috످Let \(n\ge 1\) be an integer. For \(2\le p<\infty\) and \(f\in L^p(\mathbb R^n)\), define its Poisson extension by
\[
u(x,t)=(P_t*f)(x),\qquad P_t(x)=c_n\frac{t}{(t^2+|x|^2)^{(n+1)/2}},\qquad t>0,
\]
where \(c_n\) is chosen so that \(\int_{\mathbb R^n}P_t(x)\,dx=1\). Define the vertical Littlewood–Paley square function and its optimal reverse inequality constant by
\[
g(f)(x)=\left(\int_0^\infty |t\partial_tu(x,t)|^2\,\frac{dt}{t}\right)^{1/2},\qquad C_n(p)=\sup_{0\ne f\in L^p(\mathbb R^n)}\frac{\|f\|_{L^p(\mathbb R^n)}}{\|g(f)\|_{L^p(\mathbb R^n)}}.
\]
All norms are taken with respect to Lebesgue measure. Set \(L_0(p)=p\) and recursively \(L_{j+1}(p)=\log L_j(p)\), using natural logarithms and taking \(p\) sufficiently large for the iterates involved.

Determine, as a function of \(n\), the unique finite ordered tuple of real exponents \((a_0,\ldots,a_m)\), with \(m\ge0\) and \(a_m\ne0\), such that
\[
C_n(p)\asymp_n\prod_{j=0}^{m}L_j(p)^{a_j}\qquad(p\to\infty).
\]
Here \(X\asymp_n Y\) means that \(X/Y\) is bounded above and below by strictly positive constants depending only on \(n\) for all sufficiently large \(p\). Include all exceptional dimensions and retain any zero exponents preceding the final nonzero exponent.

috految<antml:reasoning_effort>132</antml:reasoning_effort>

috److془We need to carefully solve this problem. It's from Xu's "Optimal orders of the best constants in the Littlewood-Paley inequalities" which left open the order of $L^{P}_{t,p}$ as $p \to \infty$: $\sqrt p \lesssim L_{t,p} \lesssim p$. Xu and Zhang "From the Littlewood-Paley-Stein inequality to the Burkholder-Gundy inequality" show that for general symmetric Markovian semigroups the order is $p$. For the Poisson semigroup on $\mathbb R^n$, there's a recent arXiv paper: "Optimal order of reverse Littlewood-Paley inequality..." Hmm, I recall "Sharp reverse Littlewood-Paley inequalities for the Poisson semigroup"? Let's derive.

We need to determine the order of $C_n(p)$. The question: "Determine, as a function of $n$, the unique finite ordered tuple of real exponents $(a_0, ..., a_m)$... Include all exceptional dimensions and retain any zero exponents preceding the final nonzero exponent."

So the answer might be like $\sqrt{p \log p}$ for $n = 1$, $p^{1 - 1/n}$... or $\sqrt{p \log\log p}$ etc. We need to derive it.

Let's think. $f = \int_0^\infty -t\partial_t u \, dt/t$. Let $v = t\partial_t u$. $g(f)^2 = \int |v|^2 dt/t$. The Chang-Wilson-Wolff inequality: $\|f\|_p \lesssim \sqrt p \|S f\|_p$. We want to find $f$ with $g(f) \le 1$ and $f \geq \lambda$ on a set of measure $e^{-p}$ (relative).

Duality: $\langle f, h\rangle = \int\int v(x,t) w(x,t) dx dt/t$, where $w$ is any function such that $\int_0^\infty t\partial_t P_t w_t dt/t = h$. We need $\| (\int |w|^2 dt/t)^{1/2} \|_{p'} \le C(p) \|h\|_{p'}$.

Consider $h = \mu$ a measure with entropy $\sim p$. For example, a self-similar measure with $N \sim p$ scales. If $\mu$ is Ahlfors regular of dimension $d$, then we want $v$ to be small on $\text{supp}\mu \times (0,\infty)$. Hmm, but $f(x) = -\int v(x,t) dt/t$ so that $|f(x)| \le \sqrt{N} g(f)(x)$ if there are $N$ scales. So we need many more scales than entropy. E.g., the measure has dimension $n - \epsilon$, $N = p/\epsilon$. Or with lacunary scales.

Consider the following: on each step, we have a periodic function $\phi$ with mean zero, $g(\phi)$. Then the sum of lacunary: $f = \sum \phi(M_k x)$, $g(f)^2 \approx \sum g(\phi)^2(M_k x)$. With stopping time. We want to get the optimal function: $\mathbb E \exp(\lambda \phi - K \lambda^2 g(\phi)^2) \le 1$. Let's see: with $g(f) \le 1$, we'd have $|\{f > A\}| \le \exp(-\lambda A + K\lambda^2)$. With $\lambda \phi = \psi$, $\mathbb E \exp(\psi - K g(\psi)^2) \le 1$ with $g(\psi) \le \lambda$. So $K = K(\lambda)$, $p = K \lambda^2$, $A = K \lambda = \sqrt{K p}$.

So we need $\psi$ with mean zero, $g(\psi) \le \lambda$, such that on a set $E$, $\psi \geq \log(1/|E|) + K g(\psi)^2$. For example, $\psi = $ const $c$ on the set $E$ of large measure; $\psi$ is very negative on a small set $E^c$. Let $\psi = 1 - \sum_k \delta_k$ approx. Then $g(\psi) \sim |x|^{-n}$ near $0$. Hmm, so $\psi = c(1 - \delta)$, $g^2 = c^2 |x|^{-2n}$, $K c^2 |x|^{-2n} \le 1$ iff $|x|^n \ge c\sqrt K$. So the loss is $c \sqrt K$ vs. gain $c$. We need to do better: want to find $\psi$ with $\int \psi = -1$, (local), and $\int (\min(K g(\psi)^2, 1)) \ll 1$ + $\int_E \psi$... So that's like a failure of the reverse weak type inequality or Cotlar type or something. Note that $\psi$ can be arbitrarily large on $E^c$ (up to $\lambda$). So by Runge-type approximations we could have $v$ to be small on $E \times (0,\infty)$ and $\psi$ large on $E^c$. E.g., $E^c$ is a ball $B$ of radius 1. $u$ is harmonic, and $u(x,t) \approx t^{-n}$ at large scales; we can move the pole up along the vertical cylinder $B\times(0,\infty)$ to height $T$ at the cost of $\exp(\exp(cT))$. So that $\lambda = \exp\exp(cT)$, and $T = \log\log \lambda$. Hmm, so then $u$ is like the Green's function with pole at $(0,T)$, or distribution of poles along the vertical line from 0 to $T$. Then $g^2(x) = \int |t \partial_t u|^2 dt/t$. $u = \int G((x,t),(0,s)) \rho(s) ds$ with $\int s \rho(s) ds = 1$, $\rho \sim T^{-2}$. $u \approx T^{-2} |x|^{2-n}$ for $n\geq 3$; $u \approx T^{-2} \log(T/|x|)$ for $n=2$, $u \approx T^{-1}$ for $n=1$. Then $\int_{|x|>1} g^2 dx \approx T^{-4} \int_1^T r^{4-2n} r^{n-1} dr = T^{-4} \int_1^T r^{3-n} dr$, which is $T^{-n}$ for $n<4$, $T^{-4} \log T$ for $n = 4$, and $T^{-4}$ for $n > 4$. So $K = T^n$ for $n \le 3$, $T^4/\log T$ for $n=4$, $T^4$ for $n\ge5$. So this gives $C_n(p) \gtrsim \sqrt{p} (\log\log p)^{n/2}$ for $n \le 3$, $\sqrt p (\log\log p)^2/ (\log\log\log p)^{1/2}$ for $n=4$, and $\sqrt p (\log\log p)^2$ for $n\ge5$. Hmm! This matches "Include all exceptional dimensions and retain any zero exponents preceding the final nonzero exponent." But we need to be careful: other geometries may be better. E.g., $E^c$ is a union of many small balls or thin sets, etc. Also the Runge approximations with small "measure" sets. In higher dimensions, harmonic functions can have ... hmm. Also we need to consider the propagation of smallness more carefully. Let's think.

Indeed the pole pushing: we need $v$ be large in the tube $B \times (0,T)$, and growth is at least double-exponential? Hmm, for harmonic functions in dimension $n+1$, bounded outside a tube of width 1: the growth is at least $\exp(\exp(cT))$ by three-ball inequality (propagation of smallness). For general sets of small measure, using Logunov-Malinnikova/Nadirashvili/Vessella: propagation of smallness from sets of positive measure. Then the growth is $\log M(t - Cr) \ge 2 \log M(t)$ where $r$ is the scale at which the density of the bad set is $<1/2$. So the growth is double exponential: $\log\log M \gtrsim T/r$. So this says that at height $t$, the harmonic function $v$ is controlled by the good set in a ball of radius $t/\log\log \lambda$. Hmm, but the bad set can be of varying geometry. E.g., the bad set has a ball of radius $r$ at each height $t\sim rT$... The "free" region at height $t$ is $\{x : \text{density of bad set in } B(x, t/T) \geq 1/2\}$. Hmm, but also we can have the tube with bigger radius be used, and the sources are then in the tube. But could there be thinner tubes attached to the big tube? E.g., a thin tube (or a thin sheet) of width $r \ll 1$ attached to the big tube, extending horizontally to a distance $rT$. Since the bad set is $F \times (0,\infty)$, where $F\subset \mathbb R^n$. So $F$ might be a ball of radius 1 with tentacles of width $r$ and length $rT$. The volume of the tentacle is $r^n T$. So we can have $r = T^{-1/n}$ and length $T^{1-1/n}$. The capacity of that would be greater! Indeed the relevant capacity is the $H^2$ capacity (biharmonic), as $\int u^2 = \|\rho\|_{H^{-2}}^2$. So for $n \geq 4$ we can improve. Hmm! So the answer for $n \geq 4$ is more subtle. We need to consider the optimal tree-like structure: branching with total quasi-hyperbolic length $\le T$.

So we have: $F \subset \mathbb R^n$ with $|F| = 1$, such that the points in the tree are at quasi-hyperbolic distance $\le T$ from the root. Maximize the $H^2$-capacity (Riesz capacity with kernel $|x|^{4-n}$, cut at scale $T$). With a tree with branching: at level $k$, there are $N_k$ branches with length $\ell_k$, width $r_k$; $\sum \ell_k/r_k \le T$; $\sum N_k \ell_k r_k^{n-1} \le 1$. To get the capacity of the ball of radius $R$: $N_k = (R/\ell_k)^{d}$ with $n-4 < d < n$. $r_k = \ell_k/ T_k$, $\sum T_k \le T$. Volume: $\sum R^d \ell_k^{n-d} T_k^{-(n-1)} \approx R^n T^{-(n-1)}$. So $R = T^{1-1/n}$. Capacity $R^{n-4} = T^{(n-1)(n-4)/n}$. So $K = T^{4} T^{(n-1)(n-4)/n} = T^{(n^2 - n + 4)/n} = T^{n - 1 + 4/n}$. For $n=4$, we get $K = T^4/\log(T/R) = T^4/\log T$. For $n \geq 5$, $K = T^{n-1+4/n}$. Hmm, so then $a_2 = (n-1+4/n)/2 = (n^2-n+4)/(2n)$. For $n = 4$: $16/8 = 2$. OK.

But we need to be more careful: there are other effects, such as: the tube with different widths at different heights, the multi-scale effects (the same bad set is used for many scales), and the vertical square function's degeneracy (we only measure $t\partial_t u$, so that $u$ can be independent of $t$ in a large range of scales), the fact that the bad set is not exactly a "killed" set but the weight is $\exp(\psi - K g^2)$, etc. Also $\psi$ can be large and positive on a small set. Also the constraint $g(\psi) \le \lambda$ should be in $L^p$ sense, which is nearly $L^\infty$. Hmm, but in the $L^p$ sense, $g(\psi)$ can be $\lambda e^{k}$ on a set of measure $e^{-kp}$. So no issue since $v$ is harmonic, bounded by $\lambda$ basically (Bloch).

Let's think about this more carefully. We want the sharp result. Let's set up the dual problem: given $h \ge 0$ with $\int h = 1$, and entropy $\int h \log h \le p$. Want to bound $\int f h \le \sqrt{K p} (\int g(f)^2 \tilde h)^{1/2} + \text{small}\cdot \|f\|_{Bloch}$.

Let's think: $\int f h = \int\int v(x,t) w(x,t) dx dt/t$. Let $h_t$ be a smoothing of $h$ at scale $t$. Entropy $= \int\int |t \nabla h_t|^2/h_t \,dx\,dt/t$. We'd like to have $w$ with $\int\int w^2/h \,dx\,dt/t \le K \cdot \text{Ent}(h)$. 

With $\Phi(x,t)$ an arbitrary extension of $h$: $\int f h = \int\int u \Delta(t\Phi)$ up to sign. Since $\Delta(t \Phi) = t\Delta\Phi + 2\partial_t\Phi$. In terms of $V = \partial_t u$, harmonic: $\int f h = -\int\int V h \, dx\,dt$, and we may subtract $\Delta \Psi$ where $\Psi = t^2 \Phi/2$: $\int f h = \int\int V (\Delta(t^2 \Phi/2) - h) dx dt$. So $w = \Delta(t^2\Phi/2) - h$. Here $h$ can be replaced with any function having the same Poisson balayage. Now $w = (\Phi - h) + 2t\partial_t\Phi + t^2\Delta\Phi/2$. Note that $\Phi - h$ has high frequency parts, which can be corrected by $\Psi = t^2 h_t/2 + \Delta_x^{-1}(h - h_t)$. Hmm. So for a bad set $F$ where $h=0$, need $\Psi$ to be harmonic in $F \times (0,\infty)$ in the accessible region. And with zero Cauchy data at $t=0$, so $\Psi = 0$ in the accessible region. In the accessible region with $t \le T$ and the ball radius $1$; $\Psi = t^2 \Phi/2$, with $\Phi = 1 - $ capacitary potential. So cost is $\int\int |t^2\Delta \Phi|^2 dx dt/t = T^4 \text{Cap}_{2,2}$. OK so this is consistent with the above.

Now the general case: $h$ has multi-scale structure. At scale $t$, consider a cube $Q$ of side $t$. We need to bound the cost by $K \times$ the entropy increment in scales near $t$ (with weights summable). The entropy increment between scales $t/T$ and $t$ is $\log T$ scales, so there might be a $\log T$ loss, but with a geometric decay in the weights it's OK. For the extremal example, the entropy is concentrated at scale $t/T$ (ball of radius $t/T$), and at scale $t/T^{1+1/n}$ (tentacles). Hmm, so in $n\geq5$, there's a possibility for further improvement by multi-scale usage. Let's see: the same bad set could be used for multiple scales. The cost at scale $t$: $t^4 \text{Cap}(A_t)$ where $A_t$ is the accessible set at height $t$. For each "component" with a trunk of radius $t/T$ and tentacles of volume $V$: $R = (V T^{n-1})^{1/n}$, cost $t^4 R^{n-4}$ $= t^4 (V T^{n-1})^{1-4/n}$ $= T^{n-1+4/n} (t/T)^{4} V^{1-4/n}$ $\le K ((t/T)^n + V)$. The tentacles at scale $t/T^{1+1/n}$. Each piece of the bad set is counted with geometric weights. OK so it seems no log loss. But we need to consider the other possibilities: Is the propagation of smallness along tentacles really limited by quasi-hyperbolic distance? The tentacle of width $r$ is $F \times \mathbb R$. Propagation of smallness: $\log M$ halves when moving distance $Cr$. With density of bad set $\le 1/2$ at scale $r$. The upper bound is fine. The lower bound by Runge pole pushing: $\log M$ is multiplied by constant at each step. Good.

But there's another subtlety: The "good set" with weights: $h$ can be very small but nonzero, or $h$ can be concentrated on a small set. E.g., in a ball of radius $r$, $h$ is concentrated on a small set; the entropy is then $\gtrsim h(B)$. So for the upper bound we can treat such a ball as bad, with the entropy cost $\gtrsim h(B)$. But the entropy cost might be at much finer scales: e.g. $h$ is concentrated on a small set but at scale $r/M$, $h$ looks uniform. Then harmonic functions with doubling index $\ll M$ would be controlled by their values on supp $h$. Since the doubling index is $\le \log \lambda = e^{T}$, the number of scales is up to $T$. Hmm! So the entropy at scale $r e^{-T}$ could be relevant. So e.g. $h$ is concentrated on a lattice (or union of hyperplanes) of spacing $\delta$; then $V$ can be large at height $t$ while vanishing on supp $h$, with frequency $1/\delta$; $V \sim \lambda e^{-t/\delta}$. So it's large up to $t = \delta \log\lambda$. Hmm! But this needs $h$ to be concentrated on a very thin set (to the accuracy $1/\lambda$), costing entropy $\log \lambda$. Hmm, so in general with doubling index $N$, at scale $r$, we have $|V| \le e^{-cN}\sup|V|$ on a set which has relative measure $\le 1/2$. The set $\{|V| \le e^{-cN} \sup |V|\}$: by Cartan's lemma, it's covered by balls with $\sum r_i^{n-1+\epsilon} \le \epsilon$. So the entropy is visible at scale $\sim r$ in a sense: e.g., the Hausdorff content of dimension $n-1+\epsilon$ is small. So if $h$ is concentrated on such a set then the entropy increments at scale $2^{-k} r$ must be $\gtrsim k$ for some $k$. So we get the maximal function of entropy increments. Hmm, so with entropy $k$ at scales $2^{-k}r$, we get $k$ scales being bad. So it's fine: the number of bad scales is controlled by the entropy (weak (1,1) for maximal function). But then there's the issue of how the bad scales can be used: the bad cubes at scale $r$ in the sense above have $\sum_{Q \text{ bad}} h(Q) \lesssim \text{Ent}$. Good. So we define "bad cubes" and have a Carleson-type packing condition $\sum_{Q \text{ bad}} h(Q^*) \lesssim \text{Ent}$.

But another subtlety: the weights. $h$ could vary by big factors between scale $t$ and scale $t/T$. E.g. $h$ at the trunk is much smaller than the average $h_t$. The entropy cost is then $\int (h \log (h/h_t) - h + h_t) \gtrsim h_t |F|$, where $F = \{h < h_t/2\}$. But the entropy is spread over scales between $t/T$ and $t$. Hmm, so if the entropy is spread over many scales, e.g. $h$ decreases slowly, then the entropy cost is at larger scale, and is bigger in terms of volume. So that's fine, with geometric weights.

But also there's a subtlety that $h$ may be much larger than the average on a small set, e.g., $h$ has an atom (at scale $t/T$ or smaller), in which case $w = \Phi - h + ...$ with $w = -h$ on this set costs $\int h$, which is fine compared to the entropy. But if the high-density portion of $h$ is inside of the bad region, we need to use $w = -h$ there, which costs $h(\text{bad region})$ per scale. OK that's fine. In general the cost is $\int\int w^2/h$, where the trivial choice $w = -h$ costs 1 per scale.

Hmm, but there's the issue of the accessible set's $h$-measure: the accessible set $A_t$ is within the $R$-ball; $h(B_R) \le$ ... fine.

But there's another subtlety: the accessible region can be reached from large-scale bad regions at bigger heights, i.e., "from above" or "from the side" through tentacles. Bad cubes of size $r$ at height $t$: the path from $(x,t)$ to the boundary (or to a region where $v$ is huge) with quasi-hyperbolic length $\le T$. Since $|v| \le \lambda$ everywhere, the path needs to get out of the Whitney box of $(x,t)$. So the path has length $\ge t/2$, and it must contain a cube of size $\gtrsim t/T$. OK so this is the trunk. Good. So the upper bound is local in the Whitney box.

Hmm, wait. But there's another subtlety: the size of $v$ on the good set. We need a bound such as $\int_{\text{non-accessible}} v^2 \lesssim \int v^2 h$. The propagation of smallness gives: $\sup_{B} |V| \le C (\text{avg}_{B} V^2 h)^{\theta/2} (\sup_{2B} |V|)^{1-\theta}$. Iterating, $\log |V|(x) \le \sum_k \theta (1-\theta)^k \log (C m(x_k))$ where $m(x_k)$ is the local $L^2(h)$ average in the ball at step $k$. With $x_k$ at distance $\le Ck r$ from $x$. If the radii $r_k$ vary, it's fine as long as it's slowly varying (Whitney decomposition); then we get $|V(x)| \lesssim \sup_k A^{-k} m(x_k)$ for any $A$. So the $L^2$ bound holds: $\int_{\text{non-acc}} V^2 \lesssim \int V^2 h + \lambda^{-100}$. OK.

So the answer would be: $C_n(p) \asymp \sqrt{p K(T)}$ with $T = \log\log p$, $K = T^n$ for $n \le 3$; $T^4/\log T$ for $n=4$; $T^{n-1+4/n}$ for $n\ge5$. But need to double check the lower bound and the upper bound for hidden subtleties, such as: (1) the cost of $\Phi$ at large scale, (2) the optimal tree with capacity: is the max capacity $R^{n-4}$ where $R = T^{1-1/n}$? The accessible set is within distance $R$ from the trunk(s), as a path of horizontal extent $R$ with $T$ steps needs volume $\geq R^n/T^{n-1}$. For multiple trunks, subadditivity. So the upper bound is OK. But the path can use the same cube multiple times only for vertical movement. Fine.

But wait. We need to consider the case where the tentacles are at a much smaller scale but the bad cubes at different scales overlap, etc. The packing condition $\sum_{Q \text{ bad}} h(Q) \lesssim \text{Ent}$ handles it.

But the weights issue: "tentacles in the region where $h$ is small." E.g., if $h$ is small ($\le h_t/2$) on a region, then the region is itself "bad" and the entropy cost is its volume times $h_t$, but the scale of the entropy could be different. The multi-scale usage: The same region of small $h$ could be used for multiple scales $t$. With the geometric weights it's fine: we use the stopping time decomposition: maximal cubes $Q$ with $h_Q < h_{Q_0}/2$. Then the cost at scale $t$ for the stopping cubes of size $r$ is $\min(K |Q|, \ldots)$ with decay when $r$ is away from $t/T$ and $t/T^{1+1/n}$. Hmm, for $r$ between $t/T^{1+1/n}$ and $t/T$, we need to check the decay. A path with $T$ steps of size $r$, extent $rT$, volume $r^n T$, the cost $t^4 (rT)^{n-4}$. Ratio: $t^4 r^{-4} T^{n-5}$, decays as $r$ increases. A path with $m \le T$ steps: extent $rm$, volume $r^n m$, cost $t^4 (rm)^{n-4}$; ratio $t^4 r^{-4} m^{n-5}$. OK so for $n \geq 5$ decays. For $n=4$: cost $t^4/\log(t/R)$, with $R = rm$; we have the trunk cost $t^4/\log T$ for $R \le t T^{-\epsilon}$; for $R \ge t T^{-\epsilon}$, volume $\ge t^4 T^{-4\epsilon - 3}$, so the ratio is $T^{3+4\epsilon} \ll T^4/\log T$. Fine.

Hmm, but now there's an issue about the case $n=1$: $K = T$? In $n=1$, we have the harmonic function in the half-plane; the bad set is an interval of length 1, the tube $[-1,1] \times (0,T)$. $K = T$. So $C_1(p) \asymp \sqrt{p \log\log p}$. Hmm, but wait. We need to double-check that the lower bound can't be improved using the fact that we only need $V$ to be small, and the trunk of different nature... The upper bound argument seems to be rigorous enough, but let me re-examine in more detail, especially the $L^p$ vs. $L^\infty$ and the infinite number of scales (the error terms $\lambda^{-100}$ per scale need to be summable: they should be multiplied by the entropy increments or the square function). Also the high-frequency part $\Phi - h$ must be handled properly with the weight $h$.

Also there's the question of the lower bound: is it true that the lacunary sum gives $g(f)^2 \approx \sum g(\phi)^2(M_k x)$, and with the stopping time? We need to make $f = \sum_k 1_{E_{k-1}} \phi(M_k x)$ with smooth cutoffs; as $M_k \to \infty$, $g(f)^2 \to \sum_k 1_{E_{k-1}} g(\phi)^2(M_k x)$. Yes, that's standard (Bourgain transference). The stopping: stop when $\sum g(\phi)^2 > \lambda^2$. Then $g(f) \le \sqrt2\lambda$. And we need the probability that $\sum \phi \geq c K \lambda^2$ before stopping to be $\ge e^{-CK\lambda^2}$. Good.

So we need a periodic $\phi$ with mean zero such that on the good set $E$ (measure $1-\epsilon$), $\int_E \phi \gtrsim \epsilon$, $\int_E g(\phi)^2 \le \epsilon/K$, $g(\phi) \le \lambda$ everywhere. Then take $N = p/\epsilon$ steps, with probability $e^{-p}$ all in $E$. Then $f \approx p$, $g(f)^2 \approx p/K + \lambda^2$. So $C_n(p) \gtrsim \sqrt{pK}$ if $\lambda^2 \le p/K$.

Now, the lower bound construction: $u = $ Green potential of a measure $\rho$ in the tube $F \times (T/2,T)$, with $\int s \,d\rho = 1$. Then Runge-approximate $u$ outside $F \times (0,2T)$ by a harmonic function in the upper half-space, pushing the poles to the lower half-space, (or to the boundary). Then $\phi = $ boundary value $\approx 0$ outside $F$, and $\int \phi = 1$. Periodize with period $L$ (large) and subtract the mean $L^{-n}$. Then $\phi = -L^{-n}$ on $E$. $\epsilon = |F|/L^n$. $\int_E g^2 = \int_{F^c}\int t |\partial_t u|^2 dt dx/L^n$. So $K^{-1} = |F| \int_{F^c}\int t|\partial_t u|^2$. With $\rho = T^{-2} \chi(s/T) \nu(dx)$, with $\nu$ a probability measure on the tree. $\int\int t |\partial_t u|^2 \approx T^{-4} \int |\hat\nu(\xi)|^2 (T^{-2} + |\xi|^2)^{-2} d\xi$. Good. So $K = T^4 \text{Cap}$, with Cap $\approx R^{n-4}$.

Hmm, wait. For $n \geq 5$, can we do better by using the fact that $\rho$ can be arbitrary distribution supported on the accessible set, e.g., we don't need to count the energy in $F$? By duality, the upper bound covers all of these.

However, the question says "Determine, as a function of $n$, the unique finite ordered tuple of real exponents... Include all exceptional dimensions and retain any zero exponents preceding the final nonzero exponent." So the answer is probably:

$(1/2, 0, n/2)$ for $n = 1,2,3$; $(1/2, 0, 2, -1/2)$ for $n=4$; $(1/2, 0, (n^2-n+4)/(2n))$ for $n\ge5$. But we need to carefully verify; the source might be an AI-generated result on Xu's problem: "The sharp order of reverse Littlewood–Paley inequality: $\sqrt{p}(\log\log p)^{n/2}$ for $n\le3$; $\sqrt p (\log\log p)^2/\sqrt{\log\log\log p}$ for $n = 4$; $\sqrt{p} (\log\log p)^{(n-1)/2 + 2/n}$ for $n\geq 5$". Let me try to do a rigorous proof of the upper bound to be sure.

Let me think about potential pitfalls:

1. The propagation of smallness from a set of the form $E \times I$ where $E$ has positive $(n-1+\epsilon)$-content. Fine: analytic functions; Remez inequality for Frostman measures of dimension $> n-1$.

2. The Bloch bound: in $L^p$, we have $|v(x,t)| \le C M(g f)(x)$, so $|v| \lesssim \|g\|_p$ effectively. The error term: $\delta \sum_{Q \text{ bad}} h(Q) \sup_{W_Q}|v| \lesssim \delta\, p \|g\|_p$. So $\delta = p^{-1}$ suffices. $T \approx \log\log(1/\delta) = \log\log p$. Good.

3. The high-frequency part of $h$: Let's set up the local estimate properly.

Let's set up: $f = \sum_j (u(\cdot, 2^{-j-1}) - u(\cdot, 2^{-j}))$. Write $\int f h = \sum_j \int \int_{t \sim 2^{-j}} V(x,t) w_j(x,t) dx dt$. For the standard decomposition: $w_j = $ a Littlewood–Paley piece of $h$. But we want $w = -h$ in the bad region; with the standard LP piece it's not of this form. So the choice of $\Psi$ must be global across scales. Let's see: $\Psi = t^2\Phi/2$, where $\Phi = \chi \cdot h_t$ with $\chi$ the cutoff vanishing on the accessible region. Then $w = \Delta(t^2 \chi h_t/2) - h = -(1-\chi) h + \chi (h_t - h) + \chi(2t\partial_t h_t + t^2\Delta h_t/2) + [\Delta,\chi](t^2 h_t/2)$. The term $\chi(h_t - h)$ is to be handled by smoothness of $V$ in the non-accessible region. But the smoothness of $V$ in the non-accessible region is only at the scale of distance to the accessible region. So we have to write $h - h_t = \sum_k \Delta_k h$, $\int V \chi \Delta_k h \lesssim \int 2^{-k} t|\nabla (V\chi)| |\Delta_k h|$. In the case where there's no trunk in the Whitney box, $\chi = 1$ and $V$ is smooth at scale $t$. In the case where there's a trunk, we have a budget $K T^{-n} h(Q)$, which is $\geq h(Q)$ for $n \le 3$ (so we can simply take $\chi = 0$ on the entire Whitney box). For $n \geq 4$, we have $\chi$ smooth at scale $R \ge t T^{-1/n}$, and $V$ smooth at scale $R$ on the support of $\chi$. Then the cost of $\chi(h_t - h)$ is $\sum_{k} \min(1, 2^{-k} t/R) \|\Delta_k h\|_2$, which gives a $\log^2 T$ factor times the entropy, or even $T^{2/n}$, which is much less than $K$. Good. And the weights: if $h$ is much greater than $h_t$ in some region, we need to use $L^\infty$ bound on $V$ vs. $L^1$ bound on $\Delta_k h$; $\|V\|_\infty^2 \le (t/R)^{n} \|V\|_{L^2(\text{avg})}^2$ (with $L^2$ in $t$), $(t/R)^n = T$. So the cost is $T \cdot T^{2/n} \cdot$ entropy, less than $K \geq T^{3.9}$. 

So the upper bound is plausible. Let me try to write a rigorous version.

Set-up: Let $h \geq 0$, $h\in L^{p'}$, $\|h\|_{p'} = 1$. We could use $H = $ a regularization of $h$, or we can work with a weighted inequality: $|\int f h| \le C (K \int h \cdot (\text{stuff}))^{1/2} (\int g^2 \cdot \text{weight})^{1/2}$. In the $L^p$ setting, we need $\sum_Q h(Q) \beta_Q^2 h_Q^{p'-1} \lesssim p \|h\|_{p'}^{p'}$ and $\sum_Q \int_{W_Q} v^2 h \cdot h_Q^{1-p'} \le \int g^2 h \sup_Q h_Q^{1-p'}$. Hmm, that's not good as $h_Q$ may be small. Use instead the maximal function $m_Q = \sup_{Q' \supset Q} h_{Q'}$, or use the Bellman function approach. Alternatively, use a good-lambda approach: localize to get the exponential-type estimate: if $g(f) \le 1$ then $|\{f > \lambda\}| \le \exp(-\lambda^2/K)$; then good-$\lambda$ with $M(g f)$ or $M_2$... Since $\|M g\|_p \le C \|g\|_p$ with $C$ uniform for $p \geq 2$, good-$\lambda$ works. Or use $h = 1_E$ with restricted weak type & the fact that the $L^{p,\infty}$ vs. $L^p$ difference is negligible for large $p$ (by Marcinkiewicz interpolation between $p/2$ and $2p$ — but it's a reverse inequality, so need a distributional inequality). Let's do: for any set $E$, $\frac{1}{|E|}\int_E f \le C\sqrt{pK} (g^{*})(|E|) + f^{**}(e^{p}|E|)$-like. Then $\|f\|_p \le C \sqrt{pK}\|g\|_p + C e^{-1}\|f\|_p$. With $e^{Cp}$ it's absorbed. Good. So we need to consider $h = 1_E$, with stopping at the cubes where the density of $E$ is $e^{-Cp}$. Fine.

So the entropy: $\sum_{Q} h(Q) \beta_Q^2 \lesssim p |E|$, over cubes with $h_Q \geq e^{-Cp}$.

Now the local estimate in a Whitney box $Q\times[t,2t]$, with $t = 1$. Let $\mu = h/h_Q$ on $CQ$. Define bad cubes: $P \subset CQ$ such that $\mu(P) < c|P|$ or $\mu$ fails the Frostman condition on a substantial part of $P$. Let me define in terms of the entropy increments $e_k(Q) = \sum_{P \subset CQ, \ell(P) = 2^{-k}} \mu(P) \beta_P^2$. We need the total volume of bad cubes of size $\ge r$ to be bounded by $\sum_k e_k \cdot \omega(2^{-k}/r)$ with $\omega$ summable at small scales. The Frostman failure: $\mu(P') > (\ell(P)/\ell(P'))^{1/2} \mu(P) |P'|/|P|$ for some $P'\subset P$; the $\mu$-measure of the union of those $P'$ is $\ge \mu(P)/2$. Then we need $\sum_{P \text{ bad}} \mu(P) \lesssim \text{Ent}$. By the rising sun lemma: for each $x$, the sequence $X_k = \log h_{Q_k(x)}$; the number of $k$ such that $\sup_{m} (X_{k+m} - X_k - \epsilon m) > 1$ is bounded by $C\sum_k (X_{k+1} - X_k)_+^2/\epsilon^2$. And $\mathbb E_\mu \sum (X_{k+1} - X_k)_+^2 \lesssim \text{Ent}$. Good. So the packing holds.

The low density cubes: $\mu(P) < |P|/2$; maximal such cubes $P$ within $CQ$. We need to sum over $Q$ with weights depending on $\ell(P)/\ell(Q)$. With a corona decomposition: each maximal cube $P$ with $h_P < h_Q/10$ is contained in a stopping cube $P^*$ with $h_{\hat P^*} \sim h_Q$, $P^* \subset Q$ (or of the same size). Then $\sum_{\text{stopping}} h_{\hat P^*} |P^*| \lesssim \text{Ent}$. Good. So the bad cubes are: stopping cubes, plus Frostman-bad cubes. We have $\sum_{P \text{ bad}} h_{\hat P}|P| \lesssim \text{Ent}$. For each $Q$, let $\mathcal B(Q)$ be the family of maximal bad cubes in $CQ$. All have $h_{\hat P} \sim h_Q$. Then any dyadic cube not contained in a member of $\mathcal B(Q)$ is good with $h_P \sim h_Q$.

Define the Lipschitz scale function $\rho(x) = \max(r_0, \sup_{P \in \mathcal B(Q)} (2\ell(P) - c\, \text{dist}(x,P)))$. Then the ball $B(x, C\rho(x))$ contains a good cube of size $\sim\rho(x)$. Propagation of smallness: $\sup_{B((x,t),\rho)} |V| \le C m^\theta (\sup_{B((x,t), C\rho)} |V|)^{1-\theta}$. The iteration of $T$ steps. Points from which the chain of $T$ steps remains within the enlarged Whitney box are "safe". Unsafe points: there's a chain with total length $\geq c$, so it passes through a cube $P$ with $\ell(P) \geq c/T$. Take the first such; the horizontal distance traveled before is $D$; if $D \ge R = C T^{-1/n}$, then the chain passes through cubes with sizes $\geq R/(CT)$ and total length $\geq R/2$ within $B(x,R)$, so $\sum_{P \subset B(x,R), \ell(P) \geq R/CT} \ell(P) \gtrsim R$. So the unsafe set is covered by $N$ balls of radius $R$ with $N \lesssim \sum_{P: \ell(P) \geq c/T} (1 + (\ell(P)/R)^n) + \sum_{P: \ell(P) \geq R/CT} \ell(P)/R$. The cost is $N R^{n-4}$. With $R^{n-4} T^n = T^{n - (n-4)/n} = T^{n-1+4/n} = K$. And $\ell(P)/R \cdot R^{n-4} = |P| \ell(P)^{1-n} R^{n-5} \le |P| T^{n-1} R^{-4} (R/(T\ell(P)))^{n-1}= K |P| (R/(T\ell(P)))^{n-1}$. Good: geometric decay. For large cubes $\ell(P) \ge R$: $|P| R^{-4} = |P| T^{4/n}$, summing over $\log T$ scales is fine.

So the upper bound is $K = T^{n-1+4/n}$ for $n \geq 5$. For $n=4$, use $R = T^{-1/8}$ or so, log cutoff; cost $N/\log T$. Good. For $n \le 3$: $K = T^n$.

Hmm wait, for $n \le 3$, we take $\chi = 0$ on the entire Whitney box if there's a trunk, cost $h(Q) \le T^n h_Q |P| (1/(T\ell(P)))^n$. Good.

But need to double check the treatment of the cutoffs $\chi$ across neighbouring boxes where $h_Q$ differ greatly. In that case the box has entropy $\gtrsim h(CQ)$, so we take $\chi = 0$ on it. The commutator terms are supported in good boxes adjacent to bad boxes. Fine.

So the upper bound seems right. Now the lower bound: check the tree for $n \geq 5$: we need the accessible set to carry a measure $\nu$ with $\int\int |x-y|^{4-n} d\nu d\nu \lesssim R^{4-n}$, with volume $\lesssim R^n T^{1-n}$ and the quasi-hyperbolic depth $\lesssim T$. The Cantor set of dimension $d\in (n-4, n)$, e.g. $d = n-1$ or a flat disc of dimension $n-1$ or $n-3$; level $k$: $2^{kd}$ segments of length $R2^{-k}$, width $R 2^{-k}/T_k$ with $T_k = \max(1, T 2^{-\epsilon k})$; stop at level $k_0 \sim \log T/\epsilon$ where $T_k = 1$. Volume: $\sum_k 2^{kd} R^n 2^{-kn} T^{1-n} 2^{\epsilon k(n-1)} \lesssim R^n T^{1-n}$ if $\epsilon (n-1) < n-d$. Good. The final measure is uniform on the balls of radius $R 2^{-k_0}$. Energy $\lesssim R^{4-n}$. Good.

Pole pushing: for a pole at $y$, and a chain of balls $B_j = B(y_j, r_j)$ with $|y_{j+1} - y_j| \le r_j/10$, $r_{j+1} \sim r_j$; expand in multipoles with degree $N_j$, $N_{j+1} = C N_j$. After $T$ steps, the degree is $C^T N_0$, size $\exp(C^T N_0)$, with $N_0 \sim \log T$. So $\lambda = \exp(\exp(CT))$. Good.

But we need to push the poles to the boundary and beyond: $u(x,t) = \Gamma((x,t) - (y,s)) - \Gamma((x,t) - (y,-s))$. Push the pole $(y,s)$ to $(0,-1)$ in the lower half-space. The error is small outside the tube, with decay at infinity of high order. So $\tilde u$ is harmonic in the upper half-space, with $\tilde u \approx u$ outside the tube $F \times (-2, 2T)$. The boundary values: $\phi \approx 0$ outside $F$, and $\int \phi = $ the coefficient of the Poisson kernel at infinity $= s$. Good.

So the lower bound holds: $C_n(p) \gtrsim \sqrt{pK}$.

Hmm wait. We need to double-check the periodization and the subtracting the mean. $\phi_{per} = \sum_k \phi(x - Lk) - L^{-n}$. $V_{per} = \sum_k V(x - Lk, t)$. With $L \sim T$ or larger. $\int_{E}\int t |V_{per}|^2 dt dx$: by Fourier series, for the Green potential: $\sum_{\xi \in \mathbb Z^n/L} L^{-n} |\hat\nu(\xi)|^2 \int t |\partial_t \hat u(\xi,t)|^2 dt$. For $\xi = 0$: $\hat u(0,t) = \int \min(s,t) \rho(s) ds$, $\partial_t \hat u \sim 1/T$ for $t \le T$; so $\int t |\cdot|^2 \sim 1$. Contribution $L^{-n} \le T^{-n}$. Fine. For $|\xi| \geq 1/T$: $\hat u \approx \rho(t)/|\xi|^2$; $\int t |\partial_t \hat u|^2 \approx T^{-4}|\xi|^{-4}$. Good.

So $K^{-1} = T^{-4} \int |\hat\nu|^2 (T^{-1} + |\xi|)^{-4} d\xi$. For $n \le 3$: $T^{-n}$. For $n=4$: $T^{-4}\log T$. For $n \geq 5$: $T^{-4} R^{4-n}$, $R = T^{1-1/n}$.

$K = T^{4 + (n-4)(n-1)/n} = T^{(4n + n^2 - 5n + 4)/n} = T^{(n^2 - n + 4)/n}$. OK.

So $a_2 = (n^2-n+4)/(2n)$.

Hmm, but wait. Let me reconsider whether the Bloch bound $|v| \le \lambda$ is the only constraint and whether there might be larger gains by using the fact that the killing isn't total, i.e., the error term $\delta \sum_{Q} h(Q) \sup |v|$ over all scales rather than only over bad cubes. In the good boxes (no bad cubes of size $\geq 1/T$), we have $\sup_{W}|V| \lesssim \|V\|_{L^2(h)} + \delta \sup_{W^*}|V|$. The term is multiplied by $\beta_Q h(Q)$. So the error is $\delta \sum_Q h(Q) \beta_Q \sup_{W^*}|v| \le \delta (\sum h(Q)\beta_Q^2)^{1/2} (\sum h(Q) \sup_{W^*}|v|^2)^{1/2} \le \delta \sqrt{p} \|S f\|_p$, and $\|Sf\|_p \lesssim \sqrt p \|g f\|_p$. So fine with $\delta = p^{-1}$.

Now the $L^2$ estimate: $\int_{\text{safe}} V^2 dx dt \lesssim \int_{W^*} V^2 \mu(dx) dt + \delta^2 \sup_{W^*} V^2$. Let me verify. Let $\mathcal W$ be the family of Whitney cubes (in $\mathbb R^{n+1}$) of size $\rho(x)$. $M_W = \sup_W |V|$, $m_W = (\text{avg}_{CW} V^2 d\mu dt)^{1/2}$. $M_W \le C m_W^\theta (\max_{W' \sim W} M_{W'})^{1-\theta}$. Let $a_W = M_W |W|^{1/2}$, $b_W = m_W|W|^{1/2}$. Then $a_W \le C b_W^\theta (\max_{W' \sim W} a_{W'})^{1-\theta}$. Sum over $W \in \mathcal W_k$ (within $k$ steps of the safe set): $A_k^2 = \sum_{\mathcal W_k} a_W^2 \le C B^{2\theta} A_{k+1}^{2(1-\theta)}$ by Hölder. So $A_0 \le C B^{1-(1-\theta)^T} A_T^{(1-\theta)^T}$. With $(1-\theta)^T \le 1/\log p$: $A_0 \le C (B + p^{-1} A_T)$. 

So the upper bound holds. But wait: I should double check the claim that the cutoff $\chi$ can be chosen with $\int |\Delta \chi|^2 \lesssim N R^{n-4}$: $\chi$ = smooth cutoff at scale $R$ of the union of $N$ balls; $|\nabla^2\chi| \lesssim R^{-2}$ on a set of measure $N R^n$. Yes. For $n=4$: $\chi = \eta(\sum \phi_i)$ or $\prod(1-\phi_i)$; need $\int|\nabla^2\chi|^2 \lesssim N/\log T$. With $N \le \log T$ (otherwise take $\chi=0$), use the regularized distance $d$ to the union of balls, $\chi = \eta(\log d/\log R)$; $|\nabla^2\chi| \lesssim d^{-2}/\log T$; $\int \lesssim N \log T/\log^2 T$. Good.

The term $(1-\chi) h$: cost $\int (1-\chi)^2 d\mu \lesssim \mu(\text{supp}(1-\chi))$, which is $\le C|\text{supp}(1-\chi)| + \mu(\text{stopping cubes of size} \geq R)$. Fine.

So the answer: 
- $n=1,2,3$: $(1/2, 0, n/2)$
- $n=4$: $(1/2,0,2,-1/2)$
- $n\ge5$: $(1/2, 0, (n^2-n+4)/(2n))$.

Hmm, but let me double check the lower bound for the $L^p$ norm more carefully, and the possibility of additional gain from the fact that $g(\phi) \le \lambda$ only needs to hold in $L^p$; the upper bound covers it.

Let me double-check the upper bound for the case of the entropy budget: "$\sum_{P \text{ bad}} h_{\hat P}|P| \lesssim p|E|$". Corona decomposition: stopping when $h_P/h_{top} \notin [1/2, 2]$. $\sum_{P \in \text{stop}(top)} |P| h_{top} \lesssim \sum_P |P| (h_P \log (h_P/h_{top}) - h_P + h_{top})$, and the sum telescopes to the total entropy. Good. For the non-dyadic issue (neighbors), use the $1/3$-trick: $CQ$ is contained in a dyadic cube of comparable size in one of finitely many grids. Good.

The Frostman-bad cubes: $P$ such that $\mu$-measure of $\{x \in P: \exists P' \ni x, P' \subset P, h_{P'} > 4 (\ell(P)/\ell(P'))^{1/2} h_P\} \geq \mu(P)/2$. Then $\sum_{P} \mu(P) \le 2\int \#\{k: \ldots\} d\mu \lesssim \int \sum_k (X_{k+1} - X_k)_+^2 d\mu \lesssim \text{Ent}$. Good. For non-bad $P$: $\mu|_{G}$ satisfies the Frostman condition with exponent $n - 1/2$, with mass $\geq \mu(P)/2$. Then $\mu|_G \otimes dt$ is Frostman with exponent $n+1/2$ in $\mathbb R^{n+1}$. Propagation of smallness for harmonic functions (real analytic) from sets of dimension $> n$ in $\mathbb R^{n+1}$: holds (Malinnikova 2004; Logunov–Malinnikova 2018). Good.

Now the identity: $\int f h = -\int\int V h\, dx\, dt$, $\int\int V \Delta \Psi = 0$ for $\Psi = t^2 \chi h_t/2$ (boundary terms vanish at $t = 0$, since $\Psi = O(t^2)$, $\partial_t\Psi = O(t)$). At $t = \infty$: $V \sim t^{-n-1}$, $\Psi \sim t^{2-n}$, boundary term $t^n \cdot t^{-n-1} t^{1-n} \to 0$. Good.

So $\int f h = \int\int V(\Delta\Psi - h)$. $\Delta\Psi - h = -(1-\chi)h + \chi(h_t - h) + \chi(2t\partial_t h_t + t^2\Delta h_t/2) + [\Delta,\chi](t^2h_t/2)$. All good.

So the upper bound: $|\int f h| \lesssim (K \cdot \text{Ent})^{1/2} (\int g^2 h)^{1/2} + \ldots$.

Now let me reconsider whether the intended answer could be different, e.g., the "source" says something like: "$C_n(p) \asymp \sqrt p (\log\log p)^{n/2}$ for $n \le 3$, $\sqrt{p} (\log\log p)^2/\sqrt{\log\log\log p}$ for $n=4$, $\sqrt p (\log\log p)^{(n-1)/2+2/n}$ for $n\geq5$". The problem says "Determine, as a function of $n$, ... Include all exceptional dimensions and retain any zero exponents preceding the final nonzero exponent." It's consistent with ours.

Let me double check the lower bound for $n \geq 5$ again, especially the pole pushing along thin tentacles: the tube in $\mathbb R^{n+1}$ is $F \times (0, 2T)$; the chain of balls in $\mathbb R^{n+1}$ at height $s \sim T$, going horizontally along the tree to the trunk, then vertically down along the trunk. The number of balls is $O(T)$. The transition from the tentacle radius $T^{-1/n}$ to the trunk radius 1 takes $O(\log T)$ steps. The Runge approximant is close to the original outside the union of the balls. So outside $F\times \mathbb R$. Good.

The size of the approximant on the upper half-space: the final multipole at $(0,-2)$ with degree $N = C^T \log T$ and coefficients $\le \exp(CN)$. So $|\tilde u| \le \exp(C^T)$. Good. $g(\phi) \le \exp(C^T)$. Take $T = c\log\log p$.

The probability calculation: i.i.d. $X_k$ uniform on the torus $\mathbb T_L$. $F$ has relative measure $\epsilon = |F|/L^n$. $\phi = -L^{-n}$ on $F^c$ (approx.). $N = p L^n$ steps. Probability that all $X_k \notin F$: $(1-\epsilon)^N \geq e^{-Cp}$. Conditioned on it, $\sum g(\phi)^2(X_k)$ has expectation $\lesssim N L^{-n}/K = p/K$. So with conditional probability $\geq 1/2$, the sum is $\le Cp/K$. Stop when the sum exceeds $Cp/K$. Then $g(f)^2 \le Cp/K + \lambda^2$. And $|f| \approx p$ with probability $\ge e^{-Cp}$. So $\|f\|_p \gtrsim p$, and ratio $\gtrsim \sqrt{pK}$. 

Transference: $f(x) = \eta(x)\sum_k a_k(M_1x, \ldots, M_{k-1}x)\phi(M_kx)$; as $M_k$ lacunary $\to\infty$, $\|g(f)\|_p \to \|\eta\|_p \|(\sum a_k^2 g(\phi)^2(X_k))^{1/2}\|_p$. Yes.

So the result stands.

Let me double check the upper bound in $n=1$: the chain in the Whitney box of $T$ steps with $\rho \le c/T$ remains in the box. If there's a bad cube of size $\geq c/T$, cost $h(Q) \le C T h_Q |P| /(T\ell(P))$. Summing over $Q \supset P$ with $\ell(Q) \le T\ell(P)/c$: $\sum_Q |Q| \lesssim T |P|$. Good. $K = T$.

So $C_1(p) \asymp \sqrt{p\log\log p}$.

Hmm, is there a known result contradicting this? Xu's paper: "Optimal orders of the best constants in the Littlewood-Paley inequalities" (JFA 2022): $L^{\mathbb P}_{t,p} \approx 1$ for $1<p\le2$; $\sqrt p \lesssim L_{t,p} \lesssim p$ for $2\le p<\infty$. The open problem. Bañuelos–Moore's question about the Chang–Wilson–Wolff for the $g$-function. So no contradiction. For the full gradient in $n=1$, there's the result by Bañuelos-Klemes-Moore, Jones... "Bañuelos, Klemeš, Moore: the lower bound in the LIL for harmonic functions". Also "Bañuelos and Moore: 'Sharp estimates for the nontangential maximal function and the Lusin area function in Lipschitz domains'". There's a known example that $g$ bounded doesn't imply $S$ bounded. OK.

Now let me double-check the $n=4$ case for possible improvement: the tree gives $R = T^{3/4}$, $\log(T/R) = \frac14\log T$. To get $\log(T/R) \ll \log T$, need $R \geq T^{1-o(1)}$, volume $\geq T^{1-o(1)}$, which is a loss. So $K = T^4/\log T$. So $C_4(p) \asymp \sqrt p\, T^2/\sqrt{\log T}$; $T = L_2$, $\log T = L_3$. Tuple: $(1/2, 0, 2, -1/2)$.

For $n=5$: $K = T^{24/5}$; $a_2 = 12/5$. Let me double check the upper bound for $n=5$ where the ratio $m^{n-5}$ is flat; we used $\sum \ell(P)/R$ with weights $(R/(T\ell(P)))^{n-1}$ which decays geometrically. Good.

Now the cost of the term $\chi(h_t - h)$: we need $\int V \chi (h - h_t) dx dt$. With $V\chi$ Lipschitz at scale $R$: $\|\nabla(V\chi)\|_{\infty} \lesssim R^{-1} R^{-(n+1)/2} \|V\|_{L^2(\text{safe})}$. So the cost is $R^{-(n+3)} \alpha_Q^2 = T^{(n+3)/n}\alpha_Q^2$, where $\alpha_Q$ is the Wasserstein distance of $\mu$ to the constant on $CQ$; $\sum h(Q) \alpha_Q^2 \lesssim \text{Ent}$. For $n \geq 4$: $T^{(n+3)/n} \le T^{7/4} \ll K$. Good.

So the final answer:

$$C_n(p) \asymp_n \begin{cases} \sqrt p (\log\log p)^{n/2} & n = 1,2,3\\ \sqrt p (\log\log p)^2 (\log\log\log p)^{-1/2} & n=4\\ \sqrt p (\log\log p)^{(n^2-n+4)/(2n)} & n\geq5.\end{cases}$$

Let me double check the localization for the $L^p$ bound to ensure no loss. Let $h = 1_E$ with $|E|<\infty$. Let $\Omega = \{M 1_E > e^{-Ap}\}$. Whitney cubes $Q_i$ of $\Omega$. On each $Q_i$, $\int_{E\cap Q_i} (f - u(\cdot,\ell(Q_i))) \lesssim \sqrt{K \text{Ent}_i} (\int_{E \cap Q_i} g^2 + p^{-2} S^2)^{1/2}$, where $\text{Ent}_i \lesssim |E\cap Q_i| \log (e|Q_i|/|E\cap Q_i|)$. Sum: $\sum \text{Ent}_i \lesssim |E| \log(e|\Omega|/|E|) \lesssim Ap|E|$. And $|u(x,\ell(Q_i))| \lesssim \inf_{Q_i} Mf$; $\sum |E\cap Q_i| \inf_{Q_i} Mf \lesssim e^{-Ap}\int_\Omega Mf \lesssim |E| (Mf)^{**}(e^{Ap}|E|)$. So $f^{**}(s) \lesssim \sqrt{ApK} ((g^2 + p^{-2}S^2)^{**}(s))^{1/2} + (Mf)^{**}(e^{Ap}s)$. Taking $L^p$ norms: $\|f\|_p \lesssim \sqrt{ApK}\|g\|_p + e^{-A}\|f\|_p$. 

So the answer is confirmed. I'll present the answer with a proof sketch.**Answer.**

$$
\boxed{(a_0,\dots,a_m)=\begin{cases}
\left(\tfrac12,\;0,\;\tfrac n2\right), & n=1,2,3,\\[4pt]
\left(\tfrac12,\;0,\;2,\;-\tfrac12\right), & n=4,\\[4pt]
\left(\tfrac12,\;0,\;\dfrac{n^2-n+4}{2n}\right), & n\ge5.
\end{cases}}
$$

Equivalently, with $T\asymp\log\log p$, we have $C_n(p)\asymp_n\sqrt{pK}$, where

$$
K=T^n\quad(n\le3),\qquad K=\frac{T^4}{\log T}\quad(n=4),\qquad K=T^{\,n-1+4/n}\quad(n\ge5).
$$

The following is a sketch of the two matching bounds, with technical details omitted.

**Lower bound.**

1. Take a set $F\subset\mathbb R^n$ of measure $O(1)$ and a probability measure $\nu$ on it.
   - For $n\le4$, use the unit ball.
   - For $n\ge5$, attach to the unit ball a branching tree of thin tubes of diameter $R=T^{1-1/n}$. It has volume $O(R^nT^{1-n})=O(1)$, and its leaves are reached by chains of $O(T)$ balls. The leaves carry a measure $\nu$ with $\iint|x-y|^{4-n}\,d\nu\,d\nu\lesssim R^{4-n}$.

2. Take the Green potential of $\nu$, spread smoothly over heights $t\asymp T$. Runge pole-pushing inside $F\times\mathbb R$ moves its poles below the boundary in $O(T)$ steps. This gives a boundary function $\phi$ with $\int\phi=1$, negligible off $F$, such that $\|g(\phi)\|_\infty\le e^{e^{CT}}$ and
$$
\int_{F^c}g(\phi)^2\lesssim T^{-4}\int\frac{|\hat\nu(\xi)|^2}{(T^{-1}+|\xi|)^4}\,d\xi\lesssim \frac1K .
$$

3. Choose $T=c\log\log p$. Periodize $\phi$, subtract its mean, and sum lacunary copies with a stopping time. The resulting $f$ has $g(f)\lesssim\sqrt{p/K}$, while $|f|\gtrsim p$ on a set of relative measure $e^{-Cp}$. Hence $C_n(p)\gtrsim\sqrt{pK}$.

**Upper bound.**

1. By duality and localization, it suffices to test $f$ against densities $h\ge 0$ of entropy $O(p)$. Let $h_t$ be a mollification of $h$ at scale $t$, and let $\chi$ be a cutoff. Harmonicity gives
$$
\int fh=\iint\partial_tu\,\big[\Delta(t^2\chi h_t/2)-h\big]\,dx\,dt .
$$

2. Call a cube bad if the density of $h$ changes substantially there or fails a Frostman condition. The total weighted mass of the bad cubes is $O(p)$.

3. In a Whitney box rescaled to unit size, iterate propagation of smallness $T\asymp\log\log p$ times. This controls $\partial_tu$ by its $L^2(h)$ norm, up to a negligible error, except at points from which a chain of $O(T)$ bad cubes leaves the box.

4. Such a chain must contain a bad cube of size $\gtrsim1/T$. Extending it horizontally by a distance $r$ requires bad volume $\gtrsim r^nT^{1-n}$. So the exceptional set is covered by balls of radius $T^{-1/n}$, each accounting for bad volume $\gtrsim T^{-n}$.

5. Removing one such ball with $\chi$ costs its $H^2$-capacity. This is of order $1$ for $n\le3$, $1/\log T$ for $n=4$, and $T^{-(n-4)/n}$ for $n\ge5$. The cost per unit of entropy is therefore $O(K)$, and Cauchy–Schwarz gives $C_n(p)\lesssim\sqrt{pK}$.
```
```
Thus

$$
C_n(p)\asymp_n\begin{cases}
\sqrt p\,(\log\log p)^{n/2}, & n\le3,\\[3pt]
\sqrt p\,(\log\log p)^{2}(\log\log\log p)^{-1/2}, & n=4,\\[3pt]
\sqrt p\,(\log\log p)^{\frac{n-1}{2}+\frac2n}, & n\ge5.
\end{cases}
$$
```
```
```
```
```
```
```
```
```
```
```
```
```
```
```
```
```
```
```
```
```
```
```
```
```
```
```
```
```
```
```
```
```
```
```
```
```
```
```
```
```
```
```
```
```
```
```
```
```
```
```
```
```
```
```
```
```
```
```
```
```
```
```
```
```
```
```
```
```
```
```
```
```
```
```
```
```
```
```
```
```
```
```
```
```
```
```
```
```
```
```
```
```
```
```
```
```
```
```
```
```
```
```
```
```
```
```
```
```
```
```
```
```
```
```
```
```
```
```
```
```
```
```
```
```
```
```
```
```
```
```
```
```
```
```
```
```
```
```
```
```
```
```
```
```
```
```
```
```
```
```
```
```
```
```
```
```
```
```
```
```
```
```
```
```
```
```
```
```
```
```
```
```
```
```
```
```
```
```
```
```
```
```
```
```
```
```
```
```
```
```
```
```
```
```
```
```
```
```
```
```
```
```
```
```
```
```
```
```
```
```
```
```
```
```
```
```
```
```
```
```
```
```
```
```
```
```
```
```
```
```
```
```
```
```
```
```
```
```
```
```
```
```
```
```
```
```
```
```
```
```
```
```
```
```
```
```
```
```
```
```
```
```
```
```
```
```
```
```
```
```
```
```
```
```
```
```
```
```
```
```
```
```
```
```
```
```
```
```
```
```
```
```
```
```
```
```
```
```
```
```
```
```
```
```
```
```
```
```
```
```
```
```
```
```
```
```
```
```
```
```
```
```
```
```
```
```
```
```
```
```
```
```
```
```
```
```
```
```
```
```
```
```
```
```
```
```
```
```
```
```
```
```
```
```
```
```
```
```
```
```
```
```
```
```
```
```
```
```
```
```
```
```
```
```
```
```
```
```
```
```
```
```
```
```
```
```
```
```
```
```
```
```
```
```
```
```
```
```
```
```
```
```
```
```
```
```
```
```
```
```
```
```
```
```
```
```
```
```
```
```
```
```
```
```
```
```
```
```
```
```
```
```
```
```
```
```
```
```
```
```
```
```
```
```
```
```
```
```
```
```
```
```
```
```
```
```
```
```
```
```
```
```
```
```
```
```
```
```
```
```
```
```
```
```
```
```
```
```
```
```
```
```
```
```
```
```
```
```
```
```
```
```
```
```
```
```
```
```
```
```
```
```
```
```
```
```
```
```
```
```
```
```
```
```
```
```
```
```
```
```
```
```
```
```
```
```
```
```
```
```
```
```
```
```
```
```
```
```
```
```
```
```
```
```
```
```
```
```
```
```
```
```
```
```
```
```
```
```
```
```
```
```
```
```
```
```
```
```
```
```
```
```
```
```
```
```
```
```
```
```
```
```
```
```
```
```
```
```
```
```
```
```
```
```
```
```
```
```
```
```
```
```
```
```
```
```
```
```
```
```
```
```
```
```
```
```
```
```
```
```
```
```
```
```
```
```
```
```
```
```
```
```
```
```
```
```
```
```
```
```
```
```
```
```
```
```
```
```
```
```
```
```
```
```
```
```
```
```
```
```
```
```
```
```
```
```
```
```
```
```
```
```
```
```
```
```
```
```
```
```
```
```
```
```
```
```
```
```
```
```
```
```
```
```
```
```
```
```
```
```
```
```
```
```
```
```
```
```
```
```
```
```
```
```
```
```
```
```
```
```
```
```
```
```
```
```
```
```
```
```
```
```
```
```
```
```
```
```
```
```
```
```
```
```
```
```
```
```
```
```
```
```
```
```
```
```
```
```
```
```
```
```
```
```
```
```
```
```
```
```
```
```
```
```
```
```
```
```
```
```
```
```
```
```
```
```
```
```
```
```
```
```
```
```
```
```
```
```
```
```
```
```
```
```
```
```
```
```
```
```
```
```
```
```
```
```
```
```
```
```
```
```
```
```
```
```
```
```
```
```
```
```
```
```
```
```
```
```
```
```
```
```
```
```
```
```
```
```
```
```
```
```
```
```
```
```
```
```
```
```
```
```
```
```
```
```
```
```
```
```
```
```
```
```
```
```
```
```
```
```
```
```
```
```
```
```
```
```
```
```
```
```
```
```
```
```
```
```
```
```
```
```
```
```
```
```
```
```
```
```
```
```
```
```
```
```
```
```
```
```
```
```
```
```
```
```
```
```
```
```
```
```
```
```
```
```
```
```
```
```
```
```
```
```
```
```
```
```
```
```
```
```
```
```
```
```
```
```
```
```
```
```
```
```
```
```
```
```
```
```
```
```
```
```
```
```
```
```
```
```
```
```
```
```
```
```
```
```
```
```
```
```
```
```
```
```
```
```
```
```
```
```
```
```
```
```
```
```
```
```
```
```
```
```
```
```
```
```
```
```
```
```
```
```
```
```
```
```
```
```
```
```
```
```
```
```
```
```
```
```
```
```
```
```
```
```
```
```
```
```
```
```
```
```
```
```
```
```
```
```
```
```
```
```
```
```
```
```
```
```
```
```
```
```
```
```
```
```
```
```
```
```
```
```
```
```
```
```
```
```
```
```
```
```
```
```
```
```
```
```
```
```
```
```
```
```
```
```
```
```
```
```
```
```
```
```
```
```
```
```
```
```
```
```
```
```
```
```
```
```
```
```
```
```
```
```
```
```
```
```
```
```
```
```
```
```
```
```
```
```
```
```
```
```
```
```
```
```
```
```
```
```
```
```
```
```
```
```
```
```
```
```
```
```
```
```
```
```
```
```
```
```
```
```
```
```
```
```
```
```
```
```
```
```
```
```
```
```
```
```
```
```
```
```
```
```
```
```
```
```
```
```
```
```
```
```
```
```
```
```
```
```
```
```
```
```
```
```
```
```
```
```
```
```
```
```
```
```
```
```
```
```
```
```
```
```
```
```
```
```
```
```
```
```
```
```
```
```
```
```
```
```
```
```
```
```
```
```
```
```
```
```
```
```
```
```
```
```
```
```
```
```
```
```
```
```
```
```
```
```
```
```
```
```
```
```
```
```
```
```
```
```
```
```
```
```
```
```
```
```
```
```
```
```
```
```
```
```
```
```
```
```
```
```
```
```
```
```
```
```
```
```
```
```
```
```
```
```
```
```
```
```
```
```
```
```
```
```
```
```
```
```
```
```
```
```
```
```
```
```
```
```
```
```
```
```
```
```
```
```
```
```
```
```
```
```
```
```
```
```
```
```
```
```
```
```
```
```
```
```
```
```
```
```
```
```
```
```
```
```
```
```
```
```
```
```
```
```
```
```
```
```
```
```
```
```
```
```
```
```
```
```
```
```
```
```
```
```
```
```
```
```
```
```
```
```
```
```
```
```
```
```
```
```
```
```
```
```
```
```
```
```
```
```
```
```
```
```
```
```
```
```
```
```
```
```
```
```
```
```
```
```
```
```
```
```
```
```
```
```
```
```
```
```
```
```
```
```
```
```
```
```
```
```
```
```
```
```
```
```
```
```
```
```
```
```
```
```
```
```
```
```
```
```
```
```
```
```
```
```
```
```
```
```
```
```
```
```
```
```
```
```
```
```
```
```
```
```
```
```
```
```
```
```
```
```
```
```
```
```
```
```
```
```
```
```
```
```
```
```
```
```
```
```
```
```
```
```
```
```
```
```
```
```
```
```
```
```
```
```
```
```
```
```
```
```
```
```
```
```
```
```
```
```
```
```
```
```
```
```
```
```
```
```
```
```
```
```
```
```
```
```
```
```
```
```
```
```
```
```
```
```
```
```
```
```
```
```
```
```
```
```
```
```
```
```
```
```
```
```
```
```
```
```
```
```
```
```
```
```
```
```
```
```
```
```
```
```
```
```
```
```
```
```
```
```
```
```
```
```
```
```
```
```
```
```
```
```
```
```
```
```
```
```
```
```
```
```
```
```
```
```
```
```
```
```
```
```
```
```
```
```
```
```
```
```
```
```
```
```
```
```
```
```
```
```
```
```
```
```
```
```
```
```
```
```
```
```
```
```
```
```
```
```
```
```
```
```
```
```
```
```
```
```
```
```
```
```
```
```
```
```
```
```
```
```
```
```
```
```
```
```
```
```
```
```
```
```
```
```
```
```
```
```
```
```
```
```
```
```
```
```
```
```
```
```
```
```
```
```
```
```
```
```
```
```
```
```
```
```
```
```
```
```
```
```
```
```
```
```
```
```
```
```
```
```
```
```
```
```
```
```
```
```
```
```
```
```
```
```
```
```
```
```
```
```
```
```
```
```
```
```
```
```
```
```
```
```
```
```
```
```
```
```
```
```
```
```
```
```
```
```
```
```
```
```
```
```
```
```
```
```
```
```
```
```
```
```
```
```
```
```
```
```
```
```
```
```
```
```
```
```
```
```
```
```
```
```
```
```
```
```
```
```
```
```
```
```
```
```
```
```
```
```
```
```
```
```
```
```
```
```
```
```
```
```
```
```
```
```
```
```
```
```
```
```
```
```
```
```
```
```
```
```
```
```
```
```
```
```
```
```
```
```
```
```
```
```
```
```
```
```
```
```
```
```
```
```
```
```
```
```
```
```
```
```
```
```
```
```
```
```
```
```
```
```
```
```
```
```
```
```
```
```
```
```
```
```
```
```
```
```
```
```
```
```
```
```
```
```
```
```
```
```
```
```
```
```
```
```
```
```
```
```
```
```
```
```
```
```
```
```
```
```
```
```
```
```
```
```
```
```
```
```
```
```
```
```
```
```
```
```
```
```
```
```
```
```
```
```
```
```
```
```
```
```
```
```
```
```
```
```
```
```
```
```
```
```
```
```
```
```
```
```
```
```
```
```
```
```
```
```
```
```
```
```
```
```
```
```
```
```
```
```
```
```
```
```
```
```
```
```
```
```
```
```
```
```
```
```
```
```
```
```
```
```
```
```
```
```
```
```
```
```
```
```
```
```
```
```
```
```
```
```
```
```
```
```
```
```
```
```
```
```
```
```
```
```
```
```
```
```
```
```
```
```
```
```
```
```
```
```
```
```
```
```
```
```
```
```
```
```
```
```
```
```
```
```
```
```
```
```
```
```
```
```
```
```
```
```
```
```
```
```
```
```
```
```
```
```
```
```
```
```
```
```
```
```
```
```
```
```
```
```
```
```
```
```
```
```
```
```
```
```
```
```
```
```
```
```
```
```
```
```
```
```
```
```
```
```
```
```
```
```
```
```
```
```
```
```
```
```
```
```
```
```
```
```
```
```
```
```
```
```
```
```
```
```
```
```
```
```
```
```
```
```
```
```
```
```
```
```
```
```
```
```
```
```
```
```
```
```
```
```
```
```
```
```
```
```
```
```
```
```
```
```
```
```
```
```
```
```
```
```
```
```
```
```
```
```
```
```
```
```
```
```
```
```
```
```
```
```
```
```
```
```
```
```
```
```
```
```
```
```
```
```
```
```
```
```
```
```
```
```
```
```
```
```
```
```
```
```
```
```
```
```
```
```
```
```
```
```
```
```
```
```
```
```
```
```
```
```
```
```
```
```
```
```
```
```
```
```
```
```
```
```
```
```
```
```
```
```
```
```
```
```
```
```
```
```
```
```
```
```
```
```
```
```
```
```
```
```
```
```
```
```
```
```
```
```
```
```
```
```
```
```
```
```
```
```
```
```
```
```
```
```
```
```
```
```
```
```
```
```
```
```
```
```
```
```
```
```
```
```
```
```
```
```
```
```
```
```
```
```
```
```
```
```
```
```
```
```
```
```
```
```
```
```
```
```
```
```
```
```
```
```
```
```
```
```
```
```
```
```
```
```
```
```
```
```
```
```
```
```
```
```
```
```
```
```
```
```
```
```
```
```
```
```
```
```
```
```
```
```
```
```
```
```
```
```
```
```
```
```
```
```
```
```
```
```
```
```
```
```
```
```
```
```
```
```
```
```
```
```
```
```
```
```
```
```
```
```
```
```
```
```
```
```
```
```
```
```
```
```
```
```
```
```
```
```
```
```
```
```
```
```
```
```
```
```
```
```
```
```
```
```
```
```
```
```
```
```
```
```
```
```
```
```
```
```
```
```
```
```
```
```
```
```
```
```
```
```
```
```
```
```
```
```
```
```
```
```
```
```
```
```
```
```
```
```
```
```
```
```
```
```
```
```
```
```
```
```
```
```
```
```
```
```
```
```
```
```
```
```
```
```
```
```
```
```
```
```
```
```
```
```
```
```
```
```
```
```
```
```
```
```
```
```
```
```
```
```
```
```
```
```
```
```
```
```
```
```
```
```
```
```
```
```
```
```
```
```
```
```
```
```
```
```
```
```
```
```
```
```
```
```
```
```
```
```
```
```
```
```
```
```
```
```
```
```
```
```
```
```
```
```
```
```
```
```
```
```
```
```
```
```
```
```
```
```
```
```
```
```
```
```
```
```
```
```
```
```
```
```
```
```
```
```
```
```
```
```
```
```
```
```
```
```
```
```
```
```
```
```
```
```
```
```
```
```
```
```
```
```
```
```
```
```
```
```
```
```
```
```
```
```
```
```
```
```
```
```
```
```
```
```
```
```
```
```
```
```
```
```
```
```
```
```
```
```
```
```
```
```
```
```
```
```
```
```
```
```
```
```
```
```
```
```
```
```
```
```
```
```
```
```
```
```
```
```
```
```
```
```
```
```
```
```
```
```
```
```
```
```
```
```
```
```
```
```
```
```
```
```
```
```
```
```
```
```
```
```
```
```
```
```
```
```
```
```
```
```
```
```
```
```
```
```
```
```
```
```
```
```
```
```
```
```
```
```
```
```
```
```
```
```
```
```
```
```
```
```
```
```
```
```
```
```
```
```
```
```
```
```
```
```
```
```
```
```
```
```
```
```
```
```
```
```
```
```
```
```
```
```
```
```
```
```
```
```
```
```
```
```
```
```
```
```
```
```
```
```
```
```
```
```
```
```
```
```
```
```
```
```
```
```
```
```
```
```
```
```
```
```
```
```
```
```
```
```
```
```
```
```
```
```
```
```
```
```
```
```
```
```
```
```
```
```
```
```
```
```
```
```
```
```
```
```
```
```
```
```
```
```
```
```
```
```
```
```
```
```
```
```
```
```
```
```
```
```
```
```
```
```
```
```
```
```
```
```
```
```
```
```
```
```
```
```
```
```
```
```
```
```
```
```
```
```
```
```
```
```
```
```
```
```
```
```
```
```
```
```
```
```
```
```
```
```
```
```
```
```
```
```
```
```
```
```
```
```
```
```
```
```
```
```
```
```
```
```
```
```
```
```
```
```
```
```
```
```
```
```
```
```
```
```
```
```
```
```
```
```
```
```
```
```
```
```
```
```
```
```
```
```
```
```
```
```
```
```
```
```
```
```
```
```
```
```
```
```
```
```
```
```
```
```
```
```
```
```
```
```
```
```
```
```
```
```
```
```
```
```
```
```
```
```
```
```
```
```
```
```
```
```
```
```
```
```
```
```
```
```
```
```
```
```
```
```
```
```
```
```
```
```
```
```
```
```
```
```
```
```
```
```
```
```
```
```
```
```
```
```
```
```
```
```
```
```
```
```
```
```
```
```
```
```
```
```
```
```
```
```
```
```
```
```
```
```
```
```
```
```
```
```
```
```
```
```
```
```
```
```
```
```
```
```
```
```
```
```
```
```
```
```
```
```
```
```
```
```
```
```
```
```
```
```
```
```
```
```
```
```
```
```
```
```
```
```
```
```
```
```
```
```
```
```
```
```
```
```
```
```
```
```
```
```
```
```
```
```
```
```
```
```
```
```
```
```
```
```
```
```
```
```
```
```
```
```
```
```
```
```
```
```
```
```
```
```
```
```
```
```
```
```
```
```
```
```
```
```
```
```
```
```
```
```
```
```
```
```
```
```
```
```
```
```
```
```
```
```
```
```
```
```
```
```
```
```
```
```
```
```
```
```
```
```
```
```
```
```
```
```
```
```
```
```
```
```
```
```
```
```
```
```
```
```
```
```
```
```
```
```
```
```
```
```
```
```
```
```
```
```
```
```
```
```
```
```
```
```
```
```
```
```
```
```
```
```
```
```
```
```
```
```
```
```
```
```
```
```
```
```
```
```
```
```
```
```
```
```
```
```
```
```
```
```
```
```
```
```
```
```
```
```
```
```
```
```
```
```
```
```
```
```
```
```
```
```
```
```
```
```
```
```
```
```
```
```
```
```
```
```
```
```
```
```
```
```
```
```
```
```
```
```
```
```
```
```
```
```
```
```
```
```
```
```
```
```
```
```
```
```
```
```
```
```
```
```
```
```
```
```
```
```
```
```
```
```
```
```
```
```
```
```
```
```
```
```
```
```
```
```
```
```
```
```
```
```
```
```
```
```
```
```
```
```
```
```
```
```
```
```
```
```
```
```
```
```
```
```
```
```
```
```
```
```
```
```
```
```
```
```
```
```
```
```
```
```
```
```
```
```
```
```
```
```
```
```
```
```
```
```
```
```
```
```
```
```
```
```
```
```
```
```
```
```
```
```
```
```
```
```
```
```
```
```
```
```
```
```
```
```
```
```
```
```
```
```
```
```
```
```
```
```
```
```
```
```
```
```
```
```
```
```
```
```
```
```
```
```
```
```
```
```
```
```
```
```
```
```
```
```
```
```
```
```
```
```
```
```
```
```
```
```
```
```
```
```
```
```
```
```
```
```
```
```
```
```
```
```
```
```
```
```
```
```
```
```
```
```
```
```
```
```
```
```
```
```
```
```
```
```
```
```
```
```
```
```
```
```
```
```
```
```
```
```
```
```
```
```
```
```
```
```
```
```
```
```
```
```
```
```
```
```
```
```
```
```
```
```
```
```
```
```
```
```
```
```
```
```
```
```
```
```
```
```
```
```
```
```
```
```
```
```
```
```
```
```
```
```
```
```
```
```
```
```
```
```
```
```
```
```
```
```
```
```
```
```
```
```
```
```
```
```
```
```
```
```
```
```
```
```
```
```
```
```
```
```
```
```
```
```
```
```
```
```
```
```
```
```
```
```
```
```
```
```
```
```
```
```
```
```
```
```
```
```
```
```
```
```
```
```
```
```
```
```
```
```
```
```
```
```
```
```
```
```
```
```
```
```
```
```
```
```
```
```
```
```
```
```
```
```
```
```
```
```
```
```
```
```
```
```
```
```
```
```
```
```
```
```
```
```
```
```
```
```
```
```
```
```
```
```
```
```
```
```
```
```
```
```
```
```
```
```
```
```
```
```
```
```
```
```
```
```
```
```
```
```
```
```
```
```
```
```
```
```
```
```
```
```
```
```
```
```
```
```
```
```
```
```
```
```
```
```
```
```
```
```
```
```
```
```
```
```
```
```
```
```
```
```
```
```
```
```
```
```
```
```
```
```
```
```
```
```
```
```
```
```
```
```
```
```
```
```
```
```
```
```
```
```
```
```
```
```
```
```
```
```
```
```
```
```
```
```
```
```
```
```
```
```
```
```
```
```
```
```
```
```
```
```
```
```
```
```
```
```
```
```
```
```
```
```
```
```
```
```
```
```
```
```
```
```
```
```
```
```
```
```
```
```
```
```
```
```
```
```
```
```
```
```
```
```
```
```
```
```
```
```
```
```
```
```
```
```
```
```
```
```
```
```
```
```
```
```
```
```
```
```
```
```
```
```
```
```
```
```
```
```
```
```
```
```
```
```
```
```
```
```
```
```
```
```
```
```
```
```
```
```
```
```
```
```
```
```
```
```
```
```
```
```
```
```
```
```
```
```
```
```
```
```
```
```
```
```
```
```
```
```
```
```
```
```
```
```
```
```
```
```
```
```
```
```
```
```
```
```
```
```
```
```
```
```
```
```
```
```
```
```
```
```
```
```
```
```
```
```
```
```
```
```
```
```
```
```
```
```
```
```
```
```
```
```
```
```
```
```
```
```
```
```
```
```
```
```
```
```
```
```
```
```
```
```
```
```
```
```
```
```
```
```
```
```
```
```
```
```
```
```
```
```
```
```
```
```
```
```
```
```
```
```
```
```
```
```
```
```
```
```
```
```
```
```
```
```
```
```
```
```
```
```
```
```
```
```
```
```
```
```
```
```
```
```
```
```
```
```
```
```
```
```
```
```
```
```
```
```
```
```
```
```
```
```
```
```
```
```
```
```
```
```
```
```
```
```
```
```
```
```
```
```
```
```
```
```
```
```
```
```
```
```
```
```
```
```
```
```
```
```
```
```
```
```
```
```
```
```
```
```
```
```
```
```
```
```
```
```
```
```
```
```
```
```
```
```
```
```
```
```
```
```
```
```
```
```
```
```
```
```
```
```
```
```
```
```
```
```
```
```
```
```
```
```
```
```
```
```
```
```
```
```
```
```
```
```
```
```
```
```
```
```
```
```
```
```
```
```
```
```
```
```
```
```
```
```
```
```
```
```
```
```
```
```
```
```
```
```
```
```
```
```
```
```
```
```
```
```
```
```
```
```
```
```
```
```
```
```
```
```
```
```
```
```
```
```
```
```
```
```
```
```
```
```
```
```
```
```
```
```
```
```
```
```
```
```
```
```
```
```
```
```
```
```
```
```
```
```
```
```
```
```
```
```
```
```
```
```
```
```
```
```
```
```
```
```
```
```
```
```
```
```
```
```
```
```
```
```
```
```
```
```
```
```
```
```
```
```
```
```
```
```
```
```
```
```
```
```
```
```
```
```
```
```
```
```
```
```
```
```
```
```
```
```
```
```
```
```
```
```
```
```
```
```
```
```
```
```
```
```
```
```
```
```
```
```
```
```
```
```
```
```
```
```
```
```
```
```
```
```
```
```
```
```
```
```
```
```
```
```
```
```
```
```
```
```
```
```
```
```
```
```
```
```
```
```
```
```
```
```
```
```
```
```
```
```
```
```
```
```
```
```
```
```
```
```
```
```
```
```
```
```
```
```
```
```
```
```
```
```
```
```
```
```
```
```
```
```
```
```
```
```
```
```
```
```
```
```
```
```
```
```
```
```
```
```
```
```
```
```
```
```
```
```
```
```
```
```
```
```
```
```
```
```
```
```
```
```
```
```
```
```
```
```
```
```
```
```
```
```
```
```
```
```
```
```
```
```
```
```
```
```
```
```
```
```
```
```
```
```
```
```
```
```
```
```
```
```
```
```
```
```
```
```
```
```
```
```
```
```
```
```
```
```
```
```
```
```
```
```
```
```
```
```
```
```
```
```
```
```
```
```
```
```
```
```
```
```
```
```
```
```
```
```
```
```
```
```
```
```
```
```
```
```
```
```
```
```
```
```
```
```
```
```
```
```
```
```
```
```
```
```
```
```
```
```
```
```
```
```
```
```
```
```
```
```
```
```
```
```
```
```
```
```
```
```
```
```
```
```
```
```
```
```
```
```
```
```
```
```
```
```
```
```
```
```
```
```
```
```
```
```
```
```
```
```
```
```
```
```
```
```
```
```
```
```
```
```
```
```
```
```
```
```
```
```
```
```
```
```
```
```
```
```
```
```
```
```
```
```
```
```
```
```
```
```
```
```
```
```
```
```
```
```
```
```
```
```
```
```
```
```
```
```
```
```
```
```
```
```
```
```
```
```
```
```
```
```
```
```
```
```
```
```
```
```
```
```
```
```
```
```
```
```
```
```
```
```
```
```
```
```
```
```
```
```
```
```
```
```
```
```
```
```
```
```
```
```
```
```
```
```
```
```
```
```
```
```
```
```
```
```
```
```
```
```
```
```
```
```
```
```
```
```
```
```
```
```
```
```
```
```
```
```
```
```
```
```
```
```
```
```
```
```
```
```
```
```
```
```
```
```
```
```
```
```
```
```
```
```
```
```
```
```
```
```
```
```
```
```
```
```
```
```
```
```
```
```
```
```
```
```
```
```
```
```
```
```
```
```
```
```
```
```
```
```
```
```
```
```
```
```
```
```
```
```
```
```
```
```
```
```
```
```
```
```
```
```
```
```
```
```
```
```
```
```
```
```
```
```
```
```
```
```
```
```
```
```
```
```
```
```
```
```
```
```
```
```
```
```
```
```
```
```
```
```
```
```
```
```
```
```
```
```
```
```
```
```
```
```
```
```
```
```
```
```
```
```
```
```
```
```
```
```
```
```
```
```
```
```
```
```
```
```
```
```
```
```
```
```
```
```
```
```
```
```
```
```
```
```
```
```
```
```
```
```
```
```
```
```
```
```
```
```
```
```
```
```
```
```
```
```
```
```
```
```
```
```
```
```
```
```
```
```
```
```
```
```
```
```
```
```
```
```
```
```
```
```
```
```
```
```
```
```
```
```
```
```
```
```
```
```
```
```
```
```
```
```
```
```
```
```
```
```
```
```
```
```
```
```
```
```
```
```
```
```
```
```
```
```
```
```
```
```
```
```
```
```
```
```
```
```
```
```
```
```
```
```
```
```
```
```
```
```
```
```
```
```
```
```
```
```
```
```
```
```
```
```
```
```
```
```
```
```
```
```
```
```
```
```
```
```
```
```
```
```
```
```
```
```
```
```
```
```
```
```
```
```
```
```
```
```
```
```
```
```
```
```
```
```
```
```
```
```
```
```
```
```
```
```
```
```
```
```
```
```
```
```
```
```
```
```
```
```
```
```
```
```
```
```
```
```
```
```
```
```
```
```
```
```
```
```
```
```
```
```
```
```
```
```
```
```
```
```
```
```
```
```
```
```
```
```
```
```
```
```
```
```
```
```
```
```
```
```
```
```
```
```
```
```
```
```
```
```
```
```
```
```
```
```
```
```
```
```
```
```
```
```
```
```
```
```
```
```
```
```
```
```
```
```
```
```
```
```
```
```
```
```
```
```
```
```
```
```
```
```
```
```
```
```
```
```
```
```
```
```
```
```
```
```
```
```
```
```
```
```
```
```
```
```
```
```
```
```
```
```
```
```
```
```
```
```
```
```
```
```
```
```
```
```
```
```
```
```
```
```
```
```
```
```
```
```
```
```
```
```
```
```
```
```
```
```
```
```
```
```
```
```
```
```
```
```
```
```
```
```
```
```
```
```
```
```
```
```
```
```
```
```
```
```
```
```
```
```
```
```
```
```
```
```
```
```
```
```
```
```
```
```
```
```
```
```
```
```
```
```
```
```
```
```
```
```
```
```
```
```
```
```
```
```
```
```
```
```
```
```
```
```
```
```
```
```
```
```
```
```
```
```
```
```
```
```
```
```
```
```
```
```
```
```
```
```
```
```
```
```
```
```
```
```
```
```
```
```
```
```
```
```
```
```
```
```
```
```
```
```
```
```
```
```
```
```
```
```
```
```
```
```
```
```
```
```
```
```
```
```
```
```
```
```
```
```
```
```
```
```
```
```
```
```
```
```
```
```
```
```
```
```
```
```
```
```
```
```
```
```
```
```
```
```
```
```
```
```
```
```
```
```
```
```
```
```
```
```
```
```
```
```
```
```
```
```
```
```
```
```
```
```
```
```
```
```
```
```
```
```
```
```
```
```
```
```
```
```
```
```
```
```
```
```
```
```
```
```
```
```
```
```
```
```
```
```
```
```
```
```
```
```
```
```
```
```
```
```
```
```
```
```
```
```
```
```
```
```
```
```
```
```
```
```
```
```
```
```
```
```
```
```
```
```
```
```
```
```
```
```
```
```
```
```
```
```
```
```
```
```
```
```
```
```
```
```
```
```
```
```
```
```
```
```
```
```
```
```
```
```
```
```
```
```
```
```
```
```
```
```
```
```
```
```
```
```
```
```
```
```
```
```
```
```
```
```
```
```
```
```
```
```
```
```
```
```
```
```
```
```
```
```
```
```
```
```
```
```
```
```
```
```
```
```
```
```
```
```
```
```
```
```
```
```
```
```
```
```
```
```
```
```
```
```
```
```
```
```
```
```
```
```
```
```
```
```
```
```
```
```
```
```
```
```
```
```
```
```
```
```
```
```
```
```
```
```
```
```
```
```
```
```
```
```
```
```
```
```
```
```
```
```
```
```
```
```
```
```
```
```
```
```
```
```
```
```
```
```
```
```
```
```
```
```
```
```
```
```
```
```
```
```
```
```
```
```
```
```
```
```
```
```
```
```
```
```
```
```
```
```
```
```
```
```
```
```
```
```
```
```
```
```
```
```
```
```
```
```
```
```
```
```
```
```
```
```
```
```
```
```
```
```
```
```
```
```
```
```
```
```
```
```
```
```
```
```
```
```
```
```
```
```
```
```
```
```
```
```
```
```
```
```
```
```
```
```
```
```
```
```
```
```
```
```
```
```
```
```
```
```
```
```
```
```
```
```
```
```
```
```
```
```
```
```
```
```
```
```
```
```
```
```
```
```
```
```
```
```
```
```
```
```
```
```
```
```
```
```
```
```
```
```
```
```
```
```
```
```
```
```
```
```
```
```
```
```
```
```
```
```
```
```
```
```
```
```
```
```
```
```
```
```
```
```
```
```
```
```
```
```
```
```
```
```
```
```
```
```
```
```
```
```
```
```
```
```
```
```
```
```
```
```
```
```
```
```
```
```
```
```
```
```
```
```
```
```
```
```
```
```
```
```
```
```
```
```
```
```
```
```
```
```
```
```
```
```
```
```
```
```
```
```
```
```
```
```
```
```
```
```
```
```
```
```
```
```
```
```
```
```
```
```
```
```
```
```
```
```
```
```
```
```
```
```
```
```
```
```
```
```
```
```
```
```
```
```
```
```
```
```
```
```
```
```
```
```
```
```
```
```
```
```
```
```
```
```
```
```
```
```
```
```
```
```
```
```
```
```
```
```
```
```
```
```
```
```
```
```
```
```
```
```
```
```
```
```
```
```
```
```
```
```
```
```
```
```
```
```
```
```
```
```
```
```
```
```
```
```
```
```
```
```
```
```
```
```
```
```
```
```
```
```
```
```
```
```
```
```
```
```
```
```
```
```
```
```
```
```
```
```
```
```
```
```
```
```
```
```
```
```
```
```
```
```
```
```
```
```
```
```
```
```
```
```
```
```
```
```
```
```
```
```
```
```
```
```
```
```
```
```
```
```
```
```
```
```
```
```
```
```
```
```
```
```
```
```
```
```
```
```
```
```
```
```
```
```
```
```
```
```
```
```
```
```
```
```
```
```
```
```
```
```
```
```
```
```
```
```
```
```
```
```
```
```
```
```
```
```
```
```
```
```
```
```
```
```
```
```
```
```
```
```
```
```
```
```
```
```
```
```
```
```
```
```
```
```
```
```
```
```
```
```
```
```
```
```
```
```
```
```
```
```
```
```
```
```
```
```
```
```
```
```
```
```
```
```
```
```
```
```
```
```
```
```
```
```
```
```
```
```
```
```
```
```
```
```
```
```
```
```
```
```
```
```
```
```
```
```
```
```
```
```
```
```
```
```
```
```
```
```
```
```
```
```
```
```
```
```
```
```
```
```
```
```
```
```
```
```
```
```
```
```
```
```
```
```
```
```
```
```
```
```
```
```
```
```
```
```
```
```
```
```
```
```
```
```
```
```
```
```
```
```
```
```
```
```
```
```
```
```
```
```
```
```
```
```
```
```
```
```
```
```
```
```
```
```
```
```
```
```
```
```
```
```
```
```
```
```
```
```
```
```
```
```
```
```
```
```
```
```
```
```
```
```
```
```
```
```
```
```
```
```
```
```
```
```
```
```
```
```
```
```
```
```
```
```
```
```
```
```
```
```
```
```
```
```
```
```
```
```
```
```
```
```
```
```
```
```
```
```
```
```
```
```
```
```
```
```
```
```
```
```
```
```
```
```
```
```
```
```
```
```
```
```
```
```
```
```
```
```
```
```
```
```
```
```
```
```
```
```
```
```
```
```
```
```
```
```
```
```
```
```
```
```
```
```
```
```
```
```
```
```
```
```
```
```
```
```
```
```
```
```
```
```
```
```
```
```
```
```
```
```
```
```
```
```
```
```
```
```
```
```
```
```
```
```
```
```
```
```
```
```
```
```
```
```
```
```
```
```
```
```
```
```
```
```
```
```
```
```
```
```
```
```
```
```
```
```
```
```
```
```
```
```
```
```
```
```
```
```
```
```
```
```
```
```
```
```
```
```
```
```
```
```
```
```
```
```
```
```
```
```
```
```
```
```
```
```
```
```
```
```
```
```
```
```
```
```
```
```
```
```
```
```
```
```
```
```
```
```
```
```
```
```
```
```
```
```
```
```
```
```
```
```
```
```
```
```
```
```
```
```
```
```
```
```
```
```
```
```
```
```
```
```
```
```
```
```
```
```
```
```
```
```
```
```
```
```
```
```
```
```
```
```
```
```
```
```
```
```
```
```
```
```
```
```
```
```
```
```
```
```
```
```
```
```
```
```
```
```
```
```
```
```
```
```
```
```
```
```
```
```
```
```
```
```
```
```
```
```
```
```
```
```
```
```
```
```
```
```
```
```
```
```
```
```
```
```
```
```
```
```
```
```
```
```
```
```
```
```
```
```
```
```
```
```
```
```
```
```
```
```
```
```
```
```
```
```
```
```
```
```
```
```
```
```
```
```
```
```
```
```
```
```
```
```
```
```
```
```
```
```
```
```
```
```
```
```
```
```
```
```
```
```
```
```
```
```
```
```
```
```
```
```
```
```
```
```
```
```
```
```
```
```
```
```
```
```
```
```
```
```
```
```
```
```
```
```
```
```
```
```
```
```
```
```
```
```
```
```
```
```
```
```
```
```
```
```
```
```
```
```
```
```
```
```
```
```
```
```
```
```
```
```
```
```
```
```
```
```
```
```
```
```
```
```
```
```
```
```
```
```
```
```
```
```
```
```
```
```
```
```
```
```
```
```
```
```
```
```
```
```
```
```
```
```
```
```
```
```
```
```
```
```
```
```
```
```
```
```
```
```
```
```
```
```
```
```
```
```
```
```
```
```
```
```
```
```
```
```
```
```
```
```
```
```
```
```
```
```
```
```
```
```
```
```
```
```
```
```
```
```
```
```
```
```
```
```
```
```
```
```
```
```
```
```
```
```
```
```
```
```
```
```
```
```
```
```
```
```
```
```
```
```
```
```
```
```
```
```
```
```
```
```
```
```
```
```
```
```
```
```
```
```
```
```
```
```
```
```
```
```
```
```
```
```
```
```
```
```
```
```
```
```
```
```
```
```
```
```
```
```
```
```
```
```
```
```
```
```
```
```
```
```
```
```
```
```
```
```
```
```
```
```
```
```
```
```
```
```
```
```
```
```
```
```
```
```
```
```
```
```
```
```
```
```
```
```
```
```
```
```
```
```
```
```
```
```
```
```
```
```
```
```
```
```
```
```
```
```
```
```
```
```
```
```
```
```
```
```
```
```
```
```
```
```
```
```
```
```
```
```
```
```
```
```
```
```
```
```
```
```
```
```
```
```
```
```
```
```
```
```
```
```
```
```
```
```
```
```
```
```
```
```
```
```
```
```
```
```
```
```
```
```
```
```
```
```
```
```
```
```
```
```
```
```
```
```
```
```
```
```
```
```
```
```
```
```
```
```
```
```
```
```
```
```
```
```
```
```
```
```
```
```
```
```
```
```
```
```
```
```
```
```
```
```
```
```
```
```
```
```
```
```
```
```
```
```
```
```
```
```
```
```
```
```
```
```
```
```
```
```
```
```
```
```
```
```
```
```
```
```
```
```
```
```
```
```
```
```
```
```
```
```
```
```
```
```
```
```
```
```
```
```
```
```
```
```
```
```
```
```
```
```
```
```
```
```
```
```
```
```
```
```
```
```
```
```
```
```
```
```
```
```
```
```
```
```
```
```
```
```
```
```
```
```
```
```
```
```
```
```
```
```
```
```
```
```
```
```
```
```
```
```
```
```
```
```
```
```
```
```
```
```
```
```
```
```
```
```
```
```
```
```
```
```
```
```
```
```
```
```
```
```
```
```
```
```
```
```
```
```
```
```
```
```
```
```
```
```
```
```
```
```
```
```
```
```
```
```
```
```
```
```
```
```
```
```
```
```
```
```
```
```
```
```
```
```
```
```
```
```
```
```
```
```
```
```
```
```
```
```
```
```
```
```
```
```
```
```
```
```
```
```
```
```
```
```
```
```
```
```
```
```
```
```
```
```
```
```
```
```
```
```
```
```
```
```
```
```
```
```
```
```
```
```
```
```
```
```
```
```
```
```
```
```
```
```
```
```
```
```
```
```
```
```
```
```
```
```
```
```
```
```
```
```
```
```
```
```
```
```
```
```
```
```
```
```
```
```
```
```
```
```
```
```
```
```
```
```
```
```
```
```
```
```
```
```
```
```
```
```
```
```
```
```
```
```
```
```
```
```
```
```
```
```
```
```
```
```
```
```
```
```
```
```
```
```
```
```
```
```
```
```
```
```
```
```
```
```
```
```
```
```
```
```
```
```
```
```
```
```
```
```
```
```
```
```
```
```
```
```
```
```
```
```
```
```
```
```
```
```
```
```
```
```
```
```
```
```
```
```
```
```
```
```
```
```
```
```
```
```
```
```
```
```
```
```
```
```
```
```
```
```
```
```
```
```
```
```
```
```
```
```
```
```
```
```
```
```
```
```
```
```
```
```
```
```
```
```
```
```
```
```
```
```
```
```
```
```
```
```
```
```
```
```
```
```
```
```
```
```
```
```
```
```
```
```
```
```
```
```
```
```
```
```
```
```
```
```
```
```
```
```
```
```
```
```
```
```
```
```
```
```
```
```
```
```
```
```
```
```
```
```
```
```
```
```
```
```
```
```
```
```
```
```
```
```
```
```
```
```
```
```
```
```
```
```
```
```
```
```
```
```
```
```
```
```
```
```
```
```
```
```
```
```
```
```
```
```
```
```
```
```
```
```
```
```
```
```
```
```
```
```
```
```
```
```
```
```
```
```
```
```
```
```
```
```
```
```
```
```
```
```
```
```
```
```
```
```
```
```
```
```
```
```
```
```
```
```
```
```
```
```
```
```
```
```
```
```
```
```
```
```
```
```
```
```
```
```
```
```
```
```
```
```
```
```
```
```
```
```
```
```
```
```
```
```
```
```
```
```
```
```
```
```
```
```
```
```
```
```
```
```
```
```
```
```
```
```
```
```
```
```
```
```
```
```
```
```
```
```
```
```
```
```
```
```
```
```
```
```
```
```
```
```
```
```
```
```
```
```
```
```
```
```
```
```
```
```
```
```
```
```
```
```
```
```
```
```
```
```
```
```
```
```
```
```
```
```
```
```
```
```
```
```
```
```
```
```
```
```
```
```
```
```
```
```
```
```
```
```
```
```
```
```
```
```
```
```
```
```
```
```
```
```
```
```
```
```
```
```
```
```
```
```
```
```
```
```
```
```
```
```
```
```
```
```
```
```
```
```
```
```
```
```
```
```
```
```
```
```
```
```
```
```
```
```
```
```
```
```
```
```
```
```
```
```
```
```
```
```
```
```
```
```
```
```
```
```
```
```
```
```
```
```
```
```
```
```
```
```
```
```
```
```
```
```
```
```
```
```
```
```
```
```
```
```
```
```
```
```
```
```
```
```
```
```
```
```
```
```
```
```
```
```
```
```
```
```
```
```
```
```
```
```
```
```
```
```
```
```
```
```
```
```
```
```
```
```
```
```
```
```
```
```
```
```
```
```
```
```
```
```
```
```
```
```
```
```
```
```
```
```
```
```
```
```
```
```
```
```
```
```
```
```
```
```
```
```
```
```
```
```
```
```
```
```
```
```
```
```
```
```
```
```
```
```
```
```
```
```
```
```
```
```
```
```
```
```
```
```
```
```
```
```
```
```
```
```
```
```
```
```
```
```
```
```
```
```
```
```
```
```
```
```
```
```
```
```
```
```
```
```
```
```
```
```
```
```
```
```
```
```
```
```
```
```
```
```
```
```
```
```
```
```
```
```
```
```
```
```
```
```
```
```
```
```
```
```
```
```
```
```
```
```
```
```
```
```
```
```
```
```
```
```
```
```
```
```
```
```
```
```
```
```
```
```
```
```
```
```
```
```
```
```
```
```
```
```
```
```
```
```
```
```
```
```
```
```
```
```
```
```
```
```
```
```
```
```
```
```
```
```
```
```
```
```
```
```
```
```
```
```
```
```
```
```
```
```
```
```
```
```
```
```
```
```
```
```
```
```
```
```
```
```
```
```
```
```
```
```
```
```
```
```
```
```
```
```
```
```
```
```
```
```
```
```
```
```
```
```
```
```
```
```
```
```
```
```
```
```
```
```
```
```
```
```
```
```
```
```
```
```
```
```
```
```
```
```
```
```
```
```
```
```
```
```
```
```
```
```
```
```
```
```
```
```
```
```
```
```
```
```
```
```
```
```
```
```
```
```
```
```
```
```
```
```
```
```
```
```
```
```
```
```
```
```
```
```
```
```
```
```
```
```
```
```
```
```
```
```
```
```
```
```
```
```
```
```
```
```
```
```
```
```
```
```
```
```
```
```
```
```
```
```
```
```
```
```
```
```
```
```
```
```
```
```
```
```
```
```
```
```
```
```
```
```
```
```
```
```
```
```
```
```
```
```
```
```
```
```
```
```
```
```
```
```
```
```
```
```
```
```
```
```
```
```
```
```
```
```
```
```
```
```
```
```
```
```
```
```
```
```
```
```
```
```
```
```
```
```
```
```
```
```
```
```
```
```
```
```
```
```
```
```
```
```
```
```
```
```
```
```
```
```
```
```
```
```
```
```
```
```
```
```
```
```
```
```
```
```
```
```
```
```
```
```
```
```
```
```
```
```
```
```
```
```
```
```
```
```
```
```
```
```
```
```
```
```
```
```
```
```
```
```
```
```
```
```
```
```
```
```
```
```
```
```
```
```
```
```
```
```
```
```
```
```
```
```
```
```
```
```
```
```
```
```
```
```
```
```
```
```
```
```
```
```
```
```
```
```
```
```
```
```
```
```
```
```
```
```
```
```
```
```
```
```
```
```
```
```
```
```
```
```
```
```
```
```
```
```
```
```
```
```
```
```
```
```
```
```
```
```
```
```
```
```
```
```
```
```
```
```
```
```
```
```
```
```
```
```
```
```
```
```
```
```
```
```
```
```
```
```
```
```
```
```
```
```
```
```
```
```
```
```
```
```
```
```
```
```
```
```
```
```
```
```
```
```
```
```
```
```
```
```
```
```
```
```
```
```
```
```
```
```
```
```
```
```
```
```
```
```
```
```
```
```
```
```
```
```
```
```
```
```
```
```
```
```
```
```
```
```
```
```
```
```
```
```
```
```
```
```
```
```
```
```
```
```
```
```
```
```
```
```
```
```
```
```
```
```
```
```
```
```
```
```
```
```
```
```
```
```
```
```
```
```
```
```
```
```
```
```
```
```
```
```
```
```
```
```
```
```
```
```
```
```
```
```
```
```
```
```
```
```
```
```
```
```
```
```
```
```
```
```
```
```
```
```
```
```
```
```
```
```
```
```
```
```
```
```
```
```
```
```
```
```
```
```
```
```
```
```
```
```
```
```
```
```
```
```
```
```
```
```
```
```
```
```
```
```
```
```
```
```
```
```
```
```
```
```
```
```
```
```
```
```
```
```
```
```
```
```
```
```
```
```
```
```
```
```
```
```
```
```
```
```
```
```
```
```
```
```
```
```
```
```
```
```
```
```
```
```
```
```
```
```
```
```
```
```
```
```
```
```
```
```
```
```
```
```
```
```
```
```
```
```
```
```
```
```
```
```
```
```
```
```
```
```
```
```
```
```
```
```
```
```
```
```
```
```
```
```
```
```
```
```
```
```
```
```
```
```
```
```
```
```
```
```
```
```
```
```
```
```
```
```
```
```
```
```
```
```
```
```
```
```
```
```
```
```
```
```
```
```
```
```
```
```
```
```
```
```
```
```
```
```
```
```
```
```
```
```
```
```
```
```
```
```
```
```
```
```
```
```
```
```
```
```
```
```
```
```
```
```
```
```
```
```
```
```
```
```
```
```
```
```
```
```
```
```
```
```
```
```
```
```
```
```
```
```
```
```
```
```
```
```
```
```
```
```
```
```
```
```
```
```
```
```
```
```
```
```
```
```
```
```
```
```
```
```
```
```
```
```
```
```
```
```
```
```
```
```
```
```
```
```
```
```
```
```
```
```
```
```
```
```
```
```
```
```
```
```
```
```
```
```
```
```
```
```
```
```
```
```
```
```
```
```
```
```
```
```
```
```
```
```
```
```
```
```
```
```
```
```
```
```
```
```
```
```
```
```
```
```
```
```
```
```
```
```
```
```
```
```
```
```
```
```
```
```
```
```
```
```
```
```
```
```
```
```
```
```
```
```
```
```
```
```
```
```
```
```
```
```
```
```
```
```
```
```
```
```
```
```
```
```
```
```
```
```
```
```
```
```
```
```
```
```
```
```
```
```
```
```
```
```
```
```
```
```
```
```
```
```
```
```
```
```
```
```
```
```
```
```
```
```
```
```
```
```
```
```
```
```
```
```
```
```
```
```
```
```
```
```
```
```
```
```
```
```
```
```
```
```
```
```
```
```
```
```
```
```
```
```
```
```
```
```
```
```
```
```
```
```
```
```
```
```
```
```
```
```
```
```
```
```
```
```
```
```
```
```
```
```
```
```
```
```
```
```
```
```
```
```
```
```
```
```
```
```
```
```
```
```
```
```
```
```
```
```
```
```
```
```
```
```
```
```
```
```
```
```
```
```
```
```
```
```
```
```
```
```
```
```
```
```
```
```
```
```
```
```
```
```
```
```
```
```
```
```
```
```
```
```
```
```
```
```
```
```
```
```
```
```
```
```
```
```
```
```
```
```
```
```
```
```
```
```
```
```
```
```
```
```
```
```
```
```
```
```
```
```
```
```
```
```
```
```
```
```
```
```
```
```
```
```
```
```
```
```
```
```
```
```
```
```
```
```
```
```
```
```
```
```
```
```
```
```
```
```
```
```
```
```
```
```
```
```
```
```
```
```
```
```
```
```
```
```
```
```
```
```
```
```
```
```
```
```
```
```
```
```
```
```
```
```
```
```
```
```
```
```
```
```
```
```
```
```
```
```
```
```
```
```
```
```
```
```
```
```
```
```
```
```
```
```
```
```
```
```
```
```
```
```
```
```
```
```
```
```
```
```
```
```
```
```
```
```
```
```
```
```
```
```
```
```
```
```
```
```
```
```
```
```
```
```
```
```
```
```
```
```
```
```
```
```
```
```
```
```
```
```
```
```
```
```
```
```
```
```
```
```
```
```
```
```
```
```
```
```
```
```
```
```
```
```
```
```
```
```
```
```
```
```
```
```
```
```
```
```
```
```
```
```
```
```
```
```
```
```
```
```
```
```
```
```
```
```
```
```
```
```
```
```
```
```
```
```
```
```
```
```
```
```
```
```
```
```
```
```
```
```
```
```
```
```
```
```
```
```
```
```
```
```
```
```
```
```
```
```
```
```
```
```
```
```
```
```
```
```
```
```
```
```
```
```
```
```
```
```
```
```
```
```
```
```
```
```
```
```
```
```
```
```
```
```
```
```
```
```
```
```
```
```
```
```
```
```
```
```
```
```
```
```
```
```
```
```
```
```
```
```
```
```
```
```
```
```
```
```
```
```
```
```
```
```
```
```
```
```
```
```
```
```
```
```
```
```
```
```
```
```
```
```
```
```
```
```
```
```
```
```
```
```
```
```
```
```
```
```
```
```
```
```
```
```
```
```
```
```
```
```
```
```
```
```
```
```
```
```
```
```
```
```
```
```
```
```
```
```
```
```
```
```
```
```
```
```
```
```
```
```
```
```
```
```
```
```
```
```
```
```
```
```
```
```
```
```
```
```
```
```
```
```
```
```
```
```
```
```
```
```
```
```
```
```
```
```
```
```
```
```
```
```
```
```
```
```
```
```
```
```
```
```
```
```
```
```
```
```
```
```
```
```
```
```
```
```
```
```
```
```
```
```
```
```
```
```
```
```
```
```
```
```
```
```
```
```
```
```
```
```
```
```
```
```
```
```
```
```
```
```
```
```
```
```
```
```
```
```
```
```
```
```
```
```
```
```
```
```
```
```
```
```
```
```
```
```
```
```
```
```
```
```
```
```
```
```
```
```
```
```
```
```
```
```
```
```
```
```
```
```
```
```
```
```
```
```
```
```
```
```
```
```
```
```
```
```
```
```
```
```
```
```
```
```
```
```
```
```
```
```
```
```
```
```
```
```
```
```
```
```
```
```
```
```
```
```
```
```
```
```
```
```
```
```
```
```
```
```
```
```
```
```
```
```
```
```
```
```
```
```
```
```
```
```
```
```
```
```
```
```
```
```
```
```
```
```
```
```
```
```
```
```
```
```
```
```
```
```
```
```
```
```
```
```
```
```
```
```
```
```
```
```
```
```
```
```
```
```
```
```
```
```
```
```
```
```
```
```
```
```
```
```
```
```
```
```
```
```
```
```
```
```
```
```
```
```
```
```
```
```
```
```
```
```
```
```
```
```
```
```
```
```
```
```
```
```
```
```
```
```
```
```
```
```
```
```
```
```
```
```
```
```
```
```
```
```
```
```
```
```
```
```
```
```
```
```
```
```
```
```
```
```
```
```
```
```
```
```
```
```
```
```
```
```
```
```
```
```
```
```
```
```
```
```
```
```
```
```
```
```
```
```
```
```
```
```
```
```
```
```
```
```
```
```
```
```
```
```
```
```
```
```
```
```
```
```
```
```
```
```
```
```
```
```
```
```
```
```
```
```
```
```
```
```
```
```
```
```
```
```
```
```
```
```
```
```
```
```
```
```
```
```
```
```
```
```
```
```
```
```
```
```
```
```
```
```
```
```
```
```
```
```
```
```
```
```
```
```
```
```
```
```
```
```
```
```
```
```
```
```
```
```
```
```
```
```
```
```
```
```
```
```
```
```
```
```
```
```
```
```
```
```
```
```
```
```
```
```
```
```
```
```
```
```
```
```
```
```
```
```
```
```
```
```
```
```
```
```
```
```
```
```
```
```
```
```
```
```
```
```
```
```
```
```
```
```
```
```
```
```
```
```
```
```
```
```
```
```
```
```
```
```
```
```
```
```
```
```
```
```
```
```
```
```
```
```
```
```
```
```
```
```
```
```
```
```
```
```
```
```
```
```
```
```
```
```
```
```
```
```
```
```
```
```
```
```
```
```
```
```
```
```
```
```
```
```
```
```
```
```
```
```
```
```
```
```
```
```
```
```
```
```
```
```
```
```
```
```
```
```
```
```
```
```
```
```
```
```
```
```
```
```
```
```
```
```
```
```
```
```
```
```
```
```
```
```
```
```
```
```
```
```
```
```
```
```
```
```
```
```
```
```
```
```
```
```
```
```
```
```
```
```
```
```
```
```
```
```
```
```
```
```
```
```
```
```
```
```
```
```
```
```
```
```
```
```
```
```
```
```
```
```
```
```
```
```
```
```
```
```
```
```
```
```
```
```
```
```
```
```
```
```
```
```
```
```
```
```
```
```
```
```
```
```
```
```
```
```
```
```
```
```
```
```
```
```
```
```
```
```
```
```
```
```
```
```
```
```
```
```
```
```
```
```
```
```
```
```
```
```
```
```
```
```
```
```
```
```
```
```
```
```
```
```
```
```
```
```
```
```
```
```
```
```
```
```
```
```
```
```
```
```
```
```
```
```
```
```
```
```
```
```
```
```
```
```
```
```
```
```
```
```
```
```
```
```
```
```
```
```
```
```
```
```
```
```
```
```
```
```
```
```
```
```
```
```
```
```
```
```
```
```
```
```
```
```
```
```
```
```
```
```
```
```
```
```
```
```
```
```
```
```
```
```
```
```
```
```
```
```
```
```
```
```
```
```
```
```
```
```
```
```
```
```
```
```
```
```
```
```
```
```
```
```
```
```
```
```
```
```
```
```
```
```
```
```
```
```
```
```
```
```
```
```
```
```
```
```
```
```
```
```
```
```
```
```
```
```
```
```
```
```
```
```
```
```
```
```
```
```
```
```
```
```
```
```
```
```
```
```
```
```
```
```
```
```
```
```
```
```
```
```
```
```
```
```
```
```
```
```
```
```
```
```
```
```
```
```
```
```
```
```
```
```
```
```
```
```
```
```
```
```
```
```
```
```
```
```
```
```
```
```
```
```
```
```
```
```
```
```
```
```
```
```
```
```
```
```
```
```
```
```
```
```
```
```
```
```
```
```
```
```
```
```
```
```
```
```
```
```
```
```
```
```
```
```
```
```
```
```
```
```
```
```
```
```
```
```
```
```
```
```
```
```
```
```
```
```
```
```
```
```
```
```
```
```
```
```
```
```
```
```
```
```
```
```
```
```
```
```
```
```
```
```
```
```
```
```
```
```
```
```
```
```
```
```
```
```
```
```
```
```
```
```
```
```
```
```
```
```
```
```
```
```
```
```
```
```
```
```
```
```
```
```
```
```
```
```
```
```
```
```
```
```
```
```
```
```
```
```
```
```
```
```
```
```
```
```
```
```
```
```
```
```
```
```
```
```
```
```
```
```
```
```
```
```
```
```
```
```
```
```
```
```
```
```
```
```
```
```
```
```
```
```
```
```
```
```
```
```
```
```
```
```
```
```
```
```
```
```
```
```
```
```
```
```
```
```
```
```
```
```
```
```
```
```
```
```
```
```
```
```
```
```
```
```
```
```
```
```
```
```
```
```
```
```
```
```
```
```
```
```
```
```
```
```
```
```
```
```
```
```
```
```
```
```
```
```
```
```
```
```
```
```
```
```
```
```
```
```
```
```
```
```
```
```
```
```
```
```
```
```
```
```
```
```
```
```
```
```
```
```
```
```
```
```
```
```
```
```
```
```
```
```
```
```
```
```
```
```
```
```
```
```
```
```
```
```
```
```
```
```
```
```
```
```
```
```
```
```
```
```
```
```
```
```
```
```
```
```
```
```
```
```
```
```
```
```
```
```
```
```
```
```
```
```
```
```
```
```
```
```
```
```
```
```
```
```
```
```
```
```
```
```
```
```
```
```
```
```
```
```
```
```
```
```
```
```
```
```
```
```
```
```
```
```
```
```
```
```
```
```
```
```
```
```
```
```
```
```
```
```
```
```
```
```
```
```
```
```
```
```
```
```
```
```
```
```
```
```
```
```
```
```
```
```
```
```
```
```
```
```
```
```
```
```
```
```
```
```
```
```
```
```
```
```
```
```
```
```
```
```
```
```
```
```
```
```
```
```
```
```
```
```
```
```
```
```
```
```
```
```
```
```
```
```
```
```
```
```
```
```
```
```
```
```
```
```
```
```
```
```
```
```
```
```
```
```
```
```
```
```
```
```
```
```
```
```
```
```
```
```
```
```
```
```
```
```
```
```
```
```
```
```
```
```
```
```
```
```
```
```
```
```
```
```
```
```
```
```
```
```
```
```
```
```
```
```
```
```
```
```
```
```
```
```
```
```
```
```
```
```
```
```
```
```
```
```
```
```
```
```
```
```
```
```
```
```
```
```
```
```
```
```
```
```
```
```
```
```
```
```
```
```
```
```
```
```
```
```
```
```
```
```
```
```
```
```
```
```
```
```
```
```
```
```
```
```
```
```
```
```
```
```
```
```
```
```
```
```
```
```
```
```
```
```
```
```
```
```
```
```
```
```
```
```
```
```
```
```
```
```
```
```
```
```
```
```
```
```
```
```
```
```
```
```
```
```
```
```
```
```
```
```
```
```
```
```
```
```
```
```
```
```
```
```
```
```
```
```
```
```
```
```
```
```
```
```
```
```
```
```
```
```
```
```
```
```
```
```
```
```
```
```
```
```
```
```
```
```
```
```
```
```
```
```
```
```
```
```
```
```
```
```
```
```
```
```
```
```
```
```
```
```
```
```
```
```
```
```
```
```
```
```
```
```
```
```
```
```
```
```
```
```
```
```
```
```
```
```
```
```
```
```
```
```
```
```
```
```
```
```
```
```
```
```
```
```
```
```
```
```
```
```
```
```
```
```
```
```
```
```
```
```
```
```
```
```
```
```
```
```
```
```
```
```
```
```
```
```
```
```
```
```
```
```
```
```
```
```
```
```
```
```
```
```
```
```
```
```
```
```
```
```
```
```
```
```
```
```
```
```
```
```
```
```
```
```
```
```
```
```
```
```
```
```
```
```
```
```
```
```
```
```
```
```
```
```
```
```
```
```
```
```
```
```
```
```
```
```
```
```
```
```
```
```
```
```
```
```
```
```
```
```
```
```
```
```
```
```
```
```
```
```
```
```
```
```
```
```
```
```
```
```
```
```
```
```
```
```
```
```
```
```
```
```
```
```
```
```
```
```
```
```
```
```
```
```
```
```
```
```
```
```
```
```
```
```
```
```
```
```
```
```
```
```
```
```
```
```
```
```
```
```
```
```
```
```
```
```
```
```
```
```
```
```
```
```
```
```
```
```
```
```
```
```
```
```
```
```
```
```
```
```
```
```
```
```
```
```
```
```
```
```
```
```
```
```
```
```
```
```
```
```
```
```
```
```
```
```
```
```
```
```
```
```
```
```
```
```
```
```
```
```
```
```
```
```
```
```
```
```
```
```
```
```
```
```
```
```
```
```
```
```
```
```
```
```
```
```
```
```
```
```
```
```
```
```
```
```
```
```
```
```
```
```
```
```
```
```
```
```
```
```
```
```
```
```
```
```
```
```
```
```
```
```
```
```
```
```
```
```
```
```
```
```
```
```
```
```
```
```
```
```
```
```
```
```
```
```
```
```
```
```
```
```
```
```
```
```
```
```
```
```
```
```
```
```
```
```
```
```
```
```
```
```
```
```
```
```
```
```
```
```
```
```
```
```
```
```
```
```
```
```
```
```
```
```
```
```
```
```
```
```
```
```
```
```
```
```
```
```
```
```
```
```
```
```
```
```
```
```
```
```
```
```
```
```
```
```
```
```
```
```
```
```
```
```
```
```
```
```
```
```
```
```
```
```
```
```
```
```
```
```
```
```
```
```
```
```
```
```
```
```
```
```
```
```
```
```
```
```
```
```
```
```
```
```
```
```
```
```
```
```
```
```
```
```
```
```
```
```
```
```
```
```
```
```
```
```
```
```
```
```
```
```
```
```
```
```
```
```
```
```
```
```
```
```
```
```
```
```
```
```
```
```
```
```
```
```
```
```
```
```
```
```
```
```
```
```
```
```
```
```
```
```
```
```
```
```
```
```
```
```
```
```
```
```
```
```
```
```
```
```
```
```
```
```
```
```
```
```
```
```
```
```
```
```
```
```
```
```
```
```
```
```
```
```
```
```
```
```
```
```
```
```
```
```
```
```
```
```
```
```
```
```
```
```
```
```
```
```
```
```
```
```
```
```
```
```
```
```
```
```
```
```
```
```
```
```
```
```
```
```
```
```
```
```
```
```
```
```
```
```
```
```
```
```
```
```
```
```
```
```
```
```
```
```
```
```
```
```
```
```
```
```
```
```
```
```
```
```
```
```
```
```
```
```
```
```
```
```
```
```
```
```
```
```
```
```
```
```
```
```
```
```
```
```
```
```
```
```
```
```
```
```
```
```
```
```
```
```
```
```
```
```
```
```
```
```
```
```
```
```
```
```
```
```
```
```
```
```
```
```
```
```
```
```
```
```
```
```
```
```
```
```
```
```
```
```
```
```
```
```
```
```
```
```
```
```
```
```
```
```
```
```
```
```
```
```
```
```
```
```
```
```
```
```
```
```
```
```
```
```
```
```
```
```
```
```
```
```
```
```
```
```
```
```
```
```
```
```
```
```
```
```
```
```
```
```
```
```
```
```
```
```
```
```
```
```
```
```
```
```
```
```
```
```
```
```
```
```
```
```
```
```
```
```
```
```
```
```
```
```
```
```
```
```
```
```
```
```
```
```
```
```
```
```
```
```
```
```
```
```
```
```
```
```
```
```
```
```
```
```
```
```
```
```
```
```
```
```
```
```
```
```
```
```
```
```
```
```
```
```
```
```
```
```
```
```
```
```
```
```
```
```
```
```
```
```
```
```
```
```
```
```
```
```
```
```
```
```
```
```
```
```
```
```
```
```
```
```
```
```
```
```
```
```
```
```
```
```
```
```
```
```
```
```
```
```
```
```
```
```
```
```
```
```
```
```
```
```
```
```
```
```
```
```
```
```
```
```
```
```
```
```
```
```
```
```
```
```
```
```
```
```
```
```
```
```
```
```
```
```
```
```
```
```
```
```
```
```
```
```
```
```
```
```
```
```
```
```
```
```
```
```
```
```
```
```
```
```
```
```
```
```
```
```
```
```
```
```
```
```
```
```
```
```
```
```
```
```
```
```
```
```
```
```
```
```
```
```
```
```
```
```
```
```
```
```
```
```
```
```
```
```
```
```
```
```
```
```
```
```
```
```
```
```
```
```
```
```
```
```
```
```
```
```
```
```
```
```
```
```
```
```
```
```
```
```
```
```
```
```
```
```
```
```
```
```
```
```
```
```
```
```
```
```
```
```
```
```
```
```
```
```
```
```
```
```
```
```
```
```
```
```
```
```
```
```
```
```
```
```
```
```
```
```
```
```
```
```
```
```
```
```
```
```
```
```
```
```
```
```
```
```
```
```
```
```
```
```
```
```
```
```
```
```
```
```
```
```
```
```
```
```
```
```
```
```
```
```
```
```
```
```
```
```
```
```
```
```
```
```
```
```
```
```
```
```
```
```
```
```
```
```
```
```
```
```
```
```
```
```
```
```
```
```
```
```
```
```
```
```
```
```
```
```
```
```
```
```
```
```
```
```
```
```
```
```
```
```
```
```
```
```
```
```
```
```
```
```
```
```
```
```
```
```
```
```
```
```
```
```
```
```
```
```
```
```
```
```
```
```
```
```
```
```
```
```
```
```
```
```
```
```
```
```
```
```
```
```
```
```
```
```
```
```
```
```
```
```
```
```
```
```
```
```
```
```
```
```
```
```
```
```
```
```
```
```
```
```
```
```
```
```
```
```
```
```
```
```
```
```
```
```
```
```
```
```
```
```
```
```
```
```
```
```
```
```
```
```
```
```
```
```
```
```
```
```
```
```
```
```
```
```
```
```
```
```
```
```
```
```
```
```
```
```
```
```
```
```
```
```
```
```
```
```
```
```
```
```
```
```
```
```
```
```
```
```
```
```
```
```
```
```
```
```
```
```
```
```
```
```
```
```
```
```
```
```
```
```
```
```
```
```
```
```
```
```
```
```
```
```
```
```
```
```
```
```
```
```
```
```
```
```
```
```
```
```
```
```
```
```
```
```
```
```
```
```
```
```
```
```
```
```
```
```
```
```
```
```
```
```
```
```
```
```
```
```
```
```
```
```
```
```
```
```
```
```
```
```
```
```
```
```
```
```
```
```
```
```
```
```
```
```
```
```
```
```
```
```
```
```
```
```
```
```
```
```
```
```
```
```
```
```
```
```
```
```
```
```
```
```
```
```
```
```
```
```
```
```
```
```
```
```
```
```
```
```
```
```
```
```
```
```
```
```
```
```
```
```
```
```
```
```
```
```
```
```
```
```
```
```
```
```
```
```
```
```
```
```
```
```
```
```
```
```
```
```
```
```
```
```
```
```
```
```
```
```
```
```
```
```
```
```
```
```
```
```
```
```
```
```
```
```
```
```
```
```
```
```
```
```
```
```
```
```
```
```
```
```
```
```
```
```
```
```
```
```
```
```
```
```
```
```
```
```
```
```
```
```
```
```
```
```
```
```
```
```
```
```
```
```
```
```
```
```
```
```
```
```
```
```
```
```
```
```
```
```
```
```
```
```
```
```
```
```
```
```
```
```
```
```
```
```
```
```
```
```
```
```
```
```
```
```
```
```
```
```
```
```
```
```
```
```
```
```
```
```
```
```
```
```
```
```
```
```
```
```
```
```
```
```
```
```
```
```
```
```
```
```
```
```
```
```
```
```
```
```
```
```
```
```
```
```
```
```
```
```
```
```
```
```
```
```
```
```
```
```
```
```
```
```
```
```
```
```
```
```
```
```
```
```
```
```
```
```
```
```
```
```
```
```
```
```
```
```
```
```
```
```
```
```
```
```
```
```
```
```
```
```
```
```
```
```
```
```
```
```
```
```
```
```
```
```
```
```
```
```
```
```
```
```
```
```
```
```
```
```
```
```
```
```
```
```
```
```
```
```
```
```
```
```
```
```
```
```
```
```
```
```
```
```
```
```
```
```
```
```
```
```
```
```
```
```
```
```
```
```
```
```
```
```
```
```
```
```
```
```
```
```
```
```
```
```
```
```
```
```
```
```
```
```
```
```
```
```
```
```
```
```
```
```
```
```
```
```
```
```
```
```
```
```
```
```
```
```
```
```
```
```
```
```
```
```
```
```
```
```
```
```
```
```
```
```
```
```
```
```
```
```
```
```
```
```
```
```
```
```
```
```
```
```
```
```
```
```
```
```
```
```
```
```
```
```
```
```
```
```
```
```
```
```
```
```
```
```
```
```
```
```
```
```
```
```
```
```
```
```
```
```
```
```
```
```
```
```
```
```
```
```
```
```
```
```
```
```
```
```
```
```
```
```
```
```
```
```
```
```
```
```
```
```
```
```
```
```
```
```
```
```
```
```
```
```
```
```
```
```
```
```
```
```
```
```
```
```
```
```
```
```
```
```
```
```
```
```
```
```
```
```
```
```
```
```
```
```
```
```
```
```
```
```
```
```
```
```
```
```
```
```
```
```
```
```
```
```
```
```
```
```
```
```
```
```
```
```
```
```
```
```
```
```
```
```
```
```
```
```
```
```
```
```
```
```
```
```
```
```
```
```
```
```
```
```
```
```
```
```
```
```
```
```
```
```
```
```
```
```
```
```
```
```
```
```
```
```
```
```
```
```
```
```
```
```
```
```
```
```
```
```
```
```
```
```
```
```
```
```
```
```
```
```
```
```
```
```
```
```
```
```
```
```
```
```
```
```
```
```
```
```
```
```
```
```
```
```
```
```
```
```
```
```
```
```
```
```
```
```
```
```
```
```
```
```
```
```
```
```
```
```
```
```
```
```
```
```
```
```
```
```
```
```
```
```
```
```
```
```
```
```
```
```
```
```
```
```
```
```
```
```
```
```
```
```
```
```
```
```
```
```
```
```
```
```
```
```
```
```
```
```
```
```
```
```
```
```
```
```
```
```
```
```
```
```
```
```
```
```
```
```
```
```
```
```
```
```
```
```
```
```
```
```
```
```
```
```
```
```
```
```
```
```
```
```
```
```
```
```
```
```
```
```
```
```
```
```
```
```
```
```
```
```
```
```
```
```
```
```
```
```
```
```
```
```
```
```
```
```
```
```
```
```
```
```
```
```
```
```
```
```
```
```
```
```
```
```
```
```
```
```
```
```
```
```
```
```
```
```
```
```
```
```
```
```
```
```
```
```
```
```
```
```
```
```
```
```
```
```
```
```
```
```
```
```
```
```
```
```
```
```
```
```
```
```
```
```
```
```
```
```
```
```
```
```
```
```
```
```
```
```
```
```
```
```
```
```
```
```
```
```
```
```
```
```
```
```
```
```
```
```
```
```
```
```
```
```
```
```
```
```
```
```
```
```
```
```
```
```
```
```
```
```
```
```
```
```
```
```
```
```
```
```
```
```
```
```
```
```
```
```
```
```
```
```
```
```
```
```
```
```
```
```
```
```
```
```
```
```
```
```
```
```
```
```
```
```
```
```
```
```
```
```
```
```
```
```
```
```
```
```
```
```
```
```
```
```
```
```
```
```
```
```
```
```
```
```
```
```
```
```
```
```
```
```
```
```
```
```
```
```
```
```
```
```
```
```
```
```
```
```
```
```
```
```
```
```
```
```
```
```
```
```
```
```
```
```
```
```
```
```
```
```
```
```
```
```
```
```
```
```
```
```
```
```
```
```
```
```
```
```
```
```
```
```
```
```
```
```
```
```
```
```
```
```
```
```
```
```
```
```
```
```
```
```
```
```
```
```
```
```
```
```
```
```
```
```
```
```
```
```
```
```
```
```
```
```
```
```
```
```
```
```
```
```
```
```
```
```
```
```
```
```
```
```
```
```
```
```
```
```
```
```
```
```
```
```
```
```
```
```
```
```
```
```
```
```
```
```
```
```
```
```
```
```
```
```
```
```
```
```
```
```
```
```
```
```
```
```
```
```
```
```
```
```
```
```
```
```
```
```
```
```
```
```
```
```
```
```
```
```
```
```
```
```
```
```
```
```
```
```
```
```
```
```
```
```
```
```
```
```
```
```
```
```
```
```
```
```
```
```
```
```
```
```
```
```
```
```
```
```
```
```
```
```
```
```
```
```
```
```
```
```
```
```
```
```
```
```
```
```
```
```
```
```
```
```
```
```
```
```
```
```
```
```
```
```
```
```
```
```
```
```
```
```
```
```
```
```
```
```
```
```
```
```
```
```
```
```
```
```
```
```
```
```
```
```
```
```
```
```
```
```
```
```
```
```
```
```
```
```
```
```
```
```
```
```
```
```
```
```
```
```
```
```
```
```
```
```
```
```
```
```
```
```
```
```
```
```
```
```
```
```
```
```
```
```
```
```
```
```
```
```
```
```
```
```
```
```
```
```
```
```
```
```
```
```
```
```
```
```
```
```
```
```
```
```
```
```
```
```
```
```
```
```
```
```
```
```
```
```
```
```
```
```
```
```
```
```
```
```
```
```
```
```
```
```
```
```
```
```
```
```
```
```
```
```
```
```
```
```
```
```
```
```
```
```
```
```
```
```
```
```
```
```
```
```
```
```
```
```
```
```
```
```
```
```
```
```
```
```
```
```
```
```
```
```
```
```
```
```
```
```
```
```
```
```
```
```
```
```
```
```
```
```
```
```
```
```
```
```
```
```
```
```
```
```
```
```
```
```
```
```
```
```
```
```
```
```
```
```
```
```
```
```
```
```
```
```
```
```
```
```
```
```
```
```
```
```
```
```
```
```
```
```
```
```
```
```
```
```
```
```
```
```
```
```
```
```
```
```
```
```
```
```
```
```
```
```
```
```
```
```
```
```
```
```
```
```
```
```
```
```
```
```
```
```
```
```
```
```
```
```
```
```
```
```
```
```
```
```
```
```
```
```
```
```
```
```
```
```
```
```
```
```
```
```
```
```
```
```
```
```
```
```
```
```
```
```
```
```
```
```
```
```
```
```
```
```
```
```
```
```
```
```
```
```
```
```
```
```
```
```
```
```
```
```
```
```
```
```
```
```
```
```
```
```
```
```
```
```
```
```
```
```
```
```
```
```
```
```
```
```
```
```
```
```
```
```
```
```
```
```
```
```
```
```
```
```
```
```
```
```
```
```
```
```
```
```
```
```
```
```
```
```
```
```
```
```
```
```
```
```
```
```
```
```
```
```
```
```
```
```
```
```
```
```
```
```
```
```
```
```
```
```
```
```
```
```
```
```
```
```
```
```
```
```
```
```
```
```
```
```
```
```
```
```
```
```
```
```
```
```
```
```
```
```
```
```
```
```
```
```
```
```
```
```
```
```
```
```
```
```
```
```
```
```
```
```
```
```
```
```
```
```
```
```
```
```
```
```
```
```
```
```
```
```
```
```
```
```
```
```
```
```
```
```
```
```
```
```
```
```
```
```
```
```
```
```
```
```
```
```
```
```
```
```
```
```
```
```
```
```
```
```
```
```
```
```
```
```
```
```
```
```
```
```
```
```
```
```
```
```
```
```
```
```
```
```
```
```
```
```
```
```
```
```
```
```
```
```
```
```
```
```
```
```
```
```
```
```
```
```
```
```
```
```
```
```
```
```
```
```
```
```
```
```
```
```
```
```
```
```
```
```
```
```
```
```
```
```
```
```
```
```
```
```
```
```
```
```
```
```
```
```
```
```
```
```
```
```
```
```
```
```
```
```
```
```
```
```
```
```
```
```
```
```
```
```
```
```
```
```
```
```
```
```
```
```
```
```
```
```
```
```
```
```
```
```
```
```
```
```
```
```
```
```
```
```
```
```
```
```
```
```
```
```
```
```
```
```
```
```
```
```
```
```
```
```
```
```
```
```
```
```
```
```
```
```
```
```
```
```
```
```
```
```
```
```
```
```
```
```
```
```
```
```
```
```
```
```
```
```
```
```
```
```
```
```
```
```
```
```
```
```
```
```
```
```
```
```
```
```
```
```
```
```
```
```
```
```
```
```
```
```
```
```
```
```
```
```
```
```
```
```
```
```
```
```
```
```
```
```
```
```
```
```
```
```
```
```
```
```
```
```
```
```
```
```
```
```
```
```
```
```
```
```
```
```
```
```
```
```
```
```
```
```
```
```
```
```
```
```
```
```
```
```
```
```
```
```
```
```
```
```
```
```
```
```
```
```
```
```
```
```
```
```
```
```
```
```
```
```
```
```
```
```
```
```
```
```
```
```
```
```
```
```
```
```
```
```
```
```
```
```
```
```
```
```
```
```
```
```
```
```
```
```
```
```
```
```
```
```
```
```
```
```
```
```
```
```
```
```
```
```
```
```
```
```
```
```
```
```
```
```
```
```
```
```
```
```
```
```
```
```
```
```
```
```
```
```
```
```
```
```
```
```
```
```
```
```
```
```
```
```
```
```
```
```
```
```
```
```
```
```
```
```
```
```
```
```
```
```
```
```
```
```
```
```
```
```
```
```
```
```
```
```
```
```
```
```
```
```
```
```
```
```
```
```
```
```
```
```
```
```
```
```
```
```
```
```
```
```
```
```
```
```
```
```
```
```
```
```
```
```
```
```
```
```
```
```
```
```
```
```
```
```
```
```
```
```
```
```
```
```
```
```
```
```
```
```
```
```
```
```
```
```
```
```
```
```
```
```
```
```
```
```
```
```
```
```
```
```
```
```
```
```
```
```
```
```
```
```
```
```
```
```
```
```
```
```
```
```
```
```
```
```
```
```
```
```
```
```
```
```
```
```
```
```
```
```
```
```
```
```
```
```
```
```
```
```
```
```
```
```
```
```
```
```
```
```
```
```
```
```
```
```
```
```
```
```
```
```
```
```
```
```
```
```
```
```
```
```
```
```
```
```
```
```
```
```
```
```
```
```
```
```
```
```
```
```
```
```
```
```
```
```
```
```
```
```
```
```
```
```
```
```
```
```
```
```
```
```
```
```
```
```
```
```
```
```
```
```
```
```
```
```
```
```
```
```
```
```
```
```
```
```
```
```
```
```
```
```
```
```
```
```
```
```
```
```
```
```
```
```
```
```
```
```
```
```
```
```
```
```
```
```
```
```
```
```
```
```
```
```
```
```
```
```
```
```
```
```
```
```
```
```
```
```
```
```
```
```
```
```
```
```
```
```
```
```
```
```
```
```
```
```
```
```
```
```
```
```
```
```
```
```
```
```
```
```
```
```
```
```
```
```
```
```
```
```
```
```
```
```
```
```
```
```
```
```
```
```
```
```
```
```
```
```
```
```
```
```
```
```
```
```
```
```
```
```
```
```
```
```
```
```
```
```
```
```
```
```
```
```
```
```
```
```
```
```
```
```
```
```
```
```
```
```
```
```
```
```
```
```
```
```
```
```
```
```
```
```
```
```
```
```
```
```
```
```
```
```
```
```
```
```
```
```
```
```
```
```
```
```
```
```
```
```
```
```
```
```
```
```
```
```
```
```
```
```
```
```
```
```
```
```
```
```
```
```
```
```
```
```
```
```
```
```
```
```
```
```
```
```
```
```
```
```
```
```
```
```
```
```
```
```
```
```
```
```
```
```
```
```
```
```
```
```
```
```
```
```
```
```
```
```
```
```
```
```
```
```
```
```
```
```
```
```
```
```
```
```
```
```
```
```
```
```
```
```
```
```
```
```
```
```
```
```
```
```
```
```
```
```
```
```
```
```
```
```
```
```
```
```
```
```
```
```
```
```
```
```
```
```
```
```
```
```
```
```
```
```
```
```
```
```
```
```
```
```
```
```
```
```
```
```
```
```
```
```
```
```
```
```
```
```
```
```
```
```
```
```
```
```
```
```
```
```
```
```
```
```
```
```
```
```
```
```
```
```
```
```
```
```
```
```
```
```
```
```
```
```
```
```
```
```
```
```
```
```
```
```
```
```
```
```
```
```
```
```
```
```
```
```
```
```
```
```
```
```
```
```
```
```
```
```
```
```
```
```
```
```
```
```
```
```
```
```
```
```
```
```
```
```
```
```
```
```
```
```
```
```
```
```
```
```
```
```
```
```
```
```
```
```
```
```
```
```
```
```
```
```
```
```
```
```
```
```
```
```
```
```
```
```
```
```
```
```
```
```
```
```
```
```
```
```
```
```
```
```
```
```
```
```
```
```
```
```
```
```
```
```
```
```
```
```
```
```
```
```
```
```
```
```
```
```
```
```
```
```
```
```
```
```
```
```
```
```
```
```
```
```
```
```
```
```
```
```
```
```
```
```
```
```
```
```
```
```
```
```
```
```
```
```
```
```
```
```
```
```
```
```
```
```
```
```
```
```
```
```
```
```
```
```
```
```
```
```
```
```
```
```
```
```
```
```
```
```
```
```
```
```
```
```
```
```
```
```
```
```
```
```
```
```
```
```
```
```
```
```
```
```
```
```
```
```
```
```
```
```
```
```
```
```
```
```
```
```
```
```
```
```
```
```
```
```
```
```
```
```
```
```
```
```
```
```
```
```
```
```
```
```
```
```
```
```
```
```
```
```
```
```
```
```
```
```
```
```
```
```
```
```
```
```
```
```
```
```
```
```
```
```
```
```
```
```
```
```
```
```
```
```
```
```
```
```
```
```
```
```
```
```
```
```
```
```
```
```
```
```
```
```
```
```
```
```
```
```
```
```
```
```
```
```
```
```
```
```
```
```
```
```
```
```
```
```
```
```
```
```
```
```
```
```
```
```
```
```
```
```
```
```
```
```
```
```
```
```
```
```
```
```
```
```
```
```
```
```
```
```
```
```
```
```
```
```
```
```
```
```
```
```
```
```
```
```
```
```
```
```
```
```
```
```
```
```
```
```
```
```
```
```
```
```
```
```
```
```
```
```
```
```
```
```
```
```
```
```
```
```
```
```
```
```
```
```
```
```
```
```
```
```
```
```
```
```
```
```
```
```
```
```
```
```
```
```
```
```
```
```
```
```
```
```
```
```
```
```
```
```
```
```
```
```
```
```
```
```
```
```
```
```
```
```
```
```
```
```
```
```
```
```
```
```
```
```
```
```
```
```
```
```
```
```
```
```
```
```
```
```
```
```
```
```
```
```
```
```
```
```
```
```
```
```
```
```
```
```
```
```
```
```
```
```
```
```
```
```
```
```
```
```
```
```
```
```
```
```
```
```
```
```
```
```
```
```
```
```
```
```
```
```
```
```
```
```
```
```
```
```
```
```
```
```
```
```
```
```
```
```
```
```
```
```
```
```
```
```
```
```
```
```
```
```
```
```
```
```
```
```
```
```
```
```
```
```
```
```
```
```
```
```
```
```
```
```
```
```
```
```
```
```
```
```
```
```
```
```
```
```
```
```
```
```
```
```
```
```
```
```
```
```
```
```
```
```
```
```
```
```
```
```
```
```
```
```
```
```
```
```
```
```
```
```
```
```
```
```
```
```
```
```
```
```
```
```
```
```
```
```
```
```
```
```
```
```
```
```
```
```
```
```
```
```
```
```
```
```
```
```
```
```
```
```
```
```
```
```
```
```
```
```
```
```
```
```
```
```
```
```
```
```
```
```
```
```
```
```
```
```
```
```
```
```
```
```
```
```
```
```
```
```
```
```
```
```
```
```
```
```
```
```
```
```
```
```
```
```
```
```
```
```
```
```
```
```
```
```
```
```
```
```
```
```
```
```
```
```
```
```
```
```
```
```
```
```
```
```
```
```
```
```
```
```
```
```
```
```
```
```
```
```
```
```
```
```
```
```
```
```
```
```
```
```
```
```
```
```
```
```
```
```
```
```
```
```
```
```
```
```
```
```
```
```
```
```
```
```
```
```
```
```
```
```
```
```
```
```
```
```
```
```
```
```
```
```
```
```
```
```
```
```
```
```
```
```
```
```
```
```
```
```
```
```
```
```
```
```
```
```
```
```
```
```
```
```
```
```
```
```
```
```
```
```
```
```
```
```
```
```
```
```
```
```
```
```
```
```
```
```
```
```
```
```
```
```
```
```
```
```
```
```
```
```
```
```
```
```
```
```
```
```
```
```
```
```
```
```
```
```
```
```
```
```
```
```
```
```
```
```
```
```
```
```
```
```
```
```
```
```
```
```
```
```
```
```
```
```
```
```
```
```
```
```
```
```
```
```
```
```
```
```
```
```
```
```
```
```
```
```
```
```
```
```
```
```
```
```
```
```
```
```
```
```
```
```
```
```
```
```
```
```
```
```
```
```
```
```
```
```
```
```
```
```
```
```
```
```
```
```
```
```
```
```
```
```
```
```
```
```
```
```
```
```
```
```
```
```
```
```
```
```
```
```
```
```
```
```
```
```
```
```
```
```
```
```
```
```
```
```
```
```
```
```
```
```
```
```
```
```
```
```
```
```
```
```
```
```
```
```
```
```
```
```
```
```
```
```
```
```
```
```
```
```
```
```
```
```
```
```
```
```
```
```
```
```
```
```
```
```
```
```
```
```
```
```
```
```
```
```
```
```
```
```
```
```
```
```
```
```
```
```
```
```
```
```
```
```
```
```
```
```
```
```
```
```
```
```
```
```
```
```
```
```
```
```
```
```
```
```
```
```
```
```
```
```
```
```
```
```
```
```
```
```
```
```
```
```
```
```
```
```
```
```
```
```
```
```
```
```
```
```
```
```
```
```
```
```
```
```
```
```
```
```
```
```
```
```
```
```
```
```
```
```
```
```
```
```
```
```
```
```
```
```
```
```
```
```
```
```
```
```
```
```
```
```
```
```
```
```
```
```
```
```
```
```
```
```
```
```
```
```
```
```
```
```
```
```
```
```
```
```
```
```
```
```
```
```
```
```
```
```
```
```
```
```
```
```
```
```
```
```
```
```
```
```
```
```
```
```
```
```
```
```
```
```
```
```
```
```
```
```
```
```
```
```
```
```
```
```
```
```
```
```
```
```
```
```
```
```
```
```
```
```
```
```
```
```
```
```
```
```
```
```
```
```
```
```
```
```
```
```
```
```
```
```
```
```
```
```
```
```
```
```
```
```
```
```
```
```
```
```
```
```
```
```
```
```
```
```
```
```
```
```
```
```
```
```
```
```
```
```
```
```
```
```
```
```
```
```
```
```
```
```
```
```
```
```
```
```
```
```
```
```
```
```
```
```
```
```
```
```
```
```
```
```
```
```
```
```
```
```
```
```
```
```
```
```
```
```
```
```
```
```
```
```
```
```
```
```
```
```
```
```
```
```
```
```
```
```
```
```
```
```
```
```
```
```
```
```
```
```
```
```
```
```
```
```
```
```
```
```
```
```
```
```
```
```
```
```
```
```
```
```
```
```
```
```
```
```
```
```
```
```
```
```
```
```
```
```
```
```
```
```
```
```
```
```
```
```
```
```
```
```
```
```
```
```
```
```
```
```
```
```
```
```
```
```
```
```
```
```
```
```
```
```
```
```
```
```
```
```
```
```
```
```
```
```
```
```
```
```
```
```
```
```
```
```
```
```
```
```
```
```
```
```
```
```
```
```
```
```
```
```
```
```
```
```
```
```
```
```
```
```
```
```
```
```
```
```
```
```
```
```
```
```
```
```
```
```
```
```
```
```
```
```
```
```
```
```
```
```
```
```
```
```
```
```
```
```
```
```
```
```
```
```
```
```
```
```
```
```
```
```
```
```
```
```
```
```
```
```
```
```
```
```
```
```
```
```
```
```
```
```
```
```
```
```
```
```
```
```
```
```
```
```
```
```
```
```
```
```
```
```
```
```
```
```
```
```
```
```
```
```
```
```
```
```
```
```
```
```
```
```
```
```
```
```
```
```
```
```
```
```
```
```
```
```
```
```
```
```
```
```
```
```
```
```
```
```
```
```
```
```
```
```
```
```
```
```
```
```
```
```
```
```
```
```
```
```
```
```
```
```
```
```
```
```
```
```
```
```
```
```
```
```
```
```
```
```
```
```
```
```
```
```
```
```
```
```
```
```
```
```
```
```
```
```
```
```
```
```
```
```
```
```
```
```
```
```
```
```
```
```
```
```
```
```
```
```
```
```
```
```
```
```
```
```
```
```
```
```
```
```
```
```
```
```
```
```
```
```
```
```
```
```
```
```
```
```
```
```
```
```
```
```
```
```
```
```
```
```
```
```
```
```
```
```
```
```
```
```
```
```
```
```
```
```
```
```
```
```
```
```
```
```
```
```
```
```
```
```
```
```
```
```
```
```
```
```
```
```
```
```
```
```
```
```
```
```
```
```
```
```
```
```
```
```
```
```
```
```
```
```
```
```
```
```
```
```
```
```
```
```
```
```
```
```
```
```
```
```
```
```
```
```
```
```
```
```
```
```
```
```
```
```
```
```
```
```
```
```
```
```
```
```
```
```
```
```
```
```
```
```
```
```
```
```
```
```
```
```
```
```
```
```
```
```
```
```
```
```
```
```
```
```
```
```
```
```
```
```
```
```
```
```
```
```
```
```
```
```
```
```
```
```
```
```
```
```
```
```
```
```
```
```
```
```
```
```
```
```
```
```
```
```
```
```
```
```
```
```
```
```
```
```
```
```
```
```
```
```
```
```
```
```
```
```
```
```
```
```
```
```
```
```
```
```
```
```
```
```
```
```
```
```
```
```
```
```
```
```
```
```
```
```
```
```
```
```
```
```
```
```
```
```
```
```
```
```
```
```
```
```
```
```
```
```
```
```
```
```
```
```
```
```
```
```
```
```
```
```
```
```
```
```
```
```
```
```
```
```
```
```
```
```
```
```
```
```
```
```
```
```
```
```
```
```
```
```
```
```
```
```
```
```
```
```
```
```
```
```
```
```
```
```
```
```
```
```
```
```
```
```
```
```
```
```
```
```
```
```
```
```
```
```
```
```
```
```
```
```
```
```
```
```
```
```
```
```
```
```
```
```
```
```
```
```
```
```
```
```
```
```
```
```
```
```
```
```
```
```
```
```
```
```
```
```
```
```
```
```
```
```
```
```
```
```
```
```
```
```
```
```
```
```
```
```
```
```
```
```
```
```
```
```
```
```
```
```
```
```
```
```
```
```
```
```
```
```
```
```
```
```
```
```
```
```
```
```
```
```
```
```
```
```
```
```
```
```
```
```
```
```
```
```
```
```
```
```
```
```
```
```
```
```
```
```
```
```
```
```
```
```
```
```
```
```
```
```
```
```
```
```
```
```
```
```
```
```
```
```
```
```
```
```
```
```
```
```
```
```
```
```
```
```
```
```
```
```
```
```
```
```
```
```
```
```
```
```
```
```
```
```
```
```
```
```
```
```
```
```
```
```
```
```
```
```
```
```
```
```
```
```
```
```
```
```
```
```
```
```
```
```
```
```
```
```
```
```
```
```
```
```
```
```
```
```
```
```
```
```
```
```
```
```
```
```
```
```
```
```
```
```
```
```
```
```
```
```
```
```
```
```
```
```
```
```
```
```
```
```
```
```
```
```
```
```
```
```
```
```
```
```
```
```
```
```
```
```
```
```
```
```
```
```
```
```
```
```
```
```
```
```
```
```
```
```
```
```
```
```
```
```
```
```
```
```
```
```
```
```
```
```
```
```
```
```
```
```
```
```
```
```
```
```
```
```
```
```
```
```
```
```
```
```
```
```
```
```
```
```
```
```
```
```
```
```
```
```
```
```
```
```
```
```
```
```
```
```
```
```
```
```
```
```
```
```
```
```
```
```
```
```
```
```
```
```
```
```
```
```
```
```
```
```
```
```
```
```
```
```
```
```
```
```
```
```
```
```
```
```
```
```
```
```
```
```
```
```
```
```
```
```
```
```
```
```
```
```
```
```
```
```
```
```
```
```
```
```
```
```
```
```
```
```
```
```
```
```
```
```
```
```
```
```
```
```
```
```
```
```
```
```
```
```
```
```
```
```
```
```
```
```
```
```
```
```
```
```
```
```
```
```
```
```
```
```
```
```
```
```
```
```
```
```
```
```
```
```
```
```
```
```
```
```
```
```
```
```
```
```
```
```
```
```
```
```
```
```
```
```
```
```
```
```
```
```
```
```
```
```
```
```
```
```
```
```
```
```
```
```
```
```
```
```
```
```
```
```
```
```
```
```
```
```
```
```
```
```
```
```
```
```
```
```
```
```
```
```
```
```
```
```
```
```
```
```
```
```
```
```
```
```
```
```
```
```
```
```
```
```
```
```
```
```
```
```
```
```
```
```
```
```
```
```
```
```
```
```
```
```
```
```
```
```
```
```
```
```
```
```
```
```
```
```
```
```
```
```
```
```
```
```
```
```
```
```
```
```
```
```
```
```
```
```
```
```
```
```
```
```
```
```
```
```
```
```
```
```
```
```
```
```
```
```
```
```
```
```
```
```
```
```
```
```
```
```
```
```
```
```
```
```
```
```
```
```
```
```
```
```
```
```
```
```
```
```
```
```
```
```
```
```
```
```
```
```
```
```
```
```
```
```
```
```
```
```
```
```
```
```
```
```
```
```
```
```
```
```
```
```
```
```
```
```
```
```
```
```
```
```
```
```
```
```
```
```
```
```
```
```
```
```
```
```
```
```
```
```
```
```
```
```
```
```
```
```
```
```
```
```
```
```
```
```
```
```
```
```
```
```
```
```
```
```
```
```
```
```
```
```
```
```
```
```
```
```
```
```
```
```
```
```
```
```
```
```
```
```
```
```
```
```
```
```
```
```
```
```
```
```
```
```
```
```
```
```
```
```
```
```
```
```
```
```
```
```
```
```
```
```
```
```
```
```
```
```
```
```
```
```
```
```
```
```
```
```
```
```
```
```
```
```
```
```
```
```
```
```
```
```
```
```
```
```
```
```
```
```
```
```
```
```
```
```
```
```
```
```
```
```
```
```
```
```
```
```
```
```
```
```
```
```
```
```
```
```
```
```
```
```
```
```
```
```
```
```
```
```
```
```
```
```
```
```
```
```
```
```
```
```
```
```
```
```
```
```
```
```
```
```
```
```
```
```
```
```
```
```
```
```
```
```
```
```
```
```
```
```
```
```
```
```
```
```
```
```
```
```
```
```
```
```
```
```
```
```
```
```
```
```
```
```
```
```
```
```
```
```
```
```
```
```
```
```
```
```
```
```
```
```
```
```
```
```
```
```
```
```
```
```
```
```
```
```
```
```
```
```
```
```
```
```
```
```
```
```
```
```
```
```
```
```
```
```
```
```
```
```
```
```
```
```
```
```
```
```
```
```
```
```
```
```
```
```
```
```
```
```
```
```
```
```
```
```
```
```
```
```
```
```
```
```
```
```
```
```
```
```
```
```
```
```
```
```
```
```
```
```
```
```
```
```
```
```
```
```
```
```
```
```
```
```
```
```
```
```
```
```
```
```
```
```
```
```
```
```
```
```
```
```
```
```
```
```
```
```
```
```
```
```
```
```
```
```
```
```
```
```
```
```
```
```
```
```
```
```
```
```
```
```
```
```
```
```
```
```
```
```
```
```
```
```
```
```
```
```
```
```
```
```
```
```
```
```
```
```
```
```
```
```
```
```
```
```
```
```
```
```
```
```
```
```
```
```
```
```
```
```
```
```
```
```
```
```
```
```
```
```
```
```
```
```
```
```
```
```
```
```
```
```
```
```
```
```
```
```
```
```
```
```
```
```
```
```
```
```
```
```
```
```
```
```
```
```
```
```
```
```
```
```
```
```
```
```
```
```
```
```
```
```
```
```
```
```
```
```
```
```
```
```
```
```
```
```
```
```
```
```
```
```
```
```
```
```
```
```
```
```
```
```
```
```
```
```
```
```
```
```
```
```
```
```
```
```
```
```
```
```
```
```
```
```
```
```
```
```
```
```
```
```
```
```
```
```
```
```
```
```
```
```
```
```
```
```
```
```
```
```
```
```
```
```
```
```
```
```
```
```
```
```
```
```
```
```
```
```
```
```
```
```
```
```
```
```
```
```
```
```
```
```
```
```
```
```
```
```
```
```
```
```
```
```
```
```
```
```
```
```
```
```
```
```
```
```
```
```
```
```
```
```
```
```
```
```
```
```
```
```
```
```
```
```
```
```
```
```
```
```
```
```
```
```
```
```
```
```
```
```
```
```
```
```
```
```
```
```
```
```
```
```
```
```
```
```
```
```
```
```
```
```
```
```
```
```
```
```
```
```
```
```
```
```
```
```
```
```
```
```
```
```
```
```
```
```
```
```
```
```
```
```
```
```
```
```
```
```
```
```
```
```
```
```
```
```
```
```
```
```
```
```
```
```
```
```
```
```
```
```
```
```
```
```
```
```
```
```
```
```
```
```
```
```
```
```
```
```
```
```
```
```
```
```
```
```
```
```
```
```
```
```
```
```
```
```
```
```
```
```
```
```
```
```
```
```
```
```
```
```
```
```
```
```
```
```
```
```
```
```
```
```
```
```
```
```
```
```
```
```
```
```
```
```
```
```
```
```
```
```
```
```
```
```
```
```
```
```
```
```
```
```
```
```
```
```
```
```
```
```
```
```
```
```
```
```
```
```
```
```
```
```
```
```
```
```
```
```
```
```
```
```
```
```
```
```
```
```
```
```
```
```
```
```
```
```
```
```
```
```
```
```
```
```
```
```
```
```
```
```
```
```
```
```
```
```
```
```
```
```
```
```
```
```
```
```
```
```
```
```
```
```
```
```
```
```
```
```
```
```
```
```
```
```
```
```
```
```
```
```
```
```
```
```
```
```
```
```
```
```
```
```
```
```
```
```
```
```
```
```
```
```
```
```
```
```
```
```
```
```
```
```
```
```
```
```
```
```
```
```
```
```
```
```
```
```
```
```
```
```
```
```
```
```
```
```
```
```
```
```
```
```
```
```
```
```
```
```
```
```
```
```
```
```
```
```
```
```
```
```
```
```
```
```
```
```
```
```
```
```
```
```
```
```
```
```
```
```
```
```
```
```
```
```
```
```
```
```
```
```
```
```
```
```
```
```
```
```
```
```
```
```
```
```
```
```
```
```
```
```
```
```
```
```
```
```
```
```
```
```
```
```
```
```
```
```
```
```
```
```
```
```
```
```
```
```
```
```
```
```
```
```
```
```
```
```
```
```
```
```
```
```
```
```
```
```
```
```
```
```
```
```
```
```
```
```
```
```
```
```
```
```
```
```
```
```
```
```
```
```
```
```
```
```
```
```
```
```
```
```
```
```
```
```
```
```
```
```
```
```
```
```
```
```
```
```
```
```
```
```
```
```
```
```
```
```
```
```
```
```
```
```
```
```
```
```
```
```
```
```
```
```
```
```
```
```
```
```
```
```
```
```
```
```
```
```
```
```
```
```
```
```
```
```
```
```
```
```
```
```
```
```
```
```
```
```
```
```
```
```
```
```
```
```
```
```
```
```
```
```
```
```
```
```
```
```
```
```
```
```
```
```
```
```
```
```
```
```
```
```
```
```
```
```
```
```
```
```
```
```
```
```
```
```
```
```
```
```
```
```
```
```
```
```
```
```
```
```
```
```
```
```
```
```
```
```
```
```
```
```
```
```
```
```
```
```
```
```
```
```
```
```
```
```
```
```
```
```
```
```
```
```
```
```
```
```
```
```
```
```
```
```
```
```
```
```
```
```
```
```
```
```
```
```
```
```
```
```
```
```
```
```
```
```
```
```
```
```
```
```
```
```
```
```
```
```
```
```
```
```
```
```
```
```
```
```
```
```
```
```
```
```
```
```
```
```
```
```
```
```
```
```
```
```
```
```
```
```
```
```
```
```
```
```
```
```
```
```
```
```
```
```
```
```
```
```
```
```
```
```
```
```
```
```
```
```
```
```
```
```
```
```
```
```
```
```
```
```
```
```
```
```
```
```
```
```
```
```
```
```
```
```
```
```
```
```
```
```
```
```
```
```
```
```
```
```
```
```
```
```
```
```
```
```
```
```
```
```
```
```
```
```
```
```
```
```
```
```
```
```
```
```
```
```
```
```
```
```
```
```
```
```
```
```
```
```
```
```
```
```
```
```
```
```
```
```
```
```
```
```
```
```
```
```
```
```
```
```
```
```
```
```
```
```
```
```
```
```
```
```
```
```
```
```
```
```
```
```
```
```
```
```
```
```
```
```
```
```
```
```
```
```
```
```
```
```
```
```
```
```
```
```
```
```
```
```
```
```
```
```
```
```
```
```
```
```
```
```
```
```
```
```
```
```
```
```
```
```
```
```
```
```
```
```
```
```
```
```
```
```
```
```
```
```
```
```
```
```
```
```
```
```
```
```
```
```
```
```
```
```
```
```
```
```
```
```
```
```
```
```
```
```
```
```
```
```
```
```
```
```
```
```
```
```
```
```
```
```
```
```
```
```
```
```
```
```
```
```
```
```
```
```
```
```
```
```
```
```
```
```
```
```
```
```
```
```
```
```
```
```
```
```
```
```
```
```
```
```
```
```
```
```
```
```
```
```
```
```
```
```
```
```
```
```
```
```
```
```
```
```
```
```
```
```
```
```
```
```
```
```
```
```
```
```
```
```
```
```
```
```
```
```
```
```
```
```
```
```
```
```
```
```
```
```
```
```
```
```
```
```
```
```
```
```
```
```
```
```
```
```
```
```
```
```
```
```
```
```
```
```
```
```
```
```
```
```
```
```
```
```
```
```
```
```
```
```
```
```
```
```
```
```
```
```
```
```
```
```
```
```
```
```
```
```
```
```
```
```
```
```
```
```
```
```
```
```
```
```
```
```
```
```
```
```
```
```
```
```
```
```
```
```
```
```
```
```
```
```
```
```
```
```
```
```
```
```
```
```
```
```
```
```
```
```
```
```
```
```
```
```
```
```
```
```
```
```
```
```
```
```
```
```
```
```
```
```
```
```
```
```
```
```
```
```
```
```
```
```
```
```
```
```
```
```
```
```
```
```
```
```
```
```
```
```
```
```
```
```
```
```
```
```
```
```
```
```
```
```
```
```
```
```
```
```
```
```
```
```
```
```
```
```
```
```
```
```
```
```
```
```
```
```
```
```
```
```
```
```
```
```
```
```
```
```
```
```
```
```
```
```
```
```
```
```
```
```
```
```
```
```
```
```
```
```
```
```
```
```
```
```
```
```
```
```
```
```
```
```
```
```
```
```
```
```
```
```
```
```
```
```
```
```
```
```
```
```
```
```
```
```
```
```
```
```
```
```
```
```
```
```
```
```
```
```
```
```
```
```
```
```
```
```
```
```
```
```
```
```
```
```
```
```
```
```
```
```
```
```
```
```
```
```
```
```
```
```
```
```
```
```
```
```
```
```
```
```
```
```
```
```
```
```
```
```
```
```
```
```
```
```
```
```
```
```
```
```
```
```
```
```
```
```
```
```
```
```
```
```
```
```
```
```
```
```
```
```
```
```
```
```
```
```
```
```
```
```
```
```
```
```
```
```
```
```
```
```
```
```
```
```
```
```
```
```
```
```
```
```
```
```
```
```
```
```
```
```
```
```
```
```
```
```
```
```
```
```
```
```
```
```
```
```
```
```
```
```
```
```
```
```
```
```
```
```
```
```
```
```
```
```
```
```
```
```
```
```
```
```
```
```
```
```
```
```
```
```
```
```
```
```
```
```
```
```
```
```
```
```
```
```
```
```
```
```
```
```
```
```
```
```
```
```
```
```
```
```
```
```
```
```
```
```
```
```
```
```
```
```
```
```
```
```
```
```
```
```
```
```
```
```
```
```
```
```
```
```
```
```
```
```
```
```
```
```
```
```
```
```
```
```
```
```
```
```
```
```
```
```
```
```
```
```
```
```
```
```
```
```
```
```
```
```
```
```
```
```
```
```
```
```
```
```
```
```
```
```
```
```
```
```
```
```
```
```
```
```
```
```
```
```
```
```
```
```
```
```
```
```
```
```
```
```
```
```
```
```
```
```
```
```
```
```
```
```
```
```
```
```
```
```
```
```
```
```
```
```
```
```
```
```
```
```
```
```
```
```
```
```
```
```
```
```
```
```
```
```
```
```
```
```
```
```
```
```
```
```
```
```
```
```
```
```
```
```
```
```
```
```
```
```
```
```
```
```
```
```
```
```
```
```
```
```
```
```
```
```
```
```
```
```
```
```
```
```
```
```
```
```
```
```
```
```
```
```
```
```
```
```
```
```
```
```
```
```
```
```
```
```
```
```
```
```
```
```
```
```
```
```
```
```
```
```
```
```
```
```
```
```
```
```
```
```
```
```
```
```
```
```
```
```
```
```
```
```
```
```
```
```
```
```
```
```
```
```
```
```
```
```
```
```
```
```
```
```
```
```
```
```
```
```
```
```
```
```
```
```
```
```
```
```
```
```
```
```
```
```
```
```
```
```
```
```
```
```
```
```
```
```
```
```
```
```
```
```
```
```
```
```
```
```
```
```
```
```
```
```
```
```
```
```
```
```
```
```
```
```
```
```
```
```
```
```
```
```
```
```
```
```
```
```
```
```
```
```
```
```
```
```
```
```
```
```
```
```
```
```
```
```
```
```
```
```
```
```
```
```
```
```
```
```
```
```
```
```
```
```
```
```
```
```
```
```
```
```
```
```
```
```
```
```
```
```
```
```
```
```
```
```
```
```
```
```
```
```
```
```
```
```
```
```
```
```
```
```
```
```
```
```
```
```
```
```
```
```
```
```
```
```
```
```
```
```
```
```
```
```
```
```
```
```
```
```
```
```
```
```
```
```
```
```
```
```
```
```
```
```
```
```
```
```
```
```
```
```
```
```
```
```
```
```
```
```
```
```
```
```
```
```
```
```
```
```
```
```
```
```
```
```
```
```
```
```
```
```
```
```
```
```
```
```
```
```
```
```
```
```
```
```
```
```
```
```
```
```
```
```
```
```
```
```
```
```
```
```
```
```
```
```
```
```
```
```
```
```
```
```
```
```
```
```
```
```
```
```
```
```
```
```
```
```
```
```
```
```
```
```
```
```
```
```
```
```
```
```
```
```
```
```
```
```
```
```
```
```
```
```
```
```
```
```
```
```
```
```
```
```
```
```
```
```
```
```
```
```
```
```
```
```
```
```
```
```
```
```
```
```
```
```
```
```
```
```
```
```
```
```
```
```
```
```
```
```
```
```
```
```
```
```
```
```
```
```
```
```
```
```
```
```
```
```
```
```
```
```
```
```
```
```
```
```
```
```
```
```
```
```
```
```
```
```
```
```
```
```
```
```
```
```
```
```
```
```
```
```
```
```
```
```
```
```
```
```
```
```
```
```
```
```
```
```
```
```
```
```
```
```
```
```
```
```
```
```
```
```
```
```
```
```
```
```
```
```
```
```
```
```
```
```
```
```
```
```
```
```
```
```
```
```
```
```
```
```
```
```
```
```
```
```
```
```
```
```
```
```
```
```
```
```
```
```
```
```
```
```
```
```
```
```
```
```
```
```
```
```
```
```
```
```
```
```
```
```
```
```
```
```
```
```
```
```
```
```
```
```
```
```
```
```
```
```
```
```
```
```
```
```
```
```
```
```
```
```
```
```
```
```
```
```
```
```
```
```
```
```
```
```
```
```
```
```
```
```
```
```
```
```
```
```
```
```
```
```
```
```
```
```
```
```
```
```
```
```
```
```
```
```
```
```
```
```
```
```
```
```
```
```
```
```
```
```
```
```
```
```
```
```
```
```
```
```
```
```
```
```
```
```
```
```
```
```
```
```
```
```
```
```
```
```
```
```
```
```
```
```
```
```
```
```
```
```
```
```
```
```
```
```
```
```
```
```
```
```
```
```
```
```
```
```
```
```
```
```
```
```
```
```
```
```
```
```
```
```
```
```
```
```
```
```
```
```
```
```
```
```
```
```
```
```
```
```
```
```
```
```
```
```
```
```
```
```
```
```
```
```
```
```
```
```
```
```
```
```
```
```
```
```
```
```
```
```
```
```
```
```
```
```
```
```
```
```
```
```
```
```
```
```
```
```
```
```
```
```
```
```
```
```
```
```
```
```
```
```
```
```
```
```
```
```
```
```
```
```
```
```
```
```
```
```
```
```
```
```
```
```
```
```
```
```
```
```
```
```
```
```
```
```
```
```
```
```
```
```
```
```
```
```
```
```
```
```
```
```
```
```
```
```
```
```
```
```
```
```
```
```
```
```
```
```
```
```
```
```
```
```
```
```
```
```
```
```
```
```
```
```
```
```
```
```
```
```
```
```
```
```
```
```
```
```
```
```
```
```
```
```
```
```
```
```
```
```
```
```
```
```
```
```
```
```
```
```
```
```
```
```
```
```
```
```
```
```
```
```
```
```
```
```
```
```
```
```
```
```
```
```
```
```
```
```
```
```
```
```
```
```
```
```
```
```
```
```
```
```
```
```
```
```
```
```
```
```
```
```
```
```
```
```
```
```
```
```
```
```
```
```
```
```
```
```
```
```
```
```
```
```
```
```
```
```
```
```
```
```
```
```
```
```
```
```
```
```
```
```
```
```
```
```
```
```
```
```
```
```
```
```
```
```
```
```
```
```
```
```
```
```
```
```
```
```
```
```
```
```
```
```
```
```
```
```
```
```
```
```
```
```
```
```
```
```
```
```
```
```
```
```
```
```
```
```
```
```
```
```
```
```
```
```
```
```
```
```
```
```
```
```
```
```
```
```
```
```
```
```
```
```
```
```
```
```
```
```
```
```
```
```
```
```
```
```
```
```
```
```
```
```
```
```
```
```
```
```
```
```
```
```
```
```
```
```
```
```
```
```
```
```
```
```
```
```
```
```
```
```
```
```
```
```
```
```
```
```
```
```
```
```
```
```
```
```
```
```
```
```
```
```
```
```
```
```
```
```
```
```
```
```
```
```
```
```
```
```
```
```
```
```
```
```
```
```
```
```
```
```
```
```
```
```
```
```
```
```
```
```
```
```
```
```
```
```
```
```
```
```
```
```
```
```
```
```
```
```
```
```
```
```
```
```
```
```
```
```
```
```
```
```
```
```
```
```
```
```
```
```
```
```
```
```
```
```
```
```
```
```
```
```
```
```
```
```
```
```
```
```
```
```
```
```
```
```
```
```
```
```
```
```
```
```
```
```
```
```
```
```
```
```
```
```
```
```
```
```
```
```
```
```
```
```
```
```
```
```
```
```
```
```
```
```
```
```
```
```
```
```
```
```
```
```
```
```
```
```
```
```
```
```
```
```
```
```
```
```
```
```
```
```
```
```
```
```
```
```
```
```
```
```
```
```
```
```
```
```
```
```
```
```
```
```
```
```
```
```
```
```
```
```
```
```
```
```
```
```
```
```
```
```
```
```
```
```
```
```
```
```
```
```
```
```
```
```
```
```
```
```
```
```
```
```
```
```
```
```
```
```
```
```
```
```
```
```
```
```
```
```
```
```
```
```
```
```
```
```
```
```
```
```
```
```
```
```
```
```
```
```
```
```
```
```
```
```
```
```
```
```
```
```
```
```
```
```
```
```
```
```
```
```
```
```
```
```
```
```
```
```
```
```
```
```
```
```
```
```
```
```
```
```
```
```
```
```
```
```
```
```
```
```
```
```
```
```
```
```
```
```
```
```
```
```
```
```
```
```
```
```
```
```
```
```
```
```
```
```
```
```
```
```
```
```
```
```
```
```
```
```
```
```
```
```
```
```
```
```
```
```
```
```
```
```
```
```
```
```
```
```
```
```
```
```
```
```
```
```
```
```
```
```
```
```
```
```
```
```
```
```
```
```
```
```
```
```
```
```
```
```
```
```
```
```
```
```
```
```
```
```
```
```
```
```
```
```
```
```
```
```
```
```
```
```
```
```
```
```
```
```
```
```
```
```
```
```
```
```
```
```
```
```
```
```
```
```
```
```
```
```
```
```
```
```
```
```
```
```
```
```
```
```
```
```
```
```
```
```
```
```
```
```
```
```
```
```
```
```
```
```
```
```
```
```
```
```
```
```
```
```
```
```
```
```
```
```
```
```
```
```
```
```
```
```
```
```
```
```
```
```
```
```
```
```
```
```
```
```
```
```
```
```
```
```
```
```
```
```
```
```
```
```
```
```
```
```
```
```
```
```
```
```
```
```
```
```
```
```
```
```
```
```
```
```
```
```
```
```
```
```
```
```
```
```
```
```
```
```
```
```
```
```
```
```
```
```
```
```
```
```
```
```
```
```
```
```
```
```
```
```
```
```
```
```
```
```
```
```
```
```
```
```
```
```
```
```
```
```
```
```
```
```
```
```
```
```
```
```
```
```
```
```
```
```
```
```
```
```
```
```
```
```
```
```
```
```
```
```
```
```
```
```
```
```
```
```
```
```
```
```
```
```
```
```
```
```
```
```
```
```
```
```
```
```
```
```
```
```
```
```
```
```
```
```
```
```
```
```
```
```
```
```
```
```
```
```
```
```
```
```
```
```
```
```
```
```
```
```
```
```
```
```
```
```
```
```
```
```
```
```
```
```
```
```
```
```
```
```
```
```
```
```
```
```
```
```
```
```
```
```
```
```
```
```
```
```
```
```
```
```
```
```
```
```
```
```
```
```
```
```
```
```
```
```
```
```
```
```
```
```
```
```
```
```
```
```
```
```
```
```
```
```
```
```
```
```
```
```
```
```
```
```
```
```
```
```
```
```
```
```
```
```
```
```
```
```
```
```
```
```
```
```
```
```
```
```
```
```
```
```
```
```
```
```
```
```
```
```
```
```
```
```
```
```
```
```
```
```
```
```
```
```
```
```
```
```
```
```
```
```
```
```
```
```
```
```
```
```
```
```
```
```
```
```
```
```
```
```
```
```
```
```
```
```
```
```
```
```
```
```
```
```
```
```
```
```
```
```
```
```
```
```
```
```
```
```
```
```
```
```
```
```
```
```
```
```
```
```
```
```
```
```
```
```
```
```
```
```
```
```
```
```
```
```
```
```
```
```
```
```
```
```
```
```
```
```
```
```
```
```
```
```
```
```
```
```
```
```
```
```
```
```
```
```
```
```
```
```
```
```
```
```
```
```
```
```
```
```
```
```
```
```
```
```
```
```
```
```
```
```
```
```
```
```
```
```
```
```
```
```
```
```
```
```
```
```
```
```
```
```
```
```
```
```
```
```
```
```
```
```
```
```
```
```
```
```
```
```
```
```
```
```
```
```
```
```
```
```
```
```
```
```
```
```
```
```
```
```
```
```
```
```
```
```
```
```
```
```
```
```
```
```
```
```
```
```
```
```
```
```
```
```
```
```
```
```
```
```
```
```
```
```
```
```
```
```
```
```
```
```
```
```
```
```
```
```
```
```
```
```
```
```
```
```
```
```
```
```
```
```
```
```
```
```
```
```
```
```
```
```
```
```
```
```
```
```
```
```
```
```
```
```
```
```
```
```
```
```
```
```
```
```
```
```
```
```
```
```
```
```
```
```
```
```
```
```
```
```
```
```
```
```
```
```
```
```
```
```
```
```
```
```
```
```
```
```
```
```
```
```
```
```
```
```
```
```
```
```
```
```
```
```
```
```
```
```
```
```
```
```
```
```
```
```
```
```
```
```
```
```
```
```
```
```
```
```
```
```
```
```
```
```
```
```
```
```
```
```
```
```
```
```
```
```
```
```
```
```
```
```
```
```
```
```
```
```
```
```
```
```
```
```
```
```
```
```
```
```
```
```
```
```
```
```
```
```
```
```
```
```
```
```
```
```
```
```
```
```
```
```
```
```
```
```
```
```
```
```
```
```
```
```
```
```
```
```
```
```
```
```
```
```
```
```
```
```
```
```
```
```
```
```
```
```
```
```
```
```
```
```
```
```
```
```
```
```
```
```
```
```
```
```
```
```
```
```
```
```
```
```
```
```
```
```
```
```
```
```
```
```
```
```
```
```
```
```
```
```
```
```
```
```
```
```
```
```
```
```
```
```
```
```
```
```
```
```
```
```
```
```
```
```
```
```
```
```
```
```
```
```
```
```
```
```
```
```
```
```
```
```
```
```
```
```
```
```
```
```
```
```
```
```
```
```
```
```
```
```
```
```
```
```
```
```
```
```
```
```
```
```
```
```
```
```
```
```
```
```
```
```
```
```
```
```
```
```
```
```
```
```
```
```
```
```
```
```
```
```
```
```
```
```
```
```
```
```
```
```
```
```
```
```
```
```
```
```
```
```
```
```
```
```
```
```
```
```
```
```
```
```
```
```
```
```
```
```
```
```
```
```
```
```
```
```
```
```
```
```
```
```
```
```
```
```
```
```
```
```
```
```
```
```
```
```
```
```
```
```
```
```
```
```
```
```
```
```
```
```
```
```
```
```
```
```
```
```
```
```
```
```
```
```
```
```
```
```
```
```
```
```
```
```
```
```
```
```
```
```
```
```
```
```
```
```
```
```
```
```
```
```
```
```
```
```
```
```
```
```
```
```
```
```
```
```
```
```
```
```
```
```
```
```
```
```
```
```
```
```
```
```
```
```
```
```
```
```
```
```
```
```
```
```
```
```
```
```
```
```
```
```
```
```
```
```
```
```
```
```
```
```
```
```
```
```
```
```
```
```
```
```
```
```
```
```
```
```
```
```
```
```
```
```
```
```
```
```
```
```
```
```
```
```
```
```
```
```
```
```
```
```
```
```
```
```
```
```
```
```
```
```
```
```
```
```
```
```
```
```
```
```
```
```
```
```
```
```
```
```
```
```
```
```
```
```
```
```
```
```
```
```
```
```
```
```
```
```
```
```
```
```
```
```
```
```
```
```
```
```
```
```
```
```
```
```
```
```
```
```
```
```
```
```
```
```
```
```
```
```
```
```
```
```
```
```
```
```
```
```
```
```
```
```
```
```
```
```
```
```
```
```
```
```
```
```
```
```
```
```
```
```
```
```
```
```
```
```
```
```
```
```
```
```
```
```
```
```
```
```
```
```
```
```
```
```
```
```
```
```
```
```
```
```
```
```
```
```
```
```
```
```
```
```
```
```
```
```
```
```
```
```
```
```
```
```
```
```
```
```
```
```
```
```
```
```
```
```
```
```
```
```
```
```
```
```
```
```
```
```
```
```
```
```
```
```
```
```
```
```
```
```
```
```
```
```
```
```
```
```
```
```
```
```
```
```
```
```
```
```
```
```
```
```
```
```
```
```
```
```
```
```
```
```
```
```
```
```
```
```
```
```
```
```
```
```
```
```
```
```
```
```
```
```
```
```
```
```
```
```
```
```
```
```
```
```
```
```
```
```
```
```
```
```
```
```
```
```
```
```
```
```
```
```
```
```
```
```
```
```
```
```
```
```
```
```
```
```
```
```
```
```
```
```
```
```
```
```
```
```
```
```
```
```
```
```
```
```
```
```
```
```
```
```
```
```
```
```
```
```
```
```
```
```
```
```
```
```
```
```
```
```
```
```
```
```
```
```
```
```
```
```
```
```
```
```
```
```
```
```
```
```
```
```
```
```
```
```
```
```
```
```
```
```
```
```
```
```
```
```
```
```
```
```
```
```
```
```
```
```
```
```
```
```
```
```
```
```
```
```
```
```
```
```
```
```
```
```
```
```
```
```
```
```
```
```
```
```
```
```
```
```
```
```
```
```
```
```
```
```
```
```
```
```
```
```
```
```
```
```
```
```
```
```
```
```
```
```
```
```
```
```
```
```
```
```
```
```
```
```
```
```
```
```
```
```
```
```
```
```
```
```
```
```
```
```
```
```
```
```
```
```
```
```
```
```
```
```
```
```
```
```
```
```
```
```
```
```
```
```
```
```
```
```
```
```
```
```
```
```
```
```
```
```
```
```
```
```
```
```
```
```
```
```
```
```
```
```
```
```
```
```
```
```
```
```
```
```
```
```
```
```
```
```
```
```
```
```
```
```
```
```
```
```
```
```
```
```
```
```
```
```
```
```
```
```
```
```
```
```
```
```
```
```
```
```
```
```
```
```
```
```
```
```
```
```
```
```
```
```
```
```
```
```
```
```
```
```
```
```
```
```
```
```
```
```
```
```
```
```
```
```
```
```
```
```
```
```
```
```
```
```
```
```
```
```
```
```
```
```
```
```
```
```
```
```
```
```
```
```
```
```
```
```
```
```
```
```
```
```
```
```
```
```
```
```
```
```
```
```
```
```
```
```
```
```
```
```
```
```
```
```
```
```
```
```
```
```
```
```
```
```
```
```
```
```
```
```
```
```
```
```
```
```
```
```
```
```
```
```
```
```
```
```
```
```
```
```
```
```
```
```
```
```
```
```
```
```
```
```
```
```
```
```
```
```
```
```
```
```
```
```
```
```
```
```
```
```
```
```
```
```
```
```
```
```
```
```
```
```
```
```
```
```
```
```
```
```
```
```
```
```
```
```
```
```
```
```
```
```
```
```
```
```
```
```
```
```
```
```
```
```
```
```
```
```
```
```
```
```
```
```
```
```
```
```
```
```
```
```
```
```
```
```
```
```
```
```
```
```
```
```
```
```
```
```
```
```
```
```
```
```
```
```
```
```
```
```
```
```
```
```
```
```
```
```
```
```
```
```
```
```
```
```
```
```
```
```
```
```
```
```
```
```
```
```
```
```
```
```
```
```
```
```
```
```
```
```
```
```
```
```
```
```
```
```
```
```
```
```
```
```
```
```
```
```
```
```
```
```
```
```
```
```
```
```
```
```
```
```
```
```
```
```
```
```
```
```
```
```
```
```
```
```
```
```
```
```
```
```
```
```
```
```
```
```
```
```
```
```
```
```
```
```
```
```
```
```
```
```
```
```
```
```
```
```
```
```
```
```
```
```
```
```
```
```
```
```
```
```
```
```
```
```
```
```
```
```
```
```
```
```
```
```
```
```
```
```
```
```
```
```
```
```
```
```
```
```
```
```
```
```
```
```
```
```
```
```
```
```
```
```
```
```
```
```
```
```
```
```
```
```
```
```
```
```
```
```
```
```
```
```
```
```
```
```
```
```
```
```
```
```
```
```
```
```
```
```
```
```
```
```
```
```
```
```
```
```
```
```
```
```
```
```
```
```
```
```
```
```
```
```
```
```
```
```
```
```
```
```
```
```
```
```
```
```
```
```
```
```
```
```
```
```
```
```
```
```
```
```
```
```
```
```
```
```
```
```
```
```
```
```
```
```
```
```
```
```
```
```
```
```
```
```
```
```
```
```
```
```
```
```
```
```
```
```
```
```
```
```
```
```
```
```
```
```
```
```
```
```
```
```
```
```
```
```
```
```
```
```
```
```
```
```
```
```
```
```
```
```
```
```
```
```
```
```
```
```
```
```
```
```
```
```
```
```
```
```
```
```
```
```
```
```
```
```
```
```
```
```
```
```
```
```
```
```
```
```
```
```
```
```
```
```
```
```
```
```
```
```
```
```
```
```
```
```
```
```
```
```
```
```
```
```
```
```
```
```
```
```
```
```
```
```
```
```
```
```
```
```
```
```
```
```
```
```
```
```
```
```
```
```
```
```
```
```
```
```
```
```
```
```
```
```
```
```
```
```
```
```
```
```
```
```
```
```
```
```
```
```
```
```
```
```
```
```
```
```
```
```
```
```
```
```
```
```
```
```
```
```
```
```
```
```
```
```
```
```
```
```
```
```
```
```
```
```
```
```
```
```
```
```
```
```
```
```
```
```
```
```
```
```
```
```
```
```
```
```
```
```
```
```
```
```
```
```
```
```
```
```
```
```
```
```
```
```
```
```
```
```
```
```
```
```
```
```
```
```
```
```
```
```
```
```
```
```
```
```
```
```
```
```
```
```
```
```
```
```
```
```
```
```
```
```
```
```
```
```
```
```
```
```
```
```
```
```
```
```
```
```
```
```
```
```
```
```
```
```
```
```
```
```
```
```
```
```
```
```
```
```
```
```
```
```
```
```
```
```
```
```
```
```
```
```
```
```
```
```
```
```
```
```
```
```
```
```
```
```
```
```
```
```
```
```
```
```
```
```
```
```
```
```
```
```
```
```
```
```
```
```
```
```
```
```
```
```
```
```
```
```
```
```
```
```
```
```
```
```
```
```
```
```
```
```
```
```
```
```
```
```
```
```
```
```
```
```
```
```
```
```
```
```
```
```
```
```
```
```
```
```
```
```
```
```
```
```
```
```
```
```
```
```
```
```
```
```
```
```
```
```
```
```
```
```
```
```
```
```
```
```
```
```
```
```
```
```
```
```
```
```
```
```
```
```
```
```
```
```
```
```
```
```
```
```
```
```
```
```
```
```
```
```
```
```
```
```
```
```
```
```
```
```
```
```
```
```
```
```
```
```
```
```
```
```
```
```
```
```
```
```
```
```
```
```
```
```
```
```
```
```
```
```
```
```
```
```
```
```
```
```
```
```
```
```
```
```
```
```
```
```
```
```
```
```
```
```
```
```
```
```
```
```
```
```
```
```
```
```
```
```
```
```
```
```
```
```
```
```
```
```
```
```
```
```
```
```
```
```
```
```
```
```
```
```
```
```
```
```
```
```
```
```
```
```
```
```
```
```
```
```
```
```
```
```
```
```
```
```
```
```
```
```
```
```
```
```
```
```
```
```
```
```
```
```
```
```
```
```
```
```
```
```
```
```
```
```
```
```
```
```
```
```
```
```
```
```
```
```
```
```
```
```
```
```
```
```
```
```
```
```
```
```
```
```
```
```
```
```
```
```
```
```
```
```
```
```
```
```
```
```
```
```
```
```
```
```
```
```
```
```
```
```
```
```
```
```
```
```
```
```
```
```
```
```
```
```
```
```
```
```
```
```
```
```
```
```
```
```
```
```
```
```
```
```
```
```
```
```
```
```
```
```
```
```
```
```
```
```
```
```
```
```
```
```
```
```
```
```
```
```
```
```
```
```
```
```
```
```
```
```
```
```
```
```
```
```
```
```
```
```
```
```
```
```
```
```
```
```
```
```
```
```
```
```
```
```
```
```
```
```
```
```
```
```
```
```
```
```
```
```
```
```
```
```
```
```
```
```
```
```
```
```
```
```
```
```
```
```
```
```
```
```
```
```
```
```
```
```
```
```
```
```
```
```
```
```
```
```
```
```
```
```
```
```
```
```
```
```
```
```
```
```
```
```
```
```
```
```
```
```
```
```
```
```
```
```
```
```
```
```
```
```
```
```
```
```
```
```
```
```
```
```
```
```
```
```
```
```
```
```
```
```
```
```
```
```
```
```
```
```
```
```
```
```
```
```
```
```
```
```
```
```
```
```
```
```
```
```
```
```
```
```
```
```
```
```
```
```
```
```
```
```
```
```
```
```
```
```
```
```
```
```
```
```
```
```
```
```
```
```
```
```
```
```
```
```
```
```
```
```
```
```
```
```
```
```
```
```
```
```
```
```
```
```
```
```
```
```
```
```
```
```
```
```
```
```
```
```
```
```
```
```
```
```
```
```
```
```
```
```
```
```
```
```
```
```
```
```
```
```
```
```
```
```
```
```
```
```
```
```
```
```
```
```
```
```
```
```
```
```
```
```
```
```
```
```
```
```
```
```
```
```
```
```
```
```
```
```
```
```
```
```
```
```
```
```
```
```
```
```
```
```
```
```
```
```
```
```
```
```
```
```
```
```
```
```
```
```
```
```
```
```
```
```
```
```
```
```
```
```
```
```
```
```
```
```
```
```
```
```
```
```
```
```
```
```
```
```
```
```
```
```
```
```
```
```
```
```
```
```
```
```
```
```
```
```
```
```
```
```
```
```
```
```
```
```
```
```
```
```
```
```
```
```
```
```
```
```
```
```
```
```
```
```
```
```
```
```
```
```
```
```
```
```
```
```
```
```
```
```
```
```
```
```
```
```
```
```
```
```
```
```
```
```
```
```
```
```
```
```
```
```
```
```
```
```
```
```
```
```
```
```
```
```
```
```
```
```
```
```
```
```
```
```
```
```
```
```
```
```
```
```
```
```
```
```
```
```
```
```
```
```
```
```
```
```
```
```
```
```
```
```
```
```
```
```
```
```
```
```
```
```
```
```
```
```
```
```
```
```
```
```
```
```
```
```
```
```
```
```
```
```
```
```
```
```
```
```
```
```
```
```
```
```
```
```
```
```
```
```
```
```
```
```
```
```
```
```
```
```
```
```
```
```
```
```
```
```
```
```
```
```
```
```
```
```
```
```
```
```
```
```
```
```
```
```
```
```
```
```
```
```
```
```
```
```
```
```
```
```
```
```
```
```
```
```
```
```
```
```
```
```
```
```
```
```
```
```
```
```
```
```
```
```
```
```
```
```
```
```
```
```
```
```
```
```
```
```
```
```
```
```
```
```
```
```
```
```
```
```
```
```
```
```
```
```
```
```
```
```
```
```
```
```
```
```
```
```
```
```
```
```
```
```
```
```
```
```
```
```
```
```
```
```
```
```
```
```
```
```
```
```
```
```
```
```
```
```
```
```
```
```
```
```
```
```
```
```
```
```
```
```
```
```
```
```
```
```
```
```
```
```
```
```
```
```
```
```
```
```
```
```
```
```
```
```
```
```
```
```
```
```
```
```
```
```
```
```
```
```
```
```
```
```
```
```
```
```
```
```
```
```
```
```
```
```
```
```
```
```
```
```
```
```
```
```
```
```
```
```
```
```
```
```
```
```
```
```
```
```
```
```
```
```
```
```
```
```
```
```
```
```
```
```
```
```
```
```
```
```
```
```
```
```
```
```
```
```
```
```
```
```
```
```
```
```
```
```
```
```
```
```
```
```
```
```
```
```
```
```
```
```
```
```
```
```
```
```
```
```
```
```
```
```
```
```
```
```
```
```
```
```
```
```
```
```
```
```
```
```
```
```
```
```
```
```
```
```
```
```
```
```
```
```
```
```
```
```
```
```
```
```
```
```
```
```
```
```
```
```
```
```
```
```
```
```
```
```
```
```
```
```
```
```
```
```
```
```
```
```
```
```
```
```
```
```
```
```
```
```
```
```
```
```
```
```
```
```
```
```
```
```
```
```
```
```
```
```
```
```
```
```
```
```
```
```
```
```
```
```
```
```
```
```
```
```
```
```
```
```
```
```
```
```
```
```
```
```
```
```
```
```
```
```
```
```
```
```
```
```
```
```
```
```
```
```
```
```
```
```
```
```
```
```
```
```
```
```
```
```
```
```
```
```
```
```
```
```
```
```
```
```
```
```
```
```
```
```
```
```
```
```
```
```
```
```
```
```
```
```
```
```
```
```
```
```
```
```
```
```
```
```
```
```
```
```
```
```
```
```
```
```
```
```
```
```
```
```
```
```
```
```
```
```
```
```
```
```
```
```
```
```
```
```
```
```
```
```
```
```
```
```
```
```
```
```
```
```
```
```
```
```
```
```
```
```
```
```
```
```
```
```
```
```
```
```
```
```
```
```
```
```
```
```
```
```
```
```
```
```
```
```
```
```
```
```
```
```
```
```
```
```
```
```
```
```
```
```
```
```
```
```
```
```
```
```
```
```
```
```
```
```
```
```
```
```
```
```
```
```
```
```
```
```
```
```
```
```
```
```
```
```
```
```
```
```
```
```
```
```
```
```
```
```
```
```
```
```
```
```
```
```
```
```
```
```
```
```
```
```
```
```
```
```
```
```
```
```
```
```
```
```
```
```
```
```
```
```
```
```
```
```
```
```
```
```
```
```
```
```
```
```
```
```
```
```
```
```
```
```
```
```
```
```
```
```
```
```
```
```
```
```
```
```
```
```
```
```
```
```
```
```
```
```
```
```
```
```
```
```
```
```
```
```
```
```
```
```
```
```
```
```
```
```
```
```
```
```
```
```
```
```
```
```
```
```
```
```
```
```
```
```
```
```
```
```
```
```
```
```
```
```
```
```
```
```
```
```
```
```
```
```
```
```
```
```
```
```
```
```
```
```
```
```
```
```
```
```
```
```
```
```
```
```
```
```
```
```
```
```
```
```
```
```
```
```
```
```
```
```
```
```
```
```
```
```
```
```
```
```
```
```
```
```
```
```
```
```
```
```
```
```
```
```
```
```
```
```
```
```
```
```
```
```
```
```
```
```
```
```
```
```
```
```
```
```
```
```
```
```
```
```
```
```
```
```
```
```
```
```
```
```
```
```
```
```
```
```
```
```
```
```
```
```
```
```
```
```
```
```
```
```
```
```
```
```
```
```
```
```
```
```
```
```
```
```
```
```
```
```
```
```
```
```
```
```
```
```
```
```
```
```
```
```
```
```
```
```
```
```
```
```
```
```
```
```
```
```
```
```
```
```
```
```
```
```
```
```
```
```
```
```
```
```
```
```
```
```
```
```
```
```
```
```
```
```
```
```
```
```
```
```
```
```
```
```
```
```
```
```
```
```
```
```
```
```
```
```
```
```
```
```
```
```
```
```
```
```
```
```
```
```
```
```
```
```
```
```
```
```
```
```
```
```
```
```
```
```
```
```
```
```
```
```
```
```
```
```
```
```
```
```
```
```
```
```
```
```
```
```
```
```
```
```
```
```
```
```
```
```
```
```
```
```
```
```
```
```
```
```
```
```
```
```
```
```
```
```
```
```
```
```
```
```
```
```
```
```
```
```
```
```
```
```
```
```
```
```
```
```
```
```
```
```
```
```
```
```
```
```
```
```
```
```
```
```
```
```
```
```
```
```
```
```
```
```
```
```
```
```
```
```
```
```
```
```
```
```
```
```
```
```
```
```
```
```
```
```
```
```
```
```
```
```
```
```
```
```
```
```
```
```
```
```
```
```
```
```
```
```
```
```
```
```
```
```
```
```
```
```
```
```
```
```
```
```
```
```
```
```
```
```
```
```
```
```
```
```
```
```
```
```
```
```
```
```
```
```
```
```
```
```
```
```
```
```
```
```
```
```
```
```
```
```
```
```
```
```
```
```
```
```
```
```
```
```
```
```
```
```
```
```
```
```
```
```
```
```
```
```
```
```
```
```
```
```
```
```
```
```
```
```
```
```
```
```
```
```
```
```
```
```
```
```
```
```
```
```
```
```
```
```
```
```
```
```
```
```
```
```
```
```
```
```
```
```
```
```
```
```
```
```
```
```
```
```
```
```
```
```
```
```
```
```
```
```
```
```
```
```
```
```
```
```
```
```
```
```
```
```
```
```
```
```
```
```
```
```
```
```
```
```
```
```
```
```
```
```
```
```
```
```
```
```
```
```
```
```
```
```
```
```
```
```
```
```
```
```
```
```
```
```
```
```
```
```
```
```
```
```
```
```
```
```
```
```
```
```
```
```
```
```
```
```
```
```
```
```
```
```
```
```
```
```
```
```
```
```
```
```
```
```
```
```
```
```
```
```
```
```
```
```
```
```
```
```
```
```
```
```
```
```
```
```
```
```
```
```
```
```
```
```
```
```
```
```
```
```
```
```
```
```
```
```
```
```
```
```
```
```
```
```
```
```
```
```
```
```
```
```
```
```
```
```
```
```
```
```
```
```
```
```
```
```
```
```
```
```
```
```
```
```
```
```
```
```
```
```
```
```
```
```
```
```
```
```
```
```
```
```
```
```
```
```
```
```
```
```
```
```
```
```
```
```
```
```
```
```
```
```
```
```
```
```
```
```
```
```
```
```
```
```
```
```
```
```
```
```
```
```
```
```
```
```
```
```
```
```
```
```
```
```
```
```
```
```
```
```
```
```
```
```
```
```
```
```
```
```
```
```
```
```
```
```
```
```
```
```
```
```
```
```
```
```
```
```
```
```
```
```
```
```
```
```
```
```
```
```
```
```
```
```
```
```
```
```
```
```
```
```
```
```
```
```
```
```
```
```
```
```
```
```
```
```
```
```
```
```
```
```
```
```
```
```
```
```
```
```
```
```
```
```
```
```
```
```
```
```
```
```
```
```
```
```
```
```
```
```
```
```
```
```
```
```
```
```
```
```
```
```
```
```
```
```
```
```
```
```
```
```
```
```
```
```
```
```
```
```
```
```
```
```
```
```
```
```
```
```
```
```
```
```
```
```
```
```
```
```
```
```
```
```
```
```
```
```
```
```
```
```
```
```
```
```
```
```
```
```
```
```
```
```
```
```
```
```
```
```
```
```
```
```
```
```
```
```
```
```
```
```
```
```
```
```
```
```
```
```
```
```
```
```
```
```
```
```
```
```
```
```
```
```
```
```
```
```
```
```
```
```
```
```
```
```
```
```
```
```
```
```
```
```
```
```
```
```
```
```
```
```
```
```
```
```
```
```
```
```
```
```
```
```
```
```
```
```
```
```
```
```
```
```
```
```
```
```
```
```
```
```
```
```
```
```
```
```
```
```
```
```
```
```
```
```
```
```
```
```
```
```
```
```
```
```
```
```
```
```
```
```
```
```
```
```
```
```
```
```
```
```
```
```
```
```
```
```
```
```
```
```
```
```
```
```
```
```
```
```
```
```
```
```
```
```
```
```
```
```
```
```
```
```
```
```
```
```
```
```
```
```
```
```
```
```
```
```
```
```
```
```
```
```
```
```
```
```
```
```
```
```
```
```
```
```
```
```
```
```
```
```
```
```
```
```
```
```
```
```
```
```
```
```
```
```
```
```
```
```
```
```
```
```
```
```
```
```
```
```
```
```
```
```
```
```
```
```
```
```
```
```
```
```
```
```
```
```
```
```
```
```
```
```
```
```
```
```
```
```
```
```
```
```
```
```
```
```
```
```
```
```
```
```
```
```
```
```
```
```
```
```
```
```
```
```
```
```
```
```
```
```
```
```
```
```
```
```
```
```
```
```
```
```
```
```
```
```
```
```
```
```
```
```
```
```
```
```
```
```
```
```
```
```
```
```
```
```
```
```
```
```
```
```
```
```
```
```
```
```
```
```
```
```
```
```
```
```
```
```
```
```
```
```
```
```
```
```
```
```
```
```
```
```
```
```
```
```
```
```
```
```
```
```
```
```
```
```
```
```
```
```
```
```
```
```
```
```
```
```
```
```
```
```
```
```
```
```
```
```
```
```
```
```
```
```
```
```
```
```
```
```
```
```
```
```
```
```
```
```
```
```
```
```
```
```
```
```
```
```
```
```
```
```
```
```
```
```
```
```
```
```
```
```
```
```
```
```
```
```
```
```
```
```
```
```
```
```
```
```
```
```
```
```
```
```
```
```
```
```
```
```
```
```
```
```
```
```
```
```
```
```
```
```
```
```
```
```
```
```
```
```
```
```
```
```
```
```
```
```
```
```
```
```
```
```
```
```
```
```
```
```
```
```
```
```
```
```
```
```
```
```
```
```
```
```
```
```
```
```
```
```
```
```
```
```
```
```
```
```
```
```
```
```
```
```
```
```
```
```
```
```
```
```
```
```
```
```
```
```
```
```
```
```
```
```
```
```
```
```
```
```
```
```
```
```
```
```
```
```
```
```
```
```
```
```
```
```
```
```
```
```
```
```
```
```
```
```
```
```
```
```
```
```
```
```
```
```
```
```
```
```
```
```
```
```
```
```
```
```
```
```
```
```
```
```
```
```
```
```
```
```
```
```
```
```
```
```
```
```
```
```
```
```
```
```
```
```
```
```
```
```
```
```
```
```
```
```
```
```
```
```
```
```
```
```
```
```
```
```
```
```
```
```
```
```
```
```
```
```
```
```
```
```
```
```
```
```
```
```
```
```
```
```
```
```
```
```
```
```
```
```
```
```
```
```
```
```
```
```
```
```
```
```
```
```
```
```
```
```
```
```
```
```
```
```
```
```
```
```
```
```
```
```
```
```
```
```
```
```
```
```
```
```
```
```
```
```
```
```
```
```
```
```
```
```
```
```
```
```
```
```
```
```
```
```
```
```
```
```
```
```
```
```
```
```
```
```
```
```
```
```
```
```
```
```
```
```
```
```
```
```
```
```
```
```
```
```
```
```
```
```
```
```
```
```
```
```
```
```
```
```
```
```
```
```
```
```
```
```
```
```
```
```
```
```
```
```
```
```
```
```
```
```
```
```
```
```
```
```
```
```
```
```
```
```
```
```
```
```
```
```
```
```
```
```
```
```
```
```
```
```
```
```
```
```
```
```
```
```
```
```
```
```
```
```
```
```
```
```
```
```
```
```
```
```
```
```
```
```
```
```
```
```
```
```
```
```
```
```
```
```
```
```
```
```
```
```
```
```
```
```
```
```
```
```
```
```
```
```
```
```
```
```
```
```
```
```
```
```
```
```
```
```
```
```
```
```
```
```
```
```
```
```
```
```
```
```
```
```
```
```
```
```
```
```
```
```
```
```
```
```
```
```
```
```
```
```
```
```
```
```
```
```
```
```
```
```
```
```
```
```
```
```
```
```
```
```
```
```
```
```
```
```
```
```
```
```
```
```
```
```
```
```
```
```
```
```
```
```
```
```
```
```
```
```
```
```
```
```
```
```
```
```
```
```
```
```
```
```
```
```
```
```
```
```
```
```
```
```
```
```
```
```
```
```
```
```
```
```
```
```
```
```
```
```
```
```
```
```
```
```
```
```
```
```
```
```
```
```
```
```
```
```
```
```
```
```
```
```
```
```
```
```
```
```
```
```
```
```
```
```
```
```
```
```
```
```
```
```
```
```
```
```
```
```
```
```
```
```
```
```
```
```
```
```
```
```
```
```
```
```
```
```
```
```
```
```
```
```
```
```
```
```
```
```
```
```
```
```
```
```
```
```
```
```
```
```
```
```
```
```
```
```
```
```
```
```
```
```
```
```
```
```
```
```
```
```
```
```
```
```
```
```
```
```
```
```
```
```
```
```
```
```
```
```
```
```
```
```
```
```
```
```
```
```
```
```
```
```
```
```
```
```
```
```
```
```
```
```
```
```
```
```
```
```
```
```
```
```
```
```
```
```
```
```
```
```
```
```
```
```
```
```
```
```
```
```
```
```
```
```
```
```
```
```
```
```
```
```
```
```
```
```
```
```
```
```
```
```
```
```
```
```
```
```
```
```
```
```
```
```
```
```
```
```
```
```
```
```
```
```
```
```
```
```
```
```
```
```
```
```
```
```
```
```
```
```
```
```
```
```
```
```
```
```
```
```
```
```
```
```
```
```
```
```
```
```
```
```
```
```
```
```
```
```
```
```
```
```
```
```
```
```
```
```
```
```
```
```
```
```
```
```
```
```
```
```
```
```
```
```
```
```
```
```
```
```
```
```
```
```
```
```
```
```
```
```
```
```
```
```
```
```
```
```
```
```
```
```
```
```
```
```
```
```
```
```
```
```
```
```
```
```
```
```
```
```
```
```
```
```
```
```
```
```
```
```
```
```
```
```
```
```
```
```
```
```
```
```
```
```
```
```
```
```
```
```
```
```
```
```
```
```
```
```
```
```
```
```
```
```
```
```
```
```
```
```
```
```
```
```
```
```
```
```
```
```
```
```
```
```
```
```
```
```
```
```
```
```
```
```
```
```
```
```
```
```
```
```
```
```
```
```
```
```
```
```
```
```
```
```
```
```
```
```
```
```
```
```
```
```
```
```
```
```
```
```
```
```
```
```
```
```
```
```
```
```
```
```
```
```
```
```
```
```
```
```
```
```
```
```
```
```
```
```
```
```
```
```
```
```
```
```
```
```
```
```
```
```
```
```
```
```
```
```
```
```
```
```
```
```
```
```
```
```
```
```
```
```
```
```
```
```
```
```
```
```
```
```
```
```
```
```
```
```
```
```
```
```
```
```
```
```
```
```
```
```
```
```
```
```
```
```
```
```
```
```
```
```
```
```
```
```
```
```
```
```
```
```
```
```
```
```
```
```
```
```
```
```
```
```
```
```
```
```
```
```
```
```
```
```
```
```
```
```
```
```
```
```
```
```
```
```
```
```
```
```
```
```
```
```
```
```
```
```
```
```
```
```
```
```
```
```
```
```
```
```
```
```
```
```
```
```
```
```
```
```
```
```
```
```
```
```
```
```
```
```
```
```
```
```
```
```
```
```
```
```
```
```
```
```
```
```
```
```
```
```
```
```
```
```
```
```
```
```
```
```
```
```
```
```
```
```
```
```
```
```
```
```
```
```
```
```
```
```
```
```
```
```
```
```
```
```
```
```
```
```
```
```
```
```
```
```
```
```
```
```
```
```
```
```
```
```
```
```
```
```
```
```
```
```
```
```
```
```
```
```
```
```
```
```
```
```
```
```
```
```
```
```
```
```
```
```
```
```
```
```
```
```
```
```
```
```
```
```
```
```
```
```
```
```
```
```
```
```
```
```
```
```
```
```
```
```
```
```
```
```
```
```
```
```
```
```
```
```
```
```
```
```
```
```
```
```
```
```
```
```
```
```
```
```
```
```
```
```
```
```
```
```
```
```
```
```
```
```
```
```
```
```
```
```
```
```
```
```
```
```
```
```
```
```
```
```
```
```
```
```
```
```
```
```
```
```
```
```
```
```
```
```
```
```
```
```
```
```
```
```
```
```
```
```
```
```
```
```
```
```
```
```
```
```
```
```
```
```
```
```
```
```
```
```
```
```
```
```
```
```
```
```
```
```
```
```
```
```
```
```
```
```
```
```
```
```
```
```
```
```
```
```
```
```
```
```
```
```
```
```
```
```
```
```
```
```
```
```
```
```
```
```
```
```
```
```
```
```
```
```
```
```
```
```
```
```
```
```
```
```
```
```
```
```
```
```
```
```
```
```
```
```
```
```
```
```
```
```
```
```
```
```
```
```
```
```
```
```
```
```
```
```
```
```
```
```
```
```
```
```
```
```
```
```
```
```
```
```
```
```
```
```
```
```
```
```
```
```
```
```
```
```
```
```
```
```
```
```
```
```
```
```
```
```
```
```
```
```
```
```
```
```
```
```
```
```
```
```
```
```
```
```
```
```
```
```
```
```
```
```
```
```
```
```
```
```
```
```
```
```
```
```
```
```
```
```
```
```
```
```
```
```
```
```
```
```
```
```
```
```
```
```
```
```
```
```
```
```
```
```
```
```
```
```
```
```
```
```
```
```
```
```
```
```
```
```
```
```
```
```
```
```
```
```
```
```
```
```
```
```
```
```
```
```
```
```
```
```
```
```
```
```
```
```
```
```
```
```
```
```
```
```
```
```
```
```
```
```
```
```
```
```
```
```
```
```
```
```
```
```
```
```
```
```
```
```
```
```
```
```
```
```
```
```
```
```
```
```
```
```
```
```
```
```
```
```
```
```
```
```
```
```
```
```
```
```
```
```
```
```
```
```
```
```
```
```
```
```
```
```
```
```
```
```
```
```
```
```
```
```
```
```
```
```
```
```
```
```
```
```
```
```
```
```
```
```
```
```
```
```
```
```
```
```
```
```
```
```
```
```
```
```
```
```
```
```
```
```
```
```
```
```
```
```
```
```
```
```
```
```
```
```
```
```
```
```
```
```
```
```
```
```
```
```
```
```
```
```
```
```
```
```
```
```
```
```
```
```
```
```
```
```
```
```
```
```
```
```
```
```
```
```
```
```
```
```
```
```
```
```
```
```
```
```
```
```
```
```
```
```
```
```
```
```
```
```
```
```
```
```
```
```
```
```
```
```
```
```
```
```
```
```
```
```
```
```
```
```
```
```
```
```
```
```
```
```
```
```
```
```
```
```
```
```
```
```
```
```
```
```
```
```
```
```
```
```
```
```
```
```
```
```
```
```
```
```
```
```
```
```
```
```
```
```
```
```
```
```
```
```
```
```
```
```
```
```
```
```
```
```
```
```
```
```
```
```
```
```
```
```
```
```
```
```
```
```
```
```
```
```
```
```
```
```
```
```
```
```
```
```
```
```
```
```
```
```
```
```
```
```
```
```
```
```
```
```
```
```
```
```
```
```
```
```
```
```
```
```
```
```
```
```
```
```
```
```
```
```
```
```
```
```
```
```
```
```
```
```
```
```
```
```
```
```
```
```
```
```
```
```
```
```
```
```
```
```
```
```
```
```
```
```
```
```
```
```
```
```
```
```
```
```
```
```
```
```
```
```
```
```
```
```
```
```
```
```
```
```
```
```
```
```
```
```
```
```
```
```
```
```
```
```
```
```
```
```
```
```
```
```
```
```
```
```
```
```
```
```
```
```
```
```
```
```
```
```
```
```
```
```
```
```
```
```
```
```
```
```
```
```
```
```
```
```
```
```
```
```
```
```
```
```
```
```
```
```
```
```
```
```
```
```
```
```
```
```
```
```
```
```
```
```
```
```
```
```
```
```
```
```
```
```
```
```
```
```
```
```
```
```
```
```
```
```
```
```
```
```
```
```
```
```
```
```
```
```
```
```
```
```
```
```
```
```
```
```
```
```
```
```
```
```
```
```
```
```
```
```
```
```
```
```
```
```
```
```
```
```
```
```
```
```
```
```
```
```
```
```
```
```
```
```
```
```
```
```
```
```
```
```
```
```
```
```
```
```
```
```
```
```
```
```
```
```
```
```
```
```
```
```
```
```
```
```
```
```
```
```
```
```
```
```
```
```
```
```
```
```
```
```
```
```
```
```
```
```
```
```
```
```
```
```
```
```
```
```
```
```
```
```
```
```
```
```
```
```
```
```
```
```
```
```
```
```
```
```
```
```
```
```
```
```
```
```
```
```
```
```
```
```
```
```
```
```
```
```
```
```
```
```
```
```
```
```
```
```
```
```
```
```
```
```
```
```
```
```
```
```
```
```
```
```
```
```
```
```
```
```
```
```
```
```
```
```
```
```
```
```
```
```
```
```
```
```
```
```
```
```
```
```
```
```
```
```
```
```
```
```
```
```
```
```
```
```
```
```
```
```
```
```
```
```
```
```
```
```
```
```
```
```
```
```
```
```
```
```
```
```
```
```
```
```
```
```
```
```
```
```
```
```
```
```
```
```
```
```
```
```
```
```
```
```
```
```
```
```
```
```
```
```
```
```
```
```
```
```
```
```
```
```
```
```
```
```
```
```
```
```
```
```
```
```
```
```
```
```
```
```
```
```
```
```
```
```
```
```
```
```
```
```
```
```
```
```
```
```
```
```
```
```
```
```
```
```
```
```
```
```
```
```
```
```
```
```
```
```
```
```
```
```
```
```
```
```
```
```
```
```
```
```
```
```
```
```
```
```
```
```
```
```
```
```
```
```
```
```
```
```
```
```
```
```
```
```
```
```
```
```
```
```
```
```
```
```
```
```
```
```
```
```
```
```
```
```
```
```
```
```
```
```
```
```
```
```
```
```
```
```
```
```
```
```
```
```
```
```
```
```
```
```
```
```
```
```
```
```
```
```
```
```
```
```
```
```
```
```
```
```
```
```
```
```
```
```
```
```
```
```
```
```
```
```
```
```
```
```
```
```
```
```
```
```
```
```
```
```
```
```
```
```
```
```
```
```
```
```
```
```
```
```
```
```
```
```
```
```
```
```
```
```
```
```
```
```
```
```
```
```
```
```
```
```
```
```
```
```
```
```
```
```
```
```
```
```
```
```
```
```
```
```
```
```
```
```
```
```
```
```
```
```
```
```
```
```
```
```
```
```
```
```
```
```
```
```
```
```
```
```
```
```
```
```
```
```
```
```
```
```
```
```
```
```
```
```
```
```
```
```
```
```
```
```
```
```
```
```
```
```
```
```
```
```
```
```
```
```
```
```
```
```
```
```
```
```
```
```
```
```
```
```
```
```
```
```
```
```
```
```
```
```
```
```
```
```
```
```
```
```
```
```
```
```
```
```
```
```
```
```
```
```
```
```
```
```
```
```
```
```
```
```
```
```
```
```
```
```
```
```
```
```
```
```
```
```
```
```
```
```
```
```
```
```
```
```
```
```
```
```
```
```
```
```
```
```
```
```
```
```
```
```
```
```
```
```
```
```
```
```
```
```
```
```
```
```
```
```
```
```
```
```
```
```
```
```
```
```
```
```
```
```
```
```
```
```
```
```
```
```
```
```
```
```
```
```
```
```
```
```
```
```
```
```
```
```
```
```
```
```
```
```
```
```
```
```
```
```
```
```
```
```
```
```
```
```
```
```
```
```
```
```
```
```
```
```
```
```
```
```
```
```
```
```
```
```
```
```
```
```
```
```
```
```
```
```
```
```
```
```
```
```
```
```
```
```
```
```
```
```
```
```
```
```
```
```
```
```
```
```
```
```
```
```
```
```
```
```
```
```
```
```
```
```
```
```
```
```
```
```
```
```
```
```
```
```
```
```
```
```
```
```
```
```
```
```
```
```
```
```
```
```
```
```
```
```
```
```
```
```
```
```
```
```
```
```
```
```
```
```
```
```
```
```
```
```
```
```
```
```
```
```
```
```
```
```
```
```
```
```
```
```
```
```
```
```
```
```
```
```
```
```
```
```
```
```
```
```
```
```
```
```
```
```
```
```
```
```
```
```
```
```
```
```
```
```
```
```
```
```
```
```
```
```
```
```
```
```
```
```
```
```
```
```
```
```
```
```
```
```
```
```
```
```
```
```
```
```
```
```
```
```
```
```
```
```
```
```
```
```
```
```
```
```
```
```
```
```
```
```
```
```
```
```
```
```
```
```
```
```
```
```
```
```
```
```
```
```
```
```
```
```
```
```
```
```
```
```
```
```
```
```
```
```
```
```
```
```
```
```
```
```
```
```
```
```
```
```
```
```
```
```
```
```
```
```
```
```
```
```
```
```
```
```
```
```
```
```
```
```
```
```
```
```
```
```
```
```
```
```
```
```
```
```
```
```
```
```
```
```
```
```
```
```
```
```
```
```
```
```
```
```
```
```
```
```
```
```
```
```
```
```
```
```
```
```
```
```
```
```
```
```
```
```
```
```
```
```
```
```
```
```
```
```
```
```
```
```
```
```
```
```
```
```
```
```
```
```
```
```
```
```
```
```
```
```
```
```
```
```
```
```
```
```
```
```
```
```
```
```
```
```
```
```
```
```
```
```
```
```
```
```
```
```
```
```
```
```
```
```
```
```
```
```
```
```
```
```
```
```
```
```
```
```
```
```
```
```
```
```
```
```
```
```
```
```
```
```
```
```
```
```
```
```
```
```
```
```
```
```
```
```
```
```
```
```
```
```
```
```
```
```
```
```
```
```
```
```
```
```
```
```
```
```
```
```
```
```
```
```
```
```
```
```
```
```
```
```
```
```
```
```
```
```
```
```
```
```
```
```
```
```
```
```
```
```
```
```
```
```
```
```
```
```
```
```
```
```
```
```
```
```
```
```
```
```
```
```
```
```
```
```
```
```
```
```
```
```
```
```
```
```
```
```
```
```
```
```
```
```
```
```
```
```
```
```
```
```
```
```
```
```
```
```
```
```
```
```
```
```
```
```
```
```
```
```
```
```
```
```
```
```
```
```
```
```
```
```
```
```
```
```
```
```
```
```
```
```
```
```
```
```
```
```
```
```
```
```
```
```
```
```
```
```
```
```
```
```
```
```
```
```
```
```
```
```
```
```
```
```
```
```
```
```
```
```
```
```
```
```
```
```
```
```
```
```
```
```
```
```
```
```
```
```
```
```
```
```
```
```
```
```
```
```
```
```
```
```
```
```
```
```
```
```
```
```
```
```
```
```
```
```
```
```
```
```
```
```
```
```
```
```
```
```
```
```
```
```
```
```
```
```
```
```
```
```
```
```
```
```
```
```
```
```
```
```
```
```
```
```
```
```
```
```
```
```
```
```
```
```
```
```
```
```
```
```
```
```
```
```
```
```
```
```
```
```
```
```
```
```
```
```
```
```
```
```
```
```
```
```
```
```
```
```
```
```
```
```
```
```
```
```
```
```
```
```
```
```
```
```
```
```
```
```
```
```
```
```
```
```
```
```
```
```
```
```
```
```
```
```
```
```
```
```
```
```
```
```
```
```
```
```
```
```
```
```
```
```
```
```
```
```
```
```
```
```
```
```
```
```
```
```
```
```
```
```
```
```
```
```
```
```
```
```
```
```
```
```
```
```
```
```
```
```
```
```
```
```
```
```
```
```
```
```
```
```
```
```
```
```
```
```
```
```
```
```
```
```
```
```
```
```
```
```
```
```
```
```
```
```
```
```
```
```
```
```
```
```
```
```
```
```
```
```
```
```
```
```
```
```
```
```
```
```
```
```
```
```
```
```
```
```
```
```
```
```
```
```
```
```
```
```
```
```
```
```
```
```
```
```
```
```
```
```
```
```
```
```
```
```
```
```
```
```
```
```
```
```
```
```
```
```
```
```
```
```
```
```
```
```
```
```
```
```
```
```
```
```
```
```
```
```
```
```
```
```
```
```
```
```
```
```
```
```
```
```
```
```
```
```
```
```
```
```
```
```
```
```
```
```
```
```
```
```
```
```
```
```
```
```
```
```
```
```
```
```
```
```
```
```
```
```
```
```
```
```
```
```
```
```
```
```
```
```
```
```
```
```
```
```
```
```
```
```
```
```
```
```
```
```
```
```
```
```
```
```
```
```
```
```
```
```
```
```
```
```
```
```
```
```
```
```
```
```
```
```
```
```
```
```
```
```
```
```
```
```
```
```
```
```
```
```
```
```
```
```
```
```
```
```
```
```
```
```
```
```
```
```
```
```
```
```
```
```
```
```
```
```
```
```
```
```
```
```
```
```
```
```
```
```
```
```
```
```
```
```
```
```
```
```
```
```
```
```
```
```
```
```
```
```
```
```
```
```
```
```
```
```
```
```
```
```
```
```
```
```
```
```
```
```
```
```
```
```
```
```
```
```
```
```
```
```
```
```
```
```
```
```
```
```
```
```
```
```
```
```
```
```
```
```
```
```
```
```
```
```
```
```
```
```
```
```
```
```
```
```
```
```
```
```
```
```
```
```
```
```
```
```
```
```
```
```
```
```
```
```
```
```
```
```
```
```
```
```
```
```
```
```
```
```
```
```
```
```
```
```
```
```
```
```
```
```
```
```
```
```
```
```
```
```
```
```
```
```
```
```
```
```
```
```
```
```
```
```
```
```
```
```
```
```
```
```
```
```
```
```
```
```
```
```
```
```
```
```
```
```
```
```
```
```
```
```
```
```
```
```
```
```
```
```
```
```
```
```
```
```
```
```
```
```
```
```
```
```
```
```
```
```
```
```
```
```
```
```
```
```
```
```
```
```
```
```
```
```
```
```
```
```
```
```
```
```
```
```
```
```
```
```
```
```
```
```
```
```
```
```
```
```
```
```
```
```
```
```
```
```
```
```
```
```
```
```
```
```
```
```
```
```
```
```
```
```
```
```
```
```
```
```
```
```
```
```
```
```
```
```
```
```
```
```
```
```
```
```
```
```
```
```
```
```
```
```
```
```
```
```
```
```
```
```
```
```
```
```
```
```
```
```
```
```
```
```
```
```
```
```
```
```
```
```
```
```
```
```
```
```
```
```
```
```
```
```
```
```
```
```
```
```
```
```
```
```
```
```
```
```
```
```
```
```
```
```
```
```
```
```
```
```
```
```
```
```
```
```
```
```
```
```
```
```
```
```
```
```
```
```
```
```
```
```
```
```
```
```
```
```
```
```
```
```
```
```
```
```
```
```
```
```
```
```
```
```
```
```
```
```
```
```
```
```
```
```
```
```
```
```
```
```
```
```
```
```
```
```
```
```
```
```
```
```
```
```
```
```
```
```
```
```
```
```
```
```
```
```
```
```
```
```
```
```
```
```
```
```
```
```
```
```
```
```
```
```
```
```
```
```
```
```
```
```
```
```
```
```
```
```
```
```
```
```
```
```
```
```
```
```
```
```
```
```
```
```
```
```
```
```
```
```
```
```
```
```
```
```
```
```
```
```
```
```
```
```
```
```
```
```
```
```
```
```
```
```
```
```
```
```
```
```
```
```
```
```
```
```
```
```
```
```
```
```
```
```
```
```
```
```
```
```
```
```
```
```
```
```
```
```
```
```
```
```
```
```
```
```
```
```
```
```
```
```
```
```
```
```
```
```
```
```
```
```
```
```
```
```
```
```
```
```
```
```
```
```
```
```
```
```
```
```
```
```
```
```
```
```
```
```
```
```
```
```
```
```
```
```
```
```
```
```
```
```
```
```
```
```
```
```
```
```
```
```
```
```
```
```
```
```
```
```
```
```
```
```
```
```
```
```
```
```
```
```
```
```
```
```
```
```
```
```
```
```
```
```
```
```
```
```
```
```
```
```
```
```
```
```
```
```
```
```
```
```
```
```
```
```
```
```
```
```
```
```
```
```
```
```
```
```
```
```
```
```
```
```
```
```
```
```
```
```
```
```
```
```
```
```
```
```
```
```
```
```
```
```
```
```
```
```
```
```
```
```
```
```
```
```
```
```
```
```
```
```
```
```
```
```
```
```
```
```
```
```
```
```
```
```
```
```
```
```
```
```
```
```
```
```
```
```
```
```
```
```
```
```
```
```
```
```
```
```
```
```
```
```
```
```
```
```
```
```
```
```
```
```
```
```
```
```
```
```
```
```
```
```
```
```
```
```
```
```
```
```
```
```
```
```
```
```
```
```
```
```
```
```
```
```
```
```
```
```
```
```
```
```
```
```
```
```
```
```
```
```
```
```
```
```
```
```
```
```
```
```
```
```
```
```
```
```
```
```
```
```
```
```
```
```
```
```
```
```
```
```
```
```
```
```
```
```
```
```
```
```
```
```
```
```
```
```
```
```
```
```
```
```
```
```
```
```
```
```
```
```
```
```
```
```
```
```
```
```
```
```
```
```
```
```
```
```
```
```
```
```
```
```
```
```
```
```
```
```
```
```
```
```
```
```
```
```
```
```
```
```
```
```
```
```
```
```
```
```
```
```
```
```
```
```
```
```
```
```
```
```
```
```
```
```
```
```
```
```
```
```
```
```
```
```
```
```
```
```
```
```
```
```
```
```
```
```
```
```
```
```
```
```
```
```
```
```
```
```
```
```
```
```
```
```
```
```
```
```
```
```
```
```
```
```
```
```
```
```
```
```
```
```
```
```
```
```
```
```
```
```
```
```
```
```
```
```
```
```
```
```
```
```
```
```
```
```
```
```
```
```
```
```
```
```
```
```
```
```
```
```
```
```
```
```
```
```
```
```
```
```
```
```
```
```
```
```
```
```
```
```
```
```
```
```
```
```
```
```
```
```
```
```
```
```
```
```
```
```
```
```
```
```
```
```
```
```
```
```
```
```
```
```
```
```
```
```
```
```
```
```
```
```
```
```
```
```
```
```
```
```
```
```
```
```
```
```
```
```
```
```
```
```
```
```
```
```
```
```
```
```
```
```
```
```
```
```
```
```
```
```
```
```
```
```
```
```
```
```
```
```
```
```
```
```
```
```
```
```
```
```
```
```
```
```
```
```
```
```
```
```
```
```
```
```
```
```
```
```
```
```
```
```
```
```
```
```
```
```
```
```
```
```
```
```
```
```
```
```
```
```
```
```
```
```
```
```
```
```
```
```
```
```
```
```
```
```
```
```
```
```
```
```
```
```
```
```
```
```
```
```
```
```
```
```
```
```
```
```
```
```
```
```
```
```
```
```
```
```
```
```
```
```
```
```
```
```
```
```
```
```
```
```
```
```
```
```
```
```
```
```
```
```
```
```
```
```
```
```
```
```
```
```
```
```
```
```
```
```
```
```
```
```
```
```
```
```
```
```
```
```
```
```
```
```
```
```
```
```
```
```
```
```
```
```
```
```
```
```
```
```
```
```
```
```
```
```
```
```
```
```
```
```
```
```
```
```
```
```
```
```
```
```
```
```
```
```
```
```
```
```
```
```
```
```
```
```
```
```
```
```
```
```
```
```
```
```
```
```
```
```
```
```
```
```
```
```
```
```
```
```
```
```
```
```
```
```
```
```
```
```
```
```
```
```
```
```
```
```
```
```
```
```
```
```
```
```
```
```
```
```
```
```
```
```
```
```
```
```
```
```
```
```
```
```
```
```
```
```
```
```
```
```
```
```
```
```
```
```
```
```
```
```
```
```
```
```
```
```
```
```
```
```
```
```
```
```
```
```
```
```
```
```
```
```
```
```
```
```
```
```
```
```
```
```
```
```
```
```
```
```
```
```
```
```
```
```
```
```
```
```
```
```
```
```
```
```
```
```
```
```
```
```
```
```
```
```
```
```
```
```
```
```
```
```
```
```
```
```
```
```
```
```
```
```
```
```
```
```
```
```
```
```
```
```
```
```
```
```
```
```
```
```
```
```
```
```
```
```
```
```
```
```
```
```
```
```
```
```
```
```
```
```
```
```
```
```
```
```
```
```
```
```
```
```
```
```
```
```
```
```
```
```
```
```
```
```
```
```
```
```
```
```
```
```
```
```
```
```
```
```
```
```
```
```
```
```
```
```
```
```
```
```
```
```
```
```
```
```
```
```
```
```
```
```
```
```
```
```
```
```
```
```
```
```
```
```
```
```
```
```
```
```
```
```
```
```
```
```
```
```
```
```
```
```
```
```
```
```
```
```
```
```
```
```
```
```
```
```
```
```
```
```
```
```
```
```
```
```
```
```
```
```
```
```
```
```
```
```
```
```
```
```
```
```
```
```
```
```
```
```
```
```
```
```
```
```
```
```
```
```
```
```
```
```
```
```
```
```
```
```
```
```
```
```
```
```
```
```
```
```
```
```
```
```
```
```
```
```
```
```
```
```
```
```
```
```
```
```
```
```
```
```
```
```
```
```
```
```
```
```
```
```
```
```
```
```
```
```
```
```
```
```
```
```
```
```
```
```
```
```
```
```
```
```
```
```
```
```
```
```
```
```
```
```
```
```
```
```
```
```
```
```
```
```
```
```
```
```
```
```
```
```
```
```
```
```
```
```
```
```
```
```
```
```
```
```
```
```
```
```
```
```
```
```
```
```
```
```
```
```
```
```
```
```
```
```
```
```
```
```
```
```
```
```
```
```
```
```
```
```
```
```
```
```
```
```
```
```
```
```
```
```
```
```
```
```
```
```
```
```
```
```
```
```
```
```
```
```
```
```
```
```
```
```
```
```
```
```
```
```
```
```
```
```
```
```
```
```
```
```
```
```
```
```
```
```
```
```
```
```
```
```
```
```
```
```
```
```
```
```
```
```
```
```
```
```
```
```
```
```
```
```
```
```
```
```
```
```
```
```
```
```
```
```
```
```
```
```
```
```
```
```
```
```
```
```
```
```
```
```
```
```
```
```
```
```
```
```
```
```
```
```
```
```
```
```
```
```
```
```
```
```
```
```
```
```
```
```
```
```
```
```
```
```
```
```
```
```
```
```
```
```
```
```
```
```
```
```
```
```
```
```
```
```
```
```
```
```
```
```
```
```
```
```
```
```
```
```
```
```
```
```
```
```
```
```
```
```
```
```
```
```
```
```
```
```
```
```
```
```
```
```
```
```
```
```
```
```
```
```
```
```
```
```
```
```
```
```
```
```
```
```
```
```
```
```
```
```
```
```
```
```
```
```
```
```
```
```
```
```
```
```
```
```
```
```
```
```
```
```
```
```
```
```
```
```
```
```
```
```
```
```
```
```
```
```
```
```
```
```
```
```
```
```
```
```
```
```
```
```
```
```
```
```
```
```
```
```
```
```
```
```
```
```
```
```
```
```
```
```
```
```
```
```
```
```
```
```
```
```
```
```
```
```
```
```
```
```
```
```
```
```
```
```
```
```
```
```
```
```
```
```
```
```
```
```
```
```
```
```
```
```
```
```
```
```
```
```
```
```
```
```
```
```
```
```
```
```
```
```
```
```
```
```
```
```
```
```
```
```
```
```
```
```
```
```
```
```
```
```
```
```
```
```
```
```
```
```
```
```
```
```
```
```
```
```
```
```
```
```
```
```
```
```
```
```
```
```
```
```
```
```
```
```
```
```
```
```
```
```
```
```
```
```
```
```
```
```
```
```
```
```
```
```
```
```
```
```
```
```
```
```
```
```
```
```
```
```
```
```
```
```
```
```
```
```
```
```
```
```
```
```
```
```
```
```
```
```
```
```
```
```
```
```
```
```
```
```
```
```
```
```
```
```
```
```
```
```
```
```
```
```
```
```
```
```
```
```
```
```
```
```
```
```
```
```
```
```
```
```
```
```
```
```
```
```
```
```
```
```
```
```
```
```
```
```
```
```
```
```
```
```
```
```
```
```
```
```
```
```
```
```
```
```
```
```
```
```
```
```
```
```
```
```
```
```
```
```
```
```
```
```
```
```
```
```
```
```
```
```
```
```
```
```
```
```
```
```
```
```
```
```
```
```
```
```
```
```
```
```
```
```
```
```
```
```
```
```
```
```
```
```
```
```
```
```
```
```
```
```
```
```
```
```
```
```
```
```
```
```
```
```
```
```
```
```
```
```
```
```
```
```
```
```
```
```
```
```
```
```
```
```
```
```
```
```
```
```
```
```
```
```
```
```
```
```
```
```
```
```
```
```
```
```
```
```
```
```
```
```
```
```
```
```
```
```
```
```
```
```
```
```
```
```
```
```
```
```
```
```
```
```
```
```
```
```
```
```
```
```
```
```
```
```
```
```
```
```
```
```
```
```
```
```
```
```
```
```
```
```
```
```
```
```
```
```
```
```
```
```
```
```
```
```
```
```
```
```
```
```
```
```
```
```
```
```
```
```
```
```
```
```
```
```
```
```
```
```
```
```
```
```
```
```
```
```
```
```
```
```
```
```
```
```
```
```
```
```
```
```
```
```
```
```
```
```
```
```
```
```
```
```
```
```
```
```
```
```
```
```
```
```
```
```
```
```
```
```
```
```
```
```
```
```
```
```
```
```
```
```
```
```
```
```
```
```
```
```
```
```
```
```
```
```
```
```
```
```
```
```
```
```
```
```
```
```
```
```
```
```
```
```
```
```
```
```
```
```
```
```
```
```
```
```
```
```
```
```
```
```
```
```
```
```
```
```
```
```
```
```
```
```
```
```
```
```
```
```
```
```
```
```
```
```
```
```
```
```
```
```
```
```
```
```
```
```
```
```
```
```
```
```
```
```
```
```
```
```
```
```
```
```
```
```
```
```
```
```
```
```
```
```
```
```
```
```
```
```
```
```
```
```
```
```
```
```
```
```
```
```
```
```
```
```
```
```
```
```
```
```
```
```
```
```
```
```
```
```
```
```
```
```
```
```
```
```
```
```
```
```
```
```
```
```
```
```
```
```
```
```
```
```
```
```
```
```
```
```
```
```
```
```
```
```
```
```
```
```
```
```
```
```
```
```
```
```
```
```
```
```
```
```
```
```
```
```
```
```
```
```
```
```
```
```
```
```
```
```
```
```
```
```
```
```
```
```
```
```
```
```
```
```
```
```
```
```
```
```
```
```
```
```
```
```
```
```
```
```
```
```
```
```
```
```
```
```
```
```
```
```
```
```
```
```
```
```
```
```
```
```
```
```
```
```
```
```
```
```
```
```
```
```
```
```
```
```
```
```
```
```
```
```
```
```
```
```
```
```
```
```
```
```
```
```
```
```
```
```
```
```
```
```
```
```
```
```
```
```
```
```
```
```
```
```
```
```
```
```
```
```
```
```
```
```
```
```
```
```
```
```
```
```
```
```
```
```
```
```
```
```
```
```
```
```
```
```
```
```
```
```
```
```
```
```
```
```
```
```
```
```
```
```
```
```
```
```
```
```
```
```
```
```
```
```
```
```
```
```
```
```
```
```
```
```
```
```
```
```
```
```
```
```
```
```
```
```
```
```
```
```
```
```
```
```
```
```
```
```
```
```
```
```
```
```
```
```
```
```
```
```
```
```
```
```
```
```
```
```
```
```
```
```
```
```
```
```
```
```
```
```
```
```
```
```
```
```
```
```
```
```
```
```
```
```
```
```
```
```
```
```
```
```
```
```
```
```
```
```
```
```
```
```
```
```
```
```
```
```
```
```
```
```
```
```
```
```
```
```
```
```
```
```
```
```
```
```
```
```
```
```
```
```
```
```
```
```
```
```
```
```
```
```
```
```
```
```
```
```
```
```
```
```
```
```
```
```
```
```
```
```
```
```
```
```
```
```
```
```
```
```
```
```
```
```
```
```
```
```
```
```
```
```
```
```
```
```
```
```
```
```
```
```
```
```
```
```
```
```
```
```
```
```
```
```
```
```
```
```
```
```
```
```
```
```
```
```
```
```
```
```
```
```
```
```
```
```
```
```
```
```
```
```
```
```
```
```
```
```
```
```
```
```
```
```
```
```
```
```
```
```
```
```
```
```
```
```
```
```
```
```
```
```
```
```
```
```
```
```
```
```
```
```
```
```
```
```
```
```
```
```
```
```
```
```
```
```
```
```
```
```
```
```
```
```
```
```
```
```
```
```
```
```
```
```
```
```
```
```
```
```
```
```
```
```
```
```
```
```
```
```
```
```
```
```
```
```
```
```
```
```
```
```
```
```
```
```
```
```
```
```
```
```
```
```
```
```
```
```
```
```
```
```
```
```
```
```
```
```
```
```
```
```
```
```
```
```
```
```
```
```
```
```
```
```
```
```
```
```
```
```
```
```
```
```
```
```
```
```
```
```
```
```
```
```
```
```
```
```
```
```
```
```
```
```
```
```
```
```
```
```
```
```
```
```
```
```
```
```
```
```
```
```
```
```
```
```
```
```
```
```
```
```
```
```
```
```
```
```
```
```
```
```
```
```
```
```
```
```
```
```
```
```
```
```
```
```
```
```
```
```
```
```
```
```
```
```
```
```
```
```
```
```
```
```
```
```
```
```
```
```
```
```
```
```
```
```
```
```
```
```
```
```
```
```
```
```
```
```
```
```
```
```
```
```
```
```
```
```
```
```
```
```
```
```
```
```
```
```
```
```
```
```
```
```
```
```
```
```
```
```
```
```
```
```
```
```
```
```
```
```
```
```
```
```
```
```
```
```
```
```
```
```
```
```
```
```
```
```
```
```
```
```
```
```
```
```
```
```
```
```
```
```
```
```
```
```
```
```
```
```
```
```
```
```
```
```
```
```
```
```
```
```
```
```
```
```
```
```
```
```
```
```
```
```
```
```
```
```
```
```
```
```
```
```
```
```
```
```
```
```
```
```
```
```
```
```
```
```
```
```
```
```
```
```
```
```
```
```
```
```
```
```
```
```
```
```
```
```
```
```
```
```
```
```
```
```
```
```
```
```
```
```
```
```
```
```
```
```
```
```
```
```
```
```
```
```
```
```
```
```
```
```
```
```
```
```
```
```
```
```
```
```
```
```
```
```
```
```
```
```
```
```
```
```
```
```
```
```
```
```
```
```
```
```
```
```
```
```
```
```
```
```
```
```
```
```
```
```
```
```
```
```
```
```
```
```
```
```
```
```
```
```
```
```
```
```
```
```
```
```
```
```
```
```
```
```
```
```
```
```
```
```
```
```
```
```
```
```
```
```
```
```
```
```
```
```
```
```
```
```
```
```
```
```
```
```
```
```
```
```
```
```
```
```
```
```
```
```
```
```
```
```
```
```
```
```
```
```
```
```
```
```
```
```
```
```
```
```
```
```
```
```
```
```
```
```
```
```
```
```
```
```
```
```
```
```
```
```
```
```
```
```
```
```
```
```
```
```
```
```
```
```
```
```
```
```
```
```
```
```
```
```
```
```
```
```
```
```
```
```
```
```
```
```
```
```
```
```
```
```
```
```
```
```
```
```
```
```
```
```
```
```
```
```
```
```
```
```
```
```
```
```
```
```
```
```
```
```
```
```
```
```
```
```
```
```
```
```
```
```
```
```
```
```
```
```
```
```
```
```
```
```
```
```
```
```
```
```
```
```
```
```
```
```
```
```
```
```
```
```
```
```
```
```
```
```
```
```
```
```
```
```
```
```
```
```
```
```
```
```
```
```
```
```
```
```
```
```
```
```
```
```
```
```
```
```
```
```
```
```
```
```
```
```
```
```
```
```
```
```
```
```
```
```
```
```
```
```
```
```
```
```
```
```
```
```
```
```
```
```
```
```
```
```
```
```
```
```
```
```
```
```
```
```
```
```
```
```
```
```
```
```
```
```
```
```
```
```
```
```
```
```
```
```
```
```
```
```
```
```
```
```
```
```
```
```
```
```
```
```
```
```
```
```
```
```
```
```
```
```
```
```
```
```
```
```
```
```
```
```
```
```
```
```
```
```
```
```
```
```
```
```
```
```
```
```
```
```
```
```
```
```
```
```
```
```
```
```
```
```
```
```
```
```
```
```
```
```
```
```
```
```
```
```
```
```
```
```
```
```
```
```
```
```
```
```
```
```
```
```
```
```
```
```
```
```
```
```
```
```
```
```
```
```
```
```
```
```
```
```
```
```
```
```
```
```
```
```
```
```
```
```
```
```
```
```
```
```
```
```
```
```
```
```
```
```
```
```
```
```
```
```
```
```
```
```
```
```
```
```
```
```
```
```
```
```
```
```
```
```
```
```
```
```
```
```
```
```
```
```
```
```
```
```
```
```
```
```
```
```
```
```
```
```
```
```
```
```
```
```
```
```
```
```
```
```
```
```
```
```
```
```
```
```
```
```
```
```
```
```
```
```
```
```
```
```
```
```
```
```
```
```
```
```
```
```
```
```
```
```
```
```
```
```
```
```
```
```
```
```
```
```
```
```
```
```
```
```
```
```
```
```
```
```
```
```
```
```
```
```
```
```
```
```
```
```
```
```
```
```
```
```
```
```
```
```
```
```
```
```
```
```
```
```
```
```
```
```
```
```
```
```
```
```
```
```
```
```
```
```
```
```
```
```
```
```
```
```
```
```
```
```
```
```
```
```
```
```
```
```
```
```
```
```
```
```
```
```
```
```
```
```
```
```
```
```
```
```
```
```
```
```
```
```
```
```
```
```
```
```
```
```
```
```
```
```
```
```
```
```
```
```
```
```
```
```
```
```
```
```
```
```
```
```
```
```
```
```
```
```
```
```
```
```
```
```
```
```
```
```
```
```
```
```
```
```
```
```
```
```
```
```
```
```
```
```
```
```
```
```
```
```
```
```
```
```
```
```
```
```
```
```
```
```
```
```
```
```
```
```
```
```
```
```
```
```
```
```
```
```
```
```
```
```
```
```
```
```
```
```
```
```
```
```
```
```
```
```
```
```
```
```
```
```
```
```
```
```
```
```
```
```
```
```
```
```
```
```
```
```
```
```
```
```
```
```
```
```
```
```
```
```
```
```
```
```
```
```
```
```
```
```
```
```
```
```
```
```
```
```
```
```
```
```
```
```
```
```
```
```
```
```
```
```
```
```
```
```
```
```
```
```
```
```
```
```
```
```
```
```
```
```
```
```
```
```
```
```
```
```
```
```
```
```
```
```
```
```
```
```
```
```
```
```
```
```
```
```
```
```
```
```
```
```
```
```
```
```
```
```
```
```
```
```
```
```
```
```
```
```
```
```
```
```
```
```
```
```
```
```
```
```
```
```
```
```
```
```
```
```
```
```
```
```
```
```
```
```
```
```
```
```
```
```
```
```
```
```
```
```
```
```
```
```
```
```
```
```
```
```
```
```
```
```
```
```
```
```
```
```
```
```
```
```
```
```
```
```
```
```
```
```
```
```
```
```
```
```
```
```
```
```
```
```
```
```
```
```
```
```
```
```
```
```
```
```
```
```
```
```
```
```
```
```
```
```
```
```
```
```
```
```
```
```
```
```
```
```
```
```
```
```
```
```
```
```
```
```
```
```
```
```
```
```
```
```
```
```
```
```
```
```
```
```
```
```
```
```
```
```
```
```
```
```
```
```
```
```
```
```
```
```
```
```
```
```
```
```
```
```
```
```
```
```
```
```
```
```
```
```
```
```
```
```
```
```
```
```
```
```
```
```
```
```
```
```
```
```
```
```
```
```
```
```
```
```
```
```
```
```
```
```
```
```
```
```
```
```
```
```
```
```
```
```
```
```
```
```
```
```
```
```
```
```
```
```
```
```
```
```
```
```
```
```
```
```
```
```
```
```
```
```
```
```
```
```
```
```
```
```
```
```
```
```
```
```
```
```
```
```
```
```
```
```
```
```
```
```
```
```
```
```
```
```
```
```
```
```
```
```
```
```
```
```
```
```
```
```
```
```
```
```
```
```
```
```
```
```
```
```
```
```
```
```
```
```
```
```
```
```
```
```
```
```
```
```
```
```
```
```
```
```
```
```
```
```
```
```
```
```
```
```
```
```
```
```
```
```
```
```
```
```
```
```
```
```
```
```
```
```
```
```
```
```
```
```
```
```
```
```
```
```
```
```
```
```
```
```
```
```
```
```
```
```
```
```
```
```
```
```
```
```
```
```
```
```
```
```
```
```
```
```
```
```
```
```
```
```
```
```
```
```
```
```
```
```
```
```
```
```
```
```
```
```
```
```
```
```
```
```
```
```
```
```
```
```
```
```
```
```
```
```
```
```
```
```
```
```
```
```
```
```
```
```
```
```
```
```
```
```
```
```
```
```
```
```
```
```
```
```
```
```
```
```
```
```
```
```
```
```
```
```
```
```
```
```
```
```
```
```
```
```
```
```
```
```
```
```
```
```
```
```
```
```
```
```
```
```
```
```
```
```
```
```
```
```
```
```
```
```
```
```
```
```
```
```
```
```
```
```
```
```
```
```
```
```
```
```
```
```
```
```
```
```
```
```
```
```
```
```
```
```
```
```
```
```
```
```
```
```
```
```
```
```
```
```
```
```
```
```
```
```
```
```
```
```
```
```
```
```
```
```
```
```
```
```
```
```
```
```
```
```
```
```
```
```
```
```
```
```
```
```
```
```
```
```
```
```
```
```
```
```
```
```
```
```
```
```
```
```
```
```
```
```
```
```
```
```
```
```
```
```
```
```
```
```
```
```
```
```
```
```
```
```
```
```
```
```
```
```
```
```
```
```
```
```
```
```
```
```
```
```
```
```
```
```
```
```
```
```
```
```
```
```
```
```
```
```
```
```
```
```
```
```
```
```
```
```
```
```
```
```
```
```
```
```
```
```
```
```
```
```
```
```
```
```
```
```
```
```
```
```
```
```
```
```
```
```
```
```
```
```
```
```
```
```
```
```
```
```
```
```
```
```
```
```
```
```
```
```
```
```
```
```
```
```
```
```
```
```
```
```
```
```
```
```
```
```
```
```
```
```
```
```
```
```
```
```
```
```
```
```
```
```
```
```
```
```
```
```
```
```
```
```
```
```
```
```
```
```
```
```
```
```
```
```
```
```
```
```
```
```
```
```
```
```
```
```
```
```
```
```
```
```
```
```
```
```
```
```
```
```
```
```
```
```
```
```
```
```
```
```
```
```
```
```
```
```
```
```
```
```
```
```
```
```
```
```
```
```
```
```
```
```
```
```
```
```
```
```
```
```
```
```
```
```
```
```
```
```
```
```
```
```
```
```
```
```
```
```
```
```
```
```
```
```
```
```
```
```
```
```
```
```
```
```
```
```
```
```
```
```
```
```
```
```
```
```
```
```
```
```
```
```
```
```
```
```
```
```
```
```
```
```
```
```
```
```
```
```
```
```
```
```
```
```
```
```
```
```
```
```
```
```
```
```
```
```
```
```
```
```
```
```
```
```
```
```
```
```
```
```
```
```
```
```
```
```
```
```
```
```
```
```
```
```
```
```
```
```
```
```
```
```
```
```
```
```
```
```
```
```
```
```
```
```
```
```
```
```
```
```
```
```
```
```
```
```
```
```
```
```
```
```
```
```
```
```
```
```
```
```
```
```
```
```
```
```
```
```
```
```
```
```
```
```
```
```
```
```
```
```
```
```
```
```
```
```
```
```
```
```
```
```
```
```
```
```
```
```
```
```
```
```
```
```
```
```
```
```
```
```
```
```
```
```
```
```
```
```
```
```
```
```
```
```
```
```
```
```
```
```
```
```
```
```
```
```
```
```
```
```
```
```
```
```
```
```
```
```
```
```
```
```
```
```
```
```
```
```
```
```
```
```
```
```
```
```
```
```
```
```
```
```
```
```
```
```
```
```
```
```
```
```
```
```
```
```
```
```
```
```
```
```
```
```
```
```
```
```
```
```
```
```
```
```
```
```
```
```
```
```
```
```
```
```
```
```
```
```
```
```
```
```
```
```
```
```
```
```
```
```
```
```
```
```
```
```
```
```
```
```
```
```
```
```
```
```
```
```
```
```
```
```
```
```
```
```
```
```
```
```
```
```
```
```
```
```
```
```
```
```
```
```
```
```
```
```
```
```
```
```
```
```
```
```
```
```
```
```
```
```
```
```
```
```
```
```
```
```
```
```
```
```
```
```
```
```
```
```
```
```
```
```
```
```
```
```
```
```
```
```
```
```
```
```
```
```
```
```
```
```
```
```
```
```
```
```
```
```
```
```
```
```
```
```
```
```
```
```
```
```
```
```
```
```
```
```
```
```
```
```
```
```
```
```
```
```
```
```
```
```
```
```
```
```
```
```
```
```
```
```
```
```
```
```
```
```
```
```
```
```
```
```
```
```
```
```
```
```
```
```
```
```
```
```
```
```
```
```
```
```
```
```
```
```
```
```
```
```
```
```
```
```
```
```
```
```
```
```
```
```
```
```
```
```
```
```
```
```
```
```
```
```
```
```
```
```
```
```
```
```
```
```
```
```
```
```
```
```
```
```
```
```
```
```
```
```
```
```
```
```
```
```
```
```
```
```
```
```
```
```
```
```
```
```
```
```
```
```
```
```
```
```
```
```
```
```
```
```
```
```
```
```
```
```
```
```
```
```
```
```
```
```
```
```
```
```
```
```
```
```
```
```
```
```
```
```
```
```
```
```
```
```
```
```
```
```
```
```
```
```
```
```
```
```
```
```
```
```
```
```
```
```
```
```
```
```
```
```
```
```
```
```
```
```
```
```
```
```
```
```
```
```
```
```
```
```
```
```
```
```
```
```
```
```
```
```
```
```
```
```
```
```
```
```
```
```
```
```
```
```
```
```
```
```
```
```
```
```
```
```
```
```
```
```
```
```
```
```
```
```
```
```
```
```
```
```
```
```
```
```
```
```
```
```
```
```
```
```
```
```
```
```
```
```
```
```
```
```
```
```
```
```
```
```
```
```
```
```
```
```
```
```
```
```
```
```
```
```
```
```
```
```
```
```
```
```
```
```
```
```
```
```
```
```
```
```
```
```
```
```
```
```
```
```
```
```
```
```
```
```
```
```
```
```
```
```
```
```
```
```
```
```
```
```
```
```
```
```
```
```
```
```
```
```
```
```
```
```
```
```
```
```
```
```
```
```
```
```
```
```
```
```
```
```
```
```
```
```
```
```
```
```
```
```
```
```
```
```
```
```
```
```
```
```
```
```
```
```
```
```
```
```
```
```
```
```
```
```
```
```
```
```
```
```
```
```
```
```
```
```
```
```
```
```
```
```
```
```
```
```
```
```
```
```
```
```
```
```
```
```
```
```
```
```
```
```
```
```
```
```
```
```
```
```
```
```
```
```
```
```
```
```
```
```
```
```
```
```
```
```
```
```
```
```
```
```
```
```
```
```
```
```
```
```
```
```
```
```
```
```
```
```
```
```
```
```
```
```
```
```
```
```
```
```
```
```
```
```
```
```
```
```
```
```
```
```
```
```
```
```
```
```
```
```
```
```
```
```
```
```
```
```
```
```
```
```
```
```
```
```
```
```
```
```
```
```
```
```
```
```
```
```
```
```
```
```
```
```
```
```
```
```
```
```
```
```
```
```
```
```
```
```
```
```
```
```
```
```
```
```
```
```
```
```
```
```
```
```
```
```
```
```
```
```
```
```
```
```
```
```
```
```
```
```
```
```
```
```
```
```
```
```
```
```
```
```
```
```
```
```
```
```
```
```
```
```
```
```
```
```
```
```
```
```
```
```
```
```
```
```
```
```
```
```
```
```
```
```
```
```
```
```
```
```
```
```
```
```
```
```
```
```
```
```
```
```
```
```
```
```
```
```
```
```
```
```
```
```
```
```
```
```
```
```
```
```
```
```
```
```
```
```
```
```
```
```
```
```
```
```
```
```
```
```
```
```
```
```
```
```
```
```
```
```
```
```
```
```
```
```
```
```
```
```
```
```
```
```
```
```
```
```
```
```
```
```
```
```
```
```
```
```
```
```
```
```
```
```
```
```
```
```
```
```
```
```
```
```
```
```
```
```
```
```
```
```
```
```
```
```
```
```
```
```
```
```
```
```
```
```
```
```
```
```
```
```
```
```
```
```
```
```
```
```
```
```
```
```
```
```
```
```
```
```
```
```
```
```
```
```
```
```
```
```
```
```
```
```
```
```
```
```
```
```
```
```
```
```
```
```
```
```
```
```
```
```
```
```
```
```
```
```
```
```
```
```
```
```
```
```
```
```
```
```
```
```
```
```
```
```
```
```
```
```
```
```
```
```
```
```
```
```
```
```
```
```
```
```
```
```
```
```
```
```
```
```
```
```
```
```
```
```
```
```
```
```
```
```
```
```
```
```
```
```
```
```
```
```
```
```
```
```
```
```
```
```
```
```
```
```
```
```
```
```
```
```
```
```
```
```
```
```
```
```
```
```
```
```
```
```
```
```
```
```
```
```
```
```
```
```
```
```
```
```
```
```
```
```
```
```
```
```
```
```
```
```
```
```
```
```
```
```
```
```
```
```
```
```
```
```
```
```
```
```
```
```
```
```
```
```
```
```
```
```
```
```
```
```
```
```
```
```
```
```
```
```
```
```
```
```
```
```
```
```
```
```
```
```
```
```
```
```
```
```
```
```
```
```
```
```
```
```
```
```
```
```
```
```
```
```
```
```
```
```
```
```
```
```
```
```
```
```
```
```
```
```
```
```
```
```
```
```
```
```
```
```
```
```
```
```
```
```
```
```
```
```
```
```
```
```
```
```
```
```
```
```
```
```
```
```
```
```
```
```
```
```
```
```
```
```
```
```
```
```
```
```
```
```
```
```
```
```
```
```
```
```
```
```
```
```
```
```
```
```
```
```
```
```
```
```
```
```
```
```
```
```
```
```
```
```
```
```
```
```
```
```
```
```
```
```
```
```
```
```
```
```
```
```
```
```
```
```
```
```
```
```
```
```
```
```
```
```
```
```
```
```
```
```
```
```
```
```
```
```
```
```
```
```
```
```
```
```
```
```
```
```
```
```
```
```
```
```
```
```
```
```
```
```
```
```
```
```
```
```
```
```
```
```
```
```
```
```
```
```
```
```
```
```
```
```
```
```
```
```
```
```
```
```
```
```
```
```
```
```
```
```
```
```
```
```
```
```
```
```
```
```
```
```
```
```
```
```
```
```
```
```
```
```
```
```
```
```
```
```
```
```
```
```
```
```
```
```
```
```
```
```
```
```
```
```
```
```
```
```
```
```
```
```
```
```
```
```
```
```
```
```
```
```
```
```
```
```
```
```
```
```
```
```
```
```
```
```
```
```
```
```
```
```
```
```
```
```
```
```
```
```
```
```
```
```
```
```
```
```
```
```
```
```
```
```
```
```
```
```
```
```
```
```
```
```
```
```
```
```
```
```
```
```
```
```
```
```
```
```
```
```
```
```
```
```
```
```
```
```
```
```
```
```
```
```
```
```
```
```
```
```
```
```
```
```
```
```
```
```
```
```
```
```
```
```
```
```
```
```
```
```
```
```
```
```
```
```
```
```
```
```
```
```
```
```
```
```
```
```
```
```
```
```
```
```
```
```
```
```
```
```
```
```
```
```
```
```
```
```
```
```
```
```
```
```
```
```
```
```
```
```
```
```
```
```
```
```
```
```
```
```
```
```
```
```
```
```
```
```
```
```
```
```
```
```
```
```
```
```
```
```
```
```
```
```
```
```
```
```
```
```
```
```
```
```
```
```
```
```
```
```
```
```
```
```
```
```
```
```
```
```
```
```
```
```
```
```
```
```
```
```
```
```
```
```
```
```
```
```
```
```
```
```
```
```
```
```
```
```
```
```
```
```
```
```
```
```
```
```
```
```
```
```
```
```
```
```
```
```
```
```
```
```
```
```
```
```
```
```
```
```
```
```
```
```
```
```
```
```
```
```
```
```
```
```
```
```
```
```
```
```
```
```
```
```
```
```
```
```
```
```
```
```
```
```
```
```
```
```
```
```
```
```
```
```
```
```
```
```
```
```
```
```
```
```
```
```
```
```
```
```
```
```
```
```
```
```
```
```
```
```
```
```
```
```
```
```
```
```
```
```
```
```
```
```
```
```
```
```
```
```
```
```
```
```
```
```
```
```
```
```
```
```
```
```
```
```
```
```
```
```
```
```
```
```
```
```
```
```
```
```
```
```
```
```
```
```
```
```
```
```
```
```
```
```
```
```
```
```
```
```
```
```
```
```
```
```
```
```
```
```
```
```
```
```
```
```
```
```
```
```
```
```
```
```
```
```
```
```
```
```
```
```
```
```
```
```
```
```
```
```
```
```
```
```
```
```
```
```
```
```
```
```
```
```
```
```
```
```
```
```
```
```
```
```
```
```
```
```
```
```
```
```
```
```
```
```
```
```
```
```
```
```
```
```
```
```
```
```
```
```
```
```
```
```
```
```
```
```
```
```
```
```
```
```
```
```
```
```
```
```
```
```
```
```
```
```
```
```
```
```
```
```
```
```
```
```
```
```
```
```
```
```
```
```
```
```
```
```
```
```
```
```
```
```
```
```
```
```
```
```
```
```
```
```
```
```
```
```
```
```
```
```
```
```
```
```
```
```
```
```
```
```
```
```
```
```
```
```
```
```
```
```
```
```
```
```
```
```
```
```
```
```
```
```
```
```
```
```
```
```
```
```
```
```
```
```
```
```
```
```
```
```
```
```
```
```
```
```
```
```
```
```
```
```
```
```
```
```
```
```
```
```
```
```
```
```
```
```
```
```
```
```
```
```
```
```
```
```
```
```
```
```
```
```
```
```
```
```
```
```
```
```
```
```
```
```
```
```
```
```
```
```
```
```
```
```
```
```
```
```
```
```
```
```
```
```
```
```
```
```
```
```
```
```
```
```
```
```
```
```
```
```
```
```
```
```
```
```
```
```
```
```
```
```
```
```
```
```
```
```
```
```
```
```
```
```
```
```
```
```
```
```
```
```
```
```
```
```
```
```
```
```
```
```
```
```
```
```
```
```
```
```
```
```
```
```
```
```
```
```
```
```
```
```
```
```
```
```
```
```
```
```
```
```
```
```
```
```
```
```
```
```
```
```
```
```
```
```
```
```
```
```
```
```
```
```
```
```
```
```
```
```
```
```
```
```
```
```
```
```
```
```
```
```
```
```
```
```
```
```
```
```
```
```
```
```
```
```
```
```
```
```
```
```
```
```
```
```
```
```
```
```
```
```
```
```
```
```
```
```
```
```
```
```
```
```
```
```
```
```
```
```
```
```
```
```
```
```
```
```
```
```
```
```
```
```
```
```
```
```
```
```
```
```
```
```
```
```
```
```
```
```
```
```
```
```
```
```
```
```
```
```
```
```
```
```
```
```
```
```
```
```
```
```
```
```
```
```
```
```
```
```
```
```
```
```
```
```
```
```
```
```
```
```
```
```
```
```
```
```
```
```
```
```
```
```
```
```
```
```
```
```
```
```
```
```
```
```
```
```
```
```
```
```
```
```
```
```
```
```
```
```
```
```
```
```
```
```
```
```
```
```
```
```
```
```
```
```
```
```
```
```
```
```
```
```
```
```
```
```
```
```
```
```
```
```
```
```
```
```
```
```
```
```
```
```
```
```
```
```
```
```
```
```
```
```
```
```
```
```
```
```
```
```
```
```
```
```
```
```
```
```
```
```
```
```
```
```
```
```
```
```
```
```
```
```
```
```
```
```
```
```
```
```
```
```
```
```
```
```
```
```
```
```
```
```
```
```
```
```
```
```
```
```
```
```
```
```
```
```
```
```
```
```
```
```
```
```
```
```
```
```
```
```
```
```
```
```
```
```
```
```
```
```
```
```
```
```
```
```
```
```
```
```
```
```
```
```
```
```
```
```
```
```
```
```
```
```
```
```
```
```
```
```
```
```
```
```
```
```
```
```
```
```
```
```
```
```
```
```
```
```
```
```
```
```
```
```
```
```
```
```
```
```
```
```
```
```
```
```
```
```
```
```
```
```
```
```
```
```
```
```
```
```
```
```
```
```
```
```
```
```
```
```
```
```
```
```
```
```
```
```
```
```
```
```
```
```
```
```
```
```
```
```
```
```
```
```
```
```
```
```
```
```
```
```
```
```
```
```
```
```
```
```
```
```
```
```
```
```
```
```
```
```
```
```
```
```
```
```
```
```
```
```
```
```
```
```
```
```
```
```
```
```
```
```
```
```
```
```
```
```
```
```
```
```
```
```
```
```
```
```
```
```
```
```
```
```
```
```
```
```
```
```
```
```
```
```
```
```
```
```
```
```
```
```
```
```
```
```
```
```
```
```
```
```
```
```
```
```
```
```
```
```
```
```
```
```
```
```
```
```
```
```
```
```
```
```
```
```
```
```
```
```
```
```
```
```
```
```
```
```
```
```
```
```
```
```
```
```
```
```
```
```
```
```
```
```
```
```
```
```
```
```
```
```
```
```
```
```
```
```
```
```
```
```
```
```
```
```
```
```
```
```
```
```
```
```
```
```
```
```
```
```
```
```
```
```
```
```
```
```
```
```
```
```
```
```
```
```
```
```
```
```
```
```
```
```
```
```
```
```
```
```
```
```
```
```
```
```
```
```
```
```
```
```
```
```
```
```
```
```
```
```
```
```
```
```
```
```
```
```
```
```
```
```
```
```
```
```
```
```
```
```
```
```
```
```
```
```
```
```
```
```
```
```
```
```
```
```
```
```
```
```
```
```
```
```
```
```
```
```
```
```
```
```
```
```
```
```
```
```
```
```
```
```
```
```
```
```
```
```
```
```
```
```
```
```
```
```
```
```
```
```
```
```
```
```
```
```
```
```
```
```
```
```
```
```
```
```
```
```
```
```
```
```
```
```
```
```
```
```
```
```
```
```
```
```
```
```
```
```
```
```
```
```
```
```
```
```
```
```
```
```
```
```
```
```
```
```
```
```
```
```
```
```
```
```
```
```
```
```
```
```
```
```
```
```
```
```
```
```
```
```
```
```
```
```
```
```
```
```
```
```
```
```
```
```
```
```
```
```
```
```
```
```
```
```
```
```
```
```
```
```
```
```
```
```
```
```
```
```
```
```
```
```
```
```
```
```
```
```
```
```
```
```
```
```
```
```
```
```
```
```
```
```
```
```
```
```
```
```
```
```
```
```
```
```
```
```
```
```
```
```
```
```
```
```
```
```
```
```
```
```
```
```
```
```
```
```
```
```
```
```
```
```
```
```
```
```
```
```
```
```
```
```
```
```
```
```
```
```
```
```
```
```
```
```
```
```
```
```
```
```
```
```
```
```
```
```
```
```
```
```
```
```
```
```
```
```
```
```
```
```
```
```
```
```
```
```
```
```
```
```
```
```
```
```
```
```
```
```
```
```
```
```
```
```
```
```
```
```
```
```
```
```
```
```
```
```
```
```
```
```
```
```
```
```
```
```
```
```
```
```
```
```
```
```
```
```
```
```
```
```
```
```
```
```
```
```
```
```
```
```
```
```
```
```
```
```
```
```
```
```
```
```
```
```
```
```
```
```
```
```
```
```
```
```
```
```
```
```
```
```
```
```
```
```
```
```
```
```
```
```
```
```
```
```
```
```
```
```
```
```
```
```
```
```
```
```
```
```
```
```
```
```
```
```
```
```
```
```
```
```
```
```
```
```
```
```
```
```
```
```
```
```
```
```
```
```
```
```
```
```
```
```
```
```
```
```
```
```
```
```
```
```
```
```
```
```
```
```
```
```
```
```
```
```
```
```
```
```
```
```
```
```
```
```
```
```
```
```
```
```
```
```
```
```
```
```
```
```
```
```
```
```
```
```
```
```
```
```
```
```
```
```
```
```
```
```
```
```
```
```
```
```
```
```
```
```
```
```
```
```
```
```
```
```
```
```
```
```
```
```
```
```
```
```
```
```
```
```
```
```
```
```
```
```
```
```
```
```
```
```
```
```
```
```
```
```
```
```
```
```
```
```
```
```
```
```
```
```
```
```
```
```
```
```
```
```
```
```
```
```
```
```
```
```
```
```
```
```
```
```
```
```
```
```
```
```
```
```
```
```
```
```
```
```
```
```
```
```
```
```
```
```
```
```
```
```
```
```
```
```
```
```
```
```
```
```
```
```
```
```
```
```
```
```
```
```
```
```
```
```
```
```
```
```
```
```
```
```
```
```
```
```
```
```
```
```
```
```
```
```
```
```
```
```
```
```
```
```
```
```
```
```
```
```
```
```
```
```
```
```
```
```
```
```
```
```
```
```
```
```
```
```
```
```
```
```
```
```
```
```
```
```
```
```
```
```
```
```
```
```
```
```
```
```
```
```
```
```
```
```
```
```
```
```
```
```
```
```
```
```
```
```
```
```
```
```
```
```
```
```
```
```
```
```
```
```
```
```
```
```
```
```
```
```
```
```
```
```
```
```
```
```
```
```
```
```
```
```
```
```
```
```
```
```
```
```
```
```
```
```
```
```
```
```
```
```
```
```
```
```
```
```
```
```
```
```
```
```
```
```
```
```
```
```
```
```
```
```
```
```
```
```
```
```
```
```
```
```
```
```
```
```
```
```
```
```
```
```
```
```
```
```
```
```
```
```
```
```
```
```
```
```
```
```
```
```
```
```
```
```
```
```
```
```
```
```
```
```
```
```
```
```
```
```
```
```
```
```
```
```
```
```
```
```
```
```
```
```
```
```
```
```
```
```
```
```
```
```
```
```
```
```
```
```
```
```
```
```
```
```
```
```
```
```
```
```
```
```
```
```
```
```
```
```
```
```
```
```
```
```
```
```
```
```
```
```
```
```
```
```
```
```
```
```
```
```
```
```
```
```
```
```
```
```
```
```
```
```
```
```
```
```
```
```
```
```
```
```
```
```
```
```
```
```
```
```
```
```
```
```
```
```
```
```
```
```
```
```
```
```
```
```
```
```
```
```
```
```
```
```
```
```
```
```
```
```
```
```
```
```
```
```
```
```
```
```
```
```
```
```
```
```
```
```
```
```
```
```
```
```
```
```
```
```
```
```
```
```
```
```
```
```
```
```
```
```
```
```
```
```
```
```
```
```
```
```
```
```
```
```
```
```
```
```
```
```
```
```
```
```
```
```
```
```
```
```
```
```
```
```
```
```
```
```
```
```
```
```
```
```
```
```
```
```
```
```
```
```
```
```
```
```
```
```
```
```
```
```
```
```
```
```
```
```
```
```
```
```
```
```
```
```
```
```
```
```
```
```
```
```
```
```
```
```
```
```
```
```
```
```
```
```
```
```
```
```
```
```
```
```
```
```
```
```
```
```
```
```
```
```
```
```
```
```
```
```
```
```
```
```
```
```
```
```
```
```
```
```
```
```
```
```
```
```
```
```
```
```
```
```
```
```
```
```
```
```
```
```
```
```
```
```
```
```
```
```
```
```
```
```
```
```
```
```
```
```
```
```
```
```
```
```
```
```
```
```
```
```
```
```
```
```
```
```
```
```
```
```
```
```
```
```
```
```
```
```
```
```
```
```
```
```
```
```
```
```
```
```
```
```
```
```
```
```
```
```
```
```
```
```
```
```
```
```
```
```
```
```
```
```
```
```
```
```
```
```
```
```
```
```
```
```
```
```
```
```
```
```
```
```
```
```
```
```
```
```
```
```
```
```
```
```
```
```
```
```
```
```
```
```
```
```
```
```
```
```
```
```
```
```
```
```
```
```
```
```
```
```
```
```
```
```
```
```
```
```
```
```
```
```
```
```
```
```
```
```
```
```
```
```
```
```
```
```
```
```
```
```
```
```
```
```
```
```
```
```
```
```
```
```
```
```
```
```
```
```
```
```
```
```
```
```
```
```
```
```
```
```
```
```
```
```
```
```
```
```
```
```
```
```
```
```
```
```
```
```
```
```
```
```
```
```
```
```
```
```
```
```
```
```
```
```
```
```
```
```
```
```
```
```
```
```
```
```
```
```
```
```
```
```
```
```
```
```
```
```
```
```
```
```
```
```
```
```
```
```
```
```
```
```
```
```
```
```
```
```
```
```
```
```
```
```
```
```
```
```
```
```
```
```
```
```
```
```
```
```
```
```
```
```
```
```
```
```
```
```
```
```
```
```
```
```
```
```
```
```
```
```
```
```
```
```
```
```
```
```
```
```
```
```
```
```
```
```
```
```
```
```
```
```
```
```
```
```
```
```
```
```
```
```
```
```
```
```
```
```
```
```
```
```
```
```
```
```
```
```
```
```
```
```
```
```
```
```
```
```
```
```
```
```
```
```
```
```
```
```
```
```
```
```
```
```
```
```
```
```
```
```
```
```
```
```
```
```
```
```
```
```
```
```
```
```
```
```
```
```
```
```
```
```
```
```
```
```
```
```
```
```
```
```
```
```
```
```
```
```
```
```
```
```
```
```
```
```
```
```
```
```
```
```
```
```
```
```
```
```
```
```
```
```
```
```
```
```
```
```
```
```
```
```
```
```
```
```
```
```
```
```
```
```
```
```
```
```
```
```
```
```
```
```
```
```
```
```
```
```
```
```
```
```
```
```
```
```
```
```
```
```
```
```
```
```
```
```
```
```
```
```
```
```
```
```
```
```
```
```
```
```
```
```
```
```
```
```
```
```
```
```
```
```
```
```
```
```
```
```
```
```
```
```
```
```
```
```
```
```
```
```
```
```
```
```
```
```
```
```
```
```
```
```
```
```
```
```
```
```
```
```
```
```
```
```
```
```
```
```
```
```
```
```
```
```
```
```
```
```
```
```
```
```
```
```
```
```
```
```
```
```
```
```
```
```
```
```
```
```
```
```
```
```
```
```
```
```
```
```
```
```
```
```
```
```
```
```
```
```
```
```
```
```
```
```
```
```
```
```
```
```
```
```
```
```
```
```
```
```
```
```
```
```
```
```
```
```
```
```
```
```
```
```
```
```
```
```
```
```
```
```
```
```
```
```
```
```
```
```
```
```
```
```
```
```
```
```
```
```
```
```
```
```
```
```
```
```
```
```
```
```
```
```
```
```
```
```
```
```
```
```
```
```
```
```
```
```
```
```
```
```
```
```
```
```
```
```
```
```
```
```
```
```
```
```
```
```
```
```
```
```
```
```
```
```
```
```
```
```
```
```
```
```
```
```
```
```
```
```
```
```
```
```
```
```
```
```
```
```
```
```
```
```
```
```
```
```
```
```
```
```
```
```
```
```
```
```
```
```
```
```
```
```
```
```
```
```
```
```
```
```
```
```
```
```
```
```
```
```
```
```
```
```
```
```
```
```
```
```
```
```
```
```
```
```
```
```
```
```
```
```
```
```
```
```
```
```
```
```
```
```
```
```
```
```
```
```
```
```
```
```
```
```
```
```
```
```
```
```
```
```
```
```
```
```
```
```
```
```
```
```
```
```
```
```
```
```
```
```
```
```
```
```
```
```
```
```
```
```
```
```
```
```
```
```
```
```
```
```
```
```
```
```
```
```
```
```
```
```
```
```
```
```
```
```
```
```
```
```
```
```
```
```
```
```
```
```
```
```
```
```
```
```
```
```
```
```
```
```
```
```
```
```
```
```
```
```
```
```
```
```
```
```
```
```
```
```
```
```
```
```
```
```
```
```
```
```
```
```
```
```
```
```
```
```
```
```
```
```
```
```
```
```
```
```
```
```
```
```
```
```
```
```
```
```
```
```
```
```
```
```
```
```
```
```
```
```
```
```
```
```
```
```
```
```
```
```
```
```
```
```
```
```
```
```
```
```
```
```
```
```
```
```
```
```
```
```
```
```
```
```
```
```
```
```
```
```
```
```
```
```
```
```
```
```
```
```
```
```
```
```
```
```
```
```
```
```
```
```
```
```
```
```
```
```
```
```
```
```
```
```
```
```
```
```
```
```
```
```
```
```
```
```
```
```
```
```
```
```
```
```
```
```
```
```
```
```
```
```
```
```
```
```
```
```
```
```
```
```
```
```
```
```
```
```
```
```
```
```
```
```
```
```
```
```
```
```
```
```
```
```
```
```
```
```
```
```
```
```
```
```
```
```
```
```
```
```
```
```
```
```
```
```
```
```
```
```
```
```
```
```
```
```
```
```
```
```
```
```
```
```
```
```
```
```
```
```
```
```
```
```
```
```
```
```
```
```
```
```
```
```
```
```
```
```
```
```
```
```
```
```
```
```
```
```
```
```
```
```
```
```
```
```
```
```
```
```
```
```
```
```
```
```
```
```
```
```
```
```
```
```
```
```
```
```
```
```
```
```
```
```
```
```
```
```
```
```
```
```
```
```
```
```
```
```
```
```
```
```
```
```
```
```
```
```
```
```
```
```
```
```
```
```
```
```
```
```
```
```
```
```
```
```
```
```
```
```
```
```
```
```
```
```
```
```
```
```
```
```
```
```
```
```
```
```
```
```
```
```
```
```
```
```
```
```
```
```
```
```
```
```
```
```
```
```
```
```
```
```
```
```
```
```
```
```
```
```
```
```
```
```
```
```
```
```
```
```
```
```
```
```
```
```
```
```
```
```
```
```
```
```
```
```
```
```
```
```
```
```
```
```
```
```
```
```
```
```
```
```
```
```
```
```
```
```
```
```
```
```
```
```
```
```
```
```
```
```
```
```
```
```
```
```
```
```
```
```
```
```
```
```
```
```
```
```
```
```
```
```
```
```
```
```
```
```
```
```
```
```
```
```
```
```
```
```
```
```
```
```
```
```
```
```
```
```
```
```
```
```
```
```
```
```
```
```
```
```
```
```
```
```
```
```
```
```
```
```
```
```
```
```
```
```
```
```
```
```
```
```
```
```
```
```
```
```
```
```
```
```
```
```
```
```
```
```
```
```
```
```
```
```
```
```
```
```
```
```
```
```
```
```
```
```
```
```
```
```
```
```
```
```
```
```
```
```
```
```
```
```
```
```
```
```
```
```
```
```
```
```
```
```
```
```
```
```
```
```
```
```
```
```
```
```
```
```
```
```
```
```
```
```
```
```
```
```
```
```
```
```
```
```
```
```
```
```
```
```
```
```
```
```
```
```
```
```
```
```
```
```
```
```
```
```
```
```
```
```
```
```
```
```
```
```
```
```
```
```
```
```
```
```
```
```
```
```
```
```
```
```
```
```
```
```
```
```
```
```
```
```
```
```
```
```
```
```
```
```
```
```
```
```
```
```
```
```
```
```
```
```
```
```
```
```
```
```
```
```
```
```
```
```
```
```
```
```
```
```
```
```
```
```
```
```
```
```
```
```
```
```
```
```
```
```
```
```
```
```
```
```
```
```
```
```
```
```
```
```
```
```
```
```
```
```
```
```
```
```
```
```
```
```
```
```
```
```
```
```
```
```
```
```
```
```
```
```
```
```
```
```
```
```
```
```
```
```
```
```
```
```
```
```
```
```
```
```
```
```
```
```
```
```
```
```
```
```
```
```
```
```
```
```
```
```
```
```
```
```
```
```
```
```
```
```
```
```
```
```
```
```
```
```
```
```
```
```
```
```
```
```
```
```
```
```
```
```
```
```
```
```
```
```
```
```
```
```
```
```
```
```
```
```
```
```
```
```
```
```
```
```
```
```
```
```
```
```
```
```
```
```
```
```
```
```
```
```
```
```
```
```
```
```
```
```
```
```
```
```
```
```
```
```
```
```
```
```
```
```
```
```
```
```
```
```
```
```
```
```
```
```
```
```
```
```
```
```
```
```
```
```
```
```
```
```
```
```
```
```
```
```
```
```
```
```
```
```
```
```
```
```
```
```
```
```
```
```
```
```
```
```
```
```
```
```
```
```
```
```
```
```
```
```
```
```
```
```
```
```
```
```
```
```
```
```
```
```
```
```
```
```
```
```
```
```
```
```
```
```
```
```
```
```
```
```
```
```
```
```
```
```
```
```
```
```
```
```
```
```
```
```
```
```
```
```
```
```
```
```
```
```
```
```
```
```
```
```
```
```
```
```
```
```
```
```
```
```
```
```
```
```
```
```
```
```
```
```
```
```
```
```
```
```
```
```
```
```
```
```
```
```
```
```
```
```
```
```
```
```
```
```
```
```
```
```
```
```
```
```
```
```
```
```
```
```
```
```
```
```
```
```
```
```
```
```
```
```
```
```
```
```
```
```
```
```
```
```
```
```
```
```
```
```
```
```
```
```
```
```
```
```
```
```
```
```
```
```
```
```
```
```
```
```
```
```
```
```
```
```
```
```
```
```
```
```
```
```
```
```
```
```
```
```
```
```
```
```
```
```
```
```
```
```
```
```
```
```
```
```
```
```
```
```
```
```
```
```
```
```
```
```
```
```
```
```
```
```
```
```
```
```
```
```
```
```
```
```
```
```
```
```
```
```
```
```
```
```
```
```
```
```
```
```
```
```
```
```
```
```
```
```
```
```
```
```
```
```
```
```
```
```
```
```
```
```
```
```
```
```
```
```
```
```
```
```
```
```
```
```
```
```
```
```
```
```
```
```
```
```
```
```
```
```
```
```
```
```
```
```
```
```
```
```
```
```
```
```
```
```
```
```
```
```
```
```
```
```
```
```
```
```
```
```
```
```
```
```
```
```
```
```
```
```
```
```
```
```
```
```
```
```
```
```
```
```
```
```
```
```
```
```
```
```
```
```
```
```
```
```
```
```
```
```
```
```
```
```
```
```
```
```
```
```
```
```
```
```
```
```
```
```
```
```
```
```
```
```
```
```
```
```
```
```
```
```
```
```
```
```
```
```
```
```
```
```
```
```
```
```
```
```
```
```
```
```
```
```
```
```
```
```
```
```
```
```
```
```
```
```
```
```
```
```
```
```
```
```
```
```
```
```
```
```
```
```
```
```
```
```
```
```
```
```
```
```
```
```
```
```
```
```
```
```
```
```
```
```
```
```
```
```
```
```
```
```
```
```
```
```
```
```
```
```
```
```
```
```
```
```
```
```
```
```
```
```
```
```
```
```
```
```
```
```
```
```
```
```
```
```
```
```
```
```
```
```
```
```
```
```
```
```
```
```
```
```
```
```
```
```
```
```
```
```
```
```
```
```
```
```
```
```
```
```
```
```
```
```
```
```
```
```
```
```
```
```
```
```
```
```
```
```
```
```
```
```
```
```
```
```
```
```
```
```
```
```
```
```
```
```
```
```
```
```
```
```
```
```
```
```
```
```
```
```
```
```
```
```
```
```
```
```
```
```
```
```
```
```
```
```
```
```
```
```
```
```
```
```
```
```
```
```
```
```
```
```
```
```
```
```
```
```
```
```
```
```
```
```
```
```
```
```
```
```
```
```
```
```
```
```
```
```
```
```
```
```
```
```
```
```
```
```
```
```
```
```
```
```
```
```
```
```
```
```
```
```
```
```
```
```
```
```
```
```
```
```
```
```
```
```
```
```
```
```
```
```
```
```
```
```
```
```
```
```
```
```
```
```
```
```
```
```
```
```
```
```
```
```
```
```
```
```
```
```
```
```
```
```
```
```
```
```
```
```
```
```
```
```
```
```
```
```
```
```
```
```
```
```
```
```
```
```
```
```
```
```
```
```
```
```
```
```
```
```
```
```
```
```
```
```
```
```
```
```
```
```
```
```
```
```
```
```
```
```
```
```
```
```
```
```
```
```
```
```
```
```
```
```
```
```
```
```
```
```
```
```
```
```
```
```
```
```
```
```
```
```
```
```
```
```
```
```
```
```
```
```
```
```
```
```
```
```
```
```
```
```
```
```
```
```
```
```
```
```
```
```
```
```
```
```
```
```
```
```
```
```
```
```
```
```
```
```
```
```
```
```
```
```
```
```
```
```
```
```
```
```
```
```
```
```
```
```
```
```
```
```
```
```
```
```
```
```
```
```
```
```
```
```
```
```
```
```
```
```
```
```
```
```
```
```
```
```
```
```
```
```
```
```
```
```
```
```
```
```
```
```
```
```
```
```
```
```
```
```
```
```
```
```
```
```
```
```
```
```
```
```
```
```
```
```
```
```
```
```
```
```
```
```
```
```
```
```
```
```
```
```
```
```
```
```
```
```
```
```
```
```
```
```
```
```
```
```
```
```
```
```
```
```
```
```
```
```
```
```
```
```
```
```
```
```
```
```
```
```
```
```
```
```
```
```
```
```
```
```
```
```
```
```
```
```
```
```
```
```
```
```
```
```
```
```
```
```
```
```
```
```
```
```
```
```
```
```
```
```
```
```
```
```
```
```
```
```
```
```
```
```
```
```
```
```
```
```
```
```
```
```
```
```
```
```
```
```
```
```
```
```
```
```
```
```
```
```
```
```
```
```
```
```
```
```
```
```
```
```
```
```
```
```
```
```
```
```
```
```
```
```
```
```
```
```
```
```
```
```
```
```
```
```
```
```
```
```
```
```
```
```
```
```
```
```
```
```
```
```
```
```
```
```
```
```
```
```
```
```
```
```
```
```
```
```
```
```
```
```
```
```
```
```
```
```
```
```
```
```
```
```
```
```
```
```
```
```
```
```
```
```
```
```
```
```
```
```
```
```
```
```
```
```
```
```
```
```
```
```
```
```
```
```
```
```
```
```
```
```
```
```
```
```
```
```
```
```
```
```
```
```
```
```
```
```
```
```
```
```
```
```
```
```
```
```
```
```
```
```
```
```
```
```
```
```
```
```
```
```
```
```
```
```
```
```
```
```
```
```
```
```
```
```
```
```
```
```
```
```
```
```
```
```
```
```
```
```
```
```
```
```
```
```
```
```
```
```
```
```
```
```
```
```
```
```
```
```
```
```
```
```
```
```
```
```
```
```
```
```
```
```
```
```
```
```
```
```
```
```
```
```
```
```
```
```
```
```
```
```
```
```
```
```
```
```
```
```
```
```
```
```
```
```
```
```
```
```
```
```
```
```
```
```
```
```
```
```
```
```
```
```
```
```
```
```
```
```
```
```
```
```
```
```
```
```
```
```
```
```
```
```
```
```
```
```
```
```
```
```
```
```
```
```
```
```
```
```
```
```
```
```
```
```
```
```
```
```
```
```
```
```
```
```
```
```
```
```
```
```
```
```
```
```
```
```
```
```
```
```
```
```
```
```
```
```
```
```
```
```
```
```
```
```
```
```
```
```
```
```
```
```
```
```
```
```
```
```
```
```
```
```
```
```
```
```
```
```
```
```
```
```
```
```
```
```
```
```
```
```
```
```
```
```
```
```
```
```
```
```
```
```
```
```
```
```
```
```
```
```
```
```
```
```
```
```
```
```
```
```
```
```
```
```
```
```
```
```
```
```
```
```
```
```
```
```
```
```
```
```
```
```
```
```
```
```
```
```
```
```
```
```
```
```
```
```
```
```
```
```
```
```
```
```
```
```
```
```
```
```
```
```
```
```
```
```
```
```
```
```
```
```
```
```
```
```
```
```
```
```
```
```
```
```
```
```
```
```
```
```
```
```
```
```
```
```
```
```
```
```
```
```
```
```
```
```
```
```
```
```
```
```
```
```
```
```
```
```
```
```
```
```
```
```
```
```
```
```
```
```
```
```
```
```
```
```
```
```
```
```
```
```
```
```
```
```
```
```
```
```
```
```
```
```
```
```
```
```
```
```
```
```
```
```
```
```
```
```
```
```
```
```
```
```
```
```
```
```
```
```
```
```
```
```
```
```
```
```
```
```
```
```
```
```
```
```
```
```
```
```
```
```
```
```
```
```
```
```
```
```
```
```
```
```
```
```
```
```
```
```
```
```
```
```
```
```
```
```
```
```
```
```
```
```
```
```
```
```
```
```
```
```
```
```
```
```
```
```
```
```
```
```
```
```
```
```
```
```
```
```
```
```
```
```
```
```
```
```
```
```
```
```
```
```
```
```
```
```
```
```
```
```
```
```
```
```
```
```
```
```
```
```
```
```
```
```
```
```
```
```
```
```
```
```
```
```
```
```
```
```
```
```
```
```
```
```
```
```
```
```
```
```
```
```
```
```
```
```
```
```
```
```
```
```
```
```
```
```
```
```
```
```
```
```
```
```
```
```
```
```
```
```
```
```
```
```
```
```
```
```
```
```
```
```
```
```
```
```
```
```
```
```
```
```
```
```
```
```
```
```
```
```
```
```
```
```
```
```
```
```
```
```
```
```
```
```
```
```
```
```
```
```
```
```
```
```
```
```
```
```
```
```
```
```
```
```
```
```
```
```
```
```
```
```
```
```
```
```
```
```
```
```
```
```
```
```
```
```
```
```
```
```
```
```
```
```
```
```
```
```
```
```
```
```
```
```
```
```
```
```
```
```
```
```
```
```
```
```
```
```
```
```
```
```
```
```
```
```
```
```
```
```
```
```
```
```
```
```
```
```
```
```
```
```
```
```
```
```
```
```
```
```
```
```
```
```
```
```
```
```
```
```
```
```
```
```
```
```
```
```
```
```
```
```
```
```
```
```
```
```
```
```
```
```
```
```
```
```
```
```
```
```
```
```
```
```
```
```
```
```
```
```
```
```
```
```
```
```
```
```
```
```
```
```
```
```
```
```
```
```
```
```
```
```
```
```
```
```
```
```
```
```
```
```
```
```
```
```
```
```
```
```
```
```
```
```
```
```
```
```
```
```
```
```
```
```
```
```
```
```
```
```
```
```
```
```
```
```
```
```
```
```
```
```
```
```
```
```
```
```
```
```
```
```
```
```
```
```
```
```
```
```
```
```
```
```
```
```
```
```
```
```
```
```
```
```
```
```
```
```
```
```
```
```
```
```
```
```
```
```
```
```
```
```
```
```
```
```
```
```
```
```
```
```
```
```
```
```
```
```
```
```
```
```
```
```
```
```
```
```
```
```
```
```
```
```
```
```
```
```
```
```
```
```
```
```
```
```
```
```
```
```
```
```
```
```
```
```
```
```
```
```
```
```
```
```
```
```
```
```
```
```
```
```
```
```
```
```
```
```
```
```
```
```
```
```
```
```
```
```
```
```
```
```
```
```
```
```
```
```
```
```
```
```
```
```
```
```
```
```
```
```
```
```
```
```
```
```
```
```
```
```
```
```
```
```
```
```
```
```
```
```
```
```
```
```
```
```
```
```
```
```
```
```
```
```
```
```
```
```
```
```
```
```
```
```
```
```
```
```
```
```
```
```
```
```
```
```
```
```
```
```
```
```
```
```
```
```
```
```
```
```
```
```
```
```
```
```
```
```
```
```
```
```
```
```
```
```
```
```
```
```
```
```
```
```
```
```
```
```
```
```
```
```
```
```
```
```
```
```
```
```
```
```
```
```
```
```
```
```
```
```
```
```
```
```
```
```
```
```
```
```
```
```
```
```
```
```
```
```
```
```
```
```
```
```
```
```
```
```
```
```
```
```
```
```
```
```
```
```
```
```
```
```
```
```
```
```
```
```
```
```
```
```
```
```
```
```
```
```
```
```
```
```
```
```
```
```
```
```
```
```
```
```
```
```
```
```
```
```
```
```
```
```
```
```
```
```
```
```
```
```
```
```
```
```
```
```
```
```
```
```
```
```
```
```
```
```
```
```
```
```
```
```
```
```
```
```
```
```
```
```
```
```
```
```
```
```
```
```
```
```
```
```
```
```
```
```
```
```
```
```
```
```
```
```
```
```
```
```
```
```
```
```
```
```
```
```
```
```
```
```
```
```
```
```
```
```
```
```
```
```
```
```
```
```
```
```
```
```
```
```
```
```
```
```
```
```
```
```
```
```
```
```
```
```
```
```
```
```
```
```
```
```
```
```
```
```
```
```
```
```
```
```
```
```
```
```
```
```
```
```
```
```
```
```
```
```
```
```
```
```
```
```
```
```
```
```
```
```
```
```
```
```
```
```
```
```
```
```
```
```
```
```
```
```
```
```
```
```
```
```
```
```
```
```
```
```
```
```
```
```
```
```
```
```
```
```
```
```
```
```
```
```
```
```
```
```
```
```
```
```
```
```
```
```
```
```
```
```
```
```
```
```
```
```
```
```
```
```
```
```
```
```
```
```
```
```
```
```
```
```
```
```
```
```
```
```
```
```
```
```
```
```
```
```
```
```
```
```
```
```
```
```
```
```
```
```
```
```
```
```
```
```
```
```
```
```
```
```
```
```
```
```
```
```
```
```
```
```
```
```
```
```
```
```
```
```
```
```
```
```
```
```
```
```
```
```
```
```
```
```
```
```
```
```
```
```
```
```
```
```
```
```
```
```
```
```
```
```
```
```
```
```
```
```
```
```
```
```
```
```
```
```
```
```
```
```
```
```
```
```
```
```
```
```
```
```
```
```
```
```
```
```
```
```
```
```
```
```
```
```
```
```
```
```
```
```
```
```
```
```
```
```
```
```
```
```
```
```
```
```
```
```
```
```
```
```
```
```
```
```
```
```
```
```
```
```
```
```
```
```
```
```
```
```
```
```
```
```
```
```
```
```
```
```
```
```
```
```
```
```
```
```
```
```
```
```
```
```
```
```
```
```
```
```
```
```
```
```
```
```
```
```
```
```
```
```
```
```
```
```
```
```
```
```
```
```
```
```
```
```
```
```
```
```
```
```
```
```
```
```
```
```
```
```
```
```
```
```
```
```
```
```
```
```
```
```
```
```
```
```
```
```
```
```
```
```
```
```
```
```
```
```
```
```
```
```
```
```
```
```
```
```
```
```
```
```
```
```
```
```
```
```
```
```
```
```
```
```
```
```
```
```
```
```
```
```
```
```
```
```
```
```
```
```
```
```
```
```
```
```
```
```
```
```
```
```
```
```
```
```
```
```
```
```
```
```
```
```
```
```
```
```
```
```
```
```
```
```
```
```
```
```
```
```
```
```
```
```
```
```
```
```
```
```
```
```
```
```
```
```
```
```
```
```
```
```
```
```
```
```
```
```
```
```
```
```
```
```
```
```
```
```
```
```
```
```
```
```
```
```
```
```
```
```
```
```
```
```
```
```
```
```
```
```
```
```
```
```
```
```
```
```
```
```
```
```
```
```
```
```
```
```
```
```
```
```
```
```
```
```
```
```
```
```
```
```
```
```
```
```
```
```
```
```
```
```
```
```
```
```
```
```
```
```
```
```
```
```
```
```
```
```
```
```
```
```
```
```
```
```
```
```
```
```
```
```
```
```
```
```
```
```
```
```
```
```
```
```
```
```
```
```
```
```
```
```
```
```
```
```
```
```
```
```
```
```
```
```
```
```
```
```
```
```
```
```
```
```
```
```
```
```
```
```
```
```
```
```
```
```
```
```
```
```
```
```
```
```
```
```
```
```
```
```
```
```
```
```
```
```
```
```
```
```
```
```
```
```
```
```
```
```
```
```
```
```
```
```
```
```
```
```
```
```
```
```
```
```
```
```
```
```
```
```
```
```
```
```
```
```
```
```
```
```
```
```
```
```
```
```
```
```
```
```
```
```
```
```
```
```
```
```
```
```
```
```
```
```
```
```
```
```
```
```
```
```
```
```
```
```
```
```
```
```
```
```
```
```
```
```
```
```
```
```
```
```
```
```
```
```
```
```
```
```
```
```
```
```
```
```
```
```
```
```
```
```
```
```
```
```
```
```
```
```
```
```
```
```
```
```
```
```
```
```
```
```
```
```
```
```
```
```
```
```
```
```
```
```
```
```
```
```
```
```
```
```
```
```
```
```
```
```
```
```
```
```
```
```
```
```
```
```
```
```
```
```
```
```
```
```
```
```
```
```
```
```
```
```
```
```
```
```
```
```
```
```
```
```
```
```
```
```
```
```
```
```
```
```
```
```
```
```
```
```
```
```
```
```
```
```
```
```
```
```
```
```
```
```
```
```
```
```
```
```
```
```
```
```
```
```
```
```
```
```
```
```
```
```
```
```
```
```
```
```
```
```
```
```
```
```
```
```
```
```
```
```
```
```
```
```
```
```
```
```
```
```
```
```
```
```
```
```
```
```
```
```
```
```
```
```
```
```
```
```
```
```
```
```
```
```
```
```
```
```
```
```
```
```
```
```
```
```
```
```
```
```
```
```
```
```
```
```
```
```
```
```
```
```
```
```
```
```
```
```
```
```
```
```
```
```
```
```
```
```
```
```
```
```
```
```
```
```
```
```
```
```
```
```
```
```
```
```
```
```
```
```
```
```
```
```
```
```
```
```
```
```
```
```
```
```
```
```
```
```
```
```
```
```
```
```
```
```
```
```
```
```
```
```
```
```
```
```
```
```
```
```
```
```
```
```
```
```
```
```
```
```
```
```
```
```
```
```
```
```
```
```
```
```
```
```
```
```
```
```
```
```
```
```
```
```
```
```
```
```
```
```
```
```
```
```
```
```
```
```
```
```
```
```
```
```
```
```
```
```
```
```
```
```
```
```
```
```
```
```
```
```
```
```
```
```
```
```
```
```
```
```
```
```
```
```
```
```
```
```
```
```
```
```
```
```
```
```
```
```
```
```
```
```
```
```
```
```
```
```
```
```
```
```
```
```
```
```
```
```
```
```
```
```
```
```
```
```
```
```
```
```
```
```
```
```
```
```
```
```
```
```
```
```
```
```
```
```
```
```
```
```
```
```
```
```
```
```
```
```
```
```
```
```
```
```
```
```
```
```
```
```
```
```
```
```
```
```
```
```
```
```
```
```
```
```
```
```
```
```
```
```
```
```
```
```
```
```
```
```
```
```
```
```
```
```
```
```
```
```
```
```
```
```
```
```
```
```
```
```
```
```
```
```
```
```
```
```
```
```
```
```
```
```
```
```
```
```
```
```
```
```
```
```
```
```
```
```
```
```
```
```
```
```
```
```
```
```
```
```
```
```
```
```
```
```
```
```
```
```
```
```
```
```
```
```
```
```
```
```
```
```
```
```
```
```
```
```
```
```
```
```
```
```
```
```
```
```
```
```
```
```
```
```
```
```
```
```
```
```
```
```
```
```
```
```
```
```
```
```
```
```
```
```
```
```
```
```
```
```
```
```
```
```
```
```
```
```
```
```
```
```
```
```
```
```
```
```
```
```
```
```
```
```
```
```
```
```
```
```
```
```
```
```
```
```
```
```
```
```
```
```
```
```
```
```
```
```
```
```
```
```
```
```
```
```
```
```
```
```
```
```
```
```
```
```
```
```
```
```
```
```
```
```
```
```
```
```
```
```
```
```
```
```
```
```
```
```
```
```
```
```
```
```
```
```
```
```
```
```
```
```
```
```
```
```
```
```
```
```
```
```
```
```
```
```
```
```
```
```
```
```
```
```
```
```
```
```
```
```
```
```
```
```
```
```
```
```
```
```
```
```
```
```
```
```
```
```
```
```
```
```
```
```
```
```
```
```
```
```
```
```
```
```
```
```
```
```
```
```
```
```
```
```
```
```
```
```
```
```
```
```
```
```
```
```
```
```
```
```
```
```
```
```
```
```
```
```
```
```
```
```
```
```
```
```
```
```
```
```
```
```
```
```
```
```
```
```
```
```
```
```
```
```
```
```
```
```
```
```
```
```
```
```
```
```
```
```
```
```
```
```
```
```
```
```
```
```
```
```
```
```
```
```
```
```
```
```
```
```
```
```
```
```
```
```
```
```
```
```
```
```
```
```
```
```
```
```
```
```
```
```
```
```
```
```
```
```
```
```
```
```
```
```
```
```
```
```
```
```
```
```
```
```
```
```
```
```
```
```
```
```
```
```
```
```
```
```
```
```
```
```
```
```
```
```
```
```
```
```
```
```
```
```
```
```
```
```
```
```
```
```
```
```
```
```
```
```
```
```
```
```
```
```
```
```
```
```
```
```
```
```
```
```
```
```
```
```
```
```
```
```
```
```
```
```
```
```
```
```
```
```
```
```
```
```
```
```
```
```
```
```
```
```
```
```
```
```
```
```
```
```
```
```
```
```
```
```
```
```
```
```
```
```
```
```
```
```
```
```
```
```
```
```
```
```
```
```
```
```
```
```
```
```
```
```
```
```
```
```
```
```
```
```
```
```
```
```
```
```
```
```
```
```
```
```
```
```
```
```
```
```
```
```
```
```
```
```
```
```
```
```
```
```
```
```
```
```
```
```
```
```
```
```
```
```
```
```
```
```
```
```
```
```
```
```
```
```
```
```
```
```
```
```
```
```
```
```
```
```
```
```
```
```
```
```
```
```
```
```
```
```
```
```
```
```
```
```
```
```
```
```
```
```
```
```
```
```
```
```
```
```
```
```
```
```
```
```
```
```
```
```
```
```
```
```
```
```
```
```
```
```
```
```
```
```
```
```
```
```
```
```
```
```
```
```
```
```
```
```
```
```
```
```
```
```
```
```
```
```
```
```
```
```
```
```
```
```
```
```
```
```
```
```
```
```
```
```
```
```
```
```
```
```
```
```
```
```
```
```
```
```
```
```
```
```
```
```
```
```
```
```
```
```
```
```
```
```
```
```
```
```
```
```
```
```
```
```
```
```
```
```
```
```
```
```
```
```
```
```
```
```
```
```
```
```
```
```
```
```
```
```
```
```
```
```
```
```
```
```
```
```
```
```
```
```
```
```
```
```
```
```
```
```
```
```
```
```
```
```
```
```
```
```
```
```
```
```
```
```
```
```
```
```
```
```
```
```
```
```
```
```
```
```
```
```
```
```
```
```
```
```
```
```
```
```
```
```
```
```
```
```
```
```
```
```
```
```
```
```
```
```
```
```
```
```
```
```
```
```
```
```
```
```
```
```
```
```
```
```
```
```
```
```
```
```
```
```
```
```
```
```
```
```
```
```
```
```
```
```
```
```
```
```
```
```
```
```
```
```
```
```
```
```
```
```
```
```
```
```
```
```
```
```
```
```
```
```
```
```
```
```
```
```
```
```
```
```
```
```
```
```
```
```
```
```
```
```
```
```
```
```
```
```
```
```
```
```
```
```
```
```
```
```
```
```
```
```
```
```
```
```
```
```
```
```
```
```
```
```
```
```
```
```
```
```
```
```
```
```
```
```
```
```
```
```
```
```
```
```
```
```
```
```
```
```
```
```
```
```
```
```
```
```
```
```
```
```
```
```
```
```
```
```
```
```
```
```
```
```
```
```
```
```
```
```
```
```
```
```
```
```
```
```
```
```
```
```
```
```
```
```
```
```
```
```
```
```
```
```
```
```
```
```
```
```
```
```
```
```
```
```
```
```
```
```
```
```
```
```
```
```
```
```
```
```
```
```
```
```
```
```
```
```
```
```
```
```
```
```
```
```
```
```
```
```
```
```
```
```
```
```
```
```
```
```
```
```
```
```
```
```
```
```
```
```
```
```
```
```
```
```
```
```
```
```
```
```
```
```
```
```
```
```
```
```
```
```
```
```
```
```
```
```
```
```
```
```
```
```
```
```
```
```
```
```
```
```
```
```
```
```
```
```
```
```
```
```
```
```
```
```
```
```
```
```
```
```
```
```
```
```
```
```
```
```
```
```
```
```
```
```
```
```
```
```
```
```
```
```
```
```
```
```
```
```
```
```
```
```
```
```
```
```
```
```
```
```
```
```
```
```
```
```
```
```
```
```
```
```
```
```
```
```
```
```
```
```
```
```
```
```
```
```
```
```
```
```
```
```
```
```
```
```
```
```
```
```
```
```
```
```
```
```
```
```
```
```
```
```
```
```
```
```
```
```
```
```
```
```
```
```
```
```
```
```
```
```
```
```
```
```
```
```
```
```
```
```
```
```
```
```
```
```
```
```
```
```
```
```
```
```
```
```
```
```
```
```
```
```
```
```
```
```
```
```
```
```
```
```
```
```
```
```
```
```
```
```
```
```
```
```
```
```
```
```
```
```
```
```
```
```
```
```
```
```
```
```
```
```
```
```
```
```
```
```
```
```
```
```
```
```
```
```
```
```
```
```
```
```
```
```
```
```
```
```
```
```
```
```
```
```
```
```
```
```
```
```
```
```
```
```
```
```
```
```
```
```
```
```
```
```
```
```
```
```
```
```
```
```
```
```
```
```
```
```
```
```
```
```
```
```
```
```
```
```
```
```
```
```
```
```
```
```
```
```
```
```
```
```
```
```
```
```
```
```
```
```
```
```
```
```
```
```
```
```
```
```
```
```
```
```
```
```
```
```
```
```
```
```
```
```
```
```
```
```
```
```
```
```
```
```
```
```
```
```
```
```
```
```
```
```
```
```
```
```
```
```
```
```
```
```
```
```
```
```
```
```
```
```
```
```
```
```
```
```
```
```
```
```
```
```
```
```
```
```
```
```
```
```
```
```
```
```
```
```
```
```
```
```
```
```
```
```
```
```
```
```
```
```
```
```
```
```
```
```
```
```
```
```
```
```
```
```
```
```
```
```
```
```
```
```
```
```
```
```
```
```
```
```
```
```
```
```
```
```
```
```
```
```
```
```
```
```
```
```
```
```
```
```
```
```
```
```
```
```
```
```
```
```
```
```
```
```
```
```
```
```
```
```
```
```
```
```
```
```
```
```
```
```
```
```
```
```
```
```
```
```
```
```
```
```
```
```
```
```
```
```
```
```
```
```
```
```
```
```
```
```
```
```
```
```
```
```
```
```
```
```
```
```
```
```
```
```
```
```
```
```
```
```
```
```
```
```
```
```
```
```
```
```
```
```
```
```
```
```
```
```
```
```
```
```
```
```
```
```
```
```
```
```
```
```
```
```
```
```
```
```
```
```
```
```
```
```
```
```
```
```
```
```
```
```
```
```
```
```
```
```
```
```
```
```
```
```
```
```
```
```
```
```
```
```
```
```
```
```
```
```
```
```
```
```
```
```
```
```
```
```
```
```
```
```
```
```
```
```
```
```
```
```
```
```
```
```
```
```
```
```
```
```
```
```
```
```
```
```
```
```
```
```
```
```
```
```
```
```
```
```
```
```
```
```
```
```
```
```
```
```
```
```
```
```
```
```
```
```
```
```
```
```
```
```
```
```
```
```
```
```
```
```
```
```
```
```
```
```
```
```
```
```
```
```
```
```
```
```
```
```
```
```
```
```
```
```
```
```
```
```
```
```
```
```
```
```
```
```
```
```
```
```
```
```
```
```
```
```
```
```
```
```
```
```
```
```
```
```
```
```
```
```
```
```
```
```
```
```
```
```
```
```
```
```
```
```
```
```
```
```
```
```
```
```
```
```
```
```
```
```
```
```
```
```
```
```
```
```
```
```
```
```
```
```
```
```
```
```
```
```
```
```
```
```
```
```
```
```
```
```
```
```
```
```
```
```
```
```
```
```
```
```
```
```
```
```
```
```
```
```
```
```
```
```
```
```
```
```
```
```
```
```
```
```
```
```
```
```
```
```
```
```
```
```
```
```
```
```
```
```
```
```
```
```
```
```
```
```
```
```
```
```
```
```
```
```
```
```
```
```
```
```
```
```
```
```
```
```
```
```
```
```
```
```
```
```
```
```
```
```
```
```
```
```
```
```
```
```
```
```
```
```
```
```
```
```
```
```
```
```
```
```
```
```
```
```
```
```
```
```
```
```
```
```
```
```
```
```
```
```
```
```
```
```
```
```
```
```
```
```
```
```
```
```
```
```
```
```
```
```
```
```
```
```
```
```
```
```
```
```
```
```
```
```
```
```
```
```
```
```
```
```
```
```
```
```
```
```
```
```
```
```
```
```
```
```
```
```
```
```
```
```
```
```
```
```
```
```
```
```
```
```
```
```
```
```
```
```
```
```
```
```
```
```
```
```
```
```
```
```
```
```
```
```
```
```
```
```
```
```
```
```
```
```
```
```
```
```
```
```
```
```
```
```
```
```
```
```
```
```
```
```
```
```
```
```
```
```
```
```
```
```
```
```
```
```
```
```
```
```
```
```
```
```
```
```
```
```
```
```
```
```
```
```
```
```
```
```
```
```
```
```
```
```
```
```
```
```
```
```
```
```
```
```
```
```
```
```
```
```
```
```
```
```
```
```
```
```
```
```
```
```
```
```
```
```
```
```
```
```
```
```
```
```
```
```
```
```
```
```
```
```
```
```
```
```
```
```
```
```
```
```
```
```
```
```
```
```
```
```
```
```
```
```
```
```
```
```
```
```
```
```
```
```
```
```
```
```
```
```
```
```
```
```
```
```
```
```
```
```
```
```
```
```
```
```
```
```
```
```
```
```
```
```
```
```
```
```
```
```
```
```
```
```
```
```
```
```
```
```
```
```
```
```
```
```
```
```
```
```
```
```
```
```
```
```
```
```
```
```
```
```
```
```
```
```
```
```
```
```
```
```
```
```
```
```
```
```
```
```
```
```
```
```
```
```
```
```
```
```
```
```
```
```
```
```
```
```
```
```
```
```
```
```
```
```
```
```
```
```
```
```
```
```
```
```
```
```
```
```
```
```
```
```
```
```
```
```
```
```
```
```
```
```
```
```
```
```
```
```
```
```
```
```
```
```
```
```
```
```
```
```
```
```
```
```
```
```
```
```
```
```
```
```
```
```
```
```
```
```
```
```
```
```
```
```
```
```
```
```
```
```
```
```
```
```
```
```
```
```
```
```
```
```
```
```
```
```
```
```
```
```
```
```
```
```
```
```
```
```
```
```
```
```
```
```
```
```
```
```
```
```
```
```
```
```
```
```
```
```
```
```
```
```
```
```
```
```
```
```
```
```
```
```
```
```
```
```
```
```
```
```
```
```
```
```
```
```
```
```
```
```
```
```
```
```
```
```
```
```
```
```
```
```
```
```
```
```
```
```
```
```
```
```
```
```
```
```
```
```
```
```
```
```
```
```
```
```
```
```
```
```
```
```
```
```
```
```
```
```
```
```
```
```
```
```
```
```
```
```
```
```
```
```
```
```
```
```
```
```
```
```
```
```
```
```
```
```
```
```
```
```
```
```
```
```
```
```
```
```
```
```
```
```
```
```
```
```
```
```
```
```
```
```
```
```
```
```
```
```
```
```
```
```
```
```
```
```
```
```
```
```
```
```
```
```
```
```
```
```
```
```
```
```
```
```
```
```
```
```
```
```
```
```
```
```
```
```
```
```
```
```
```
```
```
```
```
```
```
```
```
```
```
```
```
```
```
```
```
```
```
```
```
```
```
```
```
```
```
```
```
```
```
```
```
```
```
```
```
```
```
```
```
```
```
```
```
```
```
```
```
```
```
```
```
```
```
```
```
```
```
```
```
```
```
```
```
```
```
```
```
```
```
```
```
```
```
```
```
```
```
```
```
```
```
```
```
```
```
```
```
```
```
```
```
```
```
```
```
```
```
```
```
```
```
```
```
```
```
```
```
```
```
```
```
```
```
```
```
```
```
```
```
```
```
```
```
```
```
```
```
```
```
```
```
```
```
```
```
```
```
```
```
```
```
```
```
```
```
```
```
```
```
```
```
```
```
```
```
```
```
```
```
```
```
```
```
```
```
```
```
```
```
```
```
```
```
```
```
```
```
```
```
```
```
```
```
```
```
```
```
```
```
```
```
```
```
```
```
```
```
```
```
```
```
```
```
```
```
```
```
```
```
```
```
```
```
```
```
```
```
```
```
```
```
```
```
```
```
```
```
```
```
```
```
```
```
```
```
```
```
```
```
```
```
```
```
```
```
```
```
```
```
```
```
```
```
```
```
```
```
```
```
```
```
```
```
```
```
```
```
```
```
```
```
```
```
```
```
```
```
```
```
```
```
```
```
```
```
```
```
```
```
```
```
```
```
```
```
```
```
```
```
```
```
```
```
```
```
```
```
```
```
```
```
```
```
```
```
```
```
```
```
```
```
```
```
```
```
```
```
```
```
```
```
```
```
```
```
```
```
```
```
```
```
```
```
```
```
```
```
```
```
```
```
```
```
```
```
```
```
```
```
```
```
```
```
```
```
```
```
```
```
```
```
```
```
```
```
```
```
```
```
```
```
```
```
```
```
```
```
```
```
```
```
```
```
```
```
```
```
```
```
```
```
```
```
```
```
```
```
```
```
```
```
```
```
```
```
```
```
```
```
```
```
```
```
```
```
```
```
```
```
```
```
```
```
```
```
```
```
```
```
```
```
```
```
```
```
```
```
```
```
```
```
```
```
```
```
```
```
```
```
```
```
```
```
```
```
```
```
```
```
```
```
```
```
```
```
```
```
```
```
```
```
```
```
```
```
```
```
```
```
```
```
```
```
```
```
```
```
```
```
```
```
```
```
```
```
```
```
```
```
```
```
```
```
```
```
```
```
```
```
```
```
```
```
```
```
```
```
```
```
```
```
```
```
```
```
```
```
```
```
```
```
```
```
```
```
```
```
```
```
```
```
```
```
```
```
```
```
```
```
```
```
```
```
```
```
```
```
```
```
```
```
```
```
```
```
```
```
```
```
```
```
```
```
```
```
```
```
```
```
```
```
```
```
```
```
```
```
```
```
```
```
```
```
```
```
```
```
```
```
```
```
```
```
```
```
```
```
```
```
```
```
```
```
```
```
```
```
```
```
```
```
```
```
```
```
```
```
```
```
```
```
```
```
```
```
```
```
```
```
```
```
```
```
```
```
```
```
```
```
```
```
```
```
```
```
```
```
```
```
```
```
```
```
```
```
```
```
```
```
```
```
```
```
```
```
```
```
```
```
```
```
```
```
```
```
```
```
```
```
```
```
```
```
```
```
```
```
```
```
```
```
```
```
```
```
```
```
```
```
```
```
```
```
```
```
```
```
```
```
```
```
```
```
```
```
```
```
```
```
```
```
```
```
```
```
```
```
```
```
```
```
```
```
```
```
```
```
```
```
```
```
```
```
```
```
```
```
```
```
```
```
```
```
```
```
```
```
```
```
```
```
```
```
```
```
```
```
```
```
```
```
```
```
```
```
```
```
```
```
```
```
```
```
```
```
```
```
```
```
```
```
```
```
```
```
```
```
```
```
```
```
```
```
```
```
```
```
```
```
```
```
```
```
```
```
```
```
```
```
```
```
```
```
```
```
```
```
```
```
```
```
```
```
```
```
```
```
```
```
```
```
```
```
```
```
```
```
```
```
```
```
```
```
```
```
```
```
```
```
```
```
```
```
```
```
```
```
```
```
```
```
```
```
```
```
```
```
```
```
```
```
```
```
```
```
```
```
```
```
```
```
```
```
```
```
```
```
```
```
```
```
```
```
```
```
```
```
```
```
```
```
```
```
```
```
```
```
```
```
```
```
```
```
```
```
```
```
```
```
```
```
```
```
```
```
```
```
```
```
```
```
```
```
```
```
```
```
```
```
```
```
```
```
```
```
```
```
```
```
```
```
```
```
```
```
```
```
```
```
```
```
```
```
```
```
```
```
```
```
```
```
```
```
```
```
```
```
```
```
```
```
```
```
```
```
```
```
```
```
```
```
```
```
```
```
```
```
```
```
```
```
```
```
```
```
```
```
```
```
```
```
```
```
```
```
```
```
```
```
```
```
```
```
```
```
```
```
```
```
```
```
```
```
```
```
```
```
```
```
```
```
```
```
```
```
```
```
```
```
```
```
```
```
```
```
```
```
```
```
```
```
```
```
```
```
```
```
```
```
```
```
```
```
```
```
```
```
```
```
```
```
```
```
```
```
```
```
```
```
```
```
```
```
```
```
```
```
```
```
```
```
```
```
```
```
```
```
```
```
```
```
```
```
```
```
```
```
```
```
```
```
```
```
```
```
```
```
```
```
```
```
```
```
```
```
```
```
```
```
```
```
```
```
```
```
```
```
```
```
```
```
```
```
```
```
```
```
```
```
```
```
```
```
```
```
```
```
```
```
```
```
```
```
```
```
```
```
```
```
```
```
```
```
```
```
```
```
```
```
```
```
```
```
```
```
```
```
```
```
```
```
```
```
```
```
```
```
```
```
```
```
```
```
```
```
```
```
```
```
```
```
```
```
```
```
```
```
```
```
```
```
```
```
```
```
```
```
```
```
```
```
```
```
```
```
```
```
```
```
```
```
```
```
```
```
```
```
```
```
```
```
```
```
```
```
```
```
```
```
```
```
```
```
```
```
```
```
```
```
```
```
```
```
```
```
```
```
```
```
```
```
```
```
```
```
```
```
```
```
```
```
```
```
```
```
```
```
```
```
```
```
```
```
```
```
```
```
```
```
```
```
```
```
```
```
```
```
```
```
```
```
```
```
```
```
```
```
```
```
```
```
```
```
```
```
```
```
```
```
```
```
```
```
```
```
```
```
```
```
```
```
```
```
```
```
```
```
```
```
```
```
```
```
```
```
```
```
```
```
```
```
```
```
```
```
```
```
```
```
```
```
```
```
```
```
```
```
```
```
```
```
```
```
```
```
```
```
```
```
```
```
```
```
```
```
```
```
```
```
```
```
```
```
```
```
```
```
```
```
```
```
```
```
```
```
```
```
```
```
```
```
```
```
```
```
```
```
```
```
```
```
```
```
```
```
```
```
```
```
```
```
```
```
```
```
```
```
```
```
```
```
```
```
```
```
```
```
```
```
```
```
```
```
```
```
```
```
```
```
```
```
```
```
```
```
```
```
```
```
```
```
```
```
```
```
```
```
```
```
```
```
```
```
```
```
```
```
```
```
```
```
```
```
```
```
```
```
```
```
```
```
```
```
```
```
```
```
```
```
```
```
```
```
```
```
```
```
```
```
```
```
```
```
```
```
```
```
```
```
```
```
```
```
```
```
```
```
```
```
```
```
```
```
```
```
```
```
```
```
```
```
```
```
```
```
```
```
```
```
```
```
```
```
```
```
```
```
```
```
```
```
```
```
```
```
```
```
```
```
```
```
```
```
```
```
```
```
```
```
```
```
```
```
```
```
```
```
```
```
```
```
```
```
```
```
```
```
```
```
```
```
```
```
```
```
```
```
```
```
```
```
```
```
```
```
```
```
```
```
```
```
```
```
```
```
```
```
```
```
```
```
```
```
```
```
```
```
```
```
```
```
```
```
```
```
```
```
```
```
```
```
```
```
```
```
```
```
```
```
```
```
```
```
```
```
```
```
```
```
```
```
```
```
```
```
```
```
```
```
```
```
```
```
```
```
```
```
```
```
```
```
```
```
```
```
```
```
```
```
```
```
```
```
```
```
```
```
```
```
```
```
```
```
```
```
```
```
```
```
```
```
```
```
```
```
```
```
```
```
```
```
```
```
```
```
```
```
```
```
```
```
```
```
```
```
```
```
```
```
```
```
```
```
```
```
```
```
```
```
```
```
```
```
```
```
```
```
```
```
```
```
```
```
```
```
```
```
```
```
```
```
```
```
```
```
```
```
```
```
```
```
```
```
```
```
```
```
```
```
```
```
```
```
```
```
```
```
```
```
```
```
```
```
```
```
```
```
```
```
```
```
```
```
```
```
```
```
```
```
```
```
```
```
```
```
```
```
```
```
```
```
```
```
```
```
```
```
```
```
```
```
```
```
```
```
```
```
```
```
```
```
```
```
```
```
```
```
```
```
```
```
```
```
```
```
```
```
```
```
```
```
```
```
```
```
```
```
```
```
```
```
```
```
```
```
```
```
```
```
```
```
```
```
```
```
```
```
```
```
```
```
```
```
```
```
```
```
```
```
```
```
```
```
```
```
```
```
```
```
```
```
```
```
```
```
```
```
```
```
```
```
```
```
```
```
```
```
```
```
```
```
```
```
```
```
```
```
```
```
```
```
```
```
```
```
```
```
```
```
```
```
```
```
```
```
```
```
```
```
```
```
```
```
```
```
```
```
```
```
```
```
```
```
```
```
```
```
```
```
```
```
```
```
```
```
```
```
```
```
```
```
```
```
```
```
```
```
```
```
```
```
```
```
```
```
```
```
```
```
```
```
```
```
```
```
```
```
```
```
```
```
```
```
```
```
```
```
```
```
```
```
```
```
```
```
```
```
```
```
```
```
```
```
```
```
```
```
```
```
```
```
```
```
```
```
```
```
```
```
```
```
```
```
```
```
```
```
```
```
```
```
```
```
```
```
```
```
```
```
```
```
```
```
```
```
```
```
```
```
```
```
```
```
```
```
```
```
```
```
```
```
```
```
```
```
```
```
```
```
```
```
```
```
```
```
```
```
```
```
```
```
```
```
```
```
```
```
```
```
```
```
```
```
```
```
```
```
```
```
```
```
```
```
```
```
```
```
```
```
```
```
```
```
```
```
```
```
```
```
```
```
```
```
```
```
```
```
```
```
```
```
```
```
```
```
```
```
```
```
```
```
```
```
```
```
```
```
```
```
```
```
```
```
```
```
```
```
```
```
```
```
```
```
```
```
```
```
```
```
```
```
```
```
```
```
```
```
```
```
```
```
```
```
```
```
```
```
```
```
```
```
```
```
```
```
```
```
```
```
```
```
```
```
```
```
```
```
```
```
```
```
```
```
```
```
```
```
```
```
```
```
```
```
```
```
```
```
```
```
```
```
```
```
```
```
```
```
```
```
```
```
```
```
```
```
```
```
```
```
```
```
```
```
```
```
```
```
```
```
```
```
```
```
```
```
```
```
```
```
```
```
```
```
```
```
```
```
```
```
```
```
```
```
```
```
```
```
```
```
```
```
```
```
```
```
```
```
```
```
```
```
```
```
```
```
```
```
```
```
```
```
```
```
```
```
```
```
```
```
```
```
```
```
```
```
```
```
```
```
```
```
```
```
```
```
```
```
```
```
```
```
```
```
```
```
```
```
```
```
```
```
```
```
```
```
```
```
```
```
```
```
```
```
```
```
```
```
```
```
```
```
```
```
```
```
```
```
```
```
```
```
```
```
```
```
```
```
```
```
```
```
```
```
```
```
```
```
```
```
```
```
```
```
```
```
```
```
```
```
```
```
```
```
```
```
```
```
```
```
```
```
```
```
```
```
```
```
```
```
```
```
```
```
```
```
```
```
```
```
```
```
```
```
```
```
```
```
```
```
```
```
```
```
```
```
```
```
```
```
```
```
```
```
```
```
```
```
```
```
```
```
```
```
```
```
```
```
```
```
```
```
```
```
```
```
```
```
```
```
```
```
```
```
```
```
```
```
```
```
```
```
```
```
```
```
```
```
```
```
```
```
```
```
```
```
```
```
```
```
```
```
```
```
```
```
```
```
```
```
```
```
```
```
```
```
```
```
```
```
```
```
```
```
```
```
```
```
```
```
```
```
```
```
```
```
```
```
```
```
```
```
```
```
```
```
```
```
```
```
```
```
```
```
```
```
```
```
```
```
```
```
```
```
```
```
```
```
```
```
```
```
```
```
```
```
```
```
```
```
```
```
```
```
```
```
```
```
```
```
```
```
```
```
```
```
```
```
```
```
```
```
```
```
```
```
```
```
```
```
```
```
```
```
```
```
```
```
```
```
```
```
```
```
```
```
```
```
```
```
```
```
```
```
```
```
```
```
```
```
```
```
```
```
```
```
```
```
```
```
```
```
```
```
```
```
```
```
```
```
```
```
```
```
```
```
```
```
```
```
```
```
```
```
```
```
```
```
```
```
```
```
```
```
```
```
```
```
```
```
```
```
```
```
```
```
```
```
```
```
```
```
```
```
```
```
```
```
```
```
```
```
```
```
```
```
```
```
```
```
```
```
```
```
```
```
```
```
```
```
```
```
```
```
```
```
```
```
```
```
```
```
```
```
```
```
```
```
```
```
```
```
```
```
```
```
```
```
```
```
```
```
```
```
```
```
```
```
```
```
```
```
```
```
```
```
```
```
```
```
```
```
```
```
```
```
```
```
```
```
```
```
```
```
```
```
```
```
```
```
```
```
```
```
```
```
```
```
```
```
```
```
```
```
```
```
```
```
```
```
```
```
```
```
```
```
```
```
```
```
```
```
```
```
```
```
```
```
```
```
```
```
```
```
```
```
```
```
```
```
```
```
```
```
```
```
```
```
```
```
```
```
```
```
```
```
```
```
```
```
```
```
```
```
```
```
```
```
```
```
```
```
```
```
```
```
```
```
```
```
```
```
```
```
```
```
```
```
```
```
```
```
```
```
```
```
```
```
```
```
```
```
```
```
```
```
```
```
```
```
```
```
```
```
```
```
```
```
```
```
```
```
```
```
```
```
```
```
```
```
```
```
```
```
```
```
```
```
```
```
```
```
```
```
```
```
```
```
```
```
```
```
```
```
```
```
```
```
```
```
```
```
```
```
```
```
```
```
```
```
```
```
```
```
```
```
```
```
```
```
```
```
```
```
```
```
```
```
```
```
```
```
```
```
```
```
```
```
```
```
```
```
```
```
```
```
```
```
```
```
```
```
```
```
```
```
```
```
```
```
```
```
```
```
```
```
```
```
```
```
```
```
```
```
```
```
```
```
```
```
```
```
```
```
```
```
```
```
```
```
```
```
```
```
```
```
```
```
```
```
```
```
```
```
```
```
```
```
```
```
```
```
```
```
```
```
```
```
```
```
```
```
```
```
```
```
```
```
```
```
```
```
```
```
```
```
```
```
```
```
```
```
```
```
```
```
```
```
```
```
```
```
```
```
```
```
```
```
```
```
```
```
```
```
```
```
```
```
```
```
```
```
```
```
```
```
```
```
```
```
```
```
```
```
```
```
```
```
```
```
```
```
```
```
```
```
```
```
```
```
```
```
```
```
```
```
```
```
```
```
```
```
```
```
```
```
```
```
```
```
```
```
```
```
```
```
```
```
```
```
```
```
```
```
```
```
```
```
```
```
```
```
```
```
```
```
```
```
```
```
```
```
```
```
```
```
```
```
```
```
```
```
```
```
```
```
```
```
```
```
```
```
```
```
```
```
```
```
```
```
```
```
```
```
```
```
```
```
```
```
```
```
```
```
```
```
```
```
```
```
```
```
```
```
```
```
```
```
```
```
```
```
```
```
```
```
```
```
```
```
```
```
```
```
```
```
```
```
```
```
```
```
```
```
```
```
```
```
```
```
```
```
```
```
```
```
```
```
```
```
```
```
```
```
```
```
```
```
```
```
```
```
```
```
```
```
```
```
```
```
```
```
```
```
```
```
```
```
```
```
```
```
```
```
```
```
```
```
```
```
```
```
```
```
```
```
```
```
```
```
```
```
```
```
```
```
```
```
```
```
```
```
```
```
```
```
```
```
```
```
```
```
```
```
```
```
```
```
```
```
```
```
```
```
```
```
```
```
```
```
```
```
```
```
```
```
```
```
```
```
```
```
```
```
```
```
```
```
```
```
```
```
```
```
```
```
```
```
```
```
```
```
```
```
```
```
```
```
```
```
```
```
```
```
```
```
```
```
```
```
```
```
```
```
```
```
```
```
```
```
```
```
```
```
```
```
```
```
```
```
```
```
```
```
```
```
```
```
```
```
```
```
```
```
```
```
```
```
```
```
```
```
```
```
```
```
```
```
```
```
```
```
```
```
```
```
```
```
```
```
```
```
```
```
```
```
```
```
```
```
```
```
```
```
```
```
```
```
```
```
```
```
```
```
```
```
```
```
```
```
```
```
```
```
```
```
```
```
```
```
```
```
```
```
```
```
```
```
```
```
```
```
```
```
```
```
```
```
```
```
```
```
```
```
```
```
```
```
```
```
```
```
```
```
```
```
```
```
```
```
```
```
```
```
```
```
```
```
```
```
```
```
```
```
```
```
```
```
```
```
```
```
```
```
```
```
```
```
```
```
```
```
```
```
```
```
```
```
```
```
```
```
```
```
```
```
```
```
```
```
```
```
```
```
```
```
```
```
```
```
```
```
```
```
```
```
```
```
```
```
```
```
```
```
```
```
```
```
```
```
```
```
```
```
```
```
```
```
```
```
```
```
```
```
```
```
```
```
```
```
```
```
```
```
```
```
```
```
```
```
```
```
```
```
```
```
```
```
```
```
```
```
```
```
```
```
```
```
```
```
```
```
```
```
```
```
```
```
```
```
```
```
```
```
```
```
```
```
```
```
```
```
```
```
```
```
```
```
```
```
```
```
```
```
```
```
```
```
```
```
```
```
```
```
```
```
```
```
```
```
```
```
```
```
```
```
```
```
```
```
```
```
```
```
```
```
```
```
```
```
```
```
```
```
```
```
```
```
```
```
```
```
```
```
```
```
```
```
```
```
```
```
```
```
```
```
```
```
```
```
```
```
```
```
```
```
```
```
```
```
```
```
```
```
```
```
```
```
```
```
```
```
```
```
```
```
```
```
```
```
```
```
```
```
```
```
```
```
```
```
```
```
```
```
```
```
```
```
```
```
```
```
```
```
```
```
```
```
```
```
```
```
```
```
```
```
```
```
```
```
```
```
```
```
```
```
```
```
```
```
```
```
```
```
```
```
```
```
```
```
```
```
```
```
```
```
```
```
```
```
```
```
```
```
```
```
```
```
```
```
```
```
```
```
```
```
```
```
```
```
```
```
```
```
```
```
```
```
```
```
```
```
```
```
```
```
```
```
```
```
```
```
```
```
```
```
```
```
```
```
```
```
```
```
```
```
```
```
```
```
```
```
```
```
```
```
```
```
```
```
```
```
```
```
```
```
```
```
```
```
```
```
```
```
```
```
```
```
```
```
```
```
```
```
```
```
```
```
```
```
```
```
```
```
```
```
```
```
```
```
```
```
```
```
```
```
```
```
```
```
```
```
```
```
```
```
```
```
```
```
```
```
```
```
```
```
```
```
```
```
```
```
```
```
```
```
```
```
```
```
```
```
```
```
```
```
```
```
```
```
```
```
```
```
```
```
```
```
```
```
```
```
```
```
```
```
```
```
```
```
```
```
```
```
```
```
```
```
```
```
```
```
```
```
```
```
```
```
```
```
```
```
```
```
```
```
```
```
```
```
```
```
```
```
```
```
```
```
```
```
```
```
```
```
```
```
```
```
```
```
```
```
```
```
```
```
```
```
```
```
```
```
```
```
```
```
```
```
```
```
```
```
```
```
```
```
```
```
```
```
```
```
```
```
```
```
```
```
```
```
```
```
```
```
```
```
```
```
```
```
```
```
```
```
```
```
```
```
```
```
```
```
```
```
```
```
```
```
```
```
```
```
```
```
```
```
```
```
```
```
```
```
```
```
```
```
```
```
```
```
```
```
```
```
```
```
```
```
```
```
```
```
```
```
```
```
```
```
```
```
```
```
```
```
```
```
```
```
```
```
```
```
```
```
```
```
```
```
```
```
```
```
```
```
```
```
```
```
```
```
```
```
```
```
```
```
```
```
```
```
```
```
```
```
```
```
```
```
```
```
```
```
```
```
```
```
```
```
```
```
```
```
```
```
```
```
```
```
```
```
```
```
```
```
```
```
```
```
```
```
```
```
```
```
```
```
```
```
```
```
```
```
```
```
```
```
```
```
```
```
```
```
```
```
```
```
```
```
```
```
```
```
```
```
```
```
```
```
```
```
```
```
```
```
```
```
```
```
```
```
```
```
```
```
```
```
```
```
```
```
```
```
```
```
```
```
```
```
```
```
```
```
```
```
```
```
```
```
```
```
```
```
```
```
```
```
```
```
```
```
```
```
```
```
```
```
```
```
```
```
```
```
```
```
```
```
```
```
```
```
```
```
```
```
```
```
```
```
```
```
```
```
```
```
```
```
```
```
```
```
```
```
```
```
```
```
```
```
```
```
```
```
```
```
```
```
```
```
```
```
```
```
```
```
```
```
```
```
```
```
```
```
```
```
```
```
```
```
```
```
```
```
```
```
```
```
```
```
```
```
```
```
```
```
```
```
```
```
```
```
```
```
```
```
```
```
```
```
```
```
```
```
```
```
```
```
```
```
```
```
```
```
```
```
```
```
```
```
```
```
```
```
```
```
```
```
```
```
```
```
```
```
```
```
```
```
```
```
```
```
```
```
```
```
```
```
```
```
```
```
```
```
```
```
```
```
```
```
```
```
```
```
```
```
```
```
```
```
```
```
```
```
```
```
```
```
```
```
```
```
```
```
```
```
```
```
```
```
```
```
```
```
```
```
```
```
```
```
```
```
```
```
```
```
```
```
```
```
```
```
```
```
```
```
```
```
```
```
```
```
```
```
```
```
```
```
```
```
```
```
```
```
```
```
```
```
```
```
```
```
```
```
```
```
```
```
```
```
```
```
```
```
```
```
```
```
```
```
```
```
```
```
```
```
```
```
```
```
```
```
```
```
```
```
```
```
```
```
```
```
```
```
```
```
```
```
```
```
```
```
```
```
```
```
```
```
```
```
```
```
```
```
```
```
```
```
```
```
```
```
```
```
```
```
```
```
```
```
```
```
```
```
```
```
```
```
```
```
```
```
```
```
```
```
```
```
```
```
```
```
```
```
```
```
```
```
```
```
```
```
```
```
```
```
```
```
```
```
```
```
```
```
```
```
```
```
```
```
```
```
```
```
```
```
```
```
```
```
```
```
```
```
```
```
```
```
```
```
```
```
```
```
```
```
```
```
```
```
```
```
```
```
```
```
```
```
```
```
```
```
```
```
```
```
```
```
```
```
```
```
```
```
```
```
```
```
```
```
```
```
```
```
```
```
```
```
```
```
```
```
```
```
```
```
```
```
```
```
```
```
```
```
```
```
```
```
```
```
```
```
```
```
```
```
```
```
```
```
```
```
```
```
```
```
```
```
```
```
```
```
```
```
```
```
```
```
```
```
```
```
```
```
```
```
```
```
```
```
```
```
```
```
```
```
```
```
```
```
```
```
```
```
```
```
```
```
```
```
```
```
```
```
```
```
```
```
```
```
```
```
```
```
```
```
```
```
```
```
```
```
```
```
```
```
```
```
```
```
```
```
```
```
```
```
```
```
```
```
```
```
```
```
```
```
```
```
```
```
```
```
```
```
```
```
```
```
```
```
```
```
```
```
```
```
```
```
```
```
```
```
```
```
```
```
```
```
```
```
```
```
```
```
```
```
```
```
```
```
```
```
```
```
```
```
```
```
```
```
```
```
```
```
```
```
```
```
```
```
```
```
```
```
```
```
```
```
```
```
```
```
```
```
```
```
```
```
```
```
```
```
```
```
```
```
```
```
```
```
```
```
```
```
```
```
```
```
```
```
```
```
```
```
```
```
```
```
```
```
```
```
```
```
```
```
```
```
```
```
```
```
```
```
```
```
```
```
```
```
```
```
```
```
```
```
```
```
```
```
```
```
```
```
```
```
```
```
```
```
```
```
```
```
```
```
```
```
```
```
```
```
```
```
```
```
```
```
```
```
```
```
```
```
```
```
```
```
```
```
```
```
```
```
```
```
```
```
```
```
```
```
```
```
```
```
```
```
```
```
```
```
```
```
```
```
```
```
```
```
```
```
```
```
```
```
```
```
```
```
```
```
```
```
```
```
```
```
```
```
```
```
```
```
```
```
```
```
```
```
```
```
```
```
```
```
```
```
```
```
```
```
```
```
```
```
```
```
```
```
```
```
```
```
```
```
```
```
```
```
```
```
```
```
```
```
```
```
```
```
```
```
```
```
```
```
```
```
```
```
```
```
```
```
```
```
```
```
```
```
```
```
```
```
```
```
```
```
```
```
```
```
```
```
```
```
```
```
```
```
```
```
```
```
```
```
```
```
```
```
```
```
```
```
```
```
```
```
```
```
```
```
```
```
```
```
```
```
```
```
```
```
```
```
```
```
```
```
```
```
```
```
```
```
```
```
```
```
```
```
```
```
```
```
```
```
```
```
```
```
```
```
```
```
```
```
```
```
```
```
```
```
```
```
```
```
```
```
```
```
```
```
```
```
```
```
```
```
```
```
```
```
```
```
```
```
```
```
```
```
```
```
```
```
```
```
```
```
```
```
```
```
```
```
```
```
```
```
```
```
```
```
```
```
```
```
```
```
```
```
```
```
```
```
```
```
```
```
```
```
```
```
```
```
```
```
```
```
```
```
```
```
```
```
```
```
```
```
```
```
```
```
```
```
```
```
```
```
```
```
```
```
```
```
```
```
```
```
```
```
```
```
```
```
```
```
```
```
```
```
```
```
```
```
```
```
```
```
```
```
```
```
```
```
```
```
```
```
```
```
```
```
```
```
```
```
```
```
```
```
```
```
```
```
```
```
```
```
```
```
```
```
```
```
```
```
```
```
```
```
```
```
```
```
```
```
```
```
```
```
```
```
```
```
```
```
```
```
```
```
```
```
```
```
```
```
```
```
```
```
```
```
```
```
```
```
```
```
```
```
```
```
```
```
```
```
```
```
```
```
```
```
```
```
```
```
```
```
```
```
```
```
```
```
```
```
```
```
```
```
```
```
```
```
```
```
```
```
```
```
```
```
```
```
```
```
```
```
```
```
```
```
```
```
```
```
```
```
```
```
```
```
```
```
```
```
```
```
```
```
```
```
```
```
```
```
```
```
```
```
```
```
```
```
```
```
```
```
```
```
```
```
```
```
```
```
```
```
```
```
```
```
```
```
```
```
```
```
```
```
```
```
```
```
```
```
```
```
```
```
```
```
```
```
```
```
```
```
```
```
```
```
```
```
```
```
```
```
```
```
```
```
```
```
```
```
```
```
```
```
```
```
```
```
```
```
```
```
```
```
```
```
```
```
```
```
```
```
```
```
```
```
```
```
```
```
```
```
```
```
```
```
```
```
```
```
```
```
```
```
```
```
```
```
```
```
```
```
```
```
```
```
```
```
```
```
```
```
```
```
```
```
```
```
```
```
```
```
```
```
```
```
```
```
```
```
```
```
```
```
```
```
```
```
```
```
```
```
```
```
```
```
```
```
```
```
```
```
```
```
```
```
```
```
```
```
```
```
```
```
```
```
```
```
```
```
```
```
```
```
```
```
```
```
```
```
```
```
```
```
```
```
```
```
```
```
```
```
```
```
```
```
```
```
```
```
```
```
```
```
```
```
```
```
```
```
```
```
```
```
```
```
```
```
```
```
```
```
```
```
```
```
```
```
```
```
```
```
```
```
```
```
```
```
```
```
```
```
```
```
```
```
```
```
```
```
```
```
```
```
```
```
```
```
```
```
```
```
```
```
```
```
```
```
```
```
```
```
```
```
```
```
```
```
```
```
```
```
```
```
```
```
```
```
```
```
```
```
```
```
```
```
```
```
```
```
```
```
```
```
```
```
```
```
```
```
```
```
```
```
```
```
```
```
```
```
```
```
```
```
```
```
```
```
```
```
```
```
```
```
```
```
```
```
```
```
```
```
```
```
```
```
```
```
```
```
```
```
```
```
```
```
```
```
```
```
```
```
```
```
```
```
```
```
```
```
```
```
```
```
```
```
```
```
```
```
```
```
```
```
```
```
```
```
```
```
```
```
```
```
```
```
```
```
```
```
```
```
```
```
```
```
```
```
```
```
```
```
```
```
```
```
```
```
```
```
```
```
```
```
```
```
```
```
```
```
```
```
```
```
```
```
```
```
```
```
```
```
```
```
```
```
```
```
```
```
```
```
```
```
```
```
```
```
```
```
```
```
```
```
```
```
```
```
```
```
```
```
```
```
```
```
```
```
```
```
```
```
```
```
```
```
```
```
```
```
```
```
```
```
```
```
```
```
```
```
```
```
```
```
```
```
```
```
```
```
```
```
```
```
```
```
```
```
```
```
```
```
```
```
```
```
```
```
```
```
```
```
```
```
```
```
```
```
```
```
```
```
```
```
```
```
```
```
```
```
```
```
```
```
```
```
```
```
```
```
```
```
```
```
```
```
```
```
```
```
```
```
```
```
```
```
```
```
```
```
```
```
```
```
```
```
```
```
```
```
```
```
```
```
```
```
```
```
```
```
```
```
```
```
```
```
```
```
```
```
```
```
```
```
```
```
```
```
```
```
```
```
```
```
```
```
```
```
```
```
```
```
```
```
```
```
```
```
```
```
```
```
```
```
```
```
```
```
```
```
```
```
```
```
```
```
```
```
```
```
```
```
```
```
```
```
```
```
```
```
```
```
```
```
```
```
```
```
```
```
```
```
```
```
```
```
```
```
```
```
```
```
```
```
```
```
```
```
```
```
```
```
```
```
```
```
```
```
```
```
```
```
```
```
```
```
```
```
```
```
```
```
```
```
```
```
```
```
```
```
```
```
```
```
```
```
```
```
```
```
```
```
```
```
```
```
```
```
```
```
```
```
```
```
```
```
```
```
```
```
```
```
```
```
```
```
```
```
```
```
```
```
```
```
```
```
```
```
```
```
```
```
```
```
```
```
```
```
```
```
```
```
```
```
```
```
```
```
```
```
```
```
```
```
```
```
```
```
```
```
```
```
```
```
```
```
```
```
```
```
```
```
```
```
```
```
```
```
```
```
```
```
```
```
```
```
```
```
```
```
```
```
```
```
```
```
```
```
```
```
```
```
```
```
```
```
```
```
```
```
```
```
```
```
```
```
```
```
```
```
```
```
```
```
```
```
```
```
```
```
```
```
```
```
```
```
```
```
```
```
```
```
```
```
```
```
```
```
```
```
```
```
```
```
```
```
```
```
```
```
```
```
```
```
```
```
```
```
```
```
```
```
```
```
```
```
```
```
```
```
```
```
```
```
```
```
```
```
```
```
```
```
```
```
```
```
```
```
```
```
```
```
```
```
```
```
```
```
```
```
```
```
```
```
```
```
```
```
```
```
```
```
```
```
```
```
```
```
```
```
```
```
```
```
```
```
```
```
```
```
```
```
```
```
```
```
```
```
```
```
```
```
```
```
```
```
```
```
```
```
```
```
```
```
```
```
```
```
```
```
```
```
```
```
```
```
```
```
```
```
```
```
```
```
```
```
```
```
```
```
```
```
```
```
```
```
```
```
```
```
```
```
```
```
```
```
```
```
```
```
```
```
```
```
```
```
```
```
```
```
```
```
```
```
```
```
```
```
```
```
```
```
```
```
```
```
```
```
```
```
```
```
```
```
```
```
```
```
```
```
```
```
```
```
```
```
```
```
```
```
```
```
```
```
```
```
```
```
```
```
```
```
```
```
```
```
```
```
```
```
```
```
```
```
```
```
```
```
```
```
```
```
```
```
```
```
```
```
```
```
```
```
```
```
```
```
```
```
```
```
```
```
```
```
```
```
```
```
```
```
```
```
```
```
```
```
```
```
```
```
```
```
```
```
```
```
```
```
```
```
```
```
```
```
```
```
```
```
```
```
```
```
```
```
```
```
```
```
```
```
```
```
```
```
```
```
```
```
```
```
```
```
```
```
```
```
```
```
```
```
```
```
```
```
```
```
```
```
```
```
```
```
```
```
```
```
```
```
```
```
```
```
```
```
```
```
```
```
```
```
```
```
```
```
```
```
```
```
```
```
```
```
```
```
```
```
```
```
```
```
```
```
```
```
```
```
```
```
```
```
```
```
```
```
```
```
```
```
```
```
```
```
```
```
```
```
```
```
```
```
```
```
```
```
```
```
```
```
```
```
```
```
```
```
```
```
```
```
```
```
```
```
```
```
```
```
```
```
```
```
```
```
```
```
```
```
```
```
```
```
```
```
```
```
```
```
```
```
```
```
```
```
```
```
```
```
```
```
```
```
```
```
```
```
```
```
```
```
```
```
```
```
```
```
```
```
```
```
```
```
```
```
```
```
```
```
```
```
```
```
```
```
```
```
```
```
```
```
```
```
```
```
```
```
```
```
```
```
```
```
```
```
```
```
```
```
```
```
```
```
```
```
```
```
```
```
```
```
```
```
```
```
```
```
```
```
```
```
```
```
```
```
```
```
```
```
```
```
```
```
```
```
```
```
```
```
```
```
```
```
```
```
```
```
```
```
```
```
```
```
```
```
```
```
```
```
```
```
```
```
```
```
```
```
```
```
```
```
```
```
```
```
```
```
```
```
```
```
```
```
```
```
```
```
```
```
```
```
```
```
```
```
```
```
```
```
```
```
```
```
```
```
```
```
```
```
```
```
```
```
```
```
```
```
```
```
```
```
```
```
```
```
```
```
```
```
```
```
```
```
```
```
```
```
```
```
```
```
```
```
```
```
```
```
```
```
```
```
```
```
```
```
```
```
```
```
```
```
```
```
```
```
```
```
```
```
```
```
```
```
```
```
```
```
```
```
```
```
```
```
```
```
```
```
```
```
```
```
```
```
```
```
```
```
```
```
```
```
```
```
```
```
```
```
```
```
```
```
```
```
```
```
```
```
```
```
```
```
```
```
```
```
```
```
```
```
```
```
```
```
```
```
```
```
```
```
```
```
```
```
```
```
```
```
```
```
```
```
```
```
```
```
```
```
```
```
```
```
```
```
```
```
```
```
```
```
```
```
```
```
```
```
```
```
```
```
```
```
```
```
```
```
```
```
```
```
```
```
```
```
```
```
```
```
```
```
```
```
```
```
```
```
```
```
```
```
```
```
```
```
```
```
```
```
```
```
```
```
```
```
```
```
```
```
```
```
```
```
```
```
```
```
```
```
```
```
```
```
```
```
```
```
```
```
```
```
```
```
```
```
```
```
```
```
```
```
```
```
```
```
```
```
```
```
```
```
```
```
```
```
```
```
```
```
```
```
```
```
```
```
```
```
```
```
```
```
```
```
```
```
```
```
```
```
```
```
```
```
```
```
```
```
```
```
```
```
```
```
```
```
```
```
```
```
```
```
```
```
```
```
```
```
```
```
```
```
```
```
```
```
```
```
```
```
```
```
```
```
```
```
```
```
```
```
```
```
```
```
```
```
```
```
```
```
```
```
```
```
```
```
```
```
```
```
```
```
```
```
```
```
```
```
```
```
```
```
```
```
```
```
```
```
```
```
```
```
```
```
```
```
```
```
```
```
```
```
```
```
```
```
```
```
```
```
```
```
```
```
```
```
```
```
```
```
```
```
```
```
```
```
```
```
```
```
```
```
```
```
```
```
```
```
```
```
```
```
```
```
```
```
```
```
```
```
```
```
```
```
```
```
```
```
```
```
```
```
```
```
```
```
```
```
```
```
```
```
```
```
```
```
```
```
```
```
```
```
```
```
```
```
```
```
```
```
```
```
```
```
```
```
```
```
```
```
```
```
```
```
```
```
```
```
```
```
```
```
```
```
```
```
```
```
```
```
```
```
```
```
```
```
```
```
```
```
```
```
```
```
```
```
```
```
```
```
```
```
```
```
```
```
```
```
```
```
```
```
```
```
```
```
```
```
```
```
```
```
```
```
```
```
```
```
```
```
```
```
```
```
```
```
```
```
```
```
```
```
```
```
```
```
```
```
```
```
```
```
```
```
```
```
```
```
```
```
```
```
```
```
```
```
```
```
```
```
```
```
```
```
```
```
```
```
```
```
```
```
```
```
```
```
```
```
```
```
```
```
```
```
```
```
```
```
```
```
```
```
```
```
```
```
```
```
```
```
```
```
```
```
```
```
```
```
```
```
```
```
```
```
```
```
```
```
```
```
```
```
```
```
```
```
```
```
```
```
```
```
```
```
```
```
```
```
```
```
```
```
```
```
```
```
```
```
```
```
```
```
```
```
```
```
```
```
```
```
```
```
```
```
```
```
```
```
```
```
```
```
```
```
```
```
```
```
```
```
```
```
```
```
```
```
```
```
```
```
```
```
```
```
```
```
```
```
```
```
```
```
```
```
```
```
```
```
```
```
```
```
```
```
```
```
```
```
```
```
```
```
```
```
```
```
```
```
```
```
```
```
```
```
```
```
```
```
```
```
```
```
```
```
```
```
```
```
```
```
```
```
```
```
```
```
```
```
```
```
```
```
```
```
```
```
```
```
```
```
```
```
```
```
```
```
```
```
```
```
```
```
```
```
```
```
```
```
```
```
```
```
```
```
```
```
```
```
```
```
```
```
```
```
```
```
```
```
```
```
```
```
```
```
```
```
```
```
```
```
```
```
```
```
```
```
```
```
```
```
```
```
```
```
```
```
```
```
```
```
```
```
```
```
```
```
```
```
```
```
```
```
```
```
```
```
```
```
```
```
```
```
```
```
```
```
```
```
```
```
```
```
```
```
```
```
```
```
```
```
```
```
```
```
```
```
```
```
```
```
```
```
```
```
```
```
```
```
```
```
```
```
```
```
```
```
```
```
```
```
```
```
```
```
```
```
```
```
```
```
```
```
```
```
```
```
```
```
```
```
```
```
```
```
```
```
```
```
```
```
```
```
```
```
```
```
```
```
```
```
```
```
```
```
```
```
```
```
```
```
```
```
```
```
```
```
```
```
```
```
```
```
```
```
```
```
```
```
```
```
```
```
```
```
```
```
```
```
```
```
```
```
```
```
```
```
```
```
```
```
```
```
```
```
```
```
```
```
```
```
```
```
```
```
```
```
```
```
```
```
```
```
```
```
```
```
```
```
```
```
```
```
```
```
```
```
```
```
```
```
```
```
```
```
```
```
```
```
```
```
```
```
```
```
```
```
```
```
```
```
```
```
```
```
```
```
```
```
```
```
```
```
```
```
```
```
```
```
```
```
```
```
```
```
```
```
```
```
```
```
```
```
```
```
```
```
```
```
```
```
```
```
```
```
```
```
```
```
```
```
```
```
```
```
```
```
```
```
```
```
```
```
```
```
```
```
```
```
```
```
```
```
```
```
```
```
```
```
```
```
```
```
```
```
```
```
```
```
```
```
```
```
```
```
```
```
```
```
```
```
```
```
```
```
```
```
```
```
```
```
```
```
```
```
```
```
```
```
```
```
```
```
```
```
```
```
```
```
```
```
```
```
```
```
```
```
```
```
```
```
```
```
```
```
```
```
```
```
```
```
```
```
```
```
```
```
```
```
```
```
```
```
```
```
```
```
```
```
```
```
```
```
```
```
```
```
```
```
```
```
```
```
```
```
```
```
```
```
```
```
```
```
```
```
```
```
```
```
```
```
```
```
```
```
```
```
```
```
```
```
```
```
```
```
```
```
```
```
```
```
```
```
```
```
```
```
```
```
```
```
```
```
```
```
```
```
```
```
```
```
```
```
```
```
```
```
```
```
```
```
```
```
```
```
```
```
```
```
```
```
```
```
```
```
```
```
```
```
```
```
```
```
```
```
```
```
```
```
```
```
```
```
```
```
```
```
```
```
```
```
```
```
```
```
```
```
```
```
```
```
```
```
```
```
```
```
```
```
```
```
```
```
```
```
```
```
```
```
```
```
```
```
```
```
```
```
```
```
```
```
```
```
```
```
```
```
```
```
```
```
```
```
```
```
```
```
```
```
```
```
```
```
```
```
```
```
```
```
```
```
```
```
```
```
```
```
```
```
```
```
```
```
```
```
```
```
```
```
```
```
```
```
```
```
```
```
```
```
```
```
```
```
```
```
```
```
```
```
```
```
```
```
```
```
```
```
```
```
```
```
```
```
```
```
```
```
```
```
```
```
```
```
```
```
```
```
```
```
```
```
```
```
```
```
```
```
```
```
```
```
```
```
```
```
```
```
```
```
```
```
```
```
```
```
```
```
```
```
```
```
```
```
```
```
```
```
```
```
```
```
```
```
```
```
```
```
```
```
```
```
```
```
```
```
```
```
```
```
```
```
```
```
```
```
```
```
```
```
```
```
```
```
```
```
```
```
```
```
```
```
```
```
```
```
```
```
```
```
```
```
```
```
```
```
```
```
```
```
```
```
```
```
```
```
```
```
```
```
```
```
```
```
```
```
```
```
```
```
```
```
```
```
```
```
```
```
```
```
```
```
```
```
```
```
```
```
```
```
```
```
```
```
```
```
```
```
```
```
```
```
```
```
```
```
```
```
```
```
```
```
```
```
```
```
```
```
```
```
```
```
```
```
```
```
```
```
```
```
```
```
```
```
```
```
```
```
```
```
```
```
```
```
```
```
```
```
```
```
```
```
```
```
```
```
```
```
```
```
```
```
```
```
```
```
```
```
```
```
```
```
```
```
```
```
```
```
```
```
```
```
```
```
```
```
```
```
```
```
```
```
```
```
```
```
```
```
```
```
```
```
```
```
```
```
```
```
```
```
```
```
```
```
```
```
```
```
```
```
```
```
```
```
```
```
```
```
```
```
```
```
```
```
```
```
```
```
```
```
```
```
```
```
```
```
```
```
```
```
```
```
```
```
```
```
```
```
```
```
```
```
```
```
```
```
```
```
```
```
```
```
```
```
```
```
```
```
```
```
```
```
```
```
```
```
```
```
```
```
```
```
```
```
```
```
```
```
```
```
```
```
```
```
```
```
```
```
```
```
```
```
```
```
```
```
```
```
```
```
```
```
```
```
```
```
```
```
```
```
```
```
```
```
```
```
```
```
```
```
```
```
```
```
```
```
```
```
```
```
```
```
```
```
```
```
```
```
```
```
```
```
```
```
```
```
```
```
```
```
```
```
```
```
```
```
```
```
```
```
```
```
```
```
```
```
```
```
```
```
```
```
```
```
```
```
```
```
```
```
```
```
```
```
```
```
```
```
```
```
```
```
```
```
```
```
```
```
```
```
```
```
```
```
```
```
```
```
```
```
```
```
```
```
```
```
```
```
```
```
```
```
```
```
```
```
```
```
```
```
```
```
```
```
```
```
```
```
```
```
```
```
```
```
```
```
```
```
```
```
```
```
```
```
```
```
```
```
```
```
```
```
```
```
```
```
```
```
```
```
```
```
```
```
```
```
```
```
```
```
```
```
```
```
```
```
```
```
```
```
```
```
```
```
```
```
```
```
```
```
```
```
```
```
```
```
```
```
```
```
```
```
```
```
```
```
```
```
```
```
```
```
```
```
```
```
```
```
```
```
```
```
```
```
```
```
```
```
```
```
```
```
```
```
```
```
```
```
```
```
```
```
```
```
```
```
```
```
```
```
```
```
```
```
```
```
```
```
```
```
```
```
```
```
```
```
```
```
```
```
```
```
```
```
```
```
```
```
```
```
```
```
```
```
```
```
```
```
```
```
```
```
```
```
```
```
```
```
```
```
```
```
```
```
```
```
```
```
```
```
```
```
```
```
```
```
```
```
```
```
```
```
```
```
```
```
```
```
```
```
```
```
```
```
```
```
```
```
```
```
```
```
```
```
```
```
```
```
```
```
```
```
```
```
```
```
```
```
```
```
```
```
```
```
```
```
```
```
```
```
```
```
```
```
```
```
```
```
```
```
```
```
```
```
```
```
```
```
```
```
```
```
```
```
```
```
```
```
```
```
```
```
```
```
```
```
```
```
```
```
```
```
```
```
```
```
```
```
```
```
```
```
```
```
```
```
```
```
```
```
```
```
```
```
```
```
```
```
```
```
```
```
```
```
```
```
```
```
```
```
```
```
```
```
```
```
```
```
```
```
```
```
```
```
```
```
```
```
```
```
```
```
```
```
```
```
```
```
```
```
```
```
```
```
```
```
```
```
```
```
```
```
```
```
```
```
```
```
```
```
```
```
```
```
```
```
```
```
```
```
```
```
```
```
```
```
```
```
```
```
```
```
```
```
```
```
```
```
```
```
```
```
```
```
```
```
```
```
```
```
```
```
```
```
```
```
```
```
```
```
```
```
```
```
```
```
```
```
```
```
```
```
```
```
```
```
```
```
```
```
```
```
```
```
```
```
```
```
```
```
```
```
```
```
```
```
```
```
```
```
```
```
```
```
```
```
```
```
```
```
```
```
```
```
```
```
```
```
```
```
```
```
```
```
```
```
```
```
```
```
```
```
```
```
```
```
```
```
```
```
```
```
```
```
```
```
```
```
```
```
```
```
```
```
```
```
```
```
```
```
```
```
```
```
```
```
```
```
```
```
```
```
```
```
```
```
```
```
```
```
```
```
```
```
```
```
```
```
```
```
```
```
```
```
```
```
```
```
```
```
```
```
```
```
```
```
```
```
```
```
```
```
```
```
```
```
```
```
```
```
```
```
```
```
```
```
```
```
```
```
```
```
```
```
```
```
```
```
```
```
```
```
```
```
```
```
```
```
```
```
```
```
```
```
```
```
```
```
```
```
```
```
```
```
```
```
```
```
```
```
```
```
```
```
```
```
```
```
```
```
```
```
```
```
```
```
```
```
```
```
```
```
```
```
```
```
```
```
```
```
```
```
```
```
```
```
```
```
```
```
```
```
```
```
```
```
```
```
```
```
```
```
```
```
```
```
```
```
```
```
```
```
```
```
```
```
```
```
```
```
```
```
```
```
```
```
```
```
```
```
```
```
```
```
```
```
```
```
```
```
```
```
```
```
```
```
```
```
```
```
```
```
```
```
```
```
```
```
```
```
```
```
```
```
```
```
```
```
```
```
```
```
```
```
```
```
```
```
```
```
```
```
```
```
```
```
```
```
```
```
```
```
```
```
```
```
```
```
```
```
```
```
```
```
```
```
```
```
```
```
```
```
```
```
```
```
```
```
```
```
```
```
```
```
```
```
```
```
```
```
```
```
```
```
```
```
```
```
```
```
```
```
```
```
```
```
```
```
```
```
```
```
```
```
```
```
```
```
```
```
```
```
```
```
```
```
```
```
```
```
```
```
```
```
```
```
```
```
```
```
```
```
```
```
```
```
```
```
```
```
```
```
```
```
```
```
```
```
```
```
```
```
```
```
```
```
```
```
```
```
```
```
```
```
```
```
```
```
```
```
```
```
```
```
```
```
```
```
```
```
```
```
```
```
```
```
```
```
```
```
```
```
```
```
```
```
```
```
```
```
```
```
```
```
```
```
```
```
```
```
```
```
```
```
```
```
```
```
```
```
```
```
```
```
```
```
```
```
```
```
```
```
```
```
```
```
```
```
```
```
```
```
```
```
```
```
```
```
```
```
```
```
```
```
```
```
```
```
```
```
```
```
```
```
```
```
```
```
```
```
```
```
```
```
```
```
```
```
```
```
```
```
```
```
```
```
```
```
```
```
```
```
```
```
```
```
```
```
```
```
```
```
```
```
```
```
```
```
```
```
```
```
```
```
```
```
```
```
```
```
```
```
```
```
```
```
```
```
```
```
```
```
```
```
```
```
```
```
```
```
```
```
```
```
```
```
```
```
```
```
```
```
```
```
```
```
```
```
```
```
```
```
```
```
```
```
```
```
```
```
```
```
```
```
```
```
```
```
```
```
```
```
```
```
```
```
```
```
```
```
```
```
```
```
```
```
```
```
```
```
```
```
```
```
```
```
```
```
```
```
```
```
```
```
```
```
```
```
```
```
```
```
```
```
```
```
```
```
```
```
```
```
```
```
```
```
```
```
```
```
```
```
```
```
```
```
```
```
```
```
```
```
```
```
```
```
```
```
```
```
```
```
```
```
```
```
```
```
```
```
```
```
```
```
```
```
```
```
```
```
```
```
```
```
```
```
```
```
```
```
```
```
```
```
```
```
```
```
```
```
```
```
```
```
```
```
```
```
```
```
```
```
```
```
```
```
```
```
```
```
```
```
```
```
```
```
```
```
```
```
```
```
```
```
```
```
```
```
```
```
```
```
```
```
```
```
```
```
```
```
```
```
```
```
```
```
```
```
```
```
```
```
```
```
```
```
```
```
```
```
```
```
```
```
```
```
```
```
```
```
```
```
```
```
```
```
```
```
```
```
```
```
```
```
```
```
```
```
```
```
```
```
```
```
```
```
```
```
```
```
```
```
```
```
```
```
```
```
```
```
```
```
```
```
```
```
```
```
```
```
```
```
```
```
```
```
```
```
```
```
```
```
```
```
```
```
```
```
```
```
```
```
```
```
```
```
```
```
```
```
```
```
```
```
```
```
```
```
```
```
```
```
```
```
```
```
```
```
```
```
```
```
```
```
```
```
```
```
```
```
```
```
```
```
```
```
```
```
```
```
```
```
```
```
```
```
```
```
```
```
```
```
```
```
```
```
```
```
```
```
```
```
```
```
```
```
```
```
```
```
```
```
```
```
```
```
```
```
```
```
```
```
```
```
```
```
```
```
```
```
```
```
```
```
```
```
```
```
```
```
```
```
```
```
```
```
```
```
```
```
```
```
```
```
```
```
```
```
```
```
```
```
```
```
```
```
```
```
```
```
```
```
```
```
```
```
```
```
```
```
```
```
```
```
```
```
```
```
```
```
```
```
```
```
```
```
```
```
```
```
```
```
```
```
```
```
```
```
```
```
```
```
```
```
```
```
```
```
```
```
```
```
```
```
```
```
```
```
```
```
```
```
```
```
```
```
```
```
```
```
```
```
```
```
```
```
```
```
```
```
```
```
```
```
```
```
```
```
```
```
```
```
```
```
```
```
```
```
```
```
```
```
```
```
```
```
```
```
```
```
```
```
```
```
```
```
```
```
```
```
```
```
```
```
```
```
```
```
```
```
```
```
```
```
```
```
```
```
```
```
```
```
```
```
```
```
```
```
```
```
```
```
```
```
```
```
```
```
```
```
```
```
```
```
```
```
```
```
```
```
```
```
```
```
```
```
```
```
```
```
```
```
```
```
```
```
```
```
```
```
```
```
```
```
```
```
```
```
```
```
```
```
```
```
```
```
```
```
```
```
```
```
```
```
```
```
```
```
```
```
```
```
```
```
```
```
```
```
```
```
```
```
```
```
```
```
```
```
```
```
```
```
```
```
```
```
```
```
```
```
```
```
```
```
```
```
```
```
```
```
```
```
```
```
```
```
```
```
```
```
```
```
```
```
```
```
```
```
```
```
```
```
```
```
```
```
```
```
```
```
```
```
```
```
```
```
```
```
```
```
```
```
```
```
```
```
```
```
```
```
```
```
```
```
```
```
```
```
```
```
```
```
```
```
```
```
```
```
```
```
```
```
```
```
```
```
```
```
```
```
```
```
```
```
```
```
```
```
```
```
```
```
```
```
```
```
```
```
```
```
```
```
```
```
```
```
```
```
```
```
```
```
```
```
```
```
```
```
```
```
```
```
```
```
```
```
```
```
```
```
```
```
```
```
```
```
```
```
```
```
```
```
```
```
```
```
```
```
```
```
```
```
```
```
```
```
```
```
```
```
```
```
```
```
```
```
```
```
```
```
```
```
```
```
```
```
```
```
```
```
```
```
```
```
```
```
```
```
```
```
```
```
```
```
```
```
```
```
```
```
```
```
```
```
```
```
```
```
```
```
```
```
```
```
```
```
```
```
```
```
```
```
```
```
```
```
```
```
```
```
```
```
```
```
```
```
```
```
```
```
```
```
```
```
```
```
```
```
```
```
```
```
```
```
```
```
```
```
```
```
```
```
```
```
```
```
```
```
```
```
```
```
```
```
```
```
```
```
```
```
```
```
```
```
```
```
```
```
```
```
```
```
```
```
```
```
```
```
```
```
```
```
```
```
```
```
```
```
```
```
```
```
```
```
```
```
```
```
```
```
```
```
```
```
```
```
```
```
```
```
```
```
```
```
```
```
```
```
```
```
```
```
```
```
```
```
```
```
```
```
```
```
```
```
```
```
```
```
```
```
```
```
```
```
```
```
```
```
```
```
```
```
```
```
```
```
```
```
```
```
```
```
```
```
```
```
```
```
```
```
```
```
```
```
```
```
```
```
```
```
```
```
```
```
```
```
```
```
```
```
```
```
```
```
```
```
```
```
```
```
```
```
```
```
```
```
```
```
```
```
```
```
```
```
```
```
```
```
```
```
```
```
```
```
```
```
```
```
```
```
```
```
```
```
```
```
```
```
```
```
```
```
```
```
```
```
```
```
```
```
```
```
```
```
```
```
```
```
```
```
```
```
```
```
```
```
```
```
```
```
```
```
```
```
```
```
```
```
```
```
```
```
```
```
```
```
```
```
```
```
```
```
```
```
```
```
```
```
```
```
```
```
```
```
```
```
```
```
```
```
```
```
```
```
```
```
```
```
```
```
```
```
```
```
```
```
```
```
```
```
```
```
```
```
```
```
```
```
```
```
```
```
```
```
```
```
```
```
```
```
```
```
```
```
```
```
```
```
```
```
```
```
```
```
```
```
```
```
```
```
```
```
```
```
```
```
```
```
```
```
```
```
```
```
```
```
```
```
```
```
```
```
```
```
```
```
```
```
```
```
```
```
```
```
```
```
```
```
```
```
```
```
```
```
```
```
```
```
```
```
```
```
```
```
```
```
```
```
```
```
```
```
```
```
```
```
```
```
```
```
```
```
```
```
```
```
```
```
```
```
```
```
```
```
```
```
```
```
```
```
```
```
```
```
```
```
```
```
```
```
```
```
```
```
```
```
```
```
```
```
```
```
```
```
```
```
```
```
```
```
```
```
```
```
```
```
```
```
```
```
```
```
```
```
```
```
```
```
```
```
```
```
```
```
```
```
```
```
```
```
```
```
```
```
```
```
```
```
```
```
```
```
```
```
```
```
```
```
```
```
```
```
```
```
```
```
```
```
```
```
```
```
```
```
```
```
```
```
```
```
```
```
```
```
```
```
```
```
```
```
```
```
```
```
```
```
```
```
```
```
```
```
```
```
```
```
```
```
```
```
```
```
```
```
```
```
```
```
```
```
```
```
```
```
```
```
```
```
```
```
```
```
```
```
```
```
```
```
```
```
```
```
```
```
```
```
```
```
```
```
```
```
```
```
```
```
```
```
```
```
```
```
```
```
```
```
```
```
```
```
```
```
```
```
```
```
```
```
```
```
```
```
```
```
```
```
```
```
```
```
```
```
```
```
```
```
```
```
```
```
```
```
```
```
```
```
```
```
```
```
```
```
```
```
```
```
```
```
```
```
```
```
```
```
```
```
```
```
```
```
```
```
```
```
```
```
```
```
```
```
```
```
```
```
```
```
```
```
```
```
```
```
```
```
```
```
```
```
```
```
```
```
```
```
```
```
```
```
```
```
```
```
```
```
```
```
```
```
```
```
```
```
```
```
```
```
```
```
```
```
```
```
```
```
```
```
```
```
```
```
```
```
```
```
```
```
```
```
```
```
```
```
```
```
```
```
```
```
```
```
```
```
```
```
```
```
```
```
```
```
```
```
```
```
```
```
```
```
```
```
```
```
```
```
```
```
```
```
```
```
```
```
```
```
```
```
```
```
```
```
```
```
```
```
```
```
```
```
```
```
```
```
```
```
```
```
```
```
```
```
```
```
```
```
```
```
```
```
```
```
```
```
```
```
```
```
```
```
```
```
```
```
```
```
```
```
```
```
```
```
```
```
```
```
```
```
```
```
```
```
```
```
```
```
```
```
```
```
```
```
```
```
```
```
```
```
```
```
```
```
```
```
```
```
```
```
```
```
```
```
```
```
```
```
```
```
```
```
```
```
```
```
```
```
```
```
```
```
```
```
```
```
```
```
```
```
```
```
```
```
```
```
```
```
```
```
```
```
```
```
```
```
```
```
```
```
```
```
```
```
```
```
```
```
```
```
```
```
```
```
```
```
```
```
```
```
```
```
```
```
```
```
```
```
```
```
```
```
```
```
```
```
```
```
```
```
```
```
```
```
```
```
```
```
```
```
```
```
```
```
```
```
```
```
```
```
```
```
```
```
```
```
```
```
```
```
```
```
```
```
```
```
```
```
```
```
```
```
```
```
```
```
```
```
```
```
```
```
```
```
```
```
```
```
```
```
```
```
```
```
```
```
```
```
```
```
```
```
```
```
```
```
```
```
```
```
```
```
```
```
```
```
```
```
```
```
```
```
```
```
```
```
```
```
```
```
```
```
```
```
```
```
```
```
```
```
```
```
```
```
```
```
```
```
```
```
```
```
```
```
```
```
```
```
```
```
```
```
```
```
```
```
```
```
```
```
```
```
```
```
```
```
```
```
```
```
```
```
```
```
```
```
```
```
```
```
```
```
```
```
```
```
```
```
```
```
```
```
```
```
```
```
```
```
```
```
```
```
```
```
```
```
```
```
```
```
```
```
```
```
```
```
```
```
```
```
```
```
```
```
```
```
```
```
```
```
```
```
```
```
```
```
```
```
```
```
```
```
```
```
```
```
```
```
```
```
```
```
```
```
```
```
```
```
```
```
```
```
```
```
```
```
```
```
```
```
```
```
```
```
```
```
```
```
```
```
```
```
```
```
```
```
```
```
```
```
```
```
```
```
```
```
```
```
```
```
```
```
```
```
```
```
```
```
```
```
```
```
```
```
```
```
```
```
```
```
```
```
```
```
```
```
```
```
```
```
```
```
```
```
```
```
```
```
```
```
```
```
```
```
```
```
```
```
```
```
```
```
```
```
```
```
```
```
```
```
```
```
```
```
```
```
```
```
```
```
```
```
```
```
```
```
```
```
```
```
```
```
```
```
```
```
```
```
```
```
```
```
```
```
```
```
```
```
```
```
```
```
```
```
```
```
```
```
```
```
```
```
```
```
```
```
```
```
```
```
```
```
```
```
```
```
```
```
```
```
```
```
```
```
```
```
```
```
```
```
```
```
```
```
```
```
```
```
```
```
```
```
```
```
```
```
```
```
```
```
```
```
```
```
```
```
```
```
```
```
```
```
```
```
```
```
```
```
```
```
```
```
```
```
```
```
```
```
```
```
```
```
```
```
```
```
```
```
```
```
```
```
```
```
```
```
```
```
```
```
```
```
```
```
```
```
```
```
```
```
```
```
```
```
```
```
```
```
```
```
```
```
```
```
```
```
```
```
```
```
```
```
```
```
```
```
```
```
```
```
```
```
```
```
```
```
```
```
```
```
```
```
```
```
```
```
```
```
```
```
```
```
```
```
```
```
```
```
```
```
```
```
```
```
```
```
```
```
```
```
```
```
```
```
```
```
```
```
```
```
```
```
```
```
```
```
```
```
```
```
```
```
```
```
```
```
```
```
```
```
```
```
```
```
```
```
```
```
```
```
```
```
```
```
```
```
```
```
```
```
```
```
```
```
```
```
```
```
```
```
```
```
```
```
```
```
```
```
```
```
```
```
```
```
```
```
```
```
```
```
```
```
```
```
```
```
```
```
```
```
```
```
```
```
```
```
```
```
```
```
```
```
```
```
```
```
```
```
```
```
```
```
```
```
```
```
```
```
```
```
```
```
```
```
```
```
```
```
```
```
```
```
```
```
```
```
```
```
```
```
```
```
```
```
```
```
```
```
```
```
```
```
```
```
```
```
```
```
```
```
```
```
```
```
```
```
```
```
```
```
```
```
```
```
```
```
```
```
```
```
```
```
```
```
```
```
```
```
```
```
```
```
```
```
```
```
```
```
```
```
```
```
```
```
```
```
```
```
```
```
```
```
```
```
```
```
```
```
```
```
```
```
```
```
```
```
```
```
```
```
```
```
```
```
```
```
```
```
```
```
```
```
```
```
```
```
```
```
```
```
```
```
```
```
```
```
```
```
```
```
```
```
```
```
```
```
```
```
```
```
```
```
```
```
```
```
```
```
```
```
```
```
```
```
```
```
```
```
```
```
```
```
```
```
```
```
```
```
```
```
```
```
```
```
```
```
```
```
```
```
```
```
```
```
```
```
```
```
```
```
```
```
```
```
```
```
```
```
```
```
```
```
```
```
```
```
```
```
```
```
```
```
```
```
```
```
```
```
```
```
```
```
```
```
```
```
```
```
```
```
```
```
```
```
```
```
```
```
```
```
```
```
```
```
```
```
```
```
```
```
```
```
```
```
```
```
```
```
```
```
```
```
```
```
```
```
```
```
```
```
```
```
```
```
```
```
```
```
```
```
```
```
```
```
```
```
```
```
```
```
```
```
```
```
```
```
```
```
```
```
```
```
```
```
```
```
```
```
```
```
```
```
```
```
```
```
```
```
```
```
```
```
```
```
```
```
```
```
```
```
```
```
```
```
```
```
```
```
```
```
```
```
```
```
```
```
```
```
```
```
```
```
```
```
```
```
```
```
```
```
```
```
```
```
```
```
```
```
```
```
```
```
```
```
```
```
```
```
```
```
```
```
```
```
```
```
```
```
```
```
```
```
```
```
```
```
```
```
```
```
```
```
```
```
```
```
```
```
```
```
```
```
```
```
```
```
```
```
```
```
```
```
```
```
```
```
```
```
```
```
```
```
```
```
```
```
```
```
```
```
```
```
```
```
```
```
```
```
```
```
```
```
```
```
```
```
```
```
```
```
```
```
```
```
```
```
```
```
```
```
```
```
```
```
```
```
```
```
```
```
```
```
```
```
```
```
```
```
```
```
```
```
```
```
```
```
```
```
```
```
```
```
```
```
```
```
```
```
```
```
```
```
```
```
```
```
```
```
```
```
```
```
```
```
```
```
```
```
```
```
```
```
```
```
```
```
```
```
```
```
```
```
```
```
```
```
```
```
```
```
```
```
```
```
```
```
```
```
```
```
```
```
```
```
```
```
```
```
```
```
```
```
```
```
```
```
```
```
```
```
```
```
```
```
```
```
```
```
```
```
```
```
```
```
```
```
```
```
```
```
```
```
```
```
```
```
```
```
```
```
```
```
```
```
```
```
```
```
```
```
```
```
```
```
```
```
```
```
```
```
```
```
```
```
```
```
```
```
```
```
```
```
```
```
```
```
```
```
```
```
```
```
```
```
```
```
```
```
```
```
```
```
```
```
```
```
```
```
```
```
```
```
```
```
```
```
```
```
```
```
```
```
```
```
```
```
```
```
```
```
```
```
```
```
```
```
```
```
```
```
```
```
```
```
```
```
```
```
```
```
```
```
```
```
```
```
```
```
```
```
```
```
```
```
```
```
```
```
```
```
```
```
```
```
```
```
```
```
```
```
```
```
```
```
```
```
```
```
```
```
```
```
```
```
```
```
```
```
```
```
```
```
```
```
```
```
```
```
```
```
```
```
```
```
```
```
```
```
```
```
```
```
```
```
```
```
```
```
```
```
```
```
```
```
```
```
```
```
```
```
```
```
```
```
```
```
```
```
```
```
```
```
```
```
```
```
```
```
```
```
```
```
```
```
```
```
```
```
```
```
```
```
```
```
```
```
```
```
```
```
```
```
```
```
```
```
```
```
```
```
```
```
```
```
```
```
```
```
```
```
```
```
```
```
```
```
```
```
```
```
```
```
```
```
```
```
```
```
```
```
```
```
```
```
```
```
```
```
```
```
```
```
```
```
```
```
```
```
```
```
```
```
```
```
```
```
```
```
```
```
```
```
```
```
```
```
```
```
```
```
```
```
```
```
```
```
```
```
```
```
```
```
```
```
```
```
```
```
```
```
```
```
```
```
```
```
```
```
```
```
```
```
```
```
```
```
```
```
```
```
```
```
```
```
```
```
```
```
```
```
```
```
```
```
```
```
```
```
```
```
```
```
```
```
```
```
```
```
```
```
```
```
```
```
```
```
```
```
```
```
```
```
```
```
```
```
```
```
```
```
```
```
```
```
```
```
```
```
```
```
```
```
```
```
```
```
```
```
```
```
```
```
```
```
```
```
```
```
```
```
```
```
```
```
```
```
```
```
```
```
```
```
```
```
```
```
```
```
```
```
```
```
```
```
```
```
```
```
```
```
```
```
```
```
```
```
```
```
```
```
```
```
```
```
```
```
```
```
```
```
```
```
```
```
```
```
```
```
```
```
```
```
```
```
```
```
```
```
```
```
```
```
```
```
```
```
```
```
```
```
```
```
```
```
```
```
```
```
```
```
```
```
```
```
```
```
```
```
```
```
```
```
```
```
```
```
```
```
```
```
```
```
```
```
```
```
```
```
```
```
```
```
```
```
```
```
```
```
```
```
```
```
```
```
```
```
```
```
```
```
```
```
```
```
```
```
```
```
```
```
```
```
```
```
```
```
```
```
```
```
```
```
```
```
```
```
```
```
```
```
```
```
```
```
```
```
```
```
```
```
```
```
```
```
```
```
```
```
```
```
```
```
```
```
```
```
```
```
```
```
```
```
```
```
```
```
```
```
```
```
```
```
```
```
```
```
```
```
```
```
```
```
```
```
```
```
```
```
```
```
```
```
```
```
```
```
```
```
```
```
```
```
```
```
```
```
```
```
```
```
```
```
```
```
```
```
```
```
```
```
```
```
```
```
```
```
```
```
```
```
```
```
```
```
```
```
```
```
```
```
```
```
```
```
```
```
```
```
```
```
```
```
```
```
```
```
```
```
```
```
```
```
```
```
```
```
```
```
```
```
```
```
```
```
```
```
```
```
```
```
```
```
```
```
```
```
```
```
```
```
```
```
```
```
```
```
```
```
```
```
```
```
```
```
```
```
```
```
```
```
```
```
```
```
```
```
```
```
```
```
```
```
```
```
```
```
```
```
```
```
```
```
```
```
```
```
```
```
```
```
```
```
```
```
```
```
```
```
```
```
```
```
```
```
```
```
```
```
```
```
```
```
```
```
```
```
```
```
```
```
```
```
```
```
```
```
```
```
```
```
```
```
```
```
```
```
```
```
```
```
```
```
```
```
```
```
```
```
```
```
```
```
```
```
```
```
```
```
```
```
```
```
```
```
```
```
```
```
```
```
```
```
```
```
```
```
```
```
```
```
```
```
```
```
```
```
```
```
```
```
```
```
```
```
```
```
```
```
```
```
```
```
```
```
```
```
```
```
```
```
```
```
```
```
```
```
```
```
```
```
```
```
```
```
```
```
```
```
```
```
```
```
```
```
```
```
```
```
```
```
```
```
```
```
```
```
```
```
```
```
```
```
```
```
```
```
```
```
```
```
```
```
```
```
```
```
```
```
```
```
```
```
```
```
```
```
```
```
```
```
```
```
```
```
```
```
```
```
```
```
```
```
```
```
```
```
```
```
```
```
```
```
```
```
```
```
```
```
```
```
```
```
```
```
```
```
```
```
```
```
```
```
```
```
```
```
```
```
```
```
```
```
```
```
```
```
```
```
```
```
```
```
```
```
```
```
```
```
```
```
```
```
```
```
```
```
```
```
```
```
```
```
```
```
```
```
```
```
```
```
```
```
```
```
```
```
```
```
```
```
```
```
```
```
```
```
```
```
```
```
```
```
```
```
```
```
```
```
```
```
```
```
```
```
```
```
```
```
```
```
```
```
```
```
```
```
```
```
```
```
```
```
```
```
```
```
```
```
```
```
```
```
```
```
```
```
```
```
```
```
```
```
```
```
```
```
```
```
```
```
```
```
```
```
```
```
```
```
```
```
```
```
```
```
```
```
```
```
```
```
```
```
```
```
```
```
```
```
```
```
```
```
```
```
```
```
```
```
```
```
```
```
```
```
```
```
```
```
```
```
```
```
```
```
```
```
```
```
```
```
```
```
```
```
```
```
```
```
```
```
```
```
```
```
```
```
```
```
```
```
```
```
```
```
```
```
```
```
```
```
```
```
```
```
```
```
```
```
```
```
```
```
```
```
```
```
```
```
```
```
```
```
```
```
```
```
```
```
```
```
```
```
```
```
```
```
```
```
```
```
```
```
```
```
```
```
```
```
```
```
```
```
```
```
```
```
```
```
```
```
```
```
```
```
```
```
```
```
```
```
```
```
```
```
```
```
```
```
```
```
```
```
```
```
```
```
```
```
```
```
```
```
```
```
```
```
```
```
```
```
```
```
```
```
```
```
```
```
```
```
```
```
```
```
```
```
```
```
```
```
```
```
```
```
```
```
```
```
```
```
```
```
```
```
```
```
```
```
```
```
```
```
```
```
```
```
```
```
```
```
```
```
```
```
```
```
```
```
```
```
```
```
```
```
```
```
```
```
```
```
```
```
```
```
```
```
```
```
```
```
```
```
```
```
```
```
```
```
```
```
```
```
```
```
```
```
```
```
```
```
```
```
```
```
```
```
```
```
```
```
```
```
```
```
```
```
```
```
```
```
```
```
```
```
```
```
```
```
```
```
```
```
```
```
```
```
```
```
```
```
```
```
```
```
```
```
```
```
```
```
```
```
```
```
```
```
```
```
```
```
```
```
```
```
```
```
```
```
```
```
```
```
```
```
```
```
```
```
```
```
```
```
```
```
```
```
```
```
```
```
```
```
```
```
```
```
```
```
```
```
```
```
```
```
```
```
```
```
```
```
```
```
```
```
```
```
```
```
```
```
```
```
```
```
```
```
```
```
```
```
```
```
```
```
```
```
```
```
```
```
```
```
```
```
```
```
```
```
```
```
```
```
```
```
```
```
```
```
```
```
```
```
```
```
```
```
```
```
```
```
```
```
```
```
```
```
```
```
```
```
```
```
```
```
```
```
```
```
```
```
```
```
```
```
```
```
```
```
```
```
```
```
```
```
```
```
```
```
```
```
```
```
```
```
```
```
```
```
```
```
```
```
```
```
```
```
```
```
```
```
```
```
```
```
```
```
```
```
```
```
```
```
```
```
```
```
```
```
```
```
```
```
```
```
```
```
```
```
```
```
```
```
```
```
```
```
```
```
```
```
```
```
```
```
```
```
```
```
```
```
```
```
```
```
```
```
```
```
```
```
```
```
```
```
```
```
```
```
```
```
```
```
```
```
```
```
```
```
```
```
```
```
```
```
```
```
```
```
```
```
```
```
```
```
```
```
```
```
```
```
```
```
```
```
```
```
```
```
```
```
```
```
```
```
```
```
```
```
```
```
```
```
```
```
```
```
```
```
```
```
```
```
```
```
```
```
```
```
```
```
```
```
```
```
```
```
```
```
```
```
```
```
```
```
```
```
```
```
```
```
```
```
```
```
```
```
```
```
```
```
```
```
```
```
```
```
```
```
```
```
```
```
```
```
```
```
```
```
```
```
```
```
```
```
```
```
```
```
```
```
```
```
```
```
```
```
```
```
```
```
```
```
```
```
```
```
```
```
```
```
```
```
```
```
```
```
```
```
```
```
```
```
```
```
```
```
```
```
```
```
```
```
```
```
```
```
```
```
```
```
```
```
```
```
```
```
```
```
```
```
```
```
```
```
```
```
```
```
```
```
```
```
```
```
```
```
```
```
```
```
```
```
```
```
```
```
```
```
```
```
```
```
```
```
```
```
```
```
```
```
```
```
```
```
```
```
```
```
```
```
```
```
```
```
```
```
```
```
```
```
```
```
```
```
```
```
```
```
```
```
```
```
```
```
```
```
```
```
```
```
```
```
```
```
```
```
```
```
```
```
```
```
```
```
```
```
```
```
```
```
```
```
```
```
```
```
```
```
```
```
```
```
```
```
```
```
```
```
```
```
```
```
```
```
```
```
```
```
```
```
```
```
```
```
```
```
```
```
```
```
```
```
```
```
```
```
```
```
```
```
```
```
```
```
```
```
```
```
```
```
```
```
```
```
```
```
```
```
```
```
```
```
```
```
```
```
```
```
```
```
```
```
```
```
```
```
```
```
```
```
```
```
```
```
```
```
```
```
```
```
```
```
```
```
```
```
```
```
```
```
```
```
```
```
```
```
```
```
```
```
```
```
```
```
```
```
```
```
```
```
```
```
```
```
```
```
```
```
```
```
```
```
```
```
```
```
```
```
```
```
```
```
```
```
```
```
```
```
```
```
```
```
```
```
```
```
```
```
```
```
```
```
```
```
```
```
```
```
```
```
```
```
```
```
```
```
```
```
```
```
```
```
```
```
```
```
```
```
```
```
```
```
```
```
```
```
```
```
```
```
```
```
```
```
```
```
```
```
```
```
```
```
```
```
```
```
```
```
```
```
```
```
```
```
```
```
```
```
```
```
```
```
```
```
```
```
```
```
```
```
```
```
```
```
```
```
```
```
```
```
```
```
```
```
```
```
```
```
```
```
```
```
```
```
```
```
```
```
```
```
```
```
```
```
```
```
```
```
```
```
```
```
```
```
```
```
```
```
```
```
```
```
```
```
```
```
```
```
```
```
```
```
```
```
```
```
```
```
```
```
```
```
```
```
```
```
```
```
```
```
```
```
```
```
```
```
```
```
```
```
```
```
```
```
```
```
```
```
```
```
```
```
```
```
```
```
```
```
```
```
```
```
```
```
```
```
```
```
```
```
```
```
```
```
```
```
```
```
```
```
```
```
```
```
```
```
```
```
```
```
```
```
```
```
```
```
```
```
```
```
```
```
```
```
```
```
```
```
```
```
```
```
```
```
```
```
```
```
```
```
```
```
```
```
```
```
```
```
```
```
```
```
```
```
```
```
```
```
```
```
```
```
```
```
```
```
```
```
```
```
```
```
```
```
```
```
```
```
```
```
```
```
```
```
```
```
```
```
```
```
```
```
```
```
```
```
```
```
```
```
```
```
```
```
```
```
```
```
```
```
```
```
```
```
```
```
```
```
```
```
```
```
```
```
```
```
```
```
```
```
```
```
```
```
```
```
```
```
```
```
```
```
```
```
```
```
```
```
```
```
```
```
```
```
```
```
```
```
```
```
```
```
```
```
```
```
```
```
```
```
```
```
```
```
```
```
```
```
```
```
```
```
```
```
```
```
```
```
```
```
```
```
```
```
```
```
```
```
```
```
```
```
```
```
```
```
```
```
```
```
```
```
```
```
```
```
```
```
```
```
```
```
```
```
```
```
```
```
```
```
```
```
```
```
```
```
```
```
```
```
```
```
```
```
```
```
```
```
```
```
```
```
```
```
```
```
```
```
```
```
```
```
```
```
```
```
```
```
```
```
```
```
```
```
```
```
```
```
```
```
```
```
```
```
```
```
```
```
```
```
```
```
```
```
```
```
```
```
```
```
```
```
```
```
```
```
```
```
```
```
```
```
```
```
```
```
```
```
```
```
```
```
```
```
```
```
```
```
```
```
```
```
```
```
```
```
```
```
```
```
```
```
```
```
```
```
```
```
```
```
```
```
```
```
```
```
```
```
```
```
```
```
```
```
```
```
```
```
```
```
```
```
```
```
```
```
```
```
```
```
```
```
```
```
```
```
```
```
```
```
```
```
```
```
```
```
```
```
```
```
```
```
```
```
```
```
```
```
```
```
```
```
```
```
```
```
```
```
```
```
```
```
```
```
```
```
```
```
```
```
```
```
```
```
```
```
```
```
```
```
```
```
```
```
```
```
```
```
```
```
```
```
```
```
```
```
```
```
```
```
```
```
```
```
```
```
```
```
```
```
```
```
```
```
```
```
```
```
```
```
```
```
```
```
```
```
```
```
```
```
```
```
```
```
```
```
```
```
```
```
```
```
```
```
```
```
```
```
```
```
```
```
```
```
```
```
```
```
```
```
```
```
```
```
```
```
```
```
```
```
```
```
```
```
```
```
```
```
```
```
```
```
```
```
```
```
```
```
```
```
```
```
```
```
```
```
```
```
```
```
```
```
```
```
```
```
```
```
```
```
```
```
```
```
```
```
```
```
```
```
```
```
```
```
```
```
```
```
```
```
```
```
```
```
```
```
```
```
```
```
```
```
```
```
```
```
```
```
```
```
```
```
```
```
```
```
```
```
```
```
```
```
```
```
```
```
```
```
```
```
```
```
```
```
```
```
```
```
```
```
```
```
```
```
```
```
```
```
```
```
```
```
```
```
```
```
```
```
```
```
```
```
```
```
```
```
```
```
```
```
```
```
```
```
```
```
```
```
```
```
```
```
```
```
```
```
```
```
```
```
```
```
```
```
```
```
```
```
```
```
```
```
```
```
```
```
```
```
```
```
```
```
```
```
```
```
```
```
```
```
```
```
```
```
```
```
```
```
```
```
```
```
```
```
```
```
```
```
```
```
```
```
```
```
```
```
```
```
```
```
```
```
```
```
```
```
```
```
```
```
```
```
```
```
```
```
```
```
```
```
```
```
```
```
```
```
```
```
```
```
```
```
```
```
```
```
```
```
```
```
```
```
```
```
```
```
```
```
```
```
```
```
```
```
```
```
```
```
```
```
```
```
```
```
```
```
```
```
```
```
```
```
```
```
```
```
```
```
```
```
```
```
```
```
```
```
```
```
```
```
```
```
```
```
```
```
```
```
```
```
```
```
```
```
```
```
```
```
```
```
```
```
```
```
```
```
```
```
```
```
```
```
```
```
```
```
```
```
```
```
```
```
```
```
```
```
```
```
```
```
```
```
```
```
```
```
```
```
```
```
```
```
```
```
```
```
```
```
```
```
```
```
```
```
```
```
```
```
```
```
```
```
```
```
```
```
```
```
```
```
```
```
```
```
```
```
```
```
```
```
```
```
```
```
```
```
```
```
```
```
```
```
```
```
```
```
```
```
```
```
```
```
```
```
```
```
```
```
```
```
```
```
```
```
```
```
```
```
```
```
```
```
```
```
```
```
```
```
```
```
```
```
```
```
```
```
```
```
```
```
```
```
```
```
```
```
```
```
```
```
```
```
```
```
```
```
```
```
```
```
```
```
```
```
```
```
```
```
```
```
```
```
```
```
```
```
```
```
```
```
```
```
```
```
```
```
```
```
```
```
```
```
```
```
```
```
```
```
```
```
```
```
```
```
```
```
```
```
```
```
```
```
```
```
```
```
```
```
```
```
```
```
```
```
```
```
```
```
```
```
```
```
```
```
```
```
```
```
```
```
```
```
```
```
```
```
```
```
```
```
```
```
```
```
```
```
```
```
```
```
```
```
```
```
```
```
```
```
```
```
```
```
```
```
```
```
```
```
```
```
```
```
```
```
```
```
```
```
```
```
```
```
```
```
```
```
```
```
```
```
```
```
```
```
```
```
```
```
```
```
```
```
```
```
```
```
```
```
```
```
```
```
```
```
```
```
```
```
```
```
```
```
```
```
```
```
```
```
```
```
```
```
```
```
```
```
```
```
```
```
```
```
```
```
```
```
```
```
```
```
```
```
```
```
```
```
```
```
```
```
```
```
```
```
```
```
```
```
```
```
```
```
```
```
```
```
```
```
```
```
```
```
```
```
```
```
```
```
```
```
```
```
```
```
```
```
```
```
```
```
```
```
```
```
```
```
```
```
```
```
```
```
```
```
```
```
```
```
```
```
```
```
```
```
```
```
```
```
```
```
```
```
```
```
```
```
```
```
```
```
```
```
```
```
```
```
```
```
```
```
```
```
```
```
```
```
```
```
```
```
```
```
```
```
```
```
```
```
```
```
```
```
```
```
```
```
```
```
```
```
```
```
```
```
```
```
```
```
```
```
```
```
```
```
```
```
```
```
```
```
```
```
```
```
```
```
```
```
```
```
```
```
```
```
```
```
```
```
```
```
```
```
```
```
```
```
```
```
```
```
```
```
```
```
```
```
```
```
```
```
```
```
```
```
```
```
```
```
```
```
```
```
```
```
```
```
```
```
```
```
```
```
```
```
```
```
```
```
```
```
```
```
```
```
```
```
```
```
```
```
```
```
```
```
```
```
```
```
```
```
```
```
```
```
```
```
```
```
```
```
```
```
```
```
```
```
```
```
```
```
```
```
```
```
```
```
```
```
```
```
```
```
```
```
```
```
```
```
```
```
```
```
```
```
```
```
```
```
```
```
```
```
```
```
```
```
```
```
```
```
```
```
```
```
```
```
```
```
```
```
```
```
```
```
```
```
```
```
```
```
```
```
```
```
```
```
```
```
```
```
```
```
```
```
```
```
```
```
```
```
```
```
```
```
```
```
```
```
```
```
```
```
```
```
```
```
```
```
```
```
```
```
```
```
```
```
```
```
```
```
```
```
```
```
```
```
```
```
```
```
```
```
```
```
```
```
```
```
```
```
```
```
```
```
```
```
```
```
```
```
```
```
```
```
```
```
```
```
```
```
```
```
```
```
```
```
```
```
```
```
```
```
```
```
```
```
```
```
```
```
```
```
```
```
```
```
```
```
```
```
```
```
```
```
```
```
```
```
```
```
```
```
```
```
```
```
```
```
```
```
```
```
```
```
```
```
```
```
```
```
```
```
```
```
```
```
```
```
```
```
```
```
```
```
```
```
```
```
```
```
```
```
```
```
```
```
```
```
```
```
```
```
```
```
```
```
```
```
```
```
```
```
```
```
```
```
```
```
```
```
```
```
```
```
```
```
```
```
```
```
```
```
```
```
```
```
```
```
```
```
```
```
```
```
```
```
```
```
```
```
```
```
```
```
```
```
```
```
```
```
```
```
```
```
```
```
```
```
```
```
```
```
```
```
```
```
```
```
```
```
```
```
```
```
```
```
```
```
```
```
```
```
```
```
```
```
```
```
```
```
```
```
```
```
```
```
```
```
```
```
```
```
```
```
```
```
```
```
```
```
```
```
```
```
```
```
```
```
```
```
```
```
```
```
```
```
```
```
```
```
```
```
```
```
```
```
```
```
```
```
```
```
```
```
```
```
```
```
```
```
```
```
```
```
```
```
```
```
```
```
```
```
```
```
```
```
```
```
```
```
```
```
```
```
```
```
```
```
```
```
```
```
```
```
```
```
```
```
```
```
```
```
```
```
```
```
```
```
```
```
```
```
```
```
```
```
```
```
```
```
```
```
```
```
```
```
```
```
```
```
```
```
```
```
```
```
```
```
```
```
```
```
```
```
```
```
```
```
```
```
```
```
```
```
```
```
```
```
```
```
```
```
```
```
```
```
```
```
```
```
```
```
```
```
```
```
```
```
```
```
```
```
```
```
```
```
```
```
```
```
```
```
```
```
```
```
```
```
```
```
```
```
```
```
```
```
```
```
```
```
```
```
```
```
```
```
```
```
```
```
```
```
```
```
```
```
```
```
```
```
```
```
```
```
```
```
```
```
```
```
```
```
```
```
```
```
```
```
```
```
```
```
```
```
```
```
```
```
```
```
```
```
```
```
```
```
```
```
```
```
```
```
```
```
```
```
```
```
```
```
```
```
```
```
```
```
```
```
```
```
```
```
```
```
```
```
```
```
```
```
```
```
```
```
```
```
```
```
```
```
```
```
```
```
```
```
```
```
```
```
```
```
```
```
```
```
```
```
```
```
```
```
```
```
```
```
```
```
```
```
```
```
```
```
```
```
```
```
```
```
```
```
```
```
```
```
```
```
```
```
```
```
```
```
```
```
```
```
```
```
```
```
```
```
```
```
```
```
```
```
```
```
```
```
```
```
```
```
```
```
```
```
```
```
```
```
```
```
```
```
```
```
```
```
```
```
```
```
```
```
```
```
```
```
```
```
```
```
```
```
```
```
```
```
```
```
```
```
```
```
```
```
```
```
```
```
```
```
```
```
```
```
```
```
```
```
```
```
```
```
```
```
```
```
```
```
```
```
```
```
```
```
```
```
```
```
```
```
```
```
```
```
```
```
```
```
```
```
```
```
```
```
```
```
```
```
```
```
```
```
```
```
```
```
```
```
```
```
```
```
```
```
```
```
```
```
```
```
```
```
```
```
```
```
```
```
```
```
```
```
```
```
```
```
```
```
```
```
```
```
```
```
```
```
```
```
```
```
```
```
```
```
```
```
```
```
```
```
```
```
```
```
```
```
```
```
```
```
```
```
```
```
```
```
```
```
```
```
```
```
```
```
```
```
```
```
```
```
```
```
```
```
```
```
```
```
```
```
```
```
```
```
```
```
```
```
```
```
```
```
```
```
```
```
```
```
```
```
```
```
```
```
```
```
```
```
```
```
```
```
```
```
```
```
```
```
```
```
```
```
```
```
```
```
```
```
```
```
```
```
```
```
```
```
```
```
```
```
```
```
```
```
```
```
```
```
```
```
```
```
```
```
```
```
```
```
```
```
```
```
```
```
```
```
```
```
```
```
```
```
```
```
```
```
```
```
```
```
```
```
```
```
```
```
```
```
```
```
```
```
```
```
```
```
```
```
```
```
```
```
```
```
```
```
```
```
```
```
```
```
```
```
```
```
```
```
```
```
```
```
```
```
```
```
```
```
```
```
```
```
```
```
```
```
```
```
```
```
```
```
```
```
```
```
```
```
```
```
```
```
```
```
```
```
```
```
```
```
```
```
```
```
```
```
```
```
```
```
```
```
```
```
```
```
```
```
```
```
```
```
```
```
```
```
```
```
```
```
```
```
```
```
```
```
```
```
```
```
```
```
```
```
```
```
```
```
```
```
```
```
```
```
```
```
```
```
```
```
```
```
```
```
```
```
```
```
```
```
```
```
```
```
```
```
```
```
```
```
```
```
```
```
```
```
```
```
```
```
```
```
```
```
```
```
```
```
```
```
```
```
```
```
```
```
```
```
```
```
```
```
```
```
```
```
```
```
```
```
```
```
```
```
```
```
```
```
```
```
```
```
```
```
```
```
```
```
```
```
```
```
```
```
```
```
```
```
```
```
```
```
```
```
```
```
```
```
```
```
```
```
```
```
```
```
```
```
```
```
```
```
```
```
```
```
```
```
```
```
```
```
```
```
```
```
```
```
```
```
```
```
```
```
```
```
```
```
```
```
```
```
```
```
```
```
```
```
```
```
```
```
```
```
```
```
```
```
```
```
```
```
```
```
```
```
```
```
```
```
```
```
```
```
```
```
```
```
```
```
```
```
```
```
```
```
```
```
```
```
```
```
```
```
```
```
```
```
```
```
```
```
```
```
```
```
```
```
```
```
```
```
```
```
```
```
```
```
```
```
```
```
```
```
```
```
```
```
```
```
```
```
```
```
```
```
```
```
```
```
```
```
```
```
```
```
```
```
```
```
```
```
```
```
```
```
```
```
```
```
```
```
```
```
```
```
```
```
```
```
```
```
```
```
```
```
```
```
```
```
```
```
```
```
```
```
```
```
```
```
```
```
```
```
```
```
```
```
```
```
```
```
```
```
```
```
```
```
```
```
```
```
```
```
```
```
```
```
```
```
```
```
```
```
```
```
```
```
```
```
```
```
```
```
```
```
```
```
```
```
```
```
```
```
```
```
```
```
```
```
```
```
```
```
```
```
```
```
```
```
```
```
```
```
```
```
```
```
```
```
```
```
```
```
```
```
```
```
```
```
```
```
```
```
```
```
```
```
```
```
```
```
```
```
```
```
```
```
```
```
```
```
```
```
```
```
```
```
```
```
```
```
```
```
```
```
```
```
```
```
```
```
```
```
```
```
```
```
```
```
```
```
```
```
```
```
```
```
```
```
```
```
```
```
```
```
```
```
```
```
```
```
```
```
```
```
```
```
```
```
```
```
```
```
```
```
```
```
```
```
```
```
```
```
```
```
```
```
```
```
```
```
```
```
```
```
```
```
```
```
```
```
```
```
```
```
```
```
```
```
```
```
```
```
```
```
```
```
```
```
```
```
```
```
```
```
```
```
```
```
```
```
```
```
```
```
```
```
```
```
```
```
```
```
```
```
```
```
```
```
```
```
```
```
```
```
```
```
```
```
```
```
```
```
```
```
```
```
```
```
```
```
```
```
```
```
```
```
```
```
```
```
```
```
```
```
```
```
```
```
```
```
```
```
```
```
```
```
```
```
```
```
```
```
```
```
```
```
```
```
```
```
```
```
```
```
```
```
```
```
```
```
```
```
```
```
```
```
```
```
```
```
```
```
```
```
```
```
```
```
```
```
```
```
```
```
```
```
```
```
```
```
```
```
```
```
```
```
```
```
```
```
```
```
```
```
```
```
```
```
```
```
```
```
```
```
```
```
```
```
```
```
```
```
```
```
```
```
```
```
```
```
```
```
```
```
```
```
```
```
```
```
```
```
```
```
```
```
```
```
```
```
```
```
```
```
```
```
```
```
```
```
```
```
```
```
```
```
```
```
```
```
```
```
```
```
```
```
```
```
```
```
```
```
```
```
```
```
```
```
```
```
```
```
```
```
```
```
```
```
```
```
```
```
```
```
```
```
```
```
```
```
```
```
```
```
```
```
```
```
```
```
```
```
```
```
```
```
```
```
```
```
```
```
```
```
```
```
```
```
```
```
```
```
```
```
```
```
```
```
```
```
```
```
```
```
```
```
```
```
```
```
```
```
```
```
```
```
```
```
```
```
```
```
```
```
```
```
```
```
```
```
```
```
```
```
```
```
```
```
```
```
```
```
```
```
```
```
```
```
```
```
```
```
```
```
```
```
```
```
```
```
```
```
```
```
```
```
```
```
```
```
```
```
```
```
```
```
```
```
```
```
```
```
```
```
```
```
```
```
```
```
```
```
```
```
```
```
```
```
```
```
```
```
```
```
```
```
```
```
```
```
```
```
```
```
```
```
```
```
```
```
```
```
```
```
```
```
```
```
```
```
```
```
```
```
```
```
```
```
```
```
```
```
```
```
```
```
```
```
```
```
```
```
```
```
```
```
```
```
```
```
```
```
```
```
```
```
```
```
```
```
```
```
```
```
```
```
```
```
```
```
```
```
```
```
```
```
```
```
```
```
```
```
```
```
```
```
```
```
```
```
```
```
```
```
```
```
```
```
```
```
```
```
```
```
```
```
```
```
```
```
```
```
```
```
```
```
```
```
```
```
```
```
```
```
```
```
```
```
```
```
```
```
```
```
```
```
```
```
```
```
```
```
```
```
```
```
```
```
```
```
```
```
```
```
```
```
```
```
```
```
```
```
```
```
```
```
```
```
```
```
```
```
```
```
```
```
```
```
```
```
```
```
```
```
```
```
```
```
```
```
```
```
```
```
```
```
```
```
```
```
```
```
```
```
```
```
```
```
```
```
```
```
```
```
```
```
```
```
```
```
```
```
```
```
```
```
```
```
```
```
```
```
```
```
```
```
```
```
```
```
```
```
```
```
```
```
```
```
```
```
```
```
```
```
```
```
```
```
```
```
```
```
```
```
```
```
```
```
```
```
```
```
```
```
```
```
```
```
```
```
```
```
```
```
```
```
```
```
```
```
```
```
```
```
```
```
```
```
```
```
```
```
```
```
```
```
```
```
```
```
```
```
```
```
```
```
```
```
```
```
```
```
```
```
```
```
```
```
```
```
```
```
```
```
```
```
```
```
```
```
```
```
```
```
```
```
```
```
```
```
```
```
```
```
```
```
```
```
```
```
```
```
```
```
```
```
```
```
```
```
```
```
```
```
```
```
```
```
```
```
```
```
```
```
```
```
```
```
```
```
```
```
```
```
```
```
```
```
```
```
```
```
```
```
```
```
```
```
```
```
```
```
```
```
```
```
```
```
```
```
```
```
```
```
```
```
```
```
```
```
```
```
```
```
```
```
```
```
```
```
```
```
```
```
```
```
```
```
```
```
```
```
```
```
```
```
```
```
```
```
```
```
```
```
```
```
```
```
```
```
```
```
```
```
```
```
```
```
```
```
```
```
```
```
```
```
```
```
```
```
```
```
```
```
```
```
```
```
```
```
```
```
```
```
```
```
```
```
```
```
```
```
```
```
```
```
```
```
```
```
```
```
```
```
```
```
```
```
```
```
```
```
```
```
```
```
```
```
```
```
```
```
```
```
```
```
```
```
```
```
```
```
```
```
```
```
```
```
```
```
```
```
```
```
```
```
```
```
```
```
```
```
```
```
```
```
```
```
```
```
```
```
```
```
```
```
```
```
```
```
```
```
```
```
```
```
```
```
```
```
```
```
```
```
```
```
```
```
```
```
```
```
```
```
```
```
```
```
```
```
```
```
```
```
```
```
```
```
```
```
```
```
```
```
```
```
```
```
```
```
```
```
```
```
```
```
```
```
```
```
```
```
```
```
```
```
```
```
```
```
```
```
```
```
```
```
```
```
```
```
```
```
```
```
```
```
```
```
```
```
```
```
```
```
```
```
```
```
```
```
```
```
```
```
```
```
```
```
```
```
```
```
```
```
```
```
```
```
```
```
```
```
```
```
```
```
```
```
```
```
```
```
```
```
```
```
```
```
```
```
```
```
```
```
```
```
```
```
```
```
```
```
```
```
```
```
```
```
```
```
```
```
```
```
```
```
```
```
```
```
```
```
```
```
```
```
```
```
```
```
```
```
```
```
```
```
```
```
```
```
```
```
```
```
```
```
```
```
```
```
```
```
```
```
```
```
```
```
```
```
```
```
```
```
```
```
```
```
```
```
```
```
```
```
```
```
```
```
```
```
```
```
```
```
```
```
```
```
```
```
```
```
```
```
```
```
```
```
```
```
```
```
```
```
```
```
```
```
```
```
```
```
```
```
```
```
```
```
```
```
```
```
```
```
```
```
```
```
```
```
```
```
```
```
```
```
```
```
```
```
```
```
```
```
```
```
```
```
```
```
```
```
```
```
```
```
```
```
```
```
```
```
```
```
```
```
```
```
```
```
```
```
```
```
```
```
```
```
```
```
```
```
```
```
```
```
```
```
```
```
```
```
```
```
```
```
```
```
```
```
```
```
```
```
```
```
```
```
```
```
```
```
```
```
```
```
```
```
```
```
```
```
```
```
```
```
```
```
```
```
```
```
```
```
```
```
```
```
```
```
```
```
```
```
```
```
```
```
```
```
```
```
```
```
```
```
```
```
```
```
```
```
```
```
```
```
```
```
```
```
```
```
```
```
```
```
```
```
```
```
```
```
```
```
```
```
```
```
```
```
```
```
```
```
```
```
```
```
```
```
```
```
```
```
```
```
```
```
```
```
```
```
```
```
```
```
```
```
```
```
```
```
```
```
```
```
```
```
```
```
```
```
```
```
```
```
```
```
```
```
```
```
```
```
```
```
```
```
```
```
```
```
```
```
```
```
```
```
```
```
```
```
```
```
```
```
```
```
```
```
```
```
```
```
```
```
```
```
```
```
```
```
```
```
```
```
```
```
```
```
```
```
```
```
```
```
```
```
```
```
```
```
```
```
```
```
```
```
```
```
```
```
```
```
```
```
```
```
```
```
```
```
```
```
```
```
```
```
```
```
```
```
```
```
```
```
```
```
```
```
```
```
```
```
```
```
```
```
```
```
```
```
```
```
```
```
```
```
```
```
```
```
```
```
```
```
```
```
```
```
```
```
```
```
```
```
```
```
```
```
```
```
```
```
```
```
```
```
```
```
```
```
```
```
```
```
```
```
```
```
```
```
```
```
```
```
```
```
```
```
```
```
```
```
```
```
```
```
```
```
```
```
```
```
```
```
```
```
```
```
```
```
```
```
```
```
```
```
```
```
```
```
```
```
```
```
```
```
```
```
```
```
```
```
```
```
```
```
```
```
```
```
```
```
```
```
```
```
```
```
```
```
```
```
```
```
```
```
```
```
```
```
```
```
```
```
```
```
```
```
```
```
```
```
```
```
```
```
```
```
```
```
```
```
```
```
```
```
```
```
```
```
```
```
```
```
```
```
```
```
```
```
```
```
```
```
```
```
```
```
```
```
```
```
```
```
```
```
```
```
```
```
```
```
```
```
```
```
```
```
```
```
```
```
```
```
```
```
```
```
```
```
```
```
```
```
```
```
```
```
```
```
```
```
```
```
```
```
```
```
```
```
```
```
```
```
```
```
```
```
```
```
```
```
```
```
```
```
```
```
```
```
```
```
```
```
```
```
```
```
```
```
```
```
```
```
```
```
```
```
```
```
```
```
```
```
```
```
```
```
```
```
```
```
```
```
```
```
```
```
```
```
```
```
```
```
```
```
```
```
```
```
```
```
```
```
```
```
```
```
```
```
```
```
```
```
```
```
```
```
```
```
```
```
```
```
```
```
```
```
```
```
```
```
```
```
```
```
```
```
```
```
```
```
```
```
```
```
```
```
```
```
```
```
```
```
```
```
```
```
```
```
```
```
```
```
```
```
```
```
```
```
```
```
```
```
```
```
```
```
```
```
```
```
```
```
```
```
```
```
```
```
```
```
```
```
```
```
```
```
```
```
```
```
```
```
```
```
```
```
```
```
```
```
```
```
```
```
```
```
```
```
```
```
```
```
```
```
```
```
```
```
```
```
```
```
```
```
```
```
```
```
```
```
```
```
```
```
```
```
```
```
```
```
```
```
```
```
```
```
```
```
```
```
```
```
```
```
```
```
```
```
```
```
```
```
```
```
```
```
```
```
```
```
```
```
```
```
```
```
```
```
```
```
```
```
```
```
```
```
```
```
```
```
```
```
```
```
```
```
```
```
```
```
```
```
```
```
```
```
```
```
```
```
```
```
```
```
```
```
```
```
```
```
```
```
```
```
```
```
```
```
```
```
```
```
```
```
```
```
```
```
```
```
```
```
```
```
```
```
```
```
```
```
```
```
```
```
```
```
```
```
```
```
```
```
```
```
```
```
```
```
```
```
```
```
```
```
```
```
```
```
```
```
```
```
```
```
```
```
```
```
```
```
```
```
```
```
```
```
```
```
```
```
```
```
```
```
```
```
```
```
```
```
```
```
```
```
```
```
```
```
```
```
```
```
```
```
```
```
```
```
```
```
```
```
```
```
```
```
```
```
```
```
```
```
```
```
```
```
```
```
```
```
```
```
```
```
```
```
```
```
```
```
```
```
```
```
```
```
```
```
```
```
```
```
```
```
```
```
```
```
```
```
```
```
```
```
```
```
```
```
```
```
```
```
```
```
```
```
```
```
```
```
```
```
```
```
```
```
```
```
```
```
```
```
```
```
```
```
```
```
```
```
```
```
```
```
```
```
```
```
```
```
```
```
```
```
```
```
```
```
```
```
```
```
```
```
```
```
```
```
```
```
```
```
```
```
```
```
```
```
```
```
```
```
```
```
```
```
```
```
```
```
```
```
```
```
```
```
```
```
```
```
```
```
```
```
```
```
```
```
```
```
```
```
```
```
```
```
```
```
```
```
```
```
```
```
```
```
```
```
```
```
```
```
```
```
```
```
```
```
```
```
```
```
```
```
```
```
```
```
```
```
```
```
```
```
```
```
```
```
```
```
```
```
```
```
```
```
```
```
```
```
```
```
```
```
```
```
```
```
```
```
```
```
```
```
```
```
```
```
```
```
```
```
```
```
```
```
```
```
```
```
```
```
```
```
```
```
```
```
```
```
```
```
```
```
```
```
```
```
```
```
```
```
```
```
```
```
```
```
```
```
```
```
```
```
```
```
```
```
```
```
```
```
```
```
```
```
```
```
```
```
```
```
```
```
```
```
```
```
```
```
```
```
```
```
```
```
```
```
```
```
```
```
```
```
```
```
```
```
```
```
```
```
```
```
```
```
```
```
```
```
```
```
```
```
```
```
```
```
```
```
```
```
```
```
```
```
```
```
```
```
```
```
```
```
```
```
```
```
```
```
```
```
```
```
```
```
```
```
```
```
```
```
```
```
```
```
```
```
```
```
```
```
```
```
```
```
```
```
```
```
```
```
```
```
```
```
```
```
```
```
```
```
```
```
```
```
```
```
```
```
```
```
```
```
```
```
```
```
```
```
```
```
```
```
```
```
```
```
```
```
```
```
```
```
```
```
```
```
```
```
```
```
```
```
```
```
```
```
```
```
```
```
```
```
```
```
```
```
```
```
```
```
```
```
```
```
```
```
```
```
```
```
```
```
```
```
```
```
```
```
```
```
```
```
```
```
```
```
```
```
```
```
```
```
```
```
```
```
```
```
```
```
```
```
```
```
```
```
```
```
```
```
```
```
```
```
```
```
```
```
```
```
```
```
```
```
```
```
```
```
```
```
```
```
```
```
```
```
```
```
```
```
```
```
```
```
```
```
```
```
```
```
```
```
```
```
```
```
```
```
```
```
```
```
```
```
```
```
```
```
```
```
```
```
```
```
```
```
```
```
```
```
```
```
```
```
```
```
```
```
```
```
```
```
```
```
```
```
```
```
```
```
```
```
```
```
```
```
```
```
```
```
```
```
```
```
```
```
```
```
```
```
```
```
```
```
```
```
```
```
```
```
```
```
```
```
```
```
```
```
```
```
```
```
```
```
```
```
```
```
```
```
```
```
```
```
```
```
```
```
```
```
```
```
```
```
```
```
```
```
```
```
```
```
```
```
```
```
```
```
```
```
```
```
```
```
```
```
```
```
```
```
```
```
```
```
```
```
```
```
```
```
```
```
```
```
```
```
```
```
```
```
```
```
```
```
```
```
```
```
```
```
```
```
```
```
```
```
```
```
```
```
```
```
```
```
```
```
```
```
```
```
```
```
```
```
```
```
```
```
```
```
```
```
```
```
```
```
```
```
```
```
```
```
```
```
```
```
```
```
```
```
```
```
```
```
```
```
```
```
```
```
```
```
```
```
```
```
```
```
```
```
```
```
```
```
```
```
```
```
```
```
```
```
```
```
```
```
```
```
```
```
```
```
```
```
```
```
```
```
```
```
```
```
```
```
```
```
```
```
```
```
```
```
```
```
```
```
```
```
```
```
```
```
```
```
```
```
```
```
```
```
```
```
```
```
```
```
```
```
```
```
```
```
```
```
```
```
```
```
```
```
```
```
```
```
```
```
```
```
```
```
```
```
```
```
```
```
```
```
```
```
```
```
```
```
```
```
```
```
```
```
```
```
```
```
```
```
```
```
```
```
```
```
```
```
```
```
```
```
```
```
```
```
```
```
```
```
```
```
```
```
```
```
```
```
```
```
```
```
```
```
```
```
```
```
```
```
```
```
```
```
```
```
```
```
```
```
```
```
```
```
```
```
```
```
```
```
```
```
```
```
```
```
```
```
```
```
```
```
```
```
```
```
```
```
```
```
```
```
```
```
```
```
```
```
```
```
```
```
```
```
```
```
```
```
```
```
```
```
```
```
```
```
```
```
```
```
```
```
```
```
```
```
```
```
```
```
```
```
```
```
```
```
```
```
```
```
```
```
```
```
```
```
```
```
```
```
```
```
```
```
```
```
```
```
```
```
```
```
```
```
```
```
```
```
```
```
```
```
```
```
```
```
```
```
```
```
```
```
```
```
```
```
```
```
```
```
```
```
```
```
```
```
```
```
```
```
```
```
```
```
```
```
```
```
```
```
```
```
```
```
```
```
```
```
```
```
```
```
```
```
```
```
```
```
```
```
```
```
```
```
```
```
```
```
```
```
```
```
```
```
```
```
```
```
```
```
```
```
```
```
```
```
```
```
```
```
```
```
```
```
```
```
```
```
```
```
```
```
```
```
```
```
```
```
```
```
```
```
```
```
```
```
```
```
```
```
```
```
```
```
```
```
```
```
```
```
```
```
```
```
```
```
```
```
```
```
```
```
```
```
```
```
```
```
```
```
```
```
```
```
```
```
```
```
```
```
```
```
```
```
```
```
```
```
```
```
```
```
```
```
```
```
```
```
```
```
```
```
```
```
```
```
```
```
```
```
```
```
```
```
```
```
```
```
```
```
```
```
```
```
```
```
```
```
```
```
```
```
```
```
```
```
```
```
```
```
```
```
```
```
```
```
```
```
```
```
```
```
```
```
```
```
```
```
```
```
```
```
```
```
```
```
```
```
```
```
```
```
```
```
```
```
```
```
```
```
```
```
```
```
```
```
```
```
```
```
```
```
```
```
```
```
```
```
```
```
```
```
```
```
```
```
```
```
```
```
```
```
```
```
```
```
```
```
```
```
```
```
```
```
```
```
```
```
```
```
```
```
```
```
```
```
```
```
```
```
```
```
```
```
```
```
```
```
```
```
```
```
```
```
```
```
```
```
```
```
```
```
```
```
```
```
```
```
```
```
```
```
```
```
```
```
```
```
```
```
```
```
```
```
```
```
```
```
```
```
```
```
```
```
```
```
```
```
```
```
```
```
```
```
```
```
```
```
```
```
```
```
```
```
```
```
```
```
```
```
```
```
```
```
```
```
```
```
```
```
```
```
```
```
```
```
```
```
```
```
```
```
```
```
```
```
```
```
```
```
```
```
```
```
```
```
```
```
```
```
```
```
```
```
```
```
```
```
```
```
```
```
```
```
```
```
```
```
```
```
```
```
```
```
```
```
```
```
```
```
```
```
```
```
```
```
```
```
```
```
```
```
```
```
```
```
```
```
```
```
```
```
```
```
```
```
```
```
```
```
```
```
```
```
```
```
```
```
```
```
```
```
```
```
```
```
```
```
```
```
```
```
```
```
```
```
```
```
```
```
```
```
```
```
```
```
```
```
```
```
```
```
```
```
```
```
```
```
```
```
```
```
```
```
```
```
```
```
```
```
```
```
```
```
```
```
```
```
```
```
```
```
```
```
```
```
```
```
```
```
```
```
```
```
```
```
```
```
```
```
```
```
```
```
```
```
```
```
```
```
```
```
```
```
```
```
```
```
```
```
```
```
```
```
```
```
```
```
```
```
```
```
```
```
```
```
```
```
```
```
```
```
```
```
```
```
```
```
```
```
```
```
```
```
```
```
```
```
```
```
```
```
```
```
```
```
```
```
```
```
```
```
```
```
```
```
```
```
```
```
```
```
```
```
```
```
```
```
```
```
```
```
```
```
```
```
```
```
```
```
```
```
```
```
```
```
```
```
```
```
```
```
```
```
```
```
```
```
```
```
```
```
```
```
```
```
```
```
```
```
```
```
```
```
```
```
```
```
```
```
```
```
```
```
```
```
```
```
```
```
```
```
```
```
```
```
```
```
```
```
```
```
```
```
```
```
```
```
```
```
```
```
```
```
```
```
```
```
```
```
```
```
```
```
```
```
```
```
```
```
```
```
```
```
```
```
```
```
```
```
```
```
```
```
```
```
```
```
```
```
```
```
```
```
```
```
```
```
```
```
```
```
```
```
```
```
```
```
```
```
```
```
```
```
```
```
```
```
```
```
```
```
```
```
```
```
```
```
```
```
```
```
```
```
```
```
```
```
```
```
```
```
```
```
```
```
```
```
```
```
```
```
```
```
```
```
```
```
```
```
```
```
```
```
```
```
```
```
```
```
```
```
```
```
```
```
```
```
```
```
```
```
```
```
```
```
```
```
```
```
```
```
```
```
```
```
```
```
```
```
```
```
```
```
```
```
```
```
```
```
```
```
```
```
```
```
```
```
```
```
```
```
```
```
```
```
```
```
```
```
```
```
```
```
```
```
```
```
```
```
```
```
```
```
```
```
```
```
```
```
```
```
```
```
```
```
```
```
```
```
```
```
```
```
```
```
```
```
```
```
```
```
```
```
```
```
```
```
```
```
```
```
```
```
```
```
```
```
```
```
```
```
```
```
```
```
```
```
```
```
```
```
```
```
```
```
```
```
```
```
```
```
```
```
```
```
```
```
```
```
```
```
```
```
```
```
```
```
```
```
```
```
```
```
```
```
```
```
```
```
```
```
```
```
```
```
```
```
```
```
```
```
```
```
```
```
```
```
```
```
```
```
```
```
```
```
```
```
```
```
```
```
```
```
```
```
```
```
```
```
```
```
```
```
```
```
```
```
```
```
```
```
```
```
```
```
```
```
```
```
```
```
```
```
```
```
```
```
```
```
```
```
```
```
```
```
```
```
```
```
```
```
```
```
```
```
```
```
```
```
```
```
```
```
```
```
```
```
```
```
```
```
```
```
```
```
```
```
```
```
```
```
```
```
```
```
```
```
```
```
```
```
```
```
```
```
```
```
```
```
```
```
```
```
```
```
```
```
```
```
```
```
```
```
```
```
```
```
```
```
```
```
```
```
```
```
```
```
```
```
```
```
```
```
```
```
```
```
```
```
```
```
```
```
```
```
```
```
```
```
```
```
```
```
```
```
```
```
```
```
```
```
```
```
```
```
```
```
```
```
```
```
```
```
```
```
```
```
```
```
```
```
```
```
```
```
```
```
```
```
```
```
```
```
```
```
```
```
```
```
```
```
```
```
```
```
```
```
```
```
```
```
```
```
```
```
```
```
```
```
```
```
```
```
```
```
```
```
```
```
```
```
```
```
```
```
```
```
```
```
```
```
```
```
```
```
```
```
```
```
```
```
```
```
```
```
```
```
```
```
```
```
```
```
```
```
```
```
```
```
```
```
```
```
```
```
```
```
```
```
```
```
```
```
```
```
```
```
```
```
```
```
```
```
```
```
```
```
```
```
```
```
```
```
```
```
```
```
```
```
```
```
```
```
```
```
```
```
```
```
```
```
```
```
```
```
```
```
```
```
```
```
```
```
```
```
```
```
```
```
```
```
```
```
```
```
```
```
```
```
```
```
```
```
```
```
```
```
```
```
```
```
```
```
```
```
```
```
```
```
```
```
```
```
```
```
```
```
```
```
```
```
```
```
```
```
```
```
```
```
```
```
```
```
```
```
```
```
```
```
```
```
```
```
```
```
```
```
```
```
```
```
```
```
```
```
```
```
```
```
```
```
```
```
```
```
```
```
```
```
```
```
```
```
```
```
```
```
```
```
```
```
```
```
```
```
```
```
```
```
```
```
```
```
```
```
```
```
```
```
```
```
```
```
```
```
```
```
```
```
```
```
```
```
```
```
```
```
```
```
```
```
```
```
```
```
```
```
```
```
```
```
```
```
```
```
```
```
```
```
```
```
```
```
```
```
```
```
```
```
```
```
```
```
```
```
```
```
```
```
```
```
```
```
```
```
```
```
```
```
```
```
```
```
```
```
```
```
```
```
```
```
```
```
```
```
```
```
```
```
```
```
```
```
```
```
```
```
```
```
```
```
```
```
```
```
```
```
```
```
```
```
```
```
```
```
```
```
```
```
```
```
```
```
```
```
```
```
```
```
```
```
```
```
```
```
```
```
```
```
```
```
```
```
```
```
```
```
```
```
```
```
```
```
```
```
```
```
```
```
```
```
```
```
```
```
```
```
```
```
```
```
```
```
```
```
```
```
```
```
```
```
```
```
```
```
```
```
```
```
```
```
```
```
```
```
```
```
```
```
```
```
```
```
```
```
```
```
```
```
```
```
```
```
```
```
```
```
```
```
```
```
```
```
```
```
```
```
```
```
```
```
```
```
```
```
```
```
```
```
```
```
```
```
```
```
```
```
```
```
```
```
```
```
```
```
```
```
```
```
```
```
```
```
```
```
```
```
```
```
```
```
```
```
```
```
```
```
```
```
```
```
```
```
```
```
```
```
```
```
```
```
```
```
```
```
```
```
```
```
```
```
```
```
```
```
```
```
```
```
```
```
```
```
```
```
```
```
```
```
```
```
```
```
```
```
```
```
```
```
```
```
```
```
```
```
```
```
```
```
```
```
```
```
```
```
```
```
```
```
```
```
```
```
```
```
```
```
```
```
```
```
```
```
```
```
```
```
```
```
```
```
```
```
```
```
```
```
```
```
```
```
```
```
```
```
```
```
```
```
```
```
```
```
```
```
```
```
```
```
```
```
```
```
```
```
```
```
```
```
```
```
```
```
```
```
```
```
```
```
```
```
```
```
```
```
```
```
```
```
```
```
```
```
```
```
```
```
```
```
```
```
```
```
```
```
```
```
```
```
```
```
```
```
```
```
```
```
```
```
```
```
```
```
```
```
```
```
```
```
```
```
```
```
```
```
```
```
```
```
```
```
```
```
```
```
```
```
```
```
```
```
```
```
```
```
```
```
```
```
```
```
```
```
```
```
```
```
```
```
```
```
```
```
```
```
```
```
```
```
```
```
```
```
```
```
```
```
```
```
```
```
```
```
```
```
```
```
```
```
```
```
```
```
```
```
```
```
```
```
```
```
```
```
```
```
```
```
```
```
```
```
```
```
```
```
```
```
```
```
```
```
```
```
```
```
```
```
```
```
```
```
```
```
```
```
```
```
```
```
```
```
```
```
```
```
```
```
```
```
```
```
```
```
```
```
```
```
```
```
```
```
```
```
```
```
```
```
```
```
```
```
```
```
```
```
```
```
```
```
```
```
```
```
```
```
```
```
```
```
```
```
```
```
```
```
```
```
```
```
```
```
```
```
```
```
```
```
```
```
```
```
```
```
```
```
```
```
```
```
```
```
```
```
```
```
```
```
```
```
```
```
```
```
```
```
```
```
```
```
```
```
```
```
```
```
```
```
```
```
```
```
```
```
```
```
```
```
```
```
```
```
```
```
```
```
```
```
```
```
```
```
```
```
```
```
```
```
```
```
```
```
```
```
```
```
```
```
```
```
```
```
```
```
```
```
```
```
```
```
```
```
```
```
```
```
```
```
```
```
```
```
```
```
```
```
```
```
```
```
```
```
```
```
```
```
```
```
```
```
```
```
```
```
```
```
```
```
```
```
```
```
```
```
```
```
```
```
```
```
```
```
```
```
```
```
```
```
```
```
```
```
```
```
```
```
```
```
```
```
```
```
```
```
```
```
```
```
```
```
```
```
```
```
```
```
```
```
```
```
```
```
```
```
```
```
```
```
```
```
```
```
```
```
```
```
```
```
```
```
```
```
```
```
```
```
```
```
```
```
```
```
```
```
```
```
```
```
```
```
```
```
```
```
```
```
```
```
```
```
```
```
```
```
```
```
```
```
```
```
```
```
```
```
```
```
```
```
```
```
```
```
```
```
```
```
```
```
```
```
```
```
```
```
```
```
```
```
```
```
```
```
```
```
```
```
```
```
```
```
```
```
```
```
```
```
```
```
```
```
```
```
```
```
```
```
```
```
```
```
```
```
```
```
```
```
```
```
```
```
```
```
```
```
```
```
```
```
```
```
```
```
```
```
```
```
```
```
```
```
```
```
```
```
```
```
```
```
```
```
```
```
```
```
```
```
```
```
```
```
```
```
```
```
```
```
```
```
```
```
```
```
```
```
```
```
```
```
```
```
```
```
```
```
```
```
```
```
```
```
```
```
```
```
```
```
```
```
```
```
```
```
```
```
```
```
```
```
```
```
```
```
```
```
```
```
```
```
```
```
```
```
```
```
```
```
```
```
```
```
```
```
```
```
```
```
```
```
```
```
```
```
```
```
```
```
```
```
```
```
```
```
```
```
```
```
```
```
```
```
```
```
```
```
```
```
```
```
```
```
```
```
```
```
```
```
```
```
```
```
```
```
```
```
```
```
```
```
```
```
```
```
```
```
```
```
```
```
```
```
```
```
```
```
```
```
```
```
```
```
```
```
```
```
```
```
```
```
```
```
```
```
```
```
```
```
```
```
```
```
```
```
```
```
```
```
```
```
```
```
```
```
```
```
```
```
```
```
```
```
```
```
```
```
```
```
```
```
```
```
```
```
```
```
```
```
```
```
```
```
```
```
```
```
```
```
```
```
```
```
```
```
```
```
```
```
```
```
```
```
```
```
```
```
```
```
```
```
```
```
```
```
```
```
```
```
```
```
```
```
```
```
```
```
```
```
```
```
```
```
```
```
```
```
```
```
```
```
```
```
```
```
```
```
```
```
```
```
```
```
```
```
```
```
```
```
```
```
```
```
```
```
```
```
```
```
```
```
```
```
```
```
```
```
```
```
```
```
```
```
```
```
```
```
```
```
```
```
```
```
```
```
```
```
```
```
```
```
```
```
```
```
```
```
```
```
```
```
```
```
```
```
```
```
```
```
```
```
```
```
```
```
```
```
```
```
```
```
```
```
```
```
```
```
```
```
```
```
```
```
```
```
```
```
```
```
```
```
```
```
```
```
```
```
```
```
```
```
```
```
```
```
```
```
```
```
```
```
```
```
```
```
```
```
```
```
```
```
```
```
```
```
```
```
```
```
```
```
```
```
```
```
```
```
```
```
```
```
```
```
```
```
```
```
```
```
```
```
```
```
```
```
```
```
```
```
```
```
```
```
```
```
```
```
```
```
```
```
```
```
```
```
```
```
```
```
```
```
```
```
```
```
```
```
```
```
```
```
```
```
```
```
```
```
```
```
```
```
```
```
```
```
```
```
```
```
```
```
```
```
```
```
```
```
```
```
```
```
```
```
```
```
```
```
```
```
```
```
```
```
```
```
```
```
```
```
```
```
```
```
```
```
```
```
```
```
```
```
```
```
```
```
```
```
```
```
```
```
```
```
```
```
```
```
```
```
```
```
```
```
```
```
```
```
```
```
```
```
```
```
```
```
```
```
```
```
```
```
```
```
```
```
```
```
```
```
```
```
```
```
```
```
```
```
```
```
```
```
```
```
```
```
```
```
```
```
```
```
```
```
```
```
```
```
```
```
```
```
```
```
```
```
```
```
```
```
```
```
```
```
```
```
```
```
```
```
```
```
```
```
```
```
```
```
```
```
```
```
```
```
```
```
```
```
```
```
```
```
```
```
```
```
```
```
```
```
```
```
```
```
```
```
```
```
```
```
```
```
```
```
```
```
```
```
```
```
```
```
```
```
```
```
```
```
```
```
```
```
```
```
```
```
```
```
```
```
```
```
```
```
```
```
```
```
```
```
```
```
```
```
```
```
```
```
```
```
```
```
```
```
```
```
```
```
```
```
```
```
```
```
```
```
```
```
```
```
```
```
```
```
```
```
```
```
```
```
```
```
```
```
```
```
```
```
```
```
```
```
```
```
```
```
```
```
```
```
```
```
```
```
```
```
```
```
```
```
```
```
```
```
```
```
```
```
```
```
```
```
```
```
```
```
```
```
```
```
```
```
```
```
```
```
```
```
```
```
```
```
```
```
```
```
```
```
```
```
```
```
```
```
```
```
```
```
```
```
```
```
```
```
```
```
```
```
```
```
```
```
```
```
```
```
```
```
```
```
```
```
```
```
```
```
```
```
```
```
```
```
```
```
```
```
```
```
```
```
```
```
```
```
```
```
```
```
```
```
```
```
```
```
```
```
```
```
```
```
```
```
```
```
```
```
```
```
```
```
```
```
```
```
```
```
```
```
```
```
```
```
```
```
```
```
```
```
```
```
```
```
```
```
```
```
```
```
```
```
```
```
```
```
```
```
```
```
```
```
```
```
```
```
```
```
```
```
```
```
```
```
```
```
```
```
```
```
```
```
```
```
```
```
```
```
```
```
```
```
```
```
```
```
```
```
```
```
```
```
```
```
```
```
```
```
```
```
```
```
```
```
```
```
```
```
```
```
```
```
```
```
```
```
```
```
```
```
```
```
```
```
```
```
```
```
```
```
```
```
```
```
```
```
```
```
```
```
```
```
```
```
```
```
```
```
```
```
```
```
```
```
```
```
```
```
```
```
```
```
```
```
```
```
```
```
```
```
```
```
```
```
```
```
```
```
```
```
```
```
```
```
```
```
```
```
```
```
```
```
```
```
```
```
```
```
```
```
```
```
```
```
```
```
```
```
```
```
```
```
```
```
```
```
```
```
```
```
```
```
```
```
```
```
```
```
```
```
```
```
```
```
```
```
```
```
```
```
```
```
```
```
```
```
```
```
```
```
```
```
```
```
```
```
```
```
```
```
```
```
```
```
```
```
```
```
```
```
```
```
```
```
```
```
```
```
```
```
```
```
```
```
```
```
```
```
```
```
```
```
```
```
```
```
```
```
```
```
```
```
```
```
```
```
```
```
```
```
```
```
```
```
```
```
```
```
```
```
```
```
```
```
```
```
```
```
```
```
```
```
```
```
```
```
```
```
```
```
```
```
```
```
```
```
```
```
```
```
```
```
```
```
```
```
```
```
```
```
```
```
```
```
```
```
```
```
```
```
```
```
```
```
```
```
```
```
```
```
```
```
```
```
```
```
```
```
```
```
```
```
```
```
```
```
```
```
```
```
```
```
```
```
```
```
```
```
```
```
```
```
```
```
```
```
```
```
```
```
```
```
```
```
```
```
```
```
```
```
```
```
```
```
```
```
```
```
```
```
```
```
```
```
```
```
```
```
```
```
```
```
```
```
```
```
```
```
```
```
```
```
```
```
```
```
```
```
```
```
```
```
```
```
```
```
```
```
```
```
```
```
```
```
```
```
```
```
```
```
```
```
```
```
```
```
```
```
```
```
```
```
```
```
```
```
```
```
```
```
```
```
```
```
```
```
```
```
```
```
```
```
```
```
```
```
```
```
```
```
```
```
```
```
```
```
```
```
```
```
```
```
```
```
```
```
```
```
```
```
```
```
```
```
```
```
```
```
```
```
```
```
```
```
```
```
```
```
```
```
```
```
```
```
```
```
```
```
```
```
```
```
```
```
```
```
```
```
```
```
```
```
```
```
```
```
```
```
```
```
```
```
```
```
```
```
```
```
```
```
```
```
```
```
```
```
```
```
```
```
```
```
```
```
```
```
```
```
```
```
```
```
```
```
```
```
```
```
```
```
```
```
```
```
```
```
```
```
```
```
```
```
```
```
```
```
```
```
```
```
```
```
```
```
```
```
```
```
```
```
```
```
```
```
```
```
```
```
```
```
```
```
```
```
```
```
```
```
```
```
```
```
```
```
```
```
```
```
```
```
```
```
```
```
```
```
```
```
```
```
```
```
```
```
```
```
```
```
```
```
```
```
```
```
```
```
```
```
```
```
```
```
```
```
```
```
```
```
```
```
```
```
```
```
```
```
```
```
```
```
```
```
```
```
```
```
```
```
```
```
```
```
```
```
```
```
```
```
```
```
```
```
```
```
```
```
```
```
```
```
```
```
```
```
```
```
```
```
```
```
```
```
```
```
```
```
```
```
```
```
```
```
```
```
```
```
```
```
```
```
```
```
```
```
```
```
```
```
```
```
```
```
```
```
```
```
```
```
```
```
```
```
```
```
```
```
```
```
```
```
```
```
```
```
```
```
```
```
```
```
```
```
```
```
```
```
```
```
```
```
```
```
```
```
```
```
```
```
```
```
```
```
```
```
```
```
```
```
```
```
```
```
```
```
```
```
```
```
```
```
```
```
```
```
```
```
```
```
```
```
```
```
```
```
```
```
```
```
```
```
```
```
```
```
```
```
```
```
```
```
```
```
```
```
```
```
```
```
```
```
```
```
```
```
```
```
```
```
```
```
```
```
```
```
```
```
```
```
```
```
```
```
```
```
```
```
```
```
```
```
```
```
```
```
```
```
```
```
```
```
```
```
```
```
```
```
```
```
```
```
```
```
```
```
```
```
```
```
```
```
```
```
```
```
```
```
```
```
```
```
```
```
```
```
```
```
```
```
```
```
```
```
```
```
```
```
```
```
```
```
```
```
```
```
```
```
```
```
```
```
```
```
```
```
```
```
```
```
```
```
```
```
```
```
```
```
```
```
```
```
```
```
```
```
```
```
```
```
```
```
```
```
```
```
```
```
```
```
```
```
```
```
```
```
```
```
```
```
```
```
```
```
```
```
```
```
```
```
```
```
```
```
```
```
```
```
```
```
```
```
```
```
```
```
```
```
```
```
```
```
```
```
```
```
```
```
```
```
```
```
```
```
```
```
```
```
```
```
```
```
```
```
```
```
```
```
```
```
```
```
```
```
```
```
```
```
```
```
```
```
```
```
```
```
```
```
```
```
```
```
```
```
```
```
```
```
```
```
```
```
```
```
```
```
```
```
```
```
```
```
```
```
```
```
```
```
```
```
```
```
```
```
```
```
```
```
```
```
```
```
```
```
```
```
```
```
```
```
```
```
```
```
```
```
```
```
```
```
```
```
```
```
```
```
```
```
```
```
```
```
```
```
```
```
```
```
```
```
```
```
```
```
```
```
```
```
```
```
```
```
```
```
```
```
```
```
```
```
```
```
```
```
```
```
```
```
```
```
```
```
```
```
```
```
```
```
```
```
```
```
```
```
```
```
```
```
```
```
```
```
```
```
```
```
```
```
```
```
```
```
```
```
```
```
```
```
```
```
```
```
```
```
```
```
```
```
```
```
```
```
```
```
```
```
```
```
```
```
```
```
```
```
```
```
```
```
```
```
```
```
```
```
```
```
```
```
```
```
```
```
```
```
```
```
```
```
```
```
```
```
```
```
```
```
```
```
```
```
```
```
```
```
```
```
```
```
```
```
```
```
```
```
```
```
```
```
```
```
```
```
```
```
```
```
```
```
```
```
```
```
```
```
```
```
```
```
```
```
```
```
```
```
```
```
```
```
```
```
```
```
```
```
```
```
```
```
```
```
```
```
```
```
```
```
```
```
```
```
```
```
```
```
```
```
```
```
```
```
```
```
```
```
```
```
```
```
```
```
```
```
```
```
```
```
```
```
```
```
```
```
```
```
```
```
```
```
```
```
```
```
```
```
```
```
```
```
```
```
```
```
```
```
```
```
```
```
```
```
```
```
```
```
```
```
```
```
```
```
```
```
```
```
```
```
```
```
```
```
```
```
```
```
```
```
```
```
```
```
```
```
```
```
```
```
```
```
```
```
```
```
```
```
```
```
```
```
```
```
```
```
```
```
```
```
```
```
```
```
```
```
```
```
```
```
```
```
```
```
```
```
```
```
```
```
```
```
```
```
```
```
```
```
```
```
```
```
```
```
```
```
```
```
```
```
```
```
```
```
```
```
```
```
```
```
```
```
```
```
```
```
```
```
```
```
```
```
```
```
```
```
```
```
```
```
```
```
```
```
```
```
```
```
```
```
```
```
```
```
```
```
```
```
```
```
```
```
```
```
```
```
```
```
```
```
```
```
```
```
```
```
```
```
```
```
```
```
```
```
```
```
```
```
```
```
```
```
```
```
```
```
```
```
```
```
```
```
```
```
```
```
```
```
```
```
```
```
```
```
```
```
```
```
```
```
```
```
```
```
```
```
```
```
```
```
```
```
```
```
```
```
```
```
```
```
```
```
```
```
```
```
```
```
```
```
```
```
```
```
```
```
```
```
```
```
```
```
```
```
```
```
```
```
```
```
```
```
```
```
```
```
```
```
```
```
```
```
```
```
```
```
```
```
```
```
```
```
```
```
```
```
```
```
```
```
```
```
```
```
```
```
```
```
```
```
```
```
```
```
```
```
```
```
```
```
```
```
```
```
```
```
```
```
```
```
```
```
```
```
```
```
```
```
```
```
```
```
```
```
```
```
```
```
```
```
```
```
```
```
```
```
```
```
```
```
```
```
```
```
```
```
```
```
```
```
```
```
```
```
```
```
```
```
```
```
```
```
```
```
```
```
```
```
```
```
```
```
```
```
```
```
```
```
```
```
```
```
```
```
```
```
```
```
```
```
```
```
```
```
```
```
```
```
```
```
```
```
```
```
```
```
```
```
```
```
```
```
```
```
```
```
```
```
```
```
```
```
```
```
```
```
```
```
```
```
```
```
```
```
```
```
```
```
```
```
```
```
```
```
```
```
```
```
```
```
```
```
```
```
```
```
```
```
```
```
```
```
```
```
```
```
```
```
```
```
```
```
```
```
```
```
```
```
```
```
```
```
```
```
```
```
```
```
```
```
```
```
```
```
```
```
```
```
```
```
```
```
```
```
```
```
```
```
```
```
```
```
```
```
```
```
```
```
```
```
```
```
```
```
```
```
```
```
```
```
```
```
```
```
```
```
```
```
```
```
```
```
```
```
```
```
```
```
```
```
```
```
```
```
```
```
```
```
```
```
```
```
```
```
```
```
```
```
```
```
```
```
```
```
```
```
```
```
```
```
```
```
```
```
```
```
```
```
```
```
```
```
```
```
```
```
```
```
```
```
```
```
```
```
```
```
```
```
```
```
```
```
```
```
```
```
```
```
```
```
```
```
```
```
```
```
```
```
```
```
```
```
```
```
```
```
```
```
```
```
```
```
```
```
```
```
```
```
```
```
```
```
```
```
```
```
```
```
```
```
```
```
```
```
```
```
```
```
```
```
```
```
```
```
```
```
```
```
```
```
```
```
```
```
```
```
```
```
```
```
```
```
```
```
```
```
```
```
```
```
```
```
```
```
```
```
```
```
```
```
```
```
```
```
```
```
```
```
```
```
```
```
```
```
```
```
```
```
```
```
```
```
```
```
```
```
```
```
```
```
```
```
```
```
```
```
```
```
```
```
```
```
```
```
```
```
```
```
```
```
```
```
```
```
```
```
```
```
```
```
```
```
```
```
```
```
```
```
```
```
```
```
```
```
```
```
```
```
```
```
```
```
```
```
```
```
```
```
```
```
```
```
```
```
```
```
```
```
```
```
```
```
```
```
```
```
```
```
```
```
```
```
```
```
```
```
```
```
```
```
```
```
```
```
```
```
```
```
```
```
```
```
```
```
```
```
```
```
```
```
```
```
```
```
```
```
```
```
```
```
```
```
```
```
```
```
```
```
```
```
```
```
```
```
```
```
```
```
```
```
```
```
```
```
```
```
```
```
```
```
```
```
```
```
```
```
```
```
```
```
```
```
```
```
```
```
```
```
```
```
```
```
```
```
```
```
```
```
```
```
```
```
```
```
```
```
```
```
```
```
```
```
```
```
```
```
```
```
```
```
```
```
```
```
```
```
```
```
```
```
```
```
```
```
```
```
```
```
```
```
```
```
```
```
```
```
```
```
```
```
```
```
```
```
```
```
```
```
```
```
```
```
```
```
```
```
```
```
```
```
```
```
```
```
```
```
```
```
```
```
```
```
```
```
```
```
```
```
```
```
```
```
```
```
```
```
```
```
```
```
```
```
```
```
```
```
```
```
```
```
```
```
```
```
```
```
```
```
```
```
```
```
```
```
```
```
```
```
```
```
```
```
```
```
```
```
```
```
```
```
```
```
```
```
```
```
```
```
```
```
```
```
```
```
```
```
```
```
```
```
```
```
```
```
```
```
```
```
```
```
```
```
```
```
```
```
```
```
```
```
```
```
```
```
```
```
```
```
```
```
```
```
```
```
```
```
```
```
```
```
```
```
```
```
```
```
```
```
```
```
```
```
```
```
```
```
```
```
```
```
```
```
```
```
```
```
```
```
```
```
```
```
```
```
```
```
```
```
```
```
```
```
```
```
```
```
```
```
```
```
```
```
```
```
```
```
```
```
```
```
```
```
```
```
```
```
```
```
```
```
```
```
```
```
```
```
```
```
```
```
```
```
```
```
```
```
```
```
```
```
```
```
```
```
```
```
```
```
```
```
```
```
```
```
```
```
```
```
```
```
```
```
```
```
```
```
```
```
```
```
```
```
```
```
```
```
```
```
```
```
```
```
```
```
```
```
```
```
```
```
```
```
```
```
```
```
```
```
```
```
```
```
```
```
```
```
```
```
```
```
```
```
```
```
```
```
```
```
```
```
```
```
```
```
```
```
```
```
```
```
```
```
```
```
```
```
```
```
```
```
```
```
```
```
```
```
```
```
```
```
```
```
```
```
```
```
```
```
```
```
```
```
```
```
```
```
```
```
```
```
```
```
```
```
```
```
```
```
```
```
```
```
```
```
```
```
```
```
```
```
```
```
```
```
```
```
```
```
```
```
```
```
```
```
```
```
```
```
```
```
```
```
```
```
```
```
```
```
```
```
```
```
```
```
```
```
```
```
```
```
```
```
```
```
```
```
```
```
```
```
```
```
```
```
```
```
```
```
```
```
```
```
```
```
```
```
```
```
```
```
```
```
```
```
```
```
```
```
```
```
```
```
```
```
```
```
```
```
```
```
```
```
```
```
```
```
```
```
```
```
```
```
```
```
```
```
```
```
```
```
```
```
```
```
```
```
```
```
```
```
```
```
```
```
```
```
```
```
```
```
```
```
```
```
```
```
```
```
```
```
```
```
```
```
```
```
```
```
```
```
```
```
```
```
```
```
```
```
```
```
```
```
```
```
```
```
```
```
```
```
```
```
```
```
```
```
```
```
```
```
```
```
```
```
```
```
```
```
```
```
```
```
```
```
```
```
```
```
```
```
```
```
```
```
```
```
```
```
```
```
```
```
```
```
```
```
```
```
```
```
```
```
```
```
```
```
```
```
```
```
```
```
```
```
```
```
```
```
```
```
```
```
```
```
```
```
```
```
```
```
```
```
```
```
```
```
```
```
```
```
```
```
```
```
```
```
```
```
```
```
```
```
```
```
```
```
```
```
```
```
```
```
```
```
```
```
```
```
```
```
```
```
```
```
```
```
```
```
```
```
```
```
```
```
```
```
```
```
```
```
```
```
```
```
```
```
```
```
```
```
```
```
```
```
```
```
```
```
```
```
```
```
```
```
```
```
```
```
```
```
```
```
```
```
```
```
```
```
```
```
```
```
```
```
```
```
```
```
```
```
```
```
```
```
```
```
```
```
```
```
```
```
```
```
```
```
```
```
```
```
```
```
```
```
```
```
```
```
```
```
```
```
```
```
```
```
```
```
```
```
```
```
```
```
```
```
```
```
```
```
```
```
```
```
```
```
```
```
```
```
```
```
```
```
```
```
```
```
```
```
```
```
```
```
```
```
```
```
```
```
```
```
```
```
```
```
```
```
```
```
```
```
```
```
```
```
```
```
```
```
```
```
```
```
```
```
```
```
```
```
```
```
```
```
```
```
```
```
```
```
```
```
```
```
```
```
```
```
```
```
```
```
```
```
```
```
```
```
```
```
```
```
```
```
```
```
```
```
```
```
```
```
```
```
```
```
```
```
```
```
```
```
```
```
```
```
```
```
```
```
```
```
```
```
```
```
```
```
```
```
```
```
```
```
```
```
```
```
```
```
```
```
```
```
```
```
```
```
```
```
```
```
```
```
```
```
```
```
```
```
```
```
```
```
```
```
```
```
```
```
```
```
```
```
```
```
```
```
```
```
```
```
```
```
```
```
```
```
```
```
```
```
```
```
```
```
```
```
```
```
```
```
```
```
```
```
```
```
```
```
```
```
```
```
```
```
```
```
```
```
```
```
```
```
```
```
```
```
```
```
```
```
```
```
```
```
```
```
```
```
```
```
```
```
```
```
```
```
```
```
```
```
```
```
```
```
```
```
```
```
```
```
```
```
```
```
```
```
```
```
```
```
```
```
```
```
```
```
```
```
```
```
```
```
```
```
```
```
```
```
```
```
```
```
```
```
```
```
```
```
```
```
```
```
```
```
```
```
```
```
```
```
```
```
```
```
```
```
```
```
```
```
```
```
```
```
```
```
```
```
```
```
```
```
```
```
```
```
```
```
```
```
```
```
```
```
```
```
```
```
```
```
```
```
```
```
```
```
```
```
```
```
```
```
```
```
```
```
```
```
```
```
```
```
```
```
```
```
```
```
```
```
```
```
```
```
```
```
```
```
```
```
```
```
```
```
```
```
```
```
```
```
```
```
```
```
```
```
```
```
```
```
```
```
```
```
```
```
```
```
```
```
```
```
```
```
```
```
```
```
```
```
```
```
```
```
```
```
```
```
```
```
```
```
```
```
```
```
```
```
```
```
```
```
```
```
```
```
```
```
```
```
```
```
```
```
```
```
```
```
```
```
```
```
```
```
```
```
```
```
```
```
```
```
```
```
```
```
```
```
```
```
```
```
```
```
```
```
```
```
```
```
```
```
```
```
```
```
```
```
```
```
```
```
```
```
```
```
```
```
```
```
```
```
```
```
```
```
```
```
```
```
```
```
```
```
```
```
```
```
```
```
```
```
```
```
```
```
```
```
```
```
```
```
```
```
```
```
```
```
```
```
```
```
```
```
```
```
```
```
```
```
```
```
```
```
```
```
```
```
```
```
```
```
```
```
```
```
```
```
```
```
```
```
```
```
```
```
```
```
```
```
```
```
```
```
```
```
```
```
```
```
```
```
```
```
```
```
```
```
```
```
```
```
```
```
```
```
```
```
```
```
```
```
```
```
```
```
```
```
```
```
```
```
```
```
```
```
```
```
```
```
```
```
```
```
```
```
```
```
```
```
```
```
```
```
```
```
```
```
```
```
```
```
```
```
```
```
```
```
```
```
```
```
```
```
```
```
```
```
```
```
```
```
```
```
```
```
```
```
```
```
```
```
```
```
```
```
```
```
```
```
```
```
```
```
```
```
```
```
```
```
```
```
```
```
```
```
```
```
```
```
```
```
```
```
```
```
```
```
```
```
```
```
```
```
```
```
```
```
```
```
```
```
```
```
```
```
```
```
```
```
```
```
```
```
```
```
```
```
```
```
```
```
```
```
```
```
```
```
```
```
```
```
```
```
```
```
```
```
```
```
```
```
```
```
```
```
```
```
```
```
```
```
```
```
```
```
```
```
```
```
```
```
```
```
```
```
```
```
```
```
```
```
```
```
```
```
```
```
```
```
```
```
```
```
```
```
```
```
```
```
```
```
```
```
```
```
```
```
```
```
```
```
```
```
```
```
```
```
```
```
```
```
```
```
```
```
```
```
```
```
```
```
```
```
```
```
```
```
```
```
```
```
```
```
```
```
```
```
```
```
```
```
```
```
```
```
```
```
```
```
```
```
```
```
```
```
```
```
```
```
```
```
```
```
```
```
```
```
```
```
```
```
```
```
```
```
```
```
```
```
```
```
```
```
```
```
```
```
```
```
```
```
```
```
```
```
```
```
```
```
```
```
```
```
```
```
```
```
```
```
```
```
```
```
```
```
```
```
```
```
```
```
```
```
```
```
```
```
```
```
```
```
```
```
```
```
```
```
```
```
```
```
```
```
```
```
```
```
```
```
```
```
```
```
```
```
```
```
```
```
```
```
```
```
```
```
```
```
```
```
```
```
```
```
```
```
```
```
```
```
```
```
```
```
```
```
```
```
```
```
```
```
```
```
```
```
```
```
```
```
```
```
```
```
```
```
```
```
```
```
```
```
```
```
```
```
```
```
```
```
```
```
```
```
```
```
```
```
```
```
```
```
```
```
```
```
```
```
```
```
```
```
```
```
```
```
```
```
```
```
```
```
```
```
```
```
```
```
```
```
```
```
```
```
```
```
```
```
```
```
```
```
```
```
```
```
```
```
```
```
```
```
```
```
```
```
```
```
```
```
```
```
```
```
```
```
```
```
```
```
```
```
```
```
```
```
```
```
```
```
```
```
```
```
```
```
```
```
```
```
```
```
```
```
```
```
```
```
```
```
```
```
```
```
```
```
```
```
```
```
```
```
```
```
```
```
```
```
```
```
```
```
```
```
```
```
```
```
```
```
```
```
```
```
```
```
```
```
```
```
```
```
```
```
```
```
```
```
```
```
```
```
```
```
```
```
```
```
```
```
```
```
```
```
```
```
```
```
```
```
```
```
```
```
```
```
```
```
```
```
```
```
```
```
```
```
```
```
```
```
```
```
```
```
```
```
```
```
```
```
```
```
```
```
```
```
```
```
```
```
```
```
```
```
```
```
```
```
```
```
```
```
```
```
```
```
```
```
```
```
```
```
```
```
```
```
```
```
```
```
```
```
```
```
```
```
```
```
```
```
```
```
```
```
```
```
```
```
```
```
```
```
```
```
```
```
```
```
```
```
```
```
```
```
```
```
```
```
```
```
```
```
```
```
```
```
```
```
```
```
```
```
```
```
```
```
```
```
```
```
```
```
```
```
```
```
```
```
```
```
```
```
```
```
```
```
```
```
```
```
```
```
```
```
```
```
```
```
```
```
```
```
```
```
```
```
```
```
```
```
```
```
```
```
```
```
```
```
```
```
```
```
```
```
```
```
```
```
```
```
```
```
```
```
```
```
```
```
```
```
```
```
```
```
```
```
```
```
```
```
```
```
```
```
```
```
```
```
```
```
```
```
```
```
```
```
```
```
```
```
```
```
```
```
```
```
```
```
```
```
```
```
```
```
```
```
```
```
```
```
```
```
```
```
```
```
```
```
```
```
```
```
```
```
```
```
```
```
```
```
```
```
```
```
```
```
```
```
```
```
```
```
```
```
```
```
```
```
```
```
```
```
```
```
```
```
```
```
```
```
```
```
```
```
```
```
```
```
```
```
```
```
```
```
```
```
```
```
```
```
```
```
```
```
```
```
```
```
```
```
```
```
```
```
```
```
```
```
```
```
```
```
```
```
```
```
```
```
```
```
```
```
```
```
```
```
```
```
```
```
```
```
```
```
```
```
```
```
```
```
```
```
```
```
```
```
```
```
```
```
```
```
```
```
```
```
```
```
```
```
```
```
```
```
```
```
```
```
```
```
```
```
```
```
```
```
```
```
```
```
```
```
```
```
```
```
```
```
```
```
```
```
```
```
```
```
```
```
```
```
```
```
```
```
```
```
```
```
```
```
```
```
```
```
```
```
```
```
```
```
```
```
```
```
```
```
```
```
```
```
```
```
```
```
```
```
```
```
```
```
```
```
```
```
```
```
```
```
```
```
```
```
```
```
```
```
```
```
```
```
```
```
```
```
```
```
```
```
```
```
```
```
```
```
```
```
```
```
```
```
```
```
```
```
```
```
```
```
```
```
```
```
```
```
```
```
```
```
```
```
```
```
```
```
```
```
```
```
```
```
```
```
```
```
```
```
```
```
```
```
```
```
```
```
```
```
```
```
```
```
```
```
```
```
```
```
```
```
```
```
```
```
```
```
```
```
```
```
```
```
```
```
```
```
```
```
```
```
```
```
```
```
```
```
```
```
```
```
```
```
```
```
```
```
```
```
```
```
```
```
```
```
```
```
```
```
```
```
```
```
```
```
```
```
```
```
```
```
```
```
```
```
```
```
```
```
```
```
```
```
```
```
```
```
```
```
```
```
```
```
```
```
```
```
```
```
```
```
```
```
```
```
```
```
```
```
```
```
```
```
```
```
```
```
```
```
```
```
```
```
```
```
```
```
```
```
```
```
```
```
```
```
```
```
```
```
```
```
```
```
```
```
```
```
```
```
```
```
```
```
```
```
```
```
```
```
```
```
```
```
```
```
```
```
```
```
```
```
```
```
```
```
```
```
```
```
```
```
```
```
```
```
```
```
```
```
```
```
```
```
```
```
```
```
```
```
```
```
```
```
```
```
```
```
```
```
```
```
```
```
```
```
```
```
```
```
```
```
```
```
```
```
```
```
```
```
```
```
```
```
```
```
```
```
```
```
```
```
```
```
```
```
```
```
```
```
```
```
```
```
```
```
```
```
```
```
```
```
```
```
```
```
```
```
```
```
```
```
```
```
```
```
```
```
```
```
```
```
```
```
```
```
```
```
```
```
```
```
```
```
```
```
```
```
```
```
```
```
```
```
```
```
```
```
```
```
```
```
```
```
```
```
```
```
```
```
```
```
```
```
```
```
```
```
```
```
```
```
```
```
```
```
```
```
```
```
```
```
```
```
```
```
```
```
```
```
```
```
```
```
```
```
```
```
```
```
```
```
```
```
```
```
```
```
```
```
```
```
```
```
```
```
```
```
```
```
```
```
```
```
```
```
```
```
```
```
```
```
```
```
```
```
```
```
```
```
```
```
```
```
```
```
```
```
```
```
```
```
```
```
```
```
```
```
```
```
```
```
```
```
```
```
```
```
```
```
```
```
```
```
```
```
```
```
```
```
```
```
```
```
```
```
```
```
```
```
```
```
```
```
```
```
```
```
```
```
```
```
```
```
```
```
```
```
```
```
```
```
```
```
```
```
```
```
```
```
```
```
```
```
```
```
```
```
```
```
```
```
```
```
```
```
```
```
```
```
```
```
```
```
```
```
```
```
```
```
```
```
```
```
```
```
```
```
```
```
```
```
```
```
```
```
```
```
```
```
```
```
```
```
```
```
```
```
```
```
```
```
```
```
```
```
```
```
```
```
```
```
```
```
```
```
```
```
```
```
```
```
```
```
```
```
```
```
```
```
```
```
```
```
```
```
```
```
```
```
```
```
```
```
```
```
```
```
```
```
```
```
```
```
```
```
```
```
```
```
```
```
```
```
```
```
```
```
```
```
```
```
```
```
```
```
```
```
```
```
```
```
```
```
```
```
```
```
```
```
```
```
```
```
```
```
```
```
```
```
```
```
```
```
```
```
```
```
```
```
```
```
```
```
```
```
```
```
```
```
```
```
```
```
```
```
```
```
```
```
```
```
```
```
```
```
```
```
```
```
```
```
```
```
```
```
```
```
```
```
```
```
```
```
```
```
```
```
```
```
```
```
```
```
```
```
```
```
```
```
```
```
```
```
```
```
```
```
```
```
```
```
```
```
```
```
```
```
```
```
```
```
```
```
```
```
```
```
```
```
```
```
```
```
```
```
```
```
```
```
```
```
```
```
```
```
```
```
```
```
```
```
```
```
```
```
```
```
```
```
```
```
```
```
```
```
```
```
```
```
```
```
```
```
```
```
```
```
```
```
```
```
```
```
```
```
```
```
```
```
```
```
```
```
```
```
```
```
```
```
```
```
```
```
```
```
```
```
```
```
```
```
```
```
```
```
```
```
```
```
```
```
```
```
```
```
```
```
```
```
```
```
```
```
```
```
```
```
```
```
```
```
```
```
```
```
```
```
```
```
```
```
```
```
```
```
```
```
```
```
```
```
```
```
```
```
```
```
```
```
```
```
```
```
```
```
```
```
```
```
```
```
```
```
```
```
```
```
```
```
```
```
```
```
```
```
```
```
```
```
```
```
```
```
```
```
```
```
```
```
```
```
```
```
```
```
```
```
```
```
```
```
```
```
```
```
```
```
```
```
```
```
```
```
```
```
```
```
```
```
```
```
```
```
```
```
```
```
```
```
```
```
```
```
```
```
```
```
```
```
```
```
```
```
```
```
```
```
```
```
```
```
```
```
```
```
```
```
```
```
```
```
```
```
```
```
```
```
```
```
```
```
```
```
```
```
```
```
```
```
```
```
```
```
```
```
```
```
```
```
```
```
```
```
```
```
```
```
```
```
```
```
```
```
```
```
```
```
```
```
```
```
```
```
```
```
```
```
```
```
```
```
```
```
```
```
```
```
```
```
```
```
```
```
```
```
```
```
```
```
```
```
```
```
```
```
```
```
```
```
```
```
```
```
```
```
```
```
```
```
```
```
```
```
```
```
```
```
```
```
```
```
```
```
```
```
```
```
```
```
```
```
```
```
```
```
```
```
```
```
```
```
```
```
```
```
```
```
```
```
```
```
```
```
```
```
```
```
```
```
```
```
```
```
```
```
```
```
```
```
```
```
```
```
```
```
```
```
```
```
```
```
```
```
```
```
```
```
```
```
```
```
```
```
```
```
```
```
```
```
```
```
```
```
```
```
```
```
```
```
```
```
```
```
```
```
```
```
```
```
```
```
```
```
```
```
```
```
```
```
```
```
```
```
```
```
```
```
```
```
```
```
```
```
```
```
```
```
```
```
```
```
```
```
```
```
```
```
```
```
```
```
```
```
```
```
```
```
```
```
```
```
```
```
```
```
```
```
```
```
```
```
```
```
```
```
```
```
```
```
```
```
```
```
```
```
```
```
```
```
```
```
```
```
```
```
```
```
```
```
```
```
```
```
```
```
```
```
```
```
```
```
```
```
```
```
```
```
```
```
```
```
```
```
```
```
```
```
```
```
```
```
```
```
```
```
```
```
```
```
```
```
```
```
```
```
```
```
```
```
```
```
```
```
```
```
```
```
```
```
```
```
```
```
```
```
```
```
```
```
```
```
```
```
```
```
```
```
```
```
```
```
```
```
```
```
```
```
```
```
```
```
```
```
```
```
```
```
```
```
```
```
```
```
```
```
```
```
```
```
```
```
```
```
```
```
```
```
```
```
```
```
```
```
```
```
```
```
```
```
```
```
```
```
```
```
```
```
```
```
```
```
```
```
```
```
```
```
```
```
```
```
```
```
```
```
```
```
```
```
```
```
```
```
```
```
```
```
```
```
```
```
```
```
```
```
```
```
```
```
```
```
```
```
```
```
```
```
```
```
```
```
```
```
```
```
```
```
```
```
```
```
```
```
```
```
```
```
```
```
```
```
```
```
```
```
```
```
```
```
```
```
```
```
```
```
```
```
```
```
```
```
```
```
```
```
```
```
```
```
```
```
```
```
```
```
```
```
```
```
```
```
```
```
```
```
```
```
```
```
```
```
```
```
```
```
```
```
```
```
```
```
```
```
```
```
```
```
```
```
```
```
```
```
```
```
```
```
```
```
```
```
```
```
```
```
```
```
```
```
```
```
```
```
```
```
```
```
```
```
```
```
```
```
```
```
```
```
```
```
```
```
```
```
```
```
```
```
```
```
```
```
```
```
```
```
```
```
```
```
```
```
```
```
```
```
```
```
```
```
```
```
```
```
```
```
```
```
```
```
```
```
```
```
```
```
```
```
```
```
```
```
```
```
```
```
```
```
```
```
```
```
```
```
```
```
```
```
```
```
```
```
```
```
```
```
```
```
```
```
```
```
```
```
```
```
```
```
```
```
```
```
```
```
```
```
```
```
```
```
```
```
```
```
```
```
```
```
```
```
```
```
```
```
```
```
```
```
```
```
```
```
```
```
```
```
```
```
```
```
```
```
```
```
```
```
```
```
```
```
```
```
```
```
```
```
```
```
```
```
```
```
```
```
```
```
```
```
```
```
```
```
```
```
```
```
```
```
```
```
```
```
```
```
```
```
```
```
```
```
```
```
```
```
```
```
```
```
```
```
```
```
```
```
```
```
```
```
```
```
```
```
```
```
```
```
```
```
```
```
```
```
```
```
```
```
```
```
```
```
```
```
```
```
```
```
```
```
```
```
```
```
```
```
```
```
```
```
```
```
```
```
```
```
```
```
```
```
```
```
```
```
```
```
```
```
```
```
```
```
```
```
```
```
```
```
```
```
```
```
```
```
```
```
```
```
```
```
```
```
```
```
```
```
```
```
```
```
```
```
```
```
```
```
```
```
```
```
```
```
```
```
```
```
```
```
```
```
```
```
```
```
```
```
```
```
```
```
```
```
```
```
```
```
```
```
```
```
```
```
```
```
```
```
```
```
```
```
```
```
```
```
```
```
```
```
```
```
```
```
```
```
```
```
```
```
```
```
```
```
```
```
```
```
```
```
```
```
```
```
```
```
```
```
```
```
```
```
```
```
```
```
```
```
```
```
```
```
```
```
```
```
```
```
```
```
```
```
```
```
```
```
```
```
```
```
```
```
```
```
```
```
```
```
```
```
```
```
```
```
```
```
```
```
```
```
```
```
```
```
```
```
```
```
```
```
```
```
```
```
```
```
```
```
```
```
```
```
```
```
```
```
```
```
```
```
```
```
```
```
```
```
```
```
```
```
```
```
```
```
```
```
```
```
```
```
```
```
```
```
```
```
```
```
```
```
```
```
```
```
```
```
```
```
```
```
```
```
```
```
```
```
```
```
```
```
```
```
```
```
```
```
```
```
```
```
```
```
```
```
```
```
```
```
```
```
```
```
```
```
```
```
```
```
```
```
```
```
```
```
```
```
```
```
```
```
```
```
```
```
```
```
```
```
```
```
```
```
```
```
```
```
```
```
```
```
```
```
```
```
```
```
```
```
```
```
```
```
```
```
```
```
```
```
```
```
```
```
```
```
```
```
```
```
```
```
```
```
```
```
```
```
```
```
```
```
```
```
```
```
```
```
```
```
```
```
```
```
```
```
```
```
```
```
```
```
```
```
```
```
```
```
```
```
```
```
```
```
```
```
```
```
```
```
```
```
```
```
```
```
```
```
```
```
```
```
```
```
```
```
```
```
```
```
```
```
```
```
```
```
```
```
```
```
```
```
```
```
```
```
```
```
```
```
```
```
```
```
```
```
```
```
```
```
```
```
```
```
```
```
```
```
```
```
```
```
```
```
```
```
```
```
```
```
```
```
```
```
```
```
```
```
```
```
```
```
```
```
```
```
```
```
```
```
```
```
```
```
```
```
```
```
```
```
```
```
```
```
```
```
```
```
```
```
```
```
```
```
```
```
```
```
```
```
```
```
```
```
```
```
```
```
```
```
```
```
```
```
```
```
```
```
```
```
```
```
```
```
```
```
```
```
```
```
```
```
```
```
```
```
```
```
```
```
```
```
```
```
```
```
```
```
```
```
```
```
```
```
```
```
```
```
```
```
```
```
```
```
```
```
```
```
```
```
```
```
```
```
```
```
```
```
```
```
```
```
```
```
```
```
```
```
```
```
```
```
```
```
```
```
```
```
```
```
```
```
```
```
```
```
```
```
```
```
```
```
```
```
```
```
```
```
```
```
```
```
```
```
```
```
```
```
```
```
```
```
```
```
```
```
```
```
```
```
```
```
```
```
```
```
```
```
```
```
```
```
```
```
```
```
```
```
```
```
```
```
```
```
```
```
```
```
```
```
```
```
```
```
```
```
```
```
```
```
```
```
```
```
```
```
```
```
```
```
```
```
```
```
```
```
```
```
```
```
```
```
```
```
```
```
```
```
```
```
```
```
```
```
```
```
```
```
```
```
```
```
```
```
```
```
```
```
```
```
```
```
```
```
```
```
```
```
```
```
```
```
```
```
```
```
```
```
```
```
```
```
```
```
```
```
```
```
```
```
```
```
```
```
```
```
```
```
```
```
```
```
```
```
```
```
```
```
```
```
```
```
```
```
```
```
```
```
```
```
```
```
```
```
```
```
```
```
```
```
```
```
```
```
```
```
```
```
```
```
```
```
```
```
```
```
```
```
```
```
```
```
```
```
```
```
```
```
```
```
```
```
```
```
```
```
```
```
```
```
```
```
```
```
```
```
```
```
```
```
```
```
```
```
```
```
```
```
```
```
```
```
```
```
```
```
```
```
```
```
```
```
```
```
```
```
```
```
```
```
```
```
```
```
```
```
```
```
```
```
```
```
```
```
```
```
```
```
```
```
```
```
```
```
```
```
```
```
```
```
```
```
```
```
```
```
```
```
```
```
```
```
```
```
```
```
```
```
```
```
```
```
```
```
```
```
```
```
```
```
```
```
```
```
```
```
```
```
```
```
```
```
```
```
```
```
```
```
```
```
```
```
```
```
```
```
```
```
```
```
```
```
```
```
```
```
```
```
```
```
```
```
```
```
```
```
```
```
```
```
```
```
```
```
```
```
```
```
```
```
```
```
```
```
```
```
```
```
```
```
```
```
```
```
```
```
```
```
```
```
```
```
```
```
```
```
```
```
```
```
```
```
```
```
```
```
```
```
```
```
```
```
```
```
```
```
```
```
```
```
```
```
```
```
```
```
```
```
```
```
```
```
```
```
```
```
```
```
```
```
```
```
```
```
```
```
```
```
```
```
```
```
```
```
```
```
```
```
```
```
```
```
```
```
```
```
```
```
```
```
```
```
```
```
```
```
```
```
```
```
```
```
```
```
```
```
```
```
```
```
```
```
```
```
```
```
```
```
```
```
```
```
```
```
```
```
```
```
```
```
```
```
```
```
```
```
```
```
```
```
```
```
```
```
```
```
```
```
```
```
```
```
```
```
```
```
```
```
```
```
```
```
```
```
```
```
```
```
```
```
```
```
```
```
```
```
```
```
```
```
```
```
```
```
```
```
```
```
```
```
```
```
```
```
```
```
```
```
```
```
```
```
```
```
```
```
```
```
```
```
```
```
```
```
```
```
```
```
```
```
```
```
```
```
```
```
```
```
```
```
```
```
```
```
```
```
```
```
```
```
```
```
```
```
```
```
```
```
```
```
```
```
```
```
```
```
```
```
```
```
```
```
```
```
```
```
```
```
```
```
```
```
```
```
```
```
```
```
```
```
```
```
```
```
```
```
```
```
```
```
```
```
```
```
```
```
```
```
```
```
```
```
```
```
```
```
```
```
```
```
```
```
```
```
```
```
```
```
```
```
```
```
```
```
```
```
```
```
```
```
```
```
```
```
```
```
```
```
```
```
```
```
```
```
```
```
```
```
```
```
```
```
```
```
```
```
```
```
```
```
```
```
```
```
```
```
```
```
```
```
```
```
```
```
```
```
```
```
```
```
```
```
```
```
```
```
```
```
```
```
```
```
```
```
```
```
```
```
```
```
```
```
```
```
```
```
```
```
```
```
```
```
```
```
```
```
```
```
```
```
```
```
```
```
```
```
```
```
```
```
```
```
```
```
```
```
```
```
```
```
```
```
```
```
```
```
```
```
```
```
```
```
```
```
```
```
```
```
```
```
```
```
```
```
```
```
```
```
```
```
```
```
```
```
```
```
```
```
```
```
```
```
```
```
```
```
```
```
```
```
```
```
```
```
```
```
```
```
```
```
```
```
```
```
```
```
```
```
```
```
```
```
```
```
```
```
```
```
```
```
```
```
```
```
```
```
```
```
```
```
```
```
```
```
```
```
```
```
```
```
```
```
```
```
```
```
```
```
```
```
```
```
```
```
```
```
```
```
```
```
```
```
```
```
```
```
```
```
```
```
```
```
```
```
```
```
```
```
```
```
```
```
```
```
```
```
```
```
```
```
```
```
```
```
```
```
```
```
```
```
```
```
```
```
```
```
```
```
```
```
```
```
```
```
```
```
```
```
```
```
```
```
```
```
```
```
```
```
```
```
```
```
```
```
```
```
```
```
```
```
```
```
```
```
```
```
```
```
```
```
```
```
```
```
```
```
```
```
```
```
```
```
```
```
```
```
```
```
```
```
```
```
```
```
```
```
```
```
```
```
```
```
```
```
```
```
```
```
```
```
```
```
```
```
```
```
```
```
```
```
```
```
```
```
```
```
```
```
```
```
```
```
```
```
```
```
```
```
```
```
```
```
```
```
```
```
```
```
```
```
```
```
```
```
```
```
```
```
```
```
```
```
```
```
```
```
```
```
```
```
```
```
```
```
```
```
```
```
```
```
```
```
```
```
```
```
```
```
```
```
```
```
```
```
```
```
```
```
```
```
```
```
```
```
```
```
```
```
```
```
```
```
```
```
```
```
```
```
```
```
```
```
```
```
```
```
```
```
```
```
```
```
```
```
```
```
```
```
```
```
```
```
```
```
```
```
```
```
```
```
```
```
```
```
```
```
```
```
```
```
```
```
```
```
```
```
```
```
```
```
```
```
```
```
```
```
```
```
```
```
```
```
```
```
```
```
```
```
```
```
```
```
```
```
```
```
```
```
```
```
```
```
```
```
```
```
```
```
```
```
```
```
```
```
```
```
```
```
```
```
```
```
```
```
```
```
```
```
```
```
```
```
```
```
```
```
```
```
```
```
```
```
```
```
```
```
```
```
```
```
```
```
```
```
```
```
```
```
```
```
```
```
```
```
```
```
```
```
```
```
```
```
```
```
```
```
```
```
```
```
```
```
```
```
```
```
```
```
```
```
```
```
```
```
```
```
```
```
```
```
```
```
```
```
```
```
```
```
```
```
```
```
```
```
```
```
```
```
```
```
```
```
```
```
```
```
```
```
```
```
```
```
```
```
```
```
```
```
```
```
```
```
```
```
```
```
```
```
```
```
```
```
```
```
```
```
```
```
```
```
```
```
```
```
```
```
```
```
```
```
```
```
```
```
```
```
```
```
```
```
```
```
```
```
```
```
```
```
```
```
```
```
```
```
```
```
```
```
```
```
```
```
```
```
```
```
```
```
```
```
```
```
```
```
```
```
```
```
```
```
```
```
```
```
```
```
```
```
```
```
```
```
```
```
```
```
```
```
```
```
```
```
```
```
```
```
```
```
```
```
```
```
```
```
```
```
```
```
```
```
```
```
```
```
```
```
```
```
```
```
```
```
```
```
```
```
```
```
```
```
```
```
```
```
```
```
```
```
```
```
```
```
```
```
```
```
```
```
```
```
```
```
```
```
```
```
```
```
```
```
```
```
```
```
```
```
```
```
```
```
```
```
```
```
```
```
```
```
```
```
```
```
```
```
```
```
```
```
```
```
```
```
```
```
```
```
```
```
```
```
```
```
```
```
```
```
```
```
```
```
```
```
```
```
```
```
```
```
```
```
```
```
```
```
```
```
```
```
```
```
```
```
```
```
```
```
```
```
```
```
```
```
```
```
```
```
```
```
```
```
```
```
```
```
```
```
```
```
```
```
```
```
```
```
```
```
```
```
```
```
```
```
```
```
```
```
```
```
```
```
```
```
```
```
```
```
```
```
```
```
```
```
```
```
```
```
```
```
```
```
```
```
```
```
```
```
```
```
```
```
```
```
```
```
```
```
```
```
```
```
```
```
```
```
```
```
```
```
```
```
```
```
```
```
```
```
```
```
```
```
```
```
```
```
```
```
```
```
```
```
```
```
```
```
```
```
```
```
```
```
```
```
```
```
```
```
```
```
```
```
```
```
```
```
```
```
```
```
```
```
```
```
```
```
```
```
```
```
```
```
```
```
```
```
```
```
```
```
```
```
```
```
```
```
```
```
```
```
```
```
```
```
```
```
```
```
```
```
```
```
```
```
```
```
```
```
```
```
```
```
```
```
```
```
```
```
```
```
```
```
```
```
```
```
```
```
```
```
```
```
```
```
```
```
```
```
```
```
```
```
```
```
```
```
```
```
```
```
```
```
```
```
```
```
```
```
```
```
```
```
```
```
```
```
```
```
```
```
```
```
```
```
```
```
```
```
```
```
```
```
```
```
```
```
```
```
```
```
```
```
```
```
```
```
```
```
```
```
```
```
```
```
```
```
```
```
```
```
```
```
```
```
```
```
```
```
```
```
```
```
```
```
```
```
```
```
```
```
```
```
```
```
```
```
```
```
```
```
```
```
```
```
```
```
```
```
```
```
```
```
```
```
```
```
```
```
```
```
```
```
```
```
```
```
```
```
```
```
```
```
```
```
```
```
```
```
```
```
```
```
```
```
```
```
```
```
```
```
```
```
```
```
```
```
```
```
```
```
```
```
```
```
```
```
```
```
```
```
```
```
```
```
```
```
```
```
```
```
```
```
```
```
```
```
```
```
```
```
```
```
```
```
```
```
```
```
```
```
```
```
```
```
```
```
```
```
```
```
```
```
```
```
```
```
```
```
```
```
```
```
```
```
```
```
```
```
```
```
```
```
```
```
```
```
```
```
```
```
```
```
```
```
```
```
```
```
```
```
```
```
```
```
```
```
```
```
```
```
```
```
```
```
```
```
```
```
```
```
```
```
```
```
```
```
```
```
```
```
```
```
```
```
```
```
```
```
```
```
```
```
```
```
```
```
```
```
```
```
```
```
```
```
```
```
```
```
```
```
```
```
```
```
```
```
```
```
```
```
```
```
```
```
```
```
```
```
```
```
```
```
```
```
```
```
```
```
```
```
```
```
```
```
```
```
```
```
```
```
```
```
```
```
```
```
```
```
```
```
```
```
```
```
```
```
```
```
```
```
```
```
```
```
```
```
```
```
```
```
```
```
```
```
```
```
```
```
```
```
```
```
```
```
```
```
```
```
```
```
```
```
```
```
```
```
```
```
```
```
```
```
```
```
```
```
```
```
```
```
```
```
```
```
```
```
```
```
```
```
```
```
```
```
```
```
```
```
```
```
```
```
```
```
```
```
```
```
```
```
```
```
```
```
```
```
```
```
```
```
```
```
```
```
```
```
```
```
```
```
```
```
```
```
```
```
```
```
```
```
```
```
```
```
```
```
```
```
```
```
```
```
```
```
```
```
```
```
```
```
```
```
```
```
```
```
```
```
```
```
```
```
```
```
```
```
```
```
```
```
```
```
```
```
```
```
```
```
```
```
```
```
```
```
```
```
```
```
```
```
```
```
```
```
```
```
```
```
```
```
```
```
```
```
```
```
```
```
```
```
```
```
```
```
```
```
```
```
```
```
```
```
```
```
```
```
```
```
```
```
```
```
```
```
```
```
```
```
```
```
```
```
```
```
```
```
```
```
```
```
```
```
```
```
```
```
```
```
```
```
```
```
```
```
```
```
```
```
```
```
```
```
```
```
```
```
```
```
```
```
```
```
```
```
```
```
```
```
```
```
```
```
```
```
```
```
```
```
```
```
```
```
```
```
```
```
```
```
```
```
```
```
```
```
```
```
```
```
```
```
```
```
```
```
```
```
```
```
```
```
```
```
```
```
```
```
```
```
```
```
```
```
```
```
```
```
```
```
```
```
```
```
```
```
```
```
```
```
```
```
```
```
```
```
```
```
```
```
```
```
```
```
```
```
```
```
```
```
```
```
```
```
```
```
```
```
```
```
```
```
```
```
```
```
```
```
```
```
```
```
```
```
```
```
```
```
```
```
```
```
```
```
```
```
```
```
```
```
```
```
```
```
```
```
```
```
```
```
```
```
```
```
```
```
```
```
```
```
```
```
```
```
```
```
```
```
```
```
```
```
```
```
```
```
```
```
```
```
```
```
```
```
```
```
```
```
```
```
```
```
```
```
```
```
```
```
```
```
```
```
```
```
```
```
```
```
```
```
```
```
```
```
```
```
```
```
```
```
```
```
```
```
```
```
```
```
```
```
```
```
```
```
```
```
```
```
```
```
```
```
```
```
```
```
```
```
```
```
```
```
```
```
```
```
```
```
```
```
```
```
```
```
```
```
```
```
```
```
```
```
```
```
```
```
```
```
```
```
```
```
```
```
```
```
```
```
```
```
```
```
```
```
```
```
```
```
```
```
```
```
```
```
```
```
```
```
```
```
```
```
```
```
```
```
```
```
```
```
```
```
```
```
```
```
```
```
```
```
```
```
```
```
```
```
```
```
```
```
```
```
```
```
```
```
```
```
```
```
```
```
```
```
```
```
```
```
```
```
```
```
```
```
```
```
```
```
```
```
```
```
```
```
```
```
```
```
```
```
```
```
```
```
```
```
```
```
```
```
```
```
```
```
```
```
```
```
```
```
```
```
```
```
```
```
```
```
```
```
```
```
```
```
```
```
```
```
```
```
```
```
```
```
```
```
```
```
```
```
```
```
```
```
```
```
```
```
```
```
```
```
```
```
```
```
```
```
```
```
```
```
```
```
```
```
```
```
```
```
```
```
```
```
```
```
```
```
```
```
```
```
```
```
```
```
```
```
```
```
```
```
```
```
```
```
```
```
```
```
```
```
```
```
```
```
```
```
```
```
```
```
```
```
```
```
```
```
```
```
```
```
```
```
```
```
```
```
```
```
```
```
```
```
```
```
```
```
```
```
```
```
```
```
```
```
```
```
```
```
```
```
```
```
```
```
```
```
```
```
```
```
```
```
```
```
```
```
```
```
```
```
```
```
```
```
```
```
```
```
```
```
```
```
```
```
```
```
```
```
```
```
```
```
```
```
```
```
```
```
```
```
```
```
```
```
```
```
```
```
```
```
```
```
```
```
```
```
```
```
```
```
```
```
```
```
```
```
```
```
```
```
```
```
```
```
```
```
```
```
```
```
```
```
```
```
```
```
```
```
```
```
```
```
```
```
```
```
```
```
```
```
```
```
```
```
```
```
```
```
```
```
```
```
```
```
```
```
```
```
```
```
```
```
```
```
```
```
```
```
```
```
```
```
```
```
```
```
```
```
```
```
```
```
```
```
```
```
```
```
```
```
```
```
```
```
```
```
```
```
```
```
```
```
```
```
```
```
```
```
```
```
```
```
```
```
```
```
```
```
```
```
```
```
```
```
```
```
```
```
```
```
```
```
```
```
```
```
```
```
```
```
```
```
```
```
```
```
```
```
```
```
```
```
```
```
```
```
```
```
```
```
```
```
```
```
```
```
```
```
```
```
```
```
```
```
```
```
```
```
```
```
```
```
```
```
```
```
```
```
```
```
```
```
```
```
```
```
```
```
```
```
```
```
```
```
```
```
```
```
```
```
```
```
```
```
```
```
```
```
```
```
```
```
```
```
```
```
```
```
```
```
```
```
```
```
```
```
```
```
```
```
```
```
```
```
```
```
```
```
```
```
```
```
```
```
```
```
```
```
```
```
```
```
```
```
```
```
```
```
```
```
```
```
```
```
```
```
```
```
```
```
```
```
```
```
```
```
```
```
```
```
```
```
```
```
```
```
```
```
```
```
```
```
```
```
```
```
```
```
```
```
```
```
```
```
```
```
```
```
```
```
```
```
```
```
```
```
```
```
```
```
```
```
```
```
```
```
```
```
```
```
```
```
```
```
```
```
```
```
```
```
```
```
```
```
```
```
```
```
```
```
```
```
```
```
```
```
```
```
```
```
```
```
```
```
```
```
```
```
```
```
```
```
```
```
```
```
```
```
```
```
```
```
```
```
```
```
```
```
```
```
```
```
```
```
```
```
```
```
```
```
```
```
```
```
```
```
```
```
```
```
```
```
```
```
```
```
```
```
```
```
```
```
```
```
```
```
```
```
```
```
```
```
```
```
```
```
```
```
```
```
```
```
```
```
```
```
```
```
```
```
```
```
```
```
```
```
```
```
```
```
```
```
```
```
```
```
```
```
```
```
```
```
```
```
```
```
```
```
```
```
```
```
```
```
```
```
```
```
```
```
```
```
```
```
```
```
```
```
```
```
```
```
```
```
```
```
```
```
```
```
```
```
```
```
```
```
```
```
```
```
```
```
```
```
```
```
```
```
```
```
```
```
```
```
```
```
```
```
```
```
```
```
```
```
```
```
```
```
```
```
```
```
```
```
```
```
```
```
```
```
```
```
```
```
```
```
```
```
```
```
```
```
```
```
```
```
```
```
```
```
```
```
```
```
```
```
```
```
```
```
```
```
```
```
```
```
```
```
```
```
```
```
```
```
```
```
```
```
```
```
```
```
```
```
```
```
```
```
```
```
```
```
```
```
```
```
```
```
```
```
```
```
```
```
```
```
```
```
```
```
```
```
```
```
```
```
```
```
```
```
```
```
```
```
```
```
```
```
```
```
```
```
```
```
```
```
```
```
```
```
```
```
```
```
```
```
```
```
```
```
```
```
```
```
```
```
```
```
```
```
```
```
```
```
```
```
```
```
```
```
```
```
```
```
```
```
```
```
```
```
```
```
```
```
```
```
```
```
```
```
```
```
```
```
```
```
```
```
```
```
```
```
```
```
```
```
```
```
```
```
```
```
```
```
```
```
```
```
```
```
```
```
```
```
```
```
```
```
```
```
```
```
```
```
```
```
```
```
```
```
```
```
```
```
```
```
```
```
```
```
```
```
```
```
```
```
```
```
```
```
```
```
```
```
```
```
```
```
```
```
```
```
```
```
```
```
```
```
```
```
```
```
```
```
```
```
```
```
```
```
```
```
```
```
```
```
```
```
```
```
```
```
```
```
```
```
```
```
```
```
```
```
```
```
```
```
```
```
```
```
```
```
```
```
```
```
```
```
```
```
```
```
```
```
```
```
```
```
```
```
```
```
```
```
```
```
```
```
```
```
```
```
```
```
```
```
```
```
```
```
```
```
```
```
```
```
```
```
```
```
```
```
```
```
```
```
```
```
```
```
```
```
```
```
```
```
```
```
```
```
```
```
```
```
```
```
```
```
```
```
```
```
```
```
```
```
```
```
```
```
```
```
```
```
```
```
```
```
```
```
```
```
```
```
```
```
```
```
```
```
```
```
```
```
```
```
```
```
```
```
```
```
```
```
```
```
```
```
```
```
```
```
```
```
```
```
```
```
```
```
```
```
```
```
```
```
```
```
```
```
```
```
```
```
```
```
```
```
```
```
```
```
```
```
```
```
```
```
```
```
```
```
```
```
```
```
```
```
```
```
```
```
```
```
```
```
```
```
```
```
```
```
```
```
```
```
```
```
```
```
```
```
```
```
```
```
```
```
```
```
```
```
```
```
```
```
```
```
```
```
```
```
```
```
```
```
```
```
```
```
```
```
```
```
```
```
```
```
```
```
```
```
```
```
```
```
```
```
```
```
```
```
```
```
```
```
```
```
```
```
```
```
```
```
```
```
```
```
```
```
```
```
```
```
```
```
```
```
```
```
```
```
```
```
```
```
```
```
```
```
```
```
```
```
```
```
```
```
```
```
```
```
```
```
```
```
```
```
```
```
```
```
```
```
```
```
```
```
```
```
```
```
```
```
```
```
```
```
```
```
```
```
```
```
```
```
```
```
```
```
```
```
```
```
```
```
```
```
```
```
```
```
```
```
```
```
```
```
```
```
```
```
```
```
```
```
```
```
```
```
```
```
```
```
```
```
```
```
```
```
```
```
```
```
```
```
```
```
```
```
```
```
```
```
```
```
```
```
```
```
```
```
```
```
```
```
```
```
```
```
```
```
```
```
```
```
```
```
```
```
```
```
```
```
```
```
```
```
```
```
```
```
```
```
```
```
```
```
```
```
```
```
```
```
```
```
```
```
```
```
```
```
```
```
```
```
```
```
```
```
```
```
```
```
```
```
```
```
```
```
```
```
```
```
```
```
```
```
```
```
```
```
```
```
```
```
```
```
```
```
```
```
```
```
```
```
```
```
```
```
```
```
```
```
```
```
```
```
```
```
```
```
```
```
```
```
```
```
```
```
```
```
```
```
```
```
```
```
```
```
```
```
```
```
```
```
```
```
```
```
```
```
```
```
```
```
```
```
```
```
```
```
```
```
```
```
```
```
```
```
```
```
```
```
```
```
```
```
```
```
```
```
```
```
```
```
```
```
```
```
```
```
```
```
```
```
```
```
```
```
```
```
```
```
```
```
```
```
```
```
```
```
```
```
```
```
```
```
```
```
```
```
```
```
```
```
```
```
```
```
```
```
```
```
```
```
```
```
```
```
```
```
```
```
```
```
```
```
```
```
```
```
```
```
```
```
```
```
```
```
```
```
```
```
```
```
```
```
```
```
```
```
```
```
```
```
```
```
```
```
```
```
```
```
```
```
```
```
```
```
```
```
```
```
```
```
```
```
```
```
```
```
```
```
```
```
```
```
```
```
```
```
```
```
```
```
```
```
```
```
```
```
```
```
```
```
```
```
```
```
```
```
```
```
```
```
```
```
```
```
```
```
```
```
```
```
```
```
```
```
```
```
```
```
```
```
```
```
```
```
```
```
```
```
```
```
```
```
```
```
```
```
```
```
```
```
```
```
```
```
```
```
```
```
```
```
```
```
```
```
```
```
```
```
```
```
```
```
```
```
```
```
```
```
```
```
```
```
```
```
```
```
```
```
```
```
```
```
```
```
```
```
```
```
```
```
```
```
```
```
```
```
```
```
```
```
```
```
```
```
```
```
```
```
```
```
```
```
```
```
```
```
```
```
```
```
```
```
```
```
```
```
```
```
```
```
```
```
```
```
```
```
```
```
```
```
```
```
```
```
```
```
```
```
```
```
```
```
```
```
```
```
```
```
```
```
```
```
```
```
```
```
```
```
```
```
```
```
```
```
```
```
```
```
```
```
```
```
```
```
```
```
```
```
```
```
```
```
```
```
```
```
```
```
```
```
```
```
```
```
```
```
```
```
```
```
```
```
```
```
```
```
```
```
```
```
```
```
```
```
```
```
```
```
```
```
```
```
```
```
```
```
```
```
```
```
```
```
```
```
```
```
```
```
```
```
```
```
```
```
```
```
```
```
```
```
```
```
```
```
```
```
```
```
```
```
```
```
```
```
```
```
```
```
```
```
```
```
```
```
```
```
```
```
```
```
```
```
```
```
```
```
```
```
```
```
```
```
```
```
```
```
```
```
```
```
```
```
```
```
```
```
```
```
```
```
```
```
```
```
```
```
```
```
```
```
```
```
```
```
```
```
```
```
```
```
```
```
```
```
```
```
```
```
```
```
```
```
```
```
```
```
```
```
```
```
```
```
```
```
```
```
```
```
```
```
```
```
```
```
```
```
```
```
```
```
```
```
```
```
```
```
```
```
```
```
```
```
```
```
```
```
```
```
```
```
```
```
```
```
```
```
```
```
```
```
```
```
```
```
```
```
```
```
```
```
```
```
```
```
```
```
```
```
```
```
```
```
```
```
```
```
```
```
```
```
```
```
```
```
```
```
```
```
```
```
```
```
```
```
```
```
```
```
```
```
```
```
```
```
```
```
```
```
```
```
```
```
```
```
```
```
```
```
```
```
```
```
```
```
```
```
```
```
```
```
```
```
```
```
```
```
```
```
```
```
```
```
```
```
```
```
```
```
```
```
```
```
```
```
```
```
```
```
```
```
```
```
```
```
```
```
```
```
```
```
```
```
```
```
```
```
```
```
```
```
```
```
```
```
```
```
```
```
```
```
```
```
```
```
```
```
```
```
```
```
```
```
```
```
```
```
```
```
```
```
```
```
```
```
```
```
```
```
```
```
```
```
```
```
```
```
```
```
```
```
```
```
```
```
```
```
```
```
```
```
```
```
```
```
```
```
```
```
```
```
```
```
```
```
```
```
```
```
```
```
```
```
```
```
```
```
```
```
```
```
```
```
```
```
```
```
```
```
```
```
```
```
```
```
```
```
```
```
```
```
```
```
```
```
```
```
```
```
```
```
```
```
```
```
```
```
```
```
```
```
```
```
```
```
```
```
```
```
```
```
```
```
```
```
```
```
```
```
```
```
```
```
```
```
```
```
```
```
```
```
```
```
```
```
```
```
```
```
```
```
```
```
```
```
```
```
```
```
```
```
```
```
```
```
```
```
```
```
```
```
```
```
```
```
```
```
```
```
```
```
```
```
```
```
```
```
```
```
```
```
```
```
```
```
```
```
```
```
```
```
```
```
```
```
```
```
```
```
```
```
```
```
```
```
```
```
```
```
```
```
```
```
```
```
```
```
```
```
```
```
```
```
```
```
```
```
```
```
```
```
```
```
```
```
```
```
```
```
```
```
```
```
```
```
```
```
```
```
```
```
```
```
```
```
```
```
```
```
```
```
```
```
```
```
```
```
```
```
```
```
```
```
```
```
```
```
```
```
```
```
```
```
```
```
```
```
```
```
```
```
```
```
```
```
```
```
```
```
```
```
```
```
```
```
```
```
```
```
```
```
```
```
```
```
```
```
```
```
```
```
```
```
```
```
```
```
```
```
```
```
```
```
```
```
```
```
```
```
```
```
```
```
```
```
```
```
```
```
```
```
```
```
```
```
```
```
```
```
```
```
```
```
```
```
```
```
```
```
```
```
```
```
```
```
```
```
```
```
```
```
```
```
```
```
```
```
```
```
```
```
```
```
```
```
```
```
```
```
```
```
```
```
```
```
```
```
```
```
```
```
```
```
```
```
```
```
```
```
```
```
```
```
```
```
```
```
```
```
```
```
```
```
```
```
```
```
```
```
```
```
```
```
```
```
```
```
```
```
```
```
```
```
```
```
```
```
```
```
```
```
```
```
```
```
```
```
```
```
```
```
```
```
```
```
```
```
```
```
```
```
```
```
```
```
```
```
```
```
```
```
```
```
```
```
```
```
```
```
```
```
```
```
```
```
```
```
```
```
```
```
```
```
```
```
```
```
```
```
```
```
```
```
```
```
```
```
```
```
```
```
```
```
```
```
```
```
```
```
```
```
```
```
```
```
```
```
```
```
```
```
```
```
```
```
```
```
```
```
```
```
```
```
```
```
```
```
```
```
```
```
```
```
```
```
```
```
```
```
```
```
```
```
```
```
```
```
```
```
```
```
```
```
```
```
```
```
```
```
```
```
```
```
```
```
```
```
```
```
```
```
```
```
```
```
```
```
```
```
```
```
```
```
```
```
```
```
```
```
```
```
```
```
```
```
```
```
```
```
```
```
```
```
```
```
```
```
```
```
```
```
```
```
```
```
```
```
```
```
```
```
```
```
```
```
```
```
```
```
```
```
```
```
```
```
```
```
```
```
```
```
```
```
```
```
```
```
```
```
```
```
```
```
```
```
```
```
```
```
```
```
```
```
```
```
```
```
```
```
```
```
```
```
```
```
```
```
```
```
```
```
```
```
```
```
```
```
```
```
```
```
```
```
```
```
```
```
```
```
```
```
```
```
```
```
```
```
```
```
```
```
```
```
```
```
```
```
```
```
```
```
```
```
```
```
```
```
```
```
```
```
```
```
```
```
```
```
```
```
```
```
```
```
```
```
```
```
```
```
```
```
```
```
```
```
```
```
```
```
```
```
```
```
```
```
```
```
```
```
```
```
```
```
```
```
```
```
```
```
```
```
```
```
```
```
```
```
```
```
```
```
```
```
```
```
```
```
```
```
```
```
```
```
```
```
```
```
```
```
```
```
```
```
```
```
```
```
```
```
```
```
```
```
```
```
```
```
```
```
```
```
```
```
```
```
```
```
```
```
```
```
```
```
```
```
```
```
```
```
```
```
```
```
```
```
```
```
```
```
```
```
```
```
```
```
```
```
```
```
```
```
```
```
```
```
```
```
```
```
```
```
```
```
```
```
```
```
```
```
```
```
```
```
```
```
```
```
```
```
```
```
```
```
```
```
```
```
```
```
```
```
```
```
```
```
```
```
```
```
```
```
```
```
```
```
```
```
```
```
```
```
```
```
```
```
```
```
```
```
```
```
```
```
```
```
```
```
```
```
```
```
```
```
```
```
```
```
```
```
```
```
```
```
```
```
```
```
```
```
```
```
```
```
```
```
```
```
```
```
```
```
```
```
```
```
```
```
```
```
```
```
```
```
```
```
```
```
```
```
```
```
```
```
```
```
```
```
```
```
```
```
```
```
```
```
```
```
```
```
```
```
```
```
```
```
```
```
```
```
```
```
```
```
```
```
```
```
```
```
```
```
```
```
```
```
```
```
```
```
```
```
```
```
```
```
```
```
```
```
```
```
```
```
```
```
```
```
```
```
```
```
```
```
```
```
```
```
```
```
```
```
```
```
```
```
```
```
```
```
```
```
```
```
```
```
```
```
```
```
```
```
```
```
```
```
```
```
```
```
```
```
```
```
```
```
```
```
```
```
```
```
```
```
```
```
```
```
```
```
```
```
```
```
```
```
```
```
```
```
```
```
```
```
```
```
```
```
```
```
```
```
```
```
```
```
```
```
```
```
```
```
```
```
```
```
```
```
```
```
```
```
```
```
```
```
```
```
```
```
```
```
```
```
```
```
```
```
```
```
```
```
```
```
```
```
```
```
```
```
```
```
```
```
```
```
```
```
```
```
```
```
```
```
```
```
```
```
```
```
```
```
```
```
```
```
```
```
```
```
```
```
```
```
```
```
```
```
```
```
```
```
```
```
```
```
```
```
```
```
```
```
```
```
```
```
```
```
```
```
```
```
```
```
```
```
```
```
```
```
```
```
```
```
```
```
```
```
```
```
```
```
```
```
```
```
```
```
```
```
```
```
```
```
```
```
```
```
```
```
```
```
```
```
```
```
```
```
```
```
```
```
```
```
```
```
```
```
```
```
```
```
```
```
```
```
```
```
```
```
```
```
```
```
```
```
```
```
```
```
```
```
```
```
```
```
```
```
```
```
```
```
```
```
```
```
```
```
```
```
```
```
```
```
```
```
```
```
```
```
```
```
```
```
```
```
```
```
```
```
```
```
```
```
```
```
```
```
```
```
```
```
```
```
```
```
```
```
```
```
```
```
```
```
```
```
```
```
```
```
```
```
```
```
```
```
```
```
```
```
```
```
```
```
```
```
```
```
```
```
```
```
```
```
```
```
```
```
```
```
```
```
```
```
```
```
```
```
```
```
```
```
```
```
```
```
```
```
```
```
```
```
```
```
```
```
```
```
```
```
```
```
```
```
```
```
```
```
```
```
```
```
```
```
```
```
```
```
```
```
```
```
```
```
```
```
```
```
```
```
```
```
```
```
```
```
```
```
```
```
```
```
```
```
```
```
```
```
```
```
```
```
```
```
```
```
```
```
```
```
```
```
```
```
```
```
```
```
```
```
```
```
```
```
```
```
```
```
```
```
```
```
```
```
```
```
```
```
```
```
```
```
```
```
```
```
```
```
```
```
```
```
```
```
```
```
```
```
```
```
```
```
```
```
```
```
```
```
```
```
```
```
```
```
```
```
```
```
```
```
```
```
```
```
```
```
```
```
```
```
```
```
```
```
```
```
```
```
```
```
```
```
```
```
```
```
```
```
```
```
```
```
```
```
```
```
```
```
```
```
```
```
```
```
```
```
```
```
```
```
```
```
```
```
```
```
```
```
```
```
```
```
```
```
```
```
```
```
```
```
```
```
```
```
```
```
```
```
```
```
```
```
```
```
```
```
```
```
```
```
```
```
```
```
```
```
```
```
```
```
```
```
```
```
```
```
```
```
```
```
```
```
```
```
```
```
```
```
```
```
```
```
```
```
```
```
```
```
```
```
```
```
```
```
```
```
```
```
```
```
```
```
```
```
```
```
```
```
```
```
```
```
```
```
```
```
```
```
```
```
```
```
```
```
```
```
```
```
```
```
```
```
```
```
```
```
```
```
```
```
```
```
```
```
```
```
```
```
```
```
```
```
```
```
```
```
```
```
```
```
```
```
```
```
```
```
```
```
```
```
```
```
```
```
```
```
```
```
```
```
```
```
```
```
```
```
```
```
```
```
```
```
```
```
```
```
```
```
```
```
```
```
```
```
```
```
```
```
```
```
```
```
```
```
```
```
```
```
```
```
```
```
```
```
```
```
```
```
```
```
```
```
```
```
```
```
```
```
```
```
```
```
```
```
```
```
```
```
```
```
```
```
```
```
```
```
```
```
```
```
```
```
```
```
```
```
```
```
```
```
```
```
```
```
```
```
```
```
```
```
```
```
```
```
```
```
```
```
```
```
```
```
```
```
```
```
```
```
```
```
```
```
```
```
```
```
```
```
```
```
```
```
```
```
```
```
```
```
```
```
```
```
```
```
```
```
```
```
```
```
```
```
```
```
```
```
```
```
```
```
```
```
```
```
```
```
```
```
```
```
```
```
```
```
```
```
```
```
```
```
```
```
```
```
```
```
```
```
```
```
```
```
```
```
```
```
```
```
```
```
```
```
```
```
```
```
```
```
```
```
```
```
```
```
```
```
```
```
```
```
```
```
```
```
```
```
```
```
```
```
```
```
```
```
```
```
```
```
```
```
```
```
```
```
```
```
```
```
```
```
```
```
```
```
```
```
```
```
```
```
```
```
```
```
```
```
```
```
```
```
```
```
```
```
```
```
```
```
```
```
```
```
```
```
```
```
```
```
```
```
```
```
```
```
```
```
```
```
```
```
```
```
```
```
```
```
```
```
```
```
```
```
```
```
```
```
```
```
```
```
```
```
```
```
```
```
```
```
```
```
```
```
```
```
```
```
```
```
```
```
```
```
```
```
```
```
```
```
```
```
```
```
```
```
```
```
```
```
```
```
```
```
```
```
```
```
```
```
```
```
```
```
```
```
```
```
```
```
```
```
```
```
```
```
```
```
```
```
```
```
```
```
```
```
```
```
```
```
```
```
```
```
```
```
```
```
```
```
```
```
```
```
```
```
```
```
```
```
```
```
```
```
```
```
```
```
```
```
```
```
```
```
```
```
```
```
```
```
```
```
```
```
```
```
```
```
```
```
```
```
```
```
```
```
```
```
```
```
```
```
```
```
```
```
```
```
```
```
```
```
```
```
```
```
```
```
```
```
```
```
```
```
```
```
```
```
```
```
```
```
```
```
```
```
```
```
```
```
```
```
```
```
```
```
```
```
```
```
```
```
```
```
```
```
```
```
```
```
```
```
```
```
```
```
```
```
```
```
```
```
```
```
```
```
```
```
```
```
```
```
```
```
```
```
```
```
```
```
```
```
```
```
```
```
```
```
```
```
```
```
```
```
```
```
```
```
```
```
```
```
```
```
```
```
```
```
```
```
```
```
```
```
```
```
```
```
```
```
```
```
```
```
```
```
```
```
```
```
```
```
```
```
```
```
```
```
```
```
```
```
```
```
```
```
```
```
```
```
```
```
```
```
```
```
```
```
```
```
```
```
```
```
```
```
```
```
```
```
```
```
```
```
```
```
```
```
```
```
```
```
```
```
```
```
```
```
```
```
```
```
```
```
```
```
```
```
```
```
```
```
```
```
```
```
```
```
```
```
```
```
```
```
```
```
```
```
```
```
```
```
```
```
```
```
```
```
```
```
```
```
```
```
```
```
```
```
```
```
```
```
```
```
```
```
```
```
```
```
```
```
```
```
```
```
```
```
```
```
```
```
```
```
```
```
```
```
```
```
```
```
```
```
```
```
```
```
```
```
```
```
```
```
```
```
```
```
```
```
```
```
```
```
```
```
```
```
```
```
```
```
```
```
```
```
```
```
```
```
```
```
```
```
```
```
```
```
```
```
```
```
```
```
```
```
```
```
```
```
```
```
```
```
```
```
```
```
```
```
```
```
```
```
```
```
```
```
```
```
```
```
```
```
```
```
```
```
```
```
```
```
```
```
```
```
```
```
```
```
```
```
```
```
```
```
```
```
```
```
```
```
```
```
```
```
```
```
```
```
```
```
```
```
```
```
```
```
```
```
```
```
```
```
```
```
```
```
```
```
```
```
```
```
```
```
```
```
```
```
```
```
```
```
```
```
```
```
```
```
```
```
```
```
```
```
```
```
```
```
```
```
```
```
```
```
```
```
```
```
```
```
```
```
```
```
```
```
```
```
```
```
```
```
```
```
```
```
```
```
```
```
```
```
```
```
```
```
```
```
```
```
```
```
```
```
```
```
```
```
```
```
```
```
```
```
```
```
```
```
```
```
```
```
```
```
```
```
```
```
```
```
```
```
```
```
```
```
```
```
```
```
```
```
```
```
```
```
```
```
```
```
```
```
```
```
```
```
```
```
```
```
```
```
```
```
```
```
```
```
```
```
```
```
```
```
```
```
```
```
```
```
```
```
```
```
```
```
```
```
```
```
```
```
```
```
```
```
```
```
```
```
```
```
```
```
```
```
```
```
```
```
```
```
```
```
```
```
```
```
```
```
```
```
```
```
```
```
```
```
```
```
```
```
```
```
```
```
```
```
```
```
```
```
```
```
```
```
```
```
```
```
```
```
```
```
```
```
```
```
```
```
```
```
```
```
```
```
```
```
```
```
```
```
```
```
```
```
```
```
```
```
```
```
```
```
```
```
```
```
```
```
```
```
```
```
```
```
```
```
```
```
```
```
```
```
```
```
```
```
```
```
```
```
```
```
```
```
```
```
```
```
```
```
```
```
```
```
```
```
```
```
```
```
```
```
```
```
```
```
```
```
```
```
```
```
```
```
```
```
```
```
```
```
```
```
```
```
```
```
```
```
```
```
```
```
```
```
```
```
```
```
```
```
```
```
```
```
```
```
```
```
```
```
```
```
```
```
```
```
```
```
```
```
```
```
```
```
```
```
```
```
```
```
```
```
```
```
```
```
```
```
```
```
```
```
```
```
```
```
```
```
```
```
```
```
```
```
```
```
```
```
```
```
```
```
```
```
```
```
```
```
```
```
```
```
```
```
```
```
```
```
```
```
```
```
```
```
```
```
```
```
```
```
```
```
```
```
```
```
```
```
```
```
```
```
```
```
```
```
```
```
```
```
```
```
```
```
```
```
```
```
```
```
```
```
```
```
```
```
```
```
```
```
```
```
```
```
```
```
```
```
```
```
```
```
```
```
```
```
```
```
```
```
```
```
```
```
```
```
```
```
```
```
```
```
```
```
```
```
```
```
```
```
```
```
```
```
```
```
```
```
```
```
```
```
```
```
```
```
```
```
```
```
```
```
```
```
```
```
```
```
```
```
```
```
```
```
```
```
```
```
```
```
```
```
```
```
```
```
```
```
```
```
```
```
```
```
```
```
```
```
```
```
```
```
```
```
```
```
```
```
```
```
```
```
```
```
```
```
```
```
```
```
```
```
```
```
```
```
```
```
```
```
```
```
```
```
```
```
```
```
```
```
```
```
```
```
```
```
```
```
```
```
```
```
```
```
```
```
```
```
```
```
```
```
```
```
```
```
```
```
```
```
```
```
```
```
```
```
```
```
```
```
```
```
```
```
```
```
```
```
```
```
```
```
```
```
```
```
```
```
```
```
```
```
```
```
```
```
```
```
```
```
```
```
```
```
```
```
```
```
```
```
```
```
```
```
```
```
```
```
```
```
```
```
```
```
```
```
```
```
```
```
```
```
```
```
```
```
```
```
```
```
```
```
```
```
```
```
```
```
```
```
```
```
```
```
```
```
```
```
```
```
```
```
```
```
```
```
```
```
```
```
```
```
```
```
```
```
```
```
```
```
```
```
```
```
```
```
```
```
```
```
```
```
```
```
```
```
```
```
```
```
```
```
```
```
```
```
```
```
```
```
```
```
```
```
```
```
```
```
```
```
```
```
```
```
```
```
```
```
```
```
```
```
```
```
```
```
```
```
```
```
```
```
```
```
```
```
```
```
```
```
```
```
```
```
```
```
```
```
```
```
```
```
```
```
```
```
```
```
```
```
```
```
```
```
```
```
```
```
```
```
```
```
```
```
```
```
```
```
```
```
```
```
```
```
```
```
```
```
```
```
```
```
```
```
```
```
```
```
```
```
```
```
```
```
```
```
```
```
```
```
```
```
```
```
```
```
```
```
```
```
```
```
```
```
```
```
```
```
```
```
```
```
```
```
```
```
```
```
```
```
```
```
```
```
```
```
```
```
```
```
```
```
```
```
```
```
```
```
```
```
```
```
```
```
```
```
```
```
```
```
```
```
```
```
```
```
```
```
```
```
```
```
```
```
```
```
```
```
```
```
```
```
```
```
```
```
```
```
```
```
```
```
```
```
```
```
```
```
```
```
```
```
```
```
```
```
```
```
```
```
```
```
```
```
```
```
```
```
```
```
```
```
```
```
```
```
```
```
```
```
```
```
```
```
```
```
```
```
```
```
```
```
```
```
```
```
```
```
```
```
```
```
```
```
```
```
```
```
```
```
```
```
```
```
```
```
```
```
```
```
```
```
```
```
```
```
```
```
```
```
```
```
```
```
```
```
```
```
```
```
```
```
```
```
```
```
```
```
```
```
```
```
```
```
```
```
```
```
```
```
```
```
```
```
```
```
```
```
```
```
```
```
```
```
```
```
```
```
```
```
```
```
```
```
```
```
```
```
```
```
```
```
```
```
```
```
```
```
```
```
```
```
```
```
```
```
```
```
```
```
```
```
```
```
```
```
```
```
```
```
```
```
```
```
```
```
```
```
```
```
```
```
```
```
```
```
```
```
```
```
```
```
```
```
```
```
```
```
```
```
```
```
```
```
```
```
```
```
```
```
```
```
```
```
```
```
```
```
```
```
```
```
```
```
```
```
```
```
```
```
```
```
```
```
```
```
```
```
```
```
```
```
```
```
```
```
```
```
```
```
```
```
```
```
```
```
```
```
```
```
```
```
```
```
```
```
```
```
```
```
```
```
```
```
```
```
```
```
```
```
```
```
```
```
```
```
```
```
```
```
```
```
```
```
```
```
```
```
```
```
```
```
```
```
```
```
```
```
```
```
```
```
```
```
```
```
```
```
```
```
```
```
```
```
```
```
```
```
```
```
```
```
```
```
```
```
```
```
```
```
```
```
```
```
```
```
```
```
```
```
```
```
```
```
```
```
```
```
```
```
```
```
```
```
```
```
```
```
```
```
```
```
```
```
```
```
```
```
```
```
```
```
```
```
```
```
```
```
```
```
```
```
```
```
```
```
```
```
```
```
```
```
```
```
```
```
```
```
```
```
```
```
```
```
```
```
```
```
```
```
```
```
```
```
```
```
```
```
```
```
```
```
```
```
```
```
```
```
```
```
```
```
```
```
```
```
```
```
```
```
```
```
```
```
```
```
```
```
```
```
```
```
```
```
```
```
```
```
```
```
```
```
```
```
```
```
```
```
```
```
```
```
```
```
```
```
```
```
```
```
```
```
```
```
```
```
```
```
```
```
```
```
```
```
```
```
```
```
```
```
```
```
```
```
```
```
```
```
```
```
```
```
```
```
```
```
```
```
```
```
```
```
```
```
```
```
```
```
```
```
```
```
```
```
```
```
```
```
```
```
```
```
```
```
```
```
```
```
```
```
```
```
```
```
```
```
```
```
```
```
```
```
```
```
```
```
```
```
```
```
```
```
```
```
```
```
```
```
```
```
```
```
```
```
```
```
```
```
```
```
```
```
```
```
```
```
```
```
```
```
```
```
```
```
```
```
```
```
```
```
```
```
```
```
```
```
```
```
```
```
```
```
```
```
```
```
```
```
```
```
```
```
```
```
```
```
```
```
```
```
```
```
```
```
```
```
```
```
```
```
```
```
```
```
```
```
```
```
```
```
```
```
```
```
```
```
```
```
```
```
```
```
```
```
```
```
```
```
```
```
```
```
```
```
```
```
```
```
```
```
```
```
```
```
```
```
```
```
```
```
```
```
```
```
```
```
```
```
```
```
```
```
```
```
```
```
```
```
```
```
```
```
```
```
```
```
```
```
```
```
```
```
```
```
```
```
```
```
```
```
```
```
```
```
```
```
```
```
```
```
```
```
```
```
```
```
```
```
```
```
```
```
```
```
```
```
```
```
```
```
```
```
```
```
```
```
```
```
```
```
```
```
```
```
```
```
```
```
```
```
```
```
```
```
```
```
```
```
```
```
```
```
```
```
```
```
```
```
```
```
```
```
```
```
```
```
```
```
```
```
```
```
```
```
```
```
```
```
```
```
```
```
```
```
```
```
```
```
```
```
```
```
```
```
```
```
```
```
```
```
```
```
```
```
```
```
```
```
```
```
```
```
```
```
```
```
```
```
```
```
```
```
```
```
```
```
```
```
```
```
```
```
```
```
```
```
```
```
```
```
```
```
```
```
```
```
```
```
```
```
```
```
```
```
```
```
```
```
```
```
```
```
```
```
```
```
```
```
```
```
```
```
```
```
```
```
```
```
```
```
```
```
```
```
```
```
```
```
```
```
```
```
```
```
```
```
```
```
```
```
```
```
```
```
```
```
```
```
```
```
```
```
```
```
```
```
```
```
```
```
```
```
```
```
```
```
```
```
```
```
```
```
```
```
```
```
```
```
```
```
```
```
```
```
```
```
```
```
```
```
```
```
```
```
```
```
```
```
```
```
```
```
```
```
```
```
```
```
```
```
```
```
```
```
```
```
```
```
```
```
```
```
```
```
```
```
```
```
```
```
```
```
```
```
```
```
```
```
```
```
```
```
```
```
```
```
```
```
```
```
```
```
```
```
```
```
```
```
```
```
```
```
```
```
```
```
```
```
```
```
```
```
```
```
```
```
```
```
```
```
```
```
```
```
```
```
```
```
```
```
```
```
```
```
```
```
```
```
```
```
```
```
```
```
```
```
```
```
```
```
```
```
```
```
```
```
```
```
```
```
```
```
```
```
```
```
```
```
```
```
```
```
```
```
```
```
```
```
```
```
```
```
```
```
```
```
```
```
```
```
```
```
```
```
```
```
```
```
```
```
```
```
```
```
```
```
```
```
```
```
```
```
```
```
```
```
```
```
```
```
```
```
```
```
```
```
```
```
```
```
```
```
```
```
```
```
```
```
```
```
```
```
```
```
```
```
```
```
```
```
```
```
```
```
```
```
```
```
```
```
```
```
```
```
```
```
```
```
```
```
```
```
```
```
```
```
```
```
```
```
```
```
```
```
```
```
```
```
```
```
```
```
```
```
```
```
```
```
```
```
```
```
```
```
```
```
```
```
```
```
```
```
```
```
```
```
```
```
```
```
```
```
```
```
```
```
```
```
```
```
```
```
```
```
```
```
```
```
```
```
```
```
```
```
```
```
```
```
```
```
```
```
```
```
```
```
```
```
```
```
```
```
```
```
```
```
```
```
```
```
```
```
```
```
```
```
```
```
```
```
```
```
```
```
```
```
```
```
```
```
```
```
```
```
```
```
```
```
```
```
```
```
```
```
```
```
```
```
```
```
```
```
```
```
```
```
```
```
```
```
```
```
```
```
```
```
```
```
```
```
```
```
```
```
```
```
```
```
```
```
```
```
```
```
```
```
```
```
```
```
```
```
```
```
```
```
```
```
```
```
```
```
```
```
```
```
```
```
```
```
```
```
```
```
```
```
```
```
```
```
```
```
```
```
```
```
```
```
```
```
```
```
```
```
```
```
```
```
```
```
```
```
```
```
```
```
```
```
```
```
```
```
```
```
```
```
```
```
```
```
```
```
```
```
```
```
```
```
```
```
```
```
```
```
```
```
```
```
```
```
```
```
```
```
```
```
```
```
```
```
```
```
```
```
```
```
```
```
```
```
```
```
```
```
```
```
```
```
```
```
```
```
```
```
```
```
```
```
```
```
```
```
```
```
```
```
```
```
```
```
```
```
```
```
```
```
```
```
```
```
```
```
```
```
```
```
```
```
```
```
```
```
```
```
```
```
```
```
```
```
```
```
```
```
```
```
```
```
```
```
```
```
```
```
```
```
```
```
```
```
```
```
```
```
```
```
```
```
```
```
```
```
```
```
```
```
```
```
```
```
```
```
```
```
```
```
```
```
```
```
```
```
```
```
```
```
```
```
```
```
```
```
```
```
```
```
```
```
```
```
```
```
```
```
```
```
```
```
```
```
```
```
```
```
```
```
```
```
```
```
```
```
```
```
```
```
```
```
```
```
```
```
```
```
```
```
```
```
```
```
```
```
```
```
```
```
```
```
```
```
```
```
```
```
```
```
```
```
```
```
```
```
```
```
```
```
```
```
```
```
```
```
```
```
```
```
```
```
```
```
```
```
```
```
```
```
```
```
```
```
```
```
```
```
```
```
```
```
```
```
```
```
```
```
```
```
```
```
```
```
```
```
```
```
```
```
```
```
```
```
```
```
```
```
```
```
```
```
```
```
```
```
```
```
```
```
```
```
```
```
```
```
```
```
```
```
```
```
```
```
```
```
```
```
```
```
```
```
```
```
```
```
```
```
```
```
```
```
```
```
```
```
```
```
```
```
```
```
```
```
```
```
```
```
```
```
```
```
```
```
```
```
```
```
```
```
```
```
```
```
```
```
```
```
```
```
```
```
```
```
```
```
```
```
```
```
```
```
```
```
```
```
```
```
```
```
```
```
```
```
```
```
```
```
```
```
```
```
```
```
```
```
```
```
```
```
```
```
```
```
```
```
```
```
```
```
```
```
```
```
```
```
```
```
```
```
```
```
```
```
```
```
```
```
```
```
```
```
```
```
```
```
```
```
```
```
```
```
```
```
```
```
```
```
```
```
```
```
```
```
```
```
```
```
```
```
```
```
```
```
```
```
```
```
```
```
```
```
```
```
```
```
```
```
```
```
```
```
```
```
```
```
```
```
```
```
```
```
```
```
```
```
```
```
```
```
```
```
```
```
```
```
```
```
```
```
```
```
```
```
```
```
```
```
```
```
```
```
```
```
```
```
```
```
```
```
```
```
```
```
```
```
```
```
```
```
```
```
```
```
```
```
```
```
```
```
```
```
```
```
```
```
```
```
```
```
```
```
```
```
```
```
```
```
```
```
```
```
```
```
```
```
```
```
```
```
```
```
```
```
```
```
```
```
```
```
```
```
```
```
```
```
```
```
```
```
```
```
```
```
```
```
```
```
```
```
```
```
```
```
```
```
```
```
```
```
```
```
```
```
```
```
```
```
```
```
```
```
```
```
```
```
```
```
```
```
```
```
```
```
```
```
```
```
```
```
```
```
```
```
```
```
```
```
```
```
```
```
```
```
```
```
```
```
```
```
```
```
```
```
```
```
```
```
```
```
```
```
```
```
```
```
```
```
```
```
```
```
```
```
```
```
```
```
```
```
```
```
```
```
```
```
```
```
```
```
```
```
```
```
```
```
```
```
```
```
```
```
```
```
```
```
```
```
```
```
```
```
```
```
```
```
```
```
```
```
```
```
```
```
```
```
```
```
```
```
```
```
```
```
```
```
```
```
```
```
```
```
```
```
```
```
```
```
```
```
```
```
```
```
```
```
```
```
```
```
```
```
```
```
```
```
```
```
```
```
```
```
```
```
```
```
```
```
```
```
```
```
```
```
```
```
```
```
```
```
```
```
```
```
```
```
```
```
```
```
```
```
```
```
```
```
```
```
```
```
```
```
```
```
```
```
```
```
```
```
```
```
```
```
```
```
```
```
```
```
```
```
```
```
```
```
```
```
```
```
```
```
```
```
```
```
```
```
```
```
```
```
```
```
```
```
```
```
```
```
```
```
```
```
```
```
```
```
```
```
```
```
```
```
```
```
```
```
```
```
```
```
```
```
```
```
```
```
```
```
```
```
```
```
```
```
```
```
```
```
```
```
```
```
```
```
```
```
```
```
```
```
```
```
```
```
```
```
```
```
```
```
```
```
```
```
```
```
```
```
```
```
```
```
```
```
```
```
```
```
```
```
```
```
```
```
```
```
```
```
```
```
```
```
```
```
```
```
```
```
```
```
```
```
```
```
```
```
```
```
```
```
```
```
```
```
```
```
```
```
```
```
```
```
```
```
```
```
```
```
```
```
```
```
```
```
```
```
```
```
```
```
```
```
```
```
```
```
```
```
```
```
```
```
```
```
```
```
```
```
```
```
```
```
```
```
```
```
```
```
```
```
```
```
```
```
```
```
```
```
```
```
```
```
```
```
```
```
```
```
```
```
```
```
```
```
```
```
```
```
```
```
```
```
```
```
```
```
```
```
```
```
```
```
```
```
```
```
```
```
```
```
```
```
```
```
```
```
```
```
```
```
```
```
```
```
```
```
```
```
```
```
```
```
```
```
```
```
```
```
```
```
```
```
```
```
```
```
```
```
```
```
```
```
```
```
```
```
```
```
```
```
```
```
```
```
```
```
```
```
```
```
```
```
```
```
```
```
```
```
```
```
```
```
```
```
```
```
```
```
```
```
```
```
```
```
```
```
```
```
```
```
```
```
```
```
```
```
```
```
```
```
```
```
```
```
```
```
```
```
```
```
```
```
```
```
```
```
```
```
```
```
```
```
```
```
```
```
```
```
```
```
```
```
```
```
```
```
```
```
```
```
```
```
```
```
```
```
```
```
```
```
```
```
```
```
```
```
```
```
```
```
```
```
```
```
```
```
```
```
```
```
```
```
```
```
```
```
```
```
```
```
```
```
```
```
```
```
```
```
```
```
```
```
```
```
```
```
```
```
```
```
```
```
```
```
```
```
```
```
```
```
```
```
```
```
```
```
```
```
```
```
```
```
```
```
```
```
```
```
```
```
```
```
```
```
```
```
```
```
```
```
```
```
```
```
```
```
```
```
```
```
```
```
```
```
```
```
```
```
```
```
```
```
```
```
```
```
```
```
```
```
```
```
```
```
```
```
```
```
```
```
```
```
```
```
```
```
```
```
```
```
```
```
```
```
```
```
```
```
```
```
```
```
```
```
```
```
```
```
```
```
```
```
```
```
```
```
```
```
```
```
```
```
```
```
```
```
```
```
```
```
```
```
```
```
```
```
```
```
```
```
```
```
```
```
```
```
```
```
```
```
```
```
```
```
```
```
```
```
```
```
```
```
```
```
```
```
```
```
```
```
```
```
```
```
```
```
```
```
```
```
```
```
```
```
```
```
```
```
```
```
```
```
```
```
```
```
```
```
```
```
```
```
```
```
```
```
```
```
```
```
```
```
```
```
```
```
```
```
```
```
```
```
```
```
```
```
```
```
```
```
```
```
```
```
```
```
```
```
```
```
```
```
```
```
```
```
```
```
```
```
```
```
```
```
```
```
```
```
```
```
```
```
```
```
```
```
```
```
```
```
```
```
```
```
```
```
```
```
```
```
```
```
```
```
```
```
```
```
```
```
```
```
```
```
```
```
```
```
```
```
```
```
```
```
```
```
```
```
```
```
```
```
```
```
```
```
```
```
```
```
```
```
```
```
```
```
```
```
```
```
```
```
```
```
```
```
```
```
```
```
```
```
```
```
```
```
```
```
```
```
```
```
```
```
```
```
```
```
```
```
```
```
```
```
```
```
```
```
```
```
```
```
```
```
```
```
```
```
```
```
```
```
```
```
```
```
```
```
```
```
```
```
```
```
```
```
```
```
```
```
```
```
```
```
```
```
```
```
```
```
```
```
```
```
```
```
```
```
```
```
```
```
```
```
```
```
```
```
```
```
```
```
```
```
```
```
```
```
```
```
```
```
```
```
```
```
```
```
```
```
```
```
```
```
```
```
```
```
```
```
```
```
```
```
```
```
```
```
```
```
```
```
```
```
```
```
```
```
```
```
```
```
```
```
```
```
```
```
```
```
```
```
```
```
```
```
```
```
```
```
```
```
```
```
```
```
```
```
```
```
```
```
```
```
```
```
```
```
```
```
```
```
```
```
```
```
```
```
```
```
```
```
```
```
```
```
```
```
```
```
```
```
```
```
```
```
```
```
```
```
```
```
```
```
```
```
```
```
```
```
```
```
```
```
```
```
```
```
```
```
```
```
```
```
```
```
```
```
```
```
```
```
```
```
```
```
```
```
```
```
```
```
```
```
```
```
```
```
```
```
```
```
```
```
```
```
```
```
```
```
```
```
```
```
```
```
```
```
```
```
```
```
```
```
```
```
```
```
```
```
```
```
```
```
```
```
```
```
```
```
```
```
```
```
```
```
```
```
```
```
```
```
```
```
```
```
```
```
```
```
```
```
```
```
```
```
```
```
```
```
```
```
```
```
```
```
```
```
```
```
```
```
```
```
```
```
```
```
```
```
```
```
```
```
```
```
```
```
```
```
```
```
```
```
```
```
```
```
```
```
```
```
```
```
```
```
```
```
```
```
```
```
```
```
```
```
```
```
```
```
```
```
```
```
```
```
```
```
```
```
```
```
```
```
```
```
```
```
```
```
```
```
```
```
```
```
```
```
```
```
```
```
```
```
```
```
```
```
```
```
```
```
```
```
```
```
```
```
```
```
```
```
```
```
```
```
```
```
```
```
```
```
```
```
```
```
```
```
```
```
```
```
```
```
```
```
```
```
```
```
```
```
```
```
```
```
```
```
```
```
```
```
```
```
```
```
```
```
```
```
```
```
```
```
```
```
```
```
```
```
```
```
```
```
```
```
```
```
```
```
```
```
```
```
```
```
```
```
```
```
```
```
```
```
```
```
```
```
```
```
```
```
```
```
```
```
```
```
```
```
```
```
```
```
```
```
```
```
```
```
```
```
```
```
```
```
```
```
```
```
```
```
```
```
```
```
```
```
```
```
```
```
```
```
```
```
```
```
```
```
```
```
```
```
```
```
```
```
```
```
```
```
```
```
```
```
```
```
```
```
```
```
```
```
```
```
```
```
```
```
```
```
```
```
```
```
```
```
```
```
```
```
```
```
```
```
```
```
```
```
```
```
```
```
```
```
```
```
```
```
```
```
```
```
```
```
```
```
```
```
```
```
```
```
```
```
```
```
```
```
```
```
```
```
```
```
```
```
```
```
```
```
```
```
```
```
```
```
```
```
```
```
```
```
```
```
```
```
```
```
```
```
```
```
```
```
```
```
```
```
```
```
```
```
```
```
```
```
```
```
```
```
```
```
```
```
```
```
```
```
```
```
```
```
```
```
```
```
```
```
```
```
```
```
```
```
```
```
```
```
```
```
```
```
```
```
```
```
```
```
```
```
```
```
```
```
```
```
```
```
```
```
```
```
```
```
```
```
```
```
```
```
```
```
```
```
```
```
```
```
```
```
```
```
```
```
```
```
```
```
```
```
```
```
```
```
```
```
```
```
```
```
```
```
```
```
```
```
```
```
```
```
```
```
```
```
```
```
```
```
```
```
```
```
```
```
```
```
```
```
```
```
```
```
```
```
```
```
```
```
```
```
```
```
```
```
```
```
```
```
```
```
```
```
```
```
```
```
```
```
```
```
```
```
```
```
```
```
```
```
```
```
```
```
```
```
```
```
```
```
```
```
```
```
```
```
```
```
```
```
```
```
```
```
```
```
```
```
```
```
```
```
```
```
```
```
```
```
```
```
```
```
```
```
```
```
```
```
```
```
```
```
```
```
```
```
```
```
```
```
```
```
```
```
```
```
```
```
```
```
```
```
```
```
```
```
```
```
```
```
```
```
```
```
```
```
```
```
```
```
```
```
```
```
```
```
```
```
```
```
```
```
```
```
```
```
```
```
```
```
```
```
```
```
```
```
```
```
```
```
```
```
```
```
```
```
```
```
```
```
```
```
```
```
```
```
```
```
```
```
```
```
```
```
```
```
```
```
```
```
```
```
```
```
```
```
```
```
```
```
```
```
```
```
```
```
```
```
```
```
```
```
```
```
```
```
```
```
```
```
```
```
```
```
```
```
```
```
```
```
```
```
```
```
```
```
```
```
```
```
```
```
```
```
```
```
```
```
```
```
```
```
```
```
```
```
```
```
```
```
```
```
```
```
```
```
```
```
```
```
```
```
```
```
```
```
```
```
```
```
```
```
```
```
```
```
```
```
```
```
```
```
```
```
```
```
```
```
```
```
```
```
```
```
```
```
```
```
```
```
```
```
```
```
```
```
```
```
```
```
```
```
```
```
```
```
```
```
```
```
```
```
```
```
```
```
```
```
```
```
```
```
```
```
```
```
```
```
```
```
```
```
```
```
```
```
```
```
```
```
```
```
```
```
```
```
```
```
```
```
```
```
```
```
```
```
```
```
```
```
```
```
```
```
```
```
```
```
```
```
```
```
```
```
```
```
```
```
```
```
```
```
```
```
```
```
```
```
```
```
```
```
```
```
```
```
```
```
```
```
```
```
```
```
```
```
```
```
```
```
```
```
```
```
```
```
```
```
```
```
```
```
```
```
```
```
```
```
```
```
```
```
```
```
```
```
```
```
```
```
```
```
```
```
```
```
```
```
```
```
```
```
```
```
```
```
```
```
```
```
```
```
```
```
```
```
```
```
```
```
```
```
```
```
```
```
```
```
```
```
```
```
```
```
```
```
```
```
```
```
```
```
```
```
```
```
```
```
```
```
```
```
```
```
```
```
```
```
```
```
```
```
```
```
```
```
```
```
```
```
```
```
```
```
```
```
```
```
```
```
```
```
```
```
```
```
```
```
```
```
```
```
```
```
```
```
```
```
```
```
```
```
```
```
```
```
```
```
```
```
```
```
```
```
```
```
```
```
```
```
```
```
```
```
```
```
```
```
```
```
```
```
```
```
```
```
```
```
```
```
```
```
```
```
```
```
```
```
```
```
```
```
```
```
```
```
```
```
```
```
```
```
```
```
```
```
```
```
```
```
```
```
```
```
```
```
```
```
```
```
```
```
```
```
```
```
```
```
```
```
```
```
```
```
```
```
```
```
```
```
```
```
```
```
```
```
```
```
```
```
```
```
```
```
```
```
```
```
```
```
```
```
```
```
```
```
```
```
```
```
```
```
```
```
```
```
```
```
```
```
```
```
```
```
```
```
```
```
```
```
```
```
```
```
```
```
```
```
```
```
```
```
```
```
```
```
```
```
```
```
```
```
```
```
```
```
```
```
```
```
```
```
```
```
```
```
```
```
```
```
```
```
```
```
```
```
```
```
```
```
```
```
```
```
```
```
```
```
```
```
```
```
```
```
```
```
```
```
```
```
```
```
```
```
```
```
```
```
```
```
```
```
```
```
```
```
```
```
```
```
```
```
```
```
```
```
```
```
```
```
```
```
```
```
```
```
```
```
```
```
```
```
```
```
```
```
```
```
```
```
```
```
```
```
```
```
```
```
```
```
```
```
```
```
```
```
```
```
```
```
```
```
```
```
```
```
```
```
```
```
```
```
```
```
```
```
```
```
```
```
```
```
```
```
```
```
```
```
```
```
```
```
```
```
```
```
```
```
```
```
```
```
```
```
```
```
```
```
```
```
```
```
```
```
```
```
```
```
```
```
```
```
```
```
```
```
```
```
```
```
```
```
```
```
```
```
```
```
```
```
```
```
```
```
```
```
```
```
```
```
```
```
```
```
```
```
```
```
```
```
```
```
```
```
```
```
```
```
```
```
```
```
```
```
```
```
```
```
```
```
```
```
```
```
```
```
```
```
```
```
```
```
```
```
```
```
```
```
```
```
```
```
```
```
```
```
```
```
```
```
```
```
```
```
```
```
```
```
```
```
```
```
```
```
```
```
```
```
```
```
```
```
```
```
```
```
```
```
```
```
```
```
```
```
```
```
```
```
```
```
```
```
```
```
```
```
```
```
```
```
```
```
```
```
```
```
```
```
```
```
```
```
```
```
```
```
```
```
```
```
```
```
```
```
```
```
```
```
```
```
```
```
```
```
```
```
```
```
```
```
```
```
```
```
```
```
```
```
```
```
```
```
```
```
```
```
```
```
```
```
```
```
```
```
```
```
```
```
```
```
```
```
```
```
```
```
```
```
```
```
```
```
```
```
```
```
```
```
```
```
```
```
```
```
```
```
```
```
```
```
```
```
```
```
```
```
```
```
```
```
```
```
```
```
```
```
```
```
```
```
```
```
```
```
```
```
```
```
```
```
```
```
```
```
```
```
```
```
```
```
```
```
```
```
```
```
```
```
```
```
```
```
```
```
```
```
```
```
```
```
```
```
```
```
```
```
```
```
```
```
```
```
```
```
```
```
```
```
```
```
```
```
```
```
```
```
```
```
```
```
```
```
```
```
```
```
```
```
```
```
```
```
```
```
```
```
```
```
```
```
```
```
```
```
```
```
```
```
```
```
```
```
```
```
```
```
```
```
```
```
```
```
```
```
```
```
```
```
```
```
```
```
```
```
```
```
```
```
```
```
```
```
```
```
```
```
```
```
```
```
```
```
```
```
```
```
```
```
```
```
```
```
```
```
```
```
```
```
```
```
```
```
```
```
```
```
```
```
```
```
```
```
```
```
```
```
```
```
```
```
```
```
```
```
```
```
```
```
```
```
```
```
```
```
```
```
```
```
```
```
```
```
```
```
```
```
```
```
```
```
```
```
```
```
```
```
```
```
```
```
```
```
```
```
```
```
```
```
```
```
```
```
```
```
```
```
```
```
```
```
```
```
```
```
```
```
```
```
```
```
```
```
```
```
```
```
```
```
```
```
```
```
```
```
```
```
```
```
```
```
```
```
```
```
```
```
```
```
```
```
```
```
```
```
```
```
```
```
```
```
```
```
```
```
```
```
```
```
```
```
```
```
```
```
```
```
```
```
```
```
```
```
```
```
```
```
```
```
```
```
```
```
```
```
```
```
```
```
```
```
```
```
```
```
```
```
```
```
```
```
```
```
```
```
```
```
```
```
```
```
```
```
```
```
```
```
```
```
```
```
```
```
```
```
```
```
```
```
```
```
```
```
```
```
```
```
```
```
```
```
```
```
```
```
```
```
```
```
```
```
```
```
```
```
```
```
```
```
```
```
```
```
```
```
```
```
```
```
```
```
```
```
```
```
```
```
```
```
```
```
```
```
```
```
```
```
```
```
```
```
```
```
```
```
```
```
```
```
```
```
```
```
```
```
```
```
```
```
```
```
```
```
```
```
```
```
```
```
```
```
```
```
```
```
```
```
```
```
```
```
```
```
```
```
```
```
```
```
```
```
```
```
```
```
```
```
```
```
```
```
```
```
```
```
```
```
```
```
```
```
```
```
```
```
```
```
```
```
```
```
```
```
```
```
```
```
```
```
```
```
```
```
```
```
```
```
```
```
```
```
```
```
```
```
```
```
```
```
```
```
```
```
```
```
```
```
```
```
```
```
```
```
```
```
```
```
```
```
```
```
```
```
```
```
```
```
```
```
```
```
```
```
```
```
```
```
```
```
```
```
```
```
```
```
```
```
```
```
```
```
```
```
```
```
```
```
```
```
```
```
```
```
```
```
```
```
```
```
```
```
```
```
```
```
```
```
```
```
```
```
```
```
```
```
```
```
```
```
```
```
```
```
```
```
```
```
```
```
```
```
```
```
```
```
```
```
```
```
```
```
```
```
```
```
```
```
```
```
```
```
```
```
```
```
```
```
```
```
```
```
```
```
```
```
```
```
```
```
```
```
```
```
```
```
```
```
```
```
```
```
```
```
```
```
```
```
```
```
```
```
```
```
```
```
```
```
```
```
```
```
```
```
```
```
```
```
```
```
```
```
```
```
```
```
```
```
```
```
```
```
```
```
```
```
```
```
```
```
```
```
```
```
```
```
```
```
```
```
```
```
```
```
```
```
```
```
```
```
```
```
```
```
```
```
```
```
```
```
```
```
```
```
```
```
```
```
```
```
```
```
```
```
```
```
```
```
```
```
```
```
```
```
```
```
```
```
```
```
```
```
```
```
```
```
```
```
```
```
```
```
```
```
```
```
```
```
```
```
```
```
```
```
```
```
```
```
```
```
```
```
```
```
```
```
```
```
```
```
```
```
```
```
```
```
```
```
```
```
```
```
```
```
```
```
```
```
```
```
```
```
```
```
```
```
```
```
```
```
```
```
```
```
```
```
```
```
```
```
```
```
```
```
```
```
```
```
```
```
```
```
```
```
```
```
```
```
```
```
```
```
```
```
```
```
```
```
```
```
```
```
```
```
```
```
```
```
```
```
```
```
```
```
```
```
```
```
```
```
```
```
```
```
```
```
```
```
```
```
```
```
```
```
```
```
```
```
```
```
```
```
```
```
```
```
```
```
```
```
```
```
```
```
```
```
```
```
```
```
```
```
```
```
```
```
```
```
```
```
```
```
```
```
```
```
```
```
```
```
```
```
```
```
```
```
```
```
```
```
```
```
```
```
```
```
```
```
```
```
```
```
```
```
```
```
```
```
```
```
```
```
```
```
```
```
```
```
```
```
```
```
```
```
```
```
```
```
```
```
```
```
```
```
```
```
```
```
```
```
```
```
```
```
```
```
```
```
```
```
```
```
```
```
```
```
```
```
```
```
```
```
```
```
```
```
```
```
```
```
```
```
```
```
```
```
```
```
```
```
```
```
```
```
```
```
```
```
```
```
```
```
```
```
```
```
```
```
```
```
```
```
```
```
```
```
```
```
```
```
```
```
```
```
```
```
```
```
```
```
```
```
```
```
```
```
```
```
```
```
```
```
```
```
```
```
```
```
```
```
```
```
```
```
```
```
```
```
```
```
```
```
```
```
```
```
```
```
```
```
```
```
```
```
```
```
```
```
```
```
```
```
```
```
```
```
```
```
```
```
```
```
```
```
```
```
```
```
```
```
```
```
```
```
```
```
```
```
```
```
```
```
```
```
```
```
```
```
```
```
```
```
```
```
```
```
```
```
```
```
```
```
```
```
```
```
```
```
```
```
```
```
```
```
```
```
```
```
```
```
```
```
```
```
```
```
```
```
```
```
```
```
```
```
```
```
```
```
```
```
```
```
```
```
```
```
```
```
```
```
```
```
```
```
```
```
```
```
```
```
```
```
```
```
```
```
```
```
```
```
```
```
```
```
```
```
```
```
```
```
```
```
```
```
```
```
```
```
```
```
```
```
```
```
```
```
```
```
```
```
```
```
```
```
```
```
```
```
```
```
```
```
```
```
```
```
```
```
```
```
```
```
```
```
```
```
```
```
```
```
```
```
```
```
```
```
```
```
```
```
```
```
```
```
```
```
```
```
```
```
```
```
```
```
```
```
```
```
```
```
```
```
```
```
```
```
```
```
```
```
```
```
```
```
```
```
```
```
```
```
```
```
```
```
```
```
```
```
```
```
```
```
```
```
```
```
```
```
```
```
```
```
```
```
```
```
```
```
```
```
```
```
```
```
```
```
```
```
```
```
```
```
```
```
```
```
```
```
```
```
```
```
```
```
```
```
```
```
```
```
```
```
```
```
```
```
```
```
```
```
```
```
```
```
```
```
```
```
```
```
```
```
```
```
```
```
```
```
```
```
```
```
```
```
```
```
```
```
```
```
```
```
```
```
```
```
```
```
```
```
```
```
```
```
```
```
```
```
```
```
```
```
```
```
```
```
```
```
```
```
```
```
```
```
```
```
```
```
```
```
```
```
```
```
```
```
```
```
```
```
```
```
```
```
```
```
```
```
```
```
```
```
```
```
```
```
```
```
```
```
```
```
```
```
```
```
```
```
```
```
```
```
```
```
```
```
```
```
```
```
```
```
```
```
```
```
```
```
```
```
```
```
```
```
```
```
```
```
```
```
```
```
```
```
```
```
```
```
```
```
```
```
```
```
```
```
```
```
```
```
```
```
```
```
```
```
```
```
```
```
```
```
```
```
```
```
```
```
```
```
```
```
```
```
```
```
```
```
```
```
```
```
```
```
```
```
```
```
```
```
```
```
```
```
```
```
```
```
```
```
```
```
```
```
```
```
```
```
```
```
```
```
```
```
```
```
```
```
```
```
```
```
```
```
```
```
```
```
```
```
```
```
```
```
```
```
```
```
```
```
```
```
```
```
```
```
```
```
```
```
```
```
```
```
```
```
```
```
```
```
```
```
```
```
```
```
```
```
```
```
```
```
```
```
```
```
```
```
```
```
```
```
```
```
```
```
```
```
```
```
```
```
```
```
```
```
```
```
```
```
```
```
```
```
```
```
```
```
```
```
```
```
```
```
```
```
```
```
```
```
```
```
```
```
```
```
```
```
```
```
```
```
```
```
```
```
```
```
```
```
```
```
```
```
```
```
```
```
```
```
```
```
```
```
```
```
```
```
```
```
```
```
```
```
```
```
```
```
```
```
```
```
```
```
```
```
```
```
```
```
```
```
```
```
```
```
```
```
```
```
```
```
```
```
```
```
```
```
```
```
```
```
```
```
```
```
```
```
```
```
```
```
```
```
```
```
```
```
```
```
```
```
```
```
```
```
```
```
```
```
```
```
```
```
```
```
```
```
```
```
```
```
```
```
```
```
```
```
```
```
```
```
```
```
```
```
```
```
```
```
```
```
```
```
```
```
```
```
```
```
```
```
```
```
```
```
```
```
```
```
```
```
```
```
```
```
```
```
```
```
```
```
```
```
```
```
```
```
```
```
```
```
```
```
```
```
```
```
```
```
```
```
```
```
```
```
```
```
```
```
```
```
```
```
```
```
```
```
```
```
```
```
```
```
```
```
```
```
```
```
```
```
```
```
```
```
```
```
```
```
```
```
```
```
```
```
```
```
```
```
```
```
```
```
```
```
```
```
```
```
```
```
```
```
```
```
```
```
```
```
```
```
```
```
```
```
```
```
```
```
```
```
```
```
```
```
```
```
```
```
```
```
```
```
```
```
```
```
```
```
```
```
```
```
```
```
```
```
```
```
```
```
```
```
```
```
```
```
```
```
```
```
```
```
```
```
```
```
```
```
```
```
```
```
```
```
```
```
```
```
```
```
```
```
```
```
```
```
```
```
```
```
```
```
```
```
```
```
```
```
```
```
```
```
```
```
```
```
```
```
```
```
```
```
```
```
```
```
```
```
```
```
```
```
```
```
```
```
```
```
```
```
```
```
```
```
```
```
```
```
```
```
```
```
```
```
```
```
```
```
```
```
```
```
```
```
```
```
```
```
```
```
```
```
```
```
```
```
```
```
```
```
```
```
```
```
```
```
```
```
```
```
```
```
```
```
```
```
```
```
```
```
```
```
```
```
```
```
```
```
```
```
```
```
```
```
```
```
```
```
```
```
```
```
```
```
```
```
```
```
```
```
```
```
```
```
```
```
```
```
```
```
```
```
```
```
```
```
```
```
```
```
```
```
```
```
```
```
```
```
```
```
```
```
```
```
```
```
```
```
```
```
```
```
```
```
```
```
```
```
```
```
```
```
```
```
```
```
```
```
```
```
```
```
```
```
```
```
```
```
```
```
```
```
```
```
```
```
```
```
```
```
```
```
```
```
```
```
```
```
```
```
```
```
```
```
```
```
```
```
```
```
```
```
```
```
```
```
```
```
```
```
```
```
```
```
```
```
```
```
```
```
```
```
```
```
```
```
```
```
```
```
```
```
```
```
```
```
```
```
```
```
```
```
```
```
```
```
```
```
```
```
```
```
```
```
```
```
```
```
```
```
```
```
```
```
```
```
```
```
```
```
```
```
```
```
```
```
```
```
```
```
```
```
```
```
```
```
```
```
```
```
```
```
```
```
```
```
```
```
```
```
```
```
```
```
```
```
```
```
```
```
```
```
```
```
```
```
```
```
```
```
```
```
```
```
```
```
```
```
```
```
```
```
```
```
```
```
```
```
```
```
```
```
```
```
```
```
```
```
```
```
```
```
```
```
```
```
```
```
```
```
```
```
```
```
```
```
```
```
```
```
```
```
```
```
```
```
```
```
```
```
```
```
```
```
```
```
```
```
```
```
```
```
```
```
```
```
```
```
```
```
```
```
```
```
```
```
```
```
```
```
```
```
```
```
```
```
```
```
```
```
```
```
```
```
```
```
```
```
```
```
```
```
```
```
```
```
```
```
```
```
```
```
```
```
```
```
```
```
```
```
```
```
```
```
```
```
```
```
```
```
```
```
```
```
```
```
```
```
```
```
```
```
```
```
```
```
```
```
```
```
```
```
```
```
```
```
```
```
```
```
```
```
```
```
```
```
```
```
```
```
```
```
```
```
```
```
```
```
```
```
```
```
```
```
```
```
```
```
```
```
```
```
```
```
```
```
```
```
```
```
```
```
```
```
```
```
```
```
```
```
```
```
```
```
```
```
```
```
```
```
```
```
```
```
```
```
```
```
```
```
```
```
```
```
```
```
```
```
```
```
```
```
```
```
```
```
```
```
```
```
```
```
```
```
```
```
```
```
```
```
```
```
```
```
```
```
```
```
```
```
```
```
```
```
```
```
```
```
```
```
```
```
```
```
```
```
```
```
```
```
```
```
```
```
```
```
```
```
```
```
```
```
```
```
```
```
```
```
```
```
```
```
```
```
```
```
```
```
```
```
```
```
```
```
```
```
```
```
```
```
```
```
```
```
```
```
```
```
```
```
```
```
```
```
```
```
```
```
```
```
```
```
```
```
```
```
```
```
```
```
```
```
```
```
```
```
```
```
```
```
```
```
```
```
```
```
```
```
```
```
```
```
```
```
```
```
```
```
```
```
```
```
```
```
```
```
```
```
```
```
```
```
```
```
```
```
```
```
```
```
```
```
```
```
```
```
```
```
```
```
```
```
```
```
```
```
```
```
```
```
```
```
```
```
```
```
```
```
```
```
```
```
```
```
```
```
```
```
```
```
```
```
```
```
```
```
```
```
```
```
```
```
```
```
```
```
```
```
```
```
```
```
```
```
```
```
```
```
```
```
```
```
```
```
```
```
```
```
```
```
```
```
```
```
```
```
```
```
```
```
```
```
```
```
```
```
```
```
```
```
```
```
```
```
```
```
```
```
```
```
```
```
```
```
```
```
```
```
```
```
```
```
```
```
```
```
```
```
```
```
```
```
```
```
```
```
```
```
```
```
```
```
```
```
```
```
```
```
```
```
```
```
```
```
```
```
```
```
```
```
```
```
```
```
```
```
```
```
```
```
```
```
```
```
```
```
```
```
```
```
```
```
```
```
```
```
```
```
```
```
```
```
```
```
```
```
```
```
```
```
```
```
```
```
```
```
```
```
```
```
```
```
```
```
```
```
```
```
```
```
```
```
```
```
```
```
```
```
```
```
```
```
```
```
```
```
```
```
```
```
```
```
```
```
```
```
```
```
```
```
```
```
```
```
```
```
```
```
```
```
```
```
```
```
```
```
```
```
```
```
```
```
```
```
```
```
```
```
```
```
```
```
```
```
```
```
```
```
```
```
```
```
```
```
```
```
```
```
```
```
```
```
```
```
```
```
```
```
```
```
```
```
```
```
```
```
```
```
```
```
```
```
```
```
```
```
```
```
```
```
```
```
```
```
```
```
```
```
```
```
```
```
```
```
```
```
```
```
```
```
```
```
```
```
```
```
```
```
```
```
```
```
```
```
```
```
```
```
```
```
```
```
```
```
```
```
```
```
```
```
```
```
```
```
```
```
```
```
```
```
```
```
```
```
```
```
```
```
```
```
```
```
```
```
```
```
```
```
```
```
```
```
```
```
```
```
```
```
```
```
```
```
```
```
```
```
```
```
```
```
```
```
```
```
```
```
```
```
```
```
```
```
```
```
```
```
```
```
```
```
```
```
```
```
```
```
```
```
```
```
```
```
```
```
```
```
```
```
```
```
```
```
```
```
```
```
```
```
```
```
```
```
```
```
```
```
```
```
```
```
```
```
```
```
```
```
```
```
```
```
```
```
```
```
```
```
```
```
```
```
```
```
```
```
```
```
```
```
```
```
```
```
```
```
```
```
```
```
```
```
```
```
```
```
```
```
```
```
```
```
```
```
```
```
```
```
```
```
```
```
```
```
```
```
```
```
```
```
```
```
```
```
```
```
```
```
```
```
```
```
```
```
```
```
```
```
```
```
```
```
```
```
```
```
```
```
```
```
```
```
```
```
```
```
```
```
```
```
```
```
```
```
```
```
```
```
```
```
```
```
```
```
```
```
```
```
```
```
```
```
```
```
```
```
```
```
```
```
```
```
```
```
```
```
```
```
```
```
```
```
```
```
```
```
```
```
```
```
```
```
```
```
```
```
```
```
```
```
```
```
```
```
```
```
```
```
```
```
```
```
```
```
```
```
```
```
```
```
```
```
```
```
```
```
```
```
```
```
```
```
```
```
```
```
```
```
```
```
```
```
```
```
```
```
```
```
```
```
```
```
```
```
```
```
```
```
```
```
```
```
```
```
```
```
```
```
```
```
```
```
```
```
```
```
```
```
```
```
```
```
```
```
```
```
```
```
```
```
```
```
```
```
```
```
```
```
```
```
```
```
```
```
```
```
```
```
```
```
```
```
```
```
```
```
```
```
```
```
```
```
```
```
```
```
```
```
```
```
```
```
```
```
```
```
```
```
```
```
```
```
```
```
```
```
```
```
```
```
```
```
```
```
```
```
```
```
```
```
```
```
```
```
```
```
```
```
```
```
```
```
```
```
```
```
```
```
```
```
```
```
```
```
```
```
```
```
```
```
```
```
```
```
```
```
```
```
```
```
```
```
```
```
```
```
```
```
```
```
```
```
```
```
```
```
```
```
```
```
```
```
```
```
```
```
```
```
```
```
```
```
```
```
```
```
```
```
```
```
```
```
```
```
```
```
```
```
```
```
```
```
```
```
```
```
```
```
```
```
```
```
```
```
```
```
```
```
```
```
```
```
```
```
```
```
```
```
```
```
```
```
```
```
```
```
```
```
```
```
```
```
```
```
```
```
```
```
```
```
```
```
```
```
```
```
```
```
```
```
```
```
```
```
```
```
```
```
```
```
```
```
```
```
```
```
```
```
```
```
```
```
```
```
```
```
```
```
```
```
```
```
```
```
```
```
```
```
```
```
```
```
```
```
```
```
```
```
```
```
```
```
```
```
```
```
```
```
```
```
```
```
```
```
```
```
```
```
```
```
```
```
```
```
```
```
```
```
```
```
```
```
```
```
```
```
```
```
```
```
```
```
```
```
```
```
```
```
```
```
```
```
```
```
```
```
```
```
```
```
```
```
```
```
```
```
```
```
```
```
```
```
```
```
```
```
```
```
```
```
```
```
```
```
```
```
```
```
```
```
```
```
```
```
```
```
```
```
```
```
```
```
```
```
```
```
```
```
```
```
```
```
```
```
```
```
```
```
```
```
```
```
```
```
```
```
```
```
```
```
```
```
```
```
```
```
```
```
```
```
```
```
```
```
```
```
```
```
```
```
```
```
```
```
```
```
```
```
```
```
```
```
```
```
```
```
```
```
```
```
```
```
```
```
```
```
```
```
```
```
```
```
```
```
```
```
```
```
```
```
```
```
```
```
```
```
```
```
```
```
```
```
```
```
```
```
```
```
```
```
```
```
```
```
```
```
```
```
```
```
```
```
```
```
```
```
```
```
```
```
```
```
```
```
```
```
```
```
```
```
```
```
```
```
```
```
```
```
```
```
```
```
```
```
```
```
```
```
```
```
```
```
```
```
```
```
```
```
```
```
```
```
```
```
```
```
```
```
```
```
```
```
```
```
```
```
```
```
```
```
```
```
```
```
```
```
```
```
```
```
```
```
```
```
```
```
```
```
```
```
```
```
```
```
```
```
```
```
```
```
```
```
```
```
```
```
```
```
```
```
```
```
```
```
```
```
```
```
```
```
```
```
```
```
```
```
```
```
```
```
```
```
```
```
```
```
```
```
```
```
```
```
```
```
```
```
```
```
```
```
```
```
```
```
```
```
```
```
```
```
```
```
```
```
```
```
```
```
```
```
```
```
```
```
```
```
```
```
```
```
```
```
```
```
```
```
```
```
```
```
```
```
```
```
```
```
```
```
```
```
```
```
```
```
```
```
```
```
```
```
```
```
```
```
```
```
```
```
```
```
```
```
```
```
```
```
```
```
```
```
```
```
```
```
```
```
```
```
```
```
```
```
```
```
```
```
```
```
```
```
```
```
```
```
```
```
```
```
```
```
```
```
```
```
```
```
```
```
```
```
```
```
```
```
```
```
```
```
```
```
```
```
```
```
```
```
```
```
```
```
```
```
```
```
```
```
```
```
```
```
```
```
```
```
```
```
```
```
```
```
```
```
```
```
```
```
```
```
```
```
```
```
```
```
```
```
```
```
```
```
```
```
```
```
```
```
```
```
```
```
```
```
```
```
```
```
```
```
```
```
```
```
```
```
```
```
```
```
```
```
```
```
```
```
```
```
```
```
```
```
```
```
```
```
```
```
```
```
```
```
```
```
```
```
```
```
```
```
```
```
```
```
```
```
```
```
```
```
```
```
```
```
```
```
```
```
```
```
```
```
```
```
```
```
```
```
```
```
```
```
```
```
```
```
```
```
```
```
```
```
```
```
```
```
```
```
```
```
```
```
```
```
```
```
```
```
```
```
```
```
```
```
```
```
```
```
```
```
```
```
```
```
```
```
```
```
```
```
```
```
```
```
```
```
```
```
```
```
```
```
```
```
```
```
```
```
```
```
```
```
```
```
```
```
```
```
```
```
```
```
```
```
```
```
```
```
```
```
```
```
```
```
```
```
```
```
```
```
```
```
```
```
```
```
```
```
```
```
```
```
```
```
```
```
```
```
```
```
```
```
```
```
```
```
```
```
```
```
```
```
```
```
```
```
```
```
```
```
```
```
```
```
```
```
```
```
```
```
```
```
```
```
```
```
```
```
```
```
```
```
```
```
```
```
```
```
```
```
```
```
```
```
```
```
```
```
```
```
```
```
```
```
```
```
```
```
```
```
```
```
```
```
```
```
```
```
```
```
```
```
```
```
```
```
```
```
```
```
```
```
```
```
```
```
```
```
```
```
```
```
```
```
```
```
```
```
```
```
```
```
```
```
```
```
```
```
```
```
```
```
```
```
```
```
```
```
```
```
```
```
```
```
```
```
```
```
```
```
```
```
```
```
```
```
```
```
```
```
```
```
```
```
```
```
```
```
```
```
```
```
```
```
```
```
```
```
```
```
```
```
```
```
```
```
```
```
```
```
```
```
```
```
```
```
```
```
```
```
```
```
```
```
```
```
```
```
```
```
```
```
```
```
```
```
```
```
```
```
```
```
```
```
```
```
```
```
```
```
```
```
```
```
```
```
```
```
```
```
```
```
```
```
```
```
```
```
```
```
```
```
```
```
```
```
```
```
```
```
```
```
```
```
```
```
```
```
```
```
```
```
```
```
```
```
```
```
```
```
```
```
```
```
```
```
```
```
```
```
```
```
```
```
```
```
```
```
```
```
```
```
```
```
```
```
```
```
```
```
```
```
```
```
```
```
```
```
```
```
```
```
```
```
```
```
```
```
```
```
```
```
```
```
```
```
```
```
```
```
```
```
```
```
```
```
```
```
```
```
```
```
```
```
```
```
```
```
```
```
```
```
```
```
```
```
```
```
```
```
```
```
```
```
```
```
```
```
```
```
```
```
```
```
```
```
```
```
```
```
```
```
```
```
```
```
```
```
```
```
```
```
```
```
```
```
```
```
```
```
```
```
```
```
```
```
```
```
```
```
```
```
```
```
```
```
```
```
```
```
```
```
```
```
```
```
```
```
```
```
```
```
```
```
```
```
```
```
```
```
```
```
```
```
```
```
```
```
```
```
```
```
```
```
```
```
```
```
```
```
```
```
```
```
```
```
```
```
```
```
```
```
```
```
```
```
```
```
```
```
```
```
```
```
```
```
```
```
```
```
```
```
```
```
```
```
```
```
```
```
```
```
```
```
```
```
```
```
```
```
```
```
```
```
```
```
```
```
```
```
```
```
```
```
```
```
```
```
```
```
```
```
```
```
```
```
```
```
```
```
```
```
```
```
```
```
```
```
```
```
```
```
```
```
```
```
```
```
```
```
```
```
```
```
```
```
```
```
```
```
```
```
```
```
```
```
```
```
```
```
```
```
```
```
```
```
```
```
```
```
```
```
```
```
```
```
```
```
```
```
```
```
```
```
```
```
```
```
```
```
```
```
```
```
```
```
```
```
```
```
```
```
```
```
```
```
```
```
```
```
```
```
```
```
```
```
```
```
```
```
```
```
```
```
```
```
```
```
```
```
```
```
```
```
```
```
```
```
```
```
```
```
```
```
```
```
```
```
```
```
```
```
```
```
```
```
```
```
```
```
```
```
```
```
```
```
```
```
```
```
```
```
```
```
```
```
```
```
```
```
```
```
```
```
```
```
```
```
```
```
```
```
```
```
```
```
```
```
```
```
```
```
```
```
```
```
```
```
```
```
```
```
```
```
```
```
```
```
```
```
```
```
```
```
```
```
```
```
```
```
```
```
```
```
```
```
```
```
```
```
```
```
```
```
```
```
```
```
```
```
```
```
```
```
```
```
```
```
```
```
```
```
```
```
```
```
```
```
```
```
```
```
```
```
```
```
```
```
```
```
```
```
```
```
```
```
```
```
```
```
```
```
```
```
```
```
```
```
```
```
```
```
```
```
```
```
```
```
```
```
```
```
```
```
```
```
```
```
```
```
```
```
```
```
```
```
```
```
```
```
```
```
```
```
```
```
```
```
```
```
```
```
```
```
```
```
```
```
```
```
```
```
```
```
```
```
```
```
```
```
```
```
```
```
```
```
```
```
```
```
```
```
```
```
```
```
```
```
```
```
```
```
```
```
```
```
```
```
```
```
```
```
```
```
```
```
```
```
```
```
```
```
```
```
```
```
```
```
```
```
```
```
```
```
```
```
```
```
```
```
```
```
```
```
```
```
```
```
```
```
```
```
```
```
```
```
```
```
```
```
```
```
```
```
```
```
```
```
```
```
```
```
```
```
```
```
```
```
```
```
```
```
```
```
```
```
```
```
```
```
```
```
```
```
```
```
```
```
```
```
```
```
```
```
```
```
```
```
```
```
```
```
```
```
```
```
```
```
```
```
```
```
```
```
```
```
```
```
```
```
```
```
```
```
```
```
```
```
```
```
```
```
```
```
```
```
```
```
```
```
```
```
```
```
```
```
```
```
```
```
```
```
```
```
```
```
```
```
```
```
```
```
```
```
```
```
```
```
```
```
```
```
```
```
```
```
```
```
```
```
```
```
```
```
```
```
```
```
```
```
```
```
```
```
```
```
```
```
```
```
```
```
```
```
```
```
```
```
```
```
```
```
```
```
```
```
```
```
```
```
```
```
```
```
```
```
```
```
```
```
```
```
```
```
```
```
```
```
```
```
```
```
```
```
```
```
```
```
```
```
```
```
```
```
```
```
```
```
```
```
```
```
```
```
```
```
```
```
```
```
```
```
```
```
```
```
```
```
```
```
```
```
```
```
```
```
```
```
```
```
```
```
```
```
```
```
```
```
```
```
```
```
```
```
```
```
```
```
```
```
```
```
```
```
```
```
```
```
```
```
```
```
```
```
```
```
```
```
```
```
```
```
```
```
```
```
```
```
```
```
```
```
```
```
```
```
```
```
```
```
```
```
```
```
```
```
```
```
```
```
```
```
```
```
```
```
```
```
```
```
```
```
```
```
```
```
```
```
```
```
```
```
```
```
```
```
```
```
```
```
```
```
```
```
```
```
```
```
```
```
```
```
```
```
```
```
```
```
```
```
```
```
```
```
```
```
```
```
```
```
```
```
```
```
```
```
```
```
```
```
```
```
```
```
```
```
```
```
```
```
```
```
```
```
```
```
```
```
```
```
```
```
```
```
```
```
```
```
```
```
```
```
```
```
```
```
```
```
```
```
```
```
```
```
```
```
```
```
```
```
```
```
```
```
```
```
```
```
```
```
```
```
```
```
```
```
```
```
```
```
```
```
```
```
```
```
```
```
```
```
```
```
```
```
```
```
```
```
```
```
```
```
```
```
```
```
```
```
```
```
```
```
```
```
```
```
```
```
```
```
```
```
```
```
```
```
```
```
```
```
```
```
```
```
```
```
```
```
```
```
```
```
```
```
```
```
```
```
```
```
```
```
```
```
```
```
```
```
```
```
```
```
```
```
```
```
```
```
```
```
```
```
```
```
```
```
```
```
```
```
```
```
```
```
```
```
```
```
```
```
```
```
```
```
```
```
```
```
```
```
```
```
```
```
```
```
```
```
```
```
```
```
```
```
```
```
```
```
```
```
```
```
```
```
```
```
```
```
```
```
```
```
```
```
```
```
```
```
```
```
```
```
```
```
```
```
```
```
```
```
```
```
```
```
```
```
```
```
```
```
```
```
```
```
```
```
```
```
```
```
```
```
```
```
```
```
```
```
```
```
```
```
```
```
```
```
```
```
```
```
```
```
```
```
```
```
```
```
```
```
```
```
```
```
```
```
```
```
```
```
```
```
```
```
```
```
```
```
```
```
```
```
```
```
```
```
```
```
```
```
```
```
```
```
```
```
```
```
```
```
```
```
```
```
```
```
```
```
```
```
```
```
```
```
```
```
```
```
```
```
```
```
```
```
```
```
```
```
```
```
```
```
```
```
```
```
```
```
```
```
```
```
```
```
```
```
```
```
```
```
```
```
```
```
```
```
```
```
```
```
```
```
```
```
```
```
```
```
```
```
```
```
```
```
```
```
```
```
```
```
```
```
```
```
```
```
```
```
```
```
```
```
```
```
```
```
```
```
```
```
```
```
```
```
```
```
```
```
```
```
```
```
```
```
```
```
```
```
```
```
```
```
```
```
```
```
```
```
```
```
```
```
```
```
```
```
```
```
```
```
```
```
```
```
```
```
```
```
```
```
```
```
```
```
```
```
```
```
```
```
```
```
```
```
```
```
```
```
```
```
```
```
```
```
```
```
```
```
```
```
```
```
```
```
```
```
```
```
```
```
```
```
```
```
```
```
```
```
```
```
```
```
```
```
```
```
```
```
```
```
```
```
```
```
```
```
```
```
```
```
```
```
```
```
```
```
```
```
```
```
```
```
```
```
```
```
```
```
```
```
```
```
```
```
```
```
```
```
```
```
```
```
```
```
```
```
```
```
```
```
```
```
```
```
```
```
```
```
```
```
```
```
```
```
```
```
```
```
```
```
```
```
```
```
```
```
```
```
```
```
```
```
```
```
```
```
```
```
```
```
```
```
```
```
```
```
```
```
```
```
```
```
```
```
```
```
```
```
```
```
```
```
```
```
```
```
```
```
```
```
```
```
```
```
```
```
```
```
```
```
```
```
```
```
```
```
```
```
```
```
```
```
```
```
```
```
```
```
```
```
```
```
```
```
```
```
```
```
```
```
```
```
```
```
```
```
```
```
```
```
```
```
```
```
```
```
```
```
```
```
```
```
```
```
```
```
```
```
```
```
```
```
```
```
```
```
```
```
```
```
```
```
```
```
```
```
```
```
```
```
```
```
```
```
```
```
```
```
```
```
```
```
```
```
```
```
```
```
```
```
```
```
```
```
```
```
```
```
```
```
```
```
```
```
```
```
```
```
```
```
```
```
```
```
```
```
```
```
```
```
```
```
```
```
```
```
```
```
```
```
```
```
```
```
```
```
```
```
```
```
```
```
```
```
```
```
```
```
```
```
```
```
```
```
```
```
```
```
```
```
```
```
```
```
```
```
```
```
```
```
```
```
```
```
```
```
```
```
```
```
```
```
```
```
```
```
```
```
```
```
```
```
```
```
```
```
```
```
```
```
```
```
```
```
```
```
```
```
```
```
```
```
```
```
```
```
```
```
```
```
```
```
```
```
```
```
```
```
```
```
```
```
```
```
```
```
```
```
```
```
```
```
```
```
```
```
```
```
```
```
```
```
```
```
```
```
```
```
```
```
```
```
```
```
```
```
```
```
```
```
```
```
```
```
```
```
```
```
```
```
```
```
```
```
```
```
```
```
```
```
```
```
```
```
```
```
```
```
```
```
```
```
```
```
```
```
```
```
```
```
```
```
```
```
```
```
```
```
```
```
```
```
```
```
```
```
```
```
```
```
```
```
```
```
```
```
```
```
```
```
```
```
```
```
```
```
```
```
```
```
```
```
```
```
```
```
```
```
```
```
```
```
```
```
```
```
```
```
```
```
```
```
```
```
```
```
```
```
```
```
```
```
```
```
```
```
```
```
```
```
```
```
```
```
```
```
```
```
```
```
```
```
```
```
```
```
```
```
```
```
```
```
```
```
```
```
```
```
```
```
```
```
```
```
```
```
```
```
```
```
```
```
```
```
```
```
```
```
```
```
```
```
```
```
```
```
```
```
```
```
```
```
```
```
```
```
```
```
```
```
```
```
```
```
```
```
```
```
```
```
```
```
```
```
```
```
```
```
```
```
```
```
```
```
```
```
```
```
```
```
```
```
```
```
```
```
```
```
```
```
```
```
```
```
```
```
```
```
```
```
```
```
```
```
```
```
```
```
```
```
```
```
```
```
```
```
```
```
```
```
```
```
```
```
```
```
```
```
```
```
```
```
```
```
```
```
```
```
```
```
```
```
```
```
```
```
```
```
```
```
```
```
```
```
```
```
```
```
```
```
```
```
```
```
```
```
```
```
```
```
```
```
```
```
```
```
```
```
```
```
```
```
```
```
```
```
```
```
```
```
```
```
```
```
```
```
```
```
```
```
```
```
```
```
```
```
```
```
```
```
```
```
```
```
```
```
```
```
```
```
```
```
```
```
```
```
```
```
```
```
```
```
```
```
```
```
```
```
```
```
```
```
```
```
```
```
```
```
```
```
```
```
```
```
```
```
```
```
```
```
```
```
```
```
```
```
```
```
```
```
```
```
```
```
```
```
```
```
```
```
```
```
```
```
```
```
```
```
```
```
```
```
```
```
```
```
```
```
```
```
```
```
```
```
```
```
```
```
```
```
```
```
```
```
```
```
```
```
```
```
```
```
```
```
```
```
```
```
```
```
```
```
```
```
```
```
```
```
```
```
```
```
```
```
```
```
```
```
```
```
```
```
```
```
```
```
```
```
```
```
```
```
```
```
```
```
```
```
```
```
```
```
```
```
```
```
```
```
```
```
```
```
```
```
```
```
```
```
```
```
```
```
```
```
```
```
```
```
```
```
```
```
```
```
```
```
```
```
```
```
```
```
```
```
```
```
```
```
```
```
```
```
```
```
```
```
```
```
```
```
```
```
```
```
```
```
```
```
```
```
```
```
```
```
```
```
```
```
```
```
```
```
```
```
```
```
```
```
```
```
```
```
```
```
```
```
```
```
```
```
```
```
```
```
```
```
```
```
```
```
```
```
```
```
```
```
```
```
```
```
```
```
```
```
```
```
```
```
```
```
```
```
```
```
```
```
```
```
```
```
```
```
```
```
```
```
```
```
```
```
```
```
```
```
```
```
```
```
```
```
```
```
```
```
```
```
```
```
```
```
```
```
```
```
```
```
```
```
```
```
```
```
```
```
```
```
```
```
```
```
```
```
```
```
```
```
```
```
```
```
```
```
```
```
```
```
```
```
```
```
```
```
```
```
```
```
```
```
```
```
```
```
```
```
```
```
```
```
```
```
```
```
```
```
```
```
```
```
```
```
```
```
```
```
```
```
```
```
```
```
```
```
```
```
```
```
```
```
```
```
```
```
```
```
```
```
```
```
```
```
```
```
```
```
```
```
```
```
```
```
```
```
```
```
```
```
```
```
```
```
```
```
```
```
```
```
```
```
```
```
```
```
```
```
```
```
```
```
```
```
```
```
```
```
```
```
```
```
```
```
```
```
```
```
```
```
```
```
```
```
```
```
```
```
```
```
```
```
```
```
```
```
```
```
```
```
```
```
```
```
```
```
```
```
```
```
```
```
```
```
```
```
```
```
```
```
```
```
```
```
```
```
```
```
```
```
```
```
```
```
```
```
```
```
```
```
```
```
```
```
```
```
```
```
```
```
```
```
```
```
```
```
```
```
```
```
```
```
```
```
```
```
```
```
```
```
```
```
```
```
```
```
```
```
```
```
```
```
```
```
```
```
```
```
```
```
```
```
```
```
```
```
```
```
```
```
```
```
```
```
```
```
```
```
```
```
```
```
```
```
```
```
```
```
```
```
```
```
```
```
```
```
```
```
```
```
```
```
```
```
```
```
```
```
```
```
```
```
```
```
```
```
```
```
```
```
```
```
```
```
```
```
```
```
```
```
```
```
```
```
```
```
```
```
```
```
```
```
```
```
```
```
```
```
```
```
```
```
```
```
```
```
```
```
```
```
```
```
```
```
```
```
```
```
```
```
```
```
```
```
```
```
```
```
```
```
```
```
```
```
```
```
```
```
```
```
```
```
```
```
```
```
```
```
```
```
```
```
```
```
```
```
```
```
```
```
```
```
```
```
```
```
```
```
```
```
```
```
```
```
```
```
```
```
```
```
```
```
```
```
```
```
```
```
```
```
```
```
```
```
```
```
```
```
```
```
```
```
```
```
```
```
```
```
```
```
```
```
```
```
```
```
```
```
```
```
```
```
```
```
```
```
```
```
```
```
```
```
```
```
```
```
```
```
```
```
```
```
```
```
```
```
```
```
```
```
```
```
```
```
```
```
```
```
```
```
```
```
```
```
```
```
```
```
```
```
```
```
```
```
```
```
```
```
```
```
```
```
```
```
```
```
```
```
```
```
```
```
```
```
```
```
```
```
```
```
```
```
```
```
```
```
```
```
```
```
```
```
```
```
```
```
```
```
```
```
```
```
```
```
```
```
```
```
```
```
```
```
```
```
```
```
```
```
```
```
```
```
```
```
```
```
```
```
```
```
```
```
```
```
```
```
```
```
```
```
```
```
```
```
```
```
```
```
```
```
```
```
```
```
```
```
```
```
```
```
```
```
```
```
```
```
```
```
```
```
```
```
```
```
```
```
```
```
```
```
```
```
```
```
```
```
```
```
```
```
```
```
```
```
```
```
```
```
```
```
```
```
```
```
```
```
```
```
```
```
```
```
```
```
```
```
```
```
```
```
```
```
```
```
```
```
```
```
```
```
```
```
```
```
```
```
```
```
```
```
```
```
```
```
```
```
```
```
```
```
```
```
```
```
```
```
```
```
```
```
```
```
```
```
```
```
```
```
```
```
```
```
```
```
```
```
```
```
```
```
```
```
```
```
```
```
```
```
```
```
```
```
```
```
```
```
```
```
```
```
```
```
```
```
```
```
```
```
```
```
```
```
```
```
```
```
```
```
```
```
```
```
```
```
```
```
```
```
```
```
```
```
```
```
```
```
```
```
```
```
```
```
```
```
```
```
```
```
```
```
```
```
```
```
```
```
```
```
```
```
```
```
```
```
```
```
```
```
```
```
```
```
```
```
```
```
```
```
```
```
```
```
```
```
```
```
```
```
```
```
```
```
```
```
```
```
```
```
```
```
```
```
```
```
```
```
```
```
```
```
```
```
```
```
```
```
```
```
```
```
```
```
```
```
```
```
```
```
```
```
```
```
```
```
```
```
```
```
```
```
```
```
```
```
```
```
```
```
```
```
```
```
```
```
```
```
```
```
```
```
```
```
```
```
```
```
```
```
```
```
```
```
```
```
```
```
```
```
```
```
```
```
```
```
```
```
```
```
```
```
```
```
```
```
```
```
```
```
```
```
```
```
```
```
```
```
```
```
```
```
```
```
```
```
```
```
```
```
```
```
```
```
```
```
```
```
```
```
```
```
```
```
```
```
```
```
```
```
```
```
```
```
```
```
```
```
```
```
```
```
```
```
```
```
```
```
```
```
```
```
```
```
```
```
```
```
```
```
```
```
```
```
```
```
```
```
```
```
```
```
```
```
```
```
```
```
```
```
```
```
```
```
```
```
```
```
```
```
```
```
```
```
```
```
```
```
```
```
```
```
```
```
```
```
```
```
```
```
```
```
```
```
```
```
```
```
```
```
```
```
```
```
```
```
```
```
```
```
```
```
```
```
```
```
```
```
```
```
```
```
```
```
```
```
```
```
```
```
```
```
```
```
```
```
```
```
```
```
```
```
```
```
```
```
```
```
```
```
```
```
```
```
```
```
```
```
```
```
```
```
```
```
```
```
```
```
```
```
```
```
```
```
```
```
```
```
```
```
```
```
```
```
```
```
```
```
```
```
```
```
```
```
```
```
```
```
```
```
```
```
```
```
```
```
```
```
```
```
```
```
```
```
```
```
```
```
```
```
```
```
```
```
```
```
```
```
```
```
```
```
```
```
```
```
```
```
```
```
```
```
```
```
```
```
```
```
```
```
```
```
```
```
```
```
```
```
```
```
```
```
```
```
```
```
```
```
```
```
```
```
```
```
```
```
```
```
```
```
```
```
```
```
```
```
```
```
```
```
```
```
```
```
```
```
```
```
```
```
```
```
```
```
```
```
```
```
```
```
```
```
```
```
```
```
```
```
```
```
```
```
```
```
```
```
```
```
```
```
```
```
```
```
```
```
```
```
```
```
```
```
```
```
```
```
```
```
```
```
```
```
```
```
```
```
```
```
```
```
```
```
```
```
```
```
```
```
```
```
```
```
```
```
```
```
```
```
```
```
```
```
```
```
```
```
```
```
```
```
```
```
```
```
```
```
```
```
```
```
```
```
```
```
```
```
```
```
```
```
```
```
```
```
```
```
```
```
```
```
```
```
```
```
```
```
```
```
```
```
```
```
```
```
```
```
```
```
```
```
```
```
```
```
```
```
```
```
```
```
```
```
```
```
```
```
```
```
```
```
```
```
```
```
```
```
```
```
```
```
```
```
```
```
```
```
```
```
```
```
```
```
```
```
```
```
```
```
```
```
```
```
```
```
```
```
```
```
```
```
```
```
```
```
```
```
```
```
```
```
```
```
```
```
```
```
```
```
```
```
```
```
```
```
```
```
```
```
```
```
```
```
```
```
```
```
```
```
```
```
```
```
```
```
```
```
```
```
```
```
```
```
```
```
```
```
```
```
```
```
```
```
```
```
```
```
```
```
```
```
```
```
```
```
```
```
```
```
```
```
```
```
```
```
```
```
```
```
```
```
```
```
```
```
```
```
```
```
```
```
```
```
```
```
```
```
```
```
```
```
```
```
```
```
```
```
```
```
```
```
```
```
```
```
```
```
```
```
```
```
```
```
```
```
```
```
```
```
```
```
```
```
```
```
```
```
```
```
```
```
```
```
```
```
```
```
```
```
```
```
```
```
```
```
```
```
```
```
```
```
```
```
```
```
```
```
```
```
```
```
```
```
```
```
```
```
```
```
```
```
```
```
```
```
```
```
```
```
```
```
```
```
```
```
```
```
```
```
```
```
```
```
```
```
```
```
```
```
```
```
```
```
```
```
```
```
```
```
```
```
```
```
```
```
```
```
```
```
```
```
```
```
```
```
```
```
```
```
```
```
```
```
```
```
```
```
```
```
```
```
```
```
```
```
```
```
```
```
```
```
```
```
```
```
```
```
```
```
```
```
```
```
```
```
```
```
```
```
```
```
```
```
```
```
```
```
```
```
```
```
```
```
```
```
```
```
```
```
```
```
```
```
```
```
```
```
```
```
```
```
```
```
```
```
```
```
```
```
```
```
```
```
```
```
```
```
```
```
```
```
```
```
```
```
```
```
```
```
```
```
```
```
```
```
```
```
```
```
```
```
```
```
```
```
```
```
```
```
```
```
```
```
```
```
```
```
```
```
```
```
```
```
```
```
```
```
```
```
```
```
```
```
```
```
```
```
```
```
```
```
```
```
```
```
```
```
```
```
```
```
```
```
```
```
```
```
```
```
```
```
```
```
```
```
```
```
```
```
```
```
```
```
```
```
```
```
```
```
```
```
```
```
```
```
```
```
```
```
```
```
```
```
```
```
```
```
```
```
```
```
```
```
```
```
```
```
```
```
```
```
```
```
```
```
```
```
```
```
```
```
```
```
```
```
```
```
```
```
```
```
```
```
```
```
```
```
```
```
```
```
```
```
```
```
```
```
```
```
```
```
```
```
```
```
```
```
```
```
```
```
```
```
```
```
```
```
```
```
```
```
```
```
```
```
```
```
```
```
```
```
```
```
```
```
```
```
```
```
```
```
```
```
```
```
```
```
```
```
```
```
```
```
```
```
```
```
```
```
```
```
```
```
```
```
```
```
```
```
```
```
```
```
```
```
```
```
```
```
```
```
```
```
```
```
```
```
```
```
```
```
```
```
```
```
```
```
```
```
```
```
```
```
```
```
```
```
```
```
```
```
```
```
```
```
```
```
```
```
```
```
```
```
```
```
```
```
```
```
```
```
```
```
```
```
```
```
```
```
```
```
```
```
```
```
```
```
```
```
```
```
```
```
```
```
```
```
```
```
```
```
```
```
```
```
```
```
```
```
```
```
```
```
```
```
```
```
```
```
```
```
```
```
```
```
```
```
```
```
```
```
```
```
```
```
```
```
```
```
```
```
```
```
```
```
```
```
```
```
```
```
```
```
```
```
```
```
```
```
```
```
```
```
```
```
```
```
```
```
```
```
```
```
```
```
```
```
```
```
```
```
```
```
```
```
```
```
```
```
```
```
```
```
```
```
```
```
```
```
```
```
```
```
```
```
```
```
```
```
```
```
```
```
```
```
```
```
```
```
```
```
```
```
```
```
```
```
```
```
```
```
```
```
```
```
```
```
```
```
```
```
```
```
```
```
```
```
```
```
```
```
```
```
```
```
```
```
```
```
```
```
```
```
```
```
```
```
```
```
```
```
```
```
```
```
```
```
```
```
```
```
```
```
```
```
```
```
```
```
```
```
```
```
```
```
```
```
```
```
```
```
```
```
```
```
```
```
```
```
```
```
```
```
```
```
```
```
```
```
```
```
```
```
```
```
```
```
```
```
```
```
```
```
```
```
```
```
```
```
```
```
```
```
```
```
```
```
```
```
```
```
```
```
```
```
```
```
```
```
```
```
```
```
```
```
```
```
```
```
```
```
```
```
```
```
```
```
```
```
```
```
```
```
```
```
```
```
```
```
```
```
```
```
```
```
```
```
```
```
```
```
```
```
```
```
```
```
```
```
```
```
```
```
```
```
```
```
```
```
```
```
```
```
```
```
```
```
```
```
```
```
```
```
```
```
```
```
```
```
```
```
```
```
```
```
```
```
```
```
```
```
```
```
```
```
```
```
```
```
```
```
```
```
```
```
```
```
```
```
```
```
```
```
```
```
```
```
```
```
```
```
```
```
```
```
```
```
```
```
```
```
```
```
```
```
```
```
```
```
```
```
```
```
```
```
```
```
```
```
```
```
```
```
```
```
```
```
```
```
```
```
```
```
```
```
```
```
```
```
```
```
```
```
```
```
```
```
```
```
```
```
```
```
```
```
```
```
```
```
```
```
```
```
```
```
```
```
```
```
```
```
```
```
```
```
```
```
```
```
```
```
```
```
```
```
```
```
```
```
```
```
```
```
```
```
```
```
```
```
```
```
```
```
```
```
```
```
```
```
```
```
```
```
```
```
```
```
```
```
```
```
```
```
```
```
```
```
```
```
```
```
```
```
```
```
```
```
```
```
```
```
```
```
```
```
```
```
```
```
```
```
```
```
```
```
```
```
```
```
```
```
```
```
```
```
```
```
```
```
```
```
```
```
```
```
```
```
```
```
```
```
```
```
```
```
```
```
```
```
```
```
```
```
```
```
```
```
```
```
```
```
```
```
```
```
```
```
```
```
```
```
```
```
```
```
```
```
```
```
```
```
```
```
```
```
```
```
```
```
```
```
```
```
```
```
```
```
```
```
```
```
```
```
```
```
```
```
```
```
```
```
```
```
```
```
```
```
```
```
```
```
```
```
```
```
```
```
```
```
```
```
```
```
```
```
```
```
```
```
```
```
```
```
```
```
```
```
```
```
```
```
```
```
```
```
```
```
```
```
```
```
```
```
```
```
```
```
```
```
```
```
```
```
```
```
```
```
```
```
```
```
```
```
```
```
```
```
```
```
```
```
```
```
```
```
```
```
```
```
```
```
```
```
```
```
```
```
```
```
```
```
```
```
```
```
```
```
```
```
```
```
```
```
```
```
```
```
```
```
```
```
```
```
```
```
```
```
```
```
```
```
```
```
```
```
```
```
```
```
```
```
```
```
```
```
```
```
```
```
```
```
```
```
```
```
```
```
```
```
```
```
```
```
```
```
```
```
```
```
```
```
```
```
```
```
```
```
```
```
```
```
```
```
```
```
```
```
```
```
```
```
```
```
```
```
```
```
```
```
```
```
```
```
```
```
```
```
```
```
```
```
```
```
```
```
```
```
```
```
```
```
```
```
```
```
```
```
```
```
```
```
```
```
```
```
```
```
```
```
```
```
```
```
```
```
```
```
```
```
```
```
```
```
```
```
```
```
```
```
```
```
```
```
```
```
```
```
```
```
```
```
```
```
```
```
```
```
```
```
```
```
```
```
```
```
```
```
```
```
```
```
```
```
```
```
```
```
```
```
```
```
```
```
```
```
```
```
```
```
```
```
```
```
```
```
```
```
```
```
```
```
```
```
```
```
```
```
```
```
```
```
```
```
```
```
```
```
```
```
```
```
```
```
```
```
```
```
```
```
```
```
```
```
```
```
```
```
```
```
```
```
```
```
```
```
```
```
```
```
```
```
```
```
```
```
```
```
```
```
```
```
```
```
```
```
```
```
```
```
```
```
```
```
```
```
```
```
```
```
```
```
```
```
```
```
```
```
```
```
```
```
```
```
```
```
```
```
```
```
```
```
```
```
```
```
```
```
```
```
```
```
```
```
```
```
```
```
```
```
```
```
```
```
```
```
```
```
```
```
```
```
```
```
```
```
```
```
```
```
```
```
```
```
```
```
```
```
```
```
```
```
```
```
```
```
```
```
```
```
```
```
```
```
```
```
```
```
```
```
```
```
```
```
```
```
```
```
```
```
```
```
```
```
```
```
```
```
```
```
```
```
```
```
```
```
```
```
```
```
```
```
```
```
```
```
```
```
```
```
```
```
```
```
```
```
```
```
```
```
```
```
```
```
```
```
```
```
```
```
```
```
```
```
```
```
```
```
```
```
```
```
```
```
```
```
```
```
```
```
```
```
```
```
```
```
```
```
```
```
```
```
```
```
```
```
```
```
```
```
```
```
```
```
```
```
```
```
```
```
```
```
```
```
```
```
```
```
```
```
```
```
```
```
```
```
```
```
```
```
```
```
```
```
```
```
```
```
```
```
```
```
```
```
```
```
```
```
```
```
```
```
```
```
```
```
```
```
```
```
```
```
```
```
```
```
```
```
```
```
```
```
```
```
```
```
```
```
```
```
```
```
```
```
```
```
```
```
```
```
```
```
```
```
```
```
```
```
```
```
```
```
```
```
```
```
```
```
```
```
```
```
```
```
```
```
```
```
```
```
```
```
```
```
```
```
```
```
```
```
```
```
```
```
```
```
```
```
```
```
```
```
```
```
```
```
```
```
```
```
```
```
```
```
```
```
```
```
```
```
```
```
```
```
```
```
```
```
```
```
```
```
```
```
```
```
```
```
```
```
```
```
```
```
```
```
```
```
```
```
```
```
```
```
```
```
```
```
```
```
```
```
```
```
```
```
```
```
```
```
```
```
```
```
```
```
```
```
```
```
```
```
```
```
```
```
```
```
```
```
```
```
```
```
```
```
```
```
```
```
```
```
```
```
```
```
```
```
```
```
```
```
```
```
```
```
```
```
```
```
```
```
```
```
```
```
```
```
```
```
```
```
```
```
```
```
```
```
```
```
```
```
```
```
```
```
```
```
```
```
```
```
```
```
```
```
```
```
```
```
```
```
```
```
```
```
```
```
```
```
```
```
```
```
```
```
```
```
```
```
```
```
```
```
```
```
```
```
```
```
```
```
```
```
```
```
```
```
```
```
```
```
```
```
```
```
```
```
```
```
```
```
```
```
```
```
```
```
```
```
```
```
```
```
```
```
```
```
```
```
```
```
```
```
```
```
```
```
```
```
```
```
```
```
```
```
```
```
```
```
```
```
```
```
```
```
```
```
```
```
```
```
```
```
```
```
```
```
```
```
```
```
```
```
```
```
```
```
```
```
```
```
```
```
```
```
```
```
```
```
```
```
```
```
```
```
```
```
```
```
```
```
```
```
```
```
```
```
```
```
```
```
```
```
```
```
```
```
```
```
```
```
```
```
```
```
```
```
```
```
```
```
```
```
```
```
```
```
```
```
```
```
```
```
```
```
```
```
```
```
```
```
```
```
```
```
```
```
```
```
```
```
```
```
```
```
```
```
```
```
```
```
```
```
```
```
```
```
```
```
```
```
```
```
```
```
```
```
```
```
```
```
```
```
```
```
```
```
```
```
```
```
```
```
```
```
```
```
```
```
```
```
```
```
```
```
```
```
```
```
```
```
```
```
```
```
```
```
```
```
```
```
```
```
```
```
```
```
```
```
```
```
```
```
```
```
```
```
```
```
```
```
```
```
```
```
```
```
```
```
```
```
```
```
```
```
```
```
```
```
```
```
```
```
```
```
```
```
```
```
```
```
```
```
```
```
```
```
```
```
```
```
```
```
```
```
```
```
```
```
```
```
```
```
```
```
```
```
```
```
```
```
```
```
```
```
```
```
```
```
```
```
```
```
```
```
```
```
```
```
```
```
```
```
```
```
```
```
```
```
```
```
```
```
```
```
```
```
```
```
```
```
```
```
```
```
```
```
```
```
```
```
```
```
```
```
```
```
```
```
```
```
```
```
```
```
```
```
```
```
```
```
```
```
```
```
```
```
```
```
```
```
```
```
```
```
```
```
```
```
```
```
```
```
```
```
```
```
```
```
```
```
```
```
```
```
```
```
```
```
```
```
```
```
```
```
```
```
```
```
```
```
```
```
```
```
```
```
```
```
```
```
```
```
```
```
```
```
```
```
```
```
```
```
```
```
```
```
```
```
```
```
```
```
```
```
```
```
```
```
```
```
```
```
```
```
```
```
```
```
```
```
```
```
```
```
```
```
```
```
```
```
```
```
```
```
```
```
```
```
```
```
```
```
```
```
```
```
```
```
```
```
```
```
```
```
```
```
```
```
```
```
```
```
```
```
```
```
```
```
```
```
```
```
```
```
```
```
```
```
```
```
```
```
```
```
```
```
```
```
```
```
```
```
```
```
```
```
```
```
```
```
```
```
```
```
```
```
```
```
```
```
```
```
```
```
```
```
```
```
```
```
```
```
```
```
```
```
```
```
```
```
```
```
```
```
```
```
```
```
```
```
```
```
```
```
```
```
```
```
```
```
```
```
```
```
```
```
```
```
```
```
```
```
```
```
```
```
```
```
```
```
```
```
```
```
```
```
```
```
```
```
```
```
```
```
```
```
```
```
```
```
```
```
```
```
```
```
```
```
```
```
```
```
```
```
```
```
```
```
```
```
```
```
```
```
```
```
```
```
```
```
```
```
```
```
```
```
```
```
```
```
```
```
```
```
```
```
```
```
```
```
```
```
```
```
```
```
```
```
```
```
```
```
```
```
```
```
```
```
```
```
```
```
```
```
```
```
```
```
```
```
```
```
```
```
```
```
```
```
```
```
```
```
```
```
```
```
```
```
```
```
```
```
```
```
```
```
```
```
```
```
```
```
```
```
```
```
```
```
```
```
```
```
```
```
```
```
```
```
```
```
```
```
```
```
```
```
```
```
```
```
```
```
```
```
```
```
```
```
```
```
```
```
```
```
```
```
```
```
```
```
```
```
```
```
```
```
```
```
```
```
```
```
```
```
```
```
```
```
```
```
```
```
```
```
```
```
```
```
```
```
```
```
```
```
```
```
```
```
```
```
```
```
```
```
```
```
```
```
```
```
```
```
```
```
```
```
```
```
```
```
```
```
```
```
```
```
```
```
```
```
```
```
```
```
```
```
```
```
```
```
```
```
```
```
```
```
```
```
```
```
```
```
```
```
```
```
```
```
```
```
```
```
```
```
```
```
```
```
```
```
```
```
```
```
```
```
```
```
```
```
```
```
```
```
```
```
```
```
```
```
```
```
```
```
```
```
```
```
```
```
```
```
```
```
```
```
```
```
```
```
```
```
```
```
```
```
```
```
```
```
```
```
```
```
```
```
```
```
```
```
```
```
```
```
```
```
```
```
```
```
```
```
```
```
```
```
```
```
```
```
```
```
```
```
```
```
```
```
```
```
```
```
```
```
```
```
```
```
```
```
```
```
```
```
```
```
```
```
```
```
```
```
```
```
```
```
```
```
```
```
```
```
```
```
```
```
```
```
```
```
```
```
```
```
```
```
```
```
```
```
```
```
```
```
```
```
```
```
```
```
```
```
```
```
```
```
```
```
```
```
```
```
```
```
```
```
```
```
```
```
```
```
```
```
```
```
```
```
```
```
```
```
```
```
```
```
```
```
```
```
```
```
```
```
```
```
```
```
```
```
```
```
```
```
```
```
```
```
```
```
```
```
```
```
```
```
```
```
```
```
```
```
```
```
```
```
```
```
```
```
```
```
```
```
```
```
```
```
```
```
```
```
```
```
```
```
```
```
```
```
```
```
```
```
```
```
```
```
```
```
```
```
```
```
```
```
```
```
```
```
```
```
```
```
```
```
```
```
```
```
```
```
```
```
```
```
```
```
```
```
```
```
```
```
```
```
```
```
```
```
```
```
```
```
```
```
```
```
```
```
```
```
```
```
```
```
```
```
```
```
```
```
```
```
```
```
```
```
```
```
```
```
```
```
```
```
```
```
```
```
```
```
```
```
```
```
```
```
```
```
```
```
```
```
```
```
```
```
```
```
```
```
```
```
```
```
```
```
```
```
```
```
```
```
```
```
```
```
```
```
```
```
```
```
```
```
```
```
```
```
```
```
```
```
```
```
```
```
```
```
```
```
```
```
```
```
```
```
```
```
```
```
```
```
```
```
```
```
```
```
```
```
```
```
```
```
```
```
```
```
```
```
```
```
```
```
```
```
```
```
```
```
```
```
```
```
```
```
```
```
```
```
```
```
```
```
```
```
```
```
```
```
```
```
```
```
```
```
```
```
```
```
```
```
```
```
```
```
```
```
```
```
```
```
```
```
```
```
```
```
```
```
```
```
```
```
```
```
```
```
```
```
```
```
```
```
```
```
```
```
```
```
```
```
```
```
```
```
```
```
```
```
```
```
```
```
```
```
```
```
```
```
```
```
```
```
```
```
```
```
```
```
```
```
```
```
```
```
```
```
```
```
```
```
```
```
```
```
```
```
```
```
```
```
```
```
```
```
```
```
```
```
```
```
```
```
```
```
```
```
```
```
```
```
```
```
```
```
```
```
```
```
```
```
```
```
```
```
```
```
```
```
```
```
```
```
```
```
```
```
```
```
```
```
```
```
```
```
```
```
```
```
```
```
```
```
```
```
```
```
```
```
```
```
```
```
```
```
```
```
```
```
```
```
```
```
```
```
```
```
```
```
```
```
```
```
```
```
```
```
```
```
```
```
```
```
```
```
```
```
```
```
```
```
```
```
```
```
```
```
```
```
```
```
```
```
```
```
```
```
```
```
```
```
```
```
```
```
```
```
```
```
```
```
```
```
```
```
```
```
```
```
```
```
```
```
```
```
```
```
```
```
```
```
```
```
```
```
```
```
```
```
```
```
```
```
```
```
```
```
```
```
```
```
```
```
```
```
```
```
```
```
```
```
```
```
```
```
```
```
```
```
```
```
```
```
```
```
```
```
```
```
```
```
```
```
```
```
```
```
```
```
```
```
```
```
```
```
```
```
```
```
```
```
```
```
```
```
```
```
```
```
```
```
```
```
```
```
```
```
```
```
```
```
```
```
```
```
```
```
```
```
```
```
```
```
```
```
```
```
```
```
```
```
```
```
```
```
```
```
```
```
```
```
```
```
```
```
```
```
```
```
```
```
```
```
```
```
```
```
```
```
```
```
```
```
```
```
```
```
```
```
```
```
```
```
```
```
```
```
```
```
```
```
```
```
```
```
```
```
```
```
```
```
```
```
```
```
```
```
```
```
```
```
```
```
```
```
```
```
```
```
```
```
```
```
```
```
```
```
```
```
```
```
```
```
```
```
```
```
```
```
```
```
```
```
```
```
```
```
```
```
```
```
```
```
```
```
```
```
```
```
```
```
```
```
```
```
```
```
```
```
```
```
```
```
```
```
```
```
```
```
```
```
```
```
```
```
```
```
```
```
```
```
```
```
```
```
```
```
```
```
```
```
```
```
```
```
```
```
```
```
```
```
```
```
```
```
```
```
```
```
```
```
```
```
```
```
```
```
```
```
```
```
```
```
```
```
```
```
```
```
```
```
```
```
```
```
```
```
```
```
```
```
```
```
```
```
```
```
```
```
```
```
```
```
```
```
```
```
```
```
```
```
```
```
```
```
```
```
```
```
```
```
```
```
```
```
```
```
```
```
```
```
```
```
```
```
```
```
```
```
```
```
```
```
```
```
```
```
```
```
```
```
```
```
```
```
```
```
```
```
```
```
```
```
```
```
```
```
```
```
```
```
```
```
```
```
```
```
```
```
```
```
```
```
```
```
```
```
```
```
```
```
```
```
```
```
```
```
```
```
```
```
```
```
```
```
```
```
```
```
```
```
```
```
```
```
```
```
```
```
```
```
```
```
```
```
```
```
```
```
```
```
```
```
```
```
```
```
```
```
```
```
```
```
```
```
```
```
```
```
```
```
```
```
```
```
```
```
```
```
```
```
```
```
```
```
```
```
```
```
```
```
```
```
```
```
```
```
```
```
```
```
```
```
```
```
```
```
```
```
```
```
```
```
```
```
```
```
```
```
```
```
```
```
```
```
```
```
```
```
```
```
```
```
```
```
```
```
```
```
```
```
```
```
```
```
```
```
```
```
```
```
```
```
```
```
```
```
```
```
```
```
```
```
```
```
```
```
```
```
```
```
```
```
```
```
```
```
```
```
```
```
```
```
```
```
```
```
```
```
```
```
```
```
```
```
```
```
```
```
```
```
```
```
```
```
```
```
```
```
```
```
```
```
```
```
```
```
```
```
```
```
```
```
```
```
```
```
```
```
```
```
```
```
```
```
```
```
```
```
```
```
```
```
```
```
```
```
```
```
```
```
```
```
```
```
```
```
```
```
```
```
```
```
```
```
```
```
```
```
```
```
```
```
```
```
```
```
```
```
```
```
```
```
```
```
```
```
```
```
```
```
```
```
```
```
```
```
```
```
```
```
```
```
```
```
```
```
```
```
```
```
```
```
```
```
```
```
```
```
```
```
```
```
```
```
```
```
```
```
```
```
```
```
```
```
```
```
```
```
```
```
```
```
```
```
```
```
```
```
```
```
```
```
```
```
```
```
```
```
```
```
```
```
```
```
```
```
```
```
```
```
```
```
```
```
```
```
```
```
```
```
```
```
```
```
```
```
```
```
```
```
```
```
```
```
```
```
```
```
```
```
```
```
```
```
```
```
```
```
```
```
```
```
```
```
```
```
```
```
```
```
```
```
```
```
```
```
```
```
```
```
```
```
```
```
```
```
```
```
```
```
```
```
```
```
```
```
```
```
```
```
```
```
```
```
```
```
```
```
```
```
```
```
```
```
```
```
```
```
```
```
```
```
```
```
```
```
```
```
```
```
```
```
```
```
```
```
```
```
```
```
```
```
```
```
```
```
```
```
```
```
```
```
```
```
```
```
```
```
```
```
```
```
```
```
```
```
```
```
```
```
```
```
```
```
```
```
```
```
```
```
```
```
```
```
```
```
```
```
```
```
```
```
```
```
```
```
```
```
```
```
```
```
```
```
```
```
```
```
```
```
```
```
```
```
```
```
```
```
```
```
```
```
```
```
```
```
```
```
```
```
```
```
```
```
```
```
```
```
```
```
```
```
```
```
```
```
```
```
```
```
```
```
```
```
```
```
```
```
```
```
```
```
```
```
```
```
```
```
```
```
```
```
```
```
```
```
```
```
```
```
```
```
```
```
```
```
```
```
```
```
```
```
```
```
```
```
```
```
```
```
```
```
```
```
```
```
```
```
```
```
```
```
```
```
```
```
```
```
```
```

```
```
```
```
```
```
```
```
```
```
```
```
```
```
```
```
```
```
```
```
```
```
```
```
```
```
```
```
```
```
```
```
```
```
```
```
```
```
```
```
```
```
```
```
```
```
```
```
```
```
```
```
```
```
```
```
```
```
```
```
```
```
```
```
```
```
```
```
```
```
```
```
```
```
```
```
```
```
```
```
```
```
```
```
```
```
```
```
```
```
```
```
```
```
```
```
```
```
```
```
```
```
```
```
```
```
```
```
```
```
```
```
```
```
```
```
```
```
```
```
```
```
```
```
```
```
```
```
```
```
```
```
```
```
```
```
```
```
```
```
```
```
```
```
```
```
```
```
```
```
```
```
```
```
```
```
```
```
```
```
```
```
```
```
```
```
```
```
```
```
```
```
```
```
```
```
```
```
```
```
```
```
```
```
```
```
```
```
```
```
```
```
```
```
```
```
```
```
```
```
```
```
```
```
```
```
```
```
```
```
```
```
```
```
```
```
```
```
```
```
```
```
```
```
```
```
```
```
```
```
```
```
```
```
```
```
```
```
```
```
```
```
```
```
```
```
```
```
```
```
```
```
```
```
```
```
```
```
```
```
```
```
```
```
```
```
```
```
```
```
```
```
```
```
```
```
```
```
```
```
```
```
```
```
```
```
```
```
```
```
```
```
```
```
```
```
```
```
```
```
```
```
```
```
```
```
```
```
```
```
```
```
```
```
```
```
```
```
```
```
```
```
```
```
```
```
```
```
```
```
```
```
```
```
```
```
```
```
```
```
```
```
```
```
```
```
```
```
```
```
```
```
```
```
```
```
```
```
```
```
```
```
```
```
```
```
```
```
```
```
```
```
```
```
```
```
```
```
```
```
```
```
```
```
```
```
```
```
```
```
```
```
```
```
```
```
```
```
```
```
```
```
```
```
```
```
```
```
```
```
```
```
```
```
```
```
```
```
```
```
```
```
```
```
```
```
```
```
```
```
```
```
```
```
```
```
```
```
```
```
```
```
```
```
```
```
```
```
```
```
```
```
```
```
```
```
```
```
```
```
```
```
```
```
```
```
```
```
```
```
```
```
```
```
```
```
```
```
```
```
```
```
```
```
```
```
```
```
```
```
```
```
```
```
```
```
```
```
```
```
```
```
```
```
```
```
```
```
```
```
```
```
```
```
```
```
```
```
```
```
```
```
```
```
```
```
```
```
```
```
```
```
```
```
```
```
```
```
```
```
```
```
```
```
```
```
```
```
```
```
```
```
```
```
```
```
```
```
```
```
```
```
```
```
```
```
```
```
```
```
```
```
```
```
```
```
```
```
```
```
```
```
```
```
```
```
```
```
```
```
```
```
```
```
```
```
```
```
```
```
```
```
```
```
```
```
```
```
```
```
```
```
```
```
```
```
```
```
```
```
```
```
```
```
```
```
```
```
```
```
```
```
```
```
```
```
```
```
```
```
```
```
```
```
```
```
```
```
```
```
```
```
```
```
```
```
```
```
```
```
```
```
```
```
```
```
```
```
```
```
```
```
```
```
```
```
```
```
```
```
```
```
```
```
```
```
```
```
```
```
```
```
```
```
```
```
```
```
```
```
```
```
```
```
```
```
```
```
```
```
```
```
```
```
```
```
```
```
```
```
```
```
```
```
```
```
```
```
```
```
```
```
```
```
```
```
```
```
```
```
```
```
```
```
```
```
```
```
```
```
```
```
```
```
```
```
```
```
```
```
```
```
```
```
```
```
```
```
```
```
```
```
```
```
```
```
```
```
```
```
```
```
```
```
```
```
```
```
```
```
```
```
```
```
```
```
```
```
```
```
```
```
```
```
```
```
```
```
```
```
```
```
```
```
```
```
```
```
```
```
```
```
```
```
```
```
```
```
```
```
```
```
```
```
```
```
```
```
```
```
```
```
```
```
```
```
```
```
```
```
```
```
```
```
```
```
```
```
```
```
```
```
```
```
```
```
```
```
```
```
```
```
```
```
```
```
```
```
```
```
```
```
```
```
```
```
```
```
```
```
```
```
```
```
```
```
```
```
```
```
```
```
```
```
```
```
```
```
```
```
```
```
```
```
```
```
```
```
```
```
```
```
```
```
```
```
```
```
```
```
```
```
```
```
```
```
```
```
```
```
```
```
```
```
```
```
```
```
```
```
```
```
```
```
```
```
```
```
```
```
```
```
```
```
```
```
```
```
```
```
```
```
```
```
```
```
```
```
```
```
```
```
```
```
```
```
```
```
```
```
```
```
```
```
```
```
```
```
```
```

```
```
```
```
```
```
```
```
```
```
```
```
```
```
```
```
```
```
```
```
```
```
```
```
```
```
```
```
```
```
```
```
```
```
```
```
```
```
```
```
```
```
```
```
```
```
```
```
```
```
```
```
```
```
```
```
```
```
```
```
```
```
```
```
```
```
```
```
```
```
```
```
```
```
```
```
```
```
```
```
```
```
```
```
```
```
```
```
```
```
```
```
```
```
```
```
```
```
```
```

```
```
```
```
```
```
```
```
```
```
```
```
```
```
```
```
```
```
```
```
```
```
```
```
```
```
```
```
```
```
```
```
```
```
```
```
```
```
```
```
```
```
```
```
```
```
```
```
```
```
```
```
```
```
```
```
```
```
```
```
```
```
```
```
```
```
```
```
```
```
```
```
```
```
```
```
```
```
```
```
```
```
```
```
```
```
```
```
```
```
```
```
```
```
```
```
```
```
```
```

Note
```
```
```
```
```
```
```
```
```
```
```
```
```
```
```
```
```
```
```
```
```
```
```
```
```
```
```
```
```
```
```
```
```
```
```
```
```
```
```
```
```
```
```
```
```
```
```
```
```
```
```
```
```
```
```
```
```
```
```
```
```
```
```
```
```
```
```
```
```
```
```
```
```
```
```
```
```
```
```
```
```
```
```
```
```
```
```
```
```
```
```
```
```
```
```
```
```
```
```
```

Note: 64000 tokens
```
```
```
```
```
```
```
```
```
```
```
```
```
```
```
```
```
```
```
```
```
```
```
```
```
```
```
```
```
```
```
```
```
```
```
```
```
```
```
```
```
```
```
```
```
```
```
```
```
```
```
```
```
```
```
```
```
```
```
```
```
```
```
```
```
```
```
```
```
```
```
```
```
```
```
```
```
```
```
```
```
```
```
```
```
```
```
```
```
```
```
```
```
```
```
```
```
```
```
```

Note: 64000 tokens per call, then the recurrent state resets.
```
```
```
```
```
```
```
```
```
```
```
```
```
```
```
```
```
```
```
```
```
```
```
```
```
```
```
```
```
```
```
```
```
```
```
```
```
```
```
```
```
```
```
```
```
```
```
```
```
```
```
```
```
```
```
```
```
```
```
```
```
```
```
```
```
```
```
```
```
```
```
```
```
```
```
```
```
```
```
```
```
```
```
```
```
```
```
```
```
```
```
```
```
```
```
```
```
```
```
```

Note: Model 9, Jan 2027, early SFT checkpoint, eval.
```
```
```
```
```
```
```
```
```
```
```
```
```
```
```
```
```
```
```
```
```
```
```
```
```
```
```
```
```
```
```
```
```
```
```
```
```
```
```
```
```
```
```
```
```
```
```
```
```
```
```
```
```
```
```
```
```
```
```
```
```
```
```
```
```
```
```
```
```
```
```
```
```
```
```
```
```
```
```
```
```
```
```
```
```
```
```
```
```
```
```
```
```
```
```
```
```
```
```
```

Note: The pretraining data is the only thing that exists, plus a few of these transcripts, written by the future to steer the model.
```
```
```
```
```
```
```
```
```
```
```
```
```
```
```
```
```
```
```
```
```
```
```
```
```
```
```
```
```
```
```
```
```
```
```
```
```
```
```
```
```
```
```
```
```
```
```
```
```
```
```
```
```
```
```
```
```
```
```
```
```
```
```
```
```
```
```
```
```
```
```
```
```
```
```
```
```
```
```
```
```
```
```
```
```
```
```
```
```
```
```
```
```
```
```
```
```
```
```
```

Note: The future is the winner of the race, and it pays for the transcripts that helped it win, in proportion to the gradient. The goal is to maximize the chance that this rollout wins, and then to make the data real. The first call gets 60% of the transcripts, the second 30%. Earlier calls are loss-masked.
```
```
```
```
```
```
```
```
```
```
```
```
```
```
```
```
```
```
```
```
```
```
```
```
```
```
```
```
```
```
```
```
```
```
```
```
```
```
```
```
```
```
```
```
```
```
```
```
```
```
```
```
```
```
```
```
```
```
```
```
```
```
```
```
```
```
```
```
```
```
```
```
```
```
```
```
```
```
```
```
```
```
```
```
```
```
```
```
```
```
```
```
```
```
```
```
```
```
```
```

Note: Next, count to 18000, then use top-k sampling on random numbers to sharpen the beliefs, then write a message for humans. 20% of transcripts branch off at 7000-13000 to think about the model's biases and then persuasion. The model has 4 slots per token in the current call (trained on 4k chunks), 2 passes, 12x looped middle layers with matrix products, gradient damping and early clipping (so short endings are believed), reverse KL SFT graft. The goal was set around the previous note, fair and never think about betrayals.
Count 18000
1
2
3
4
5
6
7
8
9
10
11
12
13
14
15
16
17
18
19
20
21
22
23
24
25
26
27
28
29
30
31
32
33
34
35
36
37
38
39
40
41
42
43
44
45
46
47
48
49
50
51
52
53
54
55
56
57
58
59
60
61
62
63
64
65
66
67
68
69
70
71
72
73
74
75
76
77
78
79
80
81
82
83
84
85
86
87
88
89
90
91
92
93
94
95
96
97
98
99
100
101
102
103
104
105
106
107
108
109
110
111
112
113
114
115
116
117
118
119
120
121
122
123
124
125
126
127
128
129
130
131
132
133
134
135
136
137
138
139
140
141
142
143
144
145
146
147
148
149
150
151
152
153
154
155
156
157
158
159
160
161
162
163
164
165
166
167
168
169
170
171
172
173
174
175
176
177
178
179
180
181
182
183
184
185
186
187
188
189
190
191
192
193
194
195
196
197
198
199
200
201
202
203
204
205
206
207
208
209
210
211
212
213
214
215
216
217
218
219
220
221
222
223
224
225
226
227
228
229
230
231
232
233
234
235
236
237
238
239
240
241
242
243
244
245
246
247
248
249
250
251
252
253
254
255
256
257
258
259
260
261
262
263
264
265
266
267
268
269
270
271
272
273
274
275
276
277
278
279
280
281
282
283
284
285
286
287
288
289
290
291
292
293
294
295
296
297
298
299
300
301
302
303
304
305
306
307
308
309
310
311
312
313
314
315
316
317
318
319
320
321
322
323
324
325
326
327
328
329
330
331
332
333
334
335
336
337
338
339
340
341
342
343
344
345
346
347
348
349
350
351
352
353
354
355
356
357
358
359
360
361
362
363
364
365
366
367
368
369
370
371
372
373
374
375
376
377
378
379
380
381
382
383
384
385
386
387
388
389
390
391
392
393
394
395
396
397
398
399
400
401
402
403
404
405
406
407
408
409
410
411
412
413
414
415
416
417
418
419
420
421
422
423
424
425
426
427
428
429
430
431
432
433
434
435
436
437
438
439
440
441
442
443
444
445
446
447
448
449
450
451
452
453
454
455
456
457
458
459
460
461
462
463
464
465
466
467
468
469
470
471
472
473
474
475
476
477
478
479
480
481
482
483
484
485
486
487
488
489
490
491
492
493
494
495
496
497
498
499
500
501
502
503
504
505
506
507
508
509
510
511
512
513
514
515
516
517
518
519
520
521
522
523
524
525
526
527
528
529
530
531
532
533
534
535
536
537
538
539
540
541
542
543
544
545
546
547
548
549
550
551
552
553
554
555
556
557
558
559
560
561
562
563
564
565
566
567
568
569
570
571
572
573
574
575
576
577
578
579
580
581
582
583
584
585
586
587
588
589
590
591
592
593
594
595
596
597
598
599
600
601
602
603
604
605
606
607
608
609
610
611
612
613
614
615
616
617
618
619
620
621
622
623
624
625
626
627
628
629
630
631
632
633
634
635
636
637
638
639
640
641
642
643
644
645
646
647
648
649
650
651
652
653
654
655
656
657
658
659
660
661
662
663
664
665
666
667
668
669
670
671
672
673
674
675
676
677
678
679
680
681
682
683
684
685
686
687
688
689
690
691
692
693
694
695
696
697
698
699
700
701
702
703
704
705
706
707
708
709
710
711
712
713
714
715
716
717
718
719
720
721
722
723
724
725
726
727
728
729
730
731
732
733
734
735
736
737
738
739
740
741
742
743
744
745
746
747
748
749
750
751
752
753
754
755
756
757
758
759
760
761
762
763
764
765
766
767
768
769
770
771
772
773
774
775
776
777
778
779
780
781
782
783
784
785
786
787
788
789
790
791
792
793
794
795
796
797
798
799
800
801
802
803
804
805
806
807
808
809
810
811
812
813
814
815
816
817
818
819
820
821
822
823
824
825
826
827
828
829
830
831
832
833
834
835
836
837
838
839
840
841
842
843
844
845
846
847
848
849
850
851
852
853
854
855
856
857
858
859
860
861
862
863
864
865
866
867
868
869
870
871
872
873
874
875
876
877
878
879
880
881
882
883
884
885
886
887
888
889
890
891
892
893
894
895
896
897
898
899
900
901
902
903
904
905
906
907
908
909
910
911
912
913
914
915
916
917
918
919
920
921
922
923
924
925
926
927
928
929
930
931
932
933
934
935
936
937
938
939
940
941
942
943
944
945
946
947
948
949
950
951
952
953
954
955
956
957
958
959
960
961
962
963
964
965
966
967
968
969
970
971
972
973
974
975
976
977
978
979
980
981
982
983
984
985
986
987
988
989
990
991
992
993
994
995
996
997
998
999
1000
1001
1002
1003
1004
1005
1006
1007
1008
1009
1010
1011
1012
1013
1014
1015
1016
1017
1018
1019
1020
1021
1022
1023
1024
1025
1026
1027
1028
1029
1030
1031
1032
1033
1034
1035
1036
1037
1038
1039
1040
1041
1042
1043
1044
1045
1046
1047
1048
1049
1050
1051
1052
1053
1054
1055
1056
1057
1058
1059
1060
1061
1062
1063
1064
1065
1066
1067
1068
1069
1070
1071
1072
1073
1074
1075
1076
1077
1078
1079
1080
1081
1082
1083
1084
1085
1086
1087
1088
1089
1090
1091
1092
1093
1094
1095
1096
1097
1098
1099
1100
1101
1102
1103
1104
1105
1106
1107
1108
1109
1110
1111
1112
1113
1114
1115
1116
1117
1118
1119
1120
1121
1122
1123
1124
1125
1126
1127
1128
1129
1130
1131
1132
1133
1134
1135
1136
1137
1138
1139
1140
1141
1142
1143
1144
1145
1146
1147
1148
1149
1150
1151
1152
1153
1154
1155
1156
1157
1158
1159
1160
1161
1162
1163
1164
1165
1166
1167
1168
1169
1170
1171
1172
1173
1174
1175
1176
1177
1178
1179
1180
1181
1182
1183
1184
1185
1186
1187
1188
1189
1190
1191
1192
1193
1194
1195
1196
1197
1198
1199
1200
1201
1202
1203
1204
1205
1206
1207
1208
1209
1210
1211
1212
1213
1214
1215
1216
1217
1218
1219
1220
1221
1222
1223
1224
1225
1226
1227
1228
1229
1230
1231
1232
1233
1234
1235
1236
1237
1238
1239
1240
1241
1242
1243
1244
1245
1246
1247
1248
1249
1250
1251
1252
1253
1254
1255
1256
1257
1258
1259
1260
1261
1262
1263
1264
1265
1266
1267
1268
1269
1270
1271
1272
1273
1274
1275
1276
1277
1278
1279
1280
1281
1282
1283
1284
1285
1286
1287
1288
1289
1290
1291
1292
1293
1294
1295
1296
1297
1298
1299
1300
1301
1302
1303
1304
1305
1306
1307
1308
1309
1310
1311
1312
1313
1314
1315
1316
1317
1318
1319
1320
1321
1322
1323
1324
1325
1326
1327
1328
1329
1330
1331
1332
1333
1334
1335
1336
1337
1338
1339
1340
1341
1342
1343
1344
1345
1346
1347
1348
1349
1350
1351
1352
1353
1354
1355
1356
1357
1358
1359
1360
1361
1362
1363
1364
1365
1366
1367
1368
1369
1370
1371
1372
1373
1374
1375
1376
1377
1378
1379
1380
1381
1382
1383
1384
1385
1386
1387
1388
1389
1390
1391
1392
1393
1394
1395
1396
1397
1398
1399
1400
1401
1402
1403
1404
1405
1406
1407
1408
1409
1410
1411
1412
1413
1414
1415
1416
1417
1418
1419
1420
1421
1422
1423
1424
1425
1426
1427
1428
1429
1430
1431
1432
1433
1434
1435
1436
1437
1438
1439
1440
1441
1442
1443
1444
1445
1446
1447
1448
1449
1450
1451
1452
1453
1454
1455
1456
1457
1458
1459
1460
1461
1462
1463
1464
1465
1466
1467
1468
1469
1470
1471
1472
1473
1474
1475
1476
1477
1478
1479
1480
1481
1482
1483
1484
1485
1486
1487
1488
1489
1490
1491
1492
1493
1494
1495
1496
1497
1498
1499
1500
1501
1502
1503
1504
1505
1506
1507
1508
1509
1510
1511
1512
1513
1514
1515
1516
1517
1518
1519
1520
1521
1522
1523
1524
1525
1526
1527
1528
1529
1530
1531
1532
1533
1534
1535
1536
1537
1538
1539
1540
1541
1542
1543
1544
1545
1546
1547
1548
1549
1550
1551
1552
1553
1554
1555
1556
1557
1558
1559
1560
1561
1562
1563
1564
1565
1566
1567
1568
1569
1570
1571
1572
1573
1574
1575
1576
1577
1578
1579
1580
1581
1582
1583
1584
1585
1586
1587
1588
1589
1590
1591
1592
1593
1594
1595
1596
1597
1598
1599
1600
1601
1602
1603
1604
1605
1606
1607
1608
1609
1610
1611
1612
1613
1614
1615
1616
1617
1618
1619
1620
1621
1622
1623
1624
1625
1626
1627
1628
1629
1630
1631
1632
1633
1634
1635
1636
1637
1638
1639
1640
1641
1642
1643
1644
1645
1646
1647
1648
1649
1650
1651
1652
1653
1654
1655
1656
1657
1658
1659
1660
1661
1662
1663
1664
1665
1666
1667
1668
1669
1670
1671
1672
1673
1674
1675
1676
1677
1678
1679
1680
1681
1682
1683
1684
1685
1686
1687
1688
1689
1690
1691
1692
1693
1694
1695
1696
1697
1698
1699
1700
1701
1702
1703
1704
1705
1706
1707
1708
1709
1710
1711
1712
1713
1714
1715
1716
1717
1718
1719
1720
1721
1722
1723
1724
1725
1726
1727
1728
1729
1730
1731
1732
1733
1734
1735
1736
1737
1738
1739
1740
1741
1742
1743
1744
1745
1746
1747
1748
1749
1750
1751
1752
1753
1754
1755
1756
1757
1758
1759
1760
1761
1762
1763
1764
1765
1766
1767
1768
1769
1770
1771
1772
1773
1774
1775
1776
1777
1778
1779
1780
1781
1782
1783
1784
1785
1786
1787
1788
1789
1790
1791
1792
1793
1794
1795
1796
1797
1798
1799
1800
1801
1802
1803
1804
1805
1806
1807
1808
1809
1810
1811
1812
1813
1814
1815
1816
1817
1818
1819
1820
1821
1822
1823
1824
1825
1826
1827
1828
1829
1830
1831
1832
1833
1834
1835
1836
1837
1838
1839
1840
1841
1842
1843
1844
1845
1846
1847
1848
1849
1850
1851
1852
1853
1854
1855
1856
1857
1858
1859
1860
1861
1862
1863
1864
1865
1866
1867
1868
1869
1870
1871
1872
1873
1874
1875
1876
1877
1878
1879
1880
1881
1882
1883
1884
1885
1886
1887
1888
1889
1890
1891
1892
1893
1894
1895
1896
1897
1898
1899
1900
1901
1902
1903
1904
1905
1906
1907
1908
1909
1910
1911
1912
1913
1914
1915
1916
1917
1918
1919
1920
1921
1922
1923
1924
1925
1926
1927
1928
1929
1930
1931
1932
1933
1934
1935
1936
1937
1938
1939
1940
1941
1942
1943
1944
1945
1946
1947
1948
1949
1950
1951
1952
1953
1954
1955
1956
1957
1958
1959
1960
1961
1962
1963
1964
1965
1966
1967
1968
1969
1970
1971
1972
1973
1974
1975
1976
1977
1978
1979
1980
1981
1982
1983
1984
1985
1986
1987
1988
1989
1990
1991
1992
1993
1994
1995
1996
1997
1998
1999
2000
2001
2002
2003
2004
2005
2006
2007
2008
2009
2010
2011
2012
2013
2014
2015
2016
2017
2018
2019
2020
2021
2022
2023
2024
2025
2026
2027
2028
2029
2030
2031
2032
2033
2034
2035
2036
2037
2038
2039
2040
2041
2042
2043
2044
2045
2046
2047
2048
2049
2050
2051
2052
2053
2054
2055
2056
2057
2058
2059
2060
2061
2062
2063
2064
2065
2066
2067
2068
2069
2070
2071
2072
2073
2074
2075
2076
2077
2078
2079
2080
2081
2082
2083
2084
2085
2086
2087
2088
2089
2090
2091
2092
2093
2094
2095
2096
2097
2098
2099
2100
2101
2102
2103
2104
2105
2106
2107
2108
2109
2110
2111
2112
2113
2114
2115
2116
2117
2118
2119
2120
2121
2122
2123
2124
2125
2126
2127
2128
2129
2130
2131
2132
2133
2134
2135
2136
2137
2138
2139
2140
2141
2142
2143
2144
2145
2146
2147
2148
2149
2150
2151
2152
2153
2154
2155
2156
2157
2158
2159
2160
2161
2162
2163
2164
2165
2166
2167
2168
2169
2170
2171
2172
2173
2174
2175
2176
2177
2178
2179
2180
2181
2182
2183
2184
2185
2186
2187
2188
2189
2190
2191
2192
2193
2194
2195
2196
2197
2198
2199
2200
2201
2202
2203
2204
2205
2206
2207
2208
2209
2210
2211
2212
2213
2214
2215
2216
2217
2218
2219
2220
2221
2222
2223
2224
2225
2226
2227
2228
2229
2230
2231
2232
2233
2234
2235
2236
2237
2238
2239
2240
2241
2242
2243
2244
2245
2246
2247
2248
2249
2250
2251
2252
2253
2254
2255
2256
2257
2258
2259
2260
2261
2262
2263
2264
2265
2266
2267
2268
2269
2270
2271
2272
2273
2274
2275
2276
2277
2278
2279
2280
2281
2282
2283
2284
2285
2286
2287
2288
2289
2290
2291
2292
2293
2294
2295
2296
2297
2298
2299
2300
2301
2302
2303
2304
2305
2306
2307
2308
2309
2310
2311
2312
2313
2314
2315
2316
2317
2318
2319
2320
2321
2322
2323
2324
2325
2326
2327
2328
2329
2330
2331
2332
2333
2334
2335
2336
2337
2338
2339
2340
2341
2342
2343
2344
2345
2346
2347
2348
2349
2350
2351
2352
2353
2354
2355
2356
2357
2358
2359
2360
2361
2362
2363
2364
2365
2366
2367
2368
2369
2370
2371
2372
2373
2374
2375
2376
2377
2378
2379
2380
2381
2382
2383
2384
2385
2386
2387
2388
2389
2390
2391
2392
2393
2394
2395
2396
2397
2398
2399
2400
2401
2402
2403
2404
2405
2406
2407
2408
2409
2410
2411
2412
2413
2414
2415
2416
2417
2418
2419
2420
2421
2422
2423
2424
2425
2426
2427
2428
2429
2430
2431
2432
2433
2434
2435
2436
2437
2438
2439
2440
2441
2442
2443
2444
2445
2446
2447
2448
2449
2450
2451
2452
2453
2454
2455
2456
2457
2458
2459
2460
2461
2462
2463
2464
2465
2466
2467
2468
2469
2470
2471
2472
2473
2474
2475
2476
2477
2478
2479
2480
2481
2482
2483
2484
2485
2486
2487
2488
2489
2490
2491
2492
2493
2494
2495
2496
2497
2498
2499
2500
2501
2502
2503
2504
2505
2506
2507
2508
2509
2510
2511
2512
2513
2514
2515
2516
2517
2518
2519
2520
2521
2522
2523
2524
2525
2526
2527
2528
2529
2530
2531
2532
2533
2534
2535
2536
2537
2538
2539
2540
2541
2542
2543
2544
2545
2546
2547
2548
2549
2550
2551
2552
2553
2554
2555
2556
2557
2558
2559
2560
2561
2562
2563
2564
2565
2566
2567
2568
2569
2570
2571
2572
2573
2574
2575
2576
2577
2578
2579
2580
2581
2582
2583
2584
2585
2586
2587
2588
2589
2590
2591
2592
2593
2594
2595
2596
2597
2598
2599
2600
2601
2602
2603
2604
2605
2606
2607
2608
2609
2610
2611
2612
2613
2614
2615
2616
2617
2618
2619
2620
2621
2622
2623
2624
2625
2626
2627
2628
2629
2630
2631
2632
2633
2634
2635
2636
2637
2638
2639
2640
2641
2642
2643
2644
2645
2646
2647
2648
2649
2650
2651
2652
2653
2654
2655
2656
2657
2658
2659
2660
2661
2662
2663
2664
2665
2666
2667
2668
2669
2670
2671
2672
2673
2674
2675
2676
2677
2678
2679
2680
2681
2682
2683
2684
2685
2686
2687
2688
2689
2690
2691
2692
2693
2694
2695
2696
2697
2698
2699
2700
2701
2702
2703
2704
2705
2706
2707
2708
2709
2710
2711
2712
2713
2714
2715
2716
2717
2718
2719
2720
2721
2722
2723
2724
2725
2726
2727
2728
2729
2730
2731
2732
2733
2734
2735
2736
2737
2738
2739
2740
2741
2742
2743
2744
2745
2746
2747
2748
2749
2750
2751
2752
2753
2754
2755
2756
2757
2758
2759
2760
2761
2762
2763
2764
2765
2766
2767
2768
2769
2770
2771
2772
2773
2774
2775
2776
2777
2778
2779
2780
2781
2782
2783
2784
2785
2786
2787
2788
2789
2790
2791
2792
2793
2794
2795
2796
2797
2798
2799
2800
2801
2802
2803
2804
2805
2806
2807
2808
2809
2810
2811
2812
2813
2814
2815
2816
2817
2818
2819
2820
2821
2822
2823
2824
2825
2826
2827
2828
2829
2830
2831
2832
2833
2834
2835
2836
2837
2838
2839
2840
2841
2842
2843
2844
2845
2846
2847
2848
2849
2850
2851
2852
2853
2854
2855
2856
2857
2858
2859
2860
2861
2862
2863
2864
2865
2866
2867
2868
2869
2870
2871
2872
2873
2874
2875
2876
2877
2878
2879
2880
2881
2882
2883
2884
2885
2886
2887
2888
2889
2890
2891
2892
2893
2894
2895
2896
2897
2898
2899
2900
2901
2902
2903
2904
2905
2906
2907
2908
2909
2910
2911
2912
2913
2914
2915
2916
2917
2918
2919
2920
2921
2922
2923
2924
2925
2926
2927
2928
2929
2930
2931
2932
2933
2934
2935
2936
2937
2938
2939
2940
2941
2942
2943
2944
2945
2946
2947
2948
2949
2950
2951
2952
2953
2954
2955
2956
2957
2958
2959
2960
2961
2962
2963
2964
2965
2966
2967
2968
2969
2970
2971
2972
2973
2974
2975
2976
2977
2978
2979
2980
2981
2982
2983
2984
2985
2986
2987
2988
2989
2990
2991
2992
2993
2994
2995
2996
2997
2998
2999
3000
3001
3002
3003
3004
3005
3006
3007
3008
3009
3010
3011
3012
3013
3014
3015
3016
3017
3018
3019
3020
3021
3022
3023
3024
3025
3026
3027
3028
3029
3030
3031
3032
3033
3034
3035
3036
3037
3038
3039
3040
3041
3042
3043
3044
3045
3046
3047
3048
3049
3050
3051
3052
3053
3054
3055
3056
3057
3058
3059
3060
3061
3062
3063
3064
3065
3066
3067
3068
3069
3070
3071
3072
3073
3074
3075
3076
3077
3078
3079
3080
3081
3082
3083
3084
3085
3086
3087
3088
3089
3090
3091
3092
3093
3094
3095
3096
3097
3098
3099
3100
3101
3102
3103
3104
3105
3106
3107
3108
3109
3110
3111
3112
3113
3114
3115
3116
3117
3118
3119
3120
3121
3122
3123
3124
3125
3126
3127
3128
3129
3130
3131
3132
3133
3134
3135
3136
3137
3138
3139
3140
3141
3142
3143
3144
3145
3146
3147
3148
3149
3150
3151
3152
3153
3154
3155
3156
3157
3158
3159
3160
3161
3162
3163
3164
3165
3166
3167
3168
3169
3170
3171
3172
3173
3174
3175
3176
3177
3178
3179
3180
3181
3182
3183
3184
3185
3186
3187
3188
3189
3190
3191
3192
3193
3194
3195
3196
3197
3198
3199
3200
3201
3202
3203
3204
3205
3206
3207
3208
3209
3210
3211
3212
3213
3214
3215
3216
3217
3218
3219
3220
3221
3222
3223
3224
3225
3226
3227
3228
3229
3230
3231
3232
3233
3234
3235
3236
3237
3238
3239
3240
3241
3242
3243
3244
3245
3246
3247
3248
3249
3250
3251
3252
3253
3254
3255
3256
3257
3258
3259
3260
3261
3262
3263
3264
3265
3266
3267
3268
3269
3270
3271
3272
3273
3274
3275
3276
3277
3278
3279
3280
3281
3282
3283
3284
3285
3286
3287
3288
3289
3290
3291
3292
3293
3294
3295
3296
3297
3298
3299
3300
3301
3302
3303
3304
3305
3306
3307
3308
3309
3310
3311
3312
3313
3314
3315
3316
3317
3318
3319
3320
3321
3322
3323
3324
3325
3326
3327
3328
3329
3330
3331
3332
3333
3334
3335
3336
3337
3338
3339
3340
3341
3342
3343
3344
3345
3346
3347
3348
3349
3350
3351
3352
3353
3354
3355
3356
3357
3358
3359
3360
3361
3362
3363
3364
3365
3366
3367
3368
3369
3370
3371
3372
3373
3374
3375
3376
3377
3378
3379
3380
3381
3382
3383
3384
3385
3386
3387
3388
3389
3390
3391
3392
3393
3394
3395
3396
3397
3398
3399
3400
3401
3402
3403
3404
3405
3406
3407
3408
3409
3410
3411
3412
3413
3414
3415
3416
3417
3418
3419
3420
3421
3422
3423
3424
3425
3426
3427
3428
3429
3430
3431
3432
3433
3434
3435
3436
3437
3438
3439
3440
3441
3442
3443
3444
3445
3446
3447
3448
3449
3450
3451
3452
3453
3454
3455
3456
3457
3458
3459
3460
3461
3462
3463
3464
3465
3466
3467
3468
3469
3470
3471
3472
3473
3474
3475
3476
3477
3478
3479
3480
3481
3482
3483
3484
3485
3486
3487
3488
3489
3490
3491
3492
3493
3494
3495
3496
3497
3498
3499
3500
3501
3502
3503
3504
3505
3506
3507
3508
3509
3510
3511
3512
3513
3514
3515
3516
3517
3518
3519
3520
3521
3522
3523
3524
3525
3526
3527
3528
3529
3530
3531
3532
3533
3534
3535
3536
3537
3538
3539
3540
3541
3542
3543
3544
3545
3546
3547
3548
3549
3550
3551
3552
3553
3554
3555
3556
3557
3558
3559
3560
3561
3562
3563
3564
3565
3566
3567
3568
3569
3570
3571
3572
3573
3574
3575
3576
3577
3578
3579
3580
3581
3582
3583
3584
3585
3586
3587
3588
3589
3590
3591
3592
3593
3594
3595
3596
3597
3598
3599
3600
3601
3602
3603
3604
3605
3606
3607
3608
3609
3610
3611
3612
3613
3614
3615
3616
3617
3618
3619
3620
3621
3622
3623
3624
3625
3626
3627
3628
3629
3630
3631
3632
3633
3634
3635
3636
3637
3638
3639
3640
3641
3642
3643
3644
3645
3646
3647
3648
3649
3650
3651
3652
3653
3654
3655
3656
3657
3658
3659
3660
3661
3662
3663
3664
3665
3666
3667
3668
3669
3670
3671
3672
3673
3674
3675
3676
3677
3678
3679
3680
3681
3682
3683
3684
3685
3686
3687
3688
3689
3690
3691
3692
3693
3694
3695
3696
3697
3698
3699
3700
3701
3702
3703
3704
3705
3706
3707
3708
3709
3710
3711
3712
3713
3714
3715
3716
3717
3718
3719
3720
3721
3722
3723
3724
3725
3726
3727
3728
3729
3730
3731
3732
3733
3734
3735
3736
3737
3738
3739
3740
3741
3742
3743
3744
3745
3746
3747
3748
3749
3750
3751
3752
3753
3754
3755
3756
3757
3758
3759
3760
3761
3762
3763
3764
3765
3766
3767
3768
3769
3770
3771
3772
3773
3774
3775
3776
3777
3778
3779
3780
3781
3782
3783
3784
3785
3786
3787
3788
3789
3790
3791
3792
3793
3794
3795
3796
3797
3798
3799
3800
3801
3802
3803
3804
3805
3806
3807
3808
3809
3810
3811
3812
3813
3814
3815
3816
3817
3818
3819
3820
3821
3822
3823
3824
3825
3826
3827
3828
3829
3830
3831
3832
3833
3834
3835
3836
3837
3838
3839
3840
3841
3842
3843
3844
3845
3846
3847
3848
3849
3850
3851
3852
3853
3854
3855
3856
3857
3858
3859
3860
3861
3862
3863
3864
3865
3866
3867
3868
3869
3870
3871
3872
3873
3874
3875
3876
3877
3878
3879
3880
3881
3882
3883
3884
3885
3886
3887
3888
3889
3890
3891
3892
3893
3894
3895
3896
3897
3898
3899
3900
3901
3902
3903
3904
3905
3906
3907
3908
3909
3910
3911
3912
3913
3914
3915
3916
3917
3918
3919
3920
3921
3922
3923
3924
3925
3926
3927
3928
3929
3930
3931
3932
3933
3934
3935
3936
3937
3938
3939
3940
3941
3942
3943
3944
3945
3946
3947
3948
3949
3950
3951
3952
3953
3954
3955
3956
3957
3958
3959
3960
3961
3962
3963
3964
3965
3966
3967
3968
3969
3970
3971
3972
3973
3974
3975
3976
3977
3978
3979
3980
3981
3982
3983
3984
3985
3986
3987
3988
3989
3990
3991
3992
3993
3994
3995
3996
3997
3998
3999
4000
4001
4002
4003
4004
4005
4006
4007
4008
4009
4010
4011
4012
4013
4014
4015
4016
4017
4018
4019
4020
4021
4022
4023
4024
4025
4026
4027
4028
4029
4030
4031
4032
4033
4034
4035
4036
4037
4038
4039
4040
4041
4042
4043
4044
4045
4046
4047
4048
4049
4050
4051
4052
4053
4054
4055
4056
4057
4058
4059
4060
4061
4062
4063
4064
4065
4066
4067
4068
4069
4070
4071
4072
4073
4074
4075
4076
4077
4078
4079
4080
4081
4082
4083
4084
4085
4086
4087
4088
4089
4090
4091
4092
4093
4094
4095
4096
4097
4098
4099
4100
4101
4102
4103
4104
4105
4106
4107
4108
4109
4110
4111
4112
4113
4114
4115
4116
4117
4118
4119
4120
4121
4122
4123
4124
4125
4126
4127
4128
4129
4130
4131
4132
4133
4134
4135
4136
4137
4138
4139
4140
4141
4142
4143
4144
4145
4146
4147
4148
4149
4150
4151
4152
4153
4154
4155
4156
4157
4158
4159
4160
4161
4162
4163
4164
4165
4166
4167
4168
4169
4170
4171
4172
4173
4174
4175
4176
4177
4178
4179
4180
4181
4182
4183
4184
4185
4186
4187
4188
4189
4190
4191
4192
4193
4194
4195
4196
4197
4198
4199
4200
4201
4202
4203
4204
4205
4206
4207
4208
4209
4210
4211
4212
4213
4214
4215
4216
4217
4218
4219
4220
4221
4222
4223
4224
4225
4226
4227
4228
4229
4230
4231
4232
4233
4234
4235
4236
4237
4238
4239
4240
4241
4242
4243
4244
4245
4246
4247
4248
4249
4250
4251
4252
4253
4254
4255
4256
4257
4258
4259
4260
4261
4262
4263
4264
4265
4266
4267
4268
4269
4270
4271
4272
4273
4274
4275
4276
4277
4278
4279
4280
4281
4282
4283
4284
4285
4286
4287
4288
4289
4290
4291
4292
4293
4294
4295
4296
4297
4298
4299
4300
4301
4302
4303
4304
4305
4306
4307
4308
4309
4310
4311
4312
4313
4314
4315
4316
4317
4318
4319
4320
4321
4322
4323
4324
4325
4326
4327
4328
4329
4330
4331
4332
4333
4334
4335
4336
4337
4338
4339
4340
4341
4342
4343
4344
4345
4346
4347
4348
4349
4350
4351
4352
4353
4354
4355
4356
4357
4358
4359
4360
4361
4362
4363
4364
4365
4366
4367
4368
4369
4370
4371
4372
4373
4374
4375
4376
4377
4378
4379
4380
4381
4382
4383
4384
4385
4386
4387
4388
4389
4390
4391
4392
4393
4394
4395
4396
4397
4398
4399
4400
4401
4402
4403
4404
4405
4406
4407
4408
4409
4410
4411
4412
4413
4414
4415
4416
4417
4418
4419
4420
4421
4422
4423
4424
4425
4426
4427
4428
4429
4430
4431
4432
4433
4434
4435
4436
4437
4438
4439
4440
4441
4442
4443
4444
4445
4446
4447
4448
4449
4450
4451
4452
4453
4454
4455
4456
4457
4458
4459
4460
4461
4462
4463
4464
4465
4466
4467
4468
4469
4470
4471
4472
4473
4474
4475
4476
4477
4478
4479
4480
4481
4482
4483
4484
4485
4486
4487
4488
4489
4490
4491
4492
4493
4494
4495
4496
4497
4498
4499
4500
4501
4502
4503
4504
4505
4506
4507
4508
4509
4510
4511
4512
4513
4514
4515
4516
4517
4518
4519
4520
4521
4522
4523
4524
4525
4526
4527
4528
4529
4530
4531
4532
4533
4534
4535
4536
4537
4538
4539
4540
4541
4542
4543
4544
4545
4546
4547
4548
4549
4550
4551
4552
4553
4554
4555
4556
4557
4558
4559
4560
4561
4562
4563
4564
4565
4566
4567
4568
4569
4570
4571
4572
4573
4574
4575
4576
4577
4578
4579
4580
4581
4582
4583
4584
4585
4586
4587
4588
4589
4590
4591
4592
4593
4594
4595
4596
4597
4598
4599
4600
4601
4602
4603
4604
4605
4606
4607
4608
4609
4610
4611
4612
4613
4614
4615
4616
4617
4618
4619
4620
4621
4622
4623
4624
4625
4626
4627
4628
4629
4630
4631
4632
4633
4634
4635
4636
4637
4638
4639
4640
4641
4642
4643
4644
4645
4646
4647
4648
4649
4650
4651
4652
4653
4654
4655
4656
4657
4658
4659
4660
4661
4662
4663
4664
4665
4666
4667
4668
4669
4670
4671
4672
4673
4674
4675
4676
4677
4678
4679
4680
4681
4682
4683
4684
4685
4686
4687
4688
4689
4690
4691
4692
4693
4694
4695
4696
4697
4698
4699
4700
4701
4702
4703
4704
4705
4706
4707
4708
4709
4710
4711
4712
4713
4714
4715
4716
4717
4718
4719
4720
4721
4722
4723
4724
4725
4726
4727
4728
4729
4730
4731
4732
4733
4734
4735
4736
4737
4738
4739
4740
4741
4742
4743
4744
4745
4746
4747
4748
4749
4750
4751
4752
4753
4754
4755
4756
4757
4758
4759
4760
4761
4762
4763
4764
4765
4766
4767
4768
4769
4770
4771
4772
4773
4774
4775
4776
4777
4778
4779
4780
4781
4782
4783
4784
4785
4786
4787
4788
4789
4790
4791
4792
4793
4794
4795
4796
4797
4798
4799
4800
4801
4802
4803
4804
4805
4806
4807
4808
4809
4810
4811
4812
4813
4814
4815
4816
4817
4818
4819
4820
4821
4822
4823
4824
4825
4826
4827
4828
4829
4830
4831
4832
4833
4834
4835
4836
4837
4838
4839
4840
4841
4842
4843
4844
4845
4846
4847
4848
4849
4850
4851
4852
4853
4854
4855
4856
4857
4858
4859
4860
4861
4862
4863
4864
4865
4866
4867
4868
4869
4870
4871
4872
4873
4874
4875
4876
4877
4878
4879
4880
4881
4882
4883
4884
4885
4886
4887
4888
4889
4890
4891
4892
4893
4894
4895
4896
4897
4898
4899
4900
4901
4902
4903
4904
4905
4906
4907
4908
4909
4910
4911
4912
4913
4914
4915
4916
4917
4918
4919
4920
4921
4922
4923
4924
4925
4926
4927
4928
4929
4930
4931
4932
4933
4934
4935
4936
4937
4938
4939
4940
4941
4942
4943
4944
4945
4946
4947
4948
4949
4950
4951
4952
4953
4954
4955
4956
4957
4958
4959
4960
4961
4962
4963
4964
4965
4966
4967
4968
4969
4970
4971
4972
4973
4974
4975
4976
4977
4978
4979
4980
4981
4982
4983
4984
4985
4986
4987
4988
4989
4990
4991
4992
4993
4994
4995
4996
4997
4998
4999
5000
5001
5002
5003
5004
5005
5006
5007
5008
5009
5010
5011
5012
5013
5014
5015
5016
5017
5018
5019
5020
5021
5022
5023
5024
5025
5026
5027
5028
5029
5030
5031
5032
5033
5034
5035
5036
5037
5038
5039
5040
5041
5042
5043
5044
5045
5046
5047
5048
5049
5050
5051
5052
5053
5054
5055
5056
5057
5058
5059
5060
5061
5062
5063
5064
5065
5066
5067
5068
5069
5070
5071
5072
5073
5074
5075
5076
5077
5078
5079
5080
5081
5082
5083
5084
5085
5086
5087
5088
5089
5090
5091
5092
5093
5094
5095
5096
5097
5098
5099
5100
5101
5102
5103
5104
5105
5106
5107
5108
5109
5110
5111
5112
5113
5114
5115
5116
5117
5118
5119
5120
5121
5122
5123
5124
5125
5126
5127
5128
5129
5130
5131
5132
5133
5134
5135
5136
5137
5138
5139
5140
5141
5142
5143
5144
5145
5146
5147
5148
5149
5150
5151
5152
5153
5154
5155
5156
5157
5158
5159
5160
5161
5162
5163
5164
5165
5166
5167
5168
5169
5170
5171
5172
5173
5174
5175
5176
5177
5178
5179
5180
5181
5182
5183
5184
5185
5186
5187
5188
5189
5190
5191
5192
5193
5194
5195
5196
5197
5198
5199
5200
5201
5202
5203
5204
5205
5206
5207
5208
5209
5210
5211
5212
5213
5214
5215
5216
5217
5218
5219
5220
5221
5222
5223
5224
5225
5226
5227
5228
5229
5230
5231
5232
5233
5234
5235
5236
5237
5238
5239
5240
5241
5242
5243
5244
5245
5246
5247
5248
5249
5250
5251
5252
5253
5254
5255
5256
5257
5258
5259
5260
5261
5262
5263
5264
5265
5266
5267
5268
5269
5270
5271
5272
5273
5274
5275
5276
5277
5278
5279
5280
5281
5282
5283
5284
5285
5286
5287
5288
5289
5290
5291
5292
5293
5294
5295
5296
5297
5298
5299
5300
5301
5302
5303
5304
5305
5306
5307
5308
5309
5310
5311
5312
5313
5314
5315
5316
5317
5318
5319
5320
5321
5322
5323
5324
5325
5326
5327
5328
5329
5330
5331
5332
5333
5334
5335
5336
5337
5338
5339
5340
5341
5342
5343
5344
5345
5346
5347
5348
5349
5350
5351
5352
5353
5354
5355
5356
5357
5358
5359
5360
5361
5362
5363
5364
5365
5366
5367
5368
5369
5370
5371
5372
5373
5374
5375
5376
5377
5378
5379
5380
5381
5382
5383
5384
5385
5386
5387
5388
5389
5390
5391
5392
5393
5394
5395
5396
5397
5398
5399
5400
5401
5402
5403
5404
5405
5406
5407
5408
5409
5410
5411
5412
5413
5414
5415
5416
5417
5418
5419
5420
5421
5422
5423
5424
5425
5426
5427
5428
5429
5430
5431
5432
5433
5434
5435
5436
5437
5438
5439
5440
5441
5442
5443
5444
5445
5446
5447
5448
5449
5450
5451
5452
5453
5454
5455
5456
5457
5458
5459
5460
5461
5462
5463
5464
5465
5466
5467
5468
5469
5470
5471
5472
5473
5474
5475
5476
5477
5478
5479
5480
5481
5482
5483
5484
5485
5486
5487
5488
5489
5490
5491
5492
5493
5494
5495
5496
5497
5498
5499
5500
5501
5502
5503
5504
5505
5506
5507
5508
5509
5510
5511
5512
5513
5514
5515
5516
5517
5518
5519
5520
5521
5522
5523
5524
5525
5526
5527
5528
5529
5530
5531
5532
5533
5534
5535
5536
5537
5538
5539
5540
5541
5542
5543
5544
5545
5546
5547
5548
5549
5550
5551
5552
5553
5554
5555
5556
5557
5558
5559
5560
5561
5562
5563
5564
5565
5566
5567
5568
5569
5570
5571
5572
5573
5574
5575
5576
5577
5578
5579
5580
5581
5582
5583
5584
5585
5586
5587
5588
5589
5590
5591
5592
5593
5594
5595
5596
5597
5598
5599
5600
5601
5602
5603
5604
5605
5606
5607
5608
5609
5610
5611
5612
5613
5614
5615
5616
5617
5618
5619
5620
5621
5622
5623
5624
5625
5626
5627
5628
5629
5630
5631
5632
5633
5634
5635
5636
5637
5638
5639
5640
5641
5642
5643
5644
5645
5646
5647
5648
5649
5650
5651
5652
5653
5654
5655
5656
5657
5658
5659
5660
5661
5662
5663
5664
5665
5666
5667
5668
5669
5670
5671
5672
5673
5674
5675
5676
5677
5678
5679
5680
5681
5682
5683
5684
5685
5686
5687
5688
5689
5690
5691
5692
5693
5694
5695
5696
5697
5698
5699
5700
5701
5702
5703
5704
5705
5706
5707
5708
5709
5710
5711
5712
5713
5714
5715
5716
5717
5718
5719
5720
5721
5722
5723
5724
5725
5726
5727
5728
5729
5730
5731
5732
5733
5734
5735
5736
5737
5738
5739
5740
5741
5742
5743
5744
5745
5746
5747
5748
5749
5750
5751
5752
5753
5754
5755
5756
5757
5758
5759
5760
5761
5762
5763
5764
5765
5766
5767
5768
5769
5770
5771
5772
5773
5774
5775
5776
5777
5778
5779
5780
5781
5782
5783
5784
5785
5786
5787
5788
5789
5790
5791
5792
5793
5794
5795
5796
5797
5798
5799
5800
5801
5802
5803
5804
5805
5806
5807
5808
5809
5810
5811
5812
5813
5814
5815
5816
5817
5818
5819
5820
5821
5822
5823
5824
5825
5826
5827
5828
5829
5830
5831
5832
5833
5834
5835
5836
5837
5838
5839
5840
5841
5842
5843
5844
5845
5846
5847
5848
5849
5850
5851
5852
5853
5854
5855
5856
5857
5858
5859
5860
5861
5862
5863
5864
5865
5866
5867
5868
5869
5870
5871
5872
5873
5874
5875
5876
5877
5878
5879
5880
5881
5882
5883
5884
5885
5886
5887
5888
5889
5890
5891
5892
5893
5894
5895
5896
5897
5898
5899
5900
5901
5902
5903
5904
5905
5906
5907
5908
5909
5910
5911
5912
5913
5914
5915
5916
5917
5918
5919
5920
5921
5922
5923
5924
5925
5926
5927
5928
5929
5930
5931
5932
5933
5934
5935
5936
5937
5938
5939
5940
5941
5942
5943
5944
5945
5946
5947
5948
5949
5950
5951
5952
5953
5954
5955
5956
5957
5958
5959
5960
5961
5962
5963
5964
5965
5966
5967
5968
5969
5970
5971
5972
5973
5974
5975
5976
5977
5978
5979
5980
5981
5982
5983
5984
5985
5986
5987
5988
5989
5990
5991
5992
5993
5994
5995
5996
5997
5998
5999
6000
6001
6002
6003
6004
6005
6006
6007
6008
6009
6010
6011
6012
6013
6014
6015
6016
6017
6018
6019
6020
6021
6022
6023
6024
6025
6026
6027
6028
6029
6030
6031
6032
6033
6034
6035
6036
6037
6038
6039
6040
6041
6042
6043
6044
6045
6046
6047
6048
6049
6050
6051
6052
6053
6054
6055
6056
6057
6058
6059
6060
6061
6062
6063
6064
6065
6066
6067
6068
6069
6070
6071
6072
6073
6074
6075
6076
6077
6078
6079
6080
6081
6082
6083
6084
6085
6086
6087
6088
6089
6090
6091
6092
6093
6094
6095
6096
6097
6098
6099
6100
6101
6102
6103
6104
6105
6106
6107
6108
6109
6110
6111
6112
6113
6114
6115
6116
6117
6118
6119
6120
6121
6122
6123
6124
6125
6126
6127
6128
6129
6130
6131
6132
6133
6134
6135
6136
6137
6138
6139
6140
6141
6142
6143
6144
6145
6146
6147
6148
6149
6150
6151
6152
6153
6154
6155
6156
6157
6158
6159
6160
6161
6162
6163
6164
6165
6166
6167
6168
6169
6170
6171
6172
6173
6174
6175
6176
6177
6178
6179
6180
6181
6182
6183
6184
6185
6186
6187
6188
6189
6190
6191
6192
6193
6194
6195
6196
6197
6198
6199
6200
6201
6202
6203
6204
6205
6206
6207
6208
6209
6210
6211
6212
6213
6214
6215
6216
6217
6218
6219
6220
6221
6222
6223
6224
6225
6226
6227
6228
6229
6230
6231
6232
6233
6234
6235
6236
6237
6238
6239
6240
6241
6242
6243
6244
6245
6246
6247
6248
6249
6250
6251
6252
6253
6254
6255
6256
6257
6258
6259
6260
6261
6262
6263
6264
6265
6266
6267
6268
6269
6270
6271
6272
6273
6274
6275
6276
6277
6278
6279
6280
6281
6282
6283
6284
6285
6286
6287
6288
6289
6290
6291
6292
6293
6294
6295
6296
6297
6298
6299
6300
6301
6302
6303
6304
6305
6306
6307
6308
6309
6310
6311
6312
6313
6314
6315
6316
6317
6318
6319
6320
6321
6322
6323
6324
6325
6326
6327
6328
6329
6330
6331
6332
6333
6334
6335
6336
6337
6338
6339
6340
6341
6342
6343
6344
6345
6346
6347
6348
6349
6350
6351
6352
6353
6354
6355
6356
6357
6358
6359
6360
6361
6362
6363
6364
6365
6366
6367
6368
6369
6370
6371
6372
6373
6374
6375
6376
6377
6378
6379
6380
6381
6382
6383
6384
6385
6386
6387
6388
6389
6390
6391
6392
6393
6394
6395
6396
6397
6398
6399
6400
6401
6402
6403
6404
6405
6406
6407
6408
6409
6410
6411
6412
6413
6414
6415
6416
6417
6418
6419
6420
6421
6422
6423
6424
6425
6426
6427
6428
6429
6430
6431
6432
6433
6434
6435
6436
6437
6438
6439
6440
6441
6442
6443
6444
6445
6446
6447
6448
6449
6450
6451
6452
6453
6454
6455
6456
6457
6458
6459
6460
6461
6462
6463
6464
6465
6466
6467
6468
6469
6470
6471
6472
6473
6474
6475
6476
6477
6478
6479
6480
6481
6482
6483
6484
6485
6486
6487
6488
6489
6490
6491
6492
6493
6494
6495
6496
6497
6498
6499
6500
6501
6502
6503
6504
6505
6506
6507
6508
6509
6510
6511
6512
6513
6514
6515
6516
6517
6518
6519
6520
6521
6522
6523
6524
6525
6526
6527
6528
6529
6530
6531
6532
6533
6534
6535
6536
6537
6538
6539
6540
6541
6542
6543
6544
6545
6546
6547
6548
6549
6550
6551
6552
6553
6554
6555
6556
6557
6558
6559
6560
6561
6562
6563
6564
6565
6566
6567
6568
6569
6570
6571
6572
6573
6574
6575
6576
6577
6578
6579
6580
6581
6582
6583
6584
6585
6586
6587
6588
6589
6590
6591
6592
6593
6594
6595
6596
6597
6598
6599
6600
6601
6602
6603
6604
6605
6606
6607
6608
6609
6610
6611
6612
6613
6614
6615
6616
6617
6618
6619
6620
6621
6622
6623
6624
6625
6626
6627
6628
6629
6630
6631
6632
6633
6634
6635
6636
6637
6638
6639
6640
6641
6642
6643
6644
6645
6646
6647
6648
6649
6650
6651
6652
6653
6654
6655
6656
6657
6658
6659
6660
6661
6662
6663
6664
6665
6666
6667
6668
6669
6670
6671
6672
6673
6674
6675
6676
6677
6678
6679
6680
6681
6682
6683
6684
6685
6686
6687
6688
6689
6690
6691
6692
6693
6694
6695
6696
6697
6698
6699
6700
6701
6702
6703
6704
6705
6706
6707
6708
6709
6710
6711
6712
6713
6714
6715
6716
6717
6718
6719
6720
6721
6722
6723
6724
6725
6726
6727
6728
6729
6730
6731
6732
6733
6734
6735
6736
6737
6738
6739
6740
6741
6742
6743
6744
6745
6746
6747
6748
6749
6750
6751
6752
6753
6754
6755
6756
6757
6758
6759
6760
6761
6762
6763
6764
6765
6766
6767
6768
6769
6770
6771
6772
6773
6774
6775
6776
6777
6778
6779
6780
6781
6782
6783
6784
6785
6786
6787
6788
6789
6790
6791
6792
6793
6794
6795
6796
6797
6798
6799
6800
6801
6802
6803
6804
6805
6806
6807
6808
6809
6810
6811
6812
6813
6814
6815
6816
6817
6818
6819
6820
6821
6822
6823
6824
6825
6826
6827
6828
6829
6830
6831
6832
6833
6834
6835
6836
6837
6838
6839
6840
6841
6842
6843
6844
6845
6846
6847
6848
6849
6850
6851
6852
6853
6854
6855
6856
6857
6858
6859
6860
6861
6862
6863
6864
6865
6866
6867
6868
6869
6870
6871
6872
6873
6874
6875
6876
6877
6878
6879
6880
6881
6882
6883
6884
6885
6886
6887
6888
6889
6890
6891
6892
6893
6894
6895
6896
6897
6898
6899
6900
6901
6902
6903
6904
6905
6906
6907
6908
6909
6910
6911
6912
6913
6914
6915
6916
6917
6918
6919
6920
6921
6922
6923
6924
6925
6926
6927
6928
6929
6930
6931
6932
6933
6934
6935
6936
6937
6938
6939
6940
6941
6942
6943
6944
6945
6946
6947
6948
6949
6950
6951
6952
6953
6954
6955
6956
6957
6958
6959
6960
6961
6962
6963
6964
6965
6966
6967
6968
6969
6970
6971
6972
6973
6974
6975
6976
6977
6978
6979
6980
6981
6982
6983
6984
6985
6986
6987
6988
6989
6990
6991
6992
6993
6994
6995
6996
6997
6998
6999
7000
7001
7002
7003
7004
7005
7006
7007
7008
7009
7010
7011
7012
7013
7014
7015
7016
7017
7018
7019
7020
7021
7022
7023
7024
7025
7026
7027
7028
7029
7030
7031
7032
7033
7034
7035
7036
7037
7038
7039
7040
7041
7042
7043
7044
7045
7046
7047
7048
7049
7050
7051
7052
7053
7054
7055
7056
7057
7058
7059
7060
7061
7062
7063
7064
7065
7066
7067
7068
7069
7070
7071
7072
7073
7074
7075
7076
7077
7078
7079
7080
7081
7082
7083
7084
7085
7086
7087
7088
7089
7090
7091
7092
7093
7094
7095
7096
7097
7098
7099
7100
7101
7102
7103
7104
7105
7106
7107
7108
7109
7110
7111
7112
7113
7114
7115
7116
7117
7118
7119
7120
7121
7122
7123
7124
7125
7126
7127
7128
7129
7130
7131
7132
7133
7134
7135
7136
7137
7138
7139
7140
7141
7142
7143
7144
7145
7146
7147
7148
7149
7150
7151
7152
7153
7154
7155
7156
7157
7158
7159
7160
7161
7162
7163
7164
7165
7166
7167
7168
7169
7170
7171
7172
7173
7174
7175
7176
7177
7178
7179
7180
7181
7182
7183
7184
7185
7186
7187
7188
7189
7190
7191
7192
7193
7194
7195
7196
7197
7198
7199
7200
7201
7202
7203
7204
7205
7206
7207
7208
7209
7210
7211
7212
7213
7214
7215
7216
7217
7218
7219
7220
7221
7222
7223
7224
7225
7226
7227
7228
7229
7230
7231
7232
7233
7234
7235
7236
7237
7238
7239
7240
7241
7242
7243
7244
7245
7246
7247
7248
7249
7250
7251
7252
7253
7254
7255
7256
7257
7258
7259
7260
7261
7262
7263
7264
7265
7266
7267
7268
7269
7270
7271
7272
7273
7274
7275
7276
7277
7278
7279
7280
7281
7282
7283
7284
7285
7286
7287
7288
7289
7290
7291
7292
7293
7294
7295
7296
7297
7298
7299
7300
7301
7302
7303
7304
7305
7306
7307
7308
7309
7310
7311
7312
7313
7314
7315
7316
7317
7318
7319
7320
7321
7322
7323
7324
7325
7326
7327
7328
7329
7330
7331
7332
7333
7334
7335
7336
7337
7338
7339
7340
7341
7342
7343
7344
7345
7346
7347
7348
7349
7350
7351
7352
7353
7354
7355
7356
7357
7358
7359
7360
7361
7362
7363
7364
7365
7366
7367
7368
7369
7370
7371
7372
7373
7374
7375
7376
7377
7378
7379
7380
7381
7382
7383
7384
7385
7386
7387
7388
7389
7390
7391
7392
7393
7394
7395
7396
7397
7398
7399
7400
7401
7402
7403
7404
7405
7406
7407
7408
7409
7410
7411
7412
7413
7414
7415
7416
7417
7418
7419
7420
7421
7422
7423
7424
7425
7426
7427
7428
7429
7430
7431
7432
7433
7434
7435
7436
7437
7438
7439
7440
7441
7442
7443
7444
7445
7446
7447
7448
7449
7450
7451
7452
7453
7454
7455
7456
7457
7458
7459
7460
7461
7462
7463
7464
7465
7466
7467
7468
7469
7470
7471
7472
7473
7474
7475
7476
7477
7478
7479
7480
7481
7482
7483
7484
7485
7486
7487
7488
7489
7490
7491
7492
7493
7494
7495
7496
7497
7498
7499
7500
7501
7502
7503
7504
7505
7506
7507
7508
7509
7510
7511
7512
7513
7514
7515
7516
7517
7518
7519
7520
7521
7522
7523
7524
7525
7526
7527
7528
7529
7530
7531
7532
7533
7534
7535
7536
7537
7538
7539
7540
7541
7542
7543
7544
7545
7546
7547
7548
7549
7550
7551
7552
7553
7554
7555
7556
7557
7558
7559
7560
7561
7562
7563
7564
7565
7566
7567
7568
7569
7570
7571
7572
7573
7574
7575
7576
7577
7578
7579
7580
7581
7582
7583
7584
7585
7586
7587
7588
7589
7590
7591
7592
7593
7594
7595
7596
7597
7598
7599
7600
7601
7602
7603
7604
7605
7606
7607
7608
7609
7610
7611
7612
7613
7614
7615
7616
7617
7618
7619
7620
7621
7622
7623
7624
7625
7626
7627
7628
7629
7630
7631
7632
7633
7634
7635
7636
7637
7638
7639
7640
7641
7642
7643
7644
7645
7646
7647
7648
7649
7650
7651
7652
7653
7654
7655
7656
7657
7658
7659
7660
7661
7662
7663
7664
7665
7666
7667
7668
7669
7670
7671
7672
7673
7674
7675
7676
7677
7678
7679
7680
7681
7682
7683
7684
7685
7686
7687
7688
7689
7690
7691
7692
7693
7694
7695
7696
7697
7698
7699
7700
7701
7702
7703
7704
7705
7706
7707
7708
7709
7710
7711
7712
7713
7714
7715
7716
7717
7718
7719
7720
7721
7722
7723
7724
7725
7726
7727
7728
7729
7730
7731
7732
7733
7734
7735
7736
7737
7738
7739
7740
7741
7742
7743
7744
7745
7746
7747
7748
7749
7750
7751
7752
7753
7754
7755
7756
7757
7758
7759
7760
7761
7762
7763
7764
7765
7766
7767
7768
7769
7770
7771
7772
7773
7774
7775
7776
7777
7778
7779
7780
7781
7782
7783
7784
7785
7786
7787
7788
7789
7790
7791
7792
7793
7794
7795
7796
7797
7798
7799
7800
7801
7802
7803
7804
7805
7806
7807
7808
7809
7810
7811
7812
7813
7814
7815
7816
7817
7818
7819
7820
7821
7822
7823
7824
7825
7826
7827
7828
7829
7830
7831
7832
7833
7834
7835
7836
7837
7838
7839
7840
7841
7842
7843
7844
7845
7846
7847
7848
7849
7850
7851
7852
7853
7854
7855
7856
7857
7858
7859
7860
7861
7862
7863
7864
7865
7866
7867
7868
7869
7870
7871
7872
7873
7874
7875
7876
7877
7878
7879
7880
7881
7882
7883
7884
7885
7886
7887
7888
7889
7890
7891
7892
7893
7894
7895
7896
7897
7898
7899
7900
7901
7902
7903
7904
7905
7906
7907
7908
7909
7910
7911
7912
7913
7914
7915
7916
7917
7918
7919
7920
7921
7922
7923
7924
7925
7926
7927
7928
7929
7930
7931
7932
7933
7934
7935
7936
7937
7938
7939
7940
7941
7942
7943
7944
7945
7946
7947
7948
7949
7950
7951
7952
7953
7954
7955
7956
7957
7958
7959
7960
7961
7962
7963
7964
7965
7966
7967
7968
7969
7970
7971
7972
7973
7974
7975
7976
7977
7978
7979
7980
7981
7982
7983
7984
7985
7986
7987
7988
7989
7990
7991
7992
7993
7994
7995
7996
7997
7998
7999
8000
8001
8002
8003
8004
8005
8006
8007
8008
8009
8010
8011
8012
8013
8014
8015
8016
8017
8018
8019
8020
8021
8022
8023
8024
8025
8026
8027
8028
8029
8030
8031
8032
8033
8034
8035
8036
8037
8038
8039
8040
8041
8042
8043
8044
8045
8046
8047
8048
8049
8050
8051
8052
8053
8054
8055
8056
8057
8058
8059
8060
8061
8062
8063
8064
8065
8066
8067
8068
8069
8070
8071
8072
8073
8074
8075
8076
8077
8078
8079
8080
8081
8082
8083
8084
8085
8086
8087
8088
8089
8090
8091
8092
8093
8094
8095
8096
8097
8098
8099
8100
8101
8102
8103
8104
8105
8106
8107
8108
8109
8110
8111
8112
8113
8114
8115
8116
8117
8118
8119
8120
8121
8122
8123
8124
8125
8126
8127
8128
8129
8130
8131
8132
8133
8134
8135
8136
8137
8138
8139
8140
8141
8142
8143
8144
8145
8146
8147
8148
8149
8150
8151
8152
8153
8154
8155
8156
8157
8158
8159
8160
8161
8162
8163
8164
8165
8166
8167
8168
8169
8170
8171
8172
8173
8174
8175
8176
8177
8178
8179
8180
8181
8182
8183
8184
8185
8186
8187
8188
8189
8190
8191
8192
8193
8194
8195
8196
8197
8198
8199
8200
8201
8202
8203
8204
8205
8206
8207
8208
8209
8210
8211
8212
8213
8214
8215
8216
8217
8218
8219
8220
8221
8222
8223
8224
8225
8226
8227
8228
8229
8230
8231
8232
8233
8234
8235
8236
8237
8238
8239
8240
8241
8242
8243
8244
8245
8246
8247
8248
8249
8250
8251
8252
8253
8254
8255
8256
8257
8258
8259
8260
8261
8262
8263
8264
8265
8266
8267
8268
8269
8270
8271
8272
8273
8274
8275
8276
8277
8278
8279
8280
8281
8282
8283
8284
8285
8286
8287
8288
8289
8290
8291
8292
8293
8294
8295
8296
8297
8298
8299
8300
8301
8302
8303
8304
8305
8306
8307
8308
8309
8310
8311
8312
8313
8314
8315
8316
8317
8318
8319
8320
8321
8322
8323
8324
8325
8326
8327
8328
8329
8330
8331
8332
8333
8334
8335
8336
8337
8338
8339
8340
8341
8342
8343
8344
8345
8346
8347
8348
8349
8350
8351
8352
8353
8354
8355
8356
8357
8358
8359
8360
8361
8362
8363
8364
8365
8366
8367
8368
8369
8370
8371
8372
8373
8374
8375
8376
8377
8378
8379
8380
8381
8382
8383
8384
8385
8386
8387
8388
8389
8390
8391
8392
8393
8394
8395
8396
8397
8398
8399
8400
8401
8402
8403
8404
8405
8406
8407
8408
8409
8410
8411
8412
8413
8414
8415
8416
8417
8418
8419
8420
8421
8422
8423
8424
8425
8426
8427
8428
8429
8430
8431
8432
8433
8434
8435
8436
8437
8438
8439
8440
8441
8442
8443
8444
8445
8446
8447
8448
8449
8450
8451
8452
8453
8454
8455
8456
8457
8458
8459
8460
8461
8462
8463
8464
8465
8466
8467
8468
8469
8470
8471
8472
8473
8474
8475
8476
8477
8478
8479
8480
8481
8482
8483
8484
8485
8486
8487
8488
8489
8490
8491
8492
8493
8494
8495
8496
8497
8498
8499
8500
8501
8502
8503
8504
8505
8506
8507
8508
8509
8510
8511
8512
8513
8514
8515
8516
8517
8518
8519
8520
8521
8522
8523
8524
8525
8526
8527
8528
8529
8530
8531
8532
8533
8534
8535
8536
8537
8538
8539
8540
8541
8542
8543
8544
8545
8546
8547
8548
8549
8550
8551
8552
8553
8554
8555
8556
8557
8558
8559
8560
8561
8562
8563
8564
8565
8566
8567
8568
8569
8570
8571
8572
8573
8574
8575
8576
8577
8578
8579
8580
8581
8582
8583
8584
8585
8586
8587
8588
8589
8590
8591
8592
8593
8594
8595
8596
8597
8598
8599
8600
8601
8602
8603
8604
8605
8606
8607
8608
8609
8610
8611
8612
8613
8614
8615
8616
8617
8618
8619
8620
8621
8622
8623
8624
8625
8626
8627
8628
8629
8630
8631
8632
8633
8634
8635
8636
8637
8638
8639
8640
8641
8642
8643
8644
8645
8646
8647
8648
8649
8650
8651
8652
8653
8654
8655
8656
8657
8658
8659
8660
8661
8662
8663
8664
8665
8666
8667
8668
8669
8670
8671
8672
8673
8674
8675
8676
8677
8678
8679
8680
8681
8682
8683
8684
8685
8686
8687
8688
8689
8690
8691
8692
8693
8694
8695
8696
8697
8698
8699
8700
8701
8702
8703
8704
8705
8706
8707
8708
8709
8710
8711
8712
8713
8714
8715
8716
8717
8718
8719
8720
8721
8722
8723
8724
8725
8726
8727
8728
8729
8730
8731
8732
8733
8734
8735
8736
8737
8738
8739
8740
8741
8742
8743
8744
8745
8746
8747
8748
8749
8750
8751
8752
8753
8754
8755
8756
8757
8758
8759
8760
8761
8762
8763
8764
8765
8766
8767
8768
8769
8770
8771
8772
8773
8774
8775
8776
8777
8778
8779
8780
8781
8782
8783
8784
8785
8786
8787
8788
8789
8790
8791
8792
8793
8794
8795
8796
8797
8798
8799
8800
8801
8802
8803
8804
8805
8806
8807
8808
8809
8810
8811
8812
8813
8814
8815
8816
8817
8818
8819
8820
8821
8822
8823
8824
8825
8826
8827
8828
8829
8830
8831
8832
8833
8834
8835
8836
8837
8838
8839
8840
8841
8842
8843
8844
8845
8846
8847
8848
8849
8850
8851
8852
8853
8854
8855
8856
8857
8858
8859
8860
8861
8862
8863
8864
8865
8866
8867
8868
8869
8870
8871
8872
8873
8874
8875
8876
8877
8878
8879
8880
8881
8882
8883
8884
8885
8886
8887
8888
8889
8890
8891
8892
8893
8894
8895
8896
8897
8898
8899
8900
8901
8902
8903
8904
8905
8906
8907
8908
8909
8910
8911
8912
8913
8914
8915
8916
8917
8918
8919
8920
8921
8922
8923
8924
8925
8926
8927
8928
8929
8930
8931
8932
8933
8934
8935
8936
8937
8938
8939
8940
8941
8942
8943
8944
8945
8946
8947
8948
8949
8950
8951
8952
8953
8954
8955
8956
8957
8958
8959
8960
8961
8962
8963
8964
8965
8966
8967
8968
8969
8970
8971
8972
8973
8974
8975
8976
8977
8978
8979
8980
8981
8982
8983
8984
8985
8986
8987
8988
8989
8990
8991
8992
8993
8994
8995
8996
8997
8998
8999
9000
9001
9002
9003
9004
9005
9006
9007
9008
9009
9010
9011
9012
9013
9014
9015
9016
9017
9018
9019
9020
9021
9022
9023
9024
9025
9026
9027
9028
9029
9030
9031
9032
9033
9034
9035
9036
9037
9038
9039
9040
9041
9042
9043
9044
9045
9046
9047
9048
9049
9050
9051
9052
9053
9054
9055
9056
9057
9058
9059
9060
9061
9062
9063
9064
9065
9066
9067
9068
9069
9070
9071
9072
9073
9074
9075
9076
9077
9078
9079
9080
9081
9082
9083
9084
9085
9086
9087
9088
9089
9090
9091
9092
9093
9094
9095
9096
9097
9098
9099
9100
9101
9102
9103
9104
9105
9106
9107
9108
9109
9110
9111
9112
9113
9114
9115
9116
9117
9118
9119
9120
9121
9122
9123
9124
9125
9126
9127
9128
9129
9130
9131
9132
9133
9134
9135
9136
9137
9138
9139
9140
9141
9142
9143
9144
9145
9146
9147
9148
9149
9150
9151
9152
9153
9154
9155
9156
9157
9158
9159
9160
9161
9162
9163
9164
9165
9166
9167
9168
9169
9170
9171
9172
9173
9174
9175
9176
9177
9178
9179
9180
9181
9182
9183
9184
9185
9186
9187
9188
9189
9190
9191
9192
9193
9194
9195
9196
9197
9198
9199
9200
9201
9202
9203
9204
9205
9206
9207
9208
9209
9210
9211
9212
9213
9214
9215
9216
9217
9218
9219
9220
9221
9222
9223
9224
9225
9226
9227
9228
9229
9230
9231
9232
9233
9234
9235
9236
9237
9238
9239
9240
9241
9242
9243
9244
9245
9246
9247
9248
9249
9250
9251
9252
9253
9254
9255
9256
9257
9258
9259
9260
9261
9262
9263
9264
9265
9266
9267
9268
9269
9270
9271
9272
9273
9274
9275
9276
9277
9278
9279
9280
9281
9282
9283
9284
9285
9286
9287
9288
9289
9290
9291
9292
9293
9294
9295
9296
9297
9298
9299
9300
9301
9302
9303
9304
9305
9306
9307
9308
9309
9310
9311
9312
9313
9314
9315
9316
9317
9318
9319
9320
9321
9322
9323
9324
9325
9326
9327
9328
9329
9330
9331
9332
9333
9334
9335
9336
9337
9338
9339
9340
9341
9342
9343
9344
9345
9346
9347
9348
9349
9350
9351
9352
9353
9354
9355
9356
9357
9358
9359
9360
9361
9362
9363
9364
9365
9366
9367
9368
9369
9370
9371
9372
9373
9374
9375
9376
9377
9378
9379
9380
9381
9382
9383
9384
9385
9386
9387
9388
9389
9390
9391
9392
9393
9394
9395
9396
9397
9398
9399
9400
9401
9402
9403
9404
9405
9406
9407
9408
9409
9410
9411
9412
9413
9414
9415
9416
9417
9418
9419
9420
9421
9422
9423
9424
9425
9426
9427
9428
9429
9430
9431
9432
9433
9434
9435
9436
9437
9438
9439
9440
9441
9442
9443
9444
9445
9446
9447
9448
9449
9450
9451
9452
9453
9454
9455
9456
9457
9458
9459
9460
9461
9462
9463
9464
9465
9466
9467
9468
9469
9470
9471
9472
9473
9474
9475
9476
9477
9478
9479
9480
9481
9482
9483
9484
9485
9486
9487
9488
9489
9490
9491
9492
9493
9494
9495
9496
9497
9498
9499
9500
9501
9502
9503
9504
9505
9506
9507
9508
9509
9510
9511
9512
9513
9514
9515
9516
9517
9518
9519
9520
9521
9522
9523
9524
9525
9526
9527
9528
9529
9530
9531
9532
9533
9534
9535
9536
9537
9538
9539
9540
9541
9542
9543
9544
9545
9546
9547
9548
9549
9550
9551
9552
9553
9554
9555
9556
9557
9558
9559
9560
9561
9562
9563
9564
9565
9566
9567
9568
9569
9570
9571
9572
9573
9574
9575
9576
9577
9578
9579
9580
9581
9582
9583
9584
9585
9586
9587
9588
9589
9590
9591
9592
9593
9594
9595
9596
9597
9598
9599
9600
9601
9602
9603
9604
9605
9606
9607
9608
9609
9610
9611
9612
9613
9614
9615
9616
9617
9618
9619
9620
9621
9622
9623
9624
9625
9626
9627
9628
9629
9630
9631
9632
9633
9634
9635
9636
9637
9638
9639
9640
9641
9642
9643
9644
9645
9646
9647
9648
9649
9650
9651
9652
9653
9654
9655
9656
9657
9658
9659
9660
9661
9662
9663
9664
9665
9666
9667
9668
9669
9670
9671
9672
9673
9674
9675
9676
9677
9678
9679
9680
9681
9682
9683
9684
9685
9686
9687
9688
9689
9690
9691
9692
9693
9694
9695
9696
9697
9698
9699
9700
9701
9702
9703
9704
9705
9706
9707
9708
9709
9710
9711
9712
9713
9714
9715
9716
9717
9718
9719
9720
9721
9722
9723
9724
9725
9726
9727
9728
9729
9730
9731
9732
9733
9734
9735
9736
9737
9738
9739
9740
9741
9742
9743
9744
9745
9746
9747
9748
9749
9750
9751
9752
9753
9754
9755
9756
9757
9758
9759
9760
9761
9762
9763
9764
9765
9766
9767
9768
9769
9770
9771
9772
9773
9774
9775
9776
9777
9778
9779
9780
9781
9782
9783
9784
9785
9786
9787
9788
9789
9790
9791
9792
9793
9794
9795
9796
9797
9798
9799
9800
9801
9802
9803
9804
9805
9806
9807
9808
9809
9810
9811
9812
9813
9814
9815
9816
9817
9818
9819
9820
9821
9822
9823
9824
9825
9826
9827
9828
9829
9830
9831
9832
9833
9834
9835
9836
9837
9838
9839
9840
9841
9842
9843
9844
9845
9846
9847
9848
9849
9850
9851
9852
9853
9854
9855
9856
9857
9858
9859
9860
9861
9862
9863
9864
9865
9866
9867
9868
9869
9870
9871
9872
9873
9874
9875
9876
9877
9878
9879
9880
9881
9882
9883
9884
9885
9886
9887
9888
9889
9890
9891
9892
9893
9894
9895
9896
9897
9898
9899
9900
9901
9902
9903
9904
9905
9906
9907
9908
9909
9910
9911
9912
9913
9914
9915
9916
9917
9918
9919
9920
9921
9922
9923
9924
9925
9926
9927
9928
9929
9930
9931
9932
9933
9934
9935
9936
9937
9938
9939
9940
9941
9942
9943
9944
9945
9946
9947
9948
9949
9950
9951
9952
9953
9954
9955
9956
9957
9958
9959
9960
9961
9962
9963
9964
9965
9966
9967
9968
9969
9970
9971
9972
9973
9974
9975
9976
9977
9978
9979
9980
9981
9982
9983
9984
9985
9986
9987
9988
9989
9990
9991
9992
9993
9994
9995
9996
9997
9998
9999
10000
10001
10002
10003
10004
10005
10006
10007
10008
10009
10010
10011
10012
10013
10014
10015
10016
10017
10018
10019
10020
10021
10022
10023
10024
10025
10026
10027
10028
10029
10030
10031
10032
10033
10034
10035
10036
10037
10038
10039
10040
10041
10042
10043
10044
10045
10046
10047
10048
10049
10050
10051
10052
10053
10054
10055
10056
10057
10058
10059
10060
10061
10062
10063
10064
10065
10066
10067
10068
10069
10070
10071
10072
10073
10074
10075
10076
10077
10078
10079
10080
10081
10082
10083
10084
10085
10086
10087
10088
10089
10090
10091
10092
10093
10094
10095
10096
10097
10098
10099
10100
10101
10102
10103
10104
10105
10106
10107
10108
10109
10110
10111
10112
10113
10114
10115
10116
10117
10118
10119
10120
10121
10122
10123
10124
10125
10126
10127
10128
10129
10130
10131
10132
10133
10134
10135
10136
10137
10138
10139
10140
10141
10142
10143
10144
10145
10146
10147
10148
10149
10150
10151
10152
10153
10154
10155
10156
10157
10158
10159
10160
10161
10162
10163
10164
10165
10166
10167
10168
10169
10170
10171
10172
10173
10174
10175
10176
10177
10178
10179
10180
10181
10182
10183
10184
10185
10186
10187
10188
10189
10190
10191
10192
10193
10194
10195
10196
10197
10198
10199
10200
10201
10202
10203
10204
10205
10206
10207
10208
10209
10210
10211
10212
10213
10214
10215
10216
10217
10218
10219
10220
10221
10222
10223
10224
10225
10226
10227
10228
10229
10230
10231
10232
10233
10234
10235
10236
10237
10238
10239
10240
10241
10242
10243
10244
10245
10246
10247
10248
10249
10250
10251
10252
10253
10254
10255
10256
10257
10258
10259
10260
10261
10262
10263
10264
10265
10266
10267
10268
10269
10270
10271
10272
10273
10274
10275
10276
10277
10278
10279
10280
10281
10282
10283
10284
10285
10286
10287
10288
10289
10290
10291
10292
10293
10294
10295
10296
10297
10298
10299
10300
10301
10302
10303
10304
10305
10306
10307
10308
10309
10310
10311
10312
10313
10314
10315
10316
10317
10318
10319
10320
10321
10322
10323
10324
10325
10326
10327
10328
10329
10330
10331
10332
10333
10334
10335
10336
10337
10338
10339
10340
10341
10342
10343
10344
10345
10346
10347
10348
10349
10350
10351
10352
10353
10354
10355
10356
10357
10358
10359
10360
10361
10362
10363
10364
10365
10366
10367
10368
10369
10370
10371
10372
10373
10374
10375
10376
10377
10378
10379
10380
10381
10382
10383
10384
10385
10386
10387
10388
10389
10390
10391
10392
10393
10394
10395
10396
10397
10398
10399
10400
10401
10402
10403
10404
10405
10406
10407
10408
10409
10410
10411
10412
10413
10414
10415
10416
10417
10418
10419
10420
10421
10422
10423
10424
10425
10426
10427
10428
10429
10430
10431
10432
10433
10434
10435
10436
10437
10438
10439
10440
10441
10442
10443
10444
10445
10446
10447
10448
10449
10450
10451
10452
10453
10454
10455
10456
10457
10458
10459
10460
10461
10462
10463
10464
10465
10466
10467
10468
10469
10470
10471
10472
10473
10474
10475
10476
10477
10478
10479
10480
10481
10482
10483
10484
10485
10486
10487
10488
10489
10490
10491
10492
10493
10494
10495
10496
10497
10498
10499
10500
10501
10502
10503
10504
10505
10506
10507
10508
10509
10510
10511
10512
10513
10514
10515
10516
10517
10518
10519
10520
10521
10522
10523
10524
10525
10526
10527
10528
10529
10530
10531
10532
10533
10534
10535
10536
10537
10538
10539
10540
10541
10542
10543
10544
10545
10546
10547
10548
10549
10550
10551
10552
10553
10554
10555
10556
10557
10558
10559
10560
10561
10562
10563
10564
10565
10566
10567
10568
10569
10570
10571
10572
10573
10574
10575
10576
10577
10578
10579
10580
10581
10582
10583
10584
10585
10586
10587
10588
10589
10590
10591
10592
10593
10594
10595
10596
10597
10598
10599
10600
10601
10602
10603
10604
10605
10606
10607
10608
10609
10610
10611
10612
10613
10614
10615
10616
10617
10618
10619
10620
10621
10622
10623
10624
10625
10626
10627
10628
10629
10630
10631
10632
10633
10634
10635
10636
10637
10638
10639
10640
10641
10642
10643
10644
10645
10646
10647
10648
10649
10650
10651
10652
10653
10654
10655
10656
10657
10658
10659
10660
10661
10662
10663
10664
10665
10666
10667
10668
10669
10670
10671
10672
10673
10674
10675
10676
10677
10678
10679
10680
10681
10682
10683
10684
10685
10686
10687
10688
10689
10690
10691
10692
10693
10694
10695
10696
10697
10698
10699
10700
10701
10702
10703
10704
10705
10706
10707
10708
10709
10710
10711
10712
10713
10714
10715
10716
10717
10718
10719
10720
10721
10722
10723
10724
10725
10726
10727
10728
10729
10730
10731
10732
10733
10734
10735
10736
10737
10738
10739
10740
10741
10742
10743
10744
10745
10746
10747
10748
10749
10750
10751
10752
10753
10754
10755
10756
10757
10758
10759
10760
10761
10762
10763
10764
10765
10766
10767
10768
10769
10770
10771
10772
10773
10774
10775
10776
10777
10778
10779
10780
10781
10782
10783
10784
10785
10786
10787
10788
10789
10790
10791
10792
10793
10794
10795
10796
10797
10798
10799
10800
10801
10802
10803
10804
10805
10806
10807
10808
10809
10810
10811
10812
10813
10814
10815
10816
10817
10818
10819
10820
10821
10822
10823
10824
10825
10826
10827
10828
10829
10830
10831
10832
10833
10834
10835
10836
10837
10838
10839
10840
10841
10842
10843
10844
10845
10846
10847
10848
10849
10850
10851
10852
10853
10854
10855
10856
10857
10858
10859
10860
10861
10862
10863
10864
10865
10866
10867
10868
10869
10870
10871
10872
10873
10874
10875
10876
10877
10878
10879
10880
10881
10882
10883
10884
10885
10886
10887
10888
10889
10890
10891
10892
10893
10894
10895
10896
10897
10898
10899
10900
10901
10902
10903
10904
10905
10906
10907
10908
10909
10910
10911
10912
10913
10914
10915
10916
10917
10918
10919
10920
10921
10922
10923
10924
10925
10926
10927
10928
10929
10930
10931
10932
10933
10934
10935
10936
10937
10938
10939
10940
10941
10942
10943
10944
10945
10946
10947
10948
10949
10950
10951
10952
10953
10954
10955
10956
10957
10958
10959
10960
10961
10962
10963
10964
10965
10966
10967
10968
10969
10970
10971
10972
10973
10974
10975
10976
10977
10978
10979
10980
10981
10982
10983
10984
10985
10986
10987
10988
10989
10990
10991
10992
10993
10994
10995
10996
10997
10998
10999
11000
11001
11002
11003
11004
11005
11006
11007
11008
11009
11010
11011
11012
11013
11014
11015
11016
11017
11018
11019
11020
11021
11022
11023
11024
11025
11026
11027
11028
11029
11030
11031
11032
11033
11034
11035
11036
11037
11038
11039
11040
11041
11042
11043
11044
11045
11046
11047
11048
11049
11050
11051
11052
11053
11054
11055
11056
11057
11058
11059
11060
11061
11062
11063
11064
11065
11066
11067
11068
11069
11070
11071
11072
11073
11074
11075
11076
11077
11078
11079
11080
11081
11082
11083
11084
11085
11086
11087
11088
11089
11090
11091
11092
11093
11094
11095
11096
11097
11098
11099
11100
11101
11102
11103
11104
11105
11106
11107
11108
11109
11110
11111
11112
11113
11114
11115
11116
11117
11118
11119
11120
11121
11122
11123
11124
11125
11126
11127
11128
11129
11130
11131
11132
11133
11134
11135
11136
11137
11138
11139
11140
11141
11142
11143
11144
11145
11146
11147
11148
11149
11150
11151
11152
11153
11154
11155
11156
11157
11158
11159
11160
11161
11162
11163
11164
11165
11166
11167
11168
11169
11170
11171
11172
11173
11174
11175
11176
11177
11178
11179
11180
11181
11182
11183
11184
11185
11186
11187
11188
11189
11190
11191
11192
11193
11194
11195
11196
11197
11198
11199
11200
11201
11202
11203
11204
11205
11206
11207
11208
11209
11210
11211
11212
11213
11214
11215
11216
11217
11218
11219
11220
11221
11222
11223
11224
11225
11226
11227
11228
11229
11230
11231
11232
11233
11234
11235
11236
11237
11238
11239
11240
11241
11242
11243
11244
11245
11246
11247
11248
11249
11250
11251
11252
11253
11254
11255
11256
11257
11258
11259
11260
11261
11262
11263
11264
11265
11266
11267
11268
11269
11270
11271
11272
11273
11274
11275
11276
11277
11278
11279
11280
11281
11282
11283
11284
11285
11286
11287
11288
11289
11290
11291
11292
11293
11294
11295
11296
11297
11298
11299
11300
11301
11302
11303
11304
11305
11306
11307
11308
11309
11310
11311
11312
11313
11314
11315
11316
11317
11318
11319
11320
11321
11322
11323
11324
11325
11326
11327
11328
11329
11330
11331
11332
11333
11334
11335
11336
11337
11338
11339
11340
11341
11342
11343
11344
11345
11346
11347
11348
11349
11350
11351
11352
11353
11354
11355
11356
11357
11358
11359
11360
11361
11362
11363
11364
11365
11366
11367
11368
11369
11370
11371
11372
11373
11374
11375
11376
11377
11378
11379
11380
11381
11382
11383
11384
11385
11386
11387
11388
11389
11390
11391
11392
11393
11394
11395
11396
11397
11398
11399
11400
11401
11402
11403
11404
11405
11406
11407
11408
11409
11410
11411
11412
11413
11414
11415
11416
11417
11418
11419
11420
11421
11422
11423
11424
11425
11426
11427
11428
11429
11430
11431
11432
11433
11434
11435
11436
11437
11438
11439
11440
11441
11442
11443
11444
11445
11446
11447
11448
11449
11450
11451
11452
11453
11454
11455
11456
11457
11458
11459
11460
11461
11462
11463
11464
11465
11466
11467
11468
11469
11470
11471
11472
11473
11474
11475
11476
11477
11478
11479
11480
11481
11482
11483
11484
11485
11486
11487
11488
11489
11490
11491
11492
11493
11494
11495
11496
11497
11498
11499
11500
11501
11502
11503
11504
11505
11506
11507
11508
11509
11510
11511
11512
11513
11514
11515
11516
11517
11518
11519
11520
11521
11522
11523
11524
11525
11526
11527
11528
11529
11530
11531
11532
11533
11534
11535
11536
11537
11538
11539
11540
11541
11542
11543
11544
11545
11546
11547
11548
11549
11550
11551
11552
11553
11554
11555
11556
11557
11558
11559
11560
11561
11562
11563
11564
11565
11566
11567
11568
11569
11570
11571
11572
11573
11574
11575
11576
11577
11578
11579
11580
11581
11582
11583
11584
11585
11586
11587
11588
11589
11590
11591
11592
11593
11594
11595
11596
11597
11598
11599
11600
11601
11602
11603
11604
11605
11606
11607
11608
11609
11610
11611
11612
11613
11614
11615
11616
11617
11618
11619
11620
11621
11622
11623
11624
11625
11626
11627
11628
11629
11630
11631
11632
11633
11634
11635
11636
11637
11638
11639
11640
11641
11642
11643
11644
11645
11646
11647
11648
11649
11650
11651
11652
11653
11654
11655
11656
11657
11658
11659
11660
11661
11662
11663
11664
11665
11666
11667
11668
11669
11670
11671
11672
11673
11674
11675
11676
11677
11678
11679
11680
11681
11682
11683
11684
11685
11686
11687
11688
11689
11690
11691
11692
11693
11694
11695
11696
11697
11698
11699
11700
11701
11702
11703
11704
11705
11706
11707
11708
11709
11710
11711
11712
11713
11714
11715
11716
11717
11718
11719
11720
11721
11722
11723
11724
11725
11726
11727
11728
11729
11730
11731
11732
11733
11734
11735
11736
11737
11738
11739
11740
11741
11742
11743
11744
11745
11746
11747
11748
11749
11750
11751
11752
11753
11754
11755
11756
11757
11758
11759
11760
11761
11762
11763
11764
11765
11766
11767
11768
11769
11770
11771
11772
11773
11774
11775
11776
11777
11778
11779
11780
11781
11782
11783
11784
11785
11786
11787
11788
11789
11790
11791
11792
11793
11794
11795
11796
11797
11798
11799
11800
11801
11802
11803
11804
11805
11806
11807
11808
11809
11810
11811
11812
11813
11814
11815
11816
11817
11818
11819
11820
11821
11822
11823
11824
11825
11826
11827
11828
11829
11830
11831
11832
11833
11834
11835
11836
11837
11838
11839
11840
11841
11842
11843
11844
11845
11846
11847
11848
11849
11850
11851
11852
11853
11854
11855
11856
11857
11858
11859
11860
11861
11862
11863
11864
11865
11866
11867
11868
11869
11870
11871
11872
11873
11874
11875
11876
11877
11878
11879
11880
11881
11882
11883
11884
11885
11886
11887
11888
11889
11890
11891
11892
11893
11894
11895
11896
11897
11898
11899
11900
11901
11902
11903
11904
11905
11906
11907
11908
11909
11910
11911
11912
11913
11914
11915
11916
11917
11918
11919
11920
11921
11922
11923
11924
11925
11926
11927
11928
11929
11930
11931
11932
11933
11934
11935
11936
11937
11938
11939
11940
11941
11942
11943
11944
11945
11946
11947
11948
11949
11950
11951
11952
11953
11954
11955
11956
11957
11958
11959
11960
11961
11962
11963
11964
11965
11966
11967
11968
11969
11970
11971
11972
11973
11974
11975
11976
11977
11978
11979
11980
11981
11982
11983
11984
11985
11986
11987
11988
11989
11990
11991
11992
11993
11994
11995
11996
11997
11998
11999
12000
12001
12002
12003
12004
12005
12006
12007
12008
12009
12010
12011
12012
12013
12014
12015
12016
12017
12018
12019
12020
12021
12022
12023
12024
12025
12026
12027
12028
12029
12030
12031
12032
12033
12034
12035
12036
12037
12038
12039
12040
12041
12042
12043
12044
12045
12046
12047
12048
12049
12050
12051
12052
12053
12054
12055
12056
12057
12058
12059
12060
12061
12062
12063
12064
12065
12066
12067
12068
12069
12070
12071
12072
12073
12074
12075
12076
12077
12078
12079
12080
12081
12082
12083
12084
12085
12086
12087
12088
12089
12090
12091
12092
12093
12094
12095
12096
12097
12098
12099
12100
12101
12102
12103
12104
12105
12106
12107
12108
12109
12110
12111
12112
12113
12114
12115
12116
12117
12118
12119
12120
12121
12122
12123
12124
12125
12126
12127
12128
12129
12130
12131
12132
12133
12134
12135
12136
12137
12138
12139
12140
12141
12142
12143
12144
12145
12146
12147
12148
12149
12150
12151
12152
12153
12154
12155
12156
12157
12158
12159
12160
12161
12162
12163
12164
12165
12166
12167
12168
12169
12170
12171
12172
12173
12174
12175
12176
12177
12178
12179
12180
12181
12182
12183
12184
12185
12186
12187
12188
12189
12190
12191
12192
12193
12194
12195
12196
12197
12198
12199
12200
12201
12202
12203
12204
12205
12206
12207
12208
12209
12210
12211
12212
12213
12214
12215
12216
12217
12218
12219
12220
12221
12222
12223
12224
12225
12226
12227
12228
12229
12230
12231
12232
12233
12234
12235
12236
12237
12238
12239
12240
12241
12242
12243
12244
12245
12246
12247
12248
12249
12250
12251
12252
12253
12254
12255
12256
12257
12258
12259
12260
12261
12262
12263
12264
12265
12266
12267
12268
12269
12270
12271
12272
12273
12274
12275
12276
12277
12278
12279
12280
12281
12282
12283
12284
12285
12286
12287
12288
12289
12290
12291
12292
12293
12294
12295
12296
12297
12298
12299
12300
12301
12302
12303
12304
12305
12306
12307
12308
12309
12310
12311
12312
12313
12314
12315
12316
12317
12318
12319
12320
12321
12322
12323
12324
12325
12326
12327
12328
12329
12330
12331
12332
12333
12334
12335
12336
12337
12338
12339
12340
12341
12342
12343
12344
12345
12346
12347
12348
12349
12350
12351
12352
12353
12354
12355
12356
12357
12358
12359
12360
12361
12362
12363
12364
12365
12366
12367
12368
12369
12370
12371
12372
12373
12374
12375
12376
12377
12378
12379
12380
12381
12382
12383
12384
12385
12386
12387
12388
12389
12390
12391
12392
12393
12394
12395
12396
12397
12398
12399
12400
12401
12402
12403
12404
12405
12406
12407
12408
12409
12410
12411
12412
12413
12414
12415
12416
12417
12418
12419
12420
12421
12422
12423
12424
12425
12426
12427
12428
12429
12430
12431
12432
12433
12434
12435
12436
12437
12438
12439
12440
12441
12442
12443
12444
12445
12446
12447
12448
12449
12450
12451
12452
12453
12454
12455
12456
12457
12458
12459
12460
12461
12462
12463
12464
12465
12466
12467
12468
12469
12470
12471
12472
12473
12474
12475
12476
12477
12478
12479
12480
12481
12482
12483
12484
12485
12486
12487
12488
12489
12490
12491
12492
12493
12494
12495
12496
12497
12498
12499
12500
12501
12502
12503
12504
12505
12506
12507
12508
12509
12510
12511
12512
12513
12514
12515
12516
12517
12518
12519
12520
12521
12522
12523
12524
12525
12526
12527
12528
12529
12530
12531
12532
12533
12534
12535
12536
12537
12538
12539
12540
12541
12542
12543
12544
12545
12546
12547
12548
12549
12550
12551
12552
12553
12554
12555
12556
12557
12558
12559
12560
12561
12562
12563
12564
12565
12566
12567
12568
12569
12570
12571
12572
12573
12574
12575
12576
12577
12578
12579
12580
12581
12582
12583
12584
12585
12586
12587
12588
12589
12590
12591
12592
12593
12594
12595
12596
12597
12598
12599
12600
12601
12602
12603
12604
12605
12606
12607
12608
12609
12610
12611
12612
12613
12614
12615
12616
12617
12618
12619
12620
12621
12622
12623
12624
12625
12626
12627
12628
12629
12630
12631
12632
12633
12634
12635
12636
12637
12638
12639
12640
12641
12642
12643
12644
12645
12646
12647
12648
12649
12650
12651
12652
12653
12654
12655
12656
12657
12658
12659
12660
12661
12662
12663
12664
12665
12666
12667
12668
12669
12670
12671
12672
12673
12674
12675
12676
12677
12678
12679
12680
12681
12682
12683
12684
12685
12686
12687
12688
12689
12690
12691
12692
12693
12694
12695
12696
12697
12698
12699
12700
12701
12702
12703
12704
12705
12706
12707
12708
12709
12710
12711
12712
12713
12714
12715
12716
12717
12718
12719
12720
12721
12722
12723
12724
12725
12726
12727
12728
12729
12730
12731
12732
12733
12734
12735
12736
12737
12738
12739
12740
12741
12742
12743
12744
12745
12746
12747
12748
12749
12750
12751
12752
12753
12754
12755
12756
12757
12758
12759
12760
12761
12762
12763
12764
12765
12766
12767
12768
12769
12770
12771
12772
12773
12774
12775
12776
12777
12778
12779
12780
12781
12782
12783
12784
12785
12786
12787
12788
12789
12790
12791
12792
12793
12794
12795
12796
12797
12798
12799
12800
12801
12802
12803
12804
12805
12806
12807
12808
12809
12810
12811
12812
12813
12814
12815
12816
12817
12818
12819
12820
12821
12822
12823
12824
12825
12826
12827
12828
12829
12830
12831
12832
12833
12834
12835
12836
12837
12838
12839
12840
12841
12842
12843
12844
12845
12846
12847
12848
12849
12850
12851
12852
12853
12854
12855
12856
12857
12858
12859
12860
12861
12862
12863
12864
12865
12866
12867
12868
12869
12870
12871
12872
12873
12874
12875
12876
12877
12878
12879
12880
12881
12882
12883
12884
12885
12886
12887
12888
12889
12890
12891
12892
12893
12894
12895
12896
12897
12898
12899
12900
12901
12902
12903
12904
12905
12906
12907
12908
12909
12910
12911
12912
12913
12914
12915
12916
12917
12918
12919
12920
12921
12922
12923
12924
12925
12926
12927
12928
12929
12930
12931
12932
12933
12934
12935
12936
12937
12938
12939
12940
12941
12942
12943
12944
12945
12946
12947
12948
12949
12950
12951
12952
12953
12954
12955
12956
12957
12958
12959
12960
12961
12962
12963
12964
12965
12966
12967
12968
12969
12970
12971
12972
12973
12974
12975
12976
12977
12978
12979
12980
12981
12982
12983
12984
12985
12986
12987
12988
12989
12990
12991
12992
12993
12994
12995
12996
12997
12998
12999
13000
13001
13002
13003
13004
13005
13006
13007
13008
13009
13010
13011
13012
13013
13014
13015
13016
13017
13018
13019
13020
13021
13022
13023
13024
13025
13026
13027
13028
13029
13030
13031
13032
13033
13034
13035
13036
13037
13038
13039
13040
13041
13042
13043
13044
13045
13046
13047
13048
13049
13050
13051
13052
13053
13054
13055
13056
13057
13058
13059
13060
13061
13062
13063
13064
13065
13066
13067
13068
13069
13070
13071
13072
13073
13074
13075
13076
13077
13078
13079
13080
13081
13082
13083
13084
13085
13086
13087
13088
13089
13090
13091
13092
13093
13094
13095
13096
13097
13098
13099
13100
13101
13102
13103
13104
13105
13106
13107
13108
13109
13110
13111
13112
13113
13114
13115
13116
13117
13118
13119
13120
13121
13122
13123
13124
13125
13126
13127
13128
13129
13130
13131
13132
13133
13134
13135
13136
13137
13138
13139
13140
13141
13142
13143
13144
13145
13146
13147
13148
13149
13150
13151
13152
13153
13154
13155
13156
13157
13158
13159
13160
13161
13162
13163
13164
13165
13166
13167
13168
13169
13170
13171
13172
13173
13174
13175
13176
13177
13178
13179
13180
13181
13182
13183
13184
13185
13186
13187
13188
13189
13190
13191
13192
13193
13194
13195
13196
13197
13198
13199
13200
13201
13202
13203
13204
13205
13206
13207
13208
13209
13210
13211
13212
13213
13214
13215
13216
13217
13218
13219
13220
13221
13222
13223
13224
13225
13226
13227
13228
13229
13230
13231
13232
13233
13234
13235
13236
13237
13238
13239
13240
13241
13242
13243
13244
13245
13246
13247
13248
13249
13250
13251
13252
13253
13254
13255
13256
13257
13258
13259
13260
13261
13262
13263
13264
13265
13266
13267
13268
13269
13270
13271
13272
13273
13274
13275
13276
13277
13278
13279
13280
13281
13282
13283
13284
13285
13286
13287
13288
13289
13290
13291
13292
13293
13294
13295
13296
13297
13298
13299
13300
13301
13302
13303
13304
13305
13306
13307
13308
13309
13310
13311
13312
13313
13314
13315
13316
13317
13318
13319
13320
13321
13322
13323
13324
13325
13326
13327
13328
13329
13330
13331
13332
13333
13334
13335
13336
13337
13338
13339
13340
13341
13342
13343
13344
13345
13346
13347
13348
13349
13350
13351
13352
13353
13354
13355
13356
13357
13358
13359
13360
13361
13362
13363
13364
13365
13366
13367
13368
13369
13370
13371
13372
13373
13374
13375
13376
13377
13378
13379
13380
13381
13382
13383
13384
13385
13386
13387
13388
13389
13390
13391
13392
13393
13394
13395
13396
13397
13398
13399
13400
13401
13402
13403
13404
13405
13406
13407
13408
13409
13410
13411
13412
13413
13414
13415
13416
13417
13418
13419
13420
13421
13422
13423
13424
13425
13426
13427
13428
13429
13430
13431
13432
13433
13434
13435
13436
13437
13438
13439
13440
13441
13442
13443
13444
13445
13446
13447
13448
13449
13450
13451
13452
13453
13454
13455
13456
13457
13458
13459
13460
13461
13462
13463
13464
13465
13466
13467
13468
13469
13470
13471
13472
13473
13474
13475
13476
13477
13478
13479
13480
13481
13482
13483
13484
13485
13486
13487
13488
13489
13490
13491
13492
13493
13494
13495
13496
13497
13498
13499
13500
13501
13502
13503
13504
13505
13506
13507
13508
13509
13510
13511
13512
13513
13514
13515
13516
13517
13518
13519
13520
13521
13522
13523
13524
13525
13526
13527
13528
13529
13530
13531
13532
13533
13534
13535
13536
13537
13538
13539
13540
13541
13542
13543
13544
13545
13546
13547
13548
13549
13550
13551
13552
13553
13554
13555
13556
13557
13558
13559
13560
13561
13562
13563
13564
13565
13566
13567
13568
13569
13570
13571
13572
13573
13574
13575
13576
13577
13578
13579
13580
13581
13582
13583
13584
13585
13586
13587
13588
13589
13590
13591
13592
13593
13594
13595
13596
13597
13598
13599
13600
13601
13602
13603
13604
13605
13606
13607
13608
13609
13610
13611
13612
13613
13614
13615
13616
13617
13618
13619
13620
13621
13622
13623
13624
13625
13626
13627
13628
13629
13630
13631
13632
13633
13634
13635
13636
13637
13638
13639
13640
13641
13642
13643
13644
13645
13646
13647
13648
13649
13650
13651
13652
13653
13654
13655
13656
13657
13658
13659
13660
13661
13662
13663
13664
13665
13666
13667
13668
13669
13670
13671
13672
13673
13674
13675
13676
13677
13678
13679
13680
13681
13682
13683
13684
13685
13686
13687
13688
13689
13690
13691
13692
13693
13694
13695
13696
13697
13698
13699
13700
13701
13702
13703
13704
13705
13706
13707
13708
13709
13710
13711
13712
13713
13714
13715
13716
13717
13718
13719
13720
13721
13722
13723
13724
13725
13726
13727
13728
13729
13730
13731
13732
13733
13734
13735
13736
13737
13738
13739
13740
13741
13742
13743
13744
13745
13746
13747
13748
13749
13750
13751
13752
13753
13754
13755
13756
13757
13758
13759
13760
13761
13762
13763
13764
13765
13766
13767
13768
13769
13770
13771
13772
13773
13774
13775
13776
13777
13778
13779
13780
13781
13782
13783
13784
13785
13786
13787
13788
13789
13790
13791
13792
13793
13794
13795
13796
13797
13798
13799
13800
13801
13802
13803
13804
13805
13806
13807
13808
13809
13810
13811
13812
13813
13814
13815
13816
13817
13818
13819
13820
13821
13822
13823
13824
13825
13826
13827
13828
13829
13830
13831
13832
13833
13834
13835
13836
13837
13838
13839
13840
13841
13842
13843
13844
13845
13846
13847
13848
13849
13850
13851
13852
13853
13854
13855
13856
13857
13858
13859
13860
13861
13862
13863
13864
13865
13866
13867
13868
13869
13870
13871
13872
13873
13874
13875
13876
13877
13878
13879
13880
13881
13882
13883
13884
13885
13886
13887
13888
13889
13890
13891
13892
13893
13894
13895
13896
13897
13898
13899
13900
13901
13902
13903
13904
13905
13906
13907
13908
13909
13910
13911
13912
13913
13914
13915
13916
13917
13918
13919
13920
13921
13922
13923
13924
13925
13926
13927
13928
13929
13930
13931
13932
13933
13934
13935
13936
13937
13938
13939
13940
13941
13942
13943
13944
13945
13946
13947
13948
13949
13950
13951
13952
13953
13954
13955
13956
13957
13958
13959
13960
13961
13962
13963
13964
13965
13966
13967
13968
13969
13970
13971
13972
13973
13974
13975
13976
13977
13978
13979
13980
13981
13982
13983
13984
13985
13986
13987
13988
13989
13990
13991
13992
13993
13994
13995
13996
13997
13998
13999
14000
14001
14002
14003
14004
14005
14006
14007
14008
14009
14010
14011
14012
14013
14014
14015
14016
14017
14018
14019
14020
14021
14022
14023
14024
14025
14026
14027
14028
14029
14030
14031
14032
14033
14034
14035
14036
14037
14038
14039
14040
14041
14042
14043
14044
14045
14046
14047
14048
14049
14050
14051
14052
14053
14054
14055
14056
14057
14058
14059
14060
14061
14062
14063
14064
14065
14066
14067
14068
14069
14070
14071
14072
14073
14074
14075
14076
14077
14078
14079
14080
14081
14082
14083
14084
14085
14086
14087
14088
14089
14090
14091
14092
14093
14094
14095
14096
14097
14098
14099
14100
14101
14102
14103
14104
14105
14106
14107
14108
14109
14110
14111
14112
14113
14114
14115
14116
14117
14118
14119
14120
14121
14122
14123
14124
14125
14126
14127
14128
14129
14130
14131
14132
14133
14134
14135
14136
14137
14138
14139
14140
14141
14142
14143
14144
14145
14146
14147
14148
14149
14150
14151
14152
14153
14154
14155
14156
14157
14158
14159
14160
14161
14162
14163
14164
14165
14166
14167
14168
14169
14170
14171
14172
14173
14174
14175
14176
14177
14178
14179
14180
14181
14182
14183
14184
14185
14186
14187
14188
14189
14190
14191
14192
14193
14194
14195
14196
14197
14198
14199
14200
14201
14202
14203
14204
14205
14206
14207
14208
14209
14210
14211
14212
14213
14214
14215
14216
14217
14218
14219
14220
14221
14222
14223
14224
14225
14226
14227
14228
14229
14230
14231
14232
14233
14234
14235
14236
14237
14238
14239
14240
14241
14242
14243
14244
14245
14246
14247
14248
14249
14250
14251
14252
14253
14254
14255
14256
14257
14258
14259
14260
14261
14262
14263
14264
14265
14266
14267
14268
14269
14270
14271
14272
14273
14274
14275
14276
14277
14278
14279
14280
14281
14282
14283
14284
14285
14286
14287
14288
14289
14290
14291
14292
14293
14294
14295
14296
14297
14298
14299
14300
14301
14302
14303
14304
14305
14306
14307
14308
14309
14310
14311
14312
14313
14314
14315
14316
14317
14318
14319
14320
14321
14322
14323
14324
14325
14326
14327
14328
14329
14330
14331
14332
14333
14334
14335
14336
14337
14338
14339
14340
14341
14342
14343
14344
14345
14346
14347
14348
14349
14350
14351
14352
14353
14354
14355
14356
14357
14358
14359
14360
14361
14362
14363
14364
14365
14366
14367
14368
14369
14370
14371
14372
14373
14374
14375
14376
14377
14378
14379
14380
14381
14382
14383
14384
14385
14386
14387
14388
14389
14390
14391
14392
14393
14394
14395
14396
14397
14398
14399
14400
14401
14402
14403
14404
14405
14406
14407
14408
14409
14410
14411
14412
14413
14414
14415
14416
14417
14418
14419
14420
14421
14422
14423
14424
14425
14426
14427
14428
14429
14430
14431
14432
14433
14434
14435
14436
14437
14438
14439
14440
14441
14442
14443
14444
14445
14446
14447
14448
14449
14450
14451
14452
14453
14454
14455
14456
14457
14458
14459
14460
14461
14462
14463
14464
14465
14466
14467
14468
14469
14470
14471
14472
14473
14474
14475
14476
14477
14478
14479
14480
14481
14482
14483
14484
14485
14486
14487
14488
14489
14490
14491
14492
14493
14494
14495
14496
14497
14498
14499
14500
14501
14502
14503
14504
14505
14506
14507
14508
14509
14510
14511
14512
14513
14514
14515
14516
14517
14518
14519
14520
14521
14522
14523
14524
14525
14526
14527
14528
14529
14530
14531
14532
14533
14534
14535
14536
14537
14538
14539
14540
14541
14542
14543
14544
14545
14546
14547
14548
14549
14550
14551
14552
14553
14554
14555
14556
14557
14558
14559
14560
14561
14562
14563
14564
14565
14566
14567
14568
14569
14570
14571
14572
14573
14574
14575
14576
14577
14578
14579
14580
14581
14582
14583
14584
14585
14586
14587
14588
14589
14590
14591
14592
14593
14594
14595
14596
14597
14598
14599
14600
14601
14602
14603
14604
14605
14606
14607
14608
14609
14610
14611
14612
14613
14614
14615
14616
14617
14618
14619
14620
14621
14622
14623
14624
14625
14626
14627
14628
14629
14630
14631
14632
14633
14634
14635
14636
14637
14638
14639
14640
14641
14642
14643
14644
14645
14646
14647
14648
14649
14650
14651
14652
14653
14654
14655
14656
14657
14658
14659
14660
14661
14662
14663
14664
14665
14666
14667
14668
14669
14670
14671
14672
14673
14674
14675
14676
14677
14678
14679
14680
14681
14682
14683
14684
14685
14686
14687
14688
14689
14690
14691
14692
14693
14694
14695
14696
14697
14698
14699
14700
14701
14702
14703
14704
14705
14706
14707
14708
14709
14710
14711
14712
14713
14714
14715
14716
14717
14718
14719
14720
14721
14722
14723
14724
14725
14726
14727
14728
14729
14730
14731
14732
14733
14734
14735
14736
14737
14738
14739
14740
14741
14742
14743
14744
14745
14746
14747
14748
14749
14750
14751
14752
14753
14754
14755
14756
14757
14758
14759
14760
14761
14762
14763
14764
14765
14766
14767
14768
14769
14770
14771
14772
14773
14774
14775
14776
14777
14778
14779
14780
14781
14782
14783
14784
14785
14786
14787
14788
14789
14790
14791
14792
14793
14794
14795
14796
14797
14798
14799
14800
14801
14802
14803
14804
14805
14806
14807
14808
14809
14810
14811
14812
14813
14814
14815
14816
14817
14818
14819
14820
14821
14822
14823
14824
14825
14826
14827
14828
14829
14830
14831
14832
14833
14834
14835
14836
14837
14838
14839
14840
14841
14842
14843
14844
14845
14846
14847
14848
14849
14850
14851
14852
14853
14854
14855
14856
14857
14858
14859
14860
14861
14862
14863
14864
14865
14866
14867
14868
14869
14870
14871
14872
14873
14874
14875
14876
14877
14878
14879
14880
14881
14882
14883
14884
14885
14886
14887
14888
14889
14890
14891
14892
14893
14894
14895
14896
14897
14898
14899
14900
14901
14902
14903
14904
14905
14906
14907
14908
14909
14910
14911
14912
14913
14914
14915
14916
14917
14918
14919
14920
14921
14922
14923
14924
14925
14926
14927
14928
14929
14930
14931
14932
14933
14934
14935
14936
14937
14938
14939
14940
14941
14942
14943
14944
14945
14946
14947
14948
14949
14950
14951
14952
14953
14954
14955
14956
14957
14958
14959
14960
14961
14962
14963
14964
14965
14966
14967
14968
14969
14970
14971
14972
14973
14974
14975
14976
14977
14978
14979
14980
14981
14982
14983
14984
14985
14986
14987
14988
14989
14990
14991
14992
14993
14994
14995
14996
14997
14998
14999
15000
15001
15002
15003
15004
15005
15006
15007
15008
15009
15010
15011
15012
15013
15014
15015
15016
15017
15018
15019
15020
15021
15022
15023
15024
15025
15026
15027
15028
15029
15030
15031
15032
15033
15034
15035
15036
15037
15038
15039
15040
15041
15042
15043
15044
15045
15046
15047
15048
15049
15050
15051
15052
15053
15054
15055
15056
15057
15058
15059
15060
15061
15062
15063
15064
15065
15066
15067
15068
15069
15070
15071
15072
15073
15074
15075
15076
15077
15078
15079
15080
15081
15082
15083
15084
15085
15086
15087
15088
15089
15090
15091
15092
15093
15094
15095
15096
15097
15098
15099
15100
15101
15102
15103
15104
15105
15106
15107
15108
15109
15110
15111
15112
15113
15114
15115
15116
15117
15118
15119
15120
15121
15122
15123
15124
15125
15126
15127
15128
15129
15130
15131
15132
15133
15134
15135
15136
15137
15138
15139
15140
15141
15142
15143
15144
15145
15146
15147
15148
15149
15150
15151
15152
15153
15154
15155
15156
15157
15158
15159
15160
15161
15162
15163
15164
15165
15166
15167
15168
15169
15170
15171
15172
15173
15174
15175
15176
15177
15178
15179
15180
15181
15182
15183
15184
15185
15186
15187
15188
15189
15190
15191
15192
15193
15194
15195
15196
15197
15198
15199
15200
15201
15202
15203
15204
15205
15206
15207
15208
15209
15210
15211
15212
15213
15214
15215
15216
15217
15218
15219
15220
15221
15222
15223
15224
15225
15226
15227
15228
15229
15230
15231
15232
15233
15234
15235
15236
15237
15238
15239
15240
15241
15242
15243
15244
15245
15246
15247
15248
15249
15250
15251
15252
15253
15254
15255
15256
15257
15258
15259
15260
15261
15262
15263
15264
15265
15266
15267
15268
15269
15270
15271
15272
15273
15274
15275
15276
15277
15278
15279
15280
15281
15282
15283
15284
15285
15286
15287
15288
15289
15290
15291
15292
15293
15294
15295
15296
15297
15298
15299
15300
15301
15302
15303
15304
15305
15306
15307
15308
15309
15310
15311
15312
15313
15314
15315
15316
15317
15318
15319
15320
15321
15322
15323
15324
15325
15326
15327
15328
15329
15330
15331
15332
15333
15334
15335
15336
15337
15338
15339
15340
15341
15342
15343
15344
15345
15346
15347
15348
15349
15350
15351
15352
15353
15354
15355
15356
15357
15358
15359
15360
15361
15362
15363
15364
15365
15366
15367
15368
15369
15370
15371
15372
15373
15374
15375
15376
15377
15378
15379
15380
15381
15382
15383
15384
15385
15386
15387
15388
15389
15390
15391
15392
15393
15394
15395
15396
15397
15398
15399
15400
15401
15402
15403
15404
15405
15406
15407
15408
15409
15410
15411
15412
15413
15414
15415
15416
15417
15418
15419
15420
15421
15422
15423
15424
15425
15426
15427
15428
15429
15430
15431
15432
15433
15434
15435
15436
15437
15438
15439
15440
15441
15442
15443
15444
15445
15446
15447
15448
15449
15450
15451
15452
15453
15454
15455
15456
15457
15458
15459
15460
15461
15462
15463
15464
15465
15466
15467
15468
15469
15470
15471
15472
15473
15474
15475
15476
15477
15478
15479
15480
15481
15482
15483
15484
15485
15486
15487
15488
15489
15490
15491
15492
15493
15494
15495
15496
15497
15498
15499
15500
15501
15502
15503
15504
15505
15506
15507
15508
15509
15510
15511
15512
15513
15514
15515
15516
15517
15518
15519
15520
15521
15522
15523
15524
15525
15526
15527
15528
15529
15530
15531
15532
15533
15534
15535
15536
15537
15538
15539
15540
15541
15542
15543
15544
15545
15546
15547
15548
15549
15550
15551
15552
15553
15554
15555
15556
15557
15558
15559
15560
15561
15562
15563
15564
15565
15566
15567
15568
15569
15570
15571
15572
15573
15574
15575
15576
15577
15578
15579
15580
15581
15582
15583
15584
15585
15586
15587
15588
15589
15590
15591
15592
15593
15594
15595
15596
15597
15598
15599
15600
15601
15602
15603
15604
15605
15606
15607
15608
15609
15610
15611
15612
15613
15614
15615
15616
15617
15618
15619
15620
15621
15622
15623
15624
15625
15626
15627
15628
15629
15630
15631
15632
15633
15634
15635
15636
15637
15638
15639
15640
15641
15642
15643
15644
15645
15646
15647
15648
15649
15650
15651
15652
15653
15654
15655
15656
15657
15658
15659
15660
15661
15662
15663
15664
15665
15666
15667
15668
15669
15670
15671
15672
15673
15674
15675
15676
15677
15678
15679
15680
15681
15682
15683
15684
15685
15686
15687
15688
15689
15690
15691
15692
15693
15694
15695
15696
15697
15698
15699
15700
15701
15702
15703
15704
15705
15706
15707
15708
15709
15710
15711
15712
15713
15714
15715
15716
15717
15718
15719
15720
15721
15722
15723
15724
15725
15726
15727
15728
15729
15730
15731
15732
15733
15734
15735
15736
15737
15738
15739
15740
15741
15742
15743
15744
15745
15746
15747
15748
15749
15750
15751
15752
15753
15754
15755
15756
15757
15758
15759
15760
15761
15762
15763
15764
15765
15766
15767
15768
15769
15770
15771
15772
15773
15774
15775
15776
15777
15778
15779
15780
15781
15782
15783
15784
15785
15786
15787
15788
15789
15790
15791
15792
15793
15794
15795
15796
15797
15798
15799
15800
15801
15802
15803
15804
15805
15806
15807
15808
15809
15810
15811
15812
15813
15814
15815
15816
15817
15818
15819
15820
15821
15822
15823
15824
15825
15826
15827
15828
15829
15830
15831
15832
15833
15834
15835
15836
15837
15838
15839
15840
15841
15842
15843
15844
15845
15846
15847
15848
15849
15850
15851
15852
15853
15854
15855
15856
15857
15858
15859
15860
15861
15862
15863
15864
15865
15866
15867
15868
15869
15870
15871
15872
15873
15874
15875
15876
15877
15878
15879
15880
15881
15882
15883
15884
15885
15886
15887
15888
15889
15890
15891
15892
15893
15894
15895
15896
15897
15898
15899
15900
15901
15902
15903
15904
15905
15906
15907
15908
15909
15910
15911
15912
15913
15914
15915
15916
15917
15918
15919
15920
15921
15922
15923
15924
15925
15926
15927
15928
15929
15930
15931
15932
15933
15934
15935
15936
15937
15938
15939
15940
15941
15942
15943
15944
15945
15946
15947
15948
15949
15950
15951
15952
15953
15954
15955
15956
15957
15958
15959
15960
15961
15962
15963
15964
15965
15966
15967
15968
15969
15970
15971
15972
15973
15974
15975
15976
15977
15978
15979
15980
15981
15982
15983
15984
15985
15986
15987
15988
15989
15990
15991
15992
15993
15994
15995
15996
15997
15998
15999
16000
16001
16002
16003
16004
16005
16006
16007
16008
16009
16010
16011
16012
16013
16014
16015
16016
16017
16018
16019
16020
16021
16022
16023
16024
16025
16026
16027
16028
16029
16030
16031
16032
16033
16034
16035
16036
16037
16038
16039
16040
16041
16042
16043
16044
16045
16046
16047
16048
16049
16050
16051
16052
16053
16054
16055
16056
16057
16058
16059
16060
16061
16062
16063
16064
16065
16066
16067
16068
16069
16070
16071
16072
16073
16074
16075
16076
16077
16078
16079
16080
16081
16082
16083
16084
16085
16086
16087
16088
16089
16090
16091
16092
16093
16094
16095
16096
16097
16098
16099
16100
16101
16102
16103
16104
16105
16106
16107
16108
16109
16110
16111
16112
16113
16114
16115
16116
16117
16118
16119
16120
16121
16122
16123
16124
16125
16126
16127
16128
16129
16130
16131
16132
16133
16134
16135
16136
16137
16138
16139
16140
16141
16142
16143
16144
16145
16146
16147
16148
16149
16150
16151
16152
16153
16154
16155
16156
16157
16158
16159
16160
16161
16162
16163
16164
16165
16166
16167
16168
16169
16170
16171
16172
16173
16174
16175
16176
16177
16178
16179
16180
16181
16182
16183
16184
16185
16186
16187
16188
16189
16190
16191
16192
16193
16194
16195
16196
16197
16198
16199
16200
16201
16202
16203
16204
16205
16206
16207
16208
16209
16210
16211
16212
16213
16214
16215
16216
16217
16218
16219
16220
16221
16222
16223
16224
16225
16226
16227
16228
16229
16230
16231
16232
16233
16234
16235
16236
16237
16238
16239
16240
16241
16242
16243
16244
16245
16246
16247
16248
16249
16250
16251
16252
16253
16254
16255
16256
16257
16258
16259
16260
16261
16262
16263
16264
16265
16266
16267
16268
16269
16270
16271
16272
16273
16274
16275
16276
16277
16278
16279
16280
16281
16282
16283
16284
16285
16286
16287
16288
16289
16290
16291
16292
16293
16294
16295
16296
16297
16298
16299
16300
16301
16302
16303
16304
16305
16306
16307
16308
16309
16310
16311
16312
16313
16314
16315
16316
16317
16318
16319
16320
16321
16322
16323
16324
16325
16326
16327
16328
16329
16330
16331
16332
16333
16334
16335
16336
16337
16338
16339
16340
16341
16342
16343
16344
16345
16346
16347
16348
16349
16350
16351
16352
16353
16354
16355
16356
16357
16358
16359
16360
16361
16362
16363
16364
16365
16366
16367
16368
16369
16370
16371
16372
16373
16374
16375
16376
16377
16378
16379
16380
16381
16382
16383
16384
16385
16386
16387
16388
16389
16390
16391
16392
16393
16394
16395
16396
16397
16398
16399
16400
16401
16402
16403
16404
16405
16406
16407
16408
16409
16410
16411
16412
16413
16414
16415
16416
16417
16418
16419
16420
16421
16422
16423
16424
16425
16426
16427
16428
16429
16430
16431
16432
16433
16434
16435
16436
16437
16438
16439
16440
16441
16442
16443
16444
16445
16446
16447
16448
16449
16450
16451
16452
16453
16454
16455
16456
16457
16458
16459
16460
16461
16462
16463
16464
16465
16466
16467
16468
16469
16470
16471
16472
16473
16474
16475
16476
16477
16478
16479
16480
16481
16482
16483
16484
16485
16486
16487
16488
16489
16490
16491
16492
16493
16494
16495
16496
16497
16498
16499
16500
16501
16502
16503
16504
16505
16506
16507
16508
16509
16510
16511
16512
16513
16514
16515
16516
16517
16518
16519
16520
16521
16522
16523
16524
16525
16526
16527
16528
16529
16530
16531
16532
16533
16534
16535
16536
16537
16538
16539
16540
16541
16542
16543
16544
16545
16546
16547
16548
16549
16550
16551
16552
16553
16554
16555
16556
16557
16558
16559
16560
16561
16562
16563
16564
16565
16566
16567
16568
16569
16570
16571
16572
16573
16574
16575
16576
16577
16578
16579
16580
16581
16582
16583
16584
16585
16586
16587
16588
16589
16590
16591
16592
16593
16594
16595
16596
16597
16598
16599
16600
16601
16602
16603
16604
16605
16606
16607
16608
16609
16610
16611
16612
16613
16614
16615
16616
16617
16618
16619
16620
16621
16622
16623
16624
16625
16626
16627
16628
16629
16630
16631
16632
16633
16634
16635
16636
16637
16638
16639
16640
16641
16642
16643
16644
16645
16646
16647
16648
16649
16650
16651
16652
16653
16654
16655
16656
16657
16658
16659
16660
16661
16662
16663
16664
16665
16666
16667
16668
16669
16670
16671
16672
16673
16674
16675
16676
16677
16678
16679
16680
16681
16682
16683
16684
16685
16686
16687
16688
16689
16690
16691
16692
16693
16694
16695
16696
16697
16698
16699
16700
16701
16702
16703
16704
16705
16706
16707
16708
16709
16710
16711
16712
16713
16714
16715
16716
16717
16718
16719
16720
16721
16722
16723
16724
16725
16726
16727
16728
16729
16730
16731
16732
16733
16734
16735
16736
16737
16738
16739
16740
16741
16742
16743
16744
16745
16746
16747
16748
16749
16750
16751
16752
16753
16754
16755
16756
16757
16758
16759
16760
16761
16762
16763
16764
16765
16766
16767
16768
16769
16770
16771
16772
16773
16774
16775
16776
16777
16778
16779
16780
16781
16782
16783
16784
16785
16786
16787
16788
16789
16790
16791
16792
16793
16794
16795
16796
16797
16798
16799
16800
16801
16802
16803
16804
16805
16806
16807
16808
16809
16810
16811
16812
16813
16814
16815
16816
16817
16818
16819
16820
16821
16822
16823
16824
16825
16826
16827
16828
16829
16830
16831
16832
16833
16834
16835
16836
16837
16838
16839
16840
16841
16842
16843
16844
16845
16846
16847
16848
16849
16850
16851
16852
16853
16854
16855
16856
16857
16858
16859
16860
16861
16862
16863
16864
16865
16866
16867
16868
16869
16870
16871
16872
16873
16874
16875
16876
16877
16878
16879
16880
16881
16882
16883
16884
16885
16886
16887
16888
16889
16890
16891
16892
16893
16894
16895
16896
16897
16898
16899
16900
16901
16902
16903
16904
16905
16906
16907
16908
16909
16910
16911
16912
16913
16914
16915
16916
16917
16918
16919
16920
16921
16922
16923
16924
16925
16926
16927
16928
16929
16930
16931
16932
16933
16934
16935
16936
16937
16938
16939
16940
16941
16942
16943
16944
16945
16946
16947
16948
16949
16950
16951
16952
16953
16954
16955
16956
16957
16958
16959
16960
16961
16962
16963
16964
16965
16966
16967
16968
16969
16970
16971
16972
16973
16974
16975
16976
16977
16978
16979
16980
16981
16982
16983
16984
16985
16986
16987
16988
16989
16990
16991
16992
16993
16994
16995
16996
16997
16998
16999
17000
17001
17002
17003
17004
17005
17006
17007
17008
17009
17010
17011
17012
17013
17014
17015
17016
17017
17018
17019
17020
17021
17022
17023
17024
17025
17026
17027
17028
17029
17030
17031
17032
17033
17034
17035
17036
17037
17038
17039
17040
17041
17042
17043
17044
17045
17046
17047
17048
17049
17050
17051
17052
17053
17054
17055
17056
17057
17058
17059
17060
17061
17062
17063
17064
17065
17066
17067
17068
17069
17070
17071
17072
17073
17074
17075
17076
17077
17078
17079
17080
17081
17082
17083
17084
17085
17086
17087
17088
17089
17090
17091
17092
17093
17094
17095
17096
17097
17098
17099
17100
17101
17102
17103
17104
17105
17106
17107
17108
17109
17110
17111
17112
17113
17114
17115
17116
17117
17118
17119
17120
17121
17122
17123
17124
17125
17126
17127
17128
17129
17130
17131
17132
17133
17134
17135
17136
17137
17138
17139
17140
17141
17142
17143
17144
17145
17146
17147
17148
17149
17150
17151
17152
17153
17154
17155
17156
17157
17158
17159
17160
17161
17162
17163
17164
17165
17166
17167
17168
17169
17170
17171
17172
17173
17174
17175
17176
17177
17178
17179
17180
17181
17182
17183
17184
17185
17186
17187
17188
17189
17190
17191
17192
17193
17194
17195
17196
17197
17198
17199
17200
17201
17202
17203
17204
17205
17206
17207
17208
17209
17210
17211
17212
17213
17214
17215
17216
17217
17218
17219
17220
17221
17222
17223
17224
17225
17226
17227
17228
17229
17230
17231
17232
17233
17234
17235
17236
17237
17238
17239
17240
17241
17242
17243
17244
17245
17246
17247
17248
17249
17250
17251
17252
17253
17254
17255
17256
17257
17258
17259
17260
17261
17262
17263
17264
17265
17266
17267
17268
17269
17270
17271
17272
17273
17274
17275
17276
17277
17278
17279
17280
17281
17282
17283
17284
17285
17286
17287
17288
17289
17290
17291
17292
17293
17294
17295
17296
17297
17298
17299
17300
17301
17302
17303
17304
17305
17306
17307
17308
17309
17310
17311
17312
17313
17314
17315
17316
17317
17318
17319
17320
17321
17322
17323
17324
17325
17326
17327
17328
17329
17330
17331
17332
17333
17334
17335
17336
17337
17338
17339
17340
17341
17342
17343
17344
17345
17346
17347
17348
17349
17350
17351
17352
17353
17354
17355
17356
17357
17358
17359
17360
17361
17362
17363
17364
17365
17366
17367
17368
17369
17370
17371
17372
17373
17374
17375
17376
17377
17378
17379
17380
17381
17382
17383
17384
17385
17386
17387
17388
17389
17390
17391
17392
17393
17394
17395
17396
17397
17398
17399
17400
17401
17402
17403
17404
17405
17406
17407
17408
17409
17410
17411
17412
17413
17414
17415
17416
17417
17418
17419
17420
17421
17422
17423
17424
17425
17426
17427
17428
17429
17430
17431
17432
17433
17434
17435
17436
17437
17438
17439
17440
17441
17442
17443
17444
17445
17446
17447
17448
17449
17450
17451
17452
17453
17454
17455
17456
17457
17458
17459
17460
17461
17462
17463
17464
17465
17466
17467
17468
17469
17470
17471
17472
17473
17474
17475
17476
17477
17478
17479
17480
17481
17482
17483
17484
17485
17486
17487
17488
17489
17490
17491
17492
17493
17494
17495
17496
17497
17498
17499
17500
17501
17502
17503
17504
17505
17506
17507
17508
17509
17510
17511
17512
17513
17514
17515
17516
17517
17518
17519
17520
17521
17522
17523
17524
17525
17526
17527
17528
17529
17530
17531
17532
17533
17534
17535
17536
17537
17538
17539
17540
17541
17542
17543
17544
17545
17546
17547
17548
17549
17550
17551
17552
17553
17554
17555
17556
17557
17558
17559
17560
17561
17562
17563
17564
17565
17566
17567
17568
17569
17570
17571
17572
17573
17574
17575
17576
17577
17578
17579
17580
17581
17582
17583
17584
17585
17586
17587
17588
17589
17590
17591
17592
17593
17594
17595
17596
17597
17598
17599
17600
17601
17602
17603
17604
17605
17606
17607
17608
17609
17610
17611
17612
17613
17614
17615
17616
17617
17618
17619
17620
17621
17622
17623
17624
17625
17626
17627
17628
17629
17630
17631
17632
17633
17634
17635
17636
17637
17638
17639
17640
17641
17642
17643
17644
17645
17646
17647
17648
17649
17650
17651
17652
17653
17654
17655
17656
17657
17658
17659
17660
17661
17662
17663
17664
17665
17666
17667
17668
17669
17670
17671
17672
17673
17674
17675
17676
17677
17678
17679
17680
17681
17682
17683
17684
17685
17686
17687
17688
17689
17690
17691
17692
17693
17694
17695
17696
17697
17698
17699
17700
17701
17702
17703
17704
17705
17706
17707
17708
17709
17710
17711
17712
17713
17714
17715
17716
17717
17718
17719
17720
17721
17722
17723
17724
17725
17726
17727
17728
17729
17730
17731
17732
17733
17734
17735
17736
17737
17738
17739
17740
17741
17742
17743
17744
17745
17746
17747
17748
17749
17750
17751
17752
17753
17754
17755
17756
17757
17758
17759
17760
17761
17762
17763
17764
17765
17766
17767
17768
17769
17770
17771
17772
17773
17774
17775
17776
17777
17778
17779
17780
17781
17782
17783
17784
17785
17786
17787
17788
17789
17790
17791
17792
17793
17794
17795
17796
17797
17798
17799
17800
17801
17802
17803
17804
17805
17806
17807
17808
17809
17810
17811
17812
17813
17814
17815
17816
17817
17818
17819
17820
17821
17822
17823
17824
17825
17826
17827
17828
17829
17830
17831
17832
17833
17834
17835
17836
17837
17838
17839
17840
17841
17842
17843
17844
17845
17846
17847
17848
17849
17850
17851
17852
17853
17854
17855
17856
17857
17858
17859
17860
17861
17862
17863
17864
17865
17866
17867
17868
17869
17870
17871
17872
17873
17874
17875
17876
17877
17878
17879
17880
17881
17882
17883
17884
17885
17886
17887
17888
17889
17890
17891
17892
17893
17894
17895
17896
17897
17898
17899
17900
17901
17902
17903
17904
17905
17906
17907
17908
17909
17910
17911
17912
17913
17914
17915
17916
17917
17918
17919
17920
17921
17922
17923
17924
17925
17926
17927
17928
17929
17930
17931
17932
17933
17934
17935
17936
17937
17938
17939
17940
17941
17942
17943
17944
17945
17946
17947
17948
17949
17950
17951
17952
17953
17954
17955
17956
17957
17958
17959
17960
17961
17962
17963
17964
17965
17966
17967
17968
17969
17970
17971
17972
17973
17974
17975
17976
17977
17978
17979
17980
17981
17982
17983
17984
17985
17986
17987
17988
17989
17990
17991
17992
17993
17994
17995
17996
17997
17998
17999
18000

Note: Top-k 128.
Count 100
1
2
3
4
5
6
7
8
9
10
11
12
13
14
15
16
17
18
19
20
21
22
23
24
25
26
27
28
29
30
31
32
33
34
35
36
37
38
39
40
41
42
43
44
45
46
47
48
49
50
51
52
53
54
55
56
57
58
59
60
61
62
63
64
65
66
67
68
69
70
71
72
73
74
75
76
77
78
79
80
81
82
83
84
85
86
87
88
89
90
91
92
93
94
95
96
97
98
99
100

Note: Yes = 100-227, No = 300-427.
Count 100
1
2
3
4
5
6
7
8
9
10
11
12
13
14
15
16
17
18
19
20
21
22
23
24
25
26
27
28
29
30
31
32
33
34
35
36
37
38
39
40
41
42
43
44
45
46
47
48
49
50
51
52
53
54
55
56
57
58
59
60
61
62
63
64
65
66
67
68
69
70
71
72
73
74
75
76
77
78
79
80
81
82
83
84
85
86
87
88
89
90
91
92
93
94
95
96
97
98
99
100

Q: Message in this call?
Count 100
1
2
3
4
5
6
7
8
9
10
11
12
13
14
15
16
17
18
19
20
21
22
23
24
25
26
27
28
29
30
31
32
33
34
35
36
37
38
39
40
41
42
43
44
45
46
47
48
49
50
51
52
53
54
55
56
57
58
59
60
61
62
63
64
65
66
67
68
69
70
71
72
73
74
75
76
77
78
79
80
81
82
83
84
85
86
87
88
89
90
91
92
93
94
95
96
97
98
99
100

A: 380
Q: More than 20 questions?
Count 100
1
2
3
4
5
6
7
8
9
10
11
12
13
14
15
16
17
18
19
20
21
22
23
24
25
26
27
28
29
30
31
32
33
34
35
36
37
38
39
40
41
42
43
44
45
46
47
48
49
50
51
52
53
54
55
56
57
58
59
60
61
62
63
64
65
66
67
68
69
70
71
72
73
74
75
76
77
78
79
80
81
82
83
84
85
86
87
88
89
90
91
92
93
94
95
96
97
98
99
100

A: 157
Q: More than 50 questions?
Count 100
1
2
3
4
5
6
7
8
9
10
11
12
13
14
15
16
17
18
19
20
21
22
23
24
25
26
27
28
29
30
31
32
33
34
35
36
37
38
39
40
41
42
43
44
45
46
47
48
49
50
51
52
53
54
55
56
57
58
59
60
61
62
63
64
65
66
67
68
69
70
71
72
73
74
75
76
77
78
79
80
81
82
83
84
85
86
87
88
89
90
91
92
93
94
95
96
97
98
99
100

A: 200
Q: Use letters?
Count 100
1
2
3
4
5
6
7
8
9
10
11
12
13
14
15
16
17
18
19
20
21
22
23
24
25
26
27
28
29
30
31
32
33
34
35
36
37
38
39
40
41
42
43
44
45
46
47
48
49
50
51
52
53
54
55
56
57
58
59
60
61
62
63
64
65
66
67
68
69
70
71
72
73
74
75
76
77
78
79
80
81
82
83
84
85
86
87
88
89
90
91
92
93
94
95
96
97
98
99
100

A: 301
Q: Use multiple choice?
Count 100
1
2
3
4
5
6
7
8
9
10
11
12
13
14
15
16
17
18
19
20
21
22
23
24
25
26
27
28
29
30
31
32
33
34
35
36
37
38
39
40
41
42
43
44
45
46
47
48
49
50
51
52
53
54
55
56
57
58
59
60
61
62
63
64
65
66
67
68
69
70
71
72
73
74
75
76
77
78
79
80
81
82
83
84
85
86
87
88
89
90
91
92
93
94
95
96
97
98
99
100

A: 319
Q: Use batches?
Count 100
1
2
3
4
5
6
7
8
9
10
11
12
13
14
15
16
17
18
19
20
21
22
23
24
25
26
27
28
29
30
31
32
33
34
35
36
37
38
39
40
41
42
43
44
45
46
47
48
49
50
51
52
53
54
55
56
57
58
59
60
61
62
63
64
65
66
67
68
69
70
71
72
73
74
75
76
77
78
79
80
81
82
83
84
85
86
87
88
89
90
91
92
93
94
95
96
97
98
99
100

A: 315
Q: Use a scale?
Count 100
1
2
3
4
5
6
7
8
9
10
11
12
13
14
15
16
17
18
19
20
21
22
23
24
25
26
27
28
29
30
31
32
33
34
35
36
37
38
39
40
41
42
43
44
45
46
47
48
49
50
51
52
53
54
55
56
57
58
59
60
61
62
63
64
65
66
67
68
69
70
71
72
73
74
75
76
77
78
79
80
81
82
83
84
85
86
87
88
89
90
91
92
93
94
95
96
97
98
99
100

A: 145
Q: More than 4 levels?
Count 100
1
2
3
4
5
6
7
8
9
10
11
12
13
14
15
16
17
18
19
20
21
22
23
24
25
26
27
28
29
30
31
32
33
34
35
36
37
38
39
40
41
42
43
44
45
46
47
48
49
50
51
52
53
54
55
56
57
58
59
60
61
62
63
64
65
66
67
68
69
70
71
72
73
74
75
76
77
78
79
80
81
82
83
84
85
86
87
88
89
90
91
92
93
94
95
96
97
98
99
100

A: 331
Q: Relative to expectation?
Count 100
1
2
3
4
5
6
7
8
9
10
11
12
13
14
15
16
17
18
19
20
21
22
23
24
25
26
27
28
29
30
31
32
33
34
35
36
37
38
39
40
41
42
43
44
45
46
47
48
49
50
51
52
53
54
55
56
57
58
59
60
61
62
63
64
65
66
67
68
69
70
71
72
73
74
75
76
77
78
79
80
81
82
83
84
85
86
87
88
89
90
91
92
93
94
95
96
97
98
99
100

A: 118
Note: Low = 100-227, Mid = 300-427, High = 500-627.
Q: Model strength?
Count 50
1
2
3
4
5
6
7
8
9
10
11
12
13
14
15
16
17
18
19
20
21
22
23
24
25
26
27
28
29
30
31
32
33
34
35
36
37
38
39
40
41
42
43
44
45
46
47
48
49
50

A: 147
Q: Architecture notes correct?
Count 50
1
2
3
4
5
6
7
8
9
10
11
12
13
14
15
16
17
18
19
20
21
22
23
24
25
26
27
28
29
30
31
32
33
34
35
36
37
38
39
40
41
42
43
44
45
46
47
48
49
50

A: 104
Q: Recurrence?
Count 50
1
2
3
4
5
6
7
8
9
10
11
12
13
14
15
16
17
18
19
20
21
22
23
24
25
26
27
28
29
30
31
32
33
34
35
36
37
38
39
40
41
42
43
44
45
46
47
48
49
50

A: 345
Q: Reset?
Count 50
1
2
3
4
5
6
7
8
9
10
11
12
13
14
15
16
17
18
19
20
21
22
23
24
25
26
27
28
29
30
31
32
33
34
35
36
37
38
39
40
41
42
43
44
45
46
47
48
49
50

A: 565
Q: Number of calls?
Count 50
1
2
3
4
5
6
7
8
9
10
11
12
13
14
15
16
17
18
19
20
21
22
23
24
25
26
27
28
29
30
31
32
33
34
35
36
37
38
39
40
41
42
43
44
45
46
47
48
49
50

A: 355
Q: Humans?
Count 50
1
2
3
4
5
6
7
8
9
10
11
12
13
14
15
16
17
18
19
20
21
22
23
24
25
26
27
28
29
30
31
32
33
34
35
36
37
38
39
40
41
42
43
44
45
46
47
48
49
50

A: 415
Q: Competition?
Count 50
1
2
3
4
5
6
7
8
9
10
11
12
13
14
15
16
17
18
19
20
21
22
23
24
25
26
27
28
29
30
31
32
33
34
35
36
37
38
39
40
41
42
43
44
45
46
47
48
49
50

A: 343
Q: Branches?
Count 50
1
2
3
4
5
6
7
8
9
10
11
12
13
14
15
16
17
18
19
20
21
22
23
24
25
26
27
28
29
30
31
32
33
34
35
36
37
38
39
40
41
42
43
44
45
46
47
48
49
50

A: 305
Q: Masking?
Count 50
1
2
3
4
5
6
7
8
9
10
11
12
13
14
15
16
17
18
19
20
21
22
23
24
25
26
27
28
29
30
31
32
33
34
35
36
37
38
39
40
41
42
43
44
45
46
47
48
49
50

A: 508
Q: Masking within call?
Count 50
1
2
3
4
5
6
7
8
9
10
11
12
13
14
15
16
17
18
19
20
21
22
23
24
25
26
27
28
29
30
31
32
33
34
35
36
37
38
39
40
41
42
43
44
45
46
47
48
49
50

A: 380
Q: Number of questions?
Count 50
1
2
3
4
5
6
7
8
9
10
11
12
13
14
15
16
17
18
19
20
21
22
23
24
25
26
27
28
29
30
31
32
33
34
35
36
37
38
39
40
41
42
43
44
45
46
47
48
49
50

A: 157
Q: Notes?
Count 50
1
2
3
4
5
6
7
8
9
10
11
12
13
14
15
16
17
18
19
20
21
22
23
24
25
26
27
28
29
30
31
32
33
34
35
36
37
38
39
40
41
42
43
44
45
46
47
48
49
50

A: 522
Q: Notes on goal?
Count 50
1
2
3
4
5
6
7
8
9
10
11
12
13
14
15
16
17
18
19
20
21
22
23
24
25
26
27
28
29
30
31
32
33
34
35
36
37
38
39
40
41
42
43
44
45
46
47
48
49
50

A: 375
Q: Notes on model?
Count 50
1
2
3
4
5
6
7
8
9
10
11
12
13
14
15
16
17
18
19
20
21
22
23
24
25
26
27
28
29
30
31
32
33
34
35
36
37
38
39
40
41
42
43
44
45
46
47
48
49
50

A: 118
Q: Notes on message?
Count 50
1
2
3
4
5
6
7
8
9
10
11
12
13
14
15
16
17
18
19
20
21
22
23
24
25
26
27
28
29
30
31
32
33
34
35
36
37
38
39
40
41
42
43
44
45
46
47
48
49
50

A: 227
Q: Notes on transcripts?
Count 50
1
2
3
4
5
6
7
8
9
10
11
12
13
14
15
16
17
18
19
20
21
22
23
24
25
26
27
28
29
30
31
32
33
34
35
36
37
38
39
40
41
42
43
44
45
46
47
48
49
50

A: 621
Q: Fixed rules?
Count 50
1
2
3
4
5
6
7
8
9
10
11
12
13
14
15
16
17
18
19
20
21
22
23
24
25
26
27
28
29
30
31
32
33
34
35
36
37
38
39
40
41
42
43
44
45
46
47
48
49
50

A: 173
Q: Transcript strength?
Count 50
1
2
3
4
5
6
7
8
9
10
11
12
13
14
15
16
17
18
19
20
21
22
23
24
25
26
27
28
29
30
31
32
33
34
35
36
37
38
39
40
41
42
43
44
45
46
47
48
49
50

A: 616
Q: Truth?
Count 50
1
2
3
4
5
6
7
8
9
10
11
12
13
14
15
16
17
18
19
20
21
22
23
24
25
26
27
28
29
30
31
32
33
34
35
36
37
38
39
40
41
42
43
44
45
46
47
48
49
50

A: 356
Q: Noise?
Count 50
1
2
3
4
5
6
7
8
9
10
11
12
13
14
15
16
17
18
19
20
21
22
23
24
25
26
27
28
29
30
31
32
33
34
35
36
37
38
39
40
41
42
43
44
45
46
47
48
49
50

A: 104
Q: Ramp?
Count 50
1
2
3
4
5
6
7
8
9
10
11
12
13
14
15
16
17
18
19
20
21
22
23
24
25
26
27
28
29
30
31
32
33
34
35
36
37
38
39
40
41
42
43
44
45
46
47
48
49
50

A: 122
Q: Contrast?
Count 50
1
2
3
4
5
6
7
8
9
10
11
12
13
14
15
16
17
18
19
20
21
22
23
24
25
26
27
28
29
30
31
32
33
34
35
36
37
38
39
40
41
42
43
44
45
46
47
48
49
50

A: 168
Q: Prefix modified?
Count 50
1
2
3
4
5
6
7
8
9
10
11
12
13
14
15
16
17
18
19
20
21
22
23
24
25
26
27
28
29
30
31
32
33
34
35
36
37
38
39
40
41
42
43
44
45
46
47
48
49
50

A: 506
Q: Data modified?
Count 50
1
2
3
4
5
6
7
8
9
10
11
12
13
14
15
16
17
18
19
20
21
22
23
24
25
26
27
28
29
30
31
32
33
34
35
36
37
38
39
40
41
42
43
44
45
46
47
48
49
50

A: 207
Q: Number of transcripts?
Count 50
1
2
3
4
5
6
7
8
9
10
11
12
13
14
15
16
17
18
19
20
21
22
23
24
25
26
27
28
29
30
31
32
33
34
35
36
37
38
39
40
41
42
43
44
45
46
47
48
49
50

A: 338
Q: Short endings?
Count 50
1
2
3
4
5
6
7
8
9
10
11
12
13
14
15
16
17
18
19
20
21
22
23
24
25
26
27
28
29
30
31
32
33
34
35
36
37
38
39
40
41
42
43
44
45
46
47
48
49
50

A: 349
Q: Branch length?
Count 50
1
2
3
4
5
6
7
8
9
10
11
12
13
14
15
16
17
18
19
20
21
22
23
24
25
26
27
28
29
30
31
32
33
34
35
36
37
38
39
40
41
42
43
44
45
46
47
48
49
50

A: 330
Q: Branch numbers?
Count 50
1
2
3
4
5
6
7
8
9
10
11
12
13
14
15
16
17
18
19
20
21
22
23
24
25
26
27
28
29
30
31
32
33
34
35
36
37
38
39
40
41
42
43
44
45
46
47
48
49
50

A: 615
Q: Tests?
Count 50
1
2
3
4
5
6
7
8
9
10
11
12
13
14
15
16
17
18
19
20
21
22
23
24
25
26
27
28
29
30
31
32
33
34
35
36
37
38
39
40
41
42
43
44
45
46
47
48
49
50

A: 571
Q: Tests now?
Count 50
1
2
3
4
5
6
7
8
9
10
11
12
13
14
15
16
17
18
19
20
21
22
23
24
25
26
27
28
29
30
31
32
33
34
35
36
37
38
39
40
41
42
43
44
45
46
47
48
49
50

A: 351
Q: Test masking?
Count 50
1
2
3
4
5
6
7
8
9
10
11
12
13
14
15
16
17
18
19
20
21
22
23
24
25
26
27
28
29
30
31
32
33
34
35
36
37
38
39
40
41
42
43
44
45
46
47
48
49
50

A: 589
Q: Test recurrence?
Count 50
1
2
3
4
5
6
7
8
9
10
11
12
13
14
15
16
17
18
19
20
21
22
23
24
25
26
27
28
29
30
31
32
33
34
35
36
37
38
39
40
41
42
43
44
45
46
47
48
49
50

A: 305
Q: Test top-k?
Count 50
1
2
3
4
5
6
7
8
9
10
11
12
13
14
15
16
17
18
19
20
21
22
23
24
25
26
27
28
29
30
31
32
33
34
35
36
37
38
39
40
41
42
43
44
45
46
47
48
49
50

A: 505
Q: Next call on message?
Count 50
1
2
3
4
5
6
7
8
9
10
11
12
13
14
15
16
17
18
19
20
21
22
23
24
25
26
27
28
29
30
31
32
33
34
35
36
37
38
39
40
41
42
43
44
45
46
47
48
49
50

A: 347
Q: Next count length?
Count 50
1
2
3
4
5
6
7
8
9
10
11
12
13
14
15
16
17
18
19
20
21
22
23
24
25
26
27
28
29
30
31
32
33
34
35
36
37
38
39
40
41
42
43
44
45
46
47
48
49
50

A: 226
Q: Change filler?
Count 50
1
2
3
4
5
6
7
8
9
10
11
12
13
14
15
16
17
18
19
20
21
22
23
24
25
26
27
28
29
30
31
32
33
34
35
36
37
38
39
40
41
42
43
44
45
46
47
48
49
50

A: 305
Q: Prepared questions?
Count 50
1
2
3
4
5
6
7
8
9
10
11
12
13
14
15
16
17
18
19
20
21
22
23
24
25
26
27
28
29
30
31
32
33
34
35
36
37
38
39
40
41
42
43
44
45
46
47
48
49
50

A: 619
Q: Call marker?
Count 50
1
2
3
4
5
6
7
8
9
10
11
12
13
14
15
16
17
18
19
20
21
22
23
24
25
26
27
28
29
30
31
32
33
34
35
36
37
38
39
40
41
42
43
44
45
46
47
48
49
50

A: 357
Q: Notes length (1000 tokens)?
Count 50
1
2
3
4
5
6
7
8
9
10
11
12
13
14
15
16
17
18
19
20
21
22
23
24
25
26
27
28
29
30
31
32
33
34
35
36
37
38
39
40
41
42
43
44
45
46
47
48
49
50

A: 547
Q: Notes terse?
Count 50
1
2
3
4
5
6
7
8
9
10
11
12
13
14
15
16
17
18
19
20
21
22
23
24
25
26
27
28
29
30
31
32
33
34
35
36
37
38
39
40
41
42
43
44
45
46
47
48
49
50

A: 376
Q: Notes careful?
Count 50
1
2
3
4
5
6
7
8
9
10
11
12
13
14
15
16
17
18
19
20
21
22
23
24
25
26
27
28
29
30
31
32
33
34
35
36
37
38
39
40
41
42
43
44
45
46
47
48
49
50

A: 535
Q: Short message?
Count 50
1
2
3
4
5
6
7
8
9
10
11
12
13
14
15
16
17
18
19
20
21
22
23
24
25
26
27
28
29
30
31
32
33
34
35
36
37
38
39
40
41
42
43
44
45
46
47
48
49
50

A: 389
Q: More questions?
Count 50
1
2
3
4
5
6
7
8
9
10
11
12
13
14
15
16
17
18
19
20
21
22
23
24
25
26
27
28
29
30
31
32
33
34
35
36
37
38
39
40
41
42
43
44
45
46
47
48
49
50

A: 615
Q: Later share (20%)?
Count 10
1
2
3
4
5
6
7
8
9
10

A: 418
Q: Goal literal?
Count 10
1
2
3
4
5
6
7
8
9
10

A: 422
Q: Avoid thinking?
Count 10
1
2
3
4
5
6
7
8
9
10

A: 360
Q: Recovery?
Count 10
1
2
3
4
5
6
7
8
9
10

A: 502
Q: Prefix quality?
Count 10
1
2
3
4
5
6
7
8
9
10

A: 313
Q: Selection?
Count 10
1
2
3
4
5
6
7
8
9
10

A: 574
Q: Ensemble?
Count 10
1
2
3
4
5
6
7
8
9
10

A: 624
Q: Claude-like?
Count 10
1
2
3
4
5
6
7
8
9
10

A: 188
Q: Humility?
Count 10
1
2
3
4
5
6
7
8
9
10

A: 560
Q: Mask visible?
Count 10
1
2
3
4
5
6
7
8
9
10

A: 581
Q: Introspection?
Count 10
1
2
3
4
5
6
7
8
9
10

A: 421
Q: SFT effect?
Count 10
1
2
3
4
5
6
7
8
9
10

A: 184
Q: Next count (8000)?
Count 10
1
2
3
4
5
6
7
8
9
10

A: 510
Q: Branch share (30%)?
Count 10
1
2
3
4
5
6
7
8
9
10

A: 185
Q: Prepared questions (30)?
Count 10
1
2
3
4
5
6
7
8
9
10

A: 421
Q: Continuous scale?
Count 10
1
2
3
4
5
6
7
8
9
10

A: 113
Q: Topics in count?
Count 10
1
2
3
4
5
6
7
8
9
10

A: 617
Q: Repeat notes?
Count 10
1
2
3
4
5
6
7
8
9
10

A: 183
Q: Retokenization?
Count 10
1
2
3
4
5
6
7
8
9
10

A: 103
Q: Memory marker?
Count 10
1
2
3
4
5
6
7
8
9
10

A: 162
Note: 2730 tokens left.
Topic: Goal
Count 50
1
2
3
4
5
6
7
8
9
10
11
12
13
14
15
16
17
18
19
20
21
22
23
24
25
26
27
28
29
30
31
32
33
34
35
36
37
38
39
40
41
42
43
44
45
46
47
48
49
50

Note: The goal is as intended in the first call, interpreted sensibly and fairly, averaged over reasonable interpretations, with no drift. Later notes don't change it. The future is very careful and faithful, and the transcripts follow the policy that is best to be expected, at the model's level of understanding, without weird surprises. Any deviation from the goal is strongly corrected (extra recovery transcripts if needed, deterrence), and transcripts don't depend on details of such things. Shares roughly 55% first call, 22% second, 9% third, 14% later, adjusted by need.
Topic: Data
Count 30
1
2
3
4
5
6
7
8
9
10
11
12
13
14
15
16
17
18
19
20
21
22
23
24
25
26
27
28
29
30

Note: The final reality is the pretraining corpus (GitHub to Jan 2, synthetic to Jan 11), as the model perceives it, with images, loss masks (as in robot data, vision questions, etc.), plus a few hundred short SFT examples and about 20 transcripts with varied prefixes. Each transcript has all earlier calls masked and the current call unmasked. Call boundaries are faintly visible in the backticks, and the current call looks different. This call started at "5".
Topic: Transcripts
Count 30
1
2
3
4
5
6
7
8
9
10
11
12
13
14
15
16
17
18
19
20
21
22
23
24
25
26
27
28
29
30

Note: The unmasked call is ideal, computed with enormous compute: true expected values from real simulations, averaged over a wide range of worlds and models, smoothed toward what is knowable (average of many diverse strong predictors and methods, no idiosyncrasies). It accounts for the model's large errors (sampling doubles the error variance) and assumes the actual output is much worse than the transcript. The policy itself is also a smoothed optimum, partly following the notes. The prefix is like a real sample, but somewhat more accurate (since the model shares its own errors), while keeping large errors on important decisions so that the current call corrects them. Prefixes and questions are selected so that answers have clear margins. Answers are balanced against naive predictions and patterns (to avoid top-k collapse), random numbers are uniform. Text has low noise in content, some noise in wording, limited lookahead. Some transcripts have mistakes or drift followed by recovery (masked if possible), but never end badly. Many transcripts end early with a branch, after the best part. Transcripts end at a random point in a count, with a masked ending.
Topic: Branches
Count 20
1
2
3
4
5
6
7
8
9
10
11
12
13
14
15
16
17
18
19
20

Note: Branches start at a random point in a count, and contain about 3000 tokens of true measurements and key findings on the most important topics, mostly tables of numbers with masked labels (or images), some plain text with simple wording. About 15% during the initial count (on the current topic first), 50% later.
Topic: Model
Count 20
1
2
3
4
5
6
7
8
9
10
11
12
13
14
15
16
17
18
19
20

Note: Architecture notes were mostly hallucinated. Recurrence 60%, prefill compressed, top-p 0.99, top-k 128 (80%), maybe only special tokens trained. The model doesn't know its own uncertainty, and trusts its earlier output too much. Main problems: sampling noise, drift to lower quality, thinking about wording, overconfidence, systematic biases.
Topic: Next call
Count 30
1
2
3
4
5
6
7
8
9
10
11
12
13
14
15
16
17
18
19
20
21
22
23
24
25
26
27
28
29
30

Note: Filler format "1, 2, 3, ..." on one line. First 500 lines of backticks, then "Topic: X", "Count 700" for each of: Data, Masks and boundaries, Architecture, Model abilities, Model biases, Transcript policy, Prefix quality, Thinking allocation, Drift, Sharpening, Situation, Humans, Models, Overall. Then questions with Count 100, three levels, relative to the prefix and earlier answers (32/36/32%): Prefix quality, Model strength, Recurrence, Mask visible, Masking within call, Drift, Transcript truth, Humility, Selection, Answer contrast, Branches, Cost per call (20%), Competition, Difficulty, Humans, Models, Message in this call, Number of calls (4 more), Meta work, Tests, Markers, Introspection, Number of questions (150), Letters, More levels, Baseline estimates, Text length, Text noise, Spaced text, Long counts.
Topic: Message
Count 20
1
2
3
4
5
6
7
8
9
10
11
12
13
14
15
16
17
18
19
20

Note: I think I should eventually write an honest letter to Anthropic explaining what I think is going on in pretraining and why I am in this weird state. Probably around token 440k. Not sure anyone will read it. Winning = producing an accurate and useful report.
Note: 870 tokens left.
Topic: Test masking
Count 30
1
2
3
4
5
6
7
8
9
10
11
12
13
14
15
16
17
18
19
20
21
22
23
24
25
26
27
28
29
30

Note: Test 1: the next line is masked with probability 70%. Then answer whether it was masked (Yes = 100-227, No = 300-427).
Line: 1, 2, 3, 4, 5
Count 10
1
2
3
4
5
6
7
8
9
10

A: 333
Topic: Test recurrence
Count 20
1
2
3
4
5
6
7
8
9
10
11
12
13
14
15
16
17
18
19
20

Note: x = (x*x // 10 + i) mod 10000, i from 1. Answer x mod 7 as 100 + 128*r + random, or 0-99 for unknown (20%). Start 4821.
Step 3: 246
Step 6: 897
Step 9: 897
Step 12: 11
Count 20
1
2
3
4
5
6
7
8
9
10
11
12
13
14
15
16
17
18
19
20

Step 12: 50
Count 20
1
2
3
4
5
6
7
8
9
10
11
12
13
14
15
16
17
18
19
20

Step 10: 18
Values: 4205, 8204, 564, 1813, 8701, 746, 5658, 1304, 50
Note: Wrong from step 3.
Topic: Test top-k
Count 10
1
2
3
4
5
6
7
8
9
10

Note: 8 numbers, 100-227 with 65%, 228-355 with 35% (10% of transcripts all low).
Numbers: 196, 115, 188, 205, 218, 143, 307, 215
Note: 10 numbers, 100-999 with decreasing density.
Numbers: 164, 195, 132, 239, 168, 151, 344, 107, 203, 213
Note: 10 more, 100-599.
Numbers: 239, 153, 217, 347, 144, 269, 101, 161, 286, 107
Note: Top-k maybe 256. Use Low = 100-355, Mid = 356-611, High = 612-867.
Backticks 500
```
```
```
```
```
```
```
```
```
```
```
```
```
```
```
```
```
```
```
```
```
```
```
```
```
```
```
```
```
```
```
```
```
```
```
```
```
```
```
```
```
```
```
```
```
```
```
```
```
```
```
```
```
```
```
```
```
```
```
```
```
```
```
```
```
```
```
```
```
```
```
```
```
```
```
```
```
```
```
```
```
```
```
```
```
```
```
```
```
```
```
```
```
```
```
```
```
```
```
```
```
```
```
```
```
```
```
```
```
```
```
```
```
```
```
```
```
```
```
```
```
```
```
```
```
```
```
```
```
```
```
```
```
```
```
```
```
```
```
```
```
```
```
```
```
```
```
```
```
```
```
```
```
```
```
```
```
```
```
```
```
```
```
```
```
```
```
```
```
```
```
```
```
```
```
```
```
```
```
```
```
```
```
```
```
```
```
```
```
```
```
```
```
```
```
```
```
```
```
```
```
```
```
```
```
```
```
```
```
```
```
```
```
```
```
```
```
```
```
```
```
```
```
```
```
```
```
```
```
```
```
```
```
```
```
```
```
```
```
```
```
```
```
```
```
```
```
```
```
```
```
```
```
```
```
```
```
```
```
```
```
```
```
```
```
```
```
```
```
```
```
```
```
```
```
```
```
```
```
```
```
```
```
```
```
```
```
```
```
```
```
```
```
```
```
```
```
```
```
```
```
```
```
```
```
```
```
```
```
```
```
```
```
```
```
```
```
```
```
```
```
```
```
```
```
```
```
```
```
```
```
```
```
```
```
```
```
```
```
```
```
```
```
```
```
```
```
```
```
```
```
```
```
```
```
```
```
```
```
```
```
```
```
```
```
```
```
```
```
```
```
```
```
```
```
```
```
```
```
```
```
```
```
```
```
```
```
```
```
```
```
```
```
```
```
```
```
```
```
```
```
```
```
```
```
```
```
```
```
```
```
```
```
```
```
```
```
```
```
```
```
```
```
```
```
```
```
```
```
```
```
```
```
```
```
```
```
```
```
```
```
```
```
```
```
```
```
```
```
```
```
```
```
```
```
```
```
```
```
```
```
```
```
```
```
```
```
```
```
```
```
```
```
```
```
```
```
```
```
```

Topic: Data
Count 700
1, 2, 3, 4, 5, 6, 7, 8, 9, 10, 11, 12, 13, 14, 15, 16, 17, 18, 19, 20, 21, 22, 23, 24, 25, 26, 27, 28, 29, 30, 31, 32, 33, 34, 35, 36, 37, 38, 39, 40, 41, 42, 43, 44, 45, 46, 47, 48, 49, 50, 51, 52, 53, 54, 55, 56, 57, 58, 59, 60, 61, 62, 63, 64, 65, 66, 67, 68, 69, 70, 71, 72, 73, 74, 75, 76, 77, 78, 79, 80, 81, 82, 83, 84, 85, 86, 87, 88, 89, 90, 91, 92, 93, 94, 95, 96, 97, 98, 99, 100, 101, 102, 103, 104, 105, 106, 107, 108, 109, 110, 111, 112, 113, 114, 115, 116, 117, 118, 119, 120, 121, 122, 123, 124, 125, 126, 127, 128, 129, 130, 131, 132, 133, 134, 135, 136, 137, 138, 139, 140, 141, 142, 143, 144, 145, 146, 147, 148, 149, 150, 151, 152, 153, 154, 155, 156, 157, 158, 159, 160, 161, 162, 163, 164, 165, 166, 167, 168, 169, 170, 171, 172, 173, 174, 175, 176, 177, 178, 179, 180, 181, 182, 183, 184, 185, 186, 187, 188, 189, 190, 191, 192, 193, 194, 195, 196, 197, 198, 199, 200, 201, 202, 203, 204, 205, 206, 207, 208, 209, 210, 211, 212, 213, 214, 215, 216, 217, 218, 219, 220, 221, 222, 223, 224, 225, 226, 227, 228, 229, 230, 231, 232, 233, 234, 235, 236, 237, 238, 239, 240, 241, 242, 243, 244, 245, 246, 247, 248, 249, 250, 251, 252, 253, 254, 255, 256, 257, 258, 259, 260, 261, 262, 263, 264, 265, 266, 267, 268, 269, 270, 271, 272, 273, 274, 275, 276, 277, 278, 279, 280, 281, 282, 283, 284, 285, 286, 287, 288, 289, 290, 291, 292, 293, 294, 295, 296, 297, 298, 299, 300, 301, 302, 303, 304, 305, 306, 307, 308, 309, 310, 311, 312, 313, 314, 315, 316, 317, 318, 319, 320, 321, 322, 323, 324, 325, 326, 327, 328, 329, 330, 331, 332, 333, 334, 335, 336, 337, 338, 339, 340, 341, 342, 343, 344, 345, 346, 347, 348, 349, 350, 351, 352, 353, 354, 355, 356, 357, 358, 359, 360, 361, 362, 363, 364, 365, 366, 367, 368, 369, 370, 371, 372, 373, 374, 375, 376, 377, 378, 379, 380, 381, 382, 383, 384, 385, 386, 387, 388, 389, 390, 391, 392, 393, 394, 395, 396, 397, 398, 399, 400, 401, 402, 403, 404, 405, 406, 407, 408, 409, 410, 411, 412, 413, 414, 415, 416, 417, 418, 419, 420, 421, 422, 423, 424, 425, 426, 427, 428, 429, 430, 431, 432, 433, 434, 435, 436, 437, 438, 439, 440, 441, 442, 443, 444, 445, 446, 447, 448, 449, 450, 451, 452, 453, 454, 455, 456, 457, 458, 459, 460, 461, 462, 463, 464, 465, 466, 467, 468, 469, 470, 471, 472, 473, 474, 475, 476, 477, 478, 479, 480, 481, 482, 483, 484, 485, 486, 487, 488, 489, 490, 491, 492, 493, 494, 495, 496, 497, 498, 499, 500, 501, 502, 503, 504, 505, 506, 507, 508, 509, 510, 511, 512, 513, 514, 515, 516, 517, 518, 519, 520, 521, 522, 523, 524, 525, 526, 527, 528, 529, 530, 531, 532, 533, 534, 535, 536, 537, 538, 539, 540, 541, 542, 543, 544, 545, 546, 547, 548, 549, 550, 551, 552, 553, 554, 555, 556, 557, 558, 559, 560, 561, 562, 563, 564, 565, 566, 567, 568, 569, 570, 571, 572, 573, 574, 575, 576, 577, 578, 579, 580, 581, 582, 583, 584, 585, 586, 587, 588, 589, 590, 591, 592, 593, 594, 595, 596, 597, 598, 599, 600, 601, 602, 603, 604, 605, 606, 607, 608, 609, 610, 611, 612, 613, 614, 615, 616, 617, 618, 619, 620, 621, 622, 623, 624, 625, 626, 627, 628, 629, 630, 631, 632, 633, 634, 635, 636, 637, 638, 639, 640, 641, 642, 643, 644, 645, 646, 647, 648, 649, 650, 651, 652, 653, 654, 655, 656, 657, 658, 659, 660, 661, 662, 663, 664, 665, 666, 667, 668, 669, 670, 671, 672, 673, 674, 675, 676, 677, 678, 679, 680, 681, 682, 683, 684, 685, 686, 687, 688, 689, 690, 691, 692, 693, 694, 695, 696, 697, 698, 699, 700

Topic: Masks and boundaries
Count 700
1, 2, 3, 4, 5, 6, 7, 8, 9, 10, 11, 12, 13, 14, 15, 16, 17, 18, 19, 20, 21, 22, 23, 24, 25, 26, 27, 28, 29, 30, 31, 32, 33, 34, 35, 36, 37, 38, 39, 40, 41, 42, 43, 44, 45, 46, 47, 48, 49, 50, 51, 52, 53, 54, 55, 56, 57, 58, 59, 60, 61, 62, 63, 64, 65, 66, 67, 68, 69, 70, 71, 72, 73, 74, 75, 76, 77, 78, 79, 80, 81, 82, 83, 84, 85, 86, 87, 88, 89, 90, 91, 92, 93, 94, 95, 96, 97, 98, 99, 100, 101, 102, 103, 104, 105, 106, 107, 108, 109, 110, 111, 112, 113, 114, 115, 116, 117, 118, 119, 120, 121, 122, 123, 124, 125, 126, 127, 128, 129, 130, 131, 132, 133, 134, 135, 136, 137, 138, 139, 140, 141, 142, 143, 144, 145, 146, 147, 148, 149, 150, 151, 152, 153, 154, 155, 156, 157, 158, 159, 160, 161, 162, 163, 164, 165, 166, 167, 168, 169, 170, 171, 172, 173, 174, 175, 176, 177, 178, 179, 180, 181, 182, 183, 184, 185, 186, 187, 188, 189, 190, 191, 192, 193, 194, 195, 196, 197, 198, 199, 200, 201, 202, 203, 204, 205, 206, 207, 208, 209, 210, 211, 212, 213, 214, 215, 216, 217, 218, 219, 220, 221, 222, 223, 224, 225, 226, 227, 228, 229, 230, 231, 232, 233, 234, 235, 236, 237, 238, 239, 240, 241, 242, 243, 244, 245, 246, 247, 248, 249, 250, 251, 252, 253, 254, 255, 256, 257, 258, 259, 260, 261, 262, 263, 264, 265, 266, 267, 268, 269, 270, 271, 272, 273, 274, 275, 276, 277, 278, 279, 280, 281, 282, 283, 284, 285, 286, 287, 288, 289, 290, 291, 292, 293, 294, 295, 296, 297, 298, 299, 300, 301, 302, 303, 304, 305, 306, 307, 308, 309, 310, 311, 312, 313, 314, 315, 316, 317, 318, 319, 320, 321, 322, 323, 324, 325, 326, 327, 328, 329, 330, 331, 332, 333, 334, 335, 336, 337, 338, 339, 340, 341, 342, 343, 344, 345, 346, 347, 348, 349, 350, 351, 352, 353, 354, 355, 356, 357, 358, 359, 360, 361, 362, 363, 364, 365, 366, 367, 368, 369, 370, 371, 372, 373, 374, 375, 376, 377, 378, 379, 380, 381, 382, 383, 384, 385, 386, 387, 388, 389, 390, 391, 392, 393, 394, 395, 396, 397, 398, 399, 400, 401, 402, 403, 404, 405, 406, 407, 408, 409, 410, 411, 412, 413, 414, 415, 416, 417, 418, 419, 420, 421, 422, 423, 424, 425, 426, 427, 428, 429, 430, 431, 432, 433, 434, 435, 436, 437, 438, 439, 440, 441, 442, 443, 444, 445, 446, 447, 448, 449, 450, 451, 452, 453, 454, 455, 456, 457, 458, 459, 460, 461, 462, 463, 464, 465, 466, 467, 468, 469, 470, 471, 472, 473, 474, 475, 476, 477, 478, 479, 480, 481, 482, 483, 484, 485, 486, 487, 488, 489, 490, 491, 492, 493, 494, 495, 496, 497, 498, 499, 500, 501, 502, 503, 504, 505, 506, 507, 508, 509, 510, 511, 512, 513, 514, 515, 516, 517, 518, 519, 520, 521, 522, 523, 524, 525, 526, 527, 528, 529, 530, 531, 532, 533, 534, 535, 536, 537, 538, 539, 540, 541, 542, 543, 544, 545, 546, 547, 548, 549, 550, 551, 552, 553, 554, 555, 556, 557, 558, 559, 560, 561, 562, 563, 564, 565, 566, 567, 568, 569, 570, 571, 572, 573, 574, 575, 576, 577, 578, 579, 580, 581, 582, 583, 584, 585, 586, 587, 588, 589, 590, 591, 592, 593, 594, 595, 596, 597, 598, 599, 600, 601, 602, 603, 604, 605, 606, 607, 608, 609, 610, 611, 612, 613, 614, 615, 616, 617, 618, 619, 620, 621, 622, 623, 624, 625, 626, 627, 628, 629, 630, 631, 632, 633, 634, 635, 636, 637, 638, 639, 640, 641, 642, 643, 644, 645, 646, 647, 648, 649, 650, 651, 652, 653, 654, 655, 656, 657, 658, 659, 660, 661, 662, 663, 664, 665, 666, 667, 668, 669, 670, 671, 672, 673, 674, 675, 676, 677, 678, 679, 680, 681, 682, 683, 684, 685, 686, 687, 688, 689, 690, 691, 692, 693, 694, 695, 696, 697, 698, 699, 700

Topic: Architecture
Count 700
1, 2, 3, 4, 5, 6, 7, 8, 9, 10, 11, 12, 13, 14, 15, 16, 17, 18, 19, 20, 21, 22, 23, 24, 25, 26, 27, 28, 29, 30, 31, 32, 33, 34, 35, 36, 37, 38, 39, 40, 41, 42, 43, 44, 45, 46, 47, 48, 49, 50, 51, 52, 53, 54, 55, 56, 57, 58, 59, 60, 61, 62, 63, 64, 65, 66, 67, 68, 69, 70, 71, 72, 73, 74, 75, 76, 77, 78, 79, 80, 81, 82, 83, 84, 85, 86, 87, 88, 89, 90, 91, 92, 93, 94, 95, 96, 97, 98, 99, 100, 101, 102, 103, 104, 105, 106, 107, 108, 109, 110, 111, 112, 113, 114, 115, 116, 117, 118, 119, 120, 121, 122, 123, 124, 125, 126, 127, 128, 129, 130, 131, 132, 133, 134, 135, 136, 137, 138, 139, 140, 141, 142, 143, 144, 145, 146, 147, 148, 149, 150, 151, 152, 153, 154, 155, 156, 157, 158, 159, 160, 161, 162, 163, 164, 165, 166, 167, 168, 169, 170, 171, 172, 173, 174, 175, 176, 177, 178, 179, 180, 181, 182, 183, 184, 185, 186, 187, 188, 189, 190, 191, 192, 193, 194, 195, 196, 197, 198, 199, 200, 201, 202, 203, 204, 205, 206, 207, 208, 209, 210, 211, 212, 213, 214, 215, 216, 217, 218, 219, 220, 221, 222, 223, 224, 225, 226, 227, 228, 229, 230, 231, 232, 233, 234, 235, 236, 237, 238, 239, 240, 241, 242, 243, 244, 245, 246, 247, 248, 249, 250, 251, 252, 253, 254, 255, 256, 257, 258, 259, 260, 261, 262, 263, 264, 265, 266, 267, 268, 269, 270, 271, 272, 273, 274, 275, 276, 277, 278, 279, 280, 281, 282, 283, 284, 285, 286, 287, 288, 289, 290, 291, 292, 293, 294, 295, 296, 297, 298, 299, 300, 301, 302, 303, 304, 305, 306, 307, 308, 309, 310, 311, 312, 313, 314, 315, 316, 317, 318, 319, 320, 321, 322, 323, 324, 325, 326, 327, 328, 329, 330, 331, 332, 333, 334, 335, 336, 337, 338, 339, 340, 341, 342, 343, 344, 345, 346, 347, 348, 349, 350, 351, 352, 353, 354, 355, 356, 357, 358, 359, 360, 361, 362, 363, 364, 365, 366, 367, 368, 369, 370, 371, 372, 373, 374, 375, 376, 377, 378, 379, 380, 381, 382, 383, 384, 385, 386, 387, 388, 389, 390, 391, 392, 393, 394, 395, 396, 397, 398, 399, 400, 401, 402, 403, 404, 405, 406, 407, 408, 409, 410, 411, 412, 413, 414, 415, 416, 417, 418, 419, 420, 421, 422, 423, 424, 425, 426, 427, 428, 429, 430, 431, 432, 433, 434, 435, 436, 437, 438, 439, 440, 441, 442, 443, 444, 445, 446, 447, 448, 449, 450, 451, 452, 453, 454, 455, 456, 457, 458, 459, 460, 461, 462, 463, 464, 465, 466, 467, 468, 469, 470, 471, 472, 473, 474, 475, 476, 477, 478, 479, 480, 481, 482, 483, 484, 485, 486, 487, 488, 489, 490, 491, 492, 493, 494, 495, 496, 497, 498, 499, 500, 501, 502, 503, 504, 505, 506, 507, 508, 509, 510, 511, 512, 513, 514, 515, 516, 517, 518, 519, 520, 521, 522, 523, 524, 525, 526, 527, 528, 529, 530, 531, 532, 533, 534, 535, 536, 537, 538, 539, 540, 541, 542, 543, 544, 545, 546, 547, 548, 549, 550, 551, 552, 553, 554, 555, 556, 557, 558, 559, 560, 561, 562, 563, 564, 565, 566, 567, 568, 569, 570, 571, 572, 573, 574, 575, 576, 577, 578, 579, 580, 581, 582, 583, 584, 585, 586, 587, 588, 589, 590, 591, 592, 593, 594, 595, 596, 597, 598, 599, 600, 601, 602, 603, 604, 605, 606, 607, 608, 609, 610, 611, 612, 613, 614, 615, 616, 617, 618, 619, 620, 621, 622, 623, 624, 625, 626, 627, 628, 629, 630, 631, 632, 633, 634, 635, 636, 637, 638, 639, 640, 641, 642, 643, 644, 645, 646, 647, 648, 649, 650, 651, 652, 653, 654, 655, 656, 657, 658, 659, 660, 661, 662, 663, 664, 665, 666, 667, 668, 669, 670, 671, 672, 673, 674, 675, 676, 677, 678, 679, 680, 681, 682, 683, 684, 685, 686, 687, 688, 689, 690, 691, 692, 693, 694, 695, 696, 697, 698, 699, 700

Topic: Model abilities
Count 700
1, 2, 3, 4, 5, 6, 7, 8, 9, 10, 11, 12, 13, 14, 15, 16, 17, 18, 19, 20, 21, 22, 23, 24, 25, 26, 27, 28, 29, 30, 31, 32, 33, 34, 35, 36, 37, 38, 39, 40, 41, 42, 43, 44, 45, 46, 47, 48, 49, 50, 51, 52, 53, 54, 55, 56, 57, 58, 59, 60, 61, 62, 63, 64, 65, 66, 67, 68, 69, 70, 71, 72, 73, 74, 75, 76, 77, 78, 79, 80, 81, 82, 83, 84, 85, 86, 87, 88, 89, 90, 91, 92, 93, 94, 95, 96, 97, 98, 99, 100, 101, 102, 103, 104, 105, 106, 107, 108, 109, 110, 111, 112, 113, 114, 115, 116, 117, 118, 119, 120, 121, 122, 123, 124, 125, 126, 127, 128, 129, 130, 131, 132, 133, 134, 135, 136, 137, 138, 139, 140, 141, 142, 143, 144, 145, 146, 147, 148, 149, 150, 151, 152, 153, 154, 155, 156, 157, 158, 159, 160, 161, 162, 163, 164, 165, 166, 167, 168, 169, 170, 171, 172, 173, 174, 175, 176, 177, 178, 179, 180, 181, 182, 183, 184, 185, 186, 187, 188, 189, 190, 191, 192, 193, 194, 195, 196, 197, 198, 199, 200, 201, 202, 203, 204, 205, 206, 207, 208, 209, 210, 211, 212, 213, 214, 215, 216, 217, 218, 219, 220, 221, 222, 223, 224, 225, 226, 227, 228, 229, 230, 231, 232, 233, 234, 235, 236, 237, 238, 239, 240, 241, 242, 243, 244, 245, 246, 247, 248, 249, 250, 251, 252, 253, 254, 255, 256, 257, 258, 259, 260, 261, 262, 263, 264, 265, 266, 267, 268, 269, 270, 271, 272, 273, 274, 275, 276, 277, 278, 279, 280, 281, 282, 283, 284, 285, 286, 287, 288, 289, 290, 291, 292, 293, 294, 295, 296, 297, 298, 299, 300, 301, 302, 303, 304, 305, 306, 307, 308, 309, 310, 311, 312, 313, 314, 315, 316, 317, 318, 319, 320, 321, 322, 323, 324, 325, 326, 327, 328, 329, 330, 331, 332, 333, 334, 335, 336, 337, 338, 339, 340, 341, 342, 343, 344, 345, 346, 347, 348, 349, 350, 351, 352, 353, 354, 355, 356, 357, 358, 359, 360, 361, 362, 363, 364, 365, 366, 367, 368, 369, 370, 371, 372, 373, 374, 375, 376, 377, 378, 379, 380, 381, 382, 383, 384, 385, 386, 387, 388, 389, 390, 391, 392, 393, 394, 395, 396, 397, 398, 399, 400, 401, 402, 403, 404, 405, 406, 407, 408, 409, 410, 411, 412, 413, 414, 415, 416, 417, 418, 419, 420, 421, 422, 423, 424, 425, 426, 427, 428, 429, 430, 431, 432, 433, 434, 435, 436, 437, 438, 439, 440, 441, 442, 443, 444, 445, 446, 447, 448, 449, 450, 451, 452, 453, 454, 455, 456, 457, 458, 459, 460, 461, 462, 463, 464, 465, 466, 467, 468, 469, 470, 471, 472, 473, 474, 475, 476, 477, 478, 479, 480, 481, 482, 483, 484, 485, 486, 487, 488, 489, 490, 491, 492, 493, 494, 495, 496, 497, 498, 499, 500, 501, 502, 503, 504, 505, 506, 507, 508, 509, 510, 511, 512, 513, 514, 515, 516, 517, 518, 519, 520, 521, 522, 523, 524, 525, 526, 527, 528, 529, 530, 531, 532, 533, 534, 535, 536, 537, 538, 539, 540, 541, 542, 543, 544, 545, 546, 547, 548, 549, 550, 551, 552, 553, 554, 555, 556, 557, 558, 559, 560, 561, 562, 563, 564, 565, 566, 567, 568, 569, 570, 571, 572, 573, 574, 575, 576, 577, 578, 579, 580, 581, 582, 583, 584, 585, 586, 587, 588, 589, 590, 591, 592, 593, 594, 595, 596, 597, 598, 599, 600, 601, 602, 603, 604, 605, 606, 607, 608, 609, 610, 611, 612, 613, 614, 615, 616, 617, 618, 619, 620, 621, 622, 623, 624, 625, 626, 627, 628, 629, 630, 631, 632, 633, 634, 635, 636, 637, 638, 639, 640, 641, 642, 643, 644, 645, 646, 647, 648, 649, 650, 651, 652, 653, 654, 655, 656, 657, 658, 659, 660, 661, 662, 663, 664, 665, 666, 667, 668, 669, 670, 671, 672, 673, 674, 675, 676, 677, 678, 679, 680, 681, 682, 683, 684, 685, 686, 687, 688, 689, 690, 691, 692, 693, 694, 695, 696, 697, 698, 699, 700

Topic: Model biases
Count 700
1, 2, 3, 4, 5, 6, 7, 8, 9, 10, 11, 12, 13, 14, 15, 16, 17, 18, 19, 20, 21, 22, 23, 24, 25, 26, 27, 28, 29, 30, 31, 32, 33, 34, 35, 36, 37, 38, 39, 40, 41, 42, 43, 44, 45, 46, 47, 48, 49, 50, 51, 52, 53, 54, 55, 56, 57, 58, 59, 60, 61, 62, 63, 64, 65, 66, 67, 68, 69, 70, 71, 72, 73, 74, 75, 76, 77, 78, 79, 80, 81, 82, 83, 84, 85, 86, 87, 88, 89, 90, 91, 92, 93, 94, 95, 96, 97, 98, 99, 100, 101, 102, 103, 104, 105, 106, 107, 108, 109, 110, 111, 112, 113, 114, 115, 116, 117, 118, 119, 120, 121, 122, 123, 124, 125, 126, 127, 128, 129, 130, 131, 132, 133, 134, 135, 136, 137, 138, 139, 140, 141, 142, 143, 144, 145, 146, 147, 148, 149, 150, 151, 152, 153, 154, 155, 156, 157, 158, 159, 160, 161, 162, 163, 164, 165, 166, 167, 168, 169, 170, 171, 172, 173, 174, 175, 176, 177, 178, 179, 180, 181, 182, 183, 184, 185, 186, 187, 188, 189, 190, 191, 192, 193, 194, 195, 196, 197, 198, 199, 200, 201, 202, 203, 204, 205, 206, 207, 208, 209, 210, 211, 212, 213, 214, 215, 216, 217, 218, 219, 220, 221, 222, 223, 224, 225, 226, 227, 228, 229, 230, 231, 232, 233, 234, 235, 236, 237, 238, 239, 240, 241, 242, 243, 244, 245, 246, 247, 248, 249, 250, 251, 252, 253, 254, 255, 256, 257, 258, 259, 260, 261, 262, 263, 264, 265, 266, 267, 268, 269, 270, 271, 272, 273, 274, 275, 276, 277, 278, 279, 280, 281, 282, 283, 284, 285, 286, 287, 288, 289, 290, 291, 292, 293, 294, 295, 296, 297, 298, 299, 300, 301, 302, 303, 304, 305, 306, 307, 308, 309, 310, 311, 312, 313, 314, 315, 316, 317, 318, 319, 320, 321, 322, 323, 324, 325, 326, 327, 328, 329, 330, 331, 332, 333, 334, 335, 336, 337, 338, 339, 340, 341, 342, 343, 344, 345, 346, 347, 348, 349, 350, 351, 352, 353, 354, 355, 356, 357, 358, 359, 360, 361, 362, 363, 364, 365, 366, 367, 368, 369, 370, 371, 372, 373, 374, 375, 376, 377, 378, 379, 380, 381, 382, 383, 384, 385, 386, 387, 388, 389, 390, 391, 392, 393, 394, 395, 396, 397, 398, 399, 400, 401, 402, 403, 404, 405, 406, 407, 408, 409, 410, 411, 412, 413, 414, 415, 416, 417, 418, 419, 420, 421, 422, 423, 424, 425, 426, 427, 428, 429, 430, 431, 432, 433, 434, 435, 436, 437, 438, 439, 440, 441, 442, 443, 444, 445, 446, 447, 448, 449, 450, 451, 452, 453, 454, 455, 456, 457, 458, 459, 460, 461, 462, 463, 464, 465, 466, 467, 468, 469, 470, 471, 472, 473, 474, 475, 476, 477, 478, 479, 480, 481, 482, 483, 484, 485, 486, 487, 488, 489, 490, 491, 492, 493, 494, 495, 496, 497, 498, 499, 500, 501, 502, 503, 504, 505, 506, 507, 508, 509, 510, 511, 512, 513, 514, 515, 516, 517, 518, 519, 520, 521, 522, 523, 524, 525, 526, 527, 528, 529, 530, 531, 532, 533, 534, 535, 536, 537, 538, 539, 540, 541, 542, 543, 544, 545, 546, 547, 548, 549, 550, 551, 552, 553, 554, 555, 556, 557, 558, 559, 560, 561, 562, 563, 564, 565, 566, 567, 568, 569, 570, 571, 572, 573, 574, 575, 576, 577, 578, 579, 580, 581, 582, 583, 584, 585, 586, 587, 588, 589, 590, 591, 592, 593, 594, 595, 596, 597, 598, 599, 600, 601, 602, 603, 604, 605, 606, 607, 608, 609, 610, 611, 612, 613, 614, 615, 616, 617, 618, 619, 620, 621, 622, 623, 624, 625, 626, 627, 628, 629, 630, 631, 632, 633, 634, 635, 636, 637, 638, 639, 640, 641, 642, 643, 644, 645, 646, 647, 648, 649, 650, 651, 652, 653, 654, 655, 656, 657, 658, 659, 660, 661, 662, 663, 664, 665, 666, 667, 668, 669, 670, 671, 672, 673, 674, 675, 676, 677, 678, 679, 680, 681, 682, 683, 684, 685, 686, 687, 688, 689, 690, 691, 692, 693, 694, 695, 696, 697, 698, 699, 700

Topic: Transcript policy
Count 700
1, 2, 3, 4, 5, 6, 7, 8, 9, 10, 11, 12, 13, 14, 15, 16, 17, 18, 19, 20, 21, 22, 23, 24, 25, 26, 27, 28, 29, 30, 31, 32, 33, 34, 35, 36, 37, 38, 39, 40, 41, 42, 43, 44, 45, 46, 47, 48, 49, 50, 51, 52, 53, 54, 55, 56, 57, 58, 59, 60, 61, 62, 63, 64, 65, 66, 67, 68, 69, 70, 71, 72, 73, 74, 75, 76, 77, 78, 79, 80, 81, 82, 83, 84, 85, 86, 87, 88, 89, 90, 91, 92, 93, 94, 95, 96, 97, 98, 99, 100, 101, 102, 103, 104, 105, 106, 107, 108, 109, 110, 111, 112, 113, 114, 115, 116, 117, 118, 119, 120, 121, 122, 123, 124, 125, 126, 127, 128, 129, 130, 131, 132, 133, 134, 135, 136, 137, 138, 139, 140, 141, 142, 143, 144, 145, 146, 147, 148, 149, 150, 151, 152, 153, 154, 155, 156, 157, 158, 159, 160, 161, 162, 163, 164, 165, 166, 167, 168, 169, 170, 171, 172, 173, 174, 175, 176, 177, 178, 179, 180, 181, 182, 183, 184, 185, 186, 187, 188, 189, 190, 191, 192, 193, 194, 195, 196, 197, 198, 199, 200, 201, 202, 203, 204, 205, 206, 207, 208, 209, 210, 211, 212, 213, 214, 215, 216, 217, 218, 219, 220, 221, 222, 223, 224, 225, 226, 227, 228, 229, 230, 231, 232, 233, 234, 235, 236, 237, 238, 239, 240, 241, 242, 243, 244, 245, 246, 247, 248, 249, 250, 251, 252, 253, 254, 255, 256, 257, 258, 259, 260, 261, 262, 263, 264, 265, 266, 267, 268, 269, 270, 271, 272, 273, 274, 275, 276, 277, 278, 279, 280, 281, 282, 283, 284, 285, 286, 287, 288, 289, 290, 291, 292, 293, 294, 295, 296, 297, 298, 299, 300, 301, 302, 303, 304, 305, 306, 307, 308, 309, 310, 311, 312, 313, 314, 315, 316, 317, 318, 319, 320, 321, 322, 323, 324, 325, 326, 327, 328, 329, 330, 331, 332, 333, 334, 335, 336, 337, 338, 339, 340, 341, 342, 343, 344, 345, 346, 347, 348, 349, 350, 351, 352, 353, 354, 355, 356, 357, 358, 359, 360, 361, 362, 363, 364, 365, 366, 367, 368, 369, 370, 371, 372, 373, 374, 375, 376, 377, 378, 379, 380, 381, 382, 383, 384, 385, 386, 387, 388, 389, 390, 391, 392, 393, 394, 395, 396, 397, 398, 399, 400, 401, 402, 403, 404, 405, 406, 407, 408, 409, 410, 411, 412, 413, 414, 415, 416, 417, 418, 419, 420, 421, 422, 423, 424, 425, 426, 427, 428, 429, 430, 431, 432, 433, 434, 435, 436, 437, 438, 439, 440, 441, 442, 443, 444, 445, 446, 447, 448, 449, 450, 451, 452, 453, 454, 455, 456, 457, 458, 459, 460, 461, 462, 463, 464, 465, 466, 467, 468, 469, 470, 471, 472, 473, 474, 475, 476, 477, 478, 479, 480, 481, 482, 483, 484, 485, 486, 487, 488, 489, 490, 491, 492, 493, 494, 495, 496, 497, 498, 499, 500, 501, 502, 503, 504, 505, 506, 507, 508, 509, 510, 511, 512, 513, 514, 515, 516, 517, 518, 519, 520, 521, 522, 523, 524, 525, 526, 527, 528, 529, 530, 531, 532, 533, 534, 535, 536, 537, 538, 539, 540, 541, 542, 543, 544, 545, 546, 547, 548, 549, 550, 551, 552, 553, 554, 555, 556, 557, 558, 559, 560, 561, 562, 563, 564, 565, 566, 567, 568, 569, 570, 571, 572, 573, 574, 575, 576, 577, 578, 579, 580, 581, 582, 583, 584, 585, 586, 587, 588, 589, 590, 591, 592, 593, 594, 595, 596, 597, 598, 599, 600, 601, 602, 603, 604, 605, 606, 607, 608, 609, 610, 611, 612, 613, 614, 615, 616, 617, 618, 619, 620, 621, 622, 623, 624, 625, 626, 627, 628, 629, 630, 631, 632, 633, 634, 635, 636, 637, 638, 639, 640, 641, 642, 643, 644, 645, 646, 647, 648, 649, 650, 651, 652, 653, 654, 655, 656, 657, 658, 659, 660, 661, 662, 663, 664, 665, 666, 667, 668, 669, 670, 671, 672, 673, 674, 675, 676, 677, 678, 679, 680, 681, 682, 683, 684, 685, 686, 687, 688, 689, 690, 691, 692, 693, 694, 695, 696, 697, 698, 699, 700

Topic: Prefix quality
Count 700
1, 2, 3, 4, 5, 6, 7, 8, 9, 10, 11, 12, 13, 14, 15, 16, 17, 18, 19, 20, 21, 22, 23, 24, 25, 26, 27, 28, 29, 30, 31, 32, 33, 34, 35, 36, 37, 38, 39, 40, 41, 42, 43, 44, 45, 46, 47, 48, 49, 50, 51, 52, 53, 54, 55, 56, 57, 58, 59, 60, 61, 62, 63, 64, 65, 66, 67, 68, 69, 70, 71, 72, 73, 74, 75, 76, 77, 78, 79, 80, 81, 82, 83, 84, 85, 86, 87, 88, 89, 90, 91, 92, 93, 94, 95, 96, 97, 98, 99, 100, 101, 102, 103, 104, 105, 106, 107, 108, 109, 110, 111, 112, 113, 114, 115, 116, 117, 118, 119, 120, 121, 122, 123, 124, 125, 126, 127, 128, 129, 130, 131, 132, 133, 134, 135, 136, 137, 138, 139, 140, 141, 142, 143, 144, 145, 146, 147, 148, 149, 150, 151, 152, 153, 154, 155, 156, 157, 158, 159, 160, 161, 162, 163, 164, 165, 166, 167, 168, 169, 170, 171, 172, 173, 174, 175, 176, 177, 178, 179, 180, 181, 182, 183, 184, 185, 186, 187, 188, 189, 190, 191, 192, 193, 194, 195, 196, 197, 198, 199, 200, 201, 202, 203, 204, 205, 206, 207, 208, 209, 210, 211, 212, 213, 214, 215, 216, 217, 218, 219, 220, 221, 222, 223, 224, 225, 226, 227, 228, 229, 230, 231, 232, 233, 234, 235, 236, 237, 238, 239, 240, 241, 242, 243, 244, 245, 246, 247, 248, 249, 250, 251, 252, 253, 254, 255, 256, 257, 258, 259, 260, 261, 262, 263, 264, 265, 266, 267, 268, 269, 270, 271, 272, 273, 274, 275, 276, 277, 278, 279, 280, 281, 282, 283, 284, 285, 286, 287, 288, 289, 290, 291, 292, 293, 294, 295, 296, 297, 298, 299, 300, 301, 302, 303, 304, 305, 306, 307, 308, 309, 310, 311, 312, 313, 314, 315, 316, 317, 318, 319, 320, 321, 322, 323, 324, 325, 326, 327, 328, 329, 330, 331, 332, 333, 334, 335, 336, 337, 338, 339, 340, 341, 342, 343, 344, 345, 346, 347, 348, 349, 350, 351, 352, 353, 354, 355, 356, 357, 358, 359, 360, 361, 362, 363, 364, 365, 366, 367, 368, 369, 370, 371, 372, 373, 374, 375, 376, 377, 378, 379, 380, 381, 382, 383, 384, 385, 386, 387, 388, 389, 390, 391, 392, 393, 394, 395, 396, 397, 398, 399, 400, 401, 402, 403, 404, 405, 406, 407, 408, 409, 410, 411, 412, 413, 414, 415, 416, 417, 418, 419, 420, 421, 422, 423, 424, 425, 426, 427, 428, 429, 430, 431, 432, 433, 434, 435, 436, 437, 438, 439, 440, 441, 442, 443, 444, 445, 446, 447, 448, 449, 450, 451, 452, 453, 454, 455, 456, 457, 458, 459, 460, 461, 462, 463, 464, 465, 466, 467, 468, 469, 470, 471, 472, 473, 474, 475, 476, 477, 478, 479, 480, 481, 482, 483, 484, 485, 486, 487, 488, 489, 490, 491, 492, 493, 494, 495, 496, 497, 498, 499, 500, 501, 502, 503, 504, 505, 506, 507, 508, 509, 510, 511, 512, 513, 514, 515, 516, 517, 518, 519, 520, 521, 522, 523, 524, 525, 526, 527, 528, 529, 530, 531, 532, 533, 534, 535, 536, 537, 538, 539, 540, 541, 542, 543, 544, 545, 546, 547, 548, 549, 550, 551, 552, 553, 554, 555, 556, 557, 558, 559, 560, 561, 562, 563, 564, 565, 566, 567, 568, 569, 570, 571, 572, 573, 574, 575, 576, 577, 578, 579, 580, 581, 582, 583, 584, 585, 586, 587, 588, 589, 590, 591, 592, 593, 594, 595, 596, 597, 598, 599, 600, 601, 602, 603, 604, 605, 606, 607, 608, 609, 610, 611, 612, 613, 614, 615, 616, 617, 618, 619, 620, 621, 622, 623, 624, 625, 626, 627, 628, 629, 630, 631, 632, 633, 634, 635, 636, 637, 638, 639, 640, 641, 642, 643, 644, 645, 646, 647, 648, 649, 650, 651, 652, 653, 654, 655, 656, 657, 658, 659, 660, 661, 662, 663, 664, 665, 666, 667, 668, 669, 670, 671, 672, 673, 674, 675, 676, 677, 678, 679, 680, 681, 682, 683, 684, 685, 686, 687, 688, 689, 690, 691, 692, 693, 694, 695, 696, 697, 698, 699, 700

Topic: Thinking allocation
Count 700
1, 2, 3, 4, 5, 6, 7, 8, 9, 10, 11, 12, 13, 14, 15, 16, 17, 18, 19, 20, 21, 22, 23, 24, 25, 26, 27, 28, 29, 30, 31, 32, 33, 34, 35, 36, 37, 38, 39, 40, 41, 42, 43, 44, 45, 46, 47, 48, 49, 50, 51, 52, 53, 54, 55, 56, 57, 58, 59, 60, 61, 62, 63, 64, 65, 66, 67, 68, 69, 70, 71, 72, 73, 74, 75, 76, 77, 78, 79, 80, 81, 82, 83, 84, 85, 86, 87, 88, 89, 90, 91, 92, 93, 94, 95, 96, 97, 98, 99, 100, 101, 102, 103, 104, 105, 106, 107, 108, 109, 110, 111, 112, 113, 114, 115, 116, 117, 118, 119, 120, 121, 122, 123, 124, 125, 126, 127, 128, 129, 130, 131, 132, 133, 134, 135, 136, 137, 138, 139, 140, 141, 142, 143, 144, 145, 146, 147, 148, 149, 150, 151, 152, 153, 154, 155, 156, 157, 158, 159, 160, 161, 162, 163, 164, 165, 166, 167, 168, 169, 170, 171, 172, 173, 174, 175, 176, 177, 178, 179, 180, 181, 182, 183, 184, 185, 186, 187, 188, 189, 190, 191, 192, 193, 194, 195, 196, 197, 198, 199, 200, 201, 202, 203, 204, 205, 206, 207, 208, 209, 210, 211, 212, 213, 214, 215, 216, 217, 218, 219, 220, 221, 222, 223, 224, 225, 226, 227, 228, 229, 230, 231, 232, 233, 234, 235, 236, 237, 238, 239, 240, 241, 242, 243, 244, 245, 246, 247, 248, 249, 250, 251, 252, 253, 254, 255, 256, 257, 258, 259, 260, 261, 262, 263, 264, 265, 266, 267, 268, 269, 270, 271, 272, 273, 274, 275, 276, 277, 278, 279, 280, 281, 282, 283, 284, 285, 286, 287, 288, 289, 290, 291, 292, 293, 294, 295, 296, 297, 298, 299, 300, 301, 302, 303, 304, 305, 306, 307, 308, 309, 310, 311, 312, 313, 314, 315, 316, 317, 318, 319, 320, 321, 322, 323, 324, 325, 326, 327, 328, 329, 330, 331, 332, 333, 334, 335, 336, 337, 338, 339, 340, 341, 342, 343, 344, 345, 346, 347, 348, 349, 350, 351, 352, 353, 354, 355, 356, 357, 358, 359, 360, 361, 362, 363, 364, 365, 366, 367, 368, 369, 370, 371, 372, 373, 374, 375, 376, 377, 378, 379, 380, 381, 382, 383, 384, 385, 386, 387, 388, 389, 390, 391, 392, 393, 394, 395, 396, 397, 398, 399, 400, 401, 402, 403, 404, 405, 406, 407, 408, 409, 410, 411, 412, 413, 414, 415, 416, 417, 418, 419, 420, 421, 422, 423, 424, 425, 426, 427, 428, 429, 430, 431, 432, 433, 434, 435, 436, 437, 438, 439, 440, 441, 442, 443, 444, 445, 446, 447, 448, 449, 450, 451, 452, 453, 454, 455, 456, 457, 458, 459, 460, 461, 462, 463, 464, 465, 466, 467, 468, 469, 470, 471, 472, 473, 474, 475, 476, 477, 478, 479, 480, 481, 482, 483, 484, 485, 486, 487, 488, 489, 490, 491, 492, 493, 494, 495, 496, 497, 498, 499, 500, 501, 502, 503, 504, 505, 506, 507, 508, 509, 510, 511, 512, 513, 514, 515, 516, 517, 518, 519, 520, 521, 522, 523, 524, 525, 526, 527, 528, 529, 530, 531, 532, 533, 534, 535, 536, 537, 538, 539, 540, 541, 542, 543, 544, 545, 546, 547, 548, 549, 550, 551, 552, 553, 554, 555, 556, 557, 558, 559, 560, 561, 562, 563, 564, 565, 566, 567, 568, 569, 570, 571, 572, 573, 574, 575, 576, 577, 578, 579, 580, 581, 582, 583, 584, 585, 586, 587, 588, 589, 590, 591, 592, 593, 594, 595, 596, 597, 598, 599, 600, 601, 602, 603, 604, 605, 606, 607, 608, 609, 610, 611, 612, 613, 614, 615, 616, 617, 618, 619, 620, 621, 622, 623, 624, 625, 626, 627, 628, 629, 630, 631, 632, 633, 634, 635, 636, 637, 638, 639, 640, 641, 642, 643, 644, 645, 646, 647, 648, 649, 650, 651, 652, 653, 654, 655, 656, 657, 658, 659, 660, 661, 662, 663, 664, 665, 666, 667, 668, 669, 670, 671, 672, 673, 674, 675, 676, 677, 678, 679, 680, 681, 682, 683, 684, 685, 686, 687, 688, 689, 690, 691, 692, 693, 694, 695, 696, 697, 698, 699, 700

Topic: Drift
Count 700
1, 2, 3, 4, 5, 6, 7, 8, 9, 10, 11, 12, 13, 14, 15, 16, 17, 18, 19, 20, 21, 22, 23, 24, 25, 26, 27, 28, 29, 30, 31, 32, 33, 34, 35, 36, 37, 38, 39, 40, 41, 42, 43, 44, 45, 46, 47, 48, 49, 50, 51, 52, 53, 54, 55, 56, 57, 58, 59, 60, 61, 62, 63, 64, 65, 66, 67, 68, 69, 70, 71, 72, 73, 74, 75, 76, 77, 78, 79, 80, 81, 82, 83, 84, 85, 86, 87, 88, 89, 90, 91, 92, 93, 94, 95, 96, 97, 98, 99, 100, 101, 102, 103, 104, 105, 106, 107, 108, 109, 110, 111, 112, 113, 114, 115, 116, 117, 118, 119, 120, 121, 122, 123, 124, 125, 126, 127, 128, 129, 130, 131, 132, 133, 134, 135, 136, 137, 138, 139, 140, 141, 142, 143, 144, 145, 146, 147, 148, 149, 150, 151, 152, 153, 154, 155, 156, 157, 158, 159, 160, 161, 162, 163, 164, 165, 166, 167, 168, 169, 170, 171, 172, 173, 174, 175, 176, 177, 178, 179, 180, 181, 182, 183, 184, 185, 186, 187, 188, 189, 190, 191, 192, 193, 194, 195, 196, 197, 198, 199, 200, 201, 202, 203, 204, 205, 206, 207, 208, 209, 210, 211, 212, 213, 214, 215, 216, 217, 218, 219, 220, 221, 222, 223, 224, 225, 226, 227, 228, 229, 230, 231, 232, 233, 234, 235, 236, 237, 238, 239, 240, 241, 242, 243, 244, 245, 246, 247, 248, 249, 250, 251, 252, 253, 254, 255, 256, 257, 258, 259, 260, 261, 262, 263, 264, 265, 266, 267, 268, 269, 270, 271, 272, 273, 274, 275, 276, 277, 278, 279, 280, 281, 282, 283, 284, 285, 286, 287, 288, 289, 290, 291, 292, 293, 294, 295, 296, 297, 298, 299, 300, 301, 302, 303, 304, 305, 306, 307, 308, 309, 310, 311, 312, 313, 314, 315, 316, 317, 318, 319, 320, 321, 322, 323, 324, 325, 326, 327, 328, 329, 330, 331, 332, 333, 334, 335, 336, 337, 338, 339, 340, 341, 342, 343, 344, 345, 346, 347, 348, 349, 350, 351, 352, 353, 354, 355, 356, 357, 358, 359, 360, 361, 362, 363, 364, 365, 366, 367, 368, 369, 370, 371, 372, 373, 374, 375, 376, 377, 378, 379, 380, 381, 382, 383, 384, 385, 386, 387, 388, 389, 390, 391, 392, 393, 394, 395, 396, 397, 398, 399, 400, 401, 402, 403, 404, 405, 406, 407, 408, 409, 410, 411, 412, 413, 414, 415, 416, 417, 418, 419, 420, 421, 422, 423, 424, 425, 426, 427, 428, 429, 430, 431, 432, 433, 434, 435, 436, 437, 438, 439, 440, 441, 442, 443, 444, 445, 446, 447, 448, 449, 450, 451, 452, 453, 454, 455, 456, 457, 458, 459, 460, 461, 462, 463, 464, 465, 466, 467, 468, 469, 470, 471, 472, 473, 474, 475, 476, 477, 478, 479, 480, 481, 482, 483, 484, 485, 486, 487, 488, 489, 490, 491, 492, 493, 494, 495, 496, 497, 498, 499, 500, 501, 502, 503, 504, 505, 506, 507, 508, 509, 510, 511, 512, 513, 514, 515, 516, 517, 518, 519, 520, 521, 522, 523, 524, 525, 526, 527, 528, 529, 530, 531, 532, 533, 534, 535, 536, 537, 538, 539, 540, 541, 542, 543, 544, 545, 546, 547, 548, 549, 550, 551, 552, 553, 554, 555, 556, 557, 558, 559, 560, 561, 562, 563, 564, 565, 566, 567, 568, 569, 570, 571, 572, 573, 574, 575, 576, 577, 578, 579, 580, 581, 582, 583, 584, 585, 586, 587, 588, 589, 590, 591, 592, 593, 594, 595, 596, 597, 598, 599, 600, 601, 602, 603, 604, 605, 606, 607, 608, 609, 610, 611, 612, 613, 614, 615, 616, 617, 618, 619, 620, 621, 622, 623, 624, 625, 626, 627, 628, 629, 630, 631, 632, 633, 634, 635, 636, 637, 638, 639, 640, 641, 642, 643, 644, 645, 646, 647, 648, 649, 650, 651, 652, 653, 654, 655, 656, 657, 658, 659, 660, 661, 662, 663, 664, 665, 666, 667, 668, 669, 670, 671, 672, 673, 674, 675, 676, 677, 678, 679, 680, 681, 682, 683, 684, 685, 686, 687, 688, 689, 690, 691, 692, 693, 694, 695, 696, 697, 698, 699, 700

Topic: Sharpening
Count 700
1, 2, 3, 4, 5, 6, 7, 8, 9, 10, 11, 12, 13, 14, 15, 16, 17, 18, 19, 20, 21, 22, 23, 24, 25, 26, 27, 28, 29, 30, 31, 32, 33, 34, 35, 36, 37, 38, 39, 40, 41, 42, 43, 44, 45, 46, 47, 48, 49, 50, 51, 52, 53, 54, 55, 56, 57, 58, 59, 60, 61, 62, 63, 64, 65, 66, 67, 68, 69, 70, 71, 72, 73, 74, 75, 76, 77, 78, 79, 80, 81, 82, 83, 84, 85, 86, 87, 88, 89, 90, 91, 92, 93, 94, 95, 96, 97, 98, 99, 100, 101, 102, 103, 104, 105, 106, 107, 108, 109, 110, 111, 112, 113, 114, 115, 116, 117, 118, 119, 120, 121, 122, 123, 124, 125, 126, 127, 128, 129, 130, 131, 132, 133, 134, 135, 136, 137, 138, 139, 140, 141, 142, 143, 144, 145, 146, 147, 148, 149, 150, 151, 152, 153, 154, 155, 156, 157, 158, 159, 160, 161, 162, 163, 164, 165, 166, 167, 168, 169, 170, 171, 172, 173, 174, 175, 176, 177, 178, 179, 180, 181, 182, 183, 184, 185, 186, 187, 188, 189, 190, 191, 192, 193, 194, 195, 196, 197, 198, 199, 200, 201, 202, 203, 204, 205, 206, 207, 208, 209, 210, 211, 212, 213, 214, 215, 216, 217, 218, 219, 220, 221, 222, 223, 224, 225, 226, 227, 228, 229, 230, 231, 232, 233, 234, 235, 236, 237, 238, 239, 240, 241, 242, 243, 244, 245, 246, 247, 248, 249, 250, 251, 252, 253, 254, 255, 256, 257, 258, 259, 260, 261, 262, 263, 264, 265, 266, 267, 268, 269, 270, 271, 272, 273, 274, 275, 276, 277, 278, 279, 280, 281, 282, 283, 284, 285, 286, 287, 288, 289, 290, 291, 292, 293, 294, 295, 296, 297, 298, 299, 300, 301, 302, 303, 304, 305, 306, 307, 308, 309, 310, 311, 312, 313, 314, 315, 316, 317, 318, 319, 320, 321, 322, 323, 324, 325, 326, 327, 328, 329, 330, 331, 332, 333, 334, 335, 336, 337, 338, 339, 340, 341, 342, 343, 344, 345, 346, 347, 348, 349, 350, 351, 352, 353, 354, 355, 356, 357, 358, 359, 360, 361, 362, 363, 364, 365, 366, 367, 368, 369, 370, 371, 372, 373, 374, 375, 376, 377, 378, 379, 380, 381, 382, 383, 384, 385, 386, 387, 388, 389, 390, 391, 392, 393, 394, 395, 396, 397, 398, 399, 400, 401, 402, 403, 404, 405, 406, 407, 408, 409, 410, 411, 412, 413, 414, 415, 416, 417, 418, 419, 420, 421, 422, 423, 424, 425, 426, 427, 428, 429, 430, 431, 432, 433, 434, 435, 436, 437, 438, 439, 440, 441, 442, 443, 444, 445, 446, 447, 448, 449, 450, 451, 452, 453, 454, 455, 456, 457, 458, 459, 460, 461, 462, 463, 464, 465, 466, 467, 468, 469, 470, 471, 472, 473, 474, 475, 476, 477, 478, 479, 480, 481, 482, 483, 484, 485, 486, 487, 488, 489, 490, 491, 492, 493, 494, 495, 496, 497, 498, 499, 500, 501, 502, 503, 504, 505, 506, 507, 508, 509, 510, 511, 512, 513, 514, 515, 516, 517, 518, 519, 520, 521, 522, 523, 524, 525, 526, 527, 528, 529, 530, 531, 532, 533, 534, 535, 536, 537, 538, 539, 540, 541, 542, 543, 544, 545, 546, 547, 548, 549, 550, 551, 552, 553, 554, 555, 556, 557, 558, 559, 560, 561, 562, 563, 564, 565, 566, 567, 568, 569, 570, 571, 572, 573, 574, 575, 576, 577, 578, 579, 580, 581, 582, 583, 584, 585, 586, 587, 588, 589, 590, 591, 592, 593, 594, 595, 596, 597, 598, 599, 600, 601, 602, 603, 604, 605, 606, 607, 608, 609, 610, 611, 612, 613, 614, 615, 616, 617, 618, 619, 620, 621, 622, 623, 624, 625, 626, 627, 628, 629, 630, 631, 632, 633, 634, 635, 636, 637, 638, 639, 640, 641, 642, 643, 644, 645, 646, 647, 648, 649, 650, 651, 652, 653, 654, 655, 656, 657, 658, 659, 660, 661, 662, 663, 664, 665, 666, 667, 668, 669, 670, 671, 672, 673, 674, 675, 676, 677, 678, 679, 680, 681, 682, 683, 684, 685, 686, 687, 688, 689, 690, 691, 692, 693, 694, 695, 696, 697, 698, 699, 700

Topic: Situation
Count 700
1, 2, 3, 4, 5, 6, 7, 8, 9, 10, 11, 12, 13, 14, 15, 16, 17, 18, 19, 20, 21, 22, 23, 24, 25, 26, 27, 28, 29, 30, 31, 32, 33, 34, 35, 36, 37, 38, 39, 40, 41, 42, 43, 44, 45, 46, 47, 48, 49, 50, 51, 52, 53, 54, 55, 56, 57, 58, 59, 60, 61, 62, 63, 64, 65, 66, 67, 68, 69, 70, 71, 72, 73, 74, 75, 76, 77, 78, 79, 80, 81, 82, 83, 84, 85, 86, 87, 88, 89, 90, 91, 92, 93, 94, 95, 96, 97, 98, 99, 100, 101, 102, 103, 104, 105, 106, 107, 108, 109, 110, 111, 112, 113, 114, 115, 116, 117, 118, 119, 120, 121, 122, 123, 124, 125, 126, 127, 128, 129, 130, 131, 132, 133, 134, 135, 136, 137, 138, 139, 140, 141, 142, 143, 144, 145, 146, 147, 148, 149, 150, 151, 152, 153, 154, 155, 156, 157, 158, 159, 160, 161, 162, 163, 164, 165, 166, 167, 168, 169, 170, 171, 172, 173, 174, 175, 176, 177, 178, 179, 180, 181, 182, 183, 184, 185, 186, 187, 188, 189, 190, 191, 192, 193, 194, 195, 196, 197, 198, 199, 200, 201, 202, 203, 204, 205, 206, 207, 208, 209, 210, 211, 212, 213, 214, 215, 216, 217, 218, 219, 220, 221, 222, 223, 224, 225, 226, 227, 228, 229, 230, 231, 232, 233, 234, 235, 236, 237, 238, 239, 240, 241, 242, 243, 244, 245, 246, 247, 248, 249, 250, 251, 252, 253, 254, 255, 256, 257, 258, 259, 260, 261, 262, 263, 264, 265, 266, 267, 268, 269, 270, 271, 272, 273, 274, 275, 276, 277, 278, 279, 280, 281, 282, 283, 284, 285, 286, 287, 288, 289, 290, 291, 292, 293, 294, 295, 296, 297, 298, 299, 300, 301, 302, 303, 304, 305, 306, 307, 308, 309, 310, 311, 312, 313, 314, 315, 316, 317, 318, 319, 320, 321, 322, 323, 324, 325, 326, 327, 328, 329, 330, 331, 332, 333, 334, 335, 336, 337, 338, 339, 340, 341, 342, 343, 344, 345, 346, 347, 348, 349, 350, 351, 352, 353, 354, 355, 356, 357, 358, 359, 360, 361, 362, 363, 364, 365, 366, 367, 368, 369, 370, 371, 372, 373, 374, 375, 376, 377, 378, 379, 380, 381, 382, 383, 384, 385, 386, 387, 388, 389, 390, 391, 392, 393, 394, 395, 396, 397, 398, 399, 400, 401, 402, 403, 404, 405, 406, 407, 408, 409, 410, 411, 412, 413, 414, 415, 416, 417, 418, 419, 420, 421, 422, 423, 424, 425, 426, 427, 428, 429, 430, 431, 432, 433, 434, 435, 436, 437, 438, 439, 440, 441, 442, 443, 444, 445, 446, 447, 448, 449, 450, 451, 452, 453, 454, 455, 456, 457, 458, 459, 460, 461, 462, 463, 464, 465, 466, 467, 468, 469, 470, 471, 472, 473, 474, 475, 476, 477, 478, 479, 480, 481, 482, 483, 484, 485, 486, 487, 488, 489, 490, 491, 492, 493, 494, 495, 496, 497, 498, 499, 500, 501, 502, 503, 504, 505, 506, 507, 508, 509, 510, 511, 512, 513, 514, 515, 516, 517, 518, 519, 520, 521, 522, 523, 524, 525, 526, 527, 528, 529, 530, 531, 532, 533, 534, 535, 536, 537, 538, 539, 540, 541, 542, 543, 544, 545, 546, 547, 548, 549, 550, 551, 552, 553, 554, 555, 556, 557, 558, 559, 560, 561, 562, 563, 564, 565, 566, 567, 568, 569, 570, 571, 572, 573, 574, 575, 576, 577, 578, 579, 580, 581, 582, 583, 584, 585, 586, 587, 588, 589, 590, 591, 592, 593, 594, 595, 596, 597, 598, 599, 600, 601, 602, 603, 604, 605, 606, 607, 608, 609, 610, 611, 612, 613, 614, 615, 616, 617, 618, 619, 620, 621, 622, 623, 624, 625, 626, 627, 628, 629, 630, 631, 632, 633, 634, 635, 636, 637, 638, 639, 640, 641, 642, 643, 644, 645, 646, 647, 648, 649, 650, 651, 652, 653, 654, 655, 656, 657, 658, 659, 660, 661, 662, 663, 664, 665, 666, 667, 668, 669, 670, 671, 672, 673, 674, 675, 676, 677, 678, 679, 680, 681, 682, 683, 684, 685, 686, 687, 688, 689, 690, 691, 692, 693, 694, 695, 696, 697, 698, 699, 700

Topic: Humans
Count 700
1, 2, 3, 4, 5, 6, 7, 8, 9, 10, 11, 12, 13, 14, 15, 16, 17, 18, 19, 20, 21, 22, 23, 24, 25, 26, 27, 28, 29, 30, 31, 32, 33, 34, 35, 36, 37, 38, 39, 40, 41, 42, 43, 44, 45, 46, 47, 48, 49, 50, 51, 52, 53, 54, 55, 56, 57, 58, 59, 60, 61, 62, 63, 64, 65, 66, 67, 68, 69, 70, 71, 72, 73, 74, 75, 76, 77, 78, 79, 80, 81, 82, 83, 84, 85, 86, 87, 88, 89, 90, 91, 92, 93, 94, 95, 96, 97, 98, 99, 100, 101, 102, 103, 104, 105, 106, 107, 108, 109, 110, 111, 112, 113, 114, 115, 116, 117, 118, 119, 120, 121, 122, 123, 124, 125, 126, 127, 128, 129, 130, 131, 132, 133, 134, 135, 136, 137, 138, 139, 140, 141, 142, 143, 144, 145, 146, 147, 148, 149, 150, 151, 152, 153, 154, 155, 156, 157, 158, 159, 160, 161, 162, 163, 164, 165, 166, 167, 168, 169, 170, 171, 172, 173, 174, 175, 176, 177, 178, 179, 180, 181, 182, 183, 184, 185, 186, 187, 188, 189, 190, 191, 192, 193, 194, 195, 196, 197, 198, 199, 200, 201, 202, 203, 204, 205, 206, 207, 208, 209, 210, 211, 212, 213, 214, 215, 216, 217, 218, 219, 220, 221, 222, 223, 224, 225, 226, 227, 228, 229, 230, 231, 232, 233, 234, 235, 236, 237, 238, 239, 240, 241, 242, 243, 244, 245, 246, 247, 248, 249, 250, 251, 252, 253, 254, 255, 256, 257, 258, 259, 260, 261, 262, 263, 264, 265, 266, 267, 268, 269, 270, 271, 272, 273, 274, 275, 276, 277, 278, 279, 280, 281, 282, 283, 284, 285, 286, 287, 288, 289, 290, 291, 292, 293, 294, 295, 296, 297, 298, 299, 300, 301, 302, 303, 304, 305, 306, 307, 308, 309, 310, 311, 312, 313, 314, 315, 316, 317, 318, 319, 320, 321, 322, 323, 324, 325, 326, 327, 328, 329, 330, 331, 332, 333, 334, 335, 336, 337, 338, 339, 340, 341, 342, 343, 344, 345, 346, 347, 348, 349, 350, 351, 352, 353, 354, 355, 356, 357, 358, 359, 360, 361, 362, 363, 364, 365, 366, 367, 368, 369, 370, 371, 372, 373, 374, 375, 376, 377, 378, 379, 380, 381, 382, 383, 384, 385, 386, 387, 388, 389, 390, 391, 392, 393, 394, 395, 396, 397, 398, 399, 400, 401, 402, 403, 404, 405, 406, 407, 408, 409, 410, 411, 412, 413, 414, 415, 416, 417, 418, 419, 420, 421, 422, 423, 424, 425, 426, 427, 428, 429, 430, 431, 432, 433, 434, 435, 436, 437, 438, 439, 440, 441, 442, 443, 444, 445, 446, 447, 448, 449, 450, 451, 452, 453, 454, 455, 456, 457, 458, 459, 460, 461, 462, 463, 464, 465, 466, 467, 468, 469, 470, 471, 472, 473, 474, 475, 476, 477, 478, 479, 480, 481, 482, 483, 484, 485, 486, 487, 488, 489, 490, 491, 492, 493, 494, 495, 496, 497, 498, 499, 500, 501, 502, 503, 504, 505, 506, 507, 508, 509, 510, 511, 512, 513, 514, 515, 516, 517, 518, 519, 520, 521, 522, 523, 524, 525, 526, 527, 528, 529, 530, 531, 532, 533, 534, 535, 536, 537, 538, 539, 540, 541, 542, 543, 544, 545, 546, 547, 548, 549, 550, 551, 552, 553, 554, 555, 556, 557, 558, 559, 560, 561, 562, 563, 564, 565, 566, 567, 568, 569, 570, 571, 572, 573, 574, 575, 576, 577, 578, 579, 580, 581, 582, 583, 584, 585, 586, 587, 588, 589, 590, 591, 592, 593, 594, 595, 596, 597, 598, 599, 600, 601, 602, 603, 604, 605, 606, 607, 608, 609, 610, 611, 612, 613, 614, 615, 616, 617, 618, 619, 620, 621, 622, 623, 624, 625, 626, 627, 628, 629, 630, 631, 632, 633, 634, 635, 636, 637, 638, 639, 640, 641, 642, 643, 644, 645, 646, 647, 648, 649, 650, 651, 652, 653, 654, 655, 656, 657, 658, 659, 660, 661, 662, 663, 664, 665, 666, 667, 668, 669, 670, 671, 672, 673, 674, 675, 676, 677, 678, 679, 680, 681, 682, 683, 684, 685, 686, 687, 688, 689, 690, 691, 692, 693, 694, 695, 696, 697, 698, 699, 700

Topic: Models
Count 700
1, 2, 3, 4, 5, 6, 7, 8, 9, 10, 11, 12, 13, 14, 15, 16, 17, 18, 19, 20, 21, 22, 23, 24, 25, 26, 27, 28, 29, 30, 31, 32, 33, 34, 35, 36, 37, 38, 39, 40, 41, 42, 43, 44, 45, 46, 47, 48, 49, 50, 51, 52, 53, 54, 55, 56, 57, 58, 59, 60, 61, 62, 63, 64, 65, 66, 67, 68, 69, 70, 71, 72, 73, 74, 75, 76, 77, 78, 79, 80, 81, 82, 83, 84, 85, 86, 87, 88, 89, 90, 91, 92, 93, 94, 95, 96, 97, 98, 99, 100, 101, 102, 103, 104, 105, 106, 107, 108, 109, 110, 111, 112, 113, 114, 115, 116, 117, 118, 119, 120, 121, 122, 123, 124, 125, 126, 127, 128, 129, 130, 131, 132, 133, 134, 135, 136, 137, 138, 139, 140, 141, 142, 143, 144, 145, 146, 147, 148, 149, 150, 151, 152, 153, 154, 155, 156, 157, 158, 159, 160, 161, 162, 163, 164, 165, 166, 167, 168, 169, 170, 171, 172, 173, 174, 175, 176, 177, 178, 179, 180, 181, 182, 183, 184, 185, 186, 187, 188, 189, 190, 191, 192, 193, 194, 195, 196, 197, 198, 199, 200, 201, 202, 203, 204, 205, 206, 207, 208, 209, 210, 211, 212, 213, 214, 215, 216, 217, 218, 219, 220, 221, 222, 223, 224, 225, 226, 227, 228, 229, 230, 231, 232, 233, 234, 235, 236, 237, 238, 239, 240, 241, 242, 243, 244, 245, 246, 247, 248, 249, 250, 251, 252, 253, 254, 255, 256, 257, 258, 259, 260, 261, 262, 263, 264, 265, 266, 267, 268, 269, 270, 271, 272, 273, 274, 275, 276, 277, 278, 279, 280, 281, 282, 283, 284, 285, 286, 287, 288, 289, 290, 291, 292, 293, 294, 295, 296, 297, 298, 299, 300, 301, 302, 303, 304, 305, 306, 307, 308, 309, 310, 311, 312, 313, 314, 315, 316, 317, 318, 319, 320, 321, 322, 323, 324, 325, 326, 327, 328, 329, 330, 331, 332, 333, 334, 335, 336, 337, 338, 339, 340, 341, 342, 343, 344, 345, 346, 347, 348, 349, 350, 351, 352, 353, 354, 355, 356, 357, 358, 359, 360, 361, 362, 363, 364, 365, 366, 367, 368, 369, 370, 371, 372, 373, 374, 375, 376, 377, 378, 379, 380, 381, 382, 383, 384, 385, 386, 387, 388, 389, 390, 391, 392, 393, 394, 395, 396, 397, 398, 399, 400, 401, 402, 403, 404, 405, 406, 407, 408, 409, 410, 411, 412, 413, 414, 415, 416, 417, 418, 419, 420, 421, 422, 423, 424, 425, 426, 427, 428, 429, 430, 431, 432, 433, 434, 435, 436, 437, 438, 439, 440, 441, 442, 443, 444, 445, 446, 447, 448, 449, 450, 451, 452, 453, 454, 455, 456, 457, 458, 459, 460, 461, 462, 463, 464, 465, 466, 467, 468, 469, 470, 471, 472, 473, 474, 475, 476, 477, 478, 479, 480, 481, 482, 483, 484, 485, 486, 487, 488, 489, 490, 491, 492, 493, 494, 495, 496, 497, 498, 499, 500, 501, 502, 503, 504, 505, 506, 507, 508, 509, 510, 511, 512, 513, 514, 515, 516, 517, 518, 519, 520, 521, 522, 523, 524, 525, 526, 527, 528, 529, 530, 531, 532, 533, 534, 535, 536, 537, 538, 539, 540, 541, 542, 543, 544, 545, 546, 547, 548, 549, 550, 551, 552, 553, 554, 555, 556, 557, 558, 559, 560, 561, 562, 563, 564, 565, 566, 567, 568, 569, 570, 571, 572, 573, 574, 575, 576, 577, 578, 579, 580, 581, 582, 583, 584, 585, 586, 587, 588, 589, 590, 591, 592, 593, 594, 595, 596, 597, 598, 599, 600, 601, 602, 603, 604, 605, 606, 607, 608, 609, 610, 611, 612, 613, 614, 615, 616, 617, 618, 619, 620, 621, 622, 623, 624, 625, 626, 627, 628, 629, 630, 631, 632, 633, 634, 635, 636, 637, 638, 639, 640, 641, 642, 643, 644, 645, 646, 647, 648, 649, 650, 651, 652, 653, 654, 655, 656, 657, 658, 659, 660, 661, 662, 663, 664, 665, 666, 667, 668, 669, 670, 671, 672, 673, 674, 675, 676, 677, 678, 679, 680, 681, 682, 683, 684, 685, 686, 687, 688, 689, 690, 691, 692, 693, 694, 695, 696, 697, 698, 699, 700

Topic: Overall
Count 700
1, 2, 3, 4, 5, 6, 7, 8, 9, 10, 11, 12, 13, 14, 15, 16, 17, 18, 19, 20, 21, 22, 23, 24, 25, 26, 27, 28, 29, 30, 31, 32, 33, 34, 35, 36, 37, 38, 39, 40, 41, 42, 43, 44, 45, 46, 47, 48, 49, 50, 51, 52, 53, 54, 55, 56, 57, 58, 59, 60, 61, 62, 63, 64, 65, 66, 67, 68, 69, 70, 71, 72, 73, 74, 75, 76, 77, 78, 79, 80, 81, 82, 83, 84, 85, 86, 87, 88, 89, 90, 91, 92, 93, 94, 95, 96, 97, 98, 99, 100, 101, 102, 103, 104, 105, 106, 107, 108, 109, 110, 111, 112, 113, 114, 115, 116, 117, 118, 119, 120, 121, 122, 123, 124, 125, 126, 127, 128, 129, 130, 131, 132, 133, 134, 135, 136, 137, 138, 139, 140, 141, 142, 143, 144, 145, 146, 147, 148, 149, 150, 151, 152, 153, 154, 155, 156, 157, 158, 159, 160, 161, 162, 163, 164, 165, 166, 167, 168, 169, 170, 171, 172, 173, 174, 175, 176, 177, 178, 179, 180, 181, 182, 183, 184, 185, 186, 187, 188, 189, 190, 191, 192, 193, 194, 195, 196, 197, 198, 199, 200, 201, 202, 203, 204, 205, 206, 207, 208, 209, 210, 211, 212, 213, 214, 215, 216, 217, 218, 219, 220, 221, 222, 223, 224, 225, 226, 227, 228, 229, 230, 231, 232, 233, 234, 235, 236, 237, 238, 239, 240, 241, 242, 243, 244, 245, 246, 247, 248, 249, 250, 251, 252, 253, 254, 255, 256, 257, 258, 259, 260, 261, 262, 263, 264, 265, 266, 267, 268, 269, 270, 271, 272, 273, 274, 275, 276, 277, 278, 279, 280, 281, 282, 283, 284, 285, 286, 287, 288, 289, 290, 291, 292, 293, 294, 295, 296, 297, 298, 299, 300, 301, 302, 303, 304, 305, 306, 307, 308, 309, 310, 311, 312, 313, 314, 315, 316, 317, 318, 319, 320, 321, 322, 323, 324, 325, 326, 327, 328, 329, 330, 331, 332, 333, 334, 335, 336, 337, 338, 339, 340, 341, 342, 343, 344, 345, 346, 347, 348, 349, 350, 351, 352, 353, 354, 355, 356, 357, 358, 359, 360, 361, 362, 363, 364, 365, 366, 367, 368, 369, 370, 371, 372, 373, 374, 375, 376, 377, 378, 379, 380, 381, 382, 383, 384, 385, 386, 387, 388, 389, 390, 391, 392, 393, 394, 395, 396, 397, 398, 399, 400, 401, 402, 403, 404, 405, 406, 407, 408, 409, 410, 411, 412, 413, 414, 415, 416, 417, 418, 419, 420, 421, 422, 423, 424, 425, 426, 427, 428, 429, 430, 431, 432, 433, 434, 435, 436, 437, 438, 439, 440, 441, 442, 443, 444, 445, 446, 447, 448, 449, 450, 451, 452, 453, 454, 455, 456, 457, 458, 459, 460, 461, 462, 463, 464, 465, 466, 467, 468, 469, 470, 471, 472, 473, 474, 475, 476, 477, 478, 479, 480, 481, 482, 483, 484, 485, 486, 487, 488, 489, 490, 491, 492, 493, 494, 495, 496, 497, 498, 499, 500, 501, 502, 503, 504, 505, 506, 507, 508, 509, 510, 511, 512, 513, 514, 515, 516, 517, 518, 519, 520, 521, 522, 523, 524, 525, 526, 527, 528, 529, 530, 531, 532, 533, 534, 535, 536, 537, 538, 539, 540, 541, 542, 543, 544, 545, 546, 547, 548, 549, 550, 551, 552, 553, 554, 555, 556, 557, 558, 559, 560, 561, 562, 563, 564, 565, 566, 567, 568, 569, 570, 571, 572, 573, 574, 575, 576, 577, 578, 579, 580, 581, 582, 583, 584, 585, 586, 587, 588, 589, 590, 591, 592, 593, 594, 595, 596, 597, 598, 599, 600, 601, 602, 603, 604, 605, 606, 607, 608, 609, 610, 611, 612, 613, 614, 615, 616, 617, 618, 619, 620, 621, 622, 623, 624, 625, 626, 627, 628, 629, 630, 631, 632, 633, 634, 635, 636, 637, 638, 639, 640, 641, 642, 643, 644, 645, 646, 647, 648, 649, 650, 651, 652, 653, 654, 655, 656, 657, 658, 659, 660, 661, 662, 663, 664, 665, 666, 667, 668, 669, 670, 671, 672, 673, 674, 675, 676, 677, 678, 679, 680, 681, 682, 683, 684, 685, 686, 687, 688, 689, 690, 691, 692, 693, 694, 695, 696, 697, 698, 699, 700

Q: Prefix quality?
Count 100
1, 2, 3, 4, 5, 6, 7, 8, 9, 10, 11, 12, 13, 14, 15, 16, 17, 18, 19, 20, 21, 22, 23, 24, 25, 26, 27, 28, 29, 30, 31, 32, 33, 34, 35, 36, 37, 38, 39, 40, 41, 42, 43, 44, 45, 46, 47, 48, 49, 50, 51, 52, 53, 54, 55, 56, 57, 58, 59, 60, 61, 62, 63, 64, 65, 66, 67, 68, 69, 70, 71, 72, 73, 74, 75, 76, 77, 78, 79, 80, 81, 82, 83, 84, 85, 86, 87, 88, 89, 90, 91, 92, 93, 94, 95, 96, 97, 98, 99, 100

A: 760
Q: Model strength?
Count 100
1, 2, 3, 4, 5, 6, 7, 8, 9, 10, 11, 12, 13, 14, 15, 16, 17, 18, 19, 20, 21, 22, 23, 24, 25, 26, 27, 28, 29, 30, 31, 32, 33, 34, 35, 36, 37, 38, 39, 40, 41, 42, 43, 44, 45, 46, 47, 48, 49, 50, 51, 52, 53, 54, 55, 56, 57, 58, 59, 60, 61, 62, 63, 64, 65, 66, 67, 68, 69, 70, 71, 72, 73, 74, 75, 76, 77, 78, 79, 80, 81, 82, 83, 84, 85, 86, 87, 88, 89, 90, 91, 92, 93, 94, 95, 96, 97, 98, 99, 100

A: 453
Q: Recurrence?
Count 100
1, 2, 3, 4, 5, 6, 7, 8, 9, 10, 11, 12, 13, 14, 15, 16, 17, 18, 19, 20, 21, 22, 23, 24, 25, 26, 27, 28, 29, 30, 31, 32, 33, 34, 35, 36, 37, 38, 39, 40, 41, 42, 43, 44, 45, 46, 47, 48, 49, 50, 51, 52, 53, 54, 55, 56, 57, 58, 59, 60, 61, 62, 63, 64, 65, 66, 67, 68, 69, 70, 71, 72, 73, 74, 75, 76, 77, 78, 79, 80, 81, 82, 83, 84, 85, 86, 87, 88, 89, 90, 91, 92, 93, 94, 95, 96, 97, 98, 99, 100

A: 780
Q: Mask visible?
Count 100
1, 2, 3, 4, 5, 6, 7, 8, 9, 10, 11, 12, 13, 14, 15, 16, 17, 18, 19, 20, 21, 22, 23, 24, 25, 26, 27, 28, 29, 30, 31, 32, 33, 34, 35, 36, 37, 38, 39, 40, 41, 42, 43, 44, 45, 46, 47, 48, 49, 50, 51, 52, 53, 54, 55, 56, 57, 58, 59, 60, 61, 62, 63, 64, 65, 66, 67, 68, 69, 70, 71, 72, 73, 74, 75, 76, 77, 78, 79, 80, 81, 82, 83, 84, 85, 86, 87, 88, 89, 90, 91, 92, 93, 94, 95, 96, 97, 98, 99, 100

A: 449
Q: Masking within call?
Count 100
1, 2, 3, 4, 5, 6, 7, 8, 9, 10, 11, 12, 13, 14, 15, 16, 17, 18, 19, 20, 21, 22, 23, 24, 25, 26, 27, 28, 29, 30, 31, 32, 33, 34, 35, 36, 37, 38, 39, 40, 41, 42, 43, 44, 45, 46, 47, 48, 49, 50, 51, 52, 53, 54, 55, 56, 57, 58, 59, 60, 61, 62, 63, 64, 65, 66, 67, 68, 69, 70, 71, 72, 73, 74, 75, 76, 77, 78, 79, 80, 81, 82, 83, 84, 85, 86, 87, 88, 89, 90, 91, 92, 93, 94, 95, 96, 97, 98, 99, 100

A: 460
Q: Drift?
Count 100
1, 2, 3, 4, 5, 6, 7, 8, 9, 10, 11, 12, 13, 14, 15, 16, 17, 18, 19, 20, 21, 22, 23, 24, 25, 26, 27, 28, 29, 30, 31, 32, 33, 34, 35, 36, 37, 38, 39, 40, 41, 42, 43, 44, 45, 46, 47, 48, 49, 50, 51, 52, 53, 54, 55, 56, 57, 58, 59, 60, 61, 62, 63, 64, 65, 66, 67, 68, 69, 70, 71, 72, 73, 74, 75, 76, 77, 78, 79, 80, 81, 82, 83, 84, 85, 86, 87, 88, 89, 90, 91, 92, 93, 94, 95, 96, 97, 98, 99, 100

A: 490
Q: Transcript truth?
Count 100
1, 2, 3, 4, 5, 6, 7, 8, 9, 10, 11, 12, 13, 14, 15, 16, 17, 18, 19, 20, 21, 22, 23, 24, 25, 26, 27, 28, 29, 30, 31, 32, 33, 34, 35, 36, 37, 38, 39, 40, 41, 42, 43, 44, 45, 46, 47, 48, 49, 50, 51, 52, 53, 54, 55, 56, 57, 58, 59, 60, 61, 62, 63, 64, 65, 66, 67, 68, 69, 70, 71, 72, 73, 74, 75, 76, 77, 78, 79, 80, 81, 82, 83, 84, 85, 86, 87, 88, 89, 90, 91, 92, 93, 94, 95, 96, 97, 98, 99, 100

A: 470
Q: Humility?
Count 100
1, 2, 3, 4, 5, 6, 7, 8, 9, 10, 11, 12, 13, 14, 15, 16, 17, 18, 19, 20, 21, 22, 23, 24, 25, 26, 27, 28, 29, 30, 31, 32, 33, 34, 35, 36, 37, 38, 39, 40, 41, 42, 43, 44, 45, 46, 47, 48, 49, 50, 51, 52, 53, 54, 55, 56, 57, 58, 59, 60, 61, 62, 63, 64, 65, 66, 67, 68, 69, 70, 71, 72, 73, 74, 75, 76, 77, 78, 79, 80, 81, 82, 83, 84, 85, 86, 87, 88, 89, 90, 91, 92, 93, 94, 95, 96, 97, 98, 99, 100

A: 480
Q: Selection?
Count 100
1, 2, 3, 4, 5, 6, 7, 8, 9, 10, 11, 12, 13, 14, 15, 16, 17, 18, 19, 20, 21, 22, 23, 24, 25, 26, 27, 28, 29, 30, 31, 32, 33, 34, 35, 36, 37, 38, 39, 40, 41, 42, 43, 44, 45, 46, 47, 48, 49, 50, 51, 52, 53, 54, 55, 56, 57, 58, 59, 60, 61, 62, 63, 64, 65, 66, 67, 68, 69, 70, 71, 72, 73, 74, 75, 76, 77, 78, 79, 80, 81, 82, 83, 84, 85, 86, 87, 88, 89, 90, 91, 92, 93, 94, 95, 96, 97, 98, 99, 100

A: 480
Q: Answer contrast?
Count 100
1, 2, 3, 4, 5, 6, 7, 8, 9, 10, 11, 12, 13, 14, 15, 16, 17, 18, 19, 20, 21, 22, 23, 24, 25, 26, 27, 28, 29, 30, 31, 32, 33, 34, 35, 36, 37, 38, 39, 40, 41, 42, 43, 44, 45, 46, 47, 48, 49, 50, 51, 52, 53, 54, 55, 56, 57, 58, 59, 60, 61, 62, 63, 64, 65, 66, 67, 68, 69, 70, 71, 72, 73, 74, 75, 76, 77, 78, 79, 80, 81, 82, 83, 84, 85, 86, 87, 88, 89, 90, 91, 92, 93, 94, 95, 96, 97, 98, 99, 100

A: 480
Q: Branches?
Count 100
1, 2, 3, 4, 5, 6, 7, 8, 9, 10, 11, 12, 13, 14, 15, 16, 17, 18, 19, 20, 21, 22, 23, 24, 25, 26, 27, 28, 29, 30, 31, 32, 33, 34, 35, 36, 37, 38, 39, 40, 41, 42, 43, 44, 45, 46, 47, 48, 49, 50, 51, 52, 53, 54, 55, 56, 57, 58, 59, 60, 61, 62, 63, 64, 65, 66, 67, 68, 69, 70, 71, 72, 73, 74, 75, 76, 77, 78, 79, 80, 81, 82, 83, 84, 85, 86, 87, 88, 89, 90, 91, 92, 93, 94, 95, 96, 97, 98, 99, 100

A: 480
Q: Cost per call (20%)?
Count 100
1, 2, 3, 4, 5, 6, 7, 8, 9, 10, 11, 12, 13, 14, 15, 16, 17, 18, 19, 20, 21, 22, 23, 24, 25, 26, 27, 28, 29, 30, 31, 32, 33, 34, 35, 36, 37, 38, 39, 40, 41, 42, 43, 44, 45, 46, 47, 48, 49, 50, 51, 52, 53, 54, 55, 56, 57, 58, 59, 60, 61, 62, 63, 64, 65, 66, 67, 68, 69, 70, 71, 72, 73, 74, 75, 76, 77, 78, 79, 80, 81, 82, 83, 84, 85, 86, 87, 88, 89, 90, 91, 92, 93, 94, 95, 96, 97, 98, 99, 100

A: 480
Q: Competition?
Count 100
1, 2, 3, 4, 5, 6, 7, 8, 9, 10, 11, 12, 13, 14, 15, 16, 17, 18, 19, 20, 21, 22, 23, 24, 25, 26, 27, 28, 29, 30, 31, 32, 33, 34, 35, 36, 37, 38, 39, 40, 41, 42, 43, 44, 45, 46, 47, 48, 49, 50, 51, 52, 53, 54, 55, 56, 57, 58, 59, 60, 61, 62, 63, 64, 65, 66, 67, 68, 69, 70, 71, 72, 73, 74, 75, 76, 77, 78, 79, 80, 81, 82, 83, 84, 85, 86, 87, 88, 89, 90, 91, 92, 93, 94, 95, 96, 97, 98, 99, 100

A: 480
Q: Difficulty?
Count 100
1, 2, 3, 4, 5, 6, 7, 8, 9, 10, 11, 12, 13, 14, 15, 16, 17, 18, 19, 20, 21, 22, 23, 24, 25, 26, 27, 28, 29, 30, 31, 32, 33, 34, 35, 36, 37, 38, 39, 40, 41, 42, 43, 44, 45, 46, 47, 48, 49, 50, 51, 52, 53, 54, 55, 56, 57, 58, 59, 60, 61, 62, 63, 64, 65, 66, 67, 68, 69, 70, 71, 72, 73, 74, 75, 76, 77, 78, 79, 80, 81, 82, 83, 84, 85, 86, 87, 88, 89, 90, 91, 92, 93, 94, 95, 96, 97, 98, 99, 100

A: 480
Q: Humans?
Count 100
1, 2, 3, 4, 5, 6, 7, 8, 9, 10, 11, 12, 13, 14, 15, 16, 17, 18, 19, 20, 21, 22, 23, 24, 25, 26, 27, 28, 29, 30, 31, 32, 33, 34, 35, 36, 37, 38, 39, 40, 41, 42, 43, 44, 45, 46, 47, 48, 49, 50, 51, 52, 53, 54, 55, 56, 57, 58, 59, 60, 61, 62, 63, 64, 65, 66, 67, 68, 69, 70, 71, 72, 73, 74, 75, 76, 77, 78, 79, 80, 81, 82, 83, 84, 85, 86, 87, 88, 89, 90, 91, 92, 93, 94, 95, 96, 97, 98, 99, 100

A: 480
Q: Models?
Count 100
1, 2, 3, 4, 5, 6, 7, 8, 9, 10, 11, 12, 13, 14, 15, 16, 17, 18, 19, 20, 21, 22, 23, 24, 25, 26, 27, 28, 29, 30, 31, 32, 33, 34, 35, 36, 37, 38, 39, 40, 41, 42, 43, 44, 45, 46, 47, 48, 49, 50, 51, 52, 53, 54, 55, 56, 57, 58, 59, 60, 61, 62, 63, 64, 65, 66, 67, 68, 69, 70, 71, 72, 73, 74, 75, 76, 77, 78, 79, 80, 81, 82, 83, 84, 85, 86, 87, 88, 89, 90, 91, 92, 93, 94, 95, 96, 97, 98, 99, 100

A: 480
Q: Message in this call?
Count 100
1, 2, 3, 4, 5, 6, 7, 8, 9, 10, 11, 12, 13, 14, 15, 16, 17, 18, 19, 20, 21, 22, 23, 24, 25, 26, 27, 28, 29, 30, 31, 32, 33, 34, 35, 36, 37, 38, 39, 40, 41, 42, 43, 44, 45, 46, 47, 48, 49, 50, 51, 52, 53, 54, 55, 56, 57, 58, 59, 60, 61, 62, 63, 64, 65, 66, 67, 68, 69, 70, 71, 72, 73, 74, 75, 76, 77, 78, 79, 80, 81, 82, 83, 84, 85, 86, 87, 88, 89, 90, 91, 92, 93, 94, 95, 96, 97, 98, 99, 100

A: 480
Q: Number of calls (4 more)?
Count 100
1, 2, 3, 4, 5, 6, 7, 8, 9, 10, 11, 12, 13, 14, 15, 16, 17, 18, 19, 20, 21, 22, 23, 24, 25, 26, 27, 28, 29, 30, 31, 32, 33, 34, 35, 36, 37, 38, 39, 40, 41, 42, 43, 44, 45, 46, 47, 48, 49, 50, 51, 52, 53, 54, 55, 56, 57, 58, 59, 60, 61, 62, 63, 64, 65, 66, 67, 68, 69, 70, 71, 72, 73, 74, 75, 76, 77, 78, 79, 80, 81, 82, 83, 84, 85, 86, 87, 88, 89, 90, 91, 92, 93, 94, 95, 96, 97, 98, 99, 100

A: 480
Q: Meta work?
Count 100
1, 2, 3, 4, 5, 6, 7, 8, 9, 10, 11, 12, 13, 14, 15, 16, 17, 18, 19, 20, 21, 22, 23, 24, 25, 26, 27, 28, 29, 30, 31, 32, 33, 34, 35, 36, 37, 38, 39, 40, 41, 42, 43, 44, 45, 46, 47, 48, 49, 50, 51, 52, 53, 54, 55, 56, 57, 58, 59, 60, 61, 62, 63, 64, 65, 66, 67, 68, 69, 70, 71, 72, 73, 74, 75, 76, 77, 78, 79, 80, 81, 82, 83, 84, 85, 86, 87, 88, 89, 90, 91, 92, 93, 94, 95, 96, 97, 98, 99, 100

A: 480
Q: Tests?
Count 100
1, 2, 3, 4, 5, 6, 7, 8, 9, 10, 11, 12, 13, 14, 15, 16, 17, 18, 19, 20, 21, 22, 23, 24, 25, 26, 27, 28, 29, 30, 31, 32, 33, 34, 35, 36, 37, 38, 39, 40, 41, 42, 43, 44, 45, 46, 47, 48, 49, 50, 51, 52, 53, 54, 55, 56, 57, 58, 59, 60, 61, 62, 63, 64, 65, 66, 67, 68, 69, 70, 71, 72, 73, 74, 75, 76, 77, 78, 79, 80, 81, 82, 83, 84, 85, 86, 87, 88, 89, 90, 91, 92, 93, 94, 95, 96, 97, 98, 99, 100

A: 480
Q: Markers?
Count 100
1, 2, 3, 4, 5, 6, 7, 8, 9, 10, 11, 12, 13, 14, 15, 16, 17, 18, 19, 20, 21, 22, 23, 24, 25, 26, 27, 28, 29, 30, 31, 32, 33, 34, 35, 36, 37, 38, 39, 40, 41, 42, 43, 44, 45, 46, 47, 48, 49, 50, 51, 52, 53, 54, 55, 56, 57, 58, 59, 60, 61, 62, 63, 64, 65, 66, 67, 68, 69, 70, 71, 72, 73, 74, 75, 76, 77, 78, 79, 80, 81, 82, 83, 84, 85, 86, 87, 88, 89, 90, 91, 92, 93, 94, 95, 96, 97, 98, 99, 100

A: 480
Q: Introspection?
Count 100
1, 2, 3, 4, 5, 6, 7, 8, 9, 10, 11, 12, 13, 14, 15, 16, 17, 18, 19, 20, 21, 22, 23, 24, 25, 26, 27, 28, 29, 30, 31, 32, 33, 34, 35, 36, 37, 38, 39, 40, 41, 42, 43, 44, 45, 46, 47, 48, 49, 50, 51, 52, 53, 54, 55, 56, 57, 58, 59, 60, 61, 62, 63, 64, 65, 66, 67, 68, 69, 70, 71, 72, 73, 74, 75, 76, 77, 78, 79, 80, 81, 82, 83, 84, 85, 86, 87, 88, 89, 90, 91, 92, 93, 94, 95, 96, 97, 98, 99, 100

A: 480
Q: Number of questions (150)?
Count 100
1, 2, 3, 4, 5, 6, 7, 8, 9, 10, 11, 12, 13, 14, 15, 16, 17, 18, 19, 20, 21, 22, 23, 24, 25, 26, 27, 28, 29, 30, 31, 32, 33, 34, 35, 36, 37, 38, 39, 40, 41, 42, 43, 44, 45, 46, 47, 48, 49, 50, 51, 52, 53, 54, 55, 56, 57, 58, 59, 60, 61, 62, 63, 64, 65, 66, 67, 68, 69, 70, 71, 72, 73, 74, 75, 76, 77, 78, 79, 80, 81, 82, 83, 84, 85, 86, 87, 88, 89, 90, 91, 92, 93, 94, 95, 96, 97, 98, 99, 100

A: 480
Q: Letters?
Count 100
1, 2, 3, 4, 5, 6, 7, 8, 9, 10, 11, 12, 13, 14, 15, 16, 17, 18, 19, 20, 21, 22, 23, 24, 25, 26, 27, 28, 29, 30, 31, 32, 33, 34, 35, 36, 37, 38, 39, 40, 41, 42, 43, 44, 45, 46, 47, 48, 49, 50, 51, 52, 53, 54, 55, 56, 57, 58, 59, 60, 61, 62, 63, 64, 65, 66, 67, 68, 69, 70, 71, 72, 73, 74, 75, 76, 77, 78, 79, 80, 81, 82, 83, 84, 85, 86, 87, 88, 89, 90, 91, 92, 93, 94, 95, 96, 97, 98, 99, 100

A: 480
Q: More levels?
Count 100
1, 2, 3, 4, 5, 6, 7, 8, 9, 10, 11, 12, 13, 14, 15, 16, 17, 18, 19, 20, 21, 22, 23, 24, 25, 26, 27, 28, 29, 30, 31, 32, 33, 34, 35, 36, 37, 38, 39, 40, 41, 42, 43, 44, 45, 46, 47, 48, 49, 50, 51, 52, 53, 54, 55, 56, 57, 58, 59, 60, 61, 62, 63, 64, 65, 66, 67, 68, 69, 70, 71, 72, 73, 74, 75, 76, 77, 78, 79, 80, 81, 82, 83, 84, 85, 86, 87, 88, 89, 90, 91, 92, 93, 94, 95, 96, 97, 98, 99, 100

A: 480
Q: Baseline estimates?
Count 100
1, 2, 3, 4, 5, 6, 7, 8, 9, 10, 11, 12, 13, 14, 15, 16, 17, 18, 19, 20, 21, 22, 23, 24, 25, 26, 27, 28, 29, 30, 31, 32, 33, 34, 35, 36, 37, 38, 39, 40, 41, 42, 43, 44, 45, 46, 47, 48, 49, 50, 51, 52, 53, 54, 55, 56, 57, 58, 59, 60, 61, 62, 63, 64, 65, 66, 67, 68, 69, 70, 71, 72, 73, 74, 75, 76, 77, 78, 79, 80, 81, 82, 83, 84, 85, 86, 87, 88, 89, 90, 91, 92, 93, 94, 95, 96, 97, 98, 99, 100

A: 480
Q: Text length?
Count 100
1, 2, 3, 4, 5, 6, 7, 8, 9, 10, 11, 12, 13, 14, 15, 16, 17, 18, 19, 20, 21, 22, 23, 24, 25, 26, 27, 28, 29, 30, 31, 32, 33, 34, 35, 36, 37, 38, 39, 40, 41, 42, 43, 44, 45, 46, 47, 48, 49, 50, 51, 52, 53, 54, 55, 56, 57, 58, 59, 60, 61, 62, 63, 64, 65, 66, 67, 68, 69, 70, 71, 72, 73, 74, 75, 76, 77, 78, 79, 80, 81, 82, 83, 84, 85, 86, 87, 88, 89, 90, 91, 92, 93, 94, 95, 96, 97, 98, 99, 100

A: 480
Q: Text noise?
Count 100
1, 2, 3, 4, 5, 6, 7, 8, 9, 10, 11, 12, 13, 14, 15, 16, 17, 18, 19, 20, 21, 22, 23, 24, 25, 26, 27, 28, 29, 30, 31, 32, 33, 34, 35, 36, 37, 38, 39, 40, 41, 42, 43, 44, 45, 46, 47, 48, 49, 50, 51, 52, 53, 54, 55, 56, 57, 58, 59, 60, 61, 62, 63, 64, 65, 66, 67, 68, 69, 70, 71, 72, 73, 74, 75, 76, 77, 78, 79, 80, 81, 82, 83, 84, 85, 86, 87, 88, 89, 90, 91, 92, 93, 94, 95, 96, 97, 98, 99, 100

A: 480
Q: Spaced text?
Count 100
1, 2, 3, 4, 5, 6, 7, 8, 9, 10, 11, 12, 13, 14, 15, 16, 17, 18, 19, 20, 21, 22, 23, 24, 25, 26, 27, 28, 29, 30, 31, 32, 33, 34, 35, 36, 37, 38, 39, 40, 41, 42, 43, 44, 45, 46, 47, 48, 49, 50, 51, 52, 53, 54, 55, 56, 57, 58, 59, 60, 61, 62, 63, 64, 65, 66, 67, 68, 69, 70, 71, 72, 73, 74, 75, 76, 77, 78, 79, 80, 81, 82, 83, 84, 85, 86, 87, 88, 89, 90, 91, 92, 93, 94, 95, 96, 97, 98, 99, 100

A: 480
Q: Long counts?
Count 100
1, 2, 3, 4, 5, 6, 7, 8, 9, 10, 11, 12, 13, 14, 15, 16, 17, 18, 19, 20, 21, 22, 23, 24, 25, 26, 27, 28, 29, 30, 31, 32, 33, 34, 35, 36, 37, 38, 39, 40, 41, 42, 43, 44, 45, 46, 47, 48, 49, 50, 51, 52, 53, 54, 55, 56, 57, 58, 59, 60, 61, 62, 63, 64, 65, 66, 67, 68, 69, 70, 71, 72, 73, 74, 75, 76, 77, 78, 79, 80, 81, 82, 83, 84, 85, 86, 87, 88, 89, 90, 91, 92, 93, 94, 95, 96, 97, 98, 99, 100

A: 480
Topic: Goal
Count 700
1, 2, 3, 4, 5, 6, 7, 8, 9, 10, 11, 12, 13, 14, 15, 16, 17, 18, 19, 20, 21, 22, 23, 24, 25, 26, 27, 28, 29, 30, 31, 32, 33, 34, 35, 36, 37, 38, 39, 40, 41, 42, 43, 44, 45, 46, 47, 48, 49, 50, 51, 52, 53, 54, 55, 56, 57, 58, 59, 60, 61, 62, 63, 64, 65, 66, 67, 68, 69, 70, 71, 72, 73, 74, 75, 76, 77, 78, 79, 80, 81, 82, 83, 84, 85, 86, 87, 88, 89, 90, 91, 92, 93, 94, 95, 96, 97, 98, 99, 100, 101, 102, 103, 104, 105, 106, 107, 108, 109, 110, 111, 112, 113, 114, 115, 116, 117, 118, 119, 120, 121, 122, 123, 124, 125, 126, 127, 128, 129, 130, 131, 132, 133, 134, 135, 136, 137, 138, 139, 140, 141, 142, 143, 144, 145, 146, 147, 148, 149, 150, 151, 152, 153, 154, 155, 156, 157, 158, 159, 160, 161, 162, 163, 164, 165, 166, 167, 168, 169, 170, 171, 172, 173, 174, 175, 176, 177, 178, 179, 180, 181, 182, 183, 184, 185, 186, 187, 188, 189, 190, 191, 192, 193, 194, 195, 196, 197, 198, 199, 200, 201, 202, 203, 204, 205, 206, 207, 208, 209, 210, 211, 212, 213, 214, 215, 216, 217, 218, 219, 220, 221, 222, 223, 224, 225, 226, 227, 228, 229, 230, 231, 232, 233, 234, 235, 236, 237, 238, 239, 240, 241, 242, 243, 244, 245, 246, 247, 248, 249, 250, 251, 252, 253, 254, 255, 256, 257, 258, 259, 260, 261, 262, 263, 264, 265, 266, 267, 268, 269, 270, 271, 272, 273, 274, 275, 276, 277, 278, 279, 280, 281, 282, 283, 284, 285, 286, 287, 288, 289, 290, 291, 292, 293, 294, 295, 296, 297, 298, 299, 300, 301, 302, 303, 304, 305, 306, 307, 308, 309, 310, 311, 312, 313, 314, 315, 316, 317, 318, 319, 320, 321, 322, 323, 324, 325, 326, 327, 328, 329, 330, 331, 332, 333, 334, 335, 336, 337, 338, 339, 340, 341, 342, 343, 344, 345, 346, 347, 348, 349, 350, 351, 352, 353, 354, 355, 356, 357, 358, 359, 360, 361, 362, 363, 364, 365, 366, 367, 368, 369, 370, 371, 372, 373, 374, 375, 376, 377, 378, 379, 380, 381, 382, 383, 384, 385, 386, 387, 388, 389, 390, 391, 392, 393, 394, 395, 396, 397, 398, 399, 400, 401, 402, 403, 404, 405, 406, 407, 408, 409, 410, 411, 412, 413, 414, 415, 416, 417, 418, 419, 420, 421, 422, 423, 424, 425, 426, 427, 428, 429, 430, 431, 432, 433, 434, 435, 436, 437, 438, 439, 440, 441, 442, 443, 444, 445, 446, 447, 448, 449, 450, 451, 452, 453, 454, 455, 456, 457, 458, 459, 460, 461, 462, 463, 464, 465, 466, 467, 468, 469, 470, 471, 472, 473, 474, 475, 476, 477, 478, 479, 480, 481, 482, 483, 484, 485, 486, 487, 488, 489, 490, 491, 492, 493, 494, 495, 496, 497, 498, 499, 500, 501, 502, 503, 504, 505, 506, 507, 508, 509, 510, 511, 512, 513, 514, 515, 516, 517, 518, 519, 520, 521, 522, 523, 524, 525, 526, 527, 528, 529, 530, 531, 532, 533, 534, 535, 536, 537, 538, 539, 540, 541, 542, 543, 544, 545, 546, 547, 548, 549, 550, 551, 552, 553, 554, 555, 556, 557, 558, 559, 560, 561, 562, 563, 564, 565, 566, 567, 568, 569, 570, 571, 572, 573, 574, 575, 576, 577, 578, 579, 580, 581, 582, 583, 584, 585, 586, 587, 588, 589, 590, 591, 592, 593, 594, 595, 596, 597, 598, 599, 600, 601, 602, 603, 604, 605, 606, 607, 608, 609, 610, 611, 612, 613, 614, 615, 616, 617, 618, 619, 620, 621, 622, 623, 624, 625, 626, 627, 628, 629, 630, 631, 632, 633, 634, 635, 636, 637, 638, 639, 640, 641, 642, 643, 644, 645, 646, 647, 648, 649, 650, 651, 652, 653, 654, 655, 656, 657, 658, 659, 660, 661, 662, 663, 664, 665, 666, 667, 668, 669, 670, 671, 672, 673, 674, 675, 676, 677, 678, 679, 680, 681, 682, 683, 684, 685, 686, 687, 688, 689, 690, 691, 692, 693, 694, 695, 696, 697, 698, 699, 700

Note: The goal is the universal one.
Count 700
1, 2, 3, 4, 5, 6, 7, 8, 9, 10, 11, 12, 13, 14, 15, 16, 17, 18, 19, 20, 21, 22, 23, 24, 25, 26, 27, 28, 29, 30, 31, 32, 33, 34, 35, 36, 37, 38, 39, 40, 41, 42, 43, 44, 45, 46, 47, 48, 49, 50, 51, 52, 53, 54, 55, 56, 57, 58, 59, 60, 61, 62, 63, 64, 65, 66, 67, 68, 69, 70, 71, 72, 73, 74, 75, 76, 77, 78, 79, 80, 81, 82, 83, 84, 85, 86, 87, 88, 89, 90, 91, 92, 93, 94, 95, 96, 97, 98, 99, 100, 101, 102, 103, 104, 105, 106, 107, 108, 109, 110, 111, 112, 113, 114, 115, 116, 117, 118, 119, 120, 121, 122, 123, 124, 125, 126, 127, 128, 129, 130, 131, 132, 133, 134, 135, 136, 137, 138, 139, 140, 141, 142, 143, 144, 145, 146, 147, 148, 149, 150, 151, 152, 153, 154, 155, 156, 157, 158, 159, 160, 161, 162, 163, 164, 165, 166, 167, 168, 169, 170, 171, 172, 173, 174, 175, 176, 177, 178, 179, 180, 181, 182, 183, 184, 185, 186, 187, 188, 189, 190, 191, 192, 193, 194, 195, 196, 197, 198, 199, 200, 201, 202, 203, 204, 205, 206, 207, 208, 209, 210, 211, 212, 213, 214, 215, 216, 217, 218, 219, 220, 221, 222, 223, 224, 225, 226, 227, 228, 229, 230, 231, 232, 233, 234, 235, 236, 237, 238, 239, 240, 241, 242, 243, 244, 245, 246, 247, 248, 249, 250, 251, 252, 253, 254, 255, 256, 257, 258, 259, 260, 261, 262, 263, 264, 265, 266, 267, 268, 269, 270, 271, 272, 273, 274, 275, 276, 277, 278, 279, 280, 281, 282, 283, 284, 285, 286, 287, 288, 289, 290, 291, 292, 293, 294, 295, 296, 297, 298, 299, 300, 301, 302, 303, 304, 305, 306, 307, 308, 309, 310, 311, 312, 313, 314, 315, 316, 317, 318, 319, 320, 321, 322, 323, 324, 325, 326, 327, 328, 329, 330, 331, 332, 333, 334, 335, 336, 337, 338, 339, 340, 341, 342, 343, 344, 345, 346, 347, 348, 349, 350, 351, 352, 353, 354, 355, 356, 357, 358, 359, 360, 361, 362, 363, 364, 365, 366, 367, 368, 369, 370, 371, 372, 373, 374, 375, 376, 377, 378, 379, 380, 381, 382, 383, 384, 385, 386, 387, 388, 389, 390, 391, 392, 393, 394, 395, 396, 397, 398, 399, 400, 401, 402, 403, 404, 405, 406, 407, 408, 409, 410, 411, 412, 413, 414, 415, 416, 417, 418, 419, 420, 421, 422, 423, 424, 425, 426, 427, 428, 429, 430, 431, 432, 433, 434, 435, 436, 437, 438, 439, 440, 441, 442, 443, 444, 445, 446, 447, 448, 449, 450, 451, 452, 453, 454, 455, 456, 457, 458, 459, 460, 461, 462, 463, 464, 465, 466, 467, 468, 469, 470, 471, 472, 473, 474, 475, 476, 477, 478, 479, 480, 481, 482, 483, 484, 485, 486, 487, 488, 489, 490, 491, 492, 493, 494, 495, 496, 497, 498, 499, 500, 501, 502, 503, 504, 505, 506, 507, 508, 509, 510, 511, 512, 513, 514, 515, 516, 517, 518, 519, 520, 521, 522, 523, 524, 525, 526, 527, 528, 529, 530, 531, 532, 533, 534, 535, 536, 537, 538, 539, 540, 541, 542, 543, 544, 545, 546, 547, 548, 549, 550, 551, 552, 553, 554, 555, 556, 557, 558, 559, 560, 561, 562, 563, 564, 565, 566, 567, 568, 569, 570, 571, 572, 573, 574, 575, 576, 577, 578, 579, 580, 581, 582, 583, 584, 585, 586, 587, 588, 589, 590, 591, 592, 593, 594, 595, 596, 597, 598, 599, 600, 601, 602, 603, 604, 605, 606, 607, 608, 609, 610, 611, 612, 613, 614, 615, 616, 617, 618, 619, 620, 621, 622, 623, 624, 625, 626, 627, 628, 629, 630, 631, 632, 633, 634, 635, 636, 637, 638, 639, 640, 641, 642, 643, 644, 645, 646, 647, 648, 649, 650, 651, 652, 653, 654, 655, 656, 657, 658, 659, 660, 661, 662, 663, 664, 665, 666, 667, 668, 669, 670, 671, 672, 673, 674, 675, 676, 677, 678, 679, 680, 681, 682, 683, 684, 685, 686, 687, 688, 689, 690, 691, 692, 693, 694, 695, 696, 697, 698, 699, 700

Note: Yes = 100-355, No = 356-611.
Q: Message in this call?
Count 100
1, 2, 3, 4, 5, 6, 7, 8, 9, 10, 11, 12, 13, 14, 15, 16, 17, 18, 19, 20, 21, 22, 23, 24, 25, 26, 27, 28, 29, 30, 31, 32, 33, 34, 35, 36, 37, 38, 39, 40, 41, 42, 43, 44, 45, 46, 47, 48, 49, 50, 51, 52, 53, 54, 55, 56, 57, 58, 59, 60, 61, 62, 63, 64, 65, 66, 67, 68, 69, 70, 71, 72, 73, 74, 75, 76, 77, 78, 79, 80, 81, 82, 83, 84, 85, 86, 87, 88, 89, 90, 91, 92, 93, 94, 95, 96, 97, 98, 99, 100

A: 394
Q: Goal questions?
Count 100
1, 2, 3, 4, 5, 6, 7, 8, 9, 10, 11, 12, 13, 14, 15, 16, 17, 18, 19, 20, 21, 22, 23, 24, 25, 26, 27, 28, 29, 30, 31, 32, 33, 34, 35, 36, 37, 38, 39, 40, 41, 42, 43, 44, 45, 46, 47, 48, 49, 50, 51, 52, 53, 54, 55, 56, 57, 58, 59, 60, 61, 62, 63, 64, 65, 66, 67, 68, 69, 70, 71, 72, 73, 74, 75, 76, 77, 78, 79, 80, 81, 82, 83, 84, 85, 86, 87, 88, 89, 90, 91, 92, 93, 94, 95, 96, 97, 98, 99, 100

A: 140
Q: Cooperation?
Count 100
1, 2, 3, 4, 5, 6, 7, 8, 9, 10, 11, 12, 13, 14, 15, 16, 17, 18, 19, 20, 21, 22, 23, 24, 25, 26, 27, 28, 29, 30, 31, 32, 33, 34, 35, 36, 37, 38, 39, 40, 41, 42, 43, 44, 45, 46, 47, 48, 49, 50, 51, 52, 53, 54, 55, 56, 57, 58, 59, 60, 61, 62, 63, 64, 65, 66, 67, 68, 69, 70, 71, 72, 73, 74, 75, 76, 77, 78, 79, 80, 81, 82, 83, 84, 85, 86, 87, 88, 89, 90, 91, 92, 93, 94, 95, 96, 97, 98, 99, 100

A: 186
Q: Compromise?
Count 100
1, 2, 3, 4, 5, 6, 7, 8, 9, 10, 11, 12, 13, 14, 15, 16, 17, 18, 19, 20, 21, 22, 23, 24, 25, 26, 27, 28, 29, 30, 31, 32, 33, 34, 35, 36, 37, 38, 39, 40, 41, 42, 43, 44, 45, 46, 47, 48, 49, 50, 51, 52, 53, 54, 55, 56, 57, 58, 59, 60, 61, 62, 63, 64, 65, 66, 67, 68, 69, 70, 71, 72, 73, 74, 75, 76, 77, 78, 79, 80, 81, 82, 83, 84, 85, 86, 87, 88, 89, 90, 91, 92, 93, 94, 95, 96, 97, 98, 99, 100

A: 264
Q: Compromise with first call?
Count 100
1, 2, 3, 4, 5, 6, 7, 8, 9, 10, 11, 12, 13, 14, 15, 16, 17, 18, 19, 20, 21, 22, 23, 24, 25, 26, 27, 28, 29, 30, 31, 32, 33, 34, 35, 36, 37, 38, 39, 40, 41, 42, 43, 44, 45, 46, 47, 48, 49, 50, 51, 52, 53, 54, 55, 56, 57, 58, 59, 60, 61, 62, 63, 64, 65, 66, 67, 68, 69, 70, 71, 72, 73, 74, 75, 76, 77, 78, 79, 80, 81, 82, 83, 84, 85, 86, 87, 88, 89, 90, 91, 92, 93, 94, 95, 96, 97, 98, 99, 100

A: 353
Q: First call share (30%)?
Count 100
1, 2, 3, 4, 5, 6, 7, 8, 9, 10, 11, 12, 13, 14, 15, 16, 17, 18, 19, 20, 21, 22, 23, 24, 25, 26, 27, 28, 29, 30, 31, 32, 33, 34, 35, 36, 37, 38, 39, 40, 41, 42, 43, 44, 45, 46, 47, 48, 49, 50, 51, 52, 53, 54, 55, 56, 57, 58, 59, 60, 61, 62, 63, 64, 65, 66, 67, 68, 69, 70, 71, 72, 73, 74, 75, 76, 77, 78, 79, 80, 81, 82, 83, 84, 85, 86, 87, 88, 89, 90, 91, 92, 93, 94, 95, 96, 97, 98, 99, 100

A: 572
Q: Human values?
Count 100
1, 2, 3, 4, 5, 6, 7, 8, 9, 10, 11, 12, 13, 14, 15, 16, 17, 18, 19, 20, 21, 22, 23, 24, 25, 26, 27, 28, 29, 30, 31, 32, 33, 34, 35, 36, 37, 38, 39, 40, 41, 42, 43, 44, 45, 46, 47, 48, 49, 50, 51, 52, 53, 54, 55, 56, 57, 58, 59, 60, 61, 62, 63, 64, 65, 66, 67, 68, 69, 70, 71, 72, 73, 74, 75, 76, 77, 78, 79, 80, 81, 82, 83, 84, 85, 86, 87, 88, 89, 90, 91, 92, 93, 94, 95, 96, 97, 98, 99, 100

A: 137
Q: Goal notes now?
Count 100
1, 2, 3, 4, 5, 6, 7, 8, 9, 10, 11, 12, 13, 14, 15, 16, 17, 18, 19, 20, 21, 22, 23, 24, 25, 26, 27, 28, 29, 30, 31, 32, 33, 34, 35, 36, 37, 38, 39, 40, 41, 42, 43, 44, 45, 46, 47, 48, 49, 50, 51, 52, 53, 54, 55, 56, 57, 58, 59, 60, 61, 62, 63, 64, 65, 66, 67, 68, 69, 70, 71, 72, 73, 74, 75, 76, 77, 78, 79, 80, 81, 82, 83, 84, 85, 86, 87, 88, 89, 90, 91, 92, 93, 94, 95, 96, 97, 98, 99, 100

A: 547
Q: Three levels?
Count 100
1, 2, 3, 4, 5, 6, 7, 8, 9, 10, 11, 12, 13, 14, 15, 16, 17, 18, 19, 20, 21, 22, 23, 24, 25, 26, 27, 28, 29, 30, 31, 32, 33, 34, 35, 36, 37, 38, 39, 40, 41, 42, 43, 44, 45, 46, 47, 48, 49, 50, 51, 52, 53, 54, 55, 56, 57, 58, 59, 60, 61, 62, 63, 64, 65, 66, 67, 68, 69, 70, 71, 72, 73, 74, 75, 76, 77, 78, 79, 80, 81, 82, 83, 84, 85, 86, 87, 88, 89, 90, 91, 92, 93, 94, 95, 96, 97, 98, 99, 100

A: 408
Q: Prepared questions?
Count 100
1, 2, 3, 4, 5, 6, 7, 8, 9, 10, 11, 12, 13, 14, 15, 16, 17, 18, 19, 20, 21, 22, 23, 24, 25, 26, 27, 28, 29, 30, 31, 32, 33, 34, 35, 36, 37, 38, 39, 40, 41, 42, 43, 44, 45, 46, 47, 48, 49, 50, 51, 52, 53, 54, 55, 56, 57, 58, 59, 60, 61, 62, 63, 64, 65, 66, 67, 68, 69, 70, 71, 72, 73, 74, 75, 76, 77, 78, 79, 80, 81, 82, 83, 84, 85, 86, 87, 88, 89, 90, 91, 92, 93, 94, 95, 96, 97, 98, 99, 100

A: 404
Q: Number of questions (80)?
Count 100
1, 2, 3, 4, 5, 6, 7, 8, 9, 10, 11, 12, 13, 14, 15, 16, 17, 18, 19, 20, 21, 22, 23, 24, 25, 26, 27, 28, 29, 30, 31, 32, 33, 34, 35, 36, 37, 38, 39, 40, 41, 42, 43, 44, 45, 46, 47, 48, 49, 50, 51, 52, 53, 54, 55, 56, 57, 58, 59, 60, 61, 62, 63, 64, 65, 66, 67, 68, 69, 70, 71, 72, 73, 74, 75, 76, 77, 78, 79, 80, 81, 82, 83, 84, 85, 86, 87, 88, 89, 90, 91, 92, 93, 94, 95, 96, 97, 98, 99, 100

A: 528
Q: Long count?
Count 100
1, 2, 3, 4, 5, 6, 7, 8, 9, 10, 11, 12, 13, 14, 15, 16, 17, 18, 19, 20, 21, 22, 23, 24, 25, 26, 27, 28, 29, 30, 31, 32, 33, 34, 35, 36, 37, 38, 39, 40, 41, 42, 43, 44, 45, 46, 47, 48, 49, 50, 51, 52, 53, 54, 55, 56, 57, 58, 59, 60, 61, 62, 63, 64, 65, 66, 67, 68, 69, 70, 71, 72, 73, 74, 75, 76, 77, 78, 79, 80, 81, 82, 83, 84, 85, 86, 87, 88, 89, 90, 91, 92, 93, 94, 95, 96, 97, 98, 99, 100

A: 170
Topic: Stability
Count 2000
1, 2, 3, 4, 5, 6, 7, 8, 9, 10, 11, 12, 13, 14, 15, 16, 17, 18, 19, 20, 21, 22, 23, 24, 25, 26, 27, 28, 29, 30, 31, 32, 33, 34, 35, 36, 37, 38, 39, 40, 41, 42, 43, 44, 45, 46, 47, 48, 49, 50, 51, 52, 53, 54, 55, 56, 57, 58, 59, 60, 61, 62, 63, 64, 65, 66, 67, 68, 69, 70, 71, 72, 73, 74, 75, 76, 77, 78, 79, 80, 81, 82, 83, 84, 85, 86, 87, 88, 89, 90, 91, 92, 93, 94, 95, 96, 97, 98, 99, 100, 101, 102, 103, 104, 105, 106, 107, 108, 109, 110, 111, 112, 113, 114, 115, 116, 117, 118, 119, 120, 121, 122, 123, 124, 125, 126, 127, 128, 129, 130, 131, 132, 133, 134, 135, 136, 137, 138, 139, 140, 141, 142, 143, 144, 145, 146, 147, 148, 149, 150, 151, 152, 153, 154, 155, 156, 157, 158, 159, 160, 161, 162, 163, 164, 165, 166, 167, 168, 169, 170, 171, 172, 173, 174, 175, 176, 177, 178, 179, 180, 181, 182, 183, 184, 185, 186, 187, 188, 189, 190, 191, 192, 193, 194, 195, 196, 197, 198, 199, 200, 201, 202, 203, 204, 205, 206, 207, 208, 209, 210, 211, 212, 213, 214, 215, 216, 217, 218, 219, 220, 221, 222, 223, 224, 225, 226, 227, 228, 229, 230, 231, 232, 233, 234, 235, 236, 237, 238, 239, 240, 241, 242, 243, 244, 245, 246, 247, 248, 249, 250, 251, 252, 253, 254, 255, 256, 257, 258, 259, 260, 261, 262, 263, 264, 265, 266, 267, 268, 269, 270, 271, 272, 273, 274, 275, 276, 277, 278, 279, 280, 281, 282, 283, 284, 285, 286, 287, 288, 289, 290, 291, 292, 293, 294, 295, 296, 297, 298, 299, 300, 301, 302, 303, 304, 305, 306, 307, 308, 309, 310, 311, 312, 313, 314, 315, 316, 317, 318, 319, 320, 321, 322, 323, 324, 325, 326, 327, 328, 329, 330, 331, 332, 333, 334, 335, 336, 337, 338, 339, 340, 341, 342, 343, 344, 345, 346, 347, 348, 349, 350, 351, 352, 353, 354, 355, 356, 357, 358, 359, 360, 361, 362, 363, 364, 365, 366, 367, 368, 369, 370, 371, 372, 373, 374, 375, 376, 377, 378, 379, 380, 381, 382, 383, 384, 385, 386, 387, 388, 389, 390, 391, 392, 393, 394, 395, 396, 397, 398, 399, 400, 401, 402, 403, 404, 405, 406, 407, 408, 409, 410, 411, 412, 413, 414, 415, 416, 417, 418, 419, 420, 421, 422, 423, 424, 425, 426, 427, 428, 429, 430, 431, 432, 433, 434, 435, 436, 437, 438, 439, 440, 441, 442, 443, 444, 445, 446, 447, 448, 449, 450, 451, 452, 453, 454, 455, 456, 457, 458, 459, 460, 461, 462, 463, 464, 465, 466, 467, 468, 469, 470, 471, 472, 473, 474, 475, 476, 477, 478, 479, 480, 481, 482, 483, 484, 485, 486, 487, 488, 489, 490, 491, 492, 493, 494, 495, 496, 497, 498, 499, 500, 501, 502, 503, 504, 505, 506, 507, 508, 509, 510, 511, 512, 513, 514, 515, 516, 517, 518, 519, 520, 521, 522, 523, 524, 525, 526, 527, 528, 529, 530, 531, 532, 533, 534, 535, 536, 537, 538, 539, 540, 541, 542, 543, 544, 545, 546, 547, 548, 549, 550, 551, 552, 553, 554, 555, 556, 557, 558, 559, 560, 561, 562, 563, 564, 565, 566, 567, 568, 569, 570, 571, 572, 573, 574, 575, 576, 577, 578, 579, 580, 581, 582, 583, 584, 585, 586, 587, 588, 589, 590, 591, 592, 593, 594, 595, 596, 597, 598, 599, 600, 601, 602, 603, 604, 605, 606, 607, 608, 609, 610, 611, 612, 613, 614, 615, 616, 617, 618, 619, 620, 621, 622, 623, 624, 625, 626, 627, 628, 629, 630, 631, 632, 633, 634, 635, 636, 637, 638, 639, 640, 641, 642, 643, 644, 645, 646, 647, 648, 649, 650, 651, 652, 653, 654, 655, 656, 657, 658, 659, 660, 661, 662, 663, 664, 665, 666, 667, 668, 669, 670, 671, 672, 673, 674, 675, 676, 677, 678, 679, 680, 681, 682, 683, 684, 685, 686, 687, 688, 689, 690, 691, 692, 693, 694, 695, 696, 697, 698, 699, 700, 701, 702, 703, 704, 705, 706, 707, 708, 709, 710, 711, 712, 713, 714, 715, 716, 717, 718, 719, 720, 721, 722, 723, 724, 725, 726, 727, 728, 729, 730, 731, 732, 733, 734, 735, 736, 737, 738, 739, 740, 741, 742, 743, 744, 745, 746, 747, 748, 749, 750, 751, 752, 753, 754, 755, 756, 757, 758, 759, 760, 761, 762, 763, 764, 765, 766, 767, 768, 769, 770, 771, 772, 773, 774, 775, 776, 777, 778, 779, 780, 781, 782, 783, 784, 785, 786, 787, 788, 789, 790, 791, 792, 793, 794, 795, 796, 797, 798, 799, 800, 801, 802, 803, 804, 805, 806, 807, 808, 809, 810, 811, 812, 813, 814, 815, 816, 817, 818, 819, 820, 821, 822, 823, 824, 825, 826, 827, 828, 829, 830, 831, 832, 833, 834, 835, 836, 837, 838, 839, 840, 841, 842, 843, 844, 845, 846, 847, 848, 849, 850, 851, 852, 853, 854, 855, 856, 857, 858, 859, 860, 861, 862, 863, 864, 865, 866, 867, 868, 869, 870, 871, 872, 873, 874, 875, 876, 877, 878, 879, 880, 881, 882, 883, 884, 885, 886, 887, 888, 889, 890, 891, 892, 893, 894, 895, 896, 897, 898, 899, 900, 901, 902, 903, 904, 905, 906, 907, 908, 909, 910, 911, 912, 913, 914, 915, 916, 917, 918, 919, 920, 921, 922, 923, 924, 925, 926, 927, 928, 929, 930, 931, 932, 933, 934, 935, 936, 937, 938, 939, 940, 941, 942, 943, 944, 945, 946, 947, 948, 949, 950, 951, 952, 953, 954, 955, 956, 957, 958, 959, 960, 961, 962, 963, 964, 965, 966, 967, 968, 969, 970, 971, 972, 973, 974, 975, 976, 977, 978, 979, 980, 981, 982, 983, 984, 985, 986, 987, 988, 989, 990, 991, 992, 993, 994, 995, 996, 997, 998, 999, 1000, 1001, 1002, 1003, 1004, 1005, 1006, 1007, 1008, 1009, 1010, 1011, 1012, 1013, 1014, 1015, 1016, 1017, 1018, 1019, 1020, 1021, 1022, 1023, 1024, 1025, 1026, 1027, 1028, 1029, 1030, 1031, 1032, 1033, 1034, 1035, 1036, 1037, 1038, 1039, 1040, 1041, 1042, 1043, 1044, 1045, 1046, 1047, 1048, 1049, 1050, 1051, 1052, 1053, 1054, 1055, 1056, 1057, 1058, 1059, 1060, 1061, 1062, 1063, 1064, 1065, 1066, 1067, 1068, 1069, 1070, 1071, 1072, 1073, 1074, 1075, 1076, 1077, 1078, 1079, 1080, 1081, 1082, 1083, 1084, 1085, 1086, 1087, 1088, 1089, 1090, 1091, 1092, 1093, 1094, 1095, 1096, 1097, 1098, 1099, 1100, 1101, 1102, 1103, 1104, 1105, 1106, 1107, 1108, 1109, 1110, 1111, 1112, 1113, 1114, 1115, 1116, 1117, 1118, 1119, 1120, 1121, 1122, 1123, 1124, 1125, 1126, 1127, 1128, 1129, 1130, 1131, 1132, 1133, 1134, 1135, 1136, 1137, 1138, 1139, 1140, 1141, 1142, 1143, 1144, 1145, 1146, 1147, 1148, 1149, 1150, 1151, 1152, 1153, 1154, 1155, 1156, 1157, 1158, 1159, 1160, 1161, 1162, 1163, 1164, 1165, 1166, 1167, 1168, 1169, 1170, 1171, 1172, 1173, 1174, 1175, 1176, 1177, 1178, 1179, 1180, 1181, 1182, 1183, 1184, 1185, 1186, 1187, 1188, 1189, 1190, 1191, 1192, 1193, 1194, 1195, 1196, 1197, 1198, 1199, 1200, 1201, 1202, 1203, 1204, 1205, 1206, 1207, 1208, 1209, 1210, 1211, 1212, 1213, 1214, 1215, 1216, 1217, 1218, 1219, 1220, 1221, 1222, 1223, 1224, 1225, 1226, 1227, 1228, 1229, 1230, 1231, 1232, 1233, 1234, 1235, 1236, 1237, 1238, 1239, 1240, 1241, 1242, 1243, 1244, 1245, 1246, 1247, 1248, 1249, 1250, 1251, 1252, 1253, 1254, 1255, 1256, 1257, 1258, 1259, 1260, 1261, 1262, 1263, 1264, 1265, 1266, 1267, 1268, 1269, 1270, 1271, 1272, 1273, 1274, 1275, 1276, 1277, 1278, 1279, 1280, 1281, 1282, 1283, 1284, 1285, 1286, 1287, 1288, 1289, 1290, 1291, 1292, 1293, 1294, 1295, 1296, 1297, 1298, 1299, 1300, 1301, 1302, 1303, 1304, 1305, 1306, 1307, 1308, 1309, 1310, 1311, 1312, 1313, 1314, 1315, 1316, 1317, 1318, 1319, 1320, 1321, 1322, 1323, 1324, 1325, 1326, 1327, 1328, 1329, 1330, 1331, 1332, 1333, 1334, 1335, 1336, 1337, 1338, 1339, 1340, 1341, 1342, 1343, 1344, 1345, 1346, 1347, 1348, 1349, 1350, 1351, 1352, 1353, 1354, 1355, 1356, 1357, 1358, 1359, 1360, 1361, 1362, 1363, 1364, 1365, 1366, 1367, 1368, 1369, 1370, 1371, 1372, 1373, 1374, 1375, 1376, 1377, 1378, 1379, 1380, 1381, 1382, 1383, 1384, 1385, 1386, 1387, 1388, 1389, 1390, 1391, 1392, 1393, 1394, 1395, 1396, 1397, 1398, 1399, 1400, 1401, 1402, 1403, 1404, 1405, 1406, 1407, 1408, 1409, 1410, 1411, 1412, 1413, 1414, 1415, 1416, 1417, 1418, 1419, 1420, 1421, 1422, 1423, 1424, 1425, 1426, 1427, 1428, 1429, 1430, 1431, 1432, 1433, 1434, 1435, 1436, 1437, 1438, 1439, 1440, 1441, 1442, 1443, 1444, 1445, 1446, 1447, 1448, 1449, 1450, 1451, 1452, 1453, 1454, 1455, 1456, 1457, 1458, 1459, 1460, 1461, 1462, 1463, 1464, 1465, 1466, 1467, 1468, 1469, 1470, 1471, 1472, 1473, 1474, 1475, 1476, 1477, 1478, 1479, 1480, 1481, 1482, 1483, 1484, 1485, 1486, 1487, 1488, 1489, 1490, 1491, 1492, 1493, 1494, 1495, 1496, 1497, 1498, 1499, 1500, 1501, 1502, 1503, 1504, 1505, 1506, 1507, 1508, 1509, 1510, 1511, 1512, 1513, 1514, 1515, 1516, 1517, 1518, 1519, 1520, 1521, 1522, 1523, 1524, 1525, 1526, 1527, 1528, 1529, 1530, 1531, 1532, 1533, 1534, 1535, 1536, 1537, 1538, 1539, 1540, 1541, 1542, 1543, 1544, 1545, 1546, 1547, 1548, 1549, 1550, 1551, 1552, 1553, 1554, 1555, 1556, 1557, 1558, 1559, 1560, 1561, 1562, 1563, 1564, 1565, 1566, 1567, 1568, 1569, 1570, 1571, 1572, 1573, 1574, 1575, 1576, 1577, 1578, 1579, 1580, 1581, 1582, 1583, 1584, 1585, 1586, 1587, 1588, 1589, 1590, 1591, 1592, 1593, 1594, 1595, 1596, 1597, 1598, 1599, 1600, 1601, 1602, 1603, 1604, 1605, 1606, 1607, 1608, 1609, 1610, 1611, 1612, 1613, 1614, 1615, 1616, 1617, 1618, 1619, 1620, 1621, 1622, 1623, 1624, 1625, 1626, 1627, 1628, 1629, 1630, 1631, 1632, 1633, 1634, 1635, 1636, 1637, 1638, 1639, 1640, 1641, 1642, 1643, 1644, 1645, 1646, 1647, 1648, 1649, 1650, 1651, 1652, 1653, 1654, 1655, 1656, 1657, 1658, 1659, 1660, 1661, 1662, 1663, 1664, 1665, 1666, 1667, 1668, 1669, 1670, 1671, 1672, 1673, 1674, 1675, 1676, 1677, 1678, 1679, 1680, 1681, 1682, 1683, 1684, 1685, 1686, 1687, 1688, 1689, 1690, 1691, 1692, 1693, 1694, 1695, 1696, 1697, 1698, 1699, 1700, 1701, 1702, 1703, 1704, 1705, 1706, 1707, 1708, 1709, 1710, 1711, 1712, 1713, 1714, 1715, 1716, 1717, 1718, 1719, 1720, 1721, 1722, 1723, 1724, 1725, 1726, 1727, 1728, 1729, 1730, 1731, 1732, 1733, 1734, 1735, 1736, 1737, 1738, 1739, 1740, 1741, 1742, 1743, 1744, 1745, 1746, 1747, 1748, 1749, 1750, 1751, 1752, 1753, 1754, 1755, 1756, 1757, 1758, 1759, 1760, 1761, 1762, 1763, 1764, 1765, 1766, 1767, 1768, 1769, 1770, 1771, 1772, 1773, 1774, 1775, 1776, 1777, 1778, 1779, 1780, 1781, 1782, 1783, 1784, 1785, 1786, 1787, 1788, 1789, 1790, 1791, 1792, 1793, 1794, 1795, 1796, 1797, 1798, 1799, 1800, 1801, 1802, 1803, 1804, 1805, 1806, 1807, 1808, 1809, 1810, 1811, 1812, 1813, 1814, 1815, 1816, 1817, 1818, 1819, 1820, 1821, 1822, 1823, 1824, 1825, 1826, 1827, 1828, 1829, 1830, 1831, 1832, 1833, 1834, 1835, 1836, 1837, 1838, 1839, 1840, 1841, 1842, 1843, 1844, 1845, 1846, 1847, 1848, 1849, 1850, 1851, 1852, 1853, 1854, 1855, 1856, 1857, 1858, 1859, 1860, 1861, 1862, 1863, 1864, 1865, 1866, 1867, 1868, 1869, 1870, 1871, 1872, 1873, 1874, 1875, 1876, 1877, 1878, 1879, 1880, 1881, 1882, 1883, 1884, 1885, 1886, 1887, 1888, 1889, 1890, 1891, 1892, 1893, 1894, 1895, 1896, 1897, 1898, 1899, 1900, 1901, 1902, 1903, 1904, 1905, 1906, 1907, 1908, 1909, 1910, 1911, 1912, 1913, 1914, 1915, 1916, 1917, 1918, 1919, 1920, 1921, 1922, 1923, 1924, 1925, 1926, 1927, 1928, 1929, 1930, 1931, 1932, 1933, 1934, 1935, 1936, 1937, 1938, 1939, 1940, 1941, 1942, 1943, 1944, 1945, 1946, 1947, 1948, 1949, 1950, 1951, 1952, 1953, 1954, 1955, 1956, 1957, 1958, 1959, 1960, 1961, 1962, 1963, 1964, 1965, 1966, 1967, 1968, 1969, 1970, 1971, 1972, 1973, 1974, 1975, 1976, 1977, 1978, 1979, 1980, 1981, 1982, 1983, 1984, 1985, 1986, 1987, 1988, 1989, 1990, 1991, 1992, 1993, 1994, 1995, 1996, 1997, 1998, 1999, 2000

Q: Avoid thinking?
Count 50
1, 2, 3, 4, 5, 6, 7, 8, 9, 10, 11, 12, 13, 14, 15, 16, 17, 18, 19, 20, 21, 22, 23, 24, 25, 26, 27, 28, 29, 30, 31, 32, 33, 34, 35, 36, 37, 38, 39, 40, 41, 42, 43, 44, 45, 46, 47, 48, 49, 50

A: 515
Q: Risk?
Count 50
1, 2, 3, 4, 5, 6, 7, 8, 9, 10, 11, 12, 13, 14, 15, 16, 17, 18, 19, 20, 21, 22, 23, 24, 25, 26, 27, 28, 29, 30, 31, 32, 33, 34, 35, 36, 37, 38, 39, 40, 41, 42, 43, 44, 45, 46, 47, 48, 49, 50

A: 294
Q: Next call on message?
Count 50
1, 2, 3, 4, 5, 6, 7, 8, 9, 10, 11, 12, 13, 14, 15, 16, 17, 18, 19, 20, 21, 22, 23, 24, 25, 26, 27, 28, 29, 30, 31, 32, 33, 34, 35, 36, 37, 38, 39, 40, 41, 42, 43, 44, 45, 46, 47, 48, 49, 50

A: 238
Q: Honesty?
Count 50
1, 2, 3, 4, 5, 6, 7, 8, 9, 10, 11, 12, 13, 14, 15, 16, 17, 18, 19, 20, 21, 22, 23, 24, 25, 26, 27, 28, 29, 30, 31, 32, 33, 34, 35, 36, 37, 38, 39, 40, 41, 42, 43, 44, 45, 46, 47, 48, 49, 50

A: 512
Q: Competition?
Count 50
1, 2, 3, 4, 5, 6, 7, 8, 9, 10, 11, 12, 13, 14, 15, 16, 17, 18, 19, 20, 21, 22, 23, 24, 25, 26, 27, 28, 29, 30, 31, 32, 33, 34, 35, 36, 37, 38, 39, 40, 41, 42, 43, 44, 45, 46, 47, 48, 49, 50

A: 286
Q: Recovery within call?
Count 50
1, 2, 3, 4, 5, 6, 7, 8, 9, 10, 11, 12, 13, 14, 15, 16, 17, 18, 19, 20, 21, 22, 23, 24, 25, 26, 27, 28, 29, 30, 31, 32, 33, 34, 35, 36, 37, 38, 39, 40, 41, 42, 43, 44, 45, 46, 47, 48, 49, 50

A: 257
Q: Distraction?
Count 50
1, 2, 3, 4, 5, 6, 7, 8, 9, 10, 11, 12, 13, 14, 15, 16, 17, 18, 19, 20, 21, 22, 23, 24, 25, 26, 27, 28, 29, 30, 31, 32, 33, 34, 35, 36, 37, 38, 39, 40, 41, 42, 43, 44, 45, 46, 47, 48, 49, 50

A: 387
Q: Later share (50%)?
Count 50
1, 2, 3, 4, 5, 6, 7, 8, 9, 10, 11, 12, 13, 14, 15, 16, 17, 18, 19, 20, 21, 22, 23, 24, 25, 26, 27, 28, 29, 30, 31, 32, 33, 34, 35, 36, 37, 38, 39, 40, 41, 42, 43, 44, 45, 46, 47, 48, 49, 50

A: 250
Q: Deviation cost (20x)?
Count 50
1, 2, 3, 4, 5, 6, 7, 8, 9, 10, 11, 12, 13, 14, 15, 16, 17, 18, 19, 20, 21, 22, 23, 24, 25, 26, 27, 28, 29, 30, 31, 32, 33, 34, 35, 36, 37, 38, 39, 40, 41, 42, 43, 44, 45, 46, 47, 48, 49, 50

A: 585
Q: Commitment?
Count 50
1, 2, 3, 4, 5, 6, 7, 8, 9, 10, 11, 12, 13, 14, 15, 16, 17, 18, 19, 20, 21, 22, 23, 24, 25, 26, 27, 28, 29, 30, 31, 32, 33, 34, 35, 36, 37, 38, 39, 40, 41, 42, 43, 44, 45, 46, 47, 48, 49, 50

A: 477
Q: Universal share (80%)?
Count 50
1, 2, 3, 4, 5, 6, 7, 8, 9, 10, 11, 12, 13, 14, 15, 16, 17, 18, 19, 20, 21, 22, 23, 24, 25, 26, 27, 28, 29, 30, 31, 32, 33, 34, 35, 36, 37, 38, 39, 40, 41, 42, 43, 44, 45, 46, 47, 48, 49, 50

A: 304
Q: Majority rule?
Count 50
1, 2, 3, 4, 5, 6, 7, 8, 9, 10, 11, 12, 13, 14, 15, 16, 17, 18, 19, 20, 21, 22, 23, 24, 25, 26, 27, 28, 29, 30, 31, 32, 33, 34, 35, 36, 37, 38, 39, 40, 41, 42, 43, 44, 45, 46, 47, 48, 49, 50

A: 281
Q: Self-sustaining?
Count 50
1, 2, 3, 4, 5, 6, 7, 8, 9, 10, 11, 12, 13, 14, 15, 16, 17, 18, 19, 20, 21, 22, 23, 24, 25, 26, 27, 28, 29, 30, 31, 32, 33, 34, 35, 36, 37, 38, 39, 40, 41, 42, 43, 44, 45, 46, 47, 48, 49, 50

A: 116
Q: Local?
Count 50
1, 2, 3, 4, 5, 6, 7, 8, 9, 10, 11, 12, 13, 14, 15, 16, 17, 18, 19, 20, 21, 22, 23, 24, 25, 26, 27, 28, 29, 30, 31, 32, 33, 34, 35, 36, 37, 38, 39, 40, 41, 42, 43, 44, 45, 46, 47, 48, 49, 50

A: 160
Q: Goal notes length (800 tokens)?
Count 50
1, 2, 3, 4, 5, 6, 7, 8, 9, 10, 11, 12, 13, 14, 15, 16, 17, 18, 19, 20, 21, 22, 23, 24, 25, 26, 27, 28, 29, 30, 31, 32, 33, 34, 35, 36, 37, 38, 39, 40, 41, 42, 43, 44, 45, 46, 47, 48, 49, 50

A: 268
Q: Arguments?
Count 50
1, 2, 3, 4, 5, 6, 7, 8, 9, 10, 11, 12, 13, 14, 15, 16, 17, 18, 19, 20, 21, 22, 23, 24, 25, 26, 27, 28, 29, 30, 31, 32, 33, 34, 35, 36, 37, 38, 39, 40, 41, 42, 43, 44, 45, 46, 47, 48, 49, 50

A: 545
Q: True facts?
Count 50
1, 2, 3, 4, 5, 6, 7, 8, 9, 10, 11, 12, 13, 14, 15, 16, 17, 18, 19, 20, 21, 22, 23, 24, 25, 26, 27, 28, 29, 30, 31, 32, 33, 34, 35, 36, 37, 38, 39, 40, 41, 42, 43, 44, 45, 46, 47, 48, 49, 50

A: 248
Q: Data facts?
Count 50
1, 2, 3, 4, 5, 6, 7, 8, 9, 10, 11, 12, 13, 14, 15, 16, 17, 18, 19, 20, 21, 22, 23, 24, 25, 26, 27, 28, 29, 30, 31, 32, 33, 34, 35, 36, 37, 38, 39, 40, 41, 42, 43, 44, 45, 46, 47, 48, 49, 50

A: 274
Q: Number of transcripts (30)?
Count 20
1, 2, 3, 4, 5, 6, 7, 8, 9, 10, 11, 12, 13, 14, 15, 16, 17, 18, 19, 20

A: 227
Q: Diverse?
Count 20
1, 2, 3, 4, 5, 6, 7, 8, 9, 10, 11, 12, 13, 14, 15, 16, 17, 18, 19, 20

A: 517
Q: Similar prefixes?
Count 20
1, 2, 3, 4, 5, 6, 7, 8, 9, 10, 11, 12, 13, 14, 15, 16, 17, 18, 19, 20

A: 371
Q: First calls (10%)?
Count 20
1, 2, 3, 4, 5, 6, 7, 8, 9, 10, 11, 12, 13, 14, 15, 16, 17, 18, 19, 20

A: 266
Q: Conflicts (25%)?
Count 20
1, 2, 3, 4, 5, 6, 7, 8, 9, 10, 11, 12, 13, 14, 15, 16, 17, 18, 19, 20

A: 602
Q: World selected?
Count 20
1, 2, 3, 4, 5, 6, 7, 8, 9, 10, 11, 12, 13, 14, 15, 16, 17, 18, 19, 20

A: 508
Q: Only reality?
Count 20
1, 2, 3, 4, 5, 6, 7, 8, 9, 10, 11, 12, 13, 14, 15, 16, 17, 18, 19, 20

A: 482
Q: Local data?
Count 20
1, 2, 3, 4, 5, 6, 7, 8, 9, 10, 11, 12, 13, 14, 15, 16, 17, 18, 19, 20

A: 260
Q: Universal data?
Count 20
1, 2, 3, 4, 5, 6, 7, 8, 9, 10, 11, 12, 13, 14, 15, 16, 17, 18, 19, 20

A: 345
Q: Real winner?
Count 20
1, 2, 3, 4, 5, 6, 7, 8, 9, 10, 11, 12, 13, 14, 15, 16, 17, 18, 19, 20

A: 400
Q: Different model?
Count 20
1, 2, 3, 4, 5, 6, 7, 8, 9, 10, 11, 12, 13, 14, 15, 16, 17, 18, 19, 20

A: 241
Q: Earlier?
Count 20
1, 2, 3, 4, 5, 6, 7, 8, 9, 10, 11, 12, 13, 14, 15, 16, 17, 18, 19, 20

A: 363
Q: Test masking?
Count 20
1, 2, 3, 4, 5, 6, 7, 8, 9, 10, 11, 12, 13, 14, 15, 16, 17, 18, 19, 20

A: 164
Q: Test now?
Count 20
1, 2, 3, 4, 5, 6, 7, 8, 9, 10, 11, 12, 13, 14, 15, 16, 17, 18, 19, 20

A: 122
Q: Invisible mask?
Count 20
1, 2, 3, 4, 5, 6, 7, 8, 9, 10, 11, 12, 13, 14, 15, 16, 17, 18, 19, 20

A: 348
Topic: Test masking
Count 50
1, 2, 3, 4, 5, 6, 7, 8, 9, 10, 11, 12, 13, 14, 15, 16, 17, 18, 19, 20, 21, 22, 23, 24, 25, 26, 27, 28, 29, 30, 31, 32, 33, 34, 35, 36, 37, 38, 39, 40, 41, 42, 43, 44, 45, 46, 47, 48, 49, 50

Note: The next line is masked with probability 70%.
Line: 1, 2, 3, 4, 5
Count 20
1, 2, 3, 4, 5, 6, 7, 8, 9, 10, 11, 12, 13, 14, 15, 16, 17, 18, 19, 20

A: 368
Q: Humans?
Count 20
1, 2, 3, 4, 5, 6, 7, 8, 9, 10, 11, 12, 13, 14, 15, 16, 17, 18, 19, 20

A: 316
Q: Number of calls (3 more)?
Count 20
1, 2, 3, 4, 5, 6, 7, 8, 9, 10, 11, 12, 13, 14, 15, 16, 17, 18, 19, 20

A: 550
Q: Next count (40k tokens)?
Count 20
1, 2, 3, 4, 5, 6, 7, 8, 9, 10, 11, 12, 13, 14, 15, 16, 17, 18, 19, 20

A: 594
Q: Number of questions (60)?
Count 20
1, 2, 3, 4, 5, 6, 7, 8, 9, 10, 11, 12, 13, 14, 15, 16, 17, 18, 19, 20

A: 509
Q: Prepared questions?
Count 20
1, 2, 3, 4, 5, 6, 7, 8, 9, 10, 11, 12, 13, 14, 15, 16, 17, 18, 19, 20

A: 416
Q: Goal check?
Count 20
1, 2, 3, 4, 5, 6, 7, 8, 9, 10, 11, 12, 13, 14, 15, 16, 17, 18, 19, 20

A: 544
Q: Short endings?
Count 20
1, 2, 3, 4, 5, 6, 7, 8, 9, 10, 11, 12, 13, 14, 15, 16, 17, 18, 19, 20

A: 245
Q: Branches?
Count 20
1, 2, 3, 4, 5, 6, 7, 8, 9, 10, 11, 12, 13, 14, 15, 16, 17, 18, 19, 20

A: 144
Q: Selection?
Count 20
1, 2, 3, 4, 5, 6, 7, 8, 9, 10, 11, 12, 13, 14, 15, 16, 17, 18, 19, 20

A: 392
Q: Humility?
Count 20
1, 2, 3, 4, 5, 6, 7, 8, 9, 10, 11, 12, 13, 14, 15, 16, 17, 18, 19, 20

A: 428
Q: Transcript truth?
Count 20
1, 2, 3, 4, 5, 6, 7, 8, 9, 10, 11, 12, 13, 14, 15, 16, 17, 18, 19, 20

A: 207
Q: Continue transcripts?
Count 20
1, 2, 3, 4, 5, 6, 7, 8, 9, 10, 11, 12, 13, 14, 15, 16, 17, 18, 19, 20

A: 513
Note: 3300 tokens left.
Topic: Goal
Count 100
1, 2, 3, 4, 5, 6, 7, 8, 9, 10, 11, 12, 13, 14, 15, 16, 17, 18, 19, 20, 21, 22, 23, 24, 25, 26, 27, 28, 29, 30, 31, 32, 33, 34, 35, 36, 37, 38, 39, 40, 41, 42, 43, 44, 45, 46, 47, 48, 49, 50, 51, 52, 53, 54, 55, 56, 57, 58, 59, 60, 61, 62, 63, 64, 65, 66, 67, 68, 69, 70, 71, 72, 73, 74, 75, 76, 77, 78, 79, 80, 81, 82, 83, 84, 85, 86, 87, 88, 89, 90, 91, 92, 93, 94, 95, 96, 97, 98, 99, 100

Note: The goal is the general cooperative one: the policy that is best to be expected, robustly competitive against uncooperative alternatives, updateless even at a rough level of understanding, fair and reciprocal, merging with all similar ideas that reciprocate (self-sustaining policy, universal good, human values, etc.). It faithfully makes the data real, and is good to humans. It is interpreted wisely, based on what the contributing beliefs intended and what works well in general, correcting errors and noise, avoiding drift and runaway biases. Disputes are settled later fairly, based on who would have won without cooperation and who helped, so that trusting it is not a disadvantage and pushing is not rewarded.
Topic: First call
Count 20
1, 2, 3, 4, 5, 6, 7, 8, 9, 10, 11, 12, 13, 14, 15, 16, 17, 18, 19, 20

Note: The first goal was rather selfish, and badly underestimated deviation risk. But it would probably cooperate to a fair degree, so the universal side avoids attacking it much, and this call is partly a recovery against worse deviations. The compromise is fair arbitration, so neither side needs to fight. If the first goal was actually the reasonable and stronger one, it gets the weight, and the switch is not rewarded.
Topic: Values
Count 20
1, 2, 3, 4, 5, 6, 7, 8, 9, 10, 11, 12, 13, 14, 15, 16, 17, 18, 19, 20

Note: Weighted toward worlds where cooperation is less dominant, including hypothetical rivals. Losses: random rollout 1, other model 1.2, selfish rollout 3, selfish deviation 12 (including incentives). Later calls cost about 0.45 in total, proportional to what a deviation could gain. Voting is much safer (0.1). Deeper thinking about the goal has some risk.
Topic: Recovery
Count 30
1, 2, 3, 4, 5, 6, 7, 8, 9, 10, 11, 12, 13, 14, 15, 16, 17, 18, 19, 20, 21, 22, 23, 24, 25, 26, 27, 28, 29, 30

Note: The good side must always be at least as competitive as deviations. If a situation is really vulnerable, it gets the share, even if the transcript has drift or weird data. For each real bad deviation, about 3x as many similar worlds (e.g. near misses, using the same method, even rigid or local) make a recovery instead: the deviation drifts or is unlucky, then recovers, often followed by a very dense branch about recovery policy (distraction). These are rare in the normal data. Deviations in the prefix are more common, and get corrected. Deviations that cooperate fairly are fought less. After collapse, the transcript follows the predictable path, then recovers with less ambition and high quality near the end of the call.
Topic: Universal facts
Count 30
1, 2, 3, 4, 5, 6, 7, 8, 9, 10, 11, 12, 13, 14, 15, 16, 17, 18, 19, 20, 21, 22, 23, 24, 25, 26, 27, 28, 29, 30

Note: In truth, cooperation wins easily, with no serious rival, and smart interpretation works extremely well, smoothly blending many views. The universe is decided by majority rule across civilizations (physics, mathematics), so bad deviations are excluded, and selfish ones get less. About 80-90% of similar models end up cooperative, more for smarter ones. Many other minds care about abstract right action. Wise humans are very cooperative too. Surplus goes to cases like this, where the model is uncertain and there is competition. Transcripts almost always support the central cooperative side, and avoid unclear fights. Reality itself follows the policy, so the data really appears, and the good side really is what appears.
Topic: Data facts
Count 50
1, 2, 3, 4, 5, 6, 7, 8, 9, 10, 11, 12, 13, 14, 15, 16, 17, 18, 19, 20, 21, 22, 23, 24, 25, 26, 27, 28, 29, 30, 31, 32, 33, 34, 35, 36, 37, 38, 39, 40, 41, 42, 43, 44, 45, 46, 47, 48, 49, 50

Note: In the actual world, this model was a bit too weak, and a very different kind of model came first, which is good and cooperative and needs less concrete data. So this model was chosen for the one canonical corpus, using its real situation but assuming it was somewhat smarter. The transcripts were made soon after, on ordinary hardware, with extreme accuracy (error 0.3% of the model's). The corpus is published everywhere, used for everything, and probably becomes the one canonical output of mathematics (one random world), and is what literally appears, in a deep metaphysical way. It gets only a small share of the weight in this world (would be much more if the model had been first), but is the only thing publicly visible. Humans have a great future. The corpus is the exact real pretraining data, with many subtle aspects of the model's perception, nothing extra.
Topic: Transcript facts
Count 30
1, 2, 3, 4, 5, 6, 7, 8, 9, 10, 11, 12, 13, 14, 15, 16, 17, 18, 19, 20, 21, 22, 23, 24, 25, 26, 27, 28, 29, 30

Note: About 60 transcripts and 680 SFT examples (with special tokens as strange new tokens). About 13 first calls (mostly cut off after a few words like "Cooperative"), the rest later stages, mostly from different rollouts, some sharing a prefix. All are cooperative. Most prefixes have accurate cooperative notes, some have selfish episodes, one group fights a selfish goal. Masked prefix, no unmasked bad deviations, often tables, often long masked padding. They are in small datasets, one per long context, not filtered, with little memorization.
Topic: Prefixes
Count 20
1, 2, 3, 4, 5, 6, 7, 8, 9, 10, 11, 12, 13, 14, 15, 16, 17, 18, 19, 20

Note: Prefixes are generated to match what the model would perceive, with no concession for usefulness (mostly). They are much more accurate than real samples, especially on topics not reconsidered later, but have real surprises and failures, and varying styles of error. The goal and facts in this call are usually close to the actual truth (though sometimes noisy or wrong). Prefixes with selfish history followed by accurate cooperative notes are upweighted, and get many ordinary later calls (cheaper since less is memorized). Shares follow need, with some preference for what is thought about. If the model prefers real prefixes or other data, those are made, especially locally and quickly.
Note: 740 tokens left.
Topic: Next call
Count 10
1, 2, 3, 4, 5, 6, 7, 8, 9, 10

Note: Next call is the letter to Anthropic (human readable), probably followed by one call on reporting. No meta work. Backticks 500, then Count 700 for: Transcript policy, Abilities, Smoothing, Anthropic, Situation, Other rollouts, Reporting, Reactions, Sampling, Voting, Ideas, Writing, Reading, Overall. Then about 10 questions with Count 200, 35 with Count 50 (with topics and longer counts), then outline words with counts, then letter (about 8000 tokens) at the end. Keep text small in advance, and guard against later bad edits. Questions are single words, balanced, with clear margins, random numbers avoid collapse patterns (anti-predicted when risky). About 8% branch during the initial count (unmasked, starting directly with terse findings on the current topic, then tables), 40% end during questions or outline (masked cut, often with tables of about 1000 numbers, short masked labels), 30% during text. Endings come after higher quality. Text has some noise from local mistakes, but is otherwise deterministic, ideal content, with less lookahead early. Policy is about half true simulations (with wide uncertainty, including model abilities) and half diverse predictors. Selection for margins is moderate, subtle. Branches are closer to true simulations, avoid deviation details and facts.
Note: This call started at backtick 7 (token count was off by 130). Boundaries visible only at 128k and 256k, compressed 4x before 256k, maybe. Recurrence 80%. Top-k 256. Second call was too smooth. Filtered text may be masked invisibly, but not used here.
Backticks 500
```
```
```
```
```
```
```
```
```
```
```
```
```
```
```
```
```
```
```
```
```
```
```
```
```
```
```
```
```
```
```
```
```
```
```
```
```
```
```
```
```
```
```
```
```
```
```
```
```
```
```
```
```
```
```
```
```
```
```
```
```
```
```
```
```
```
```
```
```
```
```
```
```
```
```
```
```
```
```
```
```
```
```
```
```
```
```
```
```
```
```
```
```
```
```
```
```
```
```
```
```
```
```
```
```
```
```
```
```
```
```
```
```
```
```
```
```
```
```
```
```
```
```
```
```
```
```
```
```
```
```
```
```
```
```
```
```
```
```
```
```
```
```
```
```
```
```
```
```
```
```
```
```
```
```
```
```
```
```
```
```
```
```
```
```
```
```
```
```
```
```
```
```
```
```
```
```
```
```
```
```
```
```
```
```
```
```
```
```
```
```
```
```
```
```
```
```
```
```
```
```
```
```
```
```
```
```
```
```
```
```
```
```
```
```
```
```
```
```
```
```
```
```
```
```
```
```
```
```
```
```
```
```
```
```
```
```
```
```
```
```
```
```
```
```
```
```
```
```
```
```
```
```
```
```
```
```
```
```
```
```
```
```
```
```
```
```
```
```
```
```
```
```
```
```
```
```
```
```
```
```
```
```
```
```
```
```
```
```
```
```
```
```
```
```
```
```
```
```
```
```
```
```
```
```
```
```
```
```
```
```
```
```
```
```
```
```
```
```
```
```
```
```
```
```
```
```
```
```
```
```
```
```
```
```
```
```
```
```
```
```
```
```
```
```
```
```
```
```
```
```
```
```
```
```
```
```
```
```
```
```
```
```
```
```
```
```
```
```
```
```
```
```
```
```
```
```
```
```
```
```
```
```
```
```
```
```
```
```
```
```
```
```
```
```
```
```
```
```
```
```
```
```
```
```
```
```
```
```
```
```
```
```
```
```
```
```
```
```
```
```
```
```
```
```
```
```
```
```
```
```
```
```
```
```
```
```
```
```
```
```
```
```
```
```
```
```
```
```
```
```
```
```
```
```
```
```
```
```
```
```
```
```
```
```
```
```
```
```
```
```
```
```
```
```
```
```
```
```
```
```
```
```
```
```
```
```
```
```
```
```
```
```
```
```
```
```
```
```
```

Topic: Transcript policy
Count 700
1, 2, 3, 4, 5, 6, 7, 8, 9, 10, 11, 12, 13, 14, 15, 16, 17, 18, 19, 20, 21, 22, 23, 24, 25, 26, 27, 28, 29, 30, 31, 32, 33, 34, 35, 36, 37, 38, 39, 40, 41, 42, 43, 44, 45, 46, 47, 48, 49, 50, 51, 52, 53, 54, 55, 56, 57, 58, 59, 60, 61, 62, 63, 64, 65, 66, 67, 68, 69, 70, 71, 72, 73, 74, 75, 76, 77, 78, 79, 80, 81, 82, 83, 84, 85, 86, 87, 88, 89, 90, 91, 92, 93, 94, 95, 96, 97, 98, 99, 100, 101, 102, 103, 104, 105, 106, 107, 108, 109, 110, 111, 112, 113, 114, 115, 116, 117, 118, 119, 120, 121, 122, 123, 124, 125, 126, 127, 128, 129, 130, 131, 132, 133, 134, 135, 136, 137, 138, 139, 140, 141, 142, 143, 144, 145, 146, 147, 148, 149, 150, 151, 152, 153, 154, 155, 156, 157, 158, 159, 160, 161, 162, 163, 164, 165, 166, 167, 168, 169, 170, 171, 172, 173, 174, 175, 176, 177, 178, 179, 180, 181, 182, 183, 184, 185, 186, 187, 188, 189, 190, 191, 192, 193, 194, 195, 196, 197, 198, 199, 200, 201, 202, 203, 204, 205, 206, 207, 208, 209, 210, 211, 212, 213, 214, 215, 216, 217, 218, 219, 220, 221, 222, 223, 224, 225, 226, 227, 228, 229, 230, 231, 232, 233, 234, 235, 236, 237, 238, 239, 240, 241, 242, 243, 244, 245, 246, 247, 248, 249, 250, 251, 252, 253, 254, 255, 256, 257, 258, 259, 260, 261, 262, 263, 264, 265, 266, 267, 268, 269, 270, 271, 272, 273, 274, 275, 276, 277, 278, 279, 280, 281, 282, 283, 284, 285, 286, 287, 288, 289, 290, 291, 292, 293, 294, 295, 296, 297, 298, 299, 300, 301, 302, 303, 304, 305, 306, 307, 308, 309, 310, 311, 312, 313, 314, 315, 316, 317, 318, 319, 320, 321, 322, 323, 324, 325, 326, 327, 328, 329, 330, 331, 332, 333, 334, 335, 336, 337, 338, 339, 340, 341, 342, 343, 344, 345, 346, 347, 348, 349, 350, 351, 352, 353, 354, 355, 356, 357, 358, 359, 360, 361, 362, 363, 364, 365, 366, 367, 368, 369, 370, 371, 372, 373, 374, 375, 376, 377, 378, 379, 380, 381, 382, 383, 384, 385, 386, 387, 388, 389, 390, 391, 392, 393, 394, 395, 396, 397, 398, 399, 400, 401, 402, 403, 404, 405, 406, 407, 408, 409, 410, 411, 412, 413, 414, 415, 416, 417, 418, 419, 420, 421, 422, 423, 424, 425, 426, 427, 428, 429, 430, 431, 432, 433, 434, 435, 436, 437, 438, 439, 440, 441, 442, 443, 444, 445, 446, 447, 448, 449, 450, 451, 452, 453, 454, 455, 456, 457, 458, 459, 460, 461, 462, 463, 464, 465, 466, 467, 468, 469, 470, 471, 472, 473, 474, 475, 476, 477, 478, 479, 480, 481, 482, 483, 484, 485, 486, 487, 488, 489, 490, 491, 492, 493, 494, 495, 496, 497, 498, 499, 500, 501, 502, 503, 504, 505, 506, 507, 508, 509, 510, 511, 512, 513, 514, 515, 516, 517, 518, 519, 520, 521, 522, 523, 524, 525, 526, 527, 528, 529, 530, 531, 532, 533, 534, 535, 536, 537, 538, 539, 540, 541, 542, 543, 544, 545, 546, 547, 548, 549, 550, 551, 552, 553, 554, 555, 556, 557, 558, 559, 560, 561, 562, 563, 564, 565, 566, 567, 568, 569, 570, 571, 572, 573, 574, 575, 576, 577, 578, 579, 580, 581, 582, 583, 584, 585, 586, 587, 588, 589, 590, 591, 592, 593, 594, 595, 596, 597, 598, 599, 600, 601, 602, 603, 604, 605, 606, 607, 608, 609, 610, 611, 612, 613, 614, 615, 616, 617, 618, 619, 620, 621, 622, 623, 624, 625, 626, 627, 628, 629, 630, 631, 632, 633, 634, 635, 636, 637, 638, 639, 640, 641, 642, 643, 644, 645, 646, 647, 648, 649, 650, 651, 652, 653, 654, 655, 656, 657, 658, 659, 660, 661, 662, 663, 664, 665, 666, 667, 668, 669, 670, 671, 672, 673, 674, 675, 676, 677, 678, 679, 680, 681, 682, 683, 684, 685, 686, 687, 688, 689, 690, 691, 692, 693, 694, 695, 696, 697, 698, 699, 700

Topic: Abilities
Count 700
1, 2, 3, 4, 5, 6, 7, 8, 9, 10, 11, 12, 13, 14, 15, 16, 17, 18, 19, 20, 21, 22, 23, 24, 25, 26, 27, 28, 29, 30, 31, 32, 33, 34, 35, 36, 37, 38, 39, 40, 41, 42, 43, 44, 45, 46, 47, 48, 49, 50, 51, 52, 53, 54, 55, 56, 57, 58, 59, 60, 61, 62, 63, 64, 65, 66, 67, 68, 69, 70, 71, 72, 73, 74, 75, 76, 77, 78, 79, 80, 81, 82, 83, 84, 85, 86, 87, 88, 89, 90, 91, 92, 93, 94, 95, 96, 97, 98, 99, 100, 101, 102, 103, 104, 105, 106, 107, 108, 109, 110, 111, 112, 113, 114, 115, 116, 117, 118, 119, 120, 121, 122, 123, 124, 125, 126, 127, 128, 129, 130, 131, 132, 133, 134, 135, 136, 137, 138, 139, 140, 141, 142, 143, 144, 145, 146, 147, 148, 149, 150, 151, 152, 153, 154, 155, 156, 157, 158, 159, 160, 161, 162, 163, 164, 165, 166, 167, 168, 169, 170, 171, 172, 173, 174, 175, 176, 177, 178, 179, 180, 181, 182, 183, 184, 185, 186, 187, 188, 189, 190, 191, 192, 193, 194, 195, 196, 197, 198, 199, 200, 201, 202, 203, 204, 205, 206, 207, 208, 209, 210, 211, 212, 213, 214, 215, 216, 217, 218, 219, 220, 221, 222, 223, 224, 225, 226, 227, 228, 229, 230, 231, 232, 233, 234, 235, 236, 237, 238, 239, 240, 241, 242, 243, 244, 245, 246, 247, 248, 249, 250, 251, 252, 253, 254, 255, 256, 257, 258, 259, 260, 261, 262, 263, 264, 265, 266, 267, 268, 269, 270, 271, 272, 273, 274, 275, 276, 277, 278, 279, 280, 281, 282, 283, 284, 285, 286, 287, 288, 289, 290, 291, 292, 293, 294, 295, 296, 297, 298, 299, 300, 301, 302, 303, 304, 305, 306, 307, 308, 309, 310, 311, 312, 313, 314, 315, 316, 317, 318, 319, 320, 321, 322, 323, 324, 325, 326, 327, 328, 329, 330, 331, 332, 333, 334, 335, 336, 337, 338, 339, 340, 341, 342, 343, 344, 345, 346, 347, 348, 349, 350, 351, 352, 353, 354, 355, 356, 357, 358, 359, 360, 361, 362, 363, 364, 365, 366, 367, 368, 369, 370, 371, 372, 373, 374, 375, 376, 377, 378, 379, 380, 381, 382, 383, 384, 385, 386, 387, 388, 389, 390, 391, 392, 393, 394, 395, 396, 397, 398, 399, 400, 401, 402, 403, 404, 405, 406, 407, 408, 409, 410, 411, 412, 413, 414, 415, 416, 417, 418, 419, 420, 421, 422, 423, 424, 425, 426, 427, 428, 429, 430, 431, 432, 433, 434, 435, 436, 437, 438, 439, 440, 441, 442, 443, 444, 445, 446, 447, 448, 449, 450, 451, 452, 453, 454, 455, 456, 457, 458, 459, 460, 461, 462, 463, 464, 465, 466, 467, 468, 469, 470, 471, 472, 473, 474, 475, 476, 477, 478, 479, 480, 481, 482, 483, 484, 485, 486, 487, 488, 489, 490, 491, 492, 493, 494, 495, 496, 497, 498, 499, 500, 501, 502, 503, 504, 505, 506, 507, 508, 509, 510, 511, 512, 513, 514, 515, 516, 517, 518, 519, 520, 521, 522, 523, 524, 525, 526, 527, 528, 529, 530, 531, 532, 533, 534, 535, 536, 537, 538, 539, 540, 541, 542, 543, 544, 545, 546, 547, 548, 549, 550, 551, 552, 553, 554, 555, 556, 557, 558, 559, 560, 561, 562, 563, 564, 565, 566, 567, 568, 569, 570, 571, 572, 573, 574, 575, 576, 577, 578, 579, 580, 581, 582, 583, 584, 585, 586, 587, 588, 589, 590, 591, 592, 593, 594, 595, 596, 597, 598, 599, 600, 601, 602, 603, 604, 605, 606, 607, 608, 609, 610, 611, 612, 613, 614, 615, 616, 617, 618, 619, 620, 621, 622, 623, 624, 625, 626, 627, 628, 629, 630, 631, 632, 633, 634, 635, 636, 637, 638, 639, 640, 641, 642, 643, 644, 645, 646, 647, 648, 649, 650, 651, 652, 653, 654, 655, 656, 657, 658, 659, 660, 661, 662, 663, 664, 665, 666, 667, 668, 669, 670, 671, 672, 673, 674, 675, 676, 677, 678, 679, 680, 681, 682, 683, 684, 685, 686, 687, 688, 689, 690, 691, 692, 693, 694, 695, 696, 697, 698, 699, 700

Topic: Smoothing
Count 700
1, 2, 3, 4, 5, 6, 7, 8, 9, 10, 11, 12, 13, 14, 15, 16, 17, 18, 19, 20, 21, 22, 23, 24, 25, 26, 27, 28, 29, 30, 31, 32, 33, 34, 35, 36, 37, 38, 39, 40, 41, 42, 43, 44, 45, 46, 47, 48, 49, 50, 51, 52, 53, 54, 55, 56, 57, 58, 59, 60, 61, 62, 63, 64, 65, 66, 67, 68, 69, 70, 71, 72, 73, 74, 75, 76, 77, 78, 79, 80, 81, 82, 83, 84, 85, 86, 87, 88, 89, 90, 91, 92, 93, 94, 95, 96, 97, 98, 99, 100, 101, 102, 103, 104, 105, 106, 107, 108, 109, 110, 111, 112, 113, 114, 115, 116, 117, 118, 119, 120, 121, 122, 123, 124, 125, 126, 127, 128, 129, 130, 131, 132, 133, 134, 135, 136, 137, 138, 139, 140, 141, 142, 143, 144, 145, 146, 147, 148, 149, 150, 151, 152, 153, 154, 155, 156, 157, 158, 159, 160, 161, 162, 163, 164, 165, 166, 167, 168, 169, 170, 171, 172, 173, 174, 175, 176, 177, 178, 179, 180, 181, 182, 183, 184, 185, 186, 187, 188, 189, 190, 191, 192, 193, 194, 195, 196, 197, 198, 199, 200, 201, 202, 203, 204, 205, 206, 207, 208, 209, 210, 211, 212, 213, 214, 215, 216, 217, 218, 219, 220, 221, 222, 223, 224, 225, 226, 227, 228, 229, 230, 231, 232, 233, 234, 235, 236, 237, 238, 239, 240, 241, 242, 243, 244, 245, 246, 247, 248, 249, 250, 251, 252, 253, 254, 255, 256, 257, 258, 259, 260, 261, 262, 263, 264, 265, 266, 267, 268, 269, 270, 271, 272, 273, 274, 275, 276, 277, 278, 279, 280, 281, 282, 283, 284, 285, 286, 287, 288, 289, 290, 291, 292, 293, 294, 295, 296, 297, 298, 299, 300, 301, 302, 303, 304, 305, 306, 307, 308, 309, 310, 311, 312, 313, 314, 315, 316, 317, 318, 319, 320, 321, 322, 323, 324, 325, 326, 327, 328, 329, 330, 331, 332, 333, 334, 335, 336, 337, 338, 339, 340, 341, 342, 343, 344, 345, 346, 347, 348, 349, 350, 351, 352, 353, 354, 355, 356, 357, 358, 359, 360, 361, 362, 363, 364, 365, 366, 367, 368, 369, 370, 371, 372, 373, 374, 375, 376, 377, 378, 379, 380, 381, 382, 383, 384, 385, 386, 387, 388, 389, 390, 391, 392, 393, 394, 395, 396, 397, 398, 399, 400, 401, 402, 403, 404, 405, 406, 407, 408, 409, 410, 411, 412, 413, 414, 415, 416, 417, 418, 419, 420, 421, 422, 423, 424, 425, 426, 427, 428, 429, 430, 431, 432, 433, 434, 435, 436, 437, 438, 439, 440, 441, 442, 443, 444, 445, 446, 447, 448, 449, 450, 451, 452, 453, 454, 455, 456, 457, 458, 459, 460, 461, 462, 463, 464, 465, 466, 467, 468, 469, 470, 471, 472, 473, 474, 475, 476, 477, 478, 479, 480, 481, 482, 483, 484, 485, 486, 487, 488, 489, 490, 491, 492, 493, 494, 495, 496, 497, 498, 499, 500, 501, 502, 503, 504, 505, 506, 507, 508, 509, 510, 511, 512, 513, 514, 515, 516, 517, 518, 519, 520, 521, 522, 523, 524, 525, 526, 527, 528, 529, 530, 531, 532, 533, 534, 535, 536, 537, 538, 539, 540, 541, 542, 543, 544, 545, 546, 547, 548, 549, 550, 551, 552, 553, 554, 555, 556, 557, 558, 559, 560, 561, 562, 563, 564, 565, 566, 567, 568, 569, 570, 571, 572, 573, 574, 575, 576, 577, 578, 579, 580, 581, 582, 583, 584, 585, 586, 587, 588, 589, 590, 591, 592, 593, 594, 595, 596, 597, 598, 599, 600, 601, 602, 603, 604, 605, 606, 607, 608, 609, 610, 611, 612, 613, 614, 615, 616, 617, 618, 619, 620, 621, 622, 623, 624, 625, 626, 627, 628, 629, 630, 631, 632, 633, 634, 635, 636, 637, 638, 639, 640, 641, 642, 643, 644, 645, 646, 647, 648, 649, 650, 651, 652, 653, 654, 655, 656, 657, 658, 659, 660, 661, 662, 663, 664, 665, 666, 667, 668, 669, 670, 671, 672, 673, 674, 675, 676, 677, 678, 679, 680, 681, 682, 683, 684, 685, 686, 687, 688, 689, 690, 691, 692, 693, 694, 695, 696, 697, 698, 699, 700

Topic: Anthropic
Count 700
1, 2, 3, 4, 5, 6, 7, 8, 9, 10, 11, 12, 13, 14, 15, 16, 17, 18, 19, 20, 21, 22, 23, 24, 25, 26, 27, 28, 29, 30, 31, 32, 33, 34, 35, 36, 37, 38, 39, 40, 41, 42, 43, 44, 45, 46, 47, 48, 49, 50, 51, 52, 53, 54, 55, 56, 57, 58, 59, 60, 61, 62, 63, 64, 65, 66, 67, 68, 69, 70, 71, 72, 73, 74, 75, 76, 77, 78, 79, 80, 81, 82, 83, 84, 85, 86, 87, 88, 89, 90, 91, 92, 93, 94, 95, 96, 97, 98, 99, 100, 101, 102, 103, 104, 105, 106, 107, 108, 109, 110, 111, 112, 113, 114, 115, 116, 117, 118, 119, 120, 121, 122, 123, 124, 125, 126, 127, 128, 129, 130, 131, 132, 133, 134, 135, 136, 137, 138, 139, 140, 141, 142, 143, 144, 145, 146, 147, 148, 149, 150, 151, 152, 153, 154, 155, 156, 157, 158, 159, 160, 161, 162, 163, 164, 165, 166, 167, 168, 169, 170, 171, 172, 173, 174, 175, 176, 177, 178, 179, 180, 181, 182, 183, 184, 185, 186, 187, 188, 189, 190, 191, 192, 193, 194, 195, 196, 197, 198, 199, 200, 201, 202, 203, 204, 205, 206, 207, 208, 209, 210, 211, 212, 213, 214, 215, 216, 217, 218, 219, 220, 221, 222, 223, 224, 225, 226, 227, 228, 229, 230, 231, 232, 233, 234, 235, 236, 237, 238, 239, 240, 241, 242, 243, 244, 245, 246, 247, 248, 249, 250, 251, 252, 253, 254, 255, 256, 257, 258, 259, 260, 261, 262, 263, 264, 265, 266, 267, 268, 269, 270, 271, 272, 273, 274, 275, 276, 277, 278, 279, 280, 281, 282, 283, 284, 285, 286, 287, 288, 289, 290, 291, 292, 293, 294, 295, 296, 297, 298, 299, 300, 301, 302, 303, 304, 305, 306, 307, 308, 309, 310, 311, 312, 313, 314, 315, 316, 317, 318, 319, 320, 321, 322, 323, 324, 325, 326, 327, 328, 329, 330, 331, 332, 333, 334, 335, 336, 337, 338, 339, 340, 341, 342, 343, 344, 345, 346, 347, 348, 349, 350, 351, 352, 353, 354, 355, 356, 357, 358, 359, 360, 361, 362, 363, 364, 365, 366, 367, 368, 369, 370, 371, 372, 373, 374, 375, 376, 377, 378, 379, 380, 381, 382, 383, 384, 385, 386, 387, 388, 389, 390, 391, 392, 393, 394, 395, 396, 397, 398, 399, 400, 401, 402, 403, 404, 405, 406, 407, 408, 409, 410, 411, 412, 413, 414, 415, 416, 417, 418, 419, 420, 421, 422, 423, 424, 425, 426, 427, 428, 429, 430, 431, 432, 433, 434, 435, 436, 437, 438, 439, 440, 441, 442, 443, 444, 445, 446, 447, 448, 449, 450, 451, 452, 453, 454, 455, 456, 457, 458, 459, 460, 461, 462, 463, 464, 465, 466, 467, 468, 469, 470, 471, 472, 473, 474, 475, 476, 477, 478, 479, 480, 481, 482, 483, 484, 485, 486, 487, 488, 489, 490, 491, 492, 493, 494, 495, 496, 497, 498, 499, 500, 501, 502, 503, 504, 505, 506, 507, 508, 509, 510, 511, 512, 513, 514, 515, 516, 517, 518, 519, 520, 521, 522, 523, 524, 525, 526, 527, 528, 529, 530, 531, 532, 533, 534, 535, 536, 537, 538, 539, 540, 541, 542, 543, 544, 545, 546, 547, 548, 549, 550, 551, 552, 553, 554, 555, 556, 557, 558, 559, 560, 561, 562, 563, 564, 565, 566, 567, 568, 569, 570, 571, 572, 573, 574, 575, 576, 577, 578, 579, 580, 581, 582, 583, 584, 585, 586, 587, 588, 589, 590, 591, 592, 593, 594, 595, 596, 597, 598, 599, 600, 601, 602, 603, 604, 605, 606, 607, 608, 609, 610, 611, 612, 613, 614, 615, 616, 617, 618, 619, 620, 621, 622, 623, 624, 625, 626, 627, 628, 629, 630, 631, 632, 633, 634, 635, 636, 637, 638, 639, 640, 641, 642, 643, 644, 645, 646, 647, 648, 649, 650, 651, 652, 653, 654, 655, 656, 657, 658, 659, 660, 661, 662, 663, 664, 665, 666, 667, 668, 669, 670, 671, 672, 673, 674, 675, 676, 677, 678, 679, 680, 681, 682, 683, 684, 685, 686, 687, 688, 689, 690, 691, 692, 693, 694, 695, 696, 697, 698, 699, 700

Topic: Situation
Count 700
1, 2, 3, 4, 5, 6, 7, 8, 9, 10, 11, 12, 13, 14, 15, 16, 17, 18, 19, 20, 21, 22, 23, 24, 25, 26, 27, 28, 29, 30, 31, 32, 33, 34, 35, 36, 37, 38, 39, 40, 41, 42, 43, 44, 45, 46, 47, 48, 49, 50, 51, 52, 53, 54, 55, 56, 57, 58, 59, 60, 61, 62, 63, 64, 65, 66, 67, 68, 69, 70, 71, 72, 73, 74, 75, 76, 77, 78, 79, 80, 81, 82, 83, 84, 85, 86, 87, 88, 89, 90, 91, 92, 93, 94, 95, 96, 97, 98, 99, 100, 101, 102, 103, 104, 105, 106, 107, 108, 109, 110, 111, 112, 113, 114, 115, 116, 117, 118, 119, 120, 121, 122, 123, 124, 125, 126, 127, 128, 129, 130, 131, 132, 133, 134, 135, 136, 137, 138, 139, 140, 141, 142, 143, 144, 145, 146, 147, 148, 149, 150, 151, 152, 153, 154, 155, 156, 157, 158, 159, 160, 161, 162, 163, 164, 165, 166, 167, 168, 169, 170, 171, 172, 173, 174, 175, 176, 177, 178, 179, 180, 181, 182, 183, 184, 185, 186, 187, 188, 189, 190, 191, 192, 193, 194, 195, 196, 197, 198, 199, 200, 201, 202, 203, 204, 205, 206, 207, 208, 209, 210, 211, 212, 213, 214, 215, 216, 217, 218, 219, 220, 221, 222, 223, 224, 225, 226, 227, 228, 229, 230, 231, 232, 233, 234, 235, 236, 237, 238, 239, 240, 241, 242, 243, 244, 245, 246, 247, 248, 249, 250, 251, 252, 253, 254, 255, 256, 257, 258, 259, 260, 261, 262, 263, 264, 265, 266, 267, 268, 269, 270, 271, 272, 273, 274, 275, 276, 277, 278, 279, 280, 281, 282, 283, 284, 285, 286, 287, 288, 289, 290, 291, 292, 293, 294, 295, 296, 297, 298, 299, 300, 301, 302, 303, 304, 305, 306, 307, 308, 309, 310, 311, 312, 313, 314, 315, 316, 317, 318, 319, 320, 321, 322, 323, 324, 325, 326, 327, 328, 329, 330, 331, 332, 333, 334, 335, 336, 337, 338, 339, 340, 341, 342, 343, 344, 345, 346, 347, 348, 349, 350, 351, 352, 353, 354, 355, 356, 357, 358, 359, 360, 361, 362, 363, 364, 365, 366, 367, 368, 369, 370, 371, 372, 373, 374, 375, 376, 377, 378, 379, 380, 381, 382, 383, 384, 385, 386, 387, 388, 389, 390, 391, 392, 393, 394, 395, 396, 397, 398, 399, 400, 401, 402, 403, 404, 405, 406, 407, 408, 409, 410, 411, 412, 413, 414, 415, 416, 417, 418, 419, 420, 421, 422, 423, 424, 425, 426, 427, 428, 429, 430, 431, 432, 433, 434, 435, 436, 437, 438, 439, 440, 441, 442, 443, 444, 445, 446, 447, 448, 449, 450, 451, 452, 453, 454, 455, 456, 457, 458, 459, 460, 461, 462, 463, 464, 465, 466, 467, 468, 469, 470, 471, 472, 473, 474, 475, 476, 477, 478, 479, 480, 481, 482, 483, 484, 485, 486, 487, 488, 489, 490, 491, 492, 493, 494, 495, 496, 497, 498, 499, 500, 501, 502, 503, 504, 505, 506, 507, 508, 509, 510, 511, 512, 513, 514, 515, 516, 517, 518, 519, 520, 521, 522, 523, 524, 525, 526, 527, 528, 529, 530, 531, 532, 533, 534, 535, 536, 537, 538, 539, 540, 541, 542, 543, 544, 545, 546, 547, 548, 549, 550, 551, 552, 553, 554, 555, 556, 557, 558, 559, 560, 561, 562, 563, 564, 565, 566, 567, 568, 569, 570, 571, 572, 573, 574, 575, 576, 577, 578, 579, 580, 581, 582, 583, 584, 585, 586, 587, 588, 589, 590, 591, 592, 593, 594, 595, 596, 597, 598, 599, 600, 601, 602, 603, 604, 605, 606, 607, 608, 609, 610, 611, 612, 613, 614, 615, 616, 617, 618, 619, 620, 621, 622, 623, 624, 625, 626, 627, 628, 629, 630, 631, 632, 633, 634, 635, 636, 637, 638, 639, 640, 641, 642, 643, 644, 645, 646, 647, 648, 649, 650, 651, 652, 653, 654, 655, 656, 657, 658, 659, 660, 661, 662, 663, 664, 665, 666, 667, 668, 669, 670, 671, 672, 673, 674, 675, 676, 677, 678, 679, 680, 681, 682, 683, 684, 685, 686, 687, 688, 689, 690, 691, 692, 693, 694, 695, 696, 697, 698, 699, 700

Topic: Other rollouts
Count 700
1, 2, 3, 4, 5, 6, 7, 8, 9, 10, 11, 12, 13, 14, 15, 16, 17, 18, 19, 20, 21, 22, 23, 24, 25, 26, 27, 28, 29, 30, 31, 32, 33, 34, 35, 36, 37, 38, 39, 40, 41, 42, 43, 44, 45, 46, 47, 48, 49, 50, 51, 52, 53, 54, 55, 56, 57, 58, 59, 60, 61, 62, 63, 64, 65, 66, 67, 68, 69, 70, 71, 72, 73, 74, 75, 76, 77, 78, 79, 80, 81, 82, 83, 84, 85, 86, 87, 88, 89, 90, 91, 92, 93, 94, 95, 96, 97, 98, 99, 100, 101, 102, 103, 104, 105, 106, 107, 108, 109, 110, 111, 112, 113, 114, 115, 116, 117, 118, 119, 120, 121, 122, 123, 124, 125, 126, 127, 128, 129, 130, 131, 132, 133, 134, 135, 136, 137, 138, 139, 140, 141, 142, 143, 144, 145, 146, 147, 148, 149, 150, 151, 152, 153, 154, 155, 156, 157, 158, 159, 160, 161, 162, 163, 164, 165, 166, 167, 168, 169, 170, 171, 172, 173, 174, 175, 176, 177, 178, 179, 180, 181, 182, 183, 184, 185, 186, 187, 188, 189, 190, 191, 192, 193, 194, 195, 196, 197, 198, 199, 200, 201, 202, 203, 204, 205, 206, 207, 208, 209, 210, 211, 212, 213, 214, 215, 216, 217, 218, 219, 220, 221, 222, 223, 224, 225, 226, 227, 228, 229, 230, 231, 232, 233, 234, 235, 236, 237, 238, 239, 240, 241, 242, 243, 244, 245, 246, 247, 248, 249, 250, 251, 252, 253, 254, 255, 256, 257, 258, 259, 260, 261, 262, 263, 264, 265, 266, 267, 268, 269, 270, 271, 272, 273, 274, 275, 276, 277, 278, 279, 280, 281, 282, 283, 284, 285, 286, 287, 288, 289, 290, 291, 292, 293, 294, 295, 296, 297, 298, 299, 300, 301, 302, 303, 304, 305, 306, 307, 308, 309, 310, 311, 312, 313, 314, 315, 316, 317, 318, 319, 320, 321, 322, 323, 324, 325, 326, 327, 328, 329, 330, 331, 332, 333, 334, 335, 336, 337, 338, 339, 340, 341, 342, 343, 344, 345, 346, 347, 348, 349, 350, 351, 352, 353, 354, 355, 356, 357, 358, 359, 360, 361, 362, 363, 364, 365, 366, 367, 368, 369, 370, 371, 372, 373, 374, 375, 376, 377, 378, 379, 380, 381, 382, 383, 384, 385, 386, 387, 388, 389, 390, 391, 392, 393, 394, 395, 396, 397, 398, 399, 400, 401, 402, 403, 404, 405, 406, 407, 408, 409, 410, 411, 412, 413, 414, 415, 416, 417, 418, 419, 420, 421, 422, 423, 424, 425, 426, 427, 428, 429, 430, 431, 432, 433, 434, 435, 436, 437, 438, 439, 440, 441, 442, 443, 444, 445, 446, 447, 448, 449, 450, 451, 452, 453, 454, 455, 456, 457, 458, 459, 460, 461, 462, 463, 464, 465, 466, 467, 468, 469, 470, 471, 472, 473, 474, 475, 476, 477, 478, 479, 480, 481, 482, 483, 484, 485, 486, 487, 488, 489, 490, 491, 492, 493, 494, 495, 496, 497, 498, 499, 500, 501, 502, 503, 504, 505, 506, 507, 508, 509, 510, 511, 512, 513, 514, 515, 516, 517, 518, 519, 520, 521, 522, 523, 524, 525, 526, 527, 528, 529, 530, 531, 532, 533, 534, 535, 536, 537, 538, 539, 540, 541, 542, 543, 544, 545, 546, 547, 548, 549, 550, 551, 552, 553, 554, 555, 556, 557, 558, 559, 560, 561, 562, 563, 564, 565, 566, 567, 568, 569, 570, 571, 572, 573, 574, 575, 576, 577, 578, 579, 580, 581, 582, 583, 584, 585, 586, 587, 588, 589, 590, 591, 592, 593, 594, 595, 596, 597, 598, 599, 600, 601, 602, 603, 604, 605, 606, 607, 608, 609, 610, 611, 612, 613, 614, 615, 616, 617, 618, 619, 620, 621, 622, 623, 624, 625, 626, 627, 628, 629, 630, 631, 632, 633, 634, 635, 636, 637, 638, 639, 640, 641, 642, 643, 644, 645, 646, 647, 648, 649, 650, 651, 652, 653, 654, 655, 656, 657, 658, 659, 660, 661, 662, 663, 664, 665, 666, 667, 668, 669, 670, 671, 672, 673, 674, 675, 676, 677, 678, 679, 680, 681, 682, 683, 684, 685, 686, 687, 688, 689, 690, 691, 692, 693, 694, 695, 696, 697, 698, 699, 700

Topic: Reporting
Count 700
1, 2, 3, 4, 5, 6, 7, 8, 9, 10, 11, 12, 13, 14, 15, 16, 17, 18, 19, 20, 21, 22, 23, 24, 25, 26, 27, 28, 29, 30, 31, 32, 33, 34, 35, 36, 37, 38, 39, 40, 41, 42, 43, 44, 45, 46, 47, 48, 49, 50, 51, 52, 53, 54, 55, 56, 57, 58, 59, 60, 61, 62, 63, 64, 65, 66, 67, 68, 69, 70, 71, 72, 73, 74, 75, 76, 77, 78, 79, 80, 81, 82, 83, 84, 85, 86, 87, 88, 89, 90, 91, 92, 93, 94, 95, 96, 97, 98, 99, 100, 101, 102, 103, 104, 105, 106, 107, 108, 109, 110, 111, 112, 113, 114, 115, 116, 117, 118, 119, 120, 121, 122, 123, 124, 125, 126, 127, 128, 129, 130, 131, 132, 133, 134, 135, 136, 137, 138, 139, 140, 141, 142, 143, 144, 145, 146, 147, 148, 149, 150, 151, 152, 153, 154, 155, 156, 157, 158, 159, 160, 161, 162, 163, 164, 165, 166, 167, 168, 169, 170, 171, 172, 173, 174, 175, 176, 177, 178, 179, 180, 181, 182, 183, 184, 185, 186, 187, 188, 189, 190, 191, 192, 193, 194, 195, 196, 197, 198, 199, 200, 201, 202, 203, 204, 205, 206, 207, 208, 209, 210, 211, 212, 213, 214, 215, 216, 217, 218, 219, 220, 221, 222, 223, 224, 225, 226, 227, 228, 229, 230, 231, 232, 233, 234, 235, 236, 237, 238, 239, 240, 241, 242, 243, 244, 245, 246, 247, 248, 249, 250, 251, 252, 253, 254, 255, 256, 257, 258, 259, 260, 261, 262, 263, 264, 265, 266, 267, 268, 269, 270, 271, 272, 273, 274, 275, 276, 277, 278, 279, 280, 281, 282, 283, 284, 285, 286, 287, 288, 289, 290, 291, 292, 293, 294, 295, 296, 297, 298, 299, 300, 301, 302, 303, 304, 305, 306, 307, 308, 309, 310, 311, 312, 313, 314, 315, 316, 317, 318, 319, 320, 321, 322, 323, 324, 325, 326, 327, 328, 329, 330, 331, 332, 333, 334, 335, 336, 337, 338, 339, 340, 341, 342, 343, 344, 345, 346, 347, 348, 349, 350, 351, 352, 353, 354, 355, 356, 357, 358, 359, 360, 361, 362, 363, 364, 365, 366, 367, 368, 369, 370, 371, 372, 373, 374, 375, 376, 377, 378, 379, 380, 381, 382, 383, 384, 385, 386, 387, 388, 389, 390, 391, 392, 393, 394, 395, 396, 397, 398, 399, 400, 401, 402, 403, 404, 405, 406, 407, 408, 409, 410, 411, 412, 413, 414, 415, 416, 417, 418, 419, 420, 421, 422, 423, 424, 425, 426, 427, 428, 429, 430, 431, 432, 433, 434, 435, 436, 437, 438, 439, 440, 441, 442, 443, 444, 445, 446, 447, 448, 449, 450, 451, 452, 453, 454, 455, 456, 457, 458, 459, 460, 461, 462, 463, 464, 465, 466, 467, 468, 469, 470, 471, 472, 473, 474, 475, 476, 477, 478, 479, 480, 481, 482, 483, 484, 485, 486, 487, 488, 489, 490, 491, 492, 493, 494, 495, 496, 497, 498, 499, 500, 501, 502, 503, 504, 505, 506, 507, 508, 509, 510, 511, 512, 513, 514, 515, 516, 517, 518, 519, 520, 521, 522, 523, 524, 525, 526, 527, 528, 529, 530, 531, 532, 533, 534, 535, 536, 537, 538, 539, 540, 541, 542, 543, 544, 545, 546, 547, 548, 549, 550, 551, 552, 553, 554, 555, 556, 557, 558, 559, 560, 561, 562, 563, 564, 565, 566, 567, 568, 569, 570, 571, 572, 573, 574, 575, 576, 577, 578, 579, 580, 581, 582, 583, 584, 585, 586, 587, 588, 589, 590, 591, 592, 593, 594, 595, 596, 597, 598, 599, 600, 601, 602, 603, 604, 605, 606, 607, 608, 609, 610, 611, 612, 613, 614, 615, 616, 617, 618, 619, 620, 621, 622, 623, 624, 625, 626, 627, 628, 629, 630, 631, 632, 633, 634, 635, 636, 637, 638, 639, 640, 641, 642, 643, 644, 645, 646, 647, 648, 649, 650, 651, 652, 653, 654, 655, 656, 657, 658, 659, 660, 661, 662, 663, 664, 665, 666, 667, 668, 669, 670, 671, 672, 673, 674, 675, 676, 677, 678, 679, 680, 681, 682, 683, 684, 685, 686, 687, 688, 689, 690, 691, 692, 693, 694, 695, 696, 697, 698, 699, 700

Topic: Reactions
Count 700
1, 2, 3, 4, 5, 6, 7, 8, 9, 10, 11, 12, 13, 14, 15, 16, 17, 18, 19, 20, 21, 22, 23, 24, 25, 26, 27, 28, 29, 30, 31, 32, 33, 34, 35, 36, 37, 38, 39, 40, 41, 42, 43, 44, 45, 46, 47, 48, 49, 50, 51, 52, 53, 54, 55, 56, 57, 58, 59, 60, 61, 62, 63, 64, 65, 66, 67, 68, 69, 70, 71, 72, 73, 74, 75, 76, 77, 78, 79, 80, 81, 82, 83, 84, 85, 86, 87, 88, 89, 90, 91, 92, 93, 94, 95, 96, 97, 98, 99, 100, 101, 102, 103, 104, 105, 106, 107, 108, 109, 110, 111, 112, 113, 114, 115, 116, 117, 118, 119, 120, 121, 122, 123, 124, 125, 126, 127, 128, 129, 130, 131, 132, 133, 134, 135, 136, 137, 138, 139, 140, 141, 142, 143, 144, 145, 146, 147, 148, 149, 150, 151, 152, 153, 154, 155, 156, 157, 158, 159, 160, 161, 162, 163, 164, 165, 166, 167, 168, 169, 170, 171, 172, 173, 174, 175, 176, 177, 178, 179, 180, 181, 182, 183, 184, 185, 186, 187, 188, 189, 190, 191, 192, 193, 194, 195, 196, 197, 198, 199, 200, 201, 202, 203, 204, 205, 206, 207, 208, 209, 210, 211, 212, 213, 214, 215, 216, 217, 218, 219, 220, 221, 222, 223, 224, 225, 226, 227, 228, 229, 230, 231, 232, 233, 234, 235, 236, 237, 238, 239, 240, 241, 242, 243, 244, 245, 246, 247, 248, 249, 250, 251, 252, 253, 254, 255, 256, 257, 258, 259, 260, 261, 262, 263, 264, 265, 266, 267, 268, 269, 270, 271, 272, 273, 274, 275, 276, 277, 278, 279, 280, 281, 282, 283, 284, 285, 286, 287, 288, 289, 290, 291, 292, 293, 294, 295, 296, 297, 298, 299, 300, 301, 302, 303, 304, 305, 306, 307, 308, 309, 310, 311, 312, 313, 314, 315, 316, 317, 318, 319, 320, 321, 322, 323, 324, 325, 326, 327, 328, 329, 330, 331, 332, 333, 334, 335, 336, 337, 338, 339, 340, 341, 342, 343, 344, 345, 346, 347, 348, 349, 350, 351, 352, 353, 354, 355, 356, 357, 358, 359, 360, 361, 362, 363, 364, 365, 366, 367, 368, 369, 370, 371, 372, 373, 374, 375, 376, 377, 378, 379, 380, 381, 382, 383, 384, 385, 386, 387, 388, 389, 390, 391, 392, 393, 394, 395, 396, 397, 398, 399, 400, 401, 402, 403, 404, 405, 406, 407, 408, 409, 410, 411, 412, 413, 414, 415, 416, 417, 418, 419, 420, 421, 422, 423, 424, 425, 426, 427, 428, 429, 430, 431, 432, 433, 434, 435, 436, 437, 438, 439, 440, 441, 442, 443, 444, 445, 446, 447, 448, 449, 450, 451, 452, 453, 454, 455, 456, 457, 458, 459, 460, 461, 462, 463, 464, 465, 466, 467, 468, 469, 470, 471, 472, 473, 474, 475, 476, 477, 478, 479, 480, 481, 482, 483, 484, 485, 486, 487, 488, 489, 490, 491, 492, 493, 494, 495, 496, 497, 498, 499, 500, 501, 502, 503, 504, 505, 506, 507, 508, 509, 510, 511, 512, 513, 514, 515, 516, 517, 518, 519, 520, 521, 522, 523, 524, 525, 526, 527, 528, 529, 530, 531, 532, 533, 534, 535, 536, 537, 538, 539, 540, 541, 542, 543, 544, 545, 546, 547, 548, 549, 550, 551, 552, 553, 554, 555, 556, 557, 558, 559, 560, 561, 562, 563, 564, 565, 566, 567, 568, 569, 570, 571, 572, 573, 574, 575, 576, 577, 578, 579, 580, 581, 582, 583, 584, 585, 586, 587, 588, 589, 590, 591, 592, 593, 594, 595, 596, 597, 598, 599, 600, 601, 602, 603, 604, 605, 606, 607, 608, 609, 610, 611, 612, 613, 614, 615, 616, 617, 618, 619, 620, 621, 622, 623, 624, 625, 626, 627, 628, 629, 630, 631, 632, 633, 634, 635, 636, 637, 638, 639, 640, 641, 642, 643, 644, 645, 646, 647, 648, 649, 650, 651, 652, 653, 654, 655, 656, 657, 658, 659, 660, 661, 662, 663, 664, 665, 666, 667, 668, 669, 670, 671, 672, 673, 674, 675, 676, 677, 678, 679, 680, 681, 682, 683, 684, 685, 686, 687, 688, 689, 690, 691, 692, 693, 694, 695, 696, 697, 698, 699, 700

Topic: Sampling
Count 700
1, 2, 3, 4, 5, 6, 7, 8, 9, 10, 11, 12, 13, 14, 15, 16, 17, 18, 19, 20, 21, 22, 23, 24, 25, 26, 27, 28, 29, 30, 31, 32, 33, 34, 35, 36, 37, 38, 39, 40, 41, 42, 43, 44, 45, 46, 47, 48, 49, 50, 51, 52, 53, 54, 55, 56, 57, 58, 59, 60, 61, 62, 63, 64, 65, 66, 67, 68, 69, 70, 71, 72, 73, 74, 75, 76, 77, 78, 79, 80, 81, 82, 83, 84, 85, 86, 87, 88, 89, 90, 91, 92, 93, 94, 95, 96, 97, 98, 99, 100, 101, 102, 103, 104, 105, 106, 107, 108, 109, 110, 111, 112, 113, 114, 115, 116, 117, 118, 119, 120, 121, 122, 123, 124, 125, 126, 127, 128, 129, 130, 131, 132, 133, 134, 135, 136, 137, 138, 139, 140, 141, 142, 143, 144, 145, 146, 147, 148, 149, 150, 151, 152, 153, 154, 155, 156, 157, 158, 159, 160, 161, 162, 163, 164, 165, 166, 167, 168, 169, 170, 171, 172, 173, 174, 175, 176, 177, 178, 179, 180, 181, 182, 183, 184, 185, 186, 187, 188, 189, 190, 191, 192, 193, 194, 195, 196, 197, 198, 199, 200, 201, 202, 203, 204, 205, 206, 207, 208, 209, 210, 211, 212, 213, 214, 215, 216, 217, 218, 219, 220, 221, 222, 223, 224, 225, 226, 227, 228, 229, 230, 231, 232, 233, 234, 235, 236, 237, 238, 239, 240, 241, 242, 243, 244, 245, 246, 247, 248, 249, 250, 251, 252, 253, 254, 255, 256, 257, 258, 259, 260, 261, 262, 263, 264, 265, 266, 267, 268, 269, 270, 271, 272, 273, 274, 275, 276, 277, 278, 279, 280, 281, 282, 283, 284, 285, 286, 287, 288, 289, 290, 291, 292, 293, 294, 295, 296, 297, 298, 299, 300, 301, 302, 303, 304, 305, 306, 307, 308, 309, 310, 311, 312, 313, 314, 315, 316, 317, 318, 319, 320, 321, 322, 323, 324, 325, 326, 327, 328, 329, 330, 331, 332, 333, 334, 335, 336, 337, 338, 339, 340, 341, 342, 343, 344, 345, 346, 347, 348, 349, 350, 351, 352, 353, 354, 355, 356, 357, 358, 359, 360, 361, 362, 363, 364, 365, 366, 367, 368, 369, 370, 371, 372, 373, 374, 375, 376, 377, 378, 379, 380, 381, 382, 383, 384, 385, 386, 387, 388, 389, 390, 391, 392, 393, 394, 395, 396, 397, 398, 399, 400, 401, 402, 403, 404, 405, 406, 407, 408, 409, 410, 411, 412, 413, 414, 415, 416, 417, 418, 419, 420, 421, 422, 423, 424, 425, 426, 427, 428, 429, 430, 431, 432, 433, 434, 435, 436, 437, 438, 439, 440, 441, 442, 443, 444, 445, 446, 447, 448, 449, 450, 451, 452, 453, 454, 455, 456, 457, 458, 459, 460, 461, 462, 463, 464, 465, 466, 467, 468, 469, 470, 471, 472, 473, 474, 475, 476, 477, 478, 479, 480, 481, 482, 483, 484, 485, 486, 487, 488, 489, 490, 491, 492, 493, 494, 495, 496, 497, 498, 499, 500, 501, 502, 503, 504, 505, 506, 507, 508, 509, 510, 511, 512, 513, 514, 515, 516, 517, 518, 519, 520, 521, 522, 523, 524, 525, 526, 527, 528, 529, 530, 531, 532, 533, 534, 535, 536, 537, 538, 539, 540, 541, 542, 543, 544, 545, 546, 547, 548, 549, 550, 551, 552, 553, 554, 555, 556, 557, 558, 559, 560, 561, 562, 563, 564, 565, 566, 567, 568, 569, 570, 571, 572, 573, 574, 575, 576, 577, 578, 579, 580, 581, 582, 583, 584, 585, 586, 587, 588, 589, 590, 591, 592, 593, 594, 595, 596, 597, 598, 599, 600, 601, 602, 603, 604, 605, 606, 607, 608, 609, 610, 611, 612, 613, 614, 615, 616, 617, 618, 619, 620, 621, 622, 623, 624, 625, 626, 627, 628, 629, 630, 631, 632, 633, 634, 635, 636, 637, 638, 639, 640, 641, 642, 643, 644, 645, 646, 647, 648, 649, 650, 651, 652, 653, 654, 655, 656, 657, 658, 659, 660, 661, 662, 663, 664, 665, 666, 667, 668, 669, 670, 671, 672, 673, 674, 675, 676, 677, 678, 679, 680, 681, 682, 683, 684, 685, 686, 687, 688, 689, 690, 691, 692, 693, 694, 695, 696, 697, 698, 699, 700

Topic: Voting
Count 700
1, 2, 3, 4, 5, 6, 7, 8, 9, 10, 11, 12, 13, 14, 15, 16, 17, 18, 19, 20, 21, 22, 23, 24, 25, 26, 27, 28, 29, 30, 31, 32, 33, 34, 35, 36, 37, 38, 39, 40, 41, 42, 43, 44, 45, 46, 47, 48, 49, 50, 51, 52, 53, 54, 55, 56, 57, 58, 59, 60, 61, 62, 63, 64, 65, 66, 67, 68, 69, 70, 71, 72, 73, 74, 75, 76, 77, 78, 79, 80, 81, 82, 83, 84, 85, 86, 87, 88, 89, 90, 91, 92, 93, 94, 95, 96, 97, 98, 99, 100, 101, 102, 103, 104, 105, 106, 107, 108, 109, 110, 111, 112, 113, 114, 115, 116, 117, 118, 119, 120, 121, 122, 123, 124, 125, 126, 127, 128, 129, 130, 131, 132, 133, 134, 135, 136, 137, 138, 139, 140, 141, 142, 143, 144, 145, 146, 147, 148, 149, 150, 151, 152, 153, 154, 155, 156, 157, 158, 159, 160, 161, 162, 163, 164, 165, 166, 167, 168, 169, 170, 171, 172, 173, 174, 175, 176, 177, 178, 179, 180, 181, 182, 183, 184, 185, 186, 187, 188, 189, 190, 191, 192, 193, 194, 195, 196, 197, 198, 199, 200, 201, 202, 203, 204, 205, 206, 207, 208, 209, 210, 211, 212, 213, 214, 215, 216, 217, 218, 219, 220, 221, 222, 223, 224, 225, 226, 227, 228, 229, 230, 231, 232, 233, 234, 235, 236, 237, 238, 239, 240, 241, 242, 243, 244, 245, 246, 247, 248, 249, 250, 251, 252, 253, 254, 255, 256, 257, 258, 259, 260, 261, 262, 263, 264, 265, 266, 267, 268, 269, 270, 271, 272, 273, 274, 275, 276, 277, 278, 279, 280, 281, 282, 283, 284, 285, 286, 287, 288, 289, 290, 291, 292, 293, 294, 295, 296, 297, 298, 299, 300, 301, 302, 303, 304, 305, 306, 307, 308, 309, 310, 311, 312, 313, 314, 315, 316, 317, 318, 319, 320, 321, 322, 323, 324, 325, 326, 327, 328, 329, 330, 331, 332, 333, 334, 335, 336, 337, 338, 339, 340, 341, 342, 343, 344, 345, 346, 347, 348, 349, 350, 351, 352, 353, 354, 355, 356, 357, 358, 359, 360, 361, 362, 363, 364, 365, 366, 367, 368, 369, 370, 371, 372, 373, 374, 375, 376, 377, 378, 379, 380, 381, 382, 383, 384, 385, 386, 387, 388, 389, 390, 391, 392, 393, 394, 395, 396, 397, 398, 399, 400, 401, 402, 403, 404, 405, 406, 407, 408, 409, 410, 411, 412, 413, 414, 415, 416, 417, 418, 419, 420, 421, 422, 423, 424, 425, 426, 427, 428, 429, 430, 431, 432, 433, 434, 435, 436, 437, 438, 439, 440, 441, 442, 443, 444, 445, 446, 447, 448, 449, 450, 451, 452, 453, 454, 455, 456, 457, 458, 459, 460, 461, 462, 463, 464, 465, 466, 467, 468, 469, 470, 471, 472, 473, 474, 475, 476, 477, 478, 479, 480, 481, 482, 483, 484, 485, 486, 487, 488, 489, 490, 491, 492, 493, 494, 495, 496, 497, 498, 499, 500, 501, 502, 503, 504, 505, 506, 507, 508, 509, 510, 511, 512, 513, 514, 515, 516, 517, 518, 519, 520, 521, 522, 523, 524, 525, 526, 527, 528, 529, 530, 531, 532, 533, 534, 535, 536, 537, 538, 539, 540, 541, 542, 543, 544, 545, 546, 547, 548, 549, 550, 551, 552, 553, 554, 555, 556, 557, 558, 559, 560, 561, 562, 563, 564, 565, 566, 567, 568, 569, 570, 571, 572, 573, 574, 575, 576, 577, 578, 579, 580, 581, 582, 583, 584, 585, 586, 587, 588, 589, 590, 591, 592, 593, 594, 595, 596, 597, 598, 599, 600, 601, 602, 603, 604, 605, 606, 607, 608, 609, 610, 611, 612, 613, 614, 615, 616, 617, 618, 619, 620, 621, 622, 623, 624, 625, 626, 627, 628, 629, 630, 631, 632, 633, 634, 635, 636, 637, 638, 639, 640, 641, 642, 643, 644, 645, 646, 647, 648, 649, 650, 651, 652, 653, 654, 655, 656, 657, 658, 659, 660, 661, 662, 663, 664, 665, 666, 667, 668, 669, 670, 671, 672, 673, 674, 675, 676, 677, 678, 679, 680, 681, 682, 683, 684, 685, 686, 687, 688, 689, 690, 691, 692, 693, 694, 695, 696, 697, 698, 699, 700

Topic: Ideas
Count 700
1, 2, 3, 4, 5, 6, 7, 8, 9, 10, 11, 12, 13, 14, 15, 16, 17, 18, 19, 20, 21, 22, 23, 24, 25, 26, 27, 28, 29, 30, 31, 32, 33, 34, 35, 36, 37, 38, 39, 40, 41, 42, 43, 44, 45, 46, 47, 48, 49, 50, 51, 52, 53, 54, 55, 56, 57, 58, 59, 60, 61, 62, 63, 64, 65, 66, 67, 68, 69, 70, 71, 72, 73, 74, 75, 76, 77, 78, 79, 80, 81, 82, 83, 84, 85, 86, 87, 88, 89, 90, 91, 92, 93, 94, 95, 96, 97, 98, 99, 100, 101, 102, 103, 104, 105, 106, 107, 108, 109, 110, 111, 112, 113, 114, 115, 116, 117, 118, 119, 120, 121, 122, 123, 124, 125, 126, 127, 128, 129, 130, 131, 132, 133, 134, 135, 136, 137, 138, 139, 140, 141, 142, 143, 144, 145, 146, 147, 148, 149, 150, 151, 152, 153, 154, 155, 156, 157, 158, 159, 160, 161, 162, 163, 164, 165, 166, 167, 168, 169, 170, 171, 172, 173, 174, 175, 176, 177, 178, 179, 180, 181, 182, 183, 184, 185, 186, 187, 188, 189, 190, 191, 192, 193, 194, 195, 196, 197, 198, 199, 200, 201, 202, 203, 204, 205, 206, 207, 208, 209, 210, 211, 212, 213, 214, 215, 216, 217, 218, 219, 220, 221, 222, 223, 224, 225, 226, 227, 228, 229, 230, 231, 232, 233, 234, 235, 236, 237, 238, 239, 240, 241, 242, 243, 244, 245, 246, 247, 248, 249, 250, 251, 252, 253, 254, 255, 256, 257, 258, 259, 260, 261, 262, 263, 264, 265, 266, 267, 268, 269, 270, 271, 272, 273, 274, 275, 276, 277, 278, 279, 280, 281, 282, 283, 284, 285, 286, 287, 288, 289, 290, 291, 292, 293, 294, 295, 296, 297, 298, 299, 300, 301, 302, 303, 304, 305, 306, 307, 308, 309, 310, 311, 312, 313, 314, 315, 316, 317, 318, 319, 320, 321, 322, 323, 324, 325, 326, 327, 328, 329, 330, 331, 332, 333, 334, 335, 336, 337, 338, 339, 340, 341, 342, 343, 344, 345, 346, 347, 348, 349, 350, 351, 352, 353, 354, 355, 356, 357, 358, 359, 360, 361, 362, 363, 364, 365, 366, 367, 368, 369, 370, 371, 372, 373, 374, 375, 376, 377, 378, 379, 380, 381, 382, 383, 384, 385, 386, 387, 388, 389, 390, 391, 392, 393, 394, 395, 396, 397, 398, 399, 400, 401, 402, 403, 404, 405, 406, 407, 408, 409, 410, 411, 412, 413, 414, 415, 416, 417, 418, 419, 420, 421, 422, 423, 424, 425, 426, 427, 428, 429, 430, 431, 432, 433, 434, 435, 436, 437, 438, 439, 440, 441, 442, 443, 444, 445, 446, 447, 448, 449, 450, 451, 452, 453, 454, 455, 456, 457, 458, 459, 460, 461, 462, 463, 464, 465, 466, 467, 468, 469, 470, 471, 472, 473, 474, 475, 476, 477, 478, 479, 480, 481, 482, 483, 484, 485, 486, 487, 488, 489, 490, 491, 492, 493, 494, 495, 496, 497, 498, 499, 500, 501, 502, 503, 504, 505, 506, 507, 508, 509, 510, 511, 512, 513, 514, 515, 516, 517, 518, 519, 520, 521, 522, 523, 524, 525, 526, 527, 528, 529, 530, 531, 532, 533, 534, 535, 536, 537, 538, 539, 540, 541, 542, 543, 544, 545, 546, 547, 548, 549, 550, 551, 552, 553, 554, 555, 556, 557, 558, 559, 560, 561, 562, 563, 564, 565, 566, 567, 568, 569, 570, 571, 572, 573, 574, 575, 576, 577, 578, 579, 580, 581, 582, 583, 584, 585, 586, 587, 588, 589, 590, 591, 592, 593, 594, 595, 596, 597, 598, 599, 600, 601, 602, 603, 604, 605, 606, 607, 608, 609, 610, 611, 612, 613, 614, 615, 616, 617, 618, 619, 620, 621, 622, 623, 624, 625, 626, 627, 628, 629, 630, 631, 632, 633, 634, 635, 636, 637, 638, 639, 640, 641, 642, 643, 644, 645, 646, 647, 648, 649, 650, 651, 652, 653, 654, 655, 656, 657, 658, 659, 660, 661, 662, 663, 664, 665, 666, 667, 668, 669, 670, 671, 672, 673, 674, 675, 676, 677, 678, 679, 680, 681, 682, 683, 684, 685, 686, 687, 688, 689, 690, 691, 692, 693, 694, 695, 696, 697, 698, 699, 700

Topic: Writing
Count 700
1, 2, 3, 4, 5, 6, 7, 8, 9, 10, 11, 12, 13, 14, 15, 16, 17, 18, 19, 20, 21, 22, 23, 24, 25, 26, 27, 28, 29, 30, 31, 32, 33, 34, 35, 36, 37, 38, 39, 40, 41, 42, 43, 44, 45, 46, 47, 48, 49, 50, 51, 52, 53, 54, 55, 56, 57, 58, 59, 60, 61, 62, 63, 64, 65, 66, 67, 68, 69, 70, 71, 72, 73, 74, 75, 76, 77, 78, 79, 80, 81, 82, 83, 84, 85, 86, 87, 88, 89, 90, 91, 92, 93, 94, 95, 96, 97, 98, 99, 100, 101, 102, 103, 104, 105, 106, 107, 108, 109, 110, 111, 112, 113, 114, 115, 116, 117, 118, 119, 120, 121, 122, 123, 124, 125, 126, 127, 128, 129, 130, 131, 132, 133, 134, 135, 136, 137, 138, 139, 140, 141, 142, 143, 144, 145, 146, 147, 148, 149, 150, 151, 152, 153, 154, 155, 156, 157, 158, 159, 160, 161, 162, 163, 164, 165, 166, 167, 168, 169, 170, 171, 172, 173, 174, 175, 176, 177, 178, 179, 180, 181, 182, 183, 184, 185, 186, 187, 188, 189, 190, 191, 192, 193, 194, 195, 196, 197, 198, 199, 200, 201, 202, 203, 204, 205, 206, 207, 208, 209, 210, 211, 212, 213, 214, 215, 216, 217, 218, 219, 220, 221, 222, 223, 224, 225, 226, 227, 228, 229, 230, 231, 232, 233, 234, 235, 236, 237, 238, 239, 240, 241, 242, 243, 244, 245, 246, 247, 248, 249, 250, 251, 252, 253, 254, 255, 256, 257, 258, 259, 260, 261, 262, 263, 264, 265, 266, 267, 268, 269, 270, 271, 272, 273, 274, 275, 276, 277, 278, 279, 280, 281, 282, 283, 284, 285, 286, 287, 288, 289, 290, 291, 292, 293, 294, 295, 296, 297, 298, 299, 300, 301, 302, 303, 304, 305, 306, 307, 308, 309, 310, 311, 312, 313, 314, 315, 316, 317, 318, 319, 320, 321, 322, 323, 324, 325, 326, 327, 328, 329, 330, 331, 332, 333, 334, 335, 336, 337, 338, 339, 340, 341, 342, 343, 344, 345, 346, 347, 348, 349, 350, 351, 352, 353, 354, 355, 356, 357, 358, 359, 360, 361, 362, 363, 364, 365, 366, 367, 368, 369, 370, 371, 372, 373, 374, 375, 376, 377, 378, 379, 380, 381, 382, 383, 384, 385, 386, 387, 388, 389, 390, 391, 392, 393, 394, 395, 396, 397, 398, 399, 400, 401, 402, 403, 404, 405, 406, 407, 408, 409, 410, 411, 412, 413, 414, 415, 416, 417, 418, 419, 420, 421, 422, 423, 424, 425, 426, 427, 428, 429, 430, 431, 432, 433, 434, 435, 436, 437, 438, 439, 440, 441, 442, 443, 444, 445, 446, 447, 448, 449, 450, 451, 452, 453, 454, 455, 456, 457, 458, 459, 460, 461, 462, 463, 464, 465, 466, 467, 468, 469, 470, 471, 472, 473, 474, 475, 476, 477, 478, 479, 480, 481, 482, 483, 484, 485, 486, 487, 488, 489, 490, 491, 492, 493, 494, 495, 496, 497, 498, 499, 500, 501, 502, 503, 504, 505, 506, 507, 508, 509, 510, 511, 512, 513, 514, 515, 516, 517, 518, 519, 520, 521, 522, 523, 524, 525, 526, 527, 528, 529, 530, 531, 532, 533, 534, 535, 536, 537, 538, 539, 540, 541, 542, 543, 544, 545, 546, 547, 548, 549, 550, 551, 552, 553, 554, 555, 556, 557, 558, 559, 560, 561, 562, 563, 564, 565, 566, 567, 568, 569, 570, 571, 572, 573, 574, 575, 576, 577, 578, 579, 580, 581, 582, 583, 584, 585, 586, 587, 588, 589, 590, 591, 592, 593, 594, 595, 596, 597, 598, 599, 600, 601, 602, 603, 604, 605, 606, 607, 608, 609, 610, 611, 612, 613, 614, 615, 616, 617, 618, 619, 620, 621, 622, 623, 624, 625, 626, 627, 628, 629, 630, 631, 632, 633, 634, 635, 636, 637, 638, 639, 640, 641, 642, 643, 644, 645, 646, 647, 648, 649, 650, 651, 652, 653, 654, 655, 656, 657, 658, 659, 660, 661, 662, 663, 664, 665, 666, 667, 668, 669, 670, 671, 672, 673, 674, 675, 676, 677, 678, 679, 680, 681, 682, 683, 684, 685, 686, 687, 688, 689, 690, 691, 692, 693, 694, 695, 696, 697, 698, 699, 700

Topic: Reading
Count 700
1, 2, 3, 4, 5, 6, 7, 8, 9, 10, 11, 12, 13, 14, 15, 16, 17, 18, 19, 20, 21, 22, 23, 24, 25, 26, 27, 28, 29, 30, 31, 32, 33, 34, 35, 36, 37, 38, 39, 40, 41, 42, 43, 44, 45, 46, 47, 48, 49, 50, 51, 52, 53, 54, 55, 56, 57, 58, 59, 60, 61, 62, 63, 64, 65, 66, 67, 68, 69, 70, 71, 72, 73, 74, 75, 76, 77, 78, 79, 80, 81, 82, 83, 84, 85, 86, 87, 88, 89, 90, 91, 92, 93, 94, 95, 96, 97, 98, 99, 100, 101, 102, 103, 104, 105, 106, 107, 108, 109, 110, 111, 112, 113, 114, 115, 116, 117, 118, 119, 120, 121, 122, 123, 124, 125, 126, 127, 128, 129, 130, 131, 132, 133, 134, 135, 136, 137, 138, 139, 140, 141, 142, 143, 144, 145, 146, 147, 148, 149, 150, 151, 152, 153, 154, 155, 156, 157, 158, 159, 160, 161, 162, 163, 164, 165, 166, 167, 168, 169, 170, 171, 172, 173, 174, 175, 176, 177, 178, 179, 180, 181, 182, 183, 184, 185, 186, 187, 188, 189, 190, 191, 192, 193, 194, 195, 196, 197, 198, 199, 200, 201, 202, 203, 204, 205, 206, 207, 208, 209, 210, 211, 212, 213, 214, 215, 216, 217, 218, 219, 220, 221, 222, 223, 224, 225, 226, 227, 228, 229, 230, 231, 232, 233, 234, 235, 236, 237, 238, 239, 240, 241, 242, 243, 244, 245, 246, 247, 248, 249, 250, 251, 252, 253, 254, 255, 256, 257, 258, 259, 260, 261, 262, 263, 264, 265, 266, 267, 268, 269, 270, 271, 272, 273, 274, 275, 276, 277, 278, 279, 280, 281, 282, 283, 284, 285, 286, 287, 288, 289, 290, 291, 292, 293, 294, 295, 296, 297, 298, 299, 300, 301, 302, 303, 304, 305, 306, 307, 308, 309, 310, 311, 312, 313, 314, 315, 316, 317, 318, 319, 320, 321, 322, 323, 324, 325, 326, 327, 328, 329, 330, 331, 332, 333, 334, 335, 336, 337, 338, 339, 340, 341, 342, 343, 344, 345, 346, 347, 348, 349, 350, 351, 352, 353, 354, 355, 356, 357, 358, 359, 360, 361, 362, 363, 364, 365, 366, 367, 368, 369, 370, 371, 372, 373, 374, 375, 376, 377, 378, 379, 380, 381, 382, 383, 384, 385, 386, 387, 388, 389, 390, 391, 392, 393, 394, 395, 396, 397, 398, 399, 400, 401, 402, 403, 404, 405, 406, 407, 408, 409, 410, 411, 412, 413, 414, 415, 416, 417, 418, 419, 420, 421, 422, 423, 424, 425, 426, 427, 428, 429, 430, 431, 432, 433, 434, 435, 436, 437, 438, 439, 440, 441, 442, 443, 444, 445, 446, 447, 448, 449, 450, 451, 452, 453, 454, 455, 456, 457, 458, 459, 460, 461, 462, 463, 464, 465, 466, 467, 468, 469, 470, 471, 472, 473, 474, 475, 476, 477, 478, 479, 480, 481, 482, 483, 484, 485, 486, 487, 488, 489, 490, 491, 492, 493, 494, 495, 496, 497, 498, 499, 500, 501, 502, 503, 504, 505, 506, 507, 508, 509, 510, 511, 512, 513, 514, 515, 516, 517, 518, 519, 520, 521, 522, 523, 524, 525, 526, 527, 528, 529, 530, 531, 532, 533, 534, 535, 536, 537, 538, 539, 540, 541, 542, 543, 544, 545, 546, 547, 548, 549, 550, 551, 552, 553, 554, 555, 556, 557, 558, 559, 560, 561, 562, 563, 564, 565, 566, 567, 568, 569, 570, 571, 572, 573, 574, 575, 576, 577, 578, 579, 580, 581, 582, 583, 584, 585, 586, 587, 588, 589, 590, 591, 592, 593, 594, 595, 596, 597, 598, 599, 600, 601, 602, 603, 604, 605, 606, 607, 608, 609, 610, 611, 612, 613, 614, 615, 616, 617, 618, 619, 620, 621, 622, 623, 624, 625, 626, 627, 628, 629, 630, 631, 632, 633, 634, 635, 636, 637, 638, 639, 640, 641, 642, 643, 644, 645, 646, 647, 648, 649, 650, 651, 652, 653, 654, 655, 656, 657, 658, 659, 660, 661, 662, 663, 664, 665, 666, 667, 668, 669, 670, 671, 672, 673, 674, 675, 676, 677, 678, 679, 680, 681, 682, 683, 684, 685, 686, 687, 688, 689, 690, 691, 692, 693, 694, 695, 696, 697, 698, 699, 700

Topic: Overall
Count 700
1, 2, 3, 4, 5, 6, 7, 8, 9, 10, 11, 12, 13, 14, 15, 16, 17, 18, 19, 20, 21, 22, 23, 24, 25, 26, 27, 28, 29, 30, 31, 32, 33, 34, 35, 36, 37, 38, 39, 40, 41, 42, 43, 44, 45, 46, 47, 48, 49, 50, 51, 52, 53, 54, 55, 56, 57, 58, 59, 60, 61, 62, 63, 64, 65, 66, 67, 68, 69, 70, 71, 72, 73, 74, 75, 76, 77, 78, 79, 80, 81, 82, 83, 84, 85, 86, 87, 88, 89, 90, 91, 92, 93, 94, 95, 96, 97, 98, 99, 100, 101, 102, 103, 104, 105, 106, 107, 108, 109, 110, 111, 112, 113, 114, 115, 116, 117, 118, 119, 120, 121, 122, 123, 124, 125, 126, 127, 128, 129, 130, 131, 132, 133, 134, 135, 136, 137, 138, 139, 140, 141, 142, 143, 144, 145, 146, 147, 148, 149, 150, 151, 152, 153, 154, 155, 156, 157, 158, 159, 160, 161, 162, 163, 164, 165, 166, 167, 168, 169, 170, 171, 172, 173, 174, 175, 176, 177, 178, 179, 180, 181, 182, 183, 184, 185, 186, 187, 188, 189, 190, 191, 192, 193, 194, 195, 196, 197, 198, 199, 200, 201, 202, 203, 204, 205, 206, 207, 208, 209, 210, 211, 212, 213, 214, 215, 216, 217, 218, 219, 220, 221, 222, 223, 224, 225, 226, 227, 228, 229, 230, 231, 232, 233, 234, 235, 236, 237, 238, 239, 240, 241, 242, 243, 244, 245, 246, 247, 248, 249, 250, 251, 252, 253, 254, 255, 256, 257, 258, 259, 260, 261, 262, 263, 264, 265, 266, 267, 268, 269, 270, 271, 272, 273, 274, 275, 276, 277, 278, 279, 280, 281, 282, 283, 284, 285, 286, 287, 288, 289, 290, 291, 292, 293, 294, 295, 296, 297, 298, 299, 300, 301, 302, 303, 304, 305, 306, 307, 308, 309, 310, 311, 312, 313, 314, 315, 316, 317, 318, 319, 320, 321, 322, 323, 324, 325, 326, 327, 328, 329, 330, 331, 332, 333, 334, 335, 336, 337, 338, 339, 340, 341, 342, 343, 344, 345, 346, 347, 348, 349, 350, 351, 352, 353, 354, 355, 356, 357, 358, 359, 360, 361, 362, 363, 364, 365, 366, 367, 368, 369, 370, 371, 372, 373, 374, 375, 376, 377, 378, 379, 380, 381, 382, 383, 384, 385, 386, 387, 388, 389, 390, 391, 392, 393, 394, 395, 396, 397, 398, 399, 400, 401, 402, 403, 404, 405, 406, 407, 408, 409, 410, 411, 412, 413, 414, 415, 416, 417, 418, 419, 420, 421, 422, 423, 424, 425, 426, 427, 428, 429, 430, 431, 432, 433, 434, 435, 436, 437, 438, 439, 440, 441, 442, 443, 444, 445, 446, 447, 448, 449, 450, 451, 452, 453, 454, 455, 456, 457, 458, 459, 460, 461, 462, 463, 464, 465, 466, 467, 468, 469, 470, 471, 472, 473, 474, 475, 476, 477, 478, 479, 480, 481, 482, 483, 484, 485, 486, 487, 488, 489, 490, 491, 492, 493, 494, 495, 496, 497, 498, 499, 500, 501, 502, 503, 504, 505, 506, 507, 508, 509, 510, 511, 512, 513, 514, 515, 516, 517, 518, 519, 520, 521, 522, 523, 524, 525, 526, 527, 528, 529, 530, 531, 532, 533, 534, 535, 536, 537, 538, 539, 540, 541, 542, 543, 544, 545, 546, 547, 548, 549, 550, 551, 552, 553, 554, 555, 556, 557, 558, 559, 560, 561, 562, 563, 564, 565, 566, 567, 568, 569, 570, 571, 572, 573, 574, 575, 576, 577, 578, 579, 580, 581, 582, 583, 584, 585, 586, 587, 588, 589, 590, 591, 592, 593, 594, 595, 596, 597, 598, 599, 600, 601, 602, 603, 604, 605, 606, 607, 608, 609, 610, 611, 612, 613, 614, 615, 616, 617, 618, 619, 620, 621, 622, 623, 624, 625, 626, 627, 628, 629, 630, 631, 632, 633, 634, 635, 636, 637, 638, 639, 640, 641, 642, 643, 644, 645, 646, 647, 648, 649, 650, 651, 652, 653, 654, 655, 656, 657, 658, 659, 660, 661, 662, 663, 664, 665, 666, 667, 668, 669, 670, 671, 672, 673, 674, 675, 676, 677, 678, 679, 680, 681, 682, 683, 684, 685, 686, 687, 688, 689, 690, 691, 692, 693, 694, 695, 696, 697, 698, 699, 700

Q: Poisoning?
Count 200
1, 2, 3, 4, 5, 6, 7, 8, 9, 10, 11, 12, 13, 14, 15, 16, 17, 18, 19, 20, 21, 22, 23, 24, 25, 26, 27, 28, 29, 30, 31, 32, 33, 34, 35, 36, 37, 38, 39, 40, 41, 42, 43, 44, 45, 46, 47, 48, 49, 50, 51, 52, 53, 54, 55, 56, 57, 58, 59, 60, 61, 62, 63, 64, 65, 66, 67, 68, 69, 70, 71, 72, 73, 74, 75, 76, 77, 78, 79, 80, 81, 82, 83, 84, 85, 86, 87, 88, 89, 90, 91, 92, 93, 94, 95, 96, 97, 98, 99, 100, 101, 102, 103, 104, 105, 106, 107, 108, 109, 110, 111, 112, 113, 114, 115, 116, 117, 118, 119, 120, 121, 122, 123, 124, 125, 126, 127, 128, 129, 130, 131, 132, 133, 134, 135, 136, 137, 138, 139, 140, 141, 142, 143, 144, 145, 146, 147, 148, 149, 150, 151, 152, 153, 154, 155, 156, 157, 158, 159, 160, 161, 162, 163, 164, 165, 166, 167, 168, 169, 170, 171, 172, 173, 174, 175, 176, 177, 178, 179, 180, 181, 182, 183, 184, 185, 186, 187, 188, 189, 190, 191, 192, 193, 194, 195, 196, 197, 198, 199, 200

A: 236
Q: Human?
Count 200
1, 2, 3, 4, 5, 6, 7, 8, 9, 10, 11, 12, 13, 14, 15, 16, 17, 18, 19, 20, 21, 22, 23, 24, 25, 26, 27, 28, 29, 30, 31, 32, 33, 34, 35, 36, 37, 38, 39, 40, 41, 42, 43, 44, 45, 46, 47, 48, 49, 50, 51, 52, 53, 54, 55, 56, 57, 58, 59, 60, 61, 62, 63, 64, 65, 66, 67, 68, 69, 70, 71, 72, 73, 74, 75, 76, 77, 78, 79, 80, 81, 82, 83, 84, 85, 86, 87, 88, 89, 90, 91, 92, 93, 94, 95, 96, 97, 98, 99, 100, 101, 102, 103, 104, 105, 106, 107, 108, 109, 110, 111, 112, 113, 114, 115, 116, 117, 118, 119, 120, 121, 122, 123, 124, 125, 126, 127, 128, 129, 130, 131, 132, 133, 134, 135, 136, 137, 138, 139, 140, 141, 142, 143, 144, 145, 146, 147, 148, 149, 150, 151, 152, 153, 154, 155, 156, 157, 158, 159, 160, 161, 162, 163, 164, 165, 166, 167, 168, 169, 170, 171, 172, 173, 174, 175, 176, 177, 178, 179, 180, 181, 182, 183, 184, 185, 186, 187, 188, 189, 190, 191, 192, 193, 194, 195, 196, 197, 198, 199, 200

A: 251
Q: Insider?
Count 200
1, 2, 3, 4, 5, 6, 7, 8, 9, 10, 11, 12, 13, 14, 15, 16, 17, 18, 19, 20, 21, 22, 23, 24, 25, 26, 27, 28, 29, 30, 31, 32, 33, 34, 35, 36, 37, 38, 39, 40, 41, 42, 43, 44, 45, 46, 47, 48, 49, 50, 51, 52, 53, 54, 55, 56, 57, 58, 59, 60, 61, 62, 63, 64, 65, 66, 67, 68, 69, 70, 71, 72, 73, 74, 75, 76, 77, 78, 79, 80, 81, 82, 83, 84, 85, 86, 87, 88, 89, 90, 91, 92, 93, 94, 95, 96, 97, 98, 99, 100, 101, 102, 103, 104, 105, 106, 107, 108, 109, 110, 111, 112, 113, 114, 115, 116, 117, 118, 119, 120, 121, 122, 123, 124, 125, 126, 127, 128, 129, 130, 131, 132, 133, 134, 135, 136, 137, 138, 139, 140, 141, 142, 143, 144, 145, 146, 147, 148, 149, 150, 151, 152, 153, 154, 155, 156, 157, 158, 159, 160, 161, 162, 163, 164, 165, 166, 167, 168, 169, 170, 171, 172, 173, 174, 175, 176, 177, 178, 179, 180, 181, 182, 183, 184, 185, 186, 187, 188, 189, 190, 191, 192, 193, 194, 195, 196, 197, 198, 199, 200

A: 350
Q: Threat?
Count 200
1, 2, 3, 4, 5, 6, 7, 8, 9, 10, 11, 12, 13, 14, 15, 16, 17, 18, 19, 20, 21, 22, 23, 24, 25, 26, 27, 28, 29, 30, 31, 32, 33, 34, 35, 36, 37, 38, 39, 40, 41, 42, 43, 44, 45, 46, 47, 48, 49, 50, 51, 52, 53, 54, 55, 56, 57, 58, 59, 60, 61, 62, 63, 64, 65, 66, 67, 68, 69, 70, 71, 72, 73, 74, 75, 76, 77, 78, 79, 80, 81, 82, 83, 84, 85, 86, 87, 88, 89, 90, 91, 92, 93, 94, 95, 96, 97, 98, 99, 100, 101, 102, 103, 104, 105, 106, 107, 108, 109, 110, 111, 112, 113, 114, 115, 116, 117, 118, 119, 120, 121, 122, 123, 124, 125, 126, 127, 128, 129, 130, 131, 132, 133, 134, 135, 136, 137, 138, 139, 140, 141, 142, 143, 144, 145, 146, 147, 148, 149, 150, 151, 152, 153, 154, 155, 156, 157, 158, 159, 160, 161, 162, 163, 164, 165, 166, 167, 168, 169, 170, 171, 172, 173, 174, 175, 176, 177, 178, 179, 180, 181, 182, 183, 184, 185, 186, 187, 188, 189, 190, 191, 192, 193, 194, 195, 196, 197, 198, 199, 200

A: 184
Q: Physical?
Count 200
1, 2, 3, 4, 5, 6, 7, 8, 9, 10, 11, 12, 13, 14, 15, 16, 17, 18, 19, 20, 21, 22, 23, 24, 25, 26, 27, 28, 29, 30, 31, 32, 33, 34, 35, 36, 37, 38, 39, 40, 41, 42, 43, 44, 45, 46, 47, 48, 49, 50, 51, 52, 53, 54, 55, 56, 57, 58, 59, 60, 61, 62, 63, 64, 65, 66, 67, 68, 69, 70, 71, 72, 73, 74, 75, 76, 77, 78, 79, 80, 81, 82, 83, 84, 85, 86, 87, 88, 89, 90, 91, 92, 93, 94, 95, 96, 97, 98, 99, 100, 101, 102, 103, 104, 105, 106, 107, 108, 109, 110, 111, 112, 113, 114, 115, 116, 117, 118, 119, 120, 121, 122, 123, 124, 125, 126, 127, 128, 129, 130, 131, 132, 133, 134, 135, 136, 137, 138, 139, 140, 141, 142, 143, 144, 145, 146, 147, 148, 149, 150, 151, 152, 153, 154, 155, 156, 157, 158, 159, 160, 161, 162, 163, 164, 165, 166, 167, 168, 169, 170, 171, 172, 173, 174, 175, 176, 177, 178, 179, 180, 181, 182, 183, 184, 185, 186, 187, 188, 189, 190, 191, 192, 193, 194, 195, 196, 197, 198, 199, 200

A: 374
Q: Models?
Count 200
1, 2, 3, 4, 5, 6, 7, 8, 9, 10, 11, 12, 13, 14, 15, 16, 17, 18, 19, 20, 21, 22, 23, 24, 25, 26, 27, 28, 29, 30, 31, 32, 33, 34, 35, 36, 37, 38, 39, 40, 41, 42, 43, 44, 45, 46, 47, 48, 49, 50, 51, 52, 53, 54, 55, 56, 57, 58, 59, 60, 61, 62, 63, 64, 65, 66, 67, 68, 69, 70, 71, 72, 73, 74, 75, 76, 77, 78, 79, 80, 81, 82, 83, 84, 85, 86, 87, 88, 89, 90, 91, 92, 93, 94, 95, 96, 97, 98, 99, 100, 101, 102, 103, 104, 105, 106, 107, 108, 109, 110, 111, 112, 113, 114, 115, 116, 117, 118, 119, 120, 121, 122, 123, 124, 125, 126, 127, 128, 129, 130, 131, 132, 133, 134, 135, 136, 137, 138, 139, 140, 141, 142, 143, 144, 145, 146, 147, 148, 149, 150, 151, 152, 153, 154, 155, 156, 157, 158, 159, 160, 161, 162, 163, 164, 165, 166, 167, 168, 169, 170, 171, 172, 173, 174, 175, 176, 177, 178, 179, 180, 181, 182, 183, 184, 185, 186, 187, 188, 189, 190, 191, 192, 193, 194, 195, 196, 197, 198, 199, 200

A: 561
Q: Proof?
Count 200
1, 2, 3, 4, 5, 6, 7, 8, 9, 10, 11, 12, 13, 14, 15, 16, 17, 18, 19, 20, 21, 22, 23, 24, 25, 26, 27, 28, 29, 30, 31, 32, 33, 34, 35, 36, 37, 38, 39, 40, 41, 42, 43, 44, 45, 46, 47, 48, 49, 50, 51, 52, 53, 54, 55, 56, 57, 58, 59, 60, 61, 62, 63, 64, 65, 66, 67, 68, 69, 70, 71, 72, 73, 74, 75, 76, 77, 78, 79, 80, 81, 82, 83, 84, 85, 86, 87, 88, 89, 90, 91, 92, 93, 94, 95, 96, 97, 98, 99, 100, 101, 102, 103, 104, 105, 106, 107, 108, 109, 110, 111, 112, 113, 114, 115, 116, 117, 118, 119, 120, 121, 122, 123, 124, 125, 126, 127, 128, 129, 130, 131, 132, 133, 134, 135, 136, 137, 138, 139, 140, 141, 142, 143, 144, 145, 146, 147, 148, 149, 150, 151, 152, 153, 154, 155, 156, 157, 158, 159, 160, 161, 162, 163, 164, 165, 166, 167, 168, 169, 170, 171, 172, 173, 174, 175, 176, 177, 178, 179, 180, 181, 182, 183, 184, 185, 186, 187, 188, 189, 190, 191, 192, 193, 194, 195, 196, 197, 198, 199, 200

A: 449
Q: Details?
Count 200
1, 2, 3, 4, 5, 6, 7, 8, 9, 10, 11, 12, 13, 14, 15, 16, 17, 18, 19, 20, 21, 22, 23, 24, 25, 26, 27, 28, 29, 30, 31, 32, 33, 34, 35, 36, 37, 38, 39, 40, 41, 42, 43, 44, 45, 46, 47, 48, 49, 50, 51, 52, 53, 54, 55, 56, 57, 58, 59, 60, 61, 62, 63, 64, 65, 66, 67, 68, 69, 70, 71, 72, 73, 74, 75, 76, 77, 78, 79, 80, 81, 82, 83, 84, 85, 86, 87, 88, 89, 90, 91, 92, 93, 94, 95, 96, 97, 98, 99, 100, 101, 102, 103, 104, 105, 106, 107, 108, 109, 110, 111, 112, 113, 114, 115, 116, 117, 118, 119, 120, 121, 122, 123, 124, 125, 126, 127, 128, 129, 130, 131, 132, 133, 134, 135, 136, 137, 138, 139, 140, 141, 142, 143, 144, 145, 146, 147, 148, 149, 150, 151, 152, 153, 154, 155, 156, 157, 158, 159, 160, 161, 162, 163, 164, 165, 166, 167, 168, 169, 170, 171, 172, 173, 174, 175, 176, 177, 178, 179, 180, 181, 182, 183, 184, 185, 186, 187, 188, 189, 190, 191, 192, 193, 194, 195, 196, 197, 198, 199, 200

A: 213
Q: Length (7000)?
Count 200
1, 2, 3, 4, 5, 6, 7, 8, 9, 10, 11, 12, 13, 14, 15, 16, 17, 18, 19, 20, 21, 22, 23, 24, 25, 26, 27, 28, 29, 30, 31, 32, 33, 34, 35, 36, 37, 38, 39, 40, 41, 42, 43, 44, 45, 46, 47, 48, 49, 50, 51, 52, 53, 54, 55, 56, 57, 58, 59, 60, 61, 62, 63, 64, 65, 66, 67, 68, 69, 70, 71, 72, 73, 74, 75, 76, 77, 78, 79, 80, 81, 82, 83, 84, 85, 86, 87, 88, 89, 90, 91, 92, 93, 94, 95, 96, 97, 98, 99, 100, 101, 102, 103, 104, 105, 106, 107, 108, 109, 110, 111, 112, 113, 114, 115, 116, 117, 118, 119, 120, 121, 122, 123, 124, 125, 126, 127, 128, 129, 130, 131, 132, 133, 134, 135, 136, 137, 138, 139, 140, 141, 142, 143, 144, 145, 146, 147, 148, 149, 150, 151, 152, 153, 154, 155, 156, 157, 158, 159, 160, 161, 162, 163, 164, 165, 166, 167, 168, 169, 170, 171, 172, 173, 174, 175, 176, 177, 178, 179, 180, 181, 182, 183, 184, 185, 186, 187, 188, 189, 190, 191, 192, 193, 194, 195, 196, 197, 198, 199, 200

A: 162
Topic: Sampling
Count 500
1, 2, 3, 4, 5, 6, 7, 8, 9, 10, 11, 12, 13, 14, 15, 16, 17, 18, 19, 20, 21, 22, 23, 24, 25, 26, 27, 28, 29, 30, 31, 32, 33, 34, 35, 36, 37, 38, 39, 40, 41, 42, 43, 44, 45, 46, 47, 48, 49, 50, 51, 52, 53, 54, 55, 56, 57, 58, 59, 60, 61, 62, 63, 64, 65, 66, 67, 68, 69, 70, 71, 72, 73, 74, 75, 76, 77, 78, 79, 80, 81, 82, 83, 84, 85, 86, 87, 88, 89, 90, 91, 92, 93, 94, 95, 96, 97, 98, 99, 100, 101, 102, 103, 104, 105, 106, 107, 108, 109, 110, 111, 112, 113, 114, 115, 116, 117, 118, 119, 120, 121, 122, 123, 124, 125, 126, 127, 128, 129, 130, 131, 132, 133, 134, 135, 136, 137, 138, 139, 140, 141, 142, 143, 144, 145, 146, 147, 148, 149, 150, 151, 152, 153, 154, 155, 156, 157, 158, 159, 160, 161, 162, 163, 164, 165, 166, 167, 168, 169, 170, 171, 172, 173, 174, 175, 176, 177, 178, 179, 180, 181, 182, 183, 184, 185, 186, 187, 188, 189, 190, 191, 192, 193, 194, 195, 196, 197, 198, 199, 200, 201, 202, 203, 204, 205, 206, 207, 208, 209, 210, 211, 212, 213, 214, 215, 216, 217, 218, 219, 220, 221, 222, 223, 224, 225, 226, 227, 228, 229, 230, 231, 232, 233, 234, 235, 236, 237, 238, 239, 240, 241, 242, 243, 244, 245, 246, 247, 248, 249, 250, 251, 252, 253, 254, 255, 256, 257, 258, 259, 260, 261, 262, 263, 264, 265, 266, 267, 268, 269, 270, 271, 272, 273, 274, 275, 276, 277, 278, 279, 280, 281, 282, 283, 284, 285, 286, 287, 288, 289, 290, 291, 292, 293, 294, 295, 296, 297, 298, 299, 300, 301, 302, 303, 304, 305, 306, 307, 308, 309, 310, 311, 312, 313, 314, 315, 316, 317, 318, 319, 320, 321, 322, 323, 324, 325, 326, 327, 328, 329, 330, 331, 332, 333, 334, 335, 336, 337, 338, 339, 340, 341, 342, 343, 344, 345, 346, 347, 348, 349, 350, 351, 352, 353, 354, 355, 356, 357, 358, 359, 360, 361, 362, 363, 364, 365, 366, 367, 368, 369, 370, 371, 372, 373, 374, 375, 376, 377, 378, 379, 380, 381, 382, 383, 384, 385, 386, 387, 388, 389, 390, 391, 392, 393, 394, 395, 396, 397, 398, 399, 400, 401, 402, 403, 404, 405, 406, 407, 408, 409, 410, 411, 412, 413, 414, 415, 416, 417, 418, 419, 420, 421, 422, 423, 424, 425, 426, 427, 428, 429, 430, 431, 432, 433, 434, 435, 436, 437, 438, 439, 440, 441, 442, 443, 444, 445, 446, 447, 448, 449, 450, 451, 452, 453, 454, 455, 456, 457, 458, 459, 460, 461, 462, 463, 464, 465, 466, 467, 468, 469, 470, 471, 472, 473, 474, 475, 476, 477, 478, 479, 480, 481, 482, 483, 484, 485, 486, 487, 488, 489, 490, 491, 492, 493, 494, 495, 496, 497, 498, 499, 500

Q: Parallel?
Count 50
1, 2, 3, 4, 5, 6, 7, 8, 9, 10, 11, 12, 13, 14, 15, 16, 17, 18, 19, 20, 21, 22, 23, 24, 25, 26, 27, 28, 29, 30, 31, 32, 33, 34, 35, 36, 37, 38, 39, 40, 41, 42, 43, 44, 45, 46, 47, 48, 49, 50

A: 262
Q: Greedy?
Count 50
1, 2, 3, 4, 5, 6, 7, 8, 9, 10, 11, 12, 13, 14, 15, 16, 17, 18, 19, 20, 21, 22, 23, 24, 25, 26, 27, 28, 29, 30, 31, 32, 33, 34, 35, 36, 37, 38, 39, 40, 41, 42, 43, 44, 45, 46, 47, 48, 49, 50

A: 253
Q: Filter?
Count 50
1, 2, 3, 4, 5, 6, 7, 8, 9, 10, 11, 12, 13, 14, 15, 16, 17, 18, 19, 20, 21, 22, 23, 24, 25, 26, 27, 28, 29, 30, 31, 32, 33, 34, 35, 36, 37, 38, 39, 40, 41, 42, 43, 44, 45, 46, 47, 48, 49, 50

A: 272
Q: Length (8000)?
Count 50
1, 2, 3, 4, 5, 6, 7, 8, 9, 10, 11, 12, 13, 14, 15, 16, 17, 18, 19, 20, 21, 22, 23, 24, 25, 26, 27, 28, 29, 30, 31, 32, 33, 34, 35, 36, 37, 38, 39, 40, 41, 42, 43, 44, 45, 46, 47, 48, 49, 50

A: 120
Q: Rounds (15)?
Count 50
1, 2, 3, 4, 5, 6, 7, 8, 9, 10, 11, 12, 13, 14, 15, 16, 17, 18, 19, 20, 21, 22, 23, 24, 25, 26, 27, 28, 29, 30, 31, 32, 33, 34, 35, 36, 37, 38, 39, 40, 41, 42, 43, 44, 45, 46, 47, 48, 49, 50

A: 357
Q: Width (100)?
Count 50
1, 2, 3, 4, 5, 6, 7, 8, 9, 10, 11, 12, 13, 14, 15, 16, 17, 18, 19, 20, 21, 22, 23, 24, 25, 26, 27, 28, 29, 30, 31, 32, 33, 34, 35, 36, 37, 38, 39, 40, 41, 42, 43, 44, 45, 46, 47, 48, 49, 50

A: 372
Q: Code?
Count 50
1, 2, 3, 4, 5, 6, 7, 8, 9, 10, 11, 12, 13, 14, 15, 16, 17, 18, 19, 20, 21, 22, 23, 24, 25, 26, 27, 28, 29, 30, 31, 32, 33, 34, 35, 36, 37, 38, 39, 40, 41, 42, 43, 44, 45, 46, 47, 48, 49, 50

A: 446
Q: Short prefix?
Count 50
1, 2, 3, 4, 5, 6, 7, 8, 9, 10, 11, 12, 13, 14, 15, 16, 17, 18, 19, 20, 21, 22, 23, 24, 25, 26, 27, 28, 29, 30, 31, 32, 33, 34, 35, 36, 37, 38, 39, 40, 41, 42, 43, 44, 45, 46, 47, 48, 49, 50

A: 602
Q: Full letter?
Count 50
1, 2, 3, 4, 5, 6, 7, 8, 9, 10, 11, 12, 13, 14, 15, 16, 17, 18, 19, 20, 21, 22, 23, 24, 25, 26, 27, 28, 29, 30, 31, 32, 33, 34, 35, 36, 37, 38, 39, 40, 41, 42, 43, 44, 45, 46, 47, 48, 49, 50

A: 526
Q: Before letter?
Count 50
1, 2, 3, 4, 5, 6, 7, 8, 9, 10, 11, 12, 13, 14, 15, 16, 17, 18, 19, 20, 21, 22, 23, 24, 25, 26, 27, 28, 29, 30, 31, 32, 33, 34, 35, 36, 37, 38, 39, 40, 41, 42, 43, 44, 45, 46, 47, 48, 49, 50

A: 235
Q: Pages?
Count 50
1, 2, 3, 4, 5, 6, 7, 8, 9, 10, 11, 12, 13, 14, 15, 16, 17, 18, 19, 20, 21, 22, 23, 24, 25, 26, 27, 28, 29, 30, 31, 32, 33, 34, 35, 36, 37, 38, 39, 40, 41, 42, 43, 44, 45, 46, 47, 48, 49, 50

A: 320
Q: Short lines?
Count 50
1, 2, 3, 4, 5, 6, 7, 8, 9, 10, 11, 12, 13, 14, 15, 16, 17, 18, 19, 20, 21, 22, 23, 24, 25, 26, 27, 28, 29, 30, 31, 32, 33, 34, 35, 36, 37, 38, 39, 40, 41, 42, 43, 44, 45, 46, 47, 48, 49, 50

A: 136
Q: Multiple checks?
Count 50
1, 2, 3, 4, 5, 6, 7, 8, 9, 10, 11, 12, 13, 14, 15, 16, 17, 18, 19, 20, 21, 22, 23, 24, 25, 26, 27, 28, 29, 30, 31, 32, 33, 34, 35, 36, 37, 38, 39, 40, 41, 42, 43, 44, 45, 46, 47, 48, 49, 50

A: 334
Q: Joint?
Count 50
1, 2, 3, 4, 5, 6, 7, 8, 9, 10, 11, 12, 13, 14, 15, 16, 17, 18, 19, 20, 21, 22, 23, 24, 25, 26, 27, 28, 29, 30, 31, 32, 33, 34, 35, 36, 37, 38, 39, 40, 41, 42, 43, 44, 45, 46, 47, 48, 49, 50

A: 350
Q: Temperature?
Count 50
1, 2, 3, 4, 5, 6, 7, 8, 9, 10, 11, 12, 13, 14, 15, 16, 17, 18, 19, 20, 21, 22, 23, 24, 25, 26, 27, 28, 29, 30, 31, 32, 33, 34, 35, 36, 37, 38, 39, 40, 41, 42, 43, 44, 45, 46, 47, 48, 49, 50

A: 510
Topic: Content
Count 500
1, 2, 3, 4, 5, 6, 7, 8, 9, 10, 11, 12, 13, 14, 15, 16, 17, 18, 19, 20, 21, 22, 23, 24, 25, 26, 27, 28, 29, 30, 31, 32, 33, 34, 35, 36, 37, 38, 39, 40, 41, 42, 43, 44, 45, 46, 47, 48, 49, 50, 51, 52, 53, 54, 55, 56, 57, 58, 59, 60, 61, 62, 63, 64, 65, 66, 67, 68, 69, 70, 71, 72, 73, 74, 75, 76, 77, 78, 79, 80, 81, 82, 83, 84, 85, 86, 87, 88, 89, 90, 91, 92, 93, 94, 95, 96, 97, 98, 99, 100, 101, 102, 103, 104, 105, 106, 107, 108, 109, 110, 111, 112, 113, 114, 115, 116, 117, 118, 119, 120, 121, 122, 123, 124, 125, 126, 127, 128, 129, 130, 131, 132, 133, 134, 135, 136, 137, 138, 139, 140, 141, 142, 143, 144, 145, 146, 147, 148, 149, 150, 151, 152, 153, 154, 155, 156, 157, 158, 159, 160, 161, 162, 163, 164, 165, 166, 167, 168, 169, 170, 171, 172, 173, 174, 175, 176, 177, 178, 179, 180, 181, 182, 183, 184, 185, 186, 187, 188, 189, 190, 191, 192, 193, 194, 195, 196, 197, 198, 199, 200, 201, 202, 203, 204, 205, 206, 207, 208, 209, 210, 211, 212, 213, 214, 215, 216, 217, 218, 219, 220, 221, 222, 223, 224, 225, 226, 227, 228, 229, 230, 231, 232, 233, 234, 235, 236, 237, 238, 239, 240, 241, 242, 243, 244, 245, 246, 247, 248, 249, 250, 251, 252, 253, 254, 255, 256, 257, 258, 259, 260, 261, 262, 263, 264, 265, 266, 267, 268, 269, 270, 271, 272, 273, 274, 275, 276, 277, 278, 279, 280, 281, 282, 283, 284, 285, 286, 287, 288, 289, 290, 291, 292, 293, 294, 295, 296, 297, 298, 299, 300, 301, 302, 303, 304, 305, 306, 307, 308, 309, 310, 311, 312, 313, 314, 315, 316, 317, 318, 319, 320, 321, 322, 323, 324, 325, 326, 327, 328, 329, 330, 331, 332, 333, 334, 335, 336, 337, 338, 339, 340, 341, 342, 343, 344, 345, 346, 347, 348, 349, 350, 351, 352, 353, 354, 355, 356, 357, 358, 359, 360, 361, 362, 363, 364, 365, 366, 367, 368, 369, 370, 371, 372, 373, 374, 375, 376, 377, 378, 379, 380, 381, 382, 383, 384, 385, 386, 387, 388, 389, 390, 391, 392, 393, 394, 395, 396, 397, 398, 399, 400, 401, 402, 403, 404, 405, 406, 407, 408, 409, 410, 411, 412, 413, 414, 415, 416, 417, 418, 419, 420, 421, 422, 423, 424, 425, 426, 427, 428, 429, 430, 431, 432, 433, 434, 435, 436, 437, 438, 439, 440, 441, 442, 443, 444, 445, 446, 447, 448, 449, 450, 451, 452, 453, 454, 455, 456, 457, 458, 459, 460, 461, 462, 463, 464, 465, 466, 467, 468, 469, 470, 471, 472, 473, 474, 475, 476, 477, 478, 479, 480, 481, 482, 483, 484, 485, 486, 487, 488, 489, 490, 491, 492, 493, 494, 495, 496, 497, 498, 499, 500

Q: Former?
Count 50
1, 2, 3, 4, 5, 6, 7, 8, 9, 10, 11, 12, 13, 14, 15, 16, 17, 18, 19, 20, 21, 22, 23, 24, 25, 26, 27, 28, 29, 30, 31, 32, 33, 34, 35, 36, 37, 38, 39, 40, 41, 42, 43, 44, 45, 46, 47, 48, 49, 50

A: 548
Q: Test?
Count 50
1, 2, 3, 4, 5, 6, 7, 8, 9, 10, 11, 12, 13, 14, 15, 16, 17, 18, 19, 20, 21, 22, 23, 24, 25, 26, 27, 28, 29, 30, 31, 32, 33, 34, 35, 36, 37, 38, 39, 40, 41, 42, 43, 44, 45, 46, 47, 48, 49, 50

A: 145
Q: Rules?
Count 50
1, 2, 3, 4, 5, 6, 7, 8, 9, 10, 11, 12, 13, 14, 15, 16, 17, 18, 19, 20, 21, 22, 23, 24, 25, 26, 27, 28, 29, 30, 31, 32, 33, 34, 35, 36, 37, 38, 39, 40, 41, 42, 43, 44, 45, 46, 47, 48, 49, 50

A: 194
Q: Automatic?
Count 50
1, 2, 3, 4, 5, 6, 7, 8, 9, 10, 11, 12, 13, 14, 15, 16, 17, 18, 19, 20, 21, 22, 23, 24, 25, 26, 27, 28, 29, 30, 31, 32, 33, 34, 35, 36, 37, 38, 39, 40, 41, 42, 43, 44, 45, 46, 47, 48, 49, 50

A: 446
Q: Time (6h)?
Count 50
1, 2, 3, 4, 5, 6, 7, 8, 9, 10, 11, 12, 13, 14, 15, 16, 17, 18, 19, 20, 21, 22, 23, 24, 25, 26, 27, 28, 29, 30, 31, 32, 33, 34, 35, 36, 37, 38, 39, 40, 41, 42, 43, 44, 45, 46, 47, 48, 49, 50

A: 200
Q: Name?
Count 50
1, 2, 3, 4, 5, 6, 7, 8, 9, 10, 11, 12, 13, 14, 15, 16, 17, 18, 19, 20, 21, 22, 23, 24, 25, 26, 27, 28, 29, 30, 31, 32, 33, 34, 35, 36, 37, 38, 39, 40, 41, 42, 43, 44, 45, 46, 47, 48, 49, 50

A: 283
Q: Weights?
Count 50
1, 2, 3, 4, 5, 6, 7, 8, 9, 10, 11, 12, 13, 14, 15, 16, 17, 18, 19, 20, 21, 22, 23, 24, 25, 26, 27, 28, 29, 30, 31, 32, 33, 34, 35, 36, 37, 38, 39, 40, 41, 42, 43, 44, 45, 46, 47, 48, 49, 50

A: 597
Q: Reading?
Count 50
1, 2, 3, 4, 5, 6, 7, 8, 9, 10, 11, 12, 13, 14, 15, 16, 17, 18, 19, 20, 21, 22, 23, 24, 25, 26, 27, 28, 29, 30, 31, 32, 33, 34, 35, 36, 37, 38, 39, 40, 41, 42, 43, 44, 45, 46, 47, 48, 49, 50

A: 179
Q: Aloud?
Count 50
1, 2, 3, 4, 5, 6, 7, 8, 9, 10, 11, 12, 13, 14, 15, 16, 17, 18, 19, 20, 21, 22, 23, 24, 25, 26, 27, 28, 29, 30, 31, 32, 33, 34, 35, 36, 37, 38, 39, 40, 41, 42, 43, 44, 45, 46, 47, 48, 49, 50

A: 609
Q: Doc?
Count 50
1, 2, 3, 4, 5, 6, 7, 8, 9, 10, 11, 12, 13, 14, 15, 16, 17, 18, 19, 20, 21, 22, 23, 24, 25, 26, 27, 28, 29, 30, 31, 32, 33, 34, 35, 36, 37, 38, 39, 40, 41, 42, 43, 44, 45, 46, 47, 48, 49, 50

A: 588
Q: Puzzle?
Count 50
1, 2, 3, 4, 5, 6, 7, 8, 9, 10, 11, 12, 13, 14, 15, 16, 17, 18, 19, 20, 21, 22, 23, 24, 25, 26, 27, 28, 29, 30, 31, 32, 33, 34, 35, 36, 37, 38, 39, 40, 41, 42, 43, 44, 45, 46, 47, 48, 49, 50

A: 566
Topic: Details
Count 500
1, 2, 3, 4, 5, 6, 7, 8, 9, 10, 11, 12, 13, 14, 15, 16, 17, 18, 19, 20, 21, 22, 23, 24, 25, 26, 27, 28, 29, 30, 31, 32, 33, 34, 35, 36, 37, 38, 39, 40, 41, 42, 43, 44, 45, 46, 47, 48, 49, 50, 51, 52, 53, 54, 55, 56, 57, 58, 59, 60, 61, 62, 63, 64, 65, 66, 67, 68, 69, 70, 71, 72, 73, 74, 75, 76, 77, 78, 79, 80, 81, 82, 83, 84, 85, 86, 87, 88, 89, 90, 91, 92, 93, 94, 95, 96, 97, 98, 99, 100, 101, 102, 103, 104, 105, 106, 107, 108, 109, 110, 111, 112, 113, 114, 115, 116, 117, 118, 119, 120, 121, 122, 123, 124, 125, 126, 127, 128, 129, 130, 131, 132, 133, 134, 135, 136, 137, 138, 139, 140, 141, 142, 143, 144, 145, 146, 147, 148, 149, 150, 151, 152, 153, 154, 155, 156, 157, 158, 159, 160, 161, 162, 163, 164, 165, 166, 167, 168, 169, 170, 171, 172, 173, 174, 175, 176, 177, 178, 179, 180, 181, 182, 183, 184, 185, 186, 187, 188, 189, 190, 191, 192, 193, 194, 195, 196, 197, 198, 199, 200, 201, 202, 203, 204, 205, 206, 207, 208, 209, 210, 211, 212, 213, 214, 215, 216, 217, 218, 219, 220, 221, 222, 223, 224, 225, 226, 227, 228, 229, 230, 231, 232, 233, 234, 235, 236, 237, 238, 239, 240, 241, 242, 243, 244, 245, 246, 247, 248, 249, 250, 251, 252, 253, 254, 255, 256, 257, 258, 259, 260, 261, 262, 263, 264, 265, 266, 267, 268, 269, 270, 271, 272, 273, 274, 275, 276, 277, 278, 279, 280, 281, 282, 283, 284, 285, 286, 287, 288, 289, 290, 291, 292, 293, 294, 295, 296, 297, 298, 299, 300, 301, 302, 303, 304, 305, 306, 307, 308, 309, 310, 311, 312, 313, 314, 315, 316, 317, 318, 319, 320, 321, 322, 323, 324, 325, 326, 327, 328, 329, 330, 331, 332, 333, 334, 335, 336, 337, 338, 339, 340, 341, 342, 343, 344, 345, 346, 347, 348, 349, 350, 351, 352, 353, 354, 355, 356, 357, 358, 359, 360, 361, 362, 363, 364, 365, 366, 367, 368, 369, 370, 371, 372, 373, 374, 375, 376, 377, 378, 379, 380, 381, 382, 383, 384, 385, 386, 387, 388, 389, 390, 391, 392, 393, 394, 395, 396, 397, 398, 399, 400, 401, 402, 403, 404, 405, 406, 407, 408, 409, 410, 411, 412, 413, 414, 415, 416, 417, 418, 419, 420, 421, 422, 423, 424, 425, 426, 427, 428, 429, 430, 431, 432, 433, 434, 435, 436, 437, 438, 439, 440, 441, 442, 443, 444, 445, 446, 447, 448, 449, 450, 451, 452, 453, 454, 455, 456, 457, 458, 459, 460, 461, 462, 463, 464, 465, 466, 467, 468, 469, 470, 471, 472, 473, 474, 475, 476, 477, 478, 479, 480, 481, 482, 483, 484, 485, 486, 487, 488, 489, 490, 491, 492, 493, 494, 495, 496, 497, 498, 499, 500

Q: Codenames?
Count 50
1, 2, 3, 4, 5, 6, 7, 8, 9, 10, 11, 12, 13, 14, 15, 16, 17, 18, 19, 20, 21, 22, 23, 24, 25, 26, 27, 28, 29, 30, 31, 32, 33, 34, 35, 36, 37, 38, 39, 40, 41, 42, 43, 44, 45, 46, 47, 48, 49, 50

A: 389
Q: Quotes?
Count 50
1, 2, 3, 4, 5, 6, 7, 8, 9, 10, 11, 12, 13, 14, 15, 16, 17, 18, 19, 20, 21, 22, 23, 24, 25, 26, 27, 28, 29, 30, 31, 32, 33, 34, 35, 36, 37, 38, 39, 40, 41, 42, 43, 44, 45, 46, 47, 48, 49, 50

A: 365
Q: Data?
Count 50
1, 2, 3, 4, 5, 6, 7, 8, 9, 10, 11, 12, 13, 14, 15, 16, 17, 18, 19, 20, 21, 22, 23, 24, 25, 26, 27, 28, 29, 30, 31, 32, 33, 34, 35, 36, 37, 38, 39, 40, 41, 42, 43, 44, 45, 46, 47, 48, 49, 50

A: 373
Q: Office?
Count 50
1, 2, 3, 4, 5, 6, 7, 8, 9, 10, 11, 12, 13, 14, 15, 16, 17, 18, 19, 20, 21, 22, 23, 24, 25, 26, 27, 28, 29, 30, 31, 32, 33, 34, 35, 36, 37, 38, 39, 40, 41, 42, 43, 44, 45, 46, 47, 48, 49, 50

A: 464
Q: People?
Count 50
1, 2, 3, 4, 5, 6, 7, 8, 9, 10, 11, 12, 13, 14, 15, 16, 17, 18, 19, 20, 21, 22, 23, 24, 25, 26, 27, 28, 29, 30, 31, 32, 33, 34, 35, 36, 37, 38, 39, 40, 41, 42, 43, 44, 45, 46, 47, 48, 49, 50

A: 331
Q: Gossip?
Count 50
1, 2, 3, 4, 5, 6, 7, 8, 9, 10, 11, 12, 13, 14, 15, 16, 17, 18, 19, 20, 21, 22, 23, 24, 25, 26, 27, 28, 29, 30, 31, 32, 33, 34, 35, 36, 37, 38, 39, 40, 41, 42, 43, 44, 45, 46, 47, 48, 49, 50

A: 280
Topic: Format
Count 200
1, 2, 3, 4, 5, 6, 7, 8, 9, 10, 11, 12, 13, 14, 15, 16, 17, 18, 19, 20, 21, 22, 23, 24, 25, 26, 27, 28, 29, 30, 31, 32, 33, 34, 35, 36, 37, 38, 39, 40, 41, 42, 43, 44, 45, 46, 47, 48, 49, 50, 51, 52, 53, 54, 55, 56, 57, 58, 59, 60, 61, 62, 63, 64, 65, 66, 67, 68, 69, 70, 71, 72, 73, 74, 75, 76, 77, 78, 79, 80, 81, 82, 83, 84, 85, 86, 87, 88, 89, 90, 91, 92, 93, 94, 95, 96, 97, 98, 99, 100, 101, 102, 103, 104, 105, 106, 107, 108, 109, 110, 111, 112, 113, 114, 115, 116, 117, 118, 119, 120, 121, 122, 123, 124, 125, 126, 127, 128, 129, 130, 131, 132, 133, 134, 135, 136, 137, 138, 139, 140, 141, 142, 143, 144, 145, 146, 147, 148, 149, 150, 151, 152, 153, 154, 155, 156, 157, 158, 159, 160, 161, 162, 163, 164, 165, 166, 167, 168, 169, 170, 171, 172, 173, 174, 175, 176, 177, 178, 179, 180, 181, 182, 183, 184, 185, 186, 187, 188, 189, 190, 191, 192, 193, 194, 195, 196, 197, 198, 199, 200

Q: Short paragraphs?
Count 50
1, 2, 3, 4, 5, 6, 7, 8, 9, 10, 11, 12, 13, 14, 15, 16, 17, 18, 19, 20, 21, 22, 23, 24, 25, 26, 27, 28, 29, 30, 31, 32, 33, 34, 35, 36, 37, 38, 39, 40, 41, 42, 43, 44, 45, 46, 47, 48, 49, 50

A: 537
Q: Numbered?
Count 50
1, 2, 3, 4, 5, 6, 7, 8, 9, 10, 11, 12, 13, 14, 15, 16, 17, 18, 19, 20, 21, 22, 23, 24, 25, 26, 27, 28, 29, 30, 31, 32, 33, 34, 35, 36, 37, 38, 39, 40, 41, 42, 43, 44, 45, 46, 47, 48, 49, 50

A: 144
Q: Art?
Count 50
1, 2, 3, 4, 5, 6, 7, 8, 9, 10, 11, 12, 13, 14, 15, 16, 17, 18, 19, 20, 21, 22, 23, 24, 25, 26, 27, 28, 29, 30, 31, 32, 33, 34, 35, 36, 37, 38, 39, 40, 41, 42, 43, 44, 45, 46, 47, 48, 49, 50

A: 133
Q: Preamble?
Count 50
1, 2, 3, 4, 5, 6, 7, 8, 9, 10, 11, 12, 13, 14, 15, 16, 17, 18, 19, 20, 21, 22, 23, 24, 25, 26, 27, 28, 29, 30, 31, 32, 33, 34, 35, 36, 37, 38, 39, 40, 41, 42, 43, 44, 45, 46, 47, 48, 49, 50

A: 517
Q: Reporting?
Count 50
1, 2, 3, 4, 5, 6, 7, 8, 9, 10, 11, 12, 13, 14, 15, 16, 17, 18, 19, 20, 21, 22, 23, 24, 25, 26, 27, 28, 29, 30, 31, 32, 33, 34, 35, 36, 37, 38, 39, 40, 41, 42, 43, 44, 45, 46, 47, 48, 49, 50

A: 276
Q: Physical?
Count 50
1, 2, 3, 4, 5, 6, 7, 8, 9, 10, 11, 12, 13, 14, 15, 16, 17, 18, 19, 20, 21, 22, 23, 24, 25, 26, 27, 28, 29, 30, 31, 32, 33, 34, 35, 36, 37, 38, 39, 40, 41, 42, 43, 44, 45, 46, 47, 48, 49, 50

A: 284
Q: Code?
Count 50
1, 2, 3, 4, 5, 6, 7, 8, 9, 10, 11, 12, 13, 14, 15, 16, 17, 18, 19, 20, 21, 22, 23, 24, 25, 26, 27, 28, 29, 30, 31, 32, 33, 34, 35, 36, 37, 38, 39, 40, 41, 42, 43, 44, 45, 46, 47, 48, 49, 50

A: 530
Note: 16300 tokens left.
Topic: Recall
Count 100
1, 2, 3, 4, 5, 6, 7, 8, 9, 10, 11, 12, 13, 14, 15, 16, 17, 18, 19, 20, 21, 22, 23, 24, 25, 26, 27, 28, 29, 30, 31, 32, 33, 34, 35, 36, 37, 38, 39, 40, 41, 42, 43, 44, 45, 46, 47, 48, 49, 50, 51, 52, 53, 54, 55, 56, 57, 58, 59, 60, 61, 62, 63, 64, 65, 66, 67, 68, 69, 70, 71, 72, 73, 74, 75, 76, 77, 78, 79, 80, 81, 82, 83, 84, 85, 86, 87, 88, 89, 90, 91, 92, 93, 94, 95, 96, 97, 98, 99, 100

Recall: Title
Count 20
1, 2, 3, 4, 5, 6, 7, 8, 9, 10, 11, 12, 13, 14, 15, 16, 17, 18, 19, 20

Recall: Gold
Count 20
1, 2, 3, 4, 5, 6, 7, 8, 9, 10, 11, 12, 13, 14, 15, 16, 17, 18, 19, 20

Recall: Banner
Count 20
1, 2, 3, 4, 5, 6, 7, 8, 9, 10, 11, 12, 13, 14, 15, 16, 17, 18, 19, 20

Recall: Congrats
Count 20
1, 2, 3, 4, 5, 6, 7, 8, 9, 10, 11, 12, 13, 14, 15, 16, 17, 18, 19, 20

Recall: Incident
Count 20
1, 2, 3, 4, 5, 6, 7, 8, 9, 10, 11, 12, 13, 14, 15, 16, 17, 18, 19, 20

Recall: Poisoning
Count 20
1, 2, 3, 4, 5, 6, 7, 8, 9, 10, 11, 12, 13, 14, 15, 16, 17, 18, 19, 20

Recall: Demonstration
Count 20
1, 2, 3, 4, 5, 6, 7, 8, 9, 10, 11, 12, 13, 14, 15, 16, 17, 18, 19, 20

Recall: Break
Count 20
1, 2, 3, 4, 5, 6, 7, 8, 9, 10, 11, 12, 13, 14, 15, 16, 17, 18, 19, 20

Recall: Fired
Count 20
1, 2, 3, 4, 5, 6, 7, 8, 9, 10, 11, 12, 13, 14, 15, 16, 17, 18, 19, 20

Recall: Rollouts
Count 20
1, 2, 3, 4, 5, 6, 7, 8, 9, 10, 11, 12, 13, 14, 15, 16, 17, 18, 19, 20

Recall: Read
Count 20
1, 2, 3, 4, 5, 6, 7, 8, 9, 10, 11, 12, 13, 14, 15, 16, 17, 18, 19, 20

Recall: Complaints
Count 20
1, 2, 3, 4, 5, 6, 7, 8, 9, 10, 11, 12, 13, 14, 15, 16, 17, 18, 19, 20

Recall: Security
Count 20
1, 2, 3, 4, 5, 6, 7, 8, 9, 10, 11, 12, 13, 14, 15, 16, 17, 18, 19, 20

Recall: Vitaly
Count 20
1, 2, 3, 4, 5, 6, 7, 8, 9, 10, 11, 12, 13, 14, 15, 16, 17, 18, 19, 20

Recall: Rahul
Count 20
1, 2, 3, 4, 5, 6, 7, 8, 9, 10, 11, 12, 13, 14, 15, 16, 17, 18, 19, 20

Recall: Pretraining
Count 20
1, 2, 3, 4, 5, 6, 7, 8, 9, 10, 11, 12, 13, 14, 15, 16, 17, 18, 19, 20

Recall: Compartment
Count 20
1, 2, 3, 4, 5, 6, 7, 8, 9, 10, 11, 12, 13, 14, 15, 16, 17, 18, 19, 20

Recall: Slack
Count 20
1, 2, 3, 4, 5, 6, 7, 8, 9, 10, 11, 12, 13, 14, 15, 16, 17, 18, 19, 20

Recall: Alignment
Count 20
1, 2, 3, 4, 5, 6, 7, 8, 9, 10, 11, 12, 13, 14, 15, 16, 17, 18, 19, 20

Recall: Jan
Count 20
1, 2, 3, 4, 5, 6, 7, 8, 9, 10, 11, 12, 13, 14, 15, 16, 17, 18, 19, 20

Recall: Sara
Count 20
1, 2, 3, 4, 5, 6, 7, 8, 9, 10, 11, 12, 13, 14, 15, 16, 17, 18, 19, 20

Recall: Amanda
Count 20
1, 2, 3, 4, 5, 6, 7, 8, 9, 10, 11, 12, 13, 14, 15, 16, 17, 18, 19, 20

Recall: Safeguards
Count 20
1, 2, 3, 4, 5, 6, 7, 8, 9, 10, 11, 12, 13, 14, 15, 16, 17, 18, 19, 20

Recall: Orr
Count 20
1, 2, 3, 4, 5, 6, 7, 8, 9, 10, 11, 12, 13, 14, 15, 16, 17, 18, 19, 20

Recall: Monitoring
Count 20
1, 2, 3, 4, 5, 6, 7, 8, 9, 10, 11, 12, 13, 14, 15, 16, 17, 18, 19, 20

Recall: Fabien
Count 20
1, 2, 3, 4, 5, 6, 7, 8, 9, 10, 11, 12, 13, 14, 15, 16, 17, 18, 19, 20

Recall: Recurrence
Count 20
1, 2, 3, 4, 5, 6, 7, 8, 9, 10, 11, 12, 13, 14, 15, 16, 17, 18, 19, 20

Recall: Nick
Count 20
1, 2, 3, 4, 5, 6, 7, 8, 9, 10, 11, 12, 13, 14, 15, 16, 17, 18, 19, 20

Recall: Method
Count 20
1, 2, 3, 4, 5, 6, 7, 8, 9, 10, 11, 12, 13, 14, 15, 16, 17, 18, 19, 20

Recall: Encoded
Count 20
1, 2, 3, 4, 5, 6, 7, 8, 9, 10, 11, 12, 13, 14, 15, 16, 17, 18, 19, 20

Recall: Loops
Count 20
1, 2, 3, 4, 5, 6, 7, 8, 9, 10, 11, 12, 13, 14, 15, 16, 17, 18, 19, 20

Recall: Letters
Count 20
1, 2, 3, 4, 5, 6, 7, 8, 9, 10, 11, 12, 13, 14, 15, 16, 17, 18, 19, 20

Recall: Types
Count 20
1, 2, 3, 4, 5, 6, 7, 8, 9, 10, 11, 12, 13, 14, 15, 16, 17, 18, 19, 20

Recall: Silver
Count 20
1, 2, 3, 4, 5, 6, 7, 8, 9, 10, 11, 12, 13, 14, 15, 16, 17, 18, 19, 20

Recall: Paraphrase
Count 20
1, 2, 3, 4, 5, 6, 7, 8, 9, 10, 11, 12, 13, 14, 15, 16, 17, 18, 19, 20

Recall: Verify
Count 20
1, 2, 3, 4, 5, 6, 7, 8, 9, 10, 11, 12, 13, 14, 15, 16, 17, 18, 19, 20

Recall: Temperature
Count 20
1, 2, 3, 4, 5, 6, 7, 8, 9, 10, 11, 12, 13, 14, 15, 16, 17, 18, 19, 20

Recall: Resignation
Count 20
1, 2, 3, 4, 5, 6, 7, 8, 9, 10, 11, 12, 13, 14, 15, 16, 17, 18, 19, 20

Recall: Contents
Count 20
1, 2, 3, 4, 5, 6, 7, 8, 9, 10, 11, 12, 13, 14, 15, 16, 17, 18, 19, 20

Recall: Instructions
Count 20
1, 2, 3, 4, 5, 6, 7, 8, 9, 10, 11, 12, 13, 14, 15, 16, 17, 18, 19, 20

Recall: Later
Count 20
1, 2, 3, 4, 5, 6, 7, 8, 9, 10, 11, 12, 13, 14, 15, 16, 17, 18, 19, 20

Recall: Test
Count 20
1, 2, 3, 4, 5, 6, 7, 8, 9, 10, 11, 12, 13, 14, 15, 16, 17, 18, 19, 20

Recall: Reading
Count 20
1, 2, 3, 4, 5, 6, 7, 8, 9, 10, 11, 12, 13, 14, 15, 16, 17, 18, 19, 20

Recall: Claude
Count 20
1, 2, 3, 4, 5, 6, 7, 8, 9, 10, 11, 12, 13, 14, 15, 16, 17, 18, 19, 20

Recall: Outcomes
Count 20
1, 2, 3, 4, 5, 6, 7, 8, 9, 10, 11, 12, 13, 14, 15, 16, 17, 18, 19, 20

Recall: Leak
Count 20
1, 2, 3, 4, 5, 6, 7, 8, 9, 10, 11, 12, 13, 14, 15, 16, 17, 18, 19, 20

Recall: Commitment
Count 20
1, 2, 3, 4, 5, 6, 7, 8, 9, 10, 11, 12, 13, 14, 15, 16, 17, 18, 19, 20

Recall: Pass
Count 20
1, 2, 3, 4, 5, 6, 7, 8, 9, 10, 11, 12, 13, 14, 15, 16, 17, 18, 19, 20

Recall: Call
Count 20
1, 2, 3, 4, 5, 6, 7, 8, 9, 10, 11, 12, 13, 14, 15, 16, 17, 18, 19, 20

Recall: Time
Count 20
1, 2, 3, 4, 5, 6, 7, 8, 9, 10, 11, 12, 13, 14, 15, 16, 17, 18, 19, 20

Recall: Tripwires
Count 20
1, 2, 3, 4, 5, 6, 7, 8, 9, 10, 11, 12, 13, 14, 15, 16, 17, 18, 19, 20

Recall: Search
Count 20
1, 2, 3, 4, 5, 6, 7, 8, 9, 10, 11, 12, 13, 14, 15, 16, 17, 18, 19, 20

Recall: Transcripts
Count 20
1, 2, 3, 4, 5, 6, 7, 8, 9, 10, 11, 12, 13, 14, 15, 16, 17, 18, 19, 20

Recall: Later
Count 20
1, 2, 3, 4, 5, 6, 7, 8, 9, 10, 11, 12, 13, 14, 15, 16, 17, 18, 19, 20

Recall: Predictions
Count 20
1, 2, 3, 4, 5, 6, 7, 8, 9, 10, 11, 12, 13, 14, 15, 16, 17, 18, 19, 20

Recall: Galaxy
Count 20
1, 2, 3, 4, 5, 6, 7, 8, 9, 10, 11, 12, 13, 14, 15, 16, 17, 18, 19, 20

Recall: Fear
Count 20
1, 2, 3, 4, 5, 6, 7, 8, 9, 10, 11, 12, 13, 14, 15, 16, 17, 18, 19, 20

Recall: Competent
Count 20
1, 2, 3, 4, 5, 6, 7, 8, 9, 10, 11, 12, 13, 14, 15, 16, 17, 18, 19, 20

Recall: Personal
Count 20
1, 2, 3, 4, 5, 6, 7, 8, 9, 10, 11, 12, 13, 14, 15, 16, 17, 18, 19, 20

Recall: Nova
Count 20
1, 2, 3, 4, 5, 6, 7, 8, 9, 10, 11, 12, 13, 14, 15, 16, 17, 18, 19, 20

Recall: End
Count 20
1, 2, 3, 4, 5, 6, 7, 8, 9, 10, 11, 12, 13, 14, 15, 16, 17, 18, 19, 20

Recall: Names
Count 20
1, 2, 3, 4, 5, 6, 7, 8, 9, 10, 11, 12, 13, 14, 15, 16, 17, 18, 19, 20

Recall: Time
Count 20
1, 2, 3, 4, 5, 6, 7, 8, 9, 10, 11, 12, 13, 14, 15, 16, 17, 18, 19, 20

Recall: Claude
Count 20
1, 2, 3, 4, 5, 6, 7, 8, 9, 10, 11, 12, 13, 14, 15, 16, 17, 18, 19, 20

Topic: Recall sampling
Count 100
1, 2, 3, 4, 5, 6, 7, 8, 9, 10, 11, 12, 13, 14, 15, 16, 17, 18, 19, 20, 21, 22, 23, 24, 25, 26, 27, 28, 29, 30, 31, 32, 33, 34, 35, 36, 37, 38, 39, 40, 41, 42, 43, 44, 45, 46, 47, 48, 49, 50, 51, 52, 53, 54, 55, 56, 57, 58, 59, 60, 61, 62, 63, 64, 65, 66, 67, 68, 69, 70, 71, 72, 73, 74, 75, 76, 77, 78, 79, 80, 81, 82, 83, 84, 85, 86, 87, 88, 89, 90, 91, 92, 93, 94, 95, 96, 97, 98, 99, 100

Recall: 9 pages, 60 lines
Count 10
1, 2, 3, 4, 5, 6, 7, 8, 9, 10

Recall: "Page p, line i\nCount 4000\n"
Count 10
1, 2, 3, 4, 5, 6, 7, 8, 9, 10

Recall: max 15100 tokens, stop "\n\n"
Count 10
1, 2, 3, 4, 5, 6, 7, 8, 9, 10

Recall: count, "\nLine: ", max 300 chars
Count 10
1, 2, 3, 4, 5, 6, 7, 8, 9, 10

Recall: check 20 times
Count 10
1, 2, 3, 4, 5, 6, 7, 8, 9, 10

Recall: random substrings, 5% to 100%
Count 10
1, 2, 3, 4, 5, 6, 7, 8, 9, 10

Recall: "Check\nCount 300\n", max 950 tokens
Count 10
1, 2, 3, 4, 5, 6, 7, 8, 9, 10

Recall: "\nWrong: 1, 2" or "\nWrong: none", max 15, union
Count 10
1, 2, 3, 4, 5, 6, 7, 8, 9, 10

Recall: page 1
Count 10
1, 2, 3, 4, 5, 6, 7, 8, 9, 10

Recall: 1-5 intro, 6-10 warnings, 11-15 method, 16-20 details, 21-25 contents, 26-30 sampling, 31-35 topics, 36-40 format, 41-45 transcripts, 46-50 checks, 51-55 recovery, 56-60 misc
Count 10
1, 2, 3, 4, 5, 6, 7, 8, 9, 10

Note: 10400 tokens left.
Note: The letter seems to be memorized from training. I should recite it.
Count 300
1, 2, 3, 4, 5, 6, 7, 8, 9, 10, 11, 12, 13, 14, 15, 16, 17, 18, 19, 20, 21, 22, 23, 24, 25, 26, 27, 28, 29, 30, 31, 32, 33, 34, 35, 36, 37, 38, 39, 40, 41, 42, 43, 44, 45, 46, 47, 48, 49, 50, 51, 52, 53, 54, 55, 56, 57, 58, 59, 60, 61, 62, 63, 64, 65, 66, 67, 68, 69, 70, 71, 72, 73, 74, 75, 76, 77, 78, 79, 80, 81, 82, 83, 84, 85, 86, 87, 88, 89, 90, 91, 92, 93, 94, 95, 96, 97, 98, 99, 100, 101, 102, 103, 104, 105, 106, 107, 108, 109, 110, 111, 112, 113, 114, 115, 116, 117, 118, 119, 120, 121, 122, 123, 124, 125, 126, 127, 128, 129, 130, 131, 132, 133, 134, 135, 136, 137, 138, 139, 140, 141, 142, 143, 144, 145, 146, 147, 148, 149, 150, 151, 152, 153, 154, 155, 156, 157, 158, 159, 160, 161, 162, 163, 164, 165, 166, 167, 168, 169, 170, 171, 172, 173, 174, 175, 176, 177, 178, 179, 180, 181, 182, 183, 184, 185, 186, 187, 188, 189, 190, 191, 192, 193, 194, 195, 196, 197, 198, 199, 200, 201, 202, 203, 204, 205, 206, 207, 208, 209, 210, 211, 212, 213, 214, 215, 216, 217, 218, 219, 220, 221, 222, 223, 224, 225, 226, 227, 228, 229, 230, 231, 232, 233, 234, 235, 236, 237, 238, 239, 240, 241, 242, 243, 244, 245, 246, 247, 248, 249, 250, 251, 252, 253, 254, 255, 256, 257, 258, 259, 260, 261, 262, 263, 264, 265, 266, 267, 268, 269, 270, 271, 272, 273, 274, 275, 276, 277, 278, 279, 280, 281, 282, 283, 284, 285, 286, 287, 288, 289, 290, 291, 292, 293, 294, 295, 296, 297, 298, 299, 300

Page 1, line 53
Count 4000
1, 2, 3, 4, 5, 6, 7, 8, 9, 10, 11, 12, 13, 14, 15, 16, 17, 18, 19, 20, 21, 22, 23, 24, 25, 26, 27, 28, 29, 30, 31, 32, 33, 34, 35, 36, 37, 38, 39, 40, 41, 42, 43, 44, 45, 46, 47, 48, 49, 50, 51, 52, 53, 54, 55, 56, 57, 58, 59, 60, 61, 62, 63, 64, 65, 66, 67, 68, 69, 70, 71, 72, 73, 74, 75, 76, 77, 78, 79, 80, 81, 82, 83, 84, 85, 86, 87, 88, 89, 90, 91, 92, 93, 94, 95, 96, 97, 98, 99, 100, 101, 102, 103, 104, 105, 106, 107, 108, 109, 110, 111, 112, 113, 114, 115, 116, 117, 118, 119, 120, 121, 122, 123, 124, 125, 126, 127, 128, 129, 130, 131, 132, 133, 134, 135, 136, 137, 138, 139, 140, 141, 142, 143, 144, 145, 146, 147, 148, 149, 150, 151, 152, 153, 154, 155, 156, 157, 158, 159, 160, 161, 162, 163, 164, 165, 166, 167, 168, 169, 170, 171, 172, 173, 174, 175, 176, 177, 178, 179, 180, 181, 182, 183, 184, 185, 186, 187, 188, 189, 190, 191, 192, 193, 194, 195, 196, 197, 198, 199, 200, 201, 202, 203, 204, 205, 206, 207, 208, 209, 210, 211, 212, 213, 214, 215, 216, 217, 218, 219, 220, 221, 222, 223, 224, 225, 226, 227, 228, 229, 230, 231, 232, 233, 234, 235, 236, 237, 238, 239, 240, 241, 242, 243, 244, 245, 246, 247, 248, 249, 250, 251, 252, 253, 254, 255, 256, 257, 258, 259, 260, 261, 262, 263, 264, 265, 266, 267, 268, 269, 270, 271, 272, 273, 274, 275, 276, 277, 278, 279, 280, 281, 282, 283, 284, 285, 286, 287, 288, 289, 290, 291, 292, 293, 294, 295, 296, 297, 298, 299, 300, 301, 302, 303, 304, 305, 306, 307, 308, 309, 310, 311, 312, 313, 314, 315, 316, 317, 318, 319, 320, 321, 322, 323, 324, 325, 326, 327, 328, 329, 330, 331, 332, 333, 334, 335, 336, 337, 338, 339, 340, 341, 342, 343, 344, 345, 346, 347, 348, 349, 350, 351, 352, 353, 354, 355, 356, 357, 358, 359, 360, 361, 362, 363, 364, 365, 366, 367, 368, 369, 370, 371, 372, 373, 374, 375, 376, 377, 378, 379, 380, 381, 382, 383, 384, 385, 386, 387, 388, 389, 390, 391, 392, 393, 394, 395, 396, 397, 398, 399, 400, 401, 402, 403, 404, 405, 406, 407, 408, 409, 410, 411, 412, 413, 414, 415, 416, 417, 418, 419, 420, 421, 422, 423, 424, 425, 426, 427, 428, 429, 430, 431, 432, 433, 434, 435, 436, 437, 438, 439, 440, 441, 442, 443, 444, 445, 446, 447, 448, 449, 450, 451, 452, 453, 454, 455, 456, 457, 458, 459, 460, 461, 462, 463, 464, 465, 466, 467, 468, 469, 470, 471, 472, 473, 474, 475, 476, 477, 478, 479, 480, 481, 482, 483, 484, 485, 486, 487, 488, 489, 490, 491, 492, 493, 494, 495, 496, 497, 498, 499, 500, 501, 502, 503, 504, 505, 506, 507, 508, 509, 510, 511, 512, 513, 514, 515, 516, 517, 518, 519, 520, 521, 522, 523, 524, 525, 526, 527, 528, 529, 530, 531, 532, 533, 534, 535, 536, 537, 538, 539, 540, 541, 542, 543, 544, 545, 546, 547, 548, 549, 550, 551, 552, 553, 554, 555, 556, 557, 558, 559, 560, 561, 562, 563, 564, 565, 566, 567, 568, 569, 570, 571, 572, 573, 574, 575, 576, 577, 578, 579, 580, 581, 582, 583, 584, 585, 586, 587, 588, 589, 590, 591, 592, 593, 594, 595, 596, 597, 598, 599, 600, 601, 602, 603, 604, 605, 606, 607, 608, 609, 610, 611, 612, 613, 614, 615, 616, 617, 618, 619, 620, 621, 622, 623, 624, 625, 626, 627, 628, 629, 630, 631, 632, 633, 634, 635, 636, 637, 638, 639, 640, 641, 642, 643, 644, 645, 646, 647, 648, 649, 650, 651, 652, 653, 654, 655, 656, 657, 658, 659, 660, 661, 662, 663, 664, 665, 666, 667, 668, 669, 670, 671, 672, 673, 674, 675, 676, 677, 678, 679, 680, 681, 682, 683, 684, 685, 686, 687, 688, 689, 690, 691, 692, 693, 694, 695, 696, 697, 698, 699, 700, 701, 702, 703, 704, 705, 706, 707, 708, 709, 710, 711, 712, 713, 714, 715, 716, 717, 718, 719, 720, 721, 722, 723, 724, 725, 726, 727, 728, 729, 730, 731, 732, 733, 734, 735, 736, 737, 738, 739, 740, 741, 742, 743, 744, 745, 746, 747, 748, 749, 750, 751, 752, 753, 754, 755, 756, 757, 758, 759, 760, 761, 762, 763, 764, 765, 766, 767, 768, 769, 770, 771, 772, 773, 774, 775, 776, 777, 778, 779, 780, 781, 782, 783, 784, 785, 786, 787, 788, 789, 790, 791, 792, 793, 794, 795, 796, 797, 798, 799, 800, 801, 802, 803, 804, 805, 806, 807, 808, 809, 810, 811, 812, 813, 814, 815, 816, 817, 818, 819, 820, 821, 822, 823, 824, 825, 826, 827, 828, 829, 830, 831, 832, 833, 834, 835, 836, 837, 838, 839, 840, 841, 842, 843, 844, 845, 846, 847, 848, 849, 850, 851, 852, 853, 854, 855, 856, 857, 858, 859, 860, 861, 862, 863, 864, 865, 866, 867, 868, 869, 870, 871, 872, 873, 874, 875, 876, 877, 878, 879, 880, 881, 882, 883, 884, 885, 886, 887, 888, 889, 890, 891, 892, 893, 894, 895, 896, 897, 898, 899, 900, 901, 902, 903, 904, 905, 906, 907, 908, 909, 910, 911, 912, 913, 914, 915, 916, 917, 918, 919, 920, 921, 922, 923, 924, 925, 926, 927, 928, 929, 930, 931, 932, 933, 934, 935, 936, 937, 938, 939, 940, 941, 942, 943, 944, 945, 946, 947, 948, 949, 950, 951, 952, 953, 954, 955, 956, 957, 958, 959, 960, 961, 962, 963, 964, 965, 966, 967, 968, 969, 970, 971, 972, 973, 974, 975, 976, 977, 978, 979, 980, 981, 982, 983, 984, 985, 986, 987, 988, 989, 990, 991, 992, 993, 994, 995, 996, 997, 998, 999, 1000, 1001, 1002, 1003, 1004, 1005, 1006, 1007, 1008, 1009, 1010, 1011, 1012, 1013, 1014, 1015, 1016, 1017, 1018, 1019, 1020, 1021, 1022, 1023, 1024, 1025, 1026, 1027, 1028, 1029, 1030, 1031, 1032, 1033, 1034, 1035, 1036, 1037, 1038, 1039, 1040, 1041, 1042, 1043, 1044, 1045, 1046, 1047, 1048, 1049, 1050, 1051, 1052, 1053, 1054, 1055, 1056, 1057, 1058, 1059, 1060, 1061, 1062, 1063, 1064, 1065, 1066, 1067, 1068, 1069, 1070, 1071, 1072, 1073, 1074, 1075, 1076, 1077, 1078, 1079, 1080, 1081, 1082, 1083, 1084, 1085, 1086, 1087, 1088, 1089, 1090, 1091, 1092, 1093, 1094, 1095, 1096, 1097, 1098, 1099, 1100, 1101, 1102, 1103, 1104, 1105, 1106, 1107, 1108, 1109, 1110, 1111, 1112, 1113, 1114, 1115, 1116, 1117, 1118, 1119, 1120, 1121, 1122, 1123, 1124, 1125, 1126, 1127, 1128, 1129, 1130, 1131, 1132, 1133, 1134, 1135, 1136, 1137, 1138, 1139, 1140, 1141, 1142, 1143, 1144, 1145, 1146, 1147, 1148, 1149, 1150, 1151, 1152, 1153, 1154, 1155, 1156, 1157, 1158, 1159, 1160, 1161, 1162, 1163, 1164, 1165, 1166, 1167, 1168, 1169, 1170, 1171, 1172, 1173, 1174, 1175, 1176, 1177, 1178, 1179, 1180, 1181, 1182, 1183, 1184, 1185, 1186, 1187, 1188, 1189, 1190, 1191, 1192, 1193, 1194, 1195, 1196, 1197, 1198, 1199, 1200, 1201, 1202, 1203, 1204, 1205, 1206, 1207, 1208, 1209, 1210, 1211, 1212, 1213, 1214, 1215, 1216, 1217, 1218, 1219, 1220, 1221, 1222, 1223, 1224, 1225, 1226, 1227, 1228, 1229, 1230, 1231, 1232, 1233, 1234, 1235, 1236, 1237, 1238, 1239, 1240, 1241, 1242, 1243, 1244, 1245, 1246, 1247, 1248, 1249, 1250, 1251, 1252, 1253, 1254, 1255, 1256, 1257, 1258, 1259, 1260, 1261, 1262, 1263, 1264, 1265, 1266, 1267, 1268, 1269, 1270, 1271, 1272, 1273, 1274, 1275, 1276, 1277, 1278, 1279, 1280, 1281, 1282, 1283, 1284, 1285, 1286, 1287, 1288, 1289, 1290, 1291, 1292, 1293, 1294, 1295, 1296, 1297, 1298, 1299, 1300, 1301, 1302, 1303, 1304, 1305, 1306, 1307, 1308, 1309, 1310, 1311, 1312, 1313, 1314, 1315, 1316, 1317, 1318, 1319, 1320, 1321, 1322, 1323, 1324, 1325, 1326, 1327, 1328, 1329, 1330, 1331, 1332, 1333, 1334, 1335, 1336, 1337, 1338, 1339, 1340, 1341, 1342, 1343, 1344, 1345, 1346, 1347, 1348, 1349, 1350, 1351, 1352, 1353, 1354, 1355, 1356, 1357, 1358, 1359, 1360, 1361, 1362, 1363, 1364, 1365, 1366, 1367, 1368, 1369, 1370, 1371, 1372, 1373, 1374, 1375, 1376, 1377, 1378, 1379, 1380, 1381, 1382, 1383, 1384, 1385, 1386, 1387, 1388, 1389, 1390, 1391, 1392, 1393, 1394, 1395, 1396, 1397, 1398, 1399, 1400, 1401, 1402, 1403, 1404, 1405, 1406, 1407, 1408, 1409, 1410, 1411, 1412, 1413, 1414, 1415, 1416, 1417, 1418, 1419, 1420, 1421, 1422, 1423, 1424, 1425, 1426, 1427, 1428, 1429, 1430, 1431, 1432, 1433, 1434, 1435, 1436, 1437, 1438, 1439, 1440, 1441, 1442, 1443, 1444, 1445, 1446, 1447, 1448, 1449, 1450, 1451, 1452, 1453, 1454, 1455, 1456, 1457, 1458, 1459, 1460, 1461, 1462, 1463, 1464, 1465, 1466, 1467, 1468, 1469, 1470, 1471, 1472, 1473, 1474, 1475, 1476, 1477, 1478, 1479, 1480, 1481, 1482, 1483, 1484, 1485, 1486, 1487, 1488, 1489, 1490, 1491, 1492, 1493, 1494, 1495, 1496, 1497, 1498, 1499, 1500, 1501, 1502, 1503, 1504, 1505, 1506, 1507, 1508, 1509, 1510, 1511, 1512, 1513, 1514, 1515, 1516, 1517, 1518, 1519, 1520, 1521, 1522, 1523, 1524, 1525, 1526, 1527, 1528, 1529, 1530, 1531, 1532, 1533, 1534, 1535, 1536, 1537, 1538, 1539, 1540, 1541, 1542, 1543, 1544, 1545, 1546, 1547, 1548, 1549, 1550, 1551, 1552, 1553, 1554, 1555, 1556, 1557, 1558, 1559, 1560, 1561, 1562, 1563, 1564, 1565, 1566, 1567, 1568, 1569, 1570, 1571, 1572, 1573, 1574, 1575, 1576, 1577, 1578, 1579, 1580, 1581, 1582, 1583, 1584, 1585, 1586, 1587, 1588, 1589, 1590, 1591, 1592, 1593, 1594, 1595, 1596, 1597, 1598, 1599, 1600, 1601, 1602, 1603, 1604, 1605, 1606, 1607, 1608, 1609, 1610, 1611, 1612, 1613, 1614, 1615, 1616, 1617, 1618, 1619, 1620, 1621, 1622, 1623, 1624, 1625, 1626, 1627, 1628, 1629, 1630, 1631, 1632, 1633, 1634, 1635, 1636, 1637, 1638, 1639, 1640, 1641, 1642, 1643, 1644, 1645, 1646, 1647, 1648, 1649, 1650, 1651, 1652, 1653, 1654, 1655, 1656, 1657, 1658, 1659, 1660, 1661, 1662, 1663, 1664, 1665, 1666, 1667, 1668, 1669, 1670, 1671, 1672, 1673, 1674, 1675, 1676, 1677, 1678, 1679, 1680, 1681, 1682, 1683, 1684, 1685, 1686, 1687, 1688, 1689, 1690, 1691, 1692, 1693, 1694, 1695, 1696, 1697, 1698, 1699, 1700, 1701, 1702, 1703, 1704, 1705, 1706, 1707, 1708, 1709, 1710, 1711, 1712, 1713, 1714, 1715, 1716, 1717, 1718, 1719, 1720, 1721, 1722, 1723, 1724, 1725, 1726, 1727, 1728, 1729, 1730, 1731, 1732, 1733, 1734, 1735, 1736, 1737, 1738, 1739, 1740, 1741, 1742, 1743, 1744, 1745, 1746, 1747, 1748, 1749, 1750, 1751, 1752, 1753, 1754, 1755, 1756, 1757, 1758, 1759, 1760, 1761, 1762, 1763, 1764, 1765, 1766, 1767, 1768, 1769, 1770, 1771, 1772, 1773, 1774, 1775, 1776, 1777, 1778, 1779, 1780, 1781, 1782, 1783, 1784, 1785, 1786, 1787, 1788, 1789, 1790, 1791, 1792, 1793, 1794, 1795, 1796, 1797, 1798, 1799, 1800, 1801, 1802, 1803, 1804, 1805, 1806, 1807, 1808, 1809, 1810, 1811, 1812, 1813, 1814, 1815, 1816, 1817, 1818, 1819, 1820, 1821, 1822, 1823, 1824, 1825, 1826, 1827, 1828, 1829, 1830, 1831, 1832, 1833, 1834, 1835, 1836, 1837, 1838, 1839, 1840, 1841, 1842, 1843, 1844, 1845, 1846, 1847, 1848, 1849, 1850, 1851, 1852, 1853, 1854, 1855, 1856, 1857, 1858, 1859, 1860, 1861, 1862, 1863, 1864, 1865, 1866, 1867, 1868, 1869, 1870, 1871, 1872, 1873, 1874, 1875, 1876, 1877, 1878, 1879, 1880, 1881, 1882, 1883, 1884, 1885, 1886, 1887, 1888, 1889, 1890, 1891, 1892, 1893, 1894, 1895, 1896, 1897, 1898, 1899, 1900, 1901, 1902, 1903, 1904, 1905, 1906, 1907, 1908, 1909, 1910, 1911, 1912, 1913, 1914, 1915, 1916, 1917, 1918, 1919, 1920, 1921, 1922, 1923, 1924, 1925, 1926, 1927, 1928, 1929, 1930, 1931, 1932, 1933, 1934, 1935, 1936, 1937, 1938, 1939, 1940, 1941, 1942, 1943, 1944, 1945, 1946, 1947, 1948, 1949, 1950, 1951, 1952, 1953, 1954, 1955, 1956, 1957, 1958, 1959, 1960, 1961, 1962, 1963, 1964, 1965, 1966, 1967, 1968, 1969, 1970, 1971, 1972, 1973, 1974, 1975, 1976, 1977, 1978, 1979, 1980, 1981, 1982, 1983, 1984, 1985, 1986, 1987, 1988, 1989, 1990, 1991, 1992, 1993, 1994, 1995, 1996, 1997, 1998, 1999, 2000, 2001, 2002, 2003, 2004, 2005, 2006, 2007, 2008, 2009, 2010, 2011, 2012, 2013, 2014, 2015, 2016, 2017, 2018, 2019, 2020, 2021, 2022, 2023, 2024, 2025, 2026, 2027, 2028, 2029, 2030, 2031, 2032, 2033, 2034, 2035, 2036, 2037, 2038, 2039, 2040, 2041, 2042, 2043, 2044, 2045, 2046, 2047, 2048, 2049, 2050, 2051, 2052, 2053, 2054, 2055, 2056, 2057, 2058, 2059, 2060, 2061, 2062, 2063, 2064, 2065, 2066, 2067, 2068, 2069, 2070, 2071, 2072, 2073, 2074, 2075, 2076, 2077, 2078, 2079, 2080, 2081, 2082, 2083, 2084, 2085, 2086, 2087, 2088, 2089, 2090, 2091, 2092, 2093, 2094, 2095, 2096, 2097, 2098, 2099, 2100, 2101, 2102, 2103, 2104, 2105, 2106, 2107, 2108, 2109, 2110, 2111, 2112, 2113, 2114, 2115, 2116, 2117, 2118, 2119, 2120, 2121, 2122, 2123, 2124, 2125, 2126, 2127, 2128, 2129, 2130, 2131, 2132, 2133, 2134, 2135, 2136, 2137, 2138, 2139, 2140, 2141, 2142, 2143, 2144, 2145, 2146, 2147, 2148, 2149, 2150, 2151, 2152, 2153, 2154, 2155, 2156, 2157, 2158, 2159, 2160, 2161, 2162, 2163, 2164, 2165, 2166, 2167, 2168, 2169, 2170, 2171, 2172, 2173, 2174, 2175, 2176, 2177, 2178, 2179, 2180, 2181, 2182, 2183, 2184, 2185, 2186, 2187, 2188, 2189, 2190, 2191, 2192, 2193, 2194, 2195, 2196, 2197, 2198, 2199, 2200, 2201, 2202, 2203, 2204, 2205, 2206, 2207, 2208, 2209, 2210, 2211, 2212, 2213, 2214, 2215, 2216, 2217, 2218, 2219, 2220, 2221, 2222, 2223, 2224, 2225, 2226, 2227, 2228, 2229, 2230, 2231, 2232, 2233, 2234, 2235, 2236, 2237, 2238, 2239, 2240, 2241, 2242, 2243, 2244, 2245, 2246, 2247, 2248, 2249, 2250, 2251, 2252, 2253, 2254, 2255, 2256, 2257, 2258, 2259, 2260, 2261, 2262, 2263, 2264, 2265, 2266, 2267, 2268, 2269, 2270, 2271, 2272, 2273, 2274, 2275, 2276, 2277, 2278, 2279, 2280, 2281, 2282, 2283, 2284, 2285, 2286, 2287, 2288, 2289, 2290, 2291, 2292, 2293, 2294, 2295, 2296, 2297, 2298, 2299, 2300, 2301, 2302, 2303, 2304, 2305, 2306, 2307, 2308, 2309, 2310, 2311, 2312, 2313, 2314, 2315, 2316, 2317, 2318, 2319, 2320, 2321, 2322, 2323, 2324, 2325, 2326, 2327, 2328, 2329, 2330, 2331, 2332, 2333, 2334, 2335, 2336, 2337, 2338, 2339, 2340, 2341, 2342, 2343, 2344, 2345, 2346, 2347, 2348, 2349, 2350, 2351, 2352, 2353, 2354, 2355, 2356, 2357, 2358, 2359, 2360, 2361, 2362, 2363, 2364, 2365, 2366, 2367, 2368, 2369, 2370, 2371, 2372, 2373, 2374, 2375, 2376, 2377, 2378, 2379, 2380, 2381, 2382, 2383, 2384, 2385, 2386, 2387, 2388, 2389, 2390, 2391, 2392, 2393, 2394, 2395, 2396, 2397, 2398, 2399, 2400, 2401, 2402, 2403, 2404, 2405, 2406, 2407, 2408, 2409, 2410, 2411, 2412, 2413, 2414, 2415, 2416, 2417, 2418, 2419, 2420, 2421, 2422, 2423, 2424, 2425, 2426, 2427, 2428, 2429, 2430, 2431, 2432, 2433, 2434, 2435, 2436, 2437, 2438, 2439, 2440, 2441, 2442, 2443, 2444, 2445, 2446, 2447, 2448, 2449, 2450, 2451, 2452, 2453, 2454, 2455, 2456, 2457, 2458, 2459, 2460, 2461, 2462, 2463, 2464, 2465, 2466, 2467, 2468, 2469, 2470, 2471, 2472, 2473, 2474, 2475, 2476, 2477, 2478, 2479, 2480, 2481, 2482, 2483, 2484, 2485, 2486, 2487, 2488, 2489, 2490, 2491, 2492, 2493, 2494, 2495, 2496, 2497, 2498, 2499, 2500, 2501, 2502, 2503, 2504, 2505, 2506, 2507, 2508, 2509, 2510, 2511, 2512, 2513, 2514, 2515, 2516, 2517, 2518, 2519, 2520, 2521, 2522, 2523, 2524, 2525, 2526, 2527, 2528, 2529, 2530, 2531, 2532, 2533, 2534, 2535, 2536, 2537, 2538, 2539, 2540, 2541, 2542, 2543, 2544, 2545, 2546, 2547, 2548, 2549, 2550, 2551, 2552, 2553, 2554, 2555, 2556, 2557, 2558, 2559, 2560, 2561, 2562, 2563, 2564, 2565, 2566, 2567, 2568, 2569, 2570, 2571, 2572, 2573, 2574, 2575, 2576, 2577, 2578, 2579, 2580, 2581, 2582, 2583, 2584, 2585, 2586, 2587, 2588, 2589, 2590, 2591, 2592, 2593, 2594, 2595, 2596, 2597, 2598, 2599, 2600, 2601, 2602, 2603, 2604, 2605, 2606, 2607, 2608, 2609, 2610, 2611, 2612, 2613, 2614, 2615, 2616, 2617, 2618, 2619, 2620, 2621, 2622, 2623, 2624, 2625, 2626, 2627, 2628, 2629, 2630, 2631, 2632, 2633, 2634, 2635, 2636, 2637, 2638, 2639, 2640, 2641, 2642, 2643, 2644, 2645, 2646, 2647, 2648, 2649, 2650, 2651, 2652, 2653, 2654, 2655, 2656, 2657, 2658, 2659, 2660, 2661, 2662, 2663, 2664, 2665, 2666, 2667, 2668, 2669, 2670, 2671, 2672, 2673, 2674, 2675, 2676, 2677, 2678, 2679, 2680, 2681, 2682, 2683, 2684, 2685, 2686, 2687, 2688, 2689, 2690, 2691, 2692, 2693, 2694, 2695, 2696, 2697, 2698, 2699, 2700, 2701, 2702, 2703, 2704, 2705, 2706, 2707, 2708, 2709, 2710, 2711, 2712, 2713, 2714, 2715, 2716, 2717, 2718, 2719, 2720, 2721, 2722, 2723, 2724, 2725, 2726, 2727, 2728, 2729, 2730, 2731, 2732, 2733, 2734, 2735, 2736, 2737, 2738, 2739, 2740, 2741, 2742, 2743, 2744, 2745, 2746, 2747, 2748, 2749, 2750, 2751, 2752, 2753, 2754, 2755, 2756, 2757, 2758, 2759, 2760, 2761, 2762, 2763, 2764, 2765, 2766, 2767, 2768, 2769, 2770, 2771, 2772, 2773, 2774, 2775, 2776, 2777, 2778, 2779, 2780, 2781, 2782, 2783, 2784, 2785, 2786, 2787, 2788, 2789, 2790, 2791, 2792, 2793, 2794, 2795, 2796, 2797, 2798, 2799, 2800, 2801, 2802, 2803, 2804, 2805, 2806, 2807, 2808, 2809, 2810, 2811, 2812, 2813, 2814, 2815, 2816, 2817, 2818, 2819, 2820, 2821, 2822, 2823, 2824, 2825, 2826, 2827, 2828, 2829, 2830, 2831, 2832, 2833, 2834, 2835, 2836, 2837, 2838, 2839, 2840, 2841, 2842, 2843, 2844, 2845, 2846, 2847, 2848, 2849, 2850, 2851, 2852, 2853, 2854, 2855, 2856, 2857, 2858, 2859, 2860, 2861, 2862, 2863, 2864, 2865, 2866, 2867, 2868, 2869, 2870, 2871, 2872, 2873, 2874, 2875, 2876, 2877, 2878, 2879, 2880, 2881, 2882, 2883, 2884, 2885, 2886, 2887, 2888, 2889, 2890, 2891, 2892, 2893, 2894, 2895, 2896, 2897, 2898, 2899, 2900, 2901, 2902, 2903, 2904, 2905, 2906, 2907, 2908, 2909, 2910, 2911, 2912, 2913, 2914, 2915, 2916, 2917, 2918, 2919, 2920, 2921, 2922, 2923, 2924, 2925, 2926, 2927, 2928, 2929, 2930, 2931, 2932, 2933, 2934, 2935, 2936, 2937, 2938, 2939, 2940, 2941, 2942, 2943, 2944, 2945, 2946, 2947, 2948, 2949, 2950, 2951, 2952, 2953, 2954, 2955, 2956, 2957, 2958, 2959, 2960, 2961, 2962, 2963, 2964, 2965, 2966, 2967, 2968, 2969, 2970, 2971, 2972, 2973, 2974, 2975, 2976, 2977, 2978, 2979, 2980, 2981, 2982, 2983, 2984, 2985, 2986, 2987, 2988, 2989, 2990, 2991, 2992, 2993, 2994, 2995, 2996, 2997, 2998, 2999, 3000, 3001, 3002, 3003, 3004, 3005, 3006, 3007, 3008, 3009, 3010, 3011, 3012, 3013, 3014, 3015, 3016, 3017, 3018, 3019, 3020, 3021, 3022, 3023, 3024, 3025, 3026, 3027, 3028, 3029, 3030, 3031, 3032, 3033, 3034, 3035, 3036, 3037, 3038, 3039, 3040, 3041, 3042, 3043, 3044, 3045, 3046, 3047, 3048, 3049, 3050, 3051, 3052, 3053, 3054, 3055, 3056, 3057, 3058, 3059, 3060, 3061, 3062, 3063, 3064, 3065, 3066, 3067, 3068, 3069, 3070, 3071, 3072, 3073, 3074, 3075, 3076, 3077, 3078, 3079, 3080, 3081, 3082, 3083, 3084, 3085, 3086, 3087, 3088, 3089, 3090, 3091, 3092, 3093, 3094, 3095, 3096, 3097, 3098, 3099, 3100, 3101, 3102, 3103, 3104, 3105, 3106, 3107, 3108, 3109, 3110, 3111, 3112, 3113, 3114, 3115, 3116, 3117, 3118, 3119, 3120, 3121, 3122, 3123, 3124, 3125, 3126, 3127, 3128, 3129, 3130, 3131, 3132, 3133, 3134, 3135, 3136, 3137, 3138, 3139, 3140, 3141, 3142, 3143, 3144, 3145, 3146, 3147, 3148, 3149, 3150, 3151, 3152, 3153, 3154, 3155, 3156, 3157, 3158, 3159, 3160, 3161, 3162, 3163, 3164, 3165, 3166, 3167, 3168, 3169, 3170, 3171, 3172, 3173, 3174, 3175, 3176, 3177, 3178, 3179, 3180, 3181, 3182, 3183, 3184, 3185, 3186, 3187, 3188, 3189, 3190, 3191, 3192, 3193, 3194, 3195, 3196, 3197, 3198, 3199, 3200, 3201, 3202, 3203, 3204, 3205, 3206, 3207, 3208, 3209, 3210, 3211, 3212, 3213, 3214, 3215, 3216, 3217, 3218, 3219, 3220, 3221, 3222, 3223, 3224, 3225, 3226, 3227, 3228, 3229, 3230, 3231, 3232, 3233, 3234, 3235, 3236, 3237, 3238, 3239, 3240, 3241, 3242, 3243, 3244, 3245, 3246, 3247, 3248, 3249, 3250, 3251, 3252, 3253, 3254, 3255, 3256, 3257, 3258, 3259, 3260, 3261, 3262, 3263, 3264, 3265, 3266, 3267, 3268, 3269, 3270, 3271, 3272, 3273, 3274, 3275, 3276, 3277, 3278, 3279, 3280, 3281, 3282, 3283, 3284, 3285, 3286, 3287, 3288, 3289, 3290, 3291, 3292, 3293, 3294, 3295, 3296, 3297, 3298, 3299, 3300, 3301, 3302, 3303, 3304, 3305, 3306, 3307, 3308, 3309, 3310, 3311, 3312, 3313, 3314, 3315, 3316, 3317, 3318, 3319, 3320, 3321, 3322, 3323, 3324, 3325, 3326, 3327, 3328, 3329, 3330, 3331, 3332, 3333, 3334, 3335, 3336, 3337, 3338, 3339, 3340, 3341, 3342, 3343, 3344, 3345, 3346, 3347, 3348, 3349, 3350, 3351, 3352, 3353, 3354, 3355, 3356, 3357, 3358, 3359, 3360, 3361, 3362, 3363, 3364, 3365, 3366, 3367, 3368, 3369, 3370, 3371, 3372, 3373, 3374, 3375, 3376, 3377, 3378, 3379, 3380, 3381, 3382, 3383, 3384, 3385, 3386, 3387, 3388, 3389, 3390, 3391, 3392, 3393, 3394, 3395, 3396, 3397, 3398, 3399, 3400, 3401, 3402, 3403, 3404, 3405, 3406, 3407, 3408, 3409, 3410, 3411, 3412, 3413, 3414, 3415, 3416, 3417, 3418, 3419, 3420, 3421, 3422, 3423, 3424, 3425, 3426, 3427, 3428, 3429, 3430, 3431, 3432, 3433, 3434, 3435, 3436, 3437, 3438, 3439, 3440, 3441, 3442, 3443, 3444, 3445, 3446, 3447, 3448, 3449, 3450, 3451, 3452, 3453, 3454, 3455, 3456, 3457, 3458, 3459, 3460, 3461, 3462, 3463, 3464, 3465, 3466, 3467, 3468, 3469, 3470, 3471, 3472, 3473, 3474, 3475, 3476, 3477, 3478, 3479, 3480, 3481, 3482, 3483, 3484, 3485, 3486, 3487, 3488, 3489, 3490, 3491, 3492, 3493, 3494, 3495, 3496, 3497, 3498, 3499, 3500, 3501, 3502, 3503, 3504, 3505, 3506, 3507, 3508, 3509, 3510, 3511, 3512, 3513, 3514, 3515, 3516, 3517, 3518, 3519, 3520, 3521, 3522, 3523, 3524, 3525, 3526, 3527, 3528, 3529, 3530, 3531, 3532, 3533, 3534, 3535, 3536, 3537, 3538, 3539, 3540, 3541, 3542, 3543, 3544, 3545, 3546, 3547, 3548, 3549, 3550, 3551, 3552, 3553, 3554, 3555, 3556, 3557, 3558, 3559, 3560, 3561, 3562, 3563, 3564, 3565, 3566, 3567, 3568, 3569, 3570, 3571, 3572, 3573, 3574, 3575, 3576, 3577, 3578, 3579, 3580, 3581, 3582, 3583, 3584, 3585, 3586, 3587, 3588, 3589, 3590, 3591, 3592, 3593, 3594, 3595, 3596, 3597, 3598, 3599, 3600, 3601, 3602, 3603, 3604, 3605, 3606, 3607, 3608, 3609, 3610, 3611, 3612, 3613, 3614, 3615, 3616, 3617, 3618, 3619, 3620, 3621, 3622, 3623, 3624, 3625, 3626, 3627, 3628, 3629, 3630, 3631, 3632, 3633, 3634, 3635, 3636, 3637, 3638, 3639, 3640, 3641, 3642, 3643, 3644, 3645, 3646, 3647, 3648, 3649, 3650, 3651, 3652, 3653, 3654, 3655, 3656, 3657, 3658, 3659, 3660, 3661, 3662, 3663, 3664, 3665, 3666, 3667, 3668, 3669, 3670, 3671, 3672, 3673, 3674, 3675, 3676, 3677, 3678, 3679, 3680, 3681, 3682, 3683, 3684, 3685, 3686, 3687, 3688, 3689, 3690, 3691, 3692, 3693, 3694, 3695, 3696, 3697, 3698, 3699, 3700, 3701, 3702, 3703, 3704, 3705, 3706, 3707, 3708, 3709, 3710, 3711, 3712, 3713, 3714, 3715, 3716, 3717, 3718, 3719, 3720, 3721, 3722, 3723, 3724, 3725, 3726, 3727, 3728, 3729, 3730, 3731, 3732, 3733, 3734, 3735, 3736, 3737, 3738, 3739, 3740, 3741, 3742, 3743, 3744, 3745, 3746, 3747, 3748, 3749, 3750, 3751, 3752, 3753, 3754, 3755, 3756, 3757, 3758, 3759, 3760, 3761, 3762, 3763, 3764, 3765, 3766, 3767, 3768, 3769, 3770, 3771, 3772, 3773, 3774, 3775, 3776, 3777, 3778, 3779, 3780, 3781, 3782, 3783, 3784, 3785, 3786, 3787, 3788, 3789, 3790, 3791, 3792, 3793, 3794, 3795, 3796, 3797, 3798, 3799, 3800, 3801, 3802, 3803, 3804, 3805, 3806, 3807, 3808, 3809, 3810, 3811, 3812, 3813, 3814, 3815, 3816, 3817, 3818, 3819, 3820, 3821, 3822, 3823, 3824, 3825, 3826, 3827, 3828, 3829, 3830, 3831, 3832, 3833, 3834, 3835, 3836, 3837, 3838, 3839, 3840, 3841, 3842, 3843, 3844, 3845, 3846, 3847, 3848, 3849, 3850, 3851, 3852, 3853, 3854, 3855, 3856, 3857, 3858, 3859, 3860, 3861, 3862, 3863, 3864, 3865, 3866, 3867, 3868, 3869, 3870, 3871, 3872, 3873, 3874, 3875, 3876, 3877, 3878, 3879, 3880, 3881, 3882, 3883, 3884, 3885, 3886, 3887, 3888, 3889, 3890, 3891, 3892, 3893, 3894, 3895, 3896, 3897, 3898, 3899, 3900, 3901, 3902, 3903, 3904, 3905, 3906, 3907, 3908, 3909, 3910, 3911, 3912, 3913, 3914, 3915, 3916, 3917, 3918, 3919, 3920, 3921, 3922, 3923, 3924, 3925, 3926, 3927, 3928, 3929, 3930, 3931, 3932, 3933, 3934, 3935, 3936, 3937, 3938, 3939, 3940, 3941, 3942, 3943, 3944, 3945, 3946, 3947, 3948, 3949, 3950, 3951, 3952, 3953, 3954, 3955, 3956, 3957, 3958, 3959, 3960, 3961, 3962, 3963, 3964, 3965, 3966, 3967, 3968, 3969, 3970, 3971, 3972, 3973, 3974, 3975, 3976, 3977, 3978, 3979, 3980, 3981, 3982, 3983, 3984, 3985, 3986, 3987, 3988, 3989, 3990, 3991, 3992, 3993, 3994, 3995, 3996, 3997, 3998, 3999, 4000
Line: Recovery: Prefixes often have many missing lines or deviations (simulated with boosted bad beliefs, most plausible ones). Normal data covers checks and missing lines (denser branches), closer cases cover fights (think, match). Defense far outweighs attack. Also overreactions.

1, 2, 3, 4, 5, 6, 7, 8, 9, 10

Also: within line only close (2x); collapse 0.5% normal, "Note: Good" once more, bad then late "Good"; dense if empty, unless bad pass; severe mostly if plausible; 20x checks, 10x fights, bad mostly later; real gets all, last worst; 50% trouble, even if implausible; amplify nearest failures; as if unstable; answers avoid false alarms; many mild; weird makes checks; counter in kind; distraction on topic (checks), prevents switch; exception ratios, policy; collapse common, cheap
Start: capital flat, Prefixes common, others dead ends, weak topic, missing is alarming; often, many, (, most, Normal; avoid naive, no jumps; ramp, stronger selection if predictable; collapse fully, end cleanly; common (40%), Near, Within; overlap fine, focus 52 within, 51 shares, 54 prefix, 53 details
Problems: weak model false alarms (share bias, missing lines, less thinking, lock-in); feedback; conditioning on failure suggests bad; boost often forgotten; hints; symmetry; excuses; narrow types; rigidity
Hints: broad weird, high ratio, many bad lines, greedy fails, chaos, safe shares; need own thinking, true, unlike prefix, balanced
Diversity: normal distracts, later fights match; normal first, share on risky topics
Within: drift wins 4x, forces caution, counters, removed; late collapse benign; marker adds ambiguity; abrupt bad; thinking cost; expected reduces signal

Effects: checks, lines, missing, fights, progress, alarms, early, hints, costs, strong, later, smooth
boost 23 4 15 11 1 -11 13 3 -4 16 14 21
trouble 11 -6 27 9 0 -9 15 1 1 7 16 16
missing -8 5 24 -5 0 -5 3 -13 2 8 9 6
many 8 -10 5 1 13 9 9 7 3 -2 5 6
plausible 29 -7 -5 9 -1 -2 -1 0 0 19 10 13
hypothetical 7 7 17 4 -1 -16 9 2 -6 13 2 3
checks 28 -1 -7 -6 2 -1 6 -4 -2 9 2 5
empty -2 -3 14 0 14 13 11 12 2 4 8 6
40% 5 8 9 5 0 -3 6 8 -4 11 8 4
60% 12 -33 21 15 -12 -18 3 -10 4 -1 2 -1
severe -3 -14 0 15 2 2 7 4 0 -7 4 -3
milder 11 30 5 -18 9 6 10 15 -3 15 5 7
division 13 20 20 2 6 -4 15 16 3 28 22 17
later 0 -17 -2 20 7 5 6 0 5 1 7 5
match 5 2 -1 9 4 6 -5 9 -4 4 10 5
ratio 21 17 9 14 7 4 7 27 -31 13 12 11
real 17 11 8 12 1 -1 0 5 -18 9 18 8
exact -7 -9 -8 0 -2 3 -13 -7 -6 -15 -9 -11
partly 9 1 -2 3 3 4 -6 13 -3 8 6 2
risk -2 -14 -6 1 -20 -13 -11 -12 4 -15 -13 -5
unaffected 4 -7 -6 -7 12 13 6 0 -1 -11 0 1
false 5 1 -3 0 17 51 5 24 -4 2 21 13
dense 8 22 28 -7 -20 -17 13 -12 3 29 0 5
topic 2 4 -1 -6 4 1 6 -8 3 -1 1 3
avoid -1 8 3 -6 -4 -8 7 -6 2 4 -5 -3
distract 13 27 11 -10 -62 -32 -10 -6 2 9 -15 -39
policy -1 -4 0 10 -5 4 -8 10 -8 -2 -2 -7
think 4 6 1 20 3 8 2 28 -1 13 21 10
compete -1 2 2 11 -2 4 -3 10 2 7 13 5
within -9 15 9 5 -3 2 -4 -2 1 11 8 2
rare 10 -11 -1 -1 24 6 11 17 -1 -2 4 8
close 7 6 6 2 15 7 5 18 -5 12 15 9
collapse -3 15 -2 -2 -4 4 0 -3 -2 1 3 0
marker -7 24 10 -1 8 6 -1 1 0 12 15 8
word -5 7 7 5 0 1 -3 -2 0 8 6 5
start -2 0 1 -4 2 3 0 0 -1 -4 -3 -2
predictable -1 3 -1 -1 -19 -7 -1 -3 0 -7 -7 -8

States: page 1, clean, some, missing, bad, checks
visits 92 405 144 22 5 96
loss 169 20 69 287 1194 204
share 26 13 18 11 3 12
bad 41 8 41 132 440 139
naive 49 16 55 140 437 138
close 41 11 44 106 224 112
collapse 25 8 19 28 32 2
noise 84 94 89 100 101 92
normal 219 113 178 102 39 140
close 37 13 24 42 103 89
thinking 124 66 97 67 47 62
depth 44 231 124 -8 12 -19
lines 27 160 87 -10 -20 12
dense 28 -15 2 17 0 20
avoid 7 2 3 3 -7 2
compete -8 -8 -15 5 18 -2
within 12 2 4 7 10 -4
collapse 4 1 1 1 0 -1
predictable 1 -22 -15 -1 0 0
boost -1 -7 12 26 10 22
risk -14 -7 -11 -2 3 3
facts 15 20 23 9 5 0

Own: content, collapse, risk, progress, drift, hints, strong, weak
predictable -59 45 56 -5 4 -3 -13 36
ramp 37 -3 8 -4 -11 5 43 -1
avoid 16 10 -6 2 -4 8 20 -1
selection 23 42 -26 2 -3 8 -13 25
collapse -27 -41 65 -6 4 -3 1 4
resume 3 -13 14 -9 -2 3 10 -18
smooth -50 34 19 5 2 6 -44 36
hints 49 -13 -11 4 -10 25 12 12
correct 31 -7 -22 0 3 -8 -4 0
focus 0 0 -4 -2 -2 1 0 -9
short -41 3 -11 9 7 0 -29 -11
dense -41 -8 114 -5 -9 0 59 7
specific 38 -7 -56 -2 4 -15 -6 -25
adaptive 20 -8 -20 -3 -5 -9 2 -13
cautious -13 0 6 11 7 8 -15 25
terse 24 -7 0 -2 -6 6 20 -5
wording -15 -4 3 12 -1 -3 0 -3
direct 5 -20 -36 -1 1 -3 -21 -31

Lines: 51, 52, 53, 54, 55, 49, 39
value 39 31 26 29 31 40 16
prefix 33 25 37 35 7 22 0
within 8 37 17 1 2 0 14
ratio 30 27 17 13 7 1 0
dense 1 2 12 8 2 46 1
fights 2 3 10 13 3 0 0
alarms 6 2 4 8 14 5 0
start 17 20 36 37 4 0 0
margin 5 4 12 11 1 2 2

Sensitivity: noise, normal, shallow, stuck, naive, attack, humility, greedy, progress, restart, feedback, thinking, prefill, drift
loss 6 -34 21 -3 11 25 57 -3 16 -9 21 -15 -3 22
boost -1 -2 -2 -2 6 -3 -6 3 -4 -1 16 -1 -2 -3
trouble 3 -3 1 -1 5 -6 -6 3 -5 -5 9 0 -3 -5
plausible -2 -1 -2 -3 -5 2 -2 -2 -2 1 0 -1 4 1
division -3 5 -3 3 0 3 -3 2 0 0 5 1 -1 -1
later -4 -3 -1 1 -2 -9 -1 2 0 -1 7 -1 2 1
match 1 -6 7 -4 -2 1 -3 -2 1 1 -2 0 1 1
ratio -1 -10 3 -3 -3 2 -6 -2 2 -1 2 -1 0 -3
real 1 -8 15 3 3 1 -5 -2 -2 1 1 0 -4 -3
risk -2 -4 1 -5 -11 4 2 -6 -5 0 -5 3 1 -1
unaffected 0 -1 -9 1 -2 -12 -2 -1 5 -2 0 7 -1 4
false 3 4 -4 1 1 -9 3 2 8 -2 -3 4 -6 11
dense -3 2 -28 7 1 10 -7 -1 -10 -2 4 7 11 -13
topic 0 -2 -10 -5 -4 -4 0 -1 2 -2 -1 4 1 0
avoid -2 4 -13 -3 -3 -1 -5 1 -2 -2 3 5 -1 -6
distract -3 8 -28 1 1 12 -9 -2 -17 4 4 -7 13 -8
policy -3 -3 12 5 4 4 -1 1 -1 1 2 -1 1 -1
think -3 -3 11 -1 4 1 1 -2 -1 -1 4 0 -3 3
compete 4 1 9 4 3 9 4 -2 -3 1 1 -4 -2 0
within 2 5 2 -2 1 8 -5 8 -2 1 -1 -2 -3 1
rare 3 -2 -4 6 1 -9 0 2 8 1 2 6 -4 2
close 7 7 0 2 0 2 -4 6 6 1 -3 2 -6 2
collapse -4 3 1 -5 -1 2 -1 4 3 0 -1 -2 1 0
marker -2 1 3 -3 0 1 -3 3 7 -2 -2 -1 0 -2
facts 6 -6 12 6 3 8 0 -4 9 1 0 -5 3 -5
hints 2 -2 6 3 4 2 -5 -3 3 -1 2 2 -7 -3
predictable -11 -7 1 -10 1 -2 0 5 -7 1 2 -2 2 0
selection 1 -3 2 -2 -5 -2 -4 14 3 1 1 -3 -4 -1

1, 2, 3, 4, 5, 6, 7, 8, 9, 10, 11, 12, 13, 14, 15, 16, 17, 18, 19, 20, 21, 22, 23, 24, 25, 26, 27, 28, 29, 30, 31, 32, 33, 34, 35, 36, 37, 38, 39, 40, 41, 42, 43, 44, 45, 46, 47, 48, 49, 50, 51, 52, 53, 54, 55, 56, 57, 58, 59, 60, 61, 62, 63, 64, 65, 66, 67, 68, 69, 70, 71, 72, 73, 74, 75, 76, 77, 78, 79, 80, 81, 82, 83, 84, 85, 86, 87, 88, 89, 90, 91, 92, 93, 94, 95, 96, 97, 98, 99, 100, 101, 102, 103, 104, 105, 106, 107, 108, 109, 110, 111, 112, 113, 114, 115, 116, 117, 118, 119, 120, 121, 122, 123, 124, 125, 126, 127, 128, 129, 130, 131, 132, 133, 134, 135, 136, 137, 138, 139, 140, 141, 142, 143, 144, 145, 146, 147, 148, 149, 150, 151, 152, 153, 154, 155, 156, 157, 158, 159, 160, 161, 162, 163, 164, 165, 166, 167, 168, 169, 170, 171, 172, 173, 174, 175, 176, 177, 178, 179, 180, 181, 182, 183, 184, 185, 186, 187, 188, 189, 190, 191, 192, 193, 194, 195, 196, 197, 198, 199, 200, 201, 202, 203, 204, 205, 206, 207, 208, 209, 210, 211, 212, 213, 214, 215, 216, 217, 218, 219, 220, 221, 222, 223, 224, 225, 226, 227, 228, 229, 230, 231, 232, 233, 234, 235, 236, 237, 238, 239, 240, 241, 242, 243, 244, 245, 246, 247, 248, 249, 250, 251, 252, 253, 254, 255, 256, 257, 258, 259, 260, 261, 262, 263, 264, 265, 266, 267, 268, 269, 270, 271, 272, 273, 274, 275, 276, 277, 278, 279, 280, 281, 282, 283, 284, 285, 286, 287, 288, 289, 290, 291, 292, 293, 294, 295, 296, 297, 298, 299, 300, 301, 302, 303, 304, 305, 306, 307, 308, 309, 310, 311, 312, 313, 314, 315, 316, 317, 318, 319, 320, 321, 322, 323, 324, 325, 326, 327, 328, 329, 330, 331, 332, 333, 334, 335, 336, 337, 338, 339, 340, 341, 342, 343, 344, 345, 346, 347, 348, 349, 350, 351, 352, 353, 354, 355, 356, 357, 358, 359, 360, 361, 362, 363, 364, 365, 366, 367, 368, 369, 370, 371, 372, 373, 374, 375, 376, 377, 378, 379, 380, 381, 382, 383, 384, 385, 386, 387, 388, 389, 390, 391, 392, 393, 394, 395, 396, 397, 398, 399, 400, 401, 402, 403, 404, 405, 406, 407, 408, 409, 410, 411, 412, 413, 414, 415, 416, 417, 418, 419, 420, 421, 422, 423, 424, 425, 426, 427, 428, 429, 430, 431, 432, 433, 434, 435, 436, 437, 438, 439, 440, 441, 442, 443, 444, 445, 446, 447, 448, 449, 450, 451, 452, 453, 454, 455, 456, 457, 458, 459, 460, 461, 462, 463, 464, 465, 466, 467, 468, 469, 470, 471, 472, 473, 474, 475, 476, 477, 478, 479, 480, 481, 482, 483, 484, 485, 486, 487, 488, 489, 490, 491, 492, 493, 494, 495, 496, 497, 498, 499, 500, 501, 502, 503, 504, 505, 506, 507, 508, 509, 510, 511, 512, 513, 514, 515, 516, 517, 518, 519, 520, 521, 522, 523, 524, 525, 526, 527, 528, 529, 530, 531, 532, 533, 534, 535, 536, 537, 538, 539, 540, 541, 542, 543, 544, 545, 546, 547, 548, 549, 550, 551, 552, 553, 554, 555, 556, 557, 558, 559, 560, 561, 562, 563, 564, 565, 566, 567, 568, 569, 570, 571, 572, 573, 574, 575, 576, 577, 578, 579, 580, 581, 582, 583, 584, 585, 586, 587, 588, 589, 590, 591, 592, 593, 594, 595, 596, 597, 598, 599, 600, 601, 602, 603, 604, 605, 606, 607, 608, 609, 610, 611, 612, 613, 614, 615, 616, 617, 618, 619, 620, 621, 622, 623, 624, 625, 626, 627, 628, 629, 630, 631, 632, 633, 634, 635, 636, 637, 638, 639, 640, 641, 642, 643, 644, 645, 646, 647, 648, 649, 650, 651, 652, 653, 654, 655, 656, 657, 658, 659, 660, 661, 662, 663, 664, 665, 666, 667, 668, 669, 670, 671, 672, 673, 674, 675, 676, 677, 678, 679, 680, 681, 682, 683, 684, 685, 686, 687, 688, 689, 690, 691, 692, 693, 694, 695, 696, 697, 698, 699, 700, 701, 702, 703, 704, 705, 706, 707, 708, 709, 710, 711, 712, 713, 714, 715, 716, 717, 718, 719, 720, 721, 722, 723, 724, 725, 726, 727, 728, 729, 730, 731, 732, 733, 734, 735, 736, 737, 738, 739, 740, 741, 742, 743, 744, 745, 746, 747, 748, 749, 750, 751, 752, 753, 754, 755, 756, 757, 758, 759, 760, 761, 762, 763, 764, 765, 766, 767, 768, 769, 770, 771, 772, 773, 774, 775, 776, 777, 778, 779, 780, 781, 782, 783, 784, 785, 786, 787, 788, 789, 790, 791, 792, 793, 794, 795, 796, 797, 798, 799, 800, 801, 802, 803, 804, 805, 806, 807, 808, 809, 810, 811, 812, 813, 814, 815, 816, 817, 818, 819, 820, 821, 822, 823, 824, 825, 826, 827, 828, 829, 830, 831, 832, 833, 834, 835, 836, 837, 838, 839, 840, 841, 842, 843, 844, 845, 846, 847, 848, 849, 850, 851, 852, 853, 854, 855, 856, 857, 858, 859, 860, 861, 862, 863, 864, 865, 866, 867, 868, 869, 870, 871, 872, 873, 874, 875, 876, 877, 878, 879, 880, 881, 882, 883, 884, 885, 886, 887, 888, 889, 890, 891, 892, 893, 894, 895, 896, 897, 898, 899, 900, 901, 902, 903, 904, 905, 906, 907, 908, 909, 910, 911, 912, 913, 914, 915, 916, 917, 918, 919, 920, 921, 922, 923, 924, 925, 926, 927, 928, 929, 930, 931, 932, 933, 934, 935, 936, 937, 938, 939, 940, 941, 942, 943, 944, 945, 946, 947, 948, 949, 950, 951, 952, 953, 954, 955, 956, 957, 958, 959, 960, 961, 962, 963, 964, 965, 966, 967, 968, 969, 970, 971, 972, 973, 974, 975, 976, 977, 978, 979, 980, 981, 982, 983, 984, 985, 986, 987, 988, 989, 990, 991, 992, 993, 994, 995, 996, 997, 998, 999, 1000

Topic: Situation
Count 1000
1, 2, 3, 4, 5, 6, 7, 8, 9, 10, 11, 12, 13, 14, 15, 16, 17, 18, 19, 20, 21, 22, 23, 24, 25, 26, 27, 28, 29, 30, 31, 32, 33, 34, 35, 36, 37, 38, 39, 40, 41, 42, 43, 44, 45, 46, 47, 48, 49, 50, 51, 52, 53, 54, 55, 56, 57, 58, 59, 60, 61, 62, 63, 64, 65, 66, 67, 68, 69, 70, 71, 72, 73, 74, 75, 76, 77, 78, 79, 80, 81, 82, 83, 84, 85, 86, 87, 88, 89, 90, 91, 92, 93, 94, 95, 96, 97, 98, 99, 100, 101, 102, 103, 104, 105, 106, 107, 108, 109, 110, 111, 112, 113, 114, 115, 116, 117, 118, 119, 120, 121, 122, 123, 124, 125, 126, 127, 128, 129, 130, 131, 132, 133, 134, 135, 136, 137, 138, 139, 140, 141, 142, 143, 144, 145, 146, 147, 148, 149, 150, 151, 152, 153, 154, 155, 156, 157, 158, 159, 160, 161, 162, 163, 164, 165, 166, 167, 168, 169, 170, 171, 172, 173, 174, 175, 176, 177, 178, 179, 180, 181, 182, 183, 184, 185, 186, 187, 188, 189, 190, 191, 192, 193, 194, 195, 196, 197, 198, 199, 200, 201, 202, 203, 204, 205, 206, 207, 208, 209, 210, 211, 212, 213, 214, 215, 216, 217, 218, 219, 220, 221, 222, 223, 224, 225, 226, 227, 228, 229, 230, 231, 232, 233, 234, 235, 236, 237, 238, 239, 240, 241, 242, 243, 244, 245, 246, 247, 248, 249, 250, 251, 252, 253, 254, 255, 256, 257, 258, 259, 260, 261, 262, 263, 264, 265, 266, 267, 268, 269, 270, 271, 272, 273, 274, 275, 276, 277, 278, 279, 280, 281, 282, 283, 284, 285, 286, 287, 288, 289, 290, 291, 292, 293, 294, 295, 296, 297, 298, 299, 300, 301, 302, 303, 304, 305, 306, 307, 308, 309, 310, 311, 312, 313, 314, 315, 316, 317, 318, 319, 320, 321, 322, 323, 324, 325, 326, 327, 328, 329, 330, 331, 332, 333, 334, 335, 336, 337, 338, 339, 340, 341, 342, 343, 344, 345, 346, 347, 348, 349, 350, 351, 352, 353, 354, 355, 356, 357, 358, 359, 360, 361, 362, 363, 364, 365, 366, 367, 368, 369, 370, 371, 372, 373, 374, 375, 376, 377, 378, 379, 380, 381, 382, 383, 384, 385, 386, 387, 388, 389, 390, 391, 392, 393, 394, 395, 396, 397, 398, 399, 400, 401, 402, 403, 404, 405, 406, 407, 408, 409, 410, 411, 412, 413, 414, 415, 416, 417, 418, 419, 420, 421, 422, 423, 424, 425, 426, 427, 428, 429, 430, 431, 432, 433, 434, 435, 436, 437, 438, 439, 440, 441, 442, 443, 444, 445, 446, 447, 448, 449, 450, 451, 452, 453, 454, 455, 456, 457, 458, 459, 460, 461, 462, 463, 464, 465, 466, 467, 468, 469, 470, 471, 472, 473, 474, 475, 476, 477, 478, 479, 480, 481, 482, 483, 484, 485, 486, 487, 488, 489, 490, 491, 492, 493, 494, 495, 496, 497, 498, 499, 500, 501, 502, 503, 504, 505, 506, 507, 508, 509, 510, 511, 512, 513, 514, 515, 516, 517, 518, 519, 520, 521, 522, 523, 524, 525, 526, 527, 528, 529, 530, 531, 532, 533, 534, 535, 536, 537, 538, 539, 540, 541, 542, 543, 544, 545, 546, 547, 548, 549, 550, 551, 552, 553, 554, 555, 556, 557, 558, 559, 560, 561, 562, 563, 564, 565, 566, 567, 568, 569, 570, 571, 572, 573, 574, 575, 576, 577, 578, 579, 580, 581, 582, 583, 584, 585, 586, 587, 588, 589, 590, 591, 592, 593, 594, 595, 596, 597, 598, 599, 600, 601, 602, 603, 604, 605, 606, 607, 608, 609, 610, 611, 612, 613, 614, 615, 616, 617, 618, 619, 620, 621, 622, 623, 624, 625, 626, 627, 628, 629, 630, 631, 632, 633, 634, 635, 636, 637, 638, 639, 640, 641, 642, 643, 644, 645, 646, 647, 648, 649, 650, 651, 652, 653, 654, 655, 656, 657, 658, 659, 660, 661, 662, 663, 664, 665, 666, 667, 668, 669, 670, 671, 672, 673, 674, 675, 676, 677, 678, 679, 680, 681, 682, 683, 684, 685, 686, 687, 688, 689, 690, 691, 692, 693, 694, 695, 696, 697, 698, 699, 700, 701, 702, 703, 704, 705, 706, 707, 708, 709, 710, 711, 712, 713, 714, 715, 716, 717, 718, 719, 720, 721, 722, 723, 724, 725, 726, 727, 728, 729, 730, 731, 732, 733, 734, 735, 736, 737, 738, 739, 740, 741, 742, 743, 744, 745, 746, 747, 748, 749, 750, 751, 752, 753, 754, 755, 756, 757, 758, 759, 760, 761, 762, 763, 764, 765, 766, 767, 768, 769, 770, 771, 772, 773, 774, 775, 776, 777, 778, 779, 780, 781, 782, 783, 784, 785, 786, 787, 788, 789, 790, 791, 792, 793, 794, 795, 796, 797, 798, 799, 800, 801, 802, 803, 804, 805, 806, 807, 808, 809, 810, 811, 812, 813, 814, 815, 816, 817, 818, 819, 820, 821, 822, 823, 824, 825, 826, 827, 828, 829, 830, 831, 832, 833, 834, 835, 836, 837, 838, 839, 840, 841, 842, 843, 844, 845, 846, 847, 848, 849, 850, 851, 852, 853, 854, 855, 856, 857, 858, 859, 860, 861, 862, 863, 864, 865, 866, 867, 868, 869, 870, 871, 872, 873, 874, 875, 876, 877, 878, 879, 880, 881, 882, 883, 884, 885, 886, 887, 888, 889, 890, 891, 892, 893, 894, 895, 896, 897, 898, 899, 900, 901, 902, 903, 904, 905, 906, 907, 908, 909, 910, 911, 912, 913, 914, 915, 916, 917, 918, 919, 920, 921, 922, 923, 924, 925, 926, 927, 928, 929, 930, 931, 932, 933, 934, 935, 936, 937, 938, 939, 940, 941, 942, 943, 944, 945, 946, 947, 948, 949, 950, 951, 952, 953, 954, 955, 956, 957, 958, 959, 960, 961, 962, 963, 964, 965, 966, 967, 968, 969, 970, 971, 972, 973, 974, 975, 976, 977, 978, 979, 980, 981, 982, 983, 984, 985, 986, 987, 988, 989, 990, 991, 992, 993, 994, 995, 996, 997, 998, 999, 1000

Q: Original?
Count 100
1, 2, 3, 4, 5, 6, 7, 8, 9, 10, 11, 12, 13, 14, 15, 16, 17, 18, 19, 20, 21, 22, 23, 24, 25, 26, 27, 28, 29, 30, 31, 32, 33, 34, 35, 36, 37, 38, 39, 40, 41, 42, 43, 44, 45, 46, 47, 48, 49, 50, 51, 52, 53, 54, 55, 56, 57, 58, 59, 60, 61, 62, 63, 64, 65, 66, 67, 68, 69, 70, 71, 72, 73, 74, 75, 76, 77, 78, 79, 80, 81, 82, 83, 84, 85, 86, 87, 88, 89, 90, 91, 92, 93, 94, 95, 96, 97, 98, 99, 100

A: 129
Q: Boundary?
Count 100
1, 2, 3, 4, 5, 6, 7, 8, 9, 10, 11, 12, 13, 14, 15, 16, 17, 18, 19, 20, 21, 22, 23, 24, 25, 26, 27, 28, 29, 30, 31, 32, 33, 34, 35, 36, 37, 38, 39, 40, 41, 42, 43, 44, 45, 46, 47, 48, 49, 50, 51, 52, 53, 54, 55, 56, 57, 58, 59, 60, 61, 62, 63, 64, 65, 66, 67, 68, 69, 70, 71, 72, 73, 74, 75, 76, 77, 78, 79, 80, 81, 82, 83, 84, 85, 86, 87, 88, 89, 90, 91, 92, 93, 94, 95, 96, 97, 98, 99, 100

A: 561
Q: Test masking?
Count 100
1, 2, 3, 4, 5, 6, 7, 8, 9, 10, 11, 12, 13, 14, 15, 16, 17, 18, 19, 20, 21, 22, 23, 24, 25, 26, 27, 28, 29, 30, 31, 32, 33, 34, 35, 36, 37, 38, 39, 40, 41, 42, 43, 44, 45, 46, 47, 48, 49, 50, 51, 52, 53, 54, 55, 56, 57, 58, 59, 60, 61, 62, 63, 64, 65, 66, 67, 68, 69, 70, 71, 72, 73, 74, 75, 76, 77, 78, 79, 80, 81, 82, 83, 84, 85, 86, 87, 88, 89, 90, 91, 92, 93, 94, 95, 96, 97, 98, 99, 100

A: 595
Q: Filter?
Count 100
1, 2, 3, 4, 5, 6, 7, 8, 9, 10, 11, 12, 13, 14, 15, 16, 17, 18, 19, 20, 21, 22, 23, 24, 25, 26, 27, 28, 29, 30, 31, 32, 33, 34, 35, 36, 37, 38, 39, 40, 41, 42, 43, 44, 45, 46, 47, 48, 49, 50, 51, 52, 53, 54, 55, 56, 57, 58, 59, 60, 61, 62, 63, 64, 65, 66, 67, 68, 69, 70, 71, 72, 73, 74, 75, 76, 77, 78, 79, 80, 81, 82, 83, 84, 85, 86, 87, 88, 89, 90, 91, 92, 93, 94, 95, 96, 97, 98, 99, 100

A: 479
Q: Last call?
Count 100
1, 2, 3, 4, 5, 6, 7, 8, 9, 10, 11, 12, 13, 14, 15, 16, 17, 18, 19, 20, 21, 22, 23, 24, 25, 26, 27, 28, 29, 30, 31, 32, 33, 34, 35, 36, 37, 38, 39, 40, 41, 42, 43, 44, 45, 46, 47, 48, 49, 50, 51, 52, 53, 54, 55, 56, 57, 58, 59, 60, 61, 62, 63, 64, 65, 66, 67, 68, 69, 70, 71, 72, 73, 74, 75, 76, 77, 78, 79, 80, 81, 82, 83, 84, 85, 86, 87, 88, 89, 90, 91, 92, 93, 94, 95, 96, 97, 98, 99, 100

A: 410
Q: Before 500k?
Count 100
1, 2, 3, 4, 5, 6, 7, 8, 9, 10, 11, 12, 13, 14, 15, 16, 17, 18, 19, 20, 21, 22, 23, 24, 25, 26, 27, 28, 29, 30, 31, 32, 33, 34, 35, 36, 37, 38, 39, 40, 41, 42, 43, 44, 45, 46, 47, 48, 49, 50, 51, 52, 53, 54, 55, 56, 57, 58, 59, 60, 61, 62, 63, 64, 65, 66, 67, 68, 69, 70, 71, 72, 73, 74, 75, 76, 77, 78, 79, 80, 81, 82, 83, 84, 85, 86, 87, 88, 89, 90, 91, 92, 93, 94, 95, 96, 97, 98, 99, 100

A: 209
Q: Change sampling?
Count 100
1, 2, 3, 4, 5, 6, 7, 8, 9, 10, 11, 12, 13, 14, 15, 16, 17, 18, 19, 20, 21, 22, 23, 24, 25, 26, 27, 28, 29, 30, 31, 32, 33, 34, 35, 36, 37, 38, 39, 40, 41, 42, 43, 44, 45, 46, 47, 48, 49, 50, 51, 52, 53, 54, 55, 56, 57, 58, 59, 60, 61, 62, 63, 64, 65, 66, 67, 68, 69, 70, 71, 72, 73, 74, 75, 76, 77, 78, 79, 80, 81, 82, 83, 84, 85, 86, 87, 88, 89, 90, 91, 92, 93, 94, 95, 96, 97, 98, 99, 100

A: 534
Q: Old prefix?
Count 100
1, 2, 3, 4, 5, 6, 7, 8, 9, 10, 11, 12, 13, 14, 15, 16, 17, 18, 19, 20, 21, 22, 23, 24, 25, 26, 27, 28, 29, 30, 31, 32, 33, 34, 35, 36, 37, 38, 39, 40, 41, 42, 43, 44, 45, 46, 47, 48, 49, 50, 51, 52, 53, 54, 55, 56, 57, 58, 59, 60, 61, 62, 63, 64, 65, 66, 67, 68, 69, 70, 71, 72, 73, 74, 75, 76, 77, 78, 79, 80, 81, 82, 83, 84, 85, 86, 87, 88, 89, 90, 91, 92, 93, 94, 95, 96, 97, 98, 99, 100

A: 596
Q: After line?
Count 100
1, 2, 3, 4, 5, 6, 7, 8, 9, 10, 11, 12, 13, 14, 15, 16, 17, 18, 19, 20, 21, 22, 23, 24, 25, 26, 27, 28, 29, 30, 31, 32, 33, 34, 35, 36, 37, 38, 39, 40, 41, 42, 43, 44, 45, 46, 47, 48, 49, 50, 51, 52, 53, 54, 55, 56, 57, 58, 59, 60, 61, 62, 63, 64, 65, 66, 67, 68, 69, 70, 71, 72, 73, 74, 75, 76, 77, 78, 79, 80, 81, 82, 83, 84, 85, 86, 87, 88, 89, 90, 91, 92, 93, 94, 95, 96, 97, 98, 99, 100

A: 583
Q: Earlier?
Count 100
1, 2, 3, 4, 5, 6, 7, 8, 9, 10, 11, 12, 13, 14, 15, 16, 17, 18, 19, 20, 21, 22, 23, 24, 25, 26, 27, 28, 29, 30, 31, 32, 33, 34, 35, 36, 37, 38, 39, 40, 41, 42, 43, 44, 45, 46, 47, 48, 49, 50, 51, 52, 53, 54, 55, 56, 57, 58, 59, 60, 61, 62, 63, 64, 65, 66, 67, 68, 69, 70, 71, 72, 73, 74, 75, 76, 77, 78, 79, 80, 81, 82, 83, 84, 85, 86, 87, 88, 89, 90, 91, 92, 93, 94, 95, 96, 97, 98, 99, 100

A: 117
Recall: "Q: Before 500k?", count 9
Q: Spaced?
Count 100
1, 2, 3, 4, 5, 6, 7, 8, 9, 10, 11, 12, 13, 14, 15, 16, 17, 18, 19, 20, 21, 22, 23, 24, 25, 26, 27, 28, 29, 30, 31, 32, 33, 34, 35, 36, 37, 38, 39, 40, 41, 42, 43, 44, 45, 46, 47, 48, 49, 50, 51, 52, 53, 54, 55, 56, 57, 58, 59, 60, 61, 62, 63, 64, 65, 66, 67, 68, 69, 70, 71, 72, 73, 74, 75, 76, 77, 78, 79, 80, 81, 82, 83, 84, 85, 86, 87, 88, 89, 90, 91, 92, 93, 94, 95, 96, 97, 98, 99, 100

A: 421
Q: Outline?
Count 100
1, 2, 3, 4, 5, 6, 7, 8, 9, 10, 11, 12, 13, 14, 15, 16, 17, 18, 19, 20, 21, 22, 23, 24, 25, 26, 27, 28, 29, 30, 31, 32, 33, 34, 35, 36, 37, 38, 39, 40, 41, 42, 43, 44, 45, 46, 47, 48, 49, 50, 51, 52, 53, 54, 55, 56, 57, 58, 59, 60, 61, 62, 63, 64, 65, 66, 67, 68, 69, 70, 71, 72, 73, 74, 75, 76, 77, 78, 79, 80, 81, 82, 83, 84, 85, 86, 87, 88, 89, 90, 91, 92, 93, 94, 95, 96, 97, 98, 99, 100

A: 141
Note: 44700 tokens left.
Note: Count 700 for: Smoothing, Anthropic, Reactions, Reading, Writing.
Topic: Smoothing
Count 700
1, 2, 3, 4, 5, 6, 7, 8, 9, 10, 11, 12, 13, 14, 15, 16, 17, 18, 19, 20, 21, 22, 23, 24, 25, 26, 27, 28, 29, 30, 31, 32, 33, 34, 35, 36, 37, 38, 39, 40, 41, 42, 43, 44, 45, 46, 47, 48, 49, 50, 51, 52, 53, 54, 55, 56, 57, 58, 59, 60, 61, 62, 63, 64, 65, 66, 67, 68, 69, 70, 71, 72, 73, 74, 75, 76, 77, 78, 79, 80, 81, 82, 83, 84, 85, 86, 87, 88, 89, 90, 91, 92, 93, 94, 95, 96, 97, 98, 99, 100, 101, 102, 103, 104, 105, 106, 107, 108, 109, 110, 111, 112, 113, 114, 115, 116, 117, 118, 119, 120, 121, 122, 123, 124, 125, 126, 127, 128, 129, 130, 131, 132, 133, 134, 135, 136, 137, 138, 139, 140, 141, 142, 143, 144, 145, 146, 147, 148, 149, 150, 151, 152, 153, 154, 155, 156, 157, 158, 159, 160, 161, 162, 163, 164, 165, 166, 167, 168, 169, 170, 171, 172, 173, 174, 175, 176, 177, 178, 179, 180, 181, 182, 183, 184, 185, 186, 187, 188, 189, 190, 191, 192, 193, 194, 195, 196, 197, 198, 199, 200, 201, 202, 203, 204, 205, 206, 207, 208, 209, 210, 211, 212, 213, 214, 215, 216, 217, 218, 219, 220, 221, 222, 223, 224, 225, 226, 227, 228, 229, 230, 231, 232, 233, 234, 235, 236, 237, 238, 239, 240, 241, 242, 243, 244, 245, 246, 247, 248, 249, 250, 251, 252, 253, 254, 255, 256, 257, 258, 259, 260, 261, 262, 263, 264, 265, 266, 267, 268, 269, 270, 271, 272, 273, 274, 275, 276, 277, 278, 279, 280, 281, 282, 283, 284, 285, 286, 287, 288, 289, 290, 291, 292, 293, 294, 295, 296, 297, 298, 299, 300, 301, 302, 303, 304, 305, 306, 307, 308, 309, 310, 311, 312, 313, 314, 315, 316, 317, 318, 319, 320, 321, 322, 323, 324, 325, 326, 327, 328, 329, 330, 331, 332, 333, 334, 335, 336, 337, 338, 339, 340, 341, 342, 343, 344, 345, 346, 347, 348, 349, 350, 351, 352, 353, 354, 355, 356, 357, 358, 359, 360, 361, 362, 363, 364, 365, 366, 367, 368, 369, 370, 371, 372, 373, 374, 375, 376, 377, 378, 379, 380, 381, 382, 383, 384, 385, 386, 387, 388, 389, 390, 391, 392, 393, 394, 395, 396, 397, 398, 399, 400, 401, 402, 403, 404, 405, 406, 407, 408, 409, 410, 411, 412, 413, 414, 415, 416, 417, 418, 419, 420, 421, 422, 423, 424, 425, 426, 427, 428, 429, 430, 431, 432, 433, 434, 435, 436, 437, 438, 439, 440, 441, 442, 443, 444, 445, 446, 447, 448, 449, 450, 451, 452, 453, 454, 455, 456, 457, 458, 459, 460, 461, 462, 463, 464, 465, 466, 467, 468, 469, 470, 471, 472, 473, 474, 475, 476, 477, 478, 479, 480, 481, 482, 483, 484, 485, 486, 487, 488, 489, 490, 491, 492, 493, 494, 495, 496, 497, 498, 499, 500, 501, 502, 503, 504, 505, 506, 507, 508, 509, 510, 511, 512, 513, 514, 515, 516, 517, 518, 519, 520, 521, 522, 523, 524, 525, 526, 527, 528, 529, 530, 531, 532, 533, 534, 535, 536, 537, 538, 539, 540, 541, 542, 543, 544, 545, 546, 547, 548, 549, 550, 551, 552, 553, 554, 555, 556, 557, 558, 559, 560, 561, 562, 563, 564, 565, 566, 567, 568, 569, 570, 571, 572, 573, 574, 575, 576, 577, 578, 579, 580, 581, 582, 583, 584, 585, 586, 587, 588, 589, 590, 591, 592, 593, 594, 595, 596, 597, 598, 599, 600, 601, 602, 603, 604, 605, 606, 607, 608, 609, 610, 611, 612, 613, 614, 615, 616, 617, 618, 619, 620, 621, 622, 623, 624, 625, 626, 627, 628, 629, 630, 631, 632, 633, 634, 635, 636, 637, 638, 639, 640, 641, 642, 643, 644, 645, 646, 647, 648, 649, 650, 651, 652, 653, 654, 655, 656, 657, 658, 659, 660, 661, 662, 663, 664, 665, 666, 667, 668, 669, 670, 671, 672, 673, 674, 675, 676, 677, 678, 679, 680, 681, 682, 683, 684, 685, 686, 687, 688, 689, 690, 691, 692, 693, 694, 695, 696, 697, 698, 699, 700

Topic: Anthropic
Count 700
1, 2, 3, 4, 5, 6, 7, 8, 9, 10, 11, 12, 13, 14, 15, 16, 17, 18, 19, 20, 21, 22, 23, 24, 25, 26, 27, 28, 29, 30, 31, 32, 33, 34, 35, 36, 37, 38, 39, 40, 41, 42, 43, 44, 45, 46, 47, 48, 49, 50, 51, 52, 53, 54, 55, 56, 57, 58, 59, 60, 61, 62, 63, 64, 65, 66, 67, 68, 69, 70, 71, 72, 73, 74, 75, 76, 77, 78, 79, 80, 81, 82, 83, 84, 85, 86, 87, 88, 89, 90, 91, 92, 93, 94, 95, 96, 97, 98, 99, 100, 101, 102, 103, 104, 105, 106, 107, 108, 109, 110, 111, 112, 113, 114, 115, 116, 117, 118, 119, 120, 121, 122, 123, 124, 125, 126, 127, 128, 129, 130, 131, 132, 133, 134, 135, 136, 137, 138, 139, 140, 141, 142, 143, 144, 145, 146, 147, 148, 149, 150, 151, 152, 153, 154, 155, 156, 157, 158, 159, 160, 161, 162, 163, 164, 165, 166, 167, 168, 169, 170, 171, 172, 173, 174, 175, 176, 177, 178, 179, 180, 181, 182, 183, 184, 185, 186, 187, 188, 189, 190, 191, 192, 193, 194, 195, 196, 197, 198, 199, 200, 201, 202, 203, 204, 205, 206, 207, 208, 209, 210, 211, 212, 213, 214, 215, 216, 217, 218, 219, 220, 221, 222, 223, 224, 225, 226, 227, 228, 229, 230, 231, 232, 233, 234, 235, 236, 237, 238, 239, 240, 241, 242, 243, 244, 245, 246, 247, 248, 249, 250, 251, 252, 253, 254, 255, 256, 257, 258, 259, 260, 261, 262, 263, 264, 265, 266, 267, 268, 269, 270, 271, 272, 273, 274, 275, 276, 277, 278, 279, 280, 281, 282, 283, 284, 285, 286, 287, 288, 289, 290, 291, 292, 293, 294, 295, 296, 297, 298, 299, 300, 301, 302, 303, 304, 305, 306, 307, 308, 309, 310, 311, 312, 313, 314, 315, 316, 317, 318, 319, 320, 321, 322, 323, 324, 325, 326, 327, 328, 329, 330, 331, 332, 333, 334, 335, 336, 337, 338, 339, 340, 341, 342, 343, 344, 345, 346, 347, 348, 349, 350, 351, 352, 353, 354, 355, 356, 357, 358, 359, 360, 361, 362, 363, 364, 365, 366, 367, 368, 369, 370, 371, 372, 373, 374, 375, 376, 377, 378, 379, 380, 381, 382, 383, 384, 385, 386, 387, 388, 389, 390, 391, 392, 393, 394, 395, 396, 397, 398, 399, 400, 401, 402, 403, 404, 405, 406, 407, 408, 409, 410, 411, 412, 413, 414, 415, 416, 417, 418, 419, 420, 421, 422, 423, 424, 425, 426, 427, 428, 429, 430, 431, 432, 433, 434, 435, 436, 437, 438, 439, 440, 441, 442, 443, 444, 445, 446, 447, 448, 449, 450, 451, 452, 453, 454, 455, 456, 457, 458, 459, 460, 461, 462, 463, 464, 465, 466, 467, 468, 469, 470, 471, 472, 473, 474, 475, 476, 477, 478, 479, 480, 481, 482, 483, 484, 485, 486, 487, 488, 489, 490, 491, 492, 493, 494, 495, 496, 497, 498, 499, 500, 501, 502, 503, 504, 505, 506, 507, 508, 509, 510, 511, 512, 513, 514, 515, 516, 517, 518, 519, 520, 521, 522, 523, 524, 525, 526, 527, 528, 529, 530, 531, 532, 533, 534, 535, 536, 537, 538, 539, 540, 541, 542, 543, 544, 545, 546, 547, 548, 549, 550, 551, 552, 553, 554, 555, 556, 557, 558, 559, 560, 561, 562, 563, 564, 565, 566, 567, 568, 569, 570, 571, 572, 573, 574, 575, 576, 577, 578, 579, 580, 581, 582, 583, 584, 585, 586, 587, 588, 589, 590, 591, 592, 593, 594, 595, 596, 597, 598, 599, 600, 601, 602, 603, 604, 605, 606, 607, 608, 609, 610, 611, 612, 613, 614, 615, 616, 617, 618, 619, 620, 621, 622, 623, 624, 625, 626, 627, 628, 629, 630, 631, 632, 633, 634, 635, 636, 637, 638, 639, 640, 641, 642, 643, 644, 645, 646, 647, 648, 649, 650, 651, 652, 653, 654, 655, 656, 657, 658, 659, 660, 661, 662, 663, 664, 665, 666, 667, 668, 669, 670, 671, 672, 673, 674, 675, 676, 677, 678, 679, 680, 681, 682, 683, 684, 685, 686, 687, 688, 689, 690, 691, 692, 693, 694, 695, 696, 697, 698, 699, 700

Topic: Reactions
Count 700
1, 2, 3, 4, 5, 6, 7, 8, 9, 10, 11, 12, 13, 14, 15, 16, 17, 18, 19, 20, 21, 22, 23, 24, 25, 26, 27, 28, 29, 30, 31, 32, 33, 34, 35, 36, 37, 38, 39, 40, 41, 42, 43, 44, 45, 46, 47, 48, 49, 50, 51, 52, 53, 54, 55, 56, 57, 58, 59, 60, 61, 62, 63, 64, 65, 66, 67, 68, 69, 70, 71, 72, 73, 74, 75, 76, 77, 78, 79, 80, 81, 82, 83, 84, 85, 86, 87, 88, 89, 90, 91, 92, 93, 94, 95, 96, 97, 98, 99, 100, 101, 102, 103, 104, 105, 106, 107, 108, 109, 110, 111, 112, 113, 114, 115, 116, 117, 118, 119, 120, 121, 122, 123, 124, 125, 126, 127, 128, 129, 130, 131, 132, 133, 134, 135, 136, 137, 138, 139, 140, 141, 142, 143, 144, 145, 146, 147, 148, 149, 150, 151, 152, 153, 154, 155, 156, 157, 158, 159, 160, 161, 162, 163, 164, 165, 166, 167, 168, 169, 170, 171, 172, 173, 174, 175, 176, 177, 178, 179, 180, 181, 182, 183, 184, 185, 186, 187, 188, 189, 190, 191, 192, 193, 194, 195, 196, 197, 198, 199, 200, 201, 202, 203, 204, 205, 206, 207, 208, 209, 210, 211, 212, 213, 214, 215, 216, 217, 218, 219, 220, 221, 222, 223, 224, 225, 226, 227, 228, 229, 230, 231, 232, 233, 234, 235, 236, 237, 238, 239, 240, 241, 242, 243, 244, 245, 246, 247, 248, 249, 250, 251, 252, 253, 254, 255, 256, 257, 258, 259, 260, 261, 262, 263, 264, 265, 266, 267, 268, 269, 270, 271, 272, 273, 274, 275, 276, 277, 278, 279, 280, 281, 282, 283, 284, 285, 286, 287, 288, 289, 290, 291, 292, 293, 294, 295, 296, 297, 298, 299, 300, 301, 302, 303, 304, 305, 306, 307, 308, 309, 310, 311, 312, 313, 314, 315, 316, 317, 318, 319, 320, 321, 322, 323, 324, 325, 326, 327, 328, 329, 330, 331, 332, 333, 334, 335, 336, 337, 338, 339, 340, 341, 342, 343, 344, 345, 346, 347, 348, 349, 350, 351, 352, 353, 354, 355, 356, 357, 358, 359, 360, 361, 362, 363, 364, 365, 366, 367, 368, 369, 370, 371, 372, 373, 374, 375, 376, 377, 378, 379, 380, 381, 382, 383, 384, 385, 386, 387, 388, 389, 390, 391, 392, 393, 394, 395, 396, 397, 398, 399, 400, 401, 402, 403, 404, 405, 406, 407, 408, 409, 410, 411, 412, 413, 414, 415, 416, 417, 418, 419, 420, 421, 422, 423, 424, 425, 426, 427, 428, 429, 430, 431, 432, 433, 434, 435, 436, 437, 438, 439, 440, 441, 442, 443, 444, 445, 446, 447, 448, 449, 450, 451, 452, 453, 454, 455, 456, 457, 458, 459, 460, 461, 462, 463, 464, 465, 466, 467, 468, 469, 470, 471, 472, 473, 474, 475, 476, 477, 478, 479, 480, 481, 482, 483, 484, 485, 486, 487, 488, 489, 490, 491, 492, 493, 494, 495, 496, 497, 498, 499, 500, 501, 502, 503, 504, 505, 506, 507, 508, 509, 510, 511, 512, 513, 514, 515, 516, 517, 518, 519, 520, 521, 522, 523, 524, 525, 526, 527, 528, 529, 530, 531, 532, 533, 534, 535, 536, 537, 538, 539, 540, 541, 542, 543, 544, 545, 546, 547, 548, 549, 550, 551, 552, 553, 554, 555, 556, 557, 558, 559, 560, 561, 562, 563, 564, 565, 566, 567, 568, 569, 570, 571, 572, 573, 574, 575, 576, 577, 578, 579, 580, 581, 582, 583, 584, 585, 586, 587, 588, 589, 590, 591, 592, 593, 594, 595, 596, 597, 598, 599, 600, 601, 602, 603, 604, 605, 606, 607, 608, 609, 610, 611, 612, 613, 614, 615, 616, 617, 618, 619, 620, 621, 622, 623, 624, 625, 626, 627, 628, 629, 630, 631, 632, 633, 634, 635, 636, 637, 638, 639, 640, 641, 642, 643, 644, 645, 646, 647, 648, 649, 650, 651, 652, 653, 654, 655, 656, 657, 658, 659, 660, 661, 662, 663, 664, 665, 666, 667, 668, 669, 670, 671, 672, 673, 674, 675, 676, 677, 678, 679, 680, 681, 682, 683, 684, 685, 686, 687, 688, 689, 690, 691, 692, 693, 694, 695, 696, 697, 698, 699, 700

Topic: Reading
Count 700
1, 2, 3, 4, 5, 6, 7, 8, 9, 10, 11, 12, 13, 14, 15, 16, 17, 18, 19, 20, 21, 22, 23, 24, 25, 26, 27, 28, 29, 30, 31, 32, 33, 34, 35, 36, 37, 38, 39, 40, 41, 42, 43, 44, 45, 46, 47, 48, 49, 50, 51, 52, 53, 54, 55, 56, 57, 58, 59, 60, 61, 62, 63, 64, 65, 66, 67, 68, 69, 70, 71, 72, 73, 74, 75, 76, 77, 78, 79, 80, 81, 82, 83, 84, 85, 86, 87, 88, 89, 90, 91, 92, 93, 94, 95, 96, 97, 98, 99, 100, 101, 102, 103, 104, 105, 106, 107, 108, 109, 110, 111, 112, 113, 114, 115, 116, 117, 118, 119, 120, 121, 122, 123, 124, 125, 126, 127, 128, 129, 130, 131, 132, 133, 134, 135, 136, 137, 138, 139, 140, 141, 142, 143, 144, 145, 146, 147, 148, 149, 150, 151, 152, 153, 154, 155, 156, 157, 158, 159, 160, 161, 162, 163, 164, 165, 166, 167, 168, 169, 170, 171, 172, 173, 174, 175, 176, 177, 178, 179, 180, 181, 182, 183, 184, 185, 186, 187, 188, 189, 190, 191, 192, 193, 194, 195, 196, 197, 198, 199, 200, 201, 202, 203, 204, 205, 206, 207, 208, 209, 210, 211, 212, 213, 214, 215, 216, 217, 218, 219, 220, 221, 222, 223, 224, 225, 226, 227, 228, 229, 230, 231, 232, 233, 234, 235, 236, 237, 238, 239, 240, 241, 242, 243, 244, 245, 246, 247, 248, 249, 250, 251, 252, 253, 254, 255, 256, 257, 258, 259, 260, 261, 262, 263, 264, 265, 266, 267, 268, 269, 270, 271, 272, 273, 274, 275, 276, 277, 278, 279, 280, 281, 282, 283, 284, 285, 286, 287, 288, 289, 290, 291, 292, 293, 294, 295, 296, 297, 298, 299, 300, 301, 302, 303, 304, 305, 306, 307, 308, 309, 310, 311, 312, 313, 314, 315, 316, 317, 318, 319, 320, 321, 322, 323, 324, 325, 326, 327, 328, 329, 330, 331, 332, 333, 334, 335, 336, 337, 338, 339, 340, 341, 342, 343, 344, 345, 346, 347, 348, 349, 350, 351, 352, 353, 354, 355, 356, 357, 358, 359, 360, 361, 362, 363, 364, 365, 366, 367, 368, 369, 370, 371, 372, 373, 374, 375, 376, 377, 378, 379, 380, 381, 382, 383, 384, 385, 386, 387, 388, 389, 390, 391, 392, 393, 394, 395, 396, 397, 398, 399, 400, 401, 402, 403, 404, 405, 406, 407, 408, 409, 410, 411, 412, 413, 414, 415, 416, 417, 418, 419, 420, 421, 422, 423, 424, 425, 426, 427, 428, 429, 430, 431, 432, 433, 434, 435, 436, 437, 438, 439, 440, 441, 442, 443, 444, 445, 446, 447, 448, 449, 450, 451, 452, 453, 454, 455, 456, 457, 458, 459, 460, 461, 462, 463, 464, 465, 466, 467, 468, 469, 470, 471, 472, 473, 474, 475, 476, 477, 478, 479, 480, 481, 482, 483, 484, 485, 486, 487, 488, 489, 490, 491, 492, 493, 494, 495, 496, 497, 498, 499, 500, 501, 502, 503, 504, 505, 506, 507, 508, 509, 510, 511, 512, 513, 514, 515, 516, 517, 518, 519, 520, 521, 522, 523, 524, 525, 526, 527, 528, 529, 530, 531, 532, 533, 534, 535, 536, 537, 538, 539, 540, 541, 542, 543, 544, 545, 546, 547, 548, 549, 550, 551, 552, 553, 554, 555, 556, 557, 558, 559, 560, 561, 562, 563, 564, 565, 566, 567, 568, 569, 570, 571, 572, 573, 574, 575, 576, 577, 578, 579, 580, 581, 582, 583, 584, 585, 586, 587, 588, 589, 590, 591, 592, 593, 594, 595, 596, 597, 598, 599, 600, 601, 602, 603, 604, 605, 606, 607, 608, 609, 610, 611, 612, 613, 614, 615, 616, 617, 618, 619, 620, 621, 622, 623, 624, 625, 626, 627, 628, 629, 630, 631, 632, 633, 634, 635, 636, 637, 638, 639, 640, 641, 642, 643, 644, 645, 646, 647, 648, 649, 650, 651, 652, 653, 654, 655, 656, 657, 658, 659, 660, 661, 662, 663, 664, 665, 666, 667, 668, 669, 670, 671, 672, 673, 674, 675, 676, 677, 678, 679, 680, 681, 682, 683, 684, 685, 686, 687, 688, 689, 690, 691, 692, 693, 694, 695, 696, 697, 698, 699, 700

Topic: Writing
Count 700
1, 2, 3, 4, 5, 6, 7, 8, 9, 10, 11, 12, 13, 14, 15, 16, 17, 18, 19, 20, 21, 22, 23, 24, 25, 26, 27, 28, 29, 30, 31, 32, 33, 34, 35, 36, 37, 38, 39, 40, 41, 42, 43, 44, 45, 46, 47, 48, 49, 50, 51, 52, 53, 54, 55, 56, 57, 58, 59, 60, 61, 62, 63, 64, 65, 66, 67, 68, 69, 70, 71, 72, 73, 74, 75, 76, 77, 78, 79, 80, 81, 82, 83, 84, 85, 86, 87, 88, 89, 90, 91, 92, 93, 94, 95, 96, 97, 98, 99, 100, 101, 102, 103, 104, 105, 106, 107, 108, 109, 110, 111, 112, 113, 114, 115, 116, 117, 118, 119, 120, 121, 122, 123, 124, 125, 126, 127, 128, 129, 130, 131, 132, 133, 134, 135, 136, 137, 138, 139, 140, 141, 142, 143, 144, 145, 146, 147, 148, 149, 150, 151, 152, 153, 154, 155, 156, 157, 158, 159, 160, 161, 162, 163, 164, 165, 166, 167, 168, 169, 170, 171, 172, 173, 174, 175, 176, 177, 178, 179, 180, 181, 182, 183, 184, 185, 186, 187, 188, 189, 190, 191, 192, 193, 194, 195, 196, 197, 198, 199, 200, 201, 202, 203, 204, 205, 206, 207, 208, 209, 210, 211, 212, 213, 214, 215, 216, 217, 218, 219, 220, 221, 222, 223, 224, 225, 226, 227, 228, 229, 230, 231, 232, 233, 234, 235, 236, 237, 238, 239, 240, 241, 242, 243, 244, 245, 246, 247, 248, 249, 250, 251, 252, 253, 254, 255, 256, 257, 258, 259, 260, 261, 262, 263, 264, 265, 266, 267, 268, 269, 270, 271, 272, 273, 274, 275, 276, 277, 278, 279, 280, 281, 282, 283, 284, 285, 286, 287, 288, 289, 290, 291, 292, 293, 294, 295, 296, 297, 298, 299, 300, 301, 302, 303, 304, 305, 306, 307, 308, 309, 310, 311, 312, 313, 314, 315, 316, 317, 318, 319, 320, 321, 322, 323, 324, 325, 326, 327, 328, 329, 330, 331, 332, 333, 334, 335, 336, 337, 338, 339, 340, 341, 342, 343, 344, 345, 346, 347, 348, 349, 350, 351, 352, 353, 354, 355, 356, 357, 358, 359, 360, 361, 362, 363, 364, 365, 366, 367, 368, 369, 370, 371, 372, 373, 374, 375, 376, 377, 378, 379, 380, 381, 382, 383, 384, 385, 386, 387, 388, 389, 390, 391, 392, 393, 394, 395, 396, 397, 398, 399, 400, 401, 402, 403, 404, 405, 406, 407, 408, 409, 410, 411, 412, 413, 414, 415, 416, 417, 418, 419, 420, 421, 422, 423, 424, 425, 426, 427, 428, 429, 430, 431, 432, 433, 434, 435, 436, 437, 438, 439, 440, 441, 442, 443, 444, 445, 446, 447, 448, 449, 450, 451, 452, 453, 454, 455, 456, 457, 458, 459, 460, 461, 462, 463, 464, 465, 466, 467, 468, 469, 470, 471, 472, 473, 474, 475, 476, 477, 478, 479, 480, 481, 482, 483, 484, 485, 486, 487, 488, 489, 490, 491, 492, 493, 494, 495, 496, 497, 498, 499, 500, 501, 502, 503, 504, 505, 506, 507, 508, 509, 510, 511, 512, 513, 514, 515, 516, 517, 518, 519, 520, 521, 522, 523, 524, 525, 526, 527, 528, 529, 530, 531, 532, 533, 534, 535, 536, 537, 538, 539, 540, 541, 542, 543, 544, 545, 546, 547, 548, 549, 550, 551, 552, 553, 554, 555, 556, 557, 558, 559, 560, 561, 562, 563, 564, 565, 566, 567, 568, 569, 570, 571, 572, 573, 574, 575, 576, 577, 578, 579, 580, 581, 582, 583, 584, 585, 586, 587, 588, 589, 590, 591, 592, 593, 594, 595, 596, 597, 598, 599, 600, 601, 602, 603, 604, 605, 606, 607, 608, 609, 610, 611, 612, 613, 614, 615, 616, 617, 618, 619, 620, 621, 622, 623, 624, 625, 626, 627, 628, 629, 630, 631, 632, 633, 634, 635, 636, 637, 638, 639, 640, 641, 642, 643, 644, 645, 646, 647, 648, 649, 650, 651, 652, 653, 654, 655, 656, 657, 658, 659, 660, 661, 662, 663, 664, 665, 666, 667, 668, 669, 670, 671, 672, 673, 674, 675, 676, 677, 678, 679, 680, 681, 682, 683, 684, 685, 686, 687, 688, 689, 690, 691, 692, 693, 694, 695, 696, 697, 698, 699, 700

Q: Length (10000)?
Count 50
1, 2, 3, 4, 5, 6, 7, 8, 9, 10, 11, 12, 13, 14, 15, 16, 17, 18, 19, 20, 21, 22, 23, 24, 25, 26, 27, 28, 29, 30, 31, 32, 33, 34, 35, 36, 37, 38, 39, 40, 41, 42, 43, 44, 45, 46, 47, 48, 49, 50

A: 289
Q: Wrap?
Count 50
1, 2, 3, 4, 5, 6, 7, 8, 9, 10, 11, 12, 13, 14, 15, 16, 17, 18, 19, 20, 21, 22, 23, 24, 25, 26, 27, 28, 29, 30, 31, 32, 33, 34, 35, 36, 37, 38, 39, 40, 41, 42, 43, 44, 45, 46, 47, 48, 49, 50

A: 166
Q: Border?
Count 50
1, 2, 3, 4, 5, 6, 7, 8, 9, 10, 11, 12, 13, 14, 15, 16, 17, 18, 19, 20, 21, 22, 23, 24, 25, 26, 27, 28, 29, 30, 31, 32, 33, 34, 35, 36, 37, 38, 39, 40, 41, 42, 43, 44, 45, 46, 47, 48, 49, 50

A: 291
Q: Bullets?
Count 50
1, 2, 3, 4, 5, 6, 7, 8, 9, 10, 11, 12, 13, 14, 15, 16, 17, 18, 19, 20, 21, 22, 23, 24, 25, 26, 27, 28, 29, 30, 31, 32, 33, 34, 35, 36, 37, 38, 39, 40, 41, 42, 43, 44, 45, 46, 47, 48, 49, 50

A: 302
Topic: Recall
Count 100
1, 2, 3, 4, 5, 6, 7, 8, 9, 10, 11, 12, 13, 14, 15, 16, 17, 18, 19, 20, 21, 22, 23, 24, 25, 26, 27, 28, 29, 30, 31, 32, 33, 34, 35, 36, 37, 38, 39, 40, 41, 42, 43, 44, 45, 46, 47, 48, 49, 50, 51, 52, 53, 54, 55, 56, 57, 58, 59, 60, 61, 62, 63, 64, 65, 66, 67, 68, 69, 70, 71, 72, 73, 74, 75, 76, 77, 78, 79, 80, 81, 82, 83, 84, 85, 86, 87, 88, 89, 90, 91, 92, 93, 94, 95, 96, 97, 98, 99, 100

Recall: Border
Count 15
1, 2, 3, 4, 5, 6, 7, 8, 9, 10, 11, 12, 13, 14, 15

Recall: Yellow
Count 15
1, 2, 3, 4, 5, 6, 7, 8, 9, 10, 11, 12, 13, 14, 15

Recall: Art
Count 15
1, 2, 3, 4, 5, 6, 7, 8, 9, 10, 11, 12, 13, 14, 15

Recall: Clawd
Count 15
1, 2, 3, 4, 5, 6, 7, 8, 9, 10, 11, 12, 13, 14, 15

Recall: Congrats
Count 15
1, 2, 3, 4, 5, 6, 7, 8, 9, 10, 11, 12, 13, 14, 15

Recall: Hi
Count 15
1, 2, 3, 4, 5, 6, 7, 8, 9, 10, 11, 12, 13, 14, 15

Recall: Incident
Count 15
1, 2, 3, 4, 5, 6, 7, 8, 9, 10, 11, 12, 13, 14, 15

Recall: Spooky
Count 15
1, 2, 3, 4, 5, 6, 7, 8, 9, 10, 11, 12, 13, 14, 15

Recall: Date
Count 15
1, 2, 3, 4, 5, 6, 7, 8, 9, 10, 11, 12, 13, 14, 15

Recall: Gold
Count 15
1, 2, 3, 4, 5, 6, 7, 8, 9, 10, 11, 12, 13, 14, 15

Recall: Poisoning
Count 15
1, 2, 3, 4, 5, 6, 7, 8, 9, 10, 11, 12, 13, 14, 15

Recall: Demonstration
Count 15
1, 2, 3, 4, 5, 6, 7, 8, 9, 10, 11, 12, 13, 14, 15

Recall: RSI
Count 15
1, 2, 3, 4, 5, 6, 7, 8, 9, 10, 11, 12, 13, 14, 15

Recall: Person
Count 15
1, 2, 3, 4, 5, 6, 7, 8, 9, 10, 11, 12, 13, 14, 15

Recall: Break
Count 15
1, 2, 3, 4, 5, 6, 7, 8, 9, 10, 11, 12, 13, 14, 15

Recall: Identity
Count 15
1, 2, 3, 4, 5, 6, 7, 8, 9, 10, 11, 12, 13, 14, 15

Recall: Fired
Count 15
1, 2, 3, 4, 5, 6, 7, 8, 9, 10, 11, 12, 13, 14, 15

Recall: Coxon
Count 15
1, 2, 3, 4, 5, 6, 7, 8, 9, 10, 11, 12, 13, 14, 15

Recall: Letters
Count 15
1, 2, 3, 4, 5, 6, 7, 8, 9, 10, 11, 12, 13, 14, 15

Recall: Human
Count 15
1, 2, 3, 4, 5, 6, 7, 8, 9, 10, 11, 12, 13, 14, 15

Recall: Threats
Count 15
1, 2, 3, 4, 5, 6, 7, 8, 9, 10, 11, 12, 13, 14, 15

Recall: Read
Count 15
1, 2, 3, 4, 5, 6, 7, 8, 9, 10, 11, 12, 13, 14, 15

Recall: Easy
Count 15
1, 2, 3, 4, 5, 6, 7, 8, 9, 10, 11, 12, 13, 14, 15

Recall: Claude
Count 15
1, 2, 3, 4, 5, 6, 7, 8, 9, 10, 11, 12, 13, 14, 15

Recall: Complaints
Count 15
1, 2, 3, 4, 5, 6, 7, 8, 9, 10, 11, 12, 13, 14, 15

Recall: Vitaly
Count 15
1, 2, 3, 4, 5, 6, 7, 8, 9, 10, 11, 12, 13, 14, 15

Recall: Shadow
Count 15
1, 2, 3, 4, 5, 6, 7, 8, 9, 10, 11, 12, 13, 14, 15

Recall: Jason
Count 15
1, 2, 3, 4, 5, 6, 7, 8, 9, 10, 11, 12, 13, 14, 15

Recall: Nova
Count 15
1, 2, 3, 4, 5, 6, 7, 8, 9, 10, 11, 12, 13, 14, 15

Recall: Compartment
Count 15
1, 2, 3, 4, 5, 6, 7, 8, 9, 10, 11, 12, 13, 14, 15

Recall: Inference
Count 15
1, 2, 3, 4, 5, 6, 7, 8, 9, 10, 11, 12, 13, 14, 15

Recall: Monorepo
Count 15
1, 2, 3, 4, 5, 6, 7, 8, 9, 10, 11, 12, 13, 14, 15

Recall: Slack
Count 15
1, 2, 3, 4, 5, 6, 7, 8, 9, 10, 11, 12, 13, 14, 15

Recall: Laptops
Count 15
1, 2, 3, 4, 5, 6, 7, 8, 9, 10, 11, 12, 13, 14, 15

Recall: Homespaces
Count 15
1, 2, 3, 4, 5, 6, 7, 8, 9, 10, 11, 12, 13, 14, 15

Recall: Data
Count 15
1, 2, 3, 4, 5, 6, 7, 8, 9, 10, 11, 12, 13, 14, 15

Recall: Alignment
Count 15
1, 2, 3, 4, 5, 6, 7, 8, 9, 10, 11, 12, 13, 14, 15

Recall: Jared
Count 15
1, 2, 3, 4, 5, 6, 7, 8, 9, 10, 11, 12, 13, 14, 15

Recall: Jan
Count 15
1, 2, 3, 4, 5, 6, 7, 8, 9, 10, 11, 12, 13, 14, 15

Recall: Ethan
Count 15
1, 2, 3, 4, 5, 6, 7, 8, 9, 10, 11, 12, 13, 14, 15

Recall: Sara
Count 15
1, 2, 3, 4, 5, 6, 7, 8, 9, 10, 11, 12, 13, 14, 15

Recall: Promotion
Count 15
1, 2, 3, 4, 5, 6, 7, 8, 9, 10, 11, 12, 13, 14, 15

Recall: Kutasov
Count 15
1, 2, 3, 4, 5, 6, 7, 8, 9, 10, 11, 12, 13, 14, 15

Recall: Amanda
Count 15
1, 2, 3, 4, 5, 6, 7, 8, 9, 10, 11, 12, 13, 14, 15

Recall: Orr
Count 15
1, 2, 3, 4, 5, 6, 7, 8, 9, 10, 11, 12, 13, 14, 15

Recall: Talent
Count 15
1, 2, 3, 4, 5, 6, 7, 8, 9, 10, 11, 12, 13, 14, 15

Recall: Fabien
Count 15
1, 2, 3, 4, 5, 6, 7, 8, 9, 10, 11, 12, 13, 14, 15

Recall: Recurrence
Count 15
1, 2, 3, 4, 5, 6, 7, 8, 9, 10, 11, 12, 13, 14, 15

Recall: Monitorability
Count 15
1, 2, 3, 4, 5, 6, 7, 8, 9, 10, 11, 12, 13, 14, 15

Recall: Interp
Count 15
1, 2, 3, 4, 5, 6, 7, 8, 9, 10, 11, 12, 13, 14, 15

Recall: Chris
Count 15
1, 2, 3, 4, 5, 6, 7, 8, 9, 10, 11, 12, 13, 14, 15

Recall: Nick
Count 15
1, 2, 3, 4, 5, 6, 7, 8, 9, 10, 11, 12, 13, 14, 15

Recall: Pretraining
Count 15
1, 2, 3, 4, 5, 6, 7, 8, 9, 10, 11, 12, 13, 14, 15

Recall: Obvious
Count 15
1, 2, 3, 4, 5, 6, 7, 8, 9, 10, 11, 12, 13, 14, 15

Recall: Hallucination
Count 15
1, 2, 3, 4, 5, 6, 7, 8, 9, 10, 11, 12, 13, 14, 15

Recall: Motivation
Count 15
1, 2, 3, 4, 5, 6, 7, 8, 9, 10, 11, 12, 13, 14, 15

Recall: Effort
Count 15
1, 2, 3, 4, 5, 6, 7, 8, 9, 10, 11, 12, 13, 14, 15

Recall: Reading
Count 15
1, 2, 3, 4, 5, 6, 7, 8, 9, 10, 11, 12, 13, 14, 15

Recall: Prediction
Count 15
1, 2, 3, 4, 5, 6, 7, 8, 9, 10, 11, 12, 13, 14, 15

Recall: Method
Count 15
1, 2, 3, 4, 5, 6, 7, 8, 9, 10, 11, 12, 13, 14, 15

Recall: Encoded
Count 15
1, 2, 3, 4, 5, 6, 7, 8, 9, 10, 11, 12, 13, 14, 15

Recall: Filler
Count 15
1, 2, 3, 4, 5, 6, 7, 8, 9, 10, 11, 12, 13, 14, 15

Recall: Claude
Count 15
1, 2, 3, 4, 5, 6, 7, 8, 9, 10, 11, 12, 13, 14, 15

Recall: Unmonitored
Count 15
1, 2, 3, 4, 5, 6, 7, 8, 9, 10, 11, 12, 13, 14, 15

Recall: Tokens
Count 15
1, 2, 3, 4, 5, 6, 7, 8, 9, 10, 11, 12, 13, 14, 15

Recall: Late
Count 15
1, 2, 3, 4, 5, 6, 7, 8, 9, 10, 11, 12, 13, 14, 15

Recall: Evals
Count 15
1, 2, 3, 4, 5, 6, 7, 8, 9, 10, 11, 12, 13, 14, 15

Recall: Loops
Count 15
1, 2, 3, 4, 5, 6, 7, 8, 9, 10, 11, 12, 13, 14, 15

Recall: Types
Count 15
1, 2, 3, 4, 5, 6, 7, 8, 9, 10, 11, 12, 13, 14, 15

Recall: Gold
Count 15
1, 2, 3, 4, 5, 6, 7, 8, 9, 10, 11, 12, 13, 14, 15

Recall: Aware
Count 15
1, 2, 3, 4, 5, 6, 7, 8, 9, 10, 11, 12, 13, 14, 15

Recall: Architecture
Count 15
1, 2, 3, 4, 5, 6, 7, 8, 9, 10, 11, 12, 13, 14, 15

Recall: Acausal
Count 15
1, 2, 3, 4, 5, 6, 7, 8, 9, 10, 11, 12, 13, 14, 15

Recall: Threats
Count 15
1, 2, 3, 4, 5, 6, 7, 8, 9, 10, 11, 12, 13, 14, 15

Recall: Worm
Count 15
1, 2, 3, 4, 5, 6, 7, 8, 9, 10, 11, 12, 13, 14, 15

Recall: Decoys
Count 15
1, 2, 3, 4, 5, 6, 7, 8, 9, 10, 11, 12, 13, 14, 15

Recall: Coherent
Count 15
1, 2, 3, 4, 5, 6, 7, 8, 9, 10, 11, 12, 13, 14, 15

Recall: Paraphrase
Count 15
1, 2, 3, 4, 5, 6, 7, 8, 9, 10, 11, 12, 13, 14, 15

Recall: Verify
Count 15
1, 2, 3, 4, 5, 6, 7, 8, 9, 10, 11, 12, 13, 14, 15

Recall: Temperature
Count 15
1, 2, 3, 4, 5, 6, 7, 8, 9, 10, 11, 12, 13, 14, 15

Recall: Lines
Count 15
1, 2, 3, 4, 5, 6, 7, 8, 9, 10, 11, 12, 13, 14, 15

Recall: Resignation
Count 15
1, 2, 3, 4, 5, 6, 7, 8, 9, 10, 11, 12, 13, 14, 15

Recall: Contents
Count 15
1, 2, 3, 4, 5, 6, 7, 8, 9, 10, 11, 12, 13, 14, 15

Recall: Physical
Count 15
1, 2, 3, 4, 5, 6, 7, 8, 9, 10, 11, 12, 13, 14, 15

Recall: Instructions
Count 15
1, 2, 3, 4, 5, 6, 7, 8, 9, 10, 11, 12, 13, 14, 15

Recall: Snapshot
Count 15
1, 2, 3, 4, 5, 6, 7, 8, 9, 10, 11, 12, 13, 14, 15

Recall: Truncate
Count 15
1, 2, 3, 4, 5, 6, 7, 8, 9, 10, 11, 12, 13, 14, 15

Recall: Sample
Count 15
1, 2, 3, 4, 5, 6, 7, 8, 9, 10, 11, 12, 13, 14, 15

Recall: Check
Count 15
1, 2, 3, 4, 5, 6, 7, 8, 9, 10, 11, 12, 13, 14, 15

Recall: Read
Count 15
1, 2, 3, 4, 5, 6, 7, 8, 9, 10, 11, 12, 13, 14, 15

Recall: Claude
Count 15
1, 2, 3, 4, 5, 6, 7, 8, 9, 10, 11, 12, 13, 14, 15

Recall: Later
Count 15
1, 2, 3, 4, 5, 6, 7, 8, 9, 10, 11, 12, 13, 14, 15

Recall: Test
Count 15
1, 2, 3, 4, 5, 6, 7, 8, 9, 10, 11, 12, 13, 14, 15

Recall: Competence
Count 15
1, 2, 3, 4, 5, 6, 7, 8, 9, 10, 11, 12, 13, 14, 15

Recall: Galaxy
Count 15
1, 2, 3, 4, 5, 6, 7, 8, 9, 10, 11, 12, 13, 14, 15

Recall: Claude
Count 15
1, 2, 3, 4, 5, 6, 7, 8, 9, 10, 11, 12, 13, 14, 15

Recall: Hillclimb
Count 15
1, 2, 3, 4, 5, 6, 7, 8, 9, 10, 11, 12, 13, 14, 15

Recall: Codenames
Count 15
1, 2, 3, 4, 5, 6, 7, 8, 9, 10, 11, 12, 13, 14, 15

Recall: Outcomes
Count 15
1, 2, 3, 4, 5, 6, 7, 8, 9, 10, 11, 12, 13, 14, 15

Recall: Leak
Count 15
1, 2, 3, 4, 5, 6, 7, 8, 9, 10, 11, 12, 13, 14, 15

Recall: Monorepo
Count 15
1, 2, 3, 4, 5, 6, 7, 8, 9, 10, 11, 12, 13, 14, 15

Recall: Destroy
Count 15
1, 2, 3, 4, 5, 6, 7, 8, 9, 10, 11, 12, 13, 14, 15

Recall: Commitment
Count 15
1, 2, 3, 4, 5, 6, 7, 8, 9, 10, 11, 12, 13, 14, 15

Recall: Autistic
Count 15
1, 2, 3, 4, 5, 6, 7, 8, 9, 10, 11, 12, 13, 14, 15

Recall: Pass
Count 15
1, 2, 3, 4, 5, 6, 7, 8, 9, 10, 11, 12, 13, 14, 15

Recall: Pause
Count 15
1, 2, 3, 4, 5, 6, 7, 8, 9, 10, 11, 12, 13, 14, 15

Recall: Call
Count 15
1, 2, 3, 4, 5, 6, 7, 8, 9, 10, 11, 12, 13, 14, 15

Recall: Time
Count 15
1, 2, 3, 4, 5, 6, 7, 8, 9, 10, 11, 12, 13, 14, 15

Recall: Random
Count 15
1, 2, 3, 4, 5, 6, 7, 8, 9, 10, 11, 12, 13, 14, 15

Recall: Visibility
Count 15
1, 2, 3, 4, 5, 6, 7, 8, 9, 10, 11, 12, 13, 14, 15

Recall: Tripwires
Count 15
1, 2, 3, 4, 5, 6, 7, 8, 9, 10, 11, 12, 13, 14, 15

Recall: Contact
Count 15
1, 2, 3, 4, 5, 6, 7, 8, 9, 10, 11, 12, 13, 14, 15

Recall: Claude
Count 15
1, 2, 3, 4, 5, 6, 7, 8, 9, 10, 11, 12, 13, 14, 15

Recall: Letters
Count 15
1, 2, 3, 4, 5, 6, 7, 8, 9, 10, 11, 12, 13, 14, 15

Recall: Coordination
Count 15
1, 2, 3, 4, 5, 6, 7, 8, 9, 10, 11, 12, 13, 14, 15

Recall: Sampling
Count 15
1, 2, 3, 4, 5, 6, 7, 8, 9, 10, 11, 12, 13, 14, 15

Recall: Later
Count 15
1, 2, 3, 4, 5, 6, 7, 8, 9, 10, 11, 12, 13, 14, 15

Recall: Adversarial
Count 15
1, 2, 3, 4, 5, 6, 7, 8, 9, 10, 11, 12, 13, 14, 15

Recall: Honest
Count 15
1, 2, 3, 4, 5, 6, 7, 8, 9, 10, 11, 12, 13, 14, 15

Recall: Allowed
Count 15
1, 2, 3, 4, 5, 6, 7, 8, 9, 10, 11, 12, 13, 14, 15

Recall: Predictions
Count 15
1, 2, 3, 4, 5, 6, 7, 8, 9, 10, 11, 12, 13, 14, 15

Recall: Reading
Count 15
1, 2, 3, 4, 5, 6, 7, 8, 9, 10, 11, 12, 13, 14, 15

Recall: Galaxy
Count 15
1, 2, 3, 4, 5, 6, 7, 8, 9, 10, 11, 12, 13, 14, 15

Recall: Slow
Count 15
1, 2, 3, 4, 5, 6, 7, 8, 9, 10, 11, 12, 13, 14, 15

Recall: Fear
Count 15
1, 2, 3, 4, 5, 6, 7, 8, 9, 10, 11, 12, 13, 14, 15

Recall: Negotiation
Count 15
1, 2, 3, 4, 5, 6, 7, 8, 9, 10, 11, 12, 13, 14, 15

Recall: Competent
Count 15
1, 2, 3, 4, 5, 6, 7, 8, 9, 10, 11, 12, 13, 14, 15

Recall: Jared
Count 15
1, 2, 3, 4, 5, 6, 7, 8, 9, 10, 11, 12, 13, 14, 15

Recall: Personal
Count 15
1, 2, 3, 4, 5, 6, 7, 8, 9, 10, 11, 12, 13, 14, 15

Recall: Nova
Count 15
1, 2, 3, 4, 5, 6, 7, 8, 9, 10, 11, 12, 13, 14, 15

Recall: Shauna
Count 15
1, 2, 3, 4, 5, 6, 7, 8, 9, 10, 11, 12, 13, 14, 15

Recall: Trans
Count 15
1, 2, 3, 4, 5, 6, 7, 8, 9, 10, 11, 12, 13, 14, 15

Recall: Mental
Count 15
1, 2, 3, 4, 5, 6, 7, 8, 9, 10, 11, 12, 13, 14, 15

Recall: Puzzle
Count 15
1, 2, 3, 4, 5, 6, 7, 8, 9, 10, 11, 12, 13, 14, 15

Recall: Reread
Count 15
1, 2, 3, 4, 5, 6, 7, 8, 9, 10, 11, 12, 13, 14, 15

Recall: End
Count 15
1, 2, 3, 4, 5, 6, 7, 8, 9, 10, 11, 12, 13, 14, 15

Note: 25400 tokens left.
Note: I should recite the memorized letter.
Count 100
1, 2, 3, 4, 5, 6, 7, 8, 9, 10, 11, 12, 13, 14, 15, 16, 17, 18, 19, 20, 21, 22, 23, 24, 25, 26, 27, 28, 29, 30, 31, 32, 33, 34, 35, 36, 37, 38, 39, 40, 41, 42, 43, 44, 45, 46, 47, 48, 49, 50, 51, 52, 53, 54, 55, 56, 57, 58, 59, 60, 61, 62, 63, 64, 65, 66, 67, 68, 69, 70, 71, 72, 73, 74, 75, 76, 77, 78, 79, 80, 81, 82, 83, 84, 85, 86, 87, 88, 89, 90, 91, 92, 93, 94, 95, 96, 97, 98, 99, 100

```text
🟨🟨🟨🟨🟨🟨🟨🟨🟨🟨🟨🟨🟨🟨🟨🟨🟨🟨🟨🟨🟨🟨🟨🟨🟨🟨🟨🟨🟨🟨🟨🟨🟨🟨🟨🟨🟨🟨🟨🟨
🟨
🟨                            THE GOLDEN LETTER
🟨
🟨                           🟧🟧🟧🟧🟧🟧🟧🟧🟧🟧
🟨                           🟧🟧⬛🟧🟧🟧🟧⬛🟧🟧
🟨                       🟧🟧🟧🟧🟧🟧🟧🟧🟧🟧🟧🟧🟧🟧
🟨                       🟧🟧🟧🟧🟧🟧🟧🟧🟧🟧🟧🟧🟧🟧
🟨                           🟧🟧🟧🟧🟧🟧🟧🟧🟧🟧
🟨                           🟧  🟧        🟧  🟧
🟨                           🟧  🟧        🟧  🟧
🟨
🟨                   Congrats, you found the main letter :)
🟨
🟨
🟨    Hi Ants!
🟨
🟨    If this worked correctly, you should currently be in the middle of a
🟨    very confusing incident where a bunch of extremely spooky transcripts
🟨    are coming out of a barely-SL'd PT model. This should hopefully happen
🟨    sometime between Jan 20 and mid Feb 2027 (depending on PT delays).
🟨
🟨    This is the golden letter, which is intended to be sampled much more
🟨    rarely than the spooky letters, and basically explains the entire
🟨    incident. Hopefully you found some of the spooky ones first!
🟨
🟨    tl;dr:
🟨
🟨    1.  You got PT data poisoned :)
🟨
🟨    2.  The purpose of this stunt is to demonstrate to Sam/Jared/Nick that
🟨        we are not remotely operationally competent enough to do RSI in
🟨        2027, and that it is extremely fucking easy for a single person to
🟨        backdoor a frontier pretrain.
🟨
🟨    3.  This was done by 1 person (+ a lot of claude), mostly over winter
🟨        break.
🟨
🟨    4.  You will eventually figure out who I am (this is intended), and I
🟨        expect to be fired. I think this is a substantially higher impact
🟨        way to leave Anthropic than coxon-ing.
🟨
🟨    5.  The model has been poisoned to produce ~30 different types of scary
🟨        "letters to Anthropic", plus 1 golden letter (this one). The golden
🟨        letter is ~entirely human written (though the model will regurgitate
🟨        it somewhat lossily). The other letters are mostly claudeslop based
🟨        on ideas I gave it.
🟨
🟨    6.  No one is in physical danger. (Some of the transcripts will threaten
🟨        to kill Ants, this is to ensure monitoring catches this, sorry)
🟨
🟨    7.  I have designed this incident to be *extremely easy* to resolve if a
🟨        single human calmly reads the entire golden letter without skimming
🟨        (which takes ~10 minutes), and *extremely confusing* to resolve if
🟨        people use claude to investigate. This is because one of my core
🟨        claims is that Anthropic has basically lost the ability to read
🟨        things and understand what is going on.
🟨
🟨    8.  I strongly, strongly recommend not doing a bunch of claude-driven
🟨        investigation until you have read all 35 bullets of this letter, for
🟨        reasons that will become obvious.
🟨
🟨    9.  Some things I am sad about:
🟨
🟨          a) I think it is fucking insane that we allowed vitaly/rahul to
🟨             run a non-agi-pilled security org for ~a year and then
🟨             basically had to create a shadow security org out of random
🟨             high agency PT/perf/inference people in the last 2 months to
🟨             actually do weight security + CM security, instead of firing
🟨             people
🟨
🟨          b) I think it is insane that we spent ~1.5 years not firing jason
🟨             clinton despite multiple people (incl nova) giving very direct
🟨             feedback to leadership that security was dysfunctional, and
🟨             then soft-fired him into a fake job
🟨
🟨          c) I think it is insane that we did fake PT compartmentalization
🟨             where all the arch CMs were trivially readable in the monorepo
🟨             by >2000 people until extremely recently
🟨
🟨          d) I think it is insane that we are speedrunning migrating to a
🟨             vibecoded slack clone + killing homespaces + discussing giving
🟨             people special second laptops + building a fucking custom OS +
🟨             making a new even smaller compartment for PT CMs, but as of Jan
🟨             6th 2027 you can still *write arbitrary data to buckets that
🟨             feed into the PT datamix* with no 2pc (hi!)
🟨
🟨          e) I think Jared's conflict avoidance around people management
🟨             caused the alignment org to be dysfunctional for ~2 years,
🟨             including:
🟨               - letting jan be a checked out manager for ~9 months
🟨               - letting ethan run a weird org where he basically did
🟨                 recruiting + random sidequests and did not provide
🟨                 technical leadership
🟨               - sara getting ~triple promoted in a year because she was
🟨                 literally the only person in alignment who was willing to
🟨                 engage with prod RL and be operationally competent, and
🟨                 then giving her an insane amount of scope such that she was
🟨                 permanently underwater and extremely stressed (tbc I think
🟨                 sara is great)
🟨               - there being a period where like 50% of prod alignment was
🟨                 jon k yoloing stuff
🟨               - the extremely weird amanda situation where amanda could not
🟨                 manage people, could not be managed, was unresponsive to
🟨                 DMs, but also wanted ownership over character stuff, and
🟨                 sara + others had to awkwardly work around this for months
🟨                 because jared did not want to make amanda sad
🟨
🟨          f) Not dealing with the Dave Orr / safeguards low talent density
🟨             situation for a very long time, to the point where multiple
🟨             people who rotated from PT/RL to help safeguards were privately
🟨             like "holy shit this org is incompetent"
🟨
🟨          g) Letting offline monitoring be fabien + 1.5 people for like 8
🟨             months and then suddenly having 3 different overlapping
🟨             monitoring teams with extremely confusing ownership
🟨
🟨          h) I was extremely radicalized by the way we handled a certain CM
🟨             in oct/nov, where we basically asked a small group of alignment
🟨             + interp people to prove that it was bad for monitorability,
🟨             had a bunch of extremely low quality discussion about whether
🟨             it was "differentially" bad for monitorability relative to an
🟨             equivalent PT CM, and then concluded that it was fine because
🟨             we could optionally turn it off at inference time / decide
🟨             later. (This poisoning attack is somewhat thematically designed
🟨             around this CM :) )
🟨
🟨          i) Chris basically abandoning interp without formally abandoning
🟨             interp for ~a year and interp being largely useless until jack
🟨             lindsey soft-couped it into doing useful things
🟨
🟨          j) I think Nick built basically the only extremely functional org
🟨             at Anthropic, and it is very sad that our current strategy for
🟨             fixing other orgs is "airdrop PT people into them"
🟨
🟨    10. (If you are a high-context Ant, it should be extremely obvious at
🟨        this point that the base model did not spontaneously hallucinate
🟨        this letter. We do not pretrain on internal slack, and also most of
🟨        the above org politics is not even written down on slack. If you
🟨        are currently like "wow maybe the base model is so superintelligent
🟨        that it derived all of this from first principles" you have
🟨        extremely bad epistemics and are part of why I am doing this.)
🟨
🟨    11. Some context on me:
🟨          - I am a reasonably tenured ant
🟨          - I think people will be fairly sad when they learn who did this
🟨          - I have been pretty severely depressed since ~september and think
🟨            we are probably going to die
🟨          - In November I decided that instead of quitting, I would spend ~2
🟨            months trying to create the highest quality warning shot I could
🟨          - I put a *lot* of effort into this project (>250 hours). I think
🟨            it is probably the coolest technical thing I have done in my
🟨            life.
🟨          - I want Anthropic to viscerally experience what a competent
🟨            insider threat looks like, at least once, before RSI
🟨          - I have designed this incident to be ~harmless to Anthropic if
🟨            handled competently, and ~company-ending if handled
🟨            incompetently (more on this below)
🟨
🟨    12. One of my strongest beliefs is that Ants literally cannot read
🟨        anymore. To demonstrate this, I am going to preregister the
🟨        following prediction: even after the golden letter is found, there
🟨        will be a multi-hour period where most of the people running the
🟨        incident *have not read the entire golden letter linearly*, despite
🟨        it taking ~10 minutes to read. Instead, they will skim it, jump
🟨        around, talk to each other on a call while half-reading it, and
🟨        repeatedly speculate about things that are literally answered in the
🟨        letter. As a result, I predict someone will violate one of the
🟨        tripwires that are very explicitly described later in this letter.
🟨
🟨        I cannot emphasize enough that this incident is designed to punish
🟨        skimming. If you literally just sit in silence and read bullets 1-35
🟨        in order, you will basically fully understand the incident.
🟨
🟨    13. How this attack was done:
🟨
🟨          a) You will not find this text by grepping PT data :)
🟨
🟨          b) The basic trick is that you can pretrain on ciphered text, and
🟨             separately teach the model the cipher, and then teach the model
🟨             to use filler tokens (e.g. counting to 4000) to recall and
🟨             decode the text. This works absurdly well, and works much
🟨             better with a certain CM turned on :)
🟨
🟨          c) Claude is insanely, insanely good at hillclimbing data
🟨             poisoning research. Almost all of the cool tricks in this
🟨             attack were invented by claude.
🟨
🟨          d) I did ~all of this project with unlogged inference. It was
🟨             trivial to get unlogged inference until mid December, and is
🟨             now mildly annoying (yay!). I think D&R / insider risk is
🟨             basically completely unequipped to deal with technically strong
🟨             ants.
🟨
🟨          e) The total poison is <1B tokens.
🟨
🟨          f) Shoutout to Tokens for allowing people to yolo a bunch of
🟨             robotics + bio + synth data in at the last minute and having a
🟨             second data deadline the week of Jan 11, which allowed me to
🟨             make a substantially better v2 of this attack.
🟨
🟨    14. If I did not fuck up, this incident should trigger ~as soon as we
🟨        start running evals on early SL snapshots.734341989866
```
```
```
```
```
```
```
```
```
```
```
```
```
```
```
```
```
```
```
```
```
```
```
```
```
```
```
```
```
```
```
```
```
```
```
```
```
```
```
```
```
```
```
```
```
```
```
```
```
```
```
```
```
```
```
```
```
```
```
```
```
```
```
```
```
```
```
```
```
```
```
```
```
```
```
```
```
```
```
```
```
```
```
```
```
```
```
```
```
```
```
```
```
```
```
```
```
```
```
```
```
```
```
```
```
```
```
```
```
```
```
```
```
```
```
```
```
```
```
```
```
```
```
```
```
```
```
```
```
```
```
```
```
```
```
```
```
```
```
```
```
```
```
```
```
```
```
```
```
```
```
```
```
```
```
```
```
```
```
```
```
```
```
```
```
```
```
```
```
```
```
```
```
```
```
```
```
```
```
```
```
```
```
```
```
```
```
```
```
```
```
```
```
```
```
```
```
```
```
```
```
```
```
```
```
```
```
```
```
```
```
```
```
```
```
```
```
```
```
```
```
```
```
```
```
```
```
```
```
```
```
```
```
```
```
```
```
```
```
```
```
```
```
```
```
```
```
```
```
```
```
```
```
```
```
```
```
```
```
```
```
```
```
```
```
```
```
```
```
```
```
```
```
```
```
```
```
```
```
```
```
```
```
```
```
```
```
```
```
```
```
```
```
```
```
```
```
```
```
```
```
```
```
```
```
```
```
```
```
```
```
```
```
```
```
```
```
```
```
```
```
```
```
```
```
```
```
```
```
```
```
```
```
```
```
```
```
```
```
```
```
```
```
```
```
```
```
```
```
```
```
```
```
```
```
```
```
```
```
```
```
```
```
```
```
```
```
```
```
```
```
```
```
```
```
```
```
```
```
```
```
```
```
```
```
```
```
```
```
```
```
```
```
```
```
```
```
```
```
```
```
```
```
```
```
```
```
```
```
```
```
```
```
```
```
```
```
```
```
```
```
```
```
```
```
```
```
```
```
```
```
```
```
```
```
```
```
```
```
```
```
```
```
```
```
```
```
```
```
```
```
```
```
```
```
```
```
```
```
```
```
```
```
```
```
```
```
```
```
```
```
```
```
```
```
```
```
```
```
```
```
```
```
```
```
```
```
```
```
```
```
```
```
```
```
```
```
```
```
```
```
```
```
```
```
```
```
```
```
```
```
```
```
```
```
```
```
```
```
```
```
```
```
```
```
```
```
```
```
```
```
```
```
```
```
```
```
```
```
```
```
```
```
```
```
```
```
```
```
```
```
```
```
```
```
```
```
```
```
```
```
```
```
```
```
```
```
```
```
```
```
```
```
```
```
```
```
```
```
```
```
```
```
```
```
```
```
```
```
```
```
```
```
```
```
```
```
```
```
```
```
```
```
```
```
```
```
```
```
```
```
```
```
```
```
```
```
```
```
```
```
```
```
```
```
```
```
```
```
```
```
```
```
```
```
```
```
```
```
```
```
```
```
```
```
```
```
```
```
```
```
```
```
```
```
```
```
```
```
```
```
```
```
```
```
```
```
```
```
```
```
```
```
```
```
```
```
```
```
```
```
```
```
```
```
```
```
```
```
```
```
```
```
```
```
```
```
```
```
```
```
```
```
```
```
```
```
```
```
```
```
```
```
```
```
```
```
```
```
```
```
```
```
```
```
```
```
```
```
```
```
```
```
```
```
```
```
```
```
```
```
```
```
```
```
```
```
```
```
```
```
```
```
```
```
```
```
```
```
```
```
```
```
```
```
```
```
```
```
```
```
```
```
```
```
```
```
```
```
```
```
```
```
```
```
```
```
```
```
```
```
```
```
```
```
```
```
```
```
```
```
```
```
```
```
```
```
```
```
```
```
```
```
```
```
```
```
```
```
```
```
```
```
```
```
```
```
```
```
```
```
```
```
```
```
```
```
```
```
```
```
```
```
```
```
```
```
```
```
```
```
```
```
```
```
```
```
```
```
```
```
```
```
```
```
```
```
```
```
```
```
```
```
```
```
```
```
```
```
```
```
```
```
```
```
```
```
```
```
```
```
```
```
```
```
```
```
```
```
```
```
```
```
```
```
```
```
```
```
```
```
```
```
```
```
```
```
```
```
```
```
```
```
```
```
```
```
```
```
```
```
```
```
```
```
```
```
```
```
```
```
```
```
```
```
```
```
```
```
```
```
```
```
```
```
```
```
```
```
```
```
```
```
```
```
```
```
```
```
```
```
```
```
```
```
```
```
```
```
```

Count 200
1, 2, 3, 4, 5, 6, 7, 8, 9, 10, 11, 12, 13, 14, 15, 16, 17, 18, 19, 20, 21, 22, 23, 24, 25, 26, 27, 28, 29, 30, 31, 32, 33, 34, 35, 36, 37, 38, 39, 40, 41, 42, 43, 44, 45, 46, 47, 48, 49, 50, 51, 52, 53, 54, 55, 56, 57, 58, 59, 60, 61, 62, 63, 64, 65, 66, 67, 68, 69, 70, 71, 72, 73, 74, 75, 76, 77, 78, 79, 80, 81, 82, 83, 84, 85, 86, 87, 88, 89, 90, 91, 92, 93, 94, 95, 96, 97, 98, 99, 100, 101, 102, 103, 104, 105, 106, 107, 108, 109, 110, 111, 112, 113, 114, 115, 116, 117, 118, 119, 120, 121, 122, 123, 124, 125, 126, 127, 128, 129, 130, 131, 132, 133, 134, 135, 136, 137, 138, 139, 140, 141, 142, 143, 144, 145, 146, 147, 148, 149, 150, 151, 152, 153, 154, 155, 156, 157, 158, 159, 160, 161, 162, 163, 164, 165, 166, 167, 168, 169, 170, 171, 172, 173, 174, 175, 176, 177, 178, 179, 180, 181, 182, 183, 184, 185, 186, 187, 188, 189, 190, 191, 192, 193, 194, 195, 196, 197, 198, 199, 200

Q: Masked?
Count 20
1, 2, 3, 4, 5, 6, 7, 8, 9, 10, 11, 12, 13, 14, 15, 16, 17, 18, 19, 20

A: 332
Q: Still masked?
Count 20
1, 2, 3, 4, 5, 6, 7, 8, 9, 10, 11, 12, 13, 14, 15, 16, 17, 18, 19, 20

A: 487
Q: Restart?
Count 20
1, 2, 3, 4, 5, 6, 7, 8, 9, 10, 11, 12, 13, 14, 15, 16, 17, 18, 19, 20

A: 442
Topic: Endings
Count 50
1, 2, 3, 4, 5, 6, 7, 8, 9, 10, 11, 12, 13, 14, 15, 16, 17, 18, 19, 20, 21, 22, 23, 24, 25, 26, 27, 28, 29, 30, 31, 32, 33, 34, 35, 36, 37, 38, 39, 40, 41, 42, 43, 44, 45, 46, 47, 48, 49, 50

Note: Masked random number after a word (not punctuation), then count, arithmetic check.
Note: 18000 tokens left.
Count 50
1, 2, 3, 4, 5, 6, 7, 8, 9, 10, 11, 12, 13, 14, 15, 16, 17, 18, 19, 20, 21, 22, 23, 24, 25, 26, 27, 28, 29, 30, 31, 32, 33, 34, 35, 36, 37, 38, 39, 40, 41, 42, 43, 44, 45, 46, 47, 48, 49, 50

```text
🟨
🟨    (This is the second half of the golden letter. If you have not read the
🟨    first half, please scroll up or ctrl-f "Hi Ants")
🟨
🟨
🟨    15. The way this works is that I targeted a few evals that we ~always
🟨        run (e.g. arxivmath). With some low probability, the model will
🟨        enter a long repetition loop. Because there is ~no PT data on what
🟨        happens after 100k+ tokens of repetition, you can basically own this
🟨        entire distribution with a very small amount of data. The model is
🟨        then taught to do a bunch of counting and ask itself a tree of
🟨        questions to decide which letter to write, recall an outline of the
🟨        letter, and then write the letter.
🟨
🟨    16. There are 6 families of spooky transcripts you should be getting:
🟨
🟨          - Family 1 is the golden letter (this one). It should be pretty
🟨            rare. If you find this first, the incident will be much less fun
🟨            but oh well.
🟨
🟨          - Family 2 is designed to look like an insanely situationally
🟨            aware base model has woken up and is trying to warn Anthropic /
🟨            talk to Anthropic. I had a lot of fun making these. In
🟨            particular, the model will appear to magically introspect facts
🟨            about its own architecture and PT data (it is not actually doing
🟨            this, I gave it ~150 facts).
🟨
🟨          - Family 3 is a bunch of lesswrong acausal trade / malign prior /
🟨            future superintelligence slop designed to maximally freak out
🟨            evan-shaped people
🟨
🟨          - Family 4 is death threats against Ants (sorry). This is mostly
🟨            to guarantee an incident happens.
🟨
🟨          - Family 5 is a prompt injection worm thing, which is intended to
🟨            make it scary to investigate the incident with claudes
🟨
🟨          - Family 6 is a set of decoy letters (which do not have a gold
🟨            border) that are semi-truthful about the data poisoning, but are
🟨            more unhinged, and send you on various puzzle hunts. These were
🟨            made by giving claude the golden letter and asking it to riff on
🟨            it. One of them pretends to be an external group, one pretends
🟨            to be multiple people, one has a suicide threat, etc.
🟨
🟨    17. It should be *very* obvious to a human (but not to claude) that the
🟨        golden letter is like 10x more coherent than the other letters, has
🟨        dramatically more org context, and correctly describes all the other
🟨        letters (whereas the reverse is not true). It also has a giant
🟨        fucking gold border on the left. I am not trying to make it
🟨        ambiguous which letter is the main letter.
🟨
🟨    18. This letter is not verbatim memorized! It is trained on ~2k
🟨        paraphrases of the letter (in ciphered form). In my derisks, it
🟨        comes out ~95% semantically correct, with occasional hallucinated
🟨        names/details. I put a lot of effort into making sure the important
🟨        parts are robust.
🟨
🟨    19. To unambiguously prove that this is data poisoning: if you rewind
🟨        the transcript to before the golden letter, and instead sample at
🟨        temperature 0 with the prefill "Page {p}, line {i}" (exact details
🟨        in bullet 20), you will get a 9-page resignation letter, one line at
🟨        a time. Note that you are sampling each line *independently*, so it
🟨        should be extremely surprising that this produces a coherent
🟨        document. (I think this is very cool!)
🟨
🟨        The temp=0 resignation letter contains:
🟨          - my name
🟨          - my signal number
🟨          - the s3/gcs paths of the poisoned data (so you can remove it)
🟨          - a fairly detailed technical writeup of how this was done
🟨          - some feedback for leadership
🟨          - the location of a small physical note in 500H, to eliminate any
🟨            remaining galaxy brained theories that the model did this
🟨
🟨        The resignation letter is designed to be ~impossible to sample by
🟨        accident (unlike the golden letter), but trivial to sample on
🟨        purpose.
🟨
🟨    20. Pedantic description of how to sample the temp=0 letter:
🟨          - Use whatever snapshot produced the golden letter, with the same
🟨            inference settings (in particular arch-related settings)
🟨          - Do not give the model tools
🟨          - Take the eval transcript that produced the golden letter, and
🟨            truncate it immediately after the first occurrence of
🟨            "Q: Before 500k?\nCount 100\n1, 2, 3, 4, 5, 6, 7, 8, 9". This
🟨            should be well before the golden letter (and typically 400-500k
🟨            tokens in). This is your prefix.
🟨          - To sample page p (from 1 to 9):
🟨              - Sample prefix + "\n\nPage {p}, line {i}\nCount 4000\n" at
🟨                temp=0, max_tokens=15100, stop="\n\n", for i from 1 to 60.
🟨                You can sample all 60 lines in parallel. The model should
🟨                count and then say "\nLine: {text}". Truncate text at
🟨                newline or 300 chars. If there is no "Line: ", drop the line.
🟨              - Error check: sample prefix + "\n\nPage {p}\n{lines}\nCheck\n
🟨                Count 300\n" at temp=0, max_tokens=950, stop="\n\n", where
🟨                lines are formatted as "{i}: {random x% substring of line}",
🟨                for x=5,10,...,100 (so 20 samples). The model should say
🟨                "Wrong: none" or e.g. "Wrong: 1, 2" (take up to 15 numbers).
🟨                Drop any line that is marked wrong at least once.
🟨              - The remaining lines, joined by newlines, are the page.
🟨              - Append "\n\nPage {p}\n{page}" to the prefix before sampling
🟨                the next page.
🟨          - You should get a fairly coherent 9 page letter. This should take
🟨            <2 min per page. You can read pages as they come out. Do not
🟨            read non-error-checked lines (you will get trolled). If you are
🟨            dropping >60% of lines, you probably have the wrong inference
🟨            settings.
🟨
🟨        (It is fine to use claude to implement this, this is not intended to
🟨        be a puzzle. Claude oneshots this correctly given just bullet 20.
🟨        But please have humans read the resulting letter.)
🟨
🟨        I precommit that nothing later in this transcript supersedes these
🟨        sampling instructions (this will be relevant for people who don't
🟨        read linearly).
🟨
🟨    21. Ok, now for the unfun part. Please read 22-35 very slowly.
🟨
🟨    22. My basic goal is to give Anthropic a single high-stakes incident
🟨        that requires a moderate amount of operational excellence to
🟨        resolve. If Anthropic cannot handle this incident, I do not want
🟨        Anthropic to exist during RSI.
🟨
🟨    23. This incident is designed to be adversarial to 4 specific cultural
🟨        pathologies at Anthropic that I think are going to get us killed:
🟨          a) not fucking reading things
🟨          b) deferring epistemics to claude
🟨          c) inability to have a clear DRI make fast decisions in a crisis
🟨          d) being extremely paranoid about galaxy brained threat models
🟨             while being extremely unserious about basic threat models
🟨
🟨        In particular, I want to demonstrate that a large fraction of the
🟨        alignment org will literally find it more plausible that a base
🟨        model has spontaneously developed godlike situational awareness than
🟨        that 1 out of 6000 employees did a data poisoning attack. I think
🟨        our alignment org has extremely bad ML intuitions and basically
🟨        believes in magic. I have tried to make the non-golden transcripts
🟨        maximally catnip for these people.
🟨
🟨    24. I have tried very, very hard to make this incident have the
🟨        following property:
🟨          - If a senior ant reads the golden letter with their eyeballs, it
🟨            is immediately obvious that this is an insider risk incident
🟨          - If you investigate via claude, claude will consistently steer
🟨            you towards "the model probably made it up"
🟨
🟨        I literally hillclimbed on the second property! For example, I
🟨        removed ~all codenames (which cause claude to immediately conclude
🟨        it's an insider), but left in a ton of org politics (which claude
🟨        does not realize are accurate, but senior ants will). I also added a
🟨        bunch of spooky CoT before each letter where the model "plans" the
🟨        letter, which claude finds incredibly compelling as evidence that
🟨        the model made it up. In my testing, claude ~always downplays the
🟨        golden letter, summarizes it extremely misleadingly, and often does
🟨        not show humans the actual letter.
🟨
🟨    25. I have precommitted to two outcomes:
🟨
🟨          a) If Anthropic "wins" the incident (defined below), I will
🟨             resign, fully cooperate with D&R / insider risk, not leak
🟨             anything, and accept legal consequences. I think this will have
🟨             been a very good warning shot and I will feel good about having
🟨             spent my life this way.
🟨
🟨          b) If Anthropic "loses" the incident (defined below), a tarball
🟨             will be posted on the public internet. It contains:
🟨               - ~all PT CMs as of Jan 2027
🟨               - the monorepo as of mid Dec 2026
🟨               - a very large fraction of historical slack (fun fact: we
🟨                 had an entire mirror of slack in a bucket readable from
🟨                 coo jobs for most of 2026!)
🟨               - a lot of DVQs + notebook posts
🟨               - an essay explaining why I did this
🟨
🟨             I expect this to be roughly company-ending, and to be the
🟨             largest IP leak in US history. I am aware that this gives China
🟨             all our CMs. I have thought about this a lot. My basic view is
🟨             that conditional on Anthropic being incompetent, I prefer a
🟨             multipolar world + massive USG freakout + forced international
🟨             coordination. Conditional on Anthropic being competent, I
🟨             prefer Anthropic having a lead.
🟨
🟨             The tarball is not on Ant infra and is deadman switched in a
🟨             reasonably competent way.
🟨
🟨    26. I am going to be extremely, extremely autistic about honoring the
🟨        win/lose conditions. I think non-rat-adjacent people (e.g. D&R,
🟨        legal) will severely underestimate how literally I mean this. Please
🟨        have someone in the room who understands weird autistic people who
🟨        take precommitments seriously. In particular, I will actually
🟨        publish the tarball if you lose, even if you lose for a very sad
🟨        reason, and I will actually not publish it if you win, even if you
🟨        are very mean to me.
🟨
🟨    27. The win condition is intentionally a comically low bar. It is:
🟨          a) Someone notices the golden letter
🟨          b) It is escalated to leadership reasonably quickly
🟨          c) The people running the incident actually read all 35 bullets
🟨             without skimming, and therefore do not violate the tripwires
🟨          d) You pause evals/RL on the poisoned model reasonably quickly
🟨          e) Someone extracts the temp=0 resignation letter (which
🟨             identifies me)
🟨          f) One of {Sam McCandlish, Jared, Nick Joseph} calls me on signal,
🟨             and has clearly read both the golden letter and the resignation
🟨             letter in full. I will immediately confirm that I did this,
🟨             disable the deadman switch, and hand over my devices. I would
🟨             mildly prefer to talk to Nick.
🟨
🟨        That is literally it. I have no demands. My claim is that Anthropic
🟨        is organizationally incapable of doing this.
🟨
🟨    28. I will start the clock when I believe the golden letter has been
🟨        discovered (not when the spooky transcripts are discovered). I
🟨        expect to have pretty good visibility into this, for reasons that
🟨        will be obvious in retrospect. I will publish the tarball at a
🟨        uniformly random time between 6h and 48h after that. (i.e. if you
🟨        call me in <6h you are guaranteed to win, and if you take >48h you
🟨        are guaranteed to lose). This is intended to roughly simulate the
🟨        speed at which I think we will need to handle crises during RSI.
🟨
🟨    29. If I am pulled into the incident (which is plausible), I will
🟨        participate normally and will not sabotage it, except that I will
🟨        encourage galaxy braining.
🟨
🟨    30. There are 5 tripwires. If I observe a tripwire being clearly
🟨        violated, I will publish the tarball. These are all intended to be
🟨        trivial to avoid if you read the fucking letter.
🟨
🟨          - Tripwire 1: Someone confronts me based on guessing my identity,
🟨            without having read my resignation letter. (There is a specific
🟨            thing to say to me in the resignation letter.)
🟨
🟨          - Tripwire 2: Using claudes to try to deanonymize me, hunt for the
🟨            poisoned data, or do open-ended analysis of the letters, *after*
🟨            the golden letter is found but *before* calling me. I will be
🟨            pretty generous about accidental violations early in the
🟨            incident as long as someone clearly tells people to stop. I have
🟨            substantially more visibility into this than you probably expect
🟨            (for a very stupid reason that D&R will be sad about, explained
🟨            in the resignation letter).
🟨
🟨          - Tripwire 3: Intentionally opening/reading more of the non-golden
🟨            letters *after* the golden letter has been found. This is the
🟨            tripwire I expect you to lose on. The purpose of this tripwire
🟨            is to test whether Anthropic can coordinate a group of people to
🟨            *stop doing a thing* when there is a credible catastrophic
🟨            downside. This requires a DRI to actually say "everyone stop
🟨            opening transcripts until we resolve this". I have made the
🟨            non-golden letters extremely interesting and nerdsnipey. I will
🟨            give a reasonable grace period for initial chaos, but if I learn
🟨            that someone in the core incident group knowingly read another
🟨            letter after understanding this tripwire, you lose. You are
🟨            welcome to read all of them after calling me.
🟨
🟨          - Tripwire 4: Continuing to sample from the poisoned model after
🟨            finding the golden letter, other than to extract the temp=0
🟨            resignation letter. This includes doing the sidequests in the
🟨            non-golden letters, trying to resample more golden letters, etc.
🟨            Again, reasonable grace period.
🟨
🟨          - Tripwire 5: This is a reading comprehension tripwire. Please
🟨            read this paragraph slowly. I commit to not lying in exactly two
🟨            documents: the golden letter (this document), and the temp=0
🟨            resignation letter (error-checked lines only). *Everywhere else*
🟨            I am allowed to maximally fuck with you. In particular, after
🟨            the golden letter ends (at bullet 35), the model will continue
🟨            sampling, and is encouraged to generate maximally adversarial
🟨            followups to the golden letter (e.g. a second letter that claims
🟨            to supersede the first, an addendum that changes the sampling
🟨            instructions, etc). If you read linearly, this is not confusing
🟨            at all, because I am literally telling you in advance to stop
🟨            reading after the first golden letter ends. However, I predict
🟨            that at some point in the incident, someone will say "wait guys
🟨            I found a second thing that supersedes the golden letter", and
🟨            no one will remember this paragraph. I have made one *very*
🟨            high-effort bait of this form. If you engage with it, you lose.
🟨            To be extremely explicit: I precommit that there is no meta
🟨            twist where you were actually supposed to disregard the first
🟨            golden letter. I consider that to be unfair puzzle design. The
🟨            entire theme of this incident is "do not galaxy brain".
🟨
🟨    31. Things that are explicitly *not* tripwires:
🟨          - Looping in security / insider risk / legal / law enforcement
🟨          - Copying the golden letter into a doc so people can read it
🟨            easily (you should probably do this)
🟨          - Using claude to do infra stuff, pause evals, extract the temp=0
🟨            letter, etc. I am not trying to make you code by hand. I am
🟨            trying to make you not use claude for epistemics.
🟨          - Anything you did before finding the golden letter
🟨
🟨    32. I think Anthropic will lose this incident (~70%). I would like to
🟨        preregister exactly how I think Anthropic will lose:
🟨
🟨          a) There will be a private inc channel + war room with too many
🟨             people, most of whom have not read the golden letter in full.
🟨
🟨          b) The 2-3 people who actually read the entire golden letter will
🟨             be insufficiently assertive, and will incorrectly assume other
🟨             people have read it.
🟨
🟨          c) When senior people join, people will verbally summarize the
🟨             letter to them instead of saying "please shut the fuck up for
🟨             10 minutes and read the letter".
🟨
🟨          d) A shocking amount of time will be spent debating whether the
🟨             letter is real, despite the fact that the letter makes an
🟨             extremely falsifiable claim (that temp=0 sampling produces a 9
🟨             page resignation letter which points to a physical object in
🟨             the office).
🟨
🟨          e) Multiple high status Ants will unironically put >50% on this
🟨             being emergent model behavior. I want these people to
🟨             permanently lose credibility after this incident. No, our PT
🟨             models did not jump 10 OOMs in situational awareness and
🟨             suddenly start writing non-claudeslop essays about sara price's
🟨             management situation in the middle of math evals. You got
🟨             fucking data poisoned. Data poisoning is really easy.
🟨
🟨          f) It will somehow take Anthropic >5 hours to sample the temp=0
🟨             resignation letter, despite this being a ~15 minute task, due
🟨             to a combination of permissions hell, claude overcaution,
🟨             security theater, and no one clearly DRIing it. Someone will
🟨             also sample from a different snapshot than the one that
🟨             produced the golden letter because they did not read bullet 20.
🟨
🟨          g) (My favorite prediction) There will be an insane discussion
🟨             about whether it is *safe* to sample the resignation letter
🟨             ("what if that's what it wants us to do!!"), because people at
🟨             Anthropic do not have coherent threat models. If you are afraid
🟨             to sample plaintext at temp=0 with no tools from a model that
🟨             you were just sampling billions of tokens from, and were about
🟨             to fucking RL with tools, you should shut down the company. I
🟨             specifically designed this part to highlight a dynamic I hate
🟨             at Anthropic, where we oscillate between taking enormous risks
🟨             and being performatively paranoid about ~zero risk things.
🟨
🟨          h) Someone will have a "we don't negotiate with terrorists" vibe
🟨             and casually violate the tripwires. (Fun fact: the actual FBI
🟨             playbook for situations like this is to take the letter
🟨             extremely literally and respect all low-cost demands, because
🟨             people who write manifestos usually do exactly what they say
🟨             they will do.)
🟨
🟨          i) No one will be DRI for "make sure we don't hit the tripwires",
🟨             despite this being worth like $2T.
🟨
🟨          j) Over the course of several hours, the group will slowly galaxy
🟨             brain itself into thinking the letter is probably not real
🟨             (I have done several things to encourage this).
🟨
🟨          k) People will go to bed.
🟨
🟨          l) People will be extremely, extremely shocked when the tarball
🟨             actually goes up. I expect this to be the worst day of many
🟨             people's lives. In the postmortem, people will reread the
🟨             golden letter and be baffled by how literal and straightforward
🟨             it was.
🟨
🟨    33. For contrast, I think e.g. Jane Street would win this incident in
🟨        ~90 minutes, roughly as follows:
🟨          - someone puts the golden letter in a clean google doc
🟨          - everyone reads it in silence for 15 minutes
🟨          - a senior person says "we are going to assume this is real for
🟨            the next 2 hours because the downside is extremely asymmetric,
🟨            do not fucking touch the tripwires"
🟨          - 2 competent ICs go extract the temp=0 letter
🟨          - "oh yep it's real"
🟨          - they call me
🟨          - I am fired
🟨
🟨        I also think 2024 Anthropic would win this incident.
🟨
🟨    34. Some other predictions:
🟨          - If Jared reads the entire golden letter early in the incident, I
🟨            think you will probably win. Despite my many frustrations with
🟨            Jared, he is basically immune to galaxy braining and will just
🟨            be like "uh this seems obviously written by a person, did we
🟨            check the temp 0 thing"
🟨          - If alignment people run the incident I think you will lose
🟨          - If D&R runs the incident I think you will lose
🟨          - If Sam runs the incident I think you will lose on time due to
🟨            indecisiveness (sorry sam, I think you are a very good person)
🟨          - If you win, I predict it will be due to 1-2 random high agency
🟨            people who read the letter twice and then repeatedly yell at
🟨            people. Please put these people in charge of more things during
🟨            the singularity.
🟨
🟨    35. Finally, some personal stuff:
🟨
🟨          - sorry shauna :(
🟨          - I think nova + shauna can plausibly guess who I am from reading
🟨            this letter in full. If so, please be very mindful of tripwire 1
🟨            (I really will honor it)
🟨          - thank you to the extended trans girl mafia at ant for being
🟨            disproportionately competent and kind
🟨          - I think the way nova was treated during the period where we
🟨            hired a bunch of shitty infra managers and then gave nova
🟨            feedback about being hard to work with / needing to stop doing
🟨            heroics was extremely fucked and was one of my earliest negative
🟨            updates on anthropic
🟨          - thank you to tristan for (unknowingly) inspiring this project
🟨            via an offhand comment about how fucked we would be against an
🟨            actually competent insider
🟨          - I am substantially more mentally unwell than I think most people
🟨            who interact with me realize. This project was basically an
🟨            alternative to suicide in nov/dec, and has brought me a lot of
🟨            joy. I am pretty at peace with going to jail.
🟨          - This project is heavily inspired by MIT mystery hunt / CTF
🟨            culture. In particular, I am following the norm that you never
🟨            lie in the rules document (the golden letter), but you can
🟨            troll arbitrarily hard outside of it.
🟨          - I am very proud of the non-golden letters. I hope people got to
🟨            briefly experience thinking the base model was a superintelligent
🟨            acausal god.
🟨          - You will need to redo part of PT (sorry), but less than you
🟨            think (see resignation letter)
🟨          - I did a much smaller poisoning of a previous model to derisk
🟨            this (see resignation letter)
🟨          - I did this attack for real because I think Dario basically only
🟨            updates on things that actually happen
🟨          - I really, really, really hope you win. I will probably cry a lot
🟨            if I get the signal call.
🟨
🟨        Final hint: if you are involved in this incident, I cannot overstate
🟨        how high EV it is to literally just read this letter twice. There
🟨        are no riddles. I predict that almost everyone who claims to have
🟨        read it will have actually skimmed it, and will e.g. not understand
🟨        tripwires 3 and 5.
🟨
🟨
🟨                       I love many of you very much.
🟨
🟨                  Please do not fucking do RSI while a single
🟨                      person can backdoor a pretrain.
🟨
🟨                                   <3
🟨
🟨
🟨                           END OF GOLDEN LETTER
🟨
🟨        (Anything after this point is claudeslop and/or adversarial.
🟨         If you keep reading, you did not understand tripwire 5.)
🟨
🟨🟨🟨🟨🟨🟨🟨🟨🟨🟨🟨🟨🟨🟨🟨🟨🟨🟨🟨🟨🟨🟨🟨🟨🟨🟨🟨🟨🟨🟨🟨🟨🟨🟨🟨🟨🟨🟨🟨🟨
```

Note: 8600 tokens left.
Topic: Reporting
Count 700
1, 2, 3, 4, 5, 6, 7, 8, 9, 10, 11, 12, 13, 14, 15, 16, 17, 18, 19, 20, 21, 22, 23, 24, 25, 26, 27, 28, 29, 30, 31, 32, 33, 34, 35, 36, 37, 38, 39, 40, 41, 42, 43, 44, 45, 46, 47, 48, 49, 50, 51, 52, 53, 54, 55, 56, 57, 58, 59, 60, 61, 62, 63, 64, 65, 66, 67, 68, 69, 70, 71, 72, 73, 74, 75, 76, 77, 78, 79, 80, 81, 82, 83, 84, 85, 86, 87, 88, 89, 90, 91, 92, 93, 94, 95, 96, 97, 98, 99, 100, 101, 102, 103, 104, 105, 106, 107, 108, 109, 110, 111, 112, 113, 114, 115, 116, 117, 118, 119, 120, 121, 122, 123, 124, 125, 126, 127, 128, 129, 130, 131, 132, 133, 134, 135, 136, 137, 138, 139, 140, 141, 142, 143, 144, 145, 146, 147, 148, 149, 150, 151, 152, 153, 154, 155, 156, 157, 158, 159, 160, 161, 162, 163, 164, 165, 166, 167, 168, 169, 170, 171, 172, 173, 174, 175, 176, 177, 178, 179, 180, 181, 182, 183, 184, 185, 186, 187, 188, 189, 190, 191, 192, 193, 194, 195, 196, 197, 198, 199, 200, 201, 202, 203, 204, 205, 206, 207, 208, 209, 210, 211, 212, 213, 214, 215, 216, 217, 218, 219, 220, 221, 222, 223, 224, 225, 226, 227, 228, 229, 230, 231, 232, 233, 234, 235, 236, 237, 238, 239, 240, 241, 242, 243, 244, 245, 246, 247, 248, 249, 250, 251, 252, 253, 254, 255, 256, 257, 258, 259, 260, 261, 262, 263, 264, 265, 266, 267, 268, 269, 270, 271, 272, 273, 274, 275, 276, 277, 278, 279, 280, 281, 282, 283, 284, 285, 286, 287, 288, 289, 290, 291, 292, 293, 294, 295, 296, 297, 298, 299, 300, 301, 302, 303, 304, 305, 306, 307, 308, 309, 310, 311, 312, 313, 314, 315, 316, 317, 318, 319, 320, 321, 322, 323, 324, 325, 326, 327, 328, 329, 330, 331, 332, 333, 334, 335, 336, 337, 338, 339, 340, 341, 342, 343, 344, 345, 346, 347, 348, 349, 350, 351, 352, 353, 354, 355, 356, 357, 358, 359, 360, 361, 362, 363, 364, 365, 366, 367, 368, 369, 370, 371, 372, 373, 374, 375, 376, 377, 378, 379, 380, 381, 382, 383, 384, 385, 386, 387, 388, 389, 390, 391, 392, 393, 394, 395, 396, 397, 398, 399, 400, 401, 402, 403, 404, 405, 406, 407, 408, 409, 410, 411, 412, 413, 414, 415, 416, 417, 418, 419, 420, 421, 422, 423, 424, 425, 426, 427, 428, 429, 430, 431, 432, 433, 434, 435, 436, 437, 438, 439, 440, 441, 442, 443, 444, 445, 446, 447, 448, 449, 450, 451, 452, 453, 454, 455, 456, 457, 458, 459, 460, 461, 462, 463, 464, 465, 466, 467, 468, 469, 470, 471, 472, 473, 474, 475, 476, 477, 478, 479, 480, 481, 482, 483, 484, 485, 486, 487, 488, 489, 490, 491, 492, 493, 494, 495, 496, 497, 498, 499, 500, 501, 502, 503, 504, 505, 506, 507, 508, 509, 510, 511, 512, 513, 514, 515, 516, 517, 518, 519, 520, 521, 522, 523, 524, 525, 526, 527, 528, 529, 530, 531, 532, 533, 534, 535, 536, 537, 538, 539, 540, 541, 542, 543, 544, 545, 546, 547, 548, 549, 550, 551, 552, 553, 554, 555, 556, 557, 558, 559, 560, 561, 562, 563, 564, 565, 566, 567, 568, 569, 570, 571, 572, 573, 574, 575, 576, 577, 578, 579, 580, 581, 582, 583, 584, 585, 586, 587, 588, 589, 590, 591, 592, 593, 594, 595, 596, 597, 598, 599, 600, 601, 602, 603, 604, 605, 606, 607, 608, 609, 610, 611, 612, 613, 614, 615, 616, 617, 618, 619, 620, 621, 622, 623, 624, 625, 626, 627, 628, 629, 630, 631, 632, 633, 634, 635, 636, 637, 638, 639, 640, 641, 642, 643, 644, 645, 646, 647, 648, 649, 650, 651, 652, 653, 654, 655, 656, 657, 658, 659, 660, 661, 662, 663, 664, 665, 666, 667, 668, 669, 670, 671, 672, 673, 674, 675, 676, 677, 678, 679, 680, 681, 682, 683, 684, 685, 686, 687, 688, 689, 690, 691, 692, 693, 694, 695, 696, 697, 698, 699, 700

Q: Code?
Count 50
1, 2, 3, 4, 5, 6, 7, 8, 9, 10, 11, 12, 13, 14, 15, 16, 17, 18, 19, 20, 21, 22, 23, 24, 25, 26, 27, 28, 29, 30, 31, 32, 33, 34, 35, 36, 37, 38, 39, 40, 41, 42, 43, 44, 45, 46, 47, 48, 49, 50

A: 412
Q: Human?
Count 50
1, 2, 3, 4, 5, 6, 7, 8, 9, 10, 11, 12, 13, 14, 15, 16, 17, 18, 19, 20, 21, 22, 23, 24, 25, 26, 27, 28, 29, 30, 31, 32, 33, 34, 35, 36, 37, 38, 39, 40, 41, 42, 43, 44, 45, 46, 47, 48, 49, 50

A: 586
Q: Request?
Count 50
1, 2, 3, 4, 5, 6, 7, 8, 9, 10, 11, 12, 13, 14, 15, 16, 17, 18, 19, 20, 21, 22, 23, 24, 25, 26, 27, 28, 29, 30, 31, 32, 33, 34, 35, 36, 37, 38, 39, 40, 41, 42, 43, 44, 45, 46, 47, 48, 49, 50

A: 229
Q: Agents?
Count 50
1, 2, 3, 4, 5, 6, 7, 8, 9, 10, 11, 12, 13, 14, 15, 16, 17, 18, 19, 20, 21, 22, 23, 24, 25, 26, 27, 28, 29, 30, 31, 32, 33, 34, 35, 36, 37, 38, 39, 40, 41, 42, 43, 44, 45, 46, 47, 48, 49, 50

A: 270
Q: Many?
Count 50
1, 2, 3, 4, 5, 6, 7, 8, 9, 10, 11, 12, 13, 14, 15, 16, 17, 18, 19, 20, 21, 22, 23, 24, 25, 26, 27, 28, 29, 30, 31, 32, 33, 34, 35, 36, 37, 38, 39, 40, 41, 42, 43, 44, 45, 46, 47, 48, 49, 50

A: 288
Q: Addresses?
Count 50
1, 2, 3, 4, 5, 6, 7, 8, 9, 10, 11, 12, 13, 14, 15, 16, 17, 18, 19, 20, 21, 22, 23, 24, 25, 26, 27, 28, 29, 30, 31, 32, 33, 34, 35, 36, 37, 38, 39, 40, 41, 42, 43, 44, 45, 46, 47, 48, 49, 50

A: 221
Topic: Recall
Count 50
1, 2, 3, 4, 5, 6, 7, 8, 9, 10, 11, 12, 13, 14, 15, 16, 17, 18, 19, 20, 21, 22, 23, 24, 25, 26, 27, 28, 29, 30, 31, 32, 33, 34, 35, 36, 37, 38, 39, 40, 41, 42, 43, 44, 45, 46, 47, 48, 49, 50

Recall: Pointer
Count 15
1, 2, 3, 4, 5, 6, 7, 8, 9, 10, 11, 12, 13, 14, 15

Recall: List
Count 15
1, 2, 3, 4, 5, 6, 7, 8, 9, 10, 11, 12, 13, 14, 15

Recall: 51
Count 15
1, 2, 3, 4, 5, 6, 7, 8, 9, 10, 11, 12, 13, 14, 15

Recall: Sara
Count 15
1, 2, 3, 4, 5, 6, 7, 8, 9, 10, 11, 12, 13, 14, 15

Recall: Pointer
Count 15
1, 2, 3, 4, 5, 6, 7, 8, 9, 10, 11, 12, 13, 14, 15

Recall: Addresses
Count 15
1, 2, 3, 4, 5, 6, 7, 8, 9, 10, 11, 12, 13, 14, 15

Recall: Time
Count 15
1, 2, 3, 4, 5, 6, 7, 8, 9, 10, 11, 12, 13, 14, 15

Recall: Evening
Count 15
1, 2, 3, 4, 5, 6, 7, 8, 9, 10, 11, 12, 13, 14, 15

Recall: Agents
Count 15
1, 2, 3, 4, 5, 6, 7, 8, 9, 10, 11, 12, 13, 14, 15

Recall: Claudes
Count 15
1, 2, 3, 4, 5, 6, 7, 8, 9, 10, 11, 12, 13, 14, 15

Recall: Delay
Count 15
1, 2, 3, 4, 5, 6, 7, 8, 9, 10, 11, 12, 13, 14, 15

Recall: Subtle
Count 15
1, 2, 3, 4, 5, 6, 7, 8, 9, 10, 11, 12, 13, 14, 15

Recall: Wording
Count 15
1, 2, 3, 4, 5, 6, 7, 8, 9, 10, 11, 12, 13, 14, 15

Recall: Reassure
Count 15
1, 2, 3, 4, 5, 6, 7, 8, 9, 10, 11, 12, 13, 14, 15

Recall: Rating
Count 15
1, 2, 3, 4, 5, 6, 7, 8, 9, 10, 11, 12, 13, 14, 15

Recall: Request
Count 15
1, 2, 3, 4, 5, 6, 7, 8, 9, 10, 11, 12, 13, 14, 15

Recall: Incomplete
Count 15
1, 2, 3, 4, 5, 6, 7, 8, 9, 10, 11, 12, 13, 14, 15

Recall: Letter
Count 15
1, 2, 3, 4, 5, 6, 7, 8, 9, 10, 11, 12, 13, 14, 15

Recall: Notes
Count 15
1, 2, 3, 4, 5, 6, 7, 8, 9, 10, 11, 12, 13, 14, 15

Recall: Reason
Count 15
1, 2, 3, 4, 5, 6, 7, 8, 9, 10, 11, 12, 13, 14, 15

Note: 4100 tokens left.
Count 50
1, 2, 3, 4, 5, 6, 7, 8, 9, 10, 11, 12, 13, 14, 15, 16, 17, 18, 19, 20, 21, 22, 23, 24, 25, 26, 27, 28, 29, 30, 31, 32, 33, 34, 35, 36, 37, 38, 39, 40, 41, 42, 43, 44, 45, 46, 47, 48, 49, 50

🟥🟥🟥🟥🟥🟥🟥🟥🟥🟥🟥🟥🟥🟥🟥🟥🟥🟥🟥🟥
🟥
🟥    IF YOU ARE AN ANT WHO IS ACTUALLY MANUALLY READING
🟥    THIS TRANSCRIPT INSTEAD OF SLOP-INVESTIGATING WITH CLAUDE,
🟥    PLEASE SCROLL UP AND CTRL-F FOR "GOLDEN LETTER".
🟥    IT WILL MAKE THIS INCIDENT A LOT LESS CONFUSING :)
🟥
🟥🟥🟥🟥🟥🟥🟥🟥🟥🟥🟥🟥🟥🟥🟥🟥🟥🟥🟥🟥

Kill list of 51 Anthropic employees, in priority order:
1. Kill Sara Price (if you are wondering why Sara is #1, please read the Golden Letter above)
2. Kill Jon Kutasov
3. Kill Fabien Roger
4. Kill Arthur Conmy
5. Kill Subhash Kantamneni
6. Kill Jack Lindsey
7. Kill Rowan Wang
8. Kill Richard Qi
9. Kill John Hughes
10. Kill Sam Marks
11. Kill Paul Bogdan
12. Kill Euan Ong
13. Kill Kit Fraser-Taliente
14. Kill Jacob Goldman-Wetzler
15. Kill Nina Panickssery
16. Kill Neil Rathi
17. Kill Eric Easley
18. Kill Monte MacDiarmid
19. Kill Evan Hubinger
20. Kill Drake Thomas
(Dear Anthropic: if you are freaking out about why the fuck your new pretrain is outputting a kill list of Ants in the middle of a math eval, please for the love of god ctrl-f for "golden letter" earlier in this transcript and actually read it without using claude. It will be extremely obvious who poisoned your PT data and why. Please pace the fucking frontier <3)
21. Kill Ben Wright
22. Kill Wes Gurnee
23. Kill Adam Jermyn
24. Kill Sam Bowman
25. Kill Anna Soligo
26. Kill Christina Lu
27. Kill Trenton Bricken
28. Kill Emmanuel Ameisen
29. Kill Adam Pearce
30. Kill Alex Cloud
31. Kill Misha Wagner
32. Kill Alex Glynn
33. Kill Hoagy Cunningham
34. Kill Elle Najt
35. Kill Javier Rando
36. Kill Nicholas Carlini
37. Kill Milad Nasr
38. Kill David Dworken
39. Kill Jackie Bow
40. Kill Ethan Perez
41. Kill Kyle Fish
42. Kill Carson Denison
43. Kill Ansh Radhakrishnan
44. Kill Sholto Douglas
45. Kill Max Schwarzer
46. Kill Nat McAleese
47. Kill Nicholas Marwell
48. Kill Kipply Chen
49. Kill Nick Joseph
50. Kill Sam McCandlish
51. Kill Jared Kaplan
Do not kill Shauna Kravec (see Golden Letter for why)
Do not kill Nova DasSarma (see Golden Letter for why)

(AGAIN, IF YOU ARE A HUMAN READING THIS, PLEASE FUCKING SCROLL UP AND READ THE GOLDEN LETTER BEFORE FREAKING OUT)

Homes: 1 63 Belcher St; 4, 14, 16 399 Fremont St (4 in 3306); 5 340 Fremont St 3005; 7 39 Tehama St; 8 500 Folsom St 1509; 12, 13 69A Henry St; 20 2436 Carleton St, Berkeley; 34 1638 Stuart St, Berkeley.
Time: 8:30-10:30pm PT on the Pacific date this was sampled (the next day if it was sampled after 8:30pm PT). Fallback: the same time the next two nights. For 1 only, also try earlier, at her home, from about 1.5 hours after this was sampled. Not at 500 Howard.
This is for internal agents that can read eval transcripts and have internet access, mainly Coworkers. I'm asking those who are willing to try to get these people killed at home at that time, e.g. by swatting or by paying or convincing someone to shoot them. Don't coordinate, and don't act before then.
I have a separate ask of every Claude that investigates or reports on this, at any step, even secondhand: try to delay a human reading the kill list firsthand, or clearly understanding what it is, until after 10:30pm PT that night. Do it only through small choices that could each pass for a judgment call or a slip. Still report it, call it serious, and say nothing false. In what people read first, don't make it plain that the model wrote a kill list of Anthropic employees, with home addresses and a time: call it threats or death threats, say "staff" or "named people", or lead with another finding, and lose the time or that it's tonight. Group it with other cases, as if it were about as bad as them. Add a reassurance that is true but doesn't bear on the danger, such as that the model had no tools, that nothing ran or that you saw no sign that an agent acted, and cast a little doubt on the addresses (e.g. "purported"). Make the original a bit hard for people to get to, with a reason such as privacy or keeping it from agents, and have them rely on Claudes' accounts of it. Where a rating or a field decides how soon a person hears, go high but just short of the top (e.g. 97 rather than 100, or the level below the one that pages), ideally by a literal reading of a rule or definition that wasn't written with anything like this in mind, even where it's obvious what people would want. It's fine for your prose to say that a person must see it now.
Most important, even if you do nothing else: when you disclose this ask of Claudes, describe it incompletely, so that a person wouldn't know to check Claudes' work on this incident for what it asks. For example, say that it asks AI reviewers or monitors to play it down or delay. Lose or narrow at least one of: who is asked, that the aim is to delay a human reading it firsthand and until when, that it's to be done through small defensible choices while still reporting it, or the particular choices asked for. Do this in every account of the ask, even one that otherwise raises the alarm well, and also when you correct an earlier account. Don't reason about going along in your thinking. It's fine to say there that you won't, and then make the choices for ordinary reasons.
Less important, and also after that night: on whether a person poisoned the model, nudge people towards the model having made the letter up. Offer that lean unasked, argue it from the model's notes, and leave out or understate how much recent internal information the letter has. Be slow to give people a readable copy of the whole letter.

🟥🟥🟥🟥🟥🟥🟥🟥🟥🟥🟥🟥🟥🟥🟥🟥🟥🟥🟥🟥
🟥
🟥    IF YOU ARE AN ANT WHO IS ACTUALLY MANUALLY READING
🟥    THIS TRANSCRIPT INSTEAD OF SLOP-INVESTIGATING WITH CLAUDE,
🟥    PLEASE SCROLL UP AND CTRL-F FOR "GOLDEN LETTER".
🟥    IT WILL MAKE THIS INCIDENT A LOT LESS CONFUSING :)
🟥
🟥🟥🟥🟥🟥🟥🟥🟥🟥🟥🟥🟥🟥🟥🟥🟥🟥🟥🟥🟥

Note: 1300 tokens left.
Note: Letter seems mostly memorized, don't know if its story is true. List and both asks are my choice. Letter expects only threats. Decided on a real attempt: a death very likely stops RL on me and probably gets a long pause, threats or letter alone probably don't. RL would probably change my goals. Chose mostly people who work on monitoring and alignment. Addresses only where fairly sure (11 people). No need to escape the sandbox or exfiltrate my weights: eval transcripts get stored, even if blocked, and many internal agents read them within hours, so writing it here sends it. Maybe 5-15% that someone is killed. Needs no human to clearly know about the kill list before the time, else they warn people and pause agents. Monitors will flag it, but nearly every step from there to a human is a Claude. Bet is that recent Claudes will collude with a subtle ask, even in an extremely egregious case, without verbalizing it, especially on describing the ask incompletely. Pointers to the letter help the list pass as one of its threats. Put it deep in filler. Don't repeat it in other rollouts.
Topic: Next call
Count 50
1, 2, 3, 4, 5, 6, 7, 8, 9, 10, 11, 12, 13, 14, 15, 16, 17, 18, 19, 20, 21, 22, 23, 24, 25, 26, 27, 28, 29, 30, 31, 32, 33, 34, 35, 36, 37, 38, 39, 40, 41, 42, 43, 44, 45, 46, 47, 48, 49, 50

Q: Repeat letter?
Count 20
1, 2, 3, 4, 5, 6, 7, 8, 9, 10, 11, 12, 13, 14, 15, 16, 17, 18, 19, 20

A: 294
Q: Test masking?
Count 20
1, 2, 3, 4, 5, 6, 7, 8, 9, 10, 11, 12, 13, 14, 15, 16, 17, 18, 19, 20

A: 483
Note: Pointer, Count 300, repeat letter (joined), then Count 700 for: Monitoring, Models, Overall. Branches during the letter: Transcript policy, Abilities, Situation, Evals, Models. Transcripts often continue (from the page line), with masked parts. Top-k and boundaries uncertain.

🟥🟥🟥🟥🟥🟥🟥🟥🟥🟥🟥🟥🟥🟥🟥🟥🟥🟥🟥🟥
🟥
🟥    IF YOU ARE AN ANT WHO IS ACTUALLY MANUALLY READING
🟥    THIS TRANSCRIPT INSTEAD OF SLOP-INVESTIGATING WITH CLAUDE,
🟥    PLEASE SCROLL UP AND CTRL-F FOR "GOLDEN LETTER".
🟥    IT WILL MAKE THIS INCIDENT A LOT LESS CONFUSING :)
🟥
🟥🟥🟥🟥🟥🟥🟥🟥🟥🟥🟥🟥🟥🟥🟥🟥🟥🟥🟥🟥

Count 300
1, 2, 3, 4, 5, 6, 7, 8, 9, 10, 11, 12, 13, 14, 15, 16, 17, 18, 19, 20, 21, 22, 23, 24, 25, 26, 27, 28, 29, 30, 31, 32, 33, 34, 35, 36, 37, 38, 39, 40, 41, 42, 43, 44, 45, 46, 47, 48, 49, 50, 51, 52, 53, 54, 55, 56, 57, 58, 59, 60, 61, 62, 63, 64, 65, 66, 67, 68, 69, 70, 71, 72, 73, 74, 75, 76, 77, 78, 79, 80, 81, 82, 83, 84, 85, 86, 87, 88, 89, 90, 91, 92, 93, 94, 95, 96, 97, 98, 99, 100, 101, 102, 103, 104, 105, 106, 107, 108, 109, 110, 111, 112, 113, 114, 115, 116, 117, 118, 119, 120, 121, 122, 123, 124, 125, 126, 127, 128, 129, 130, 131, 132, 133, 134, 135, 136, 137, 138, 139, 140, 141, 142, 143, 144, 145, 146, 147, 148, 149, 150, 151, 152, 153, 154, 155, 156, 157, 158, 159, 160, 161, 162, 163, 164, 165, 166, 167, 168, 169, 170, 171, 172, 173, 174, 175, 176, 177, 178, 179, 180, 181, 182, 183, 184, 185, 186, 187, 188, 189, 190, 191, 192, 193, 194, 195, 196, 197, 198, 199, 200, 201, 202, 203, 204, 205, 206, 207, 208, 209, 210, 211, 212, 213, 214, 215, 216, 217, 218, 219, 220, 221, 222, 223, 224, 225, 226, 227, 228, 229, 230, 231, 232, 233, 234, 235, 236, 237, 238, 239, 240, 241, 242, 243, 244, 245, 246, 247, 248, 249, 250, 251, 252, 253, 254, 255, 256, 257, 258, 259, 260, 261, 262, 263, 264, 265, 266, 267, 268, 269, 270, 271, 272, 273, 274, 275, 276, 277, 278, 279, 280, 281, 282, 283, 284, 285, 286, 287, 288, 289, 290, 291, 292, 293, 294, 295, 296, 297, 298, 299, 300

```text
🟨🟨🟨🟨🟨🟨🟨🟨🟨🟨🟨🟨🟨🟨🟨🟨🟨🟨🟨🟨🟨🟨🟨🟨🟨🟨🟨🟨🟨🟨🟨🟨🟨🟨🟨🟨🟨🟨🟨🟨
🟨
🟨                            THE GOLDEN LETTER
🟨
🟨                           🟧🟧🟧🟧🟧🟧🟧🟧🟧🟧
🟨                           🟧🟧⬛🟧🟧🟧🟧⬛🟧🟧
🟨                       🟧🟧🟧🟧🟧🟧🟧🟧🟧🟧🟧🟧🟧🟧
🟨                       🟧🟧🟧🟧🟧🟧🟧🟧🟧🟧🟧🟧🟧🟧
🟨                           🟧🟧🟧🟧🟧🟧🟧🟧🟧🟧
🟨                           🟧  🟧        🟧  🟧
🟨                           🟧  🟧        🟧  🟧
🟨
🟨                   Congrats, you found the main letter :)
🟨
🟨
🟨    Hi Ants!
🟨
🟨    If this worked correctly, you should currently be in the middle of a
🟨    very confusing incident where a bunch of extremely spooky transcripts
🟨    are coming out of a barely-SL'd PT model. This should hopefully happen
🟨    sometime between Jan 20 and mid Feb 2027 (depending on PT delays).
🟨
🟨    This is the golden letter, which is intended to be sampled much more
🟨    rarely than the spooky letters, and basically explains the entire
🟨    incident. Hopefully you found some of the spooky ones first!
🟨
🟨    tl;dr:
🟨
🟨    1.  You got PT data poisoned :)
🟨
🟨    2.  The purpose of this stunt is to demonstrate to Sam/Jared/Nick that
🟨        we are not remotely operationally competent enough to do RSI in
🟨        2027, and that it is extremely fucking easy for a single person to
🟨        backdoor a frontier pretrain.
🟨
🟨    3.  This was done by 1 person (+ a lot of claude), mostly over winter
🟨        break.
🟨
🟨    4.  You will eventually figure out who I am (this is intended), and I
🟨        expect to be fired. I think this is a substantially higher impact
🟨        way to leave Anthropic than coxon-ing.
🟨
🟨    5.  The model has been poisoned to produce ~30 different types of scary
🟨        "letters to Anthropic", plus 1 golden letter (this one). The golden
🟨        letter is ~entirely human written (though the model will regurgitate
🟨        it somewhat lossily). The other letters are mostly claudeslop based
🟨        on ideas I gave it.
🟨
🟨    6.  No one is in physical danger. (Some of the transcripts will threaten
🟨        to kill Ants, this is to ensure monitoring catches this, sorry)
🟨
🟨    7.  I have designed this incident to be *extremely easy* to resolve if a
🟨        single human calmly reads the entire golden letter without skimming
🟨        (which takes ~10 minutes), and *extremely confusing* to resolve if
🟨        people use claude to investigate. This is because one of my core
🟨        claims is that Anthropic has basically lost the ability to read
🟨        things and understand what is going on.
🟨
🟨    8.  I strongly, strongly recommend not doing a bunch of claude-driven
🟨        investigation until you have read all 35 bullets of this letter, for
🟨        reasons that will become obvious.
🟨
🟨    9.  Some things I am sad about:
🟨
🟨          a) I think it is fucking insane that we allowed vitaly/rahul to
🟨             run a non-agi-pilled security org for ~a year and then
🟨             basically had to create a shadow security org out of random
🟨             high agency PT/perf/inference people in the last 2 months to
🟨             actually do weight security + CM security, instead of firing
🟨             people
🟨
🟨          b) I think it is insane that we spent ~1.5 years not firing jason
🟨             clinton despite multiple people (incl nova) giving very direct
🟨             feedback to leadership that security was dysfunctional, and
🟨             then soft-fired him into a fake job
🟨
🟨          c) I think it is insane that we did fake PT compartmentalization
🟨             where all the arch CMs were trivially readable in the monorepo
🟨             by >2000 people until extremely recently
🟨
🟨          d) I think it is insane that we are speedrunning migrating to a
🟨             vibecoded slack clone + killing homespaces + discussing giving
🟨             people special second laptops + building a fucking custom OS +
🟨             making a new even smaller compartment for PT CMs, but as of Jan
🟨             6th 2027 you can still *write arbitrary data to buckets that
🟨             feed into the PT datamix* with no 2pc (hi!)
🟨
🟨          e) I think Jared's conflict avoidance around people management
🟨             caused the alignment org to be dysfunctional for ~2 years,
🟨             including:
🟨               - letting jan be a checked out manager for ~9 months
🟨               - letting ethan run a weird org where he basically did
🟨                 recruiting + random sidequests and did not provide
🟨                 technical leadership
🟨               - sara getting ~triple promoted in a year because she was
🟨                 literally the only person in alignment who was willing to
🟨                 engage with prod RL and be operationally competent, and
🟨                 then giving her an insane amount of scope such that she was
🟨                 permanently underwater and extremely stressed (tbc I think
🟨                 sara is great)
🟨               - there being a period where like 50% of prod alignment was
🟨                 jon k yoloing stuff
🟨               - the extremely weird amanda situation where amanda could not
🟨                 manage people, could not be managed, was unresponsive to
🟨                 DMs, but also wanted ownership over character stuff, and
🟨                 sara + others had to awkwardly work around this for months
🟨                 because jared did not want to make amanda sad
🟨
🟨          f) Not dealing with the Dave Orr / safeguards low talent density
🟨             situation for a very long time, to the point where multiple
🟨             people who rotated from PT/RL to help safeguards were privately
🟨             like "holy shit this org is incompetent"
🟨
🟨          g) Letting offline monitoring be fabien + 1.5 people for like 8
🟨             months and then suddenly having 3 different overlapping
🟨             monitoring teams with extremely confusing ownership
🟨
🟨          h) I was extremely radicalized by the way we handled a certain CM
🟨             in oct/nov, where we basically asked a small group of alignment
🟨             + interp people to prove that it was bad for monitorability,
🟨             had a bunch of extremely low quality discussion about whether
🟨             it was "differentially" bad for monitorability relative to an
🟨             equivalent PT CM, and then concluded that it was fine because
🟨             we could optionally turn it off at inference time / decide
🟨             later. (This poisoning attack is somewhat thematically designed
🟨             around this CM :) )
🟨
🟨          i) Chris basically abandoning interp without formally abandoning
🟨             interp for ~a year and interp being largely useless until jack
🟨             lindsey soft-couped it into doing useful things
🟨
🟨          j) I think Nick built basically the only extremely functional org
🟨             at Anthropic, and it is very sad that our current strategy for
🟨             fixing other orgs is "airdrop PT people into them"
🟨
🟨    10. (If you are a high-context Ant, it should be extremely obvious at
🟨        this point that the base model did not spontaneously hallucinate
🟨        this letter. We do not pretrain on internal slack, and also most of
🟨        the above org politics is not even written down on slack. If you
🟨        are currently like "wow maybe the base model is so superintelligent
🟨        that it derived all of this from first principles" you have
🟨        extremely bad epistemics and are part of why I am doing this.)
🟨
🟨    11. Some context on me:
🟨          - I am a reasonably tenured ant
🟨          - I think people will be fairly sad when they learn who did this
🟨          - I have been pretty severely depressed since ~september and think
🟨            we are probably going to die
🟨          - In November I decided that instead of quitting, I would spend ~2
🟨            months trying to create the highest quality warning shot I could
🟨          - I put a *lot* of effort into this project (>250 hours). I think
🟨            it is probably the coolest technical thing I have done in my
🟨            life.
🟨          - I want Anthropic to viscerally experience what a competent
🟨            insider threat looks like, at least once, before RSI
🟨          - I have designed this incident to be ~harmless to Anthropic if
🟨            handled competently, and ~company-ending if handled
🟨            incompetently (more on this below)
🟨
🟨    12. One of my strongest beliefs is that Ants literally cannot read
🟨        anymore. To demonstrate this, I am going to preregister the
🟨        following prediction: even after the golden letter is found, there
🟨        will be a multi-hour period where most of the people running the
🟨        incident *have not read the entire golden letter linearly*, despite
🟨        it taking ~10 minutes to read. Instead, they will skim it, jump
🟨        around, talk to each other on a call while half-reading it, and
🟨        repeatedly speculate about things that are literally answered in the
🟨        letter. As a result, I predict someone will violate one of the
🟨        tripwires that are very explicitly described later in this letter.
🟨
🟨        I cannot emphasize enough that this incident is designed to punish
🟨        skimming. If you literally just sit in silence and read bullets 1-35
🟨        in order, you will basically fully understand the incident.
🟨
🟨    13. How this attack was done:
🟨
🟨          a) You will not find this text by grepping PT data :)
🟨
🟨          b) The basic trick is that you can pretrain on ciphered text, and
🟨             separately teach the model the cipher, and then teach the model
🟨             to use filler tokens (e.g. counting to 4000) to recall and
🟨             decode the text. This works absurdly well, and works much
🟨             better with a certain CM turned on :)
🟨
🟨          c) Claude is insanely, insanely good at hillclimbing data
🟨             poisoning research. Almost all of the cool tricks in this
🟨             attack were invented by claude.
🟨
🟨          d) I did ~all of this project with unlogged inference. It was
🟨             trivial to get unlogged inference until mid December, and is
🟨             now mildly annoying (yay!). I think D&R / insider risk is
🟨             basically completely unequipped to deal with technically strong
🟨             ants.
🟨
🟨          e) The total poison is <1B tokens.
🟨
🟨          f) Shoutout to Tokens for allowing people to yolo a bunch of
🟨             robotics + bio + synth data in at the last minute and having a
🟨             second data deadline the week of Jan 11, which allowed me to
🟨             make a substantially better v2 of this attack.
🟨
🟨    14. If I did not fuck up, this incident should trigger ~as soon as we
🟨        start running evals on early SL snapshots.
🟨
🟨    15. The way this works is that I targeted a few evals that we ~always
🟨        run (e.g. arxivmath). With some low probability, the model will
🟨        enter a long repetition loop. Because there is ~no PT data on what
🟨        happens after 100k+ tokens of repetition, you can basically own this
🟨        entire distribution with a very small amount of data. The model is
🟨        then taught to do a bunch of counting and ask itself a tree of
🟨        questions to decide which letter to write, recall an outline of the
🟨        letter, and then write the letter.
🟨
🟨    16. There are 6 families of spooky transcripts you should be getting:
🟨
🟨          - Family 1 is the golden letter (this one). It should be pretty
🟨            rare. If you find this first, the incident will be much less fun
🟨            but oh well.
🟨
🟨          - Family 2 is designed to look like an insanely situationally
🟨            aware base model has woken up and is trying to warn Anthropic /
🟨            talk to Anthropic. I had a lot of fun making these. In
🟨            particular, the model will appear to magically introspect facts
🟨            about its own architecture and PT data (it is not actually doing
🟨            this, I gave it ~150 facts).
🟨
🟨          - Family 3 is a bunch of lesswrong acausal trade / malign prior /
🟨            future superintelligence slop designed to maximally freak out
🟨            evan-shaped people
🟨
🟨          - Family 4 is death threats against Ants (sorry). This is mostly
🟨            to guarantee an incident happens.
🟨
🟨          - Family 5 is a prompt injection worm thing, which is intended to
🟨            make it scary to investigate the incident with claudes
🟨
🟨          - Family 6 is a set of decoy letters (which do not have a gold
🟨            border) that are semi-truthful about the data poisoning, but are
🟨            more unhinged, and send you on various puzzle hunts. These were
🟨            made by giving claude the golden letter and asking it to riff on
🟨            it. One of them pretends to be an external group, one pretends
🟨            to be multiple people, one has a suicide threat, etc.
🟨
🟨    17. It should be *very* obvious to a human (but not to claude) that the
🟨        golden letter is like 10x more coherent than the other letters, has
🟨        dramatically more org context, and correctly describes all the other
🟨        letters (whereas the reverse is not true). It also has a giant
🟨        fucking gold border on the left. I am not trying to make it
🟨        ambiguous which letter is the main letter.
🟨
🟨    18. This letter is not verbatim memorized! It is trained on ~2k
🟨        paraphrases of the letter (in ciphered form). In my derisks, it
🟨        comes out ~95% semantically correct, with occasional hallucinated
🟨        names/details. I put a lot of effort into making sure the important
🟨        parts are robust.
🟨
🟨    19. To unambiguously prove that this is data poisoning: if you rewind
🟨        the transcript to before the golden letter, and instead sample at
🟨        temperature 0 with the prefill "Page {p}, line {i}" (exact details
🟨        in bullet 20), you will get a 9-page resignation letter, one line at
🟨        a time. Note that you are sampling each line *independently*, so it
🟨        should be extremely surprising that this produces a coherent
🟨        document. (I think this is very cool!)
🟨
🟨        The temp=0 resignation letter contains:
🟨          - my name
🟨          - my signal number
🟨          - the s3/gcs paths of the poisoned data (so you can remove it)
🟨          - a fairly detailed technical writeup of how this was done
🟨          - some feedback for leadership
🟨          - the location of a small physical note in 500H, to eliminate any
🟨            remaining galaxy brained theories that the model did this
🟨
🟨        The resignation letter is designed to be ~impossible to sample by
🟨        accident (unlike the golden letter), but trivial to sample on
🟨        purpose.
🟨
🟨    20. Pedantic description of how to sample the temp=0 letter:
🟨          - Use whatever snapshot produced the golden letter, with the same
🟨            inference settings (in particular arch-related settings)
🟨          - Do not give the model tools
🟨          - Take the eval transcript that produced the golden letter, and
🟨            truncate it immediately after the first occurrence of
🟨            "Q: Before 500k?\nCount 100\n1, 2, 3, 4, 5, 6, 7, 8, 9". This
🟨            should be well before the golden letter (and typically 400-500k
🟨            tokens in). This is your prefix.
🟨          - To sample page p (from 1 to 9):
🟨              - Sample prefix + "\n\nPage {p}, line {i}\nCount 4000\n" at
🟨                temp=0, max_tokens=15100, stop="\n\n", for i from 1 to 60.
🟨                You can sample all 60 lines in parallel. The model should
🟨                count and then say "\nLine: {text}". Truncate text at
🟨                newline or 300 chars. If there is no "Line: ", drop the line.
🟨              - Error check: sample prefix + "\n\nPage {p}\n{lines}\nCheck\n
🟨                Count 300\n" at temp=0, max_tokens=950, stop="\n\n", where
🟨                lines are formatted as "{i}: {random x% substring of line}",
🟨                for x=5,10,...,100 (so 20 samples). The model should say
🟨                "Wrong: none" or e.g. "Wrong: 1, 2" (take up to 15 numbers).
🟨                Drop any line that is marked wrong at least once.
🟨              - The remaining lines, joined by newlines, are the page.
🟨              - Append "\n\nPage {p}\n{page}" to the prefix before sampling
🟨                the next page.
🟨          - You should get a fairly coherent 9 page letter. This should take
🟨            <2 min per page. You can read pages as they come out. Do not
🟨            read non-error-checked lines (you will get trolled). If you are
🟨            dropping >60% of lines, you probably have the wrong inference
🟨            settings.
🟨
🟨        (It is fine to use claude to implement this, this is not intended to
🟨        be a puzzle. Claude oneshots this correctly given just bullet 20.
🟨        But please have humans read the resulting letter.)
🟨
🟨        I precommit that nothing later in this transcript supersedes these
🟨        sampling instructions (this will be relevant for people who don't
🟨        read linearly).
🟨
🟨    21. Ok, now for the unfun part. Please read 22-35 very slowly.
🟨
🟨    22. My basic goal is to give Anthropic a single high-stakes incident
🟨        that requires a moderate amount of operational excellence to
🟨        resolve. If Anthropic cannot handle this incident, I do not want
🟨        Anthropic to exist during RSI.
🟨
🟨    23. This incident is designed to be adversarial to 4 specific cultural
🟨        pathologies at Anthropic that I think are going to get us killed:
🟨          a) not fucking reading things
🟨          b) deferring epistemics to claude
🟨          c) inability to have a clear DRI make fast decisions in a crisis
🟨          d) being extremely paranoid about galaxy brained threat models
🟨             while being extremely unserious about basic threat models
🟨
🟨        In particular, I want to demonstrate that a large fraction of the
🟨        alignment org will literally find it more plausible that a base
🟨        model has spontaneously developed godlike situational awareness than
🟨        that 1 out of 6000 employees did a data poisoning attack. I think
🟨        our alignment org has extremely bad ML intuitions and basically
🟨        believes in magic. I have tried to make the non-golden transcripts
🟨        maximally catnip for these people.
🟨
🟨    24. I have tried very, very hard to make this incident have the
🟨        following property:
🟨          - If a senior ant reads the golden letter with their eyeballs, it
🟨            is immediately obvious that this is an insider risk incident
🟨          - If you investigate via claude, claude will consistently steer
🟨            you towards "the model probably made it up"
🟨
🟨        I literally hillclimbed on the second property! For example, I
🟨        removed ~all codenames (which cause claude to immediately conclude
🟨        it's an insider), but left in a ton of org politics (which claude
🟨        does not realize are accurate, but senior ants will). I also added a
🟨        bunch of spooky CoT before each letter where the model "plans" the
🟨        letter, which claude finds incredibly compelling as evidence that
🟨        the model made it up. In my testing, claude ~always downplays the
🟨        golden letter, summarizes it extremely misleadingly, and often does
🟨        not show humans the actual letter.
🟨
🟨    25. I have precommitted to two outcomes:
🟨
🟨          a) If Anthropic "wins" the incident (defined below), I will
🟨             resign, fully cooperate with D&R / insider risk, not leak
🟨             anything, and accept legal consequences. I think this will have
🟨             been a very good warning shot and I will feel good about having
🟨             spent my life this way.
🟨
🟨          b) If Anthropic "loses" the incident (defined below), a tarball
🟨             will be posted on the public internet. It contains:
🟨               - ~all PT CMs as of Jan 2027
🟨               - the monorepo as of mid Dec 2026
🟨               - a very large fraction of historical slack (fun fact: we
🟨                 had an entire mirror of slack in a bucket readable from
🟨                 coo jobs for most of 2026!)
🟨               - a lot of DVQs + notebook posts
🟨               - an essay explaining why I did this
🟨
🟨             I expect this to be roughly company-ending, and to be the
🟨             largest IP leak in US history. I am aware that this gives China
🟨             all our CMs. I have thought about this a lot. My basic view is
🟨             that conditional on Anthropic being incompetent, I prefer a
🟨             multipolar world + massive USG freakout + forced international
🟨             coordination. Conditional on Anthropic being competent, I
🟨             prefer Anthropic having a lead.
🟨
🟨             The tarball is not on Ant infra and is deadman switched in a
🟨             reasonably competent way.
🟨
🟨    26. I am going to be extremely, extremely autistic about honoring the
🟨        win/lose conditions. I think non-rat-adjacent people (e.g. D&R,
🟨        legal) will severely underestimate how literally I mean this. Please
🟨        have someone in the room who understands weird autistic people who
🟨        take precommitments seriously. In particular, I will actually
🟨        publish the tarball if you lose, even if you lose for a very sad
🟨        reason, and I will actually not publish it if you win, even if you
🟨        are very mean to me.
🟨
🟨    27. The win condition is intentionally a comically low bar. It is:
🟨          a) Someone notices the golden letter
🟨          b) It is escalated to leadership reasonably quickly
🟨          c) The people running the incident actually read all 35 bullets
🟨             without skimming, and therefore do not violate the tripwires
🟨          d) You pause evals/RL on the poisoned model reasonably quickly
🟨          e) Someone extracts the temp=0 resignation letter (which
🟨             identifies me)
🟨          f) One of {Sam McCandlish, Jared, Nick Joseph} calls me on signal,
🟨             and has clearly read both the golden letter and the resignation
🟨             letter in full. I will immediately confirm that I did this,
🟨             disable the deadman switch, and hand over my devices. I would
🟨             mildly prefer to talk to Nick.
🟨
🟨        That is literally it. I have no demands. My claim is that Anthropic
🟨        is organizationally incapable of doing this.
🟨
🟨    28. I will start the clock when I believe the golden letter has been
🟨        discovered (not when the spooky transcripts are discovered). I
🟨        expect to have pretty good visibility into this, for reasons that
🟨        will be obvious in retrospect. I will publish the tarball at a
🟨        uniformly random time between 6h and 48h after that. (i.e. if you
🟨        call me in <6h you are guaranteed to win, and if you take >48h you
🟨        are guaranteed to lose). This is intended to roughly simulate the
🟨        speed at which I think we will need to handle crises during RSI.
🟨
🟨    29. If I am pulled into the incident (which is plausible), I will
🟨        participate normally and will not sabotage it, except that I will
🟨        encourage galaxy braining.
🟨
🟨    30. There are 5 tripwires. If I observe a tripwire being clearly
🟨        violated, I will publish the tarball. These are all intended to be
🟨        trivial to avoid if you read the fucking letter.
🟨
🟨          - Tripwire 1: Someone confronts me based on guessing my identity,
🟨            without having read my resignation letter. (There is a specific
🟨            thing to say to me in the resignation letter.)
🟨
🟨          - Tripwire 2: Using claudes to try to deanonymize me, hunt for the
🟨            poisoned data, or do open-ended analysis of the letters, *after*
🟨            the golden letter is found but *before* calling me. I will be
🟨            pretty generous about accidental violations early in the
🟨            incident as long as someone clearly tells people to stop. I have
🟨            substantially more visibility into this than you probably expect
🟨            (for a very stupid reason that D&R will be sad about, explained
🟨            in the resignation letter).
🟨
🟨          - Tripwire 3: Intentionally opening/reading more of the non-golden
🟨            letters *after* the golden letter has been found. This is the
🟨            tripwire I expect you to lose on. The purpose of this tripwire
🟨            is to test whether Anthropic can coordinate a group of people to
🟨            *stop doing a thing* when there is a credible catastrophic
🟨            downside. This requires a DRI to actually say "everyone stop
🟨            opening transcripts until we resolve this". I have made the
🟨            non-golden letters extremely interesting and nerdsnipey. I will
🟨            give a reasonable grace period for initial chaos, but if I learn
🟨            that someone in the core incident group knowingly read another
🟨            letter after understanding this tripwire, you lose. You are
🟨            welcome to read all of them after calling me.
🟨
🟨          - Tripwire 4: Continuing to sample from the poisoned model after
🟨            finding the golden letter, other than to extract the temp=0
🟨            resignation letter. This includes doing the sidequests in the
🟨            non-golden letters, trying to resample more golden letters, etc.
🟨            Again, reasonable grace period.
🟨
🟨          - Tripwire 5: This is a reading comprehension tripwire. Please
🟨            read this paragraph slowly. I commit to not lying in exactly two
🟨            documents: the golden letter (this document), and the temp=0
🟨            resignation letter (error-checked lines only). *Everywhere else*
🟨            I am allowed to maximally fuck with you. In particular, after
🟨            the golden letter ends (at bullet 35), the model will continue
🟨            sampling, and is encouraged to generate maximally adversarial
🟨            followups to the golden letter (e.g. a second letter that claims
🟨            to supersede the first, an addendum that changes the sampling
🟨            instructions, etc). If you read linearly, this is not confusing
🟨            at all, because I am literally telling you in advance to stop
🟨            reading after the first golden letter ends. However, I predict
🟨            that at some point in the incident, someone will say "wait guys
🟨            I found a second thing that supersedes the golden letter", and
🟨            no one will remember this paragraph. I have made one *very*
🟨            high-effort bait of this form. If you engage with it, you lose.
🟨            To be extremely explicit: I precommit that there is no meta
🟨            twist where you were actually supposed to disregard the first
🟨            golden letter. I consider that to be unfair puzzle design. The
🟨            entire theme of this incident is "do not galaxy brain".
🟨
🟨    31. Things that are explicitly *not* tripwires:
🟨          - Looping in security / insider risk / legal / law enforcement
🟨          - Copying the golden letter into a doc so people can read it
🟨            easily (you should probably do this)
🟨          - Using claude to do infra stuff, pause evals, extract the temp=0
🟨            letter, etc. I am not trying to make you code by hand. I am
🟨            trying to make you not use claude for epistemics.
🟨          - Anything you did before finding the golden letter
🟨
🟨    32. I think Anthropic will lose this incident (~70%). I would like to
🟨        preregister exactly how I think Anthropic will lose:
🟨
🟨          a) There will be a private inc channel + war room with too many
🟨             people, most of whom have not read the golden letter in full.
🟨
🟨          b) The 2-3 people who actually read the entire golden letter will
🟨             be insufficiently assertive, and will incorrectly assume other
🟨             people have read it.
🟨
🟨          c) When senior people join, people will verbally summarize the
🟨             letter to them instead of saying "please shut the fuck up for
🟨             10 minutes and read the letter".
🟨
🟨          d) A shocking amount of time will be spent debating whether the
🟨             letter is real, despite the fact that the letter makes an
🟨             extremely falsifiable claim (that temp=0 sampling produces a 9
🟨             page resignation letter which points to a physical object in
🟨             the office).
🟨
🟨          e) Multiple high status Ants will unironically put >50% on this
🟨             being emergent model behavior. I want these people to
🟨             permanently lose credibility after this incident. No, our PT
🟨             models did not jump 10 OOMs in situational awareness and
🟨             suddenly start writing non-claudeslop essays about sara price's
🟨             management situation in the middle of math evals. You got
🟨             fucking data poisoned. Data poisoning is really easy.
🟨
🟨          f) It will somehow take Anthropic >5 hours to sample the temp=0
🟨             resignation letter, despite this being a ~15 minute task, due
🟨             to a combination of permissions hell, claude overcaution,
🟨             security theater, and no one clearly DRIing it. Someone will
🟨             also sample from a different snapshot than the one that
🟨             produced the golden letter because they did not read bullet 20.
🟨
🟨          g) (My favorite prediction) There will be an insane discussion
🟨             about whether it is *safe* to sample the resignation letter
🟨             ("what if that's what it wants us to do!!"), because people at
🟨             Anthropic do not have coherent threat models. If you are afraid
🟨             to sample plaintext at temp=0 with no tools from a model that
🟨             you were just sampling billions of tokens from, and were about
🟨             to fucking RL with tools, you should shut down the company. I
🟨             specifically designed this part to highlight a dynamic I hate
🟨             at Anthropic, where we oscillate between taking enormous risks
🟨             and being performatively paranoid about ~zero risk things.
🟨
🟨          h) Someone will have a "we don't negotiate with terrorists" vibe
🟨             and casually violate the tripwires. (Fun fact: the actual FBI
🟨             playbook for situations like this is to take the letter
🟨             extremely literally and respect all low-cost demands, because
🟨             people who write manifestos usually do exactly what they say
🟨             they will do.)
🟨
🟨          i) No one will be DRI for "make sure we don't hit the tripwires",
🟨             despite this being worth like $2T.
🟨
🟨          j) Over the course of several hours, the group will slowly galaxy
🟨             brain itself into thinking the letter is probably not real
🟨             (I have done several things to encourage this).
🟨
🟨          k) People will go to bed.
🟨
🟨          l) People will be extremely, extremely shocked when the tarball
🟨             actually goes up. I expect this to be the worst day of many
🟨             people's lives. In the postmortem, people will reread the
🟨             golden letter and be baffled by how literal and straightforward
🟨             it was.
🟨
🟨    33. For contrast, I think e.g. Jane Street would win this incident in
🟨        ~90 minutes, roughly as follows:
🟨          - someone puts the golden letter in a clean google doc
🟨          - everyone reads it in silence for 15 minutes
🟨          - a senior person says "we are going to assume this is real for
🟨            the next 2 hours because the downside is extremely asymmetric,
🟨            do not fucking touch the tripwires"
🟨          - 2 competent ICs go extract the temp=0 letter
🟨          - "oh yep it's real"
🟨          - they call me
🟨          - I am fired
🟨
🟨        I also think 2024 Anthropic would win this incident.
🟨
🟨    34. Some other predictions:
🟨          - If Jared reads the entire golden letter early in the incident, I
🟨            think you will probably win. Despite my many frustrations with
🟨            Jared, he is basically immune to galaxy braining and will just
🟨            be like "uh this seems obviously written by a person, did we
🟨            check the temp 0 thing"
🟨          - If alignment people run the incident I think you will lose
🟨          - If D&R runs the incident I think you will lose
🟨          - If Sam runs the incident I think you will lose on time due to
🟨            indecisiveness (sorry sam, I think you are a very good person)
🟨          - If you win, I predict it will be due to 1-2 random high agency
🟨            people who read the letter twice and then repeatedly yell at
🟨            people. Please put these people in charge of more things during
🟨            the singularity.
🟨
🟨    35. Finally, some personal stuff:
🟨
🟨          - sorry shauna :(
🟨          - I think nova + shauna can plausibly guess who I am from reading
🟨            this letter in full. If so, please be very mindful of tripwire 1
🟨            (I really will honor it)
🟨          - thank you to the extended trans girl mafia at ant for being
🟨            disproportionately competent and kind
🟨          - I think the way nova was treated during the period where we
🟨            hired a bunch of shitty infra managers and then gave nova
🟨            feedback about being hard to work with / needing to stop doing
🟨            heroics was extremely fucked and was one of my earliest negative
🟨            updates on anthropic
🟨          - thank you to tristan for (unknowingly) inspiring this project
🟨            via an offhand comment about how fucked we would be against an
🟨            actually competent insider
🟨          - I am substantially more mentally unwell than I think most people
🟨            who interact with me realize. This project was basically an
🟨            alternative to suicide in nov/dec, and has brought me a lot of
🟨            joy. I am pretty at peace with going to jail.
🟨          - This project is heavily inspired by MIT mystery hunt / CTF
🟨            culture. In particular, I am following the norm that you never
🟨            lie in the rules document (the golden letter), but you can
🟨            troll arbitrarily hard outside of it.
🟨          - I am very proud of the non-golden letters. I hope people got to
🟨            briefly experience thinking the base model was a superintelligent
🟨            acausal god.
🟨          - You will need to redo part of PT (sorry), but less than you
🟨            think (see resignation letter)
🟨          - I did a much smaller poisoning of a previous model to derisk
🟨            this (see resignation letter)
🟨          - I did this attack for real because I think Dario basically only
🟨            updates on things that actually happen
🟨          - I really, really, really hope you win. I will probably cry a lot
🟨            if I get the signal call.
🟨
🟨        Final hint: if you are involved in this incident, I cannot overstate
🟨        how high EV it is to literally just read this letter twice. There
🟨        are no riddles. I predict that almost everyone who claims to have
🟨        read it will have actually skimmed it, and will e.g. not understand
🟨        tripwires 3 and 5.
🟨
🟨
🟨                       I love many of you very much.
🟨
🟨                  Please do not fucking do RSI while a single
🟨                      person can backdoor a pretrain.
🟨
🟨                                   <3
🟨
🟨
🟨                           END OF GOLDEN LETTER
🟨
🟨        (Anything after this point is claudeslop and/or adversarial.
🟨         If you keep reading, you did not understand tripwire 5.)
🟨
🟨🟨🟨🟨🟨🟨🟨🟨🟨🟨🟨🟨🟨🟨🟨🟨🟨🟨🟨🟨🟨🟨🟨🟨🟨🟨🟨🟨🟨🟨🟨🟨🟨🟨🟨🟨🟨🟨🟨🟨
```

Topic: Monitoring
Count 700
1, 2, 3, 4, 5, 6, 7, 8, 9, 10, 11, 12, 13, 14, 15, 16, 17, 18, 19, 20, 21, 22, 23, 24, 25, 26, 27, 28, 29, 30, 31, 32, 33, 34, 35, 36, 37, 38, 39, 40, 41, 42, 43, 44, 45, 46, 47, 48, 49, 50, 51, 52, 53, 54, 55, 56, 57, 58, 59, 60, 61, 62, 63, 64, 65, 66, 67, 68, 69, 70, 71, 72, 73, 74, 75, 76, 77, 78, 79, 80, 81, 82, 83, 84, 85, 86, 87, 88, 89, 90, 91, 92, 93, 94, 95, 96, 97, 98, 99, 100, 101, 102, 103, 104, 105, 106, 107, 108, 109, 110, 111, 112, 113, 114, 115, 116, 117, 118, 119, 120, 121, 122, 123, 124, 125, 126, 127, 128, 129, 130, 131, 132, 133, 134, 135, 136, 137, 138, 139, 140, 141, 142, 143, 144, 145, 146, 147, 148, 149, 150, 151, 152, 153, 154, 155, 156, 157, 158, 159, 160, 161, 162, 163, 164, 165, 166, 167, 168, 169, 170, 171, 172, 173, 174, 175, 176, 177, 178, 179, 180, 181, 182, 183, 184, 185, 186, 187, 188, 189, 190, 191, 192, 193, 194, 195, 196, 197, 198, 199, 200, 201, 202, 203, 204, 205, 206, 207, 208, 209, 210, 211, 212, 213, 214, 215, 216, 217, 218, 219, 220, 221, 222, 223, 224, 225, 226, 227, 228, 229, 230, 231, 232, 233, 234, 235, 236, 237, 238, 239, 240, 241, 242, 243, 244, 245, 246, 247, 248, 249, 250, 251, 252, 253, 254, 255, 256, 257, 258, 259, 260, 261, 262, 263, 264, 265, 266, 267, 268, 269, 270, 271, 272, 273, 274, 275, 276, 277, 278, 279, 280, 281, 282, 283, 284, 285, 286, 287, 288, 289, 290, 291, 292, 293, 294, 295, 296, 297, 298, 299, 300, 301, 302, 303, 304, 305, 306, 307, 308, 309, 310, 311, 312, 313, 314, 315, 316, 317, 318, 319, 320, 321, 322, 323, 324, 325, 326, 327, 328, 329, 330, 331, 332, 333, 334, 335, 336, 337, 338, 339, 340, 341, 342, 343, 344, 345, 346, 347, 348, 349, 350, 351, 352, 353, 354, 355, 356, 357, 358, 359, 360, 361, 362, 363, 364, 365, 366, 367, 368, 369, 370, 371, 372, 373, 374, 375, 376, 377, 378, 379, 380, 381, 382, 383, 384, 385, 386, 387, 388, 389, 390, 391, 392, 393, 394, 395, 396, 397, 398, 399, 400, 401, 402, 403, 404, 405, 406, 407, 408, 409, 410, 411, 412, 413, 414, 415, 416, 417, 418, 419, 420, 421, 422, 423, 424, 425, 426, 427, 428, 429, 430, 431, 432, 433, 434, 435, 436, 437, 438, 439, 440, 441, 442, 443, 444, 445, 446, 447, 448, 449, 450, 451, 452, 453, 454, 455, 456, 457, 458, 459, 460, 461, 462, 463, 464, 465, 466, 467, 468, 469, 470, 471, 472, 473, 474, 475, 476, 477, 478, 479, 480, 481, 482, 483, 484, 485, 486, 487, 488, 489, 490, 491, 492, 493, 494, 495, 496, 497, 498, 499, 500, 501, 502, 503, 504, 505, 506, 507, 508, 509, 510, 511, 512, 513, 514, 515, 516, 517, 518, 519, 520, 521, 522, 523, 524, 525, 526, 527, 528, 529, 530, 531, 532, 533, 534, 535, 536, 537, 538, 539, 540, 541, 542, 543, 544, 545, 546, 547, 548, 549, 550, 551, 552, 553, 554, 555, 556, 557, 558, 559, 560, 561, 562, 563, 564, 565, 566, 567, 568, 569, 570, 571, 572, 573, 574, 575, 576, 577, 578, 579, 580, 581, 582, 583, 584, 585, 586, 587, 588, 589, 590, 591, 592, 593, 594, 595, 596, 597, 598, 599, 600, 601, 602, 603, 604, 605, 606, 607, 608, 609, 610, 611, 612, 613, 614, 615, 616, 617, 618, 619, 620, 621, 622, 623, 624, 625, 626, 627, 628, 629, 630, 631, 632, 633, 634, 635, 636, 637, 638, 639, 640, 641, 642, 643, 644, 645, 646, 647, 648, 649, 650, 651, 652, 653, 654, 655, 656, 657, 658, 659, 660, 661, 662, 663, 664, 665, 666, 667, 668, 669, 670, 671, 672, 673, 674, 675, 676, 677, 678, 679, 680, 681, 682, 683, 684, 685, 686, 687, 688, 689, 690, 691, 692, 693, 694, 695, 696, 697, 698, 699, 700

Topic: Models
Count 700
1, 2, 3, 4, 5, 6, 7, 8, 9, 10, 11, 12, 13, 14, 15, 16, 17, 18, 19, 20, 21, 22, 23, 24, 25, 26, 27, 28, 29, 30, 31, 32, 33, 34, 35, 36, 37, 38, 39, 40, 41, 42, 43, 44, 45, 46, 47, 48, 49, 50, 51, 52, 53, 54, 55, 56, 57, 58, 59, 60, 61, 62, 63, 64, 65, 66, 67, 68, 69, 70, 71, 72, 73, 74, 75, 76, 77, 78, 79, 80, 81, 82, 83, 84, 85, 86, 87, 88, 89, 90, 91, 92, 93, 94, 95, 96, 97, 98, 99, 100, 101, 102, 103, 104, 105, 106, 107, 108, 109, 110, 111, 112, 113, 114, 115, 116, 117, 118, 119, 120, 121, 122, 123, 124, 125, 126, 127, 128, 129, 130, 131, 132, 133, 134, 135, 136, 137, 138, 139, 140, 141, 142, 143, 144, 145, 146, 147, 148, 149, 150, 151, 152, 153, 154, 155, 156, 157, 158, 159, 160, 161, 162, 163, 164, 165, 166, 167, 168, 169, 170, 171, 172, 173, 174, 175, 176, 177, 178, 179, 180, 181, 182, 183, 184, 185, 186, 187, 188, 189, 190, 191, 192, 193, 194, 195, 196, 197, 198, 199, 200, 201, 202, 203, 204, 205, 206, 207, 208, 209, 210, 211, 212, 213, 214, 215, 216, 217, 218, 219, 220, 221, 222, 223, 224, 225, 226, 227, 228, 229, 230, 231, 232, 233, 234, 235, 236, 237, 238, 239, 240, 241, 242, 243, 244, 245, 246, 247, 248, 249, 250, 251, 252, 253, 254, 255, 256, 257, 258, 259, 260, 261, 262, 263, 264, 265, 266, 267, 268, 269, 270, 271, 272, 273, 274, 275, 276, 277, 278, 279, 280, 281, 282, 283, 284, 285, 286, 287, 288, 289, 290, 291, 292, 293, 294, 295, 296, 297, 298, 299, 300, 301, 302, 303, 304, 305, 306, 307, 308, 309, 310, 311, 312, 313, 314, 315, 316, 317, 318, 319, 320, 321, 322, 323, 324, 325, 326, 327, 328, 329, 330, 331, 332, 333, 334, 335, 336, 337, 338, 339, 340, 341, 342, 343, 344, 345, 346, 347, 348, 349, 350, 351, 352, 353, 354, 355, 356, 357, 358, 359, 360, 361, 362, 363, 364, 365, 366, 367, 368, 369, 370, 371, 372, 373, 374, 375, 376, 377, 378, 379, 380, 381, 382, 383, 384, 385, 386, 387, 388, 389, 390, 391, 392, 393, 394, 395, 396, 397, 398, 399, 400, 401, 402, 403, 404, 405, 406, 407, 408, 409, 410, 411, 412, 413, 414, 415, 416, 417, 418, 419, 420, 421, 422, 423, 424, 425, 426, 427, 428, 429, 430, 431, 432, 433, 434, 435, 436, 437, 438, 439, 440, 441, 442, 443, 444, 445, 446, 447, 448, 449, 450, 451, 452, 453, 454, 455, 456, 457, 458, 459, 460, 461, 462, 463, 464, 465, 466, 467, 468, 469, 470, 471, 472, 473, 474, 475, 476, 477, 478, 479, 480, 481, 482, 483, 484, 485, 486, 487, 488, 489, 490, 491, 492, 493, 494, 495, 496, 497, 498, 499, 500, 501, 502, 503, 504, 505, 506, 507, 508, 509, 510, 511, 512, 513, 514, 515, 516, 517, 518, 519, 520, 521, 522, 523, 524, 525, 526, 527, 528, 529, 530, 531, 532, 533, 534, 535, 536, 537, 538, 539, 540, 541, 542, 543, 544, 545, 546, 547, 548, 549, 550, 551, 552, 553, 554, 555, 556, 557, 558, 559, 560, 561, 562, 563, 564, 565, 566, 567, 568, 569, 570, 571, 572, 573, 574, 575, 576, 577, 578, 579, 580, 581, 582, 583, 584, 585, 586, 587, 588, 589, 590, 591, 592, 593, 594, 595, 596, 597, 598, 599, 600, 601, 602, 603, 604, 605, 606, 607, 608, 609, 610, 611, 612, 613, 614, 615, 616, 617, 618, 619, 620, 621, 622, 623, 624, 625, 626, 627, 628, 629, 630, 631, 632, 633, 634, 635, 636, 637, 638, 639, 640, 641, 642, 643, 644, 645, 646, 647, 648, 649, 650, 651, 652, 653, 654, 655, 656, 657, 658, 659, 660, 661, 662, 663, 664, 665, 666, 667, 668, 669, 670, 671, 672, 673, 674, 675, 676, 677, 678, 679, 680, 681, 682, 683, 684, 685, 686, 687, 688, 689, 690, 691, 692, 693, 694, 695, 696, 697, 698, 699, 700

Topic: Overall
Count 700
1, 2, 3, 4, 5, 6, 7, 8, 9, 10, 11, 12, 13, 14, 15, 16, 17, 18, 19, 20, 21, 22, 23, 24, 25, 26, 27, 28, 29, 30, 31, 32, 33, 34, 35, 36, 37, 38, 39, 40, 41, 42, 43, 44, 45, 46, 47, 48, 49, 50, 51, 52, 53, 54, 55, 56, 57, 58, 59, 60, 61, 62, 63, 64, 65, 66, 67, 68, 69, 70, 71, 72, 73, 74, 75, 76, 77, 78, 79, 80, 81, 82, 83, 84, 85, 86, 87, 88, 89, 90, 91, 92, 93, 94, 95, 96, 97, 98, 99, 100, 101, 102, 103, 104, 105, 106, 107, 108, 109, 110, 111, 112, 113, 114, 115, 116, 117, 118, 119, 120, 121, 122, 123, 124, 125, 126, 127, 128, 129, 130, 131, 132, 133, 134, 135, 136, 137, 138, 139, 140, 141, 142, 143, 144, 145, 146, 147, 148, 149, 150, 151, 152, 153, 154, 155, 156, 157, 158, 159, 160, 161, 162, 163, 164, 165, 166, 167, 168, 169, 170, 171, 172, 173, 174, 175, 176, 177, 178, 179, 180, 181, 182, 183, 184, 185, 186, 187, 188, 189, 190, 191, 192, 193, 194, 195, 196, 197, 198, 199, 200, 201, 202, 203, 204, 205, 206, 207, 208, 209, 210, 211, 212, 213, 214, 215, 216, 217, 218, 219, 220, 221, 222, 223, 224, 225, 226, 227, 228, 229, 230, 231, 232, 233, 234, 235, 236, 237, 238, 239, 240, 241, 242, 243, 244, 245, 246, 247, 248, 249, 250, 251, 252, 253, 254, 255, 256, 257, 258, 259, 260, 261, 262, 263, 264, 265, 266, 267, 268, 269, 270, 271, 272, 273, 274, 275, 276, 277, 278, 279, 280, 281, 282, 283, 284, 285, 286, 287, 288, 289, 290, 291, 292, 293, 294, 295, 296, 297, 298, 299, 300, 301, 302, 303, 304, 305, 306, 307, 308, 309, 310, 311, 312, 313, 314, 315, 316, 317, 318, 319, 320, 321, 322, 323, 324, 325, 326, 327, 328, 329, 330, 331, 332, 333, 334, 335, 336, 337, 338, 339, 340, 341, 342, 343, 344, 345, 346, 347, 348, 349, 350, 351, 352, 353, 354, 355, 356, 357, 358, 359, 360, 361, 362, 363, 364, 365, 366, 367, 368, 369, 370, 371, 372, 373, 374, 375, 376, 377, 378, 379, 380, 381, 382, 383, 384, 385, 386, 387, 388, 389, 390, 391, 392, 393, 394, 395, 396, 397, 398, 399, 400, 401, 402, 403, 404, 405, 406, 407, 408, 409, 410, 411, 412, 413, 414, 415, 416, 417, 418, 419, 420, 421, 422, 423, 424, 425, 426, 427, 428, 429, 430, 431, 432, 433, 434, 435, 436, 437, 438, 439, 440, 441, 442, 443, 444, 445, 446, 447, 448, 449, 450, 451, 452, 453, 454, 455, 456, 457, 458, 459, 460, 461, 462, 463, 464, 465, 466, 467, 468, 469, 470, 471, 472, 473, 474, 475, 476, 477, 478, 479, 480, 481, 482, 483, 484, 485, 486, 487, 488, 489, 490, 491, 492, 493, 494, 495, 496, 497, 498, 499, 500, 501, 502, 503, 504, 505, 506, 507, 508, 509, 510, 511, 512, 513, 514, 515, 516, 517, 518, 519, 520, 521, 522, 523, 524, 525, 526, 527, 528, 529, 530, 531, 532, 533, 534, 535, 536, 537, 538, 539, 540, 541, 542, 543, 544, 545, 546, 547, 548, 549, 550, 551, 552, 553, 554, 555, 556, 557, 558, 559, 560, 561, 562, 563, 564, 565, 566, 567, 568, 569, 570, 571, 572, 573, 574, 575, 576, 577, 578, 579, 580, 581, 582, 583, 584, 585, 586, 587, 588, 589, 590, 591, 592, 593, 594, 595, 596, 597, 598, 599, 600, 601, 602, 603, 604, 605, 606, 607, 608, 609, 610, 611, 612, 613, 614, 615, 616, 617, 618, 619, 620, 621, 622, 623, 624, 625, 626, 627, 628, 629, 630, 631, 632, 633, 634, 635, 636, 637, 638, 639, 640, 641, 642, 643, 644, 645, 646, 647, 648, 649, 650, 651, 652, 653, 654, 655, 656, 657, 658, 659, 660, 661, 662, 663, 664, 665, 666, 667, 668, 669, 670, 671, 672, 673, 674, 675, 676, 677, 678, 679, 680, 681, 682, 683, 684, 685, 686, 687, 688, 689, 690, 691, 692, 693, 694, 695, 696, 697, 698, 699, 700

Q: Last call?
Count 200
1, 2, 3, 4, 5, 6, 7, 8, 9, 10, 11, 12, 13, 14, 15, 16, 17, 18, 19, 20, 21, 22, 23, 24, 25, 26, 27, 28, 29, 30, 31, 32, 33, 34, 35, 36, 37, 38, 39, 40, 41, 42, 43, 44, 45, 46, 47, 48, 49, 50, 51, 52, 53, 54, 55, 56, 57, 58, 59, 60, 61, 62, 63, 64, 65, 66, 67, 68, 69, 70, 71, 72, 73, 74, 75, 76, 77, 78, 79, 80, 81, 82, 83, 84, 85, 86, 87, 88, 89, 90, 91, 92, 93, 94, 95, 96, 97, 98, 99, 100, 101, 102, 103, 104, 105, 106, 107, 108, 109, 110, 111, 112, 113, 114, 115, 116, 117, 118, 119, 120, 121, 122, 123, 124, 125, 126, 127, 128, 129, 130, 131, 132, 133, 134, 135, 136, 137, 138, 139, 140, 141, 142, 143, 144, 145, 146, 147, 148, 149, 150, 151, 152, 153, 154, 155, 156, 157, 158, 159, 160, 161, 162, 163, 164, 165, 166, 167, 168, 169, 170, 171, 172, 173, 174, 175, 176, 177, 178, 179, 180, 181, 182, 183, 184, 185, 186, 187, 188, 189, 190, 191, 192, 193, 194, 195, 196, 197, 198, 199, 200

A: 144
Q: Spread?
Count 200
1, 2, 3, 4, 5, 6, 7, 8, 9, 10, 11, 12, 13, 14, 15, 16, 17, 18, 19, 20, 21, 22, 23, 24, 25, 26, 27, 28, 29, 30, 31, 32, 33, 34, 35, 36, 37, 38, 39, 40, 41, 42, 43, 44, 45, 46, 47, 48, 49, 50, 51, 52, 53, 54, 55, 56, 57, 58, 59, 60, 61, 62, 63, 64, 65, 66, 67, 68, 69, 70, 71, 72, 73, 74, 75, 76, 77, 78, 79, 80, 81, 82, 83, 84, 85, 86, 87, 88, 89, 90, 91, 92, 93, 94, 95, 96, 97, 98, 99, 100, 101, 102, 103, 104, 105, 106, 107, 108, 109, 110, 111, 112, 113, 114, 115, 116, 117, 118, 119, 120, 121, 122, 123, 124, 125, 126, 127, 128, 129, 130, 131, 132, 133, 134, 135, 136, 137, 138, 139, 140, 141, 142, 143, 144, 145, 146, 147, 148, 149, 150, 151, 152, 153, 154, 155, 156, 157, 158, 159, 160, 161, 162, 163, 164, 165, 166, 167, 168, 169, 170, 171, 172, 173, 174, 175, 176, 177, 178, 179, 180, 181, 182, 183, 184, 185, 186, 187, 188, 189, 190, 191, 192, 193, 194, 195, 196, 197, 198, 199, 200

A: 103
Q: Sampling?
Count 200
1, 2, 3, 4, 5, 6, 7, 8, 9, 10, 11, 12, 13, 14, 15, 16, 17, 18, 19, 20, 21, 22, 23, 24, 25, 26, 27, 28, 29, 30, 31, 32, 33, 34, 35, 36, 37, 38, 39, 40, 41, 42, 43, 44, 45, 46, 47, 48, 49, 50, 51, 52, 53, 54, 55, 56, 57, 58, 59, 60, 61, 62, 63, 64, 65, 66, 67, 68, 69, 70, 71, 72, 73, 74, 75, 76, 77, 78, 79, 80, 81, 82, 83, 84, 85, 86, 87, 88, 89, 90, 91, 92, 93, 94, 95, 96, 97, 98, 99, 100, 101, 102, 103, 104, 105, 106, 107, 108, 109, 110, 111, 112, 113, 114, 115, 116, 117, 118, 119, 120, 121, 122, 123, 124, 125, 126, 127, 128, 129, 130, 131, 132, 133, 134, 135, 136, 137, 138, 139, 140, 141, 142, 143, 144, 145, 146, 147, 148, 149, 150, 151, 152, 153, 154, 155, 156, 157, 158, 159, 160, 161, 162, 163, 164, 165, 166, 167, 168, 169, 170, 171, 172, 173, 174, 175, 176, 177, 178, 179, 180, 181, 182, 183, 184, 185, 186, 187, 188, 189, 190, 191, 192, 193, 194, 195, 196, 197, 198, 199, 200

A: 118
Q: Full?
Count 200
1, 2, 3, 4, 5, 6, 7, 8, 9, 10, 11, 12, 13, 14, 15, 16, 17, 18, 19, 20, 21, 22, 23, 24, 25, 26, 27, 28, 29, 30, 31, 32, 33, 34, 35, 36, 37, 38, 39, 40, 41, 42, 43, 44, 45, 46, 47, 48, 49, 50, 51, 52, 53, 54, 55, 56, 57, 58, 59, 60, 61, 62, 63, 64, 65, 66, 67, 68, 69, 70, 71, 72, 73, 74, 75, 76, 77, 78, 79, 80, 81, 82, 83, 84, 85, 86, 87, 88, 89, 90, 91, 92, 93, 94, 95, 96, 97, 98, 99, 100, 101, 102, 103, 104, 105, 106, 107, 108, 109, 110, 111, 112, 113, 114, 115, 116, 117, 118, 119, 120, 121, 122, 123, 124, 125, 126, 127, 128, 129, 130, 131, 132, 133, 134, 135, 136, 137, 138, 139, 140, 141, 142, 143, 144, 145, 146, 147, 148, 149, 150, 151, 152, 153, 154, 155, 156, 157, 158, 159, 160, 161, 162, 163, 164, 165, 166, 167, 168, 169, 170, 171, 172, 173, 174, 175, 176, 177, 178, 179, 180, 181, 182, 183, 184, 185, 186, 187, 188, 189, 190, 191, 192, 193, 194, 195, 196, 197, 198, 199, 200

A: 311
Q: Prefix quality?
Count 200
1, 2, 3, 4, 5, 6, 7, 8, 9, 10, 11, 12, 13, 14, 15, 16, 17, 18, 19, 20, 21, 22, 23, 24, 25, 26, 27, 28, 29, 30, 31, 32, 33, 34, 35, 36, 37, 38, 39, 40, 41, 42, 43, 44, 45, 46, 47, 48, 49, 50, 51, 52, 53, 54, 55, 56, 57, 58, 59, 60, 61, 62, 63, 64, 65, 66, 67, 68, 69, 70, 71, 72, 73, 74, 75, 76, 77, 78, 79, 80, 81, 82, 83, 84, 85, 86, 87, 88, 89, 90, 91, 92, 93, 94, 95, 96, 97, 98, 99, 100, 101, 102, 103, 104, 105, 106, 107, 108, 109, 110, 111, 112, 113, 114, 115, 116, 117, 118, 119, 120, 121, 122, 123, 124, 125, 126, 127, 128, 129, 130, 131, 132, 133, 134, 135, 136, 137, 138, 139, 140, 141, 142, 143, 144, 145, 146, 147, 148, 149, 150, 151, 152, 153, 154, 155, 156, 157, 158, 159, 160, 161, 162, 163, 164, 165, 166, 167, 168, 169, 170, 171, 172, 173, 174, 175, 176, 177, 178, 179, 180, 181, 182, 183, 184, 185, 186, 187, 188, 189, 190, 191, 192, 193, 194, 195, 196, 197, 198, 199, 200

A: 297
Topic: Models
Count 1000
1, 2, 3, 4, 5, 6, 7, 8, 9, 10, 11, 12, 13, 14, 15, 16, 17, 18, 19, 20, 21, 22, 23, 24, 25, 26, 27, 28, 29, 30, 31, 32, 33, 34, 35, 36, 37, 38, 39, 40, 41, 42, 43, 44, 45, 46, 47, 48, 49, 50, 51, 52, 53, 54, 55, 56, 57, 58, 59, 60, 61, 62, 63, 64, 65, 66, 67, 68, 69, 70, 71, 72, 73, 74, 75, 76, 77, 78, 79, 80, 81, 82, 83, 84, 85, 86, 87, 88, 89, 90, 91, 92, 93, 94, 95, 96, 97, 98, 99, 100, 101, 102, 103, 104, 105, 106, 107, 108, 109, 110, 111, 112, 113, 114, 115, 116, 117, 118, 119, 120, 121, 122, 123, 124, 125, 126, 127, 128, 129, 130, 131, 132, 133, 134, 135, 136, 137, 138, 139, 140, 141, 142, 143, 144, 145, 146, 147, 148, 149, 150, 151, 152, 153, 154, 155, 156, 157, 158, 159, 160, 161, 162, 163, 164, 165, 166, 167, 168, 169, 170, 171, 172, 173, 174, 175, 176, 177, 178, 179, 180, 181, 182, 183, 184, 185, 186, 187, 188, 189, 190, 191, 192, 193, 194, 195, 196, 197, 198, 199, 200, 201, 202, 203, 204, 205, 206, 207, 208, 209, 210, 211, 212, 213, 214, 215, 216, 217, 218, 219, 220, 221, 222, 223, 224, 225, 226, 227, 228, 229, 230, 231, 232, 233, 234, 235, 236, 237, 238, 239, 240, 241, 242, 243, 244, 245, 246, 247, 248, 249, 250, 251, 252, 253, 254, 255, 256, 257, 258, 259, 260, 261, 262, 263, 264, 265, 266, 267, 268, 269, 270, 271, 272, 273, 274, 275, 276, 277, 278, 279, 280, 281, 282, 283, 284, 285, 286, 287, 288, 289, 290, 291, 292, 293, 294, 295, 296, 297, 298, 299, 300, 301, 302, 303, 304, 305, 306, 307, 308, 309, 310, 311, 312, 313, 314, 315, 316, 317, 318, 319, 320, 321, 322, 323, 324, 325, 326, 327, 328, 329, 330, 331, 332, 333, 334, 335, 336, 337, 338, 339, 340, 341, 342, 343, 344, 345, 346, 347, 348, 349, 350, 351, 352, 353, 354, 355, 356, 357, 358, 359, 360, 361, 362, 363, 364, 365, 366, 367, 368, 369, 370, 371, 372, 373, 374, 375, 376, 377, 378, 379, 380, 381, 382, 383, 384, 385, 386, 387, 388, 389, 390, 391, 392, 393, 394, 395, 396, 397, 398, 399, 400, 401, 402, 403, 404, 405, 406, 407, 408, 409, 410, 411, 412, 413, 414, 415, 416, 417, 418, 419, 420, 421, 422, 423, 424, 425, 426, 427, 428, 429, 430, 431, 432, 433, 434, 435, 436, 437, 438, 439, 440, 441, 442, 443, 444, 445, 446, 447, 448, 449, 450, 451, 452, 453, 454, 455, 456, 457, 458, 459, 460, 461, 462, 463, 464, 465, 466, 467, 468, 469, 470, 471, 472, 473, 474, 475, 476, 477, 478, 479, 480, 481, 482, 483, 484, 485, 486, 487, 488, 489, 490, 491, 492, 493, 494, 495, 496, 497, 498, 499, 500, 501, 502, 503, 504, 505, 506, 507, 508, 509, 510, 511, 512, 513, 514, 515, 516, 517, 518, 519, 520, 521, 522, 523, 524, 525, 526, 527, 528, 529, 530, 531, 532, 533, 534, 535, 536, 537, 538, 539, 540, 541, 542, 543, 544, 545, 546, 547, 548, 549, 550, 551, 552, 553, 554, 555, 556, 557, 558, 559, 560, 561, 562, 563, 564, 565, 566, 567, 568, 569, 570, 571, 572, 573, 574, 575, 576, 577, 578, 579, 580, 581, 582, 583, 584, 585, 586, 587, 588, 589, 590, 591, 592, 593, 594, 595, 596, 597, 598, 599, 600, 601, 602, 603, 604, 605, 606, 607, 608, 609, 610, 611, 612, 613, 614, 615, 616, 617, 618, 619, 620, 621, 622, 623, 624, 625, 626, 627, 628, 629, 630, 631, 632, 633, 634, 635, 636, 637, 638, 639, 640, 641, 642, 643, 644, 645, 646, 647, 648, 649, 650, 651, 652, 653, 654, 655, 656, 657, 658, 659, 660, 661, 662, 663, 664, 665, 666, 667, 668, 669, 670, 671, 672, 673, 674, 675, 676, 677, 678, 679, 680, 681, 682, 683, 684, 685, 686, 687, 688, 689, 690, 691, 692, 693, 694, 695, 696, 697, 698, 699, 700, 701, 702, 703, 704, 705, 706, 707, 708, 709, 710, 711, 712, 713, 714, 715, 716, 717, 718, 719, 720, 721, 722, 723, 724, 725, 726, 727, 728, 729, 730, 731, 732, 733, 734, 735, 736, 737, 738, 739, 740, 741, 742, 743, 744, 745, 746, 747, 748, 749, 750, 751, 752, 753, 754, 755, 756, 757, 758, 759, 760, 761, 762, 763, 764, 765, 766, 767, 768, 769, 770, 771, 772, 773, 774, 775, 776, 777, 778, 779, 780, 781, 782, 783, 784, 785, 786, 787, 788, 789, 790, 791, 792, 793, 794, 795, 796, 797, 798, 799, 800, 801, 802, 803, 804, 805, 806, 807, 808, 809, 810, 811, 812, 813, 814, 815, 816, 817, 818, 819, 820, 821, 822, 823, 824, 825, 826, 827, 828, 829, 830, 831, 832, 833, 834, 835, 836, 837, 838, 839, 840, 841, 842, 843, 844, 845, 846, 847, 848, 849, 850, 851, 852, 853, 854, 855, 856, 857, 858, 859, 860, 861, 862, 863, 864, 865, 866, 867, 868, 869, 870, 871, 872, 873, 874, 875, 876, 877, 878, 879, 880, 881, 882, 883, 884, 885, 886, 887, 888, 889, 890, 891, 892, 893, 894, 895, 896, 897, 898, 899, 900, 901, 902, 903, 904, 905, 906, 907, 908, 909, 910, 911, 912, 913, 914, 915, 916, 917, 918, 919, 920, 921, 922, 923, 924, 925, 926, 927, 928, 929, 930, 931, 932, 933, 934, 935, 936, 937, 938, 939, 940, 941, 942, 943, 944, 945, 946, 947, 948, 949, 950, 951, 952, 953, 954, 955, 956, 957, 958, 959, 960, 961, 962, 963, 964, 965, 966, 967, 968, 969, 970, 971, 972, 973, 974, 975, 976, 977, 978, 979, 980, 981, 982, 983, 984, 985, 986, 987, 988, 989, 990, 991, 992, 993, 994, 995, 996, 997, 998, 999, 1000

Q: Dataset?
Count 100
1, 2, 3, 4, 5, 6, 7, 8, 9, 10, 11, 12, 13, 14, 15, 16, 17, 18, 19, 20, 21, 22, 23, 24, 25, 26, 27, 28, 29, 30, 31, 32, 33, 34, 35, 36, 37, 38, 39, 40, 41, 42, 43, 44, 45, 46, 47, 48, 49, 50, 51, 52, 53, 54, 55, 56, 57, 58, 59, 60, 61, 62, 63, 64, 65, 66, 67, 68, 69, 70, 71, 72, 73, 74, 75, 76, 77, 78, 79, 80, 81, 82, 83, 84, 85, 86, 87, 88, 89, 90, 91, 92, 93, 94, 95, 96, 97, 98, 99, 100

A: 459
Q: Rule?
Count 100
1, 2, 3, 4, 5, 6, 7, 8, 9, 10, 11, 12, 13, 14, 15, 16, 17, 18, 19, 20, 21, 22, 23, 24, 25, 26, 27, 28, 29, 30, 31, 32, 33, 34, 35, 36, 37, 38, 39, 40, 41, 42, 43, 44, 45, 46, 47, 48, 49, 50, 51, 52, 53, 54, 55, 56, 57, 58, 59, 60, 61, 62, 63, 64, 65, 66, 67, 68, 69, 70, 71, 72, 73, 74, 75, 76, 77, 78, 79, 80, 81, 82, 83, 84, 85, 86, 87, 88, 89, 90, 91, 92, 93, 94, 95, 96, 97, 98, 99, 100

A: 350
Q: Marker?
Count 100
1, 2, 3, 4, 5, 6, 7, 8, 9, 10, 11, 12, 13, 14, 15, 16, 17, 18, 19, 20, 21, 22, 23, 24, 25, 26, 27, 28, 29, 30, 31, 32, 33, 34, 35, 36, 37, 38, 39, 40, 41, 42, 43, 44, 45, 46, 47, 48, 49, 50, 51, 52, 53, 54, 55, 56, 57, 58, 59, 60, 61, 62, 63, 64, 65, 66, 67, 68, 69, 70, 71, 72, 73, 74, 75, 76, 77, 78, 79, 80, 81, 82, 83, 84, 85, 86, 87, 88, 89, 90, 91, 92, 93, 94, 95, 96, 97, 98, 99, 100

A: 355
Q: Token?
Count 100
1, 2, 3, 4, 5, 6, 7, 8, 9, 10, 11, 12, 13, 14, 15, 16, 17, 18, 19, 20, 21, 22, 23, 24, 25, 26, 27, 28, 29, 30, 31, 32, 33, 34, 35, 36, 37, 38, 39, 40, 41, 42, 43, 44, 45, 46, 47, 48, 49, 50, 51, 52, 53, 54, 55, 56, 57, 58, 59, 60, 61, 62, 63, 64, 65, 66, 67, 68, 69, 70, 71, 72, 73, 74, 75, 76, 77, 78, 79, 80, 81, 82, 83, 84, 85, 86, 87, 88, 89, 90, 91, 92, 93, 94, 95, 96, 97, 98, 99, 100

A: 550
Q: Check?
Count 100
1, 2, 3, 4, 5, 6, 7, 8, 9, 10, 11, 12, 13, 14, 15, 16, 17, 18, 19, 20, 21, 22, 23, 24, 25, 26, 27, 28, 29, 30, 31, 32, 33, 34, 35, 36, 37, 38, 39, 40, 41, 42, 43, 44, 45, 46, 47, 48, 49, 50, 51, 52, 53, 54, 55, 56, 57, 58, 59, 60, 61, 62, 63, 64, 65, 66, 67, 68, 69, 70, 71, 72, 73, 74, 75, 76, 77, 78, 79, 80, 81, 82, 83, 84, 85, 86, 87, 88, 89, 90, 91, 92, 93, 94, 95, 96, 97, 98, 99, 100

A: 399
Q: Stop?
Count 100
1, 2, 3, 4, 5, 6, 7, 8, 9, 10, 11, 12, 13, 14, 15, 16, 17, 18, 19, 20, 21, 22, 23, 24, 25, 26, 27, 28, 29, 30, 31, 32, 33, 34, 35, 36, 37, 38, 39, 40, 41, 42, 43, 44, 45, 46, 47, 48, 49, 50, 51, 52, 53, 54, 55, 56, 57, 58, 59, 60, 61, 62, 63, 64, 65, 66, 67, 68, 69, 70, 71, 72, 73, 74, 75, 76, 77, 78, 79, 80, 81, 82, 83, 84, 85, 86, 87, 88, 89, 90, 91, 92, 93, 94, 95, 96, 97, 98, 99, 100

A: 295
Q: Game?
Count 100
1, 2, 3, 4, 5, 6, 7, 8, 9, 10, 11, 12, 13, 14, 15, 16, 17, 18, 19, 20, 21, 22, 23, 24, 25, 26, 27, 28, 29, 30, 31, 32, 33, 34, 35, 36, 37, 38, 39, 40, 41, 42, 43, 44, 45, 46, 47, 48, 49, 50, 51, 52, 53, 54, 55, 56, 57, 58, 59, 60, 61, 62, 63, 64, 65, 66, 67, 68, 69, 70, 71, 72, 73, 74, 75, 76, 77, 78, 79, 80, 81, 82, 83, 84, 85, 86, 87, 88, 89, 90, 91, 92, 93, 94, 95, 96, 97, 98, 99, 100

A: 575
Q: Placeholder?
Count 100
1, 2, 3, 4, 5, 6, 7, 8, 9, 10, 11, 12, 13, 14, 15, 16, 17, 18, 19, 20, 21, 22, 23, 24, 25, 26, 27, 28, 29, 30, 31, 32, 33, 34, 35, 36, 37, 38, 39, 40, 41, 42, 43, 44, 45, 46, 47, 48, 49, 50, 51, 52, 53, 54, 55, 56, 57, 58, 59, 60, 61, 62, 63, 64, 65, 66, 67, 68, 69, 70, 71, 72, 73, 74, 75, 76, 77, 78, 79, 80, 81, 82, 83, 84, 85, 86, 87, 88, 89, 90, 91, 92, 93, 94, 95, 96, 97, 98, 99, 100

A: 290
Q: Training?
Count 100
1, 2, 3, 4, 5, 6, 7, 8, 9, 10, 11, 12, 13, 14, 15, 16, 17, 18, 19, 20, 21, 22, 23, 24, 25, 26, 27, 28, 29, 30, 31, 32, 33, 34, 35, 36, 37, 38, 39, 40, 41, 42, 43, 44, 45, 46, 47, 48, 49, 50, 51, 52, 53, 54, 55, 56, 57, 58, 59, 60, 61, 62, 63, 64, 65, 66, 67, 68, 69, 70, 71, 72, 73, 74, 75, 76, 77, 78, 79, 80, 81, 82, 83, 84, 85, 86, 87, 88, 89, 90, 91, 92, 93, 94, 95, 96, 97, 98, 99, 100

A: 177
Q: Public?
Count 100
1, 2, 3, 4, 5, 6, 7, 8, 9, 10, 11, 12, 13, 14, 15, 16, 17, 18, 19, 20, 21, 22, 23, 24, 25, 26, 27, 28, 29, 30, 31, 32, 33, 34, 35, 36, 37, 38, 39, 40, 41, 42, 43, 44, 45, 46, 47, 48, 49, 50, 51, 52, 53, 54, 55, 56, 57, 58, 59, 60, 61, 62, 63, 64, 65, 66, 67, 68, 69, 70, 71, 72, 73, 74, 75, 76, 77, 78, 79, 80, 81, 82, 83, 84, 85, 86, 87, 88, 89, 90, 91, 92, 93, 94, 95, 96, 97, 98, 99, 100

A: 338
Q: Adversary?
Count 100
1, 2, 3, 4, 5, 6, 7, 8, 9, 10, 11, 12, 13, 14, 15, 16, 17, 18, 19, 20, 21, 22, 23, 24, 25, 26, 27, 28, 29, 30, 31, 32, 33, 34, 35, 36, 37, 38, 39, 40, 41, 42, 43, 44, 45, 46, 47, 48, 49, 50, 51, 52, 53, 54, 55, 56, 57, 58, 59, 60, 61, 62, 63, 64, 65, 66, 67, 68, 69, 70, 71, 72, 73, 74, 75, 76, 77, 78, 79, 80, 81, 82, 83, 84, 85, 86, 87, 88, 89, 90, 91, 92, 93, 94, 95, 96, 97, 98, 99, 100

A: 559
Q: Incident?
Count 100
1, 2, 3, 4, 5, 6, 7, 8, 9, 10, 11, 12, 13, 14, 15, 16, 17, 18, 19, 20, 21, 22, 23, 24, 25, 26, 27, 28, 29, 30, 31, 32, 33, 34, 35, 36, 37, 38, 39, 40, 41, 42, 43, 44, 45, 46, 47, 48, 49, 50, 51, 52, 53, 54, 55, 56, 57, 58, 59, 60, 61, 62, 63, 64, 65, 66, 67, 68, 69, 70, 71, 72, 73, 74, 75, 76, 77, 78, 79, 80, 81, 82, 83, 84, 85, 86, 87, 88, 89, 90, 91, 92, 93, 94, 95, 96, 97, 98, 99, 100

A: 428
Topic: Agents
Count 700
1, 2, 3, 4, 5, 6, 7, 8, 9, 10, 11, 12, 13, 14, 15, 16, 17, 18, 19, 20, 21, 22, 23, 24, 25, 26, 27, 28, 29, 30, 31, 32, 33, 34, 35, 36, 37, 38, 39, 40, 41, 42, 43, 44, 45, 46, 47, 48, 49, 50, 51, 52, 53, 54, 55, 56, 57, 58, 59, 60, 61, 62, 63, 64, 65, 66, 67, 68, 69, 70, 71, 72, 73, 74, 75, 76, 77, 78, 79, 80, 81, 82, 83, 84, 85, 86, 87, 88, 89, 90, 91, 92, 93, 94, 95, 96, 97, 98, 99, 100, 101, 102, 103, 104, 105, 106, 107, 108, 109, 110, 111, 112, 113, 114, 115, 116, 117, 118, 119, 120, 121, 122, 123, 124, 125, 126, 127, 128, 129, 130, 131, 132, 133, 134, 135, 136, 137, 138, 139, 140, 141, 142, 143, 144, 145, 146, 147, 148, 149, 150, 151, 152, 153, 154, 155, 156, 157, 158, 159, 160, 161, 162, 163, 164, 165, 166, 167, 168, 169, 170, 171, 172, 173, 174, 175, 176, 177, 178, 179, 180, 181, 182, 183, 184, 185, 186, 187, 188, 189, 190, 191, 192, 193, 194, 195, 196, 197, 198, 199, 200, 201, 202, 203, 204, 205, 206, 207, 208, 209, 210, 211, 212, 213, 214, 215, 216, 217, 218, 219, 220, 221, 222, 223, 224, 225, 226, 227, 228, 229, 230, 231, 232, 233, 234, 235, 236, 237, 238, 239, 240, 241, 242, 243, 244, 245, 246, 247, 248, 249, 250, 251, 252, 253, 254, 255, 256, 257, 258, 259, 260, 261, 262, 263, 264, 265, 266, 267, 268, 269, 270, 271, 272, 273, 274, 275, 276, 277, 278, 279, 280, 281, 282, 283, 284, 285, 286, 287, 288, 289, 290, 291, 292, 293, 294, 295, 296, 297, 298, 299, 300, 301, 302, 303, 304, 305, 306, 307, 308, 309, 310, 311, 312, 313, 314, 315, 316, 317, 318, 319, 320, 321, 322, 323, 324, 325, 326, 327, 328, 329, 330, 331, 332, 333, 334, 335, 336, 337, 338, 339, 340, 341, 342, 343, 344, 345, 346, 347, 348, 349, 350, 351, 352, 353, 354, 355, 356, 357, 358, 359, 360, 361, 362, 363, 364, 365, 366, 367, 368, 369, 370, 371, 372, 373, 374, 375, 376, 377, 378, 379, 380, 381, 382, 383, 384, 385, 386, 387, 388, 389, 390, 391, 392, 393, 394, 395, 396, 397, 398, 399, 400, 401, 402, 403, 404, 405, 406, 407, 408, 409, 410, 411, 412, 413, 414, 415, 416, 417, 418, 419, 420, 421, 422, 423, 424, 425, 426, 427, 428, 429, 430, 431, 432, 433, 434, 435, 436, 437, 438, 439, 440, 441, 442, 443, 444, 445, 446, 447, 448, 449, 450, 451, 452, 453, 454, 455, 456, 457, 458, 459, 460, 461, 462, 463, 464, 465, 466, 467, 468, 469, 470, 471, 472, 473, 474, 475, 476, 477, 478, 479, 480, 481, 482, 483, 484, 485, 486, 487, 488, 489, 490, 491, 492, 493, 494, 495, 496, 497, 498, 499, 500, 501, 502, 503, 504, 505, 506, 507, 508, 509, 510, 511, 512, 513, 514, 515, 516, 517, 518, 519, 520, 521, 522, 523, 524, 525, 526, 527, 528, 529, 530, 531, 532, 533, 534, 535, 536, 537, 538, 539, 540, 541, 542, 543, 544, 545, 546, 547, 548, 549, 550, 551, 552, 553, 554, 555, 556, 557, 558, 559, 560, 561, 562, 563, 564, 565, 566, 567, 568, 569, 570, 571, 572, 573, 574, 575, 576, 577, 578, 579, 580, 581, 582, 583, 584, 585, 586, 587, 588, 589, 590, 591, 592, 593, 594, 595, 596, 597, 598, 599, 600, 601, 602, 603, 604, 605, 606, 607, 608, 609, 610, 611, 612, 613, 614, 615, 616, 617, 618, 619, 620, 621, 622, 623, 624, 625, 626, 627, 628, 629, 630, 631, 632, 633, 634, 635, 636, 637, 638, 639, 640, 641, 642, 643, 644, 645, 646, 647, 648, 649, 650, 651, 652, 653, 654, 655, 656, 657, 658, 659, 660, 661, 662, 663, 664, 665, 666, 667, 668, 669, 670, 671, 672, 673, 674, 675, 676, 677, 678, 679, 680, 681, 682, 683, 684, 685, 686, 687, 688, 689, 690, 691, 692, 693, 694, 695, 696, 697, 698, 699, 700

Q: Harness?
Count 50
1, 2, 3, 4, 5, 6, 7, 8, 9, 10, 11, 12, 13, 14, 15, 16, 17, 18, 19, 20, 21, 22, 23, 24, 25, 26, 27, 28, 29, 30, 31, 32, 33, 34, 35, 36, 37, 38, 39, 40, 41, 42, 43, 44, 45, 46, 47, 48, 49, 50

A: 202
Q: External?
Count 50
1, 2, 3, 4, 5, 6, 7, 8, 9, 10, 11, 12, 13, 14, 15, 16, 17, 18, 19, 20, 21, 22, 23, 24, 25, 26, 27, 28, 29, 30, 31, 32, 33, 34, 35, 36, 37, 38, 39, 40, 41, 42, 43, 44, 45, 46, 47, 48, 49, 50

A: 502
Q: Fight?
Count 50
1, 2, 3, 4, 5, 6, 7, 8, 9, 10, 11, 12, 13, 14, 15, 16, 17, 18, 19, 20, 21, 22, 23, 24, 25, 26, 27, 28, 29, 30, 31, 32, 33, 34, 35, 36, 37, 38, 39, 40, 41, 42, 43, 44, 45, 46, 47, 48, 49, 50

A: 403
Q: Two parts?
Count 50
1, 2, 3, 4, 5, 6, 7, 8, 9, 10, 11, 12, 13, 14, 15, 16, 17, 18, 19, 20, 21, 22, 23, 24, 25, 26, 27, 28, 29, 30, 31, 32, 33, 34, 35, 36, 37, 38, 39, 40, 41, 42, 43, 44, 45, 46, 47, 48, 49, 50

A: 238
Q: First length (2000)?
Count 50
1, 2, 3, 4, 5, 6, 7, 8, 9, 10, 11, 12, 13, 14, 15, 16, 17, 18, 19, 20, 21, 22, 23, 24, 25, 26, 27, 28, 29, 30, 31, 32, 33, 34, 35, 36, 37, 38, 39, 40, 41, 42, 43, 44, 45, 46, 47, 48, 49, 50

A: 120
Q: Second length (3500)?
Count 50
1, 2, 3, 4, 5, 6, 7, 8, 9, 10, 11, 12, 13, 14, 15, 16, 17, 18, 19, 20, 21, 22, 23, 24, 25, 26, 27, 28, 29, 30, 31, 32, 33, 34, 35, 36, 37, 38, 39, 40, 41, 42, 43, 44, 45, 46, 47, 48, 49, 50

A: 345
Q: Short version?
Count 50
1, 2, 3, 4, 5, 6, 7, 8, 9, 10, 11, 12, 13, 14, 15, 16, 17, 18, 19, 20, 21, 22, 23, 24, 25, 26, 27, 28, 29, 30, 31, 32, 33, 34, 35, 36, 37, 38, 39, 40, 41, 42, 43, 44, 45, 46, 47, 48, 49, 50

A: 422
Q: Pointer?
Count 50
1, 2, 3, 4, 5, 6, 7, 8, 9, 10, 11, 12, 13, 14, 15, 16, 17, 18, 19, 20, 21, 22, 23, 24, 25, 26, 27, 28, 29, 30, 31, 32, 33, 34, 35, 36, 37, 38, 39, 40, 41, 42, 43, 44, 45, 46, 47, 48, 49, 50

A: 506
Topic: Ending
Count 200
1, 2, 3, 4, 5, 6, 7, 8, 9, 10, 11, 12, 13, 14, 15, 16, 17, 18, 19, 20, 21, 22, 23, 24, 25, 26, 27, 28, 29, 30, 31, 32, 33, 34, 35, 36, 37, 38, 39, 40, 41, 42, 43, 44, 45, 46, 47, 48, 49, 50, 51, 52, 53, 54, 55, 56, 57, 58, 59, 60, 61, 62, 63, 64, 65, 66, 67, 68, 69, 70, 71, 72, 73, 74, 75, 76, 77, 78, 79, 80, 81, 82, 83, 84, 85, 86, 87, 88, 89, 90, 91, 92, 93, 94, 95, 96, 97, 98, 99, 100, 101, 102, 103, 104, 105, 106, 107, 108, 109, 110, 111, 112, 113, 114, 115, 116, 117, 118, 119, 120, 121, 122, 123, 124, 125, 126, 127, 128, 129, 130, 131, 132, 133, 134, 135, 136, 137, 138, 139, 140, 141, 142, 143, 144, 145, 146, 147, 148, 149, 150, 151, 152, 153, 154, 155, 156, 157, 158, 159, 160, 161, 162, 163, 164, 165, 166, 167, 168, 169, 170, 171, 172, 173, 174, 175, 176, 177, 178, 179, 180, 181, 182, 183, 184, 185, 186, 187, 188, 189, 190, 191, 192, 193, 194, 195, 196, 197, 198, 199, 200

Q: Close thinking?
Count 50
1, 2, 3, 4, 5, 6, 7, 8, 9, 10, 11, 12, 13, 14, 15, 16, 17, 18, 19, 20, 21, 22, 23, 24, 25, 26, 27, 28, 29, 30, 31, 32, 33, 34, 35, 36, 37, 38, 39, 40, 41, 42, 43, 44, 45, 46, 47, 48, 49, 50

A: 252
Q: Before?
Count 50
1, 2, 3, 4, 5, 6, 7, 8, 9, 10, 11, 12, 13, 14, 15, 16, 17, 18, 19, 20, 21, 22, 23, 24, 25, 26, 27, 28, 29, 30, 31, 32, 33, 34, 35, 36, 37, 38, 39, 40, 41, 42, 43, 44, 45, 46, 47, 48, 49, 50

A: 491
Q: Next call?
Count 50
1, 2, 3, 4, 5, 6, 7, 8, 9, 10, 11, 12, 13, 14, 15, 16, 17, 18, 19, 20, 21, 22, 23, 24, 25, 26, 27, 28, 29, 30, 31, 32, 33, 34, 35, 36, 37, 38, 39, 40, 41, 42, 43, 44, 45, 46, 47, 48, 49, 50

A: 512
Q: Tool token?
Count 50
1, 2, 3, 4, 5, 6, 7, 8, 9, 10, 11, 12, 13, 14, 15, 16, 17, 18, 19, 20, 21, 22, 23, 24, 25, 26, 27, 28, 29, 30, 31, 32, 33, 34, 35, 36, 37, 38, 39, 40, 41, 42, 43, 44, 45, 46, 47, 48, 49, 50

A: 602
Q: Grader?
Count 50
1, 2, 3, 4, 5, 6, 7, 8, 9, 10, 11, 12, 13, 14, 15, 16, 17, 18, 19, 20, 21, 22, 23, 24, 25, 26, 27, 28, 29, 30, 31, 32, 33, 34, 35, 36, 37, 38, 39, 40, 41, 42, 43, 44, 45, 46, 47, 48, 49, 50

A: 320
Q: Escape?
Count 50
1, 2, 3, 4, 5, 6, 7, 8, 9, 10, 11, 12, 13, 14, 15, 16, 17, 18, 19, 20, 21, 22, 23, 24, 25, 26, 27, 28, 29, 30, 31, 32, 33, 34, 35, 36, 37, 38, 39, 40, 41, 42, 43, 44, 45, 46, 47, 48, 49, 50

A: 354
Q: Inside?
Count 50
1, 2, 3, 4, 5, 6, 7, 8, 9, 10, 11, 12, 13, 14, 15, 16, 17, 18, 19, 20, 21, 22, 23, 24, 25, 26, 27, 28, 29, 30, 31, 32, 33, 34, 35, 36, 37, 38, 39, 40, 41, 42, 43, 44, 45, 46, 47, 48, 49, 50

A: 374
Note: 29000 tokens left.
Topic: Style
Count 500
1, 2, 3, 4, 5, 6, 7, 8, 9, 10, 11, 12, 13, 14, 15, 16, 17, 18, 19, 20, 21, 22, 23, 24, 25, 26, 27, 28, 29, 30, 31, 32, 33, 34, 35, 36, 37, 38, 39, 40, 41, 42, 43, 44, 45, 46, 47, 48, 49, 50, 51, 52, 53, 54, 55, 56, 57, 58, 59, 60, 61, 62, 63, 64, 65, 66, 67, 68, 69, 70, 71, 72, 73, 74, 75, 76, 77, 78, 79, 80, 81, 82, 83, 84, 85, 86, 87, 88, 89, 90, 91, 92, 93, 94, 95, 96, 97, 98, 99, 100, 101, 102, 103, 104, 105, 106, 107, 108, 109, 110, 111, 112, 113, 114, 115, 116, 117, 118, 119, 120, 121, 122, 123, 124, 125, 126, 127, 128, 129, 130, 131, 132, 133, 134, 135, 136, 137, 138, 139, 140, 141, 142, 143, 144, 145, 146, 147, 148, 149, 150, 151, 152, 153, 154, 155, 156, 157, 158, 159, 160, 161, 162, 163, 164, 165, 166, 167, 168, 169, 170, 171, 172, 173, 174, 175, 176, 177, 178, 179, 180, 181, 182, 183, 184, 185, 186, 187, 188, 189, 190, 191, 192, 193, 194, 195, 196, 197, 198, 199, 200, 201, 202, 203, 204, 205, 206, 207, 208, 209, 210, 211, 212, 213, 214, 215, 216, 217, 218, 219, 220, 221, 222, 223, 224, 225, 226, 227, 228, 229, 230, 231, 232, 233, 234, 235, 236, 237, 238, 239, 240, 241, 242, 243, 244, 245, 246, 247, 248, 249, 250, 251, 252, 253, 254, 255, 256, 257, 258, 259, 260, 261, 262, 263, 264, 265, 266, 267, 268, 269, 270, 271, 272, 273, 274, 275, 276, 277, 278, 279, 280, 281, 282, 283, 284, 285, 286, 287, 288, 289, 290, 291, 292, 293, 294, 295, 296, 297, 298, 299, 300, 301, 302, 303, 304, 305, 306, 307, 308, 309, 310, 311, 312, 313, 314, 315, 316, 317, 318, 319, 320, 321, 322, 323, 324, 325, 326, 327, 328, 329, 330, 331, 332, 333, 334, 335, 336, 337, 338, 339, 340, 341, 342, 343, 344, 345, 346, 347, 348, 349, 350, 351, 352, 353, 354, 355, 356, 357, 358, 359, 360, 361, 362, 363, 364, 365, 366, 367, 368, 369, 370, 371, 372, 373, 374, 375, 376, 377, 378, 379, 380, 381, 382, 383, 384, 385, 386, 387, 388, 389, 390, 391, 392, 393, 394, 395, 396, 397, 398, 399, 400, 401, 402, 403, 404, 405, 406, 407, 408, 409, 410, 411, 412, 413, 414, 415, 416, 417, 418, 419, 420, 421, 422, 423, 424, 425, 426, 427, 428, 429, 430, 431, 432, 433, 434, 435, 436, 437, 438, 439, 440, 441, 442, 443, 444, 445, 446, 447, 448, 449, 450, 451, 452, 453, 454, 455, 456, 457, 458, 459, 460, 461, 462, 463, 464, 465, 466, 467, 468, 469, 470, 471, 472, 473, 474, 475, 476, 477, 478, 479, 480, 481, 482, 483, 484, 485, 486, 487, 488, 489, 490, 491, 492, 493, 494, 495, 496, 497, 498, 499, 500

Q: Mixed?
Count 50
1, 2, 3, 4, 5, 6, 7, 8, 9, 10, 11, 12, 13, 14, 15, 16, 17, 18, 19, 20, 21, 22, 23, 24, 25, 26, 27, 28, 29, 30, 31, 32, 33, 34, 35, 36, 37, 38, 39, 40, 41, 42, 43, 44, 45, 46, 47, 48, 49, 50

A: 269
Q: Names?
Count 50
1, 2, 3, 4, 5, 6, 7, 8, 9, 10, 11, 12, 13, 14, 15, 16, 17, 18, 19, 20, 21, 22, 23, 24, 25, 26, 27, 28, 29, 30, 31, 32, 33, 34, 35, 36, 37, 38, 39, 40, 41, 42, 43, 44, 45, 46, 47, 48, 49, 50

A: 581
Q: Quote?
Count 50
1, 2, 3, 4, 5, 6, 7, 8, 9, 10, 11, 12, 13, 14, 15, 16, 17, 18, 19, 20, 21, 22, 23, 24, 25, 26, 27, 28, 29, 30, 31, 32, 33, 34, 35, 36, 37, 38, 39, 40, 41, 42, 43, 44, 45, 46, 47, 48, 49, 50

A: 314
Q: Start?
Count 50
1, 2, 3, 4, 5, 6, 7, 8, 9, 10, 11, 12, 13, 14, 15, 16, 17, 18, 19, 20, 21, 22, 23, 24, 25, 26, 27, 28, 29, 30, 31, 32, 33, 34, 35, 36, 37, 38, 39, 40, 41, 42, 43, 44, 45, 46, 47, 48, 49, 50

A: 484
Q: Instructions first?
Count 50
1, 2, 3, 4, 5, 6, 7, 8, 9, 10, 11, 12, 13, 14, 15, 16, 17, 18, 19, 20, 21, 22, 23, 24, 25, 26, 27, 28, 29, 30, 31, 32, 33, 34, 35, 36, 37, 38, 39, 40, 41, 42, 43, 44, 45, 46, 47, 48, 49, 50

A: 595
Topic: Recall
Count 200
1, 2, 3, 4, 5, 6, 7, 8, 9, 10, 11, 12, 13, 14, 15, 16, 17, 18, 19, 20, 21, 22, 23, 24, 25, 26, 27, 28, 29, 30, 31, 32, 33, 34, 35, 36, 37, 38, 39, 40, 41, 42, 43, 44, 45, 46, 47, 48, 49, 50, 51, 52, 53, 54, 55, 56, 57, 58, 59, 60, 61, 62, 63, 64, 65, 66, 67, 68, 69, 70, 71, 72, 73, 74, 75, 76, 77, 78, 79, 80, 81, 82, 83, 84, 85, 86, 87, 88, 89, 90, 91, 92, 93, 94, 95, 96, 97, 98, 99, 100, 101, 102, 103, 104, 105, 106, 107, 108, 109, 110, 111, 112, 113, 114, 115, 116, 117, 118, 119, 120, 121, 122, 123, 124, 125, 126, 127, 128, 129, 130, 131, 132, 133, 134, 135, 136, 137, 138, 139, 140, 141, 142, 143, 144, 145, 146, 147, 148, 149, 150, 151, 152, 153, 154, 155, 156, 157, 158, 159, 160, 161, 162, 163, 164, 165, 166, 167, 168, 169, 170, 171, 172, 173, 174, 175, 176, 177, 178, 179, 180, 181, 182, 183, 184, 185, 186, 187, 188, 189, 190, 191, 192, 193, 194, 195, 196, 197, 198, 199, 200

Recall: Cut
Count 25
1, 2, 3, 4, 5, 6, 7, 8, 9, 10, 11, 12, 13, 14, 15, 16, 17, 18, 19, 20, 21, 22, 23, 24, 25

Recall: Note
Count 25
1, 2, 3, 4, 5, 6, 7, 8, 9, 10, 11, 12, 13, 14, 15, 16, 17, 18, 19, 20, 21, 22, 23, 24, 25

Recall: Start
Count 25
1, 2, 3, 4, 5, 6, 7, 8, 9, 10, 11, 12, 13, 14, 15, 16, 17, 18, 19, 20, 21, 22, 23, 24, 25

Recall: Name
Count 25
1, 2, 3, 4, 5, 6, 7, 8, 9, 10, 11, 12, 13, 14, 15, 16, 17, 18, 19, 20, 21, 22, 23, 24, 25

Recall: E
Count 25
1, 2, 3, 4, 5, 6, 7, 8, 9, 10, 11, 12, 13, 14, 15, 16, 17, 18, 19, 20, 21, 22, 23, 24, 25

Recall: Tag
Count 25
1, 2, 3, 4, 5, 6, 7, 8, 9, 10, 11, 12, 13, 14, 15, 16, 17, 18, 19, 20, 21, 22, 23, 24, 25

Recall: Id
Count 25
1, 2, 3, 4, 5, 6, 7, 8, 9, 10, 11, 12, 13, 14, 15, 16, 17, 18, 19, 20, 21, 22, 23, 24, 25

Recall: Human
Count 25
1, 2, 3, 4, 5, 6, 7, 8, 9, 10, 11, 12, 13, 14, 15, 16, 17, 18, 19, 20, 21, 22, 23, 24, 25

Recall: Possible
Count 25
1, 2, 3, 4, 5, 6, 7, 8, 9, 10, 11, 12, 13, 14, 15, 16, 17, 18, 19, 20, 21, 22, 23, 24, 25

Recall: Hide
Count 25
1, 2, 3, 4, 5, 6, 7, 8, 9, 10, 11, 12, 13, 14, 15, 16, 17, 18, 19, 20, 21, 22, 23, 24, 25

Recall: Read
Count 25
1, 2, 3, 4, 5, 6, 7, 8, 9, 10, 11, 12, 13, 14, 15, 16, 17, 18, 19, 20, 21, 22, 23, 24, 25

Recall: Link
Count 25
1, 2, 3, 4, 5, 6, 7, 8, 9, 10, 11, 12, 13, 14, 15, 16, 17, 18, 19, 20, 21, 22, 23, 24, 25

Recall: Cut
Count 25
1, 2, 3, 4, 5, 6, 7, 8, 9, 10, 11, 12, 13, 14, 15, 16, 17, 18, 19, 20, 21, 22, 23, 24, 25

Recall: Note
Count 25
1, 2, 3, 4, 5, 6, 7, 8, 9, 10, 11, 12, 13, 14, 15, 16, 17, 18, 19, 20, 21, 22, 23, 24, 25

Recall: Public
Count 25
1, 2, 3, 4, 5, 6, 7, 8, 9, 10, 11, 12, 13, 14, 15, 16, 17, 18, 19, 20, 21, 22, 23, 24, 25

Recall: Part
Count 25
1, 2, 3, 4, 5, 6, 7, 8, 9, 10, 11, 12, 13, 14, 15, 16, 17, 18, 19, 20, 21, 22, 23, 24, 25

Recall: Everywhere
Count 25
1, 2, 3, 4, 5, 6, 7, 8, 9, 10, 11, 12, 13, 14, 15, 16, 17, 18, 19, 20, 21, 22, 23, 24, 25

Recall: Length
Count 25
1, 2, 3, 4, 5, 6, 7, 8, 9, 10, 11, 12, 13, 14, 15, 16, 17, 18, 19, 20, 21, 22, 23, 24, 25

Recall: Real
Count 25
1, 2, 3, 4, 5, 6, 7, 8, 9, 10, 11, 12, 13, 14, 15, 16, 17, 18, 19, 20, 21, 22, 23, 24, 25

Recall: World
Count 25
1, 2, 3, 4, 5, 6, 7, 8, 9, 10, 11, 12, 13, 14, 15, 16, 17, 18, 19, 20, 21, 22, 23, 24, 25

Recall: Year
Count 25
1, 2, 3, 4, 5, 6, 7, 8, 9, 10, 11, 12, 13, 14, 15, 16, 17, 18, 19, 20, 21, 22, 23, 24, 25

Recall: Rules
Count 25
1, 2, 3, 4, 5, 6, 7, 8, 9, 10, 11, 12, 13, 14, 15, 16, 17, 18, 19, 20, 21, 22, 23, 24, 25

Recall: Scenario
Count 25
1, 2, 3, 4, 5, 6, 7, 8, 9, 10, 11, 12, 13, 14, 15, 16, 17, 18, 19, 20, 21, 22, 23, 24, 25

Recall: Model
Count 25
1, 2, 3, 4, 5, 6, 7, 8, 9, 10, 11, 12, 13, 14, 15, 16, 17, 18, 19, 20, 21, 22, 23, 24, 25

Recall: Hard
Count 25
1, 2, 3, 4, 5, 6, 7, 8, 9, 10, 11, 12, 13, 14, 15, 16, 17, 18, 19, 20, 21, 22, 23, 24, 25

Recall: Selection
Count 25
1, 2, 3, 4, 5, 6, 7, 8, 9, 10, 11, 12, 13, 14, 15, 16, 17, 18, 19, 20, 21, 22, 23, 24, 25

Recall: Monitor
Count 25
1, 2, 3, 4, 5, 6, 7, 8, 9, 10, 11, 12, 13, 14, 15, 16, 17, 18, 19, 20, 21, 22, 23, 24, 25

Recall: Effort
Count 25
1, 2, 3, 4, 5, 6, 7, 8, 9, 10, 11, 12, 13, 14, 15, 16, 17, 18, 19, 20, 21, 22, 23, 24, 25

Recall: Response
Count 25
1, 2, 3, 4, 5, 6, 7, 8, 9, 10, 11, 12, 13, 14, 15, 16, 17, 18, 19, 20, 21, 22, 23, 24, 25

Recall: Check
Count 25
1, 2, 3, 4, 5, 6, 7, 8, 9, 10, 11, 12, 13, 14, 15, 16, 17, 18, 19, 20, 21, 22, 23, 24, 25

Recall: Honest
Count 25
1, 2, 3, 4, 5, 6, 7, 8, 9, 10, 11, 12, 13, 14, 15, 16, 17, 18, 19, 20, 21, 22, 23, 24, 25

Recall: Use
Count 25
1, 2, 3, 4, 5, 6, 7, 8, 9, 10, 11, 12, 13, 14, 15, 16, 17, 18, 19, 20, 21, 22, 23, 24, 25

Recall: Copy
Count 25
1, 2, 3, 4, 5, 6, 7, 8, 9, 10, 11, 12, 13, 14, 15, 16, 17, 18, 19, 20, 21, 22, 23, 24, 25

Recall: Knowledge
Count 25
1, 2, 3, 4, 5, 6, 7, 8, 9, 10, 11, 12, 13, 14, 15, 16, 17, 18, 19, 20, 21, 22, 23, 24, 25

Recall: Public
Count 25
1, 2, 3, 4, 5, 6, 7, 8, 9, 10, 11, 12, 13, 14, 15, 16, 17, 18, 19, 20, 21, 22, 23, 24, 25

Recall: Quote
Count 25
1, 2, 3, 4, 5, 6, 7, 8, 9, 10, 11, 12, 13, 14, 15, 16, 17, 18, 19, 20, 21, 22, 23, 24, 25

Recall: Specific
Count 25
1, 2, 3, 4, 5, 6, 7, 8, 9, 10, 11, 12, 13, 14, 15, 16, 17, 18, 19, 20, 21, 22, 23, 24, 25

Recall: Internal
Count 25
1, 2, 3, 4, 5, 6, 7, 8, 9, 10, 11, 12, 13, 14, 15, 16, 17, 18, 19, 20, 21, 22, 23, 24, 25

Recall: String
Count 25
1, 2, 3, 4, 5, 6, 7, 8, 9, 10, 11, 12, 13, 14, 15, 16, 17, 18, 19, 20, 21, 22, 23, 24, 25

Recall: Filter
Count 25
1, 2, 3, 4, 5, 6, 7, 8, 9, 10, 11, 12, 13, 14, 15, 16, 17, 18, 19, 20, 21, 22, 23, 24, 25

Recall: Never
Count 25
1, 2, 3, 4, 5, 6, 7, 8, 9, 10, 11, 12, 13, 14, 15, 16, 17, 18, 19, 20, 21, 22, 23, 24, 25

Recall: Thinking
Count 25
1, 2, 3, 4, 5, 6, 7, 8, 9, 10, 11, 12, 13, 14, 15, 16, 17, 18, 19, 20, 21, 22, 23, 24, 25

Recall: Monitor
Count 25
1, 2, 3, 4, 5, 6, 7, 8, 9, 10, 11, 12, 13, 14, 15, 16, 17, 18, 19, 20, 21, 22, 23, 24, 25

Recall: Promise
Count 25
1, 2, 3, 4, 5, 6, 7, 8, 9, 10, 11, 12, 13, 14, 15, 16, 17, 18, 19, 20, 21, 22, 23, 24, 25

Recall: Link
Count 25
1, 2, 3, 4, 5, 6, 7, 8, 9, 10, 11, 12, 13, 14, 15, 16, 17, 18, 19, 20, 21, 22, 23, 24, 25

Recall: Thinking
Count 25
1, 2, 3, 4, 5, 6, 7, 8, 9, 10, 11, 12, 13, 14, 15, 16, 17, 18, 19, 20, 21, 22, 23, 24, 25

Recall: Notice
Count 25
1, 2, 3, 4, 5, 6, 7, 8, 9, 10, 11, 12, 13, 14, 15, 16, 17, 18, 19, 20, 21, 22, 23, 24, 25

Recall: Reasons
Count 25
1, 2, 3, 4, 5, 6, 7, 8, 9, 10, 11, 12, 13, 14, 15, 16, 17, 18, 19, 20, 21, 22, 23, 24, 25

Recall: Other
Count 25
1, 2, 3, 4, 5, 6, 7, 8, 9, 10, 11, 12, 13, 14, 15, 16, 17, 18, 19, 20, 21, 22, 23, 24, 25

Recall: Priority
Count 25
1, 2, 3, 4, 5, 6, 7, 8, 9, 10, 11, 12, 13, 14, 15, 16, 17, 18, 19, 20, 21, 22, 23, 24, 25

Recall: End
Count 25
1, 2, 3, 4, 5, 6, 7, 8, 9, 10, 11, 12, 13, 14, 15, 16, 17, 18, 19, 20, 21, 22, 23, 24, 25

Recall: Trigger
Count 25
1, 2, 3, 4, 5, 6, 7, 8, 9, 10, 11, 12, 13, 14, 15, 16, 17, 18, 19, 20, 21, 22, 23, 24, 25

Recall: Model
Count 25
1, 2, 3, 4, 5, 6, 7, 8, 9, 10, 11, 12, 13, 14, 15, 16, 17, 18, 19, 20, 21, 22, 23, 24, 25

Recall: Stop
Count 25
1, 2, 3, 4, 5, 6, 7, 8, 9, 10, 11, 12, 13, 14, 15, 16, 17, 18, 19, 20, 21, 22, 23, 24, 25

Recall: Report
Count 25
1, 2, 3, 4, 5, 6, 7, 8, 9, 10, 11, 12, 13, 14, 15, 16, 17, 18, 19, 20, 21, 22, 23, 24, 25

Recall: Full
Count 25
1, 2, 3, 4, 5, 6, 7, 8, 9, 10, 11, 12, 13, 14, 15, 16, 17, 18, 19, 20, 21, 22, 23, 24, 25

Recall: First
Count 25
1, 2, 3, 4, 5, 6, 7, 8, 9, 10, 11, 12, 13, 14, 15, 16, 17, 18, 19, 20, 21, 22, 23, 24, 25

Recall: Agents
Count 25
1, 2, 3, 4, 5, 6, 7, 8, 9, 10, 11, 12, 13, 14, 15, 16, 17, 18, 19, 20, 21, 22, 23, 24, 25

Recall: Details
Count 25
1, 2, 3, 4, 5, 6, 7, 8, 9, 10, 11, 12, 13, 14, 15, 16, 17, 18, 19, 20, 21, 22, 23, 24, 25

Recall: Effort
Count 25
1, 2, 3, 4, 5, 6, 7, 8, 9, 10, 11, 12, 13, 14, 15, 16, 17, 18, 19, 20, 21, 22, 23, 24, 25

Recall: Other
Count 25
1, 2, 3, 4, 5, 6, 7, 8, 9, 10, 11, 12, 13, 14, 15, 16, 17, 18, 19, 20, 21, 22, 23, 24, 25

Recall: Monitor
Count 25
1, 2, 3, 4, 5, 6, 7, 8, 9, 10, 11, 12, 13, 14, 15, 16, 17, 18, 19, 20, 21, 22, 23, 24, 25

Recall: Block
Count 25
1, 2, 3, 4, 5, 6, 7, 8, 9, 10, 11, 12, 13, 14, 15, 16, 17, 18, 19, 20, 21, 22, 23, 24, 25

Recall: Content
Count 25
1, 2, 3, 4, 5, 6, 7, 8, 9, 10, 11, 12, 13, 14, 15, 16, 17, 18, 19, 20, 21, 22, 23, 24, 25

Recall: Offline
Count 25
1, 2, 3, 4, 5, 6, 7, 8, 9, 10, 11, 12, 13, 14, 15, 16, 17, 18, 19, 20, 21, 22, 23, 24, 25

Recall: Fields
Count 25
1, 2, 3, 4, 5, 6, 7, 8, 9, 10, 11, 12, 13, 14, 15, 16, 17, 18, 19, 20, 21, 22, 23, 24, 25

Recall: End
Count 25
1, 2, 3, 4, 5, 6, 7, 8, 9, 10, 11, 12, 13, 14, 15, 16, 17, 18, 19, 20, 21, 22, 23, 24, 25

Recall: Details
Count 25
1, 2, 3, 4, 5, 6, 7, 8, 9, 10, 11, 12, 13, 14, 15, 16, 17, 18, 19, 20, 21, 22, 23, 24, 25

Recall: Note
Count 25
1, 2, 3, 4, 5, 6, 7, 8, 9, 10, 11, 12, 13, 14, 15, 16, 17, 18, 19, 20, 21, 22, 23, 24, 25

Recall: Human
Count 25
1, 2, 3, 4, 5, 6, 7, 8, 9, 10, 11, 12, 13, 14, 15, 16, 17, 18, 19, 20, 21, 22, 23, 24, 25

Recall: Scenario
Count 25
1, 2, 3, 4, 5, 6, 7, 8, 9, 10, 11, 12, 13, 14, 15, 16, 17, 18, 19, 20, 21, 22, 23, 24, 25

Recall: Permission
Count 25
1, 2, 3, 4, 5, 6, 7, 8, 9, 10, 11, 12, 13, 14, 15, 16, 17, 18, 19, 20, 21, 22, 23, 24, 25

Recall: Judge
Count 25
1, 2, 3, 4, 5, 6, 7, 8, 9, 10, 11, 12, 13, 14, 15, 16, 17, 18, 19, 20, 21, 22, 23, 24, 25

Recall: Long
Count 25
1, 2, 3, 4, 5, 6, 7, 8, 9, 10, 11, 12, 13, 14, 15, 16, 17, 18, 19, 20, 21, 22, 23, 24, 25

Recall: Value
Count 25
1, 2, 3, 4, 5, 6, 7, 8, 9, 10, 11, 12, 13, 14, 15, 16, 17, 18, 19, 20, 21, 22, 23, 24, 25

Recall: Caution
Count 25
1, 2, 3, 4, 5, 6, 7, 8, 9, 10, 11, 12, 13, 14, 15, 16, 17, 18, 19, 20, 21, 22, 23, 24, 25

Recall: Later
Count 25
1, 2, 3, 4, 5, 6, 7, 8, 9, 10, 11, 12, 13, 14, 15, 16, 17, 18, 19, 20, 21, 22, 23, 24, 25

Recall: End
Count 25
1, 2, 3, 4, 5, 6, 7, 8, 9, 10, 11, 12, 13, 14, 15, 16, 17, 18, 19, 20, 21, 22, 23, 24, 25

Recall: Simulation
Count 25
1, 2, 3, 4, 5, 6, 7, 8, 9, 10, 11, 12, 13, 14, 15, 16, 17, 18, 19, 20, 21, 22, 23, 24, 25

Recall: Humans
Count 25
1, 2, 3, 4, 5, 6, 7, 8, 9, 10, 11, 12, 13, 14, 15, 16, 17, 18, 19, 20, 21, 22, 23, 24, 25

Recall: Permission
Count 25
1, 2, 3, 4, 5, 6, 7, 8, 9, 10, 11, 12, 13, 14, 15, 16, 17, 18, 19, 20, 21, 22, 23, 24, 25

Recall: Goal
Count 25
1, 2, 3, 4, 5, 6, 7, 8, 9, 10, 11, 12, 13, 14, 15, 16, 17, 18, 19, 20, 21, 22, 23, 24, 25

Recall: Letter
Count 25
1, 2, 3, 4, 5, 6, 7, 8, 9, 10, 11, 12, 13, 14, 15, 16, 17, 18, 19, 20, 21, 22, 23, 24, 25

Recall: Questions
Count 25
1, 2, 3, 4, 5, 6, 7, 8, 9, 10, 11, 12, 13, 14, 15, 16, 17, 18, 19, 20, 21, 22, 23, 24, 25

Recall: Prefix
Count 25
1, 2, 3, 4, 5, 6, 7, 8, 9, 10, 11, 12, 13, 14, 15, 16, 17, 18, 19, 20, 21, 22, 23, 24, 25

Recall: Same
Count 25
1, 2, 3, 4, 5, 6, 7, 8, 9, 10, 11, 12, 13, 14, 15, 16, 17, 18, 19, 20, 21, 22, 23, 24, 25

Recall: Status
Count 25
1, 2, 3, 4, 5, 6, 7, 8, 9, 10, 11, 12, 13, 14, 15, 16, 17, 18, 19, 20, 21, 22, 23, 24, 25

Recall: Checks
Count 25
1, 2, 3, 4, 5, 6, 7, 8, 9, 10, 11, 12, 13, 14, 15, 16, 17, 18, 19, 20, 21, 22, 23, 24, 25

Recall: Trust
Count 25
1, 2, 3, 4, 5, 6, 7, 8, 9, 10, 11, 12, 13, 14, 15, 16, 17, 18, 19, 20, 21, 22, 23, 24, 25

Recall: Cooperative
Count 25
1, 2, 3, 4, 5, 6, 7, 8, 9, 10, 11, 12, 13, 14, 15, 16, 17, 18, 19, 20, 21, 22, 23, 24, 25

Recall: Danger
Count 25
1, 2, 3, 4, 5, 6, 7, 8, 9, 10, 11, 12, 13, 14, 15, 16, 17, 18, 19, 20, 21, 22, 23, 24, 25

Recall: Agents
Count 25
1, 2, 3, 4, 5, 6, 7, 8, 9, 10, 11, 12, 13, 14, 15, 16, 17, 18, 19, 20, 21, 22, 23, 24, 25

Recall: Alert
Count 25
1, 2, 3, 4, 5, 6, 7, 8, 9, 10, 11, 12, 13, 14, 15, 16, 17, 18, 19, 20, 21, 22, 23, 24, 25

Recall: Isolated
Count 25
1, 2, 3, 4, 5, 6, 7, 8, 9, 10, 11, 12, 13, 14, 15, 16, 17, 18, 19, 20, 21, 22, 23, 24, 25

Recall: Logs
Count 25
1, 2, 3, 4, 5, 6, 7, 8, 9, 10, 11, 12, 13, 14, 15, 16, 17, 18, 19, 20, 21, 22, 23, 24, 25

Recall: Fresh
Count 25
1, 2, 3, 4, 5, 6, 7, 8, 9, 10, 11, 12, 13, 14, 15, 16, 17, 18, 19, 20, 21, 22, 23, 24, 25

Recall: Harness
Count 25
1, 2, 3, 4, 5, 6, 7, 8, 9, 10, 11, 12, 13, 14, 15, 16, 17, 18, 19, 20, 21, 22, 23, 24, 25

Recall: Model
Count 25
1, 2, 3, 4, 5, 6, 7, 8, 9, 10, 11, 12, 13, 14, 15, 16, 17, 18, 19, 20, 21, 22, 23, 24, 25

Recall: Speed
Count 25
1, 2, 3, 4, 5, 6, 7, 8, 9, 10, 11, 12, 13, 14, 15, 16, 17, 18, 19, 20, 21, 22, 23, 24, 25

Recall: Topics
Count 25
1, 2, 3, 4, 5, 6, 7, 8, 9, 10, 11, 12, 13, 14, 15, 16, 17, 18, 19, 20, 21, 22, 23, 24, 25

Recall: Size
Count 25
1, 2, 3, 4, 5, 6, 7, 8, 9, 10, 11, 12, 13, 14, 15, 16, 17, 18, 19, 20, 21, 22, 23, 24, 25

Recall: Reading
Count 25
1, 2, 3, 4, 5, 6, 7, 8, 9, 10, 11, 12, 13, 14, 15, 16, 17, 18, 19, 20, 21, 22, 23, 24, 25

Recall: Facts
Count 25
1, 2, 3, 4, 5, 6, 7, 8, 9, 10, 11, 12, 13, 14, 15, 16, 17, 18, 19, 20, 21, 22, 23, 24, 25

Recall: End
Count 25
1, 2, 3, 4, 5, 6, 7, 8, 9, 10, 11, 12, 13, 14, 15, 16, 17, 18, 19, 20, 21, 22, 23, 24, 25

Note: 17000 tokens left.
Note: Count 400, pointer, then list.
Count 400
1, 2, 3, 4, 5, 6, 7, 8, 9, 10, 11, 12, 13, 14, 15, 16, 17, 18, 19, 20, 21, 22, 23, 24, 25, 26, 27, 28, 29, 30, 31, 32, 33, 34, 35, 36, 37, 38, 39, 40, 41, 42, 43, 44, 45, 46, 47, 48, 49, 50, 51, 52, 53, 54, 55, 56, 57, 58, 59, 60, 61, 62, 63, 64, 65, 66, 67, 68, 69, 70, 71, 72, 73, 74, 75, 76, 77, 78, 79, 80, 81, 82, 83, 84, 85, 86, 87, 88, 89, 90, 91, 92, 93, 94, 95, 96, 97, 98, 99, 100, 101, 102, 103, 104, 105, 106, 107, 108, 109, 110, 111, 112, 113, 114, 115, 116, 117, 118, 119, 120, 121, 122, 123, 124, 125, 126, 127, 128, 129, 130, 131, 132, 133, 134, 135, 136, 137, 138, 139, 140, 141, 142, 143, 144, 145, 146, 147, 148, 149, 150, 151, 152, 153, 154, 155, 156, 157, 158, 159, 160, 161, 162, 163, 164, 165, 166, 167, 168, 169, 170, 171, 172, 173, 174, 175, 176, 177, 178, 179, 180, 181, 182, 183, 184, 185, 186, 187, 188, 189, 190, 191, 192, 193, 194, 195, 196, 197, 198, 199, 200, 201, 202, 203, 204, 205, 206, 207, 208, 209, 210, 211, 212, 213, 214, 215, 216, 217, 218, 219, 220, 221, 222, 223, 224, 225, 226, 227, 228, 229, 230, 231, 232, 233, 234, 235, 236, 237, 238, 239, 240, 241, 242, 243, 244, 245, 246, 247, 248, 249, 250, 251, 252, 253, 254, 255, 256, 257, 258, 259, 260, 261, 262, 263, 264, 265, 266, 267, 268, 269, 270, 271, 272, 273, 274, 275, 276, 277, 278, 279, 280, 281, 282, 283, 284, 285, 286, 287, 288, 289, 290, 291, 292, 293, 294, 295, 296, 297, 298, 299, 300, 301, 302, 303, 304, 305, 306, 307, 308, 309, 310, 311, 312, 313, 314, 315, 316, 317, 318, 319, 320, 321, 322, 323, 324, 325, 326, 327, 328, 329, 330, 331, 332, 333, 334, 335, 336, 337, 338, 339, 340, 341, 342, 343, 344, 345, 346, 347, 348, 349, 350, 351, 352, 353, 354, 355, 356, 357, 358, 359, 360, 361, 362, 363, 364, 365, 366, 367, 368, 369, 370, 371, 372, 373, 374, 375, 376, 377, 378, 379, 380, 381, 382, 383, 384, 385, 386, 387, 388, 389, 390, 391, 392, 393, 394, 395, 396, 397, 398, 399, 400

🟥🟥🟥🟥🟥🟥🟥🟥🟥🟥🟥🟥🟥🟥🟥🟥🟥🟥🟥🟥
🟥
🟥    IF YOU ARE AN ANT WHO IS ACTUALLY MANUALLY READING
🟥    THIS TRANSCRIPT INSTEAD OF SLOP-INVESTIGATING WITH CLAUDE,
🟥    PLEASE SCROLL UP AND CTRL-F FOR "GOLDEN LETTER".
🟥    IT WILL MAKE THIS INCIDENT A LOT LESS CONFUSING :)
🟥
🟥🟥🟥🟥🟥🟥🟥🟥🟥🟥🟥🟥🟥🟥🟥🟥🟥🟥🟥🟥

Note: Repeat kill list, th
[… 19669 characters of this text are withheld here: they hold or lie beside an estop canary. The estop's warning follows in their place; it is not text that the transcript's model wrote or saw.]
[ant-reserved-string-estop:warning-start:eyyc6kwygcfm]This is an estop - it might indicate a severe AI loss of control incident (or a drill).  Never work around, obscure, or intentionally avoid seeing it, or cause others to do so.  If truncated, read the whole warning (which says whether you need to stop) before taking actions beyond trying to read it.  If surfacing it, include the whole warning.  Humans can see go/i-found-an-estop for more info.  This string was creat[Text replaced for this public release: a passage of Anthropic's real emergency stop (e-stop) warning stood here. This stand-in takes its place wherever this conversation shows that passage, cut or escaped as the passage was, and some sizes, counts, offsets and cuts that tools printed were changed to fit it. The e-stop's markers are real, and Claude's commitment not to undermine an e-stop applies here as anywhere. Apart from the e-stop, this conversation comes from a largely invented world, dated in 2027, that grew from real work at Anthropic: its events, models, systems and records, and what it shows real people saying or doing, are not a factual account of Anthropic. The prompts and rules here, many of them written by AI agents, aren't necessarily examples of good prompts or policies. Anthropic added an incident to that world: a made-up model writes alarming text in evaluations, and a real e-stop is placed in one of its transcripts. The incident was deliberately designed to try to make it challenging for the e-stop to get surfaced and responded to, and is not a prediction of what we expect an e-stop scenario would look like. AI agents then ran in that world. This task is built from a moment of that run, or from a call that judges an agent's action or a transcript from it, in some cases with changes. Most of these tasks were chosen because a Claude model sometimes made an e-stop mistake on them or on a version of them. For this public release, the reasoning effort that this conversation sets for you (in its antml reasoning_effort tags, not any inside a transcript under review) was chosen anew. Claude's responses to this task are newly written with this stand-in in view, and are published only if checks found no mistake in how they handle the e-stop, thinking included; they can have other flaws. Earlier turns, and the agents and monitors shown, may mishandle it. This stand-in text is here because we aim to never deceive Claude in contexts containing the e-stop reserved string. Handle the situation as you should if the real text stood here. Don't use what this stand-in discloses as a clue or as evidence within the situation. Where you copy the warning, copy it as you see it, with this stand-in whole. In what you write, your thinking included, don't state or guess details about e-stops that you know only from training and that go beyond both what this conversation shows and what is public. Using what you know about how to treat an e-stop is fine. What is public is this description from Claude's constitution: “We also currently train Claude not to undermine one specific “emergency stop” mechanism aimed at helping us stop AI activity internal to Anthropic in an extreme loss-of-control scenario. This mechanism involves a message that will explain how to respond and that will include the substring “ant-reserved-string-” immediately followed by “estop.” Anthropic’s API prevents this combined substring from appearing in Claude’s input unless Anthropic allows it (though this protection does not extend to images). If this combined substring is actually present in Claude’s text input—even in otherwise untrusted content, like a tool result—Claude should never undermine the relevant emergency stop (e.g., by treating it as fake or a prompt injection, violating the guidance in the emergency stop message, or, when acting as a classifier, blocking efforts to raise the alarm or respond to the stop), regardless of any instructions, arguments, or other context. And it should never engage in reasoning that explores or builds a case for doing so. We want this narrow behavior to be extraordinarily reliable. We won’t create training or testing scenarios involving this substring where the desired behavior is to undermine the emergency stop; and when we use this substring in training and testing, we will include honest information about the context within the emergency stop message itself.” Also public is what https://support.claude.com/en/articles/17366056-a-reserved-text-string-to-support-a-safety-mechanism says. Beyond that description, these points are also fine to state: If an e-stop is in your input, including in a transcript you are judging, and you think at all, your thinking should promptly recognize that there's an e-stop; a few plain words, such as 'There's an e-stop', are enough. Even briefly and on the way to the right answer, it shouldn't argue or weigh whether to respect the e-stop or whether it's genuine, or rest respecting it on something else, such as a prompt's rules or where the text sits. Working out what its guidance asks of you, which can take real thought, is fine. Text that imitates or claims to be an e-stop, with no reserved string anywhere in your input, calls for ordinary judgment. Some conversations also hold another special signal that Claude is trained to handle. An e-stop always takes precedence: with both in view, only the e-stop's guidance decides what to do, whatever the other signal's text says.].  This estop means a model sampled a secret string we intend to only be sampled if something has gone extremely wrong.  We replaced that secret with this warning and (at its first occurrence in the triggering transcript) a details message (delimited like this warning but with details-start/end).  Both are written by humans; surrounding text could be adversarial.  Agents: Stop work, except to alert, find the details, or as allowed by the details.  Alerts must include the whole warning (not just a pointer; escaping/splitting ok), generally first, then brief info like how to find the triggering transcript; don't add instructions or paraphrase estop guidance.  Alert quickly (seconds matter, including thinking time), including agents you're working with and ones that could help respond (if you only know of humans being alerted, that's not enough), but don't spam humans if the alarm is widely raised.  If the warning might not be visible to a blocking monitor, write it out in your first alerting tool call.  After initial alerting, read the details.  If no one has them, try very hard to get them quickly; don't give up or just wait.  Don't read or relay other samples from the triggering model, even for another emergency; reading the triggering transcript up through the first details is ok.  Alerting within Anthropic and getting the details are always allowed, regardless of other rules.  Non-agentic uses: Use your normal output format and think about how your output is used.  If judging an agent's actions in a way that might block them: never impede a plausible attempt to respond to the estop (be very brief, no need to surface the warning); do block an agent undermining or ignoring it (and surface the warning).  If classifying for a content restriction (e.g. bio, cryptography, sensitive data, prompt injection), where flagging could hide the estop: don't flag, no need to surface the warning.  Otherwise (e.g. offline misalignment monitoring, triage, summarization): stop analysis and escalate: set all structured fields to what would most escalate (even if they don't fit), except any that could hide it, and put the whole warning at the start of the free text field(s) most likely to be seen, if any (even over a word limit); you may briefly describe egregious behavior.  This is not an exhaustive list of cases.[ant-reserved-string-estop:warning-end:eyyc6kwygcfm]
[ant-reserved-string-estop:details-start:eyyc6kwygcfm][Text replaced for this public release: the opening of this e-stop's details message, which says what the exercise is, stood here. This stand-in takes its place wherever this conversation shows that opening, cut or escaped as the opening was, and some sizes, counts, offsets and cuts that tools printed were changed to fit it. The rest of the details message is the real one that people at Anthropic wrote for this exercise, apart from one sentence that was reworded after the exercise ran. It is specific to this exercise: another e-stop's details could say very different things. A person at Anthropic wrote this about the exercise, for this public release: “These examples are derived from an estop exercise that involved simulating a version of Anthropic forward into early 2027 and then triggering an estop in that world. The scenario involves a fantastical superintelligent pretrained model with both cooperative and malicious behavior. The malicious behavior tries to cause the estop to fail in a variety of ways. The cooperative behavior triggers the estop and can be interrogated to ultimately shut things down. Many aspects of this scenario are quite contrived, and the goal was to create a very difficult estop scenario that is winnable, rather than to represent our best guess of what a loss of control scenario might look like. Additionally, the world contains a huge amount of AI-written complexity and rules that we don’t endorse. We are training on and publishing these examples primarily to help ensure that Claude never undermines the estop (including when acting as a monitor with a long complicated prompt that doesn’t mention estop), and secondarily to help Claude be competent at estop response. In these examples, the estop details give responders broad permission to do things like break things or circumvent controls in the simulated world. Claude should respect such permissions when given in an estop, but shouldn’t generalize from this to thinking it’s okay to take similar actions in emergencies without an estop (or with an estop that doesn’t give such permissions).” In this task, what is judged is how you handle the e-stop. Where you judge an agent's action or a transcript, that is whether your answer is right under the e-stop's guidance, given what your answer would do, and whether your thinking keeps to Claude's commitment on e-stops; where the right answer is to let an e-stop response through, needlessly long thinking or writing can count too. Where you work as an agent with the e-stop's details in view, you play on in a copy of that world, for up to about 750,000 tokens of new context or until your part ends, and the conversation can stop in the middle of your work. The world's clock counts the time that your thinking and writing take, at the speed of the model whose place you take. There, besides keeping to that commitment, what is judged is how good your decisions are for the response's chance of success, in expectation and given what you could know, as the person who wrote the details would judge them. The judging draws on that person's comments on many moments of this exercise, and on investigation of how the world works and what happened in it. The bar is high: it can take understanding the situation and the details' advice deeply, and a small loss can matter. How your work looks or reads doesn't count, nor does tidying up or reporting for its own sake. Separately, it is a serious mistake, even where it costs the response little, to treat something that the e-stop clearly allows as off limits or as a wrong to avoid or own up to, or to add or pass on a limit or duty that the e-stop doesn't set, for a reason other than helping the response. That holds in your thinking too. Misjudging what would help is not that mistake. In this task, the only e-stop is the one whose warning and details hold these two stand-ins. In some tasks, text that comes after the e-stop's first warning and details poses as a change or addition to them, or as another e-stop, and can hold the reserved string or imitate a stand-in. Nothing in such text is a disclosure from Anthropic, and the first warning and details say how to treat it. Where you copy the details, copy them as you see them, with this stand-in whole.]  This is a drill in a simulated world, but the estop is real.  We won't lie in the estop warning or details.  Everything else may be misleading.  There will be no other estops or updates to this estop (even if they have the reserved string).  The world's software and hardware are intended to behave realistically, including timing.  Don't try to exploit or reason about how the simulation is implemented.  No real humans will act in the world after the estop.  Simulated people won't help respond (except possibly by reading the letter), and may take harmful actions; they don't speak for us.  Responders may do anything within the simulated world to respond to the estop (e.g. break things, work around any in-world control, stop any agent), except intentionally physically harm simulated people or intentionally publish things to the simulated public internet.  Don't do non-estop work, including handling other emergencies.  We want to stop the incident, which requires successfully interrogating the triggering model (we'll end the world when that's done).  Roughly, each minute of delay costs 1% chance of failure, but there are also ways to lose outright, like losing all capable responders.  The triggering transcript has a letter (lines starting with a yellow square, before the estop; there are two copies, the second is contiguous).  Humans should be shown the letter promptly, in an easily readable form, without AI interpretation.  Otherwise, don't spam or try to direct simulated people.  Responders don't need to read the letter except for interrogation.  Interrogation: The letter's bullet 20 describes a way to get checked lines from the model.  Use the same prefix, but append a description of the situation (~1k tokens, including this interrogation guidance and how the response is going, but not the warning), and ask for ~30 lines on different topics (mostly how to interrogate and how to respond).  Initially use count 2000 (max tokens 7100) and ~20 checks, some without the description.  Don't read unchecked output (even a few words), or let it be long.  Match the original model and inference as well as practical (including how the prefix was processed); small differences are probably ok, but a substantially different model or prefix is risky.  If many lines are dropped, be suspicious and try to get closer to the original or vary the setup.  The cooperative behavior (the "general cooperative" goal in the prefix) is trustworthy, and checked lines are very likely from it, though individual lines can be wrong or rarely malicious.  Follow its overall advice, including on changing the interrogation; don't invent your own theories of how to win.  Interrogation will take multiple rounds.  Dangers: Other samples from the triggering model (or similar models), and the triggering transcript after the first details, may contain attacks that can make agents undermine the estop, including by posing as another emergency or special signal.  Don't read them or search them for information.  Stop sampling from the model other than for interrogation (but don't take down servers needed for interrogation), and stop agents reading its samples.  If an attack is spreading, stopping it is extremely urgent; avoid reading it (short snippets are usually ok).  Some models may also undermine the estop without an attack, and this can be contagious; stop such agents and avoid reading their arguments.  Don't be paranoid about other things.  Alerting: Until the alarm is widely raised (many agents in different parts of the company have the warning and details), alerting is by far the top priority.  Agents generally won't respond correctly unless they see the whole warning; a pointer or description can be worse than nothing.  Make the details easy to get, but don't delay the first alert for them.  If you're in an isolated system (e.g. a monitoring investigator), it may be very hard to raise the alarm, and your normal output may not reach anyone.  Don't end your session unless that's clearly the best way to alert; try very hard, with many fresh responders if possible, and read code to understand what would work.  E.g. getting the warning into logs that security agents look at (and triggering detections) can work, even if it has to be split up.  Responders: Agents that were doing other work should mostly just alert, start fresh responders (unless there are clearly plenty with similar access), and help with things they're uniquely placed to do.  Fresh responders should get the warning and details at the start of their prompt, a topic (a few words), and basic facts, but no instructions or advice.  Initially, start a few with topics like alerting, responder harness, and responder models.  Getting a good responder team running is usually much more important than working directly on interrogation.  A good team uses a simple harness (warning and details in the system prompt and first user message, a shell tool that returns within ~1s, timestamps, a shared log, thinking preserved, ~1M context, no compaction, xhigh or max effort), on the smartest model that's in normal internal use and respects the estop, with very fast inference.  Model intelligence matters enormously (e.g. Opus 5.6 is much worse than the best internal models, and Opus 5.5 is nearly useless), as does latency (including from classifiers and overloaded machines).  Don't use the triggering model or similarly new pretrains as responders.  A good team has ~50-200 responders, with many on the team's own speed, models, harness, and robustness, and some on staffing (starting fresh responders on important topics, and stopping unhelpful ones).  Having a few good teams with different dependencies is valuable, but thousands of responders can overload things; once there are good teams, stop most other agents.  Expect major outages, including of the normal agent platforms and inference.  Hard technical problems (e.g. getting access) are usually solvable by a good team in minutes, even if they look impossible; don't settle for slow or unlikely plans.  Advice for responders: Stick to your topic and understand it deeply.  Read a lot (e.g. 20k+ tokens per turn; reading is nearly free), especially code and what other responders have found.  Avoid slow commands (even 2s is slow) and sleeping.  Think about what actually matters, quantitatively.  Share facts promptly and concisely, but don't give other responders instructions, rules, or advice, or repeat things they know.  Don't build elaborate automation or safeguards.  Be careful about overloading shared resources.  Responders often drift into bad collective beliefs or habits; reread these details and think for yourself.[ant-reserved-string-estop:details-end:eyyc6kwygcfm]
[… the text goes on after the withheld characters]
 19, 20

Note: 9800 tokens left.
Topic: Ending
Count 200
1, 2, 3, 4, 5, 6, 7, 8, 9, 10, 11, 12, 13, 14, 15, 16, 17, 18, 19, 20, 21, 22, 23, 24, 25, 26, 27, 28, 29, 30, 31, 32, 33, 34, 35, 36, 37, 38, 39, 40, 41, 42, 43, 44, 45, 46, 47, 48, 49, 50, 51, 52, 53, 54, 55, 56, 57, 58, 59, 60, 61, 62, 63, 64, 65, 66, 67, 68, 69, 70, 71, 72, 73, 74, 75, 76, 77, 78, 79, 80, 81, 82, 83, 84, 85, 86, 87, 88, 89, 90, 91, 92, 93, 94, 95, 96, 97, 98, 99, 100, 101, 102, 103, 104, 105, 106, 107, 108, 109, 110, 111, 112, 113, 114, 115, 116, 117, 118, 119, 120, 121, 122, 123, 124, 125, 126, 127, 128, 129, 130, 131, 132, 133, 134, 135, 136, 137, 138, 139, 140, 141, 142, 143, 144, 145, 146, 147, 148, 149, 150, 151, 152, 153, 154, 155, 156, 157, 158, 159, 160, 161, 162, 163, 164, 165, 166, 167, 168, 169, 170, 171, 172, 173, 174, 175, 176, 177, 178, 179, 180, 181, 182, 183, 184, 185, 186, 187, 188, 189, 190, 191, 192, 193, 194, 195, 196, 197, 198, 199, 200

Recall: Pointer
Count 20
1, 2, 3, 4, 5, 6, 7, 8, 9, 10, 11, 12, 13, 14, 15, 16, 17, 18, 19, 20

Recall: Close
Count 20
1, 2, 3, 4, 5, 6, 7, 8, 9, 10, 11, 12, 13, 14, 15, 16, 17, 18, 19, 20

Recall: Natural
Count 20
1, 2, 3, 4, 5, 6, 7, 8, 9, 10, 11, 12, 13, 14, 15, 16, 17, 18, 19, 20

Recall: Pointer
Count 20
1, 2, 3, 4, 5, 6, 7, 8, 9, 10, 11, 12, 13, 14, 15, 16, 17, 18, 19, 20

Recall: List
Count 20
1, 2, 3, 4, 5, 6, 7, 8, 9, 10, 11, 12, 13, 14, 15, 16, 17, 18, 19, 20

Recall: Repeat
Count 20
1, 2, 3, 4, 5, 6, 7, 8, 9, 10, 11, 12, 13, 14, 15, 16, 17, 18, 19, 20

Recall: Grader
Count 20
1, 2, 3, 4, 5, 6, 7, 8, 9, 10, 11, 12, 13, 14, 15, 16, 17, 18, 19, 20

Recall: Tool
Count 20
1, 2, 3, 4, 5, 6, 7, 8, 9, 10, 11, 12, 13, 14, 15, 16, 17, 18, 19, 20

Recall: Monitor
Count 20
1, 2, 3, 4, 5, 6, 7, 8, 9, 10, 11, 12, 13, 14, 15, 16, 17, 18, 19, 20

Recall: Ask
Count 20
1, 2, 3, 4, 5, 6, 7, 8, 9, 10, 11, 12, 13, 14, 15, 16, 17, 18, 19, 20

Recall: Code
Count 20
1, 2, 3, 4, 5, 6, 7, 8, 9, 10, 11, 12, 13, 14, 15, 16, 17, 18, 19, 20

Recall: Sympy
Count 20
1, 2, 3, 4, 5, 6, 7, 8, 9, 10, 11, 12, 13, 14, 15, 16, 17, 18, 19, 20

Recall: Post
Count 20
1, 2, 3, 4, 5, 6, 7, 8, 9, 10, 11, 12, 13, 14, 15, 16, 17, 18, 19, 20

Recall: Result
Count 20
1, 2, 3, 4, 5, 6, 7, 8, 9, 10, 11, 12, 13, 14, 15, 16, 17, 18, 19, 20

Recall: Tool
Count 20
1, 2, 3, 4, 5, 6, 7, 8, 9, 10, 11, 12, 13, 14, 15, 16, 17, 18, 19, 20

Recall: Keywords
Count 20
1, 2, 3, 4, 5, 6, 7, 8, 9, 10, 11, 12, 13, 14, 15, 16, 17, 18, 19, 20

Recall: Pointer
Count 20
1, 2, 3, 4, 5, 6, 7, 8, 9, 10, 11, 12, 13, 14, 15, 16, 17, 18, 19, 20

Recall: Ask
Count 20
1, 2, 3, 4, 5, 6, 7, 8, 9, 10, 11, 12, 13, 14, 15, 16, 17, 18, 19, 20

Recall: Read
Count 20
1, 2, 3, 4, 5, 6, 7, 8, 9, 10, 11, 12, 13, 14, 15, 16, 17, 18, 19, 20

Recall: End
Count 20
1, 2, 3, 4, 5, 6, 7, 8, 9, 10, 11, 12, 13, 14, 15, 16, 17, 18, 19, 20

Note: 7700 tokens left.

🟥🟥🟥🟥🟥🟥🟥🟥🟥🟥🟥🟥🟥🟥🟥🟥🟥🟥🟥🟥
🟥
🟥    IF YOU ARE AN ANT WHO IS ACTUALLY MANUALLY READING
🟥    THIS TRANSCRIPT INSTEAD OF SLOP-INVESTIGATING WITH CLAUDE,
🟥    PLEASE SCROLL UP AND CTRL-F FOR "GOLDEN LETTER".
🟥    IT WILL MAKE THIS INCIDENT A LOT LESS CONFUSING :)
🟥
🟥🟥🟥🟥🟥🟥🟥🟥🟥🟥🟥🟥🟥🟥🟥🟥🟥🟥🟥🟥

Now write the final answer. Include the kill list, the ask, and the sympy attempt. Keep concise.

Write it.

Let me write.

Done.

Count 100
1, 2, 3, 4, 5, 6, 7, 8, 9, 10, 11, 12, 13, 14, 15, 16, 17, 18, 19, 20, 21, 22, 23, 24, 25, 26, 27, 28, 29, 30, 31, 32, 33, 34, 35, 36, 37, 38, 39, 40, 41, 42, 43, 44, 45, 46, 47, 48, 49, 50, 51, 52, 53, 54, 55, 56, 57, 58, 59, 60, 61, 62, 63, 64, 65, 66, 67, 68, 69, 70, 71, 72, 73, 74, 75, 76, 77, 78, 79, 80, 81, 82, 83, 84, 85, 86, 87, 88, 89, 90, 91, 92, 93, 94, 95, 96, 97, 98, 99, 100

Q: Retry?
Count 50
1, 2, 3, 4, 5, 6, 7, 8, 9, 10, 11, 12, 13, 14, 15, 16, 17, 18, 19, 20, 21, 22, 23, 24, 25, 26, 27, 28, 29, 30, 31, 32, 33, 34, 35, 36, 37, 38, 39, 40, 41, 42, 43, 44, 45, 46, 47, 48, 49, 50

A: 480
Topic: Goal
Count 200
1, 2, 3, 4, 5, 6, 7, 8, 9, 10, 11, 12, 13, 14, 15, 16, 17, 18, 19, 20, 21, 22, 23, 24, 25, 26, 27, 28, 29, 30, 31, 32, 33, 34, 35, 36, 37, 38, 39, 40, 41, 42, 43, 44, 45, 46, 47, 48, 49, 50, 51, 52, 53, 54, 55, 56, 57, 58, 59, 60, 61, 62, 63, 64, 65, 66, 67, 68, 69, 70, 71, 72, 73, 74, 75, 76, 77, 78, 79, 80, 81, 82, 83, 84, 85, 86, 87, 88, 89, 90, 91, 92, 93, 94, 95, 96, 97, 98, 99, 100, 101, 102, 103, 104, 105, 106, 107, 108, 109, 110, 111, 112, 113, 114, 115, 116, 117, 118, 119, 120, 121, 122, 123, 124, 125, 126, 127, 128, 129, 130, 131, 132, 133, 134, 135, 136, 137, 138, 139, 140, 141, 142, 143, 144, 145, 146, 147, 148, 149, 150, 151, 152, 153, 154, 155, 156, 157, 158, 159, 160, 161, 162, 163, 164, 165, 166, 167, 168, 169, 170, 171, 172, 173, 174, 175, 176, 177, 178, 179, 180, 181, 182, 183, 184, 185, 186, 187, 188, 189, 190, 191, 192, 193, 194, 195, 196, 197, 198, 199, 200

Note: The goal is the general cooperative one.
Note: Masked until here, common (thought after, cheap, natural point); prefixes also recover early, few severe; short endings (filter); dense right after, unlucky; unmasked count or line, all before, no seam; repeats masked, clean; unmasked too if vulnerable; deeper close, smooth, dense; predictable words; retry after quality.
Topic: Ending
Count 100
1, 2, 3, 4, 5, 6, 7, 8, 9, 10, 11, 12, 13, 14, 15, 16, 17, 18, 19, 20, 21, 22, 23, 24, 25, 26, 27, 28, 29, 30, 31, 32, 33, 34, 35, 36, 37, 38, 39, 40, 41, 42, 43, 44, 45, 46, 47, 48, 49, 50, 51, 52, 53, 54, 55, 56, 57, 58, 59, 60, 61, 62, 63, 64, 65, 66, 67, 68, 69, 70, 71, 72, 73, 74, 75, 76, 77, 78, 79, 80, 81, 82, 83, 84, 85, 86, 87, 88, 89, 90, 91, 92, 93, 94, 95, 96, 97, 98, 99, 100

Note: Retry once, else tags, tool, repeat.
Count 30
1, 2, 3, 4, 5, 6, 7, 8, 9, 10, 11, 12, 13, 14, 15, 16, 17, 18, 19, 20, 21, 22, 23, 24, 25, 26, 27, 28, 29, 30

Answer: n≤3 (1/2,0,n/2), etc. Go.془The exponents are (1/2, 0, n/2) for n ≤ 3, (1/2, 0, 2, −1/2) for n = 4, and (1/2, 0, (n²−n+4)/(2n)) for n ≥ 5.

🟥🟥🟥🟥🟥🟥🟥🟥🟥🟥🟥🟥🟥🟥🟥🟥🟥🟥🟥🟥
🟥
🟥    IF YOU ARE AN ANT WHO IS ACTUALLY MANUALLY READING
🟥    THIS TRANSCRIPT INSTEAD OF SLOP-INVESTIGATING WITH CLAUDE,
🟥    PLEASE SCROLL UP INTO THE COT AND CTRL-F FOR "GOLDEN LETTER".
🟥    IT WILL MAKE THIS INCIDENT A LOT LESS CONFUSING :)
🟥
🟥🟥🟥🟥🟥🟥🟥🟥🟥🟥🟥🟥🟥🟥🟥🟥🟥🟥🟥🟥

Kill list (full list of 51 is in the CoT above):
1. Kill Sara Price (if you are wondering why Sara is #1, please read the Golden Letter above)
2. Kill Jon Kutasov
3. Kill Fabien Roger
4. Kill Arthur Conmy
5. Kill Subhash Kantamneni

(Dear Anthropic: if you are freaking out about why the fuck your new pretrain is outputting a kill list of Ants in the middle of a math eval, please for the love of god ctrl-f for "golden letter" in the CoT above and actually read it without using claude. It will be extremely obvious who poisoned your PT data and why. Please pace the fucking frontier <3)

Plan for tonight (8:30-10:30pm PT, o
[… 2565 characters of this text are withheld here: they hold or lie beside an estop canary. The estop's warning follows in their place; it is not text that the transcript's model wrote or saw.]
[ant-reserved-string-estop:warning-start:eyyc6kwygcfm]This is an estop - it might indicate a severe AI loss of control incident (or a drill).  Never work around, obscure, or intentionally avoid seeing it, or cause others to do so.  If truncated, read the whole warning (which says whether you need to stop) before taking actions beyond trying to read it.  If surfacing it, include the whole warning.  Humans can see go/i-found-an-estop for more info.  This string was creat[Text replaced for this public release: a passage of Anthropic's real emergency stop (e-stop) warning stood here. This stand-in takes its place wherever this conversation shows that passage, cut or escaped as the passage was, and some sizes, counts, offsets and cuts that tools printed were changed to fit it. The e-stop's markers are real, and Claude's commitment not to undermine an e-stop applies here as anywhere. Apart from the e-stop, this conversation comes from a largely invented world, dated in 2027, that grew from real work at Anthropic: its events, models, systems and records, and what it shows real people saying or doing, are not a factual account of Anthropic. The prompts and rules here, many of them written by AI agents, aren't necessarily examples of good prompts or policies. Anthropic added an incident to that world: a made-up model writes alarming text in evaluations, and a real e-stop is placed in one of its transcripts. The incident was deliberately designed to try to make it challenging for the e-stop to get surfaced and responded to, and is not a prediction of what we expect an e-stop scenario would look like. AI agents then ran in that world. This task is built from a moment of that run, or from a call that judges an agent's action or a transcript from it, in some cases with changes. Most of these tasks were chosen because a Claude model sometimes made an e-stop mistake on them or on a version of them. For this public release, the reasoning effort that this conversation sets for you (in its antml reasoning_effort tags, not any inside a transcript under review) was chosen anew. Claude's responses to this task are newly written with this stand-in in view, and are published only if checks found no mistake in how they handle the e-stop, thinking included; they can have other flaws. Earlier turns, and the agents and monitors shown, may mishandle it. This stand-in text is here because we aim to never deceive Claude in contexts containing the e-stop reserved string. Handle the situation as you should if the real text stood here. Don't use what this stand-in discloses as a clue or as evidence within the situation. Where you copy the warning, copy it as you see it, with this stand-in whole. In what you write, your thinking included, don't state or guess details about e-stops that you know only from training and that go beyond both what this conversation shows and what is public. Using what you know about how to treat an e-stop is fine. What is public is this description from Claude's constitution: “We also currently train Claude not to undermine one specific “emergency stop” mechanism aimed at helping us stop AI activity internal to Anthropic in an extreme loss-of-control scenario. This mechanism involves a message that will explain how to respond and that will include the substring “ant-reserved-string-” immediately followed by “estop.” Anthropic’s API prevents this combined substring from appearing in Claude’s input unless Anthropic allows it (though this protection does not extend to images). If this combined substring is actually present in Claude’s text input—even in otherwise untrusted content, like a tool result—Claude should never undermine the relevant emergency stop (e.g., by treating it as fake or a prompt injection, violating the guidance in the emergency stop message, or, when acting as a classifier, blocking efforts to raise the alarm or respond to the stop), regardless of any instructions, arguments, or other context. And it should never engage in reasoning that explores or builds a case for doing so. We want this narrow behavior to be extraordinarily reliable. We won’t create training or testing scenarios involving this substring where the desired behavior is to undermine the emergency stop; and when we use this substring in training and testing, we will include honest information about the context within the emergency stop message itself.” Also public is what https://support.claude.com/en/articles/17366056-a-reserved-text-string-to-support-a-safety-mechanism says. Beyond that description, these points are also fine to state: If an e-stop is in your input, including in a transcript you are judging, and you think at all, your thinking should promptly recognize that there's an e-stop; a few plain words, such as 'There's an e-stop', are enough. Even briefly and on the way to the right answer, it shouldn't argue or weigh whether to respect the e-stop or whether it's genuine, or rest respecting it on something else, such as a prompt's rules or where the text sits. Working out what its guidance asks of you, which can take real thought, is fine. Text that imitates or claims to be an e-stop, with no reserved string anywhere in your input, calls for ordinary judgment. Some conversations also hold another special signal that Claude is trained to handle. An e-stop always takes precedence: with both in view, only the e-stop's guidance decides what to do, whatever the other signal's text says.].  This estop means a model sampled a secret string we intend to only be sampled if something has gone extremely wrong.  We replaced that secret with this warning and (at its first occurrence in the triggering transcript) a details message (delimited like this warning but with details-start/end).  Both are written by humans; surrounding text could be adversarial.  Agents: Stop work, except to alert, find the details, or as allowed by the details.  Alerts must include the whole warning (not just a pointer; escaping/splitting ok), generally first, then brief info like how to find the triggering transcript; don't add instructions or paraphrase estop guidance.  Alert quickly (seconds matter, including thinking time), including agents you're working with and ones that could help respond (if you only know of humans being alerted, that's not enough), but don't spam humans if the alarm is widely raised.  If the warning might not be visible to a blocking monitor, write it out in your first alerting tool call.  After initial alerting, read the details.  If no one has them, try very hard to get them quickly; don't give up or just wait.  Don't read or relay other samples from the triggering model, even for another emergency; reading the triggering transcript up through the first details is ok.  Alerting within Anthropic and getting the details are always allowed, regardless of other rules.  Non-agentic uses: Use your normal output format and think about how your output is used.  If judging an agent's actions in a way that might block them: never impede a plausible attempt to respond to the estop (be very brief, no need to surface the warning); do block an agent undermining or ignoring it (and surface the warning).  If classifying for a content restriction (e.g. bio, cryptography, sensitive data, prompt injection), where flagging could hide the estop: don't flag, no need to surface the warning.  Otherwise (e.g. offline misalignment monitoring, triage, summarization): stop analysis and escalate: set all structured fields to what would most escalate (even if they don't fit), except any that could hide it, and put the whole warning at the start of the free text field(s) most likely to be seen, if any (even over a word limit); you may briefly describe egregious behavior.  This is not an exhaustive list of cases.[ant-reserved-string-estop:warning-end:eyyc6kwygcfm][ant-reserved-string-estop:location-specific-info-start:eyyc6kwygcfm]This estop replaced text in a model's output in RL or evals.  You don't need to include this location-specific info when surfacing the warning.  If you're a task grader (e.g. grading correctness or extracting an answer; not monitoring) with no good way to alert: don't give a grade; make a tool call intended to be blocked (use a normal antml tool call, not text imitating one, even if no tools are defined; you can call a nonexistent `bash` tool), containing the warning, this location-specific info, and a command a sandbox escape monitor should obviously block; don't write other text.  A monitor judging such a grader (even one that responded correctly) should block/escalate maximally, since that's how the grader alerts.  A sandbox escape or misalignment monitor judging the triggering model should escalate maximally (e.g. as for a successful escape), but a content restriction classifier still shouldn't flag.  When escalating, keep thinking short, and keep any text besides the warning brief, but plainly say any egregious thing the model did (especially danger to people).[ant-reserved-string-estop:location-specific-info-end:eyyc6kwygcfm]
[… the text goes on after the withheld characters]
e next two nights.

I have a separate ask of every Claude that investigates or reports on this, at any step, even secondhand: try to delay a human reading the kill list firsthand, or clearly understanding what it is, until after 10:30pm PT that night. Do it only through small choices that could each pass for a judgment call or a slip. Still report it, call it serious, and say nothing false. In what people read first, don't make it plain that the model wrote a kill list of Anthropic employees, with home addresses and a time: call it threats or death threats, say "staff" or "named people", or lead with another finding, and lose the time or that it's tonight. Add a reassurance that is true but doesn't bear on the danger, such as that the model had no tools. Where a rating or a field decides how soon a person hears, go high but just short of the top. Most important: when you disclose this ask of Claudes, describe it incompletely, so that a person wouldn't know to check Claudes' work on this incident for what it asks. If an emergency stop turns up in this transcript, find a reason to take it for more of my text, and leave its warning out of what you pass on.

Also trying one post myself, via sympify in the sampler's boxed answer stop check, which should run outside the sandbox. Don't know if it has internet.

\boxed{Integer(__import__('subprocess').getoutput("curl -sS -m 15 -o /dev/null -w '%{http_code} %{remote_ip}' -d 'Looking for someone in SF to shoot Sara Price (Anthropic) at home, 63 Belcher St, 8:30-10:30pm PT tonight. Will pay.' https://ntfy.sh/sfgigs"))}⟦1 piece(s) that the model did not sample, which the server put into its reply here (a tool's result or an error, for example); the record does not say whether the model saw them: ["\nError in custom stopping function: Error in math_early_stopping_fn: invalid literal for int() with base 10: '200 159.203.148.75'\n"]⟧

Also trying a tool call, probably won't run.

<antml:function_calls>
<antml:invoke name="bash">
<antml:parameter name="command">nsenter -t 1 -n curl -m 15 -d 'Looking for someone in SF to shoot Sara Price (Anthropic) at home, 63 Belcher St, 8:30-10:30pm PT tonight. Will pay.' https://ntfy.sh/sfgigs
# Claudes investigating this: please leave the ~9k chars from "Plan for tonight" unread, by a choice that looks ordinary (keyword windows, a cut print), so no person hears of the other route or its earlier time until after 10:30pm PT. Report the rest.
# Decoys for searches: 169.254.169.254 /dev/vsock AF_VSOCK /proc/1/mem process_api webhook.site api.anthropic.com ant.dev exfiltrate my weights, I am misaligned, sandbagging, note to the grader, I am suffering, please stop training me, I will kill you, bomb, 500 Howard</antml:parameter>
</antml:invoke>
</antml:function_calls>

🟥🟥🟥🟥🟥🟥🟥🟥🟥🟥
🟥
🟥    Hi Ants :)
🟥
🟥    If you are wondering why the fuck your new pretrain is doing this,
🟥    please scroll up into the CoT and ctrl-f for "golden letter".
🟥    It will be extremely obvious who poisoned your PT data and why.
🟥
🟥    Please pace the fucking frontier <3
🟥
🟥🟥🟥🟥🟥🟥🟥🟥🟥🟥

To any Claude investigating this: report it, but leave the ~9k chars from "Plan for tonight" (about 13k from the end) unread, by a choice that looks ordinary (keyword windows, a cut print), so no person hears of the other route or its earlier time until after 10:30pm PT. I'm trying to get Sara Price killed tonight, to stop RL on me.

috످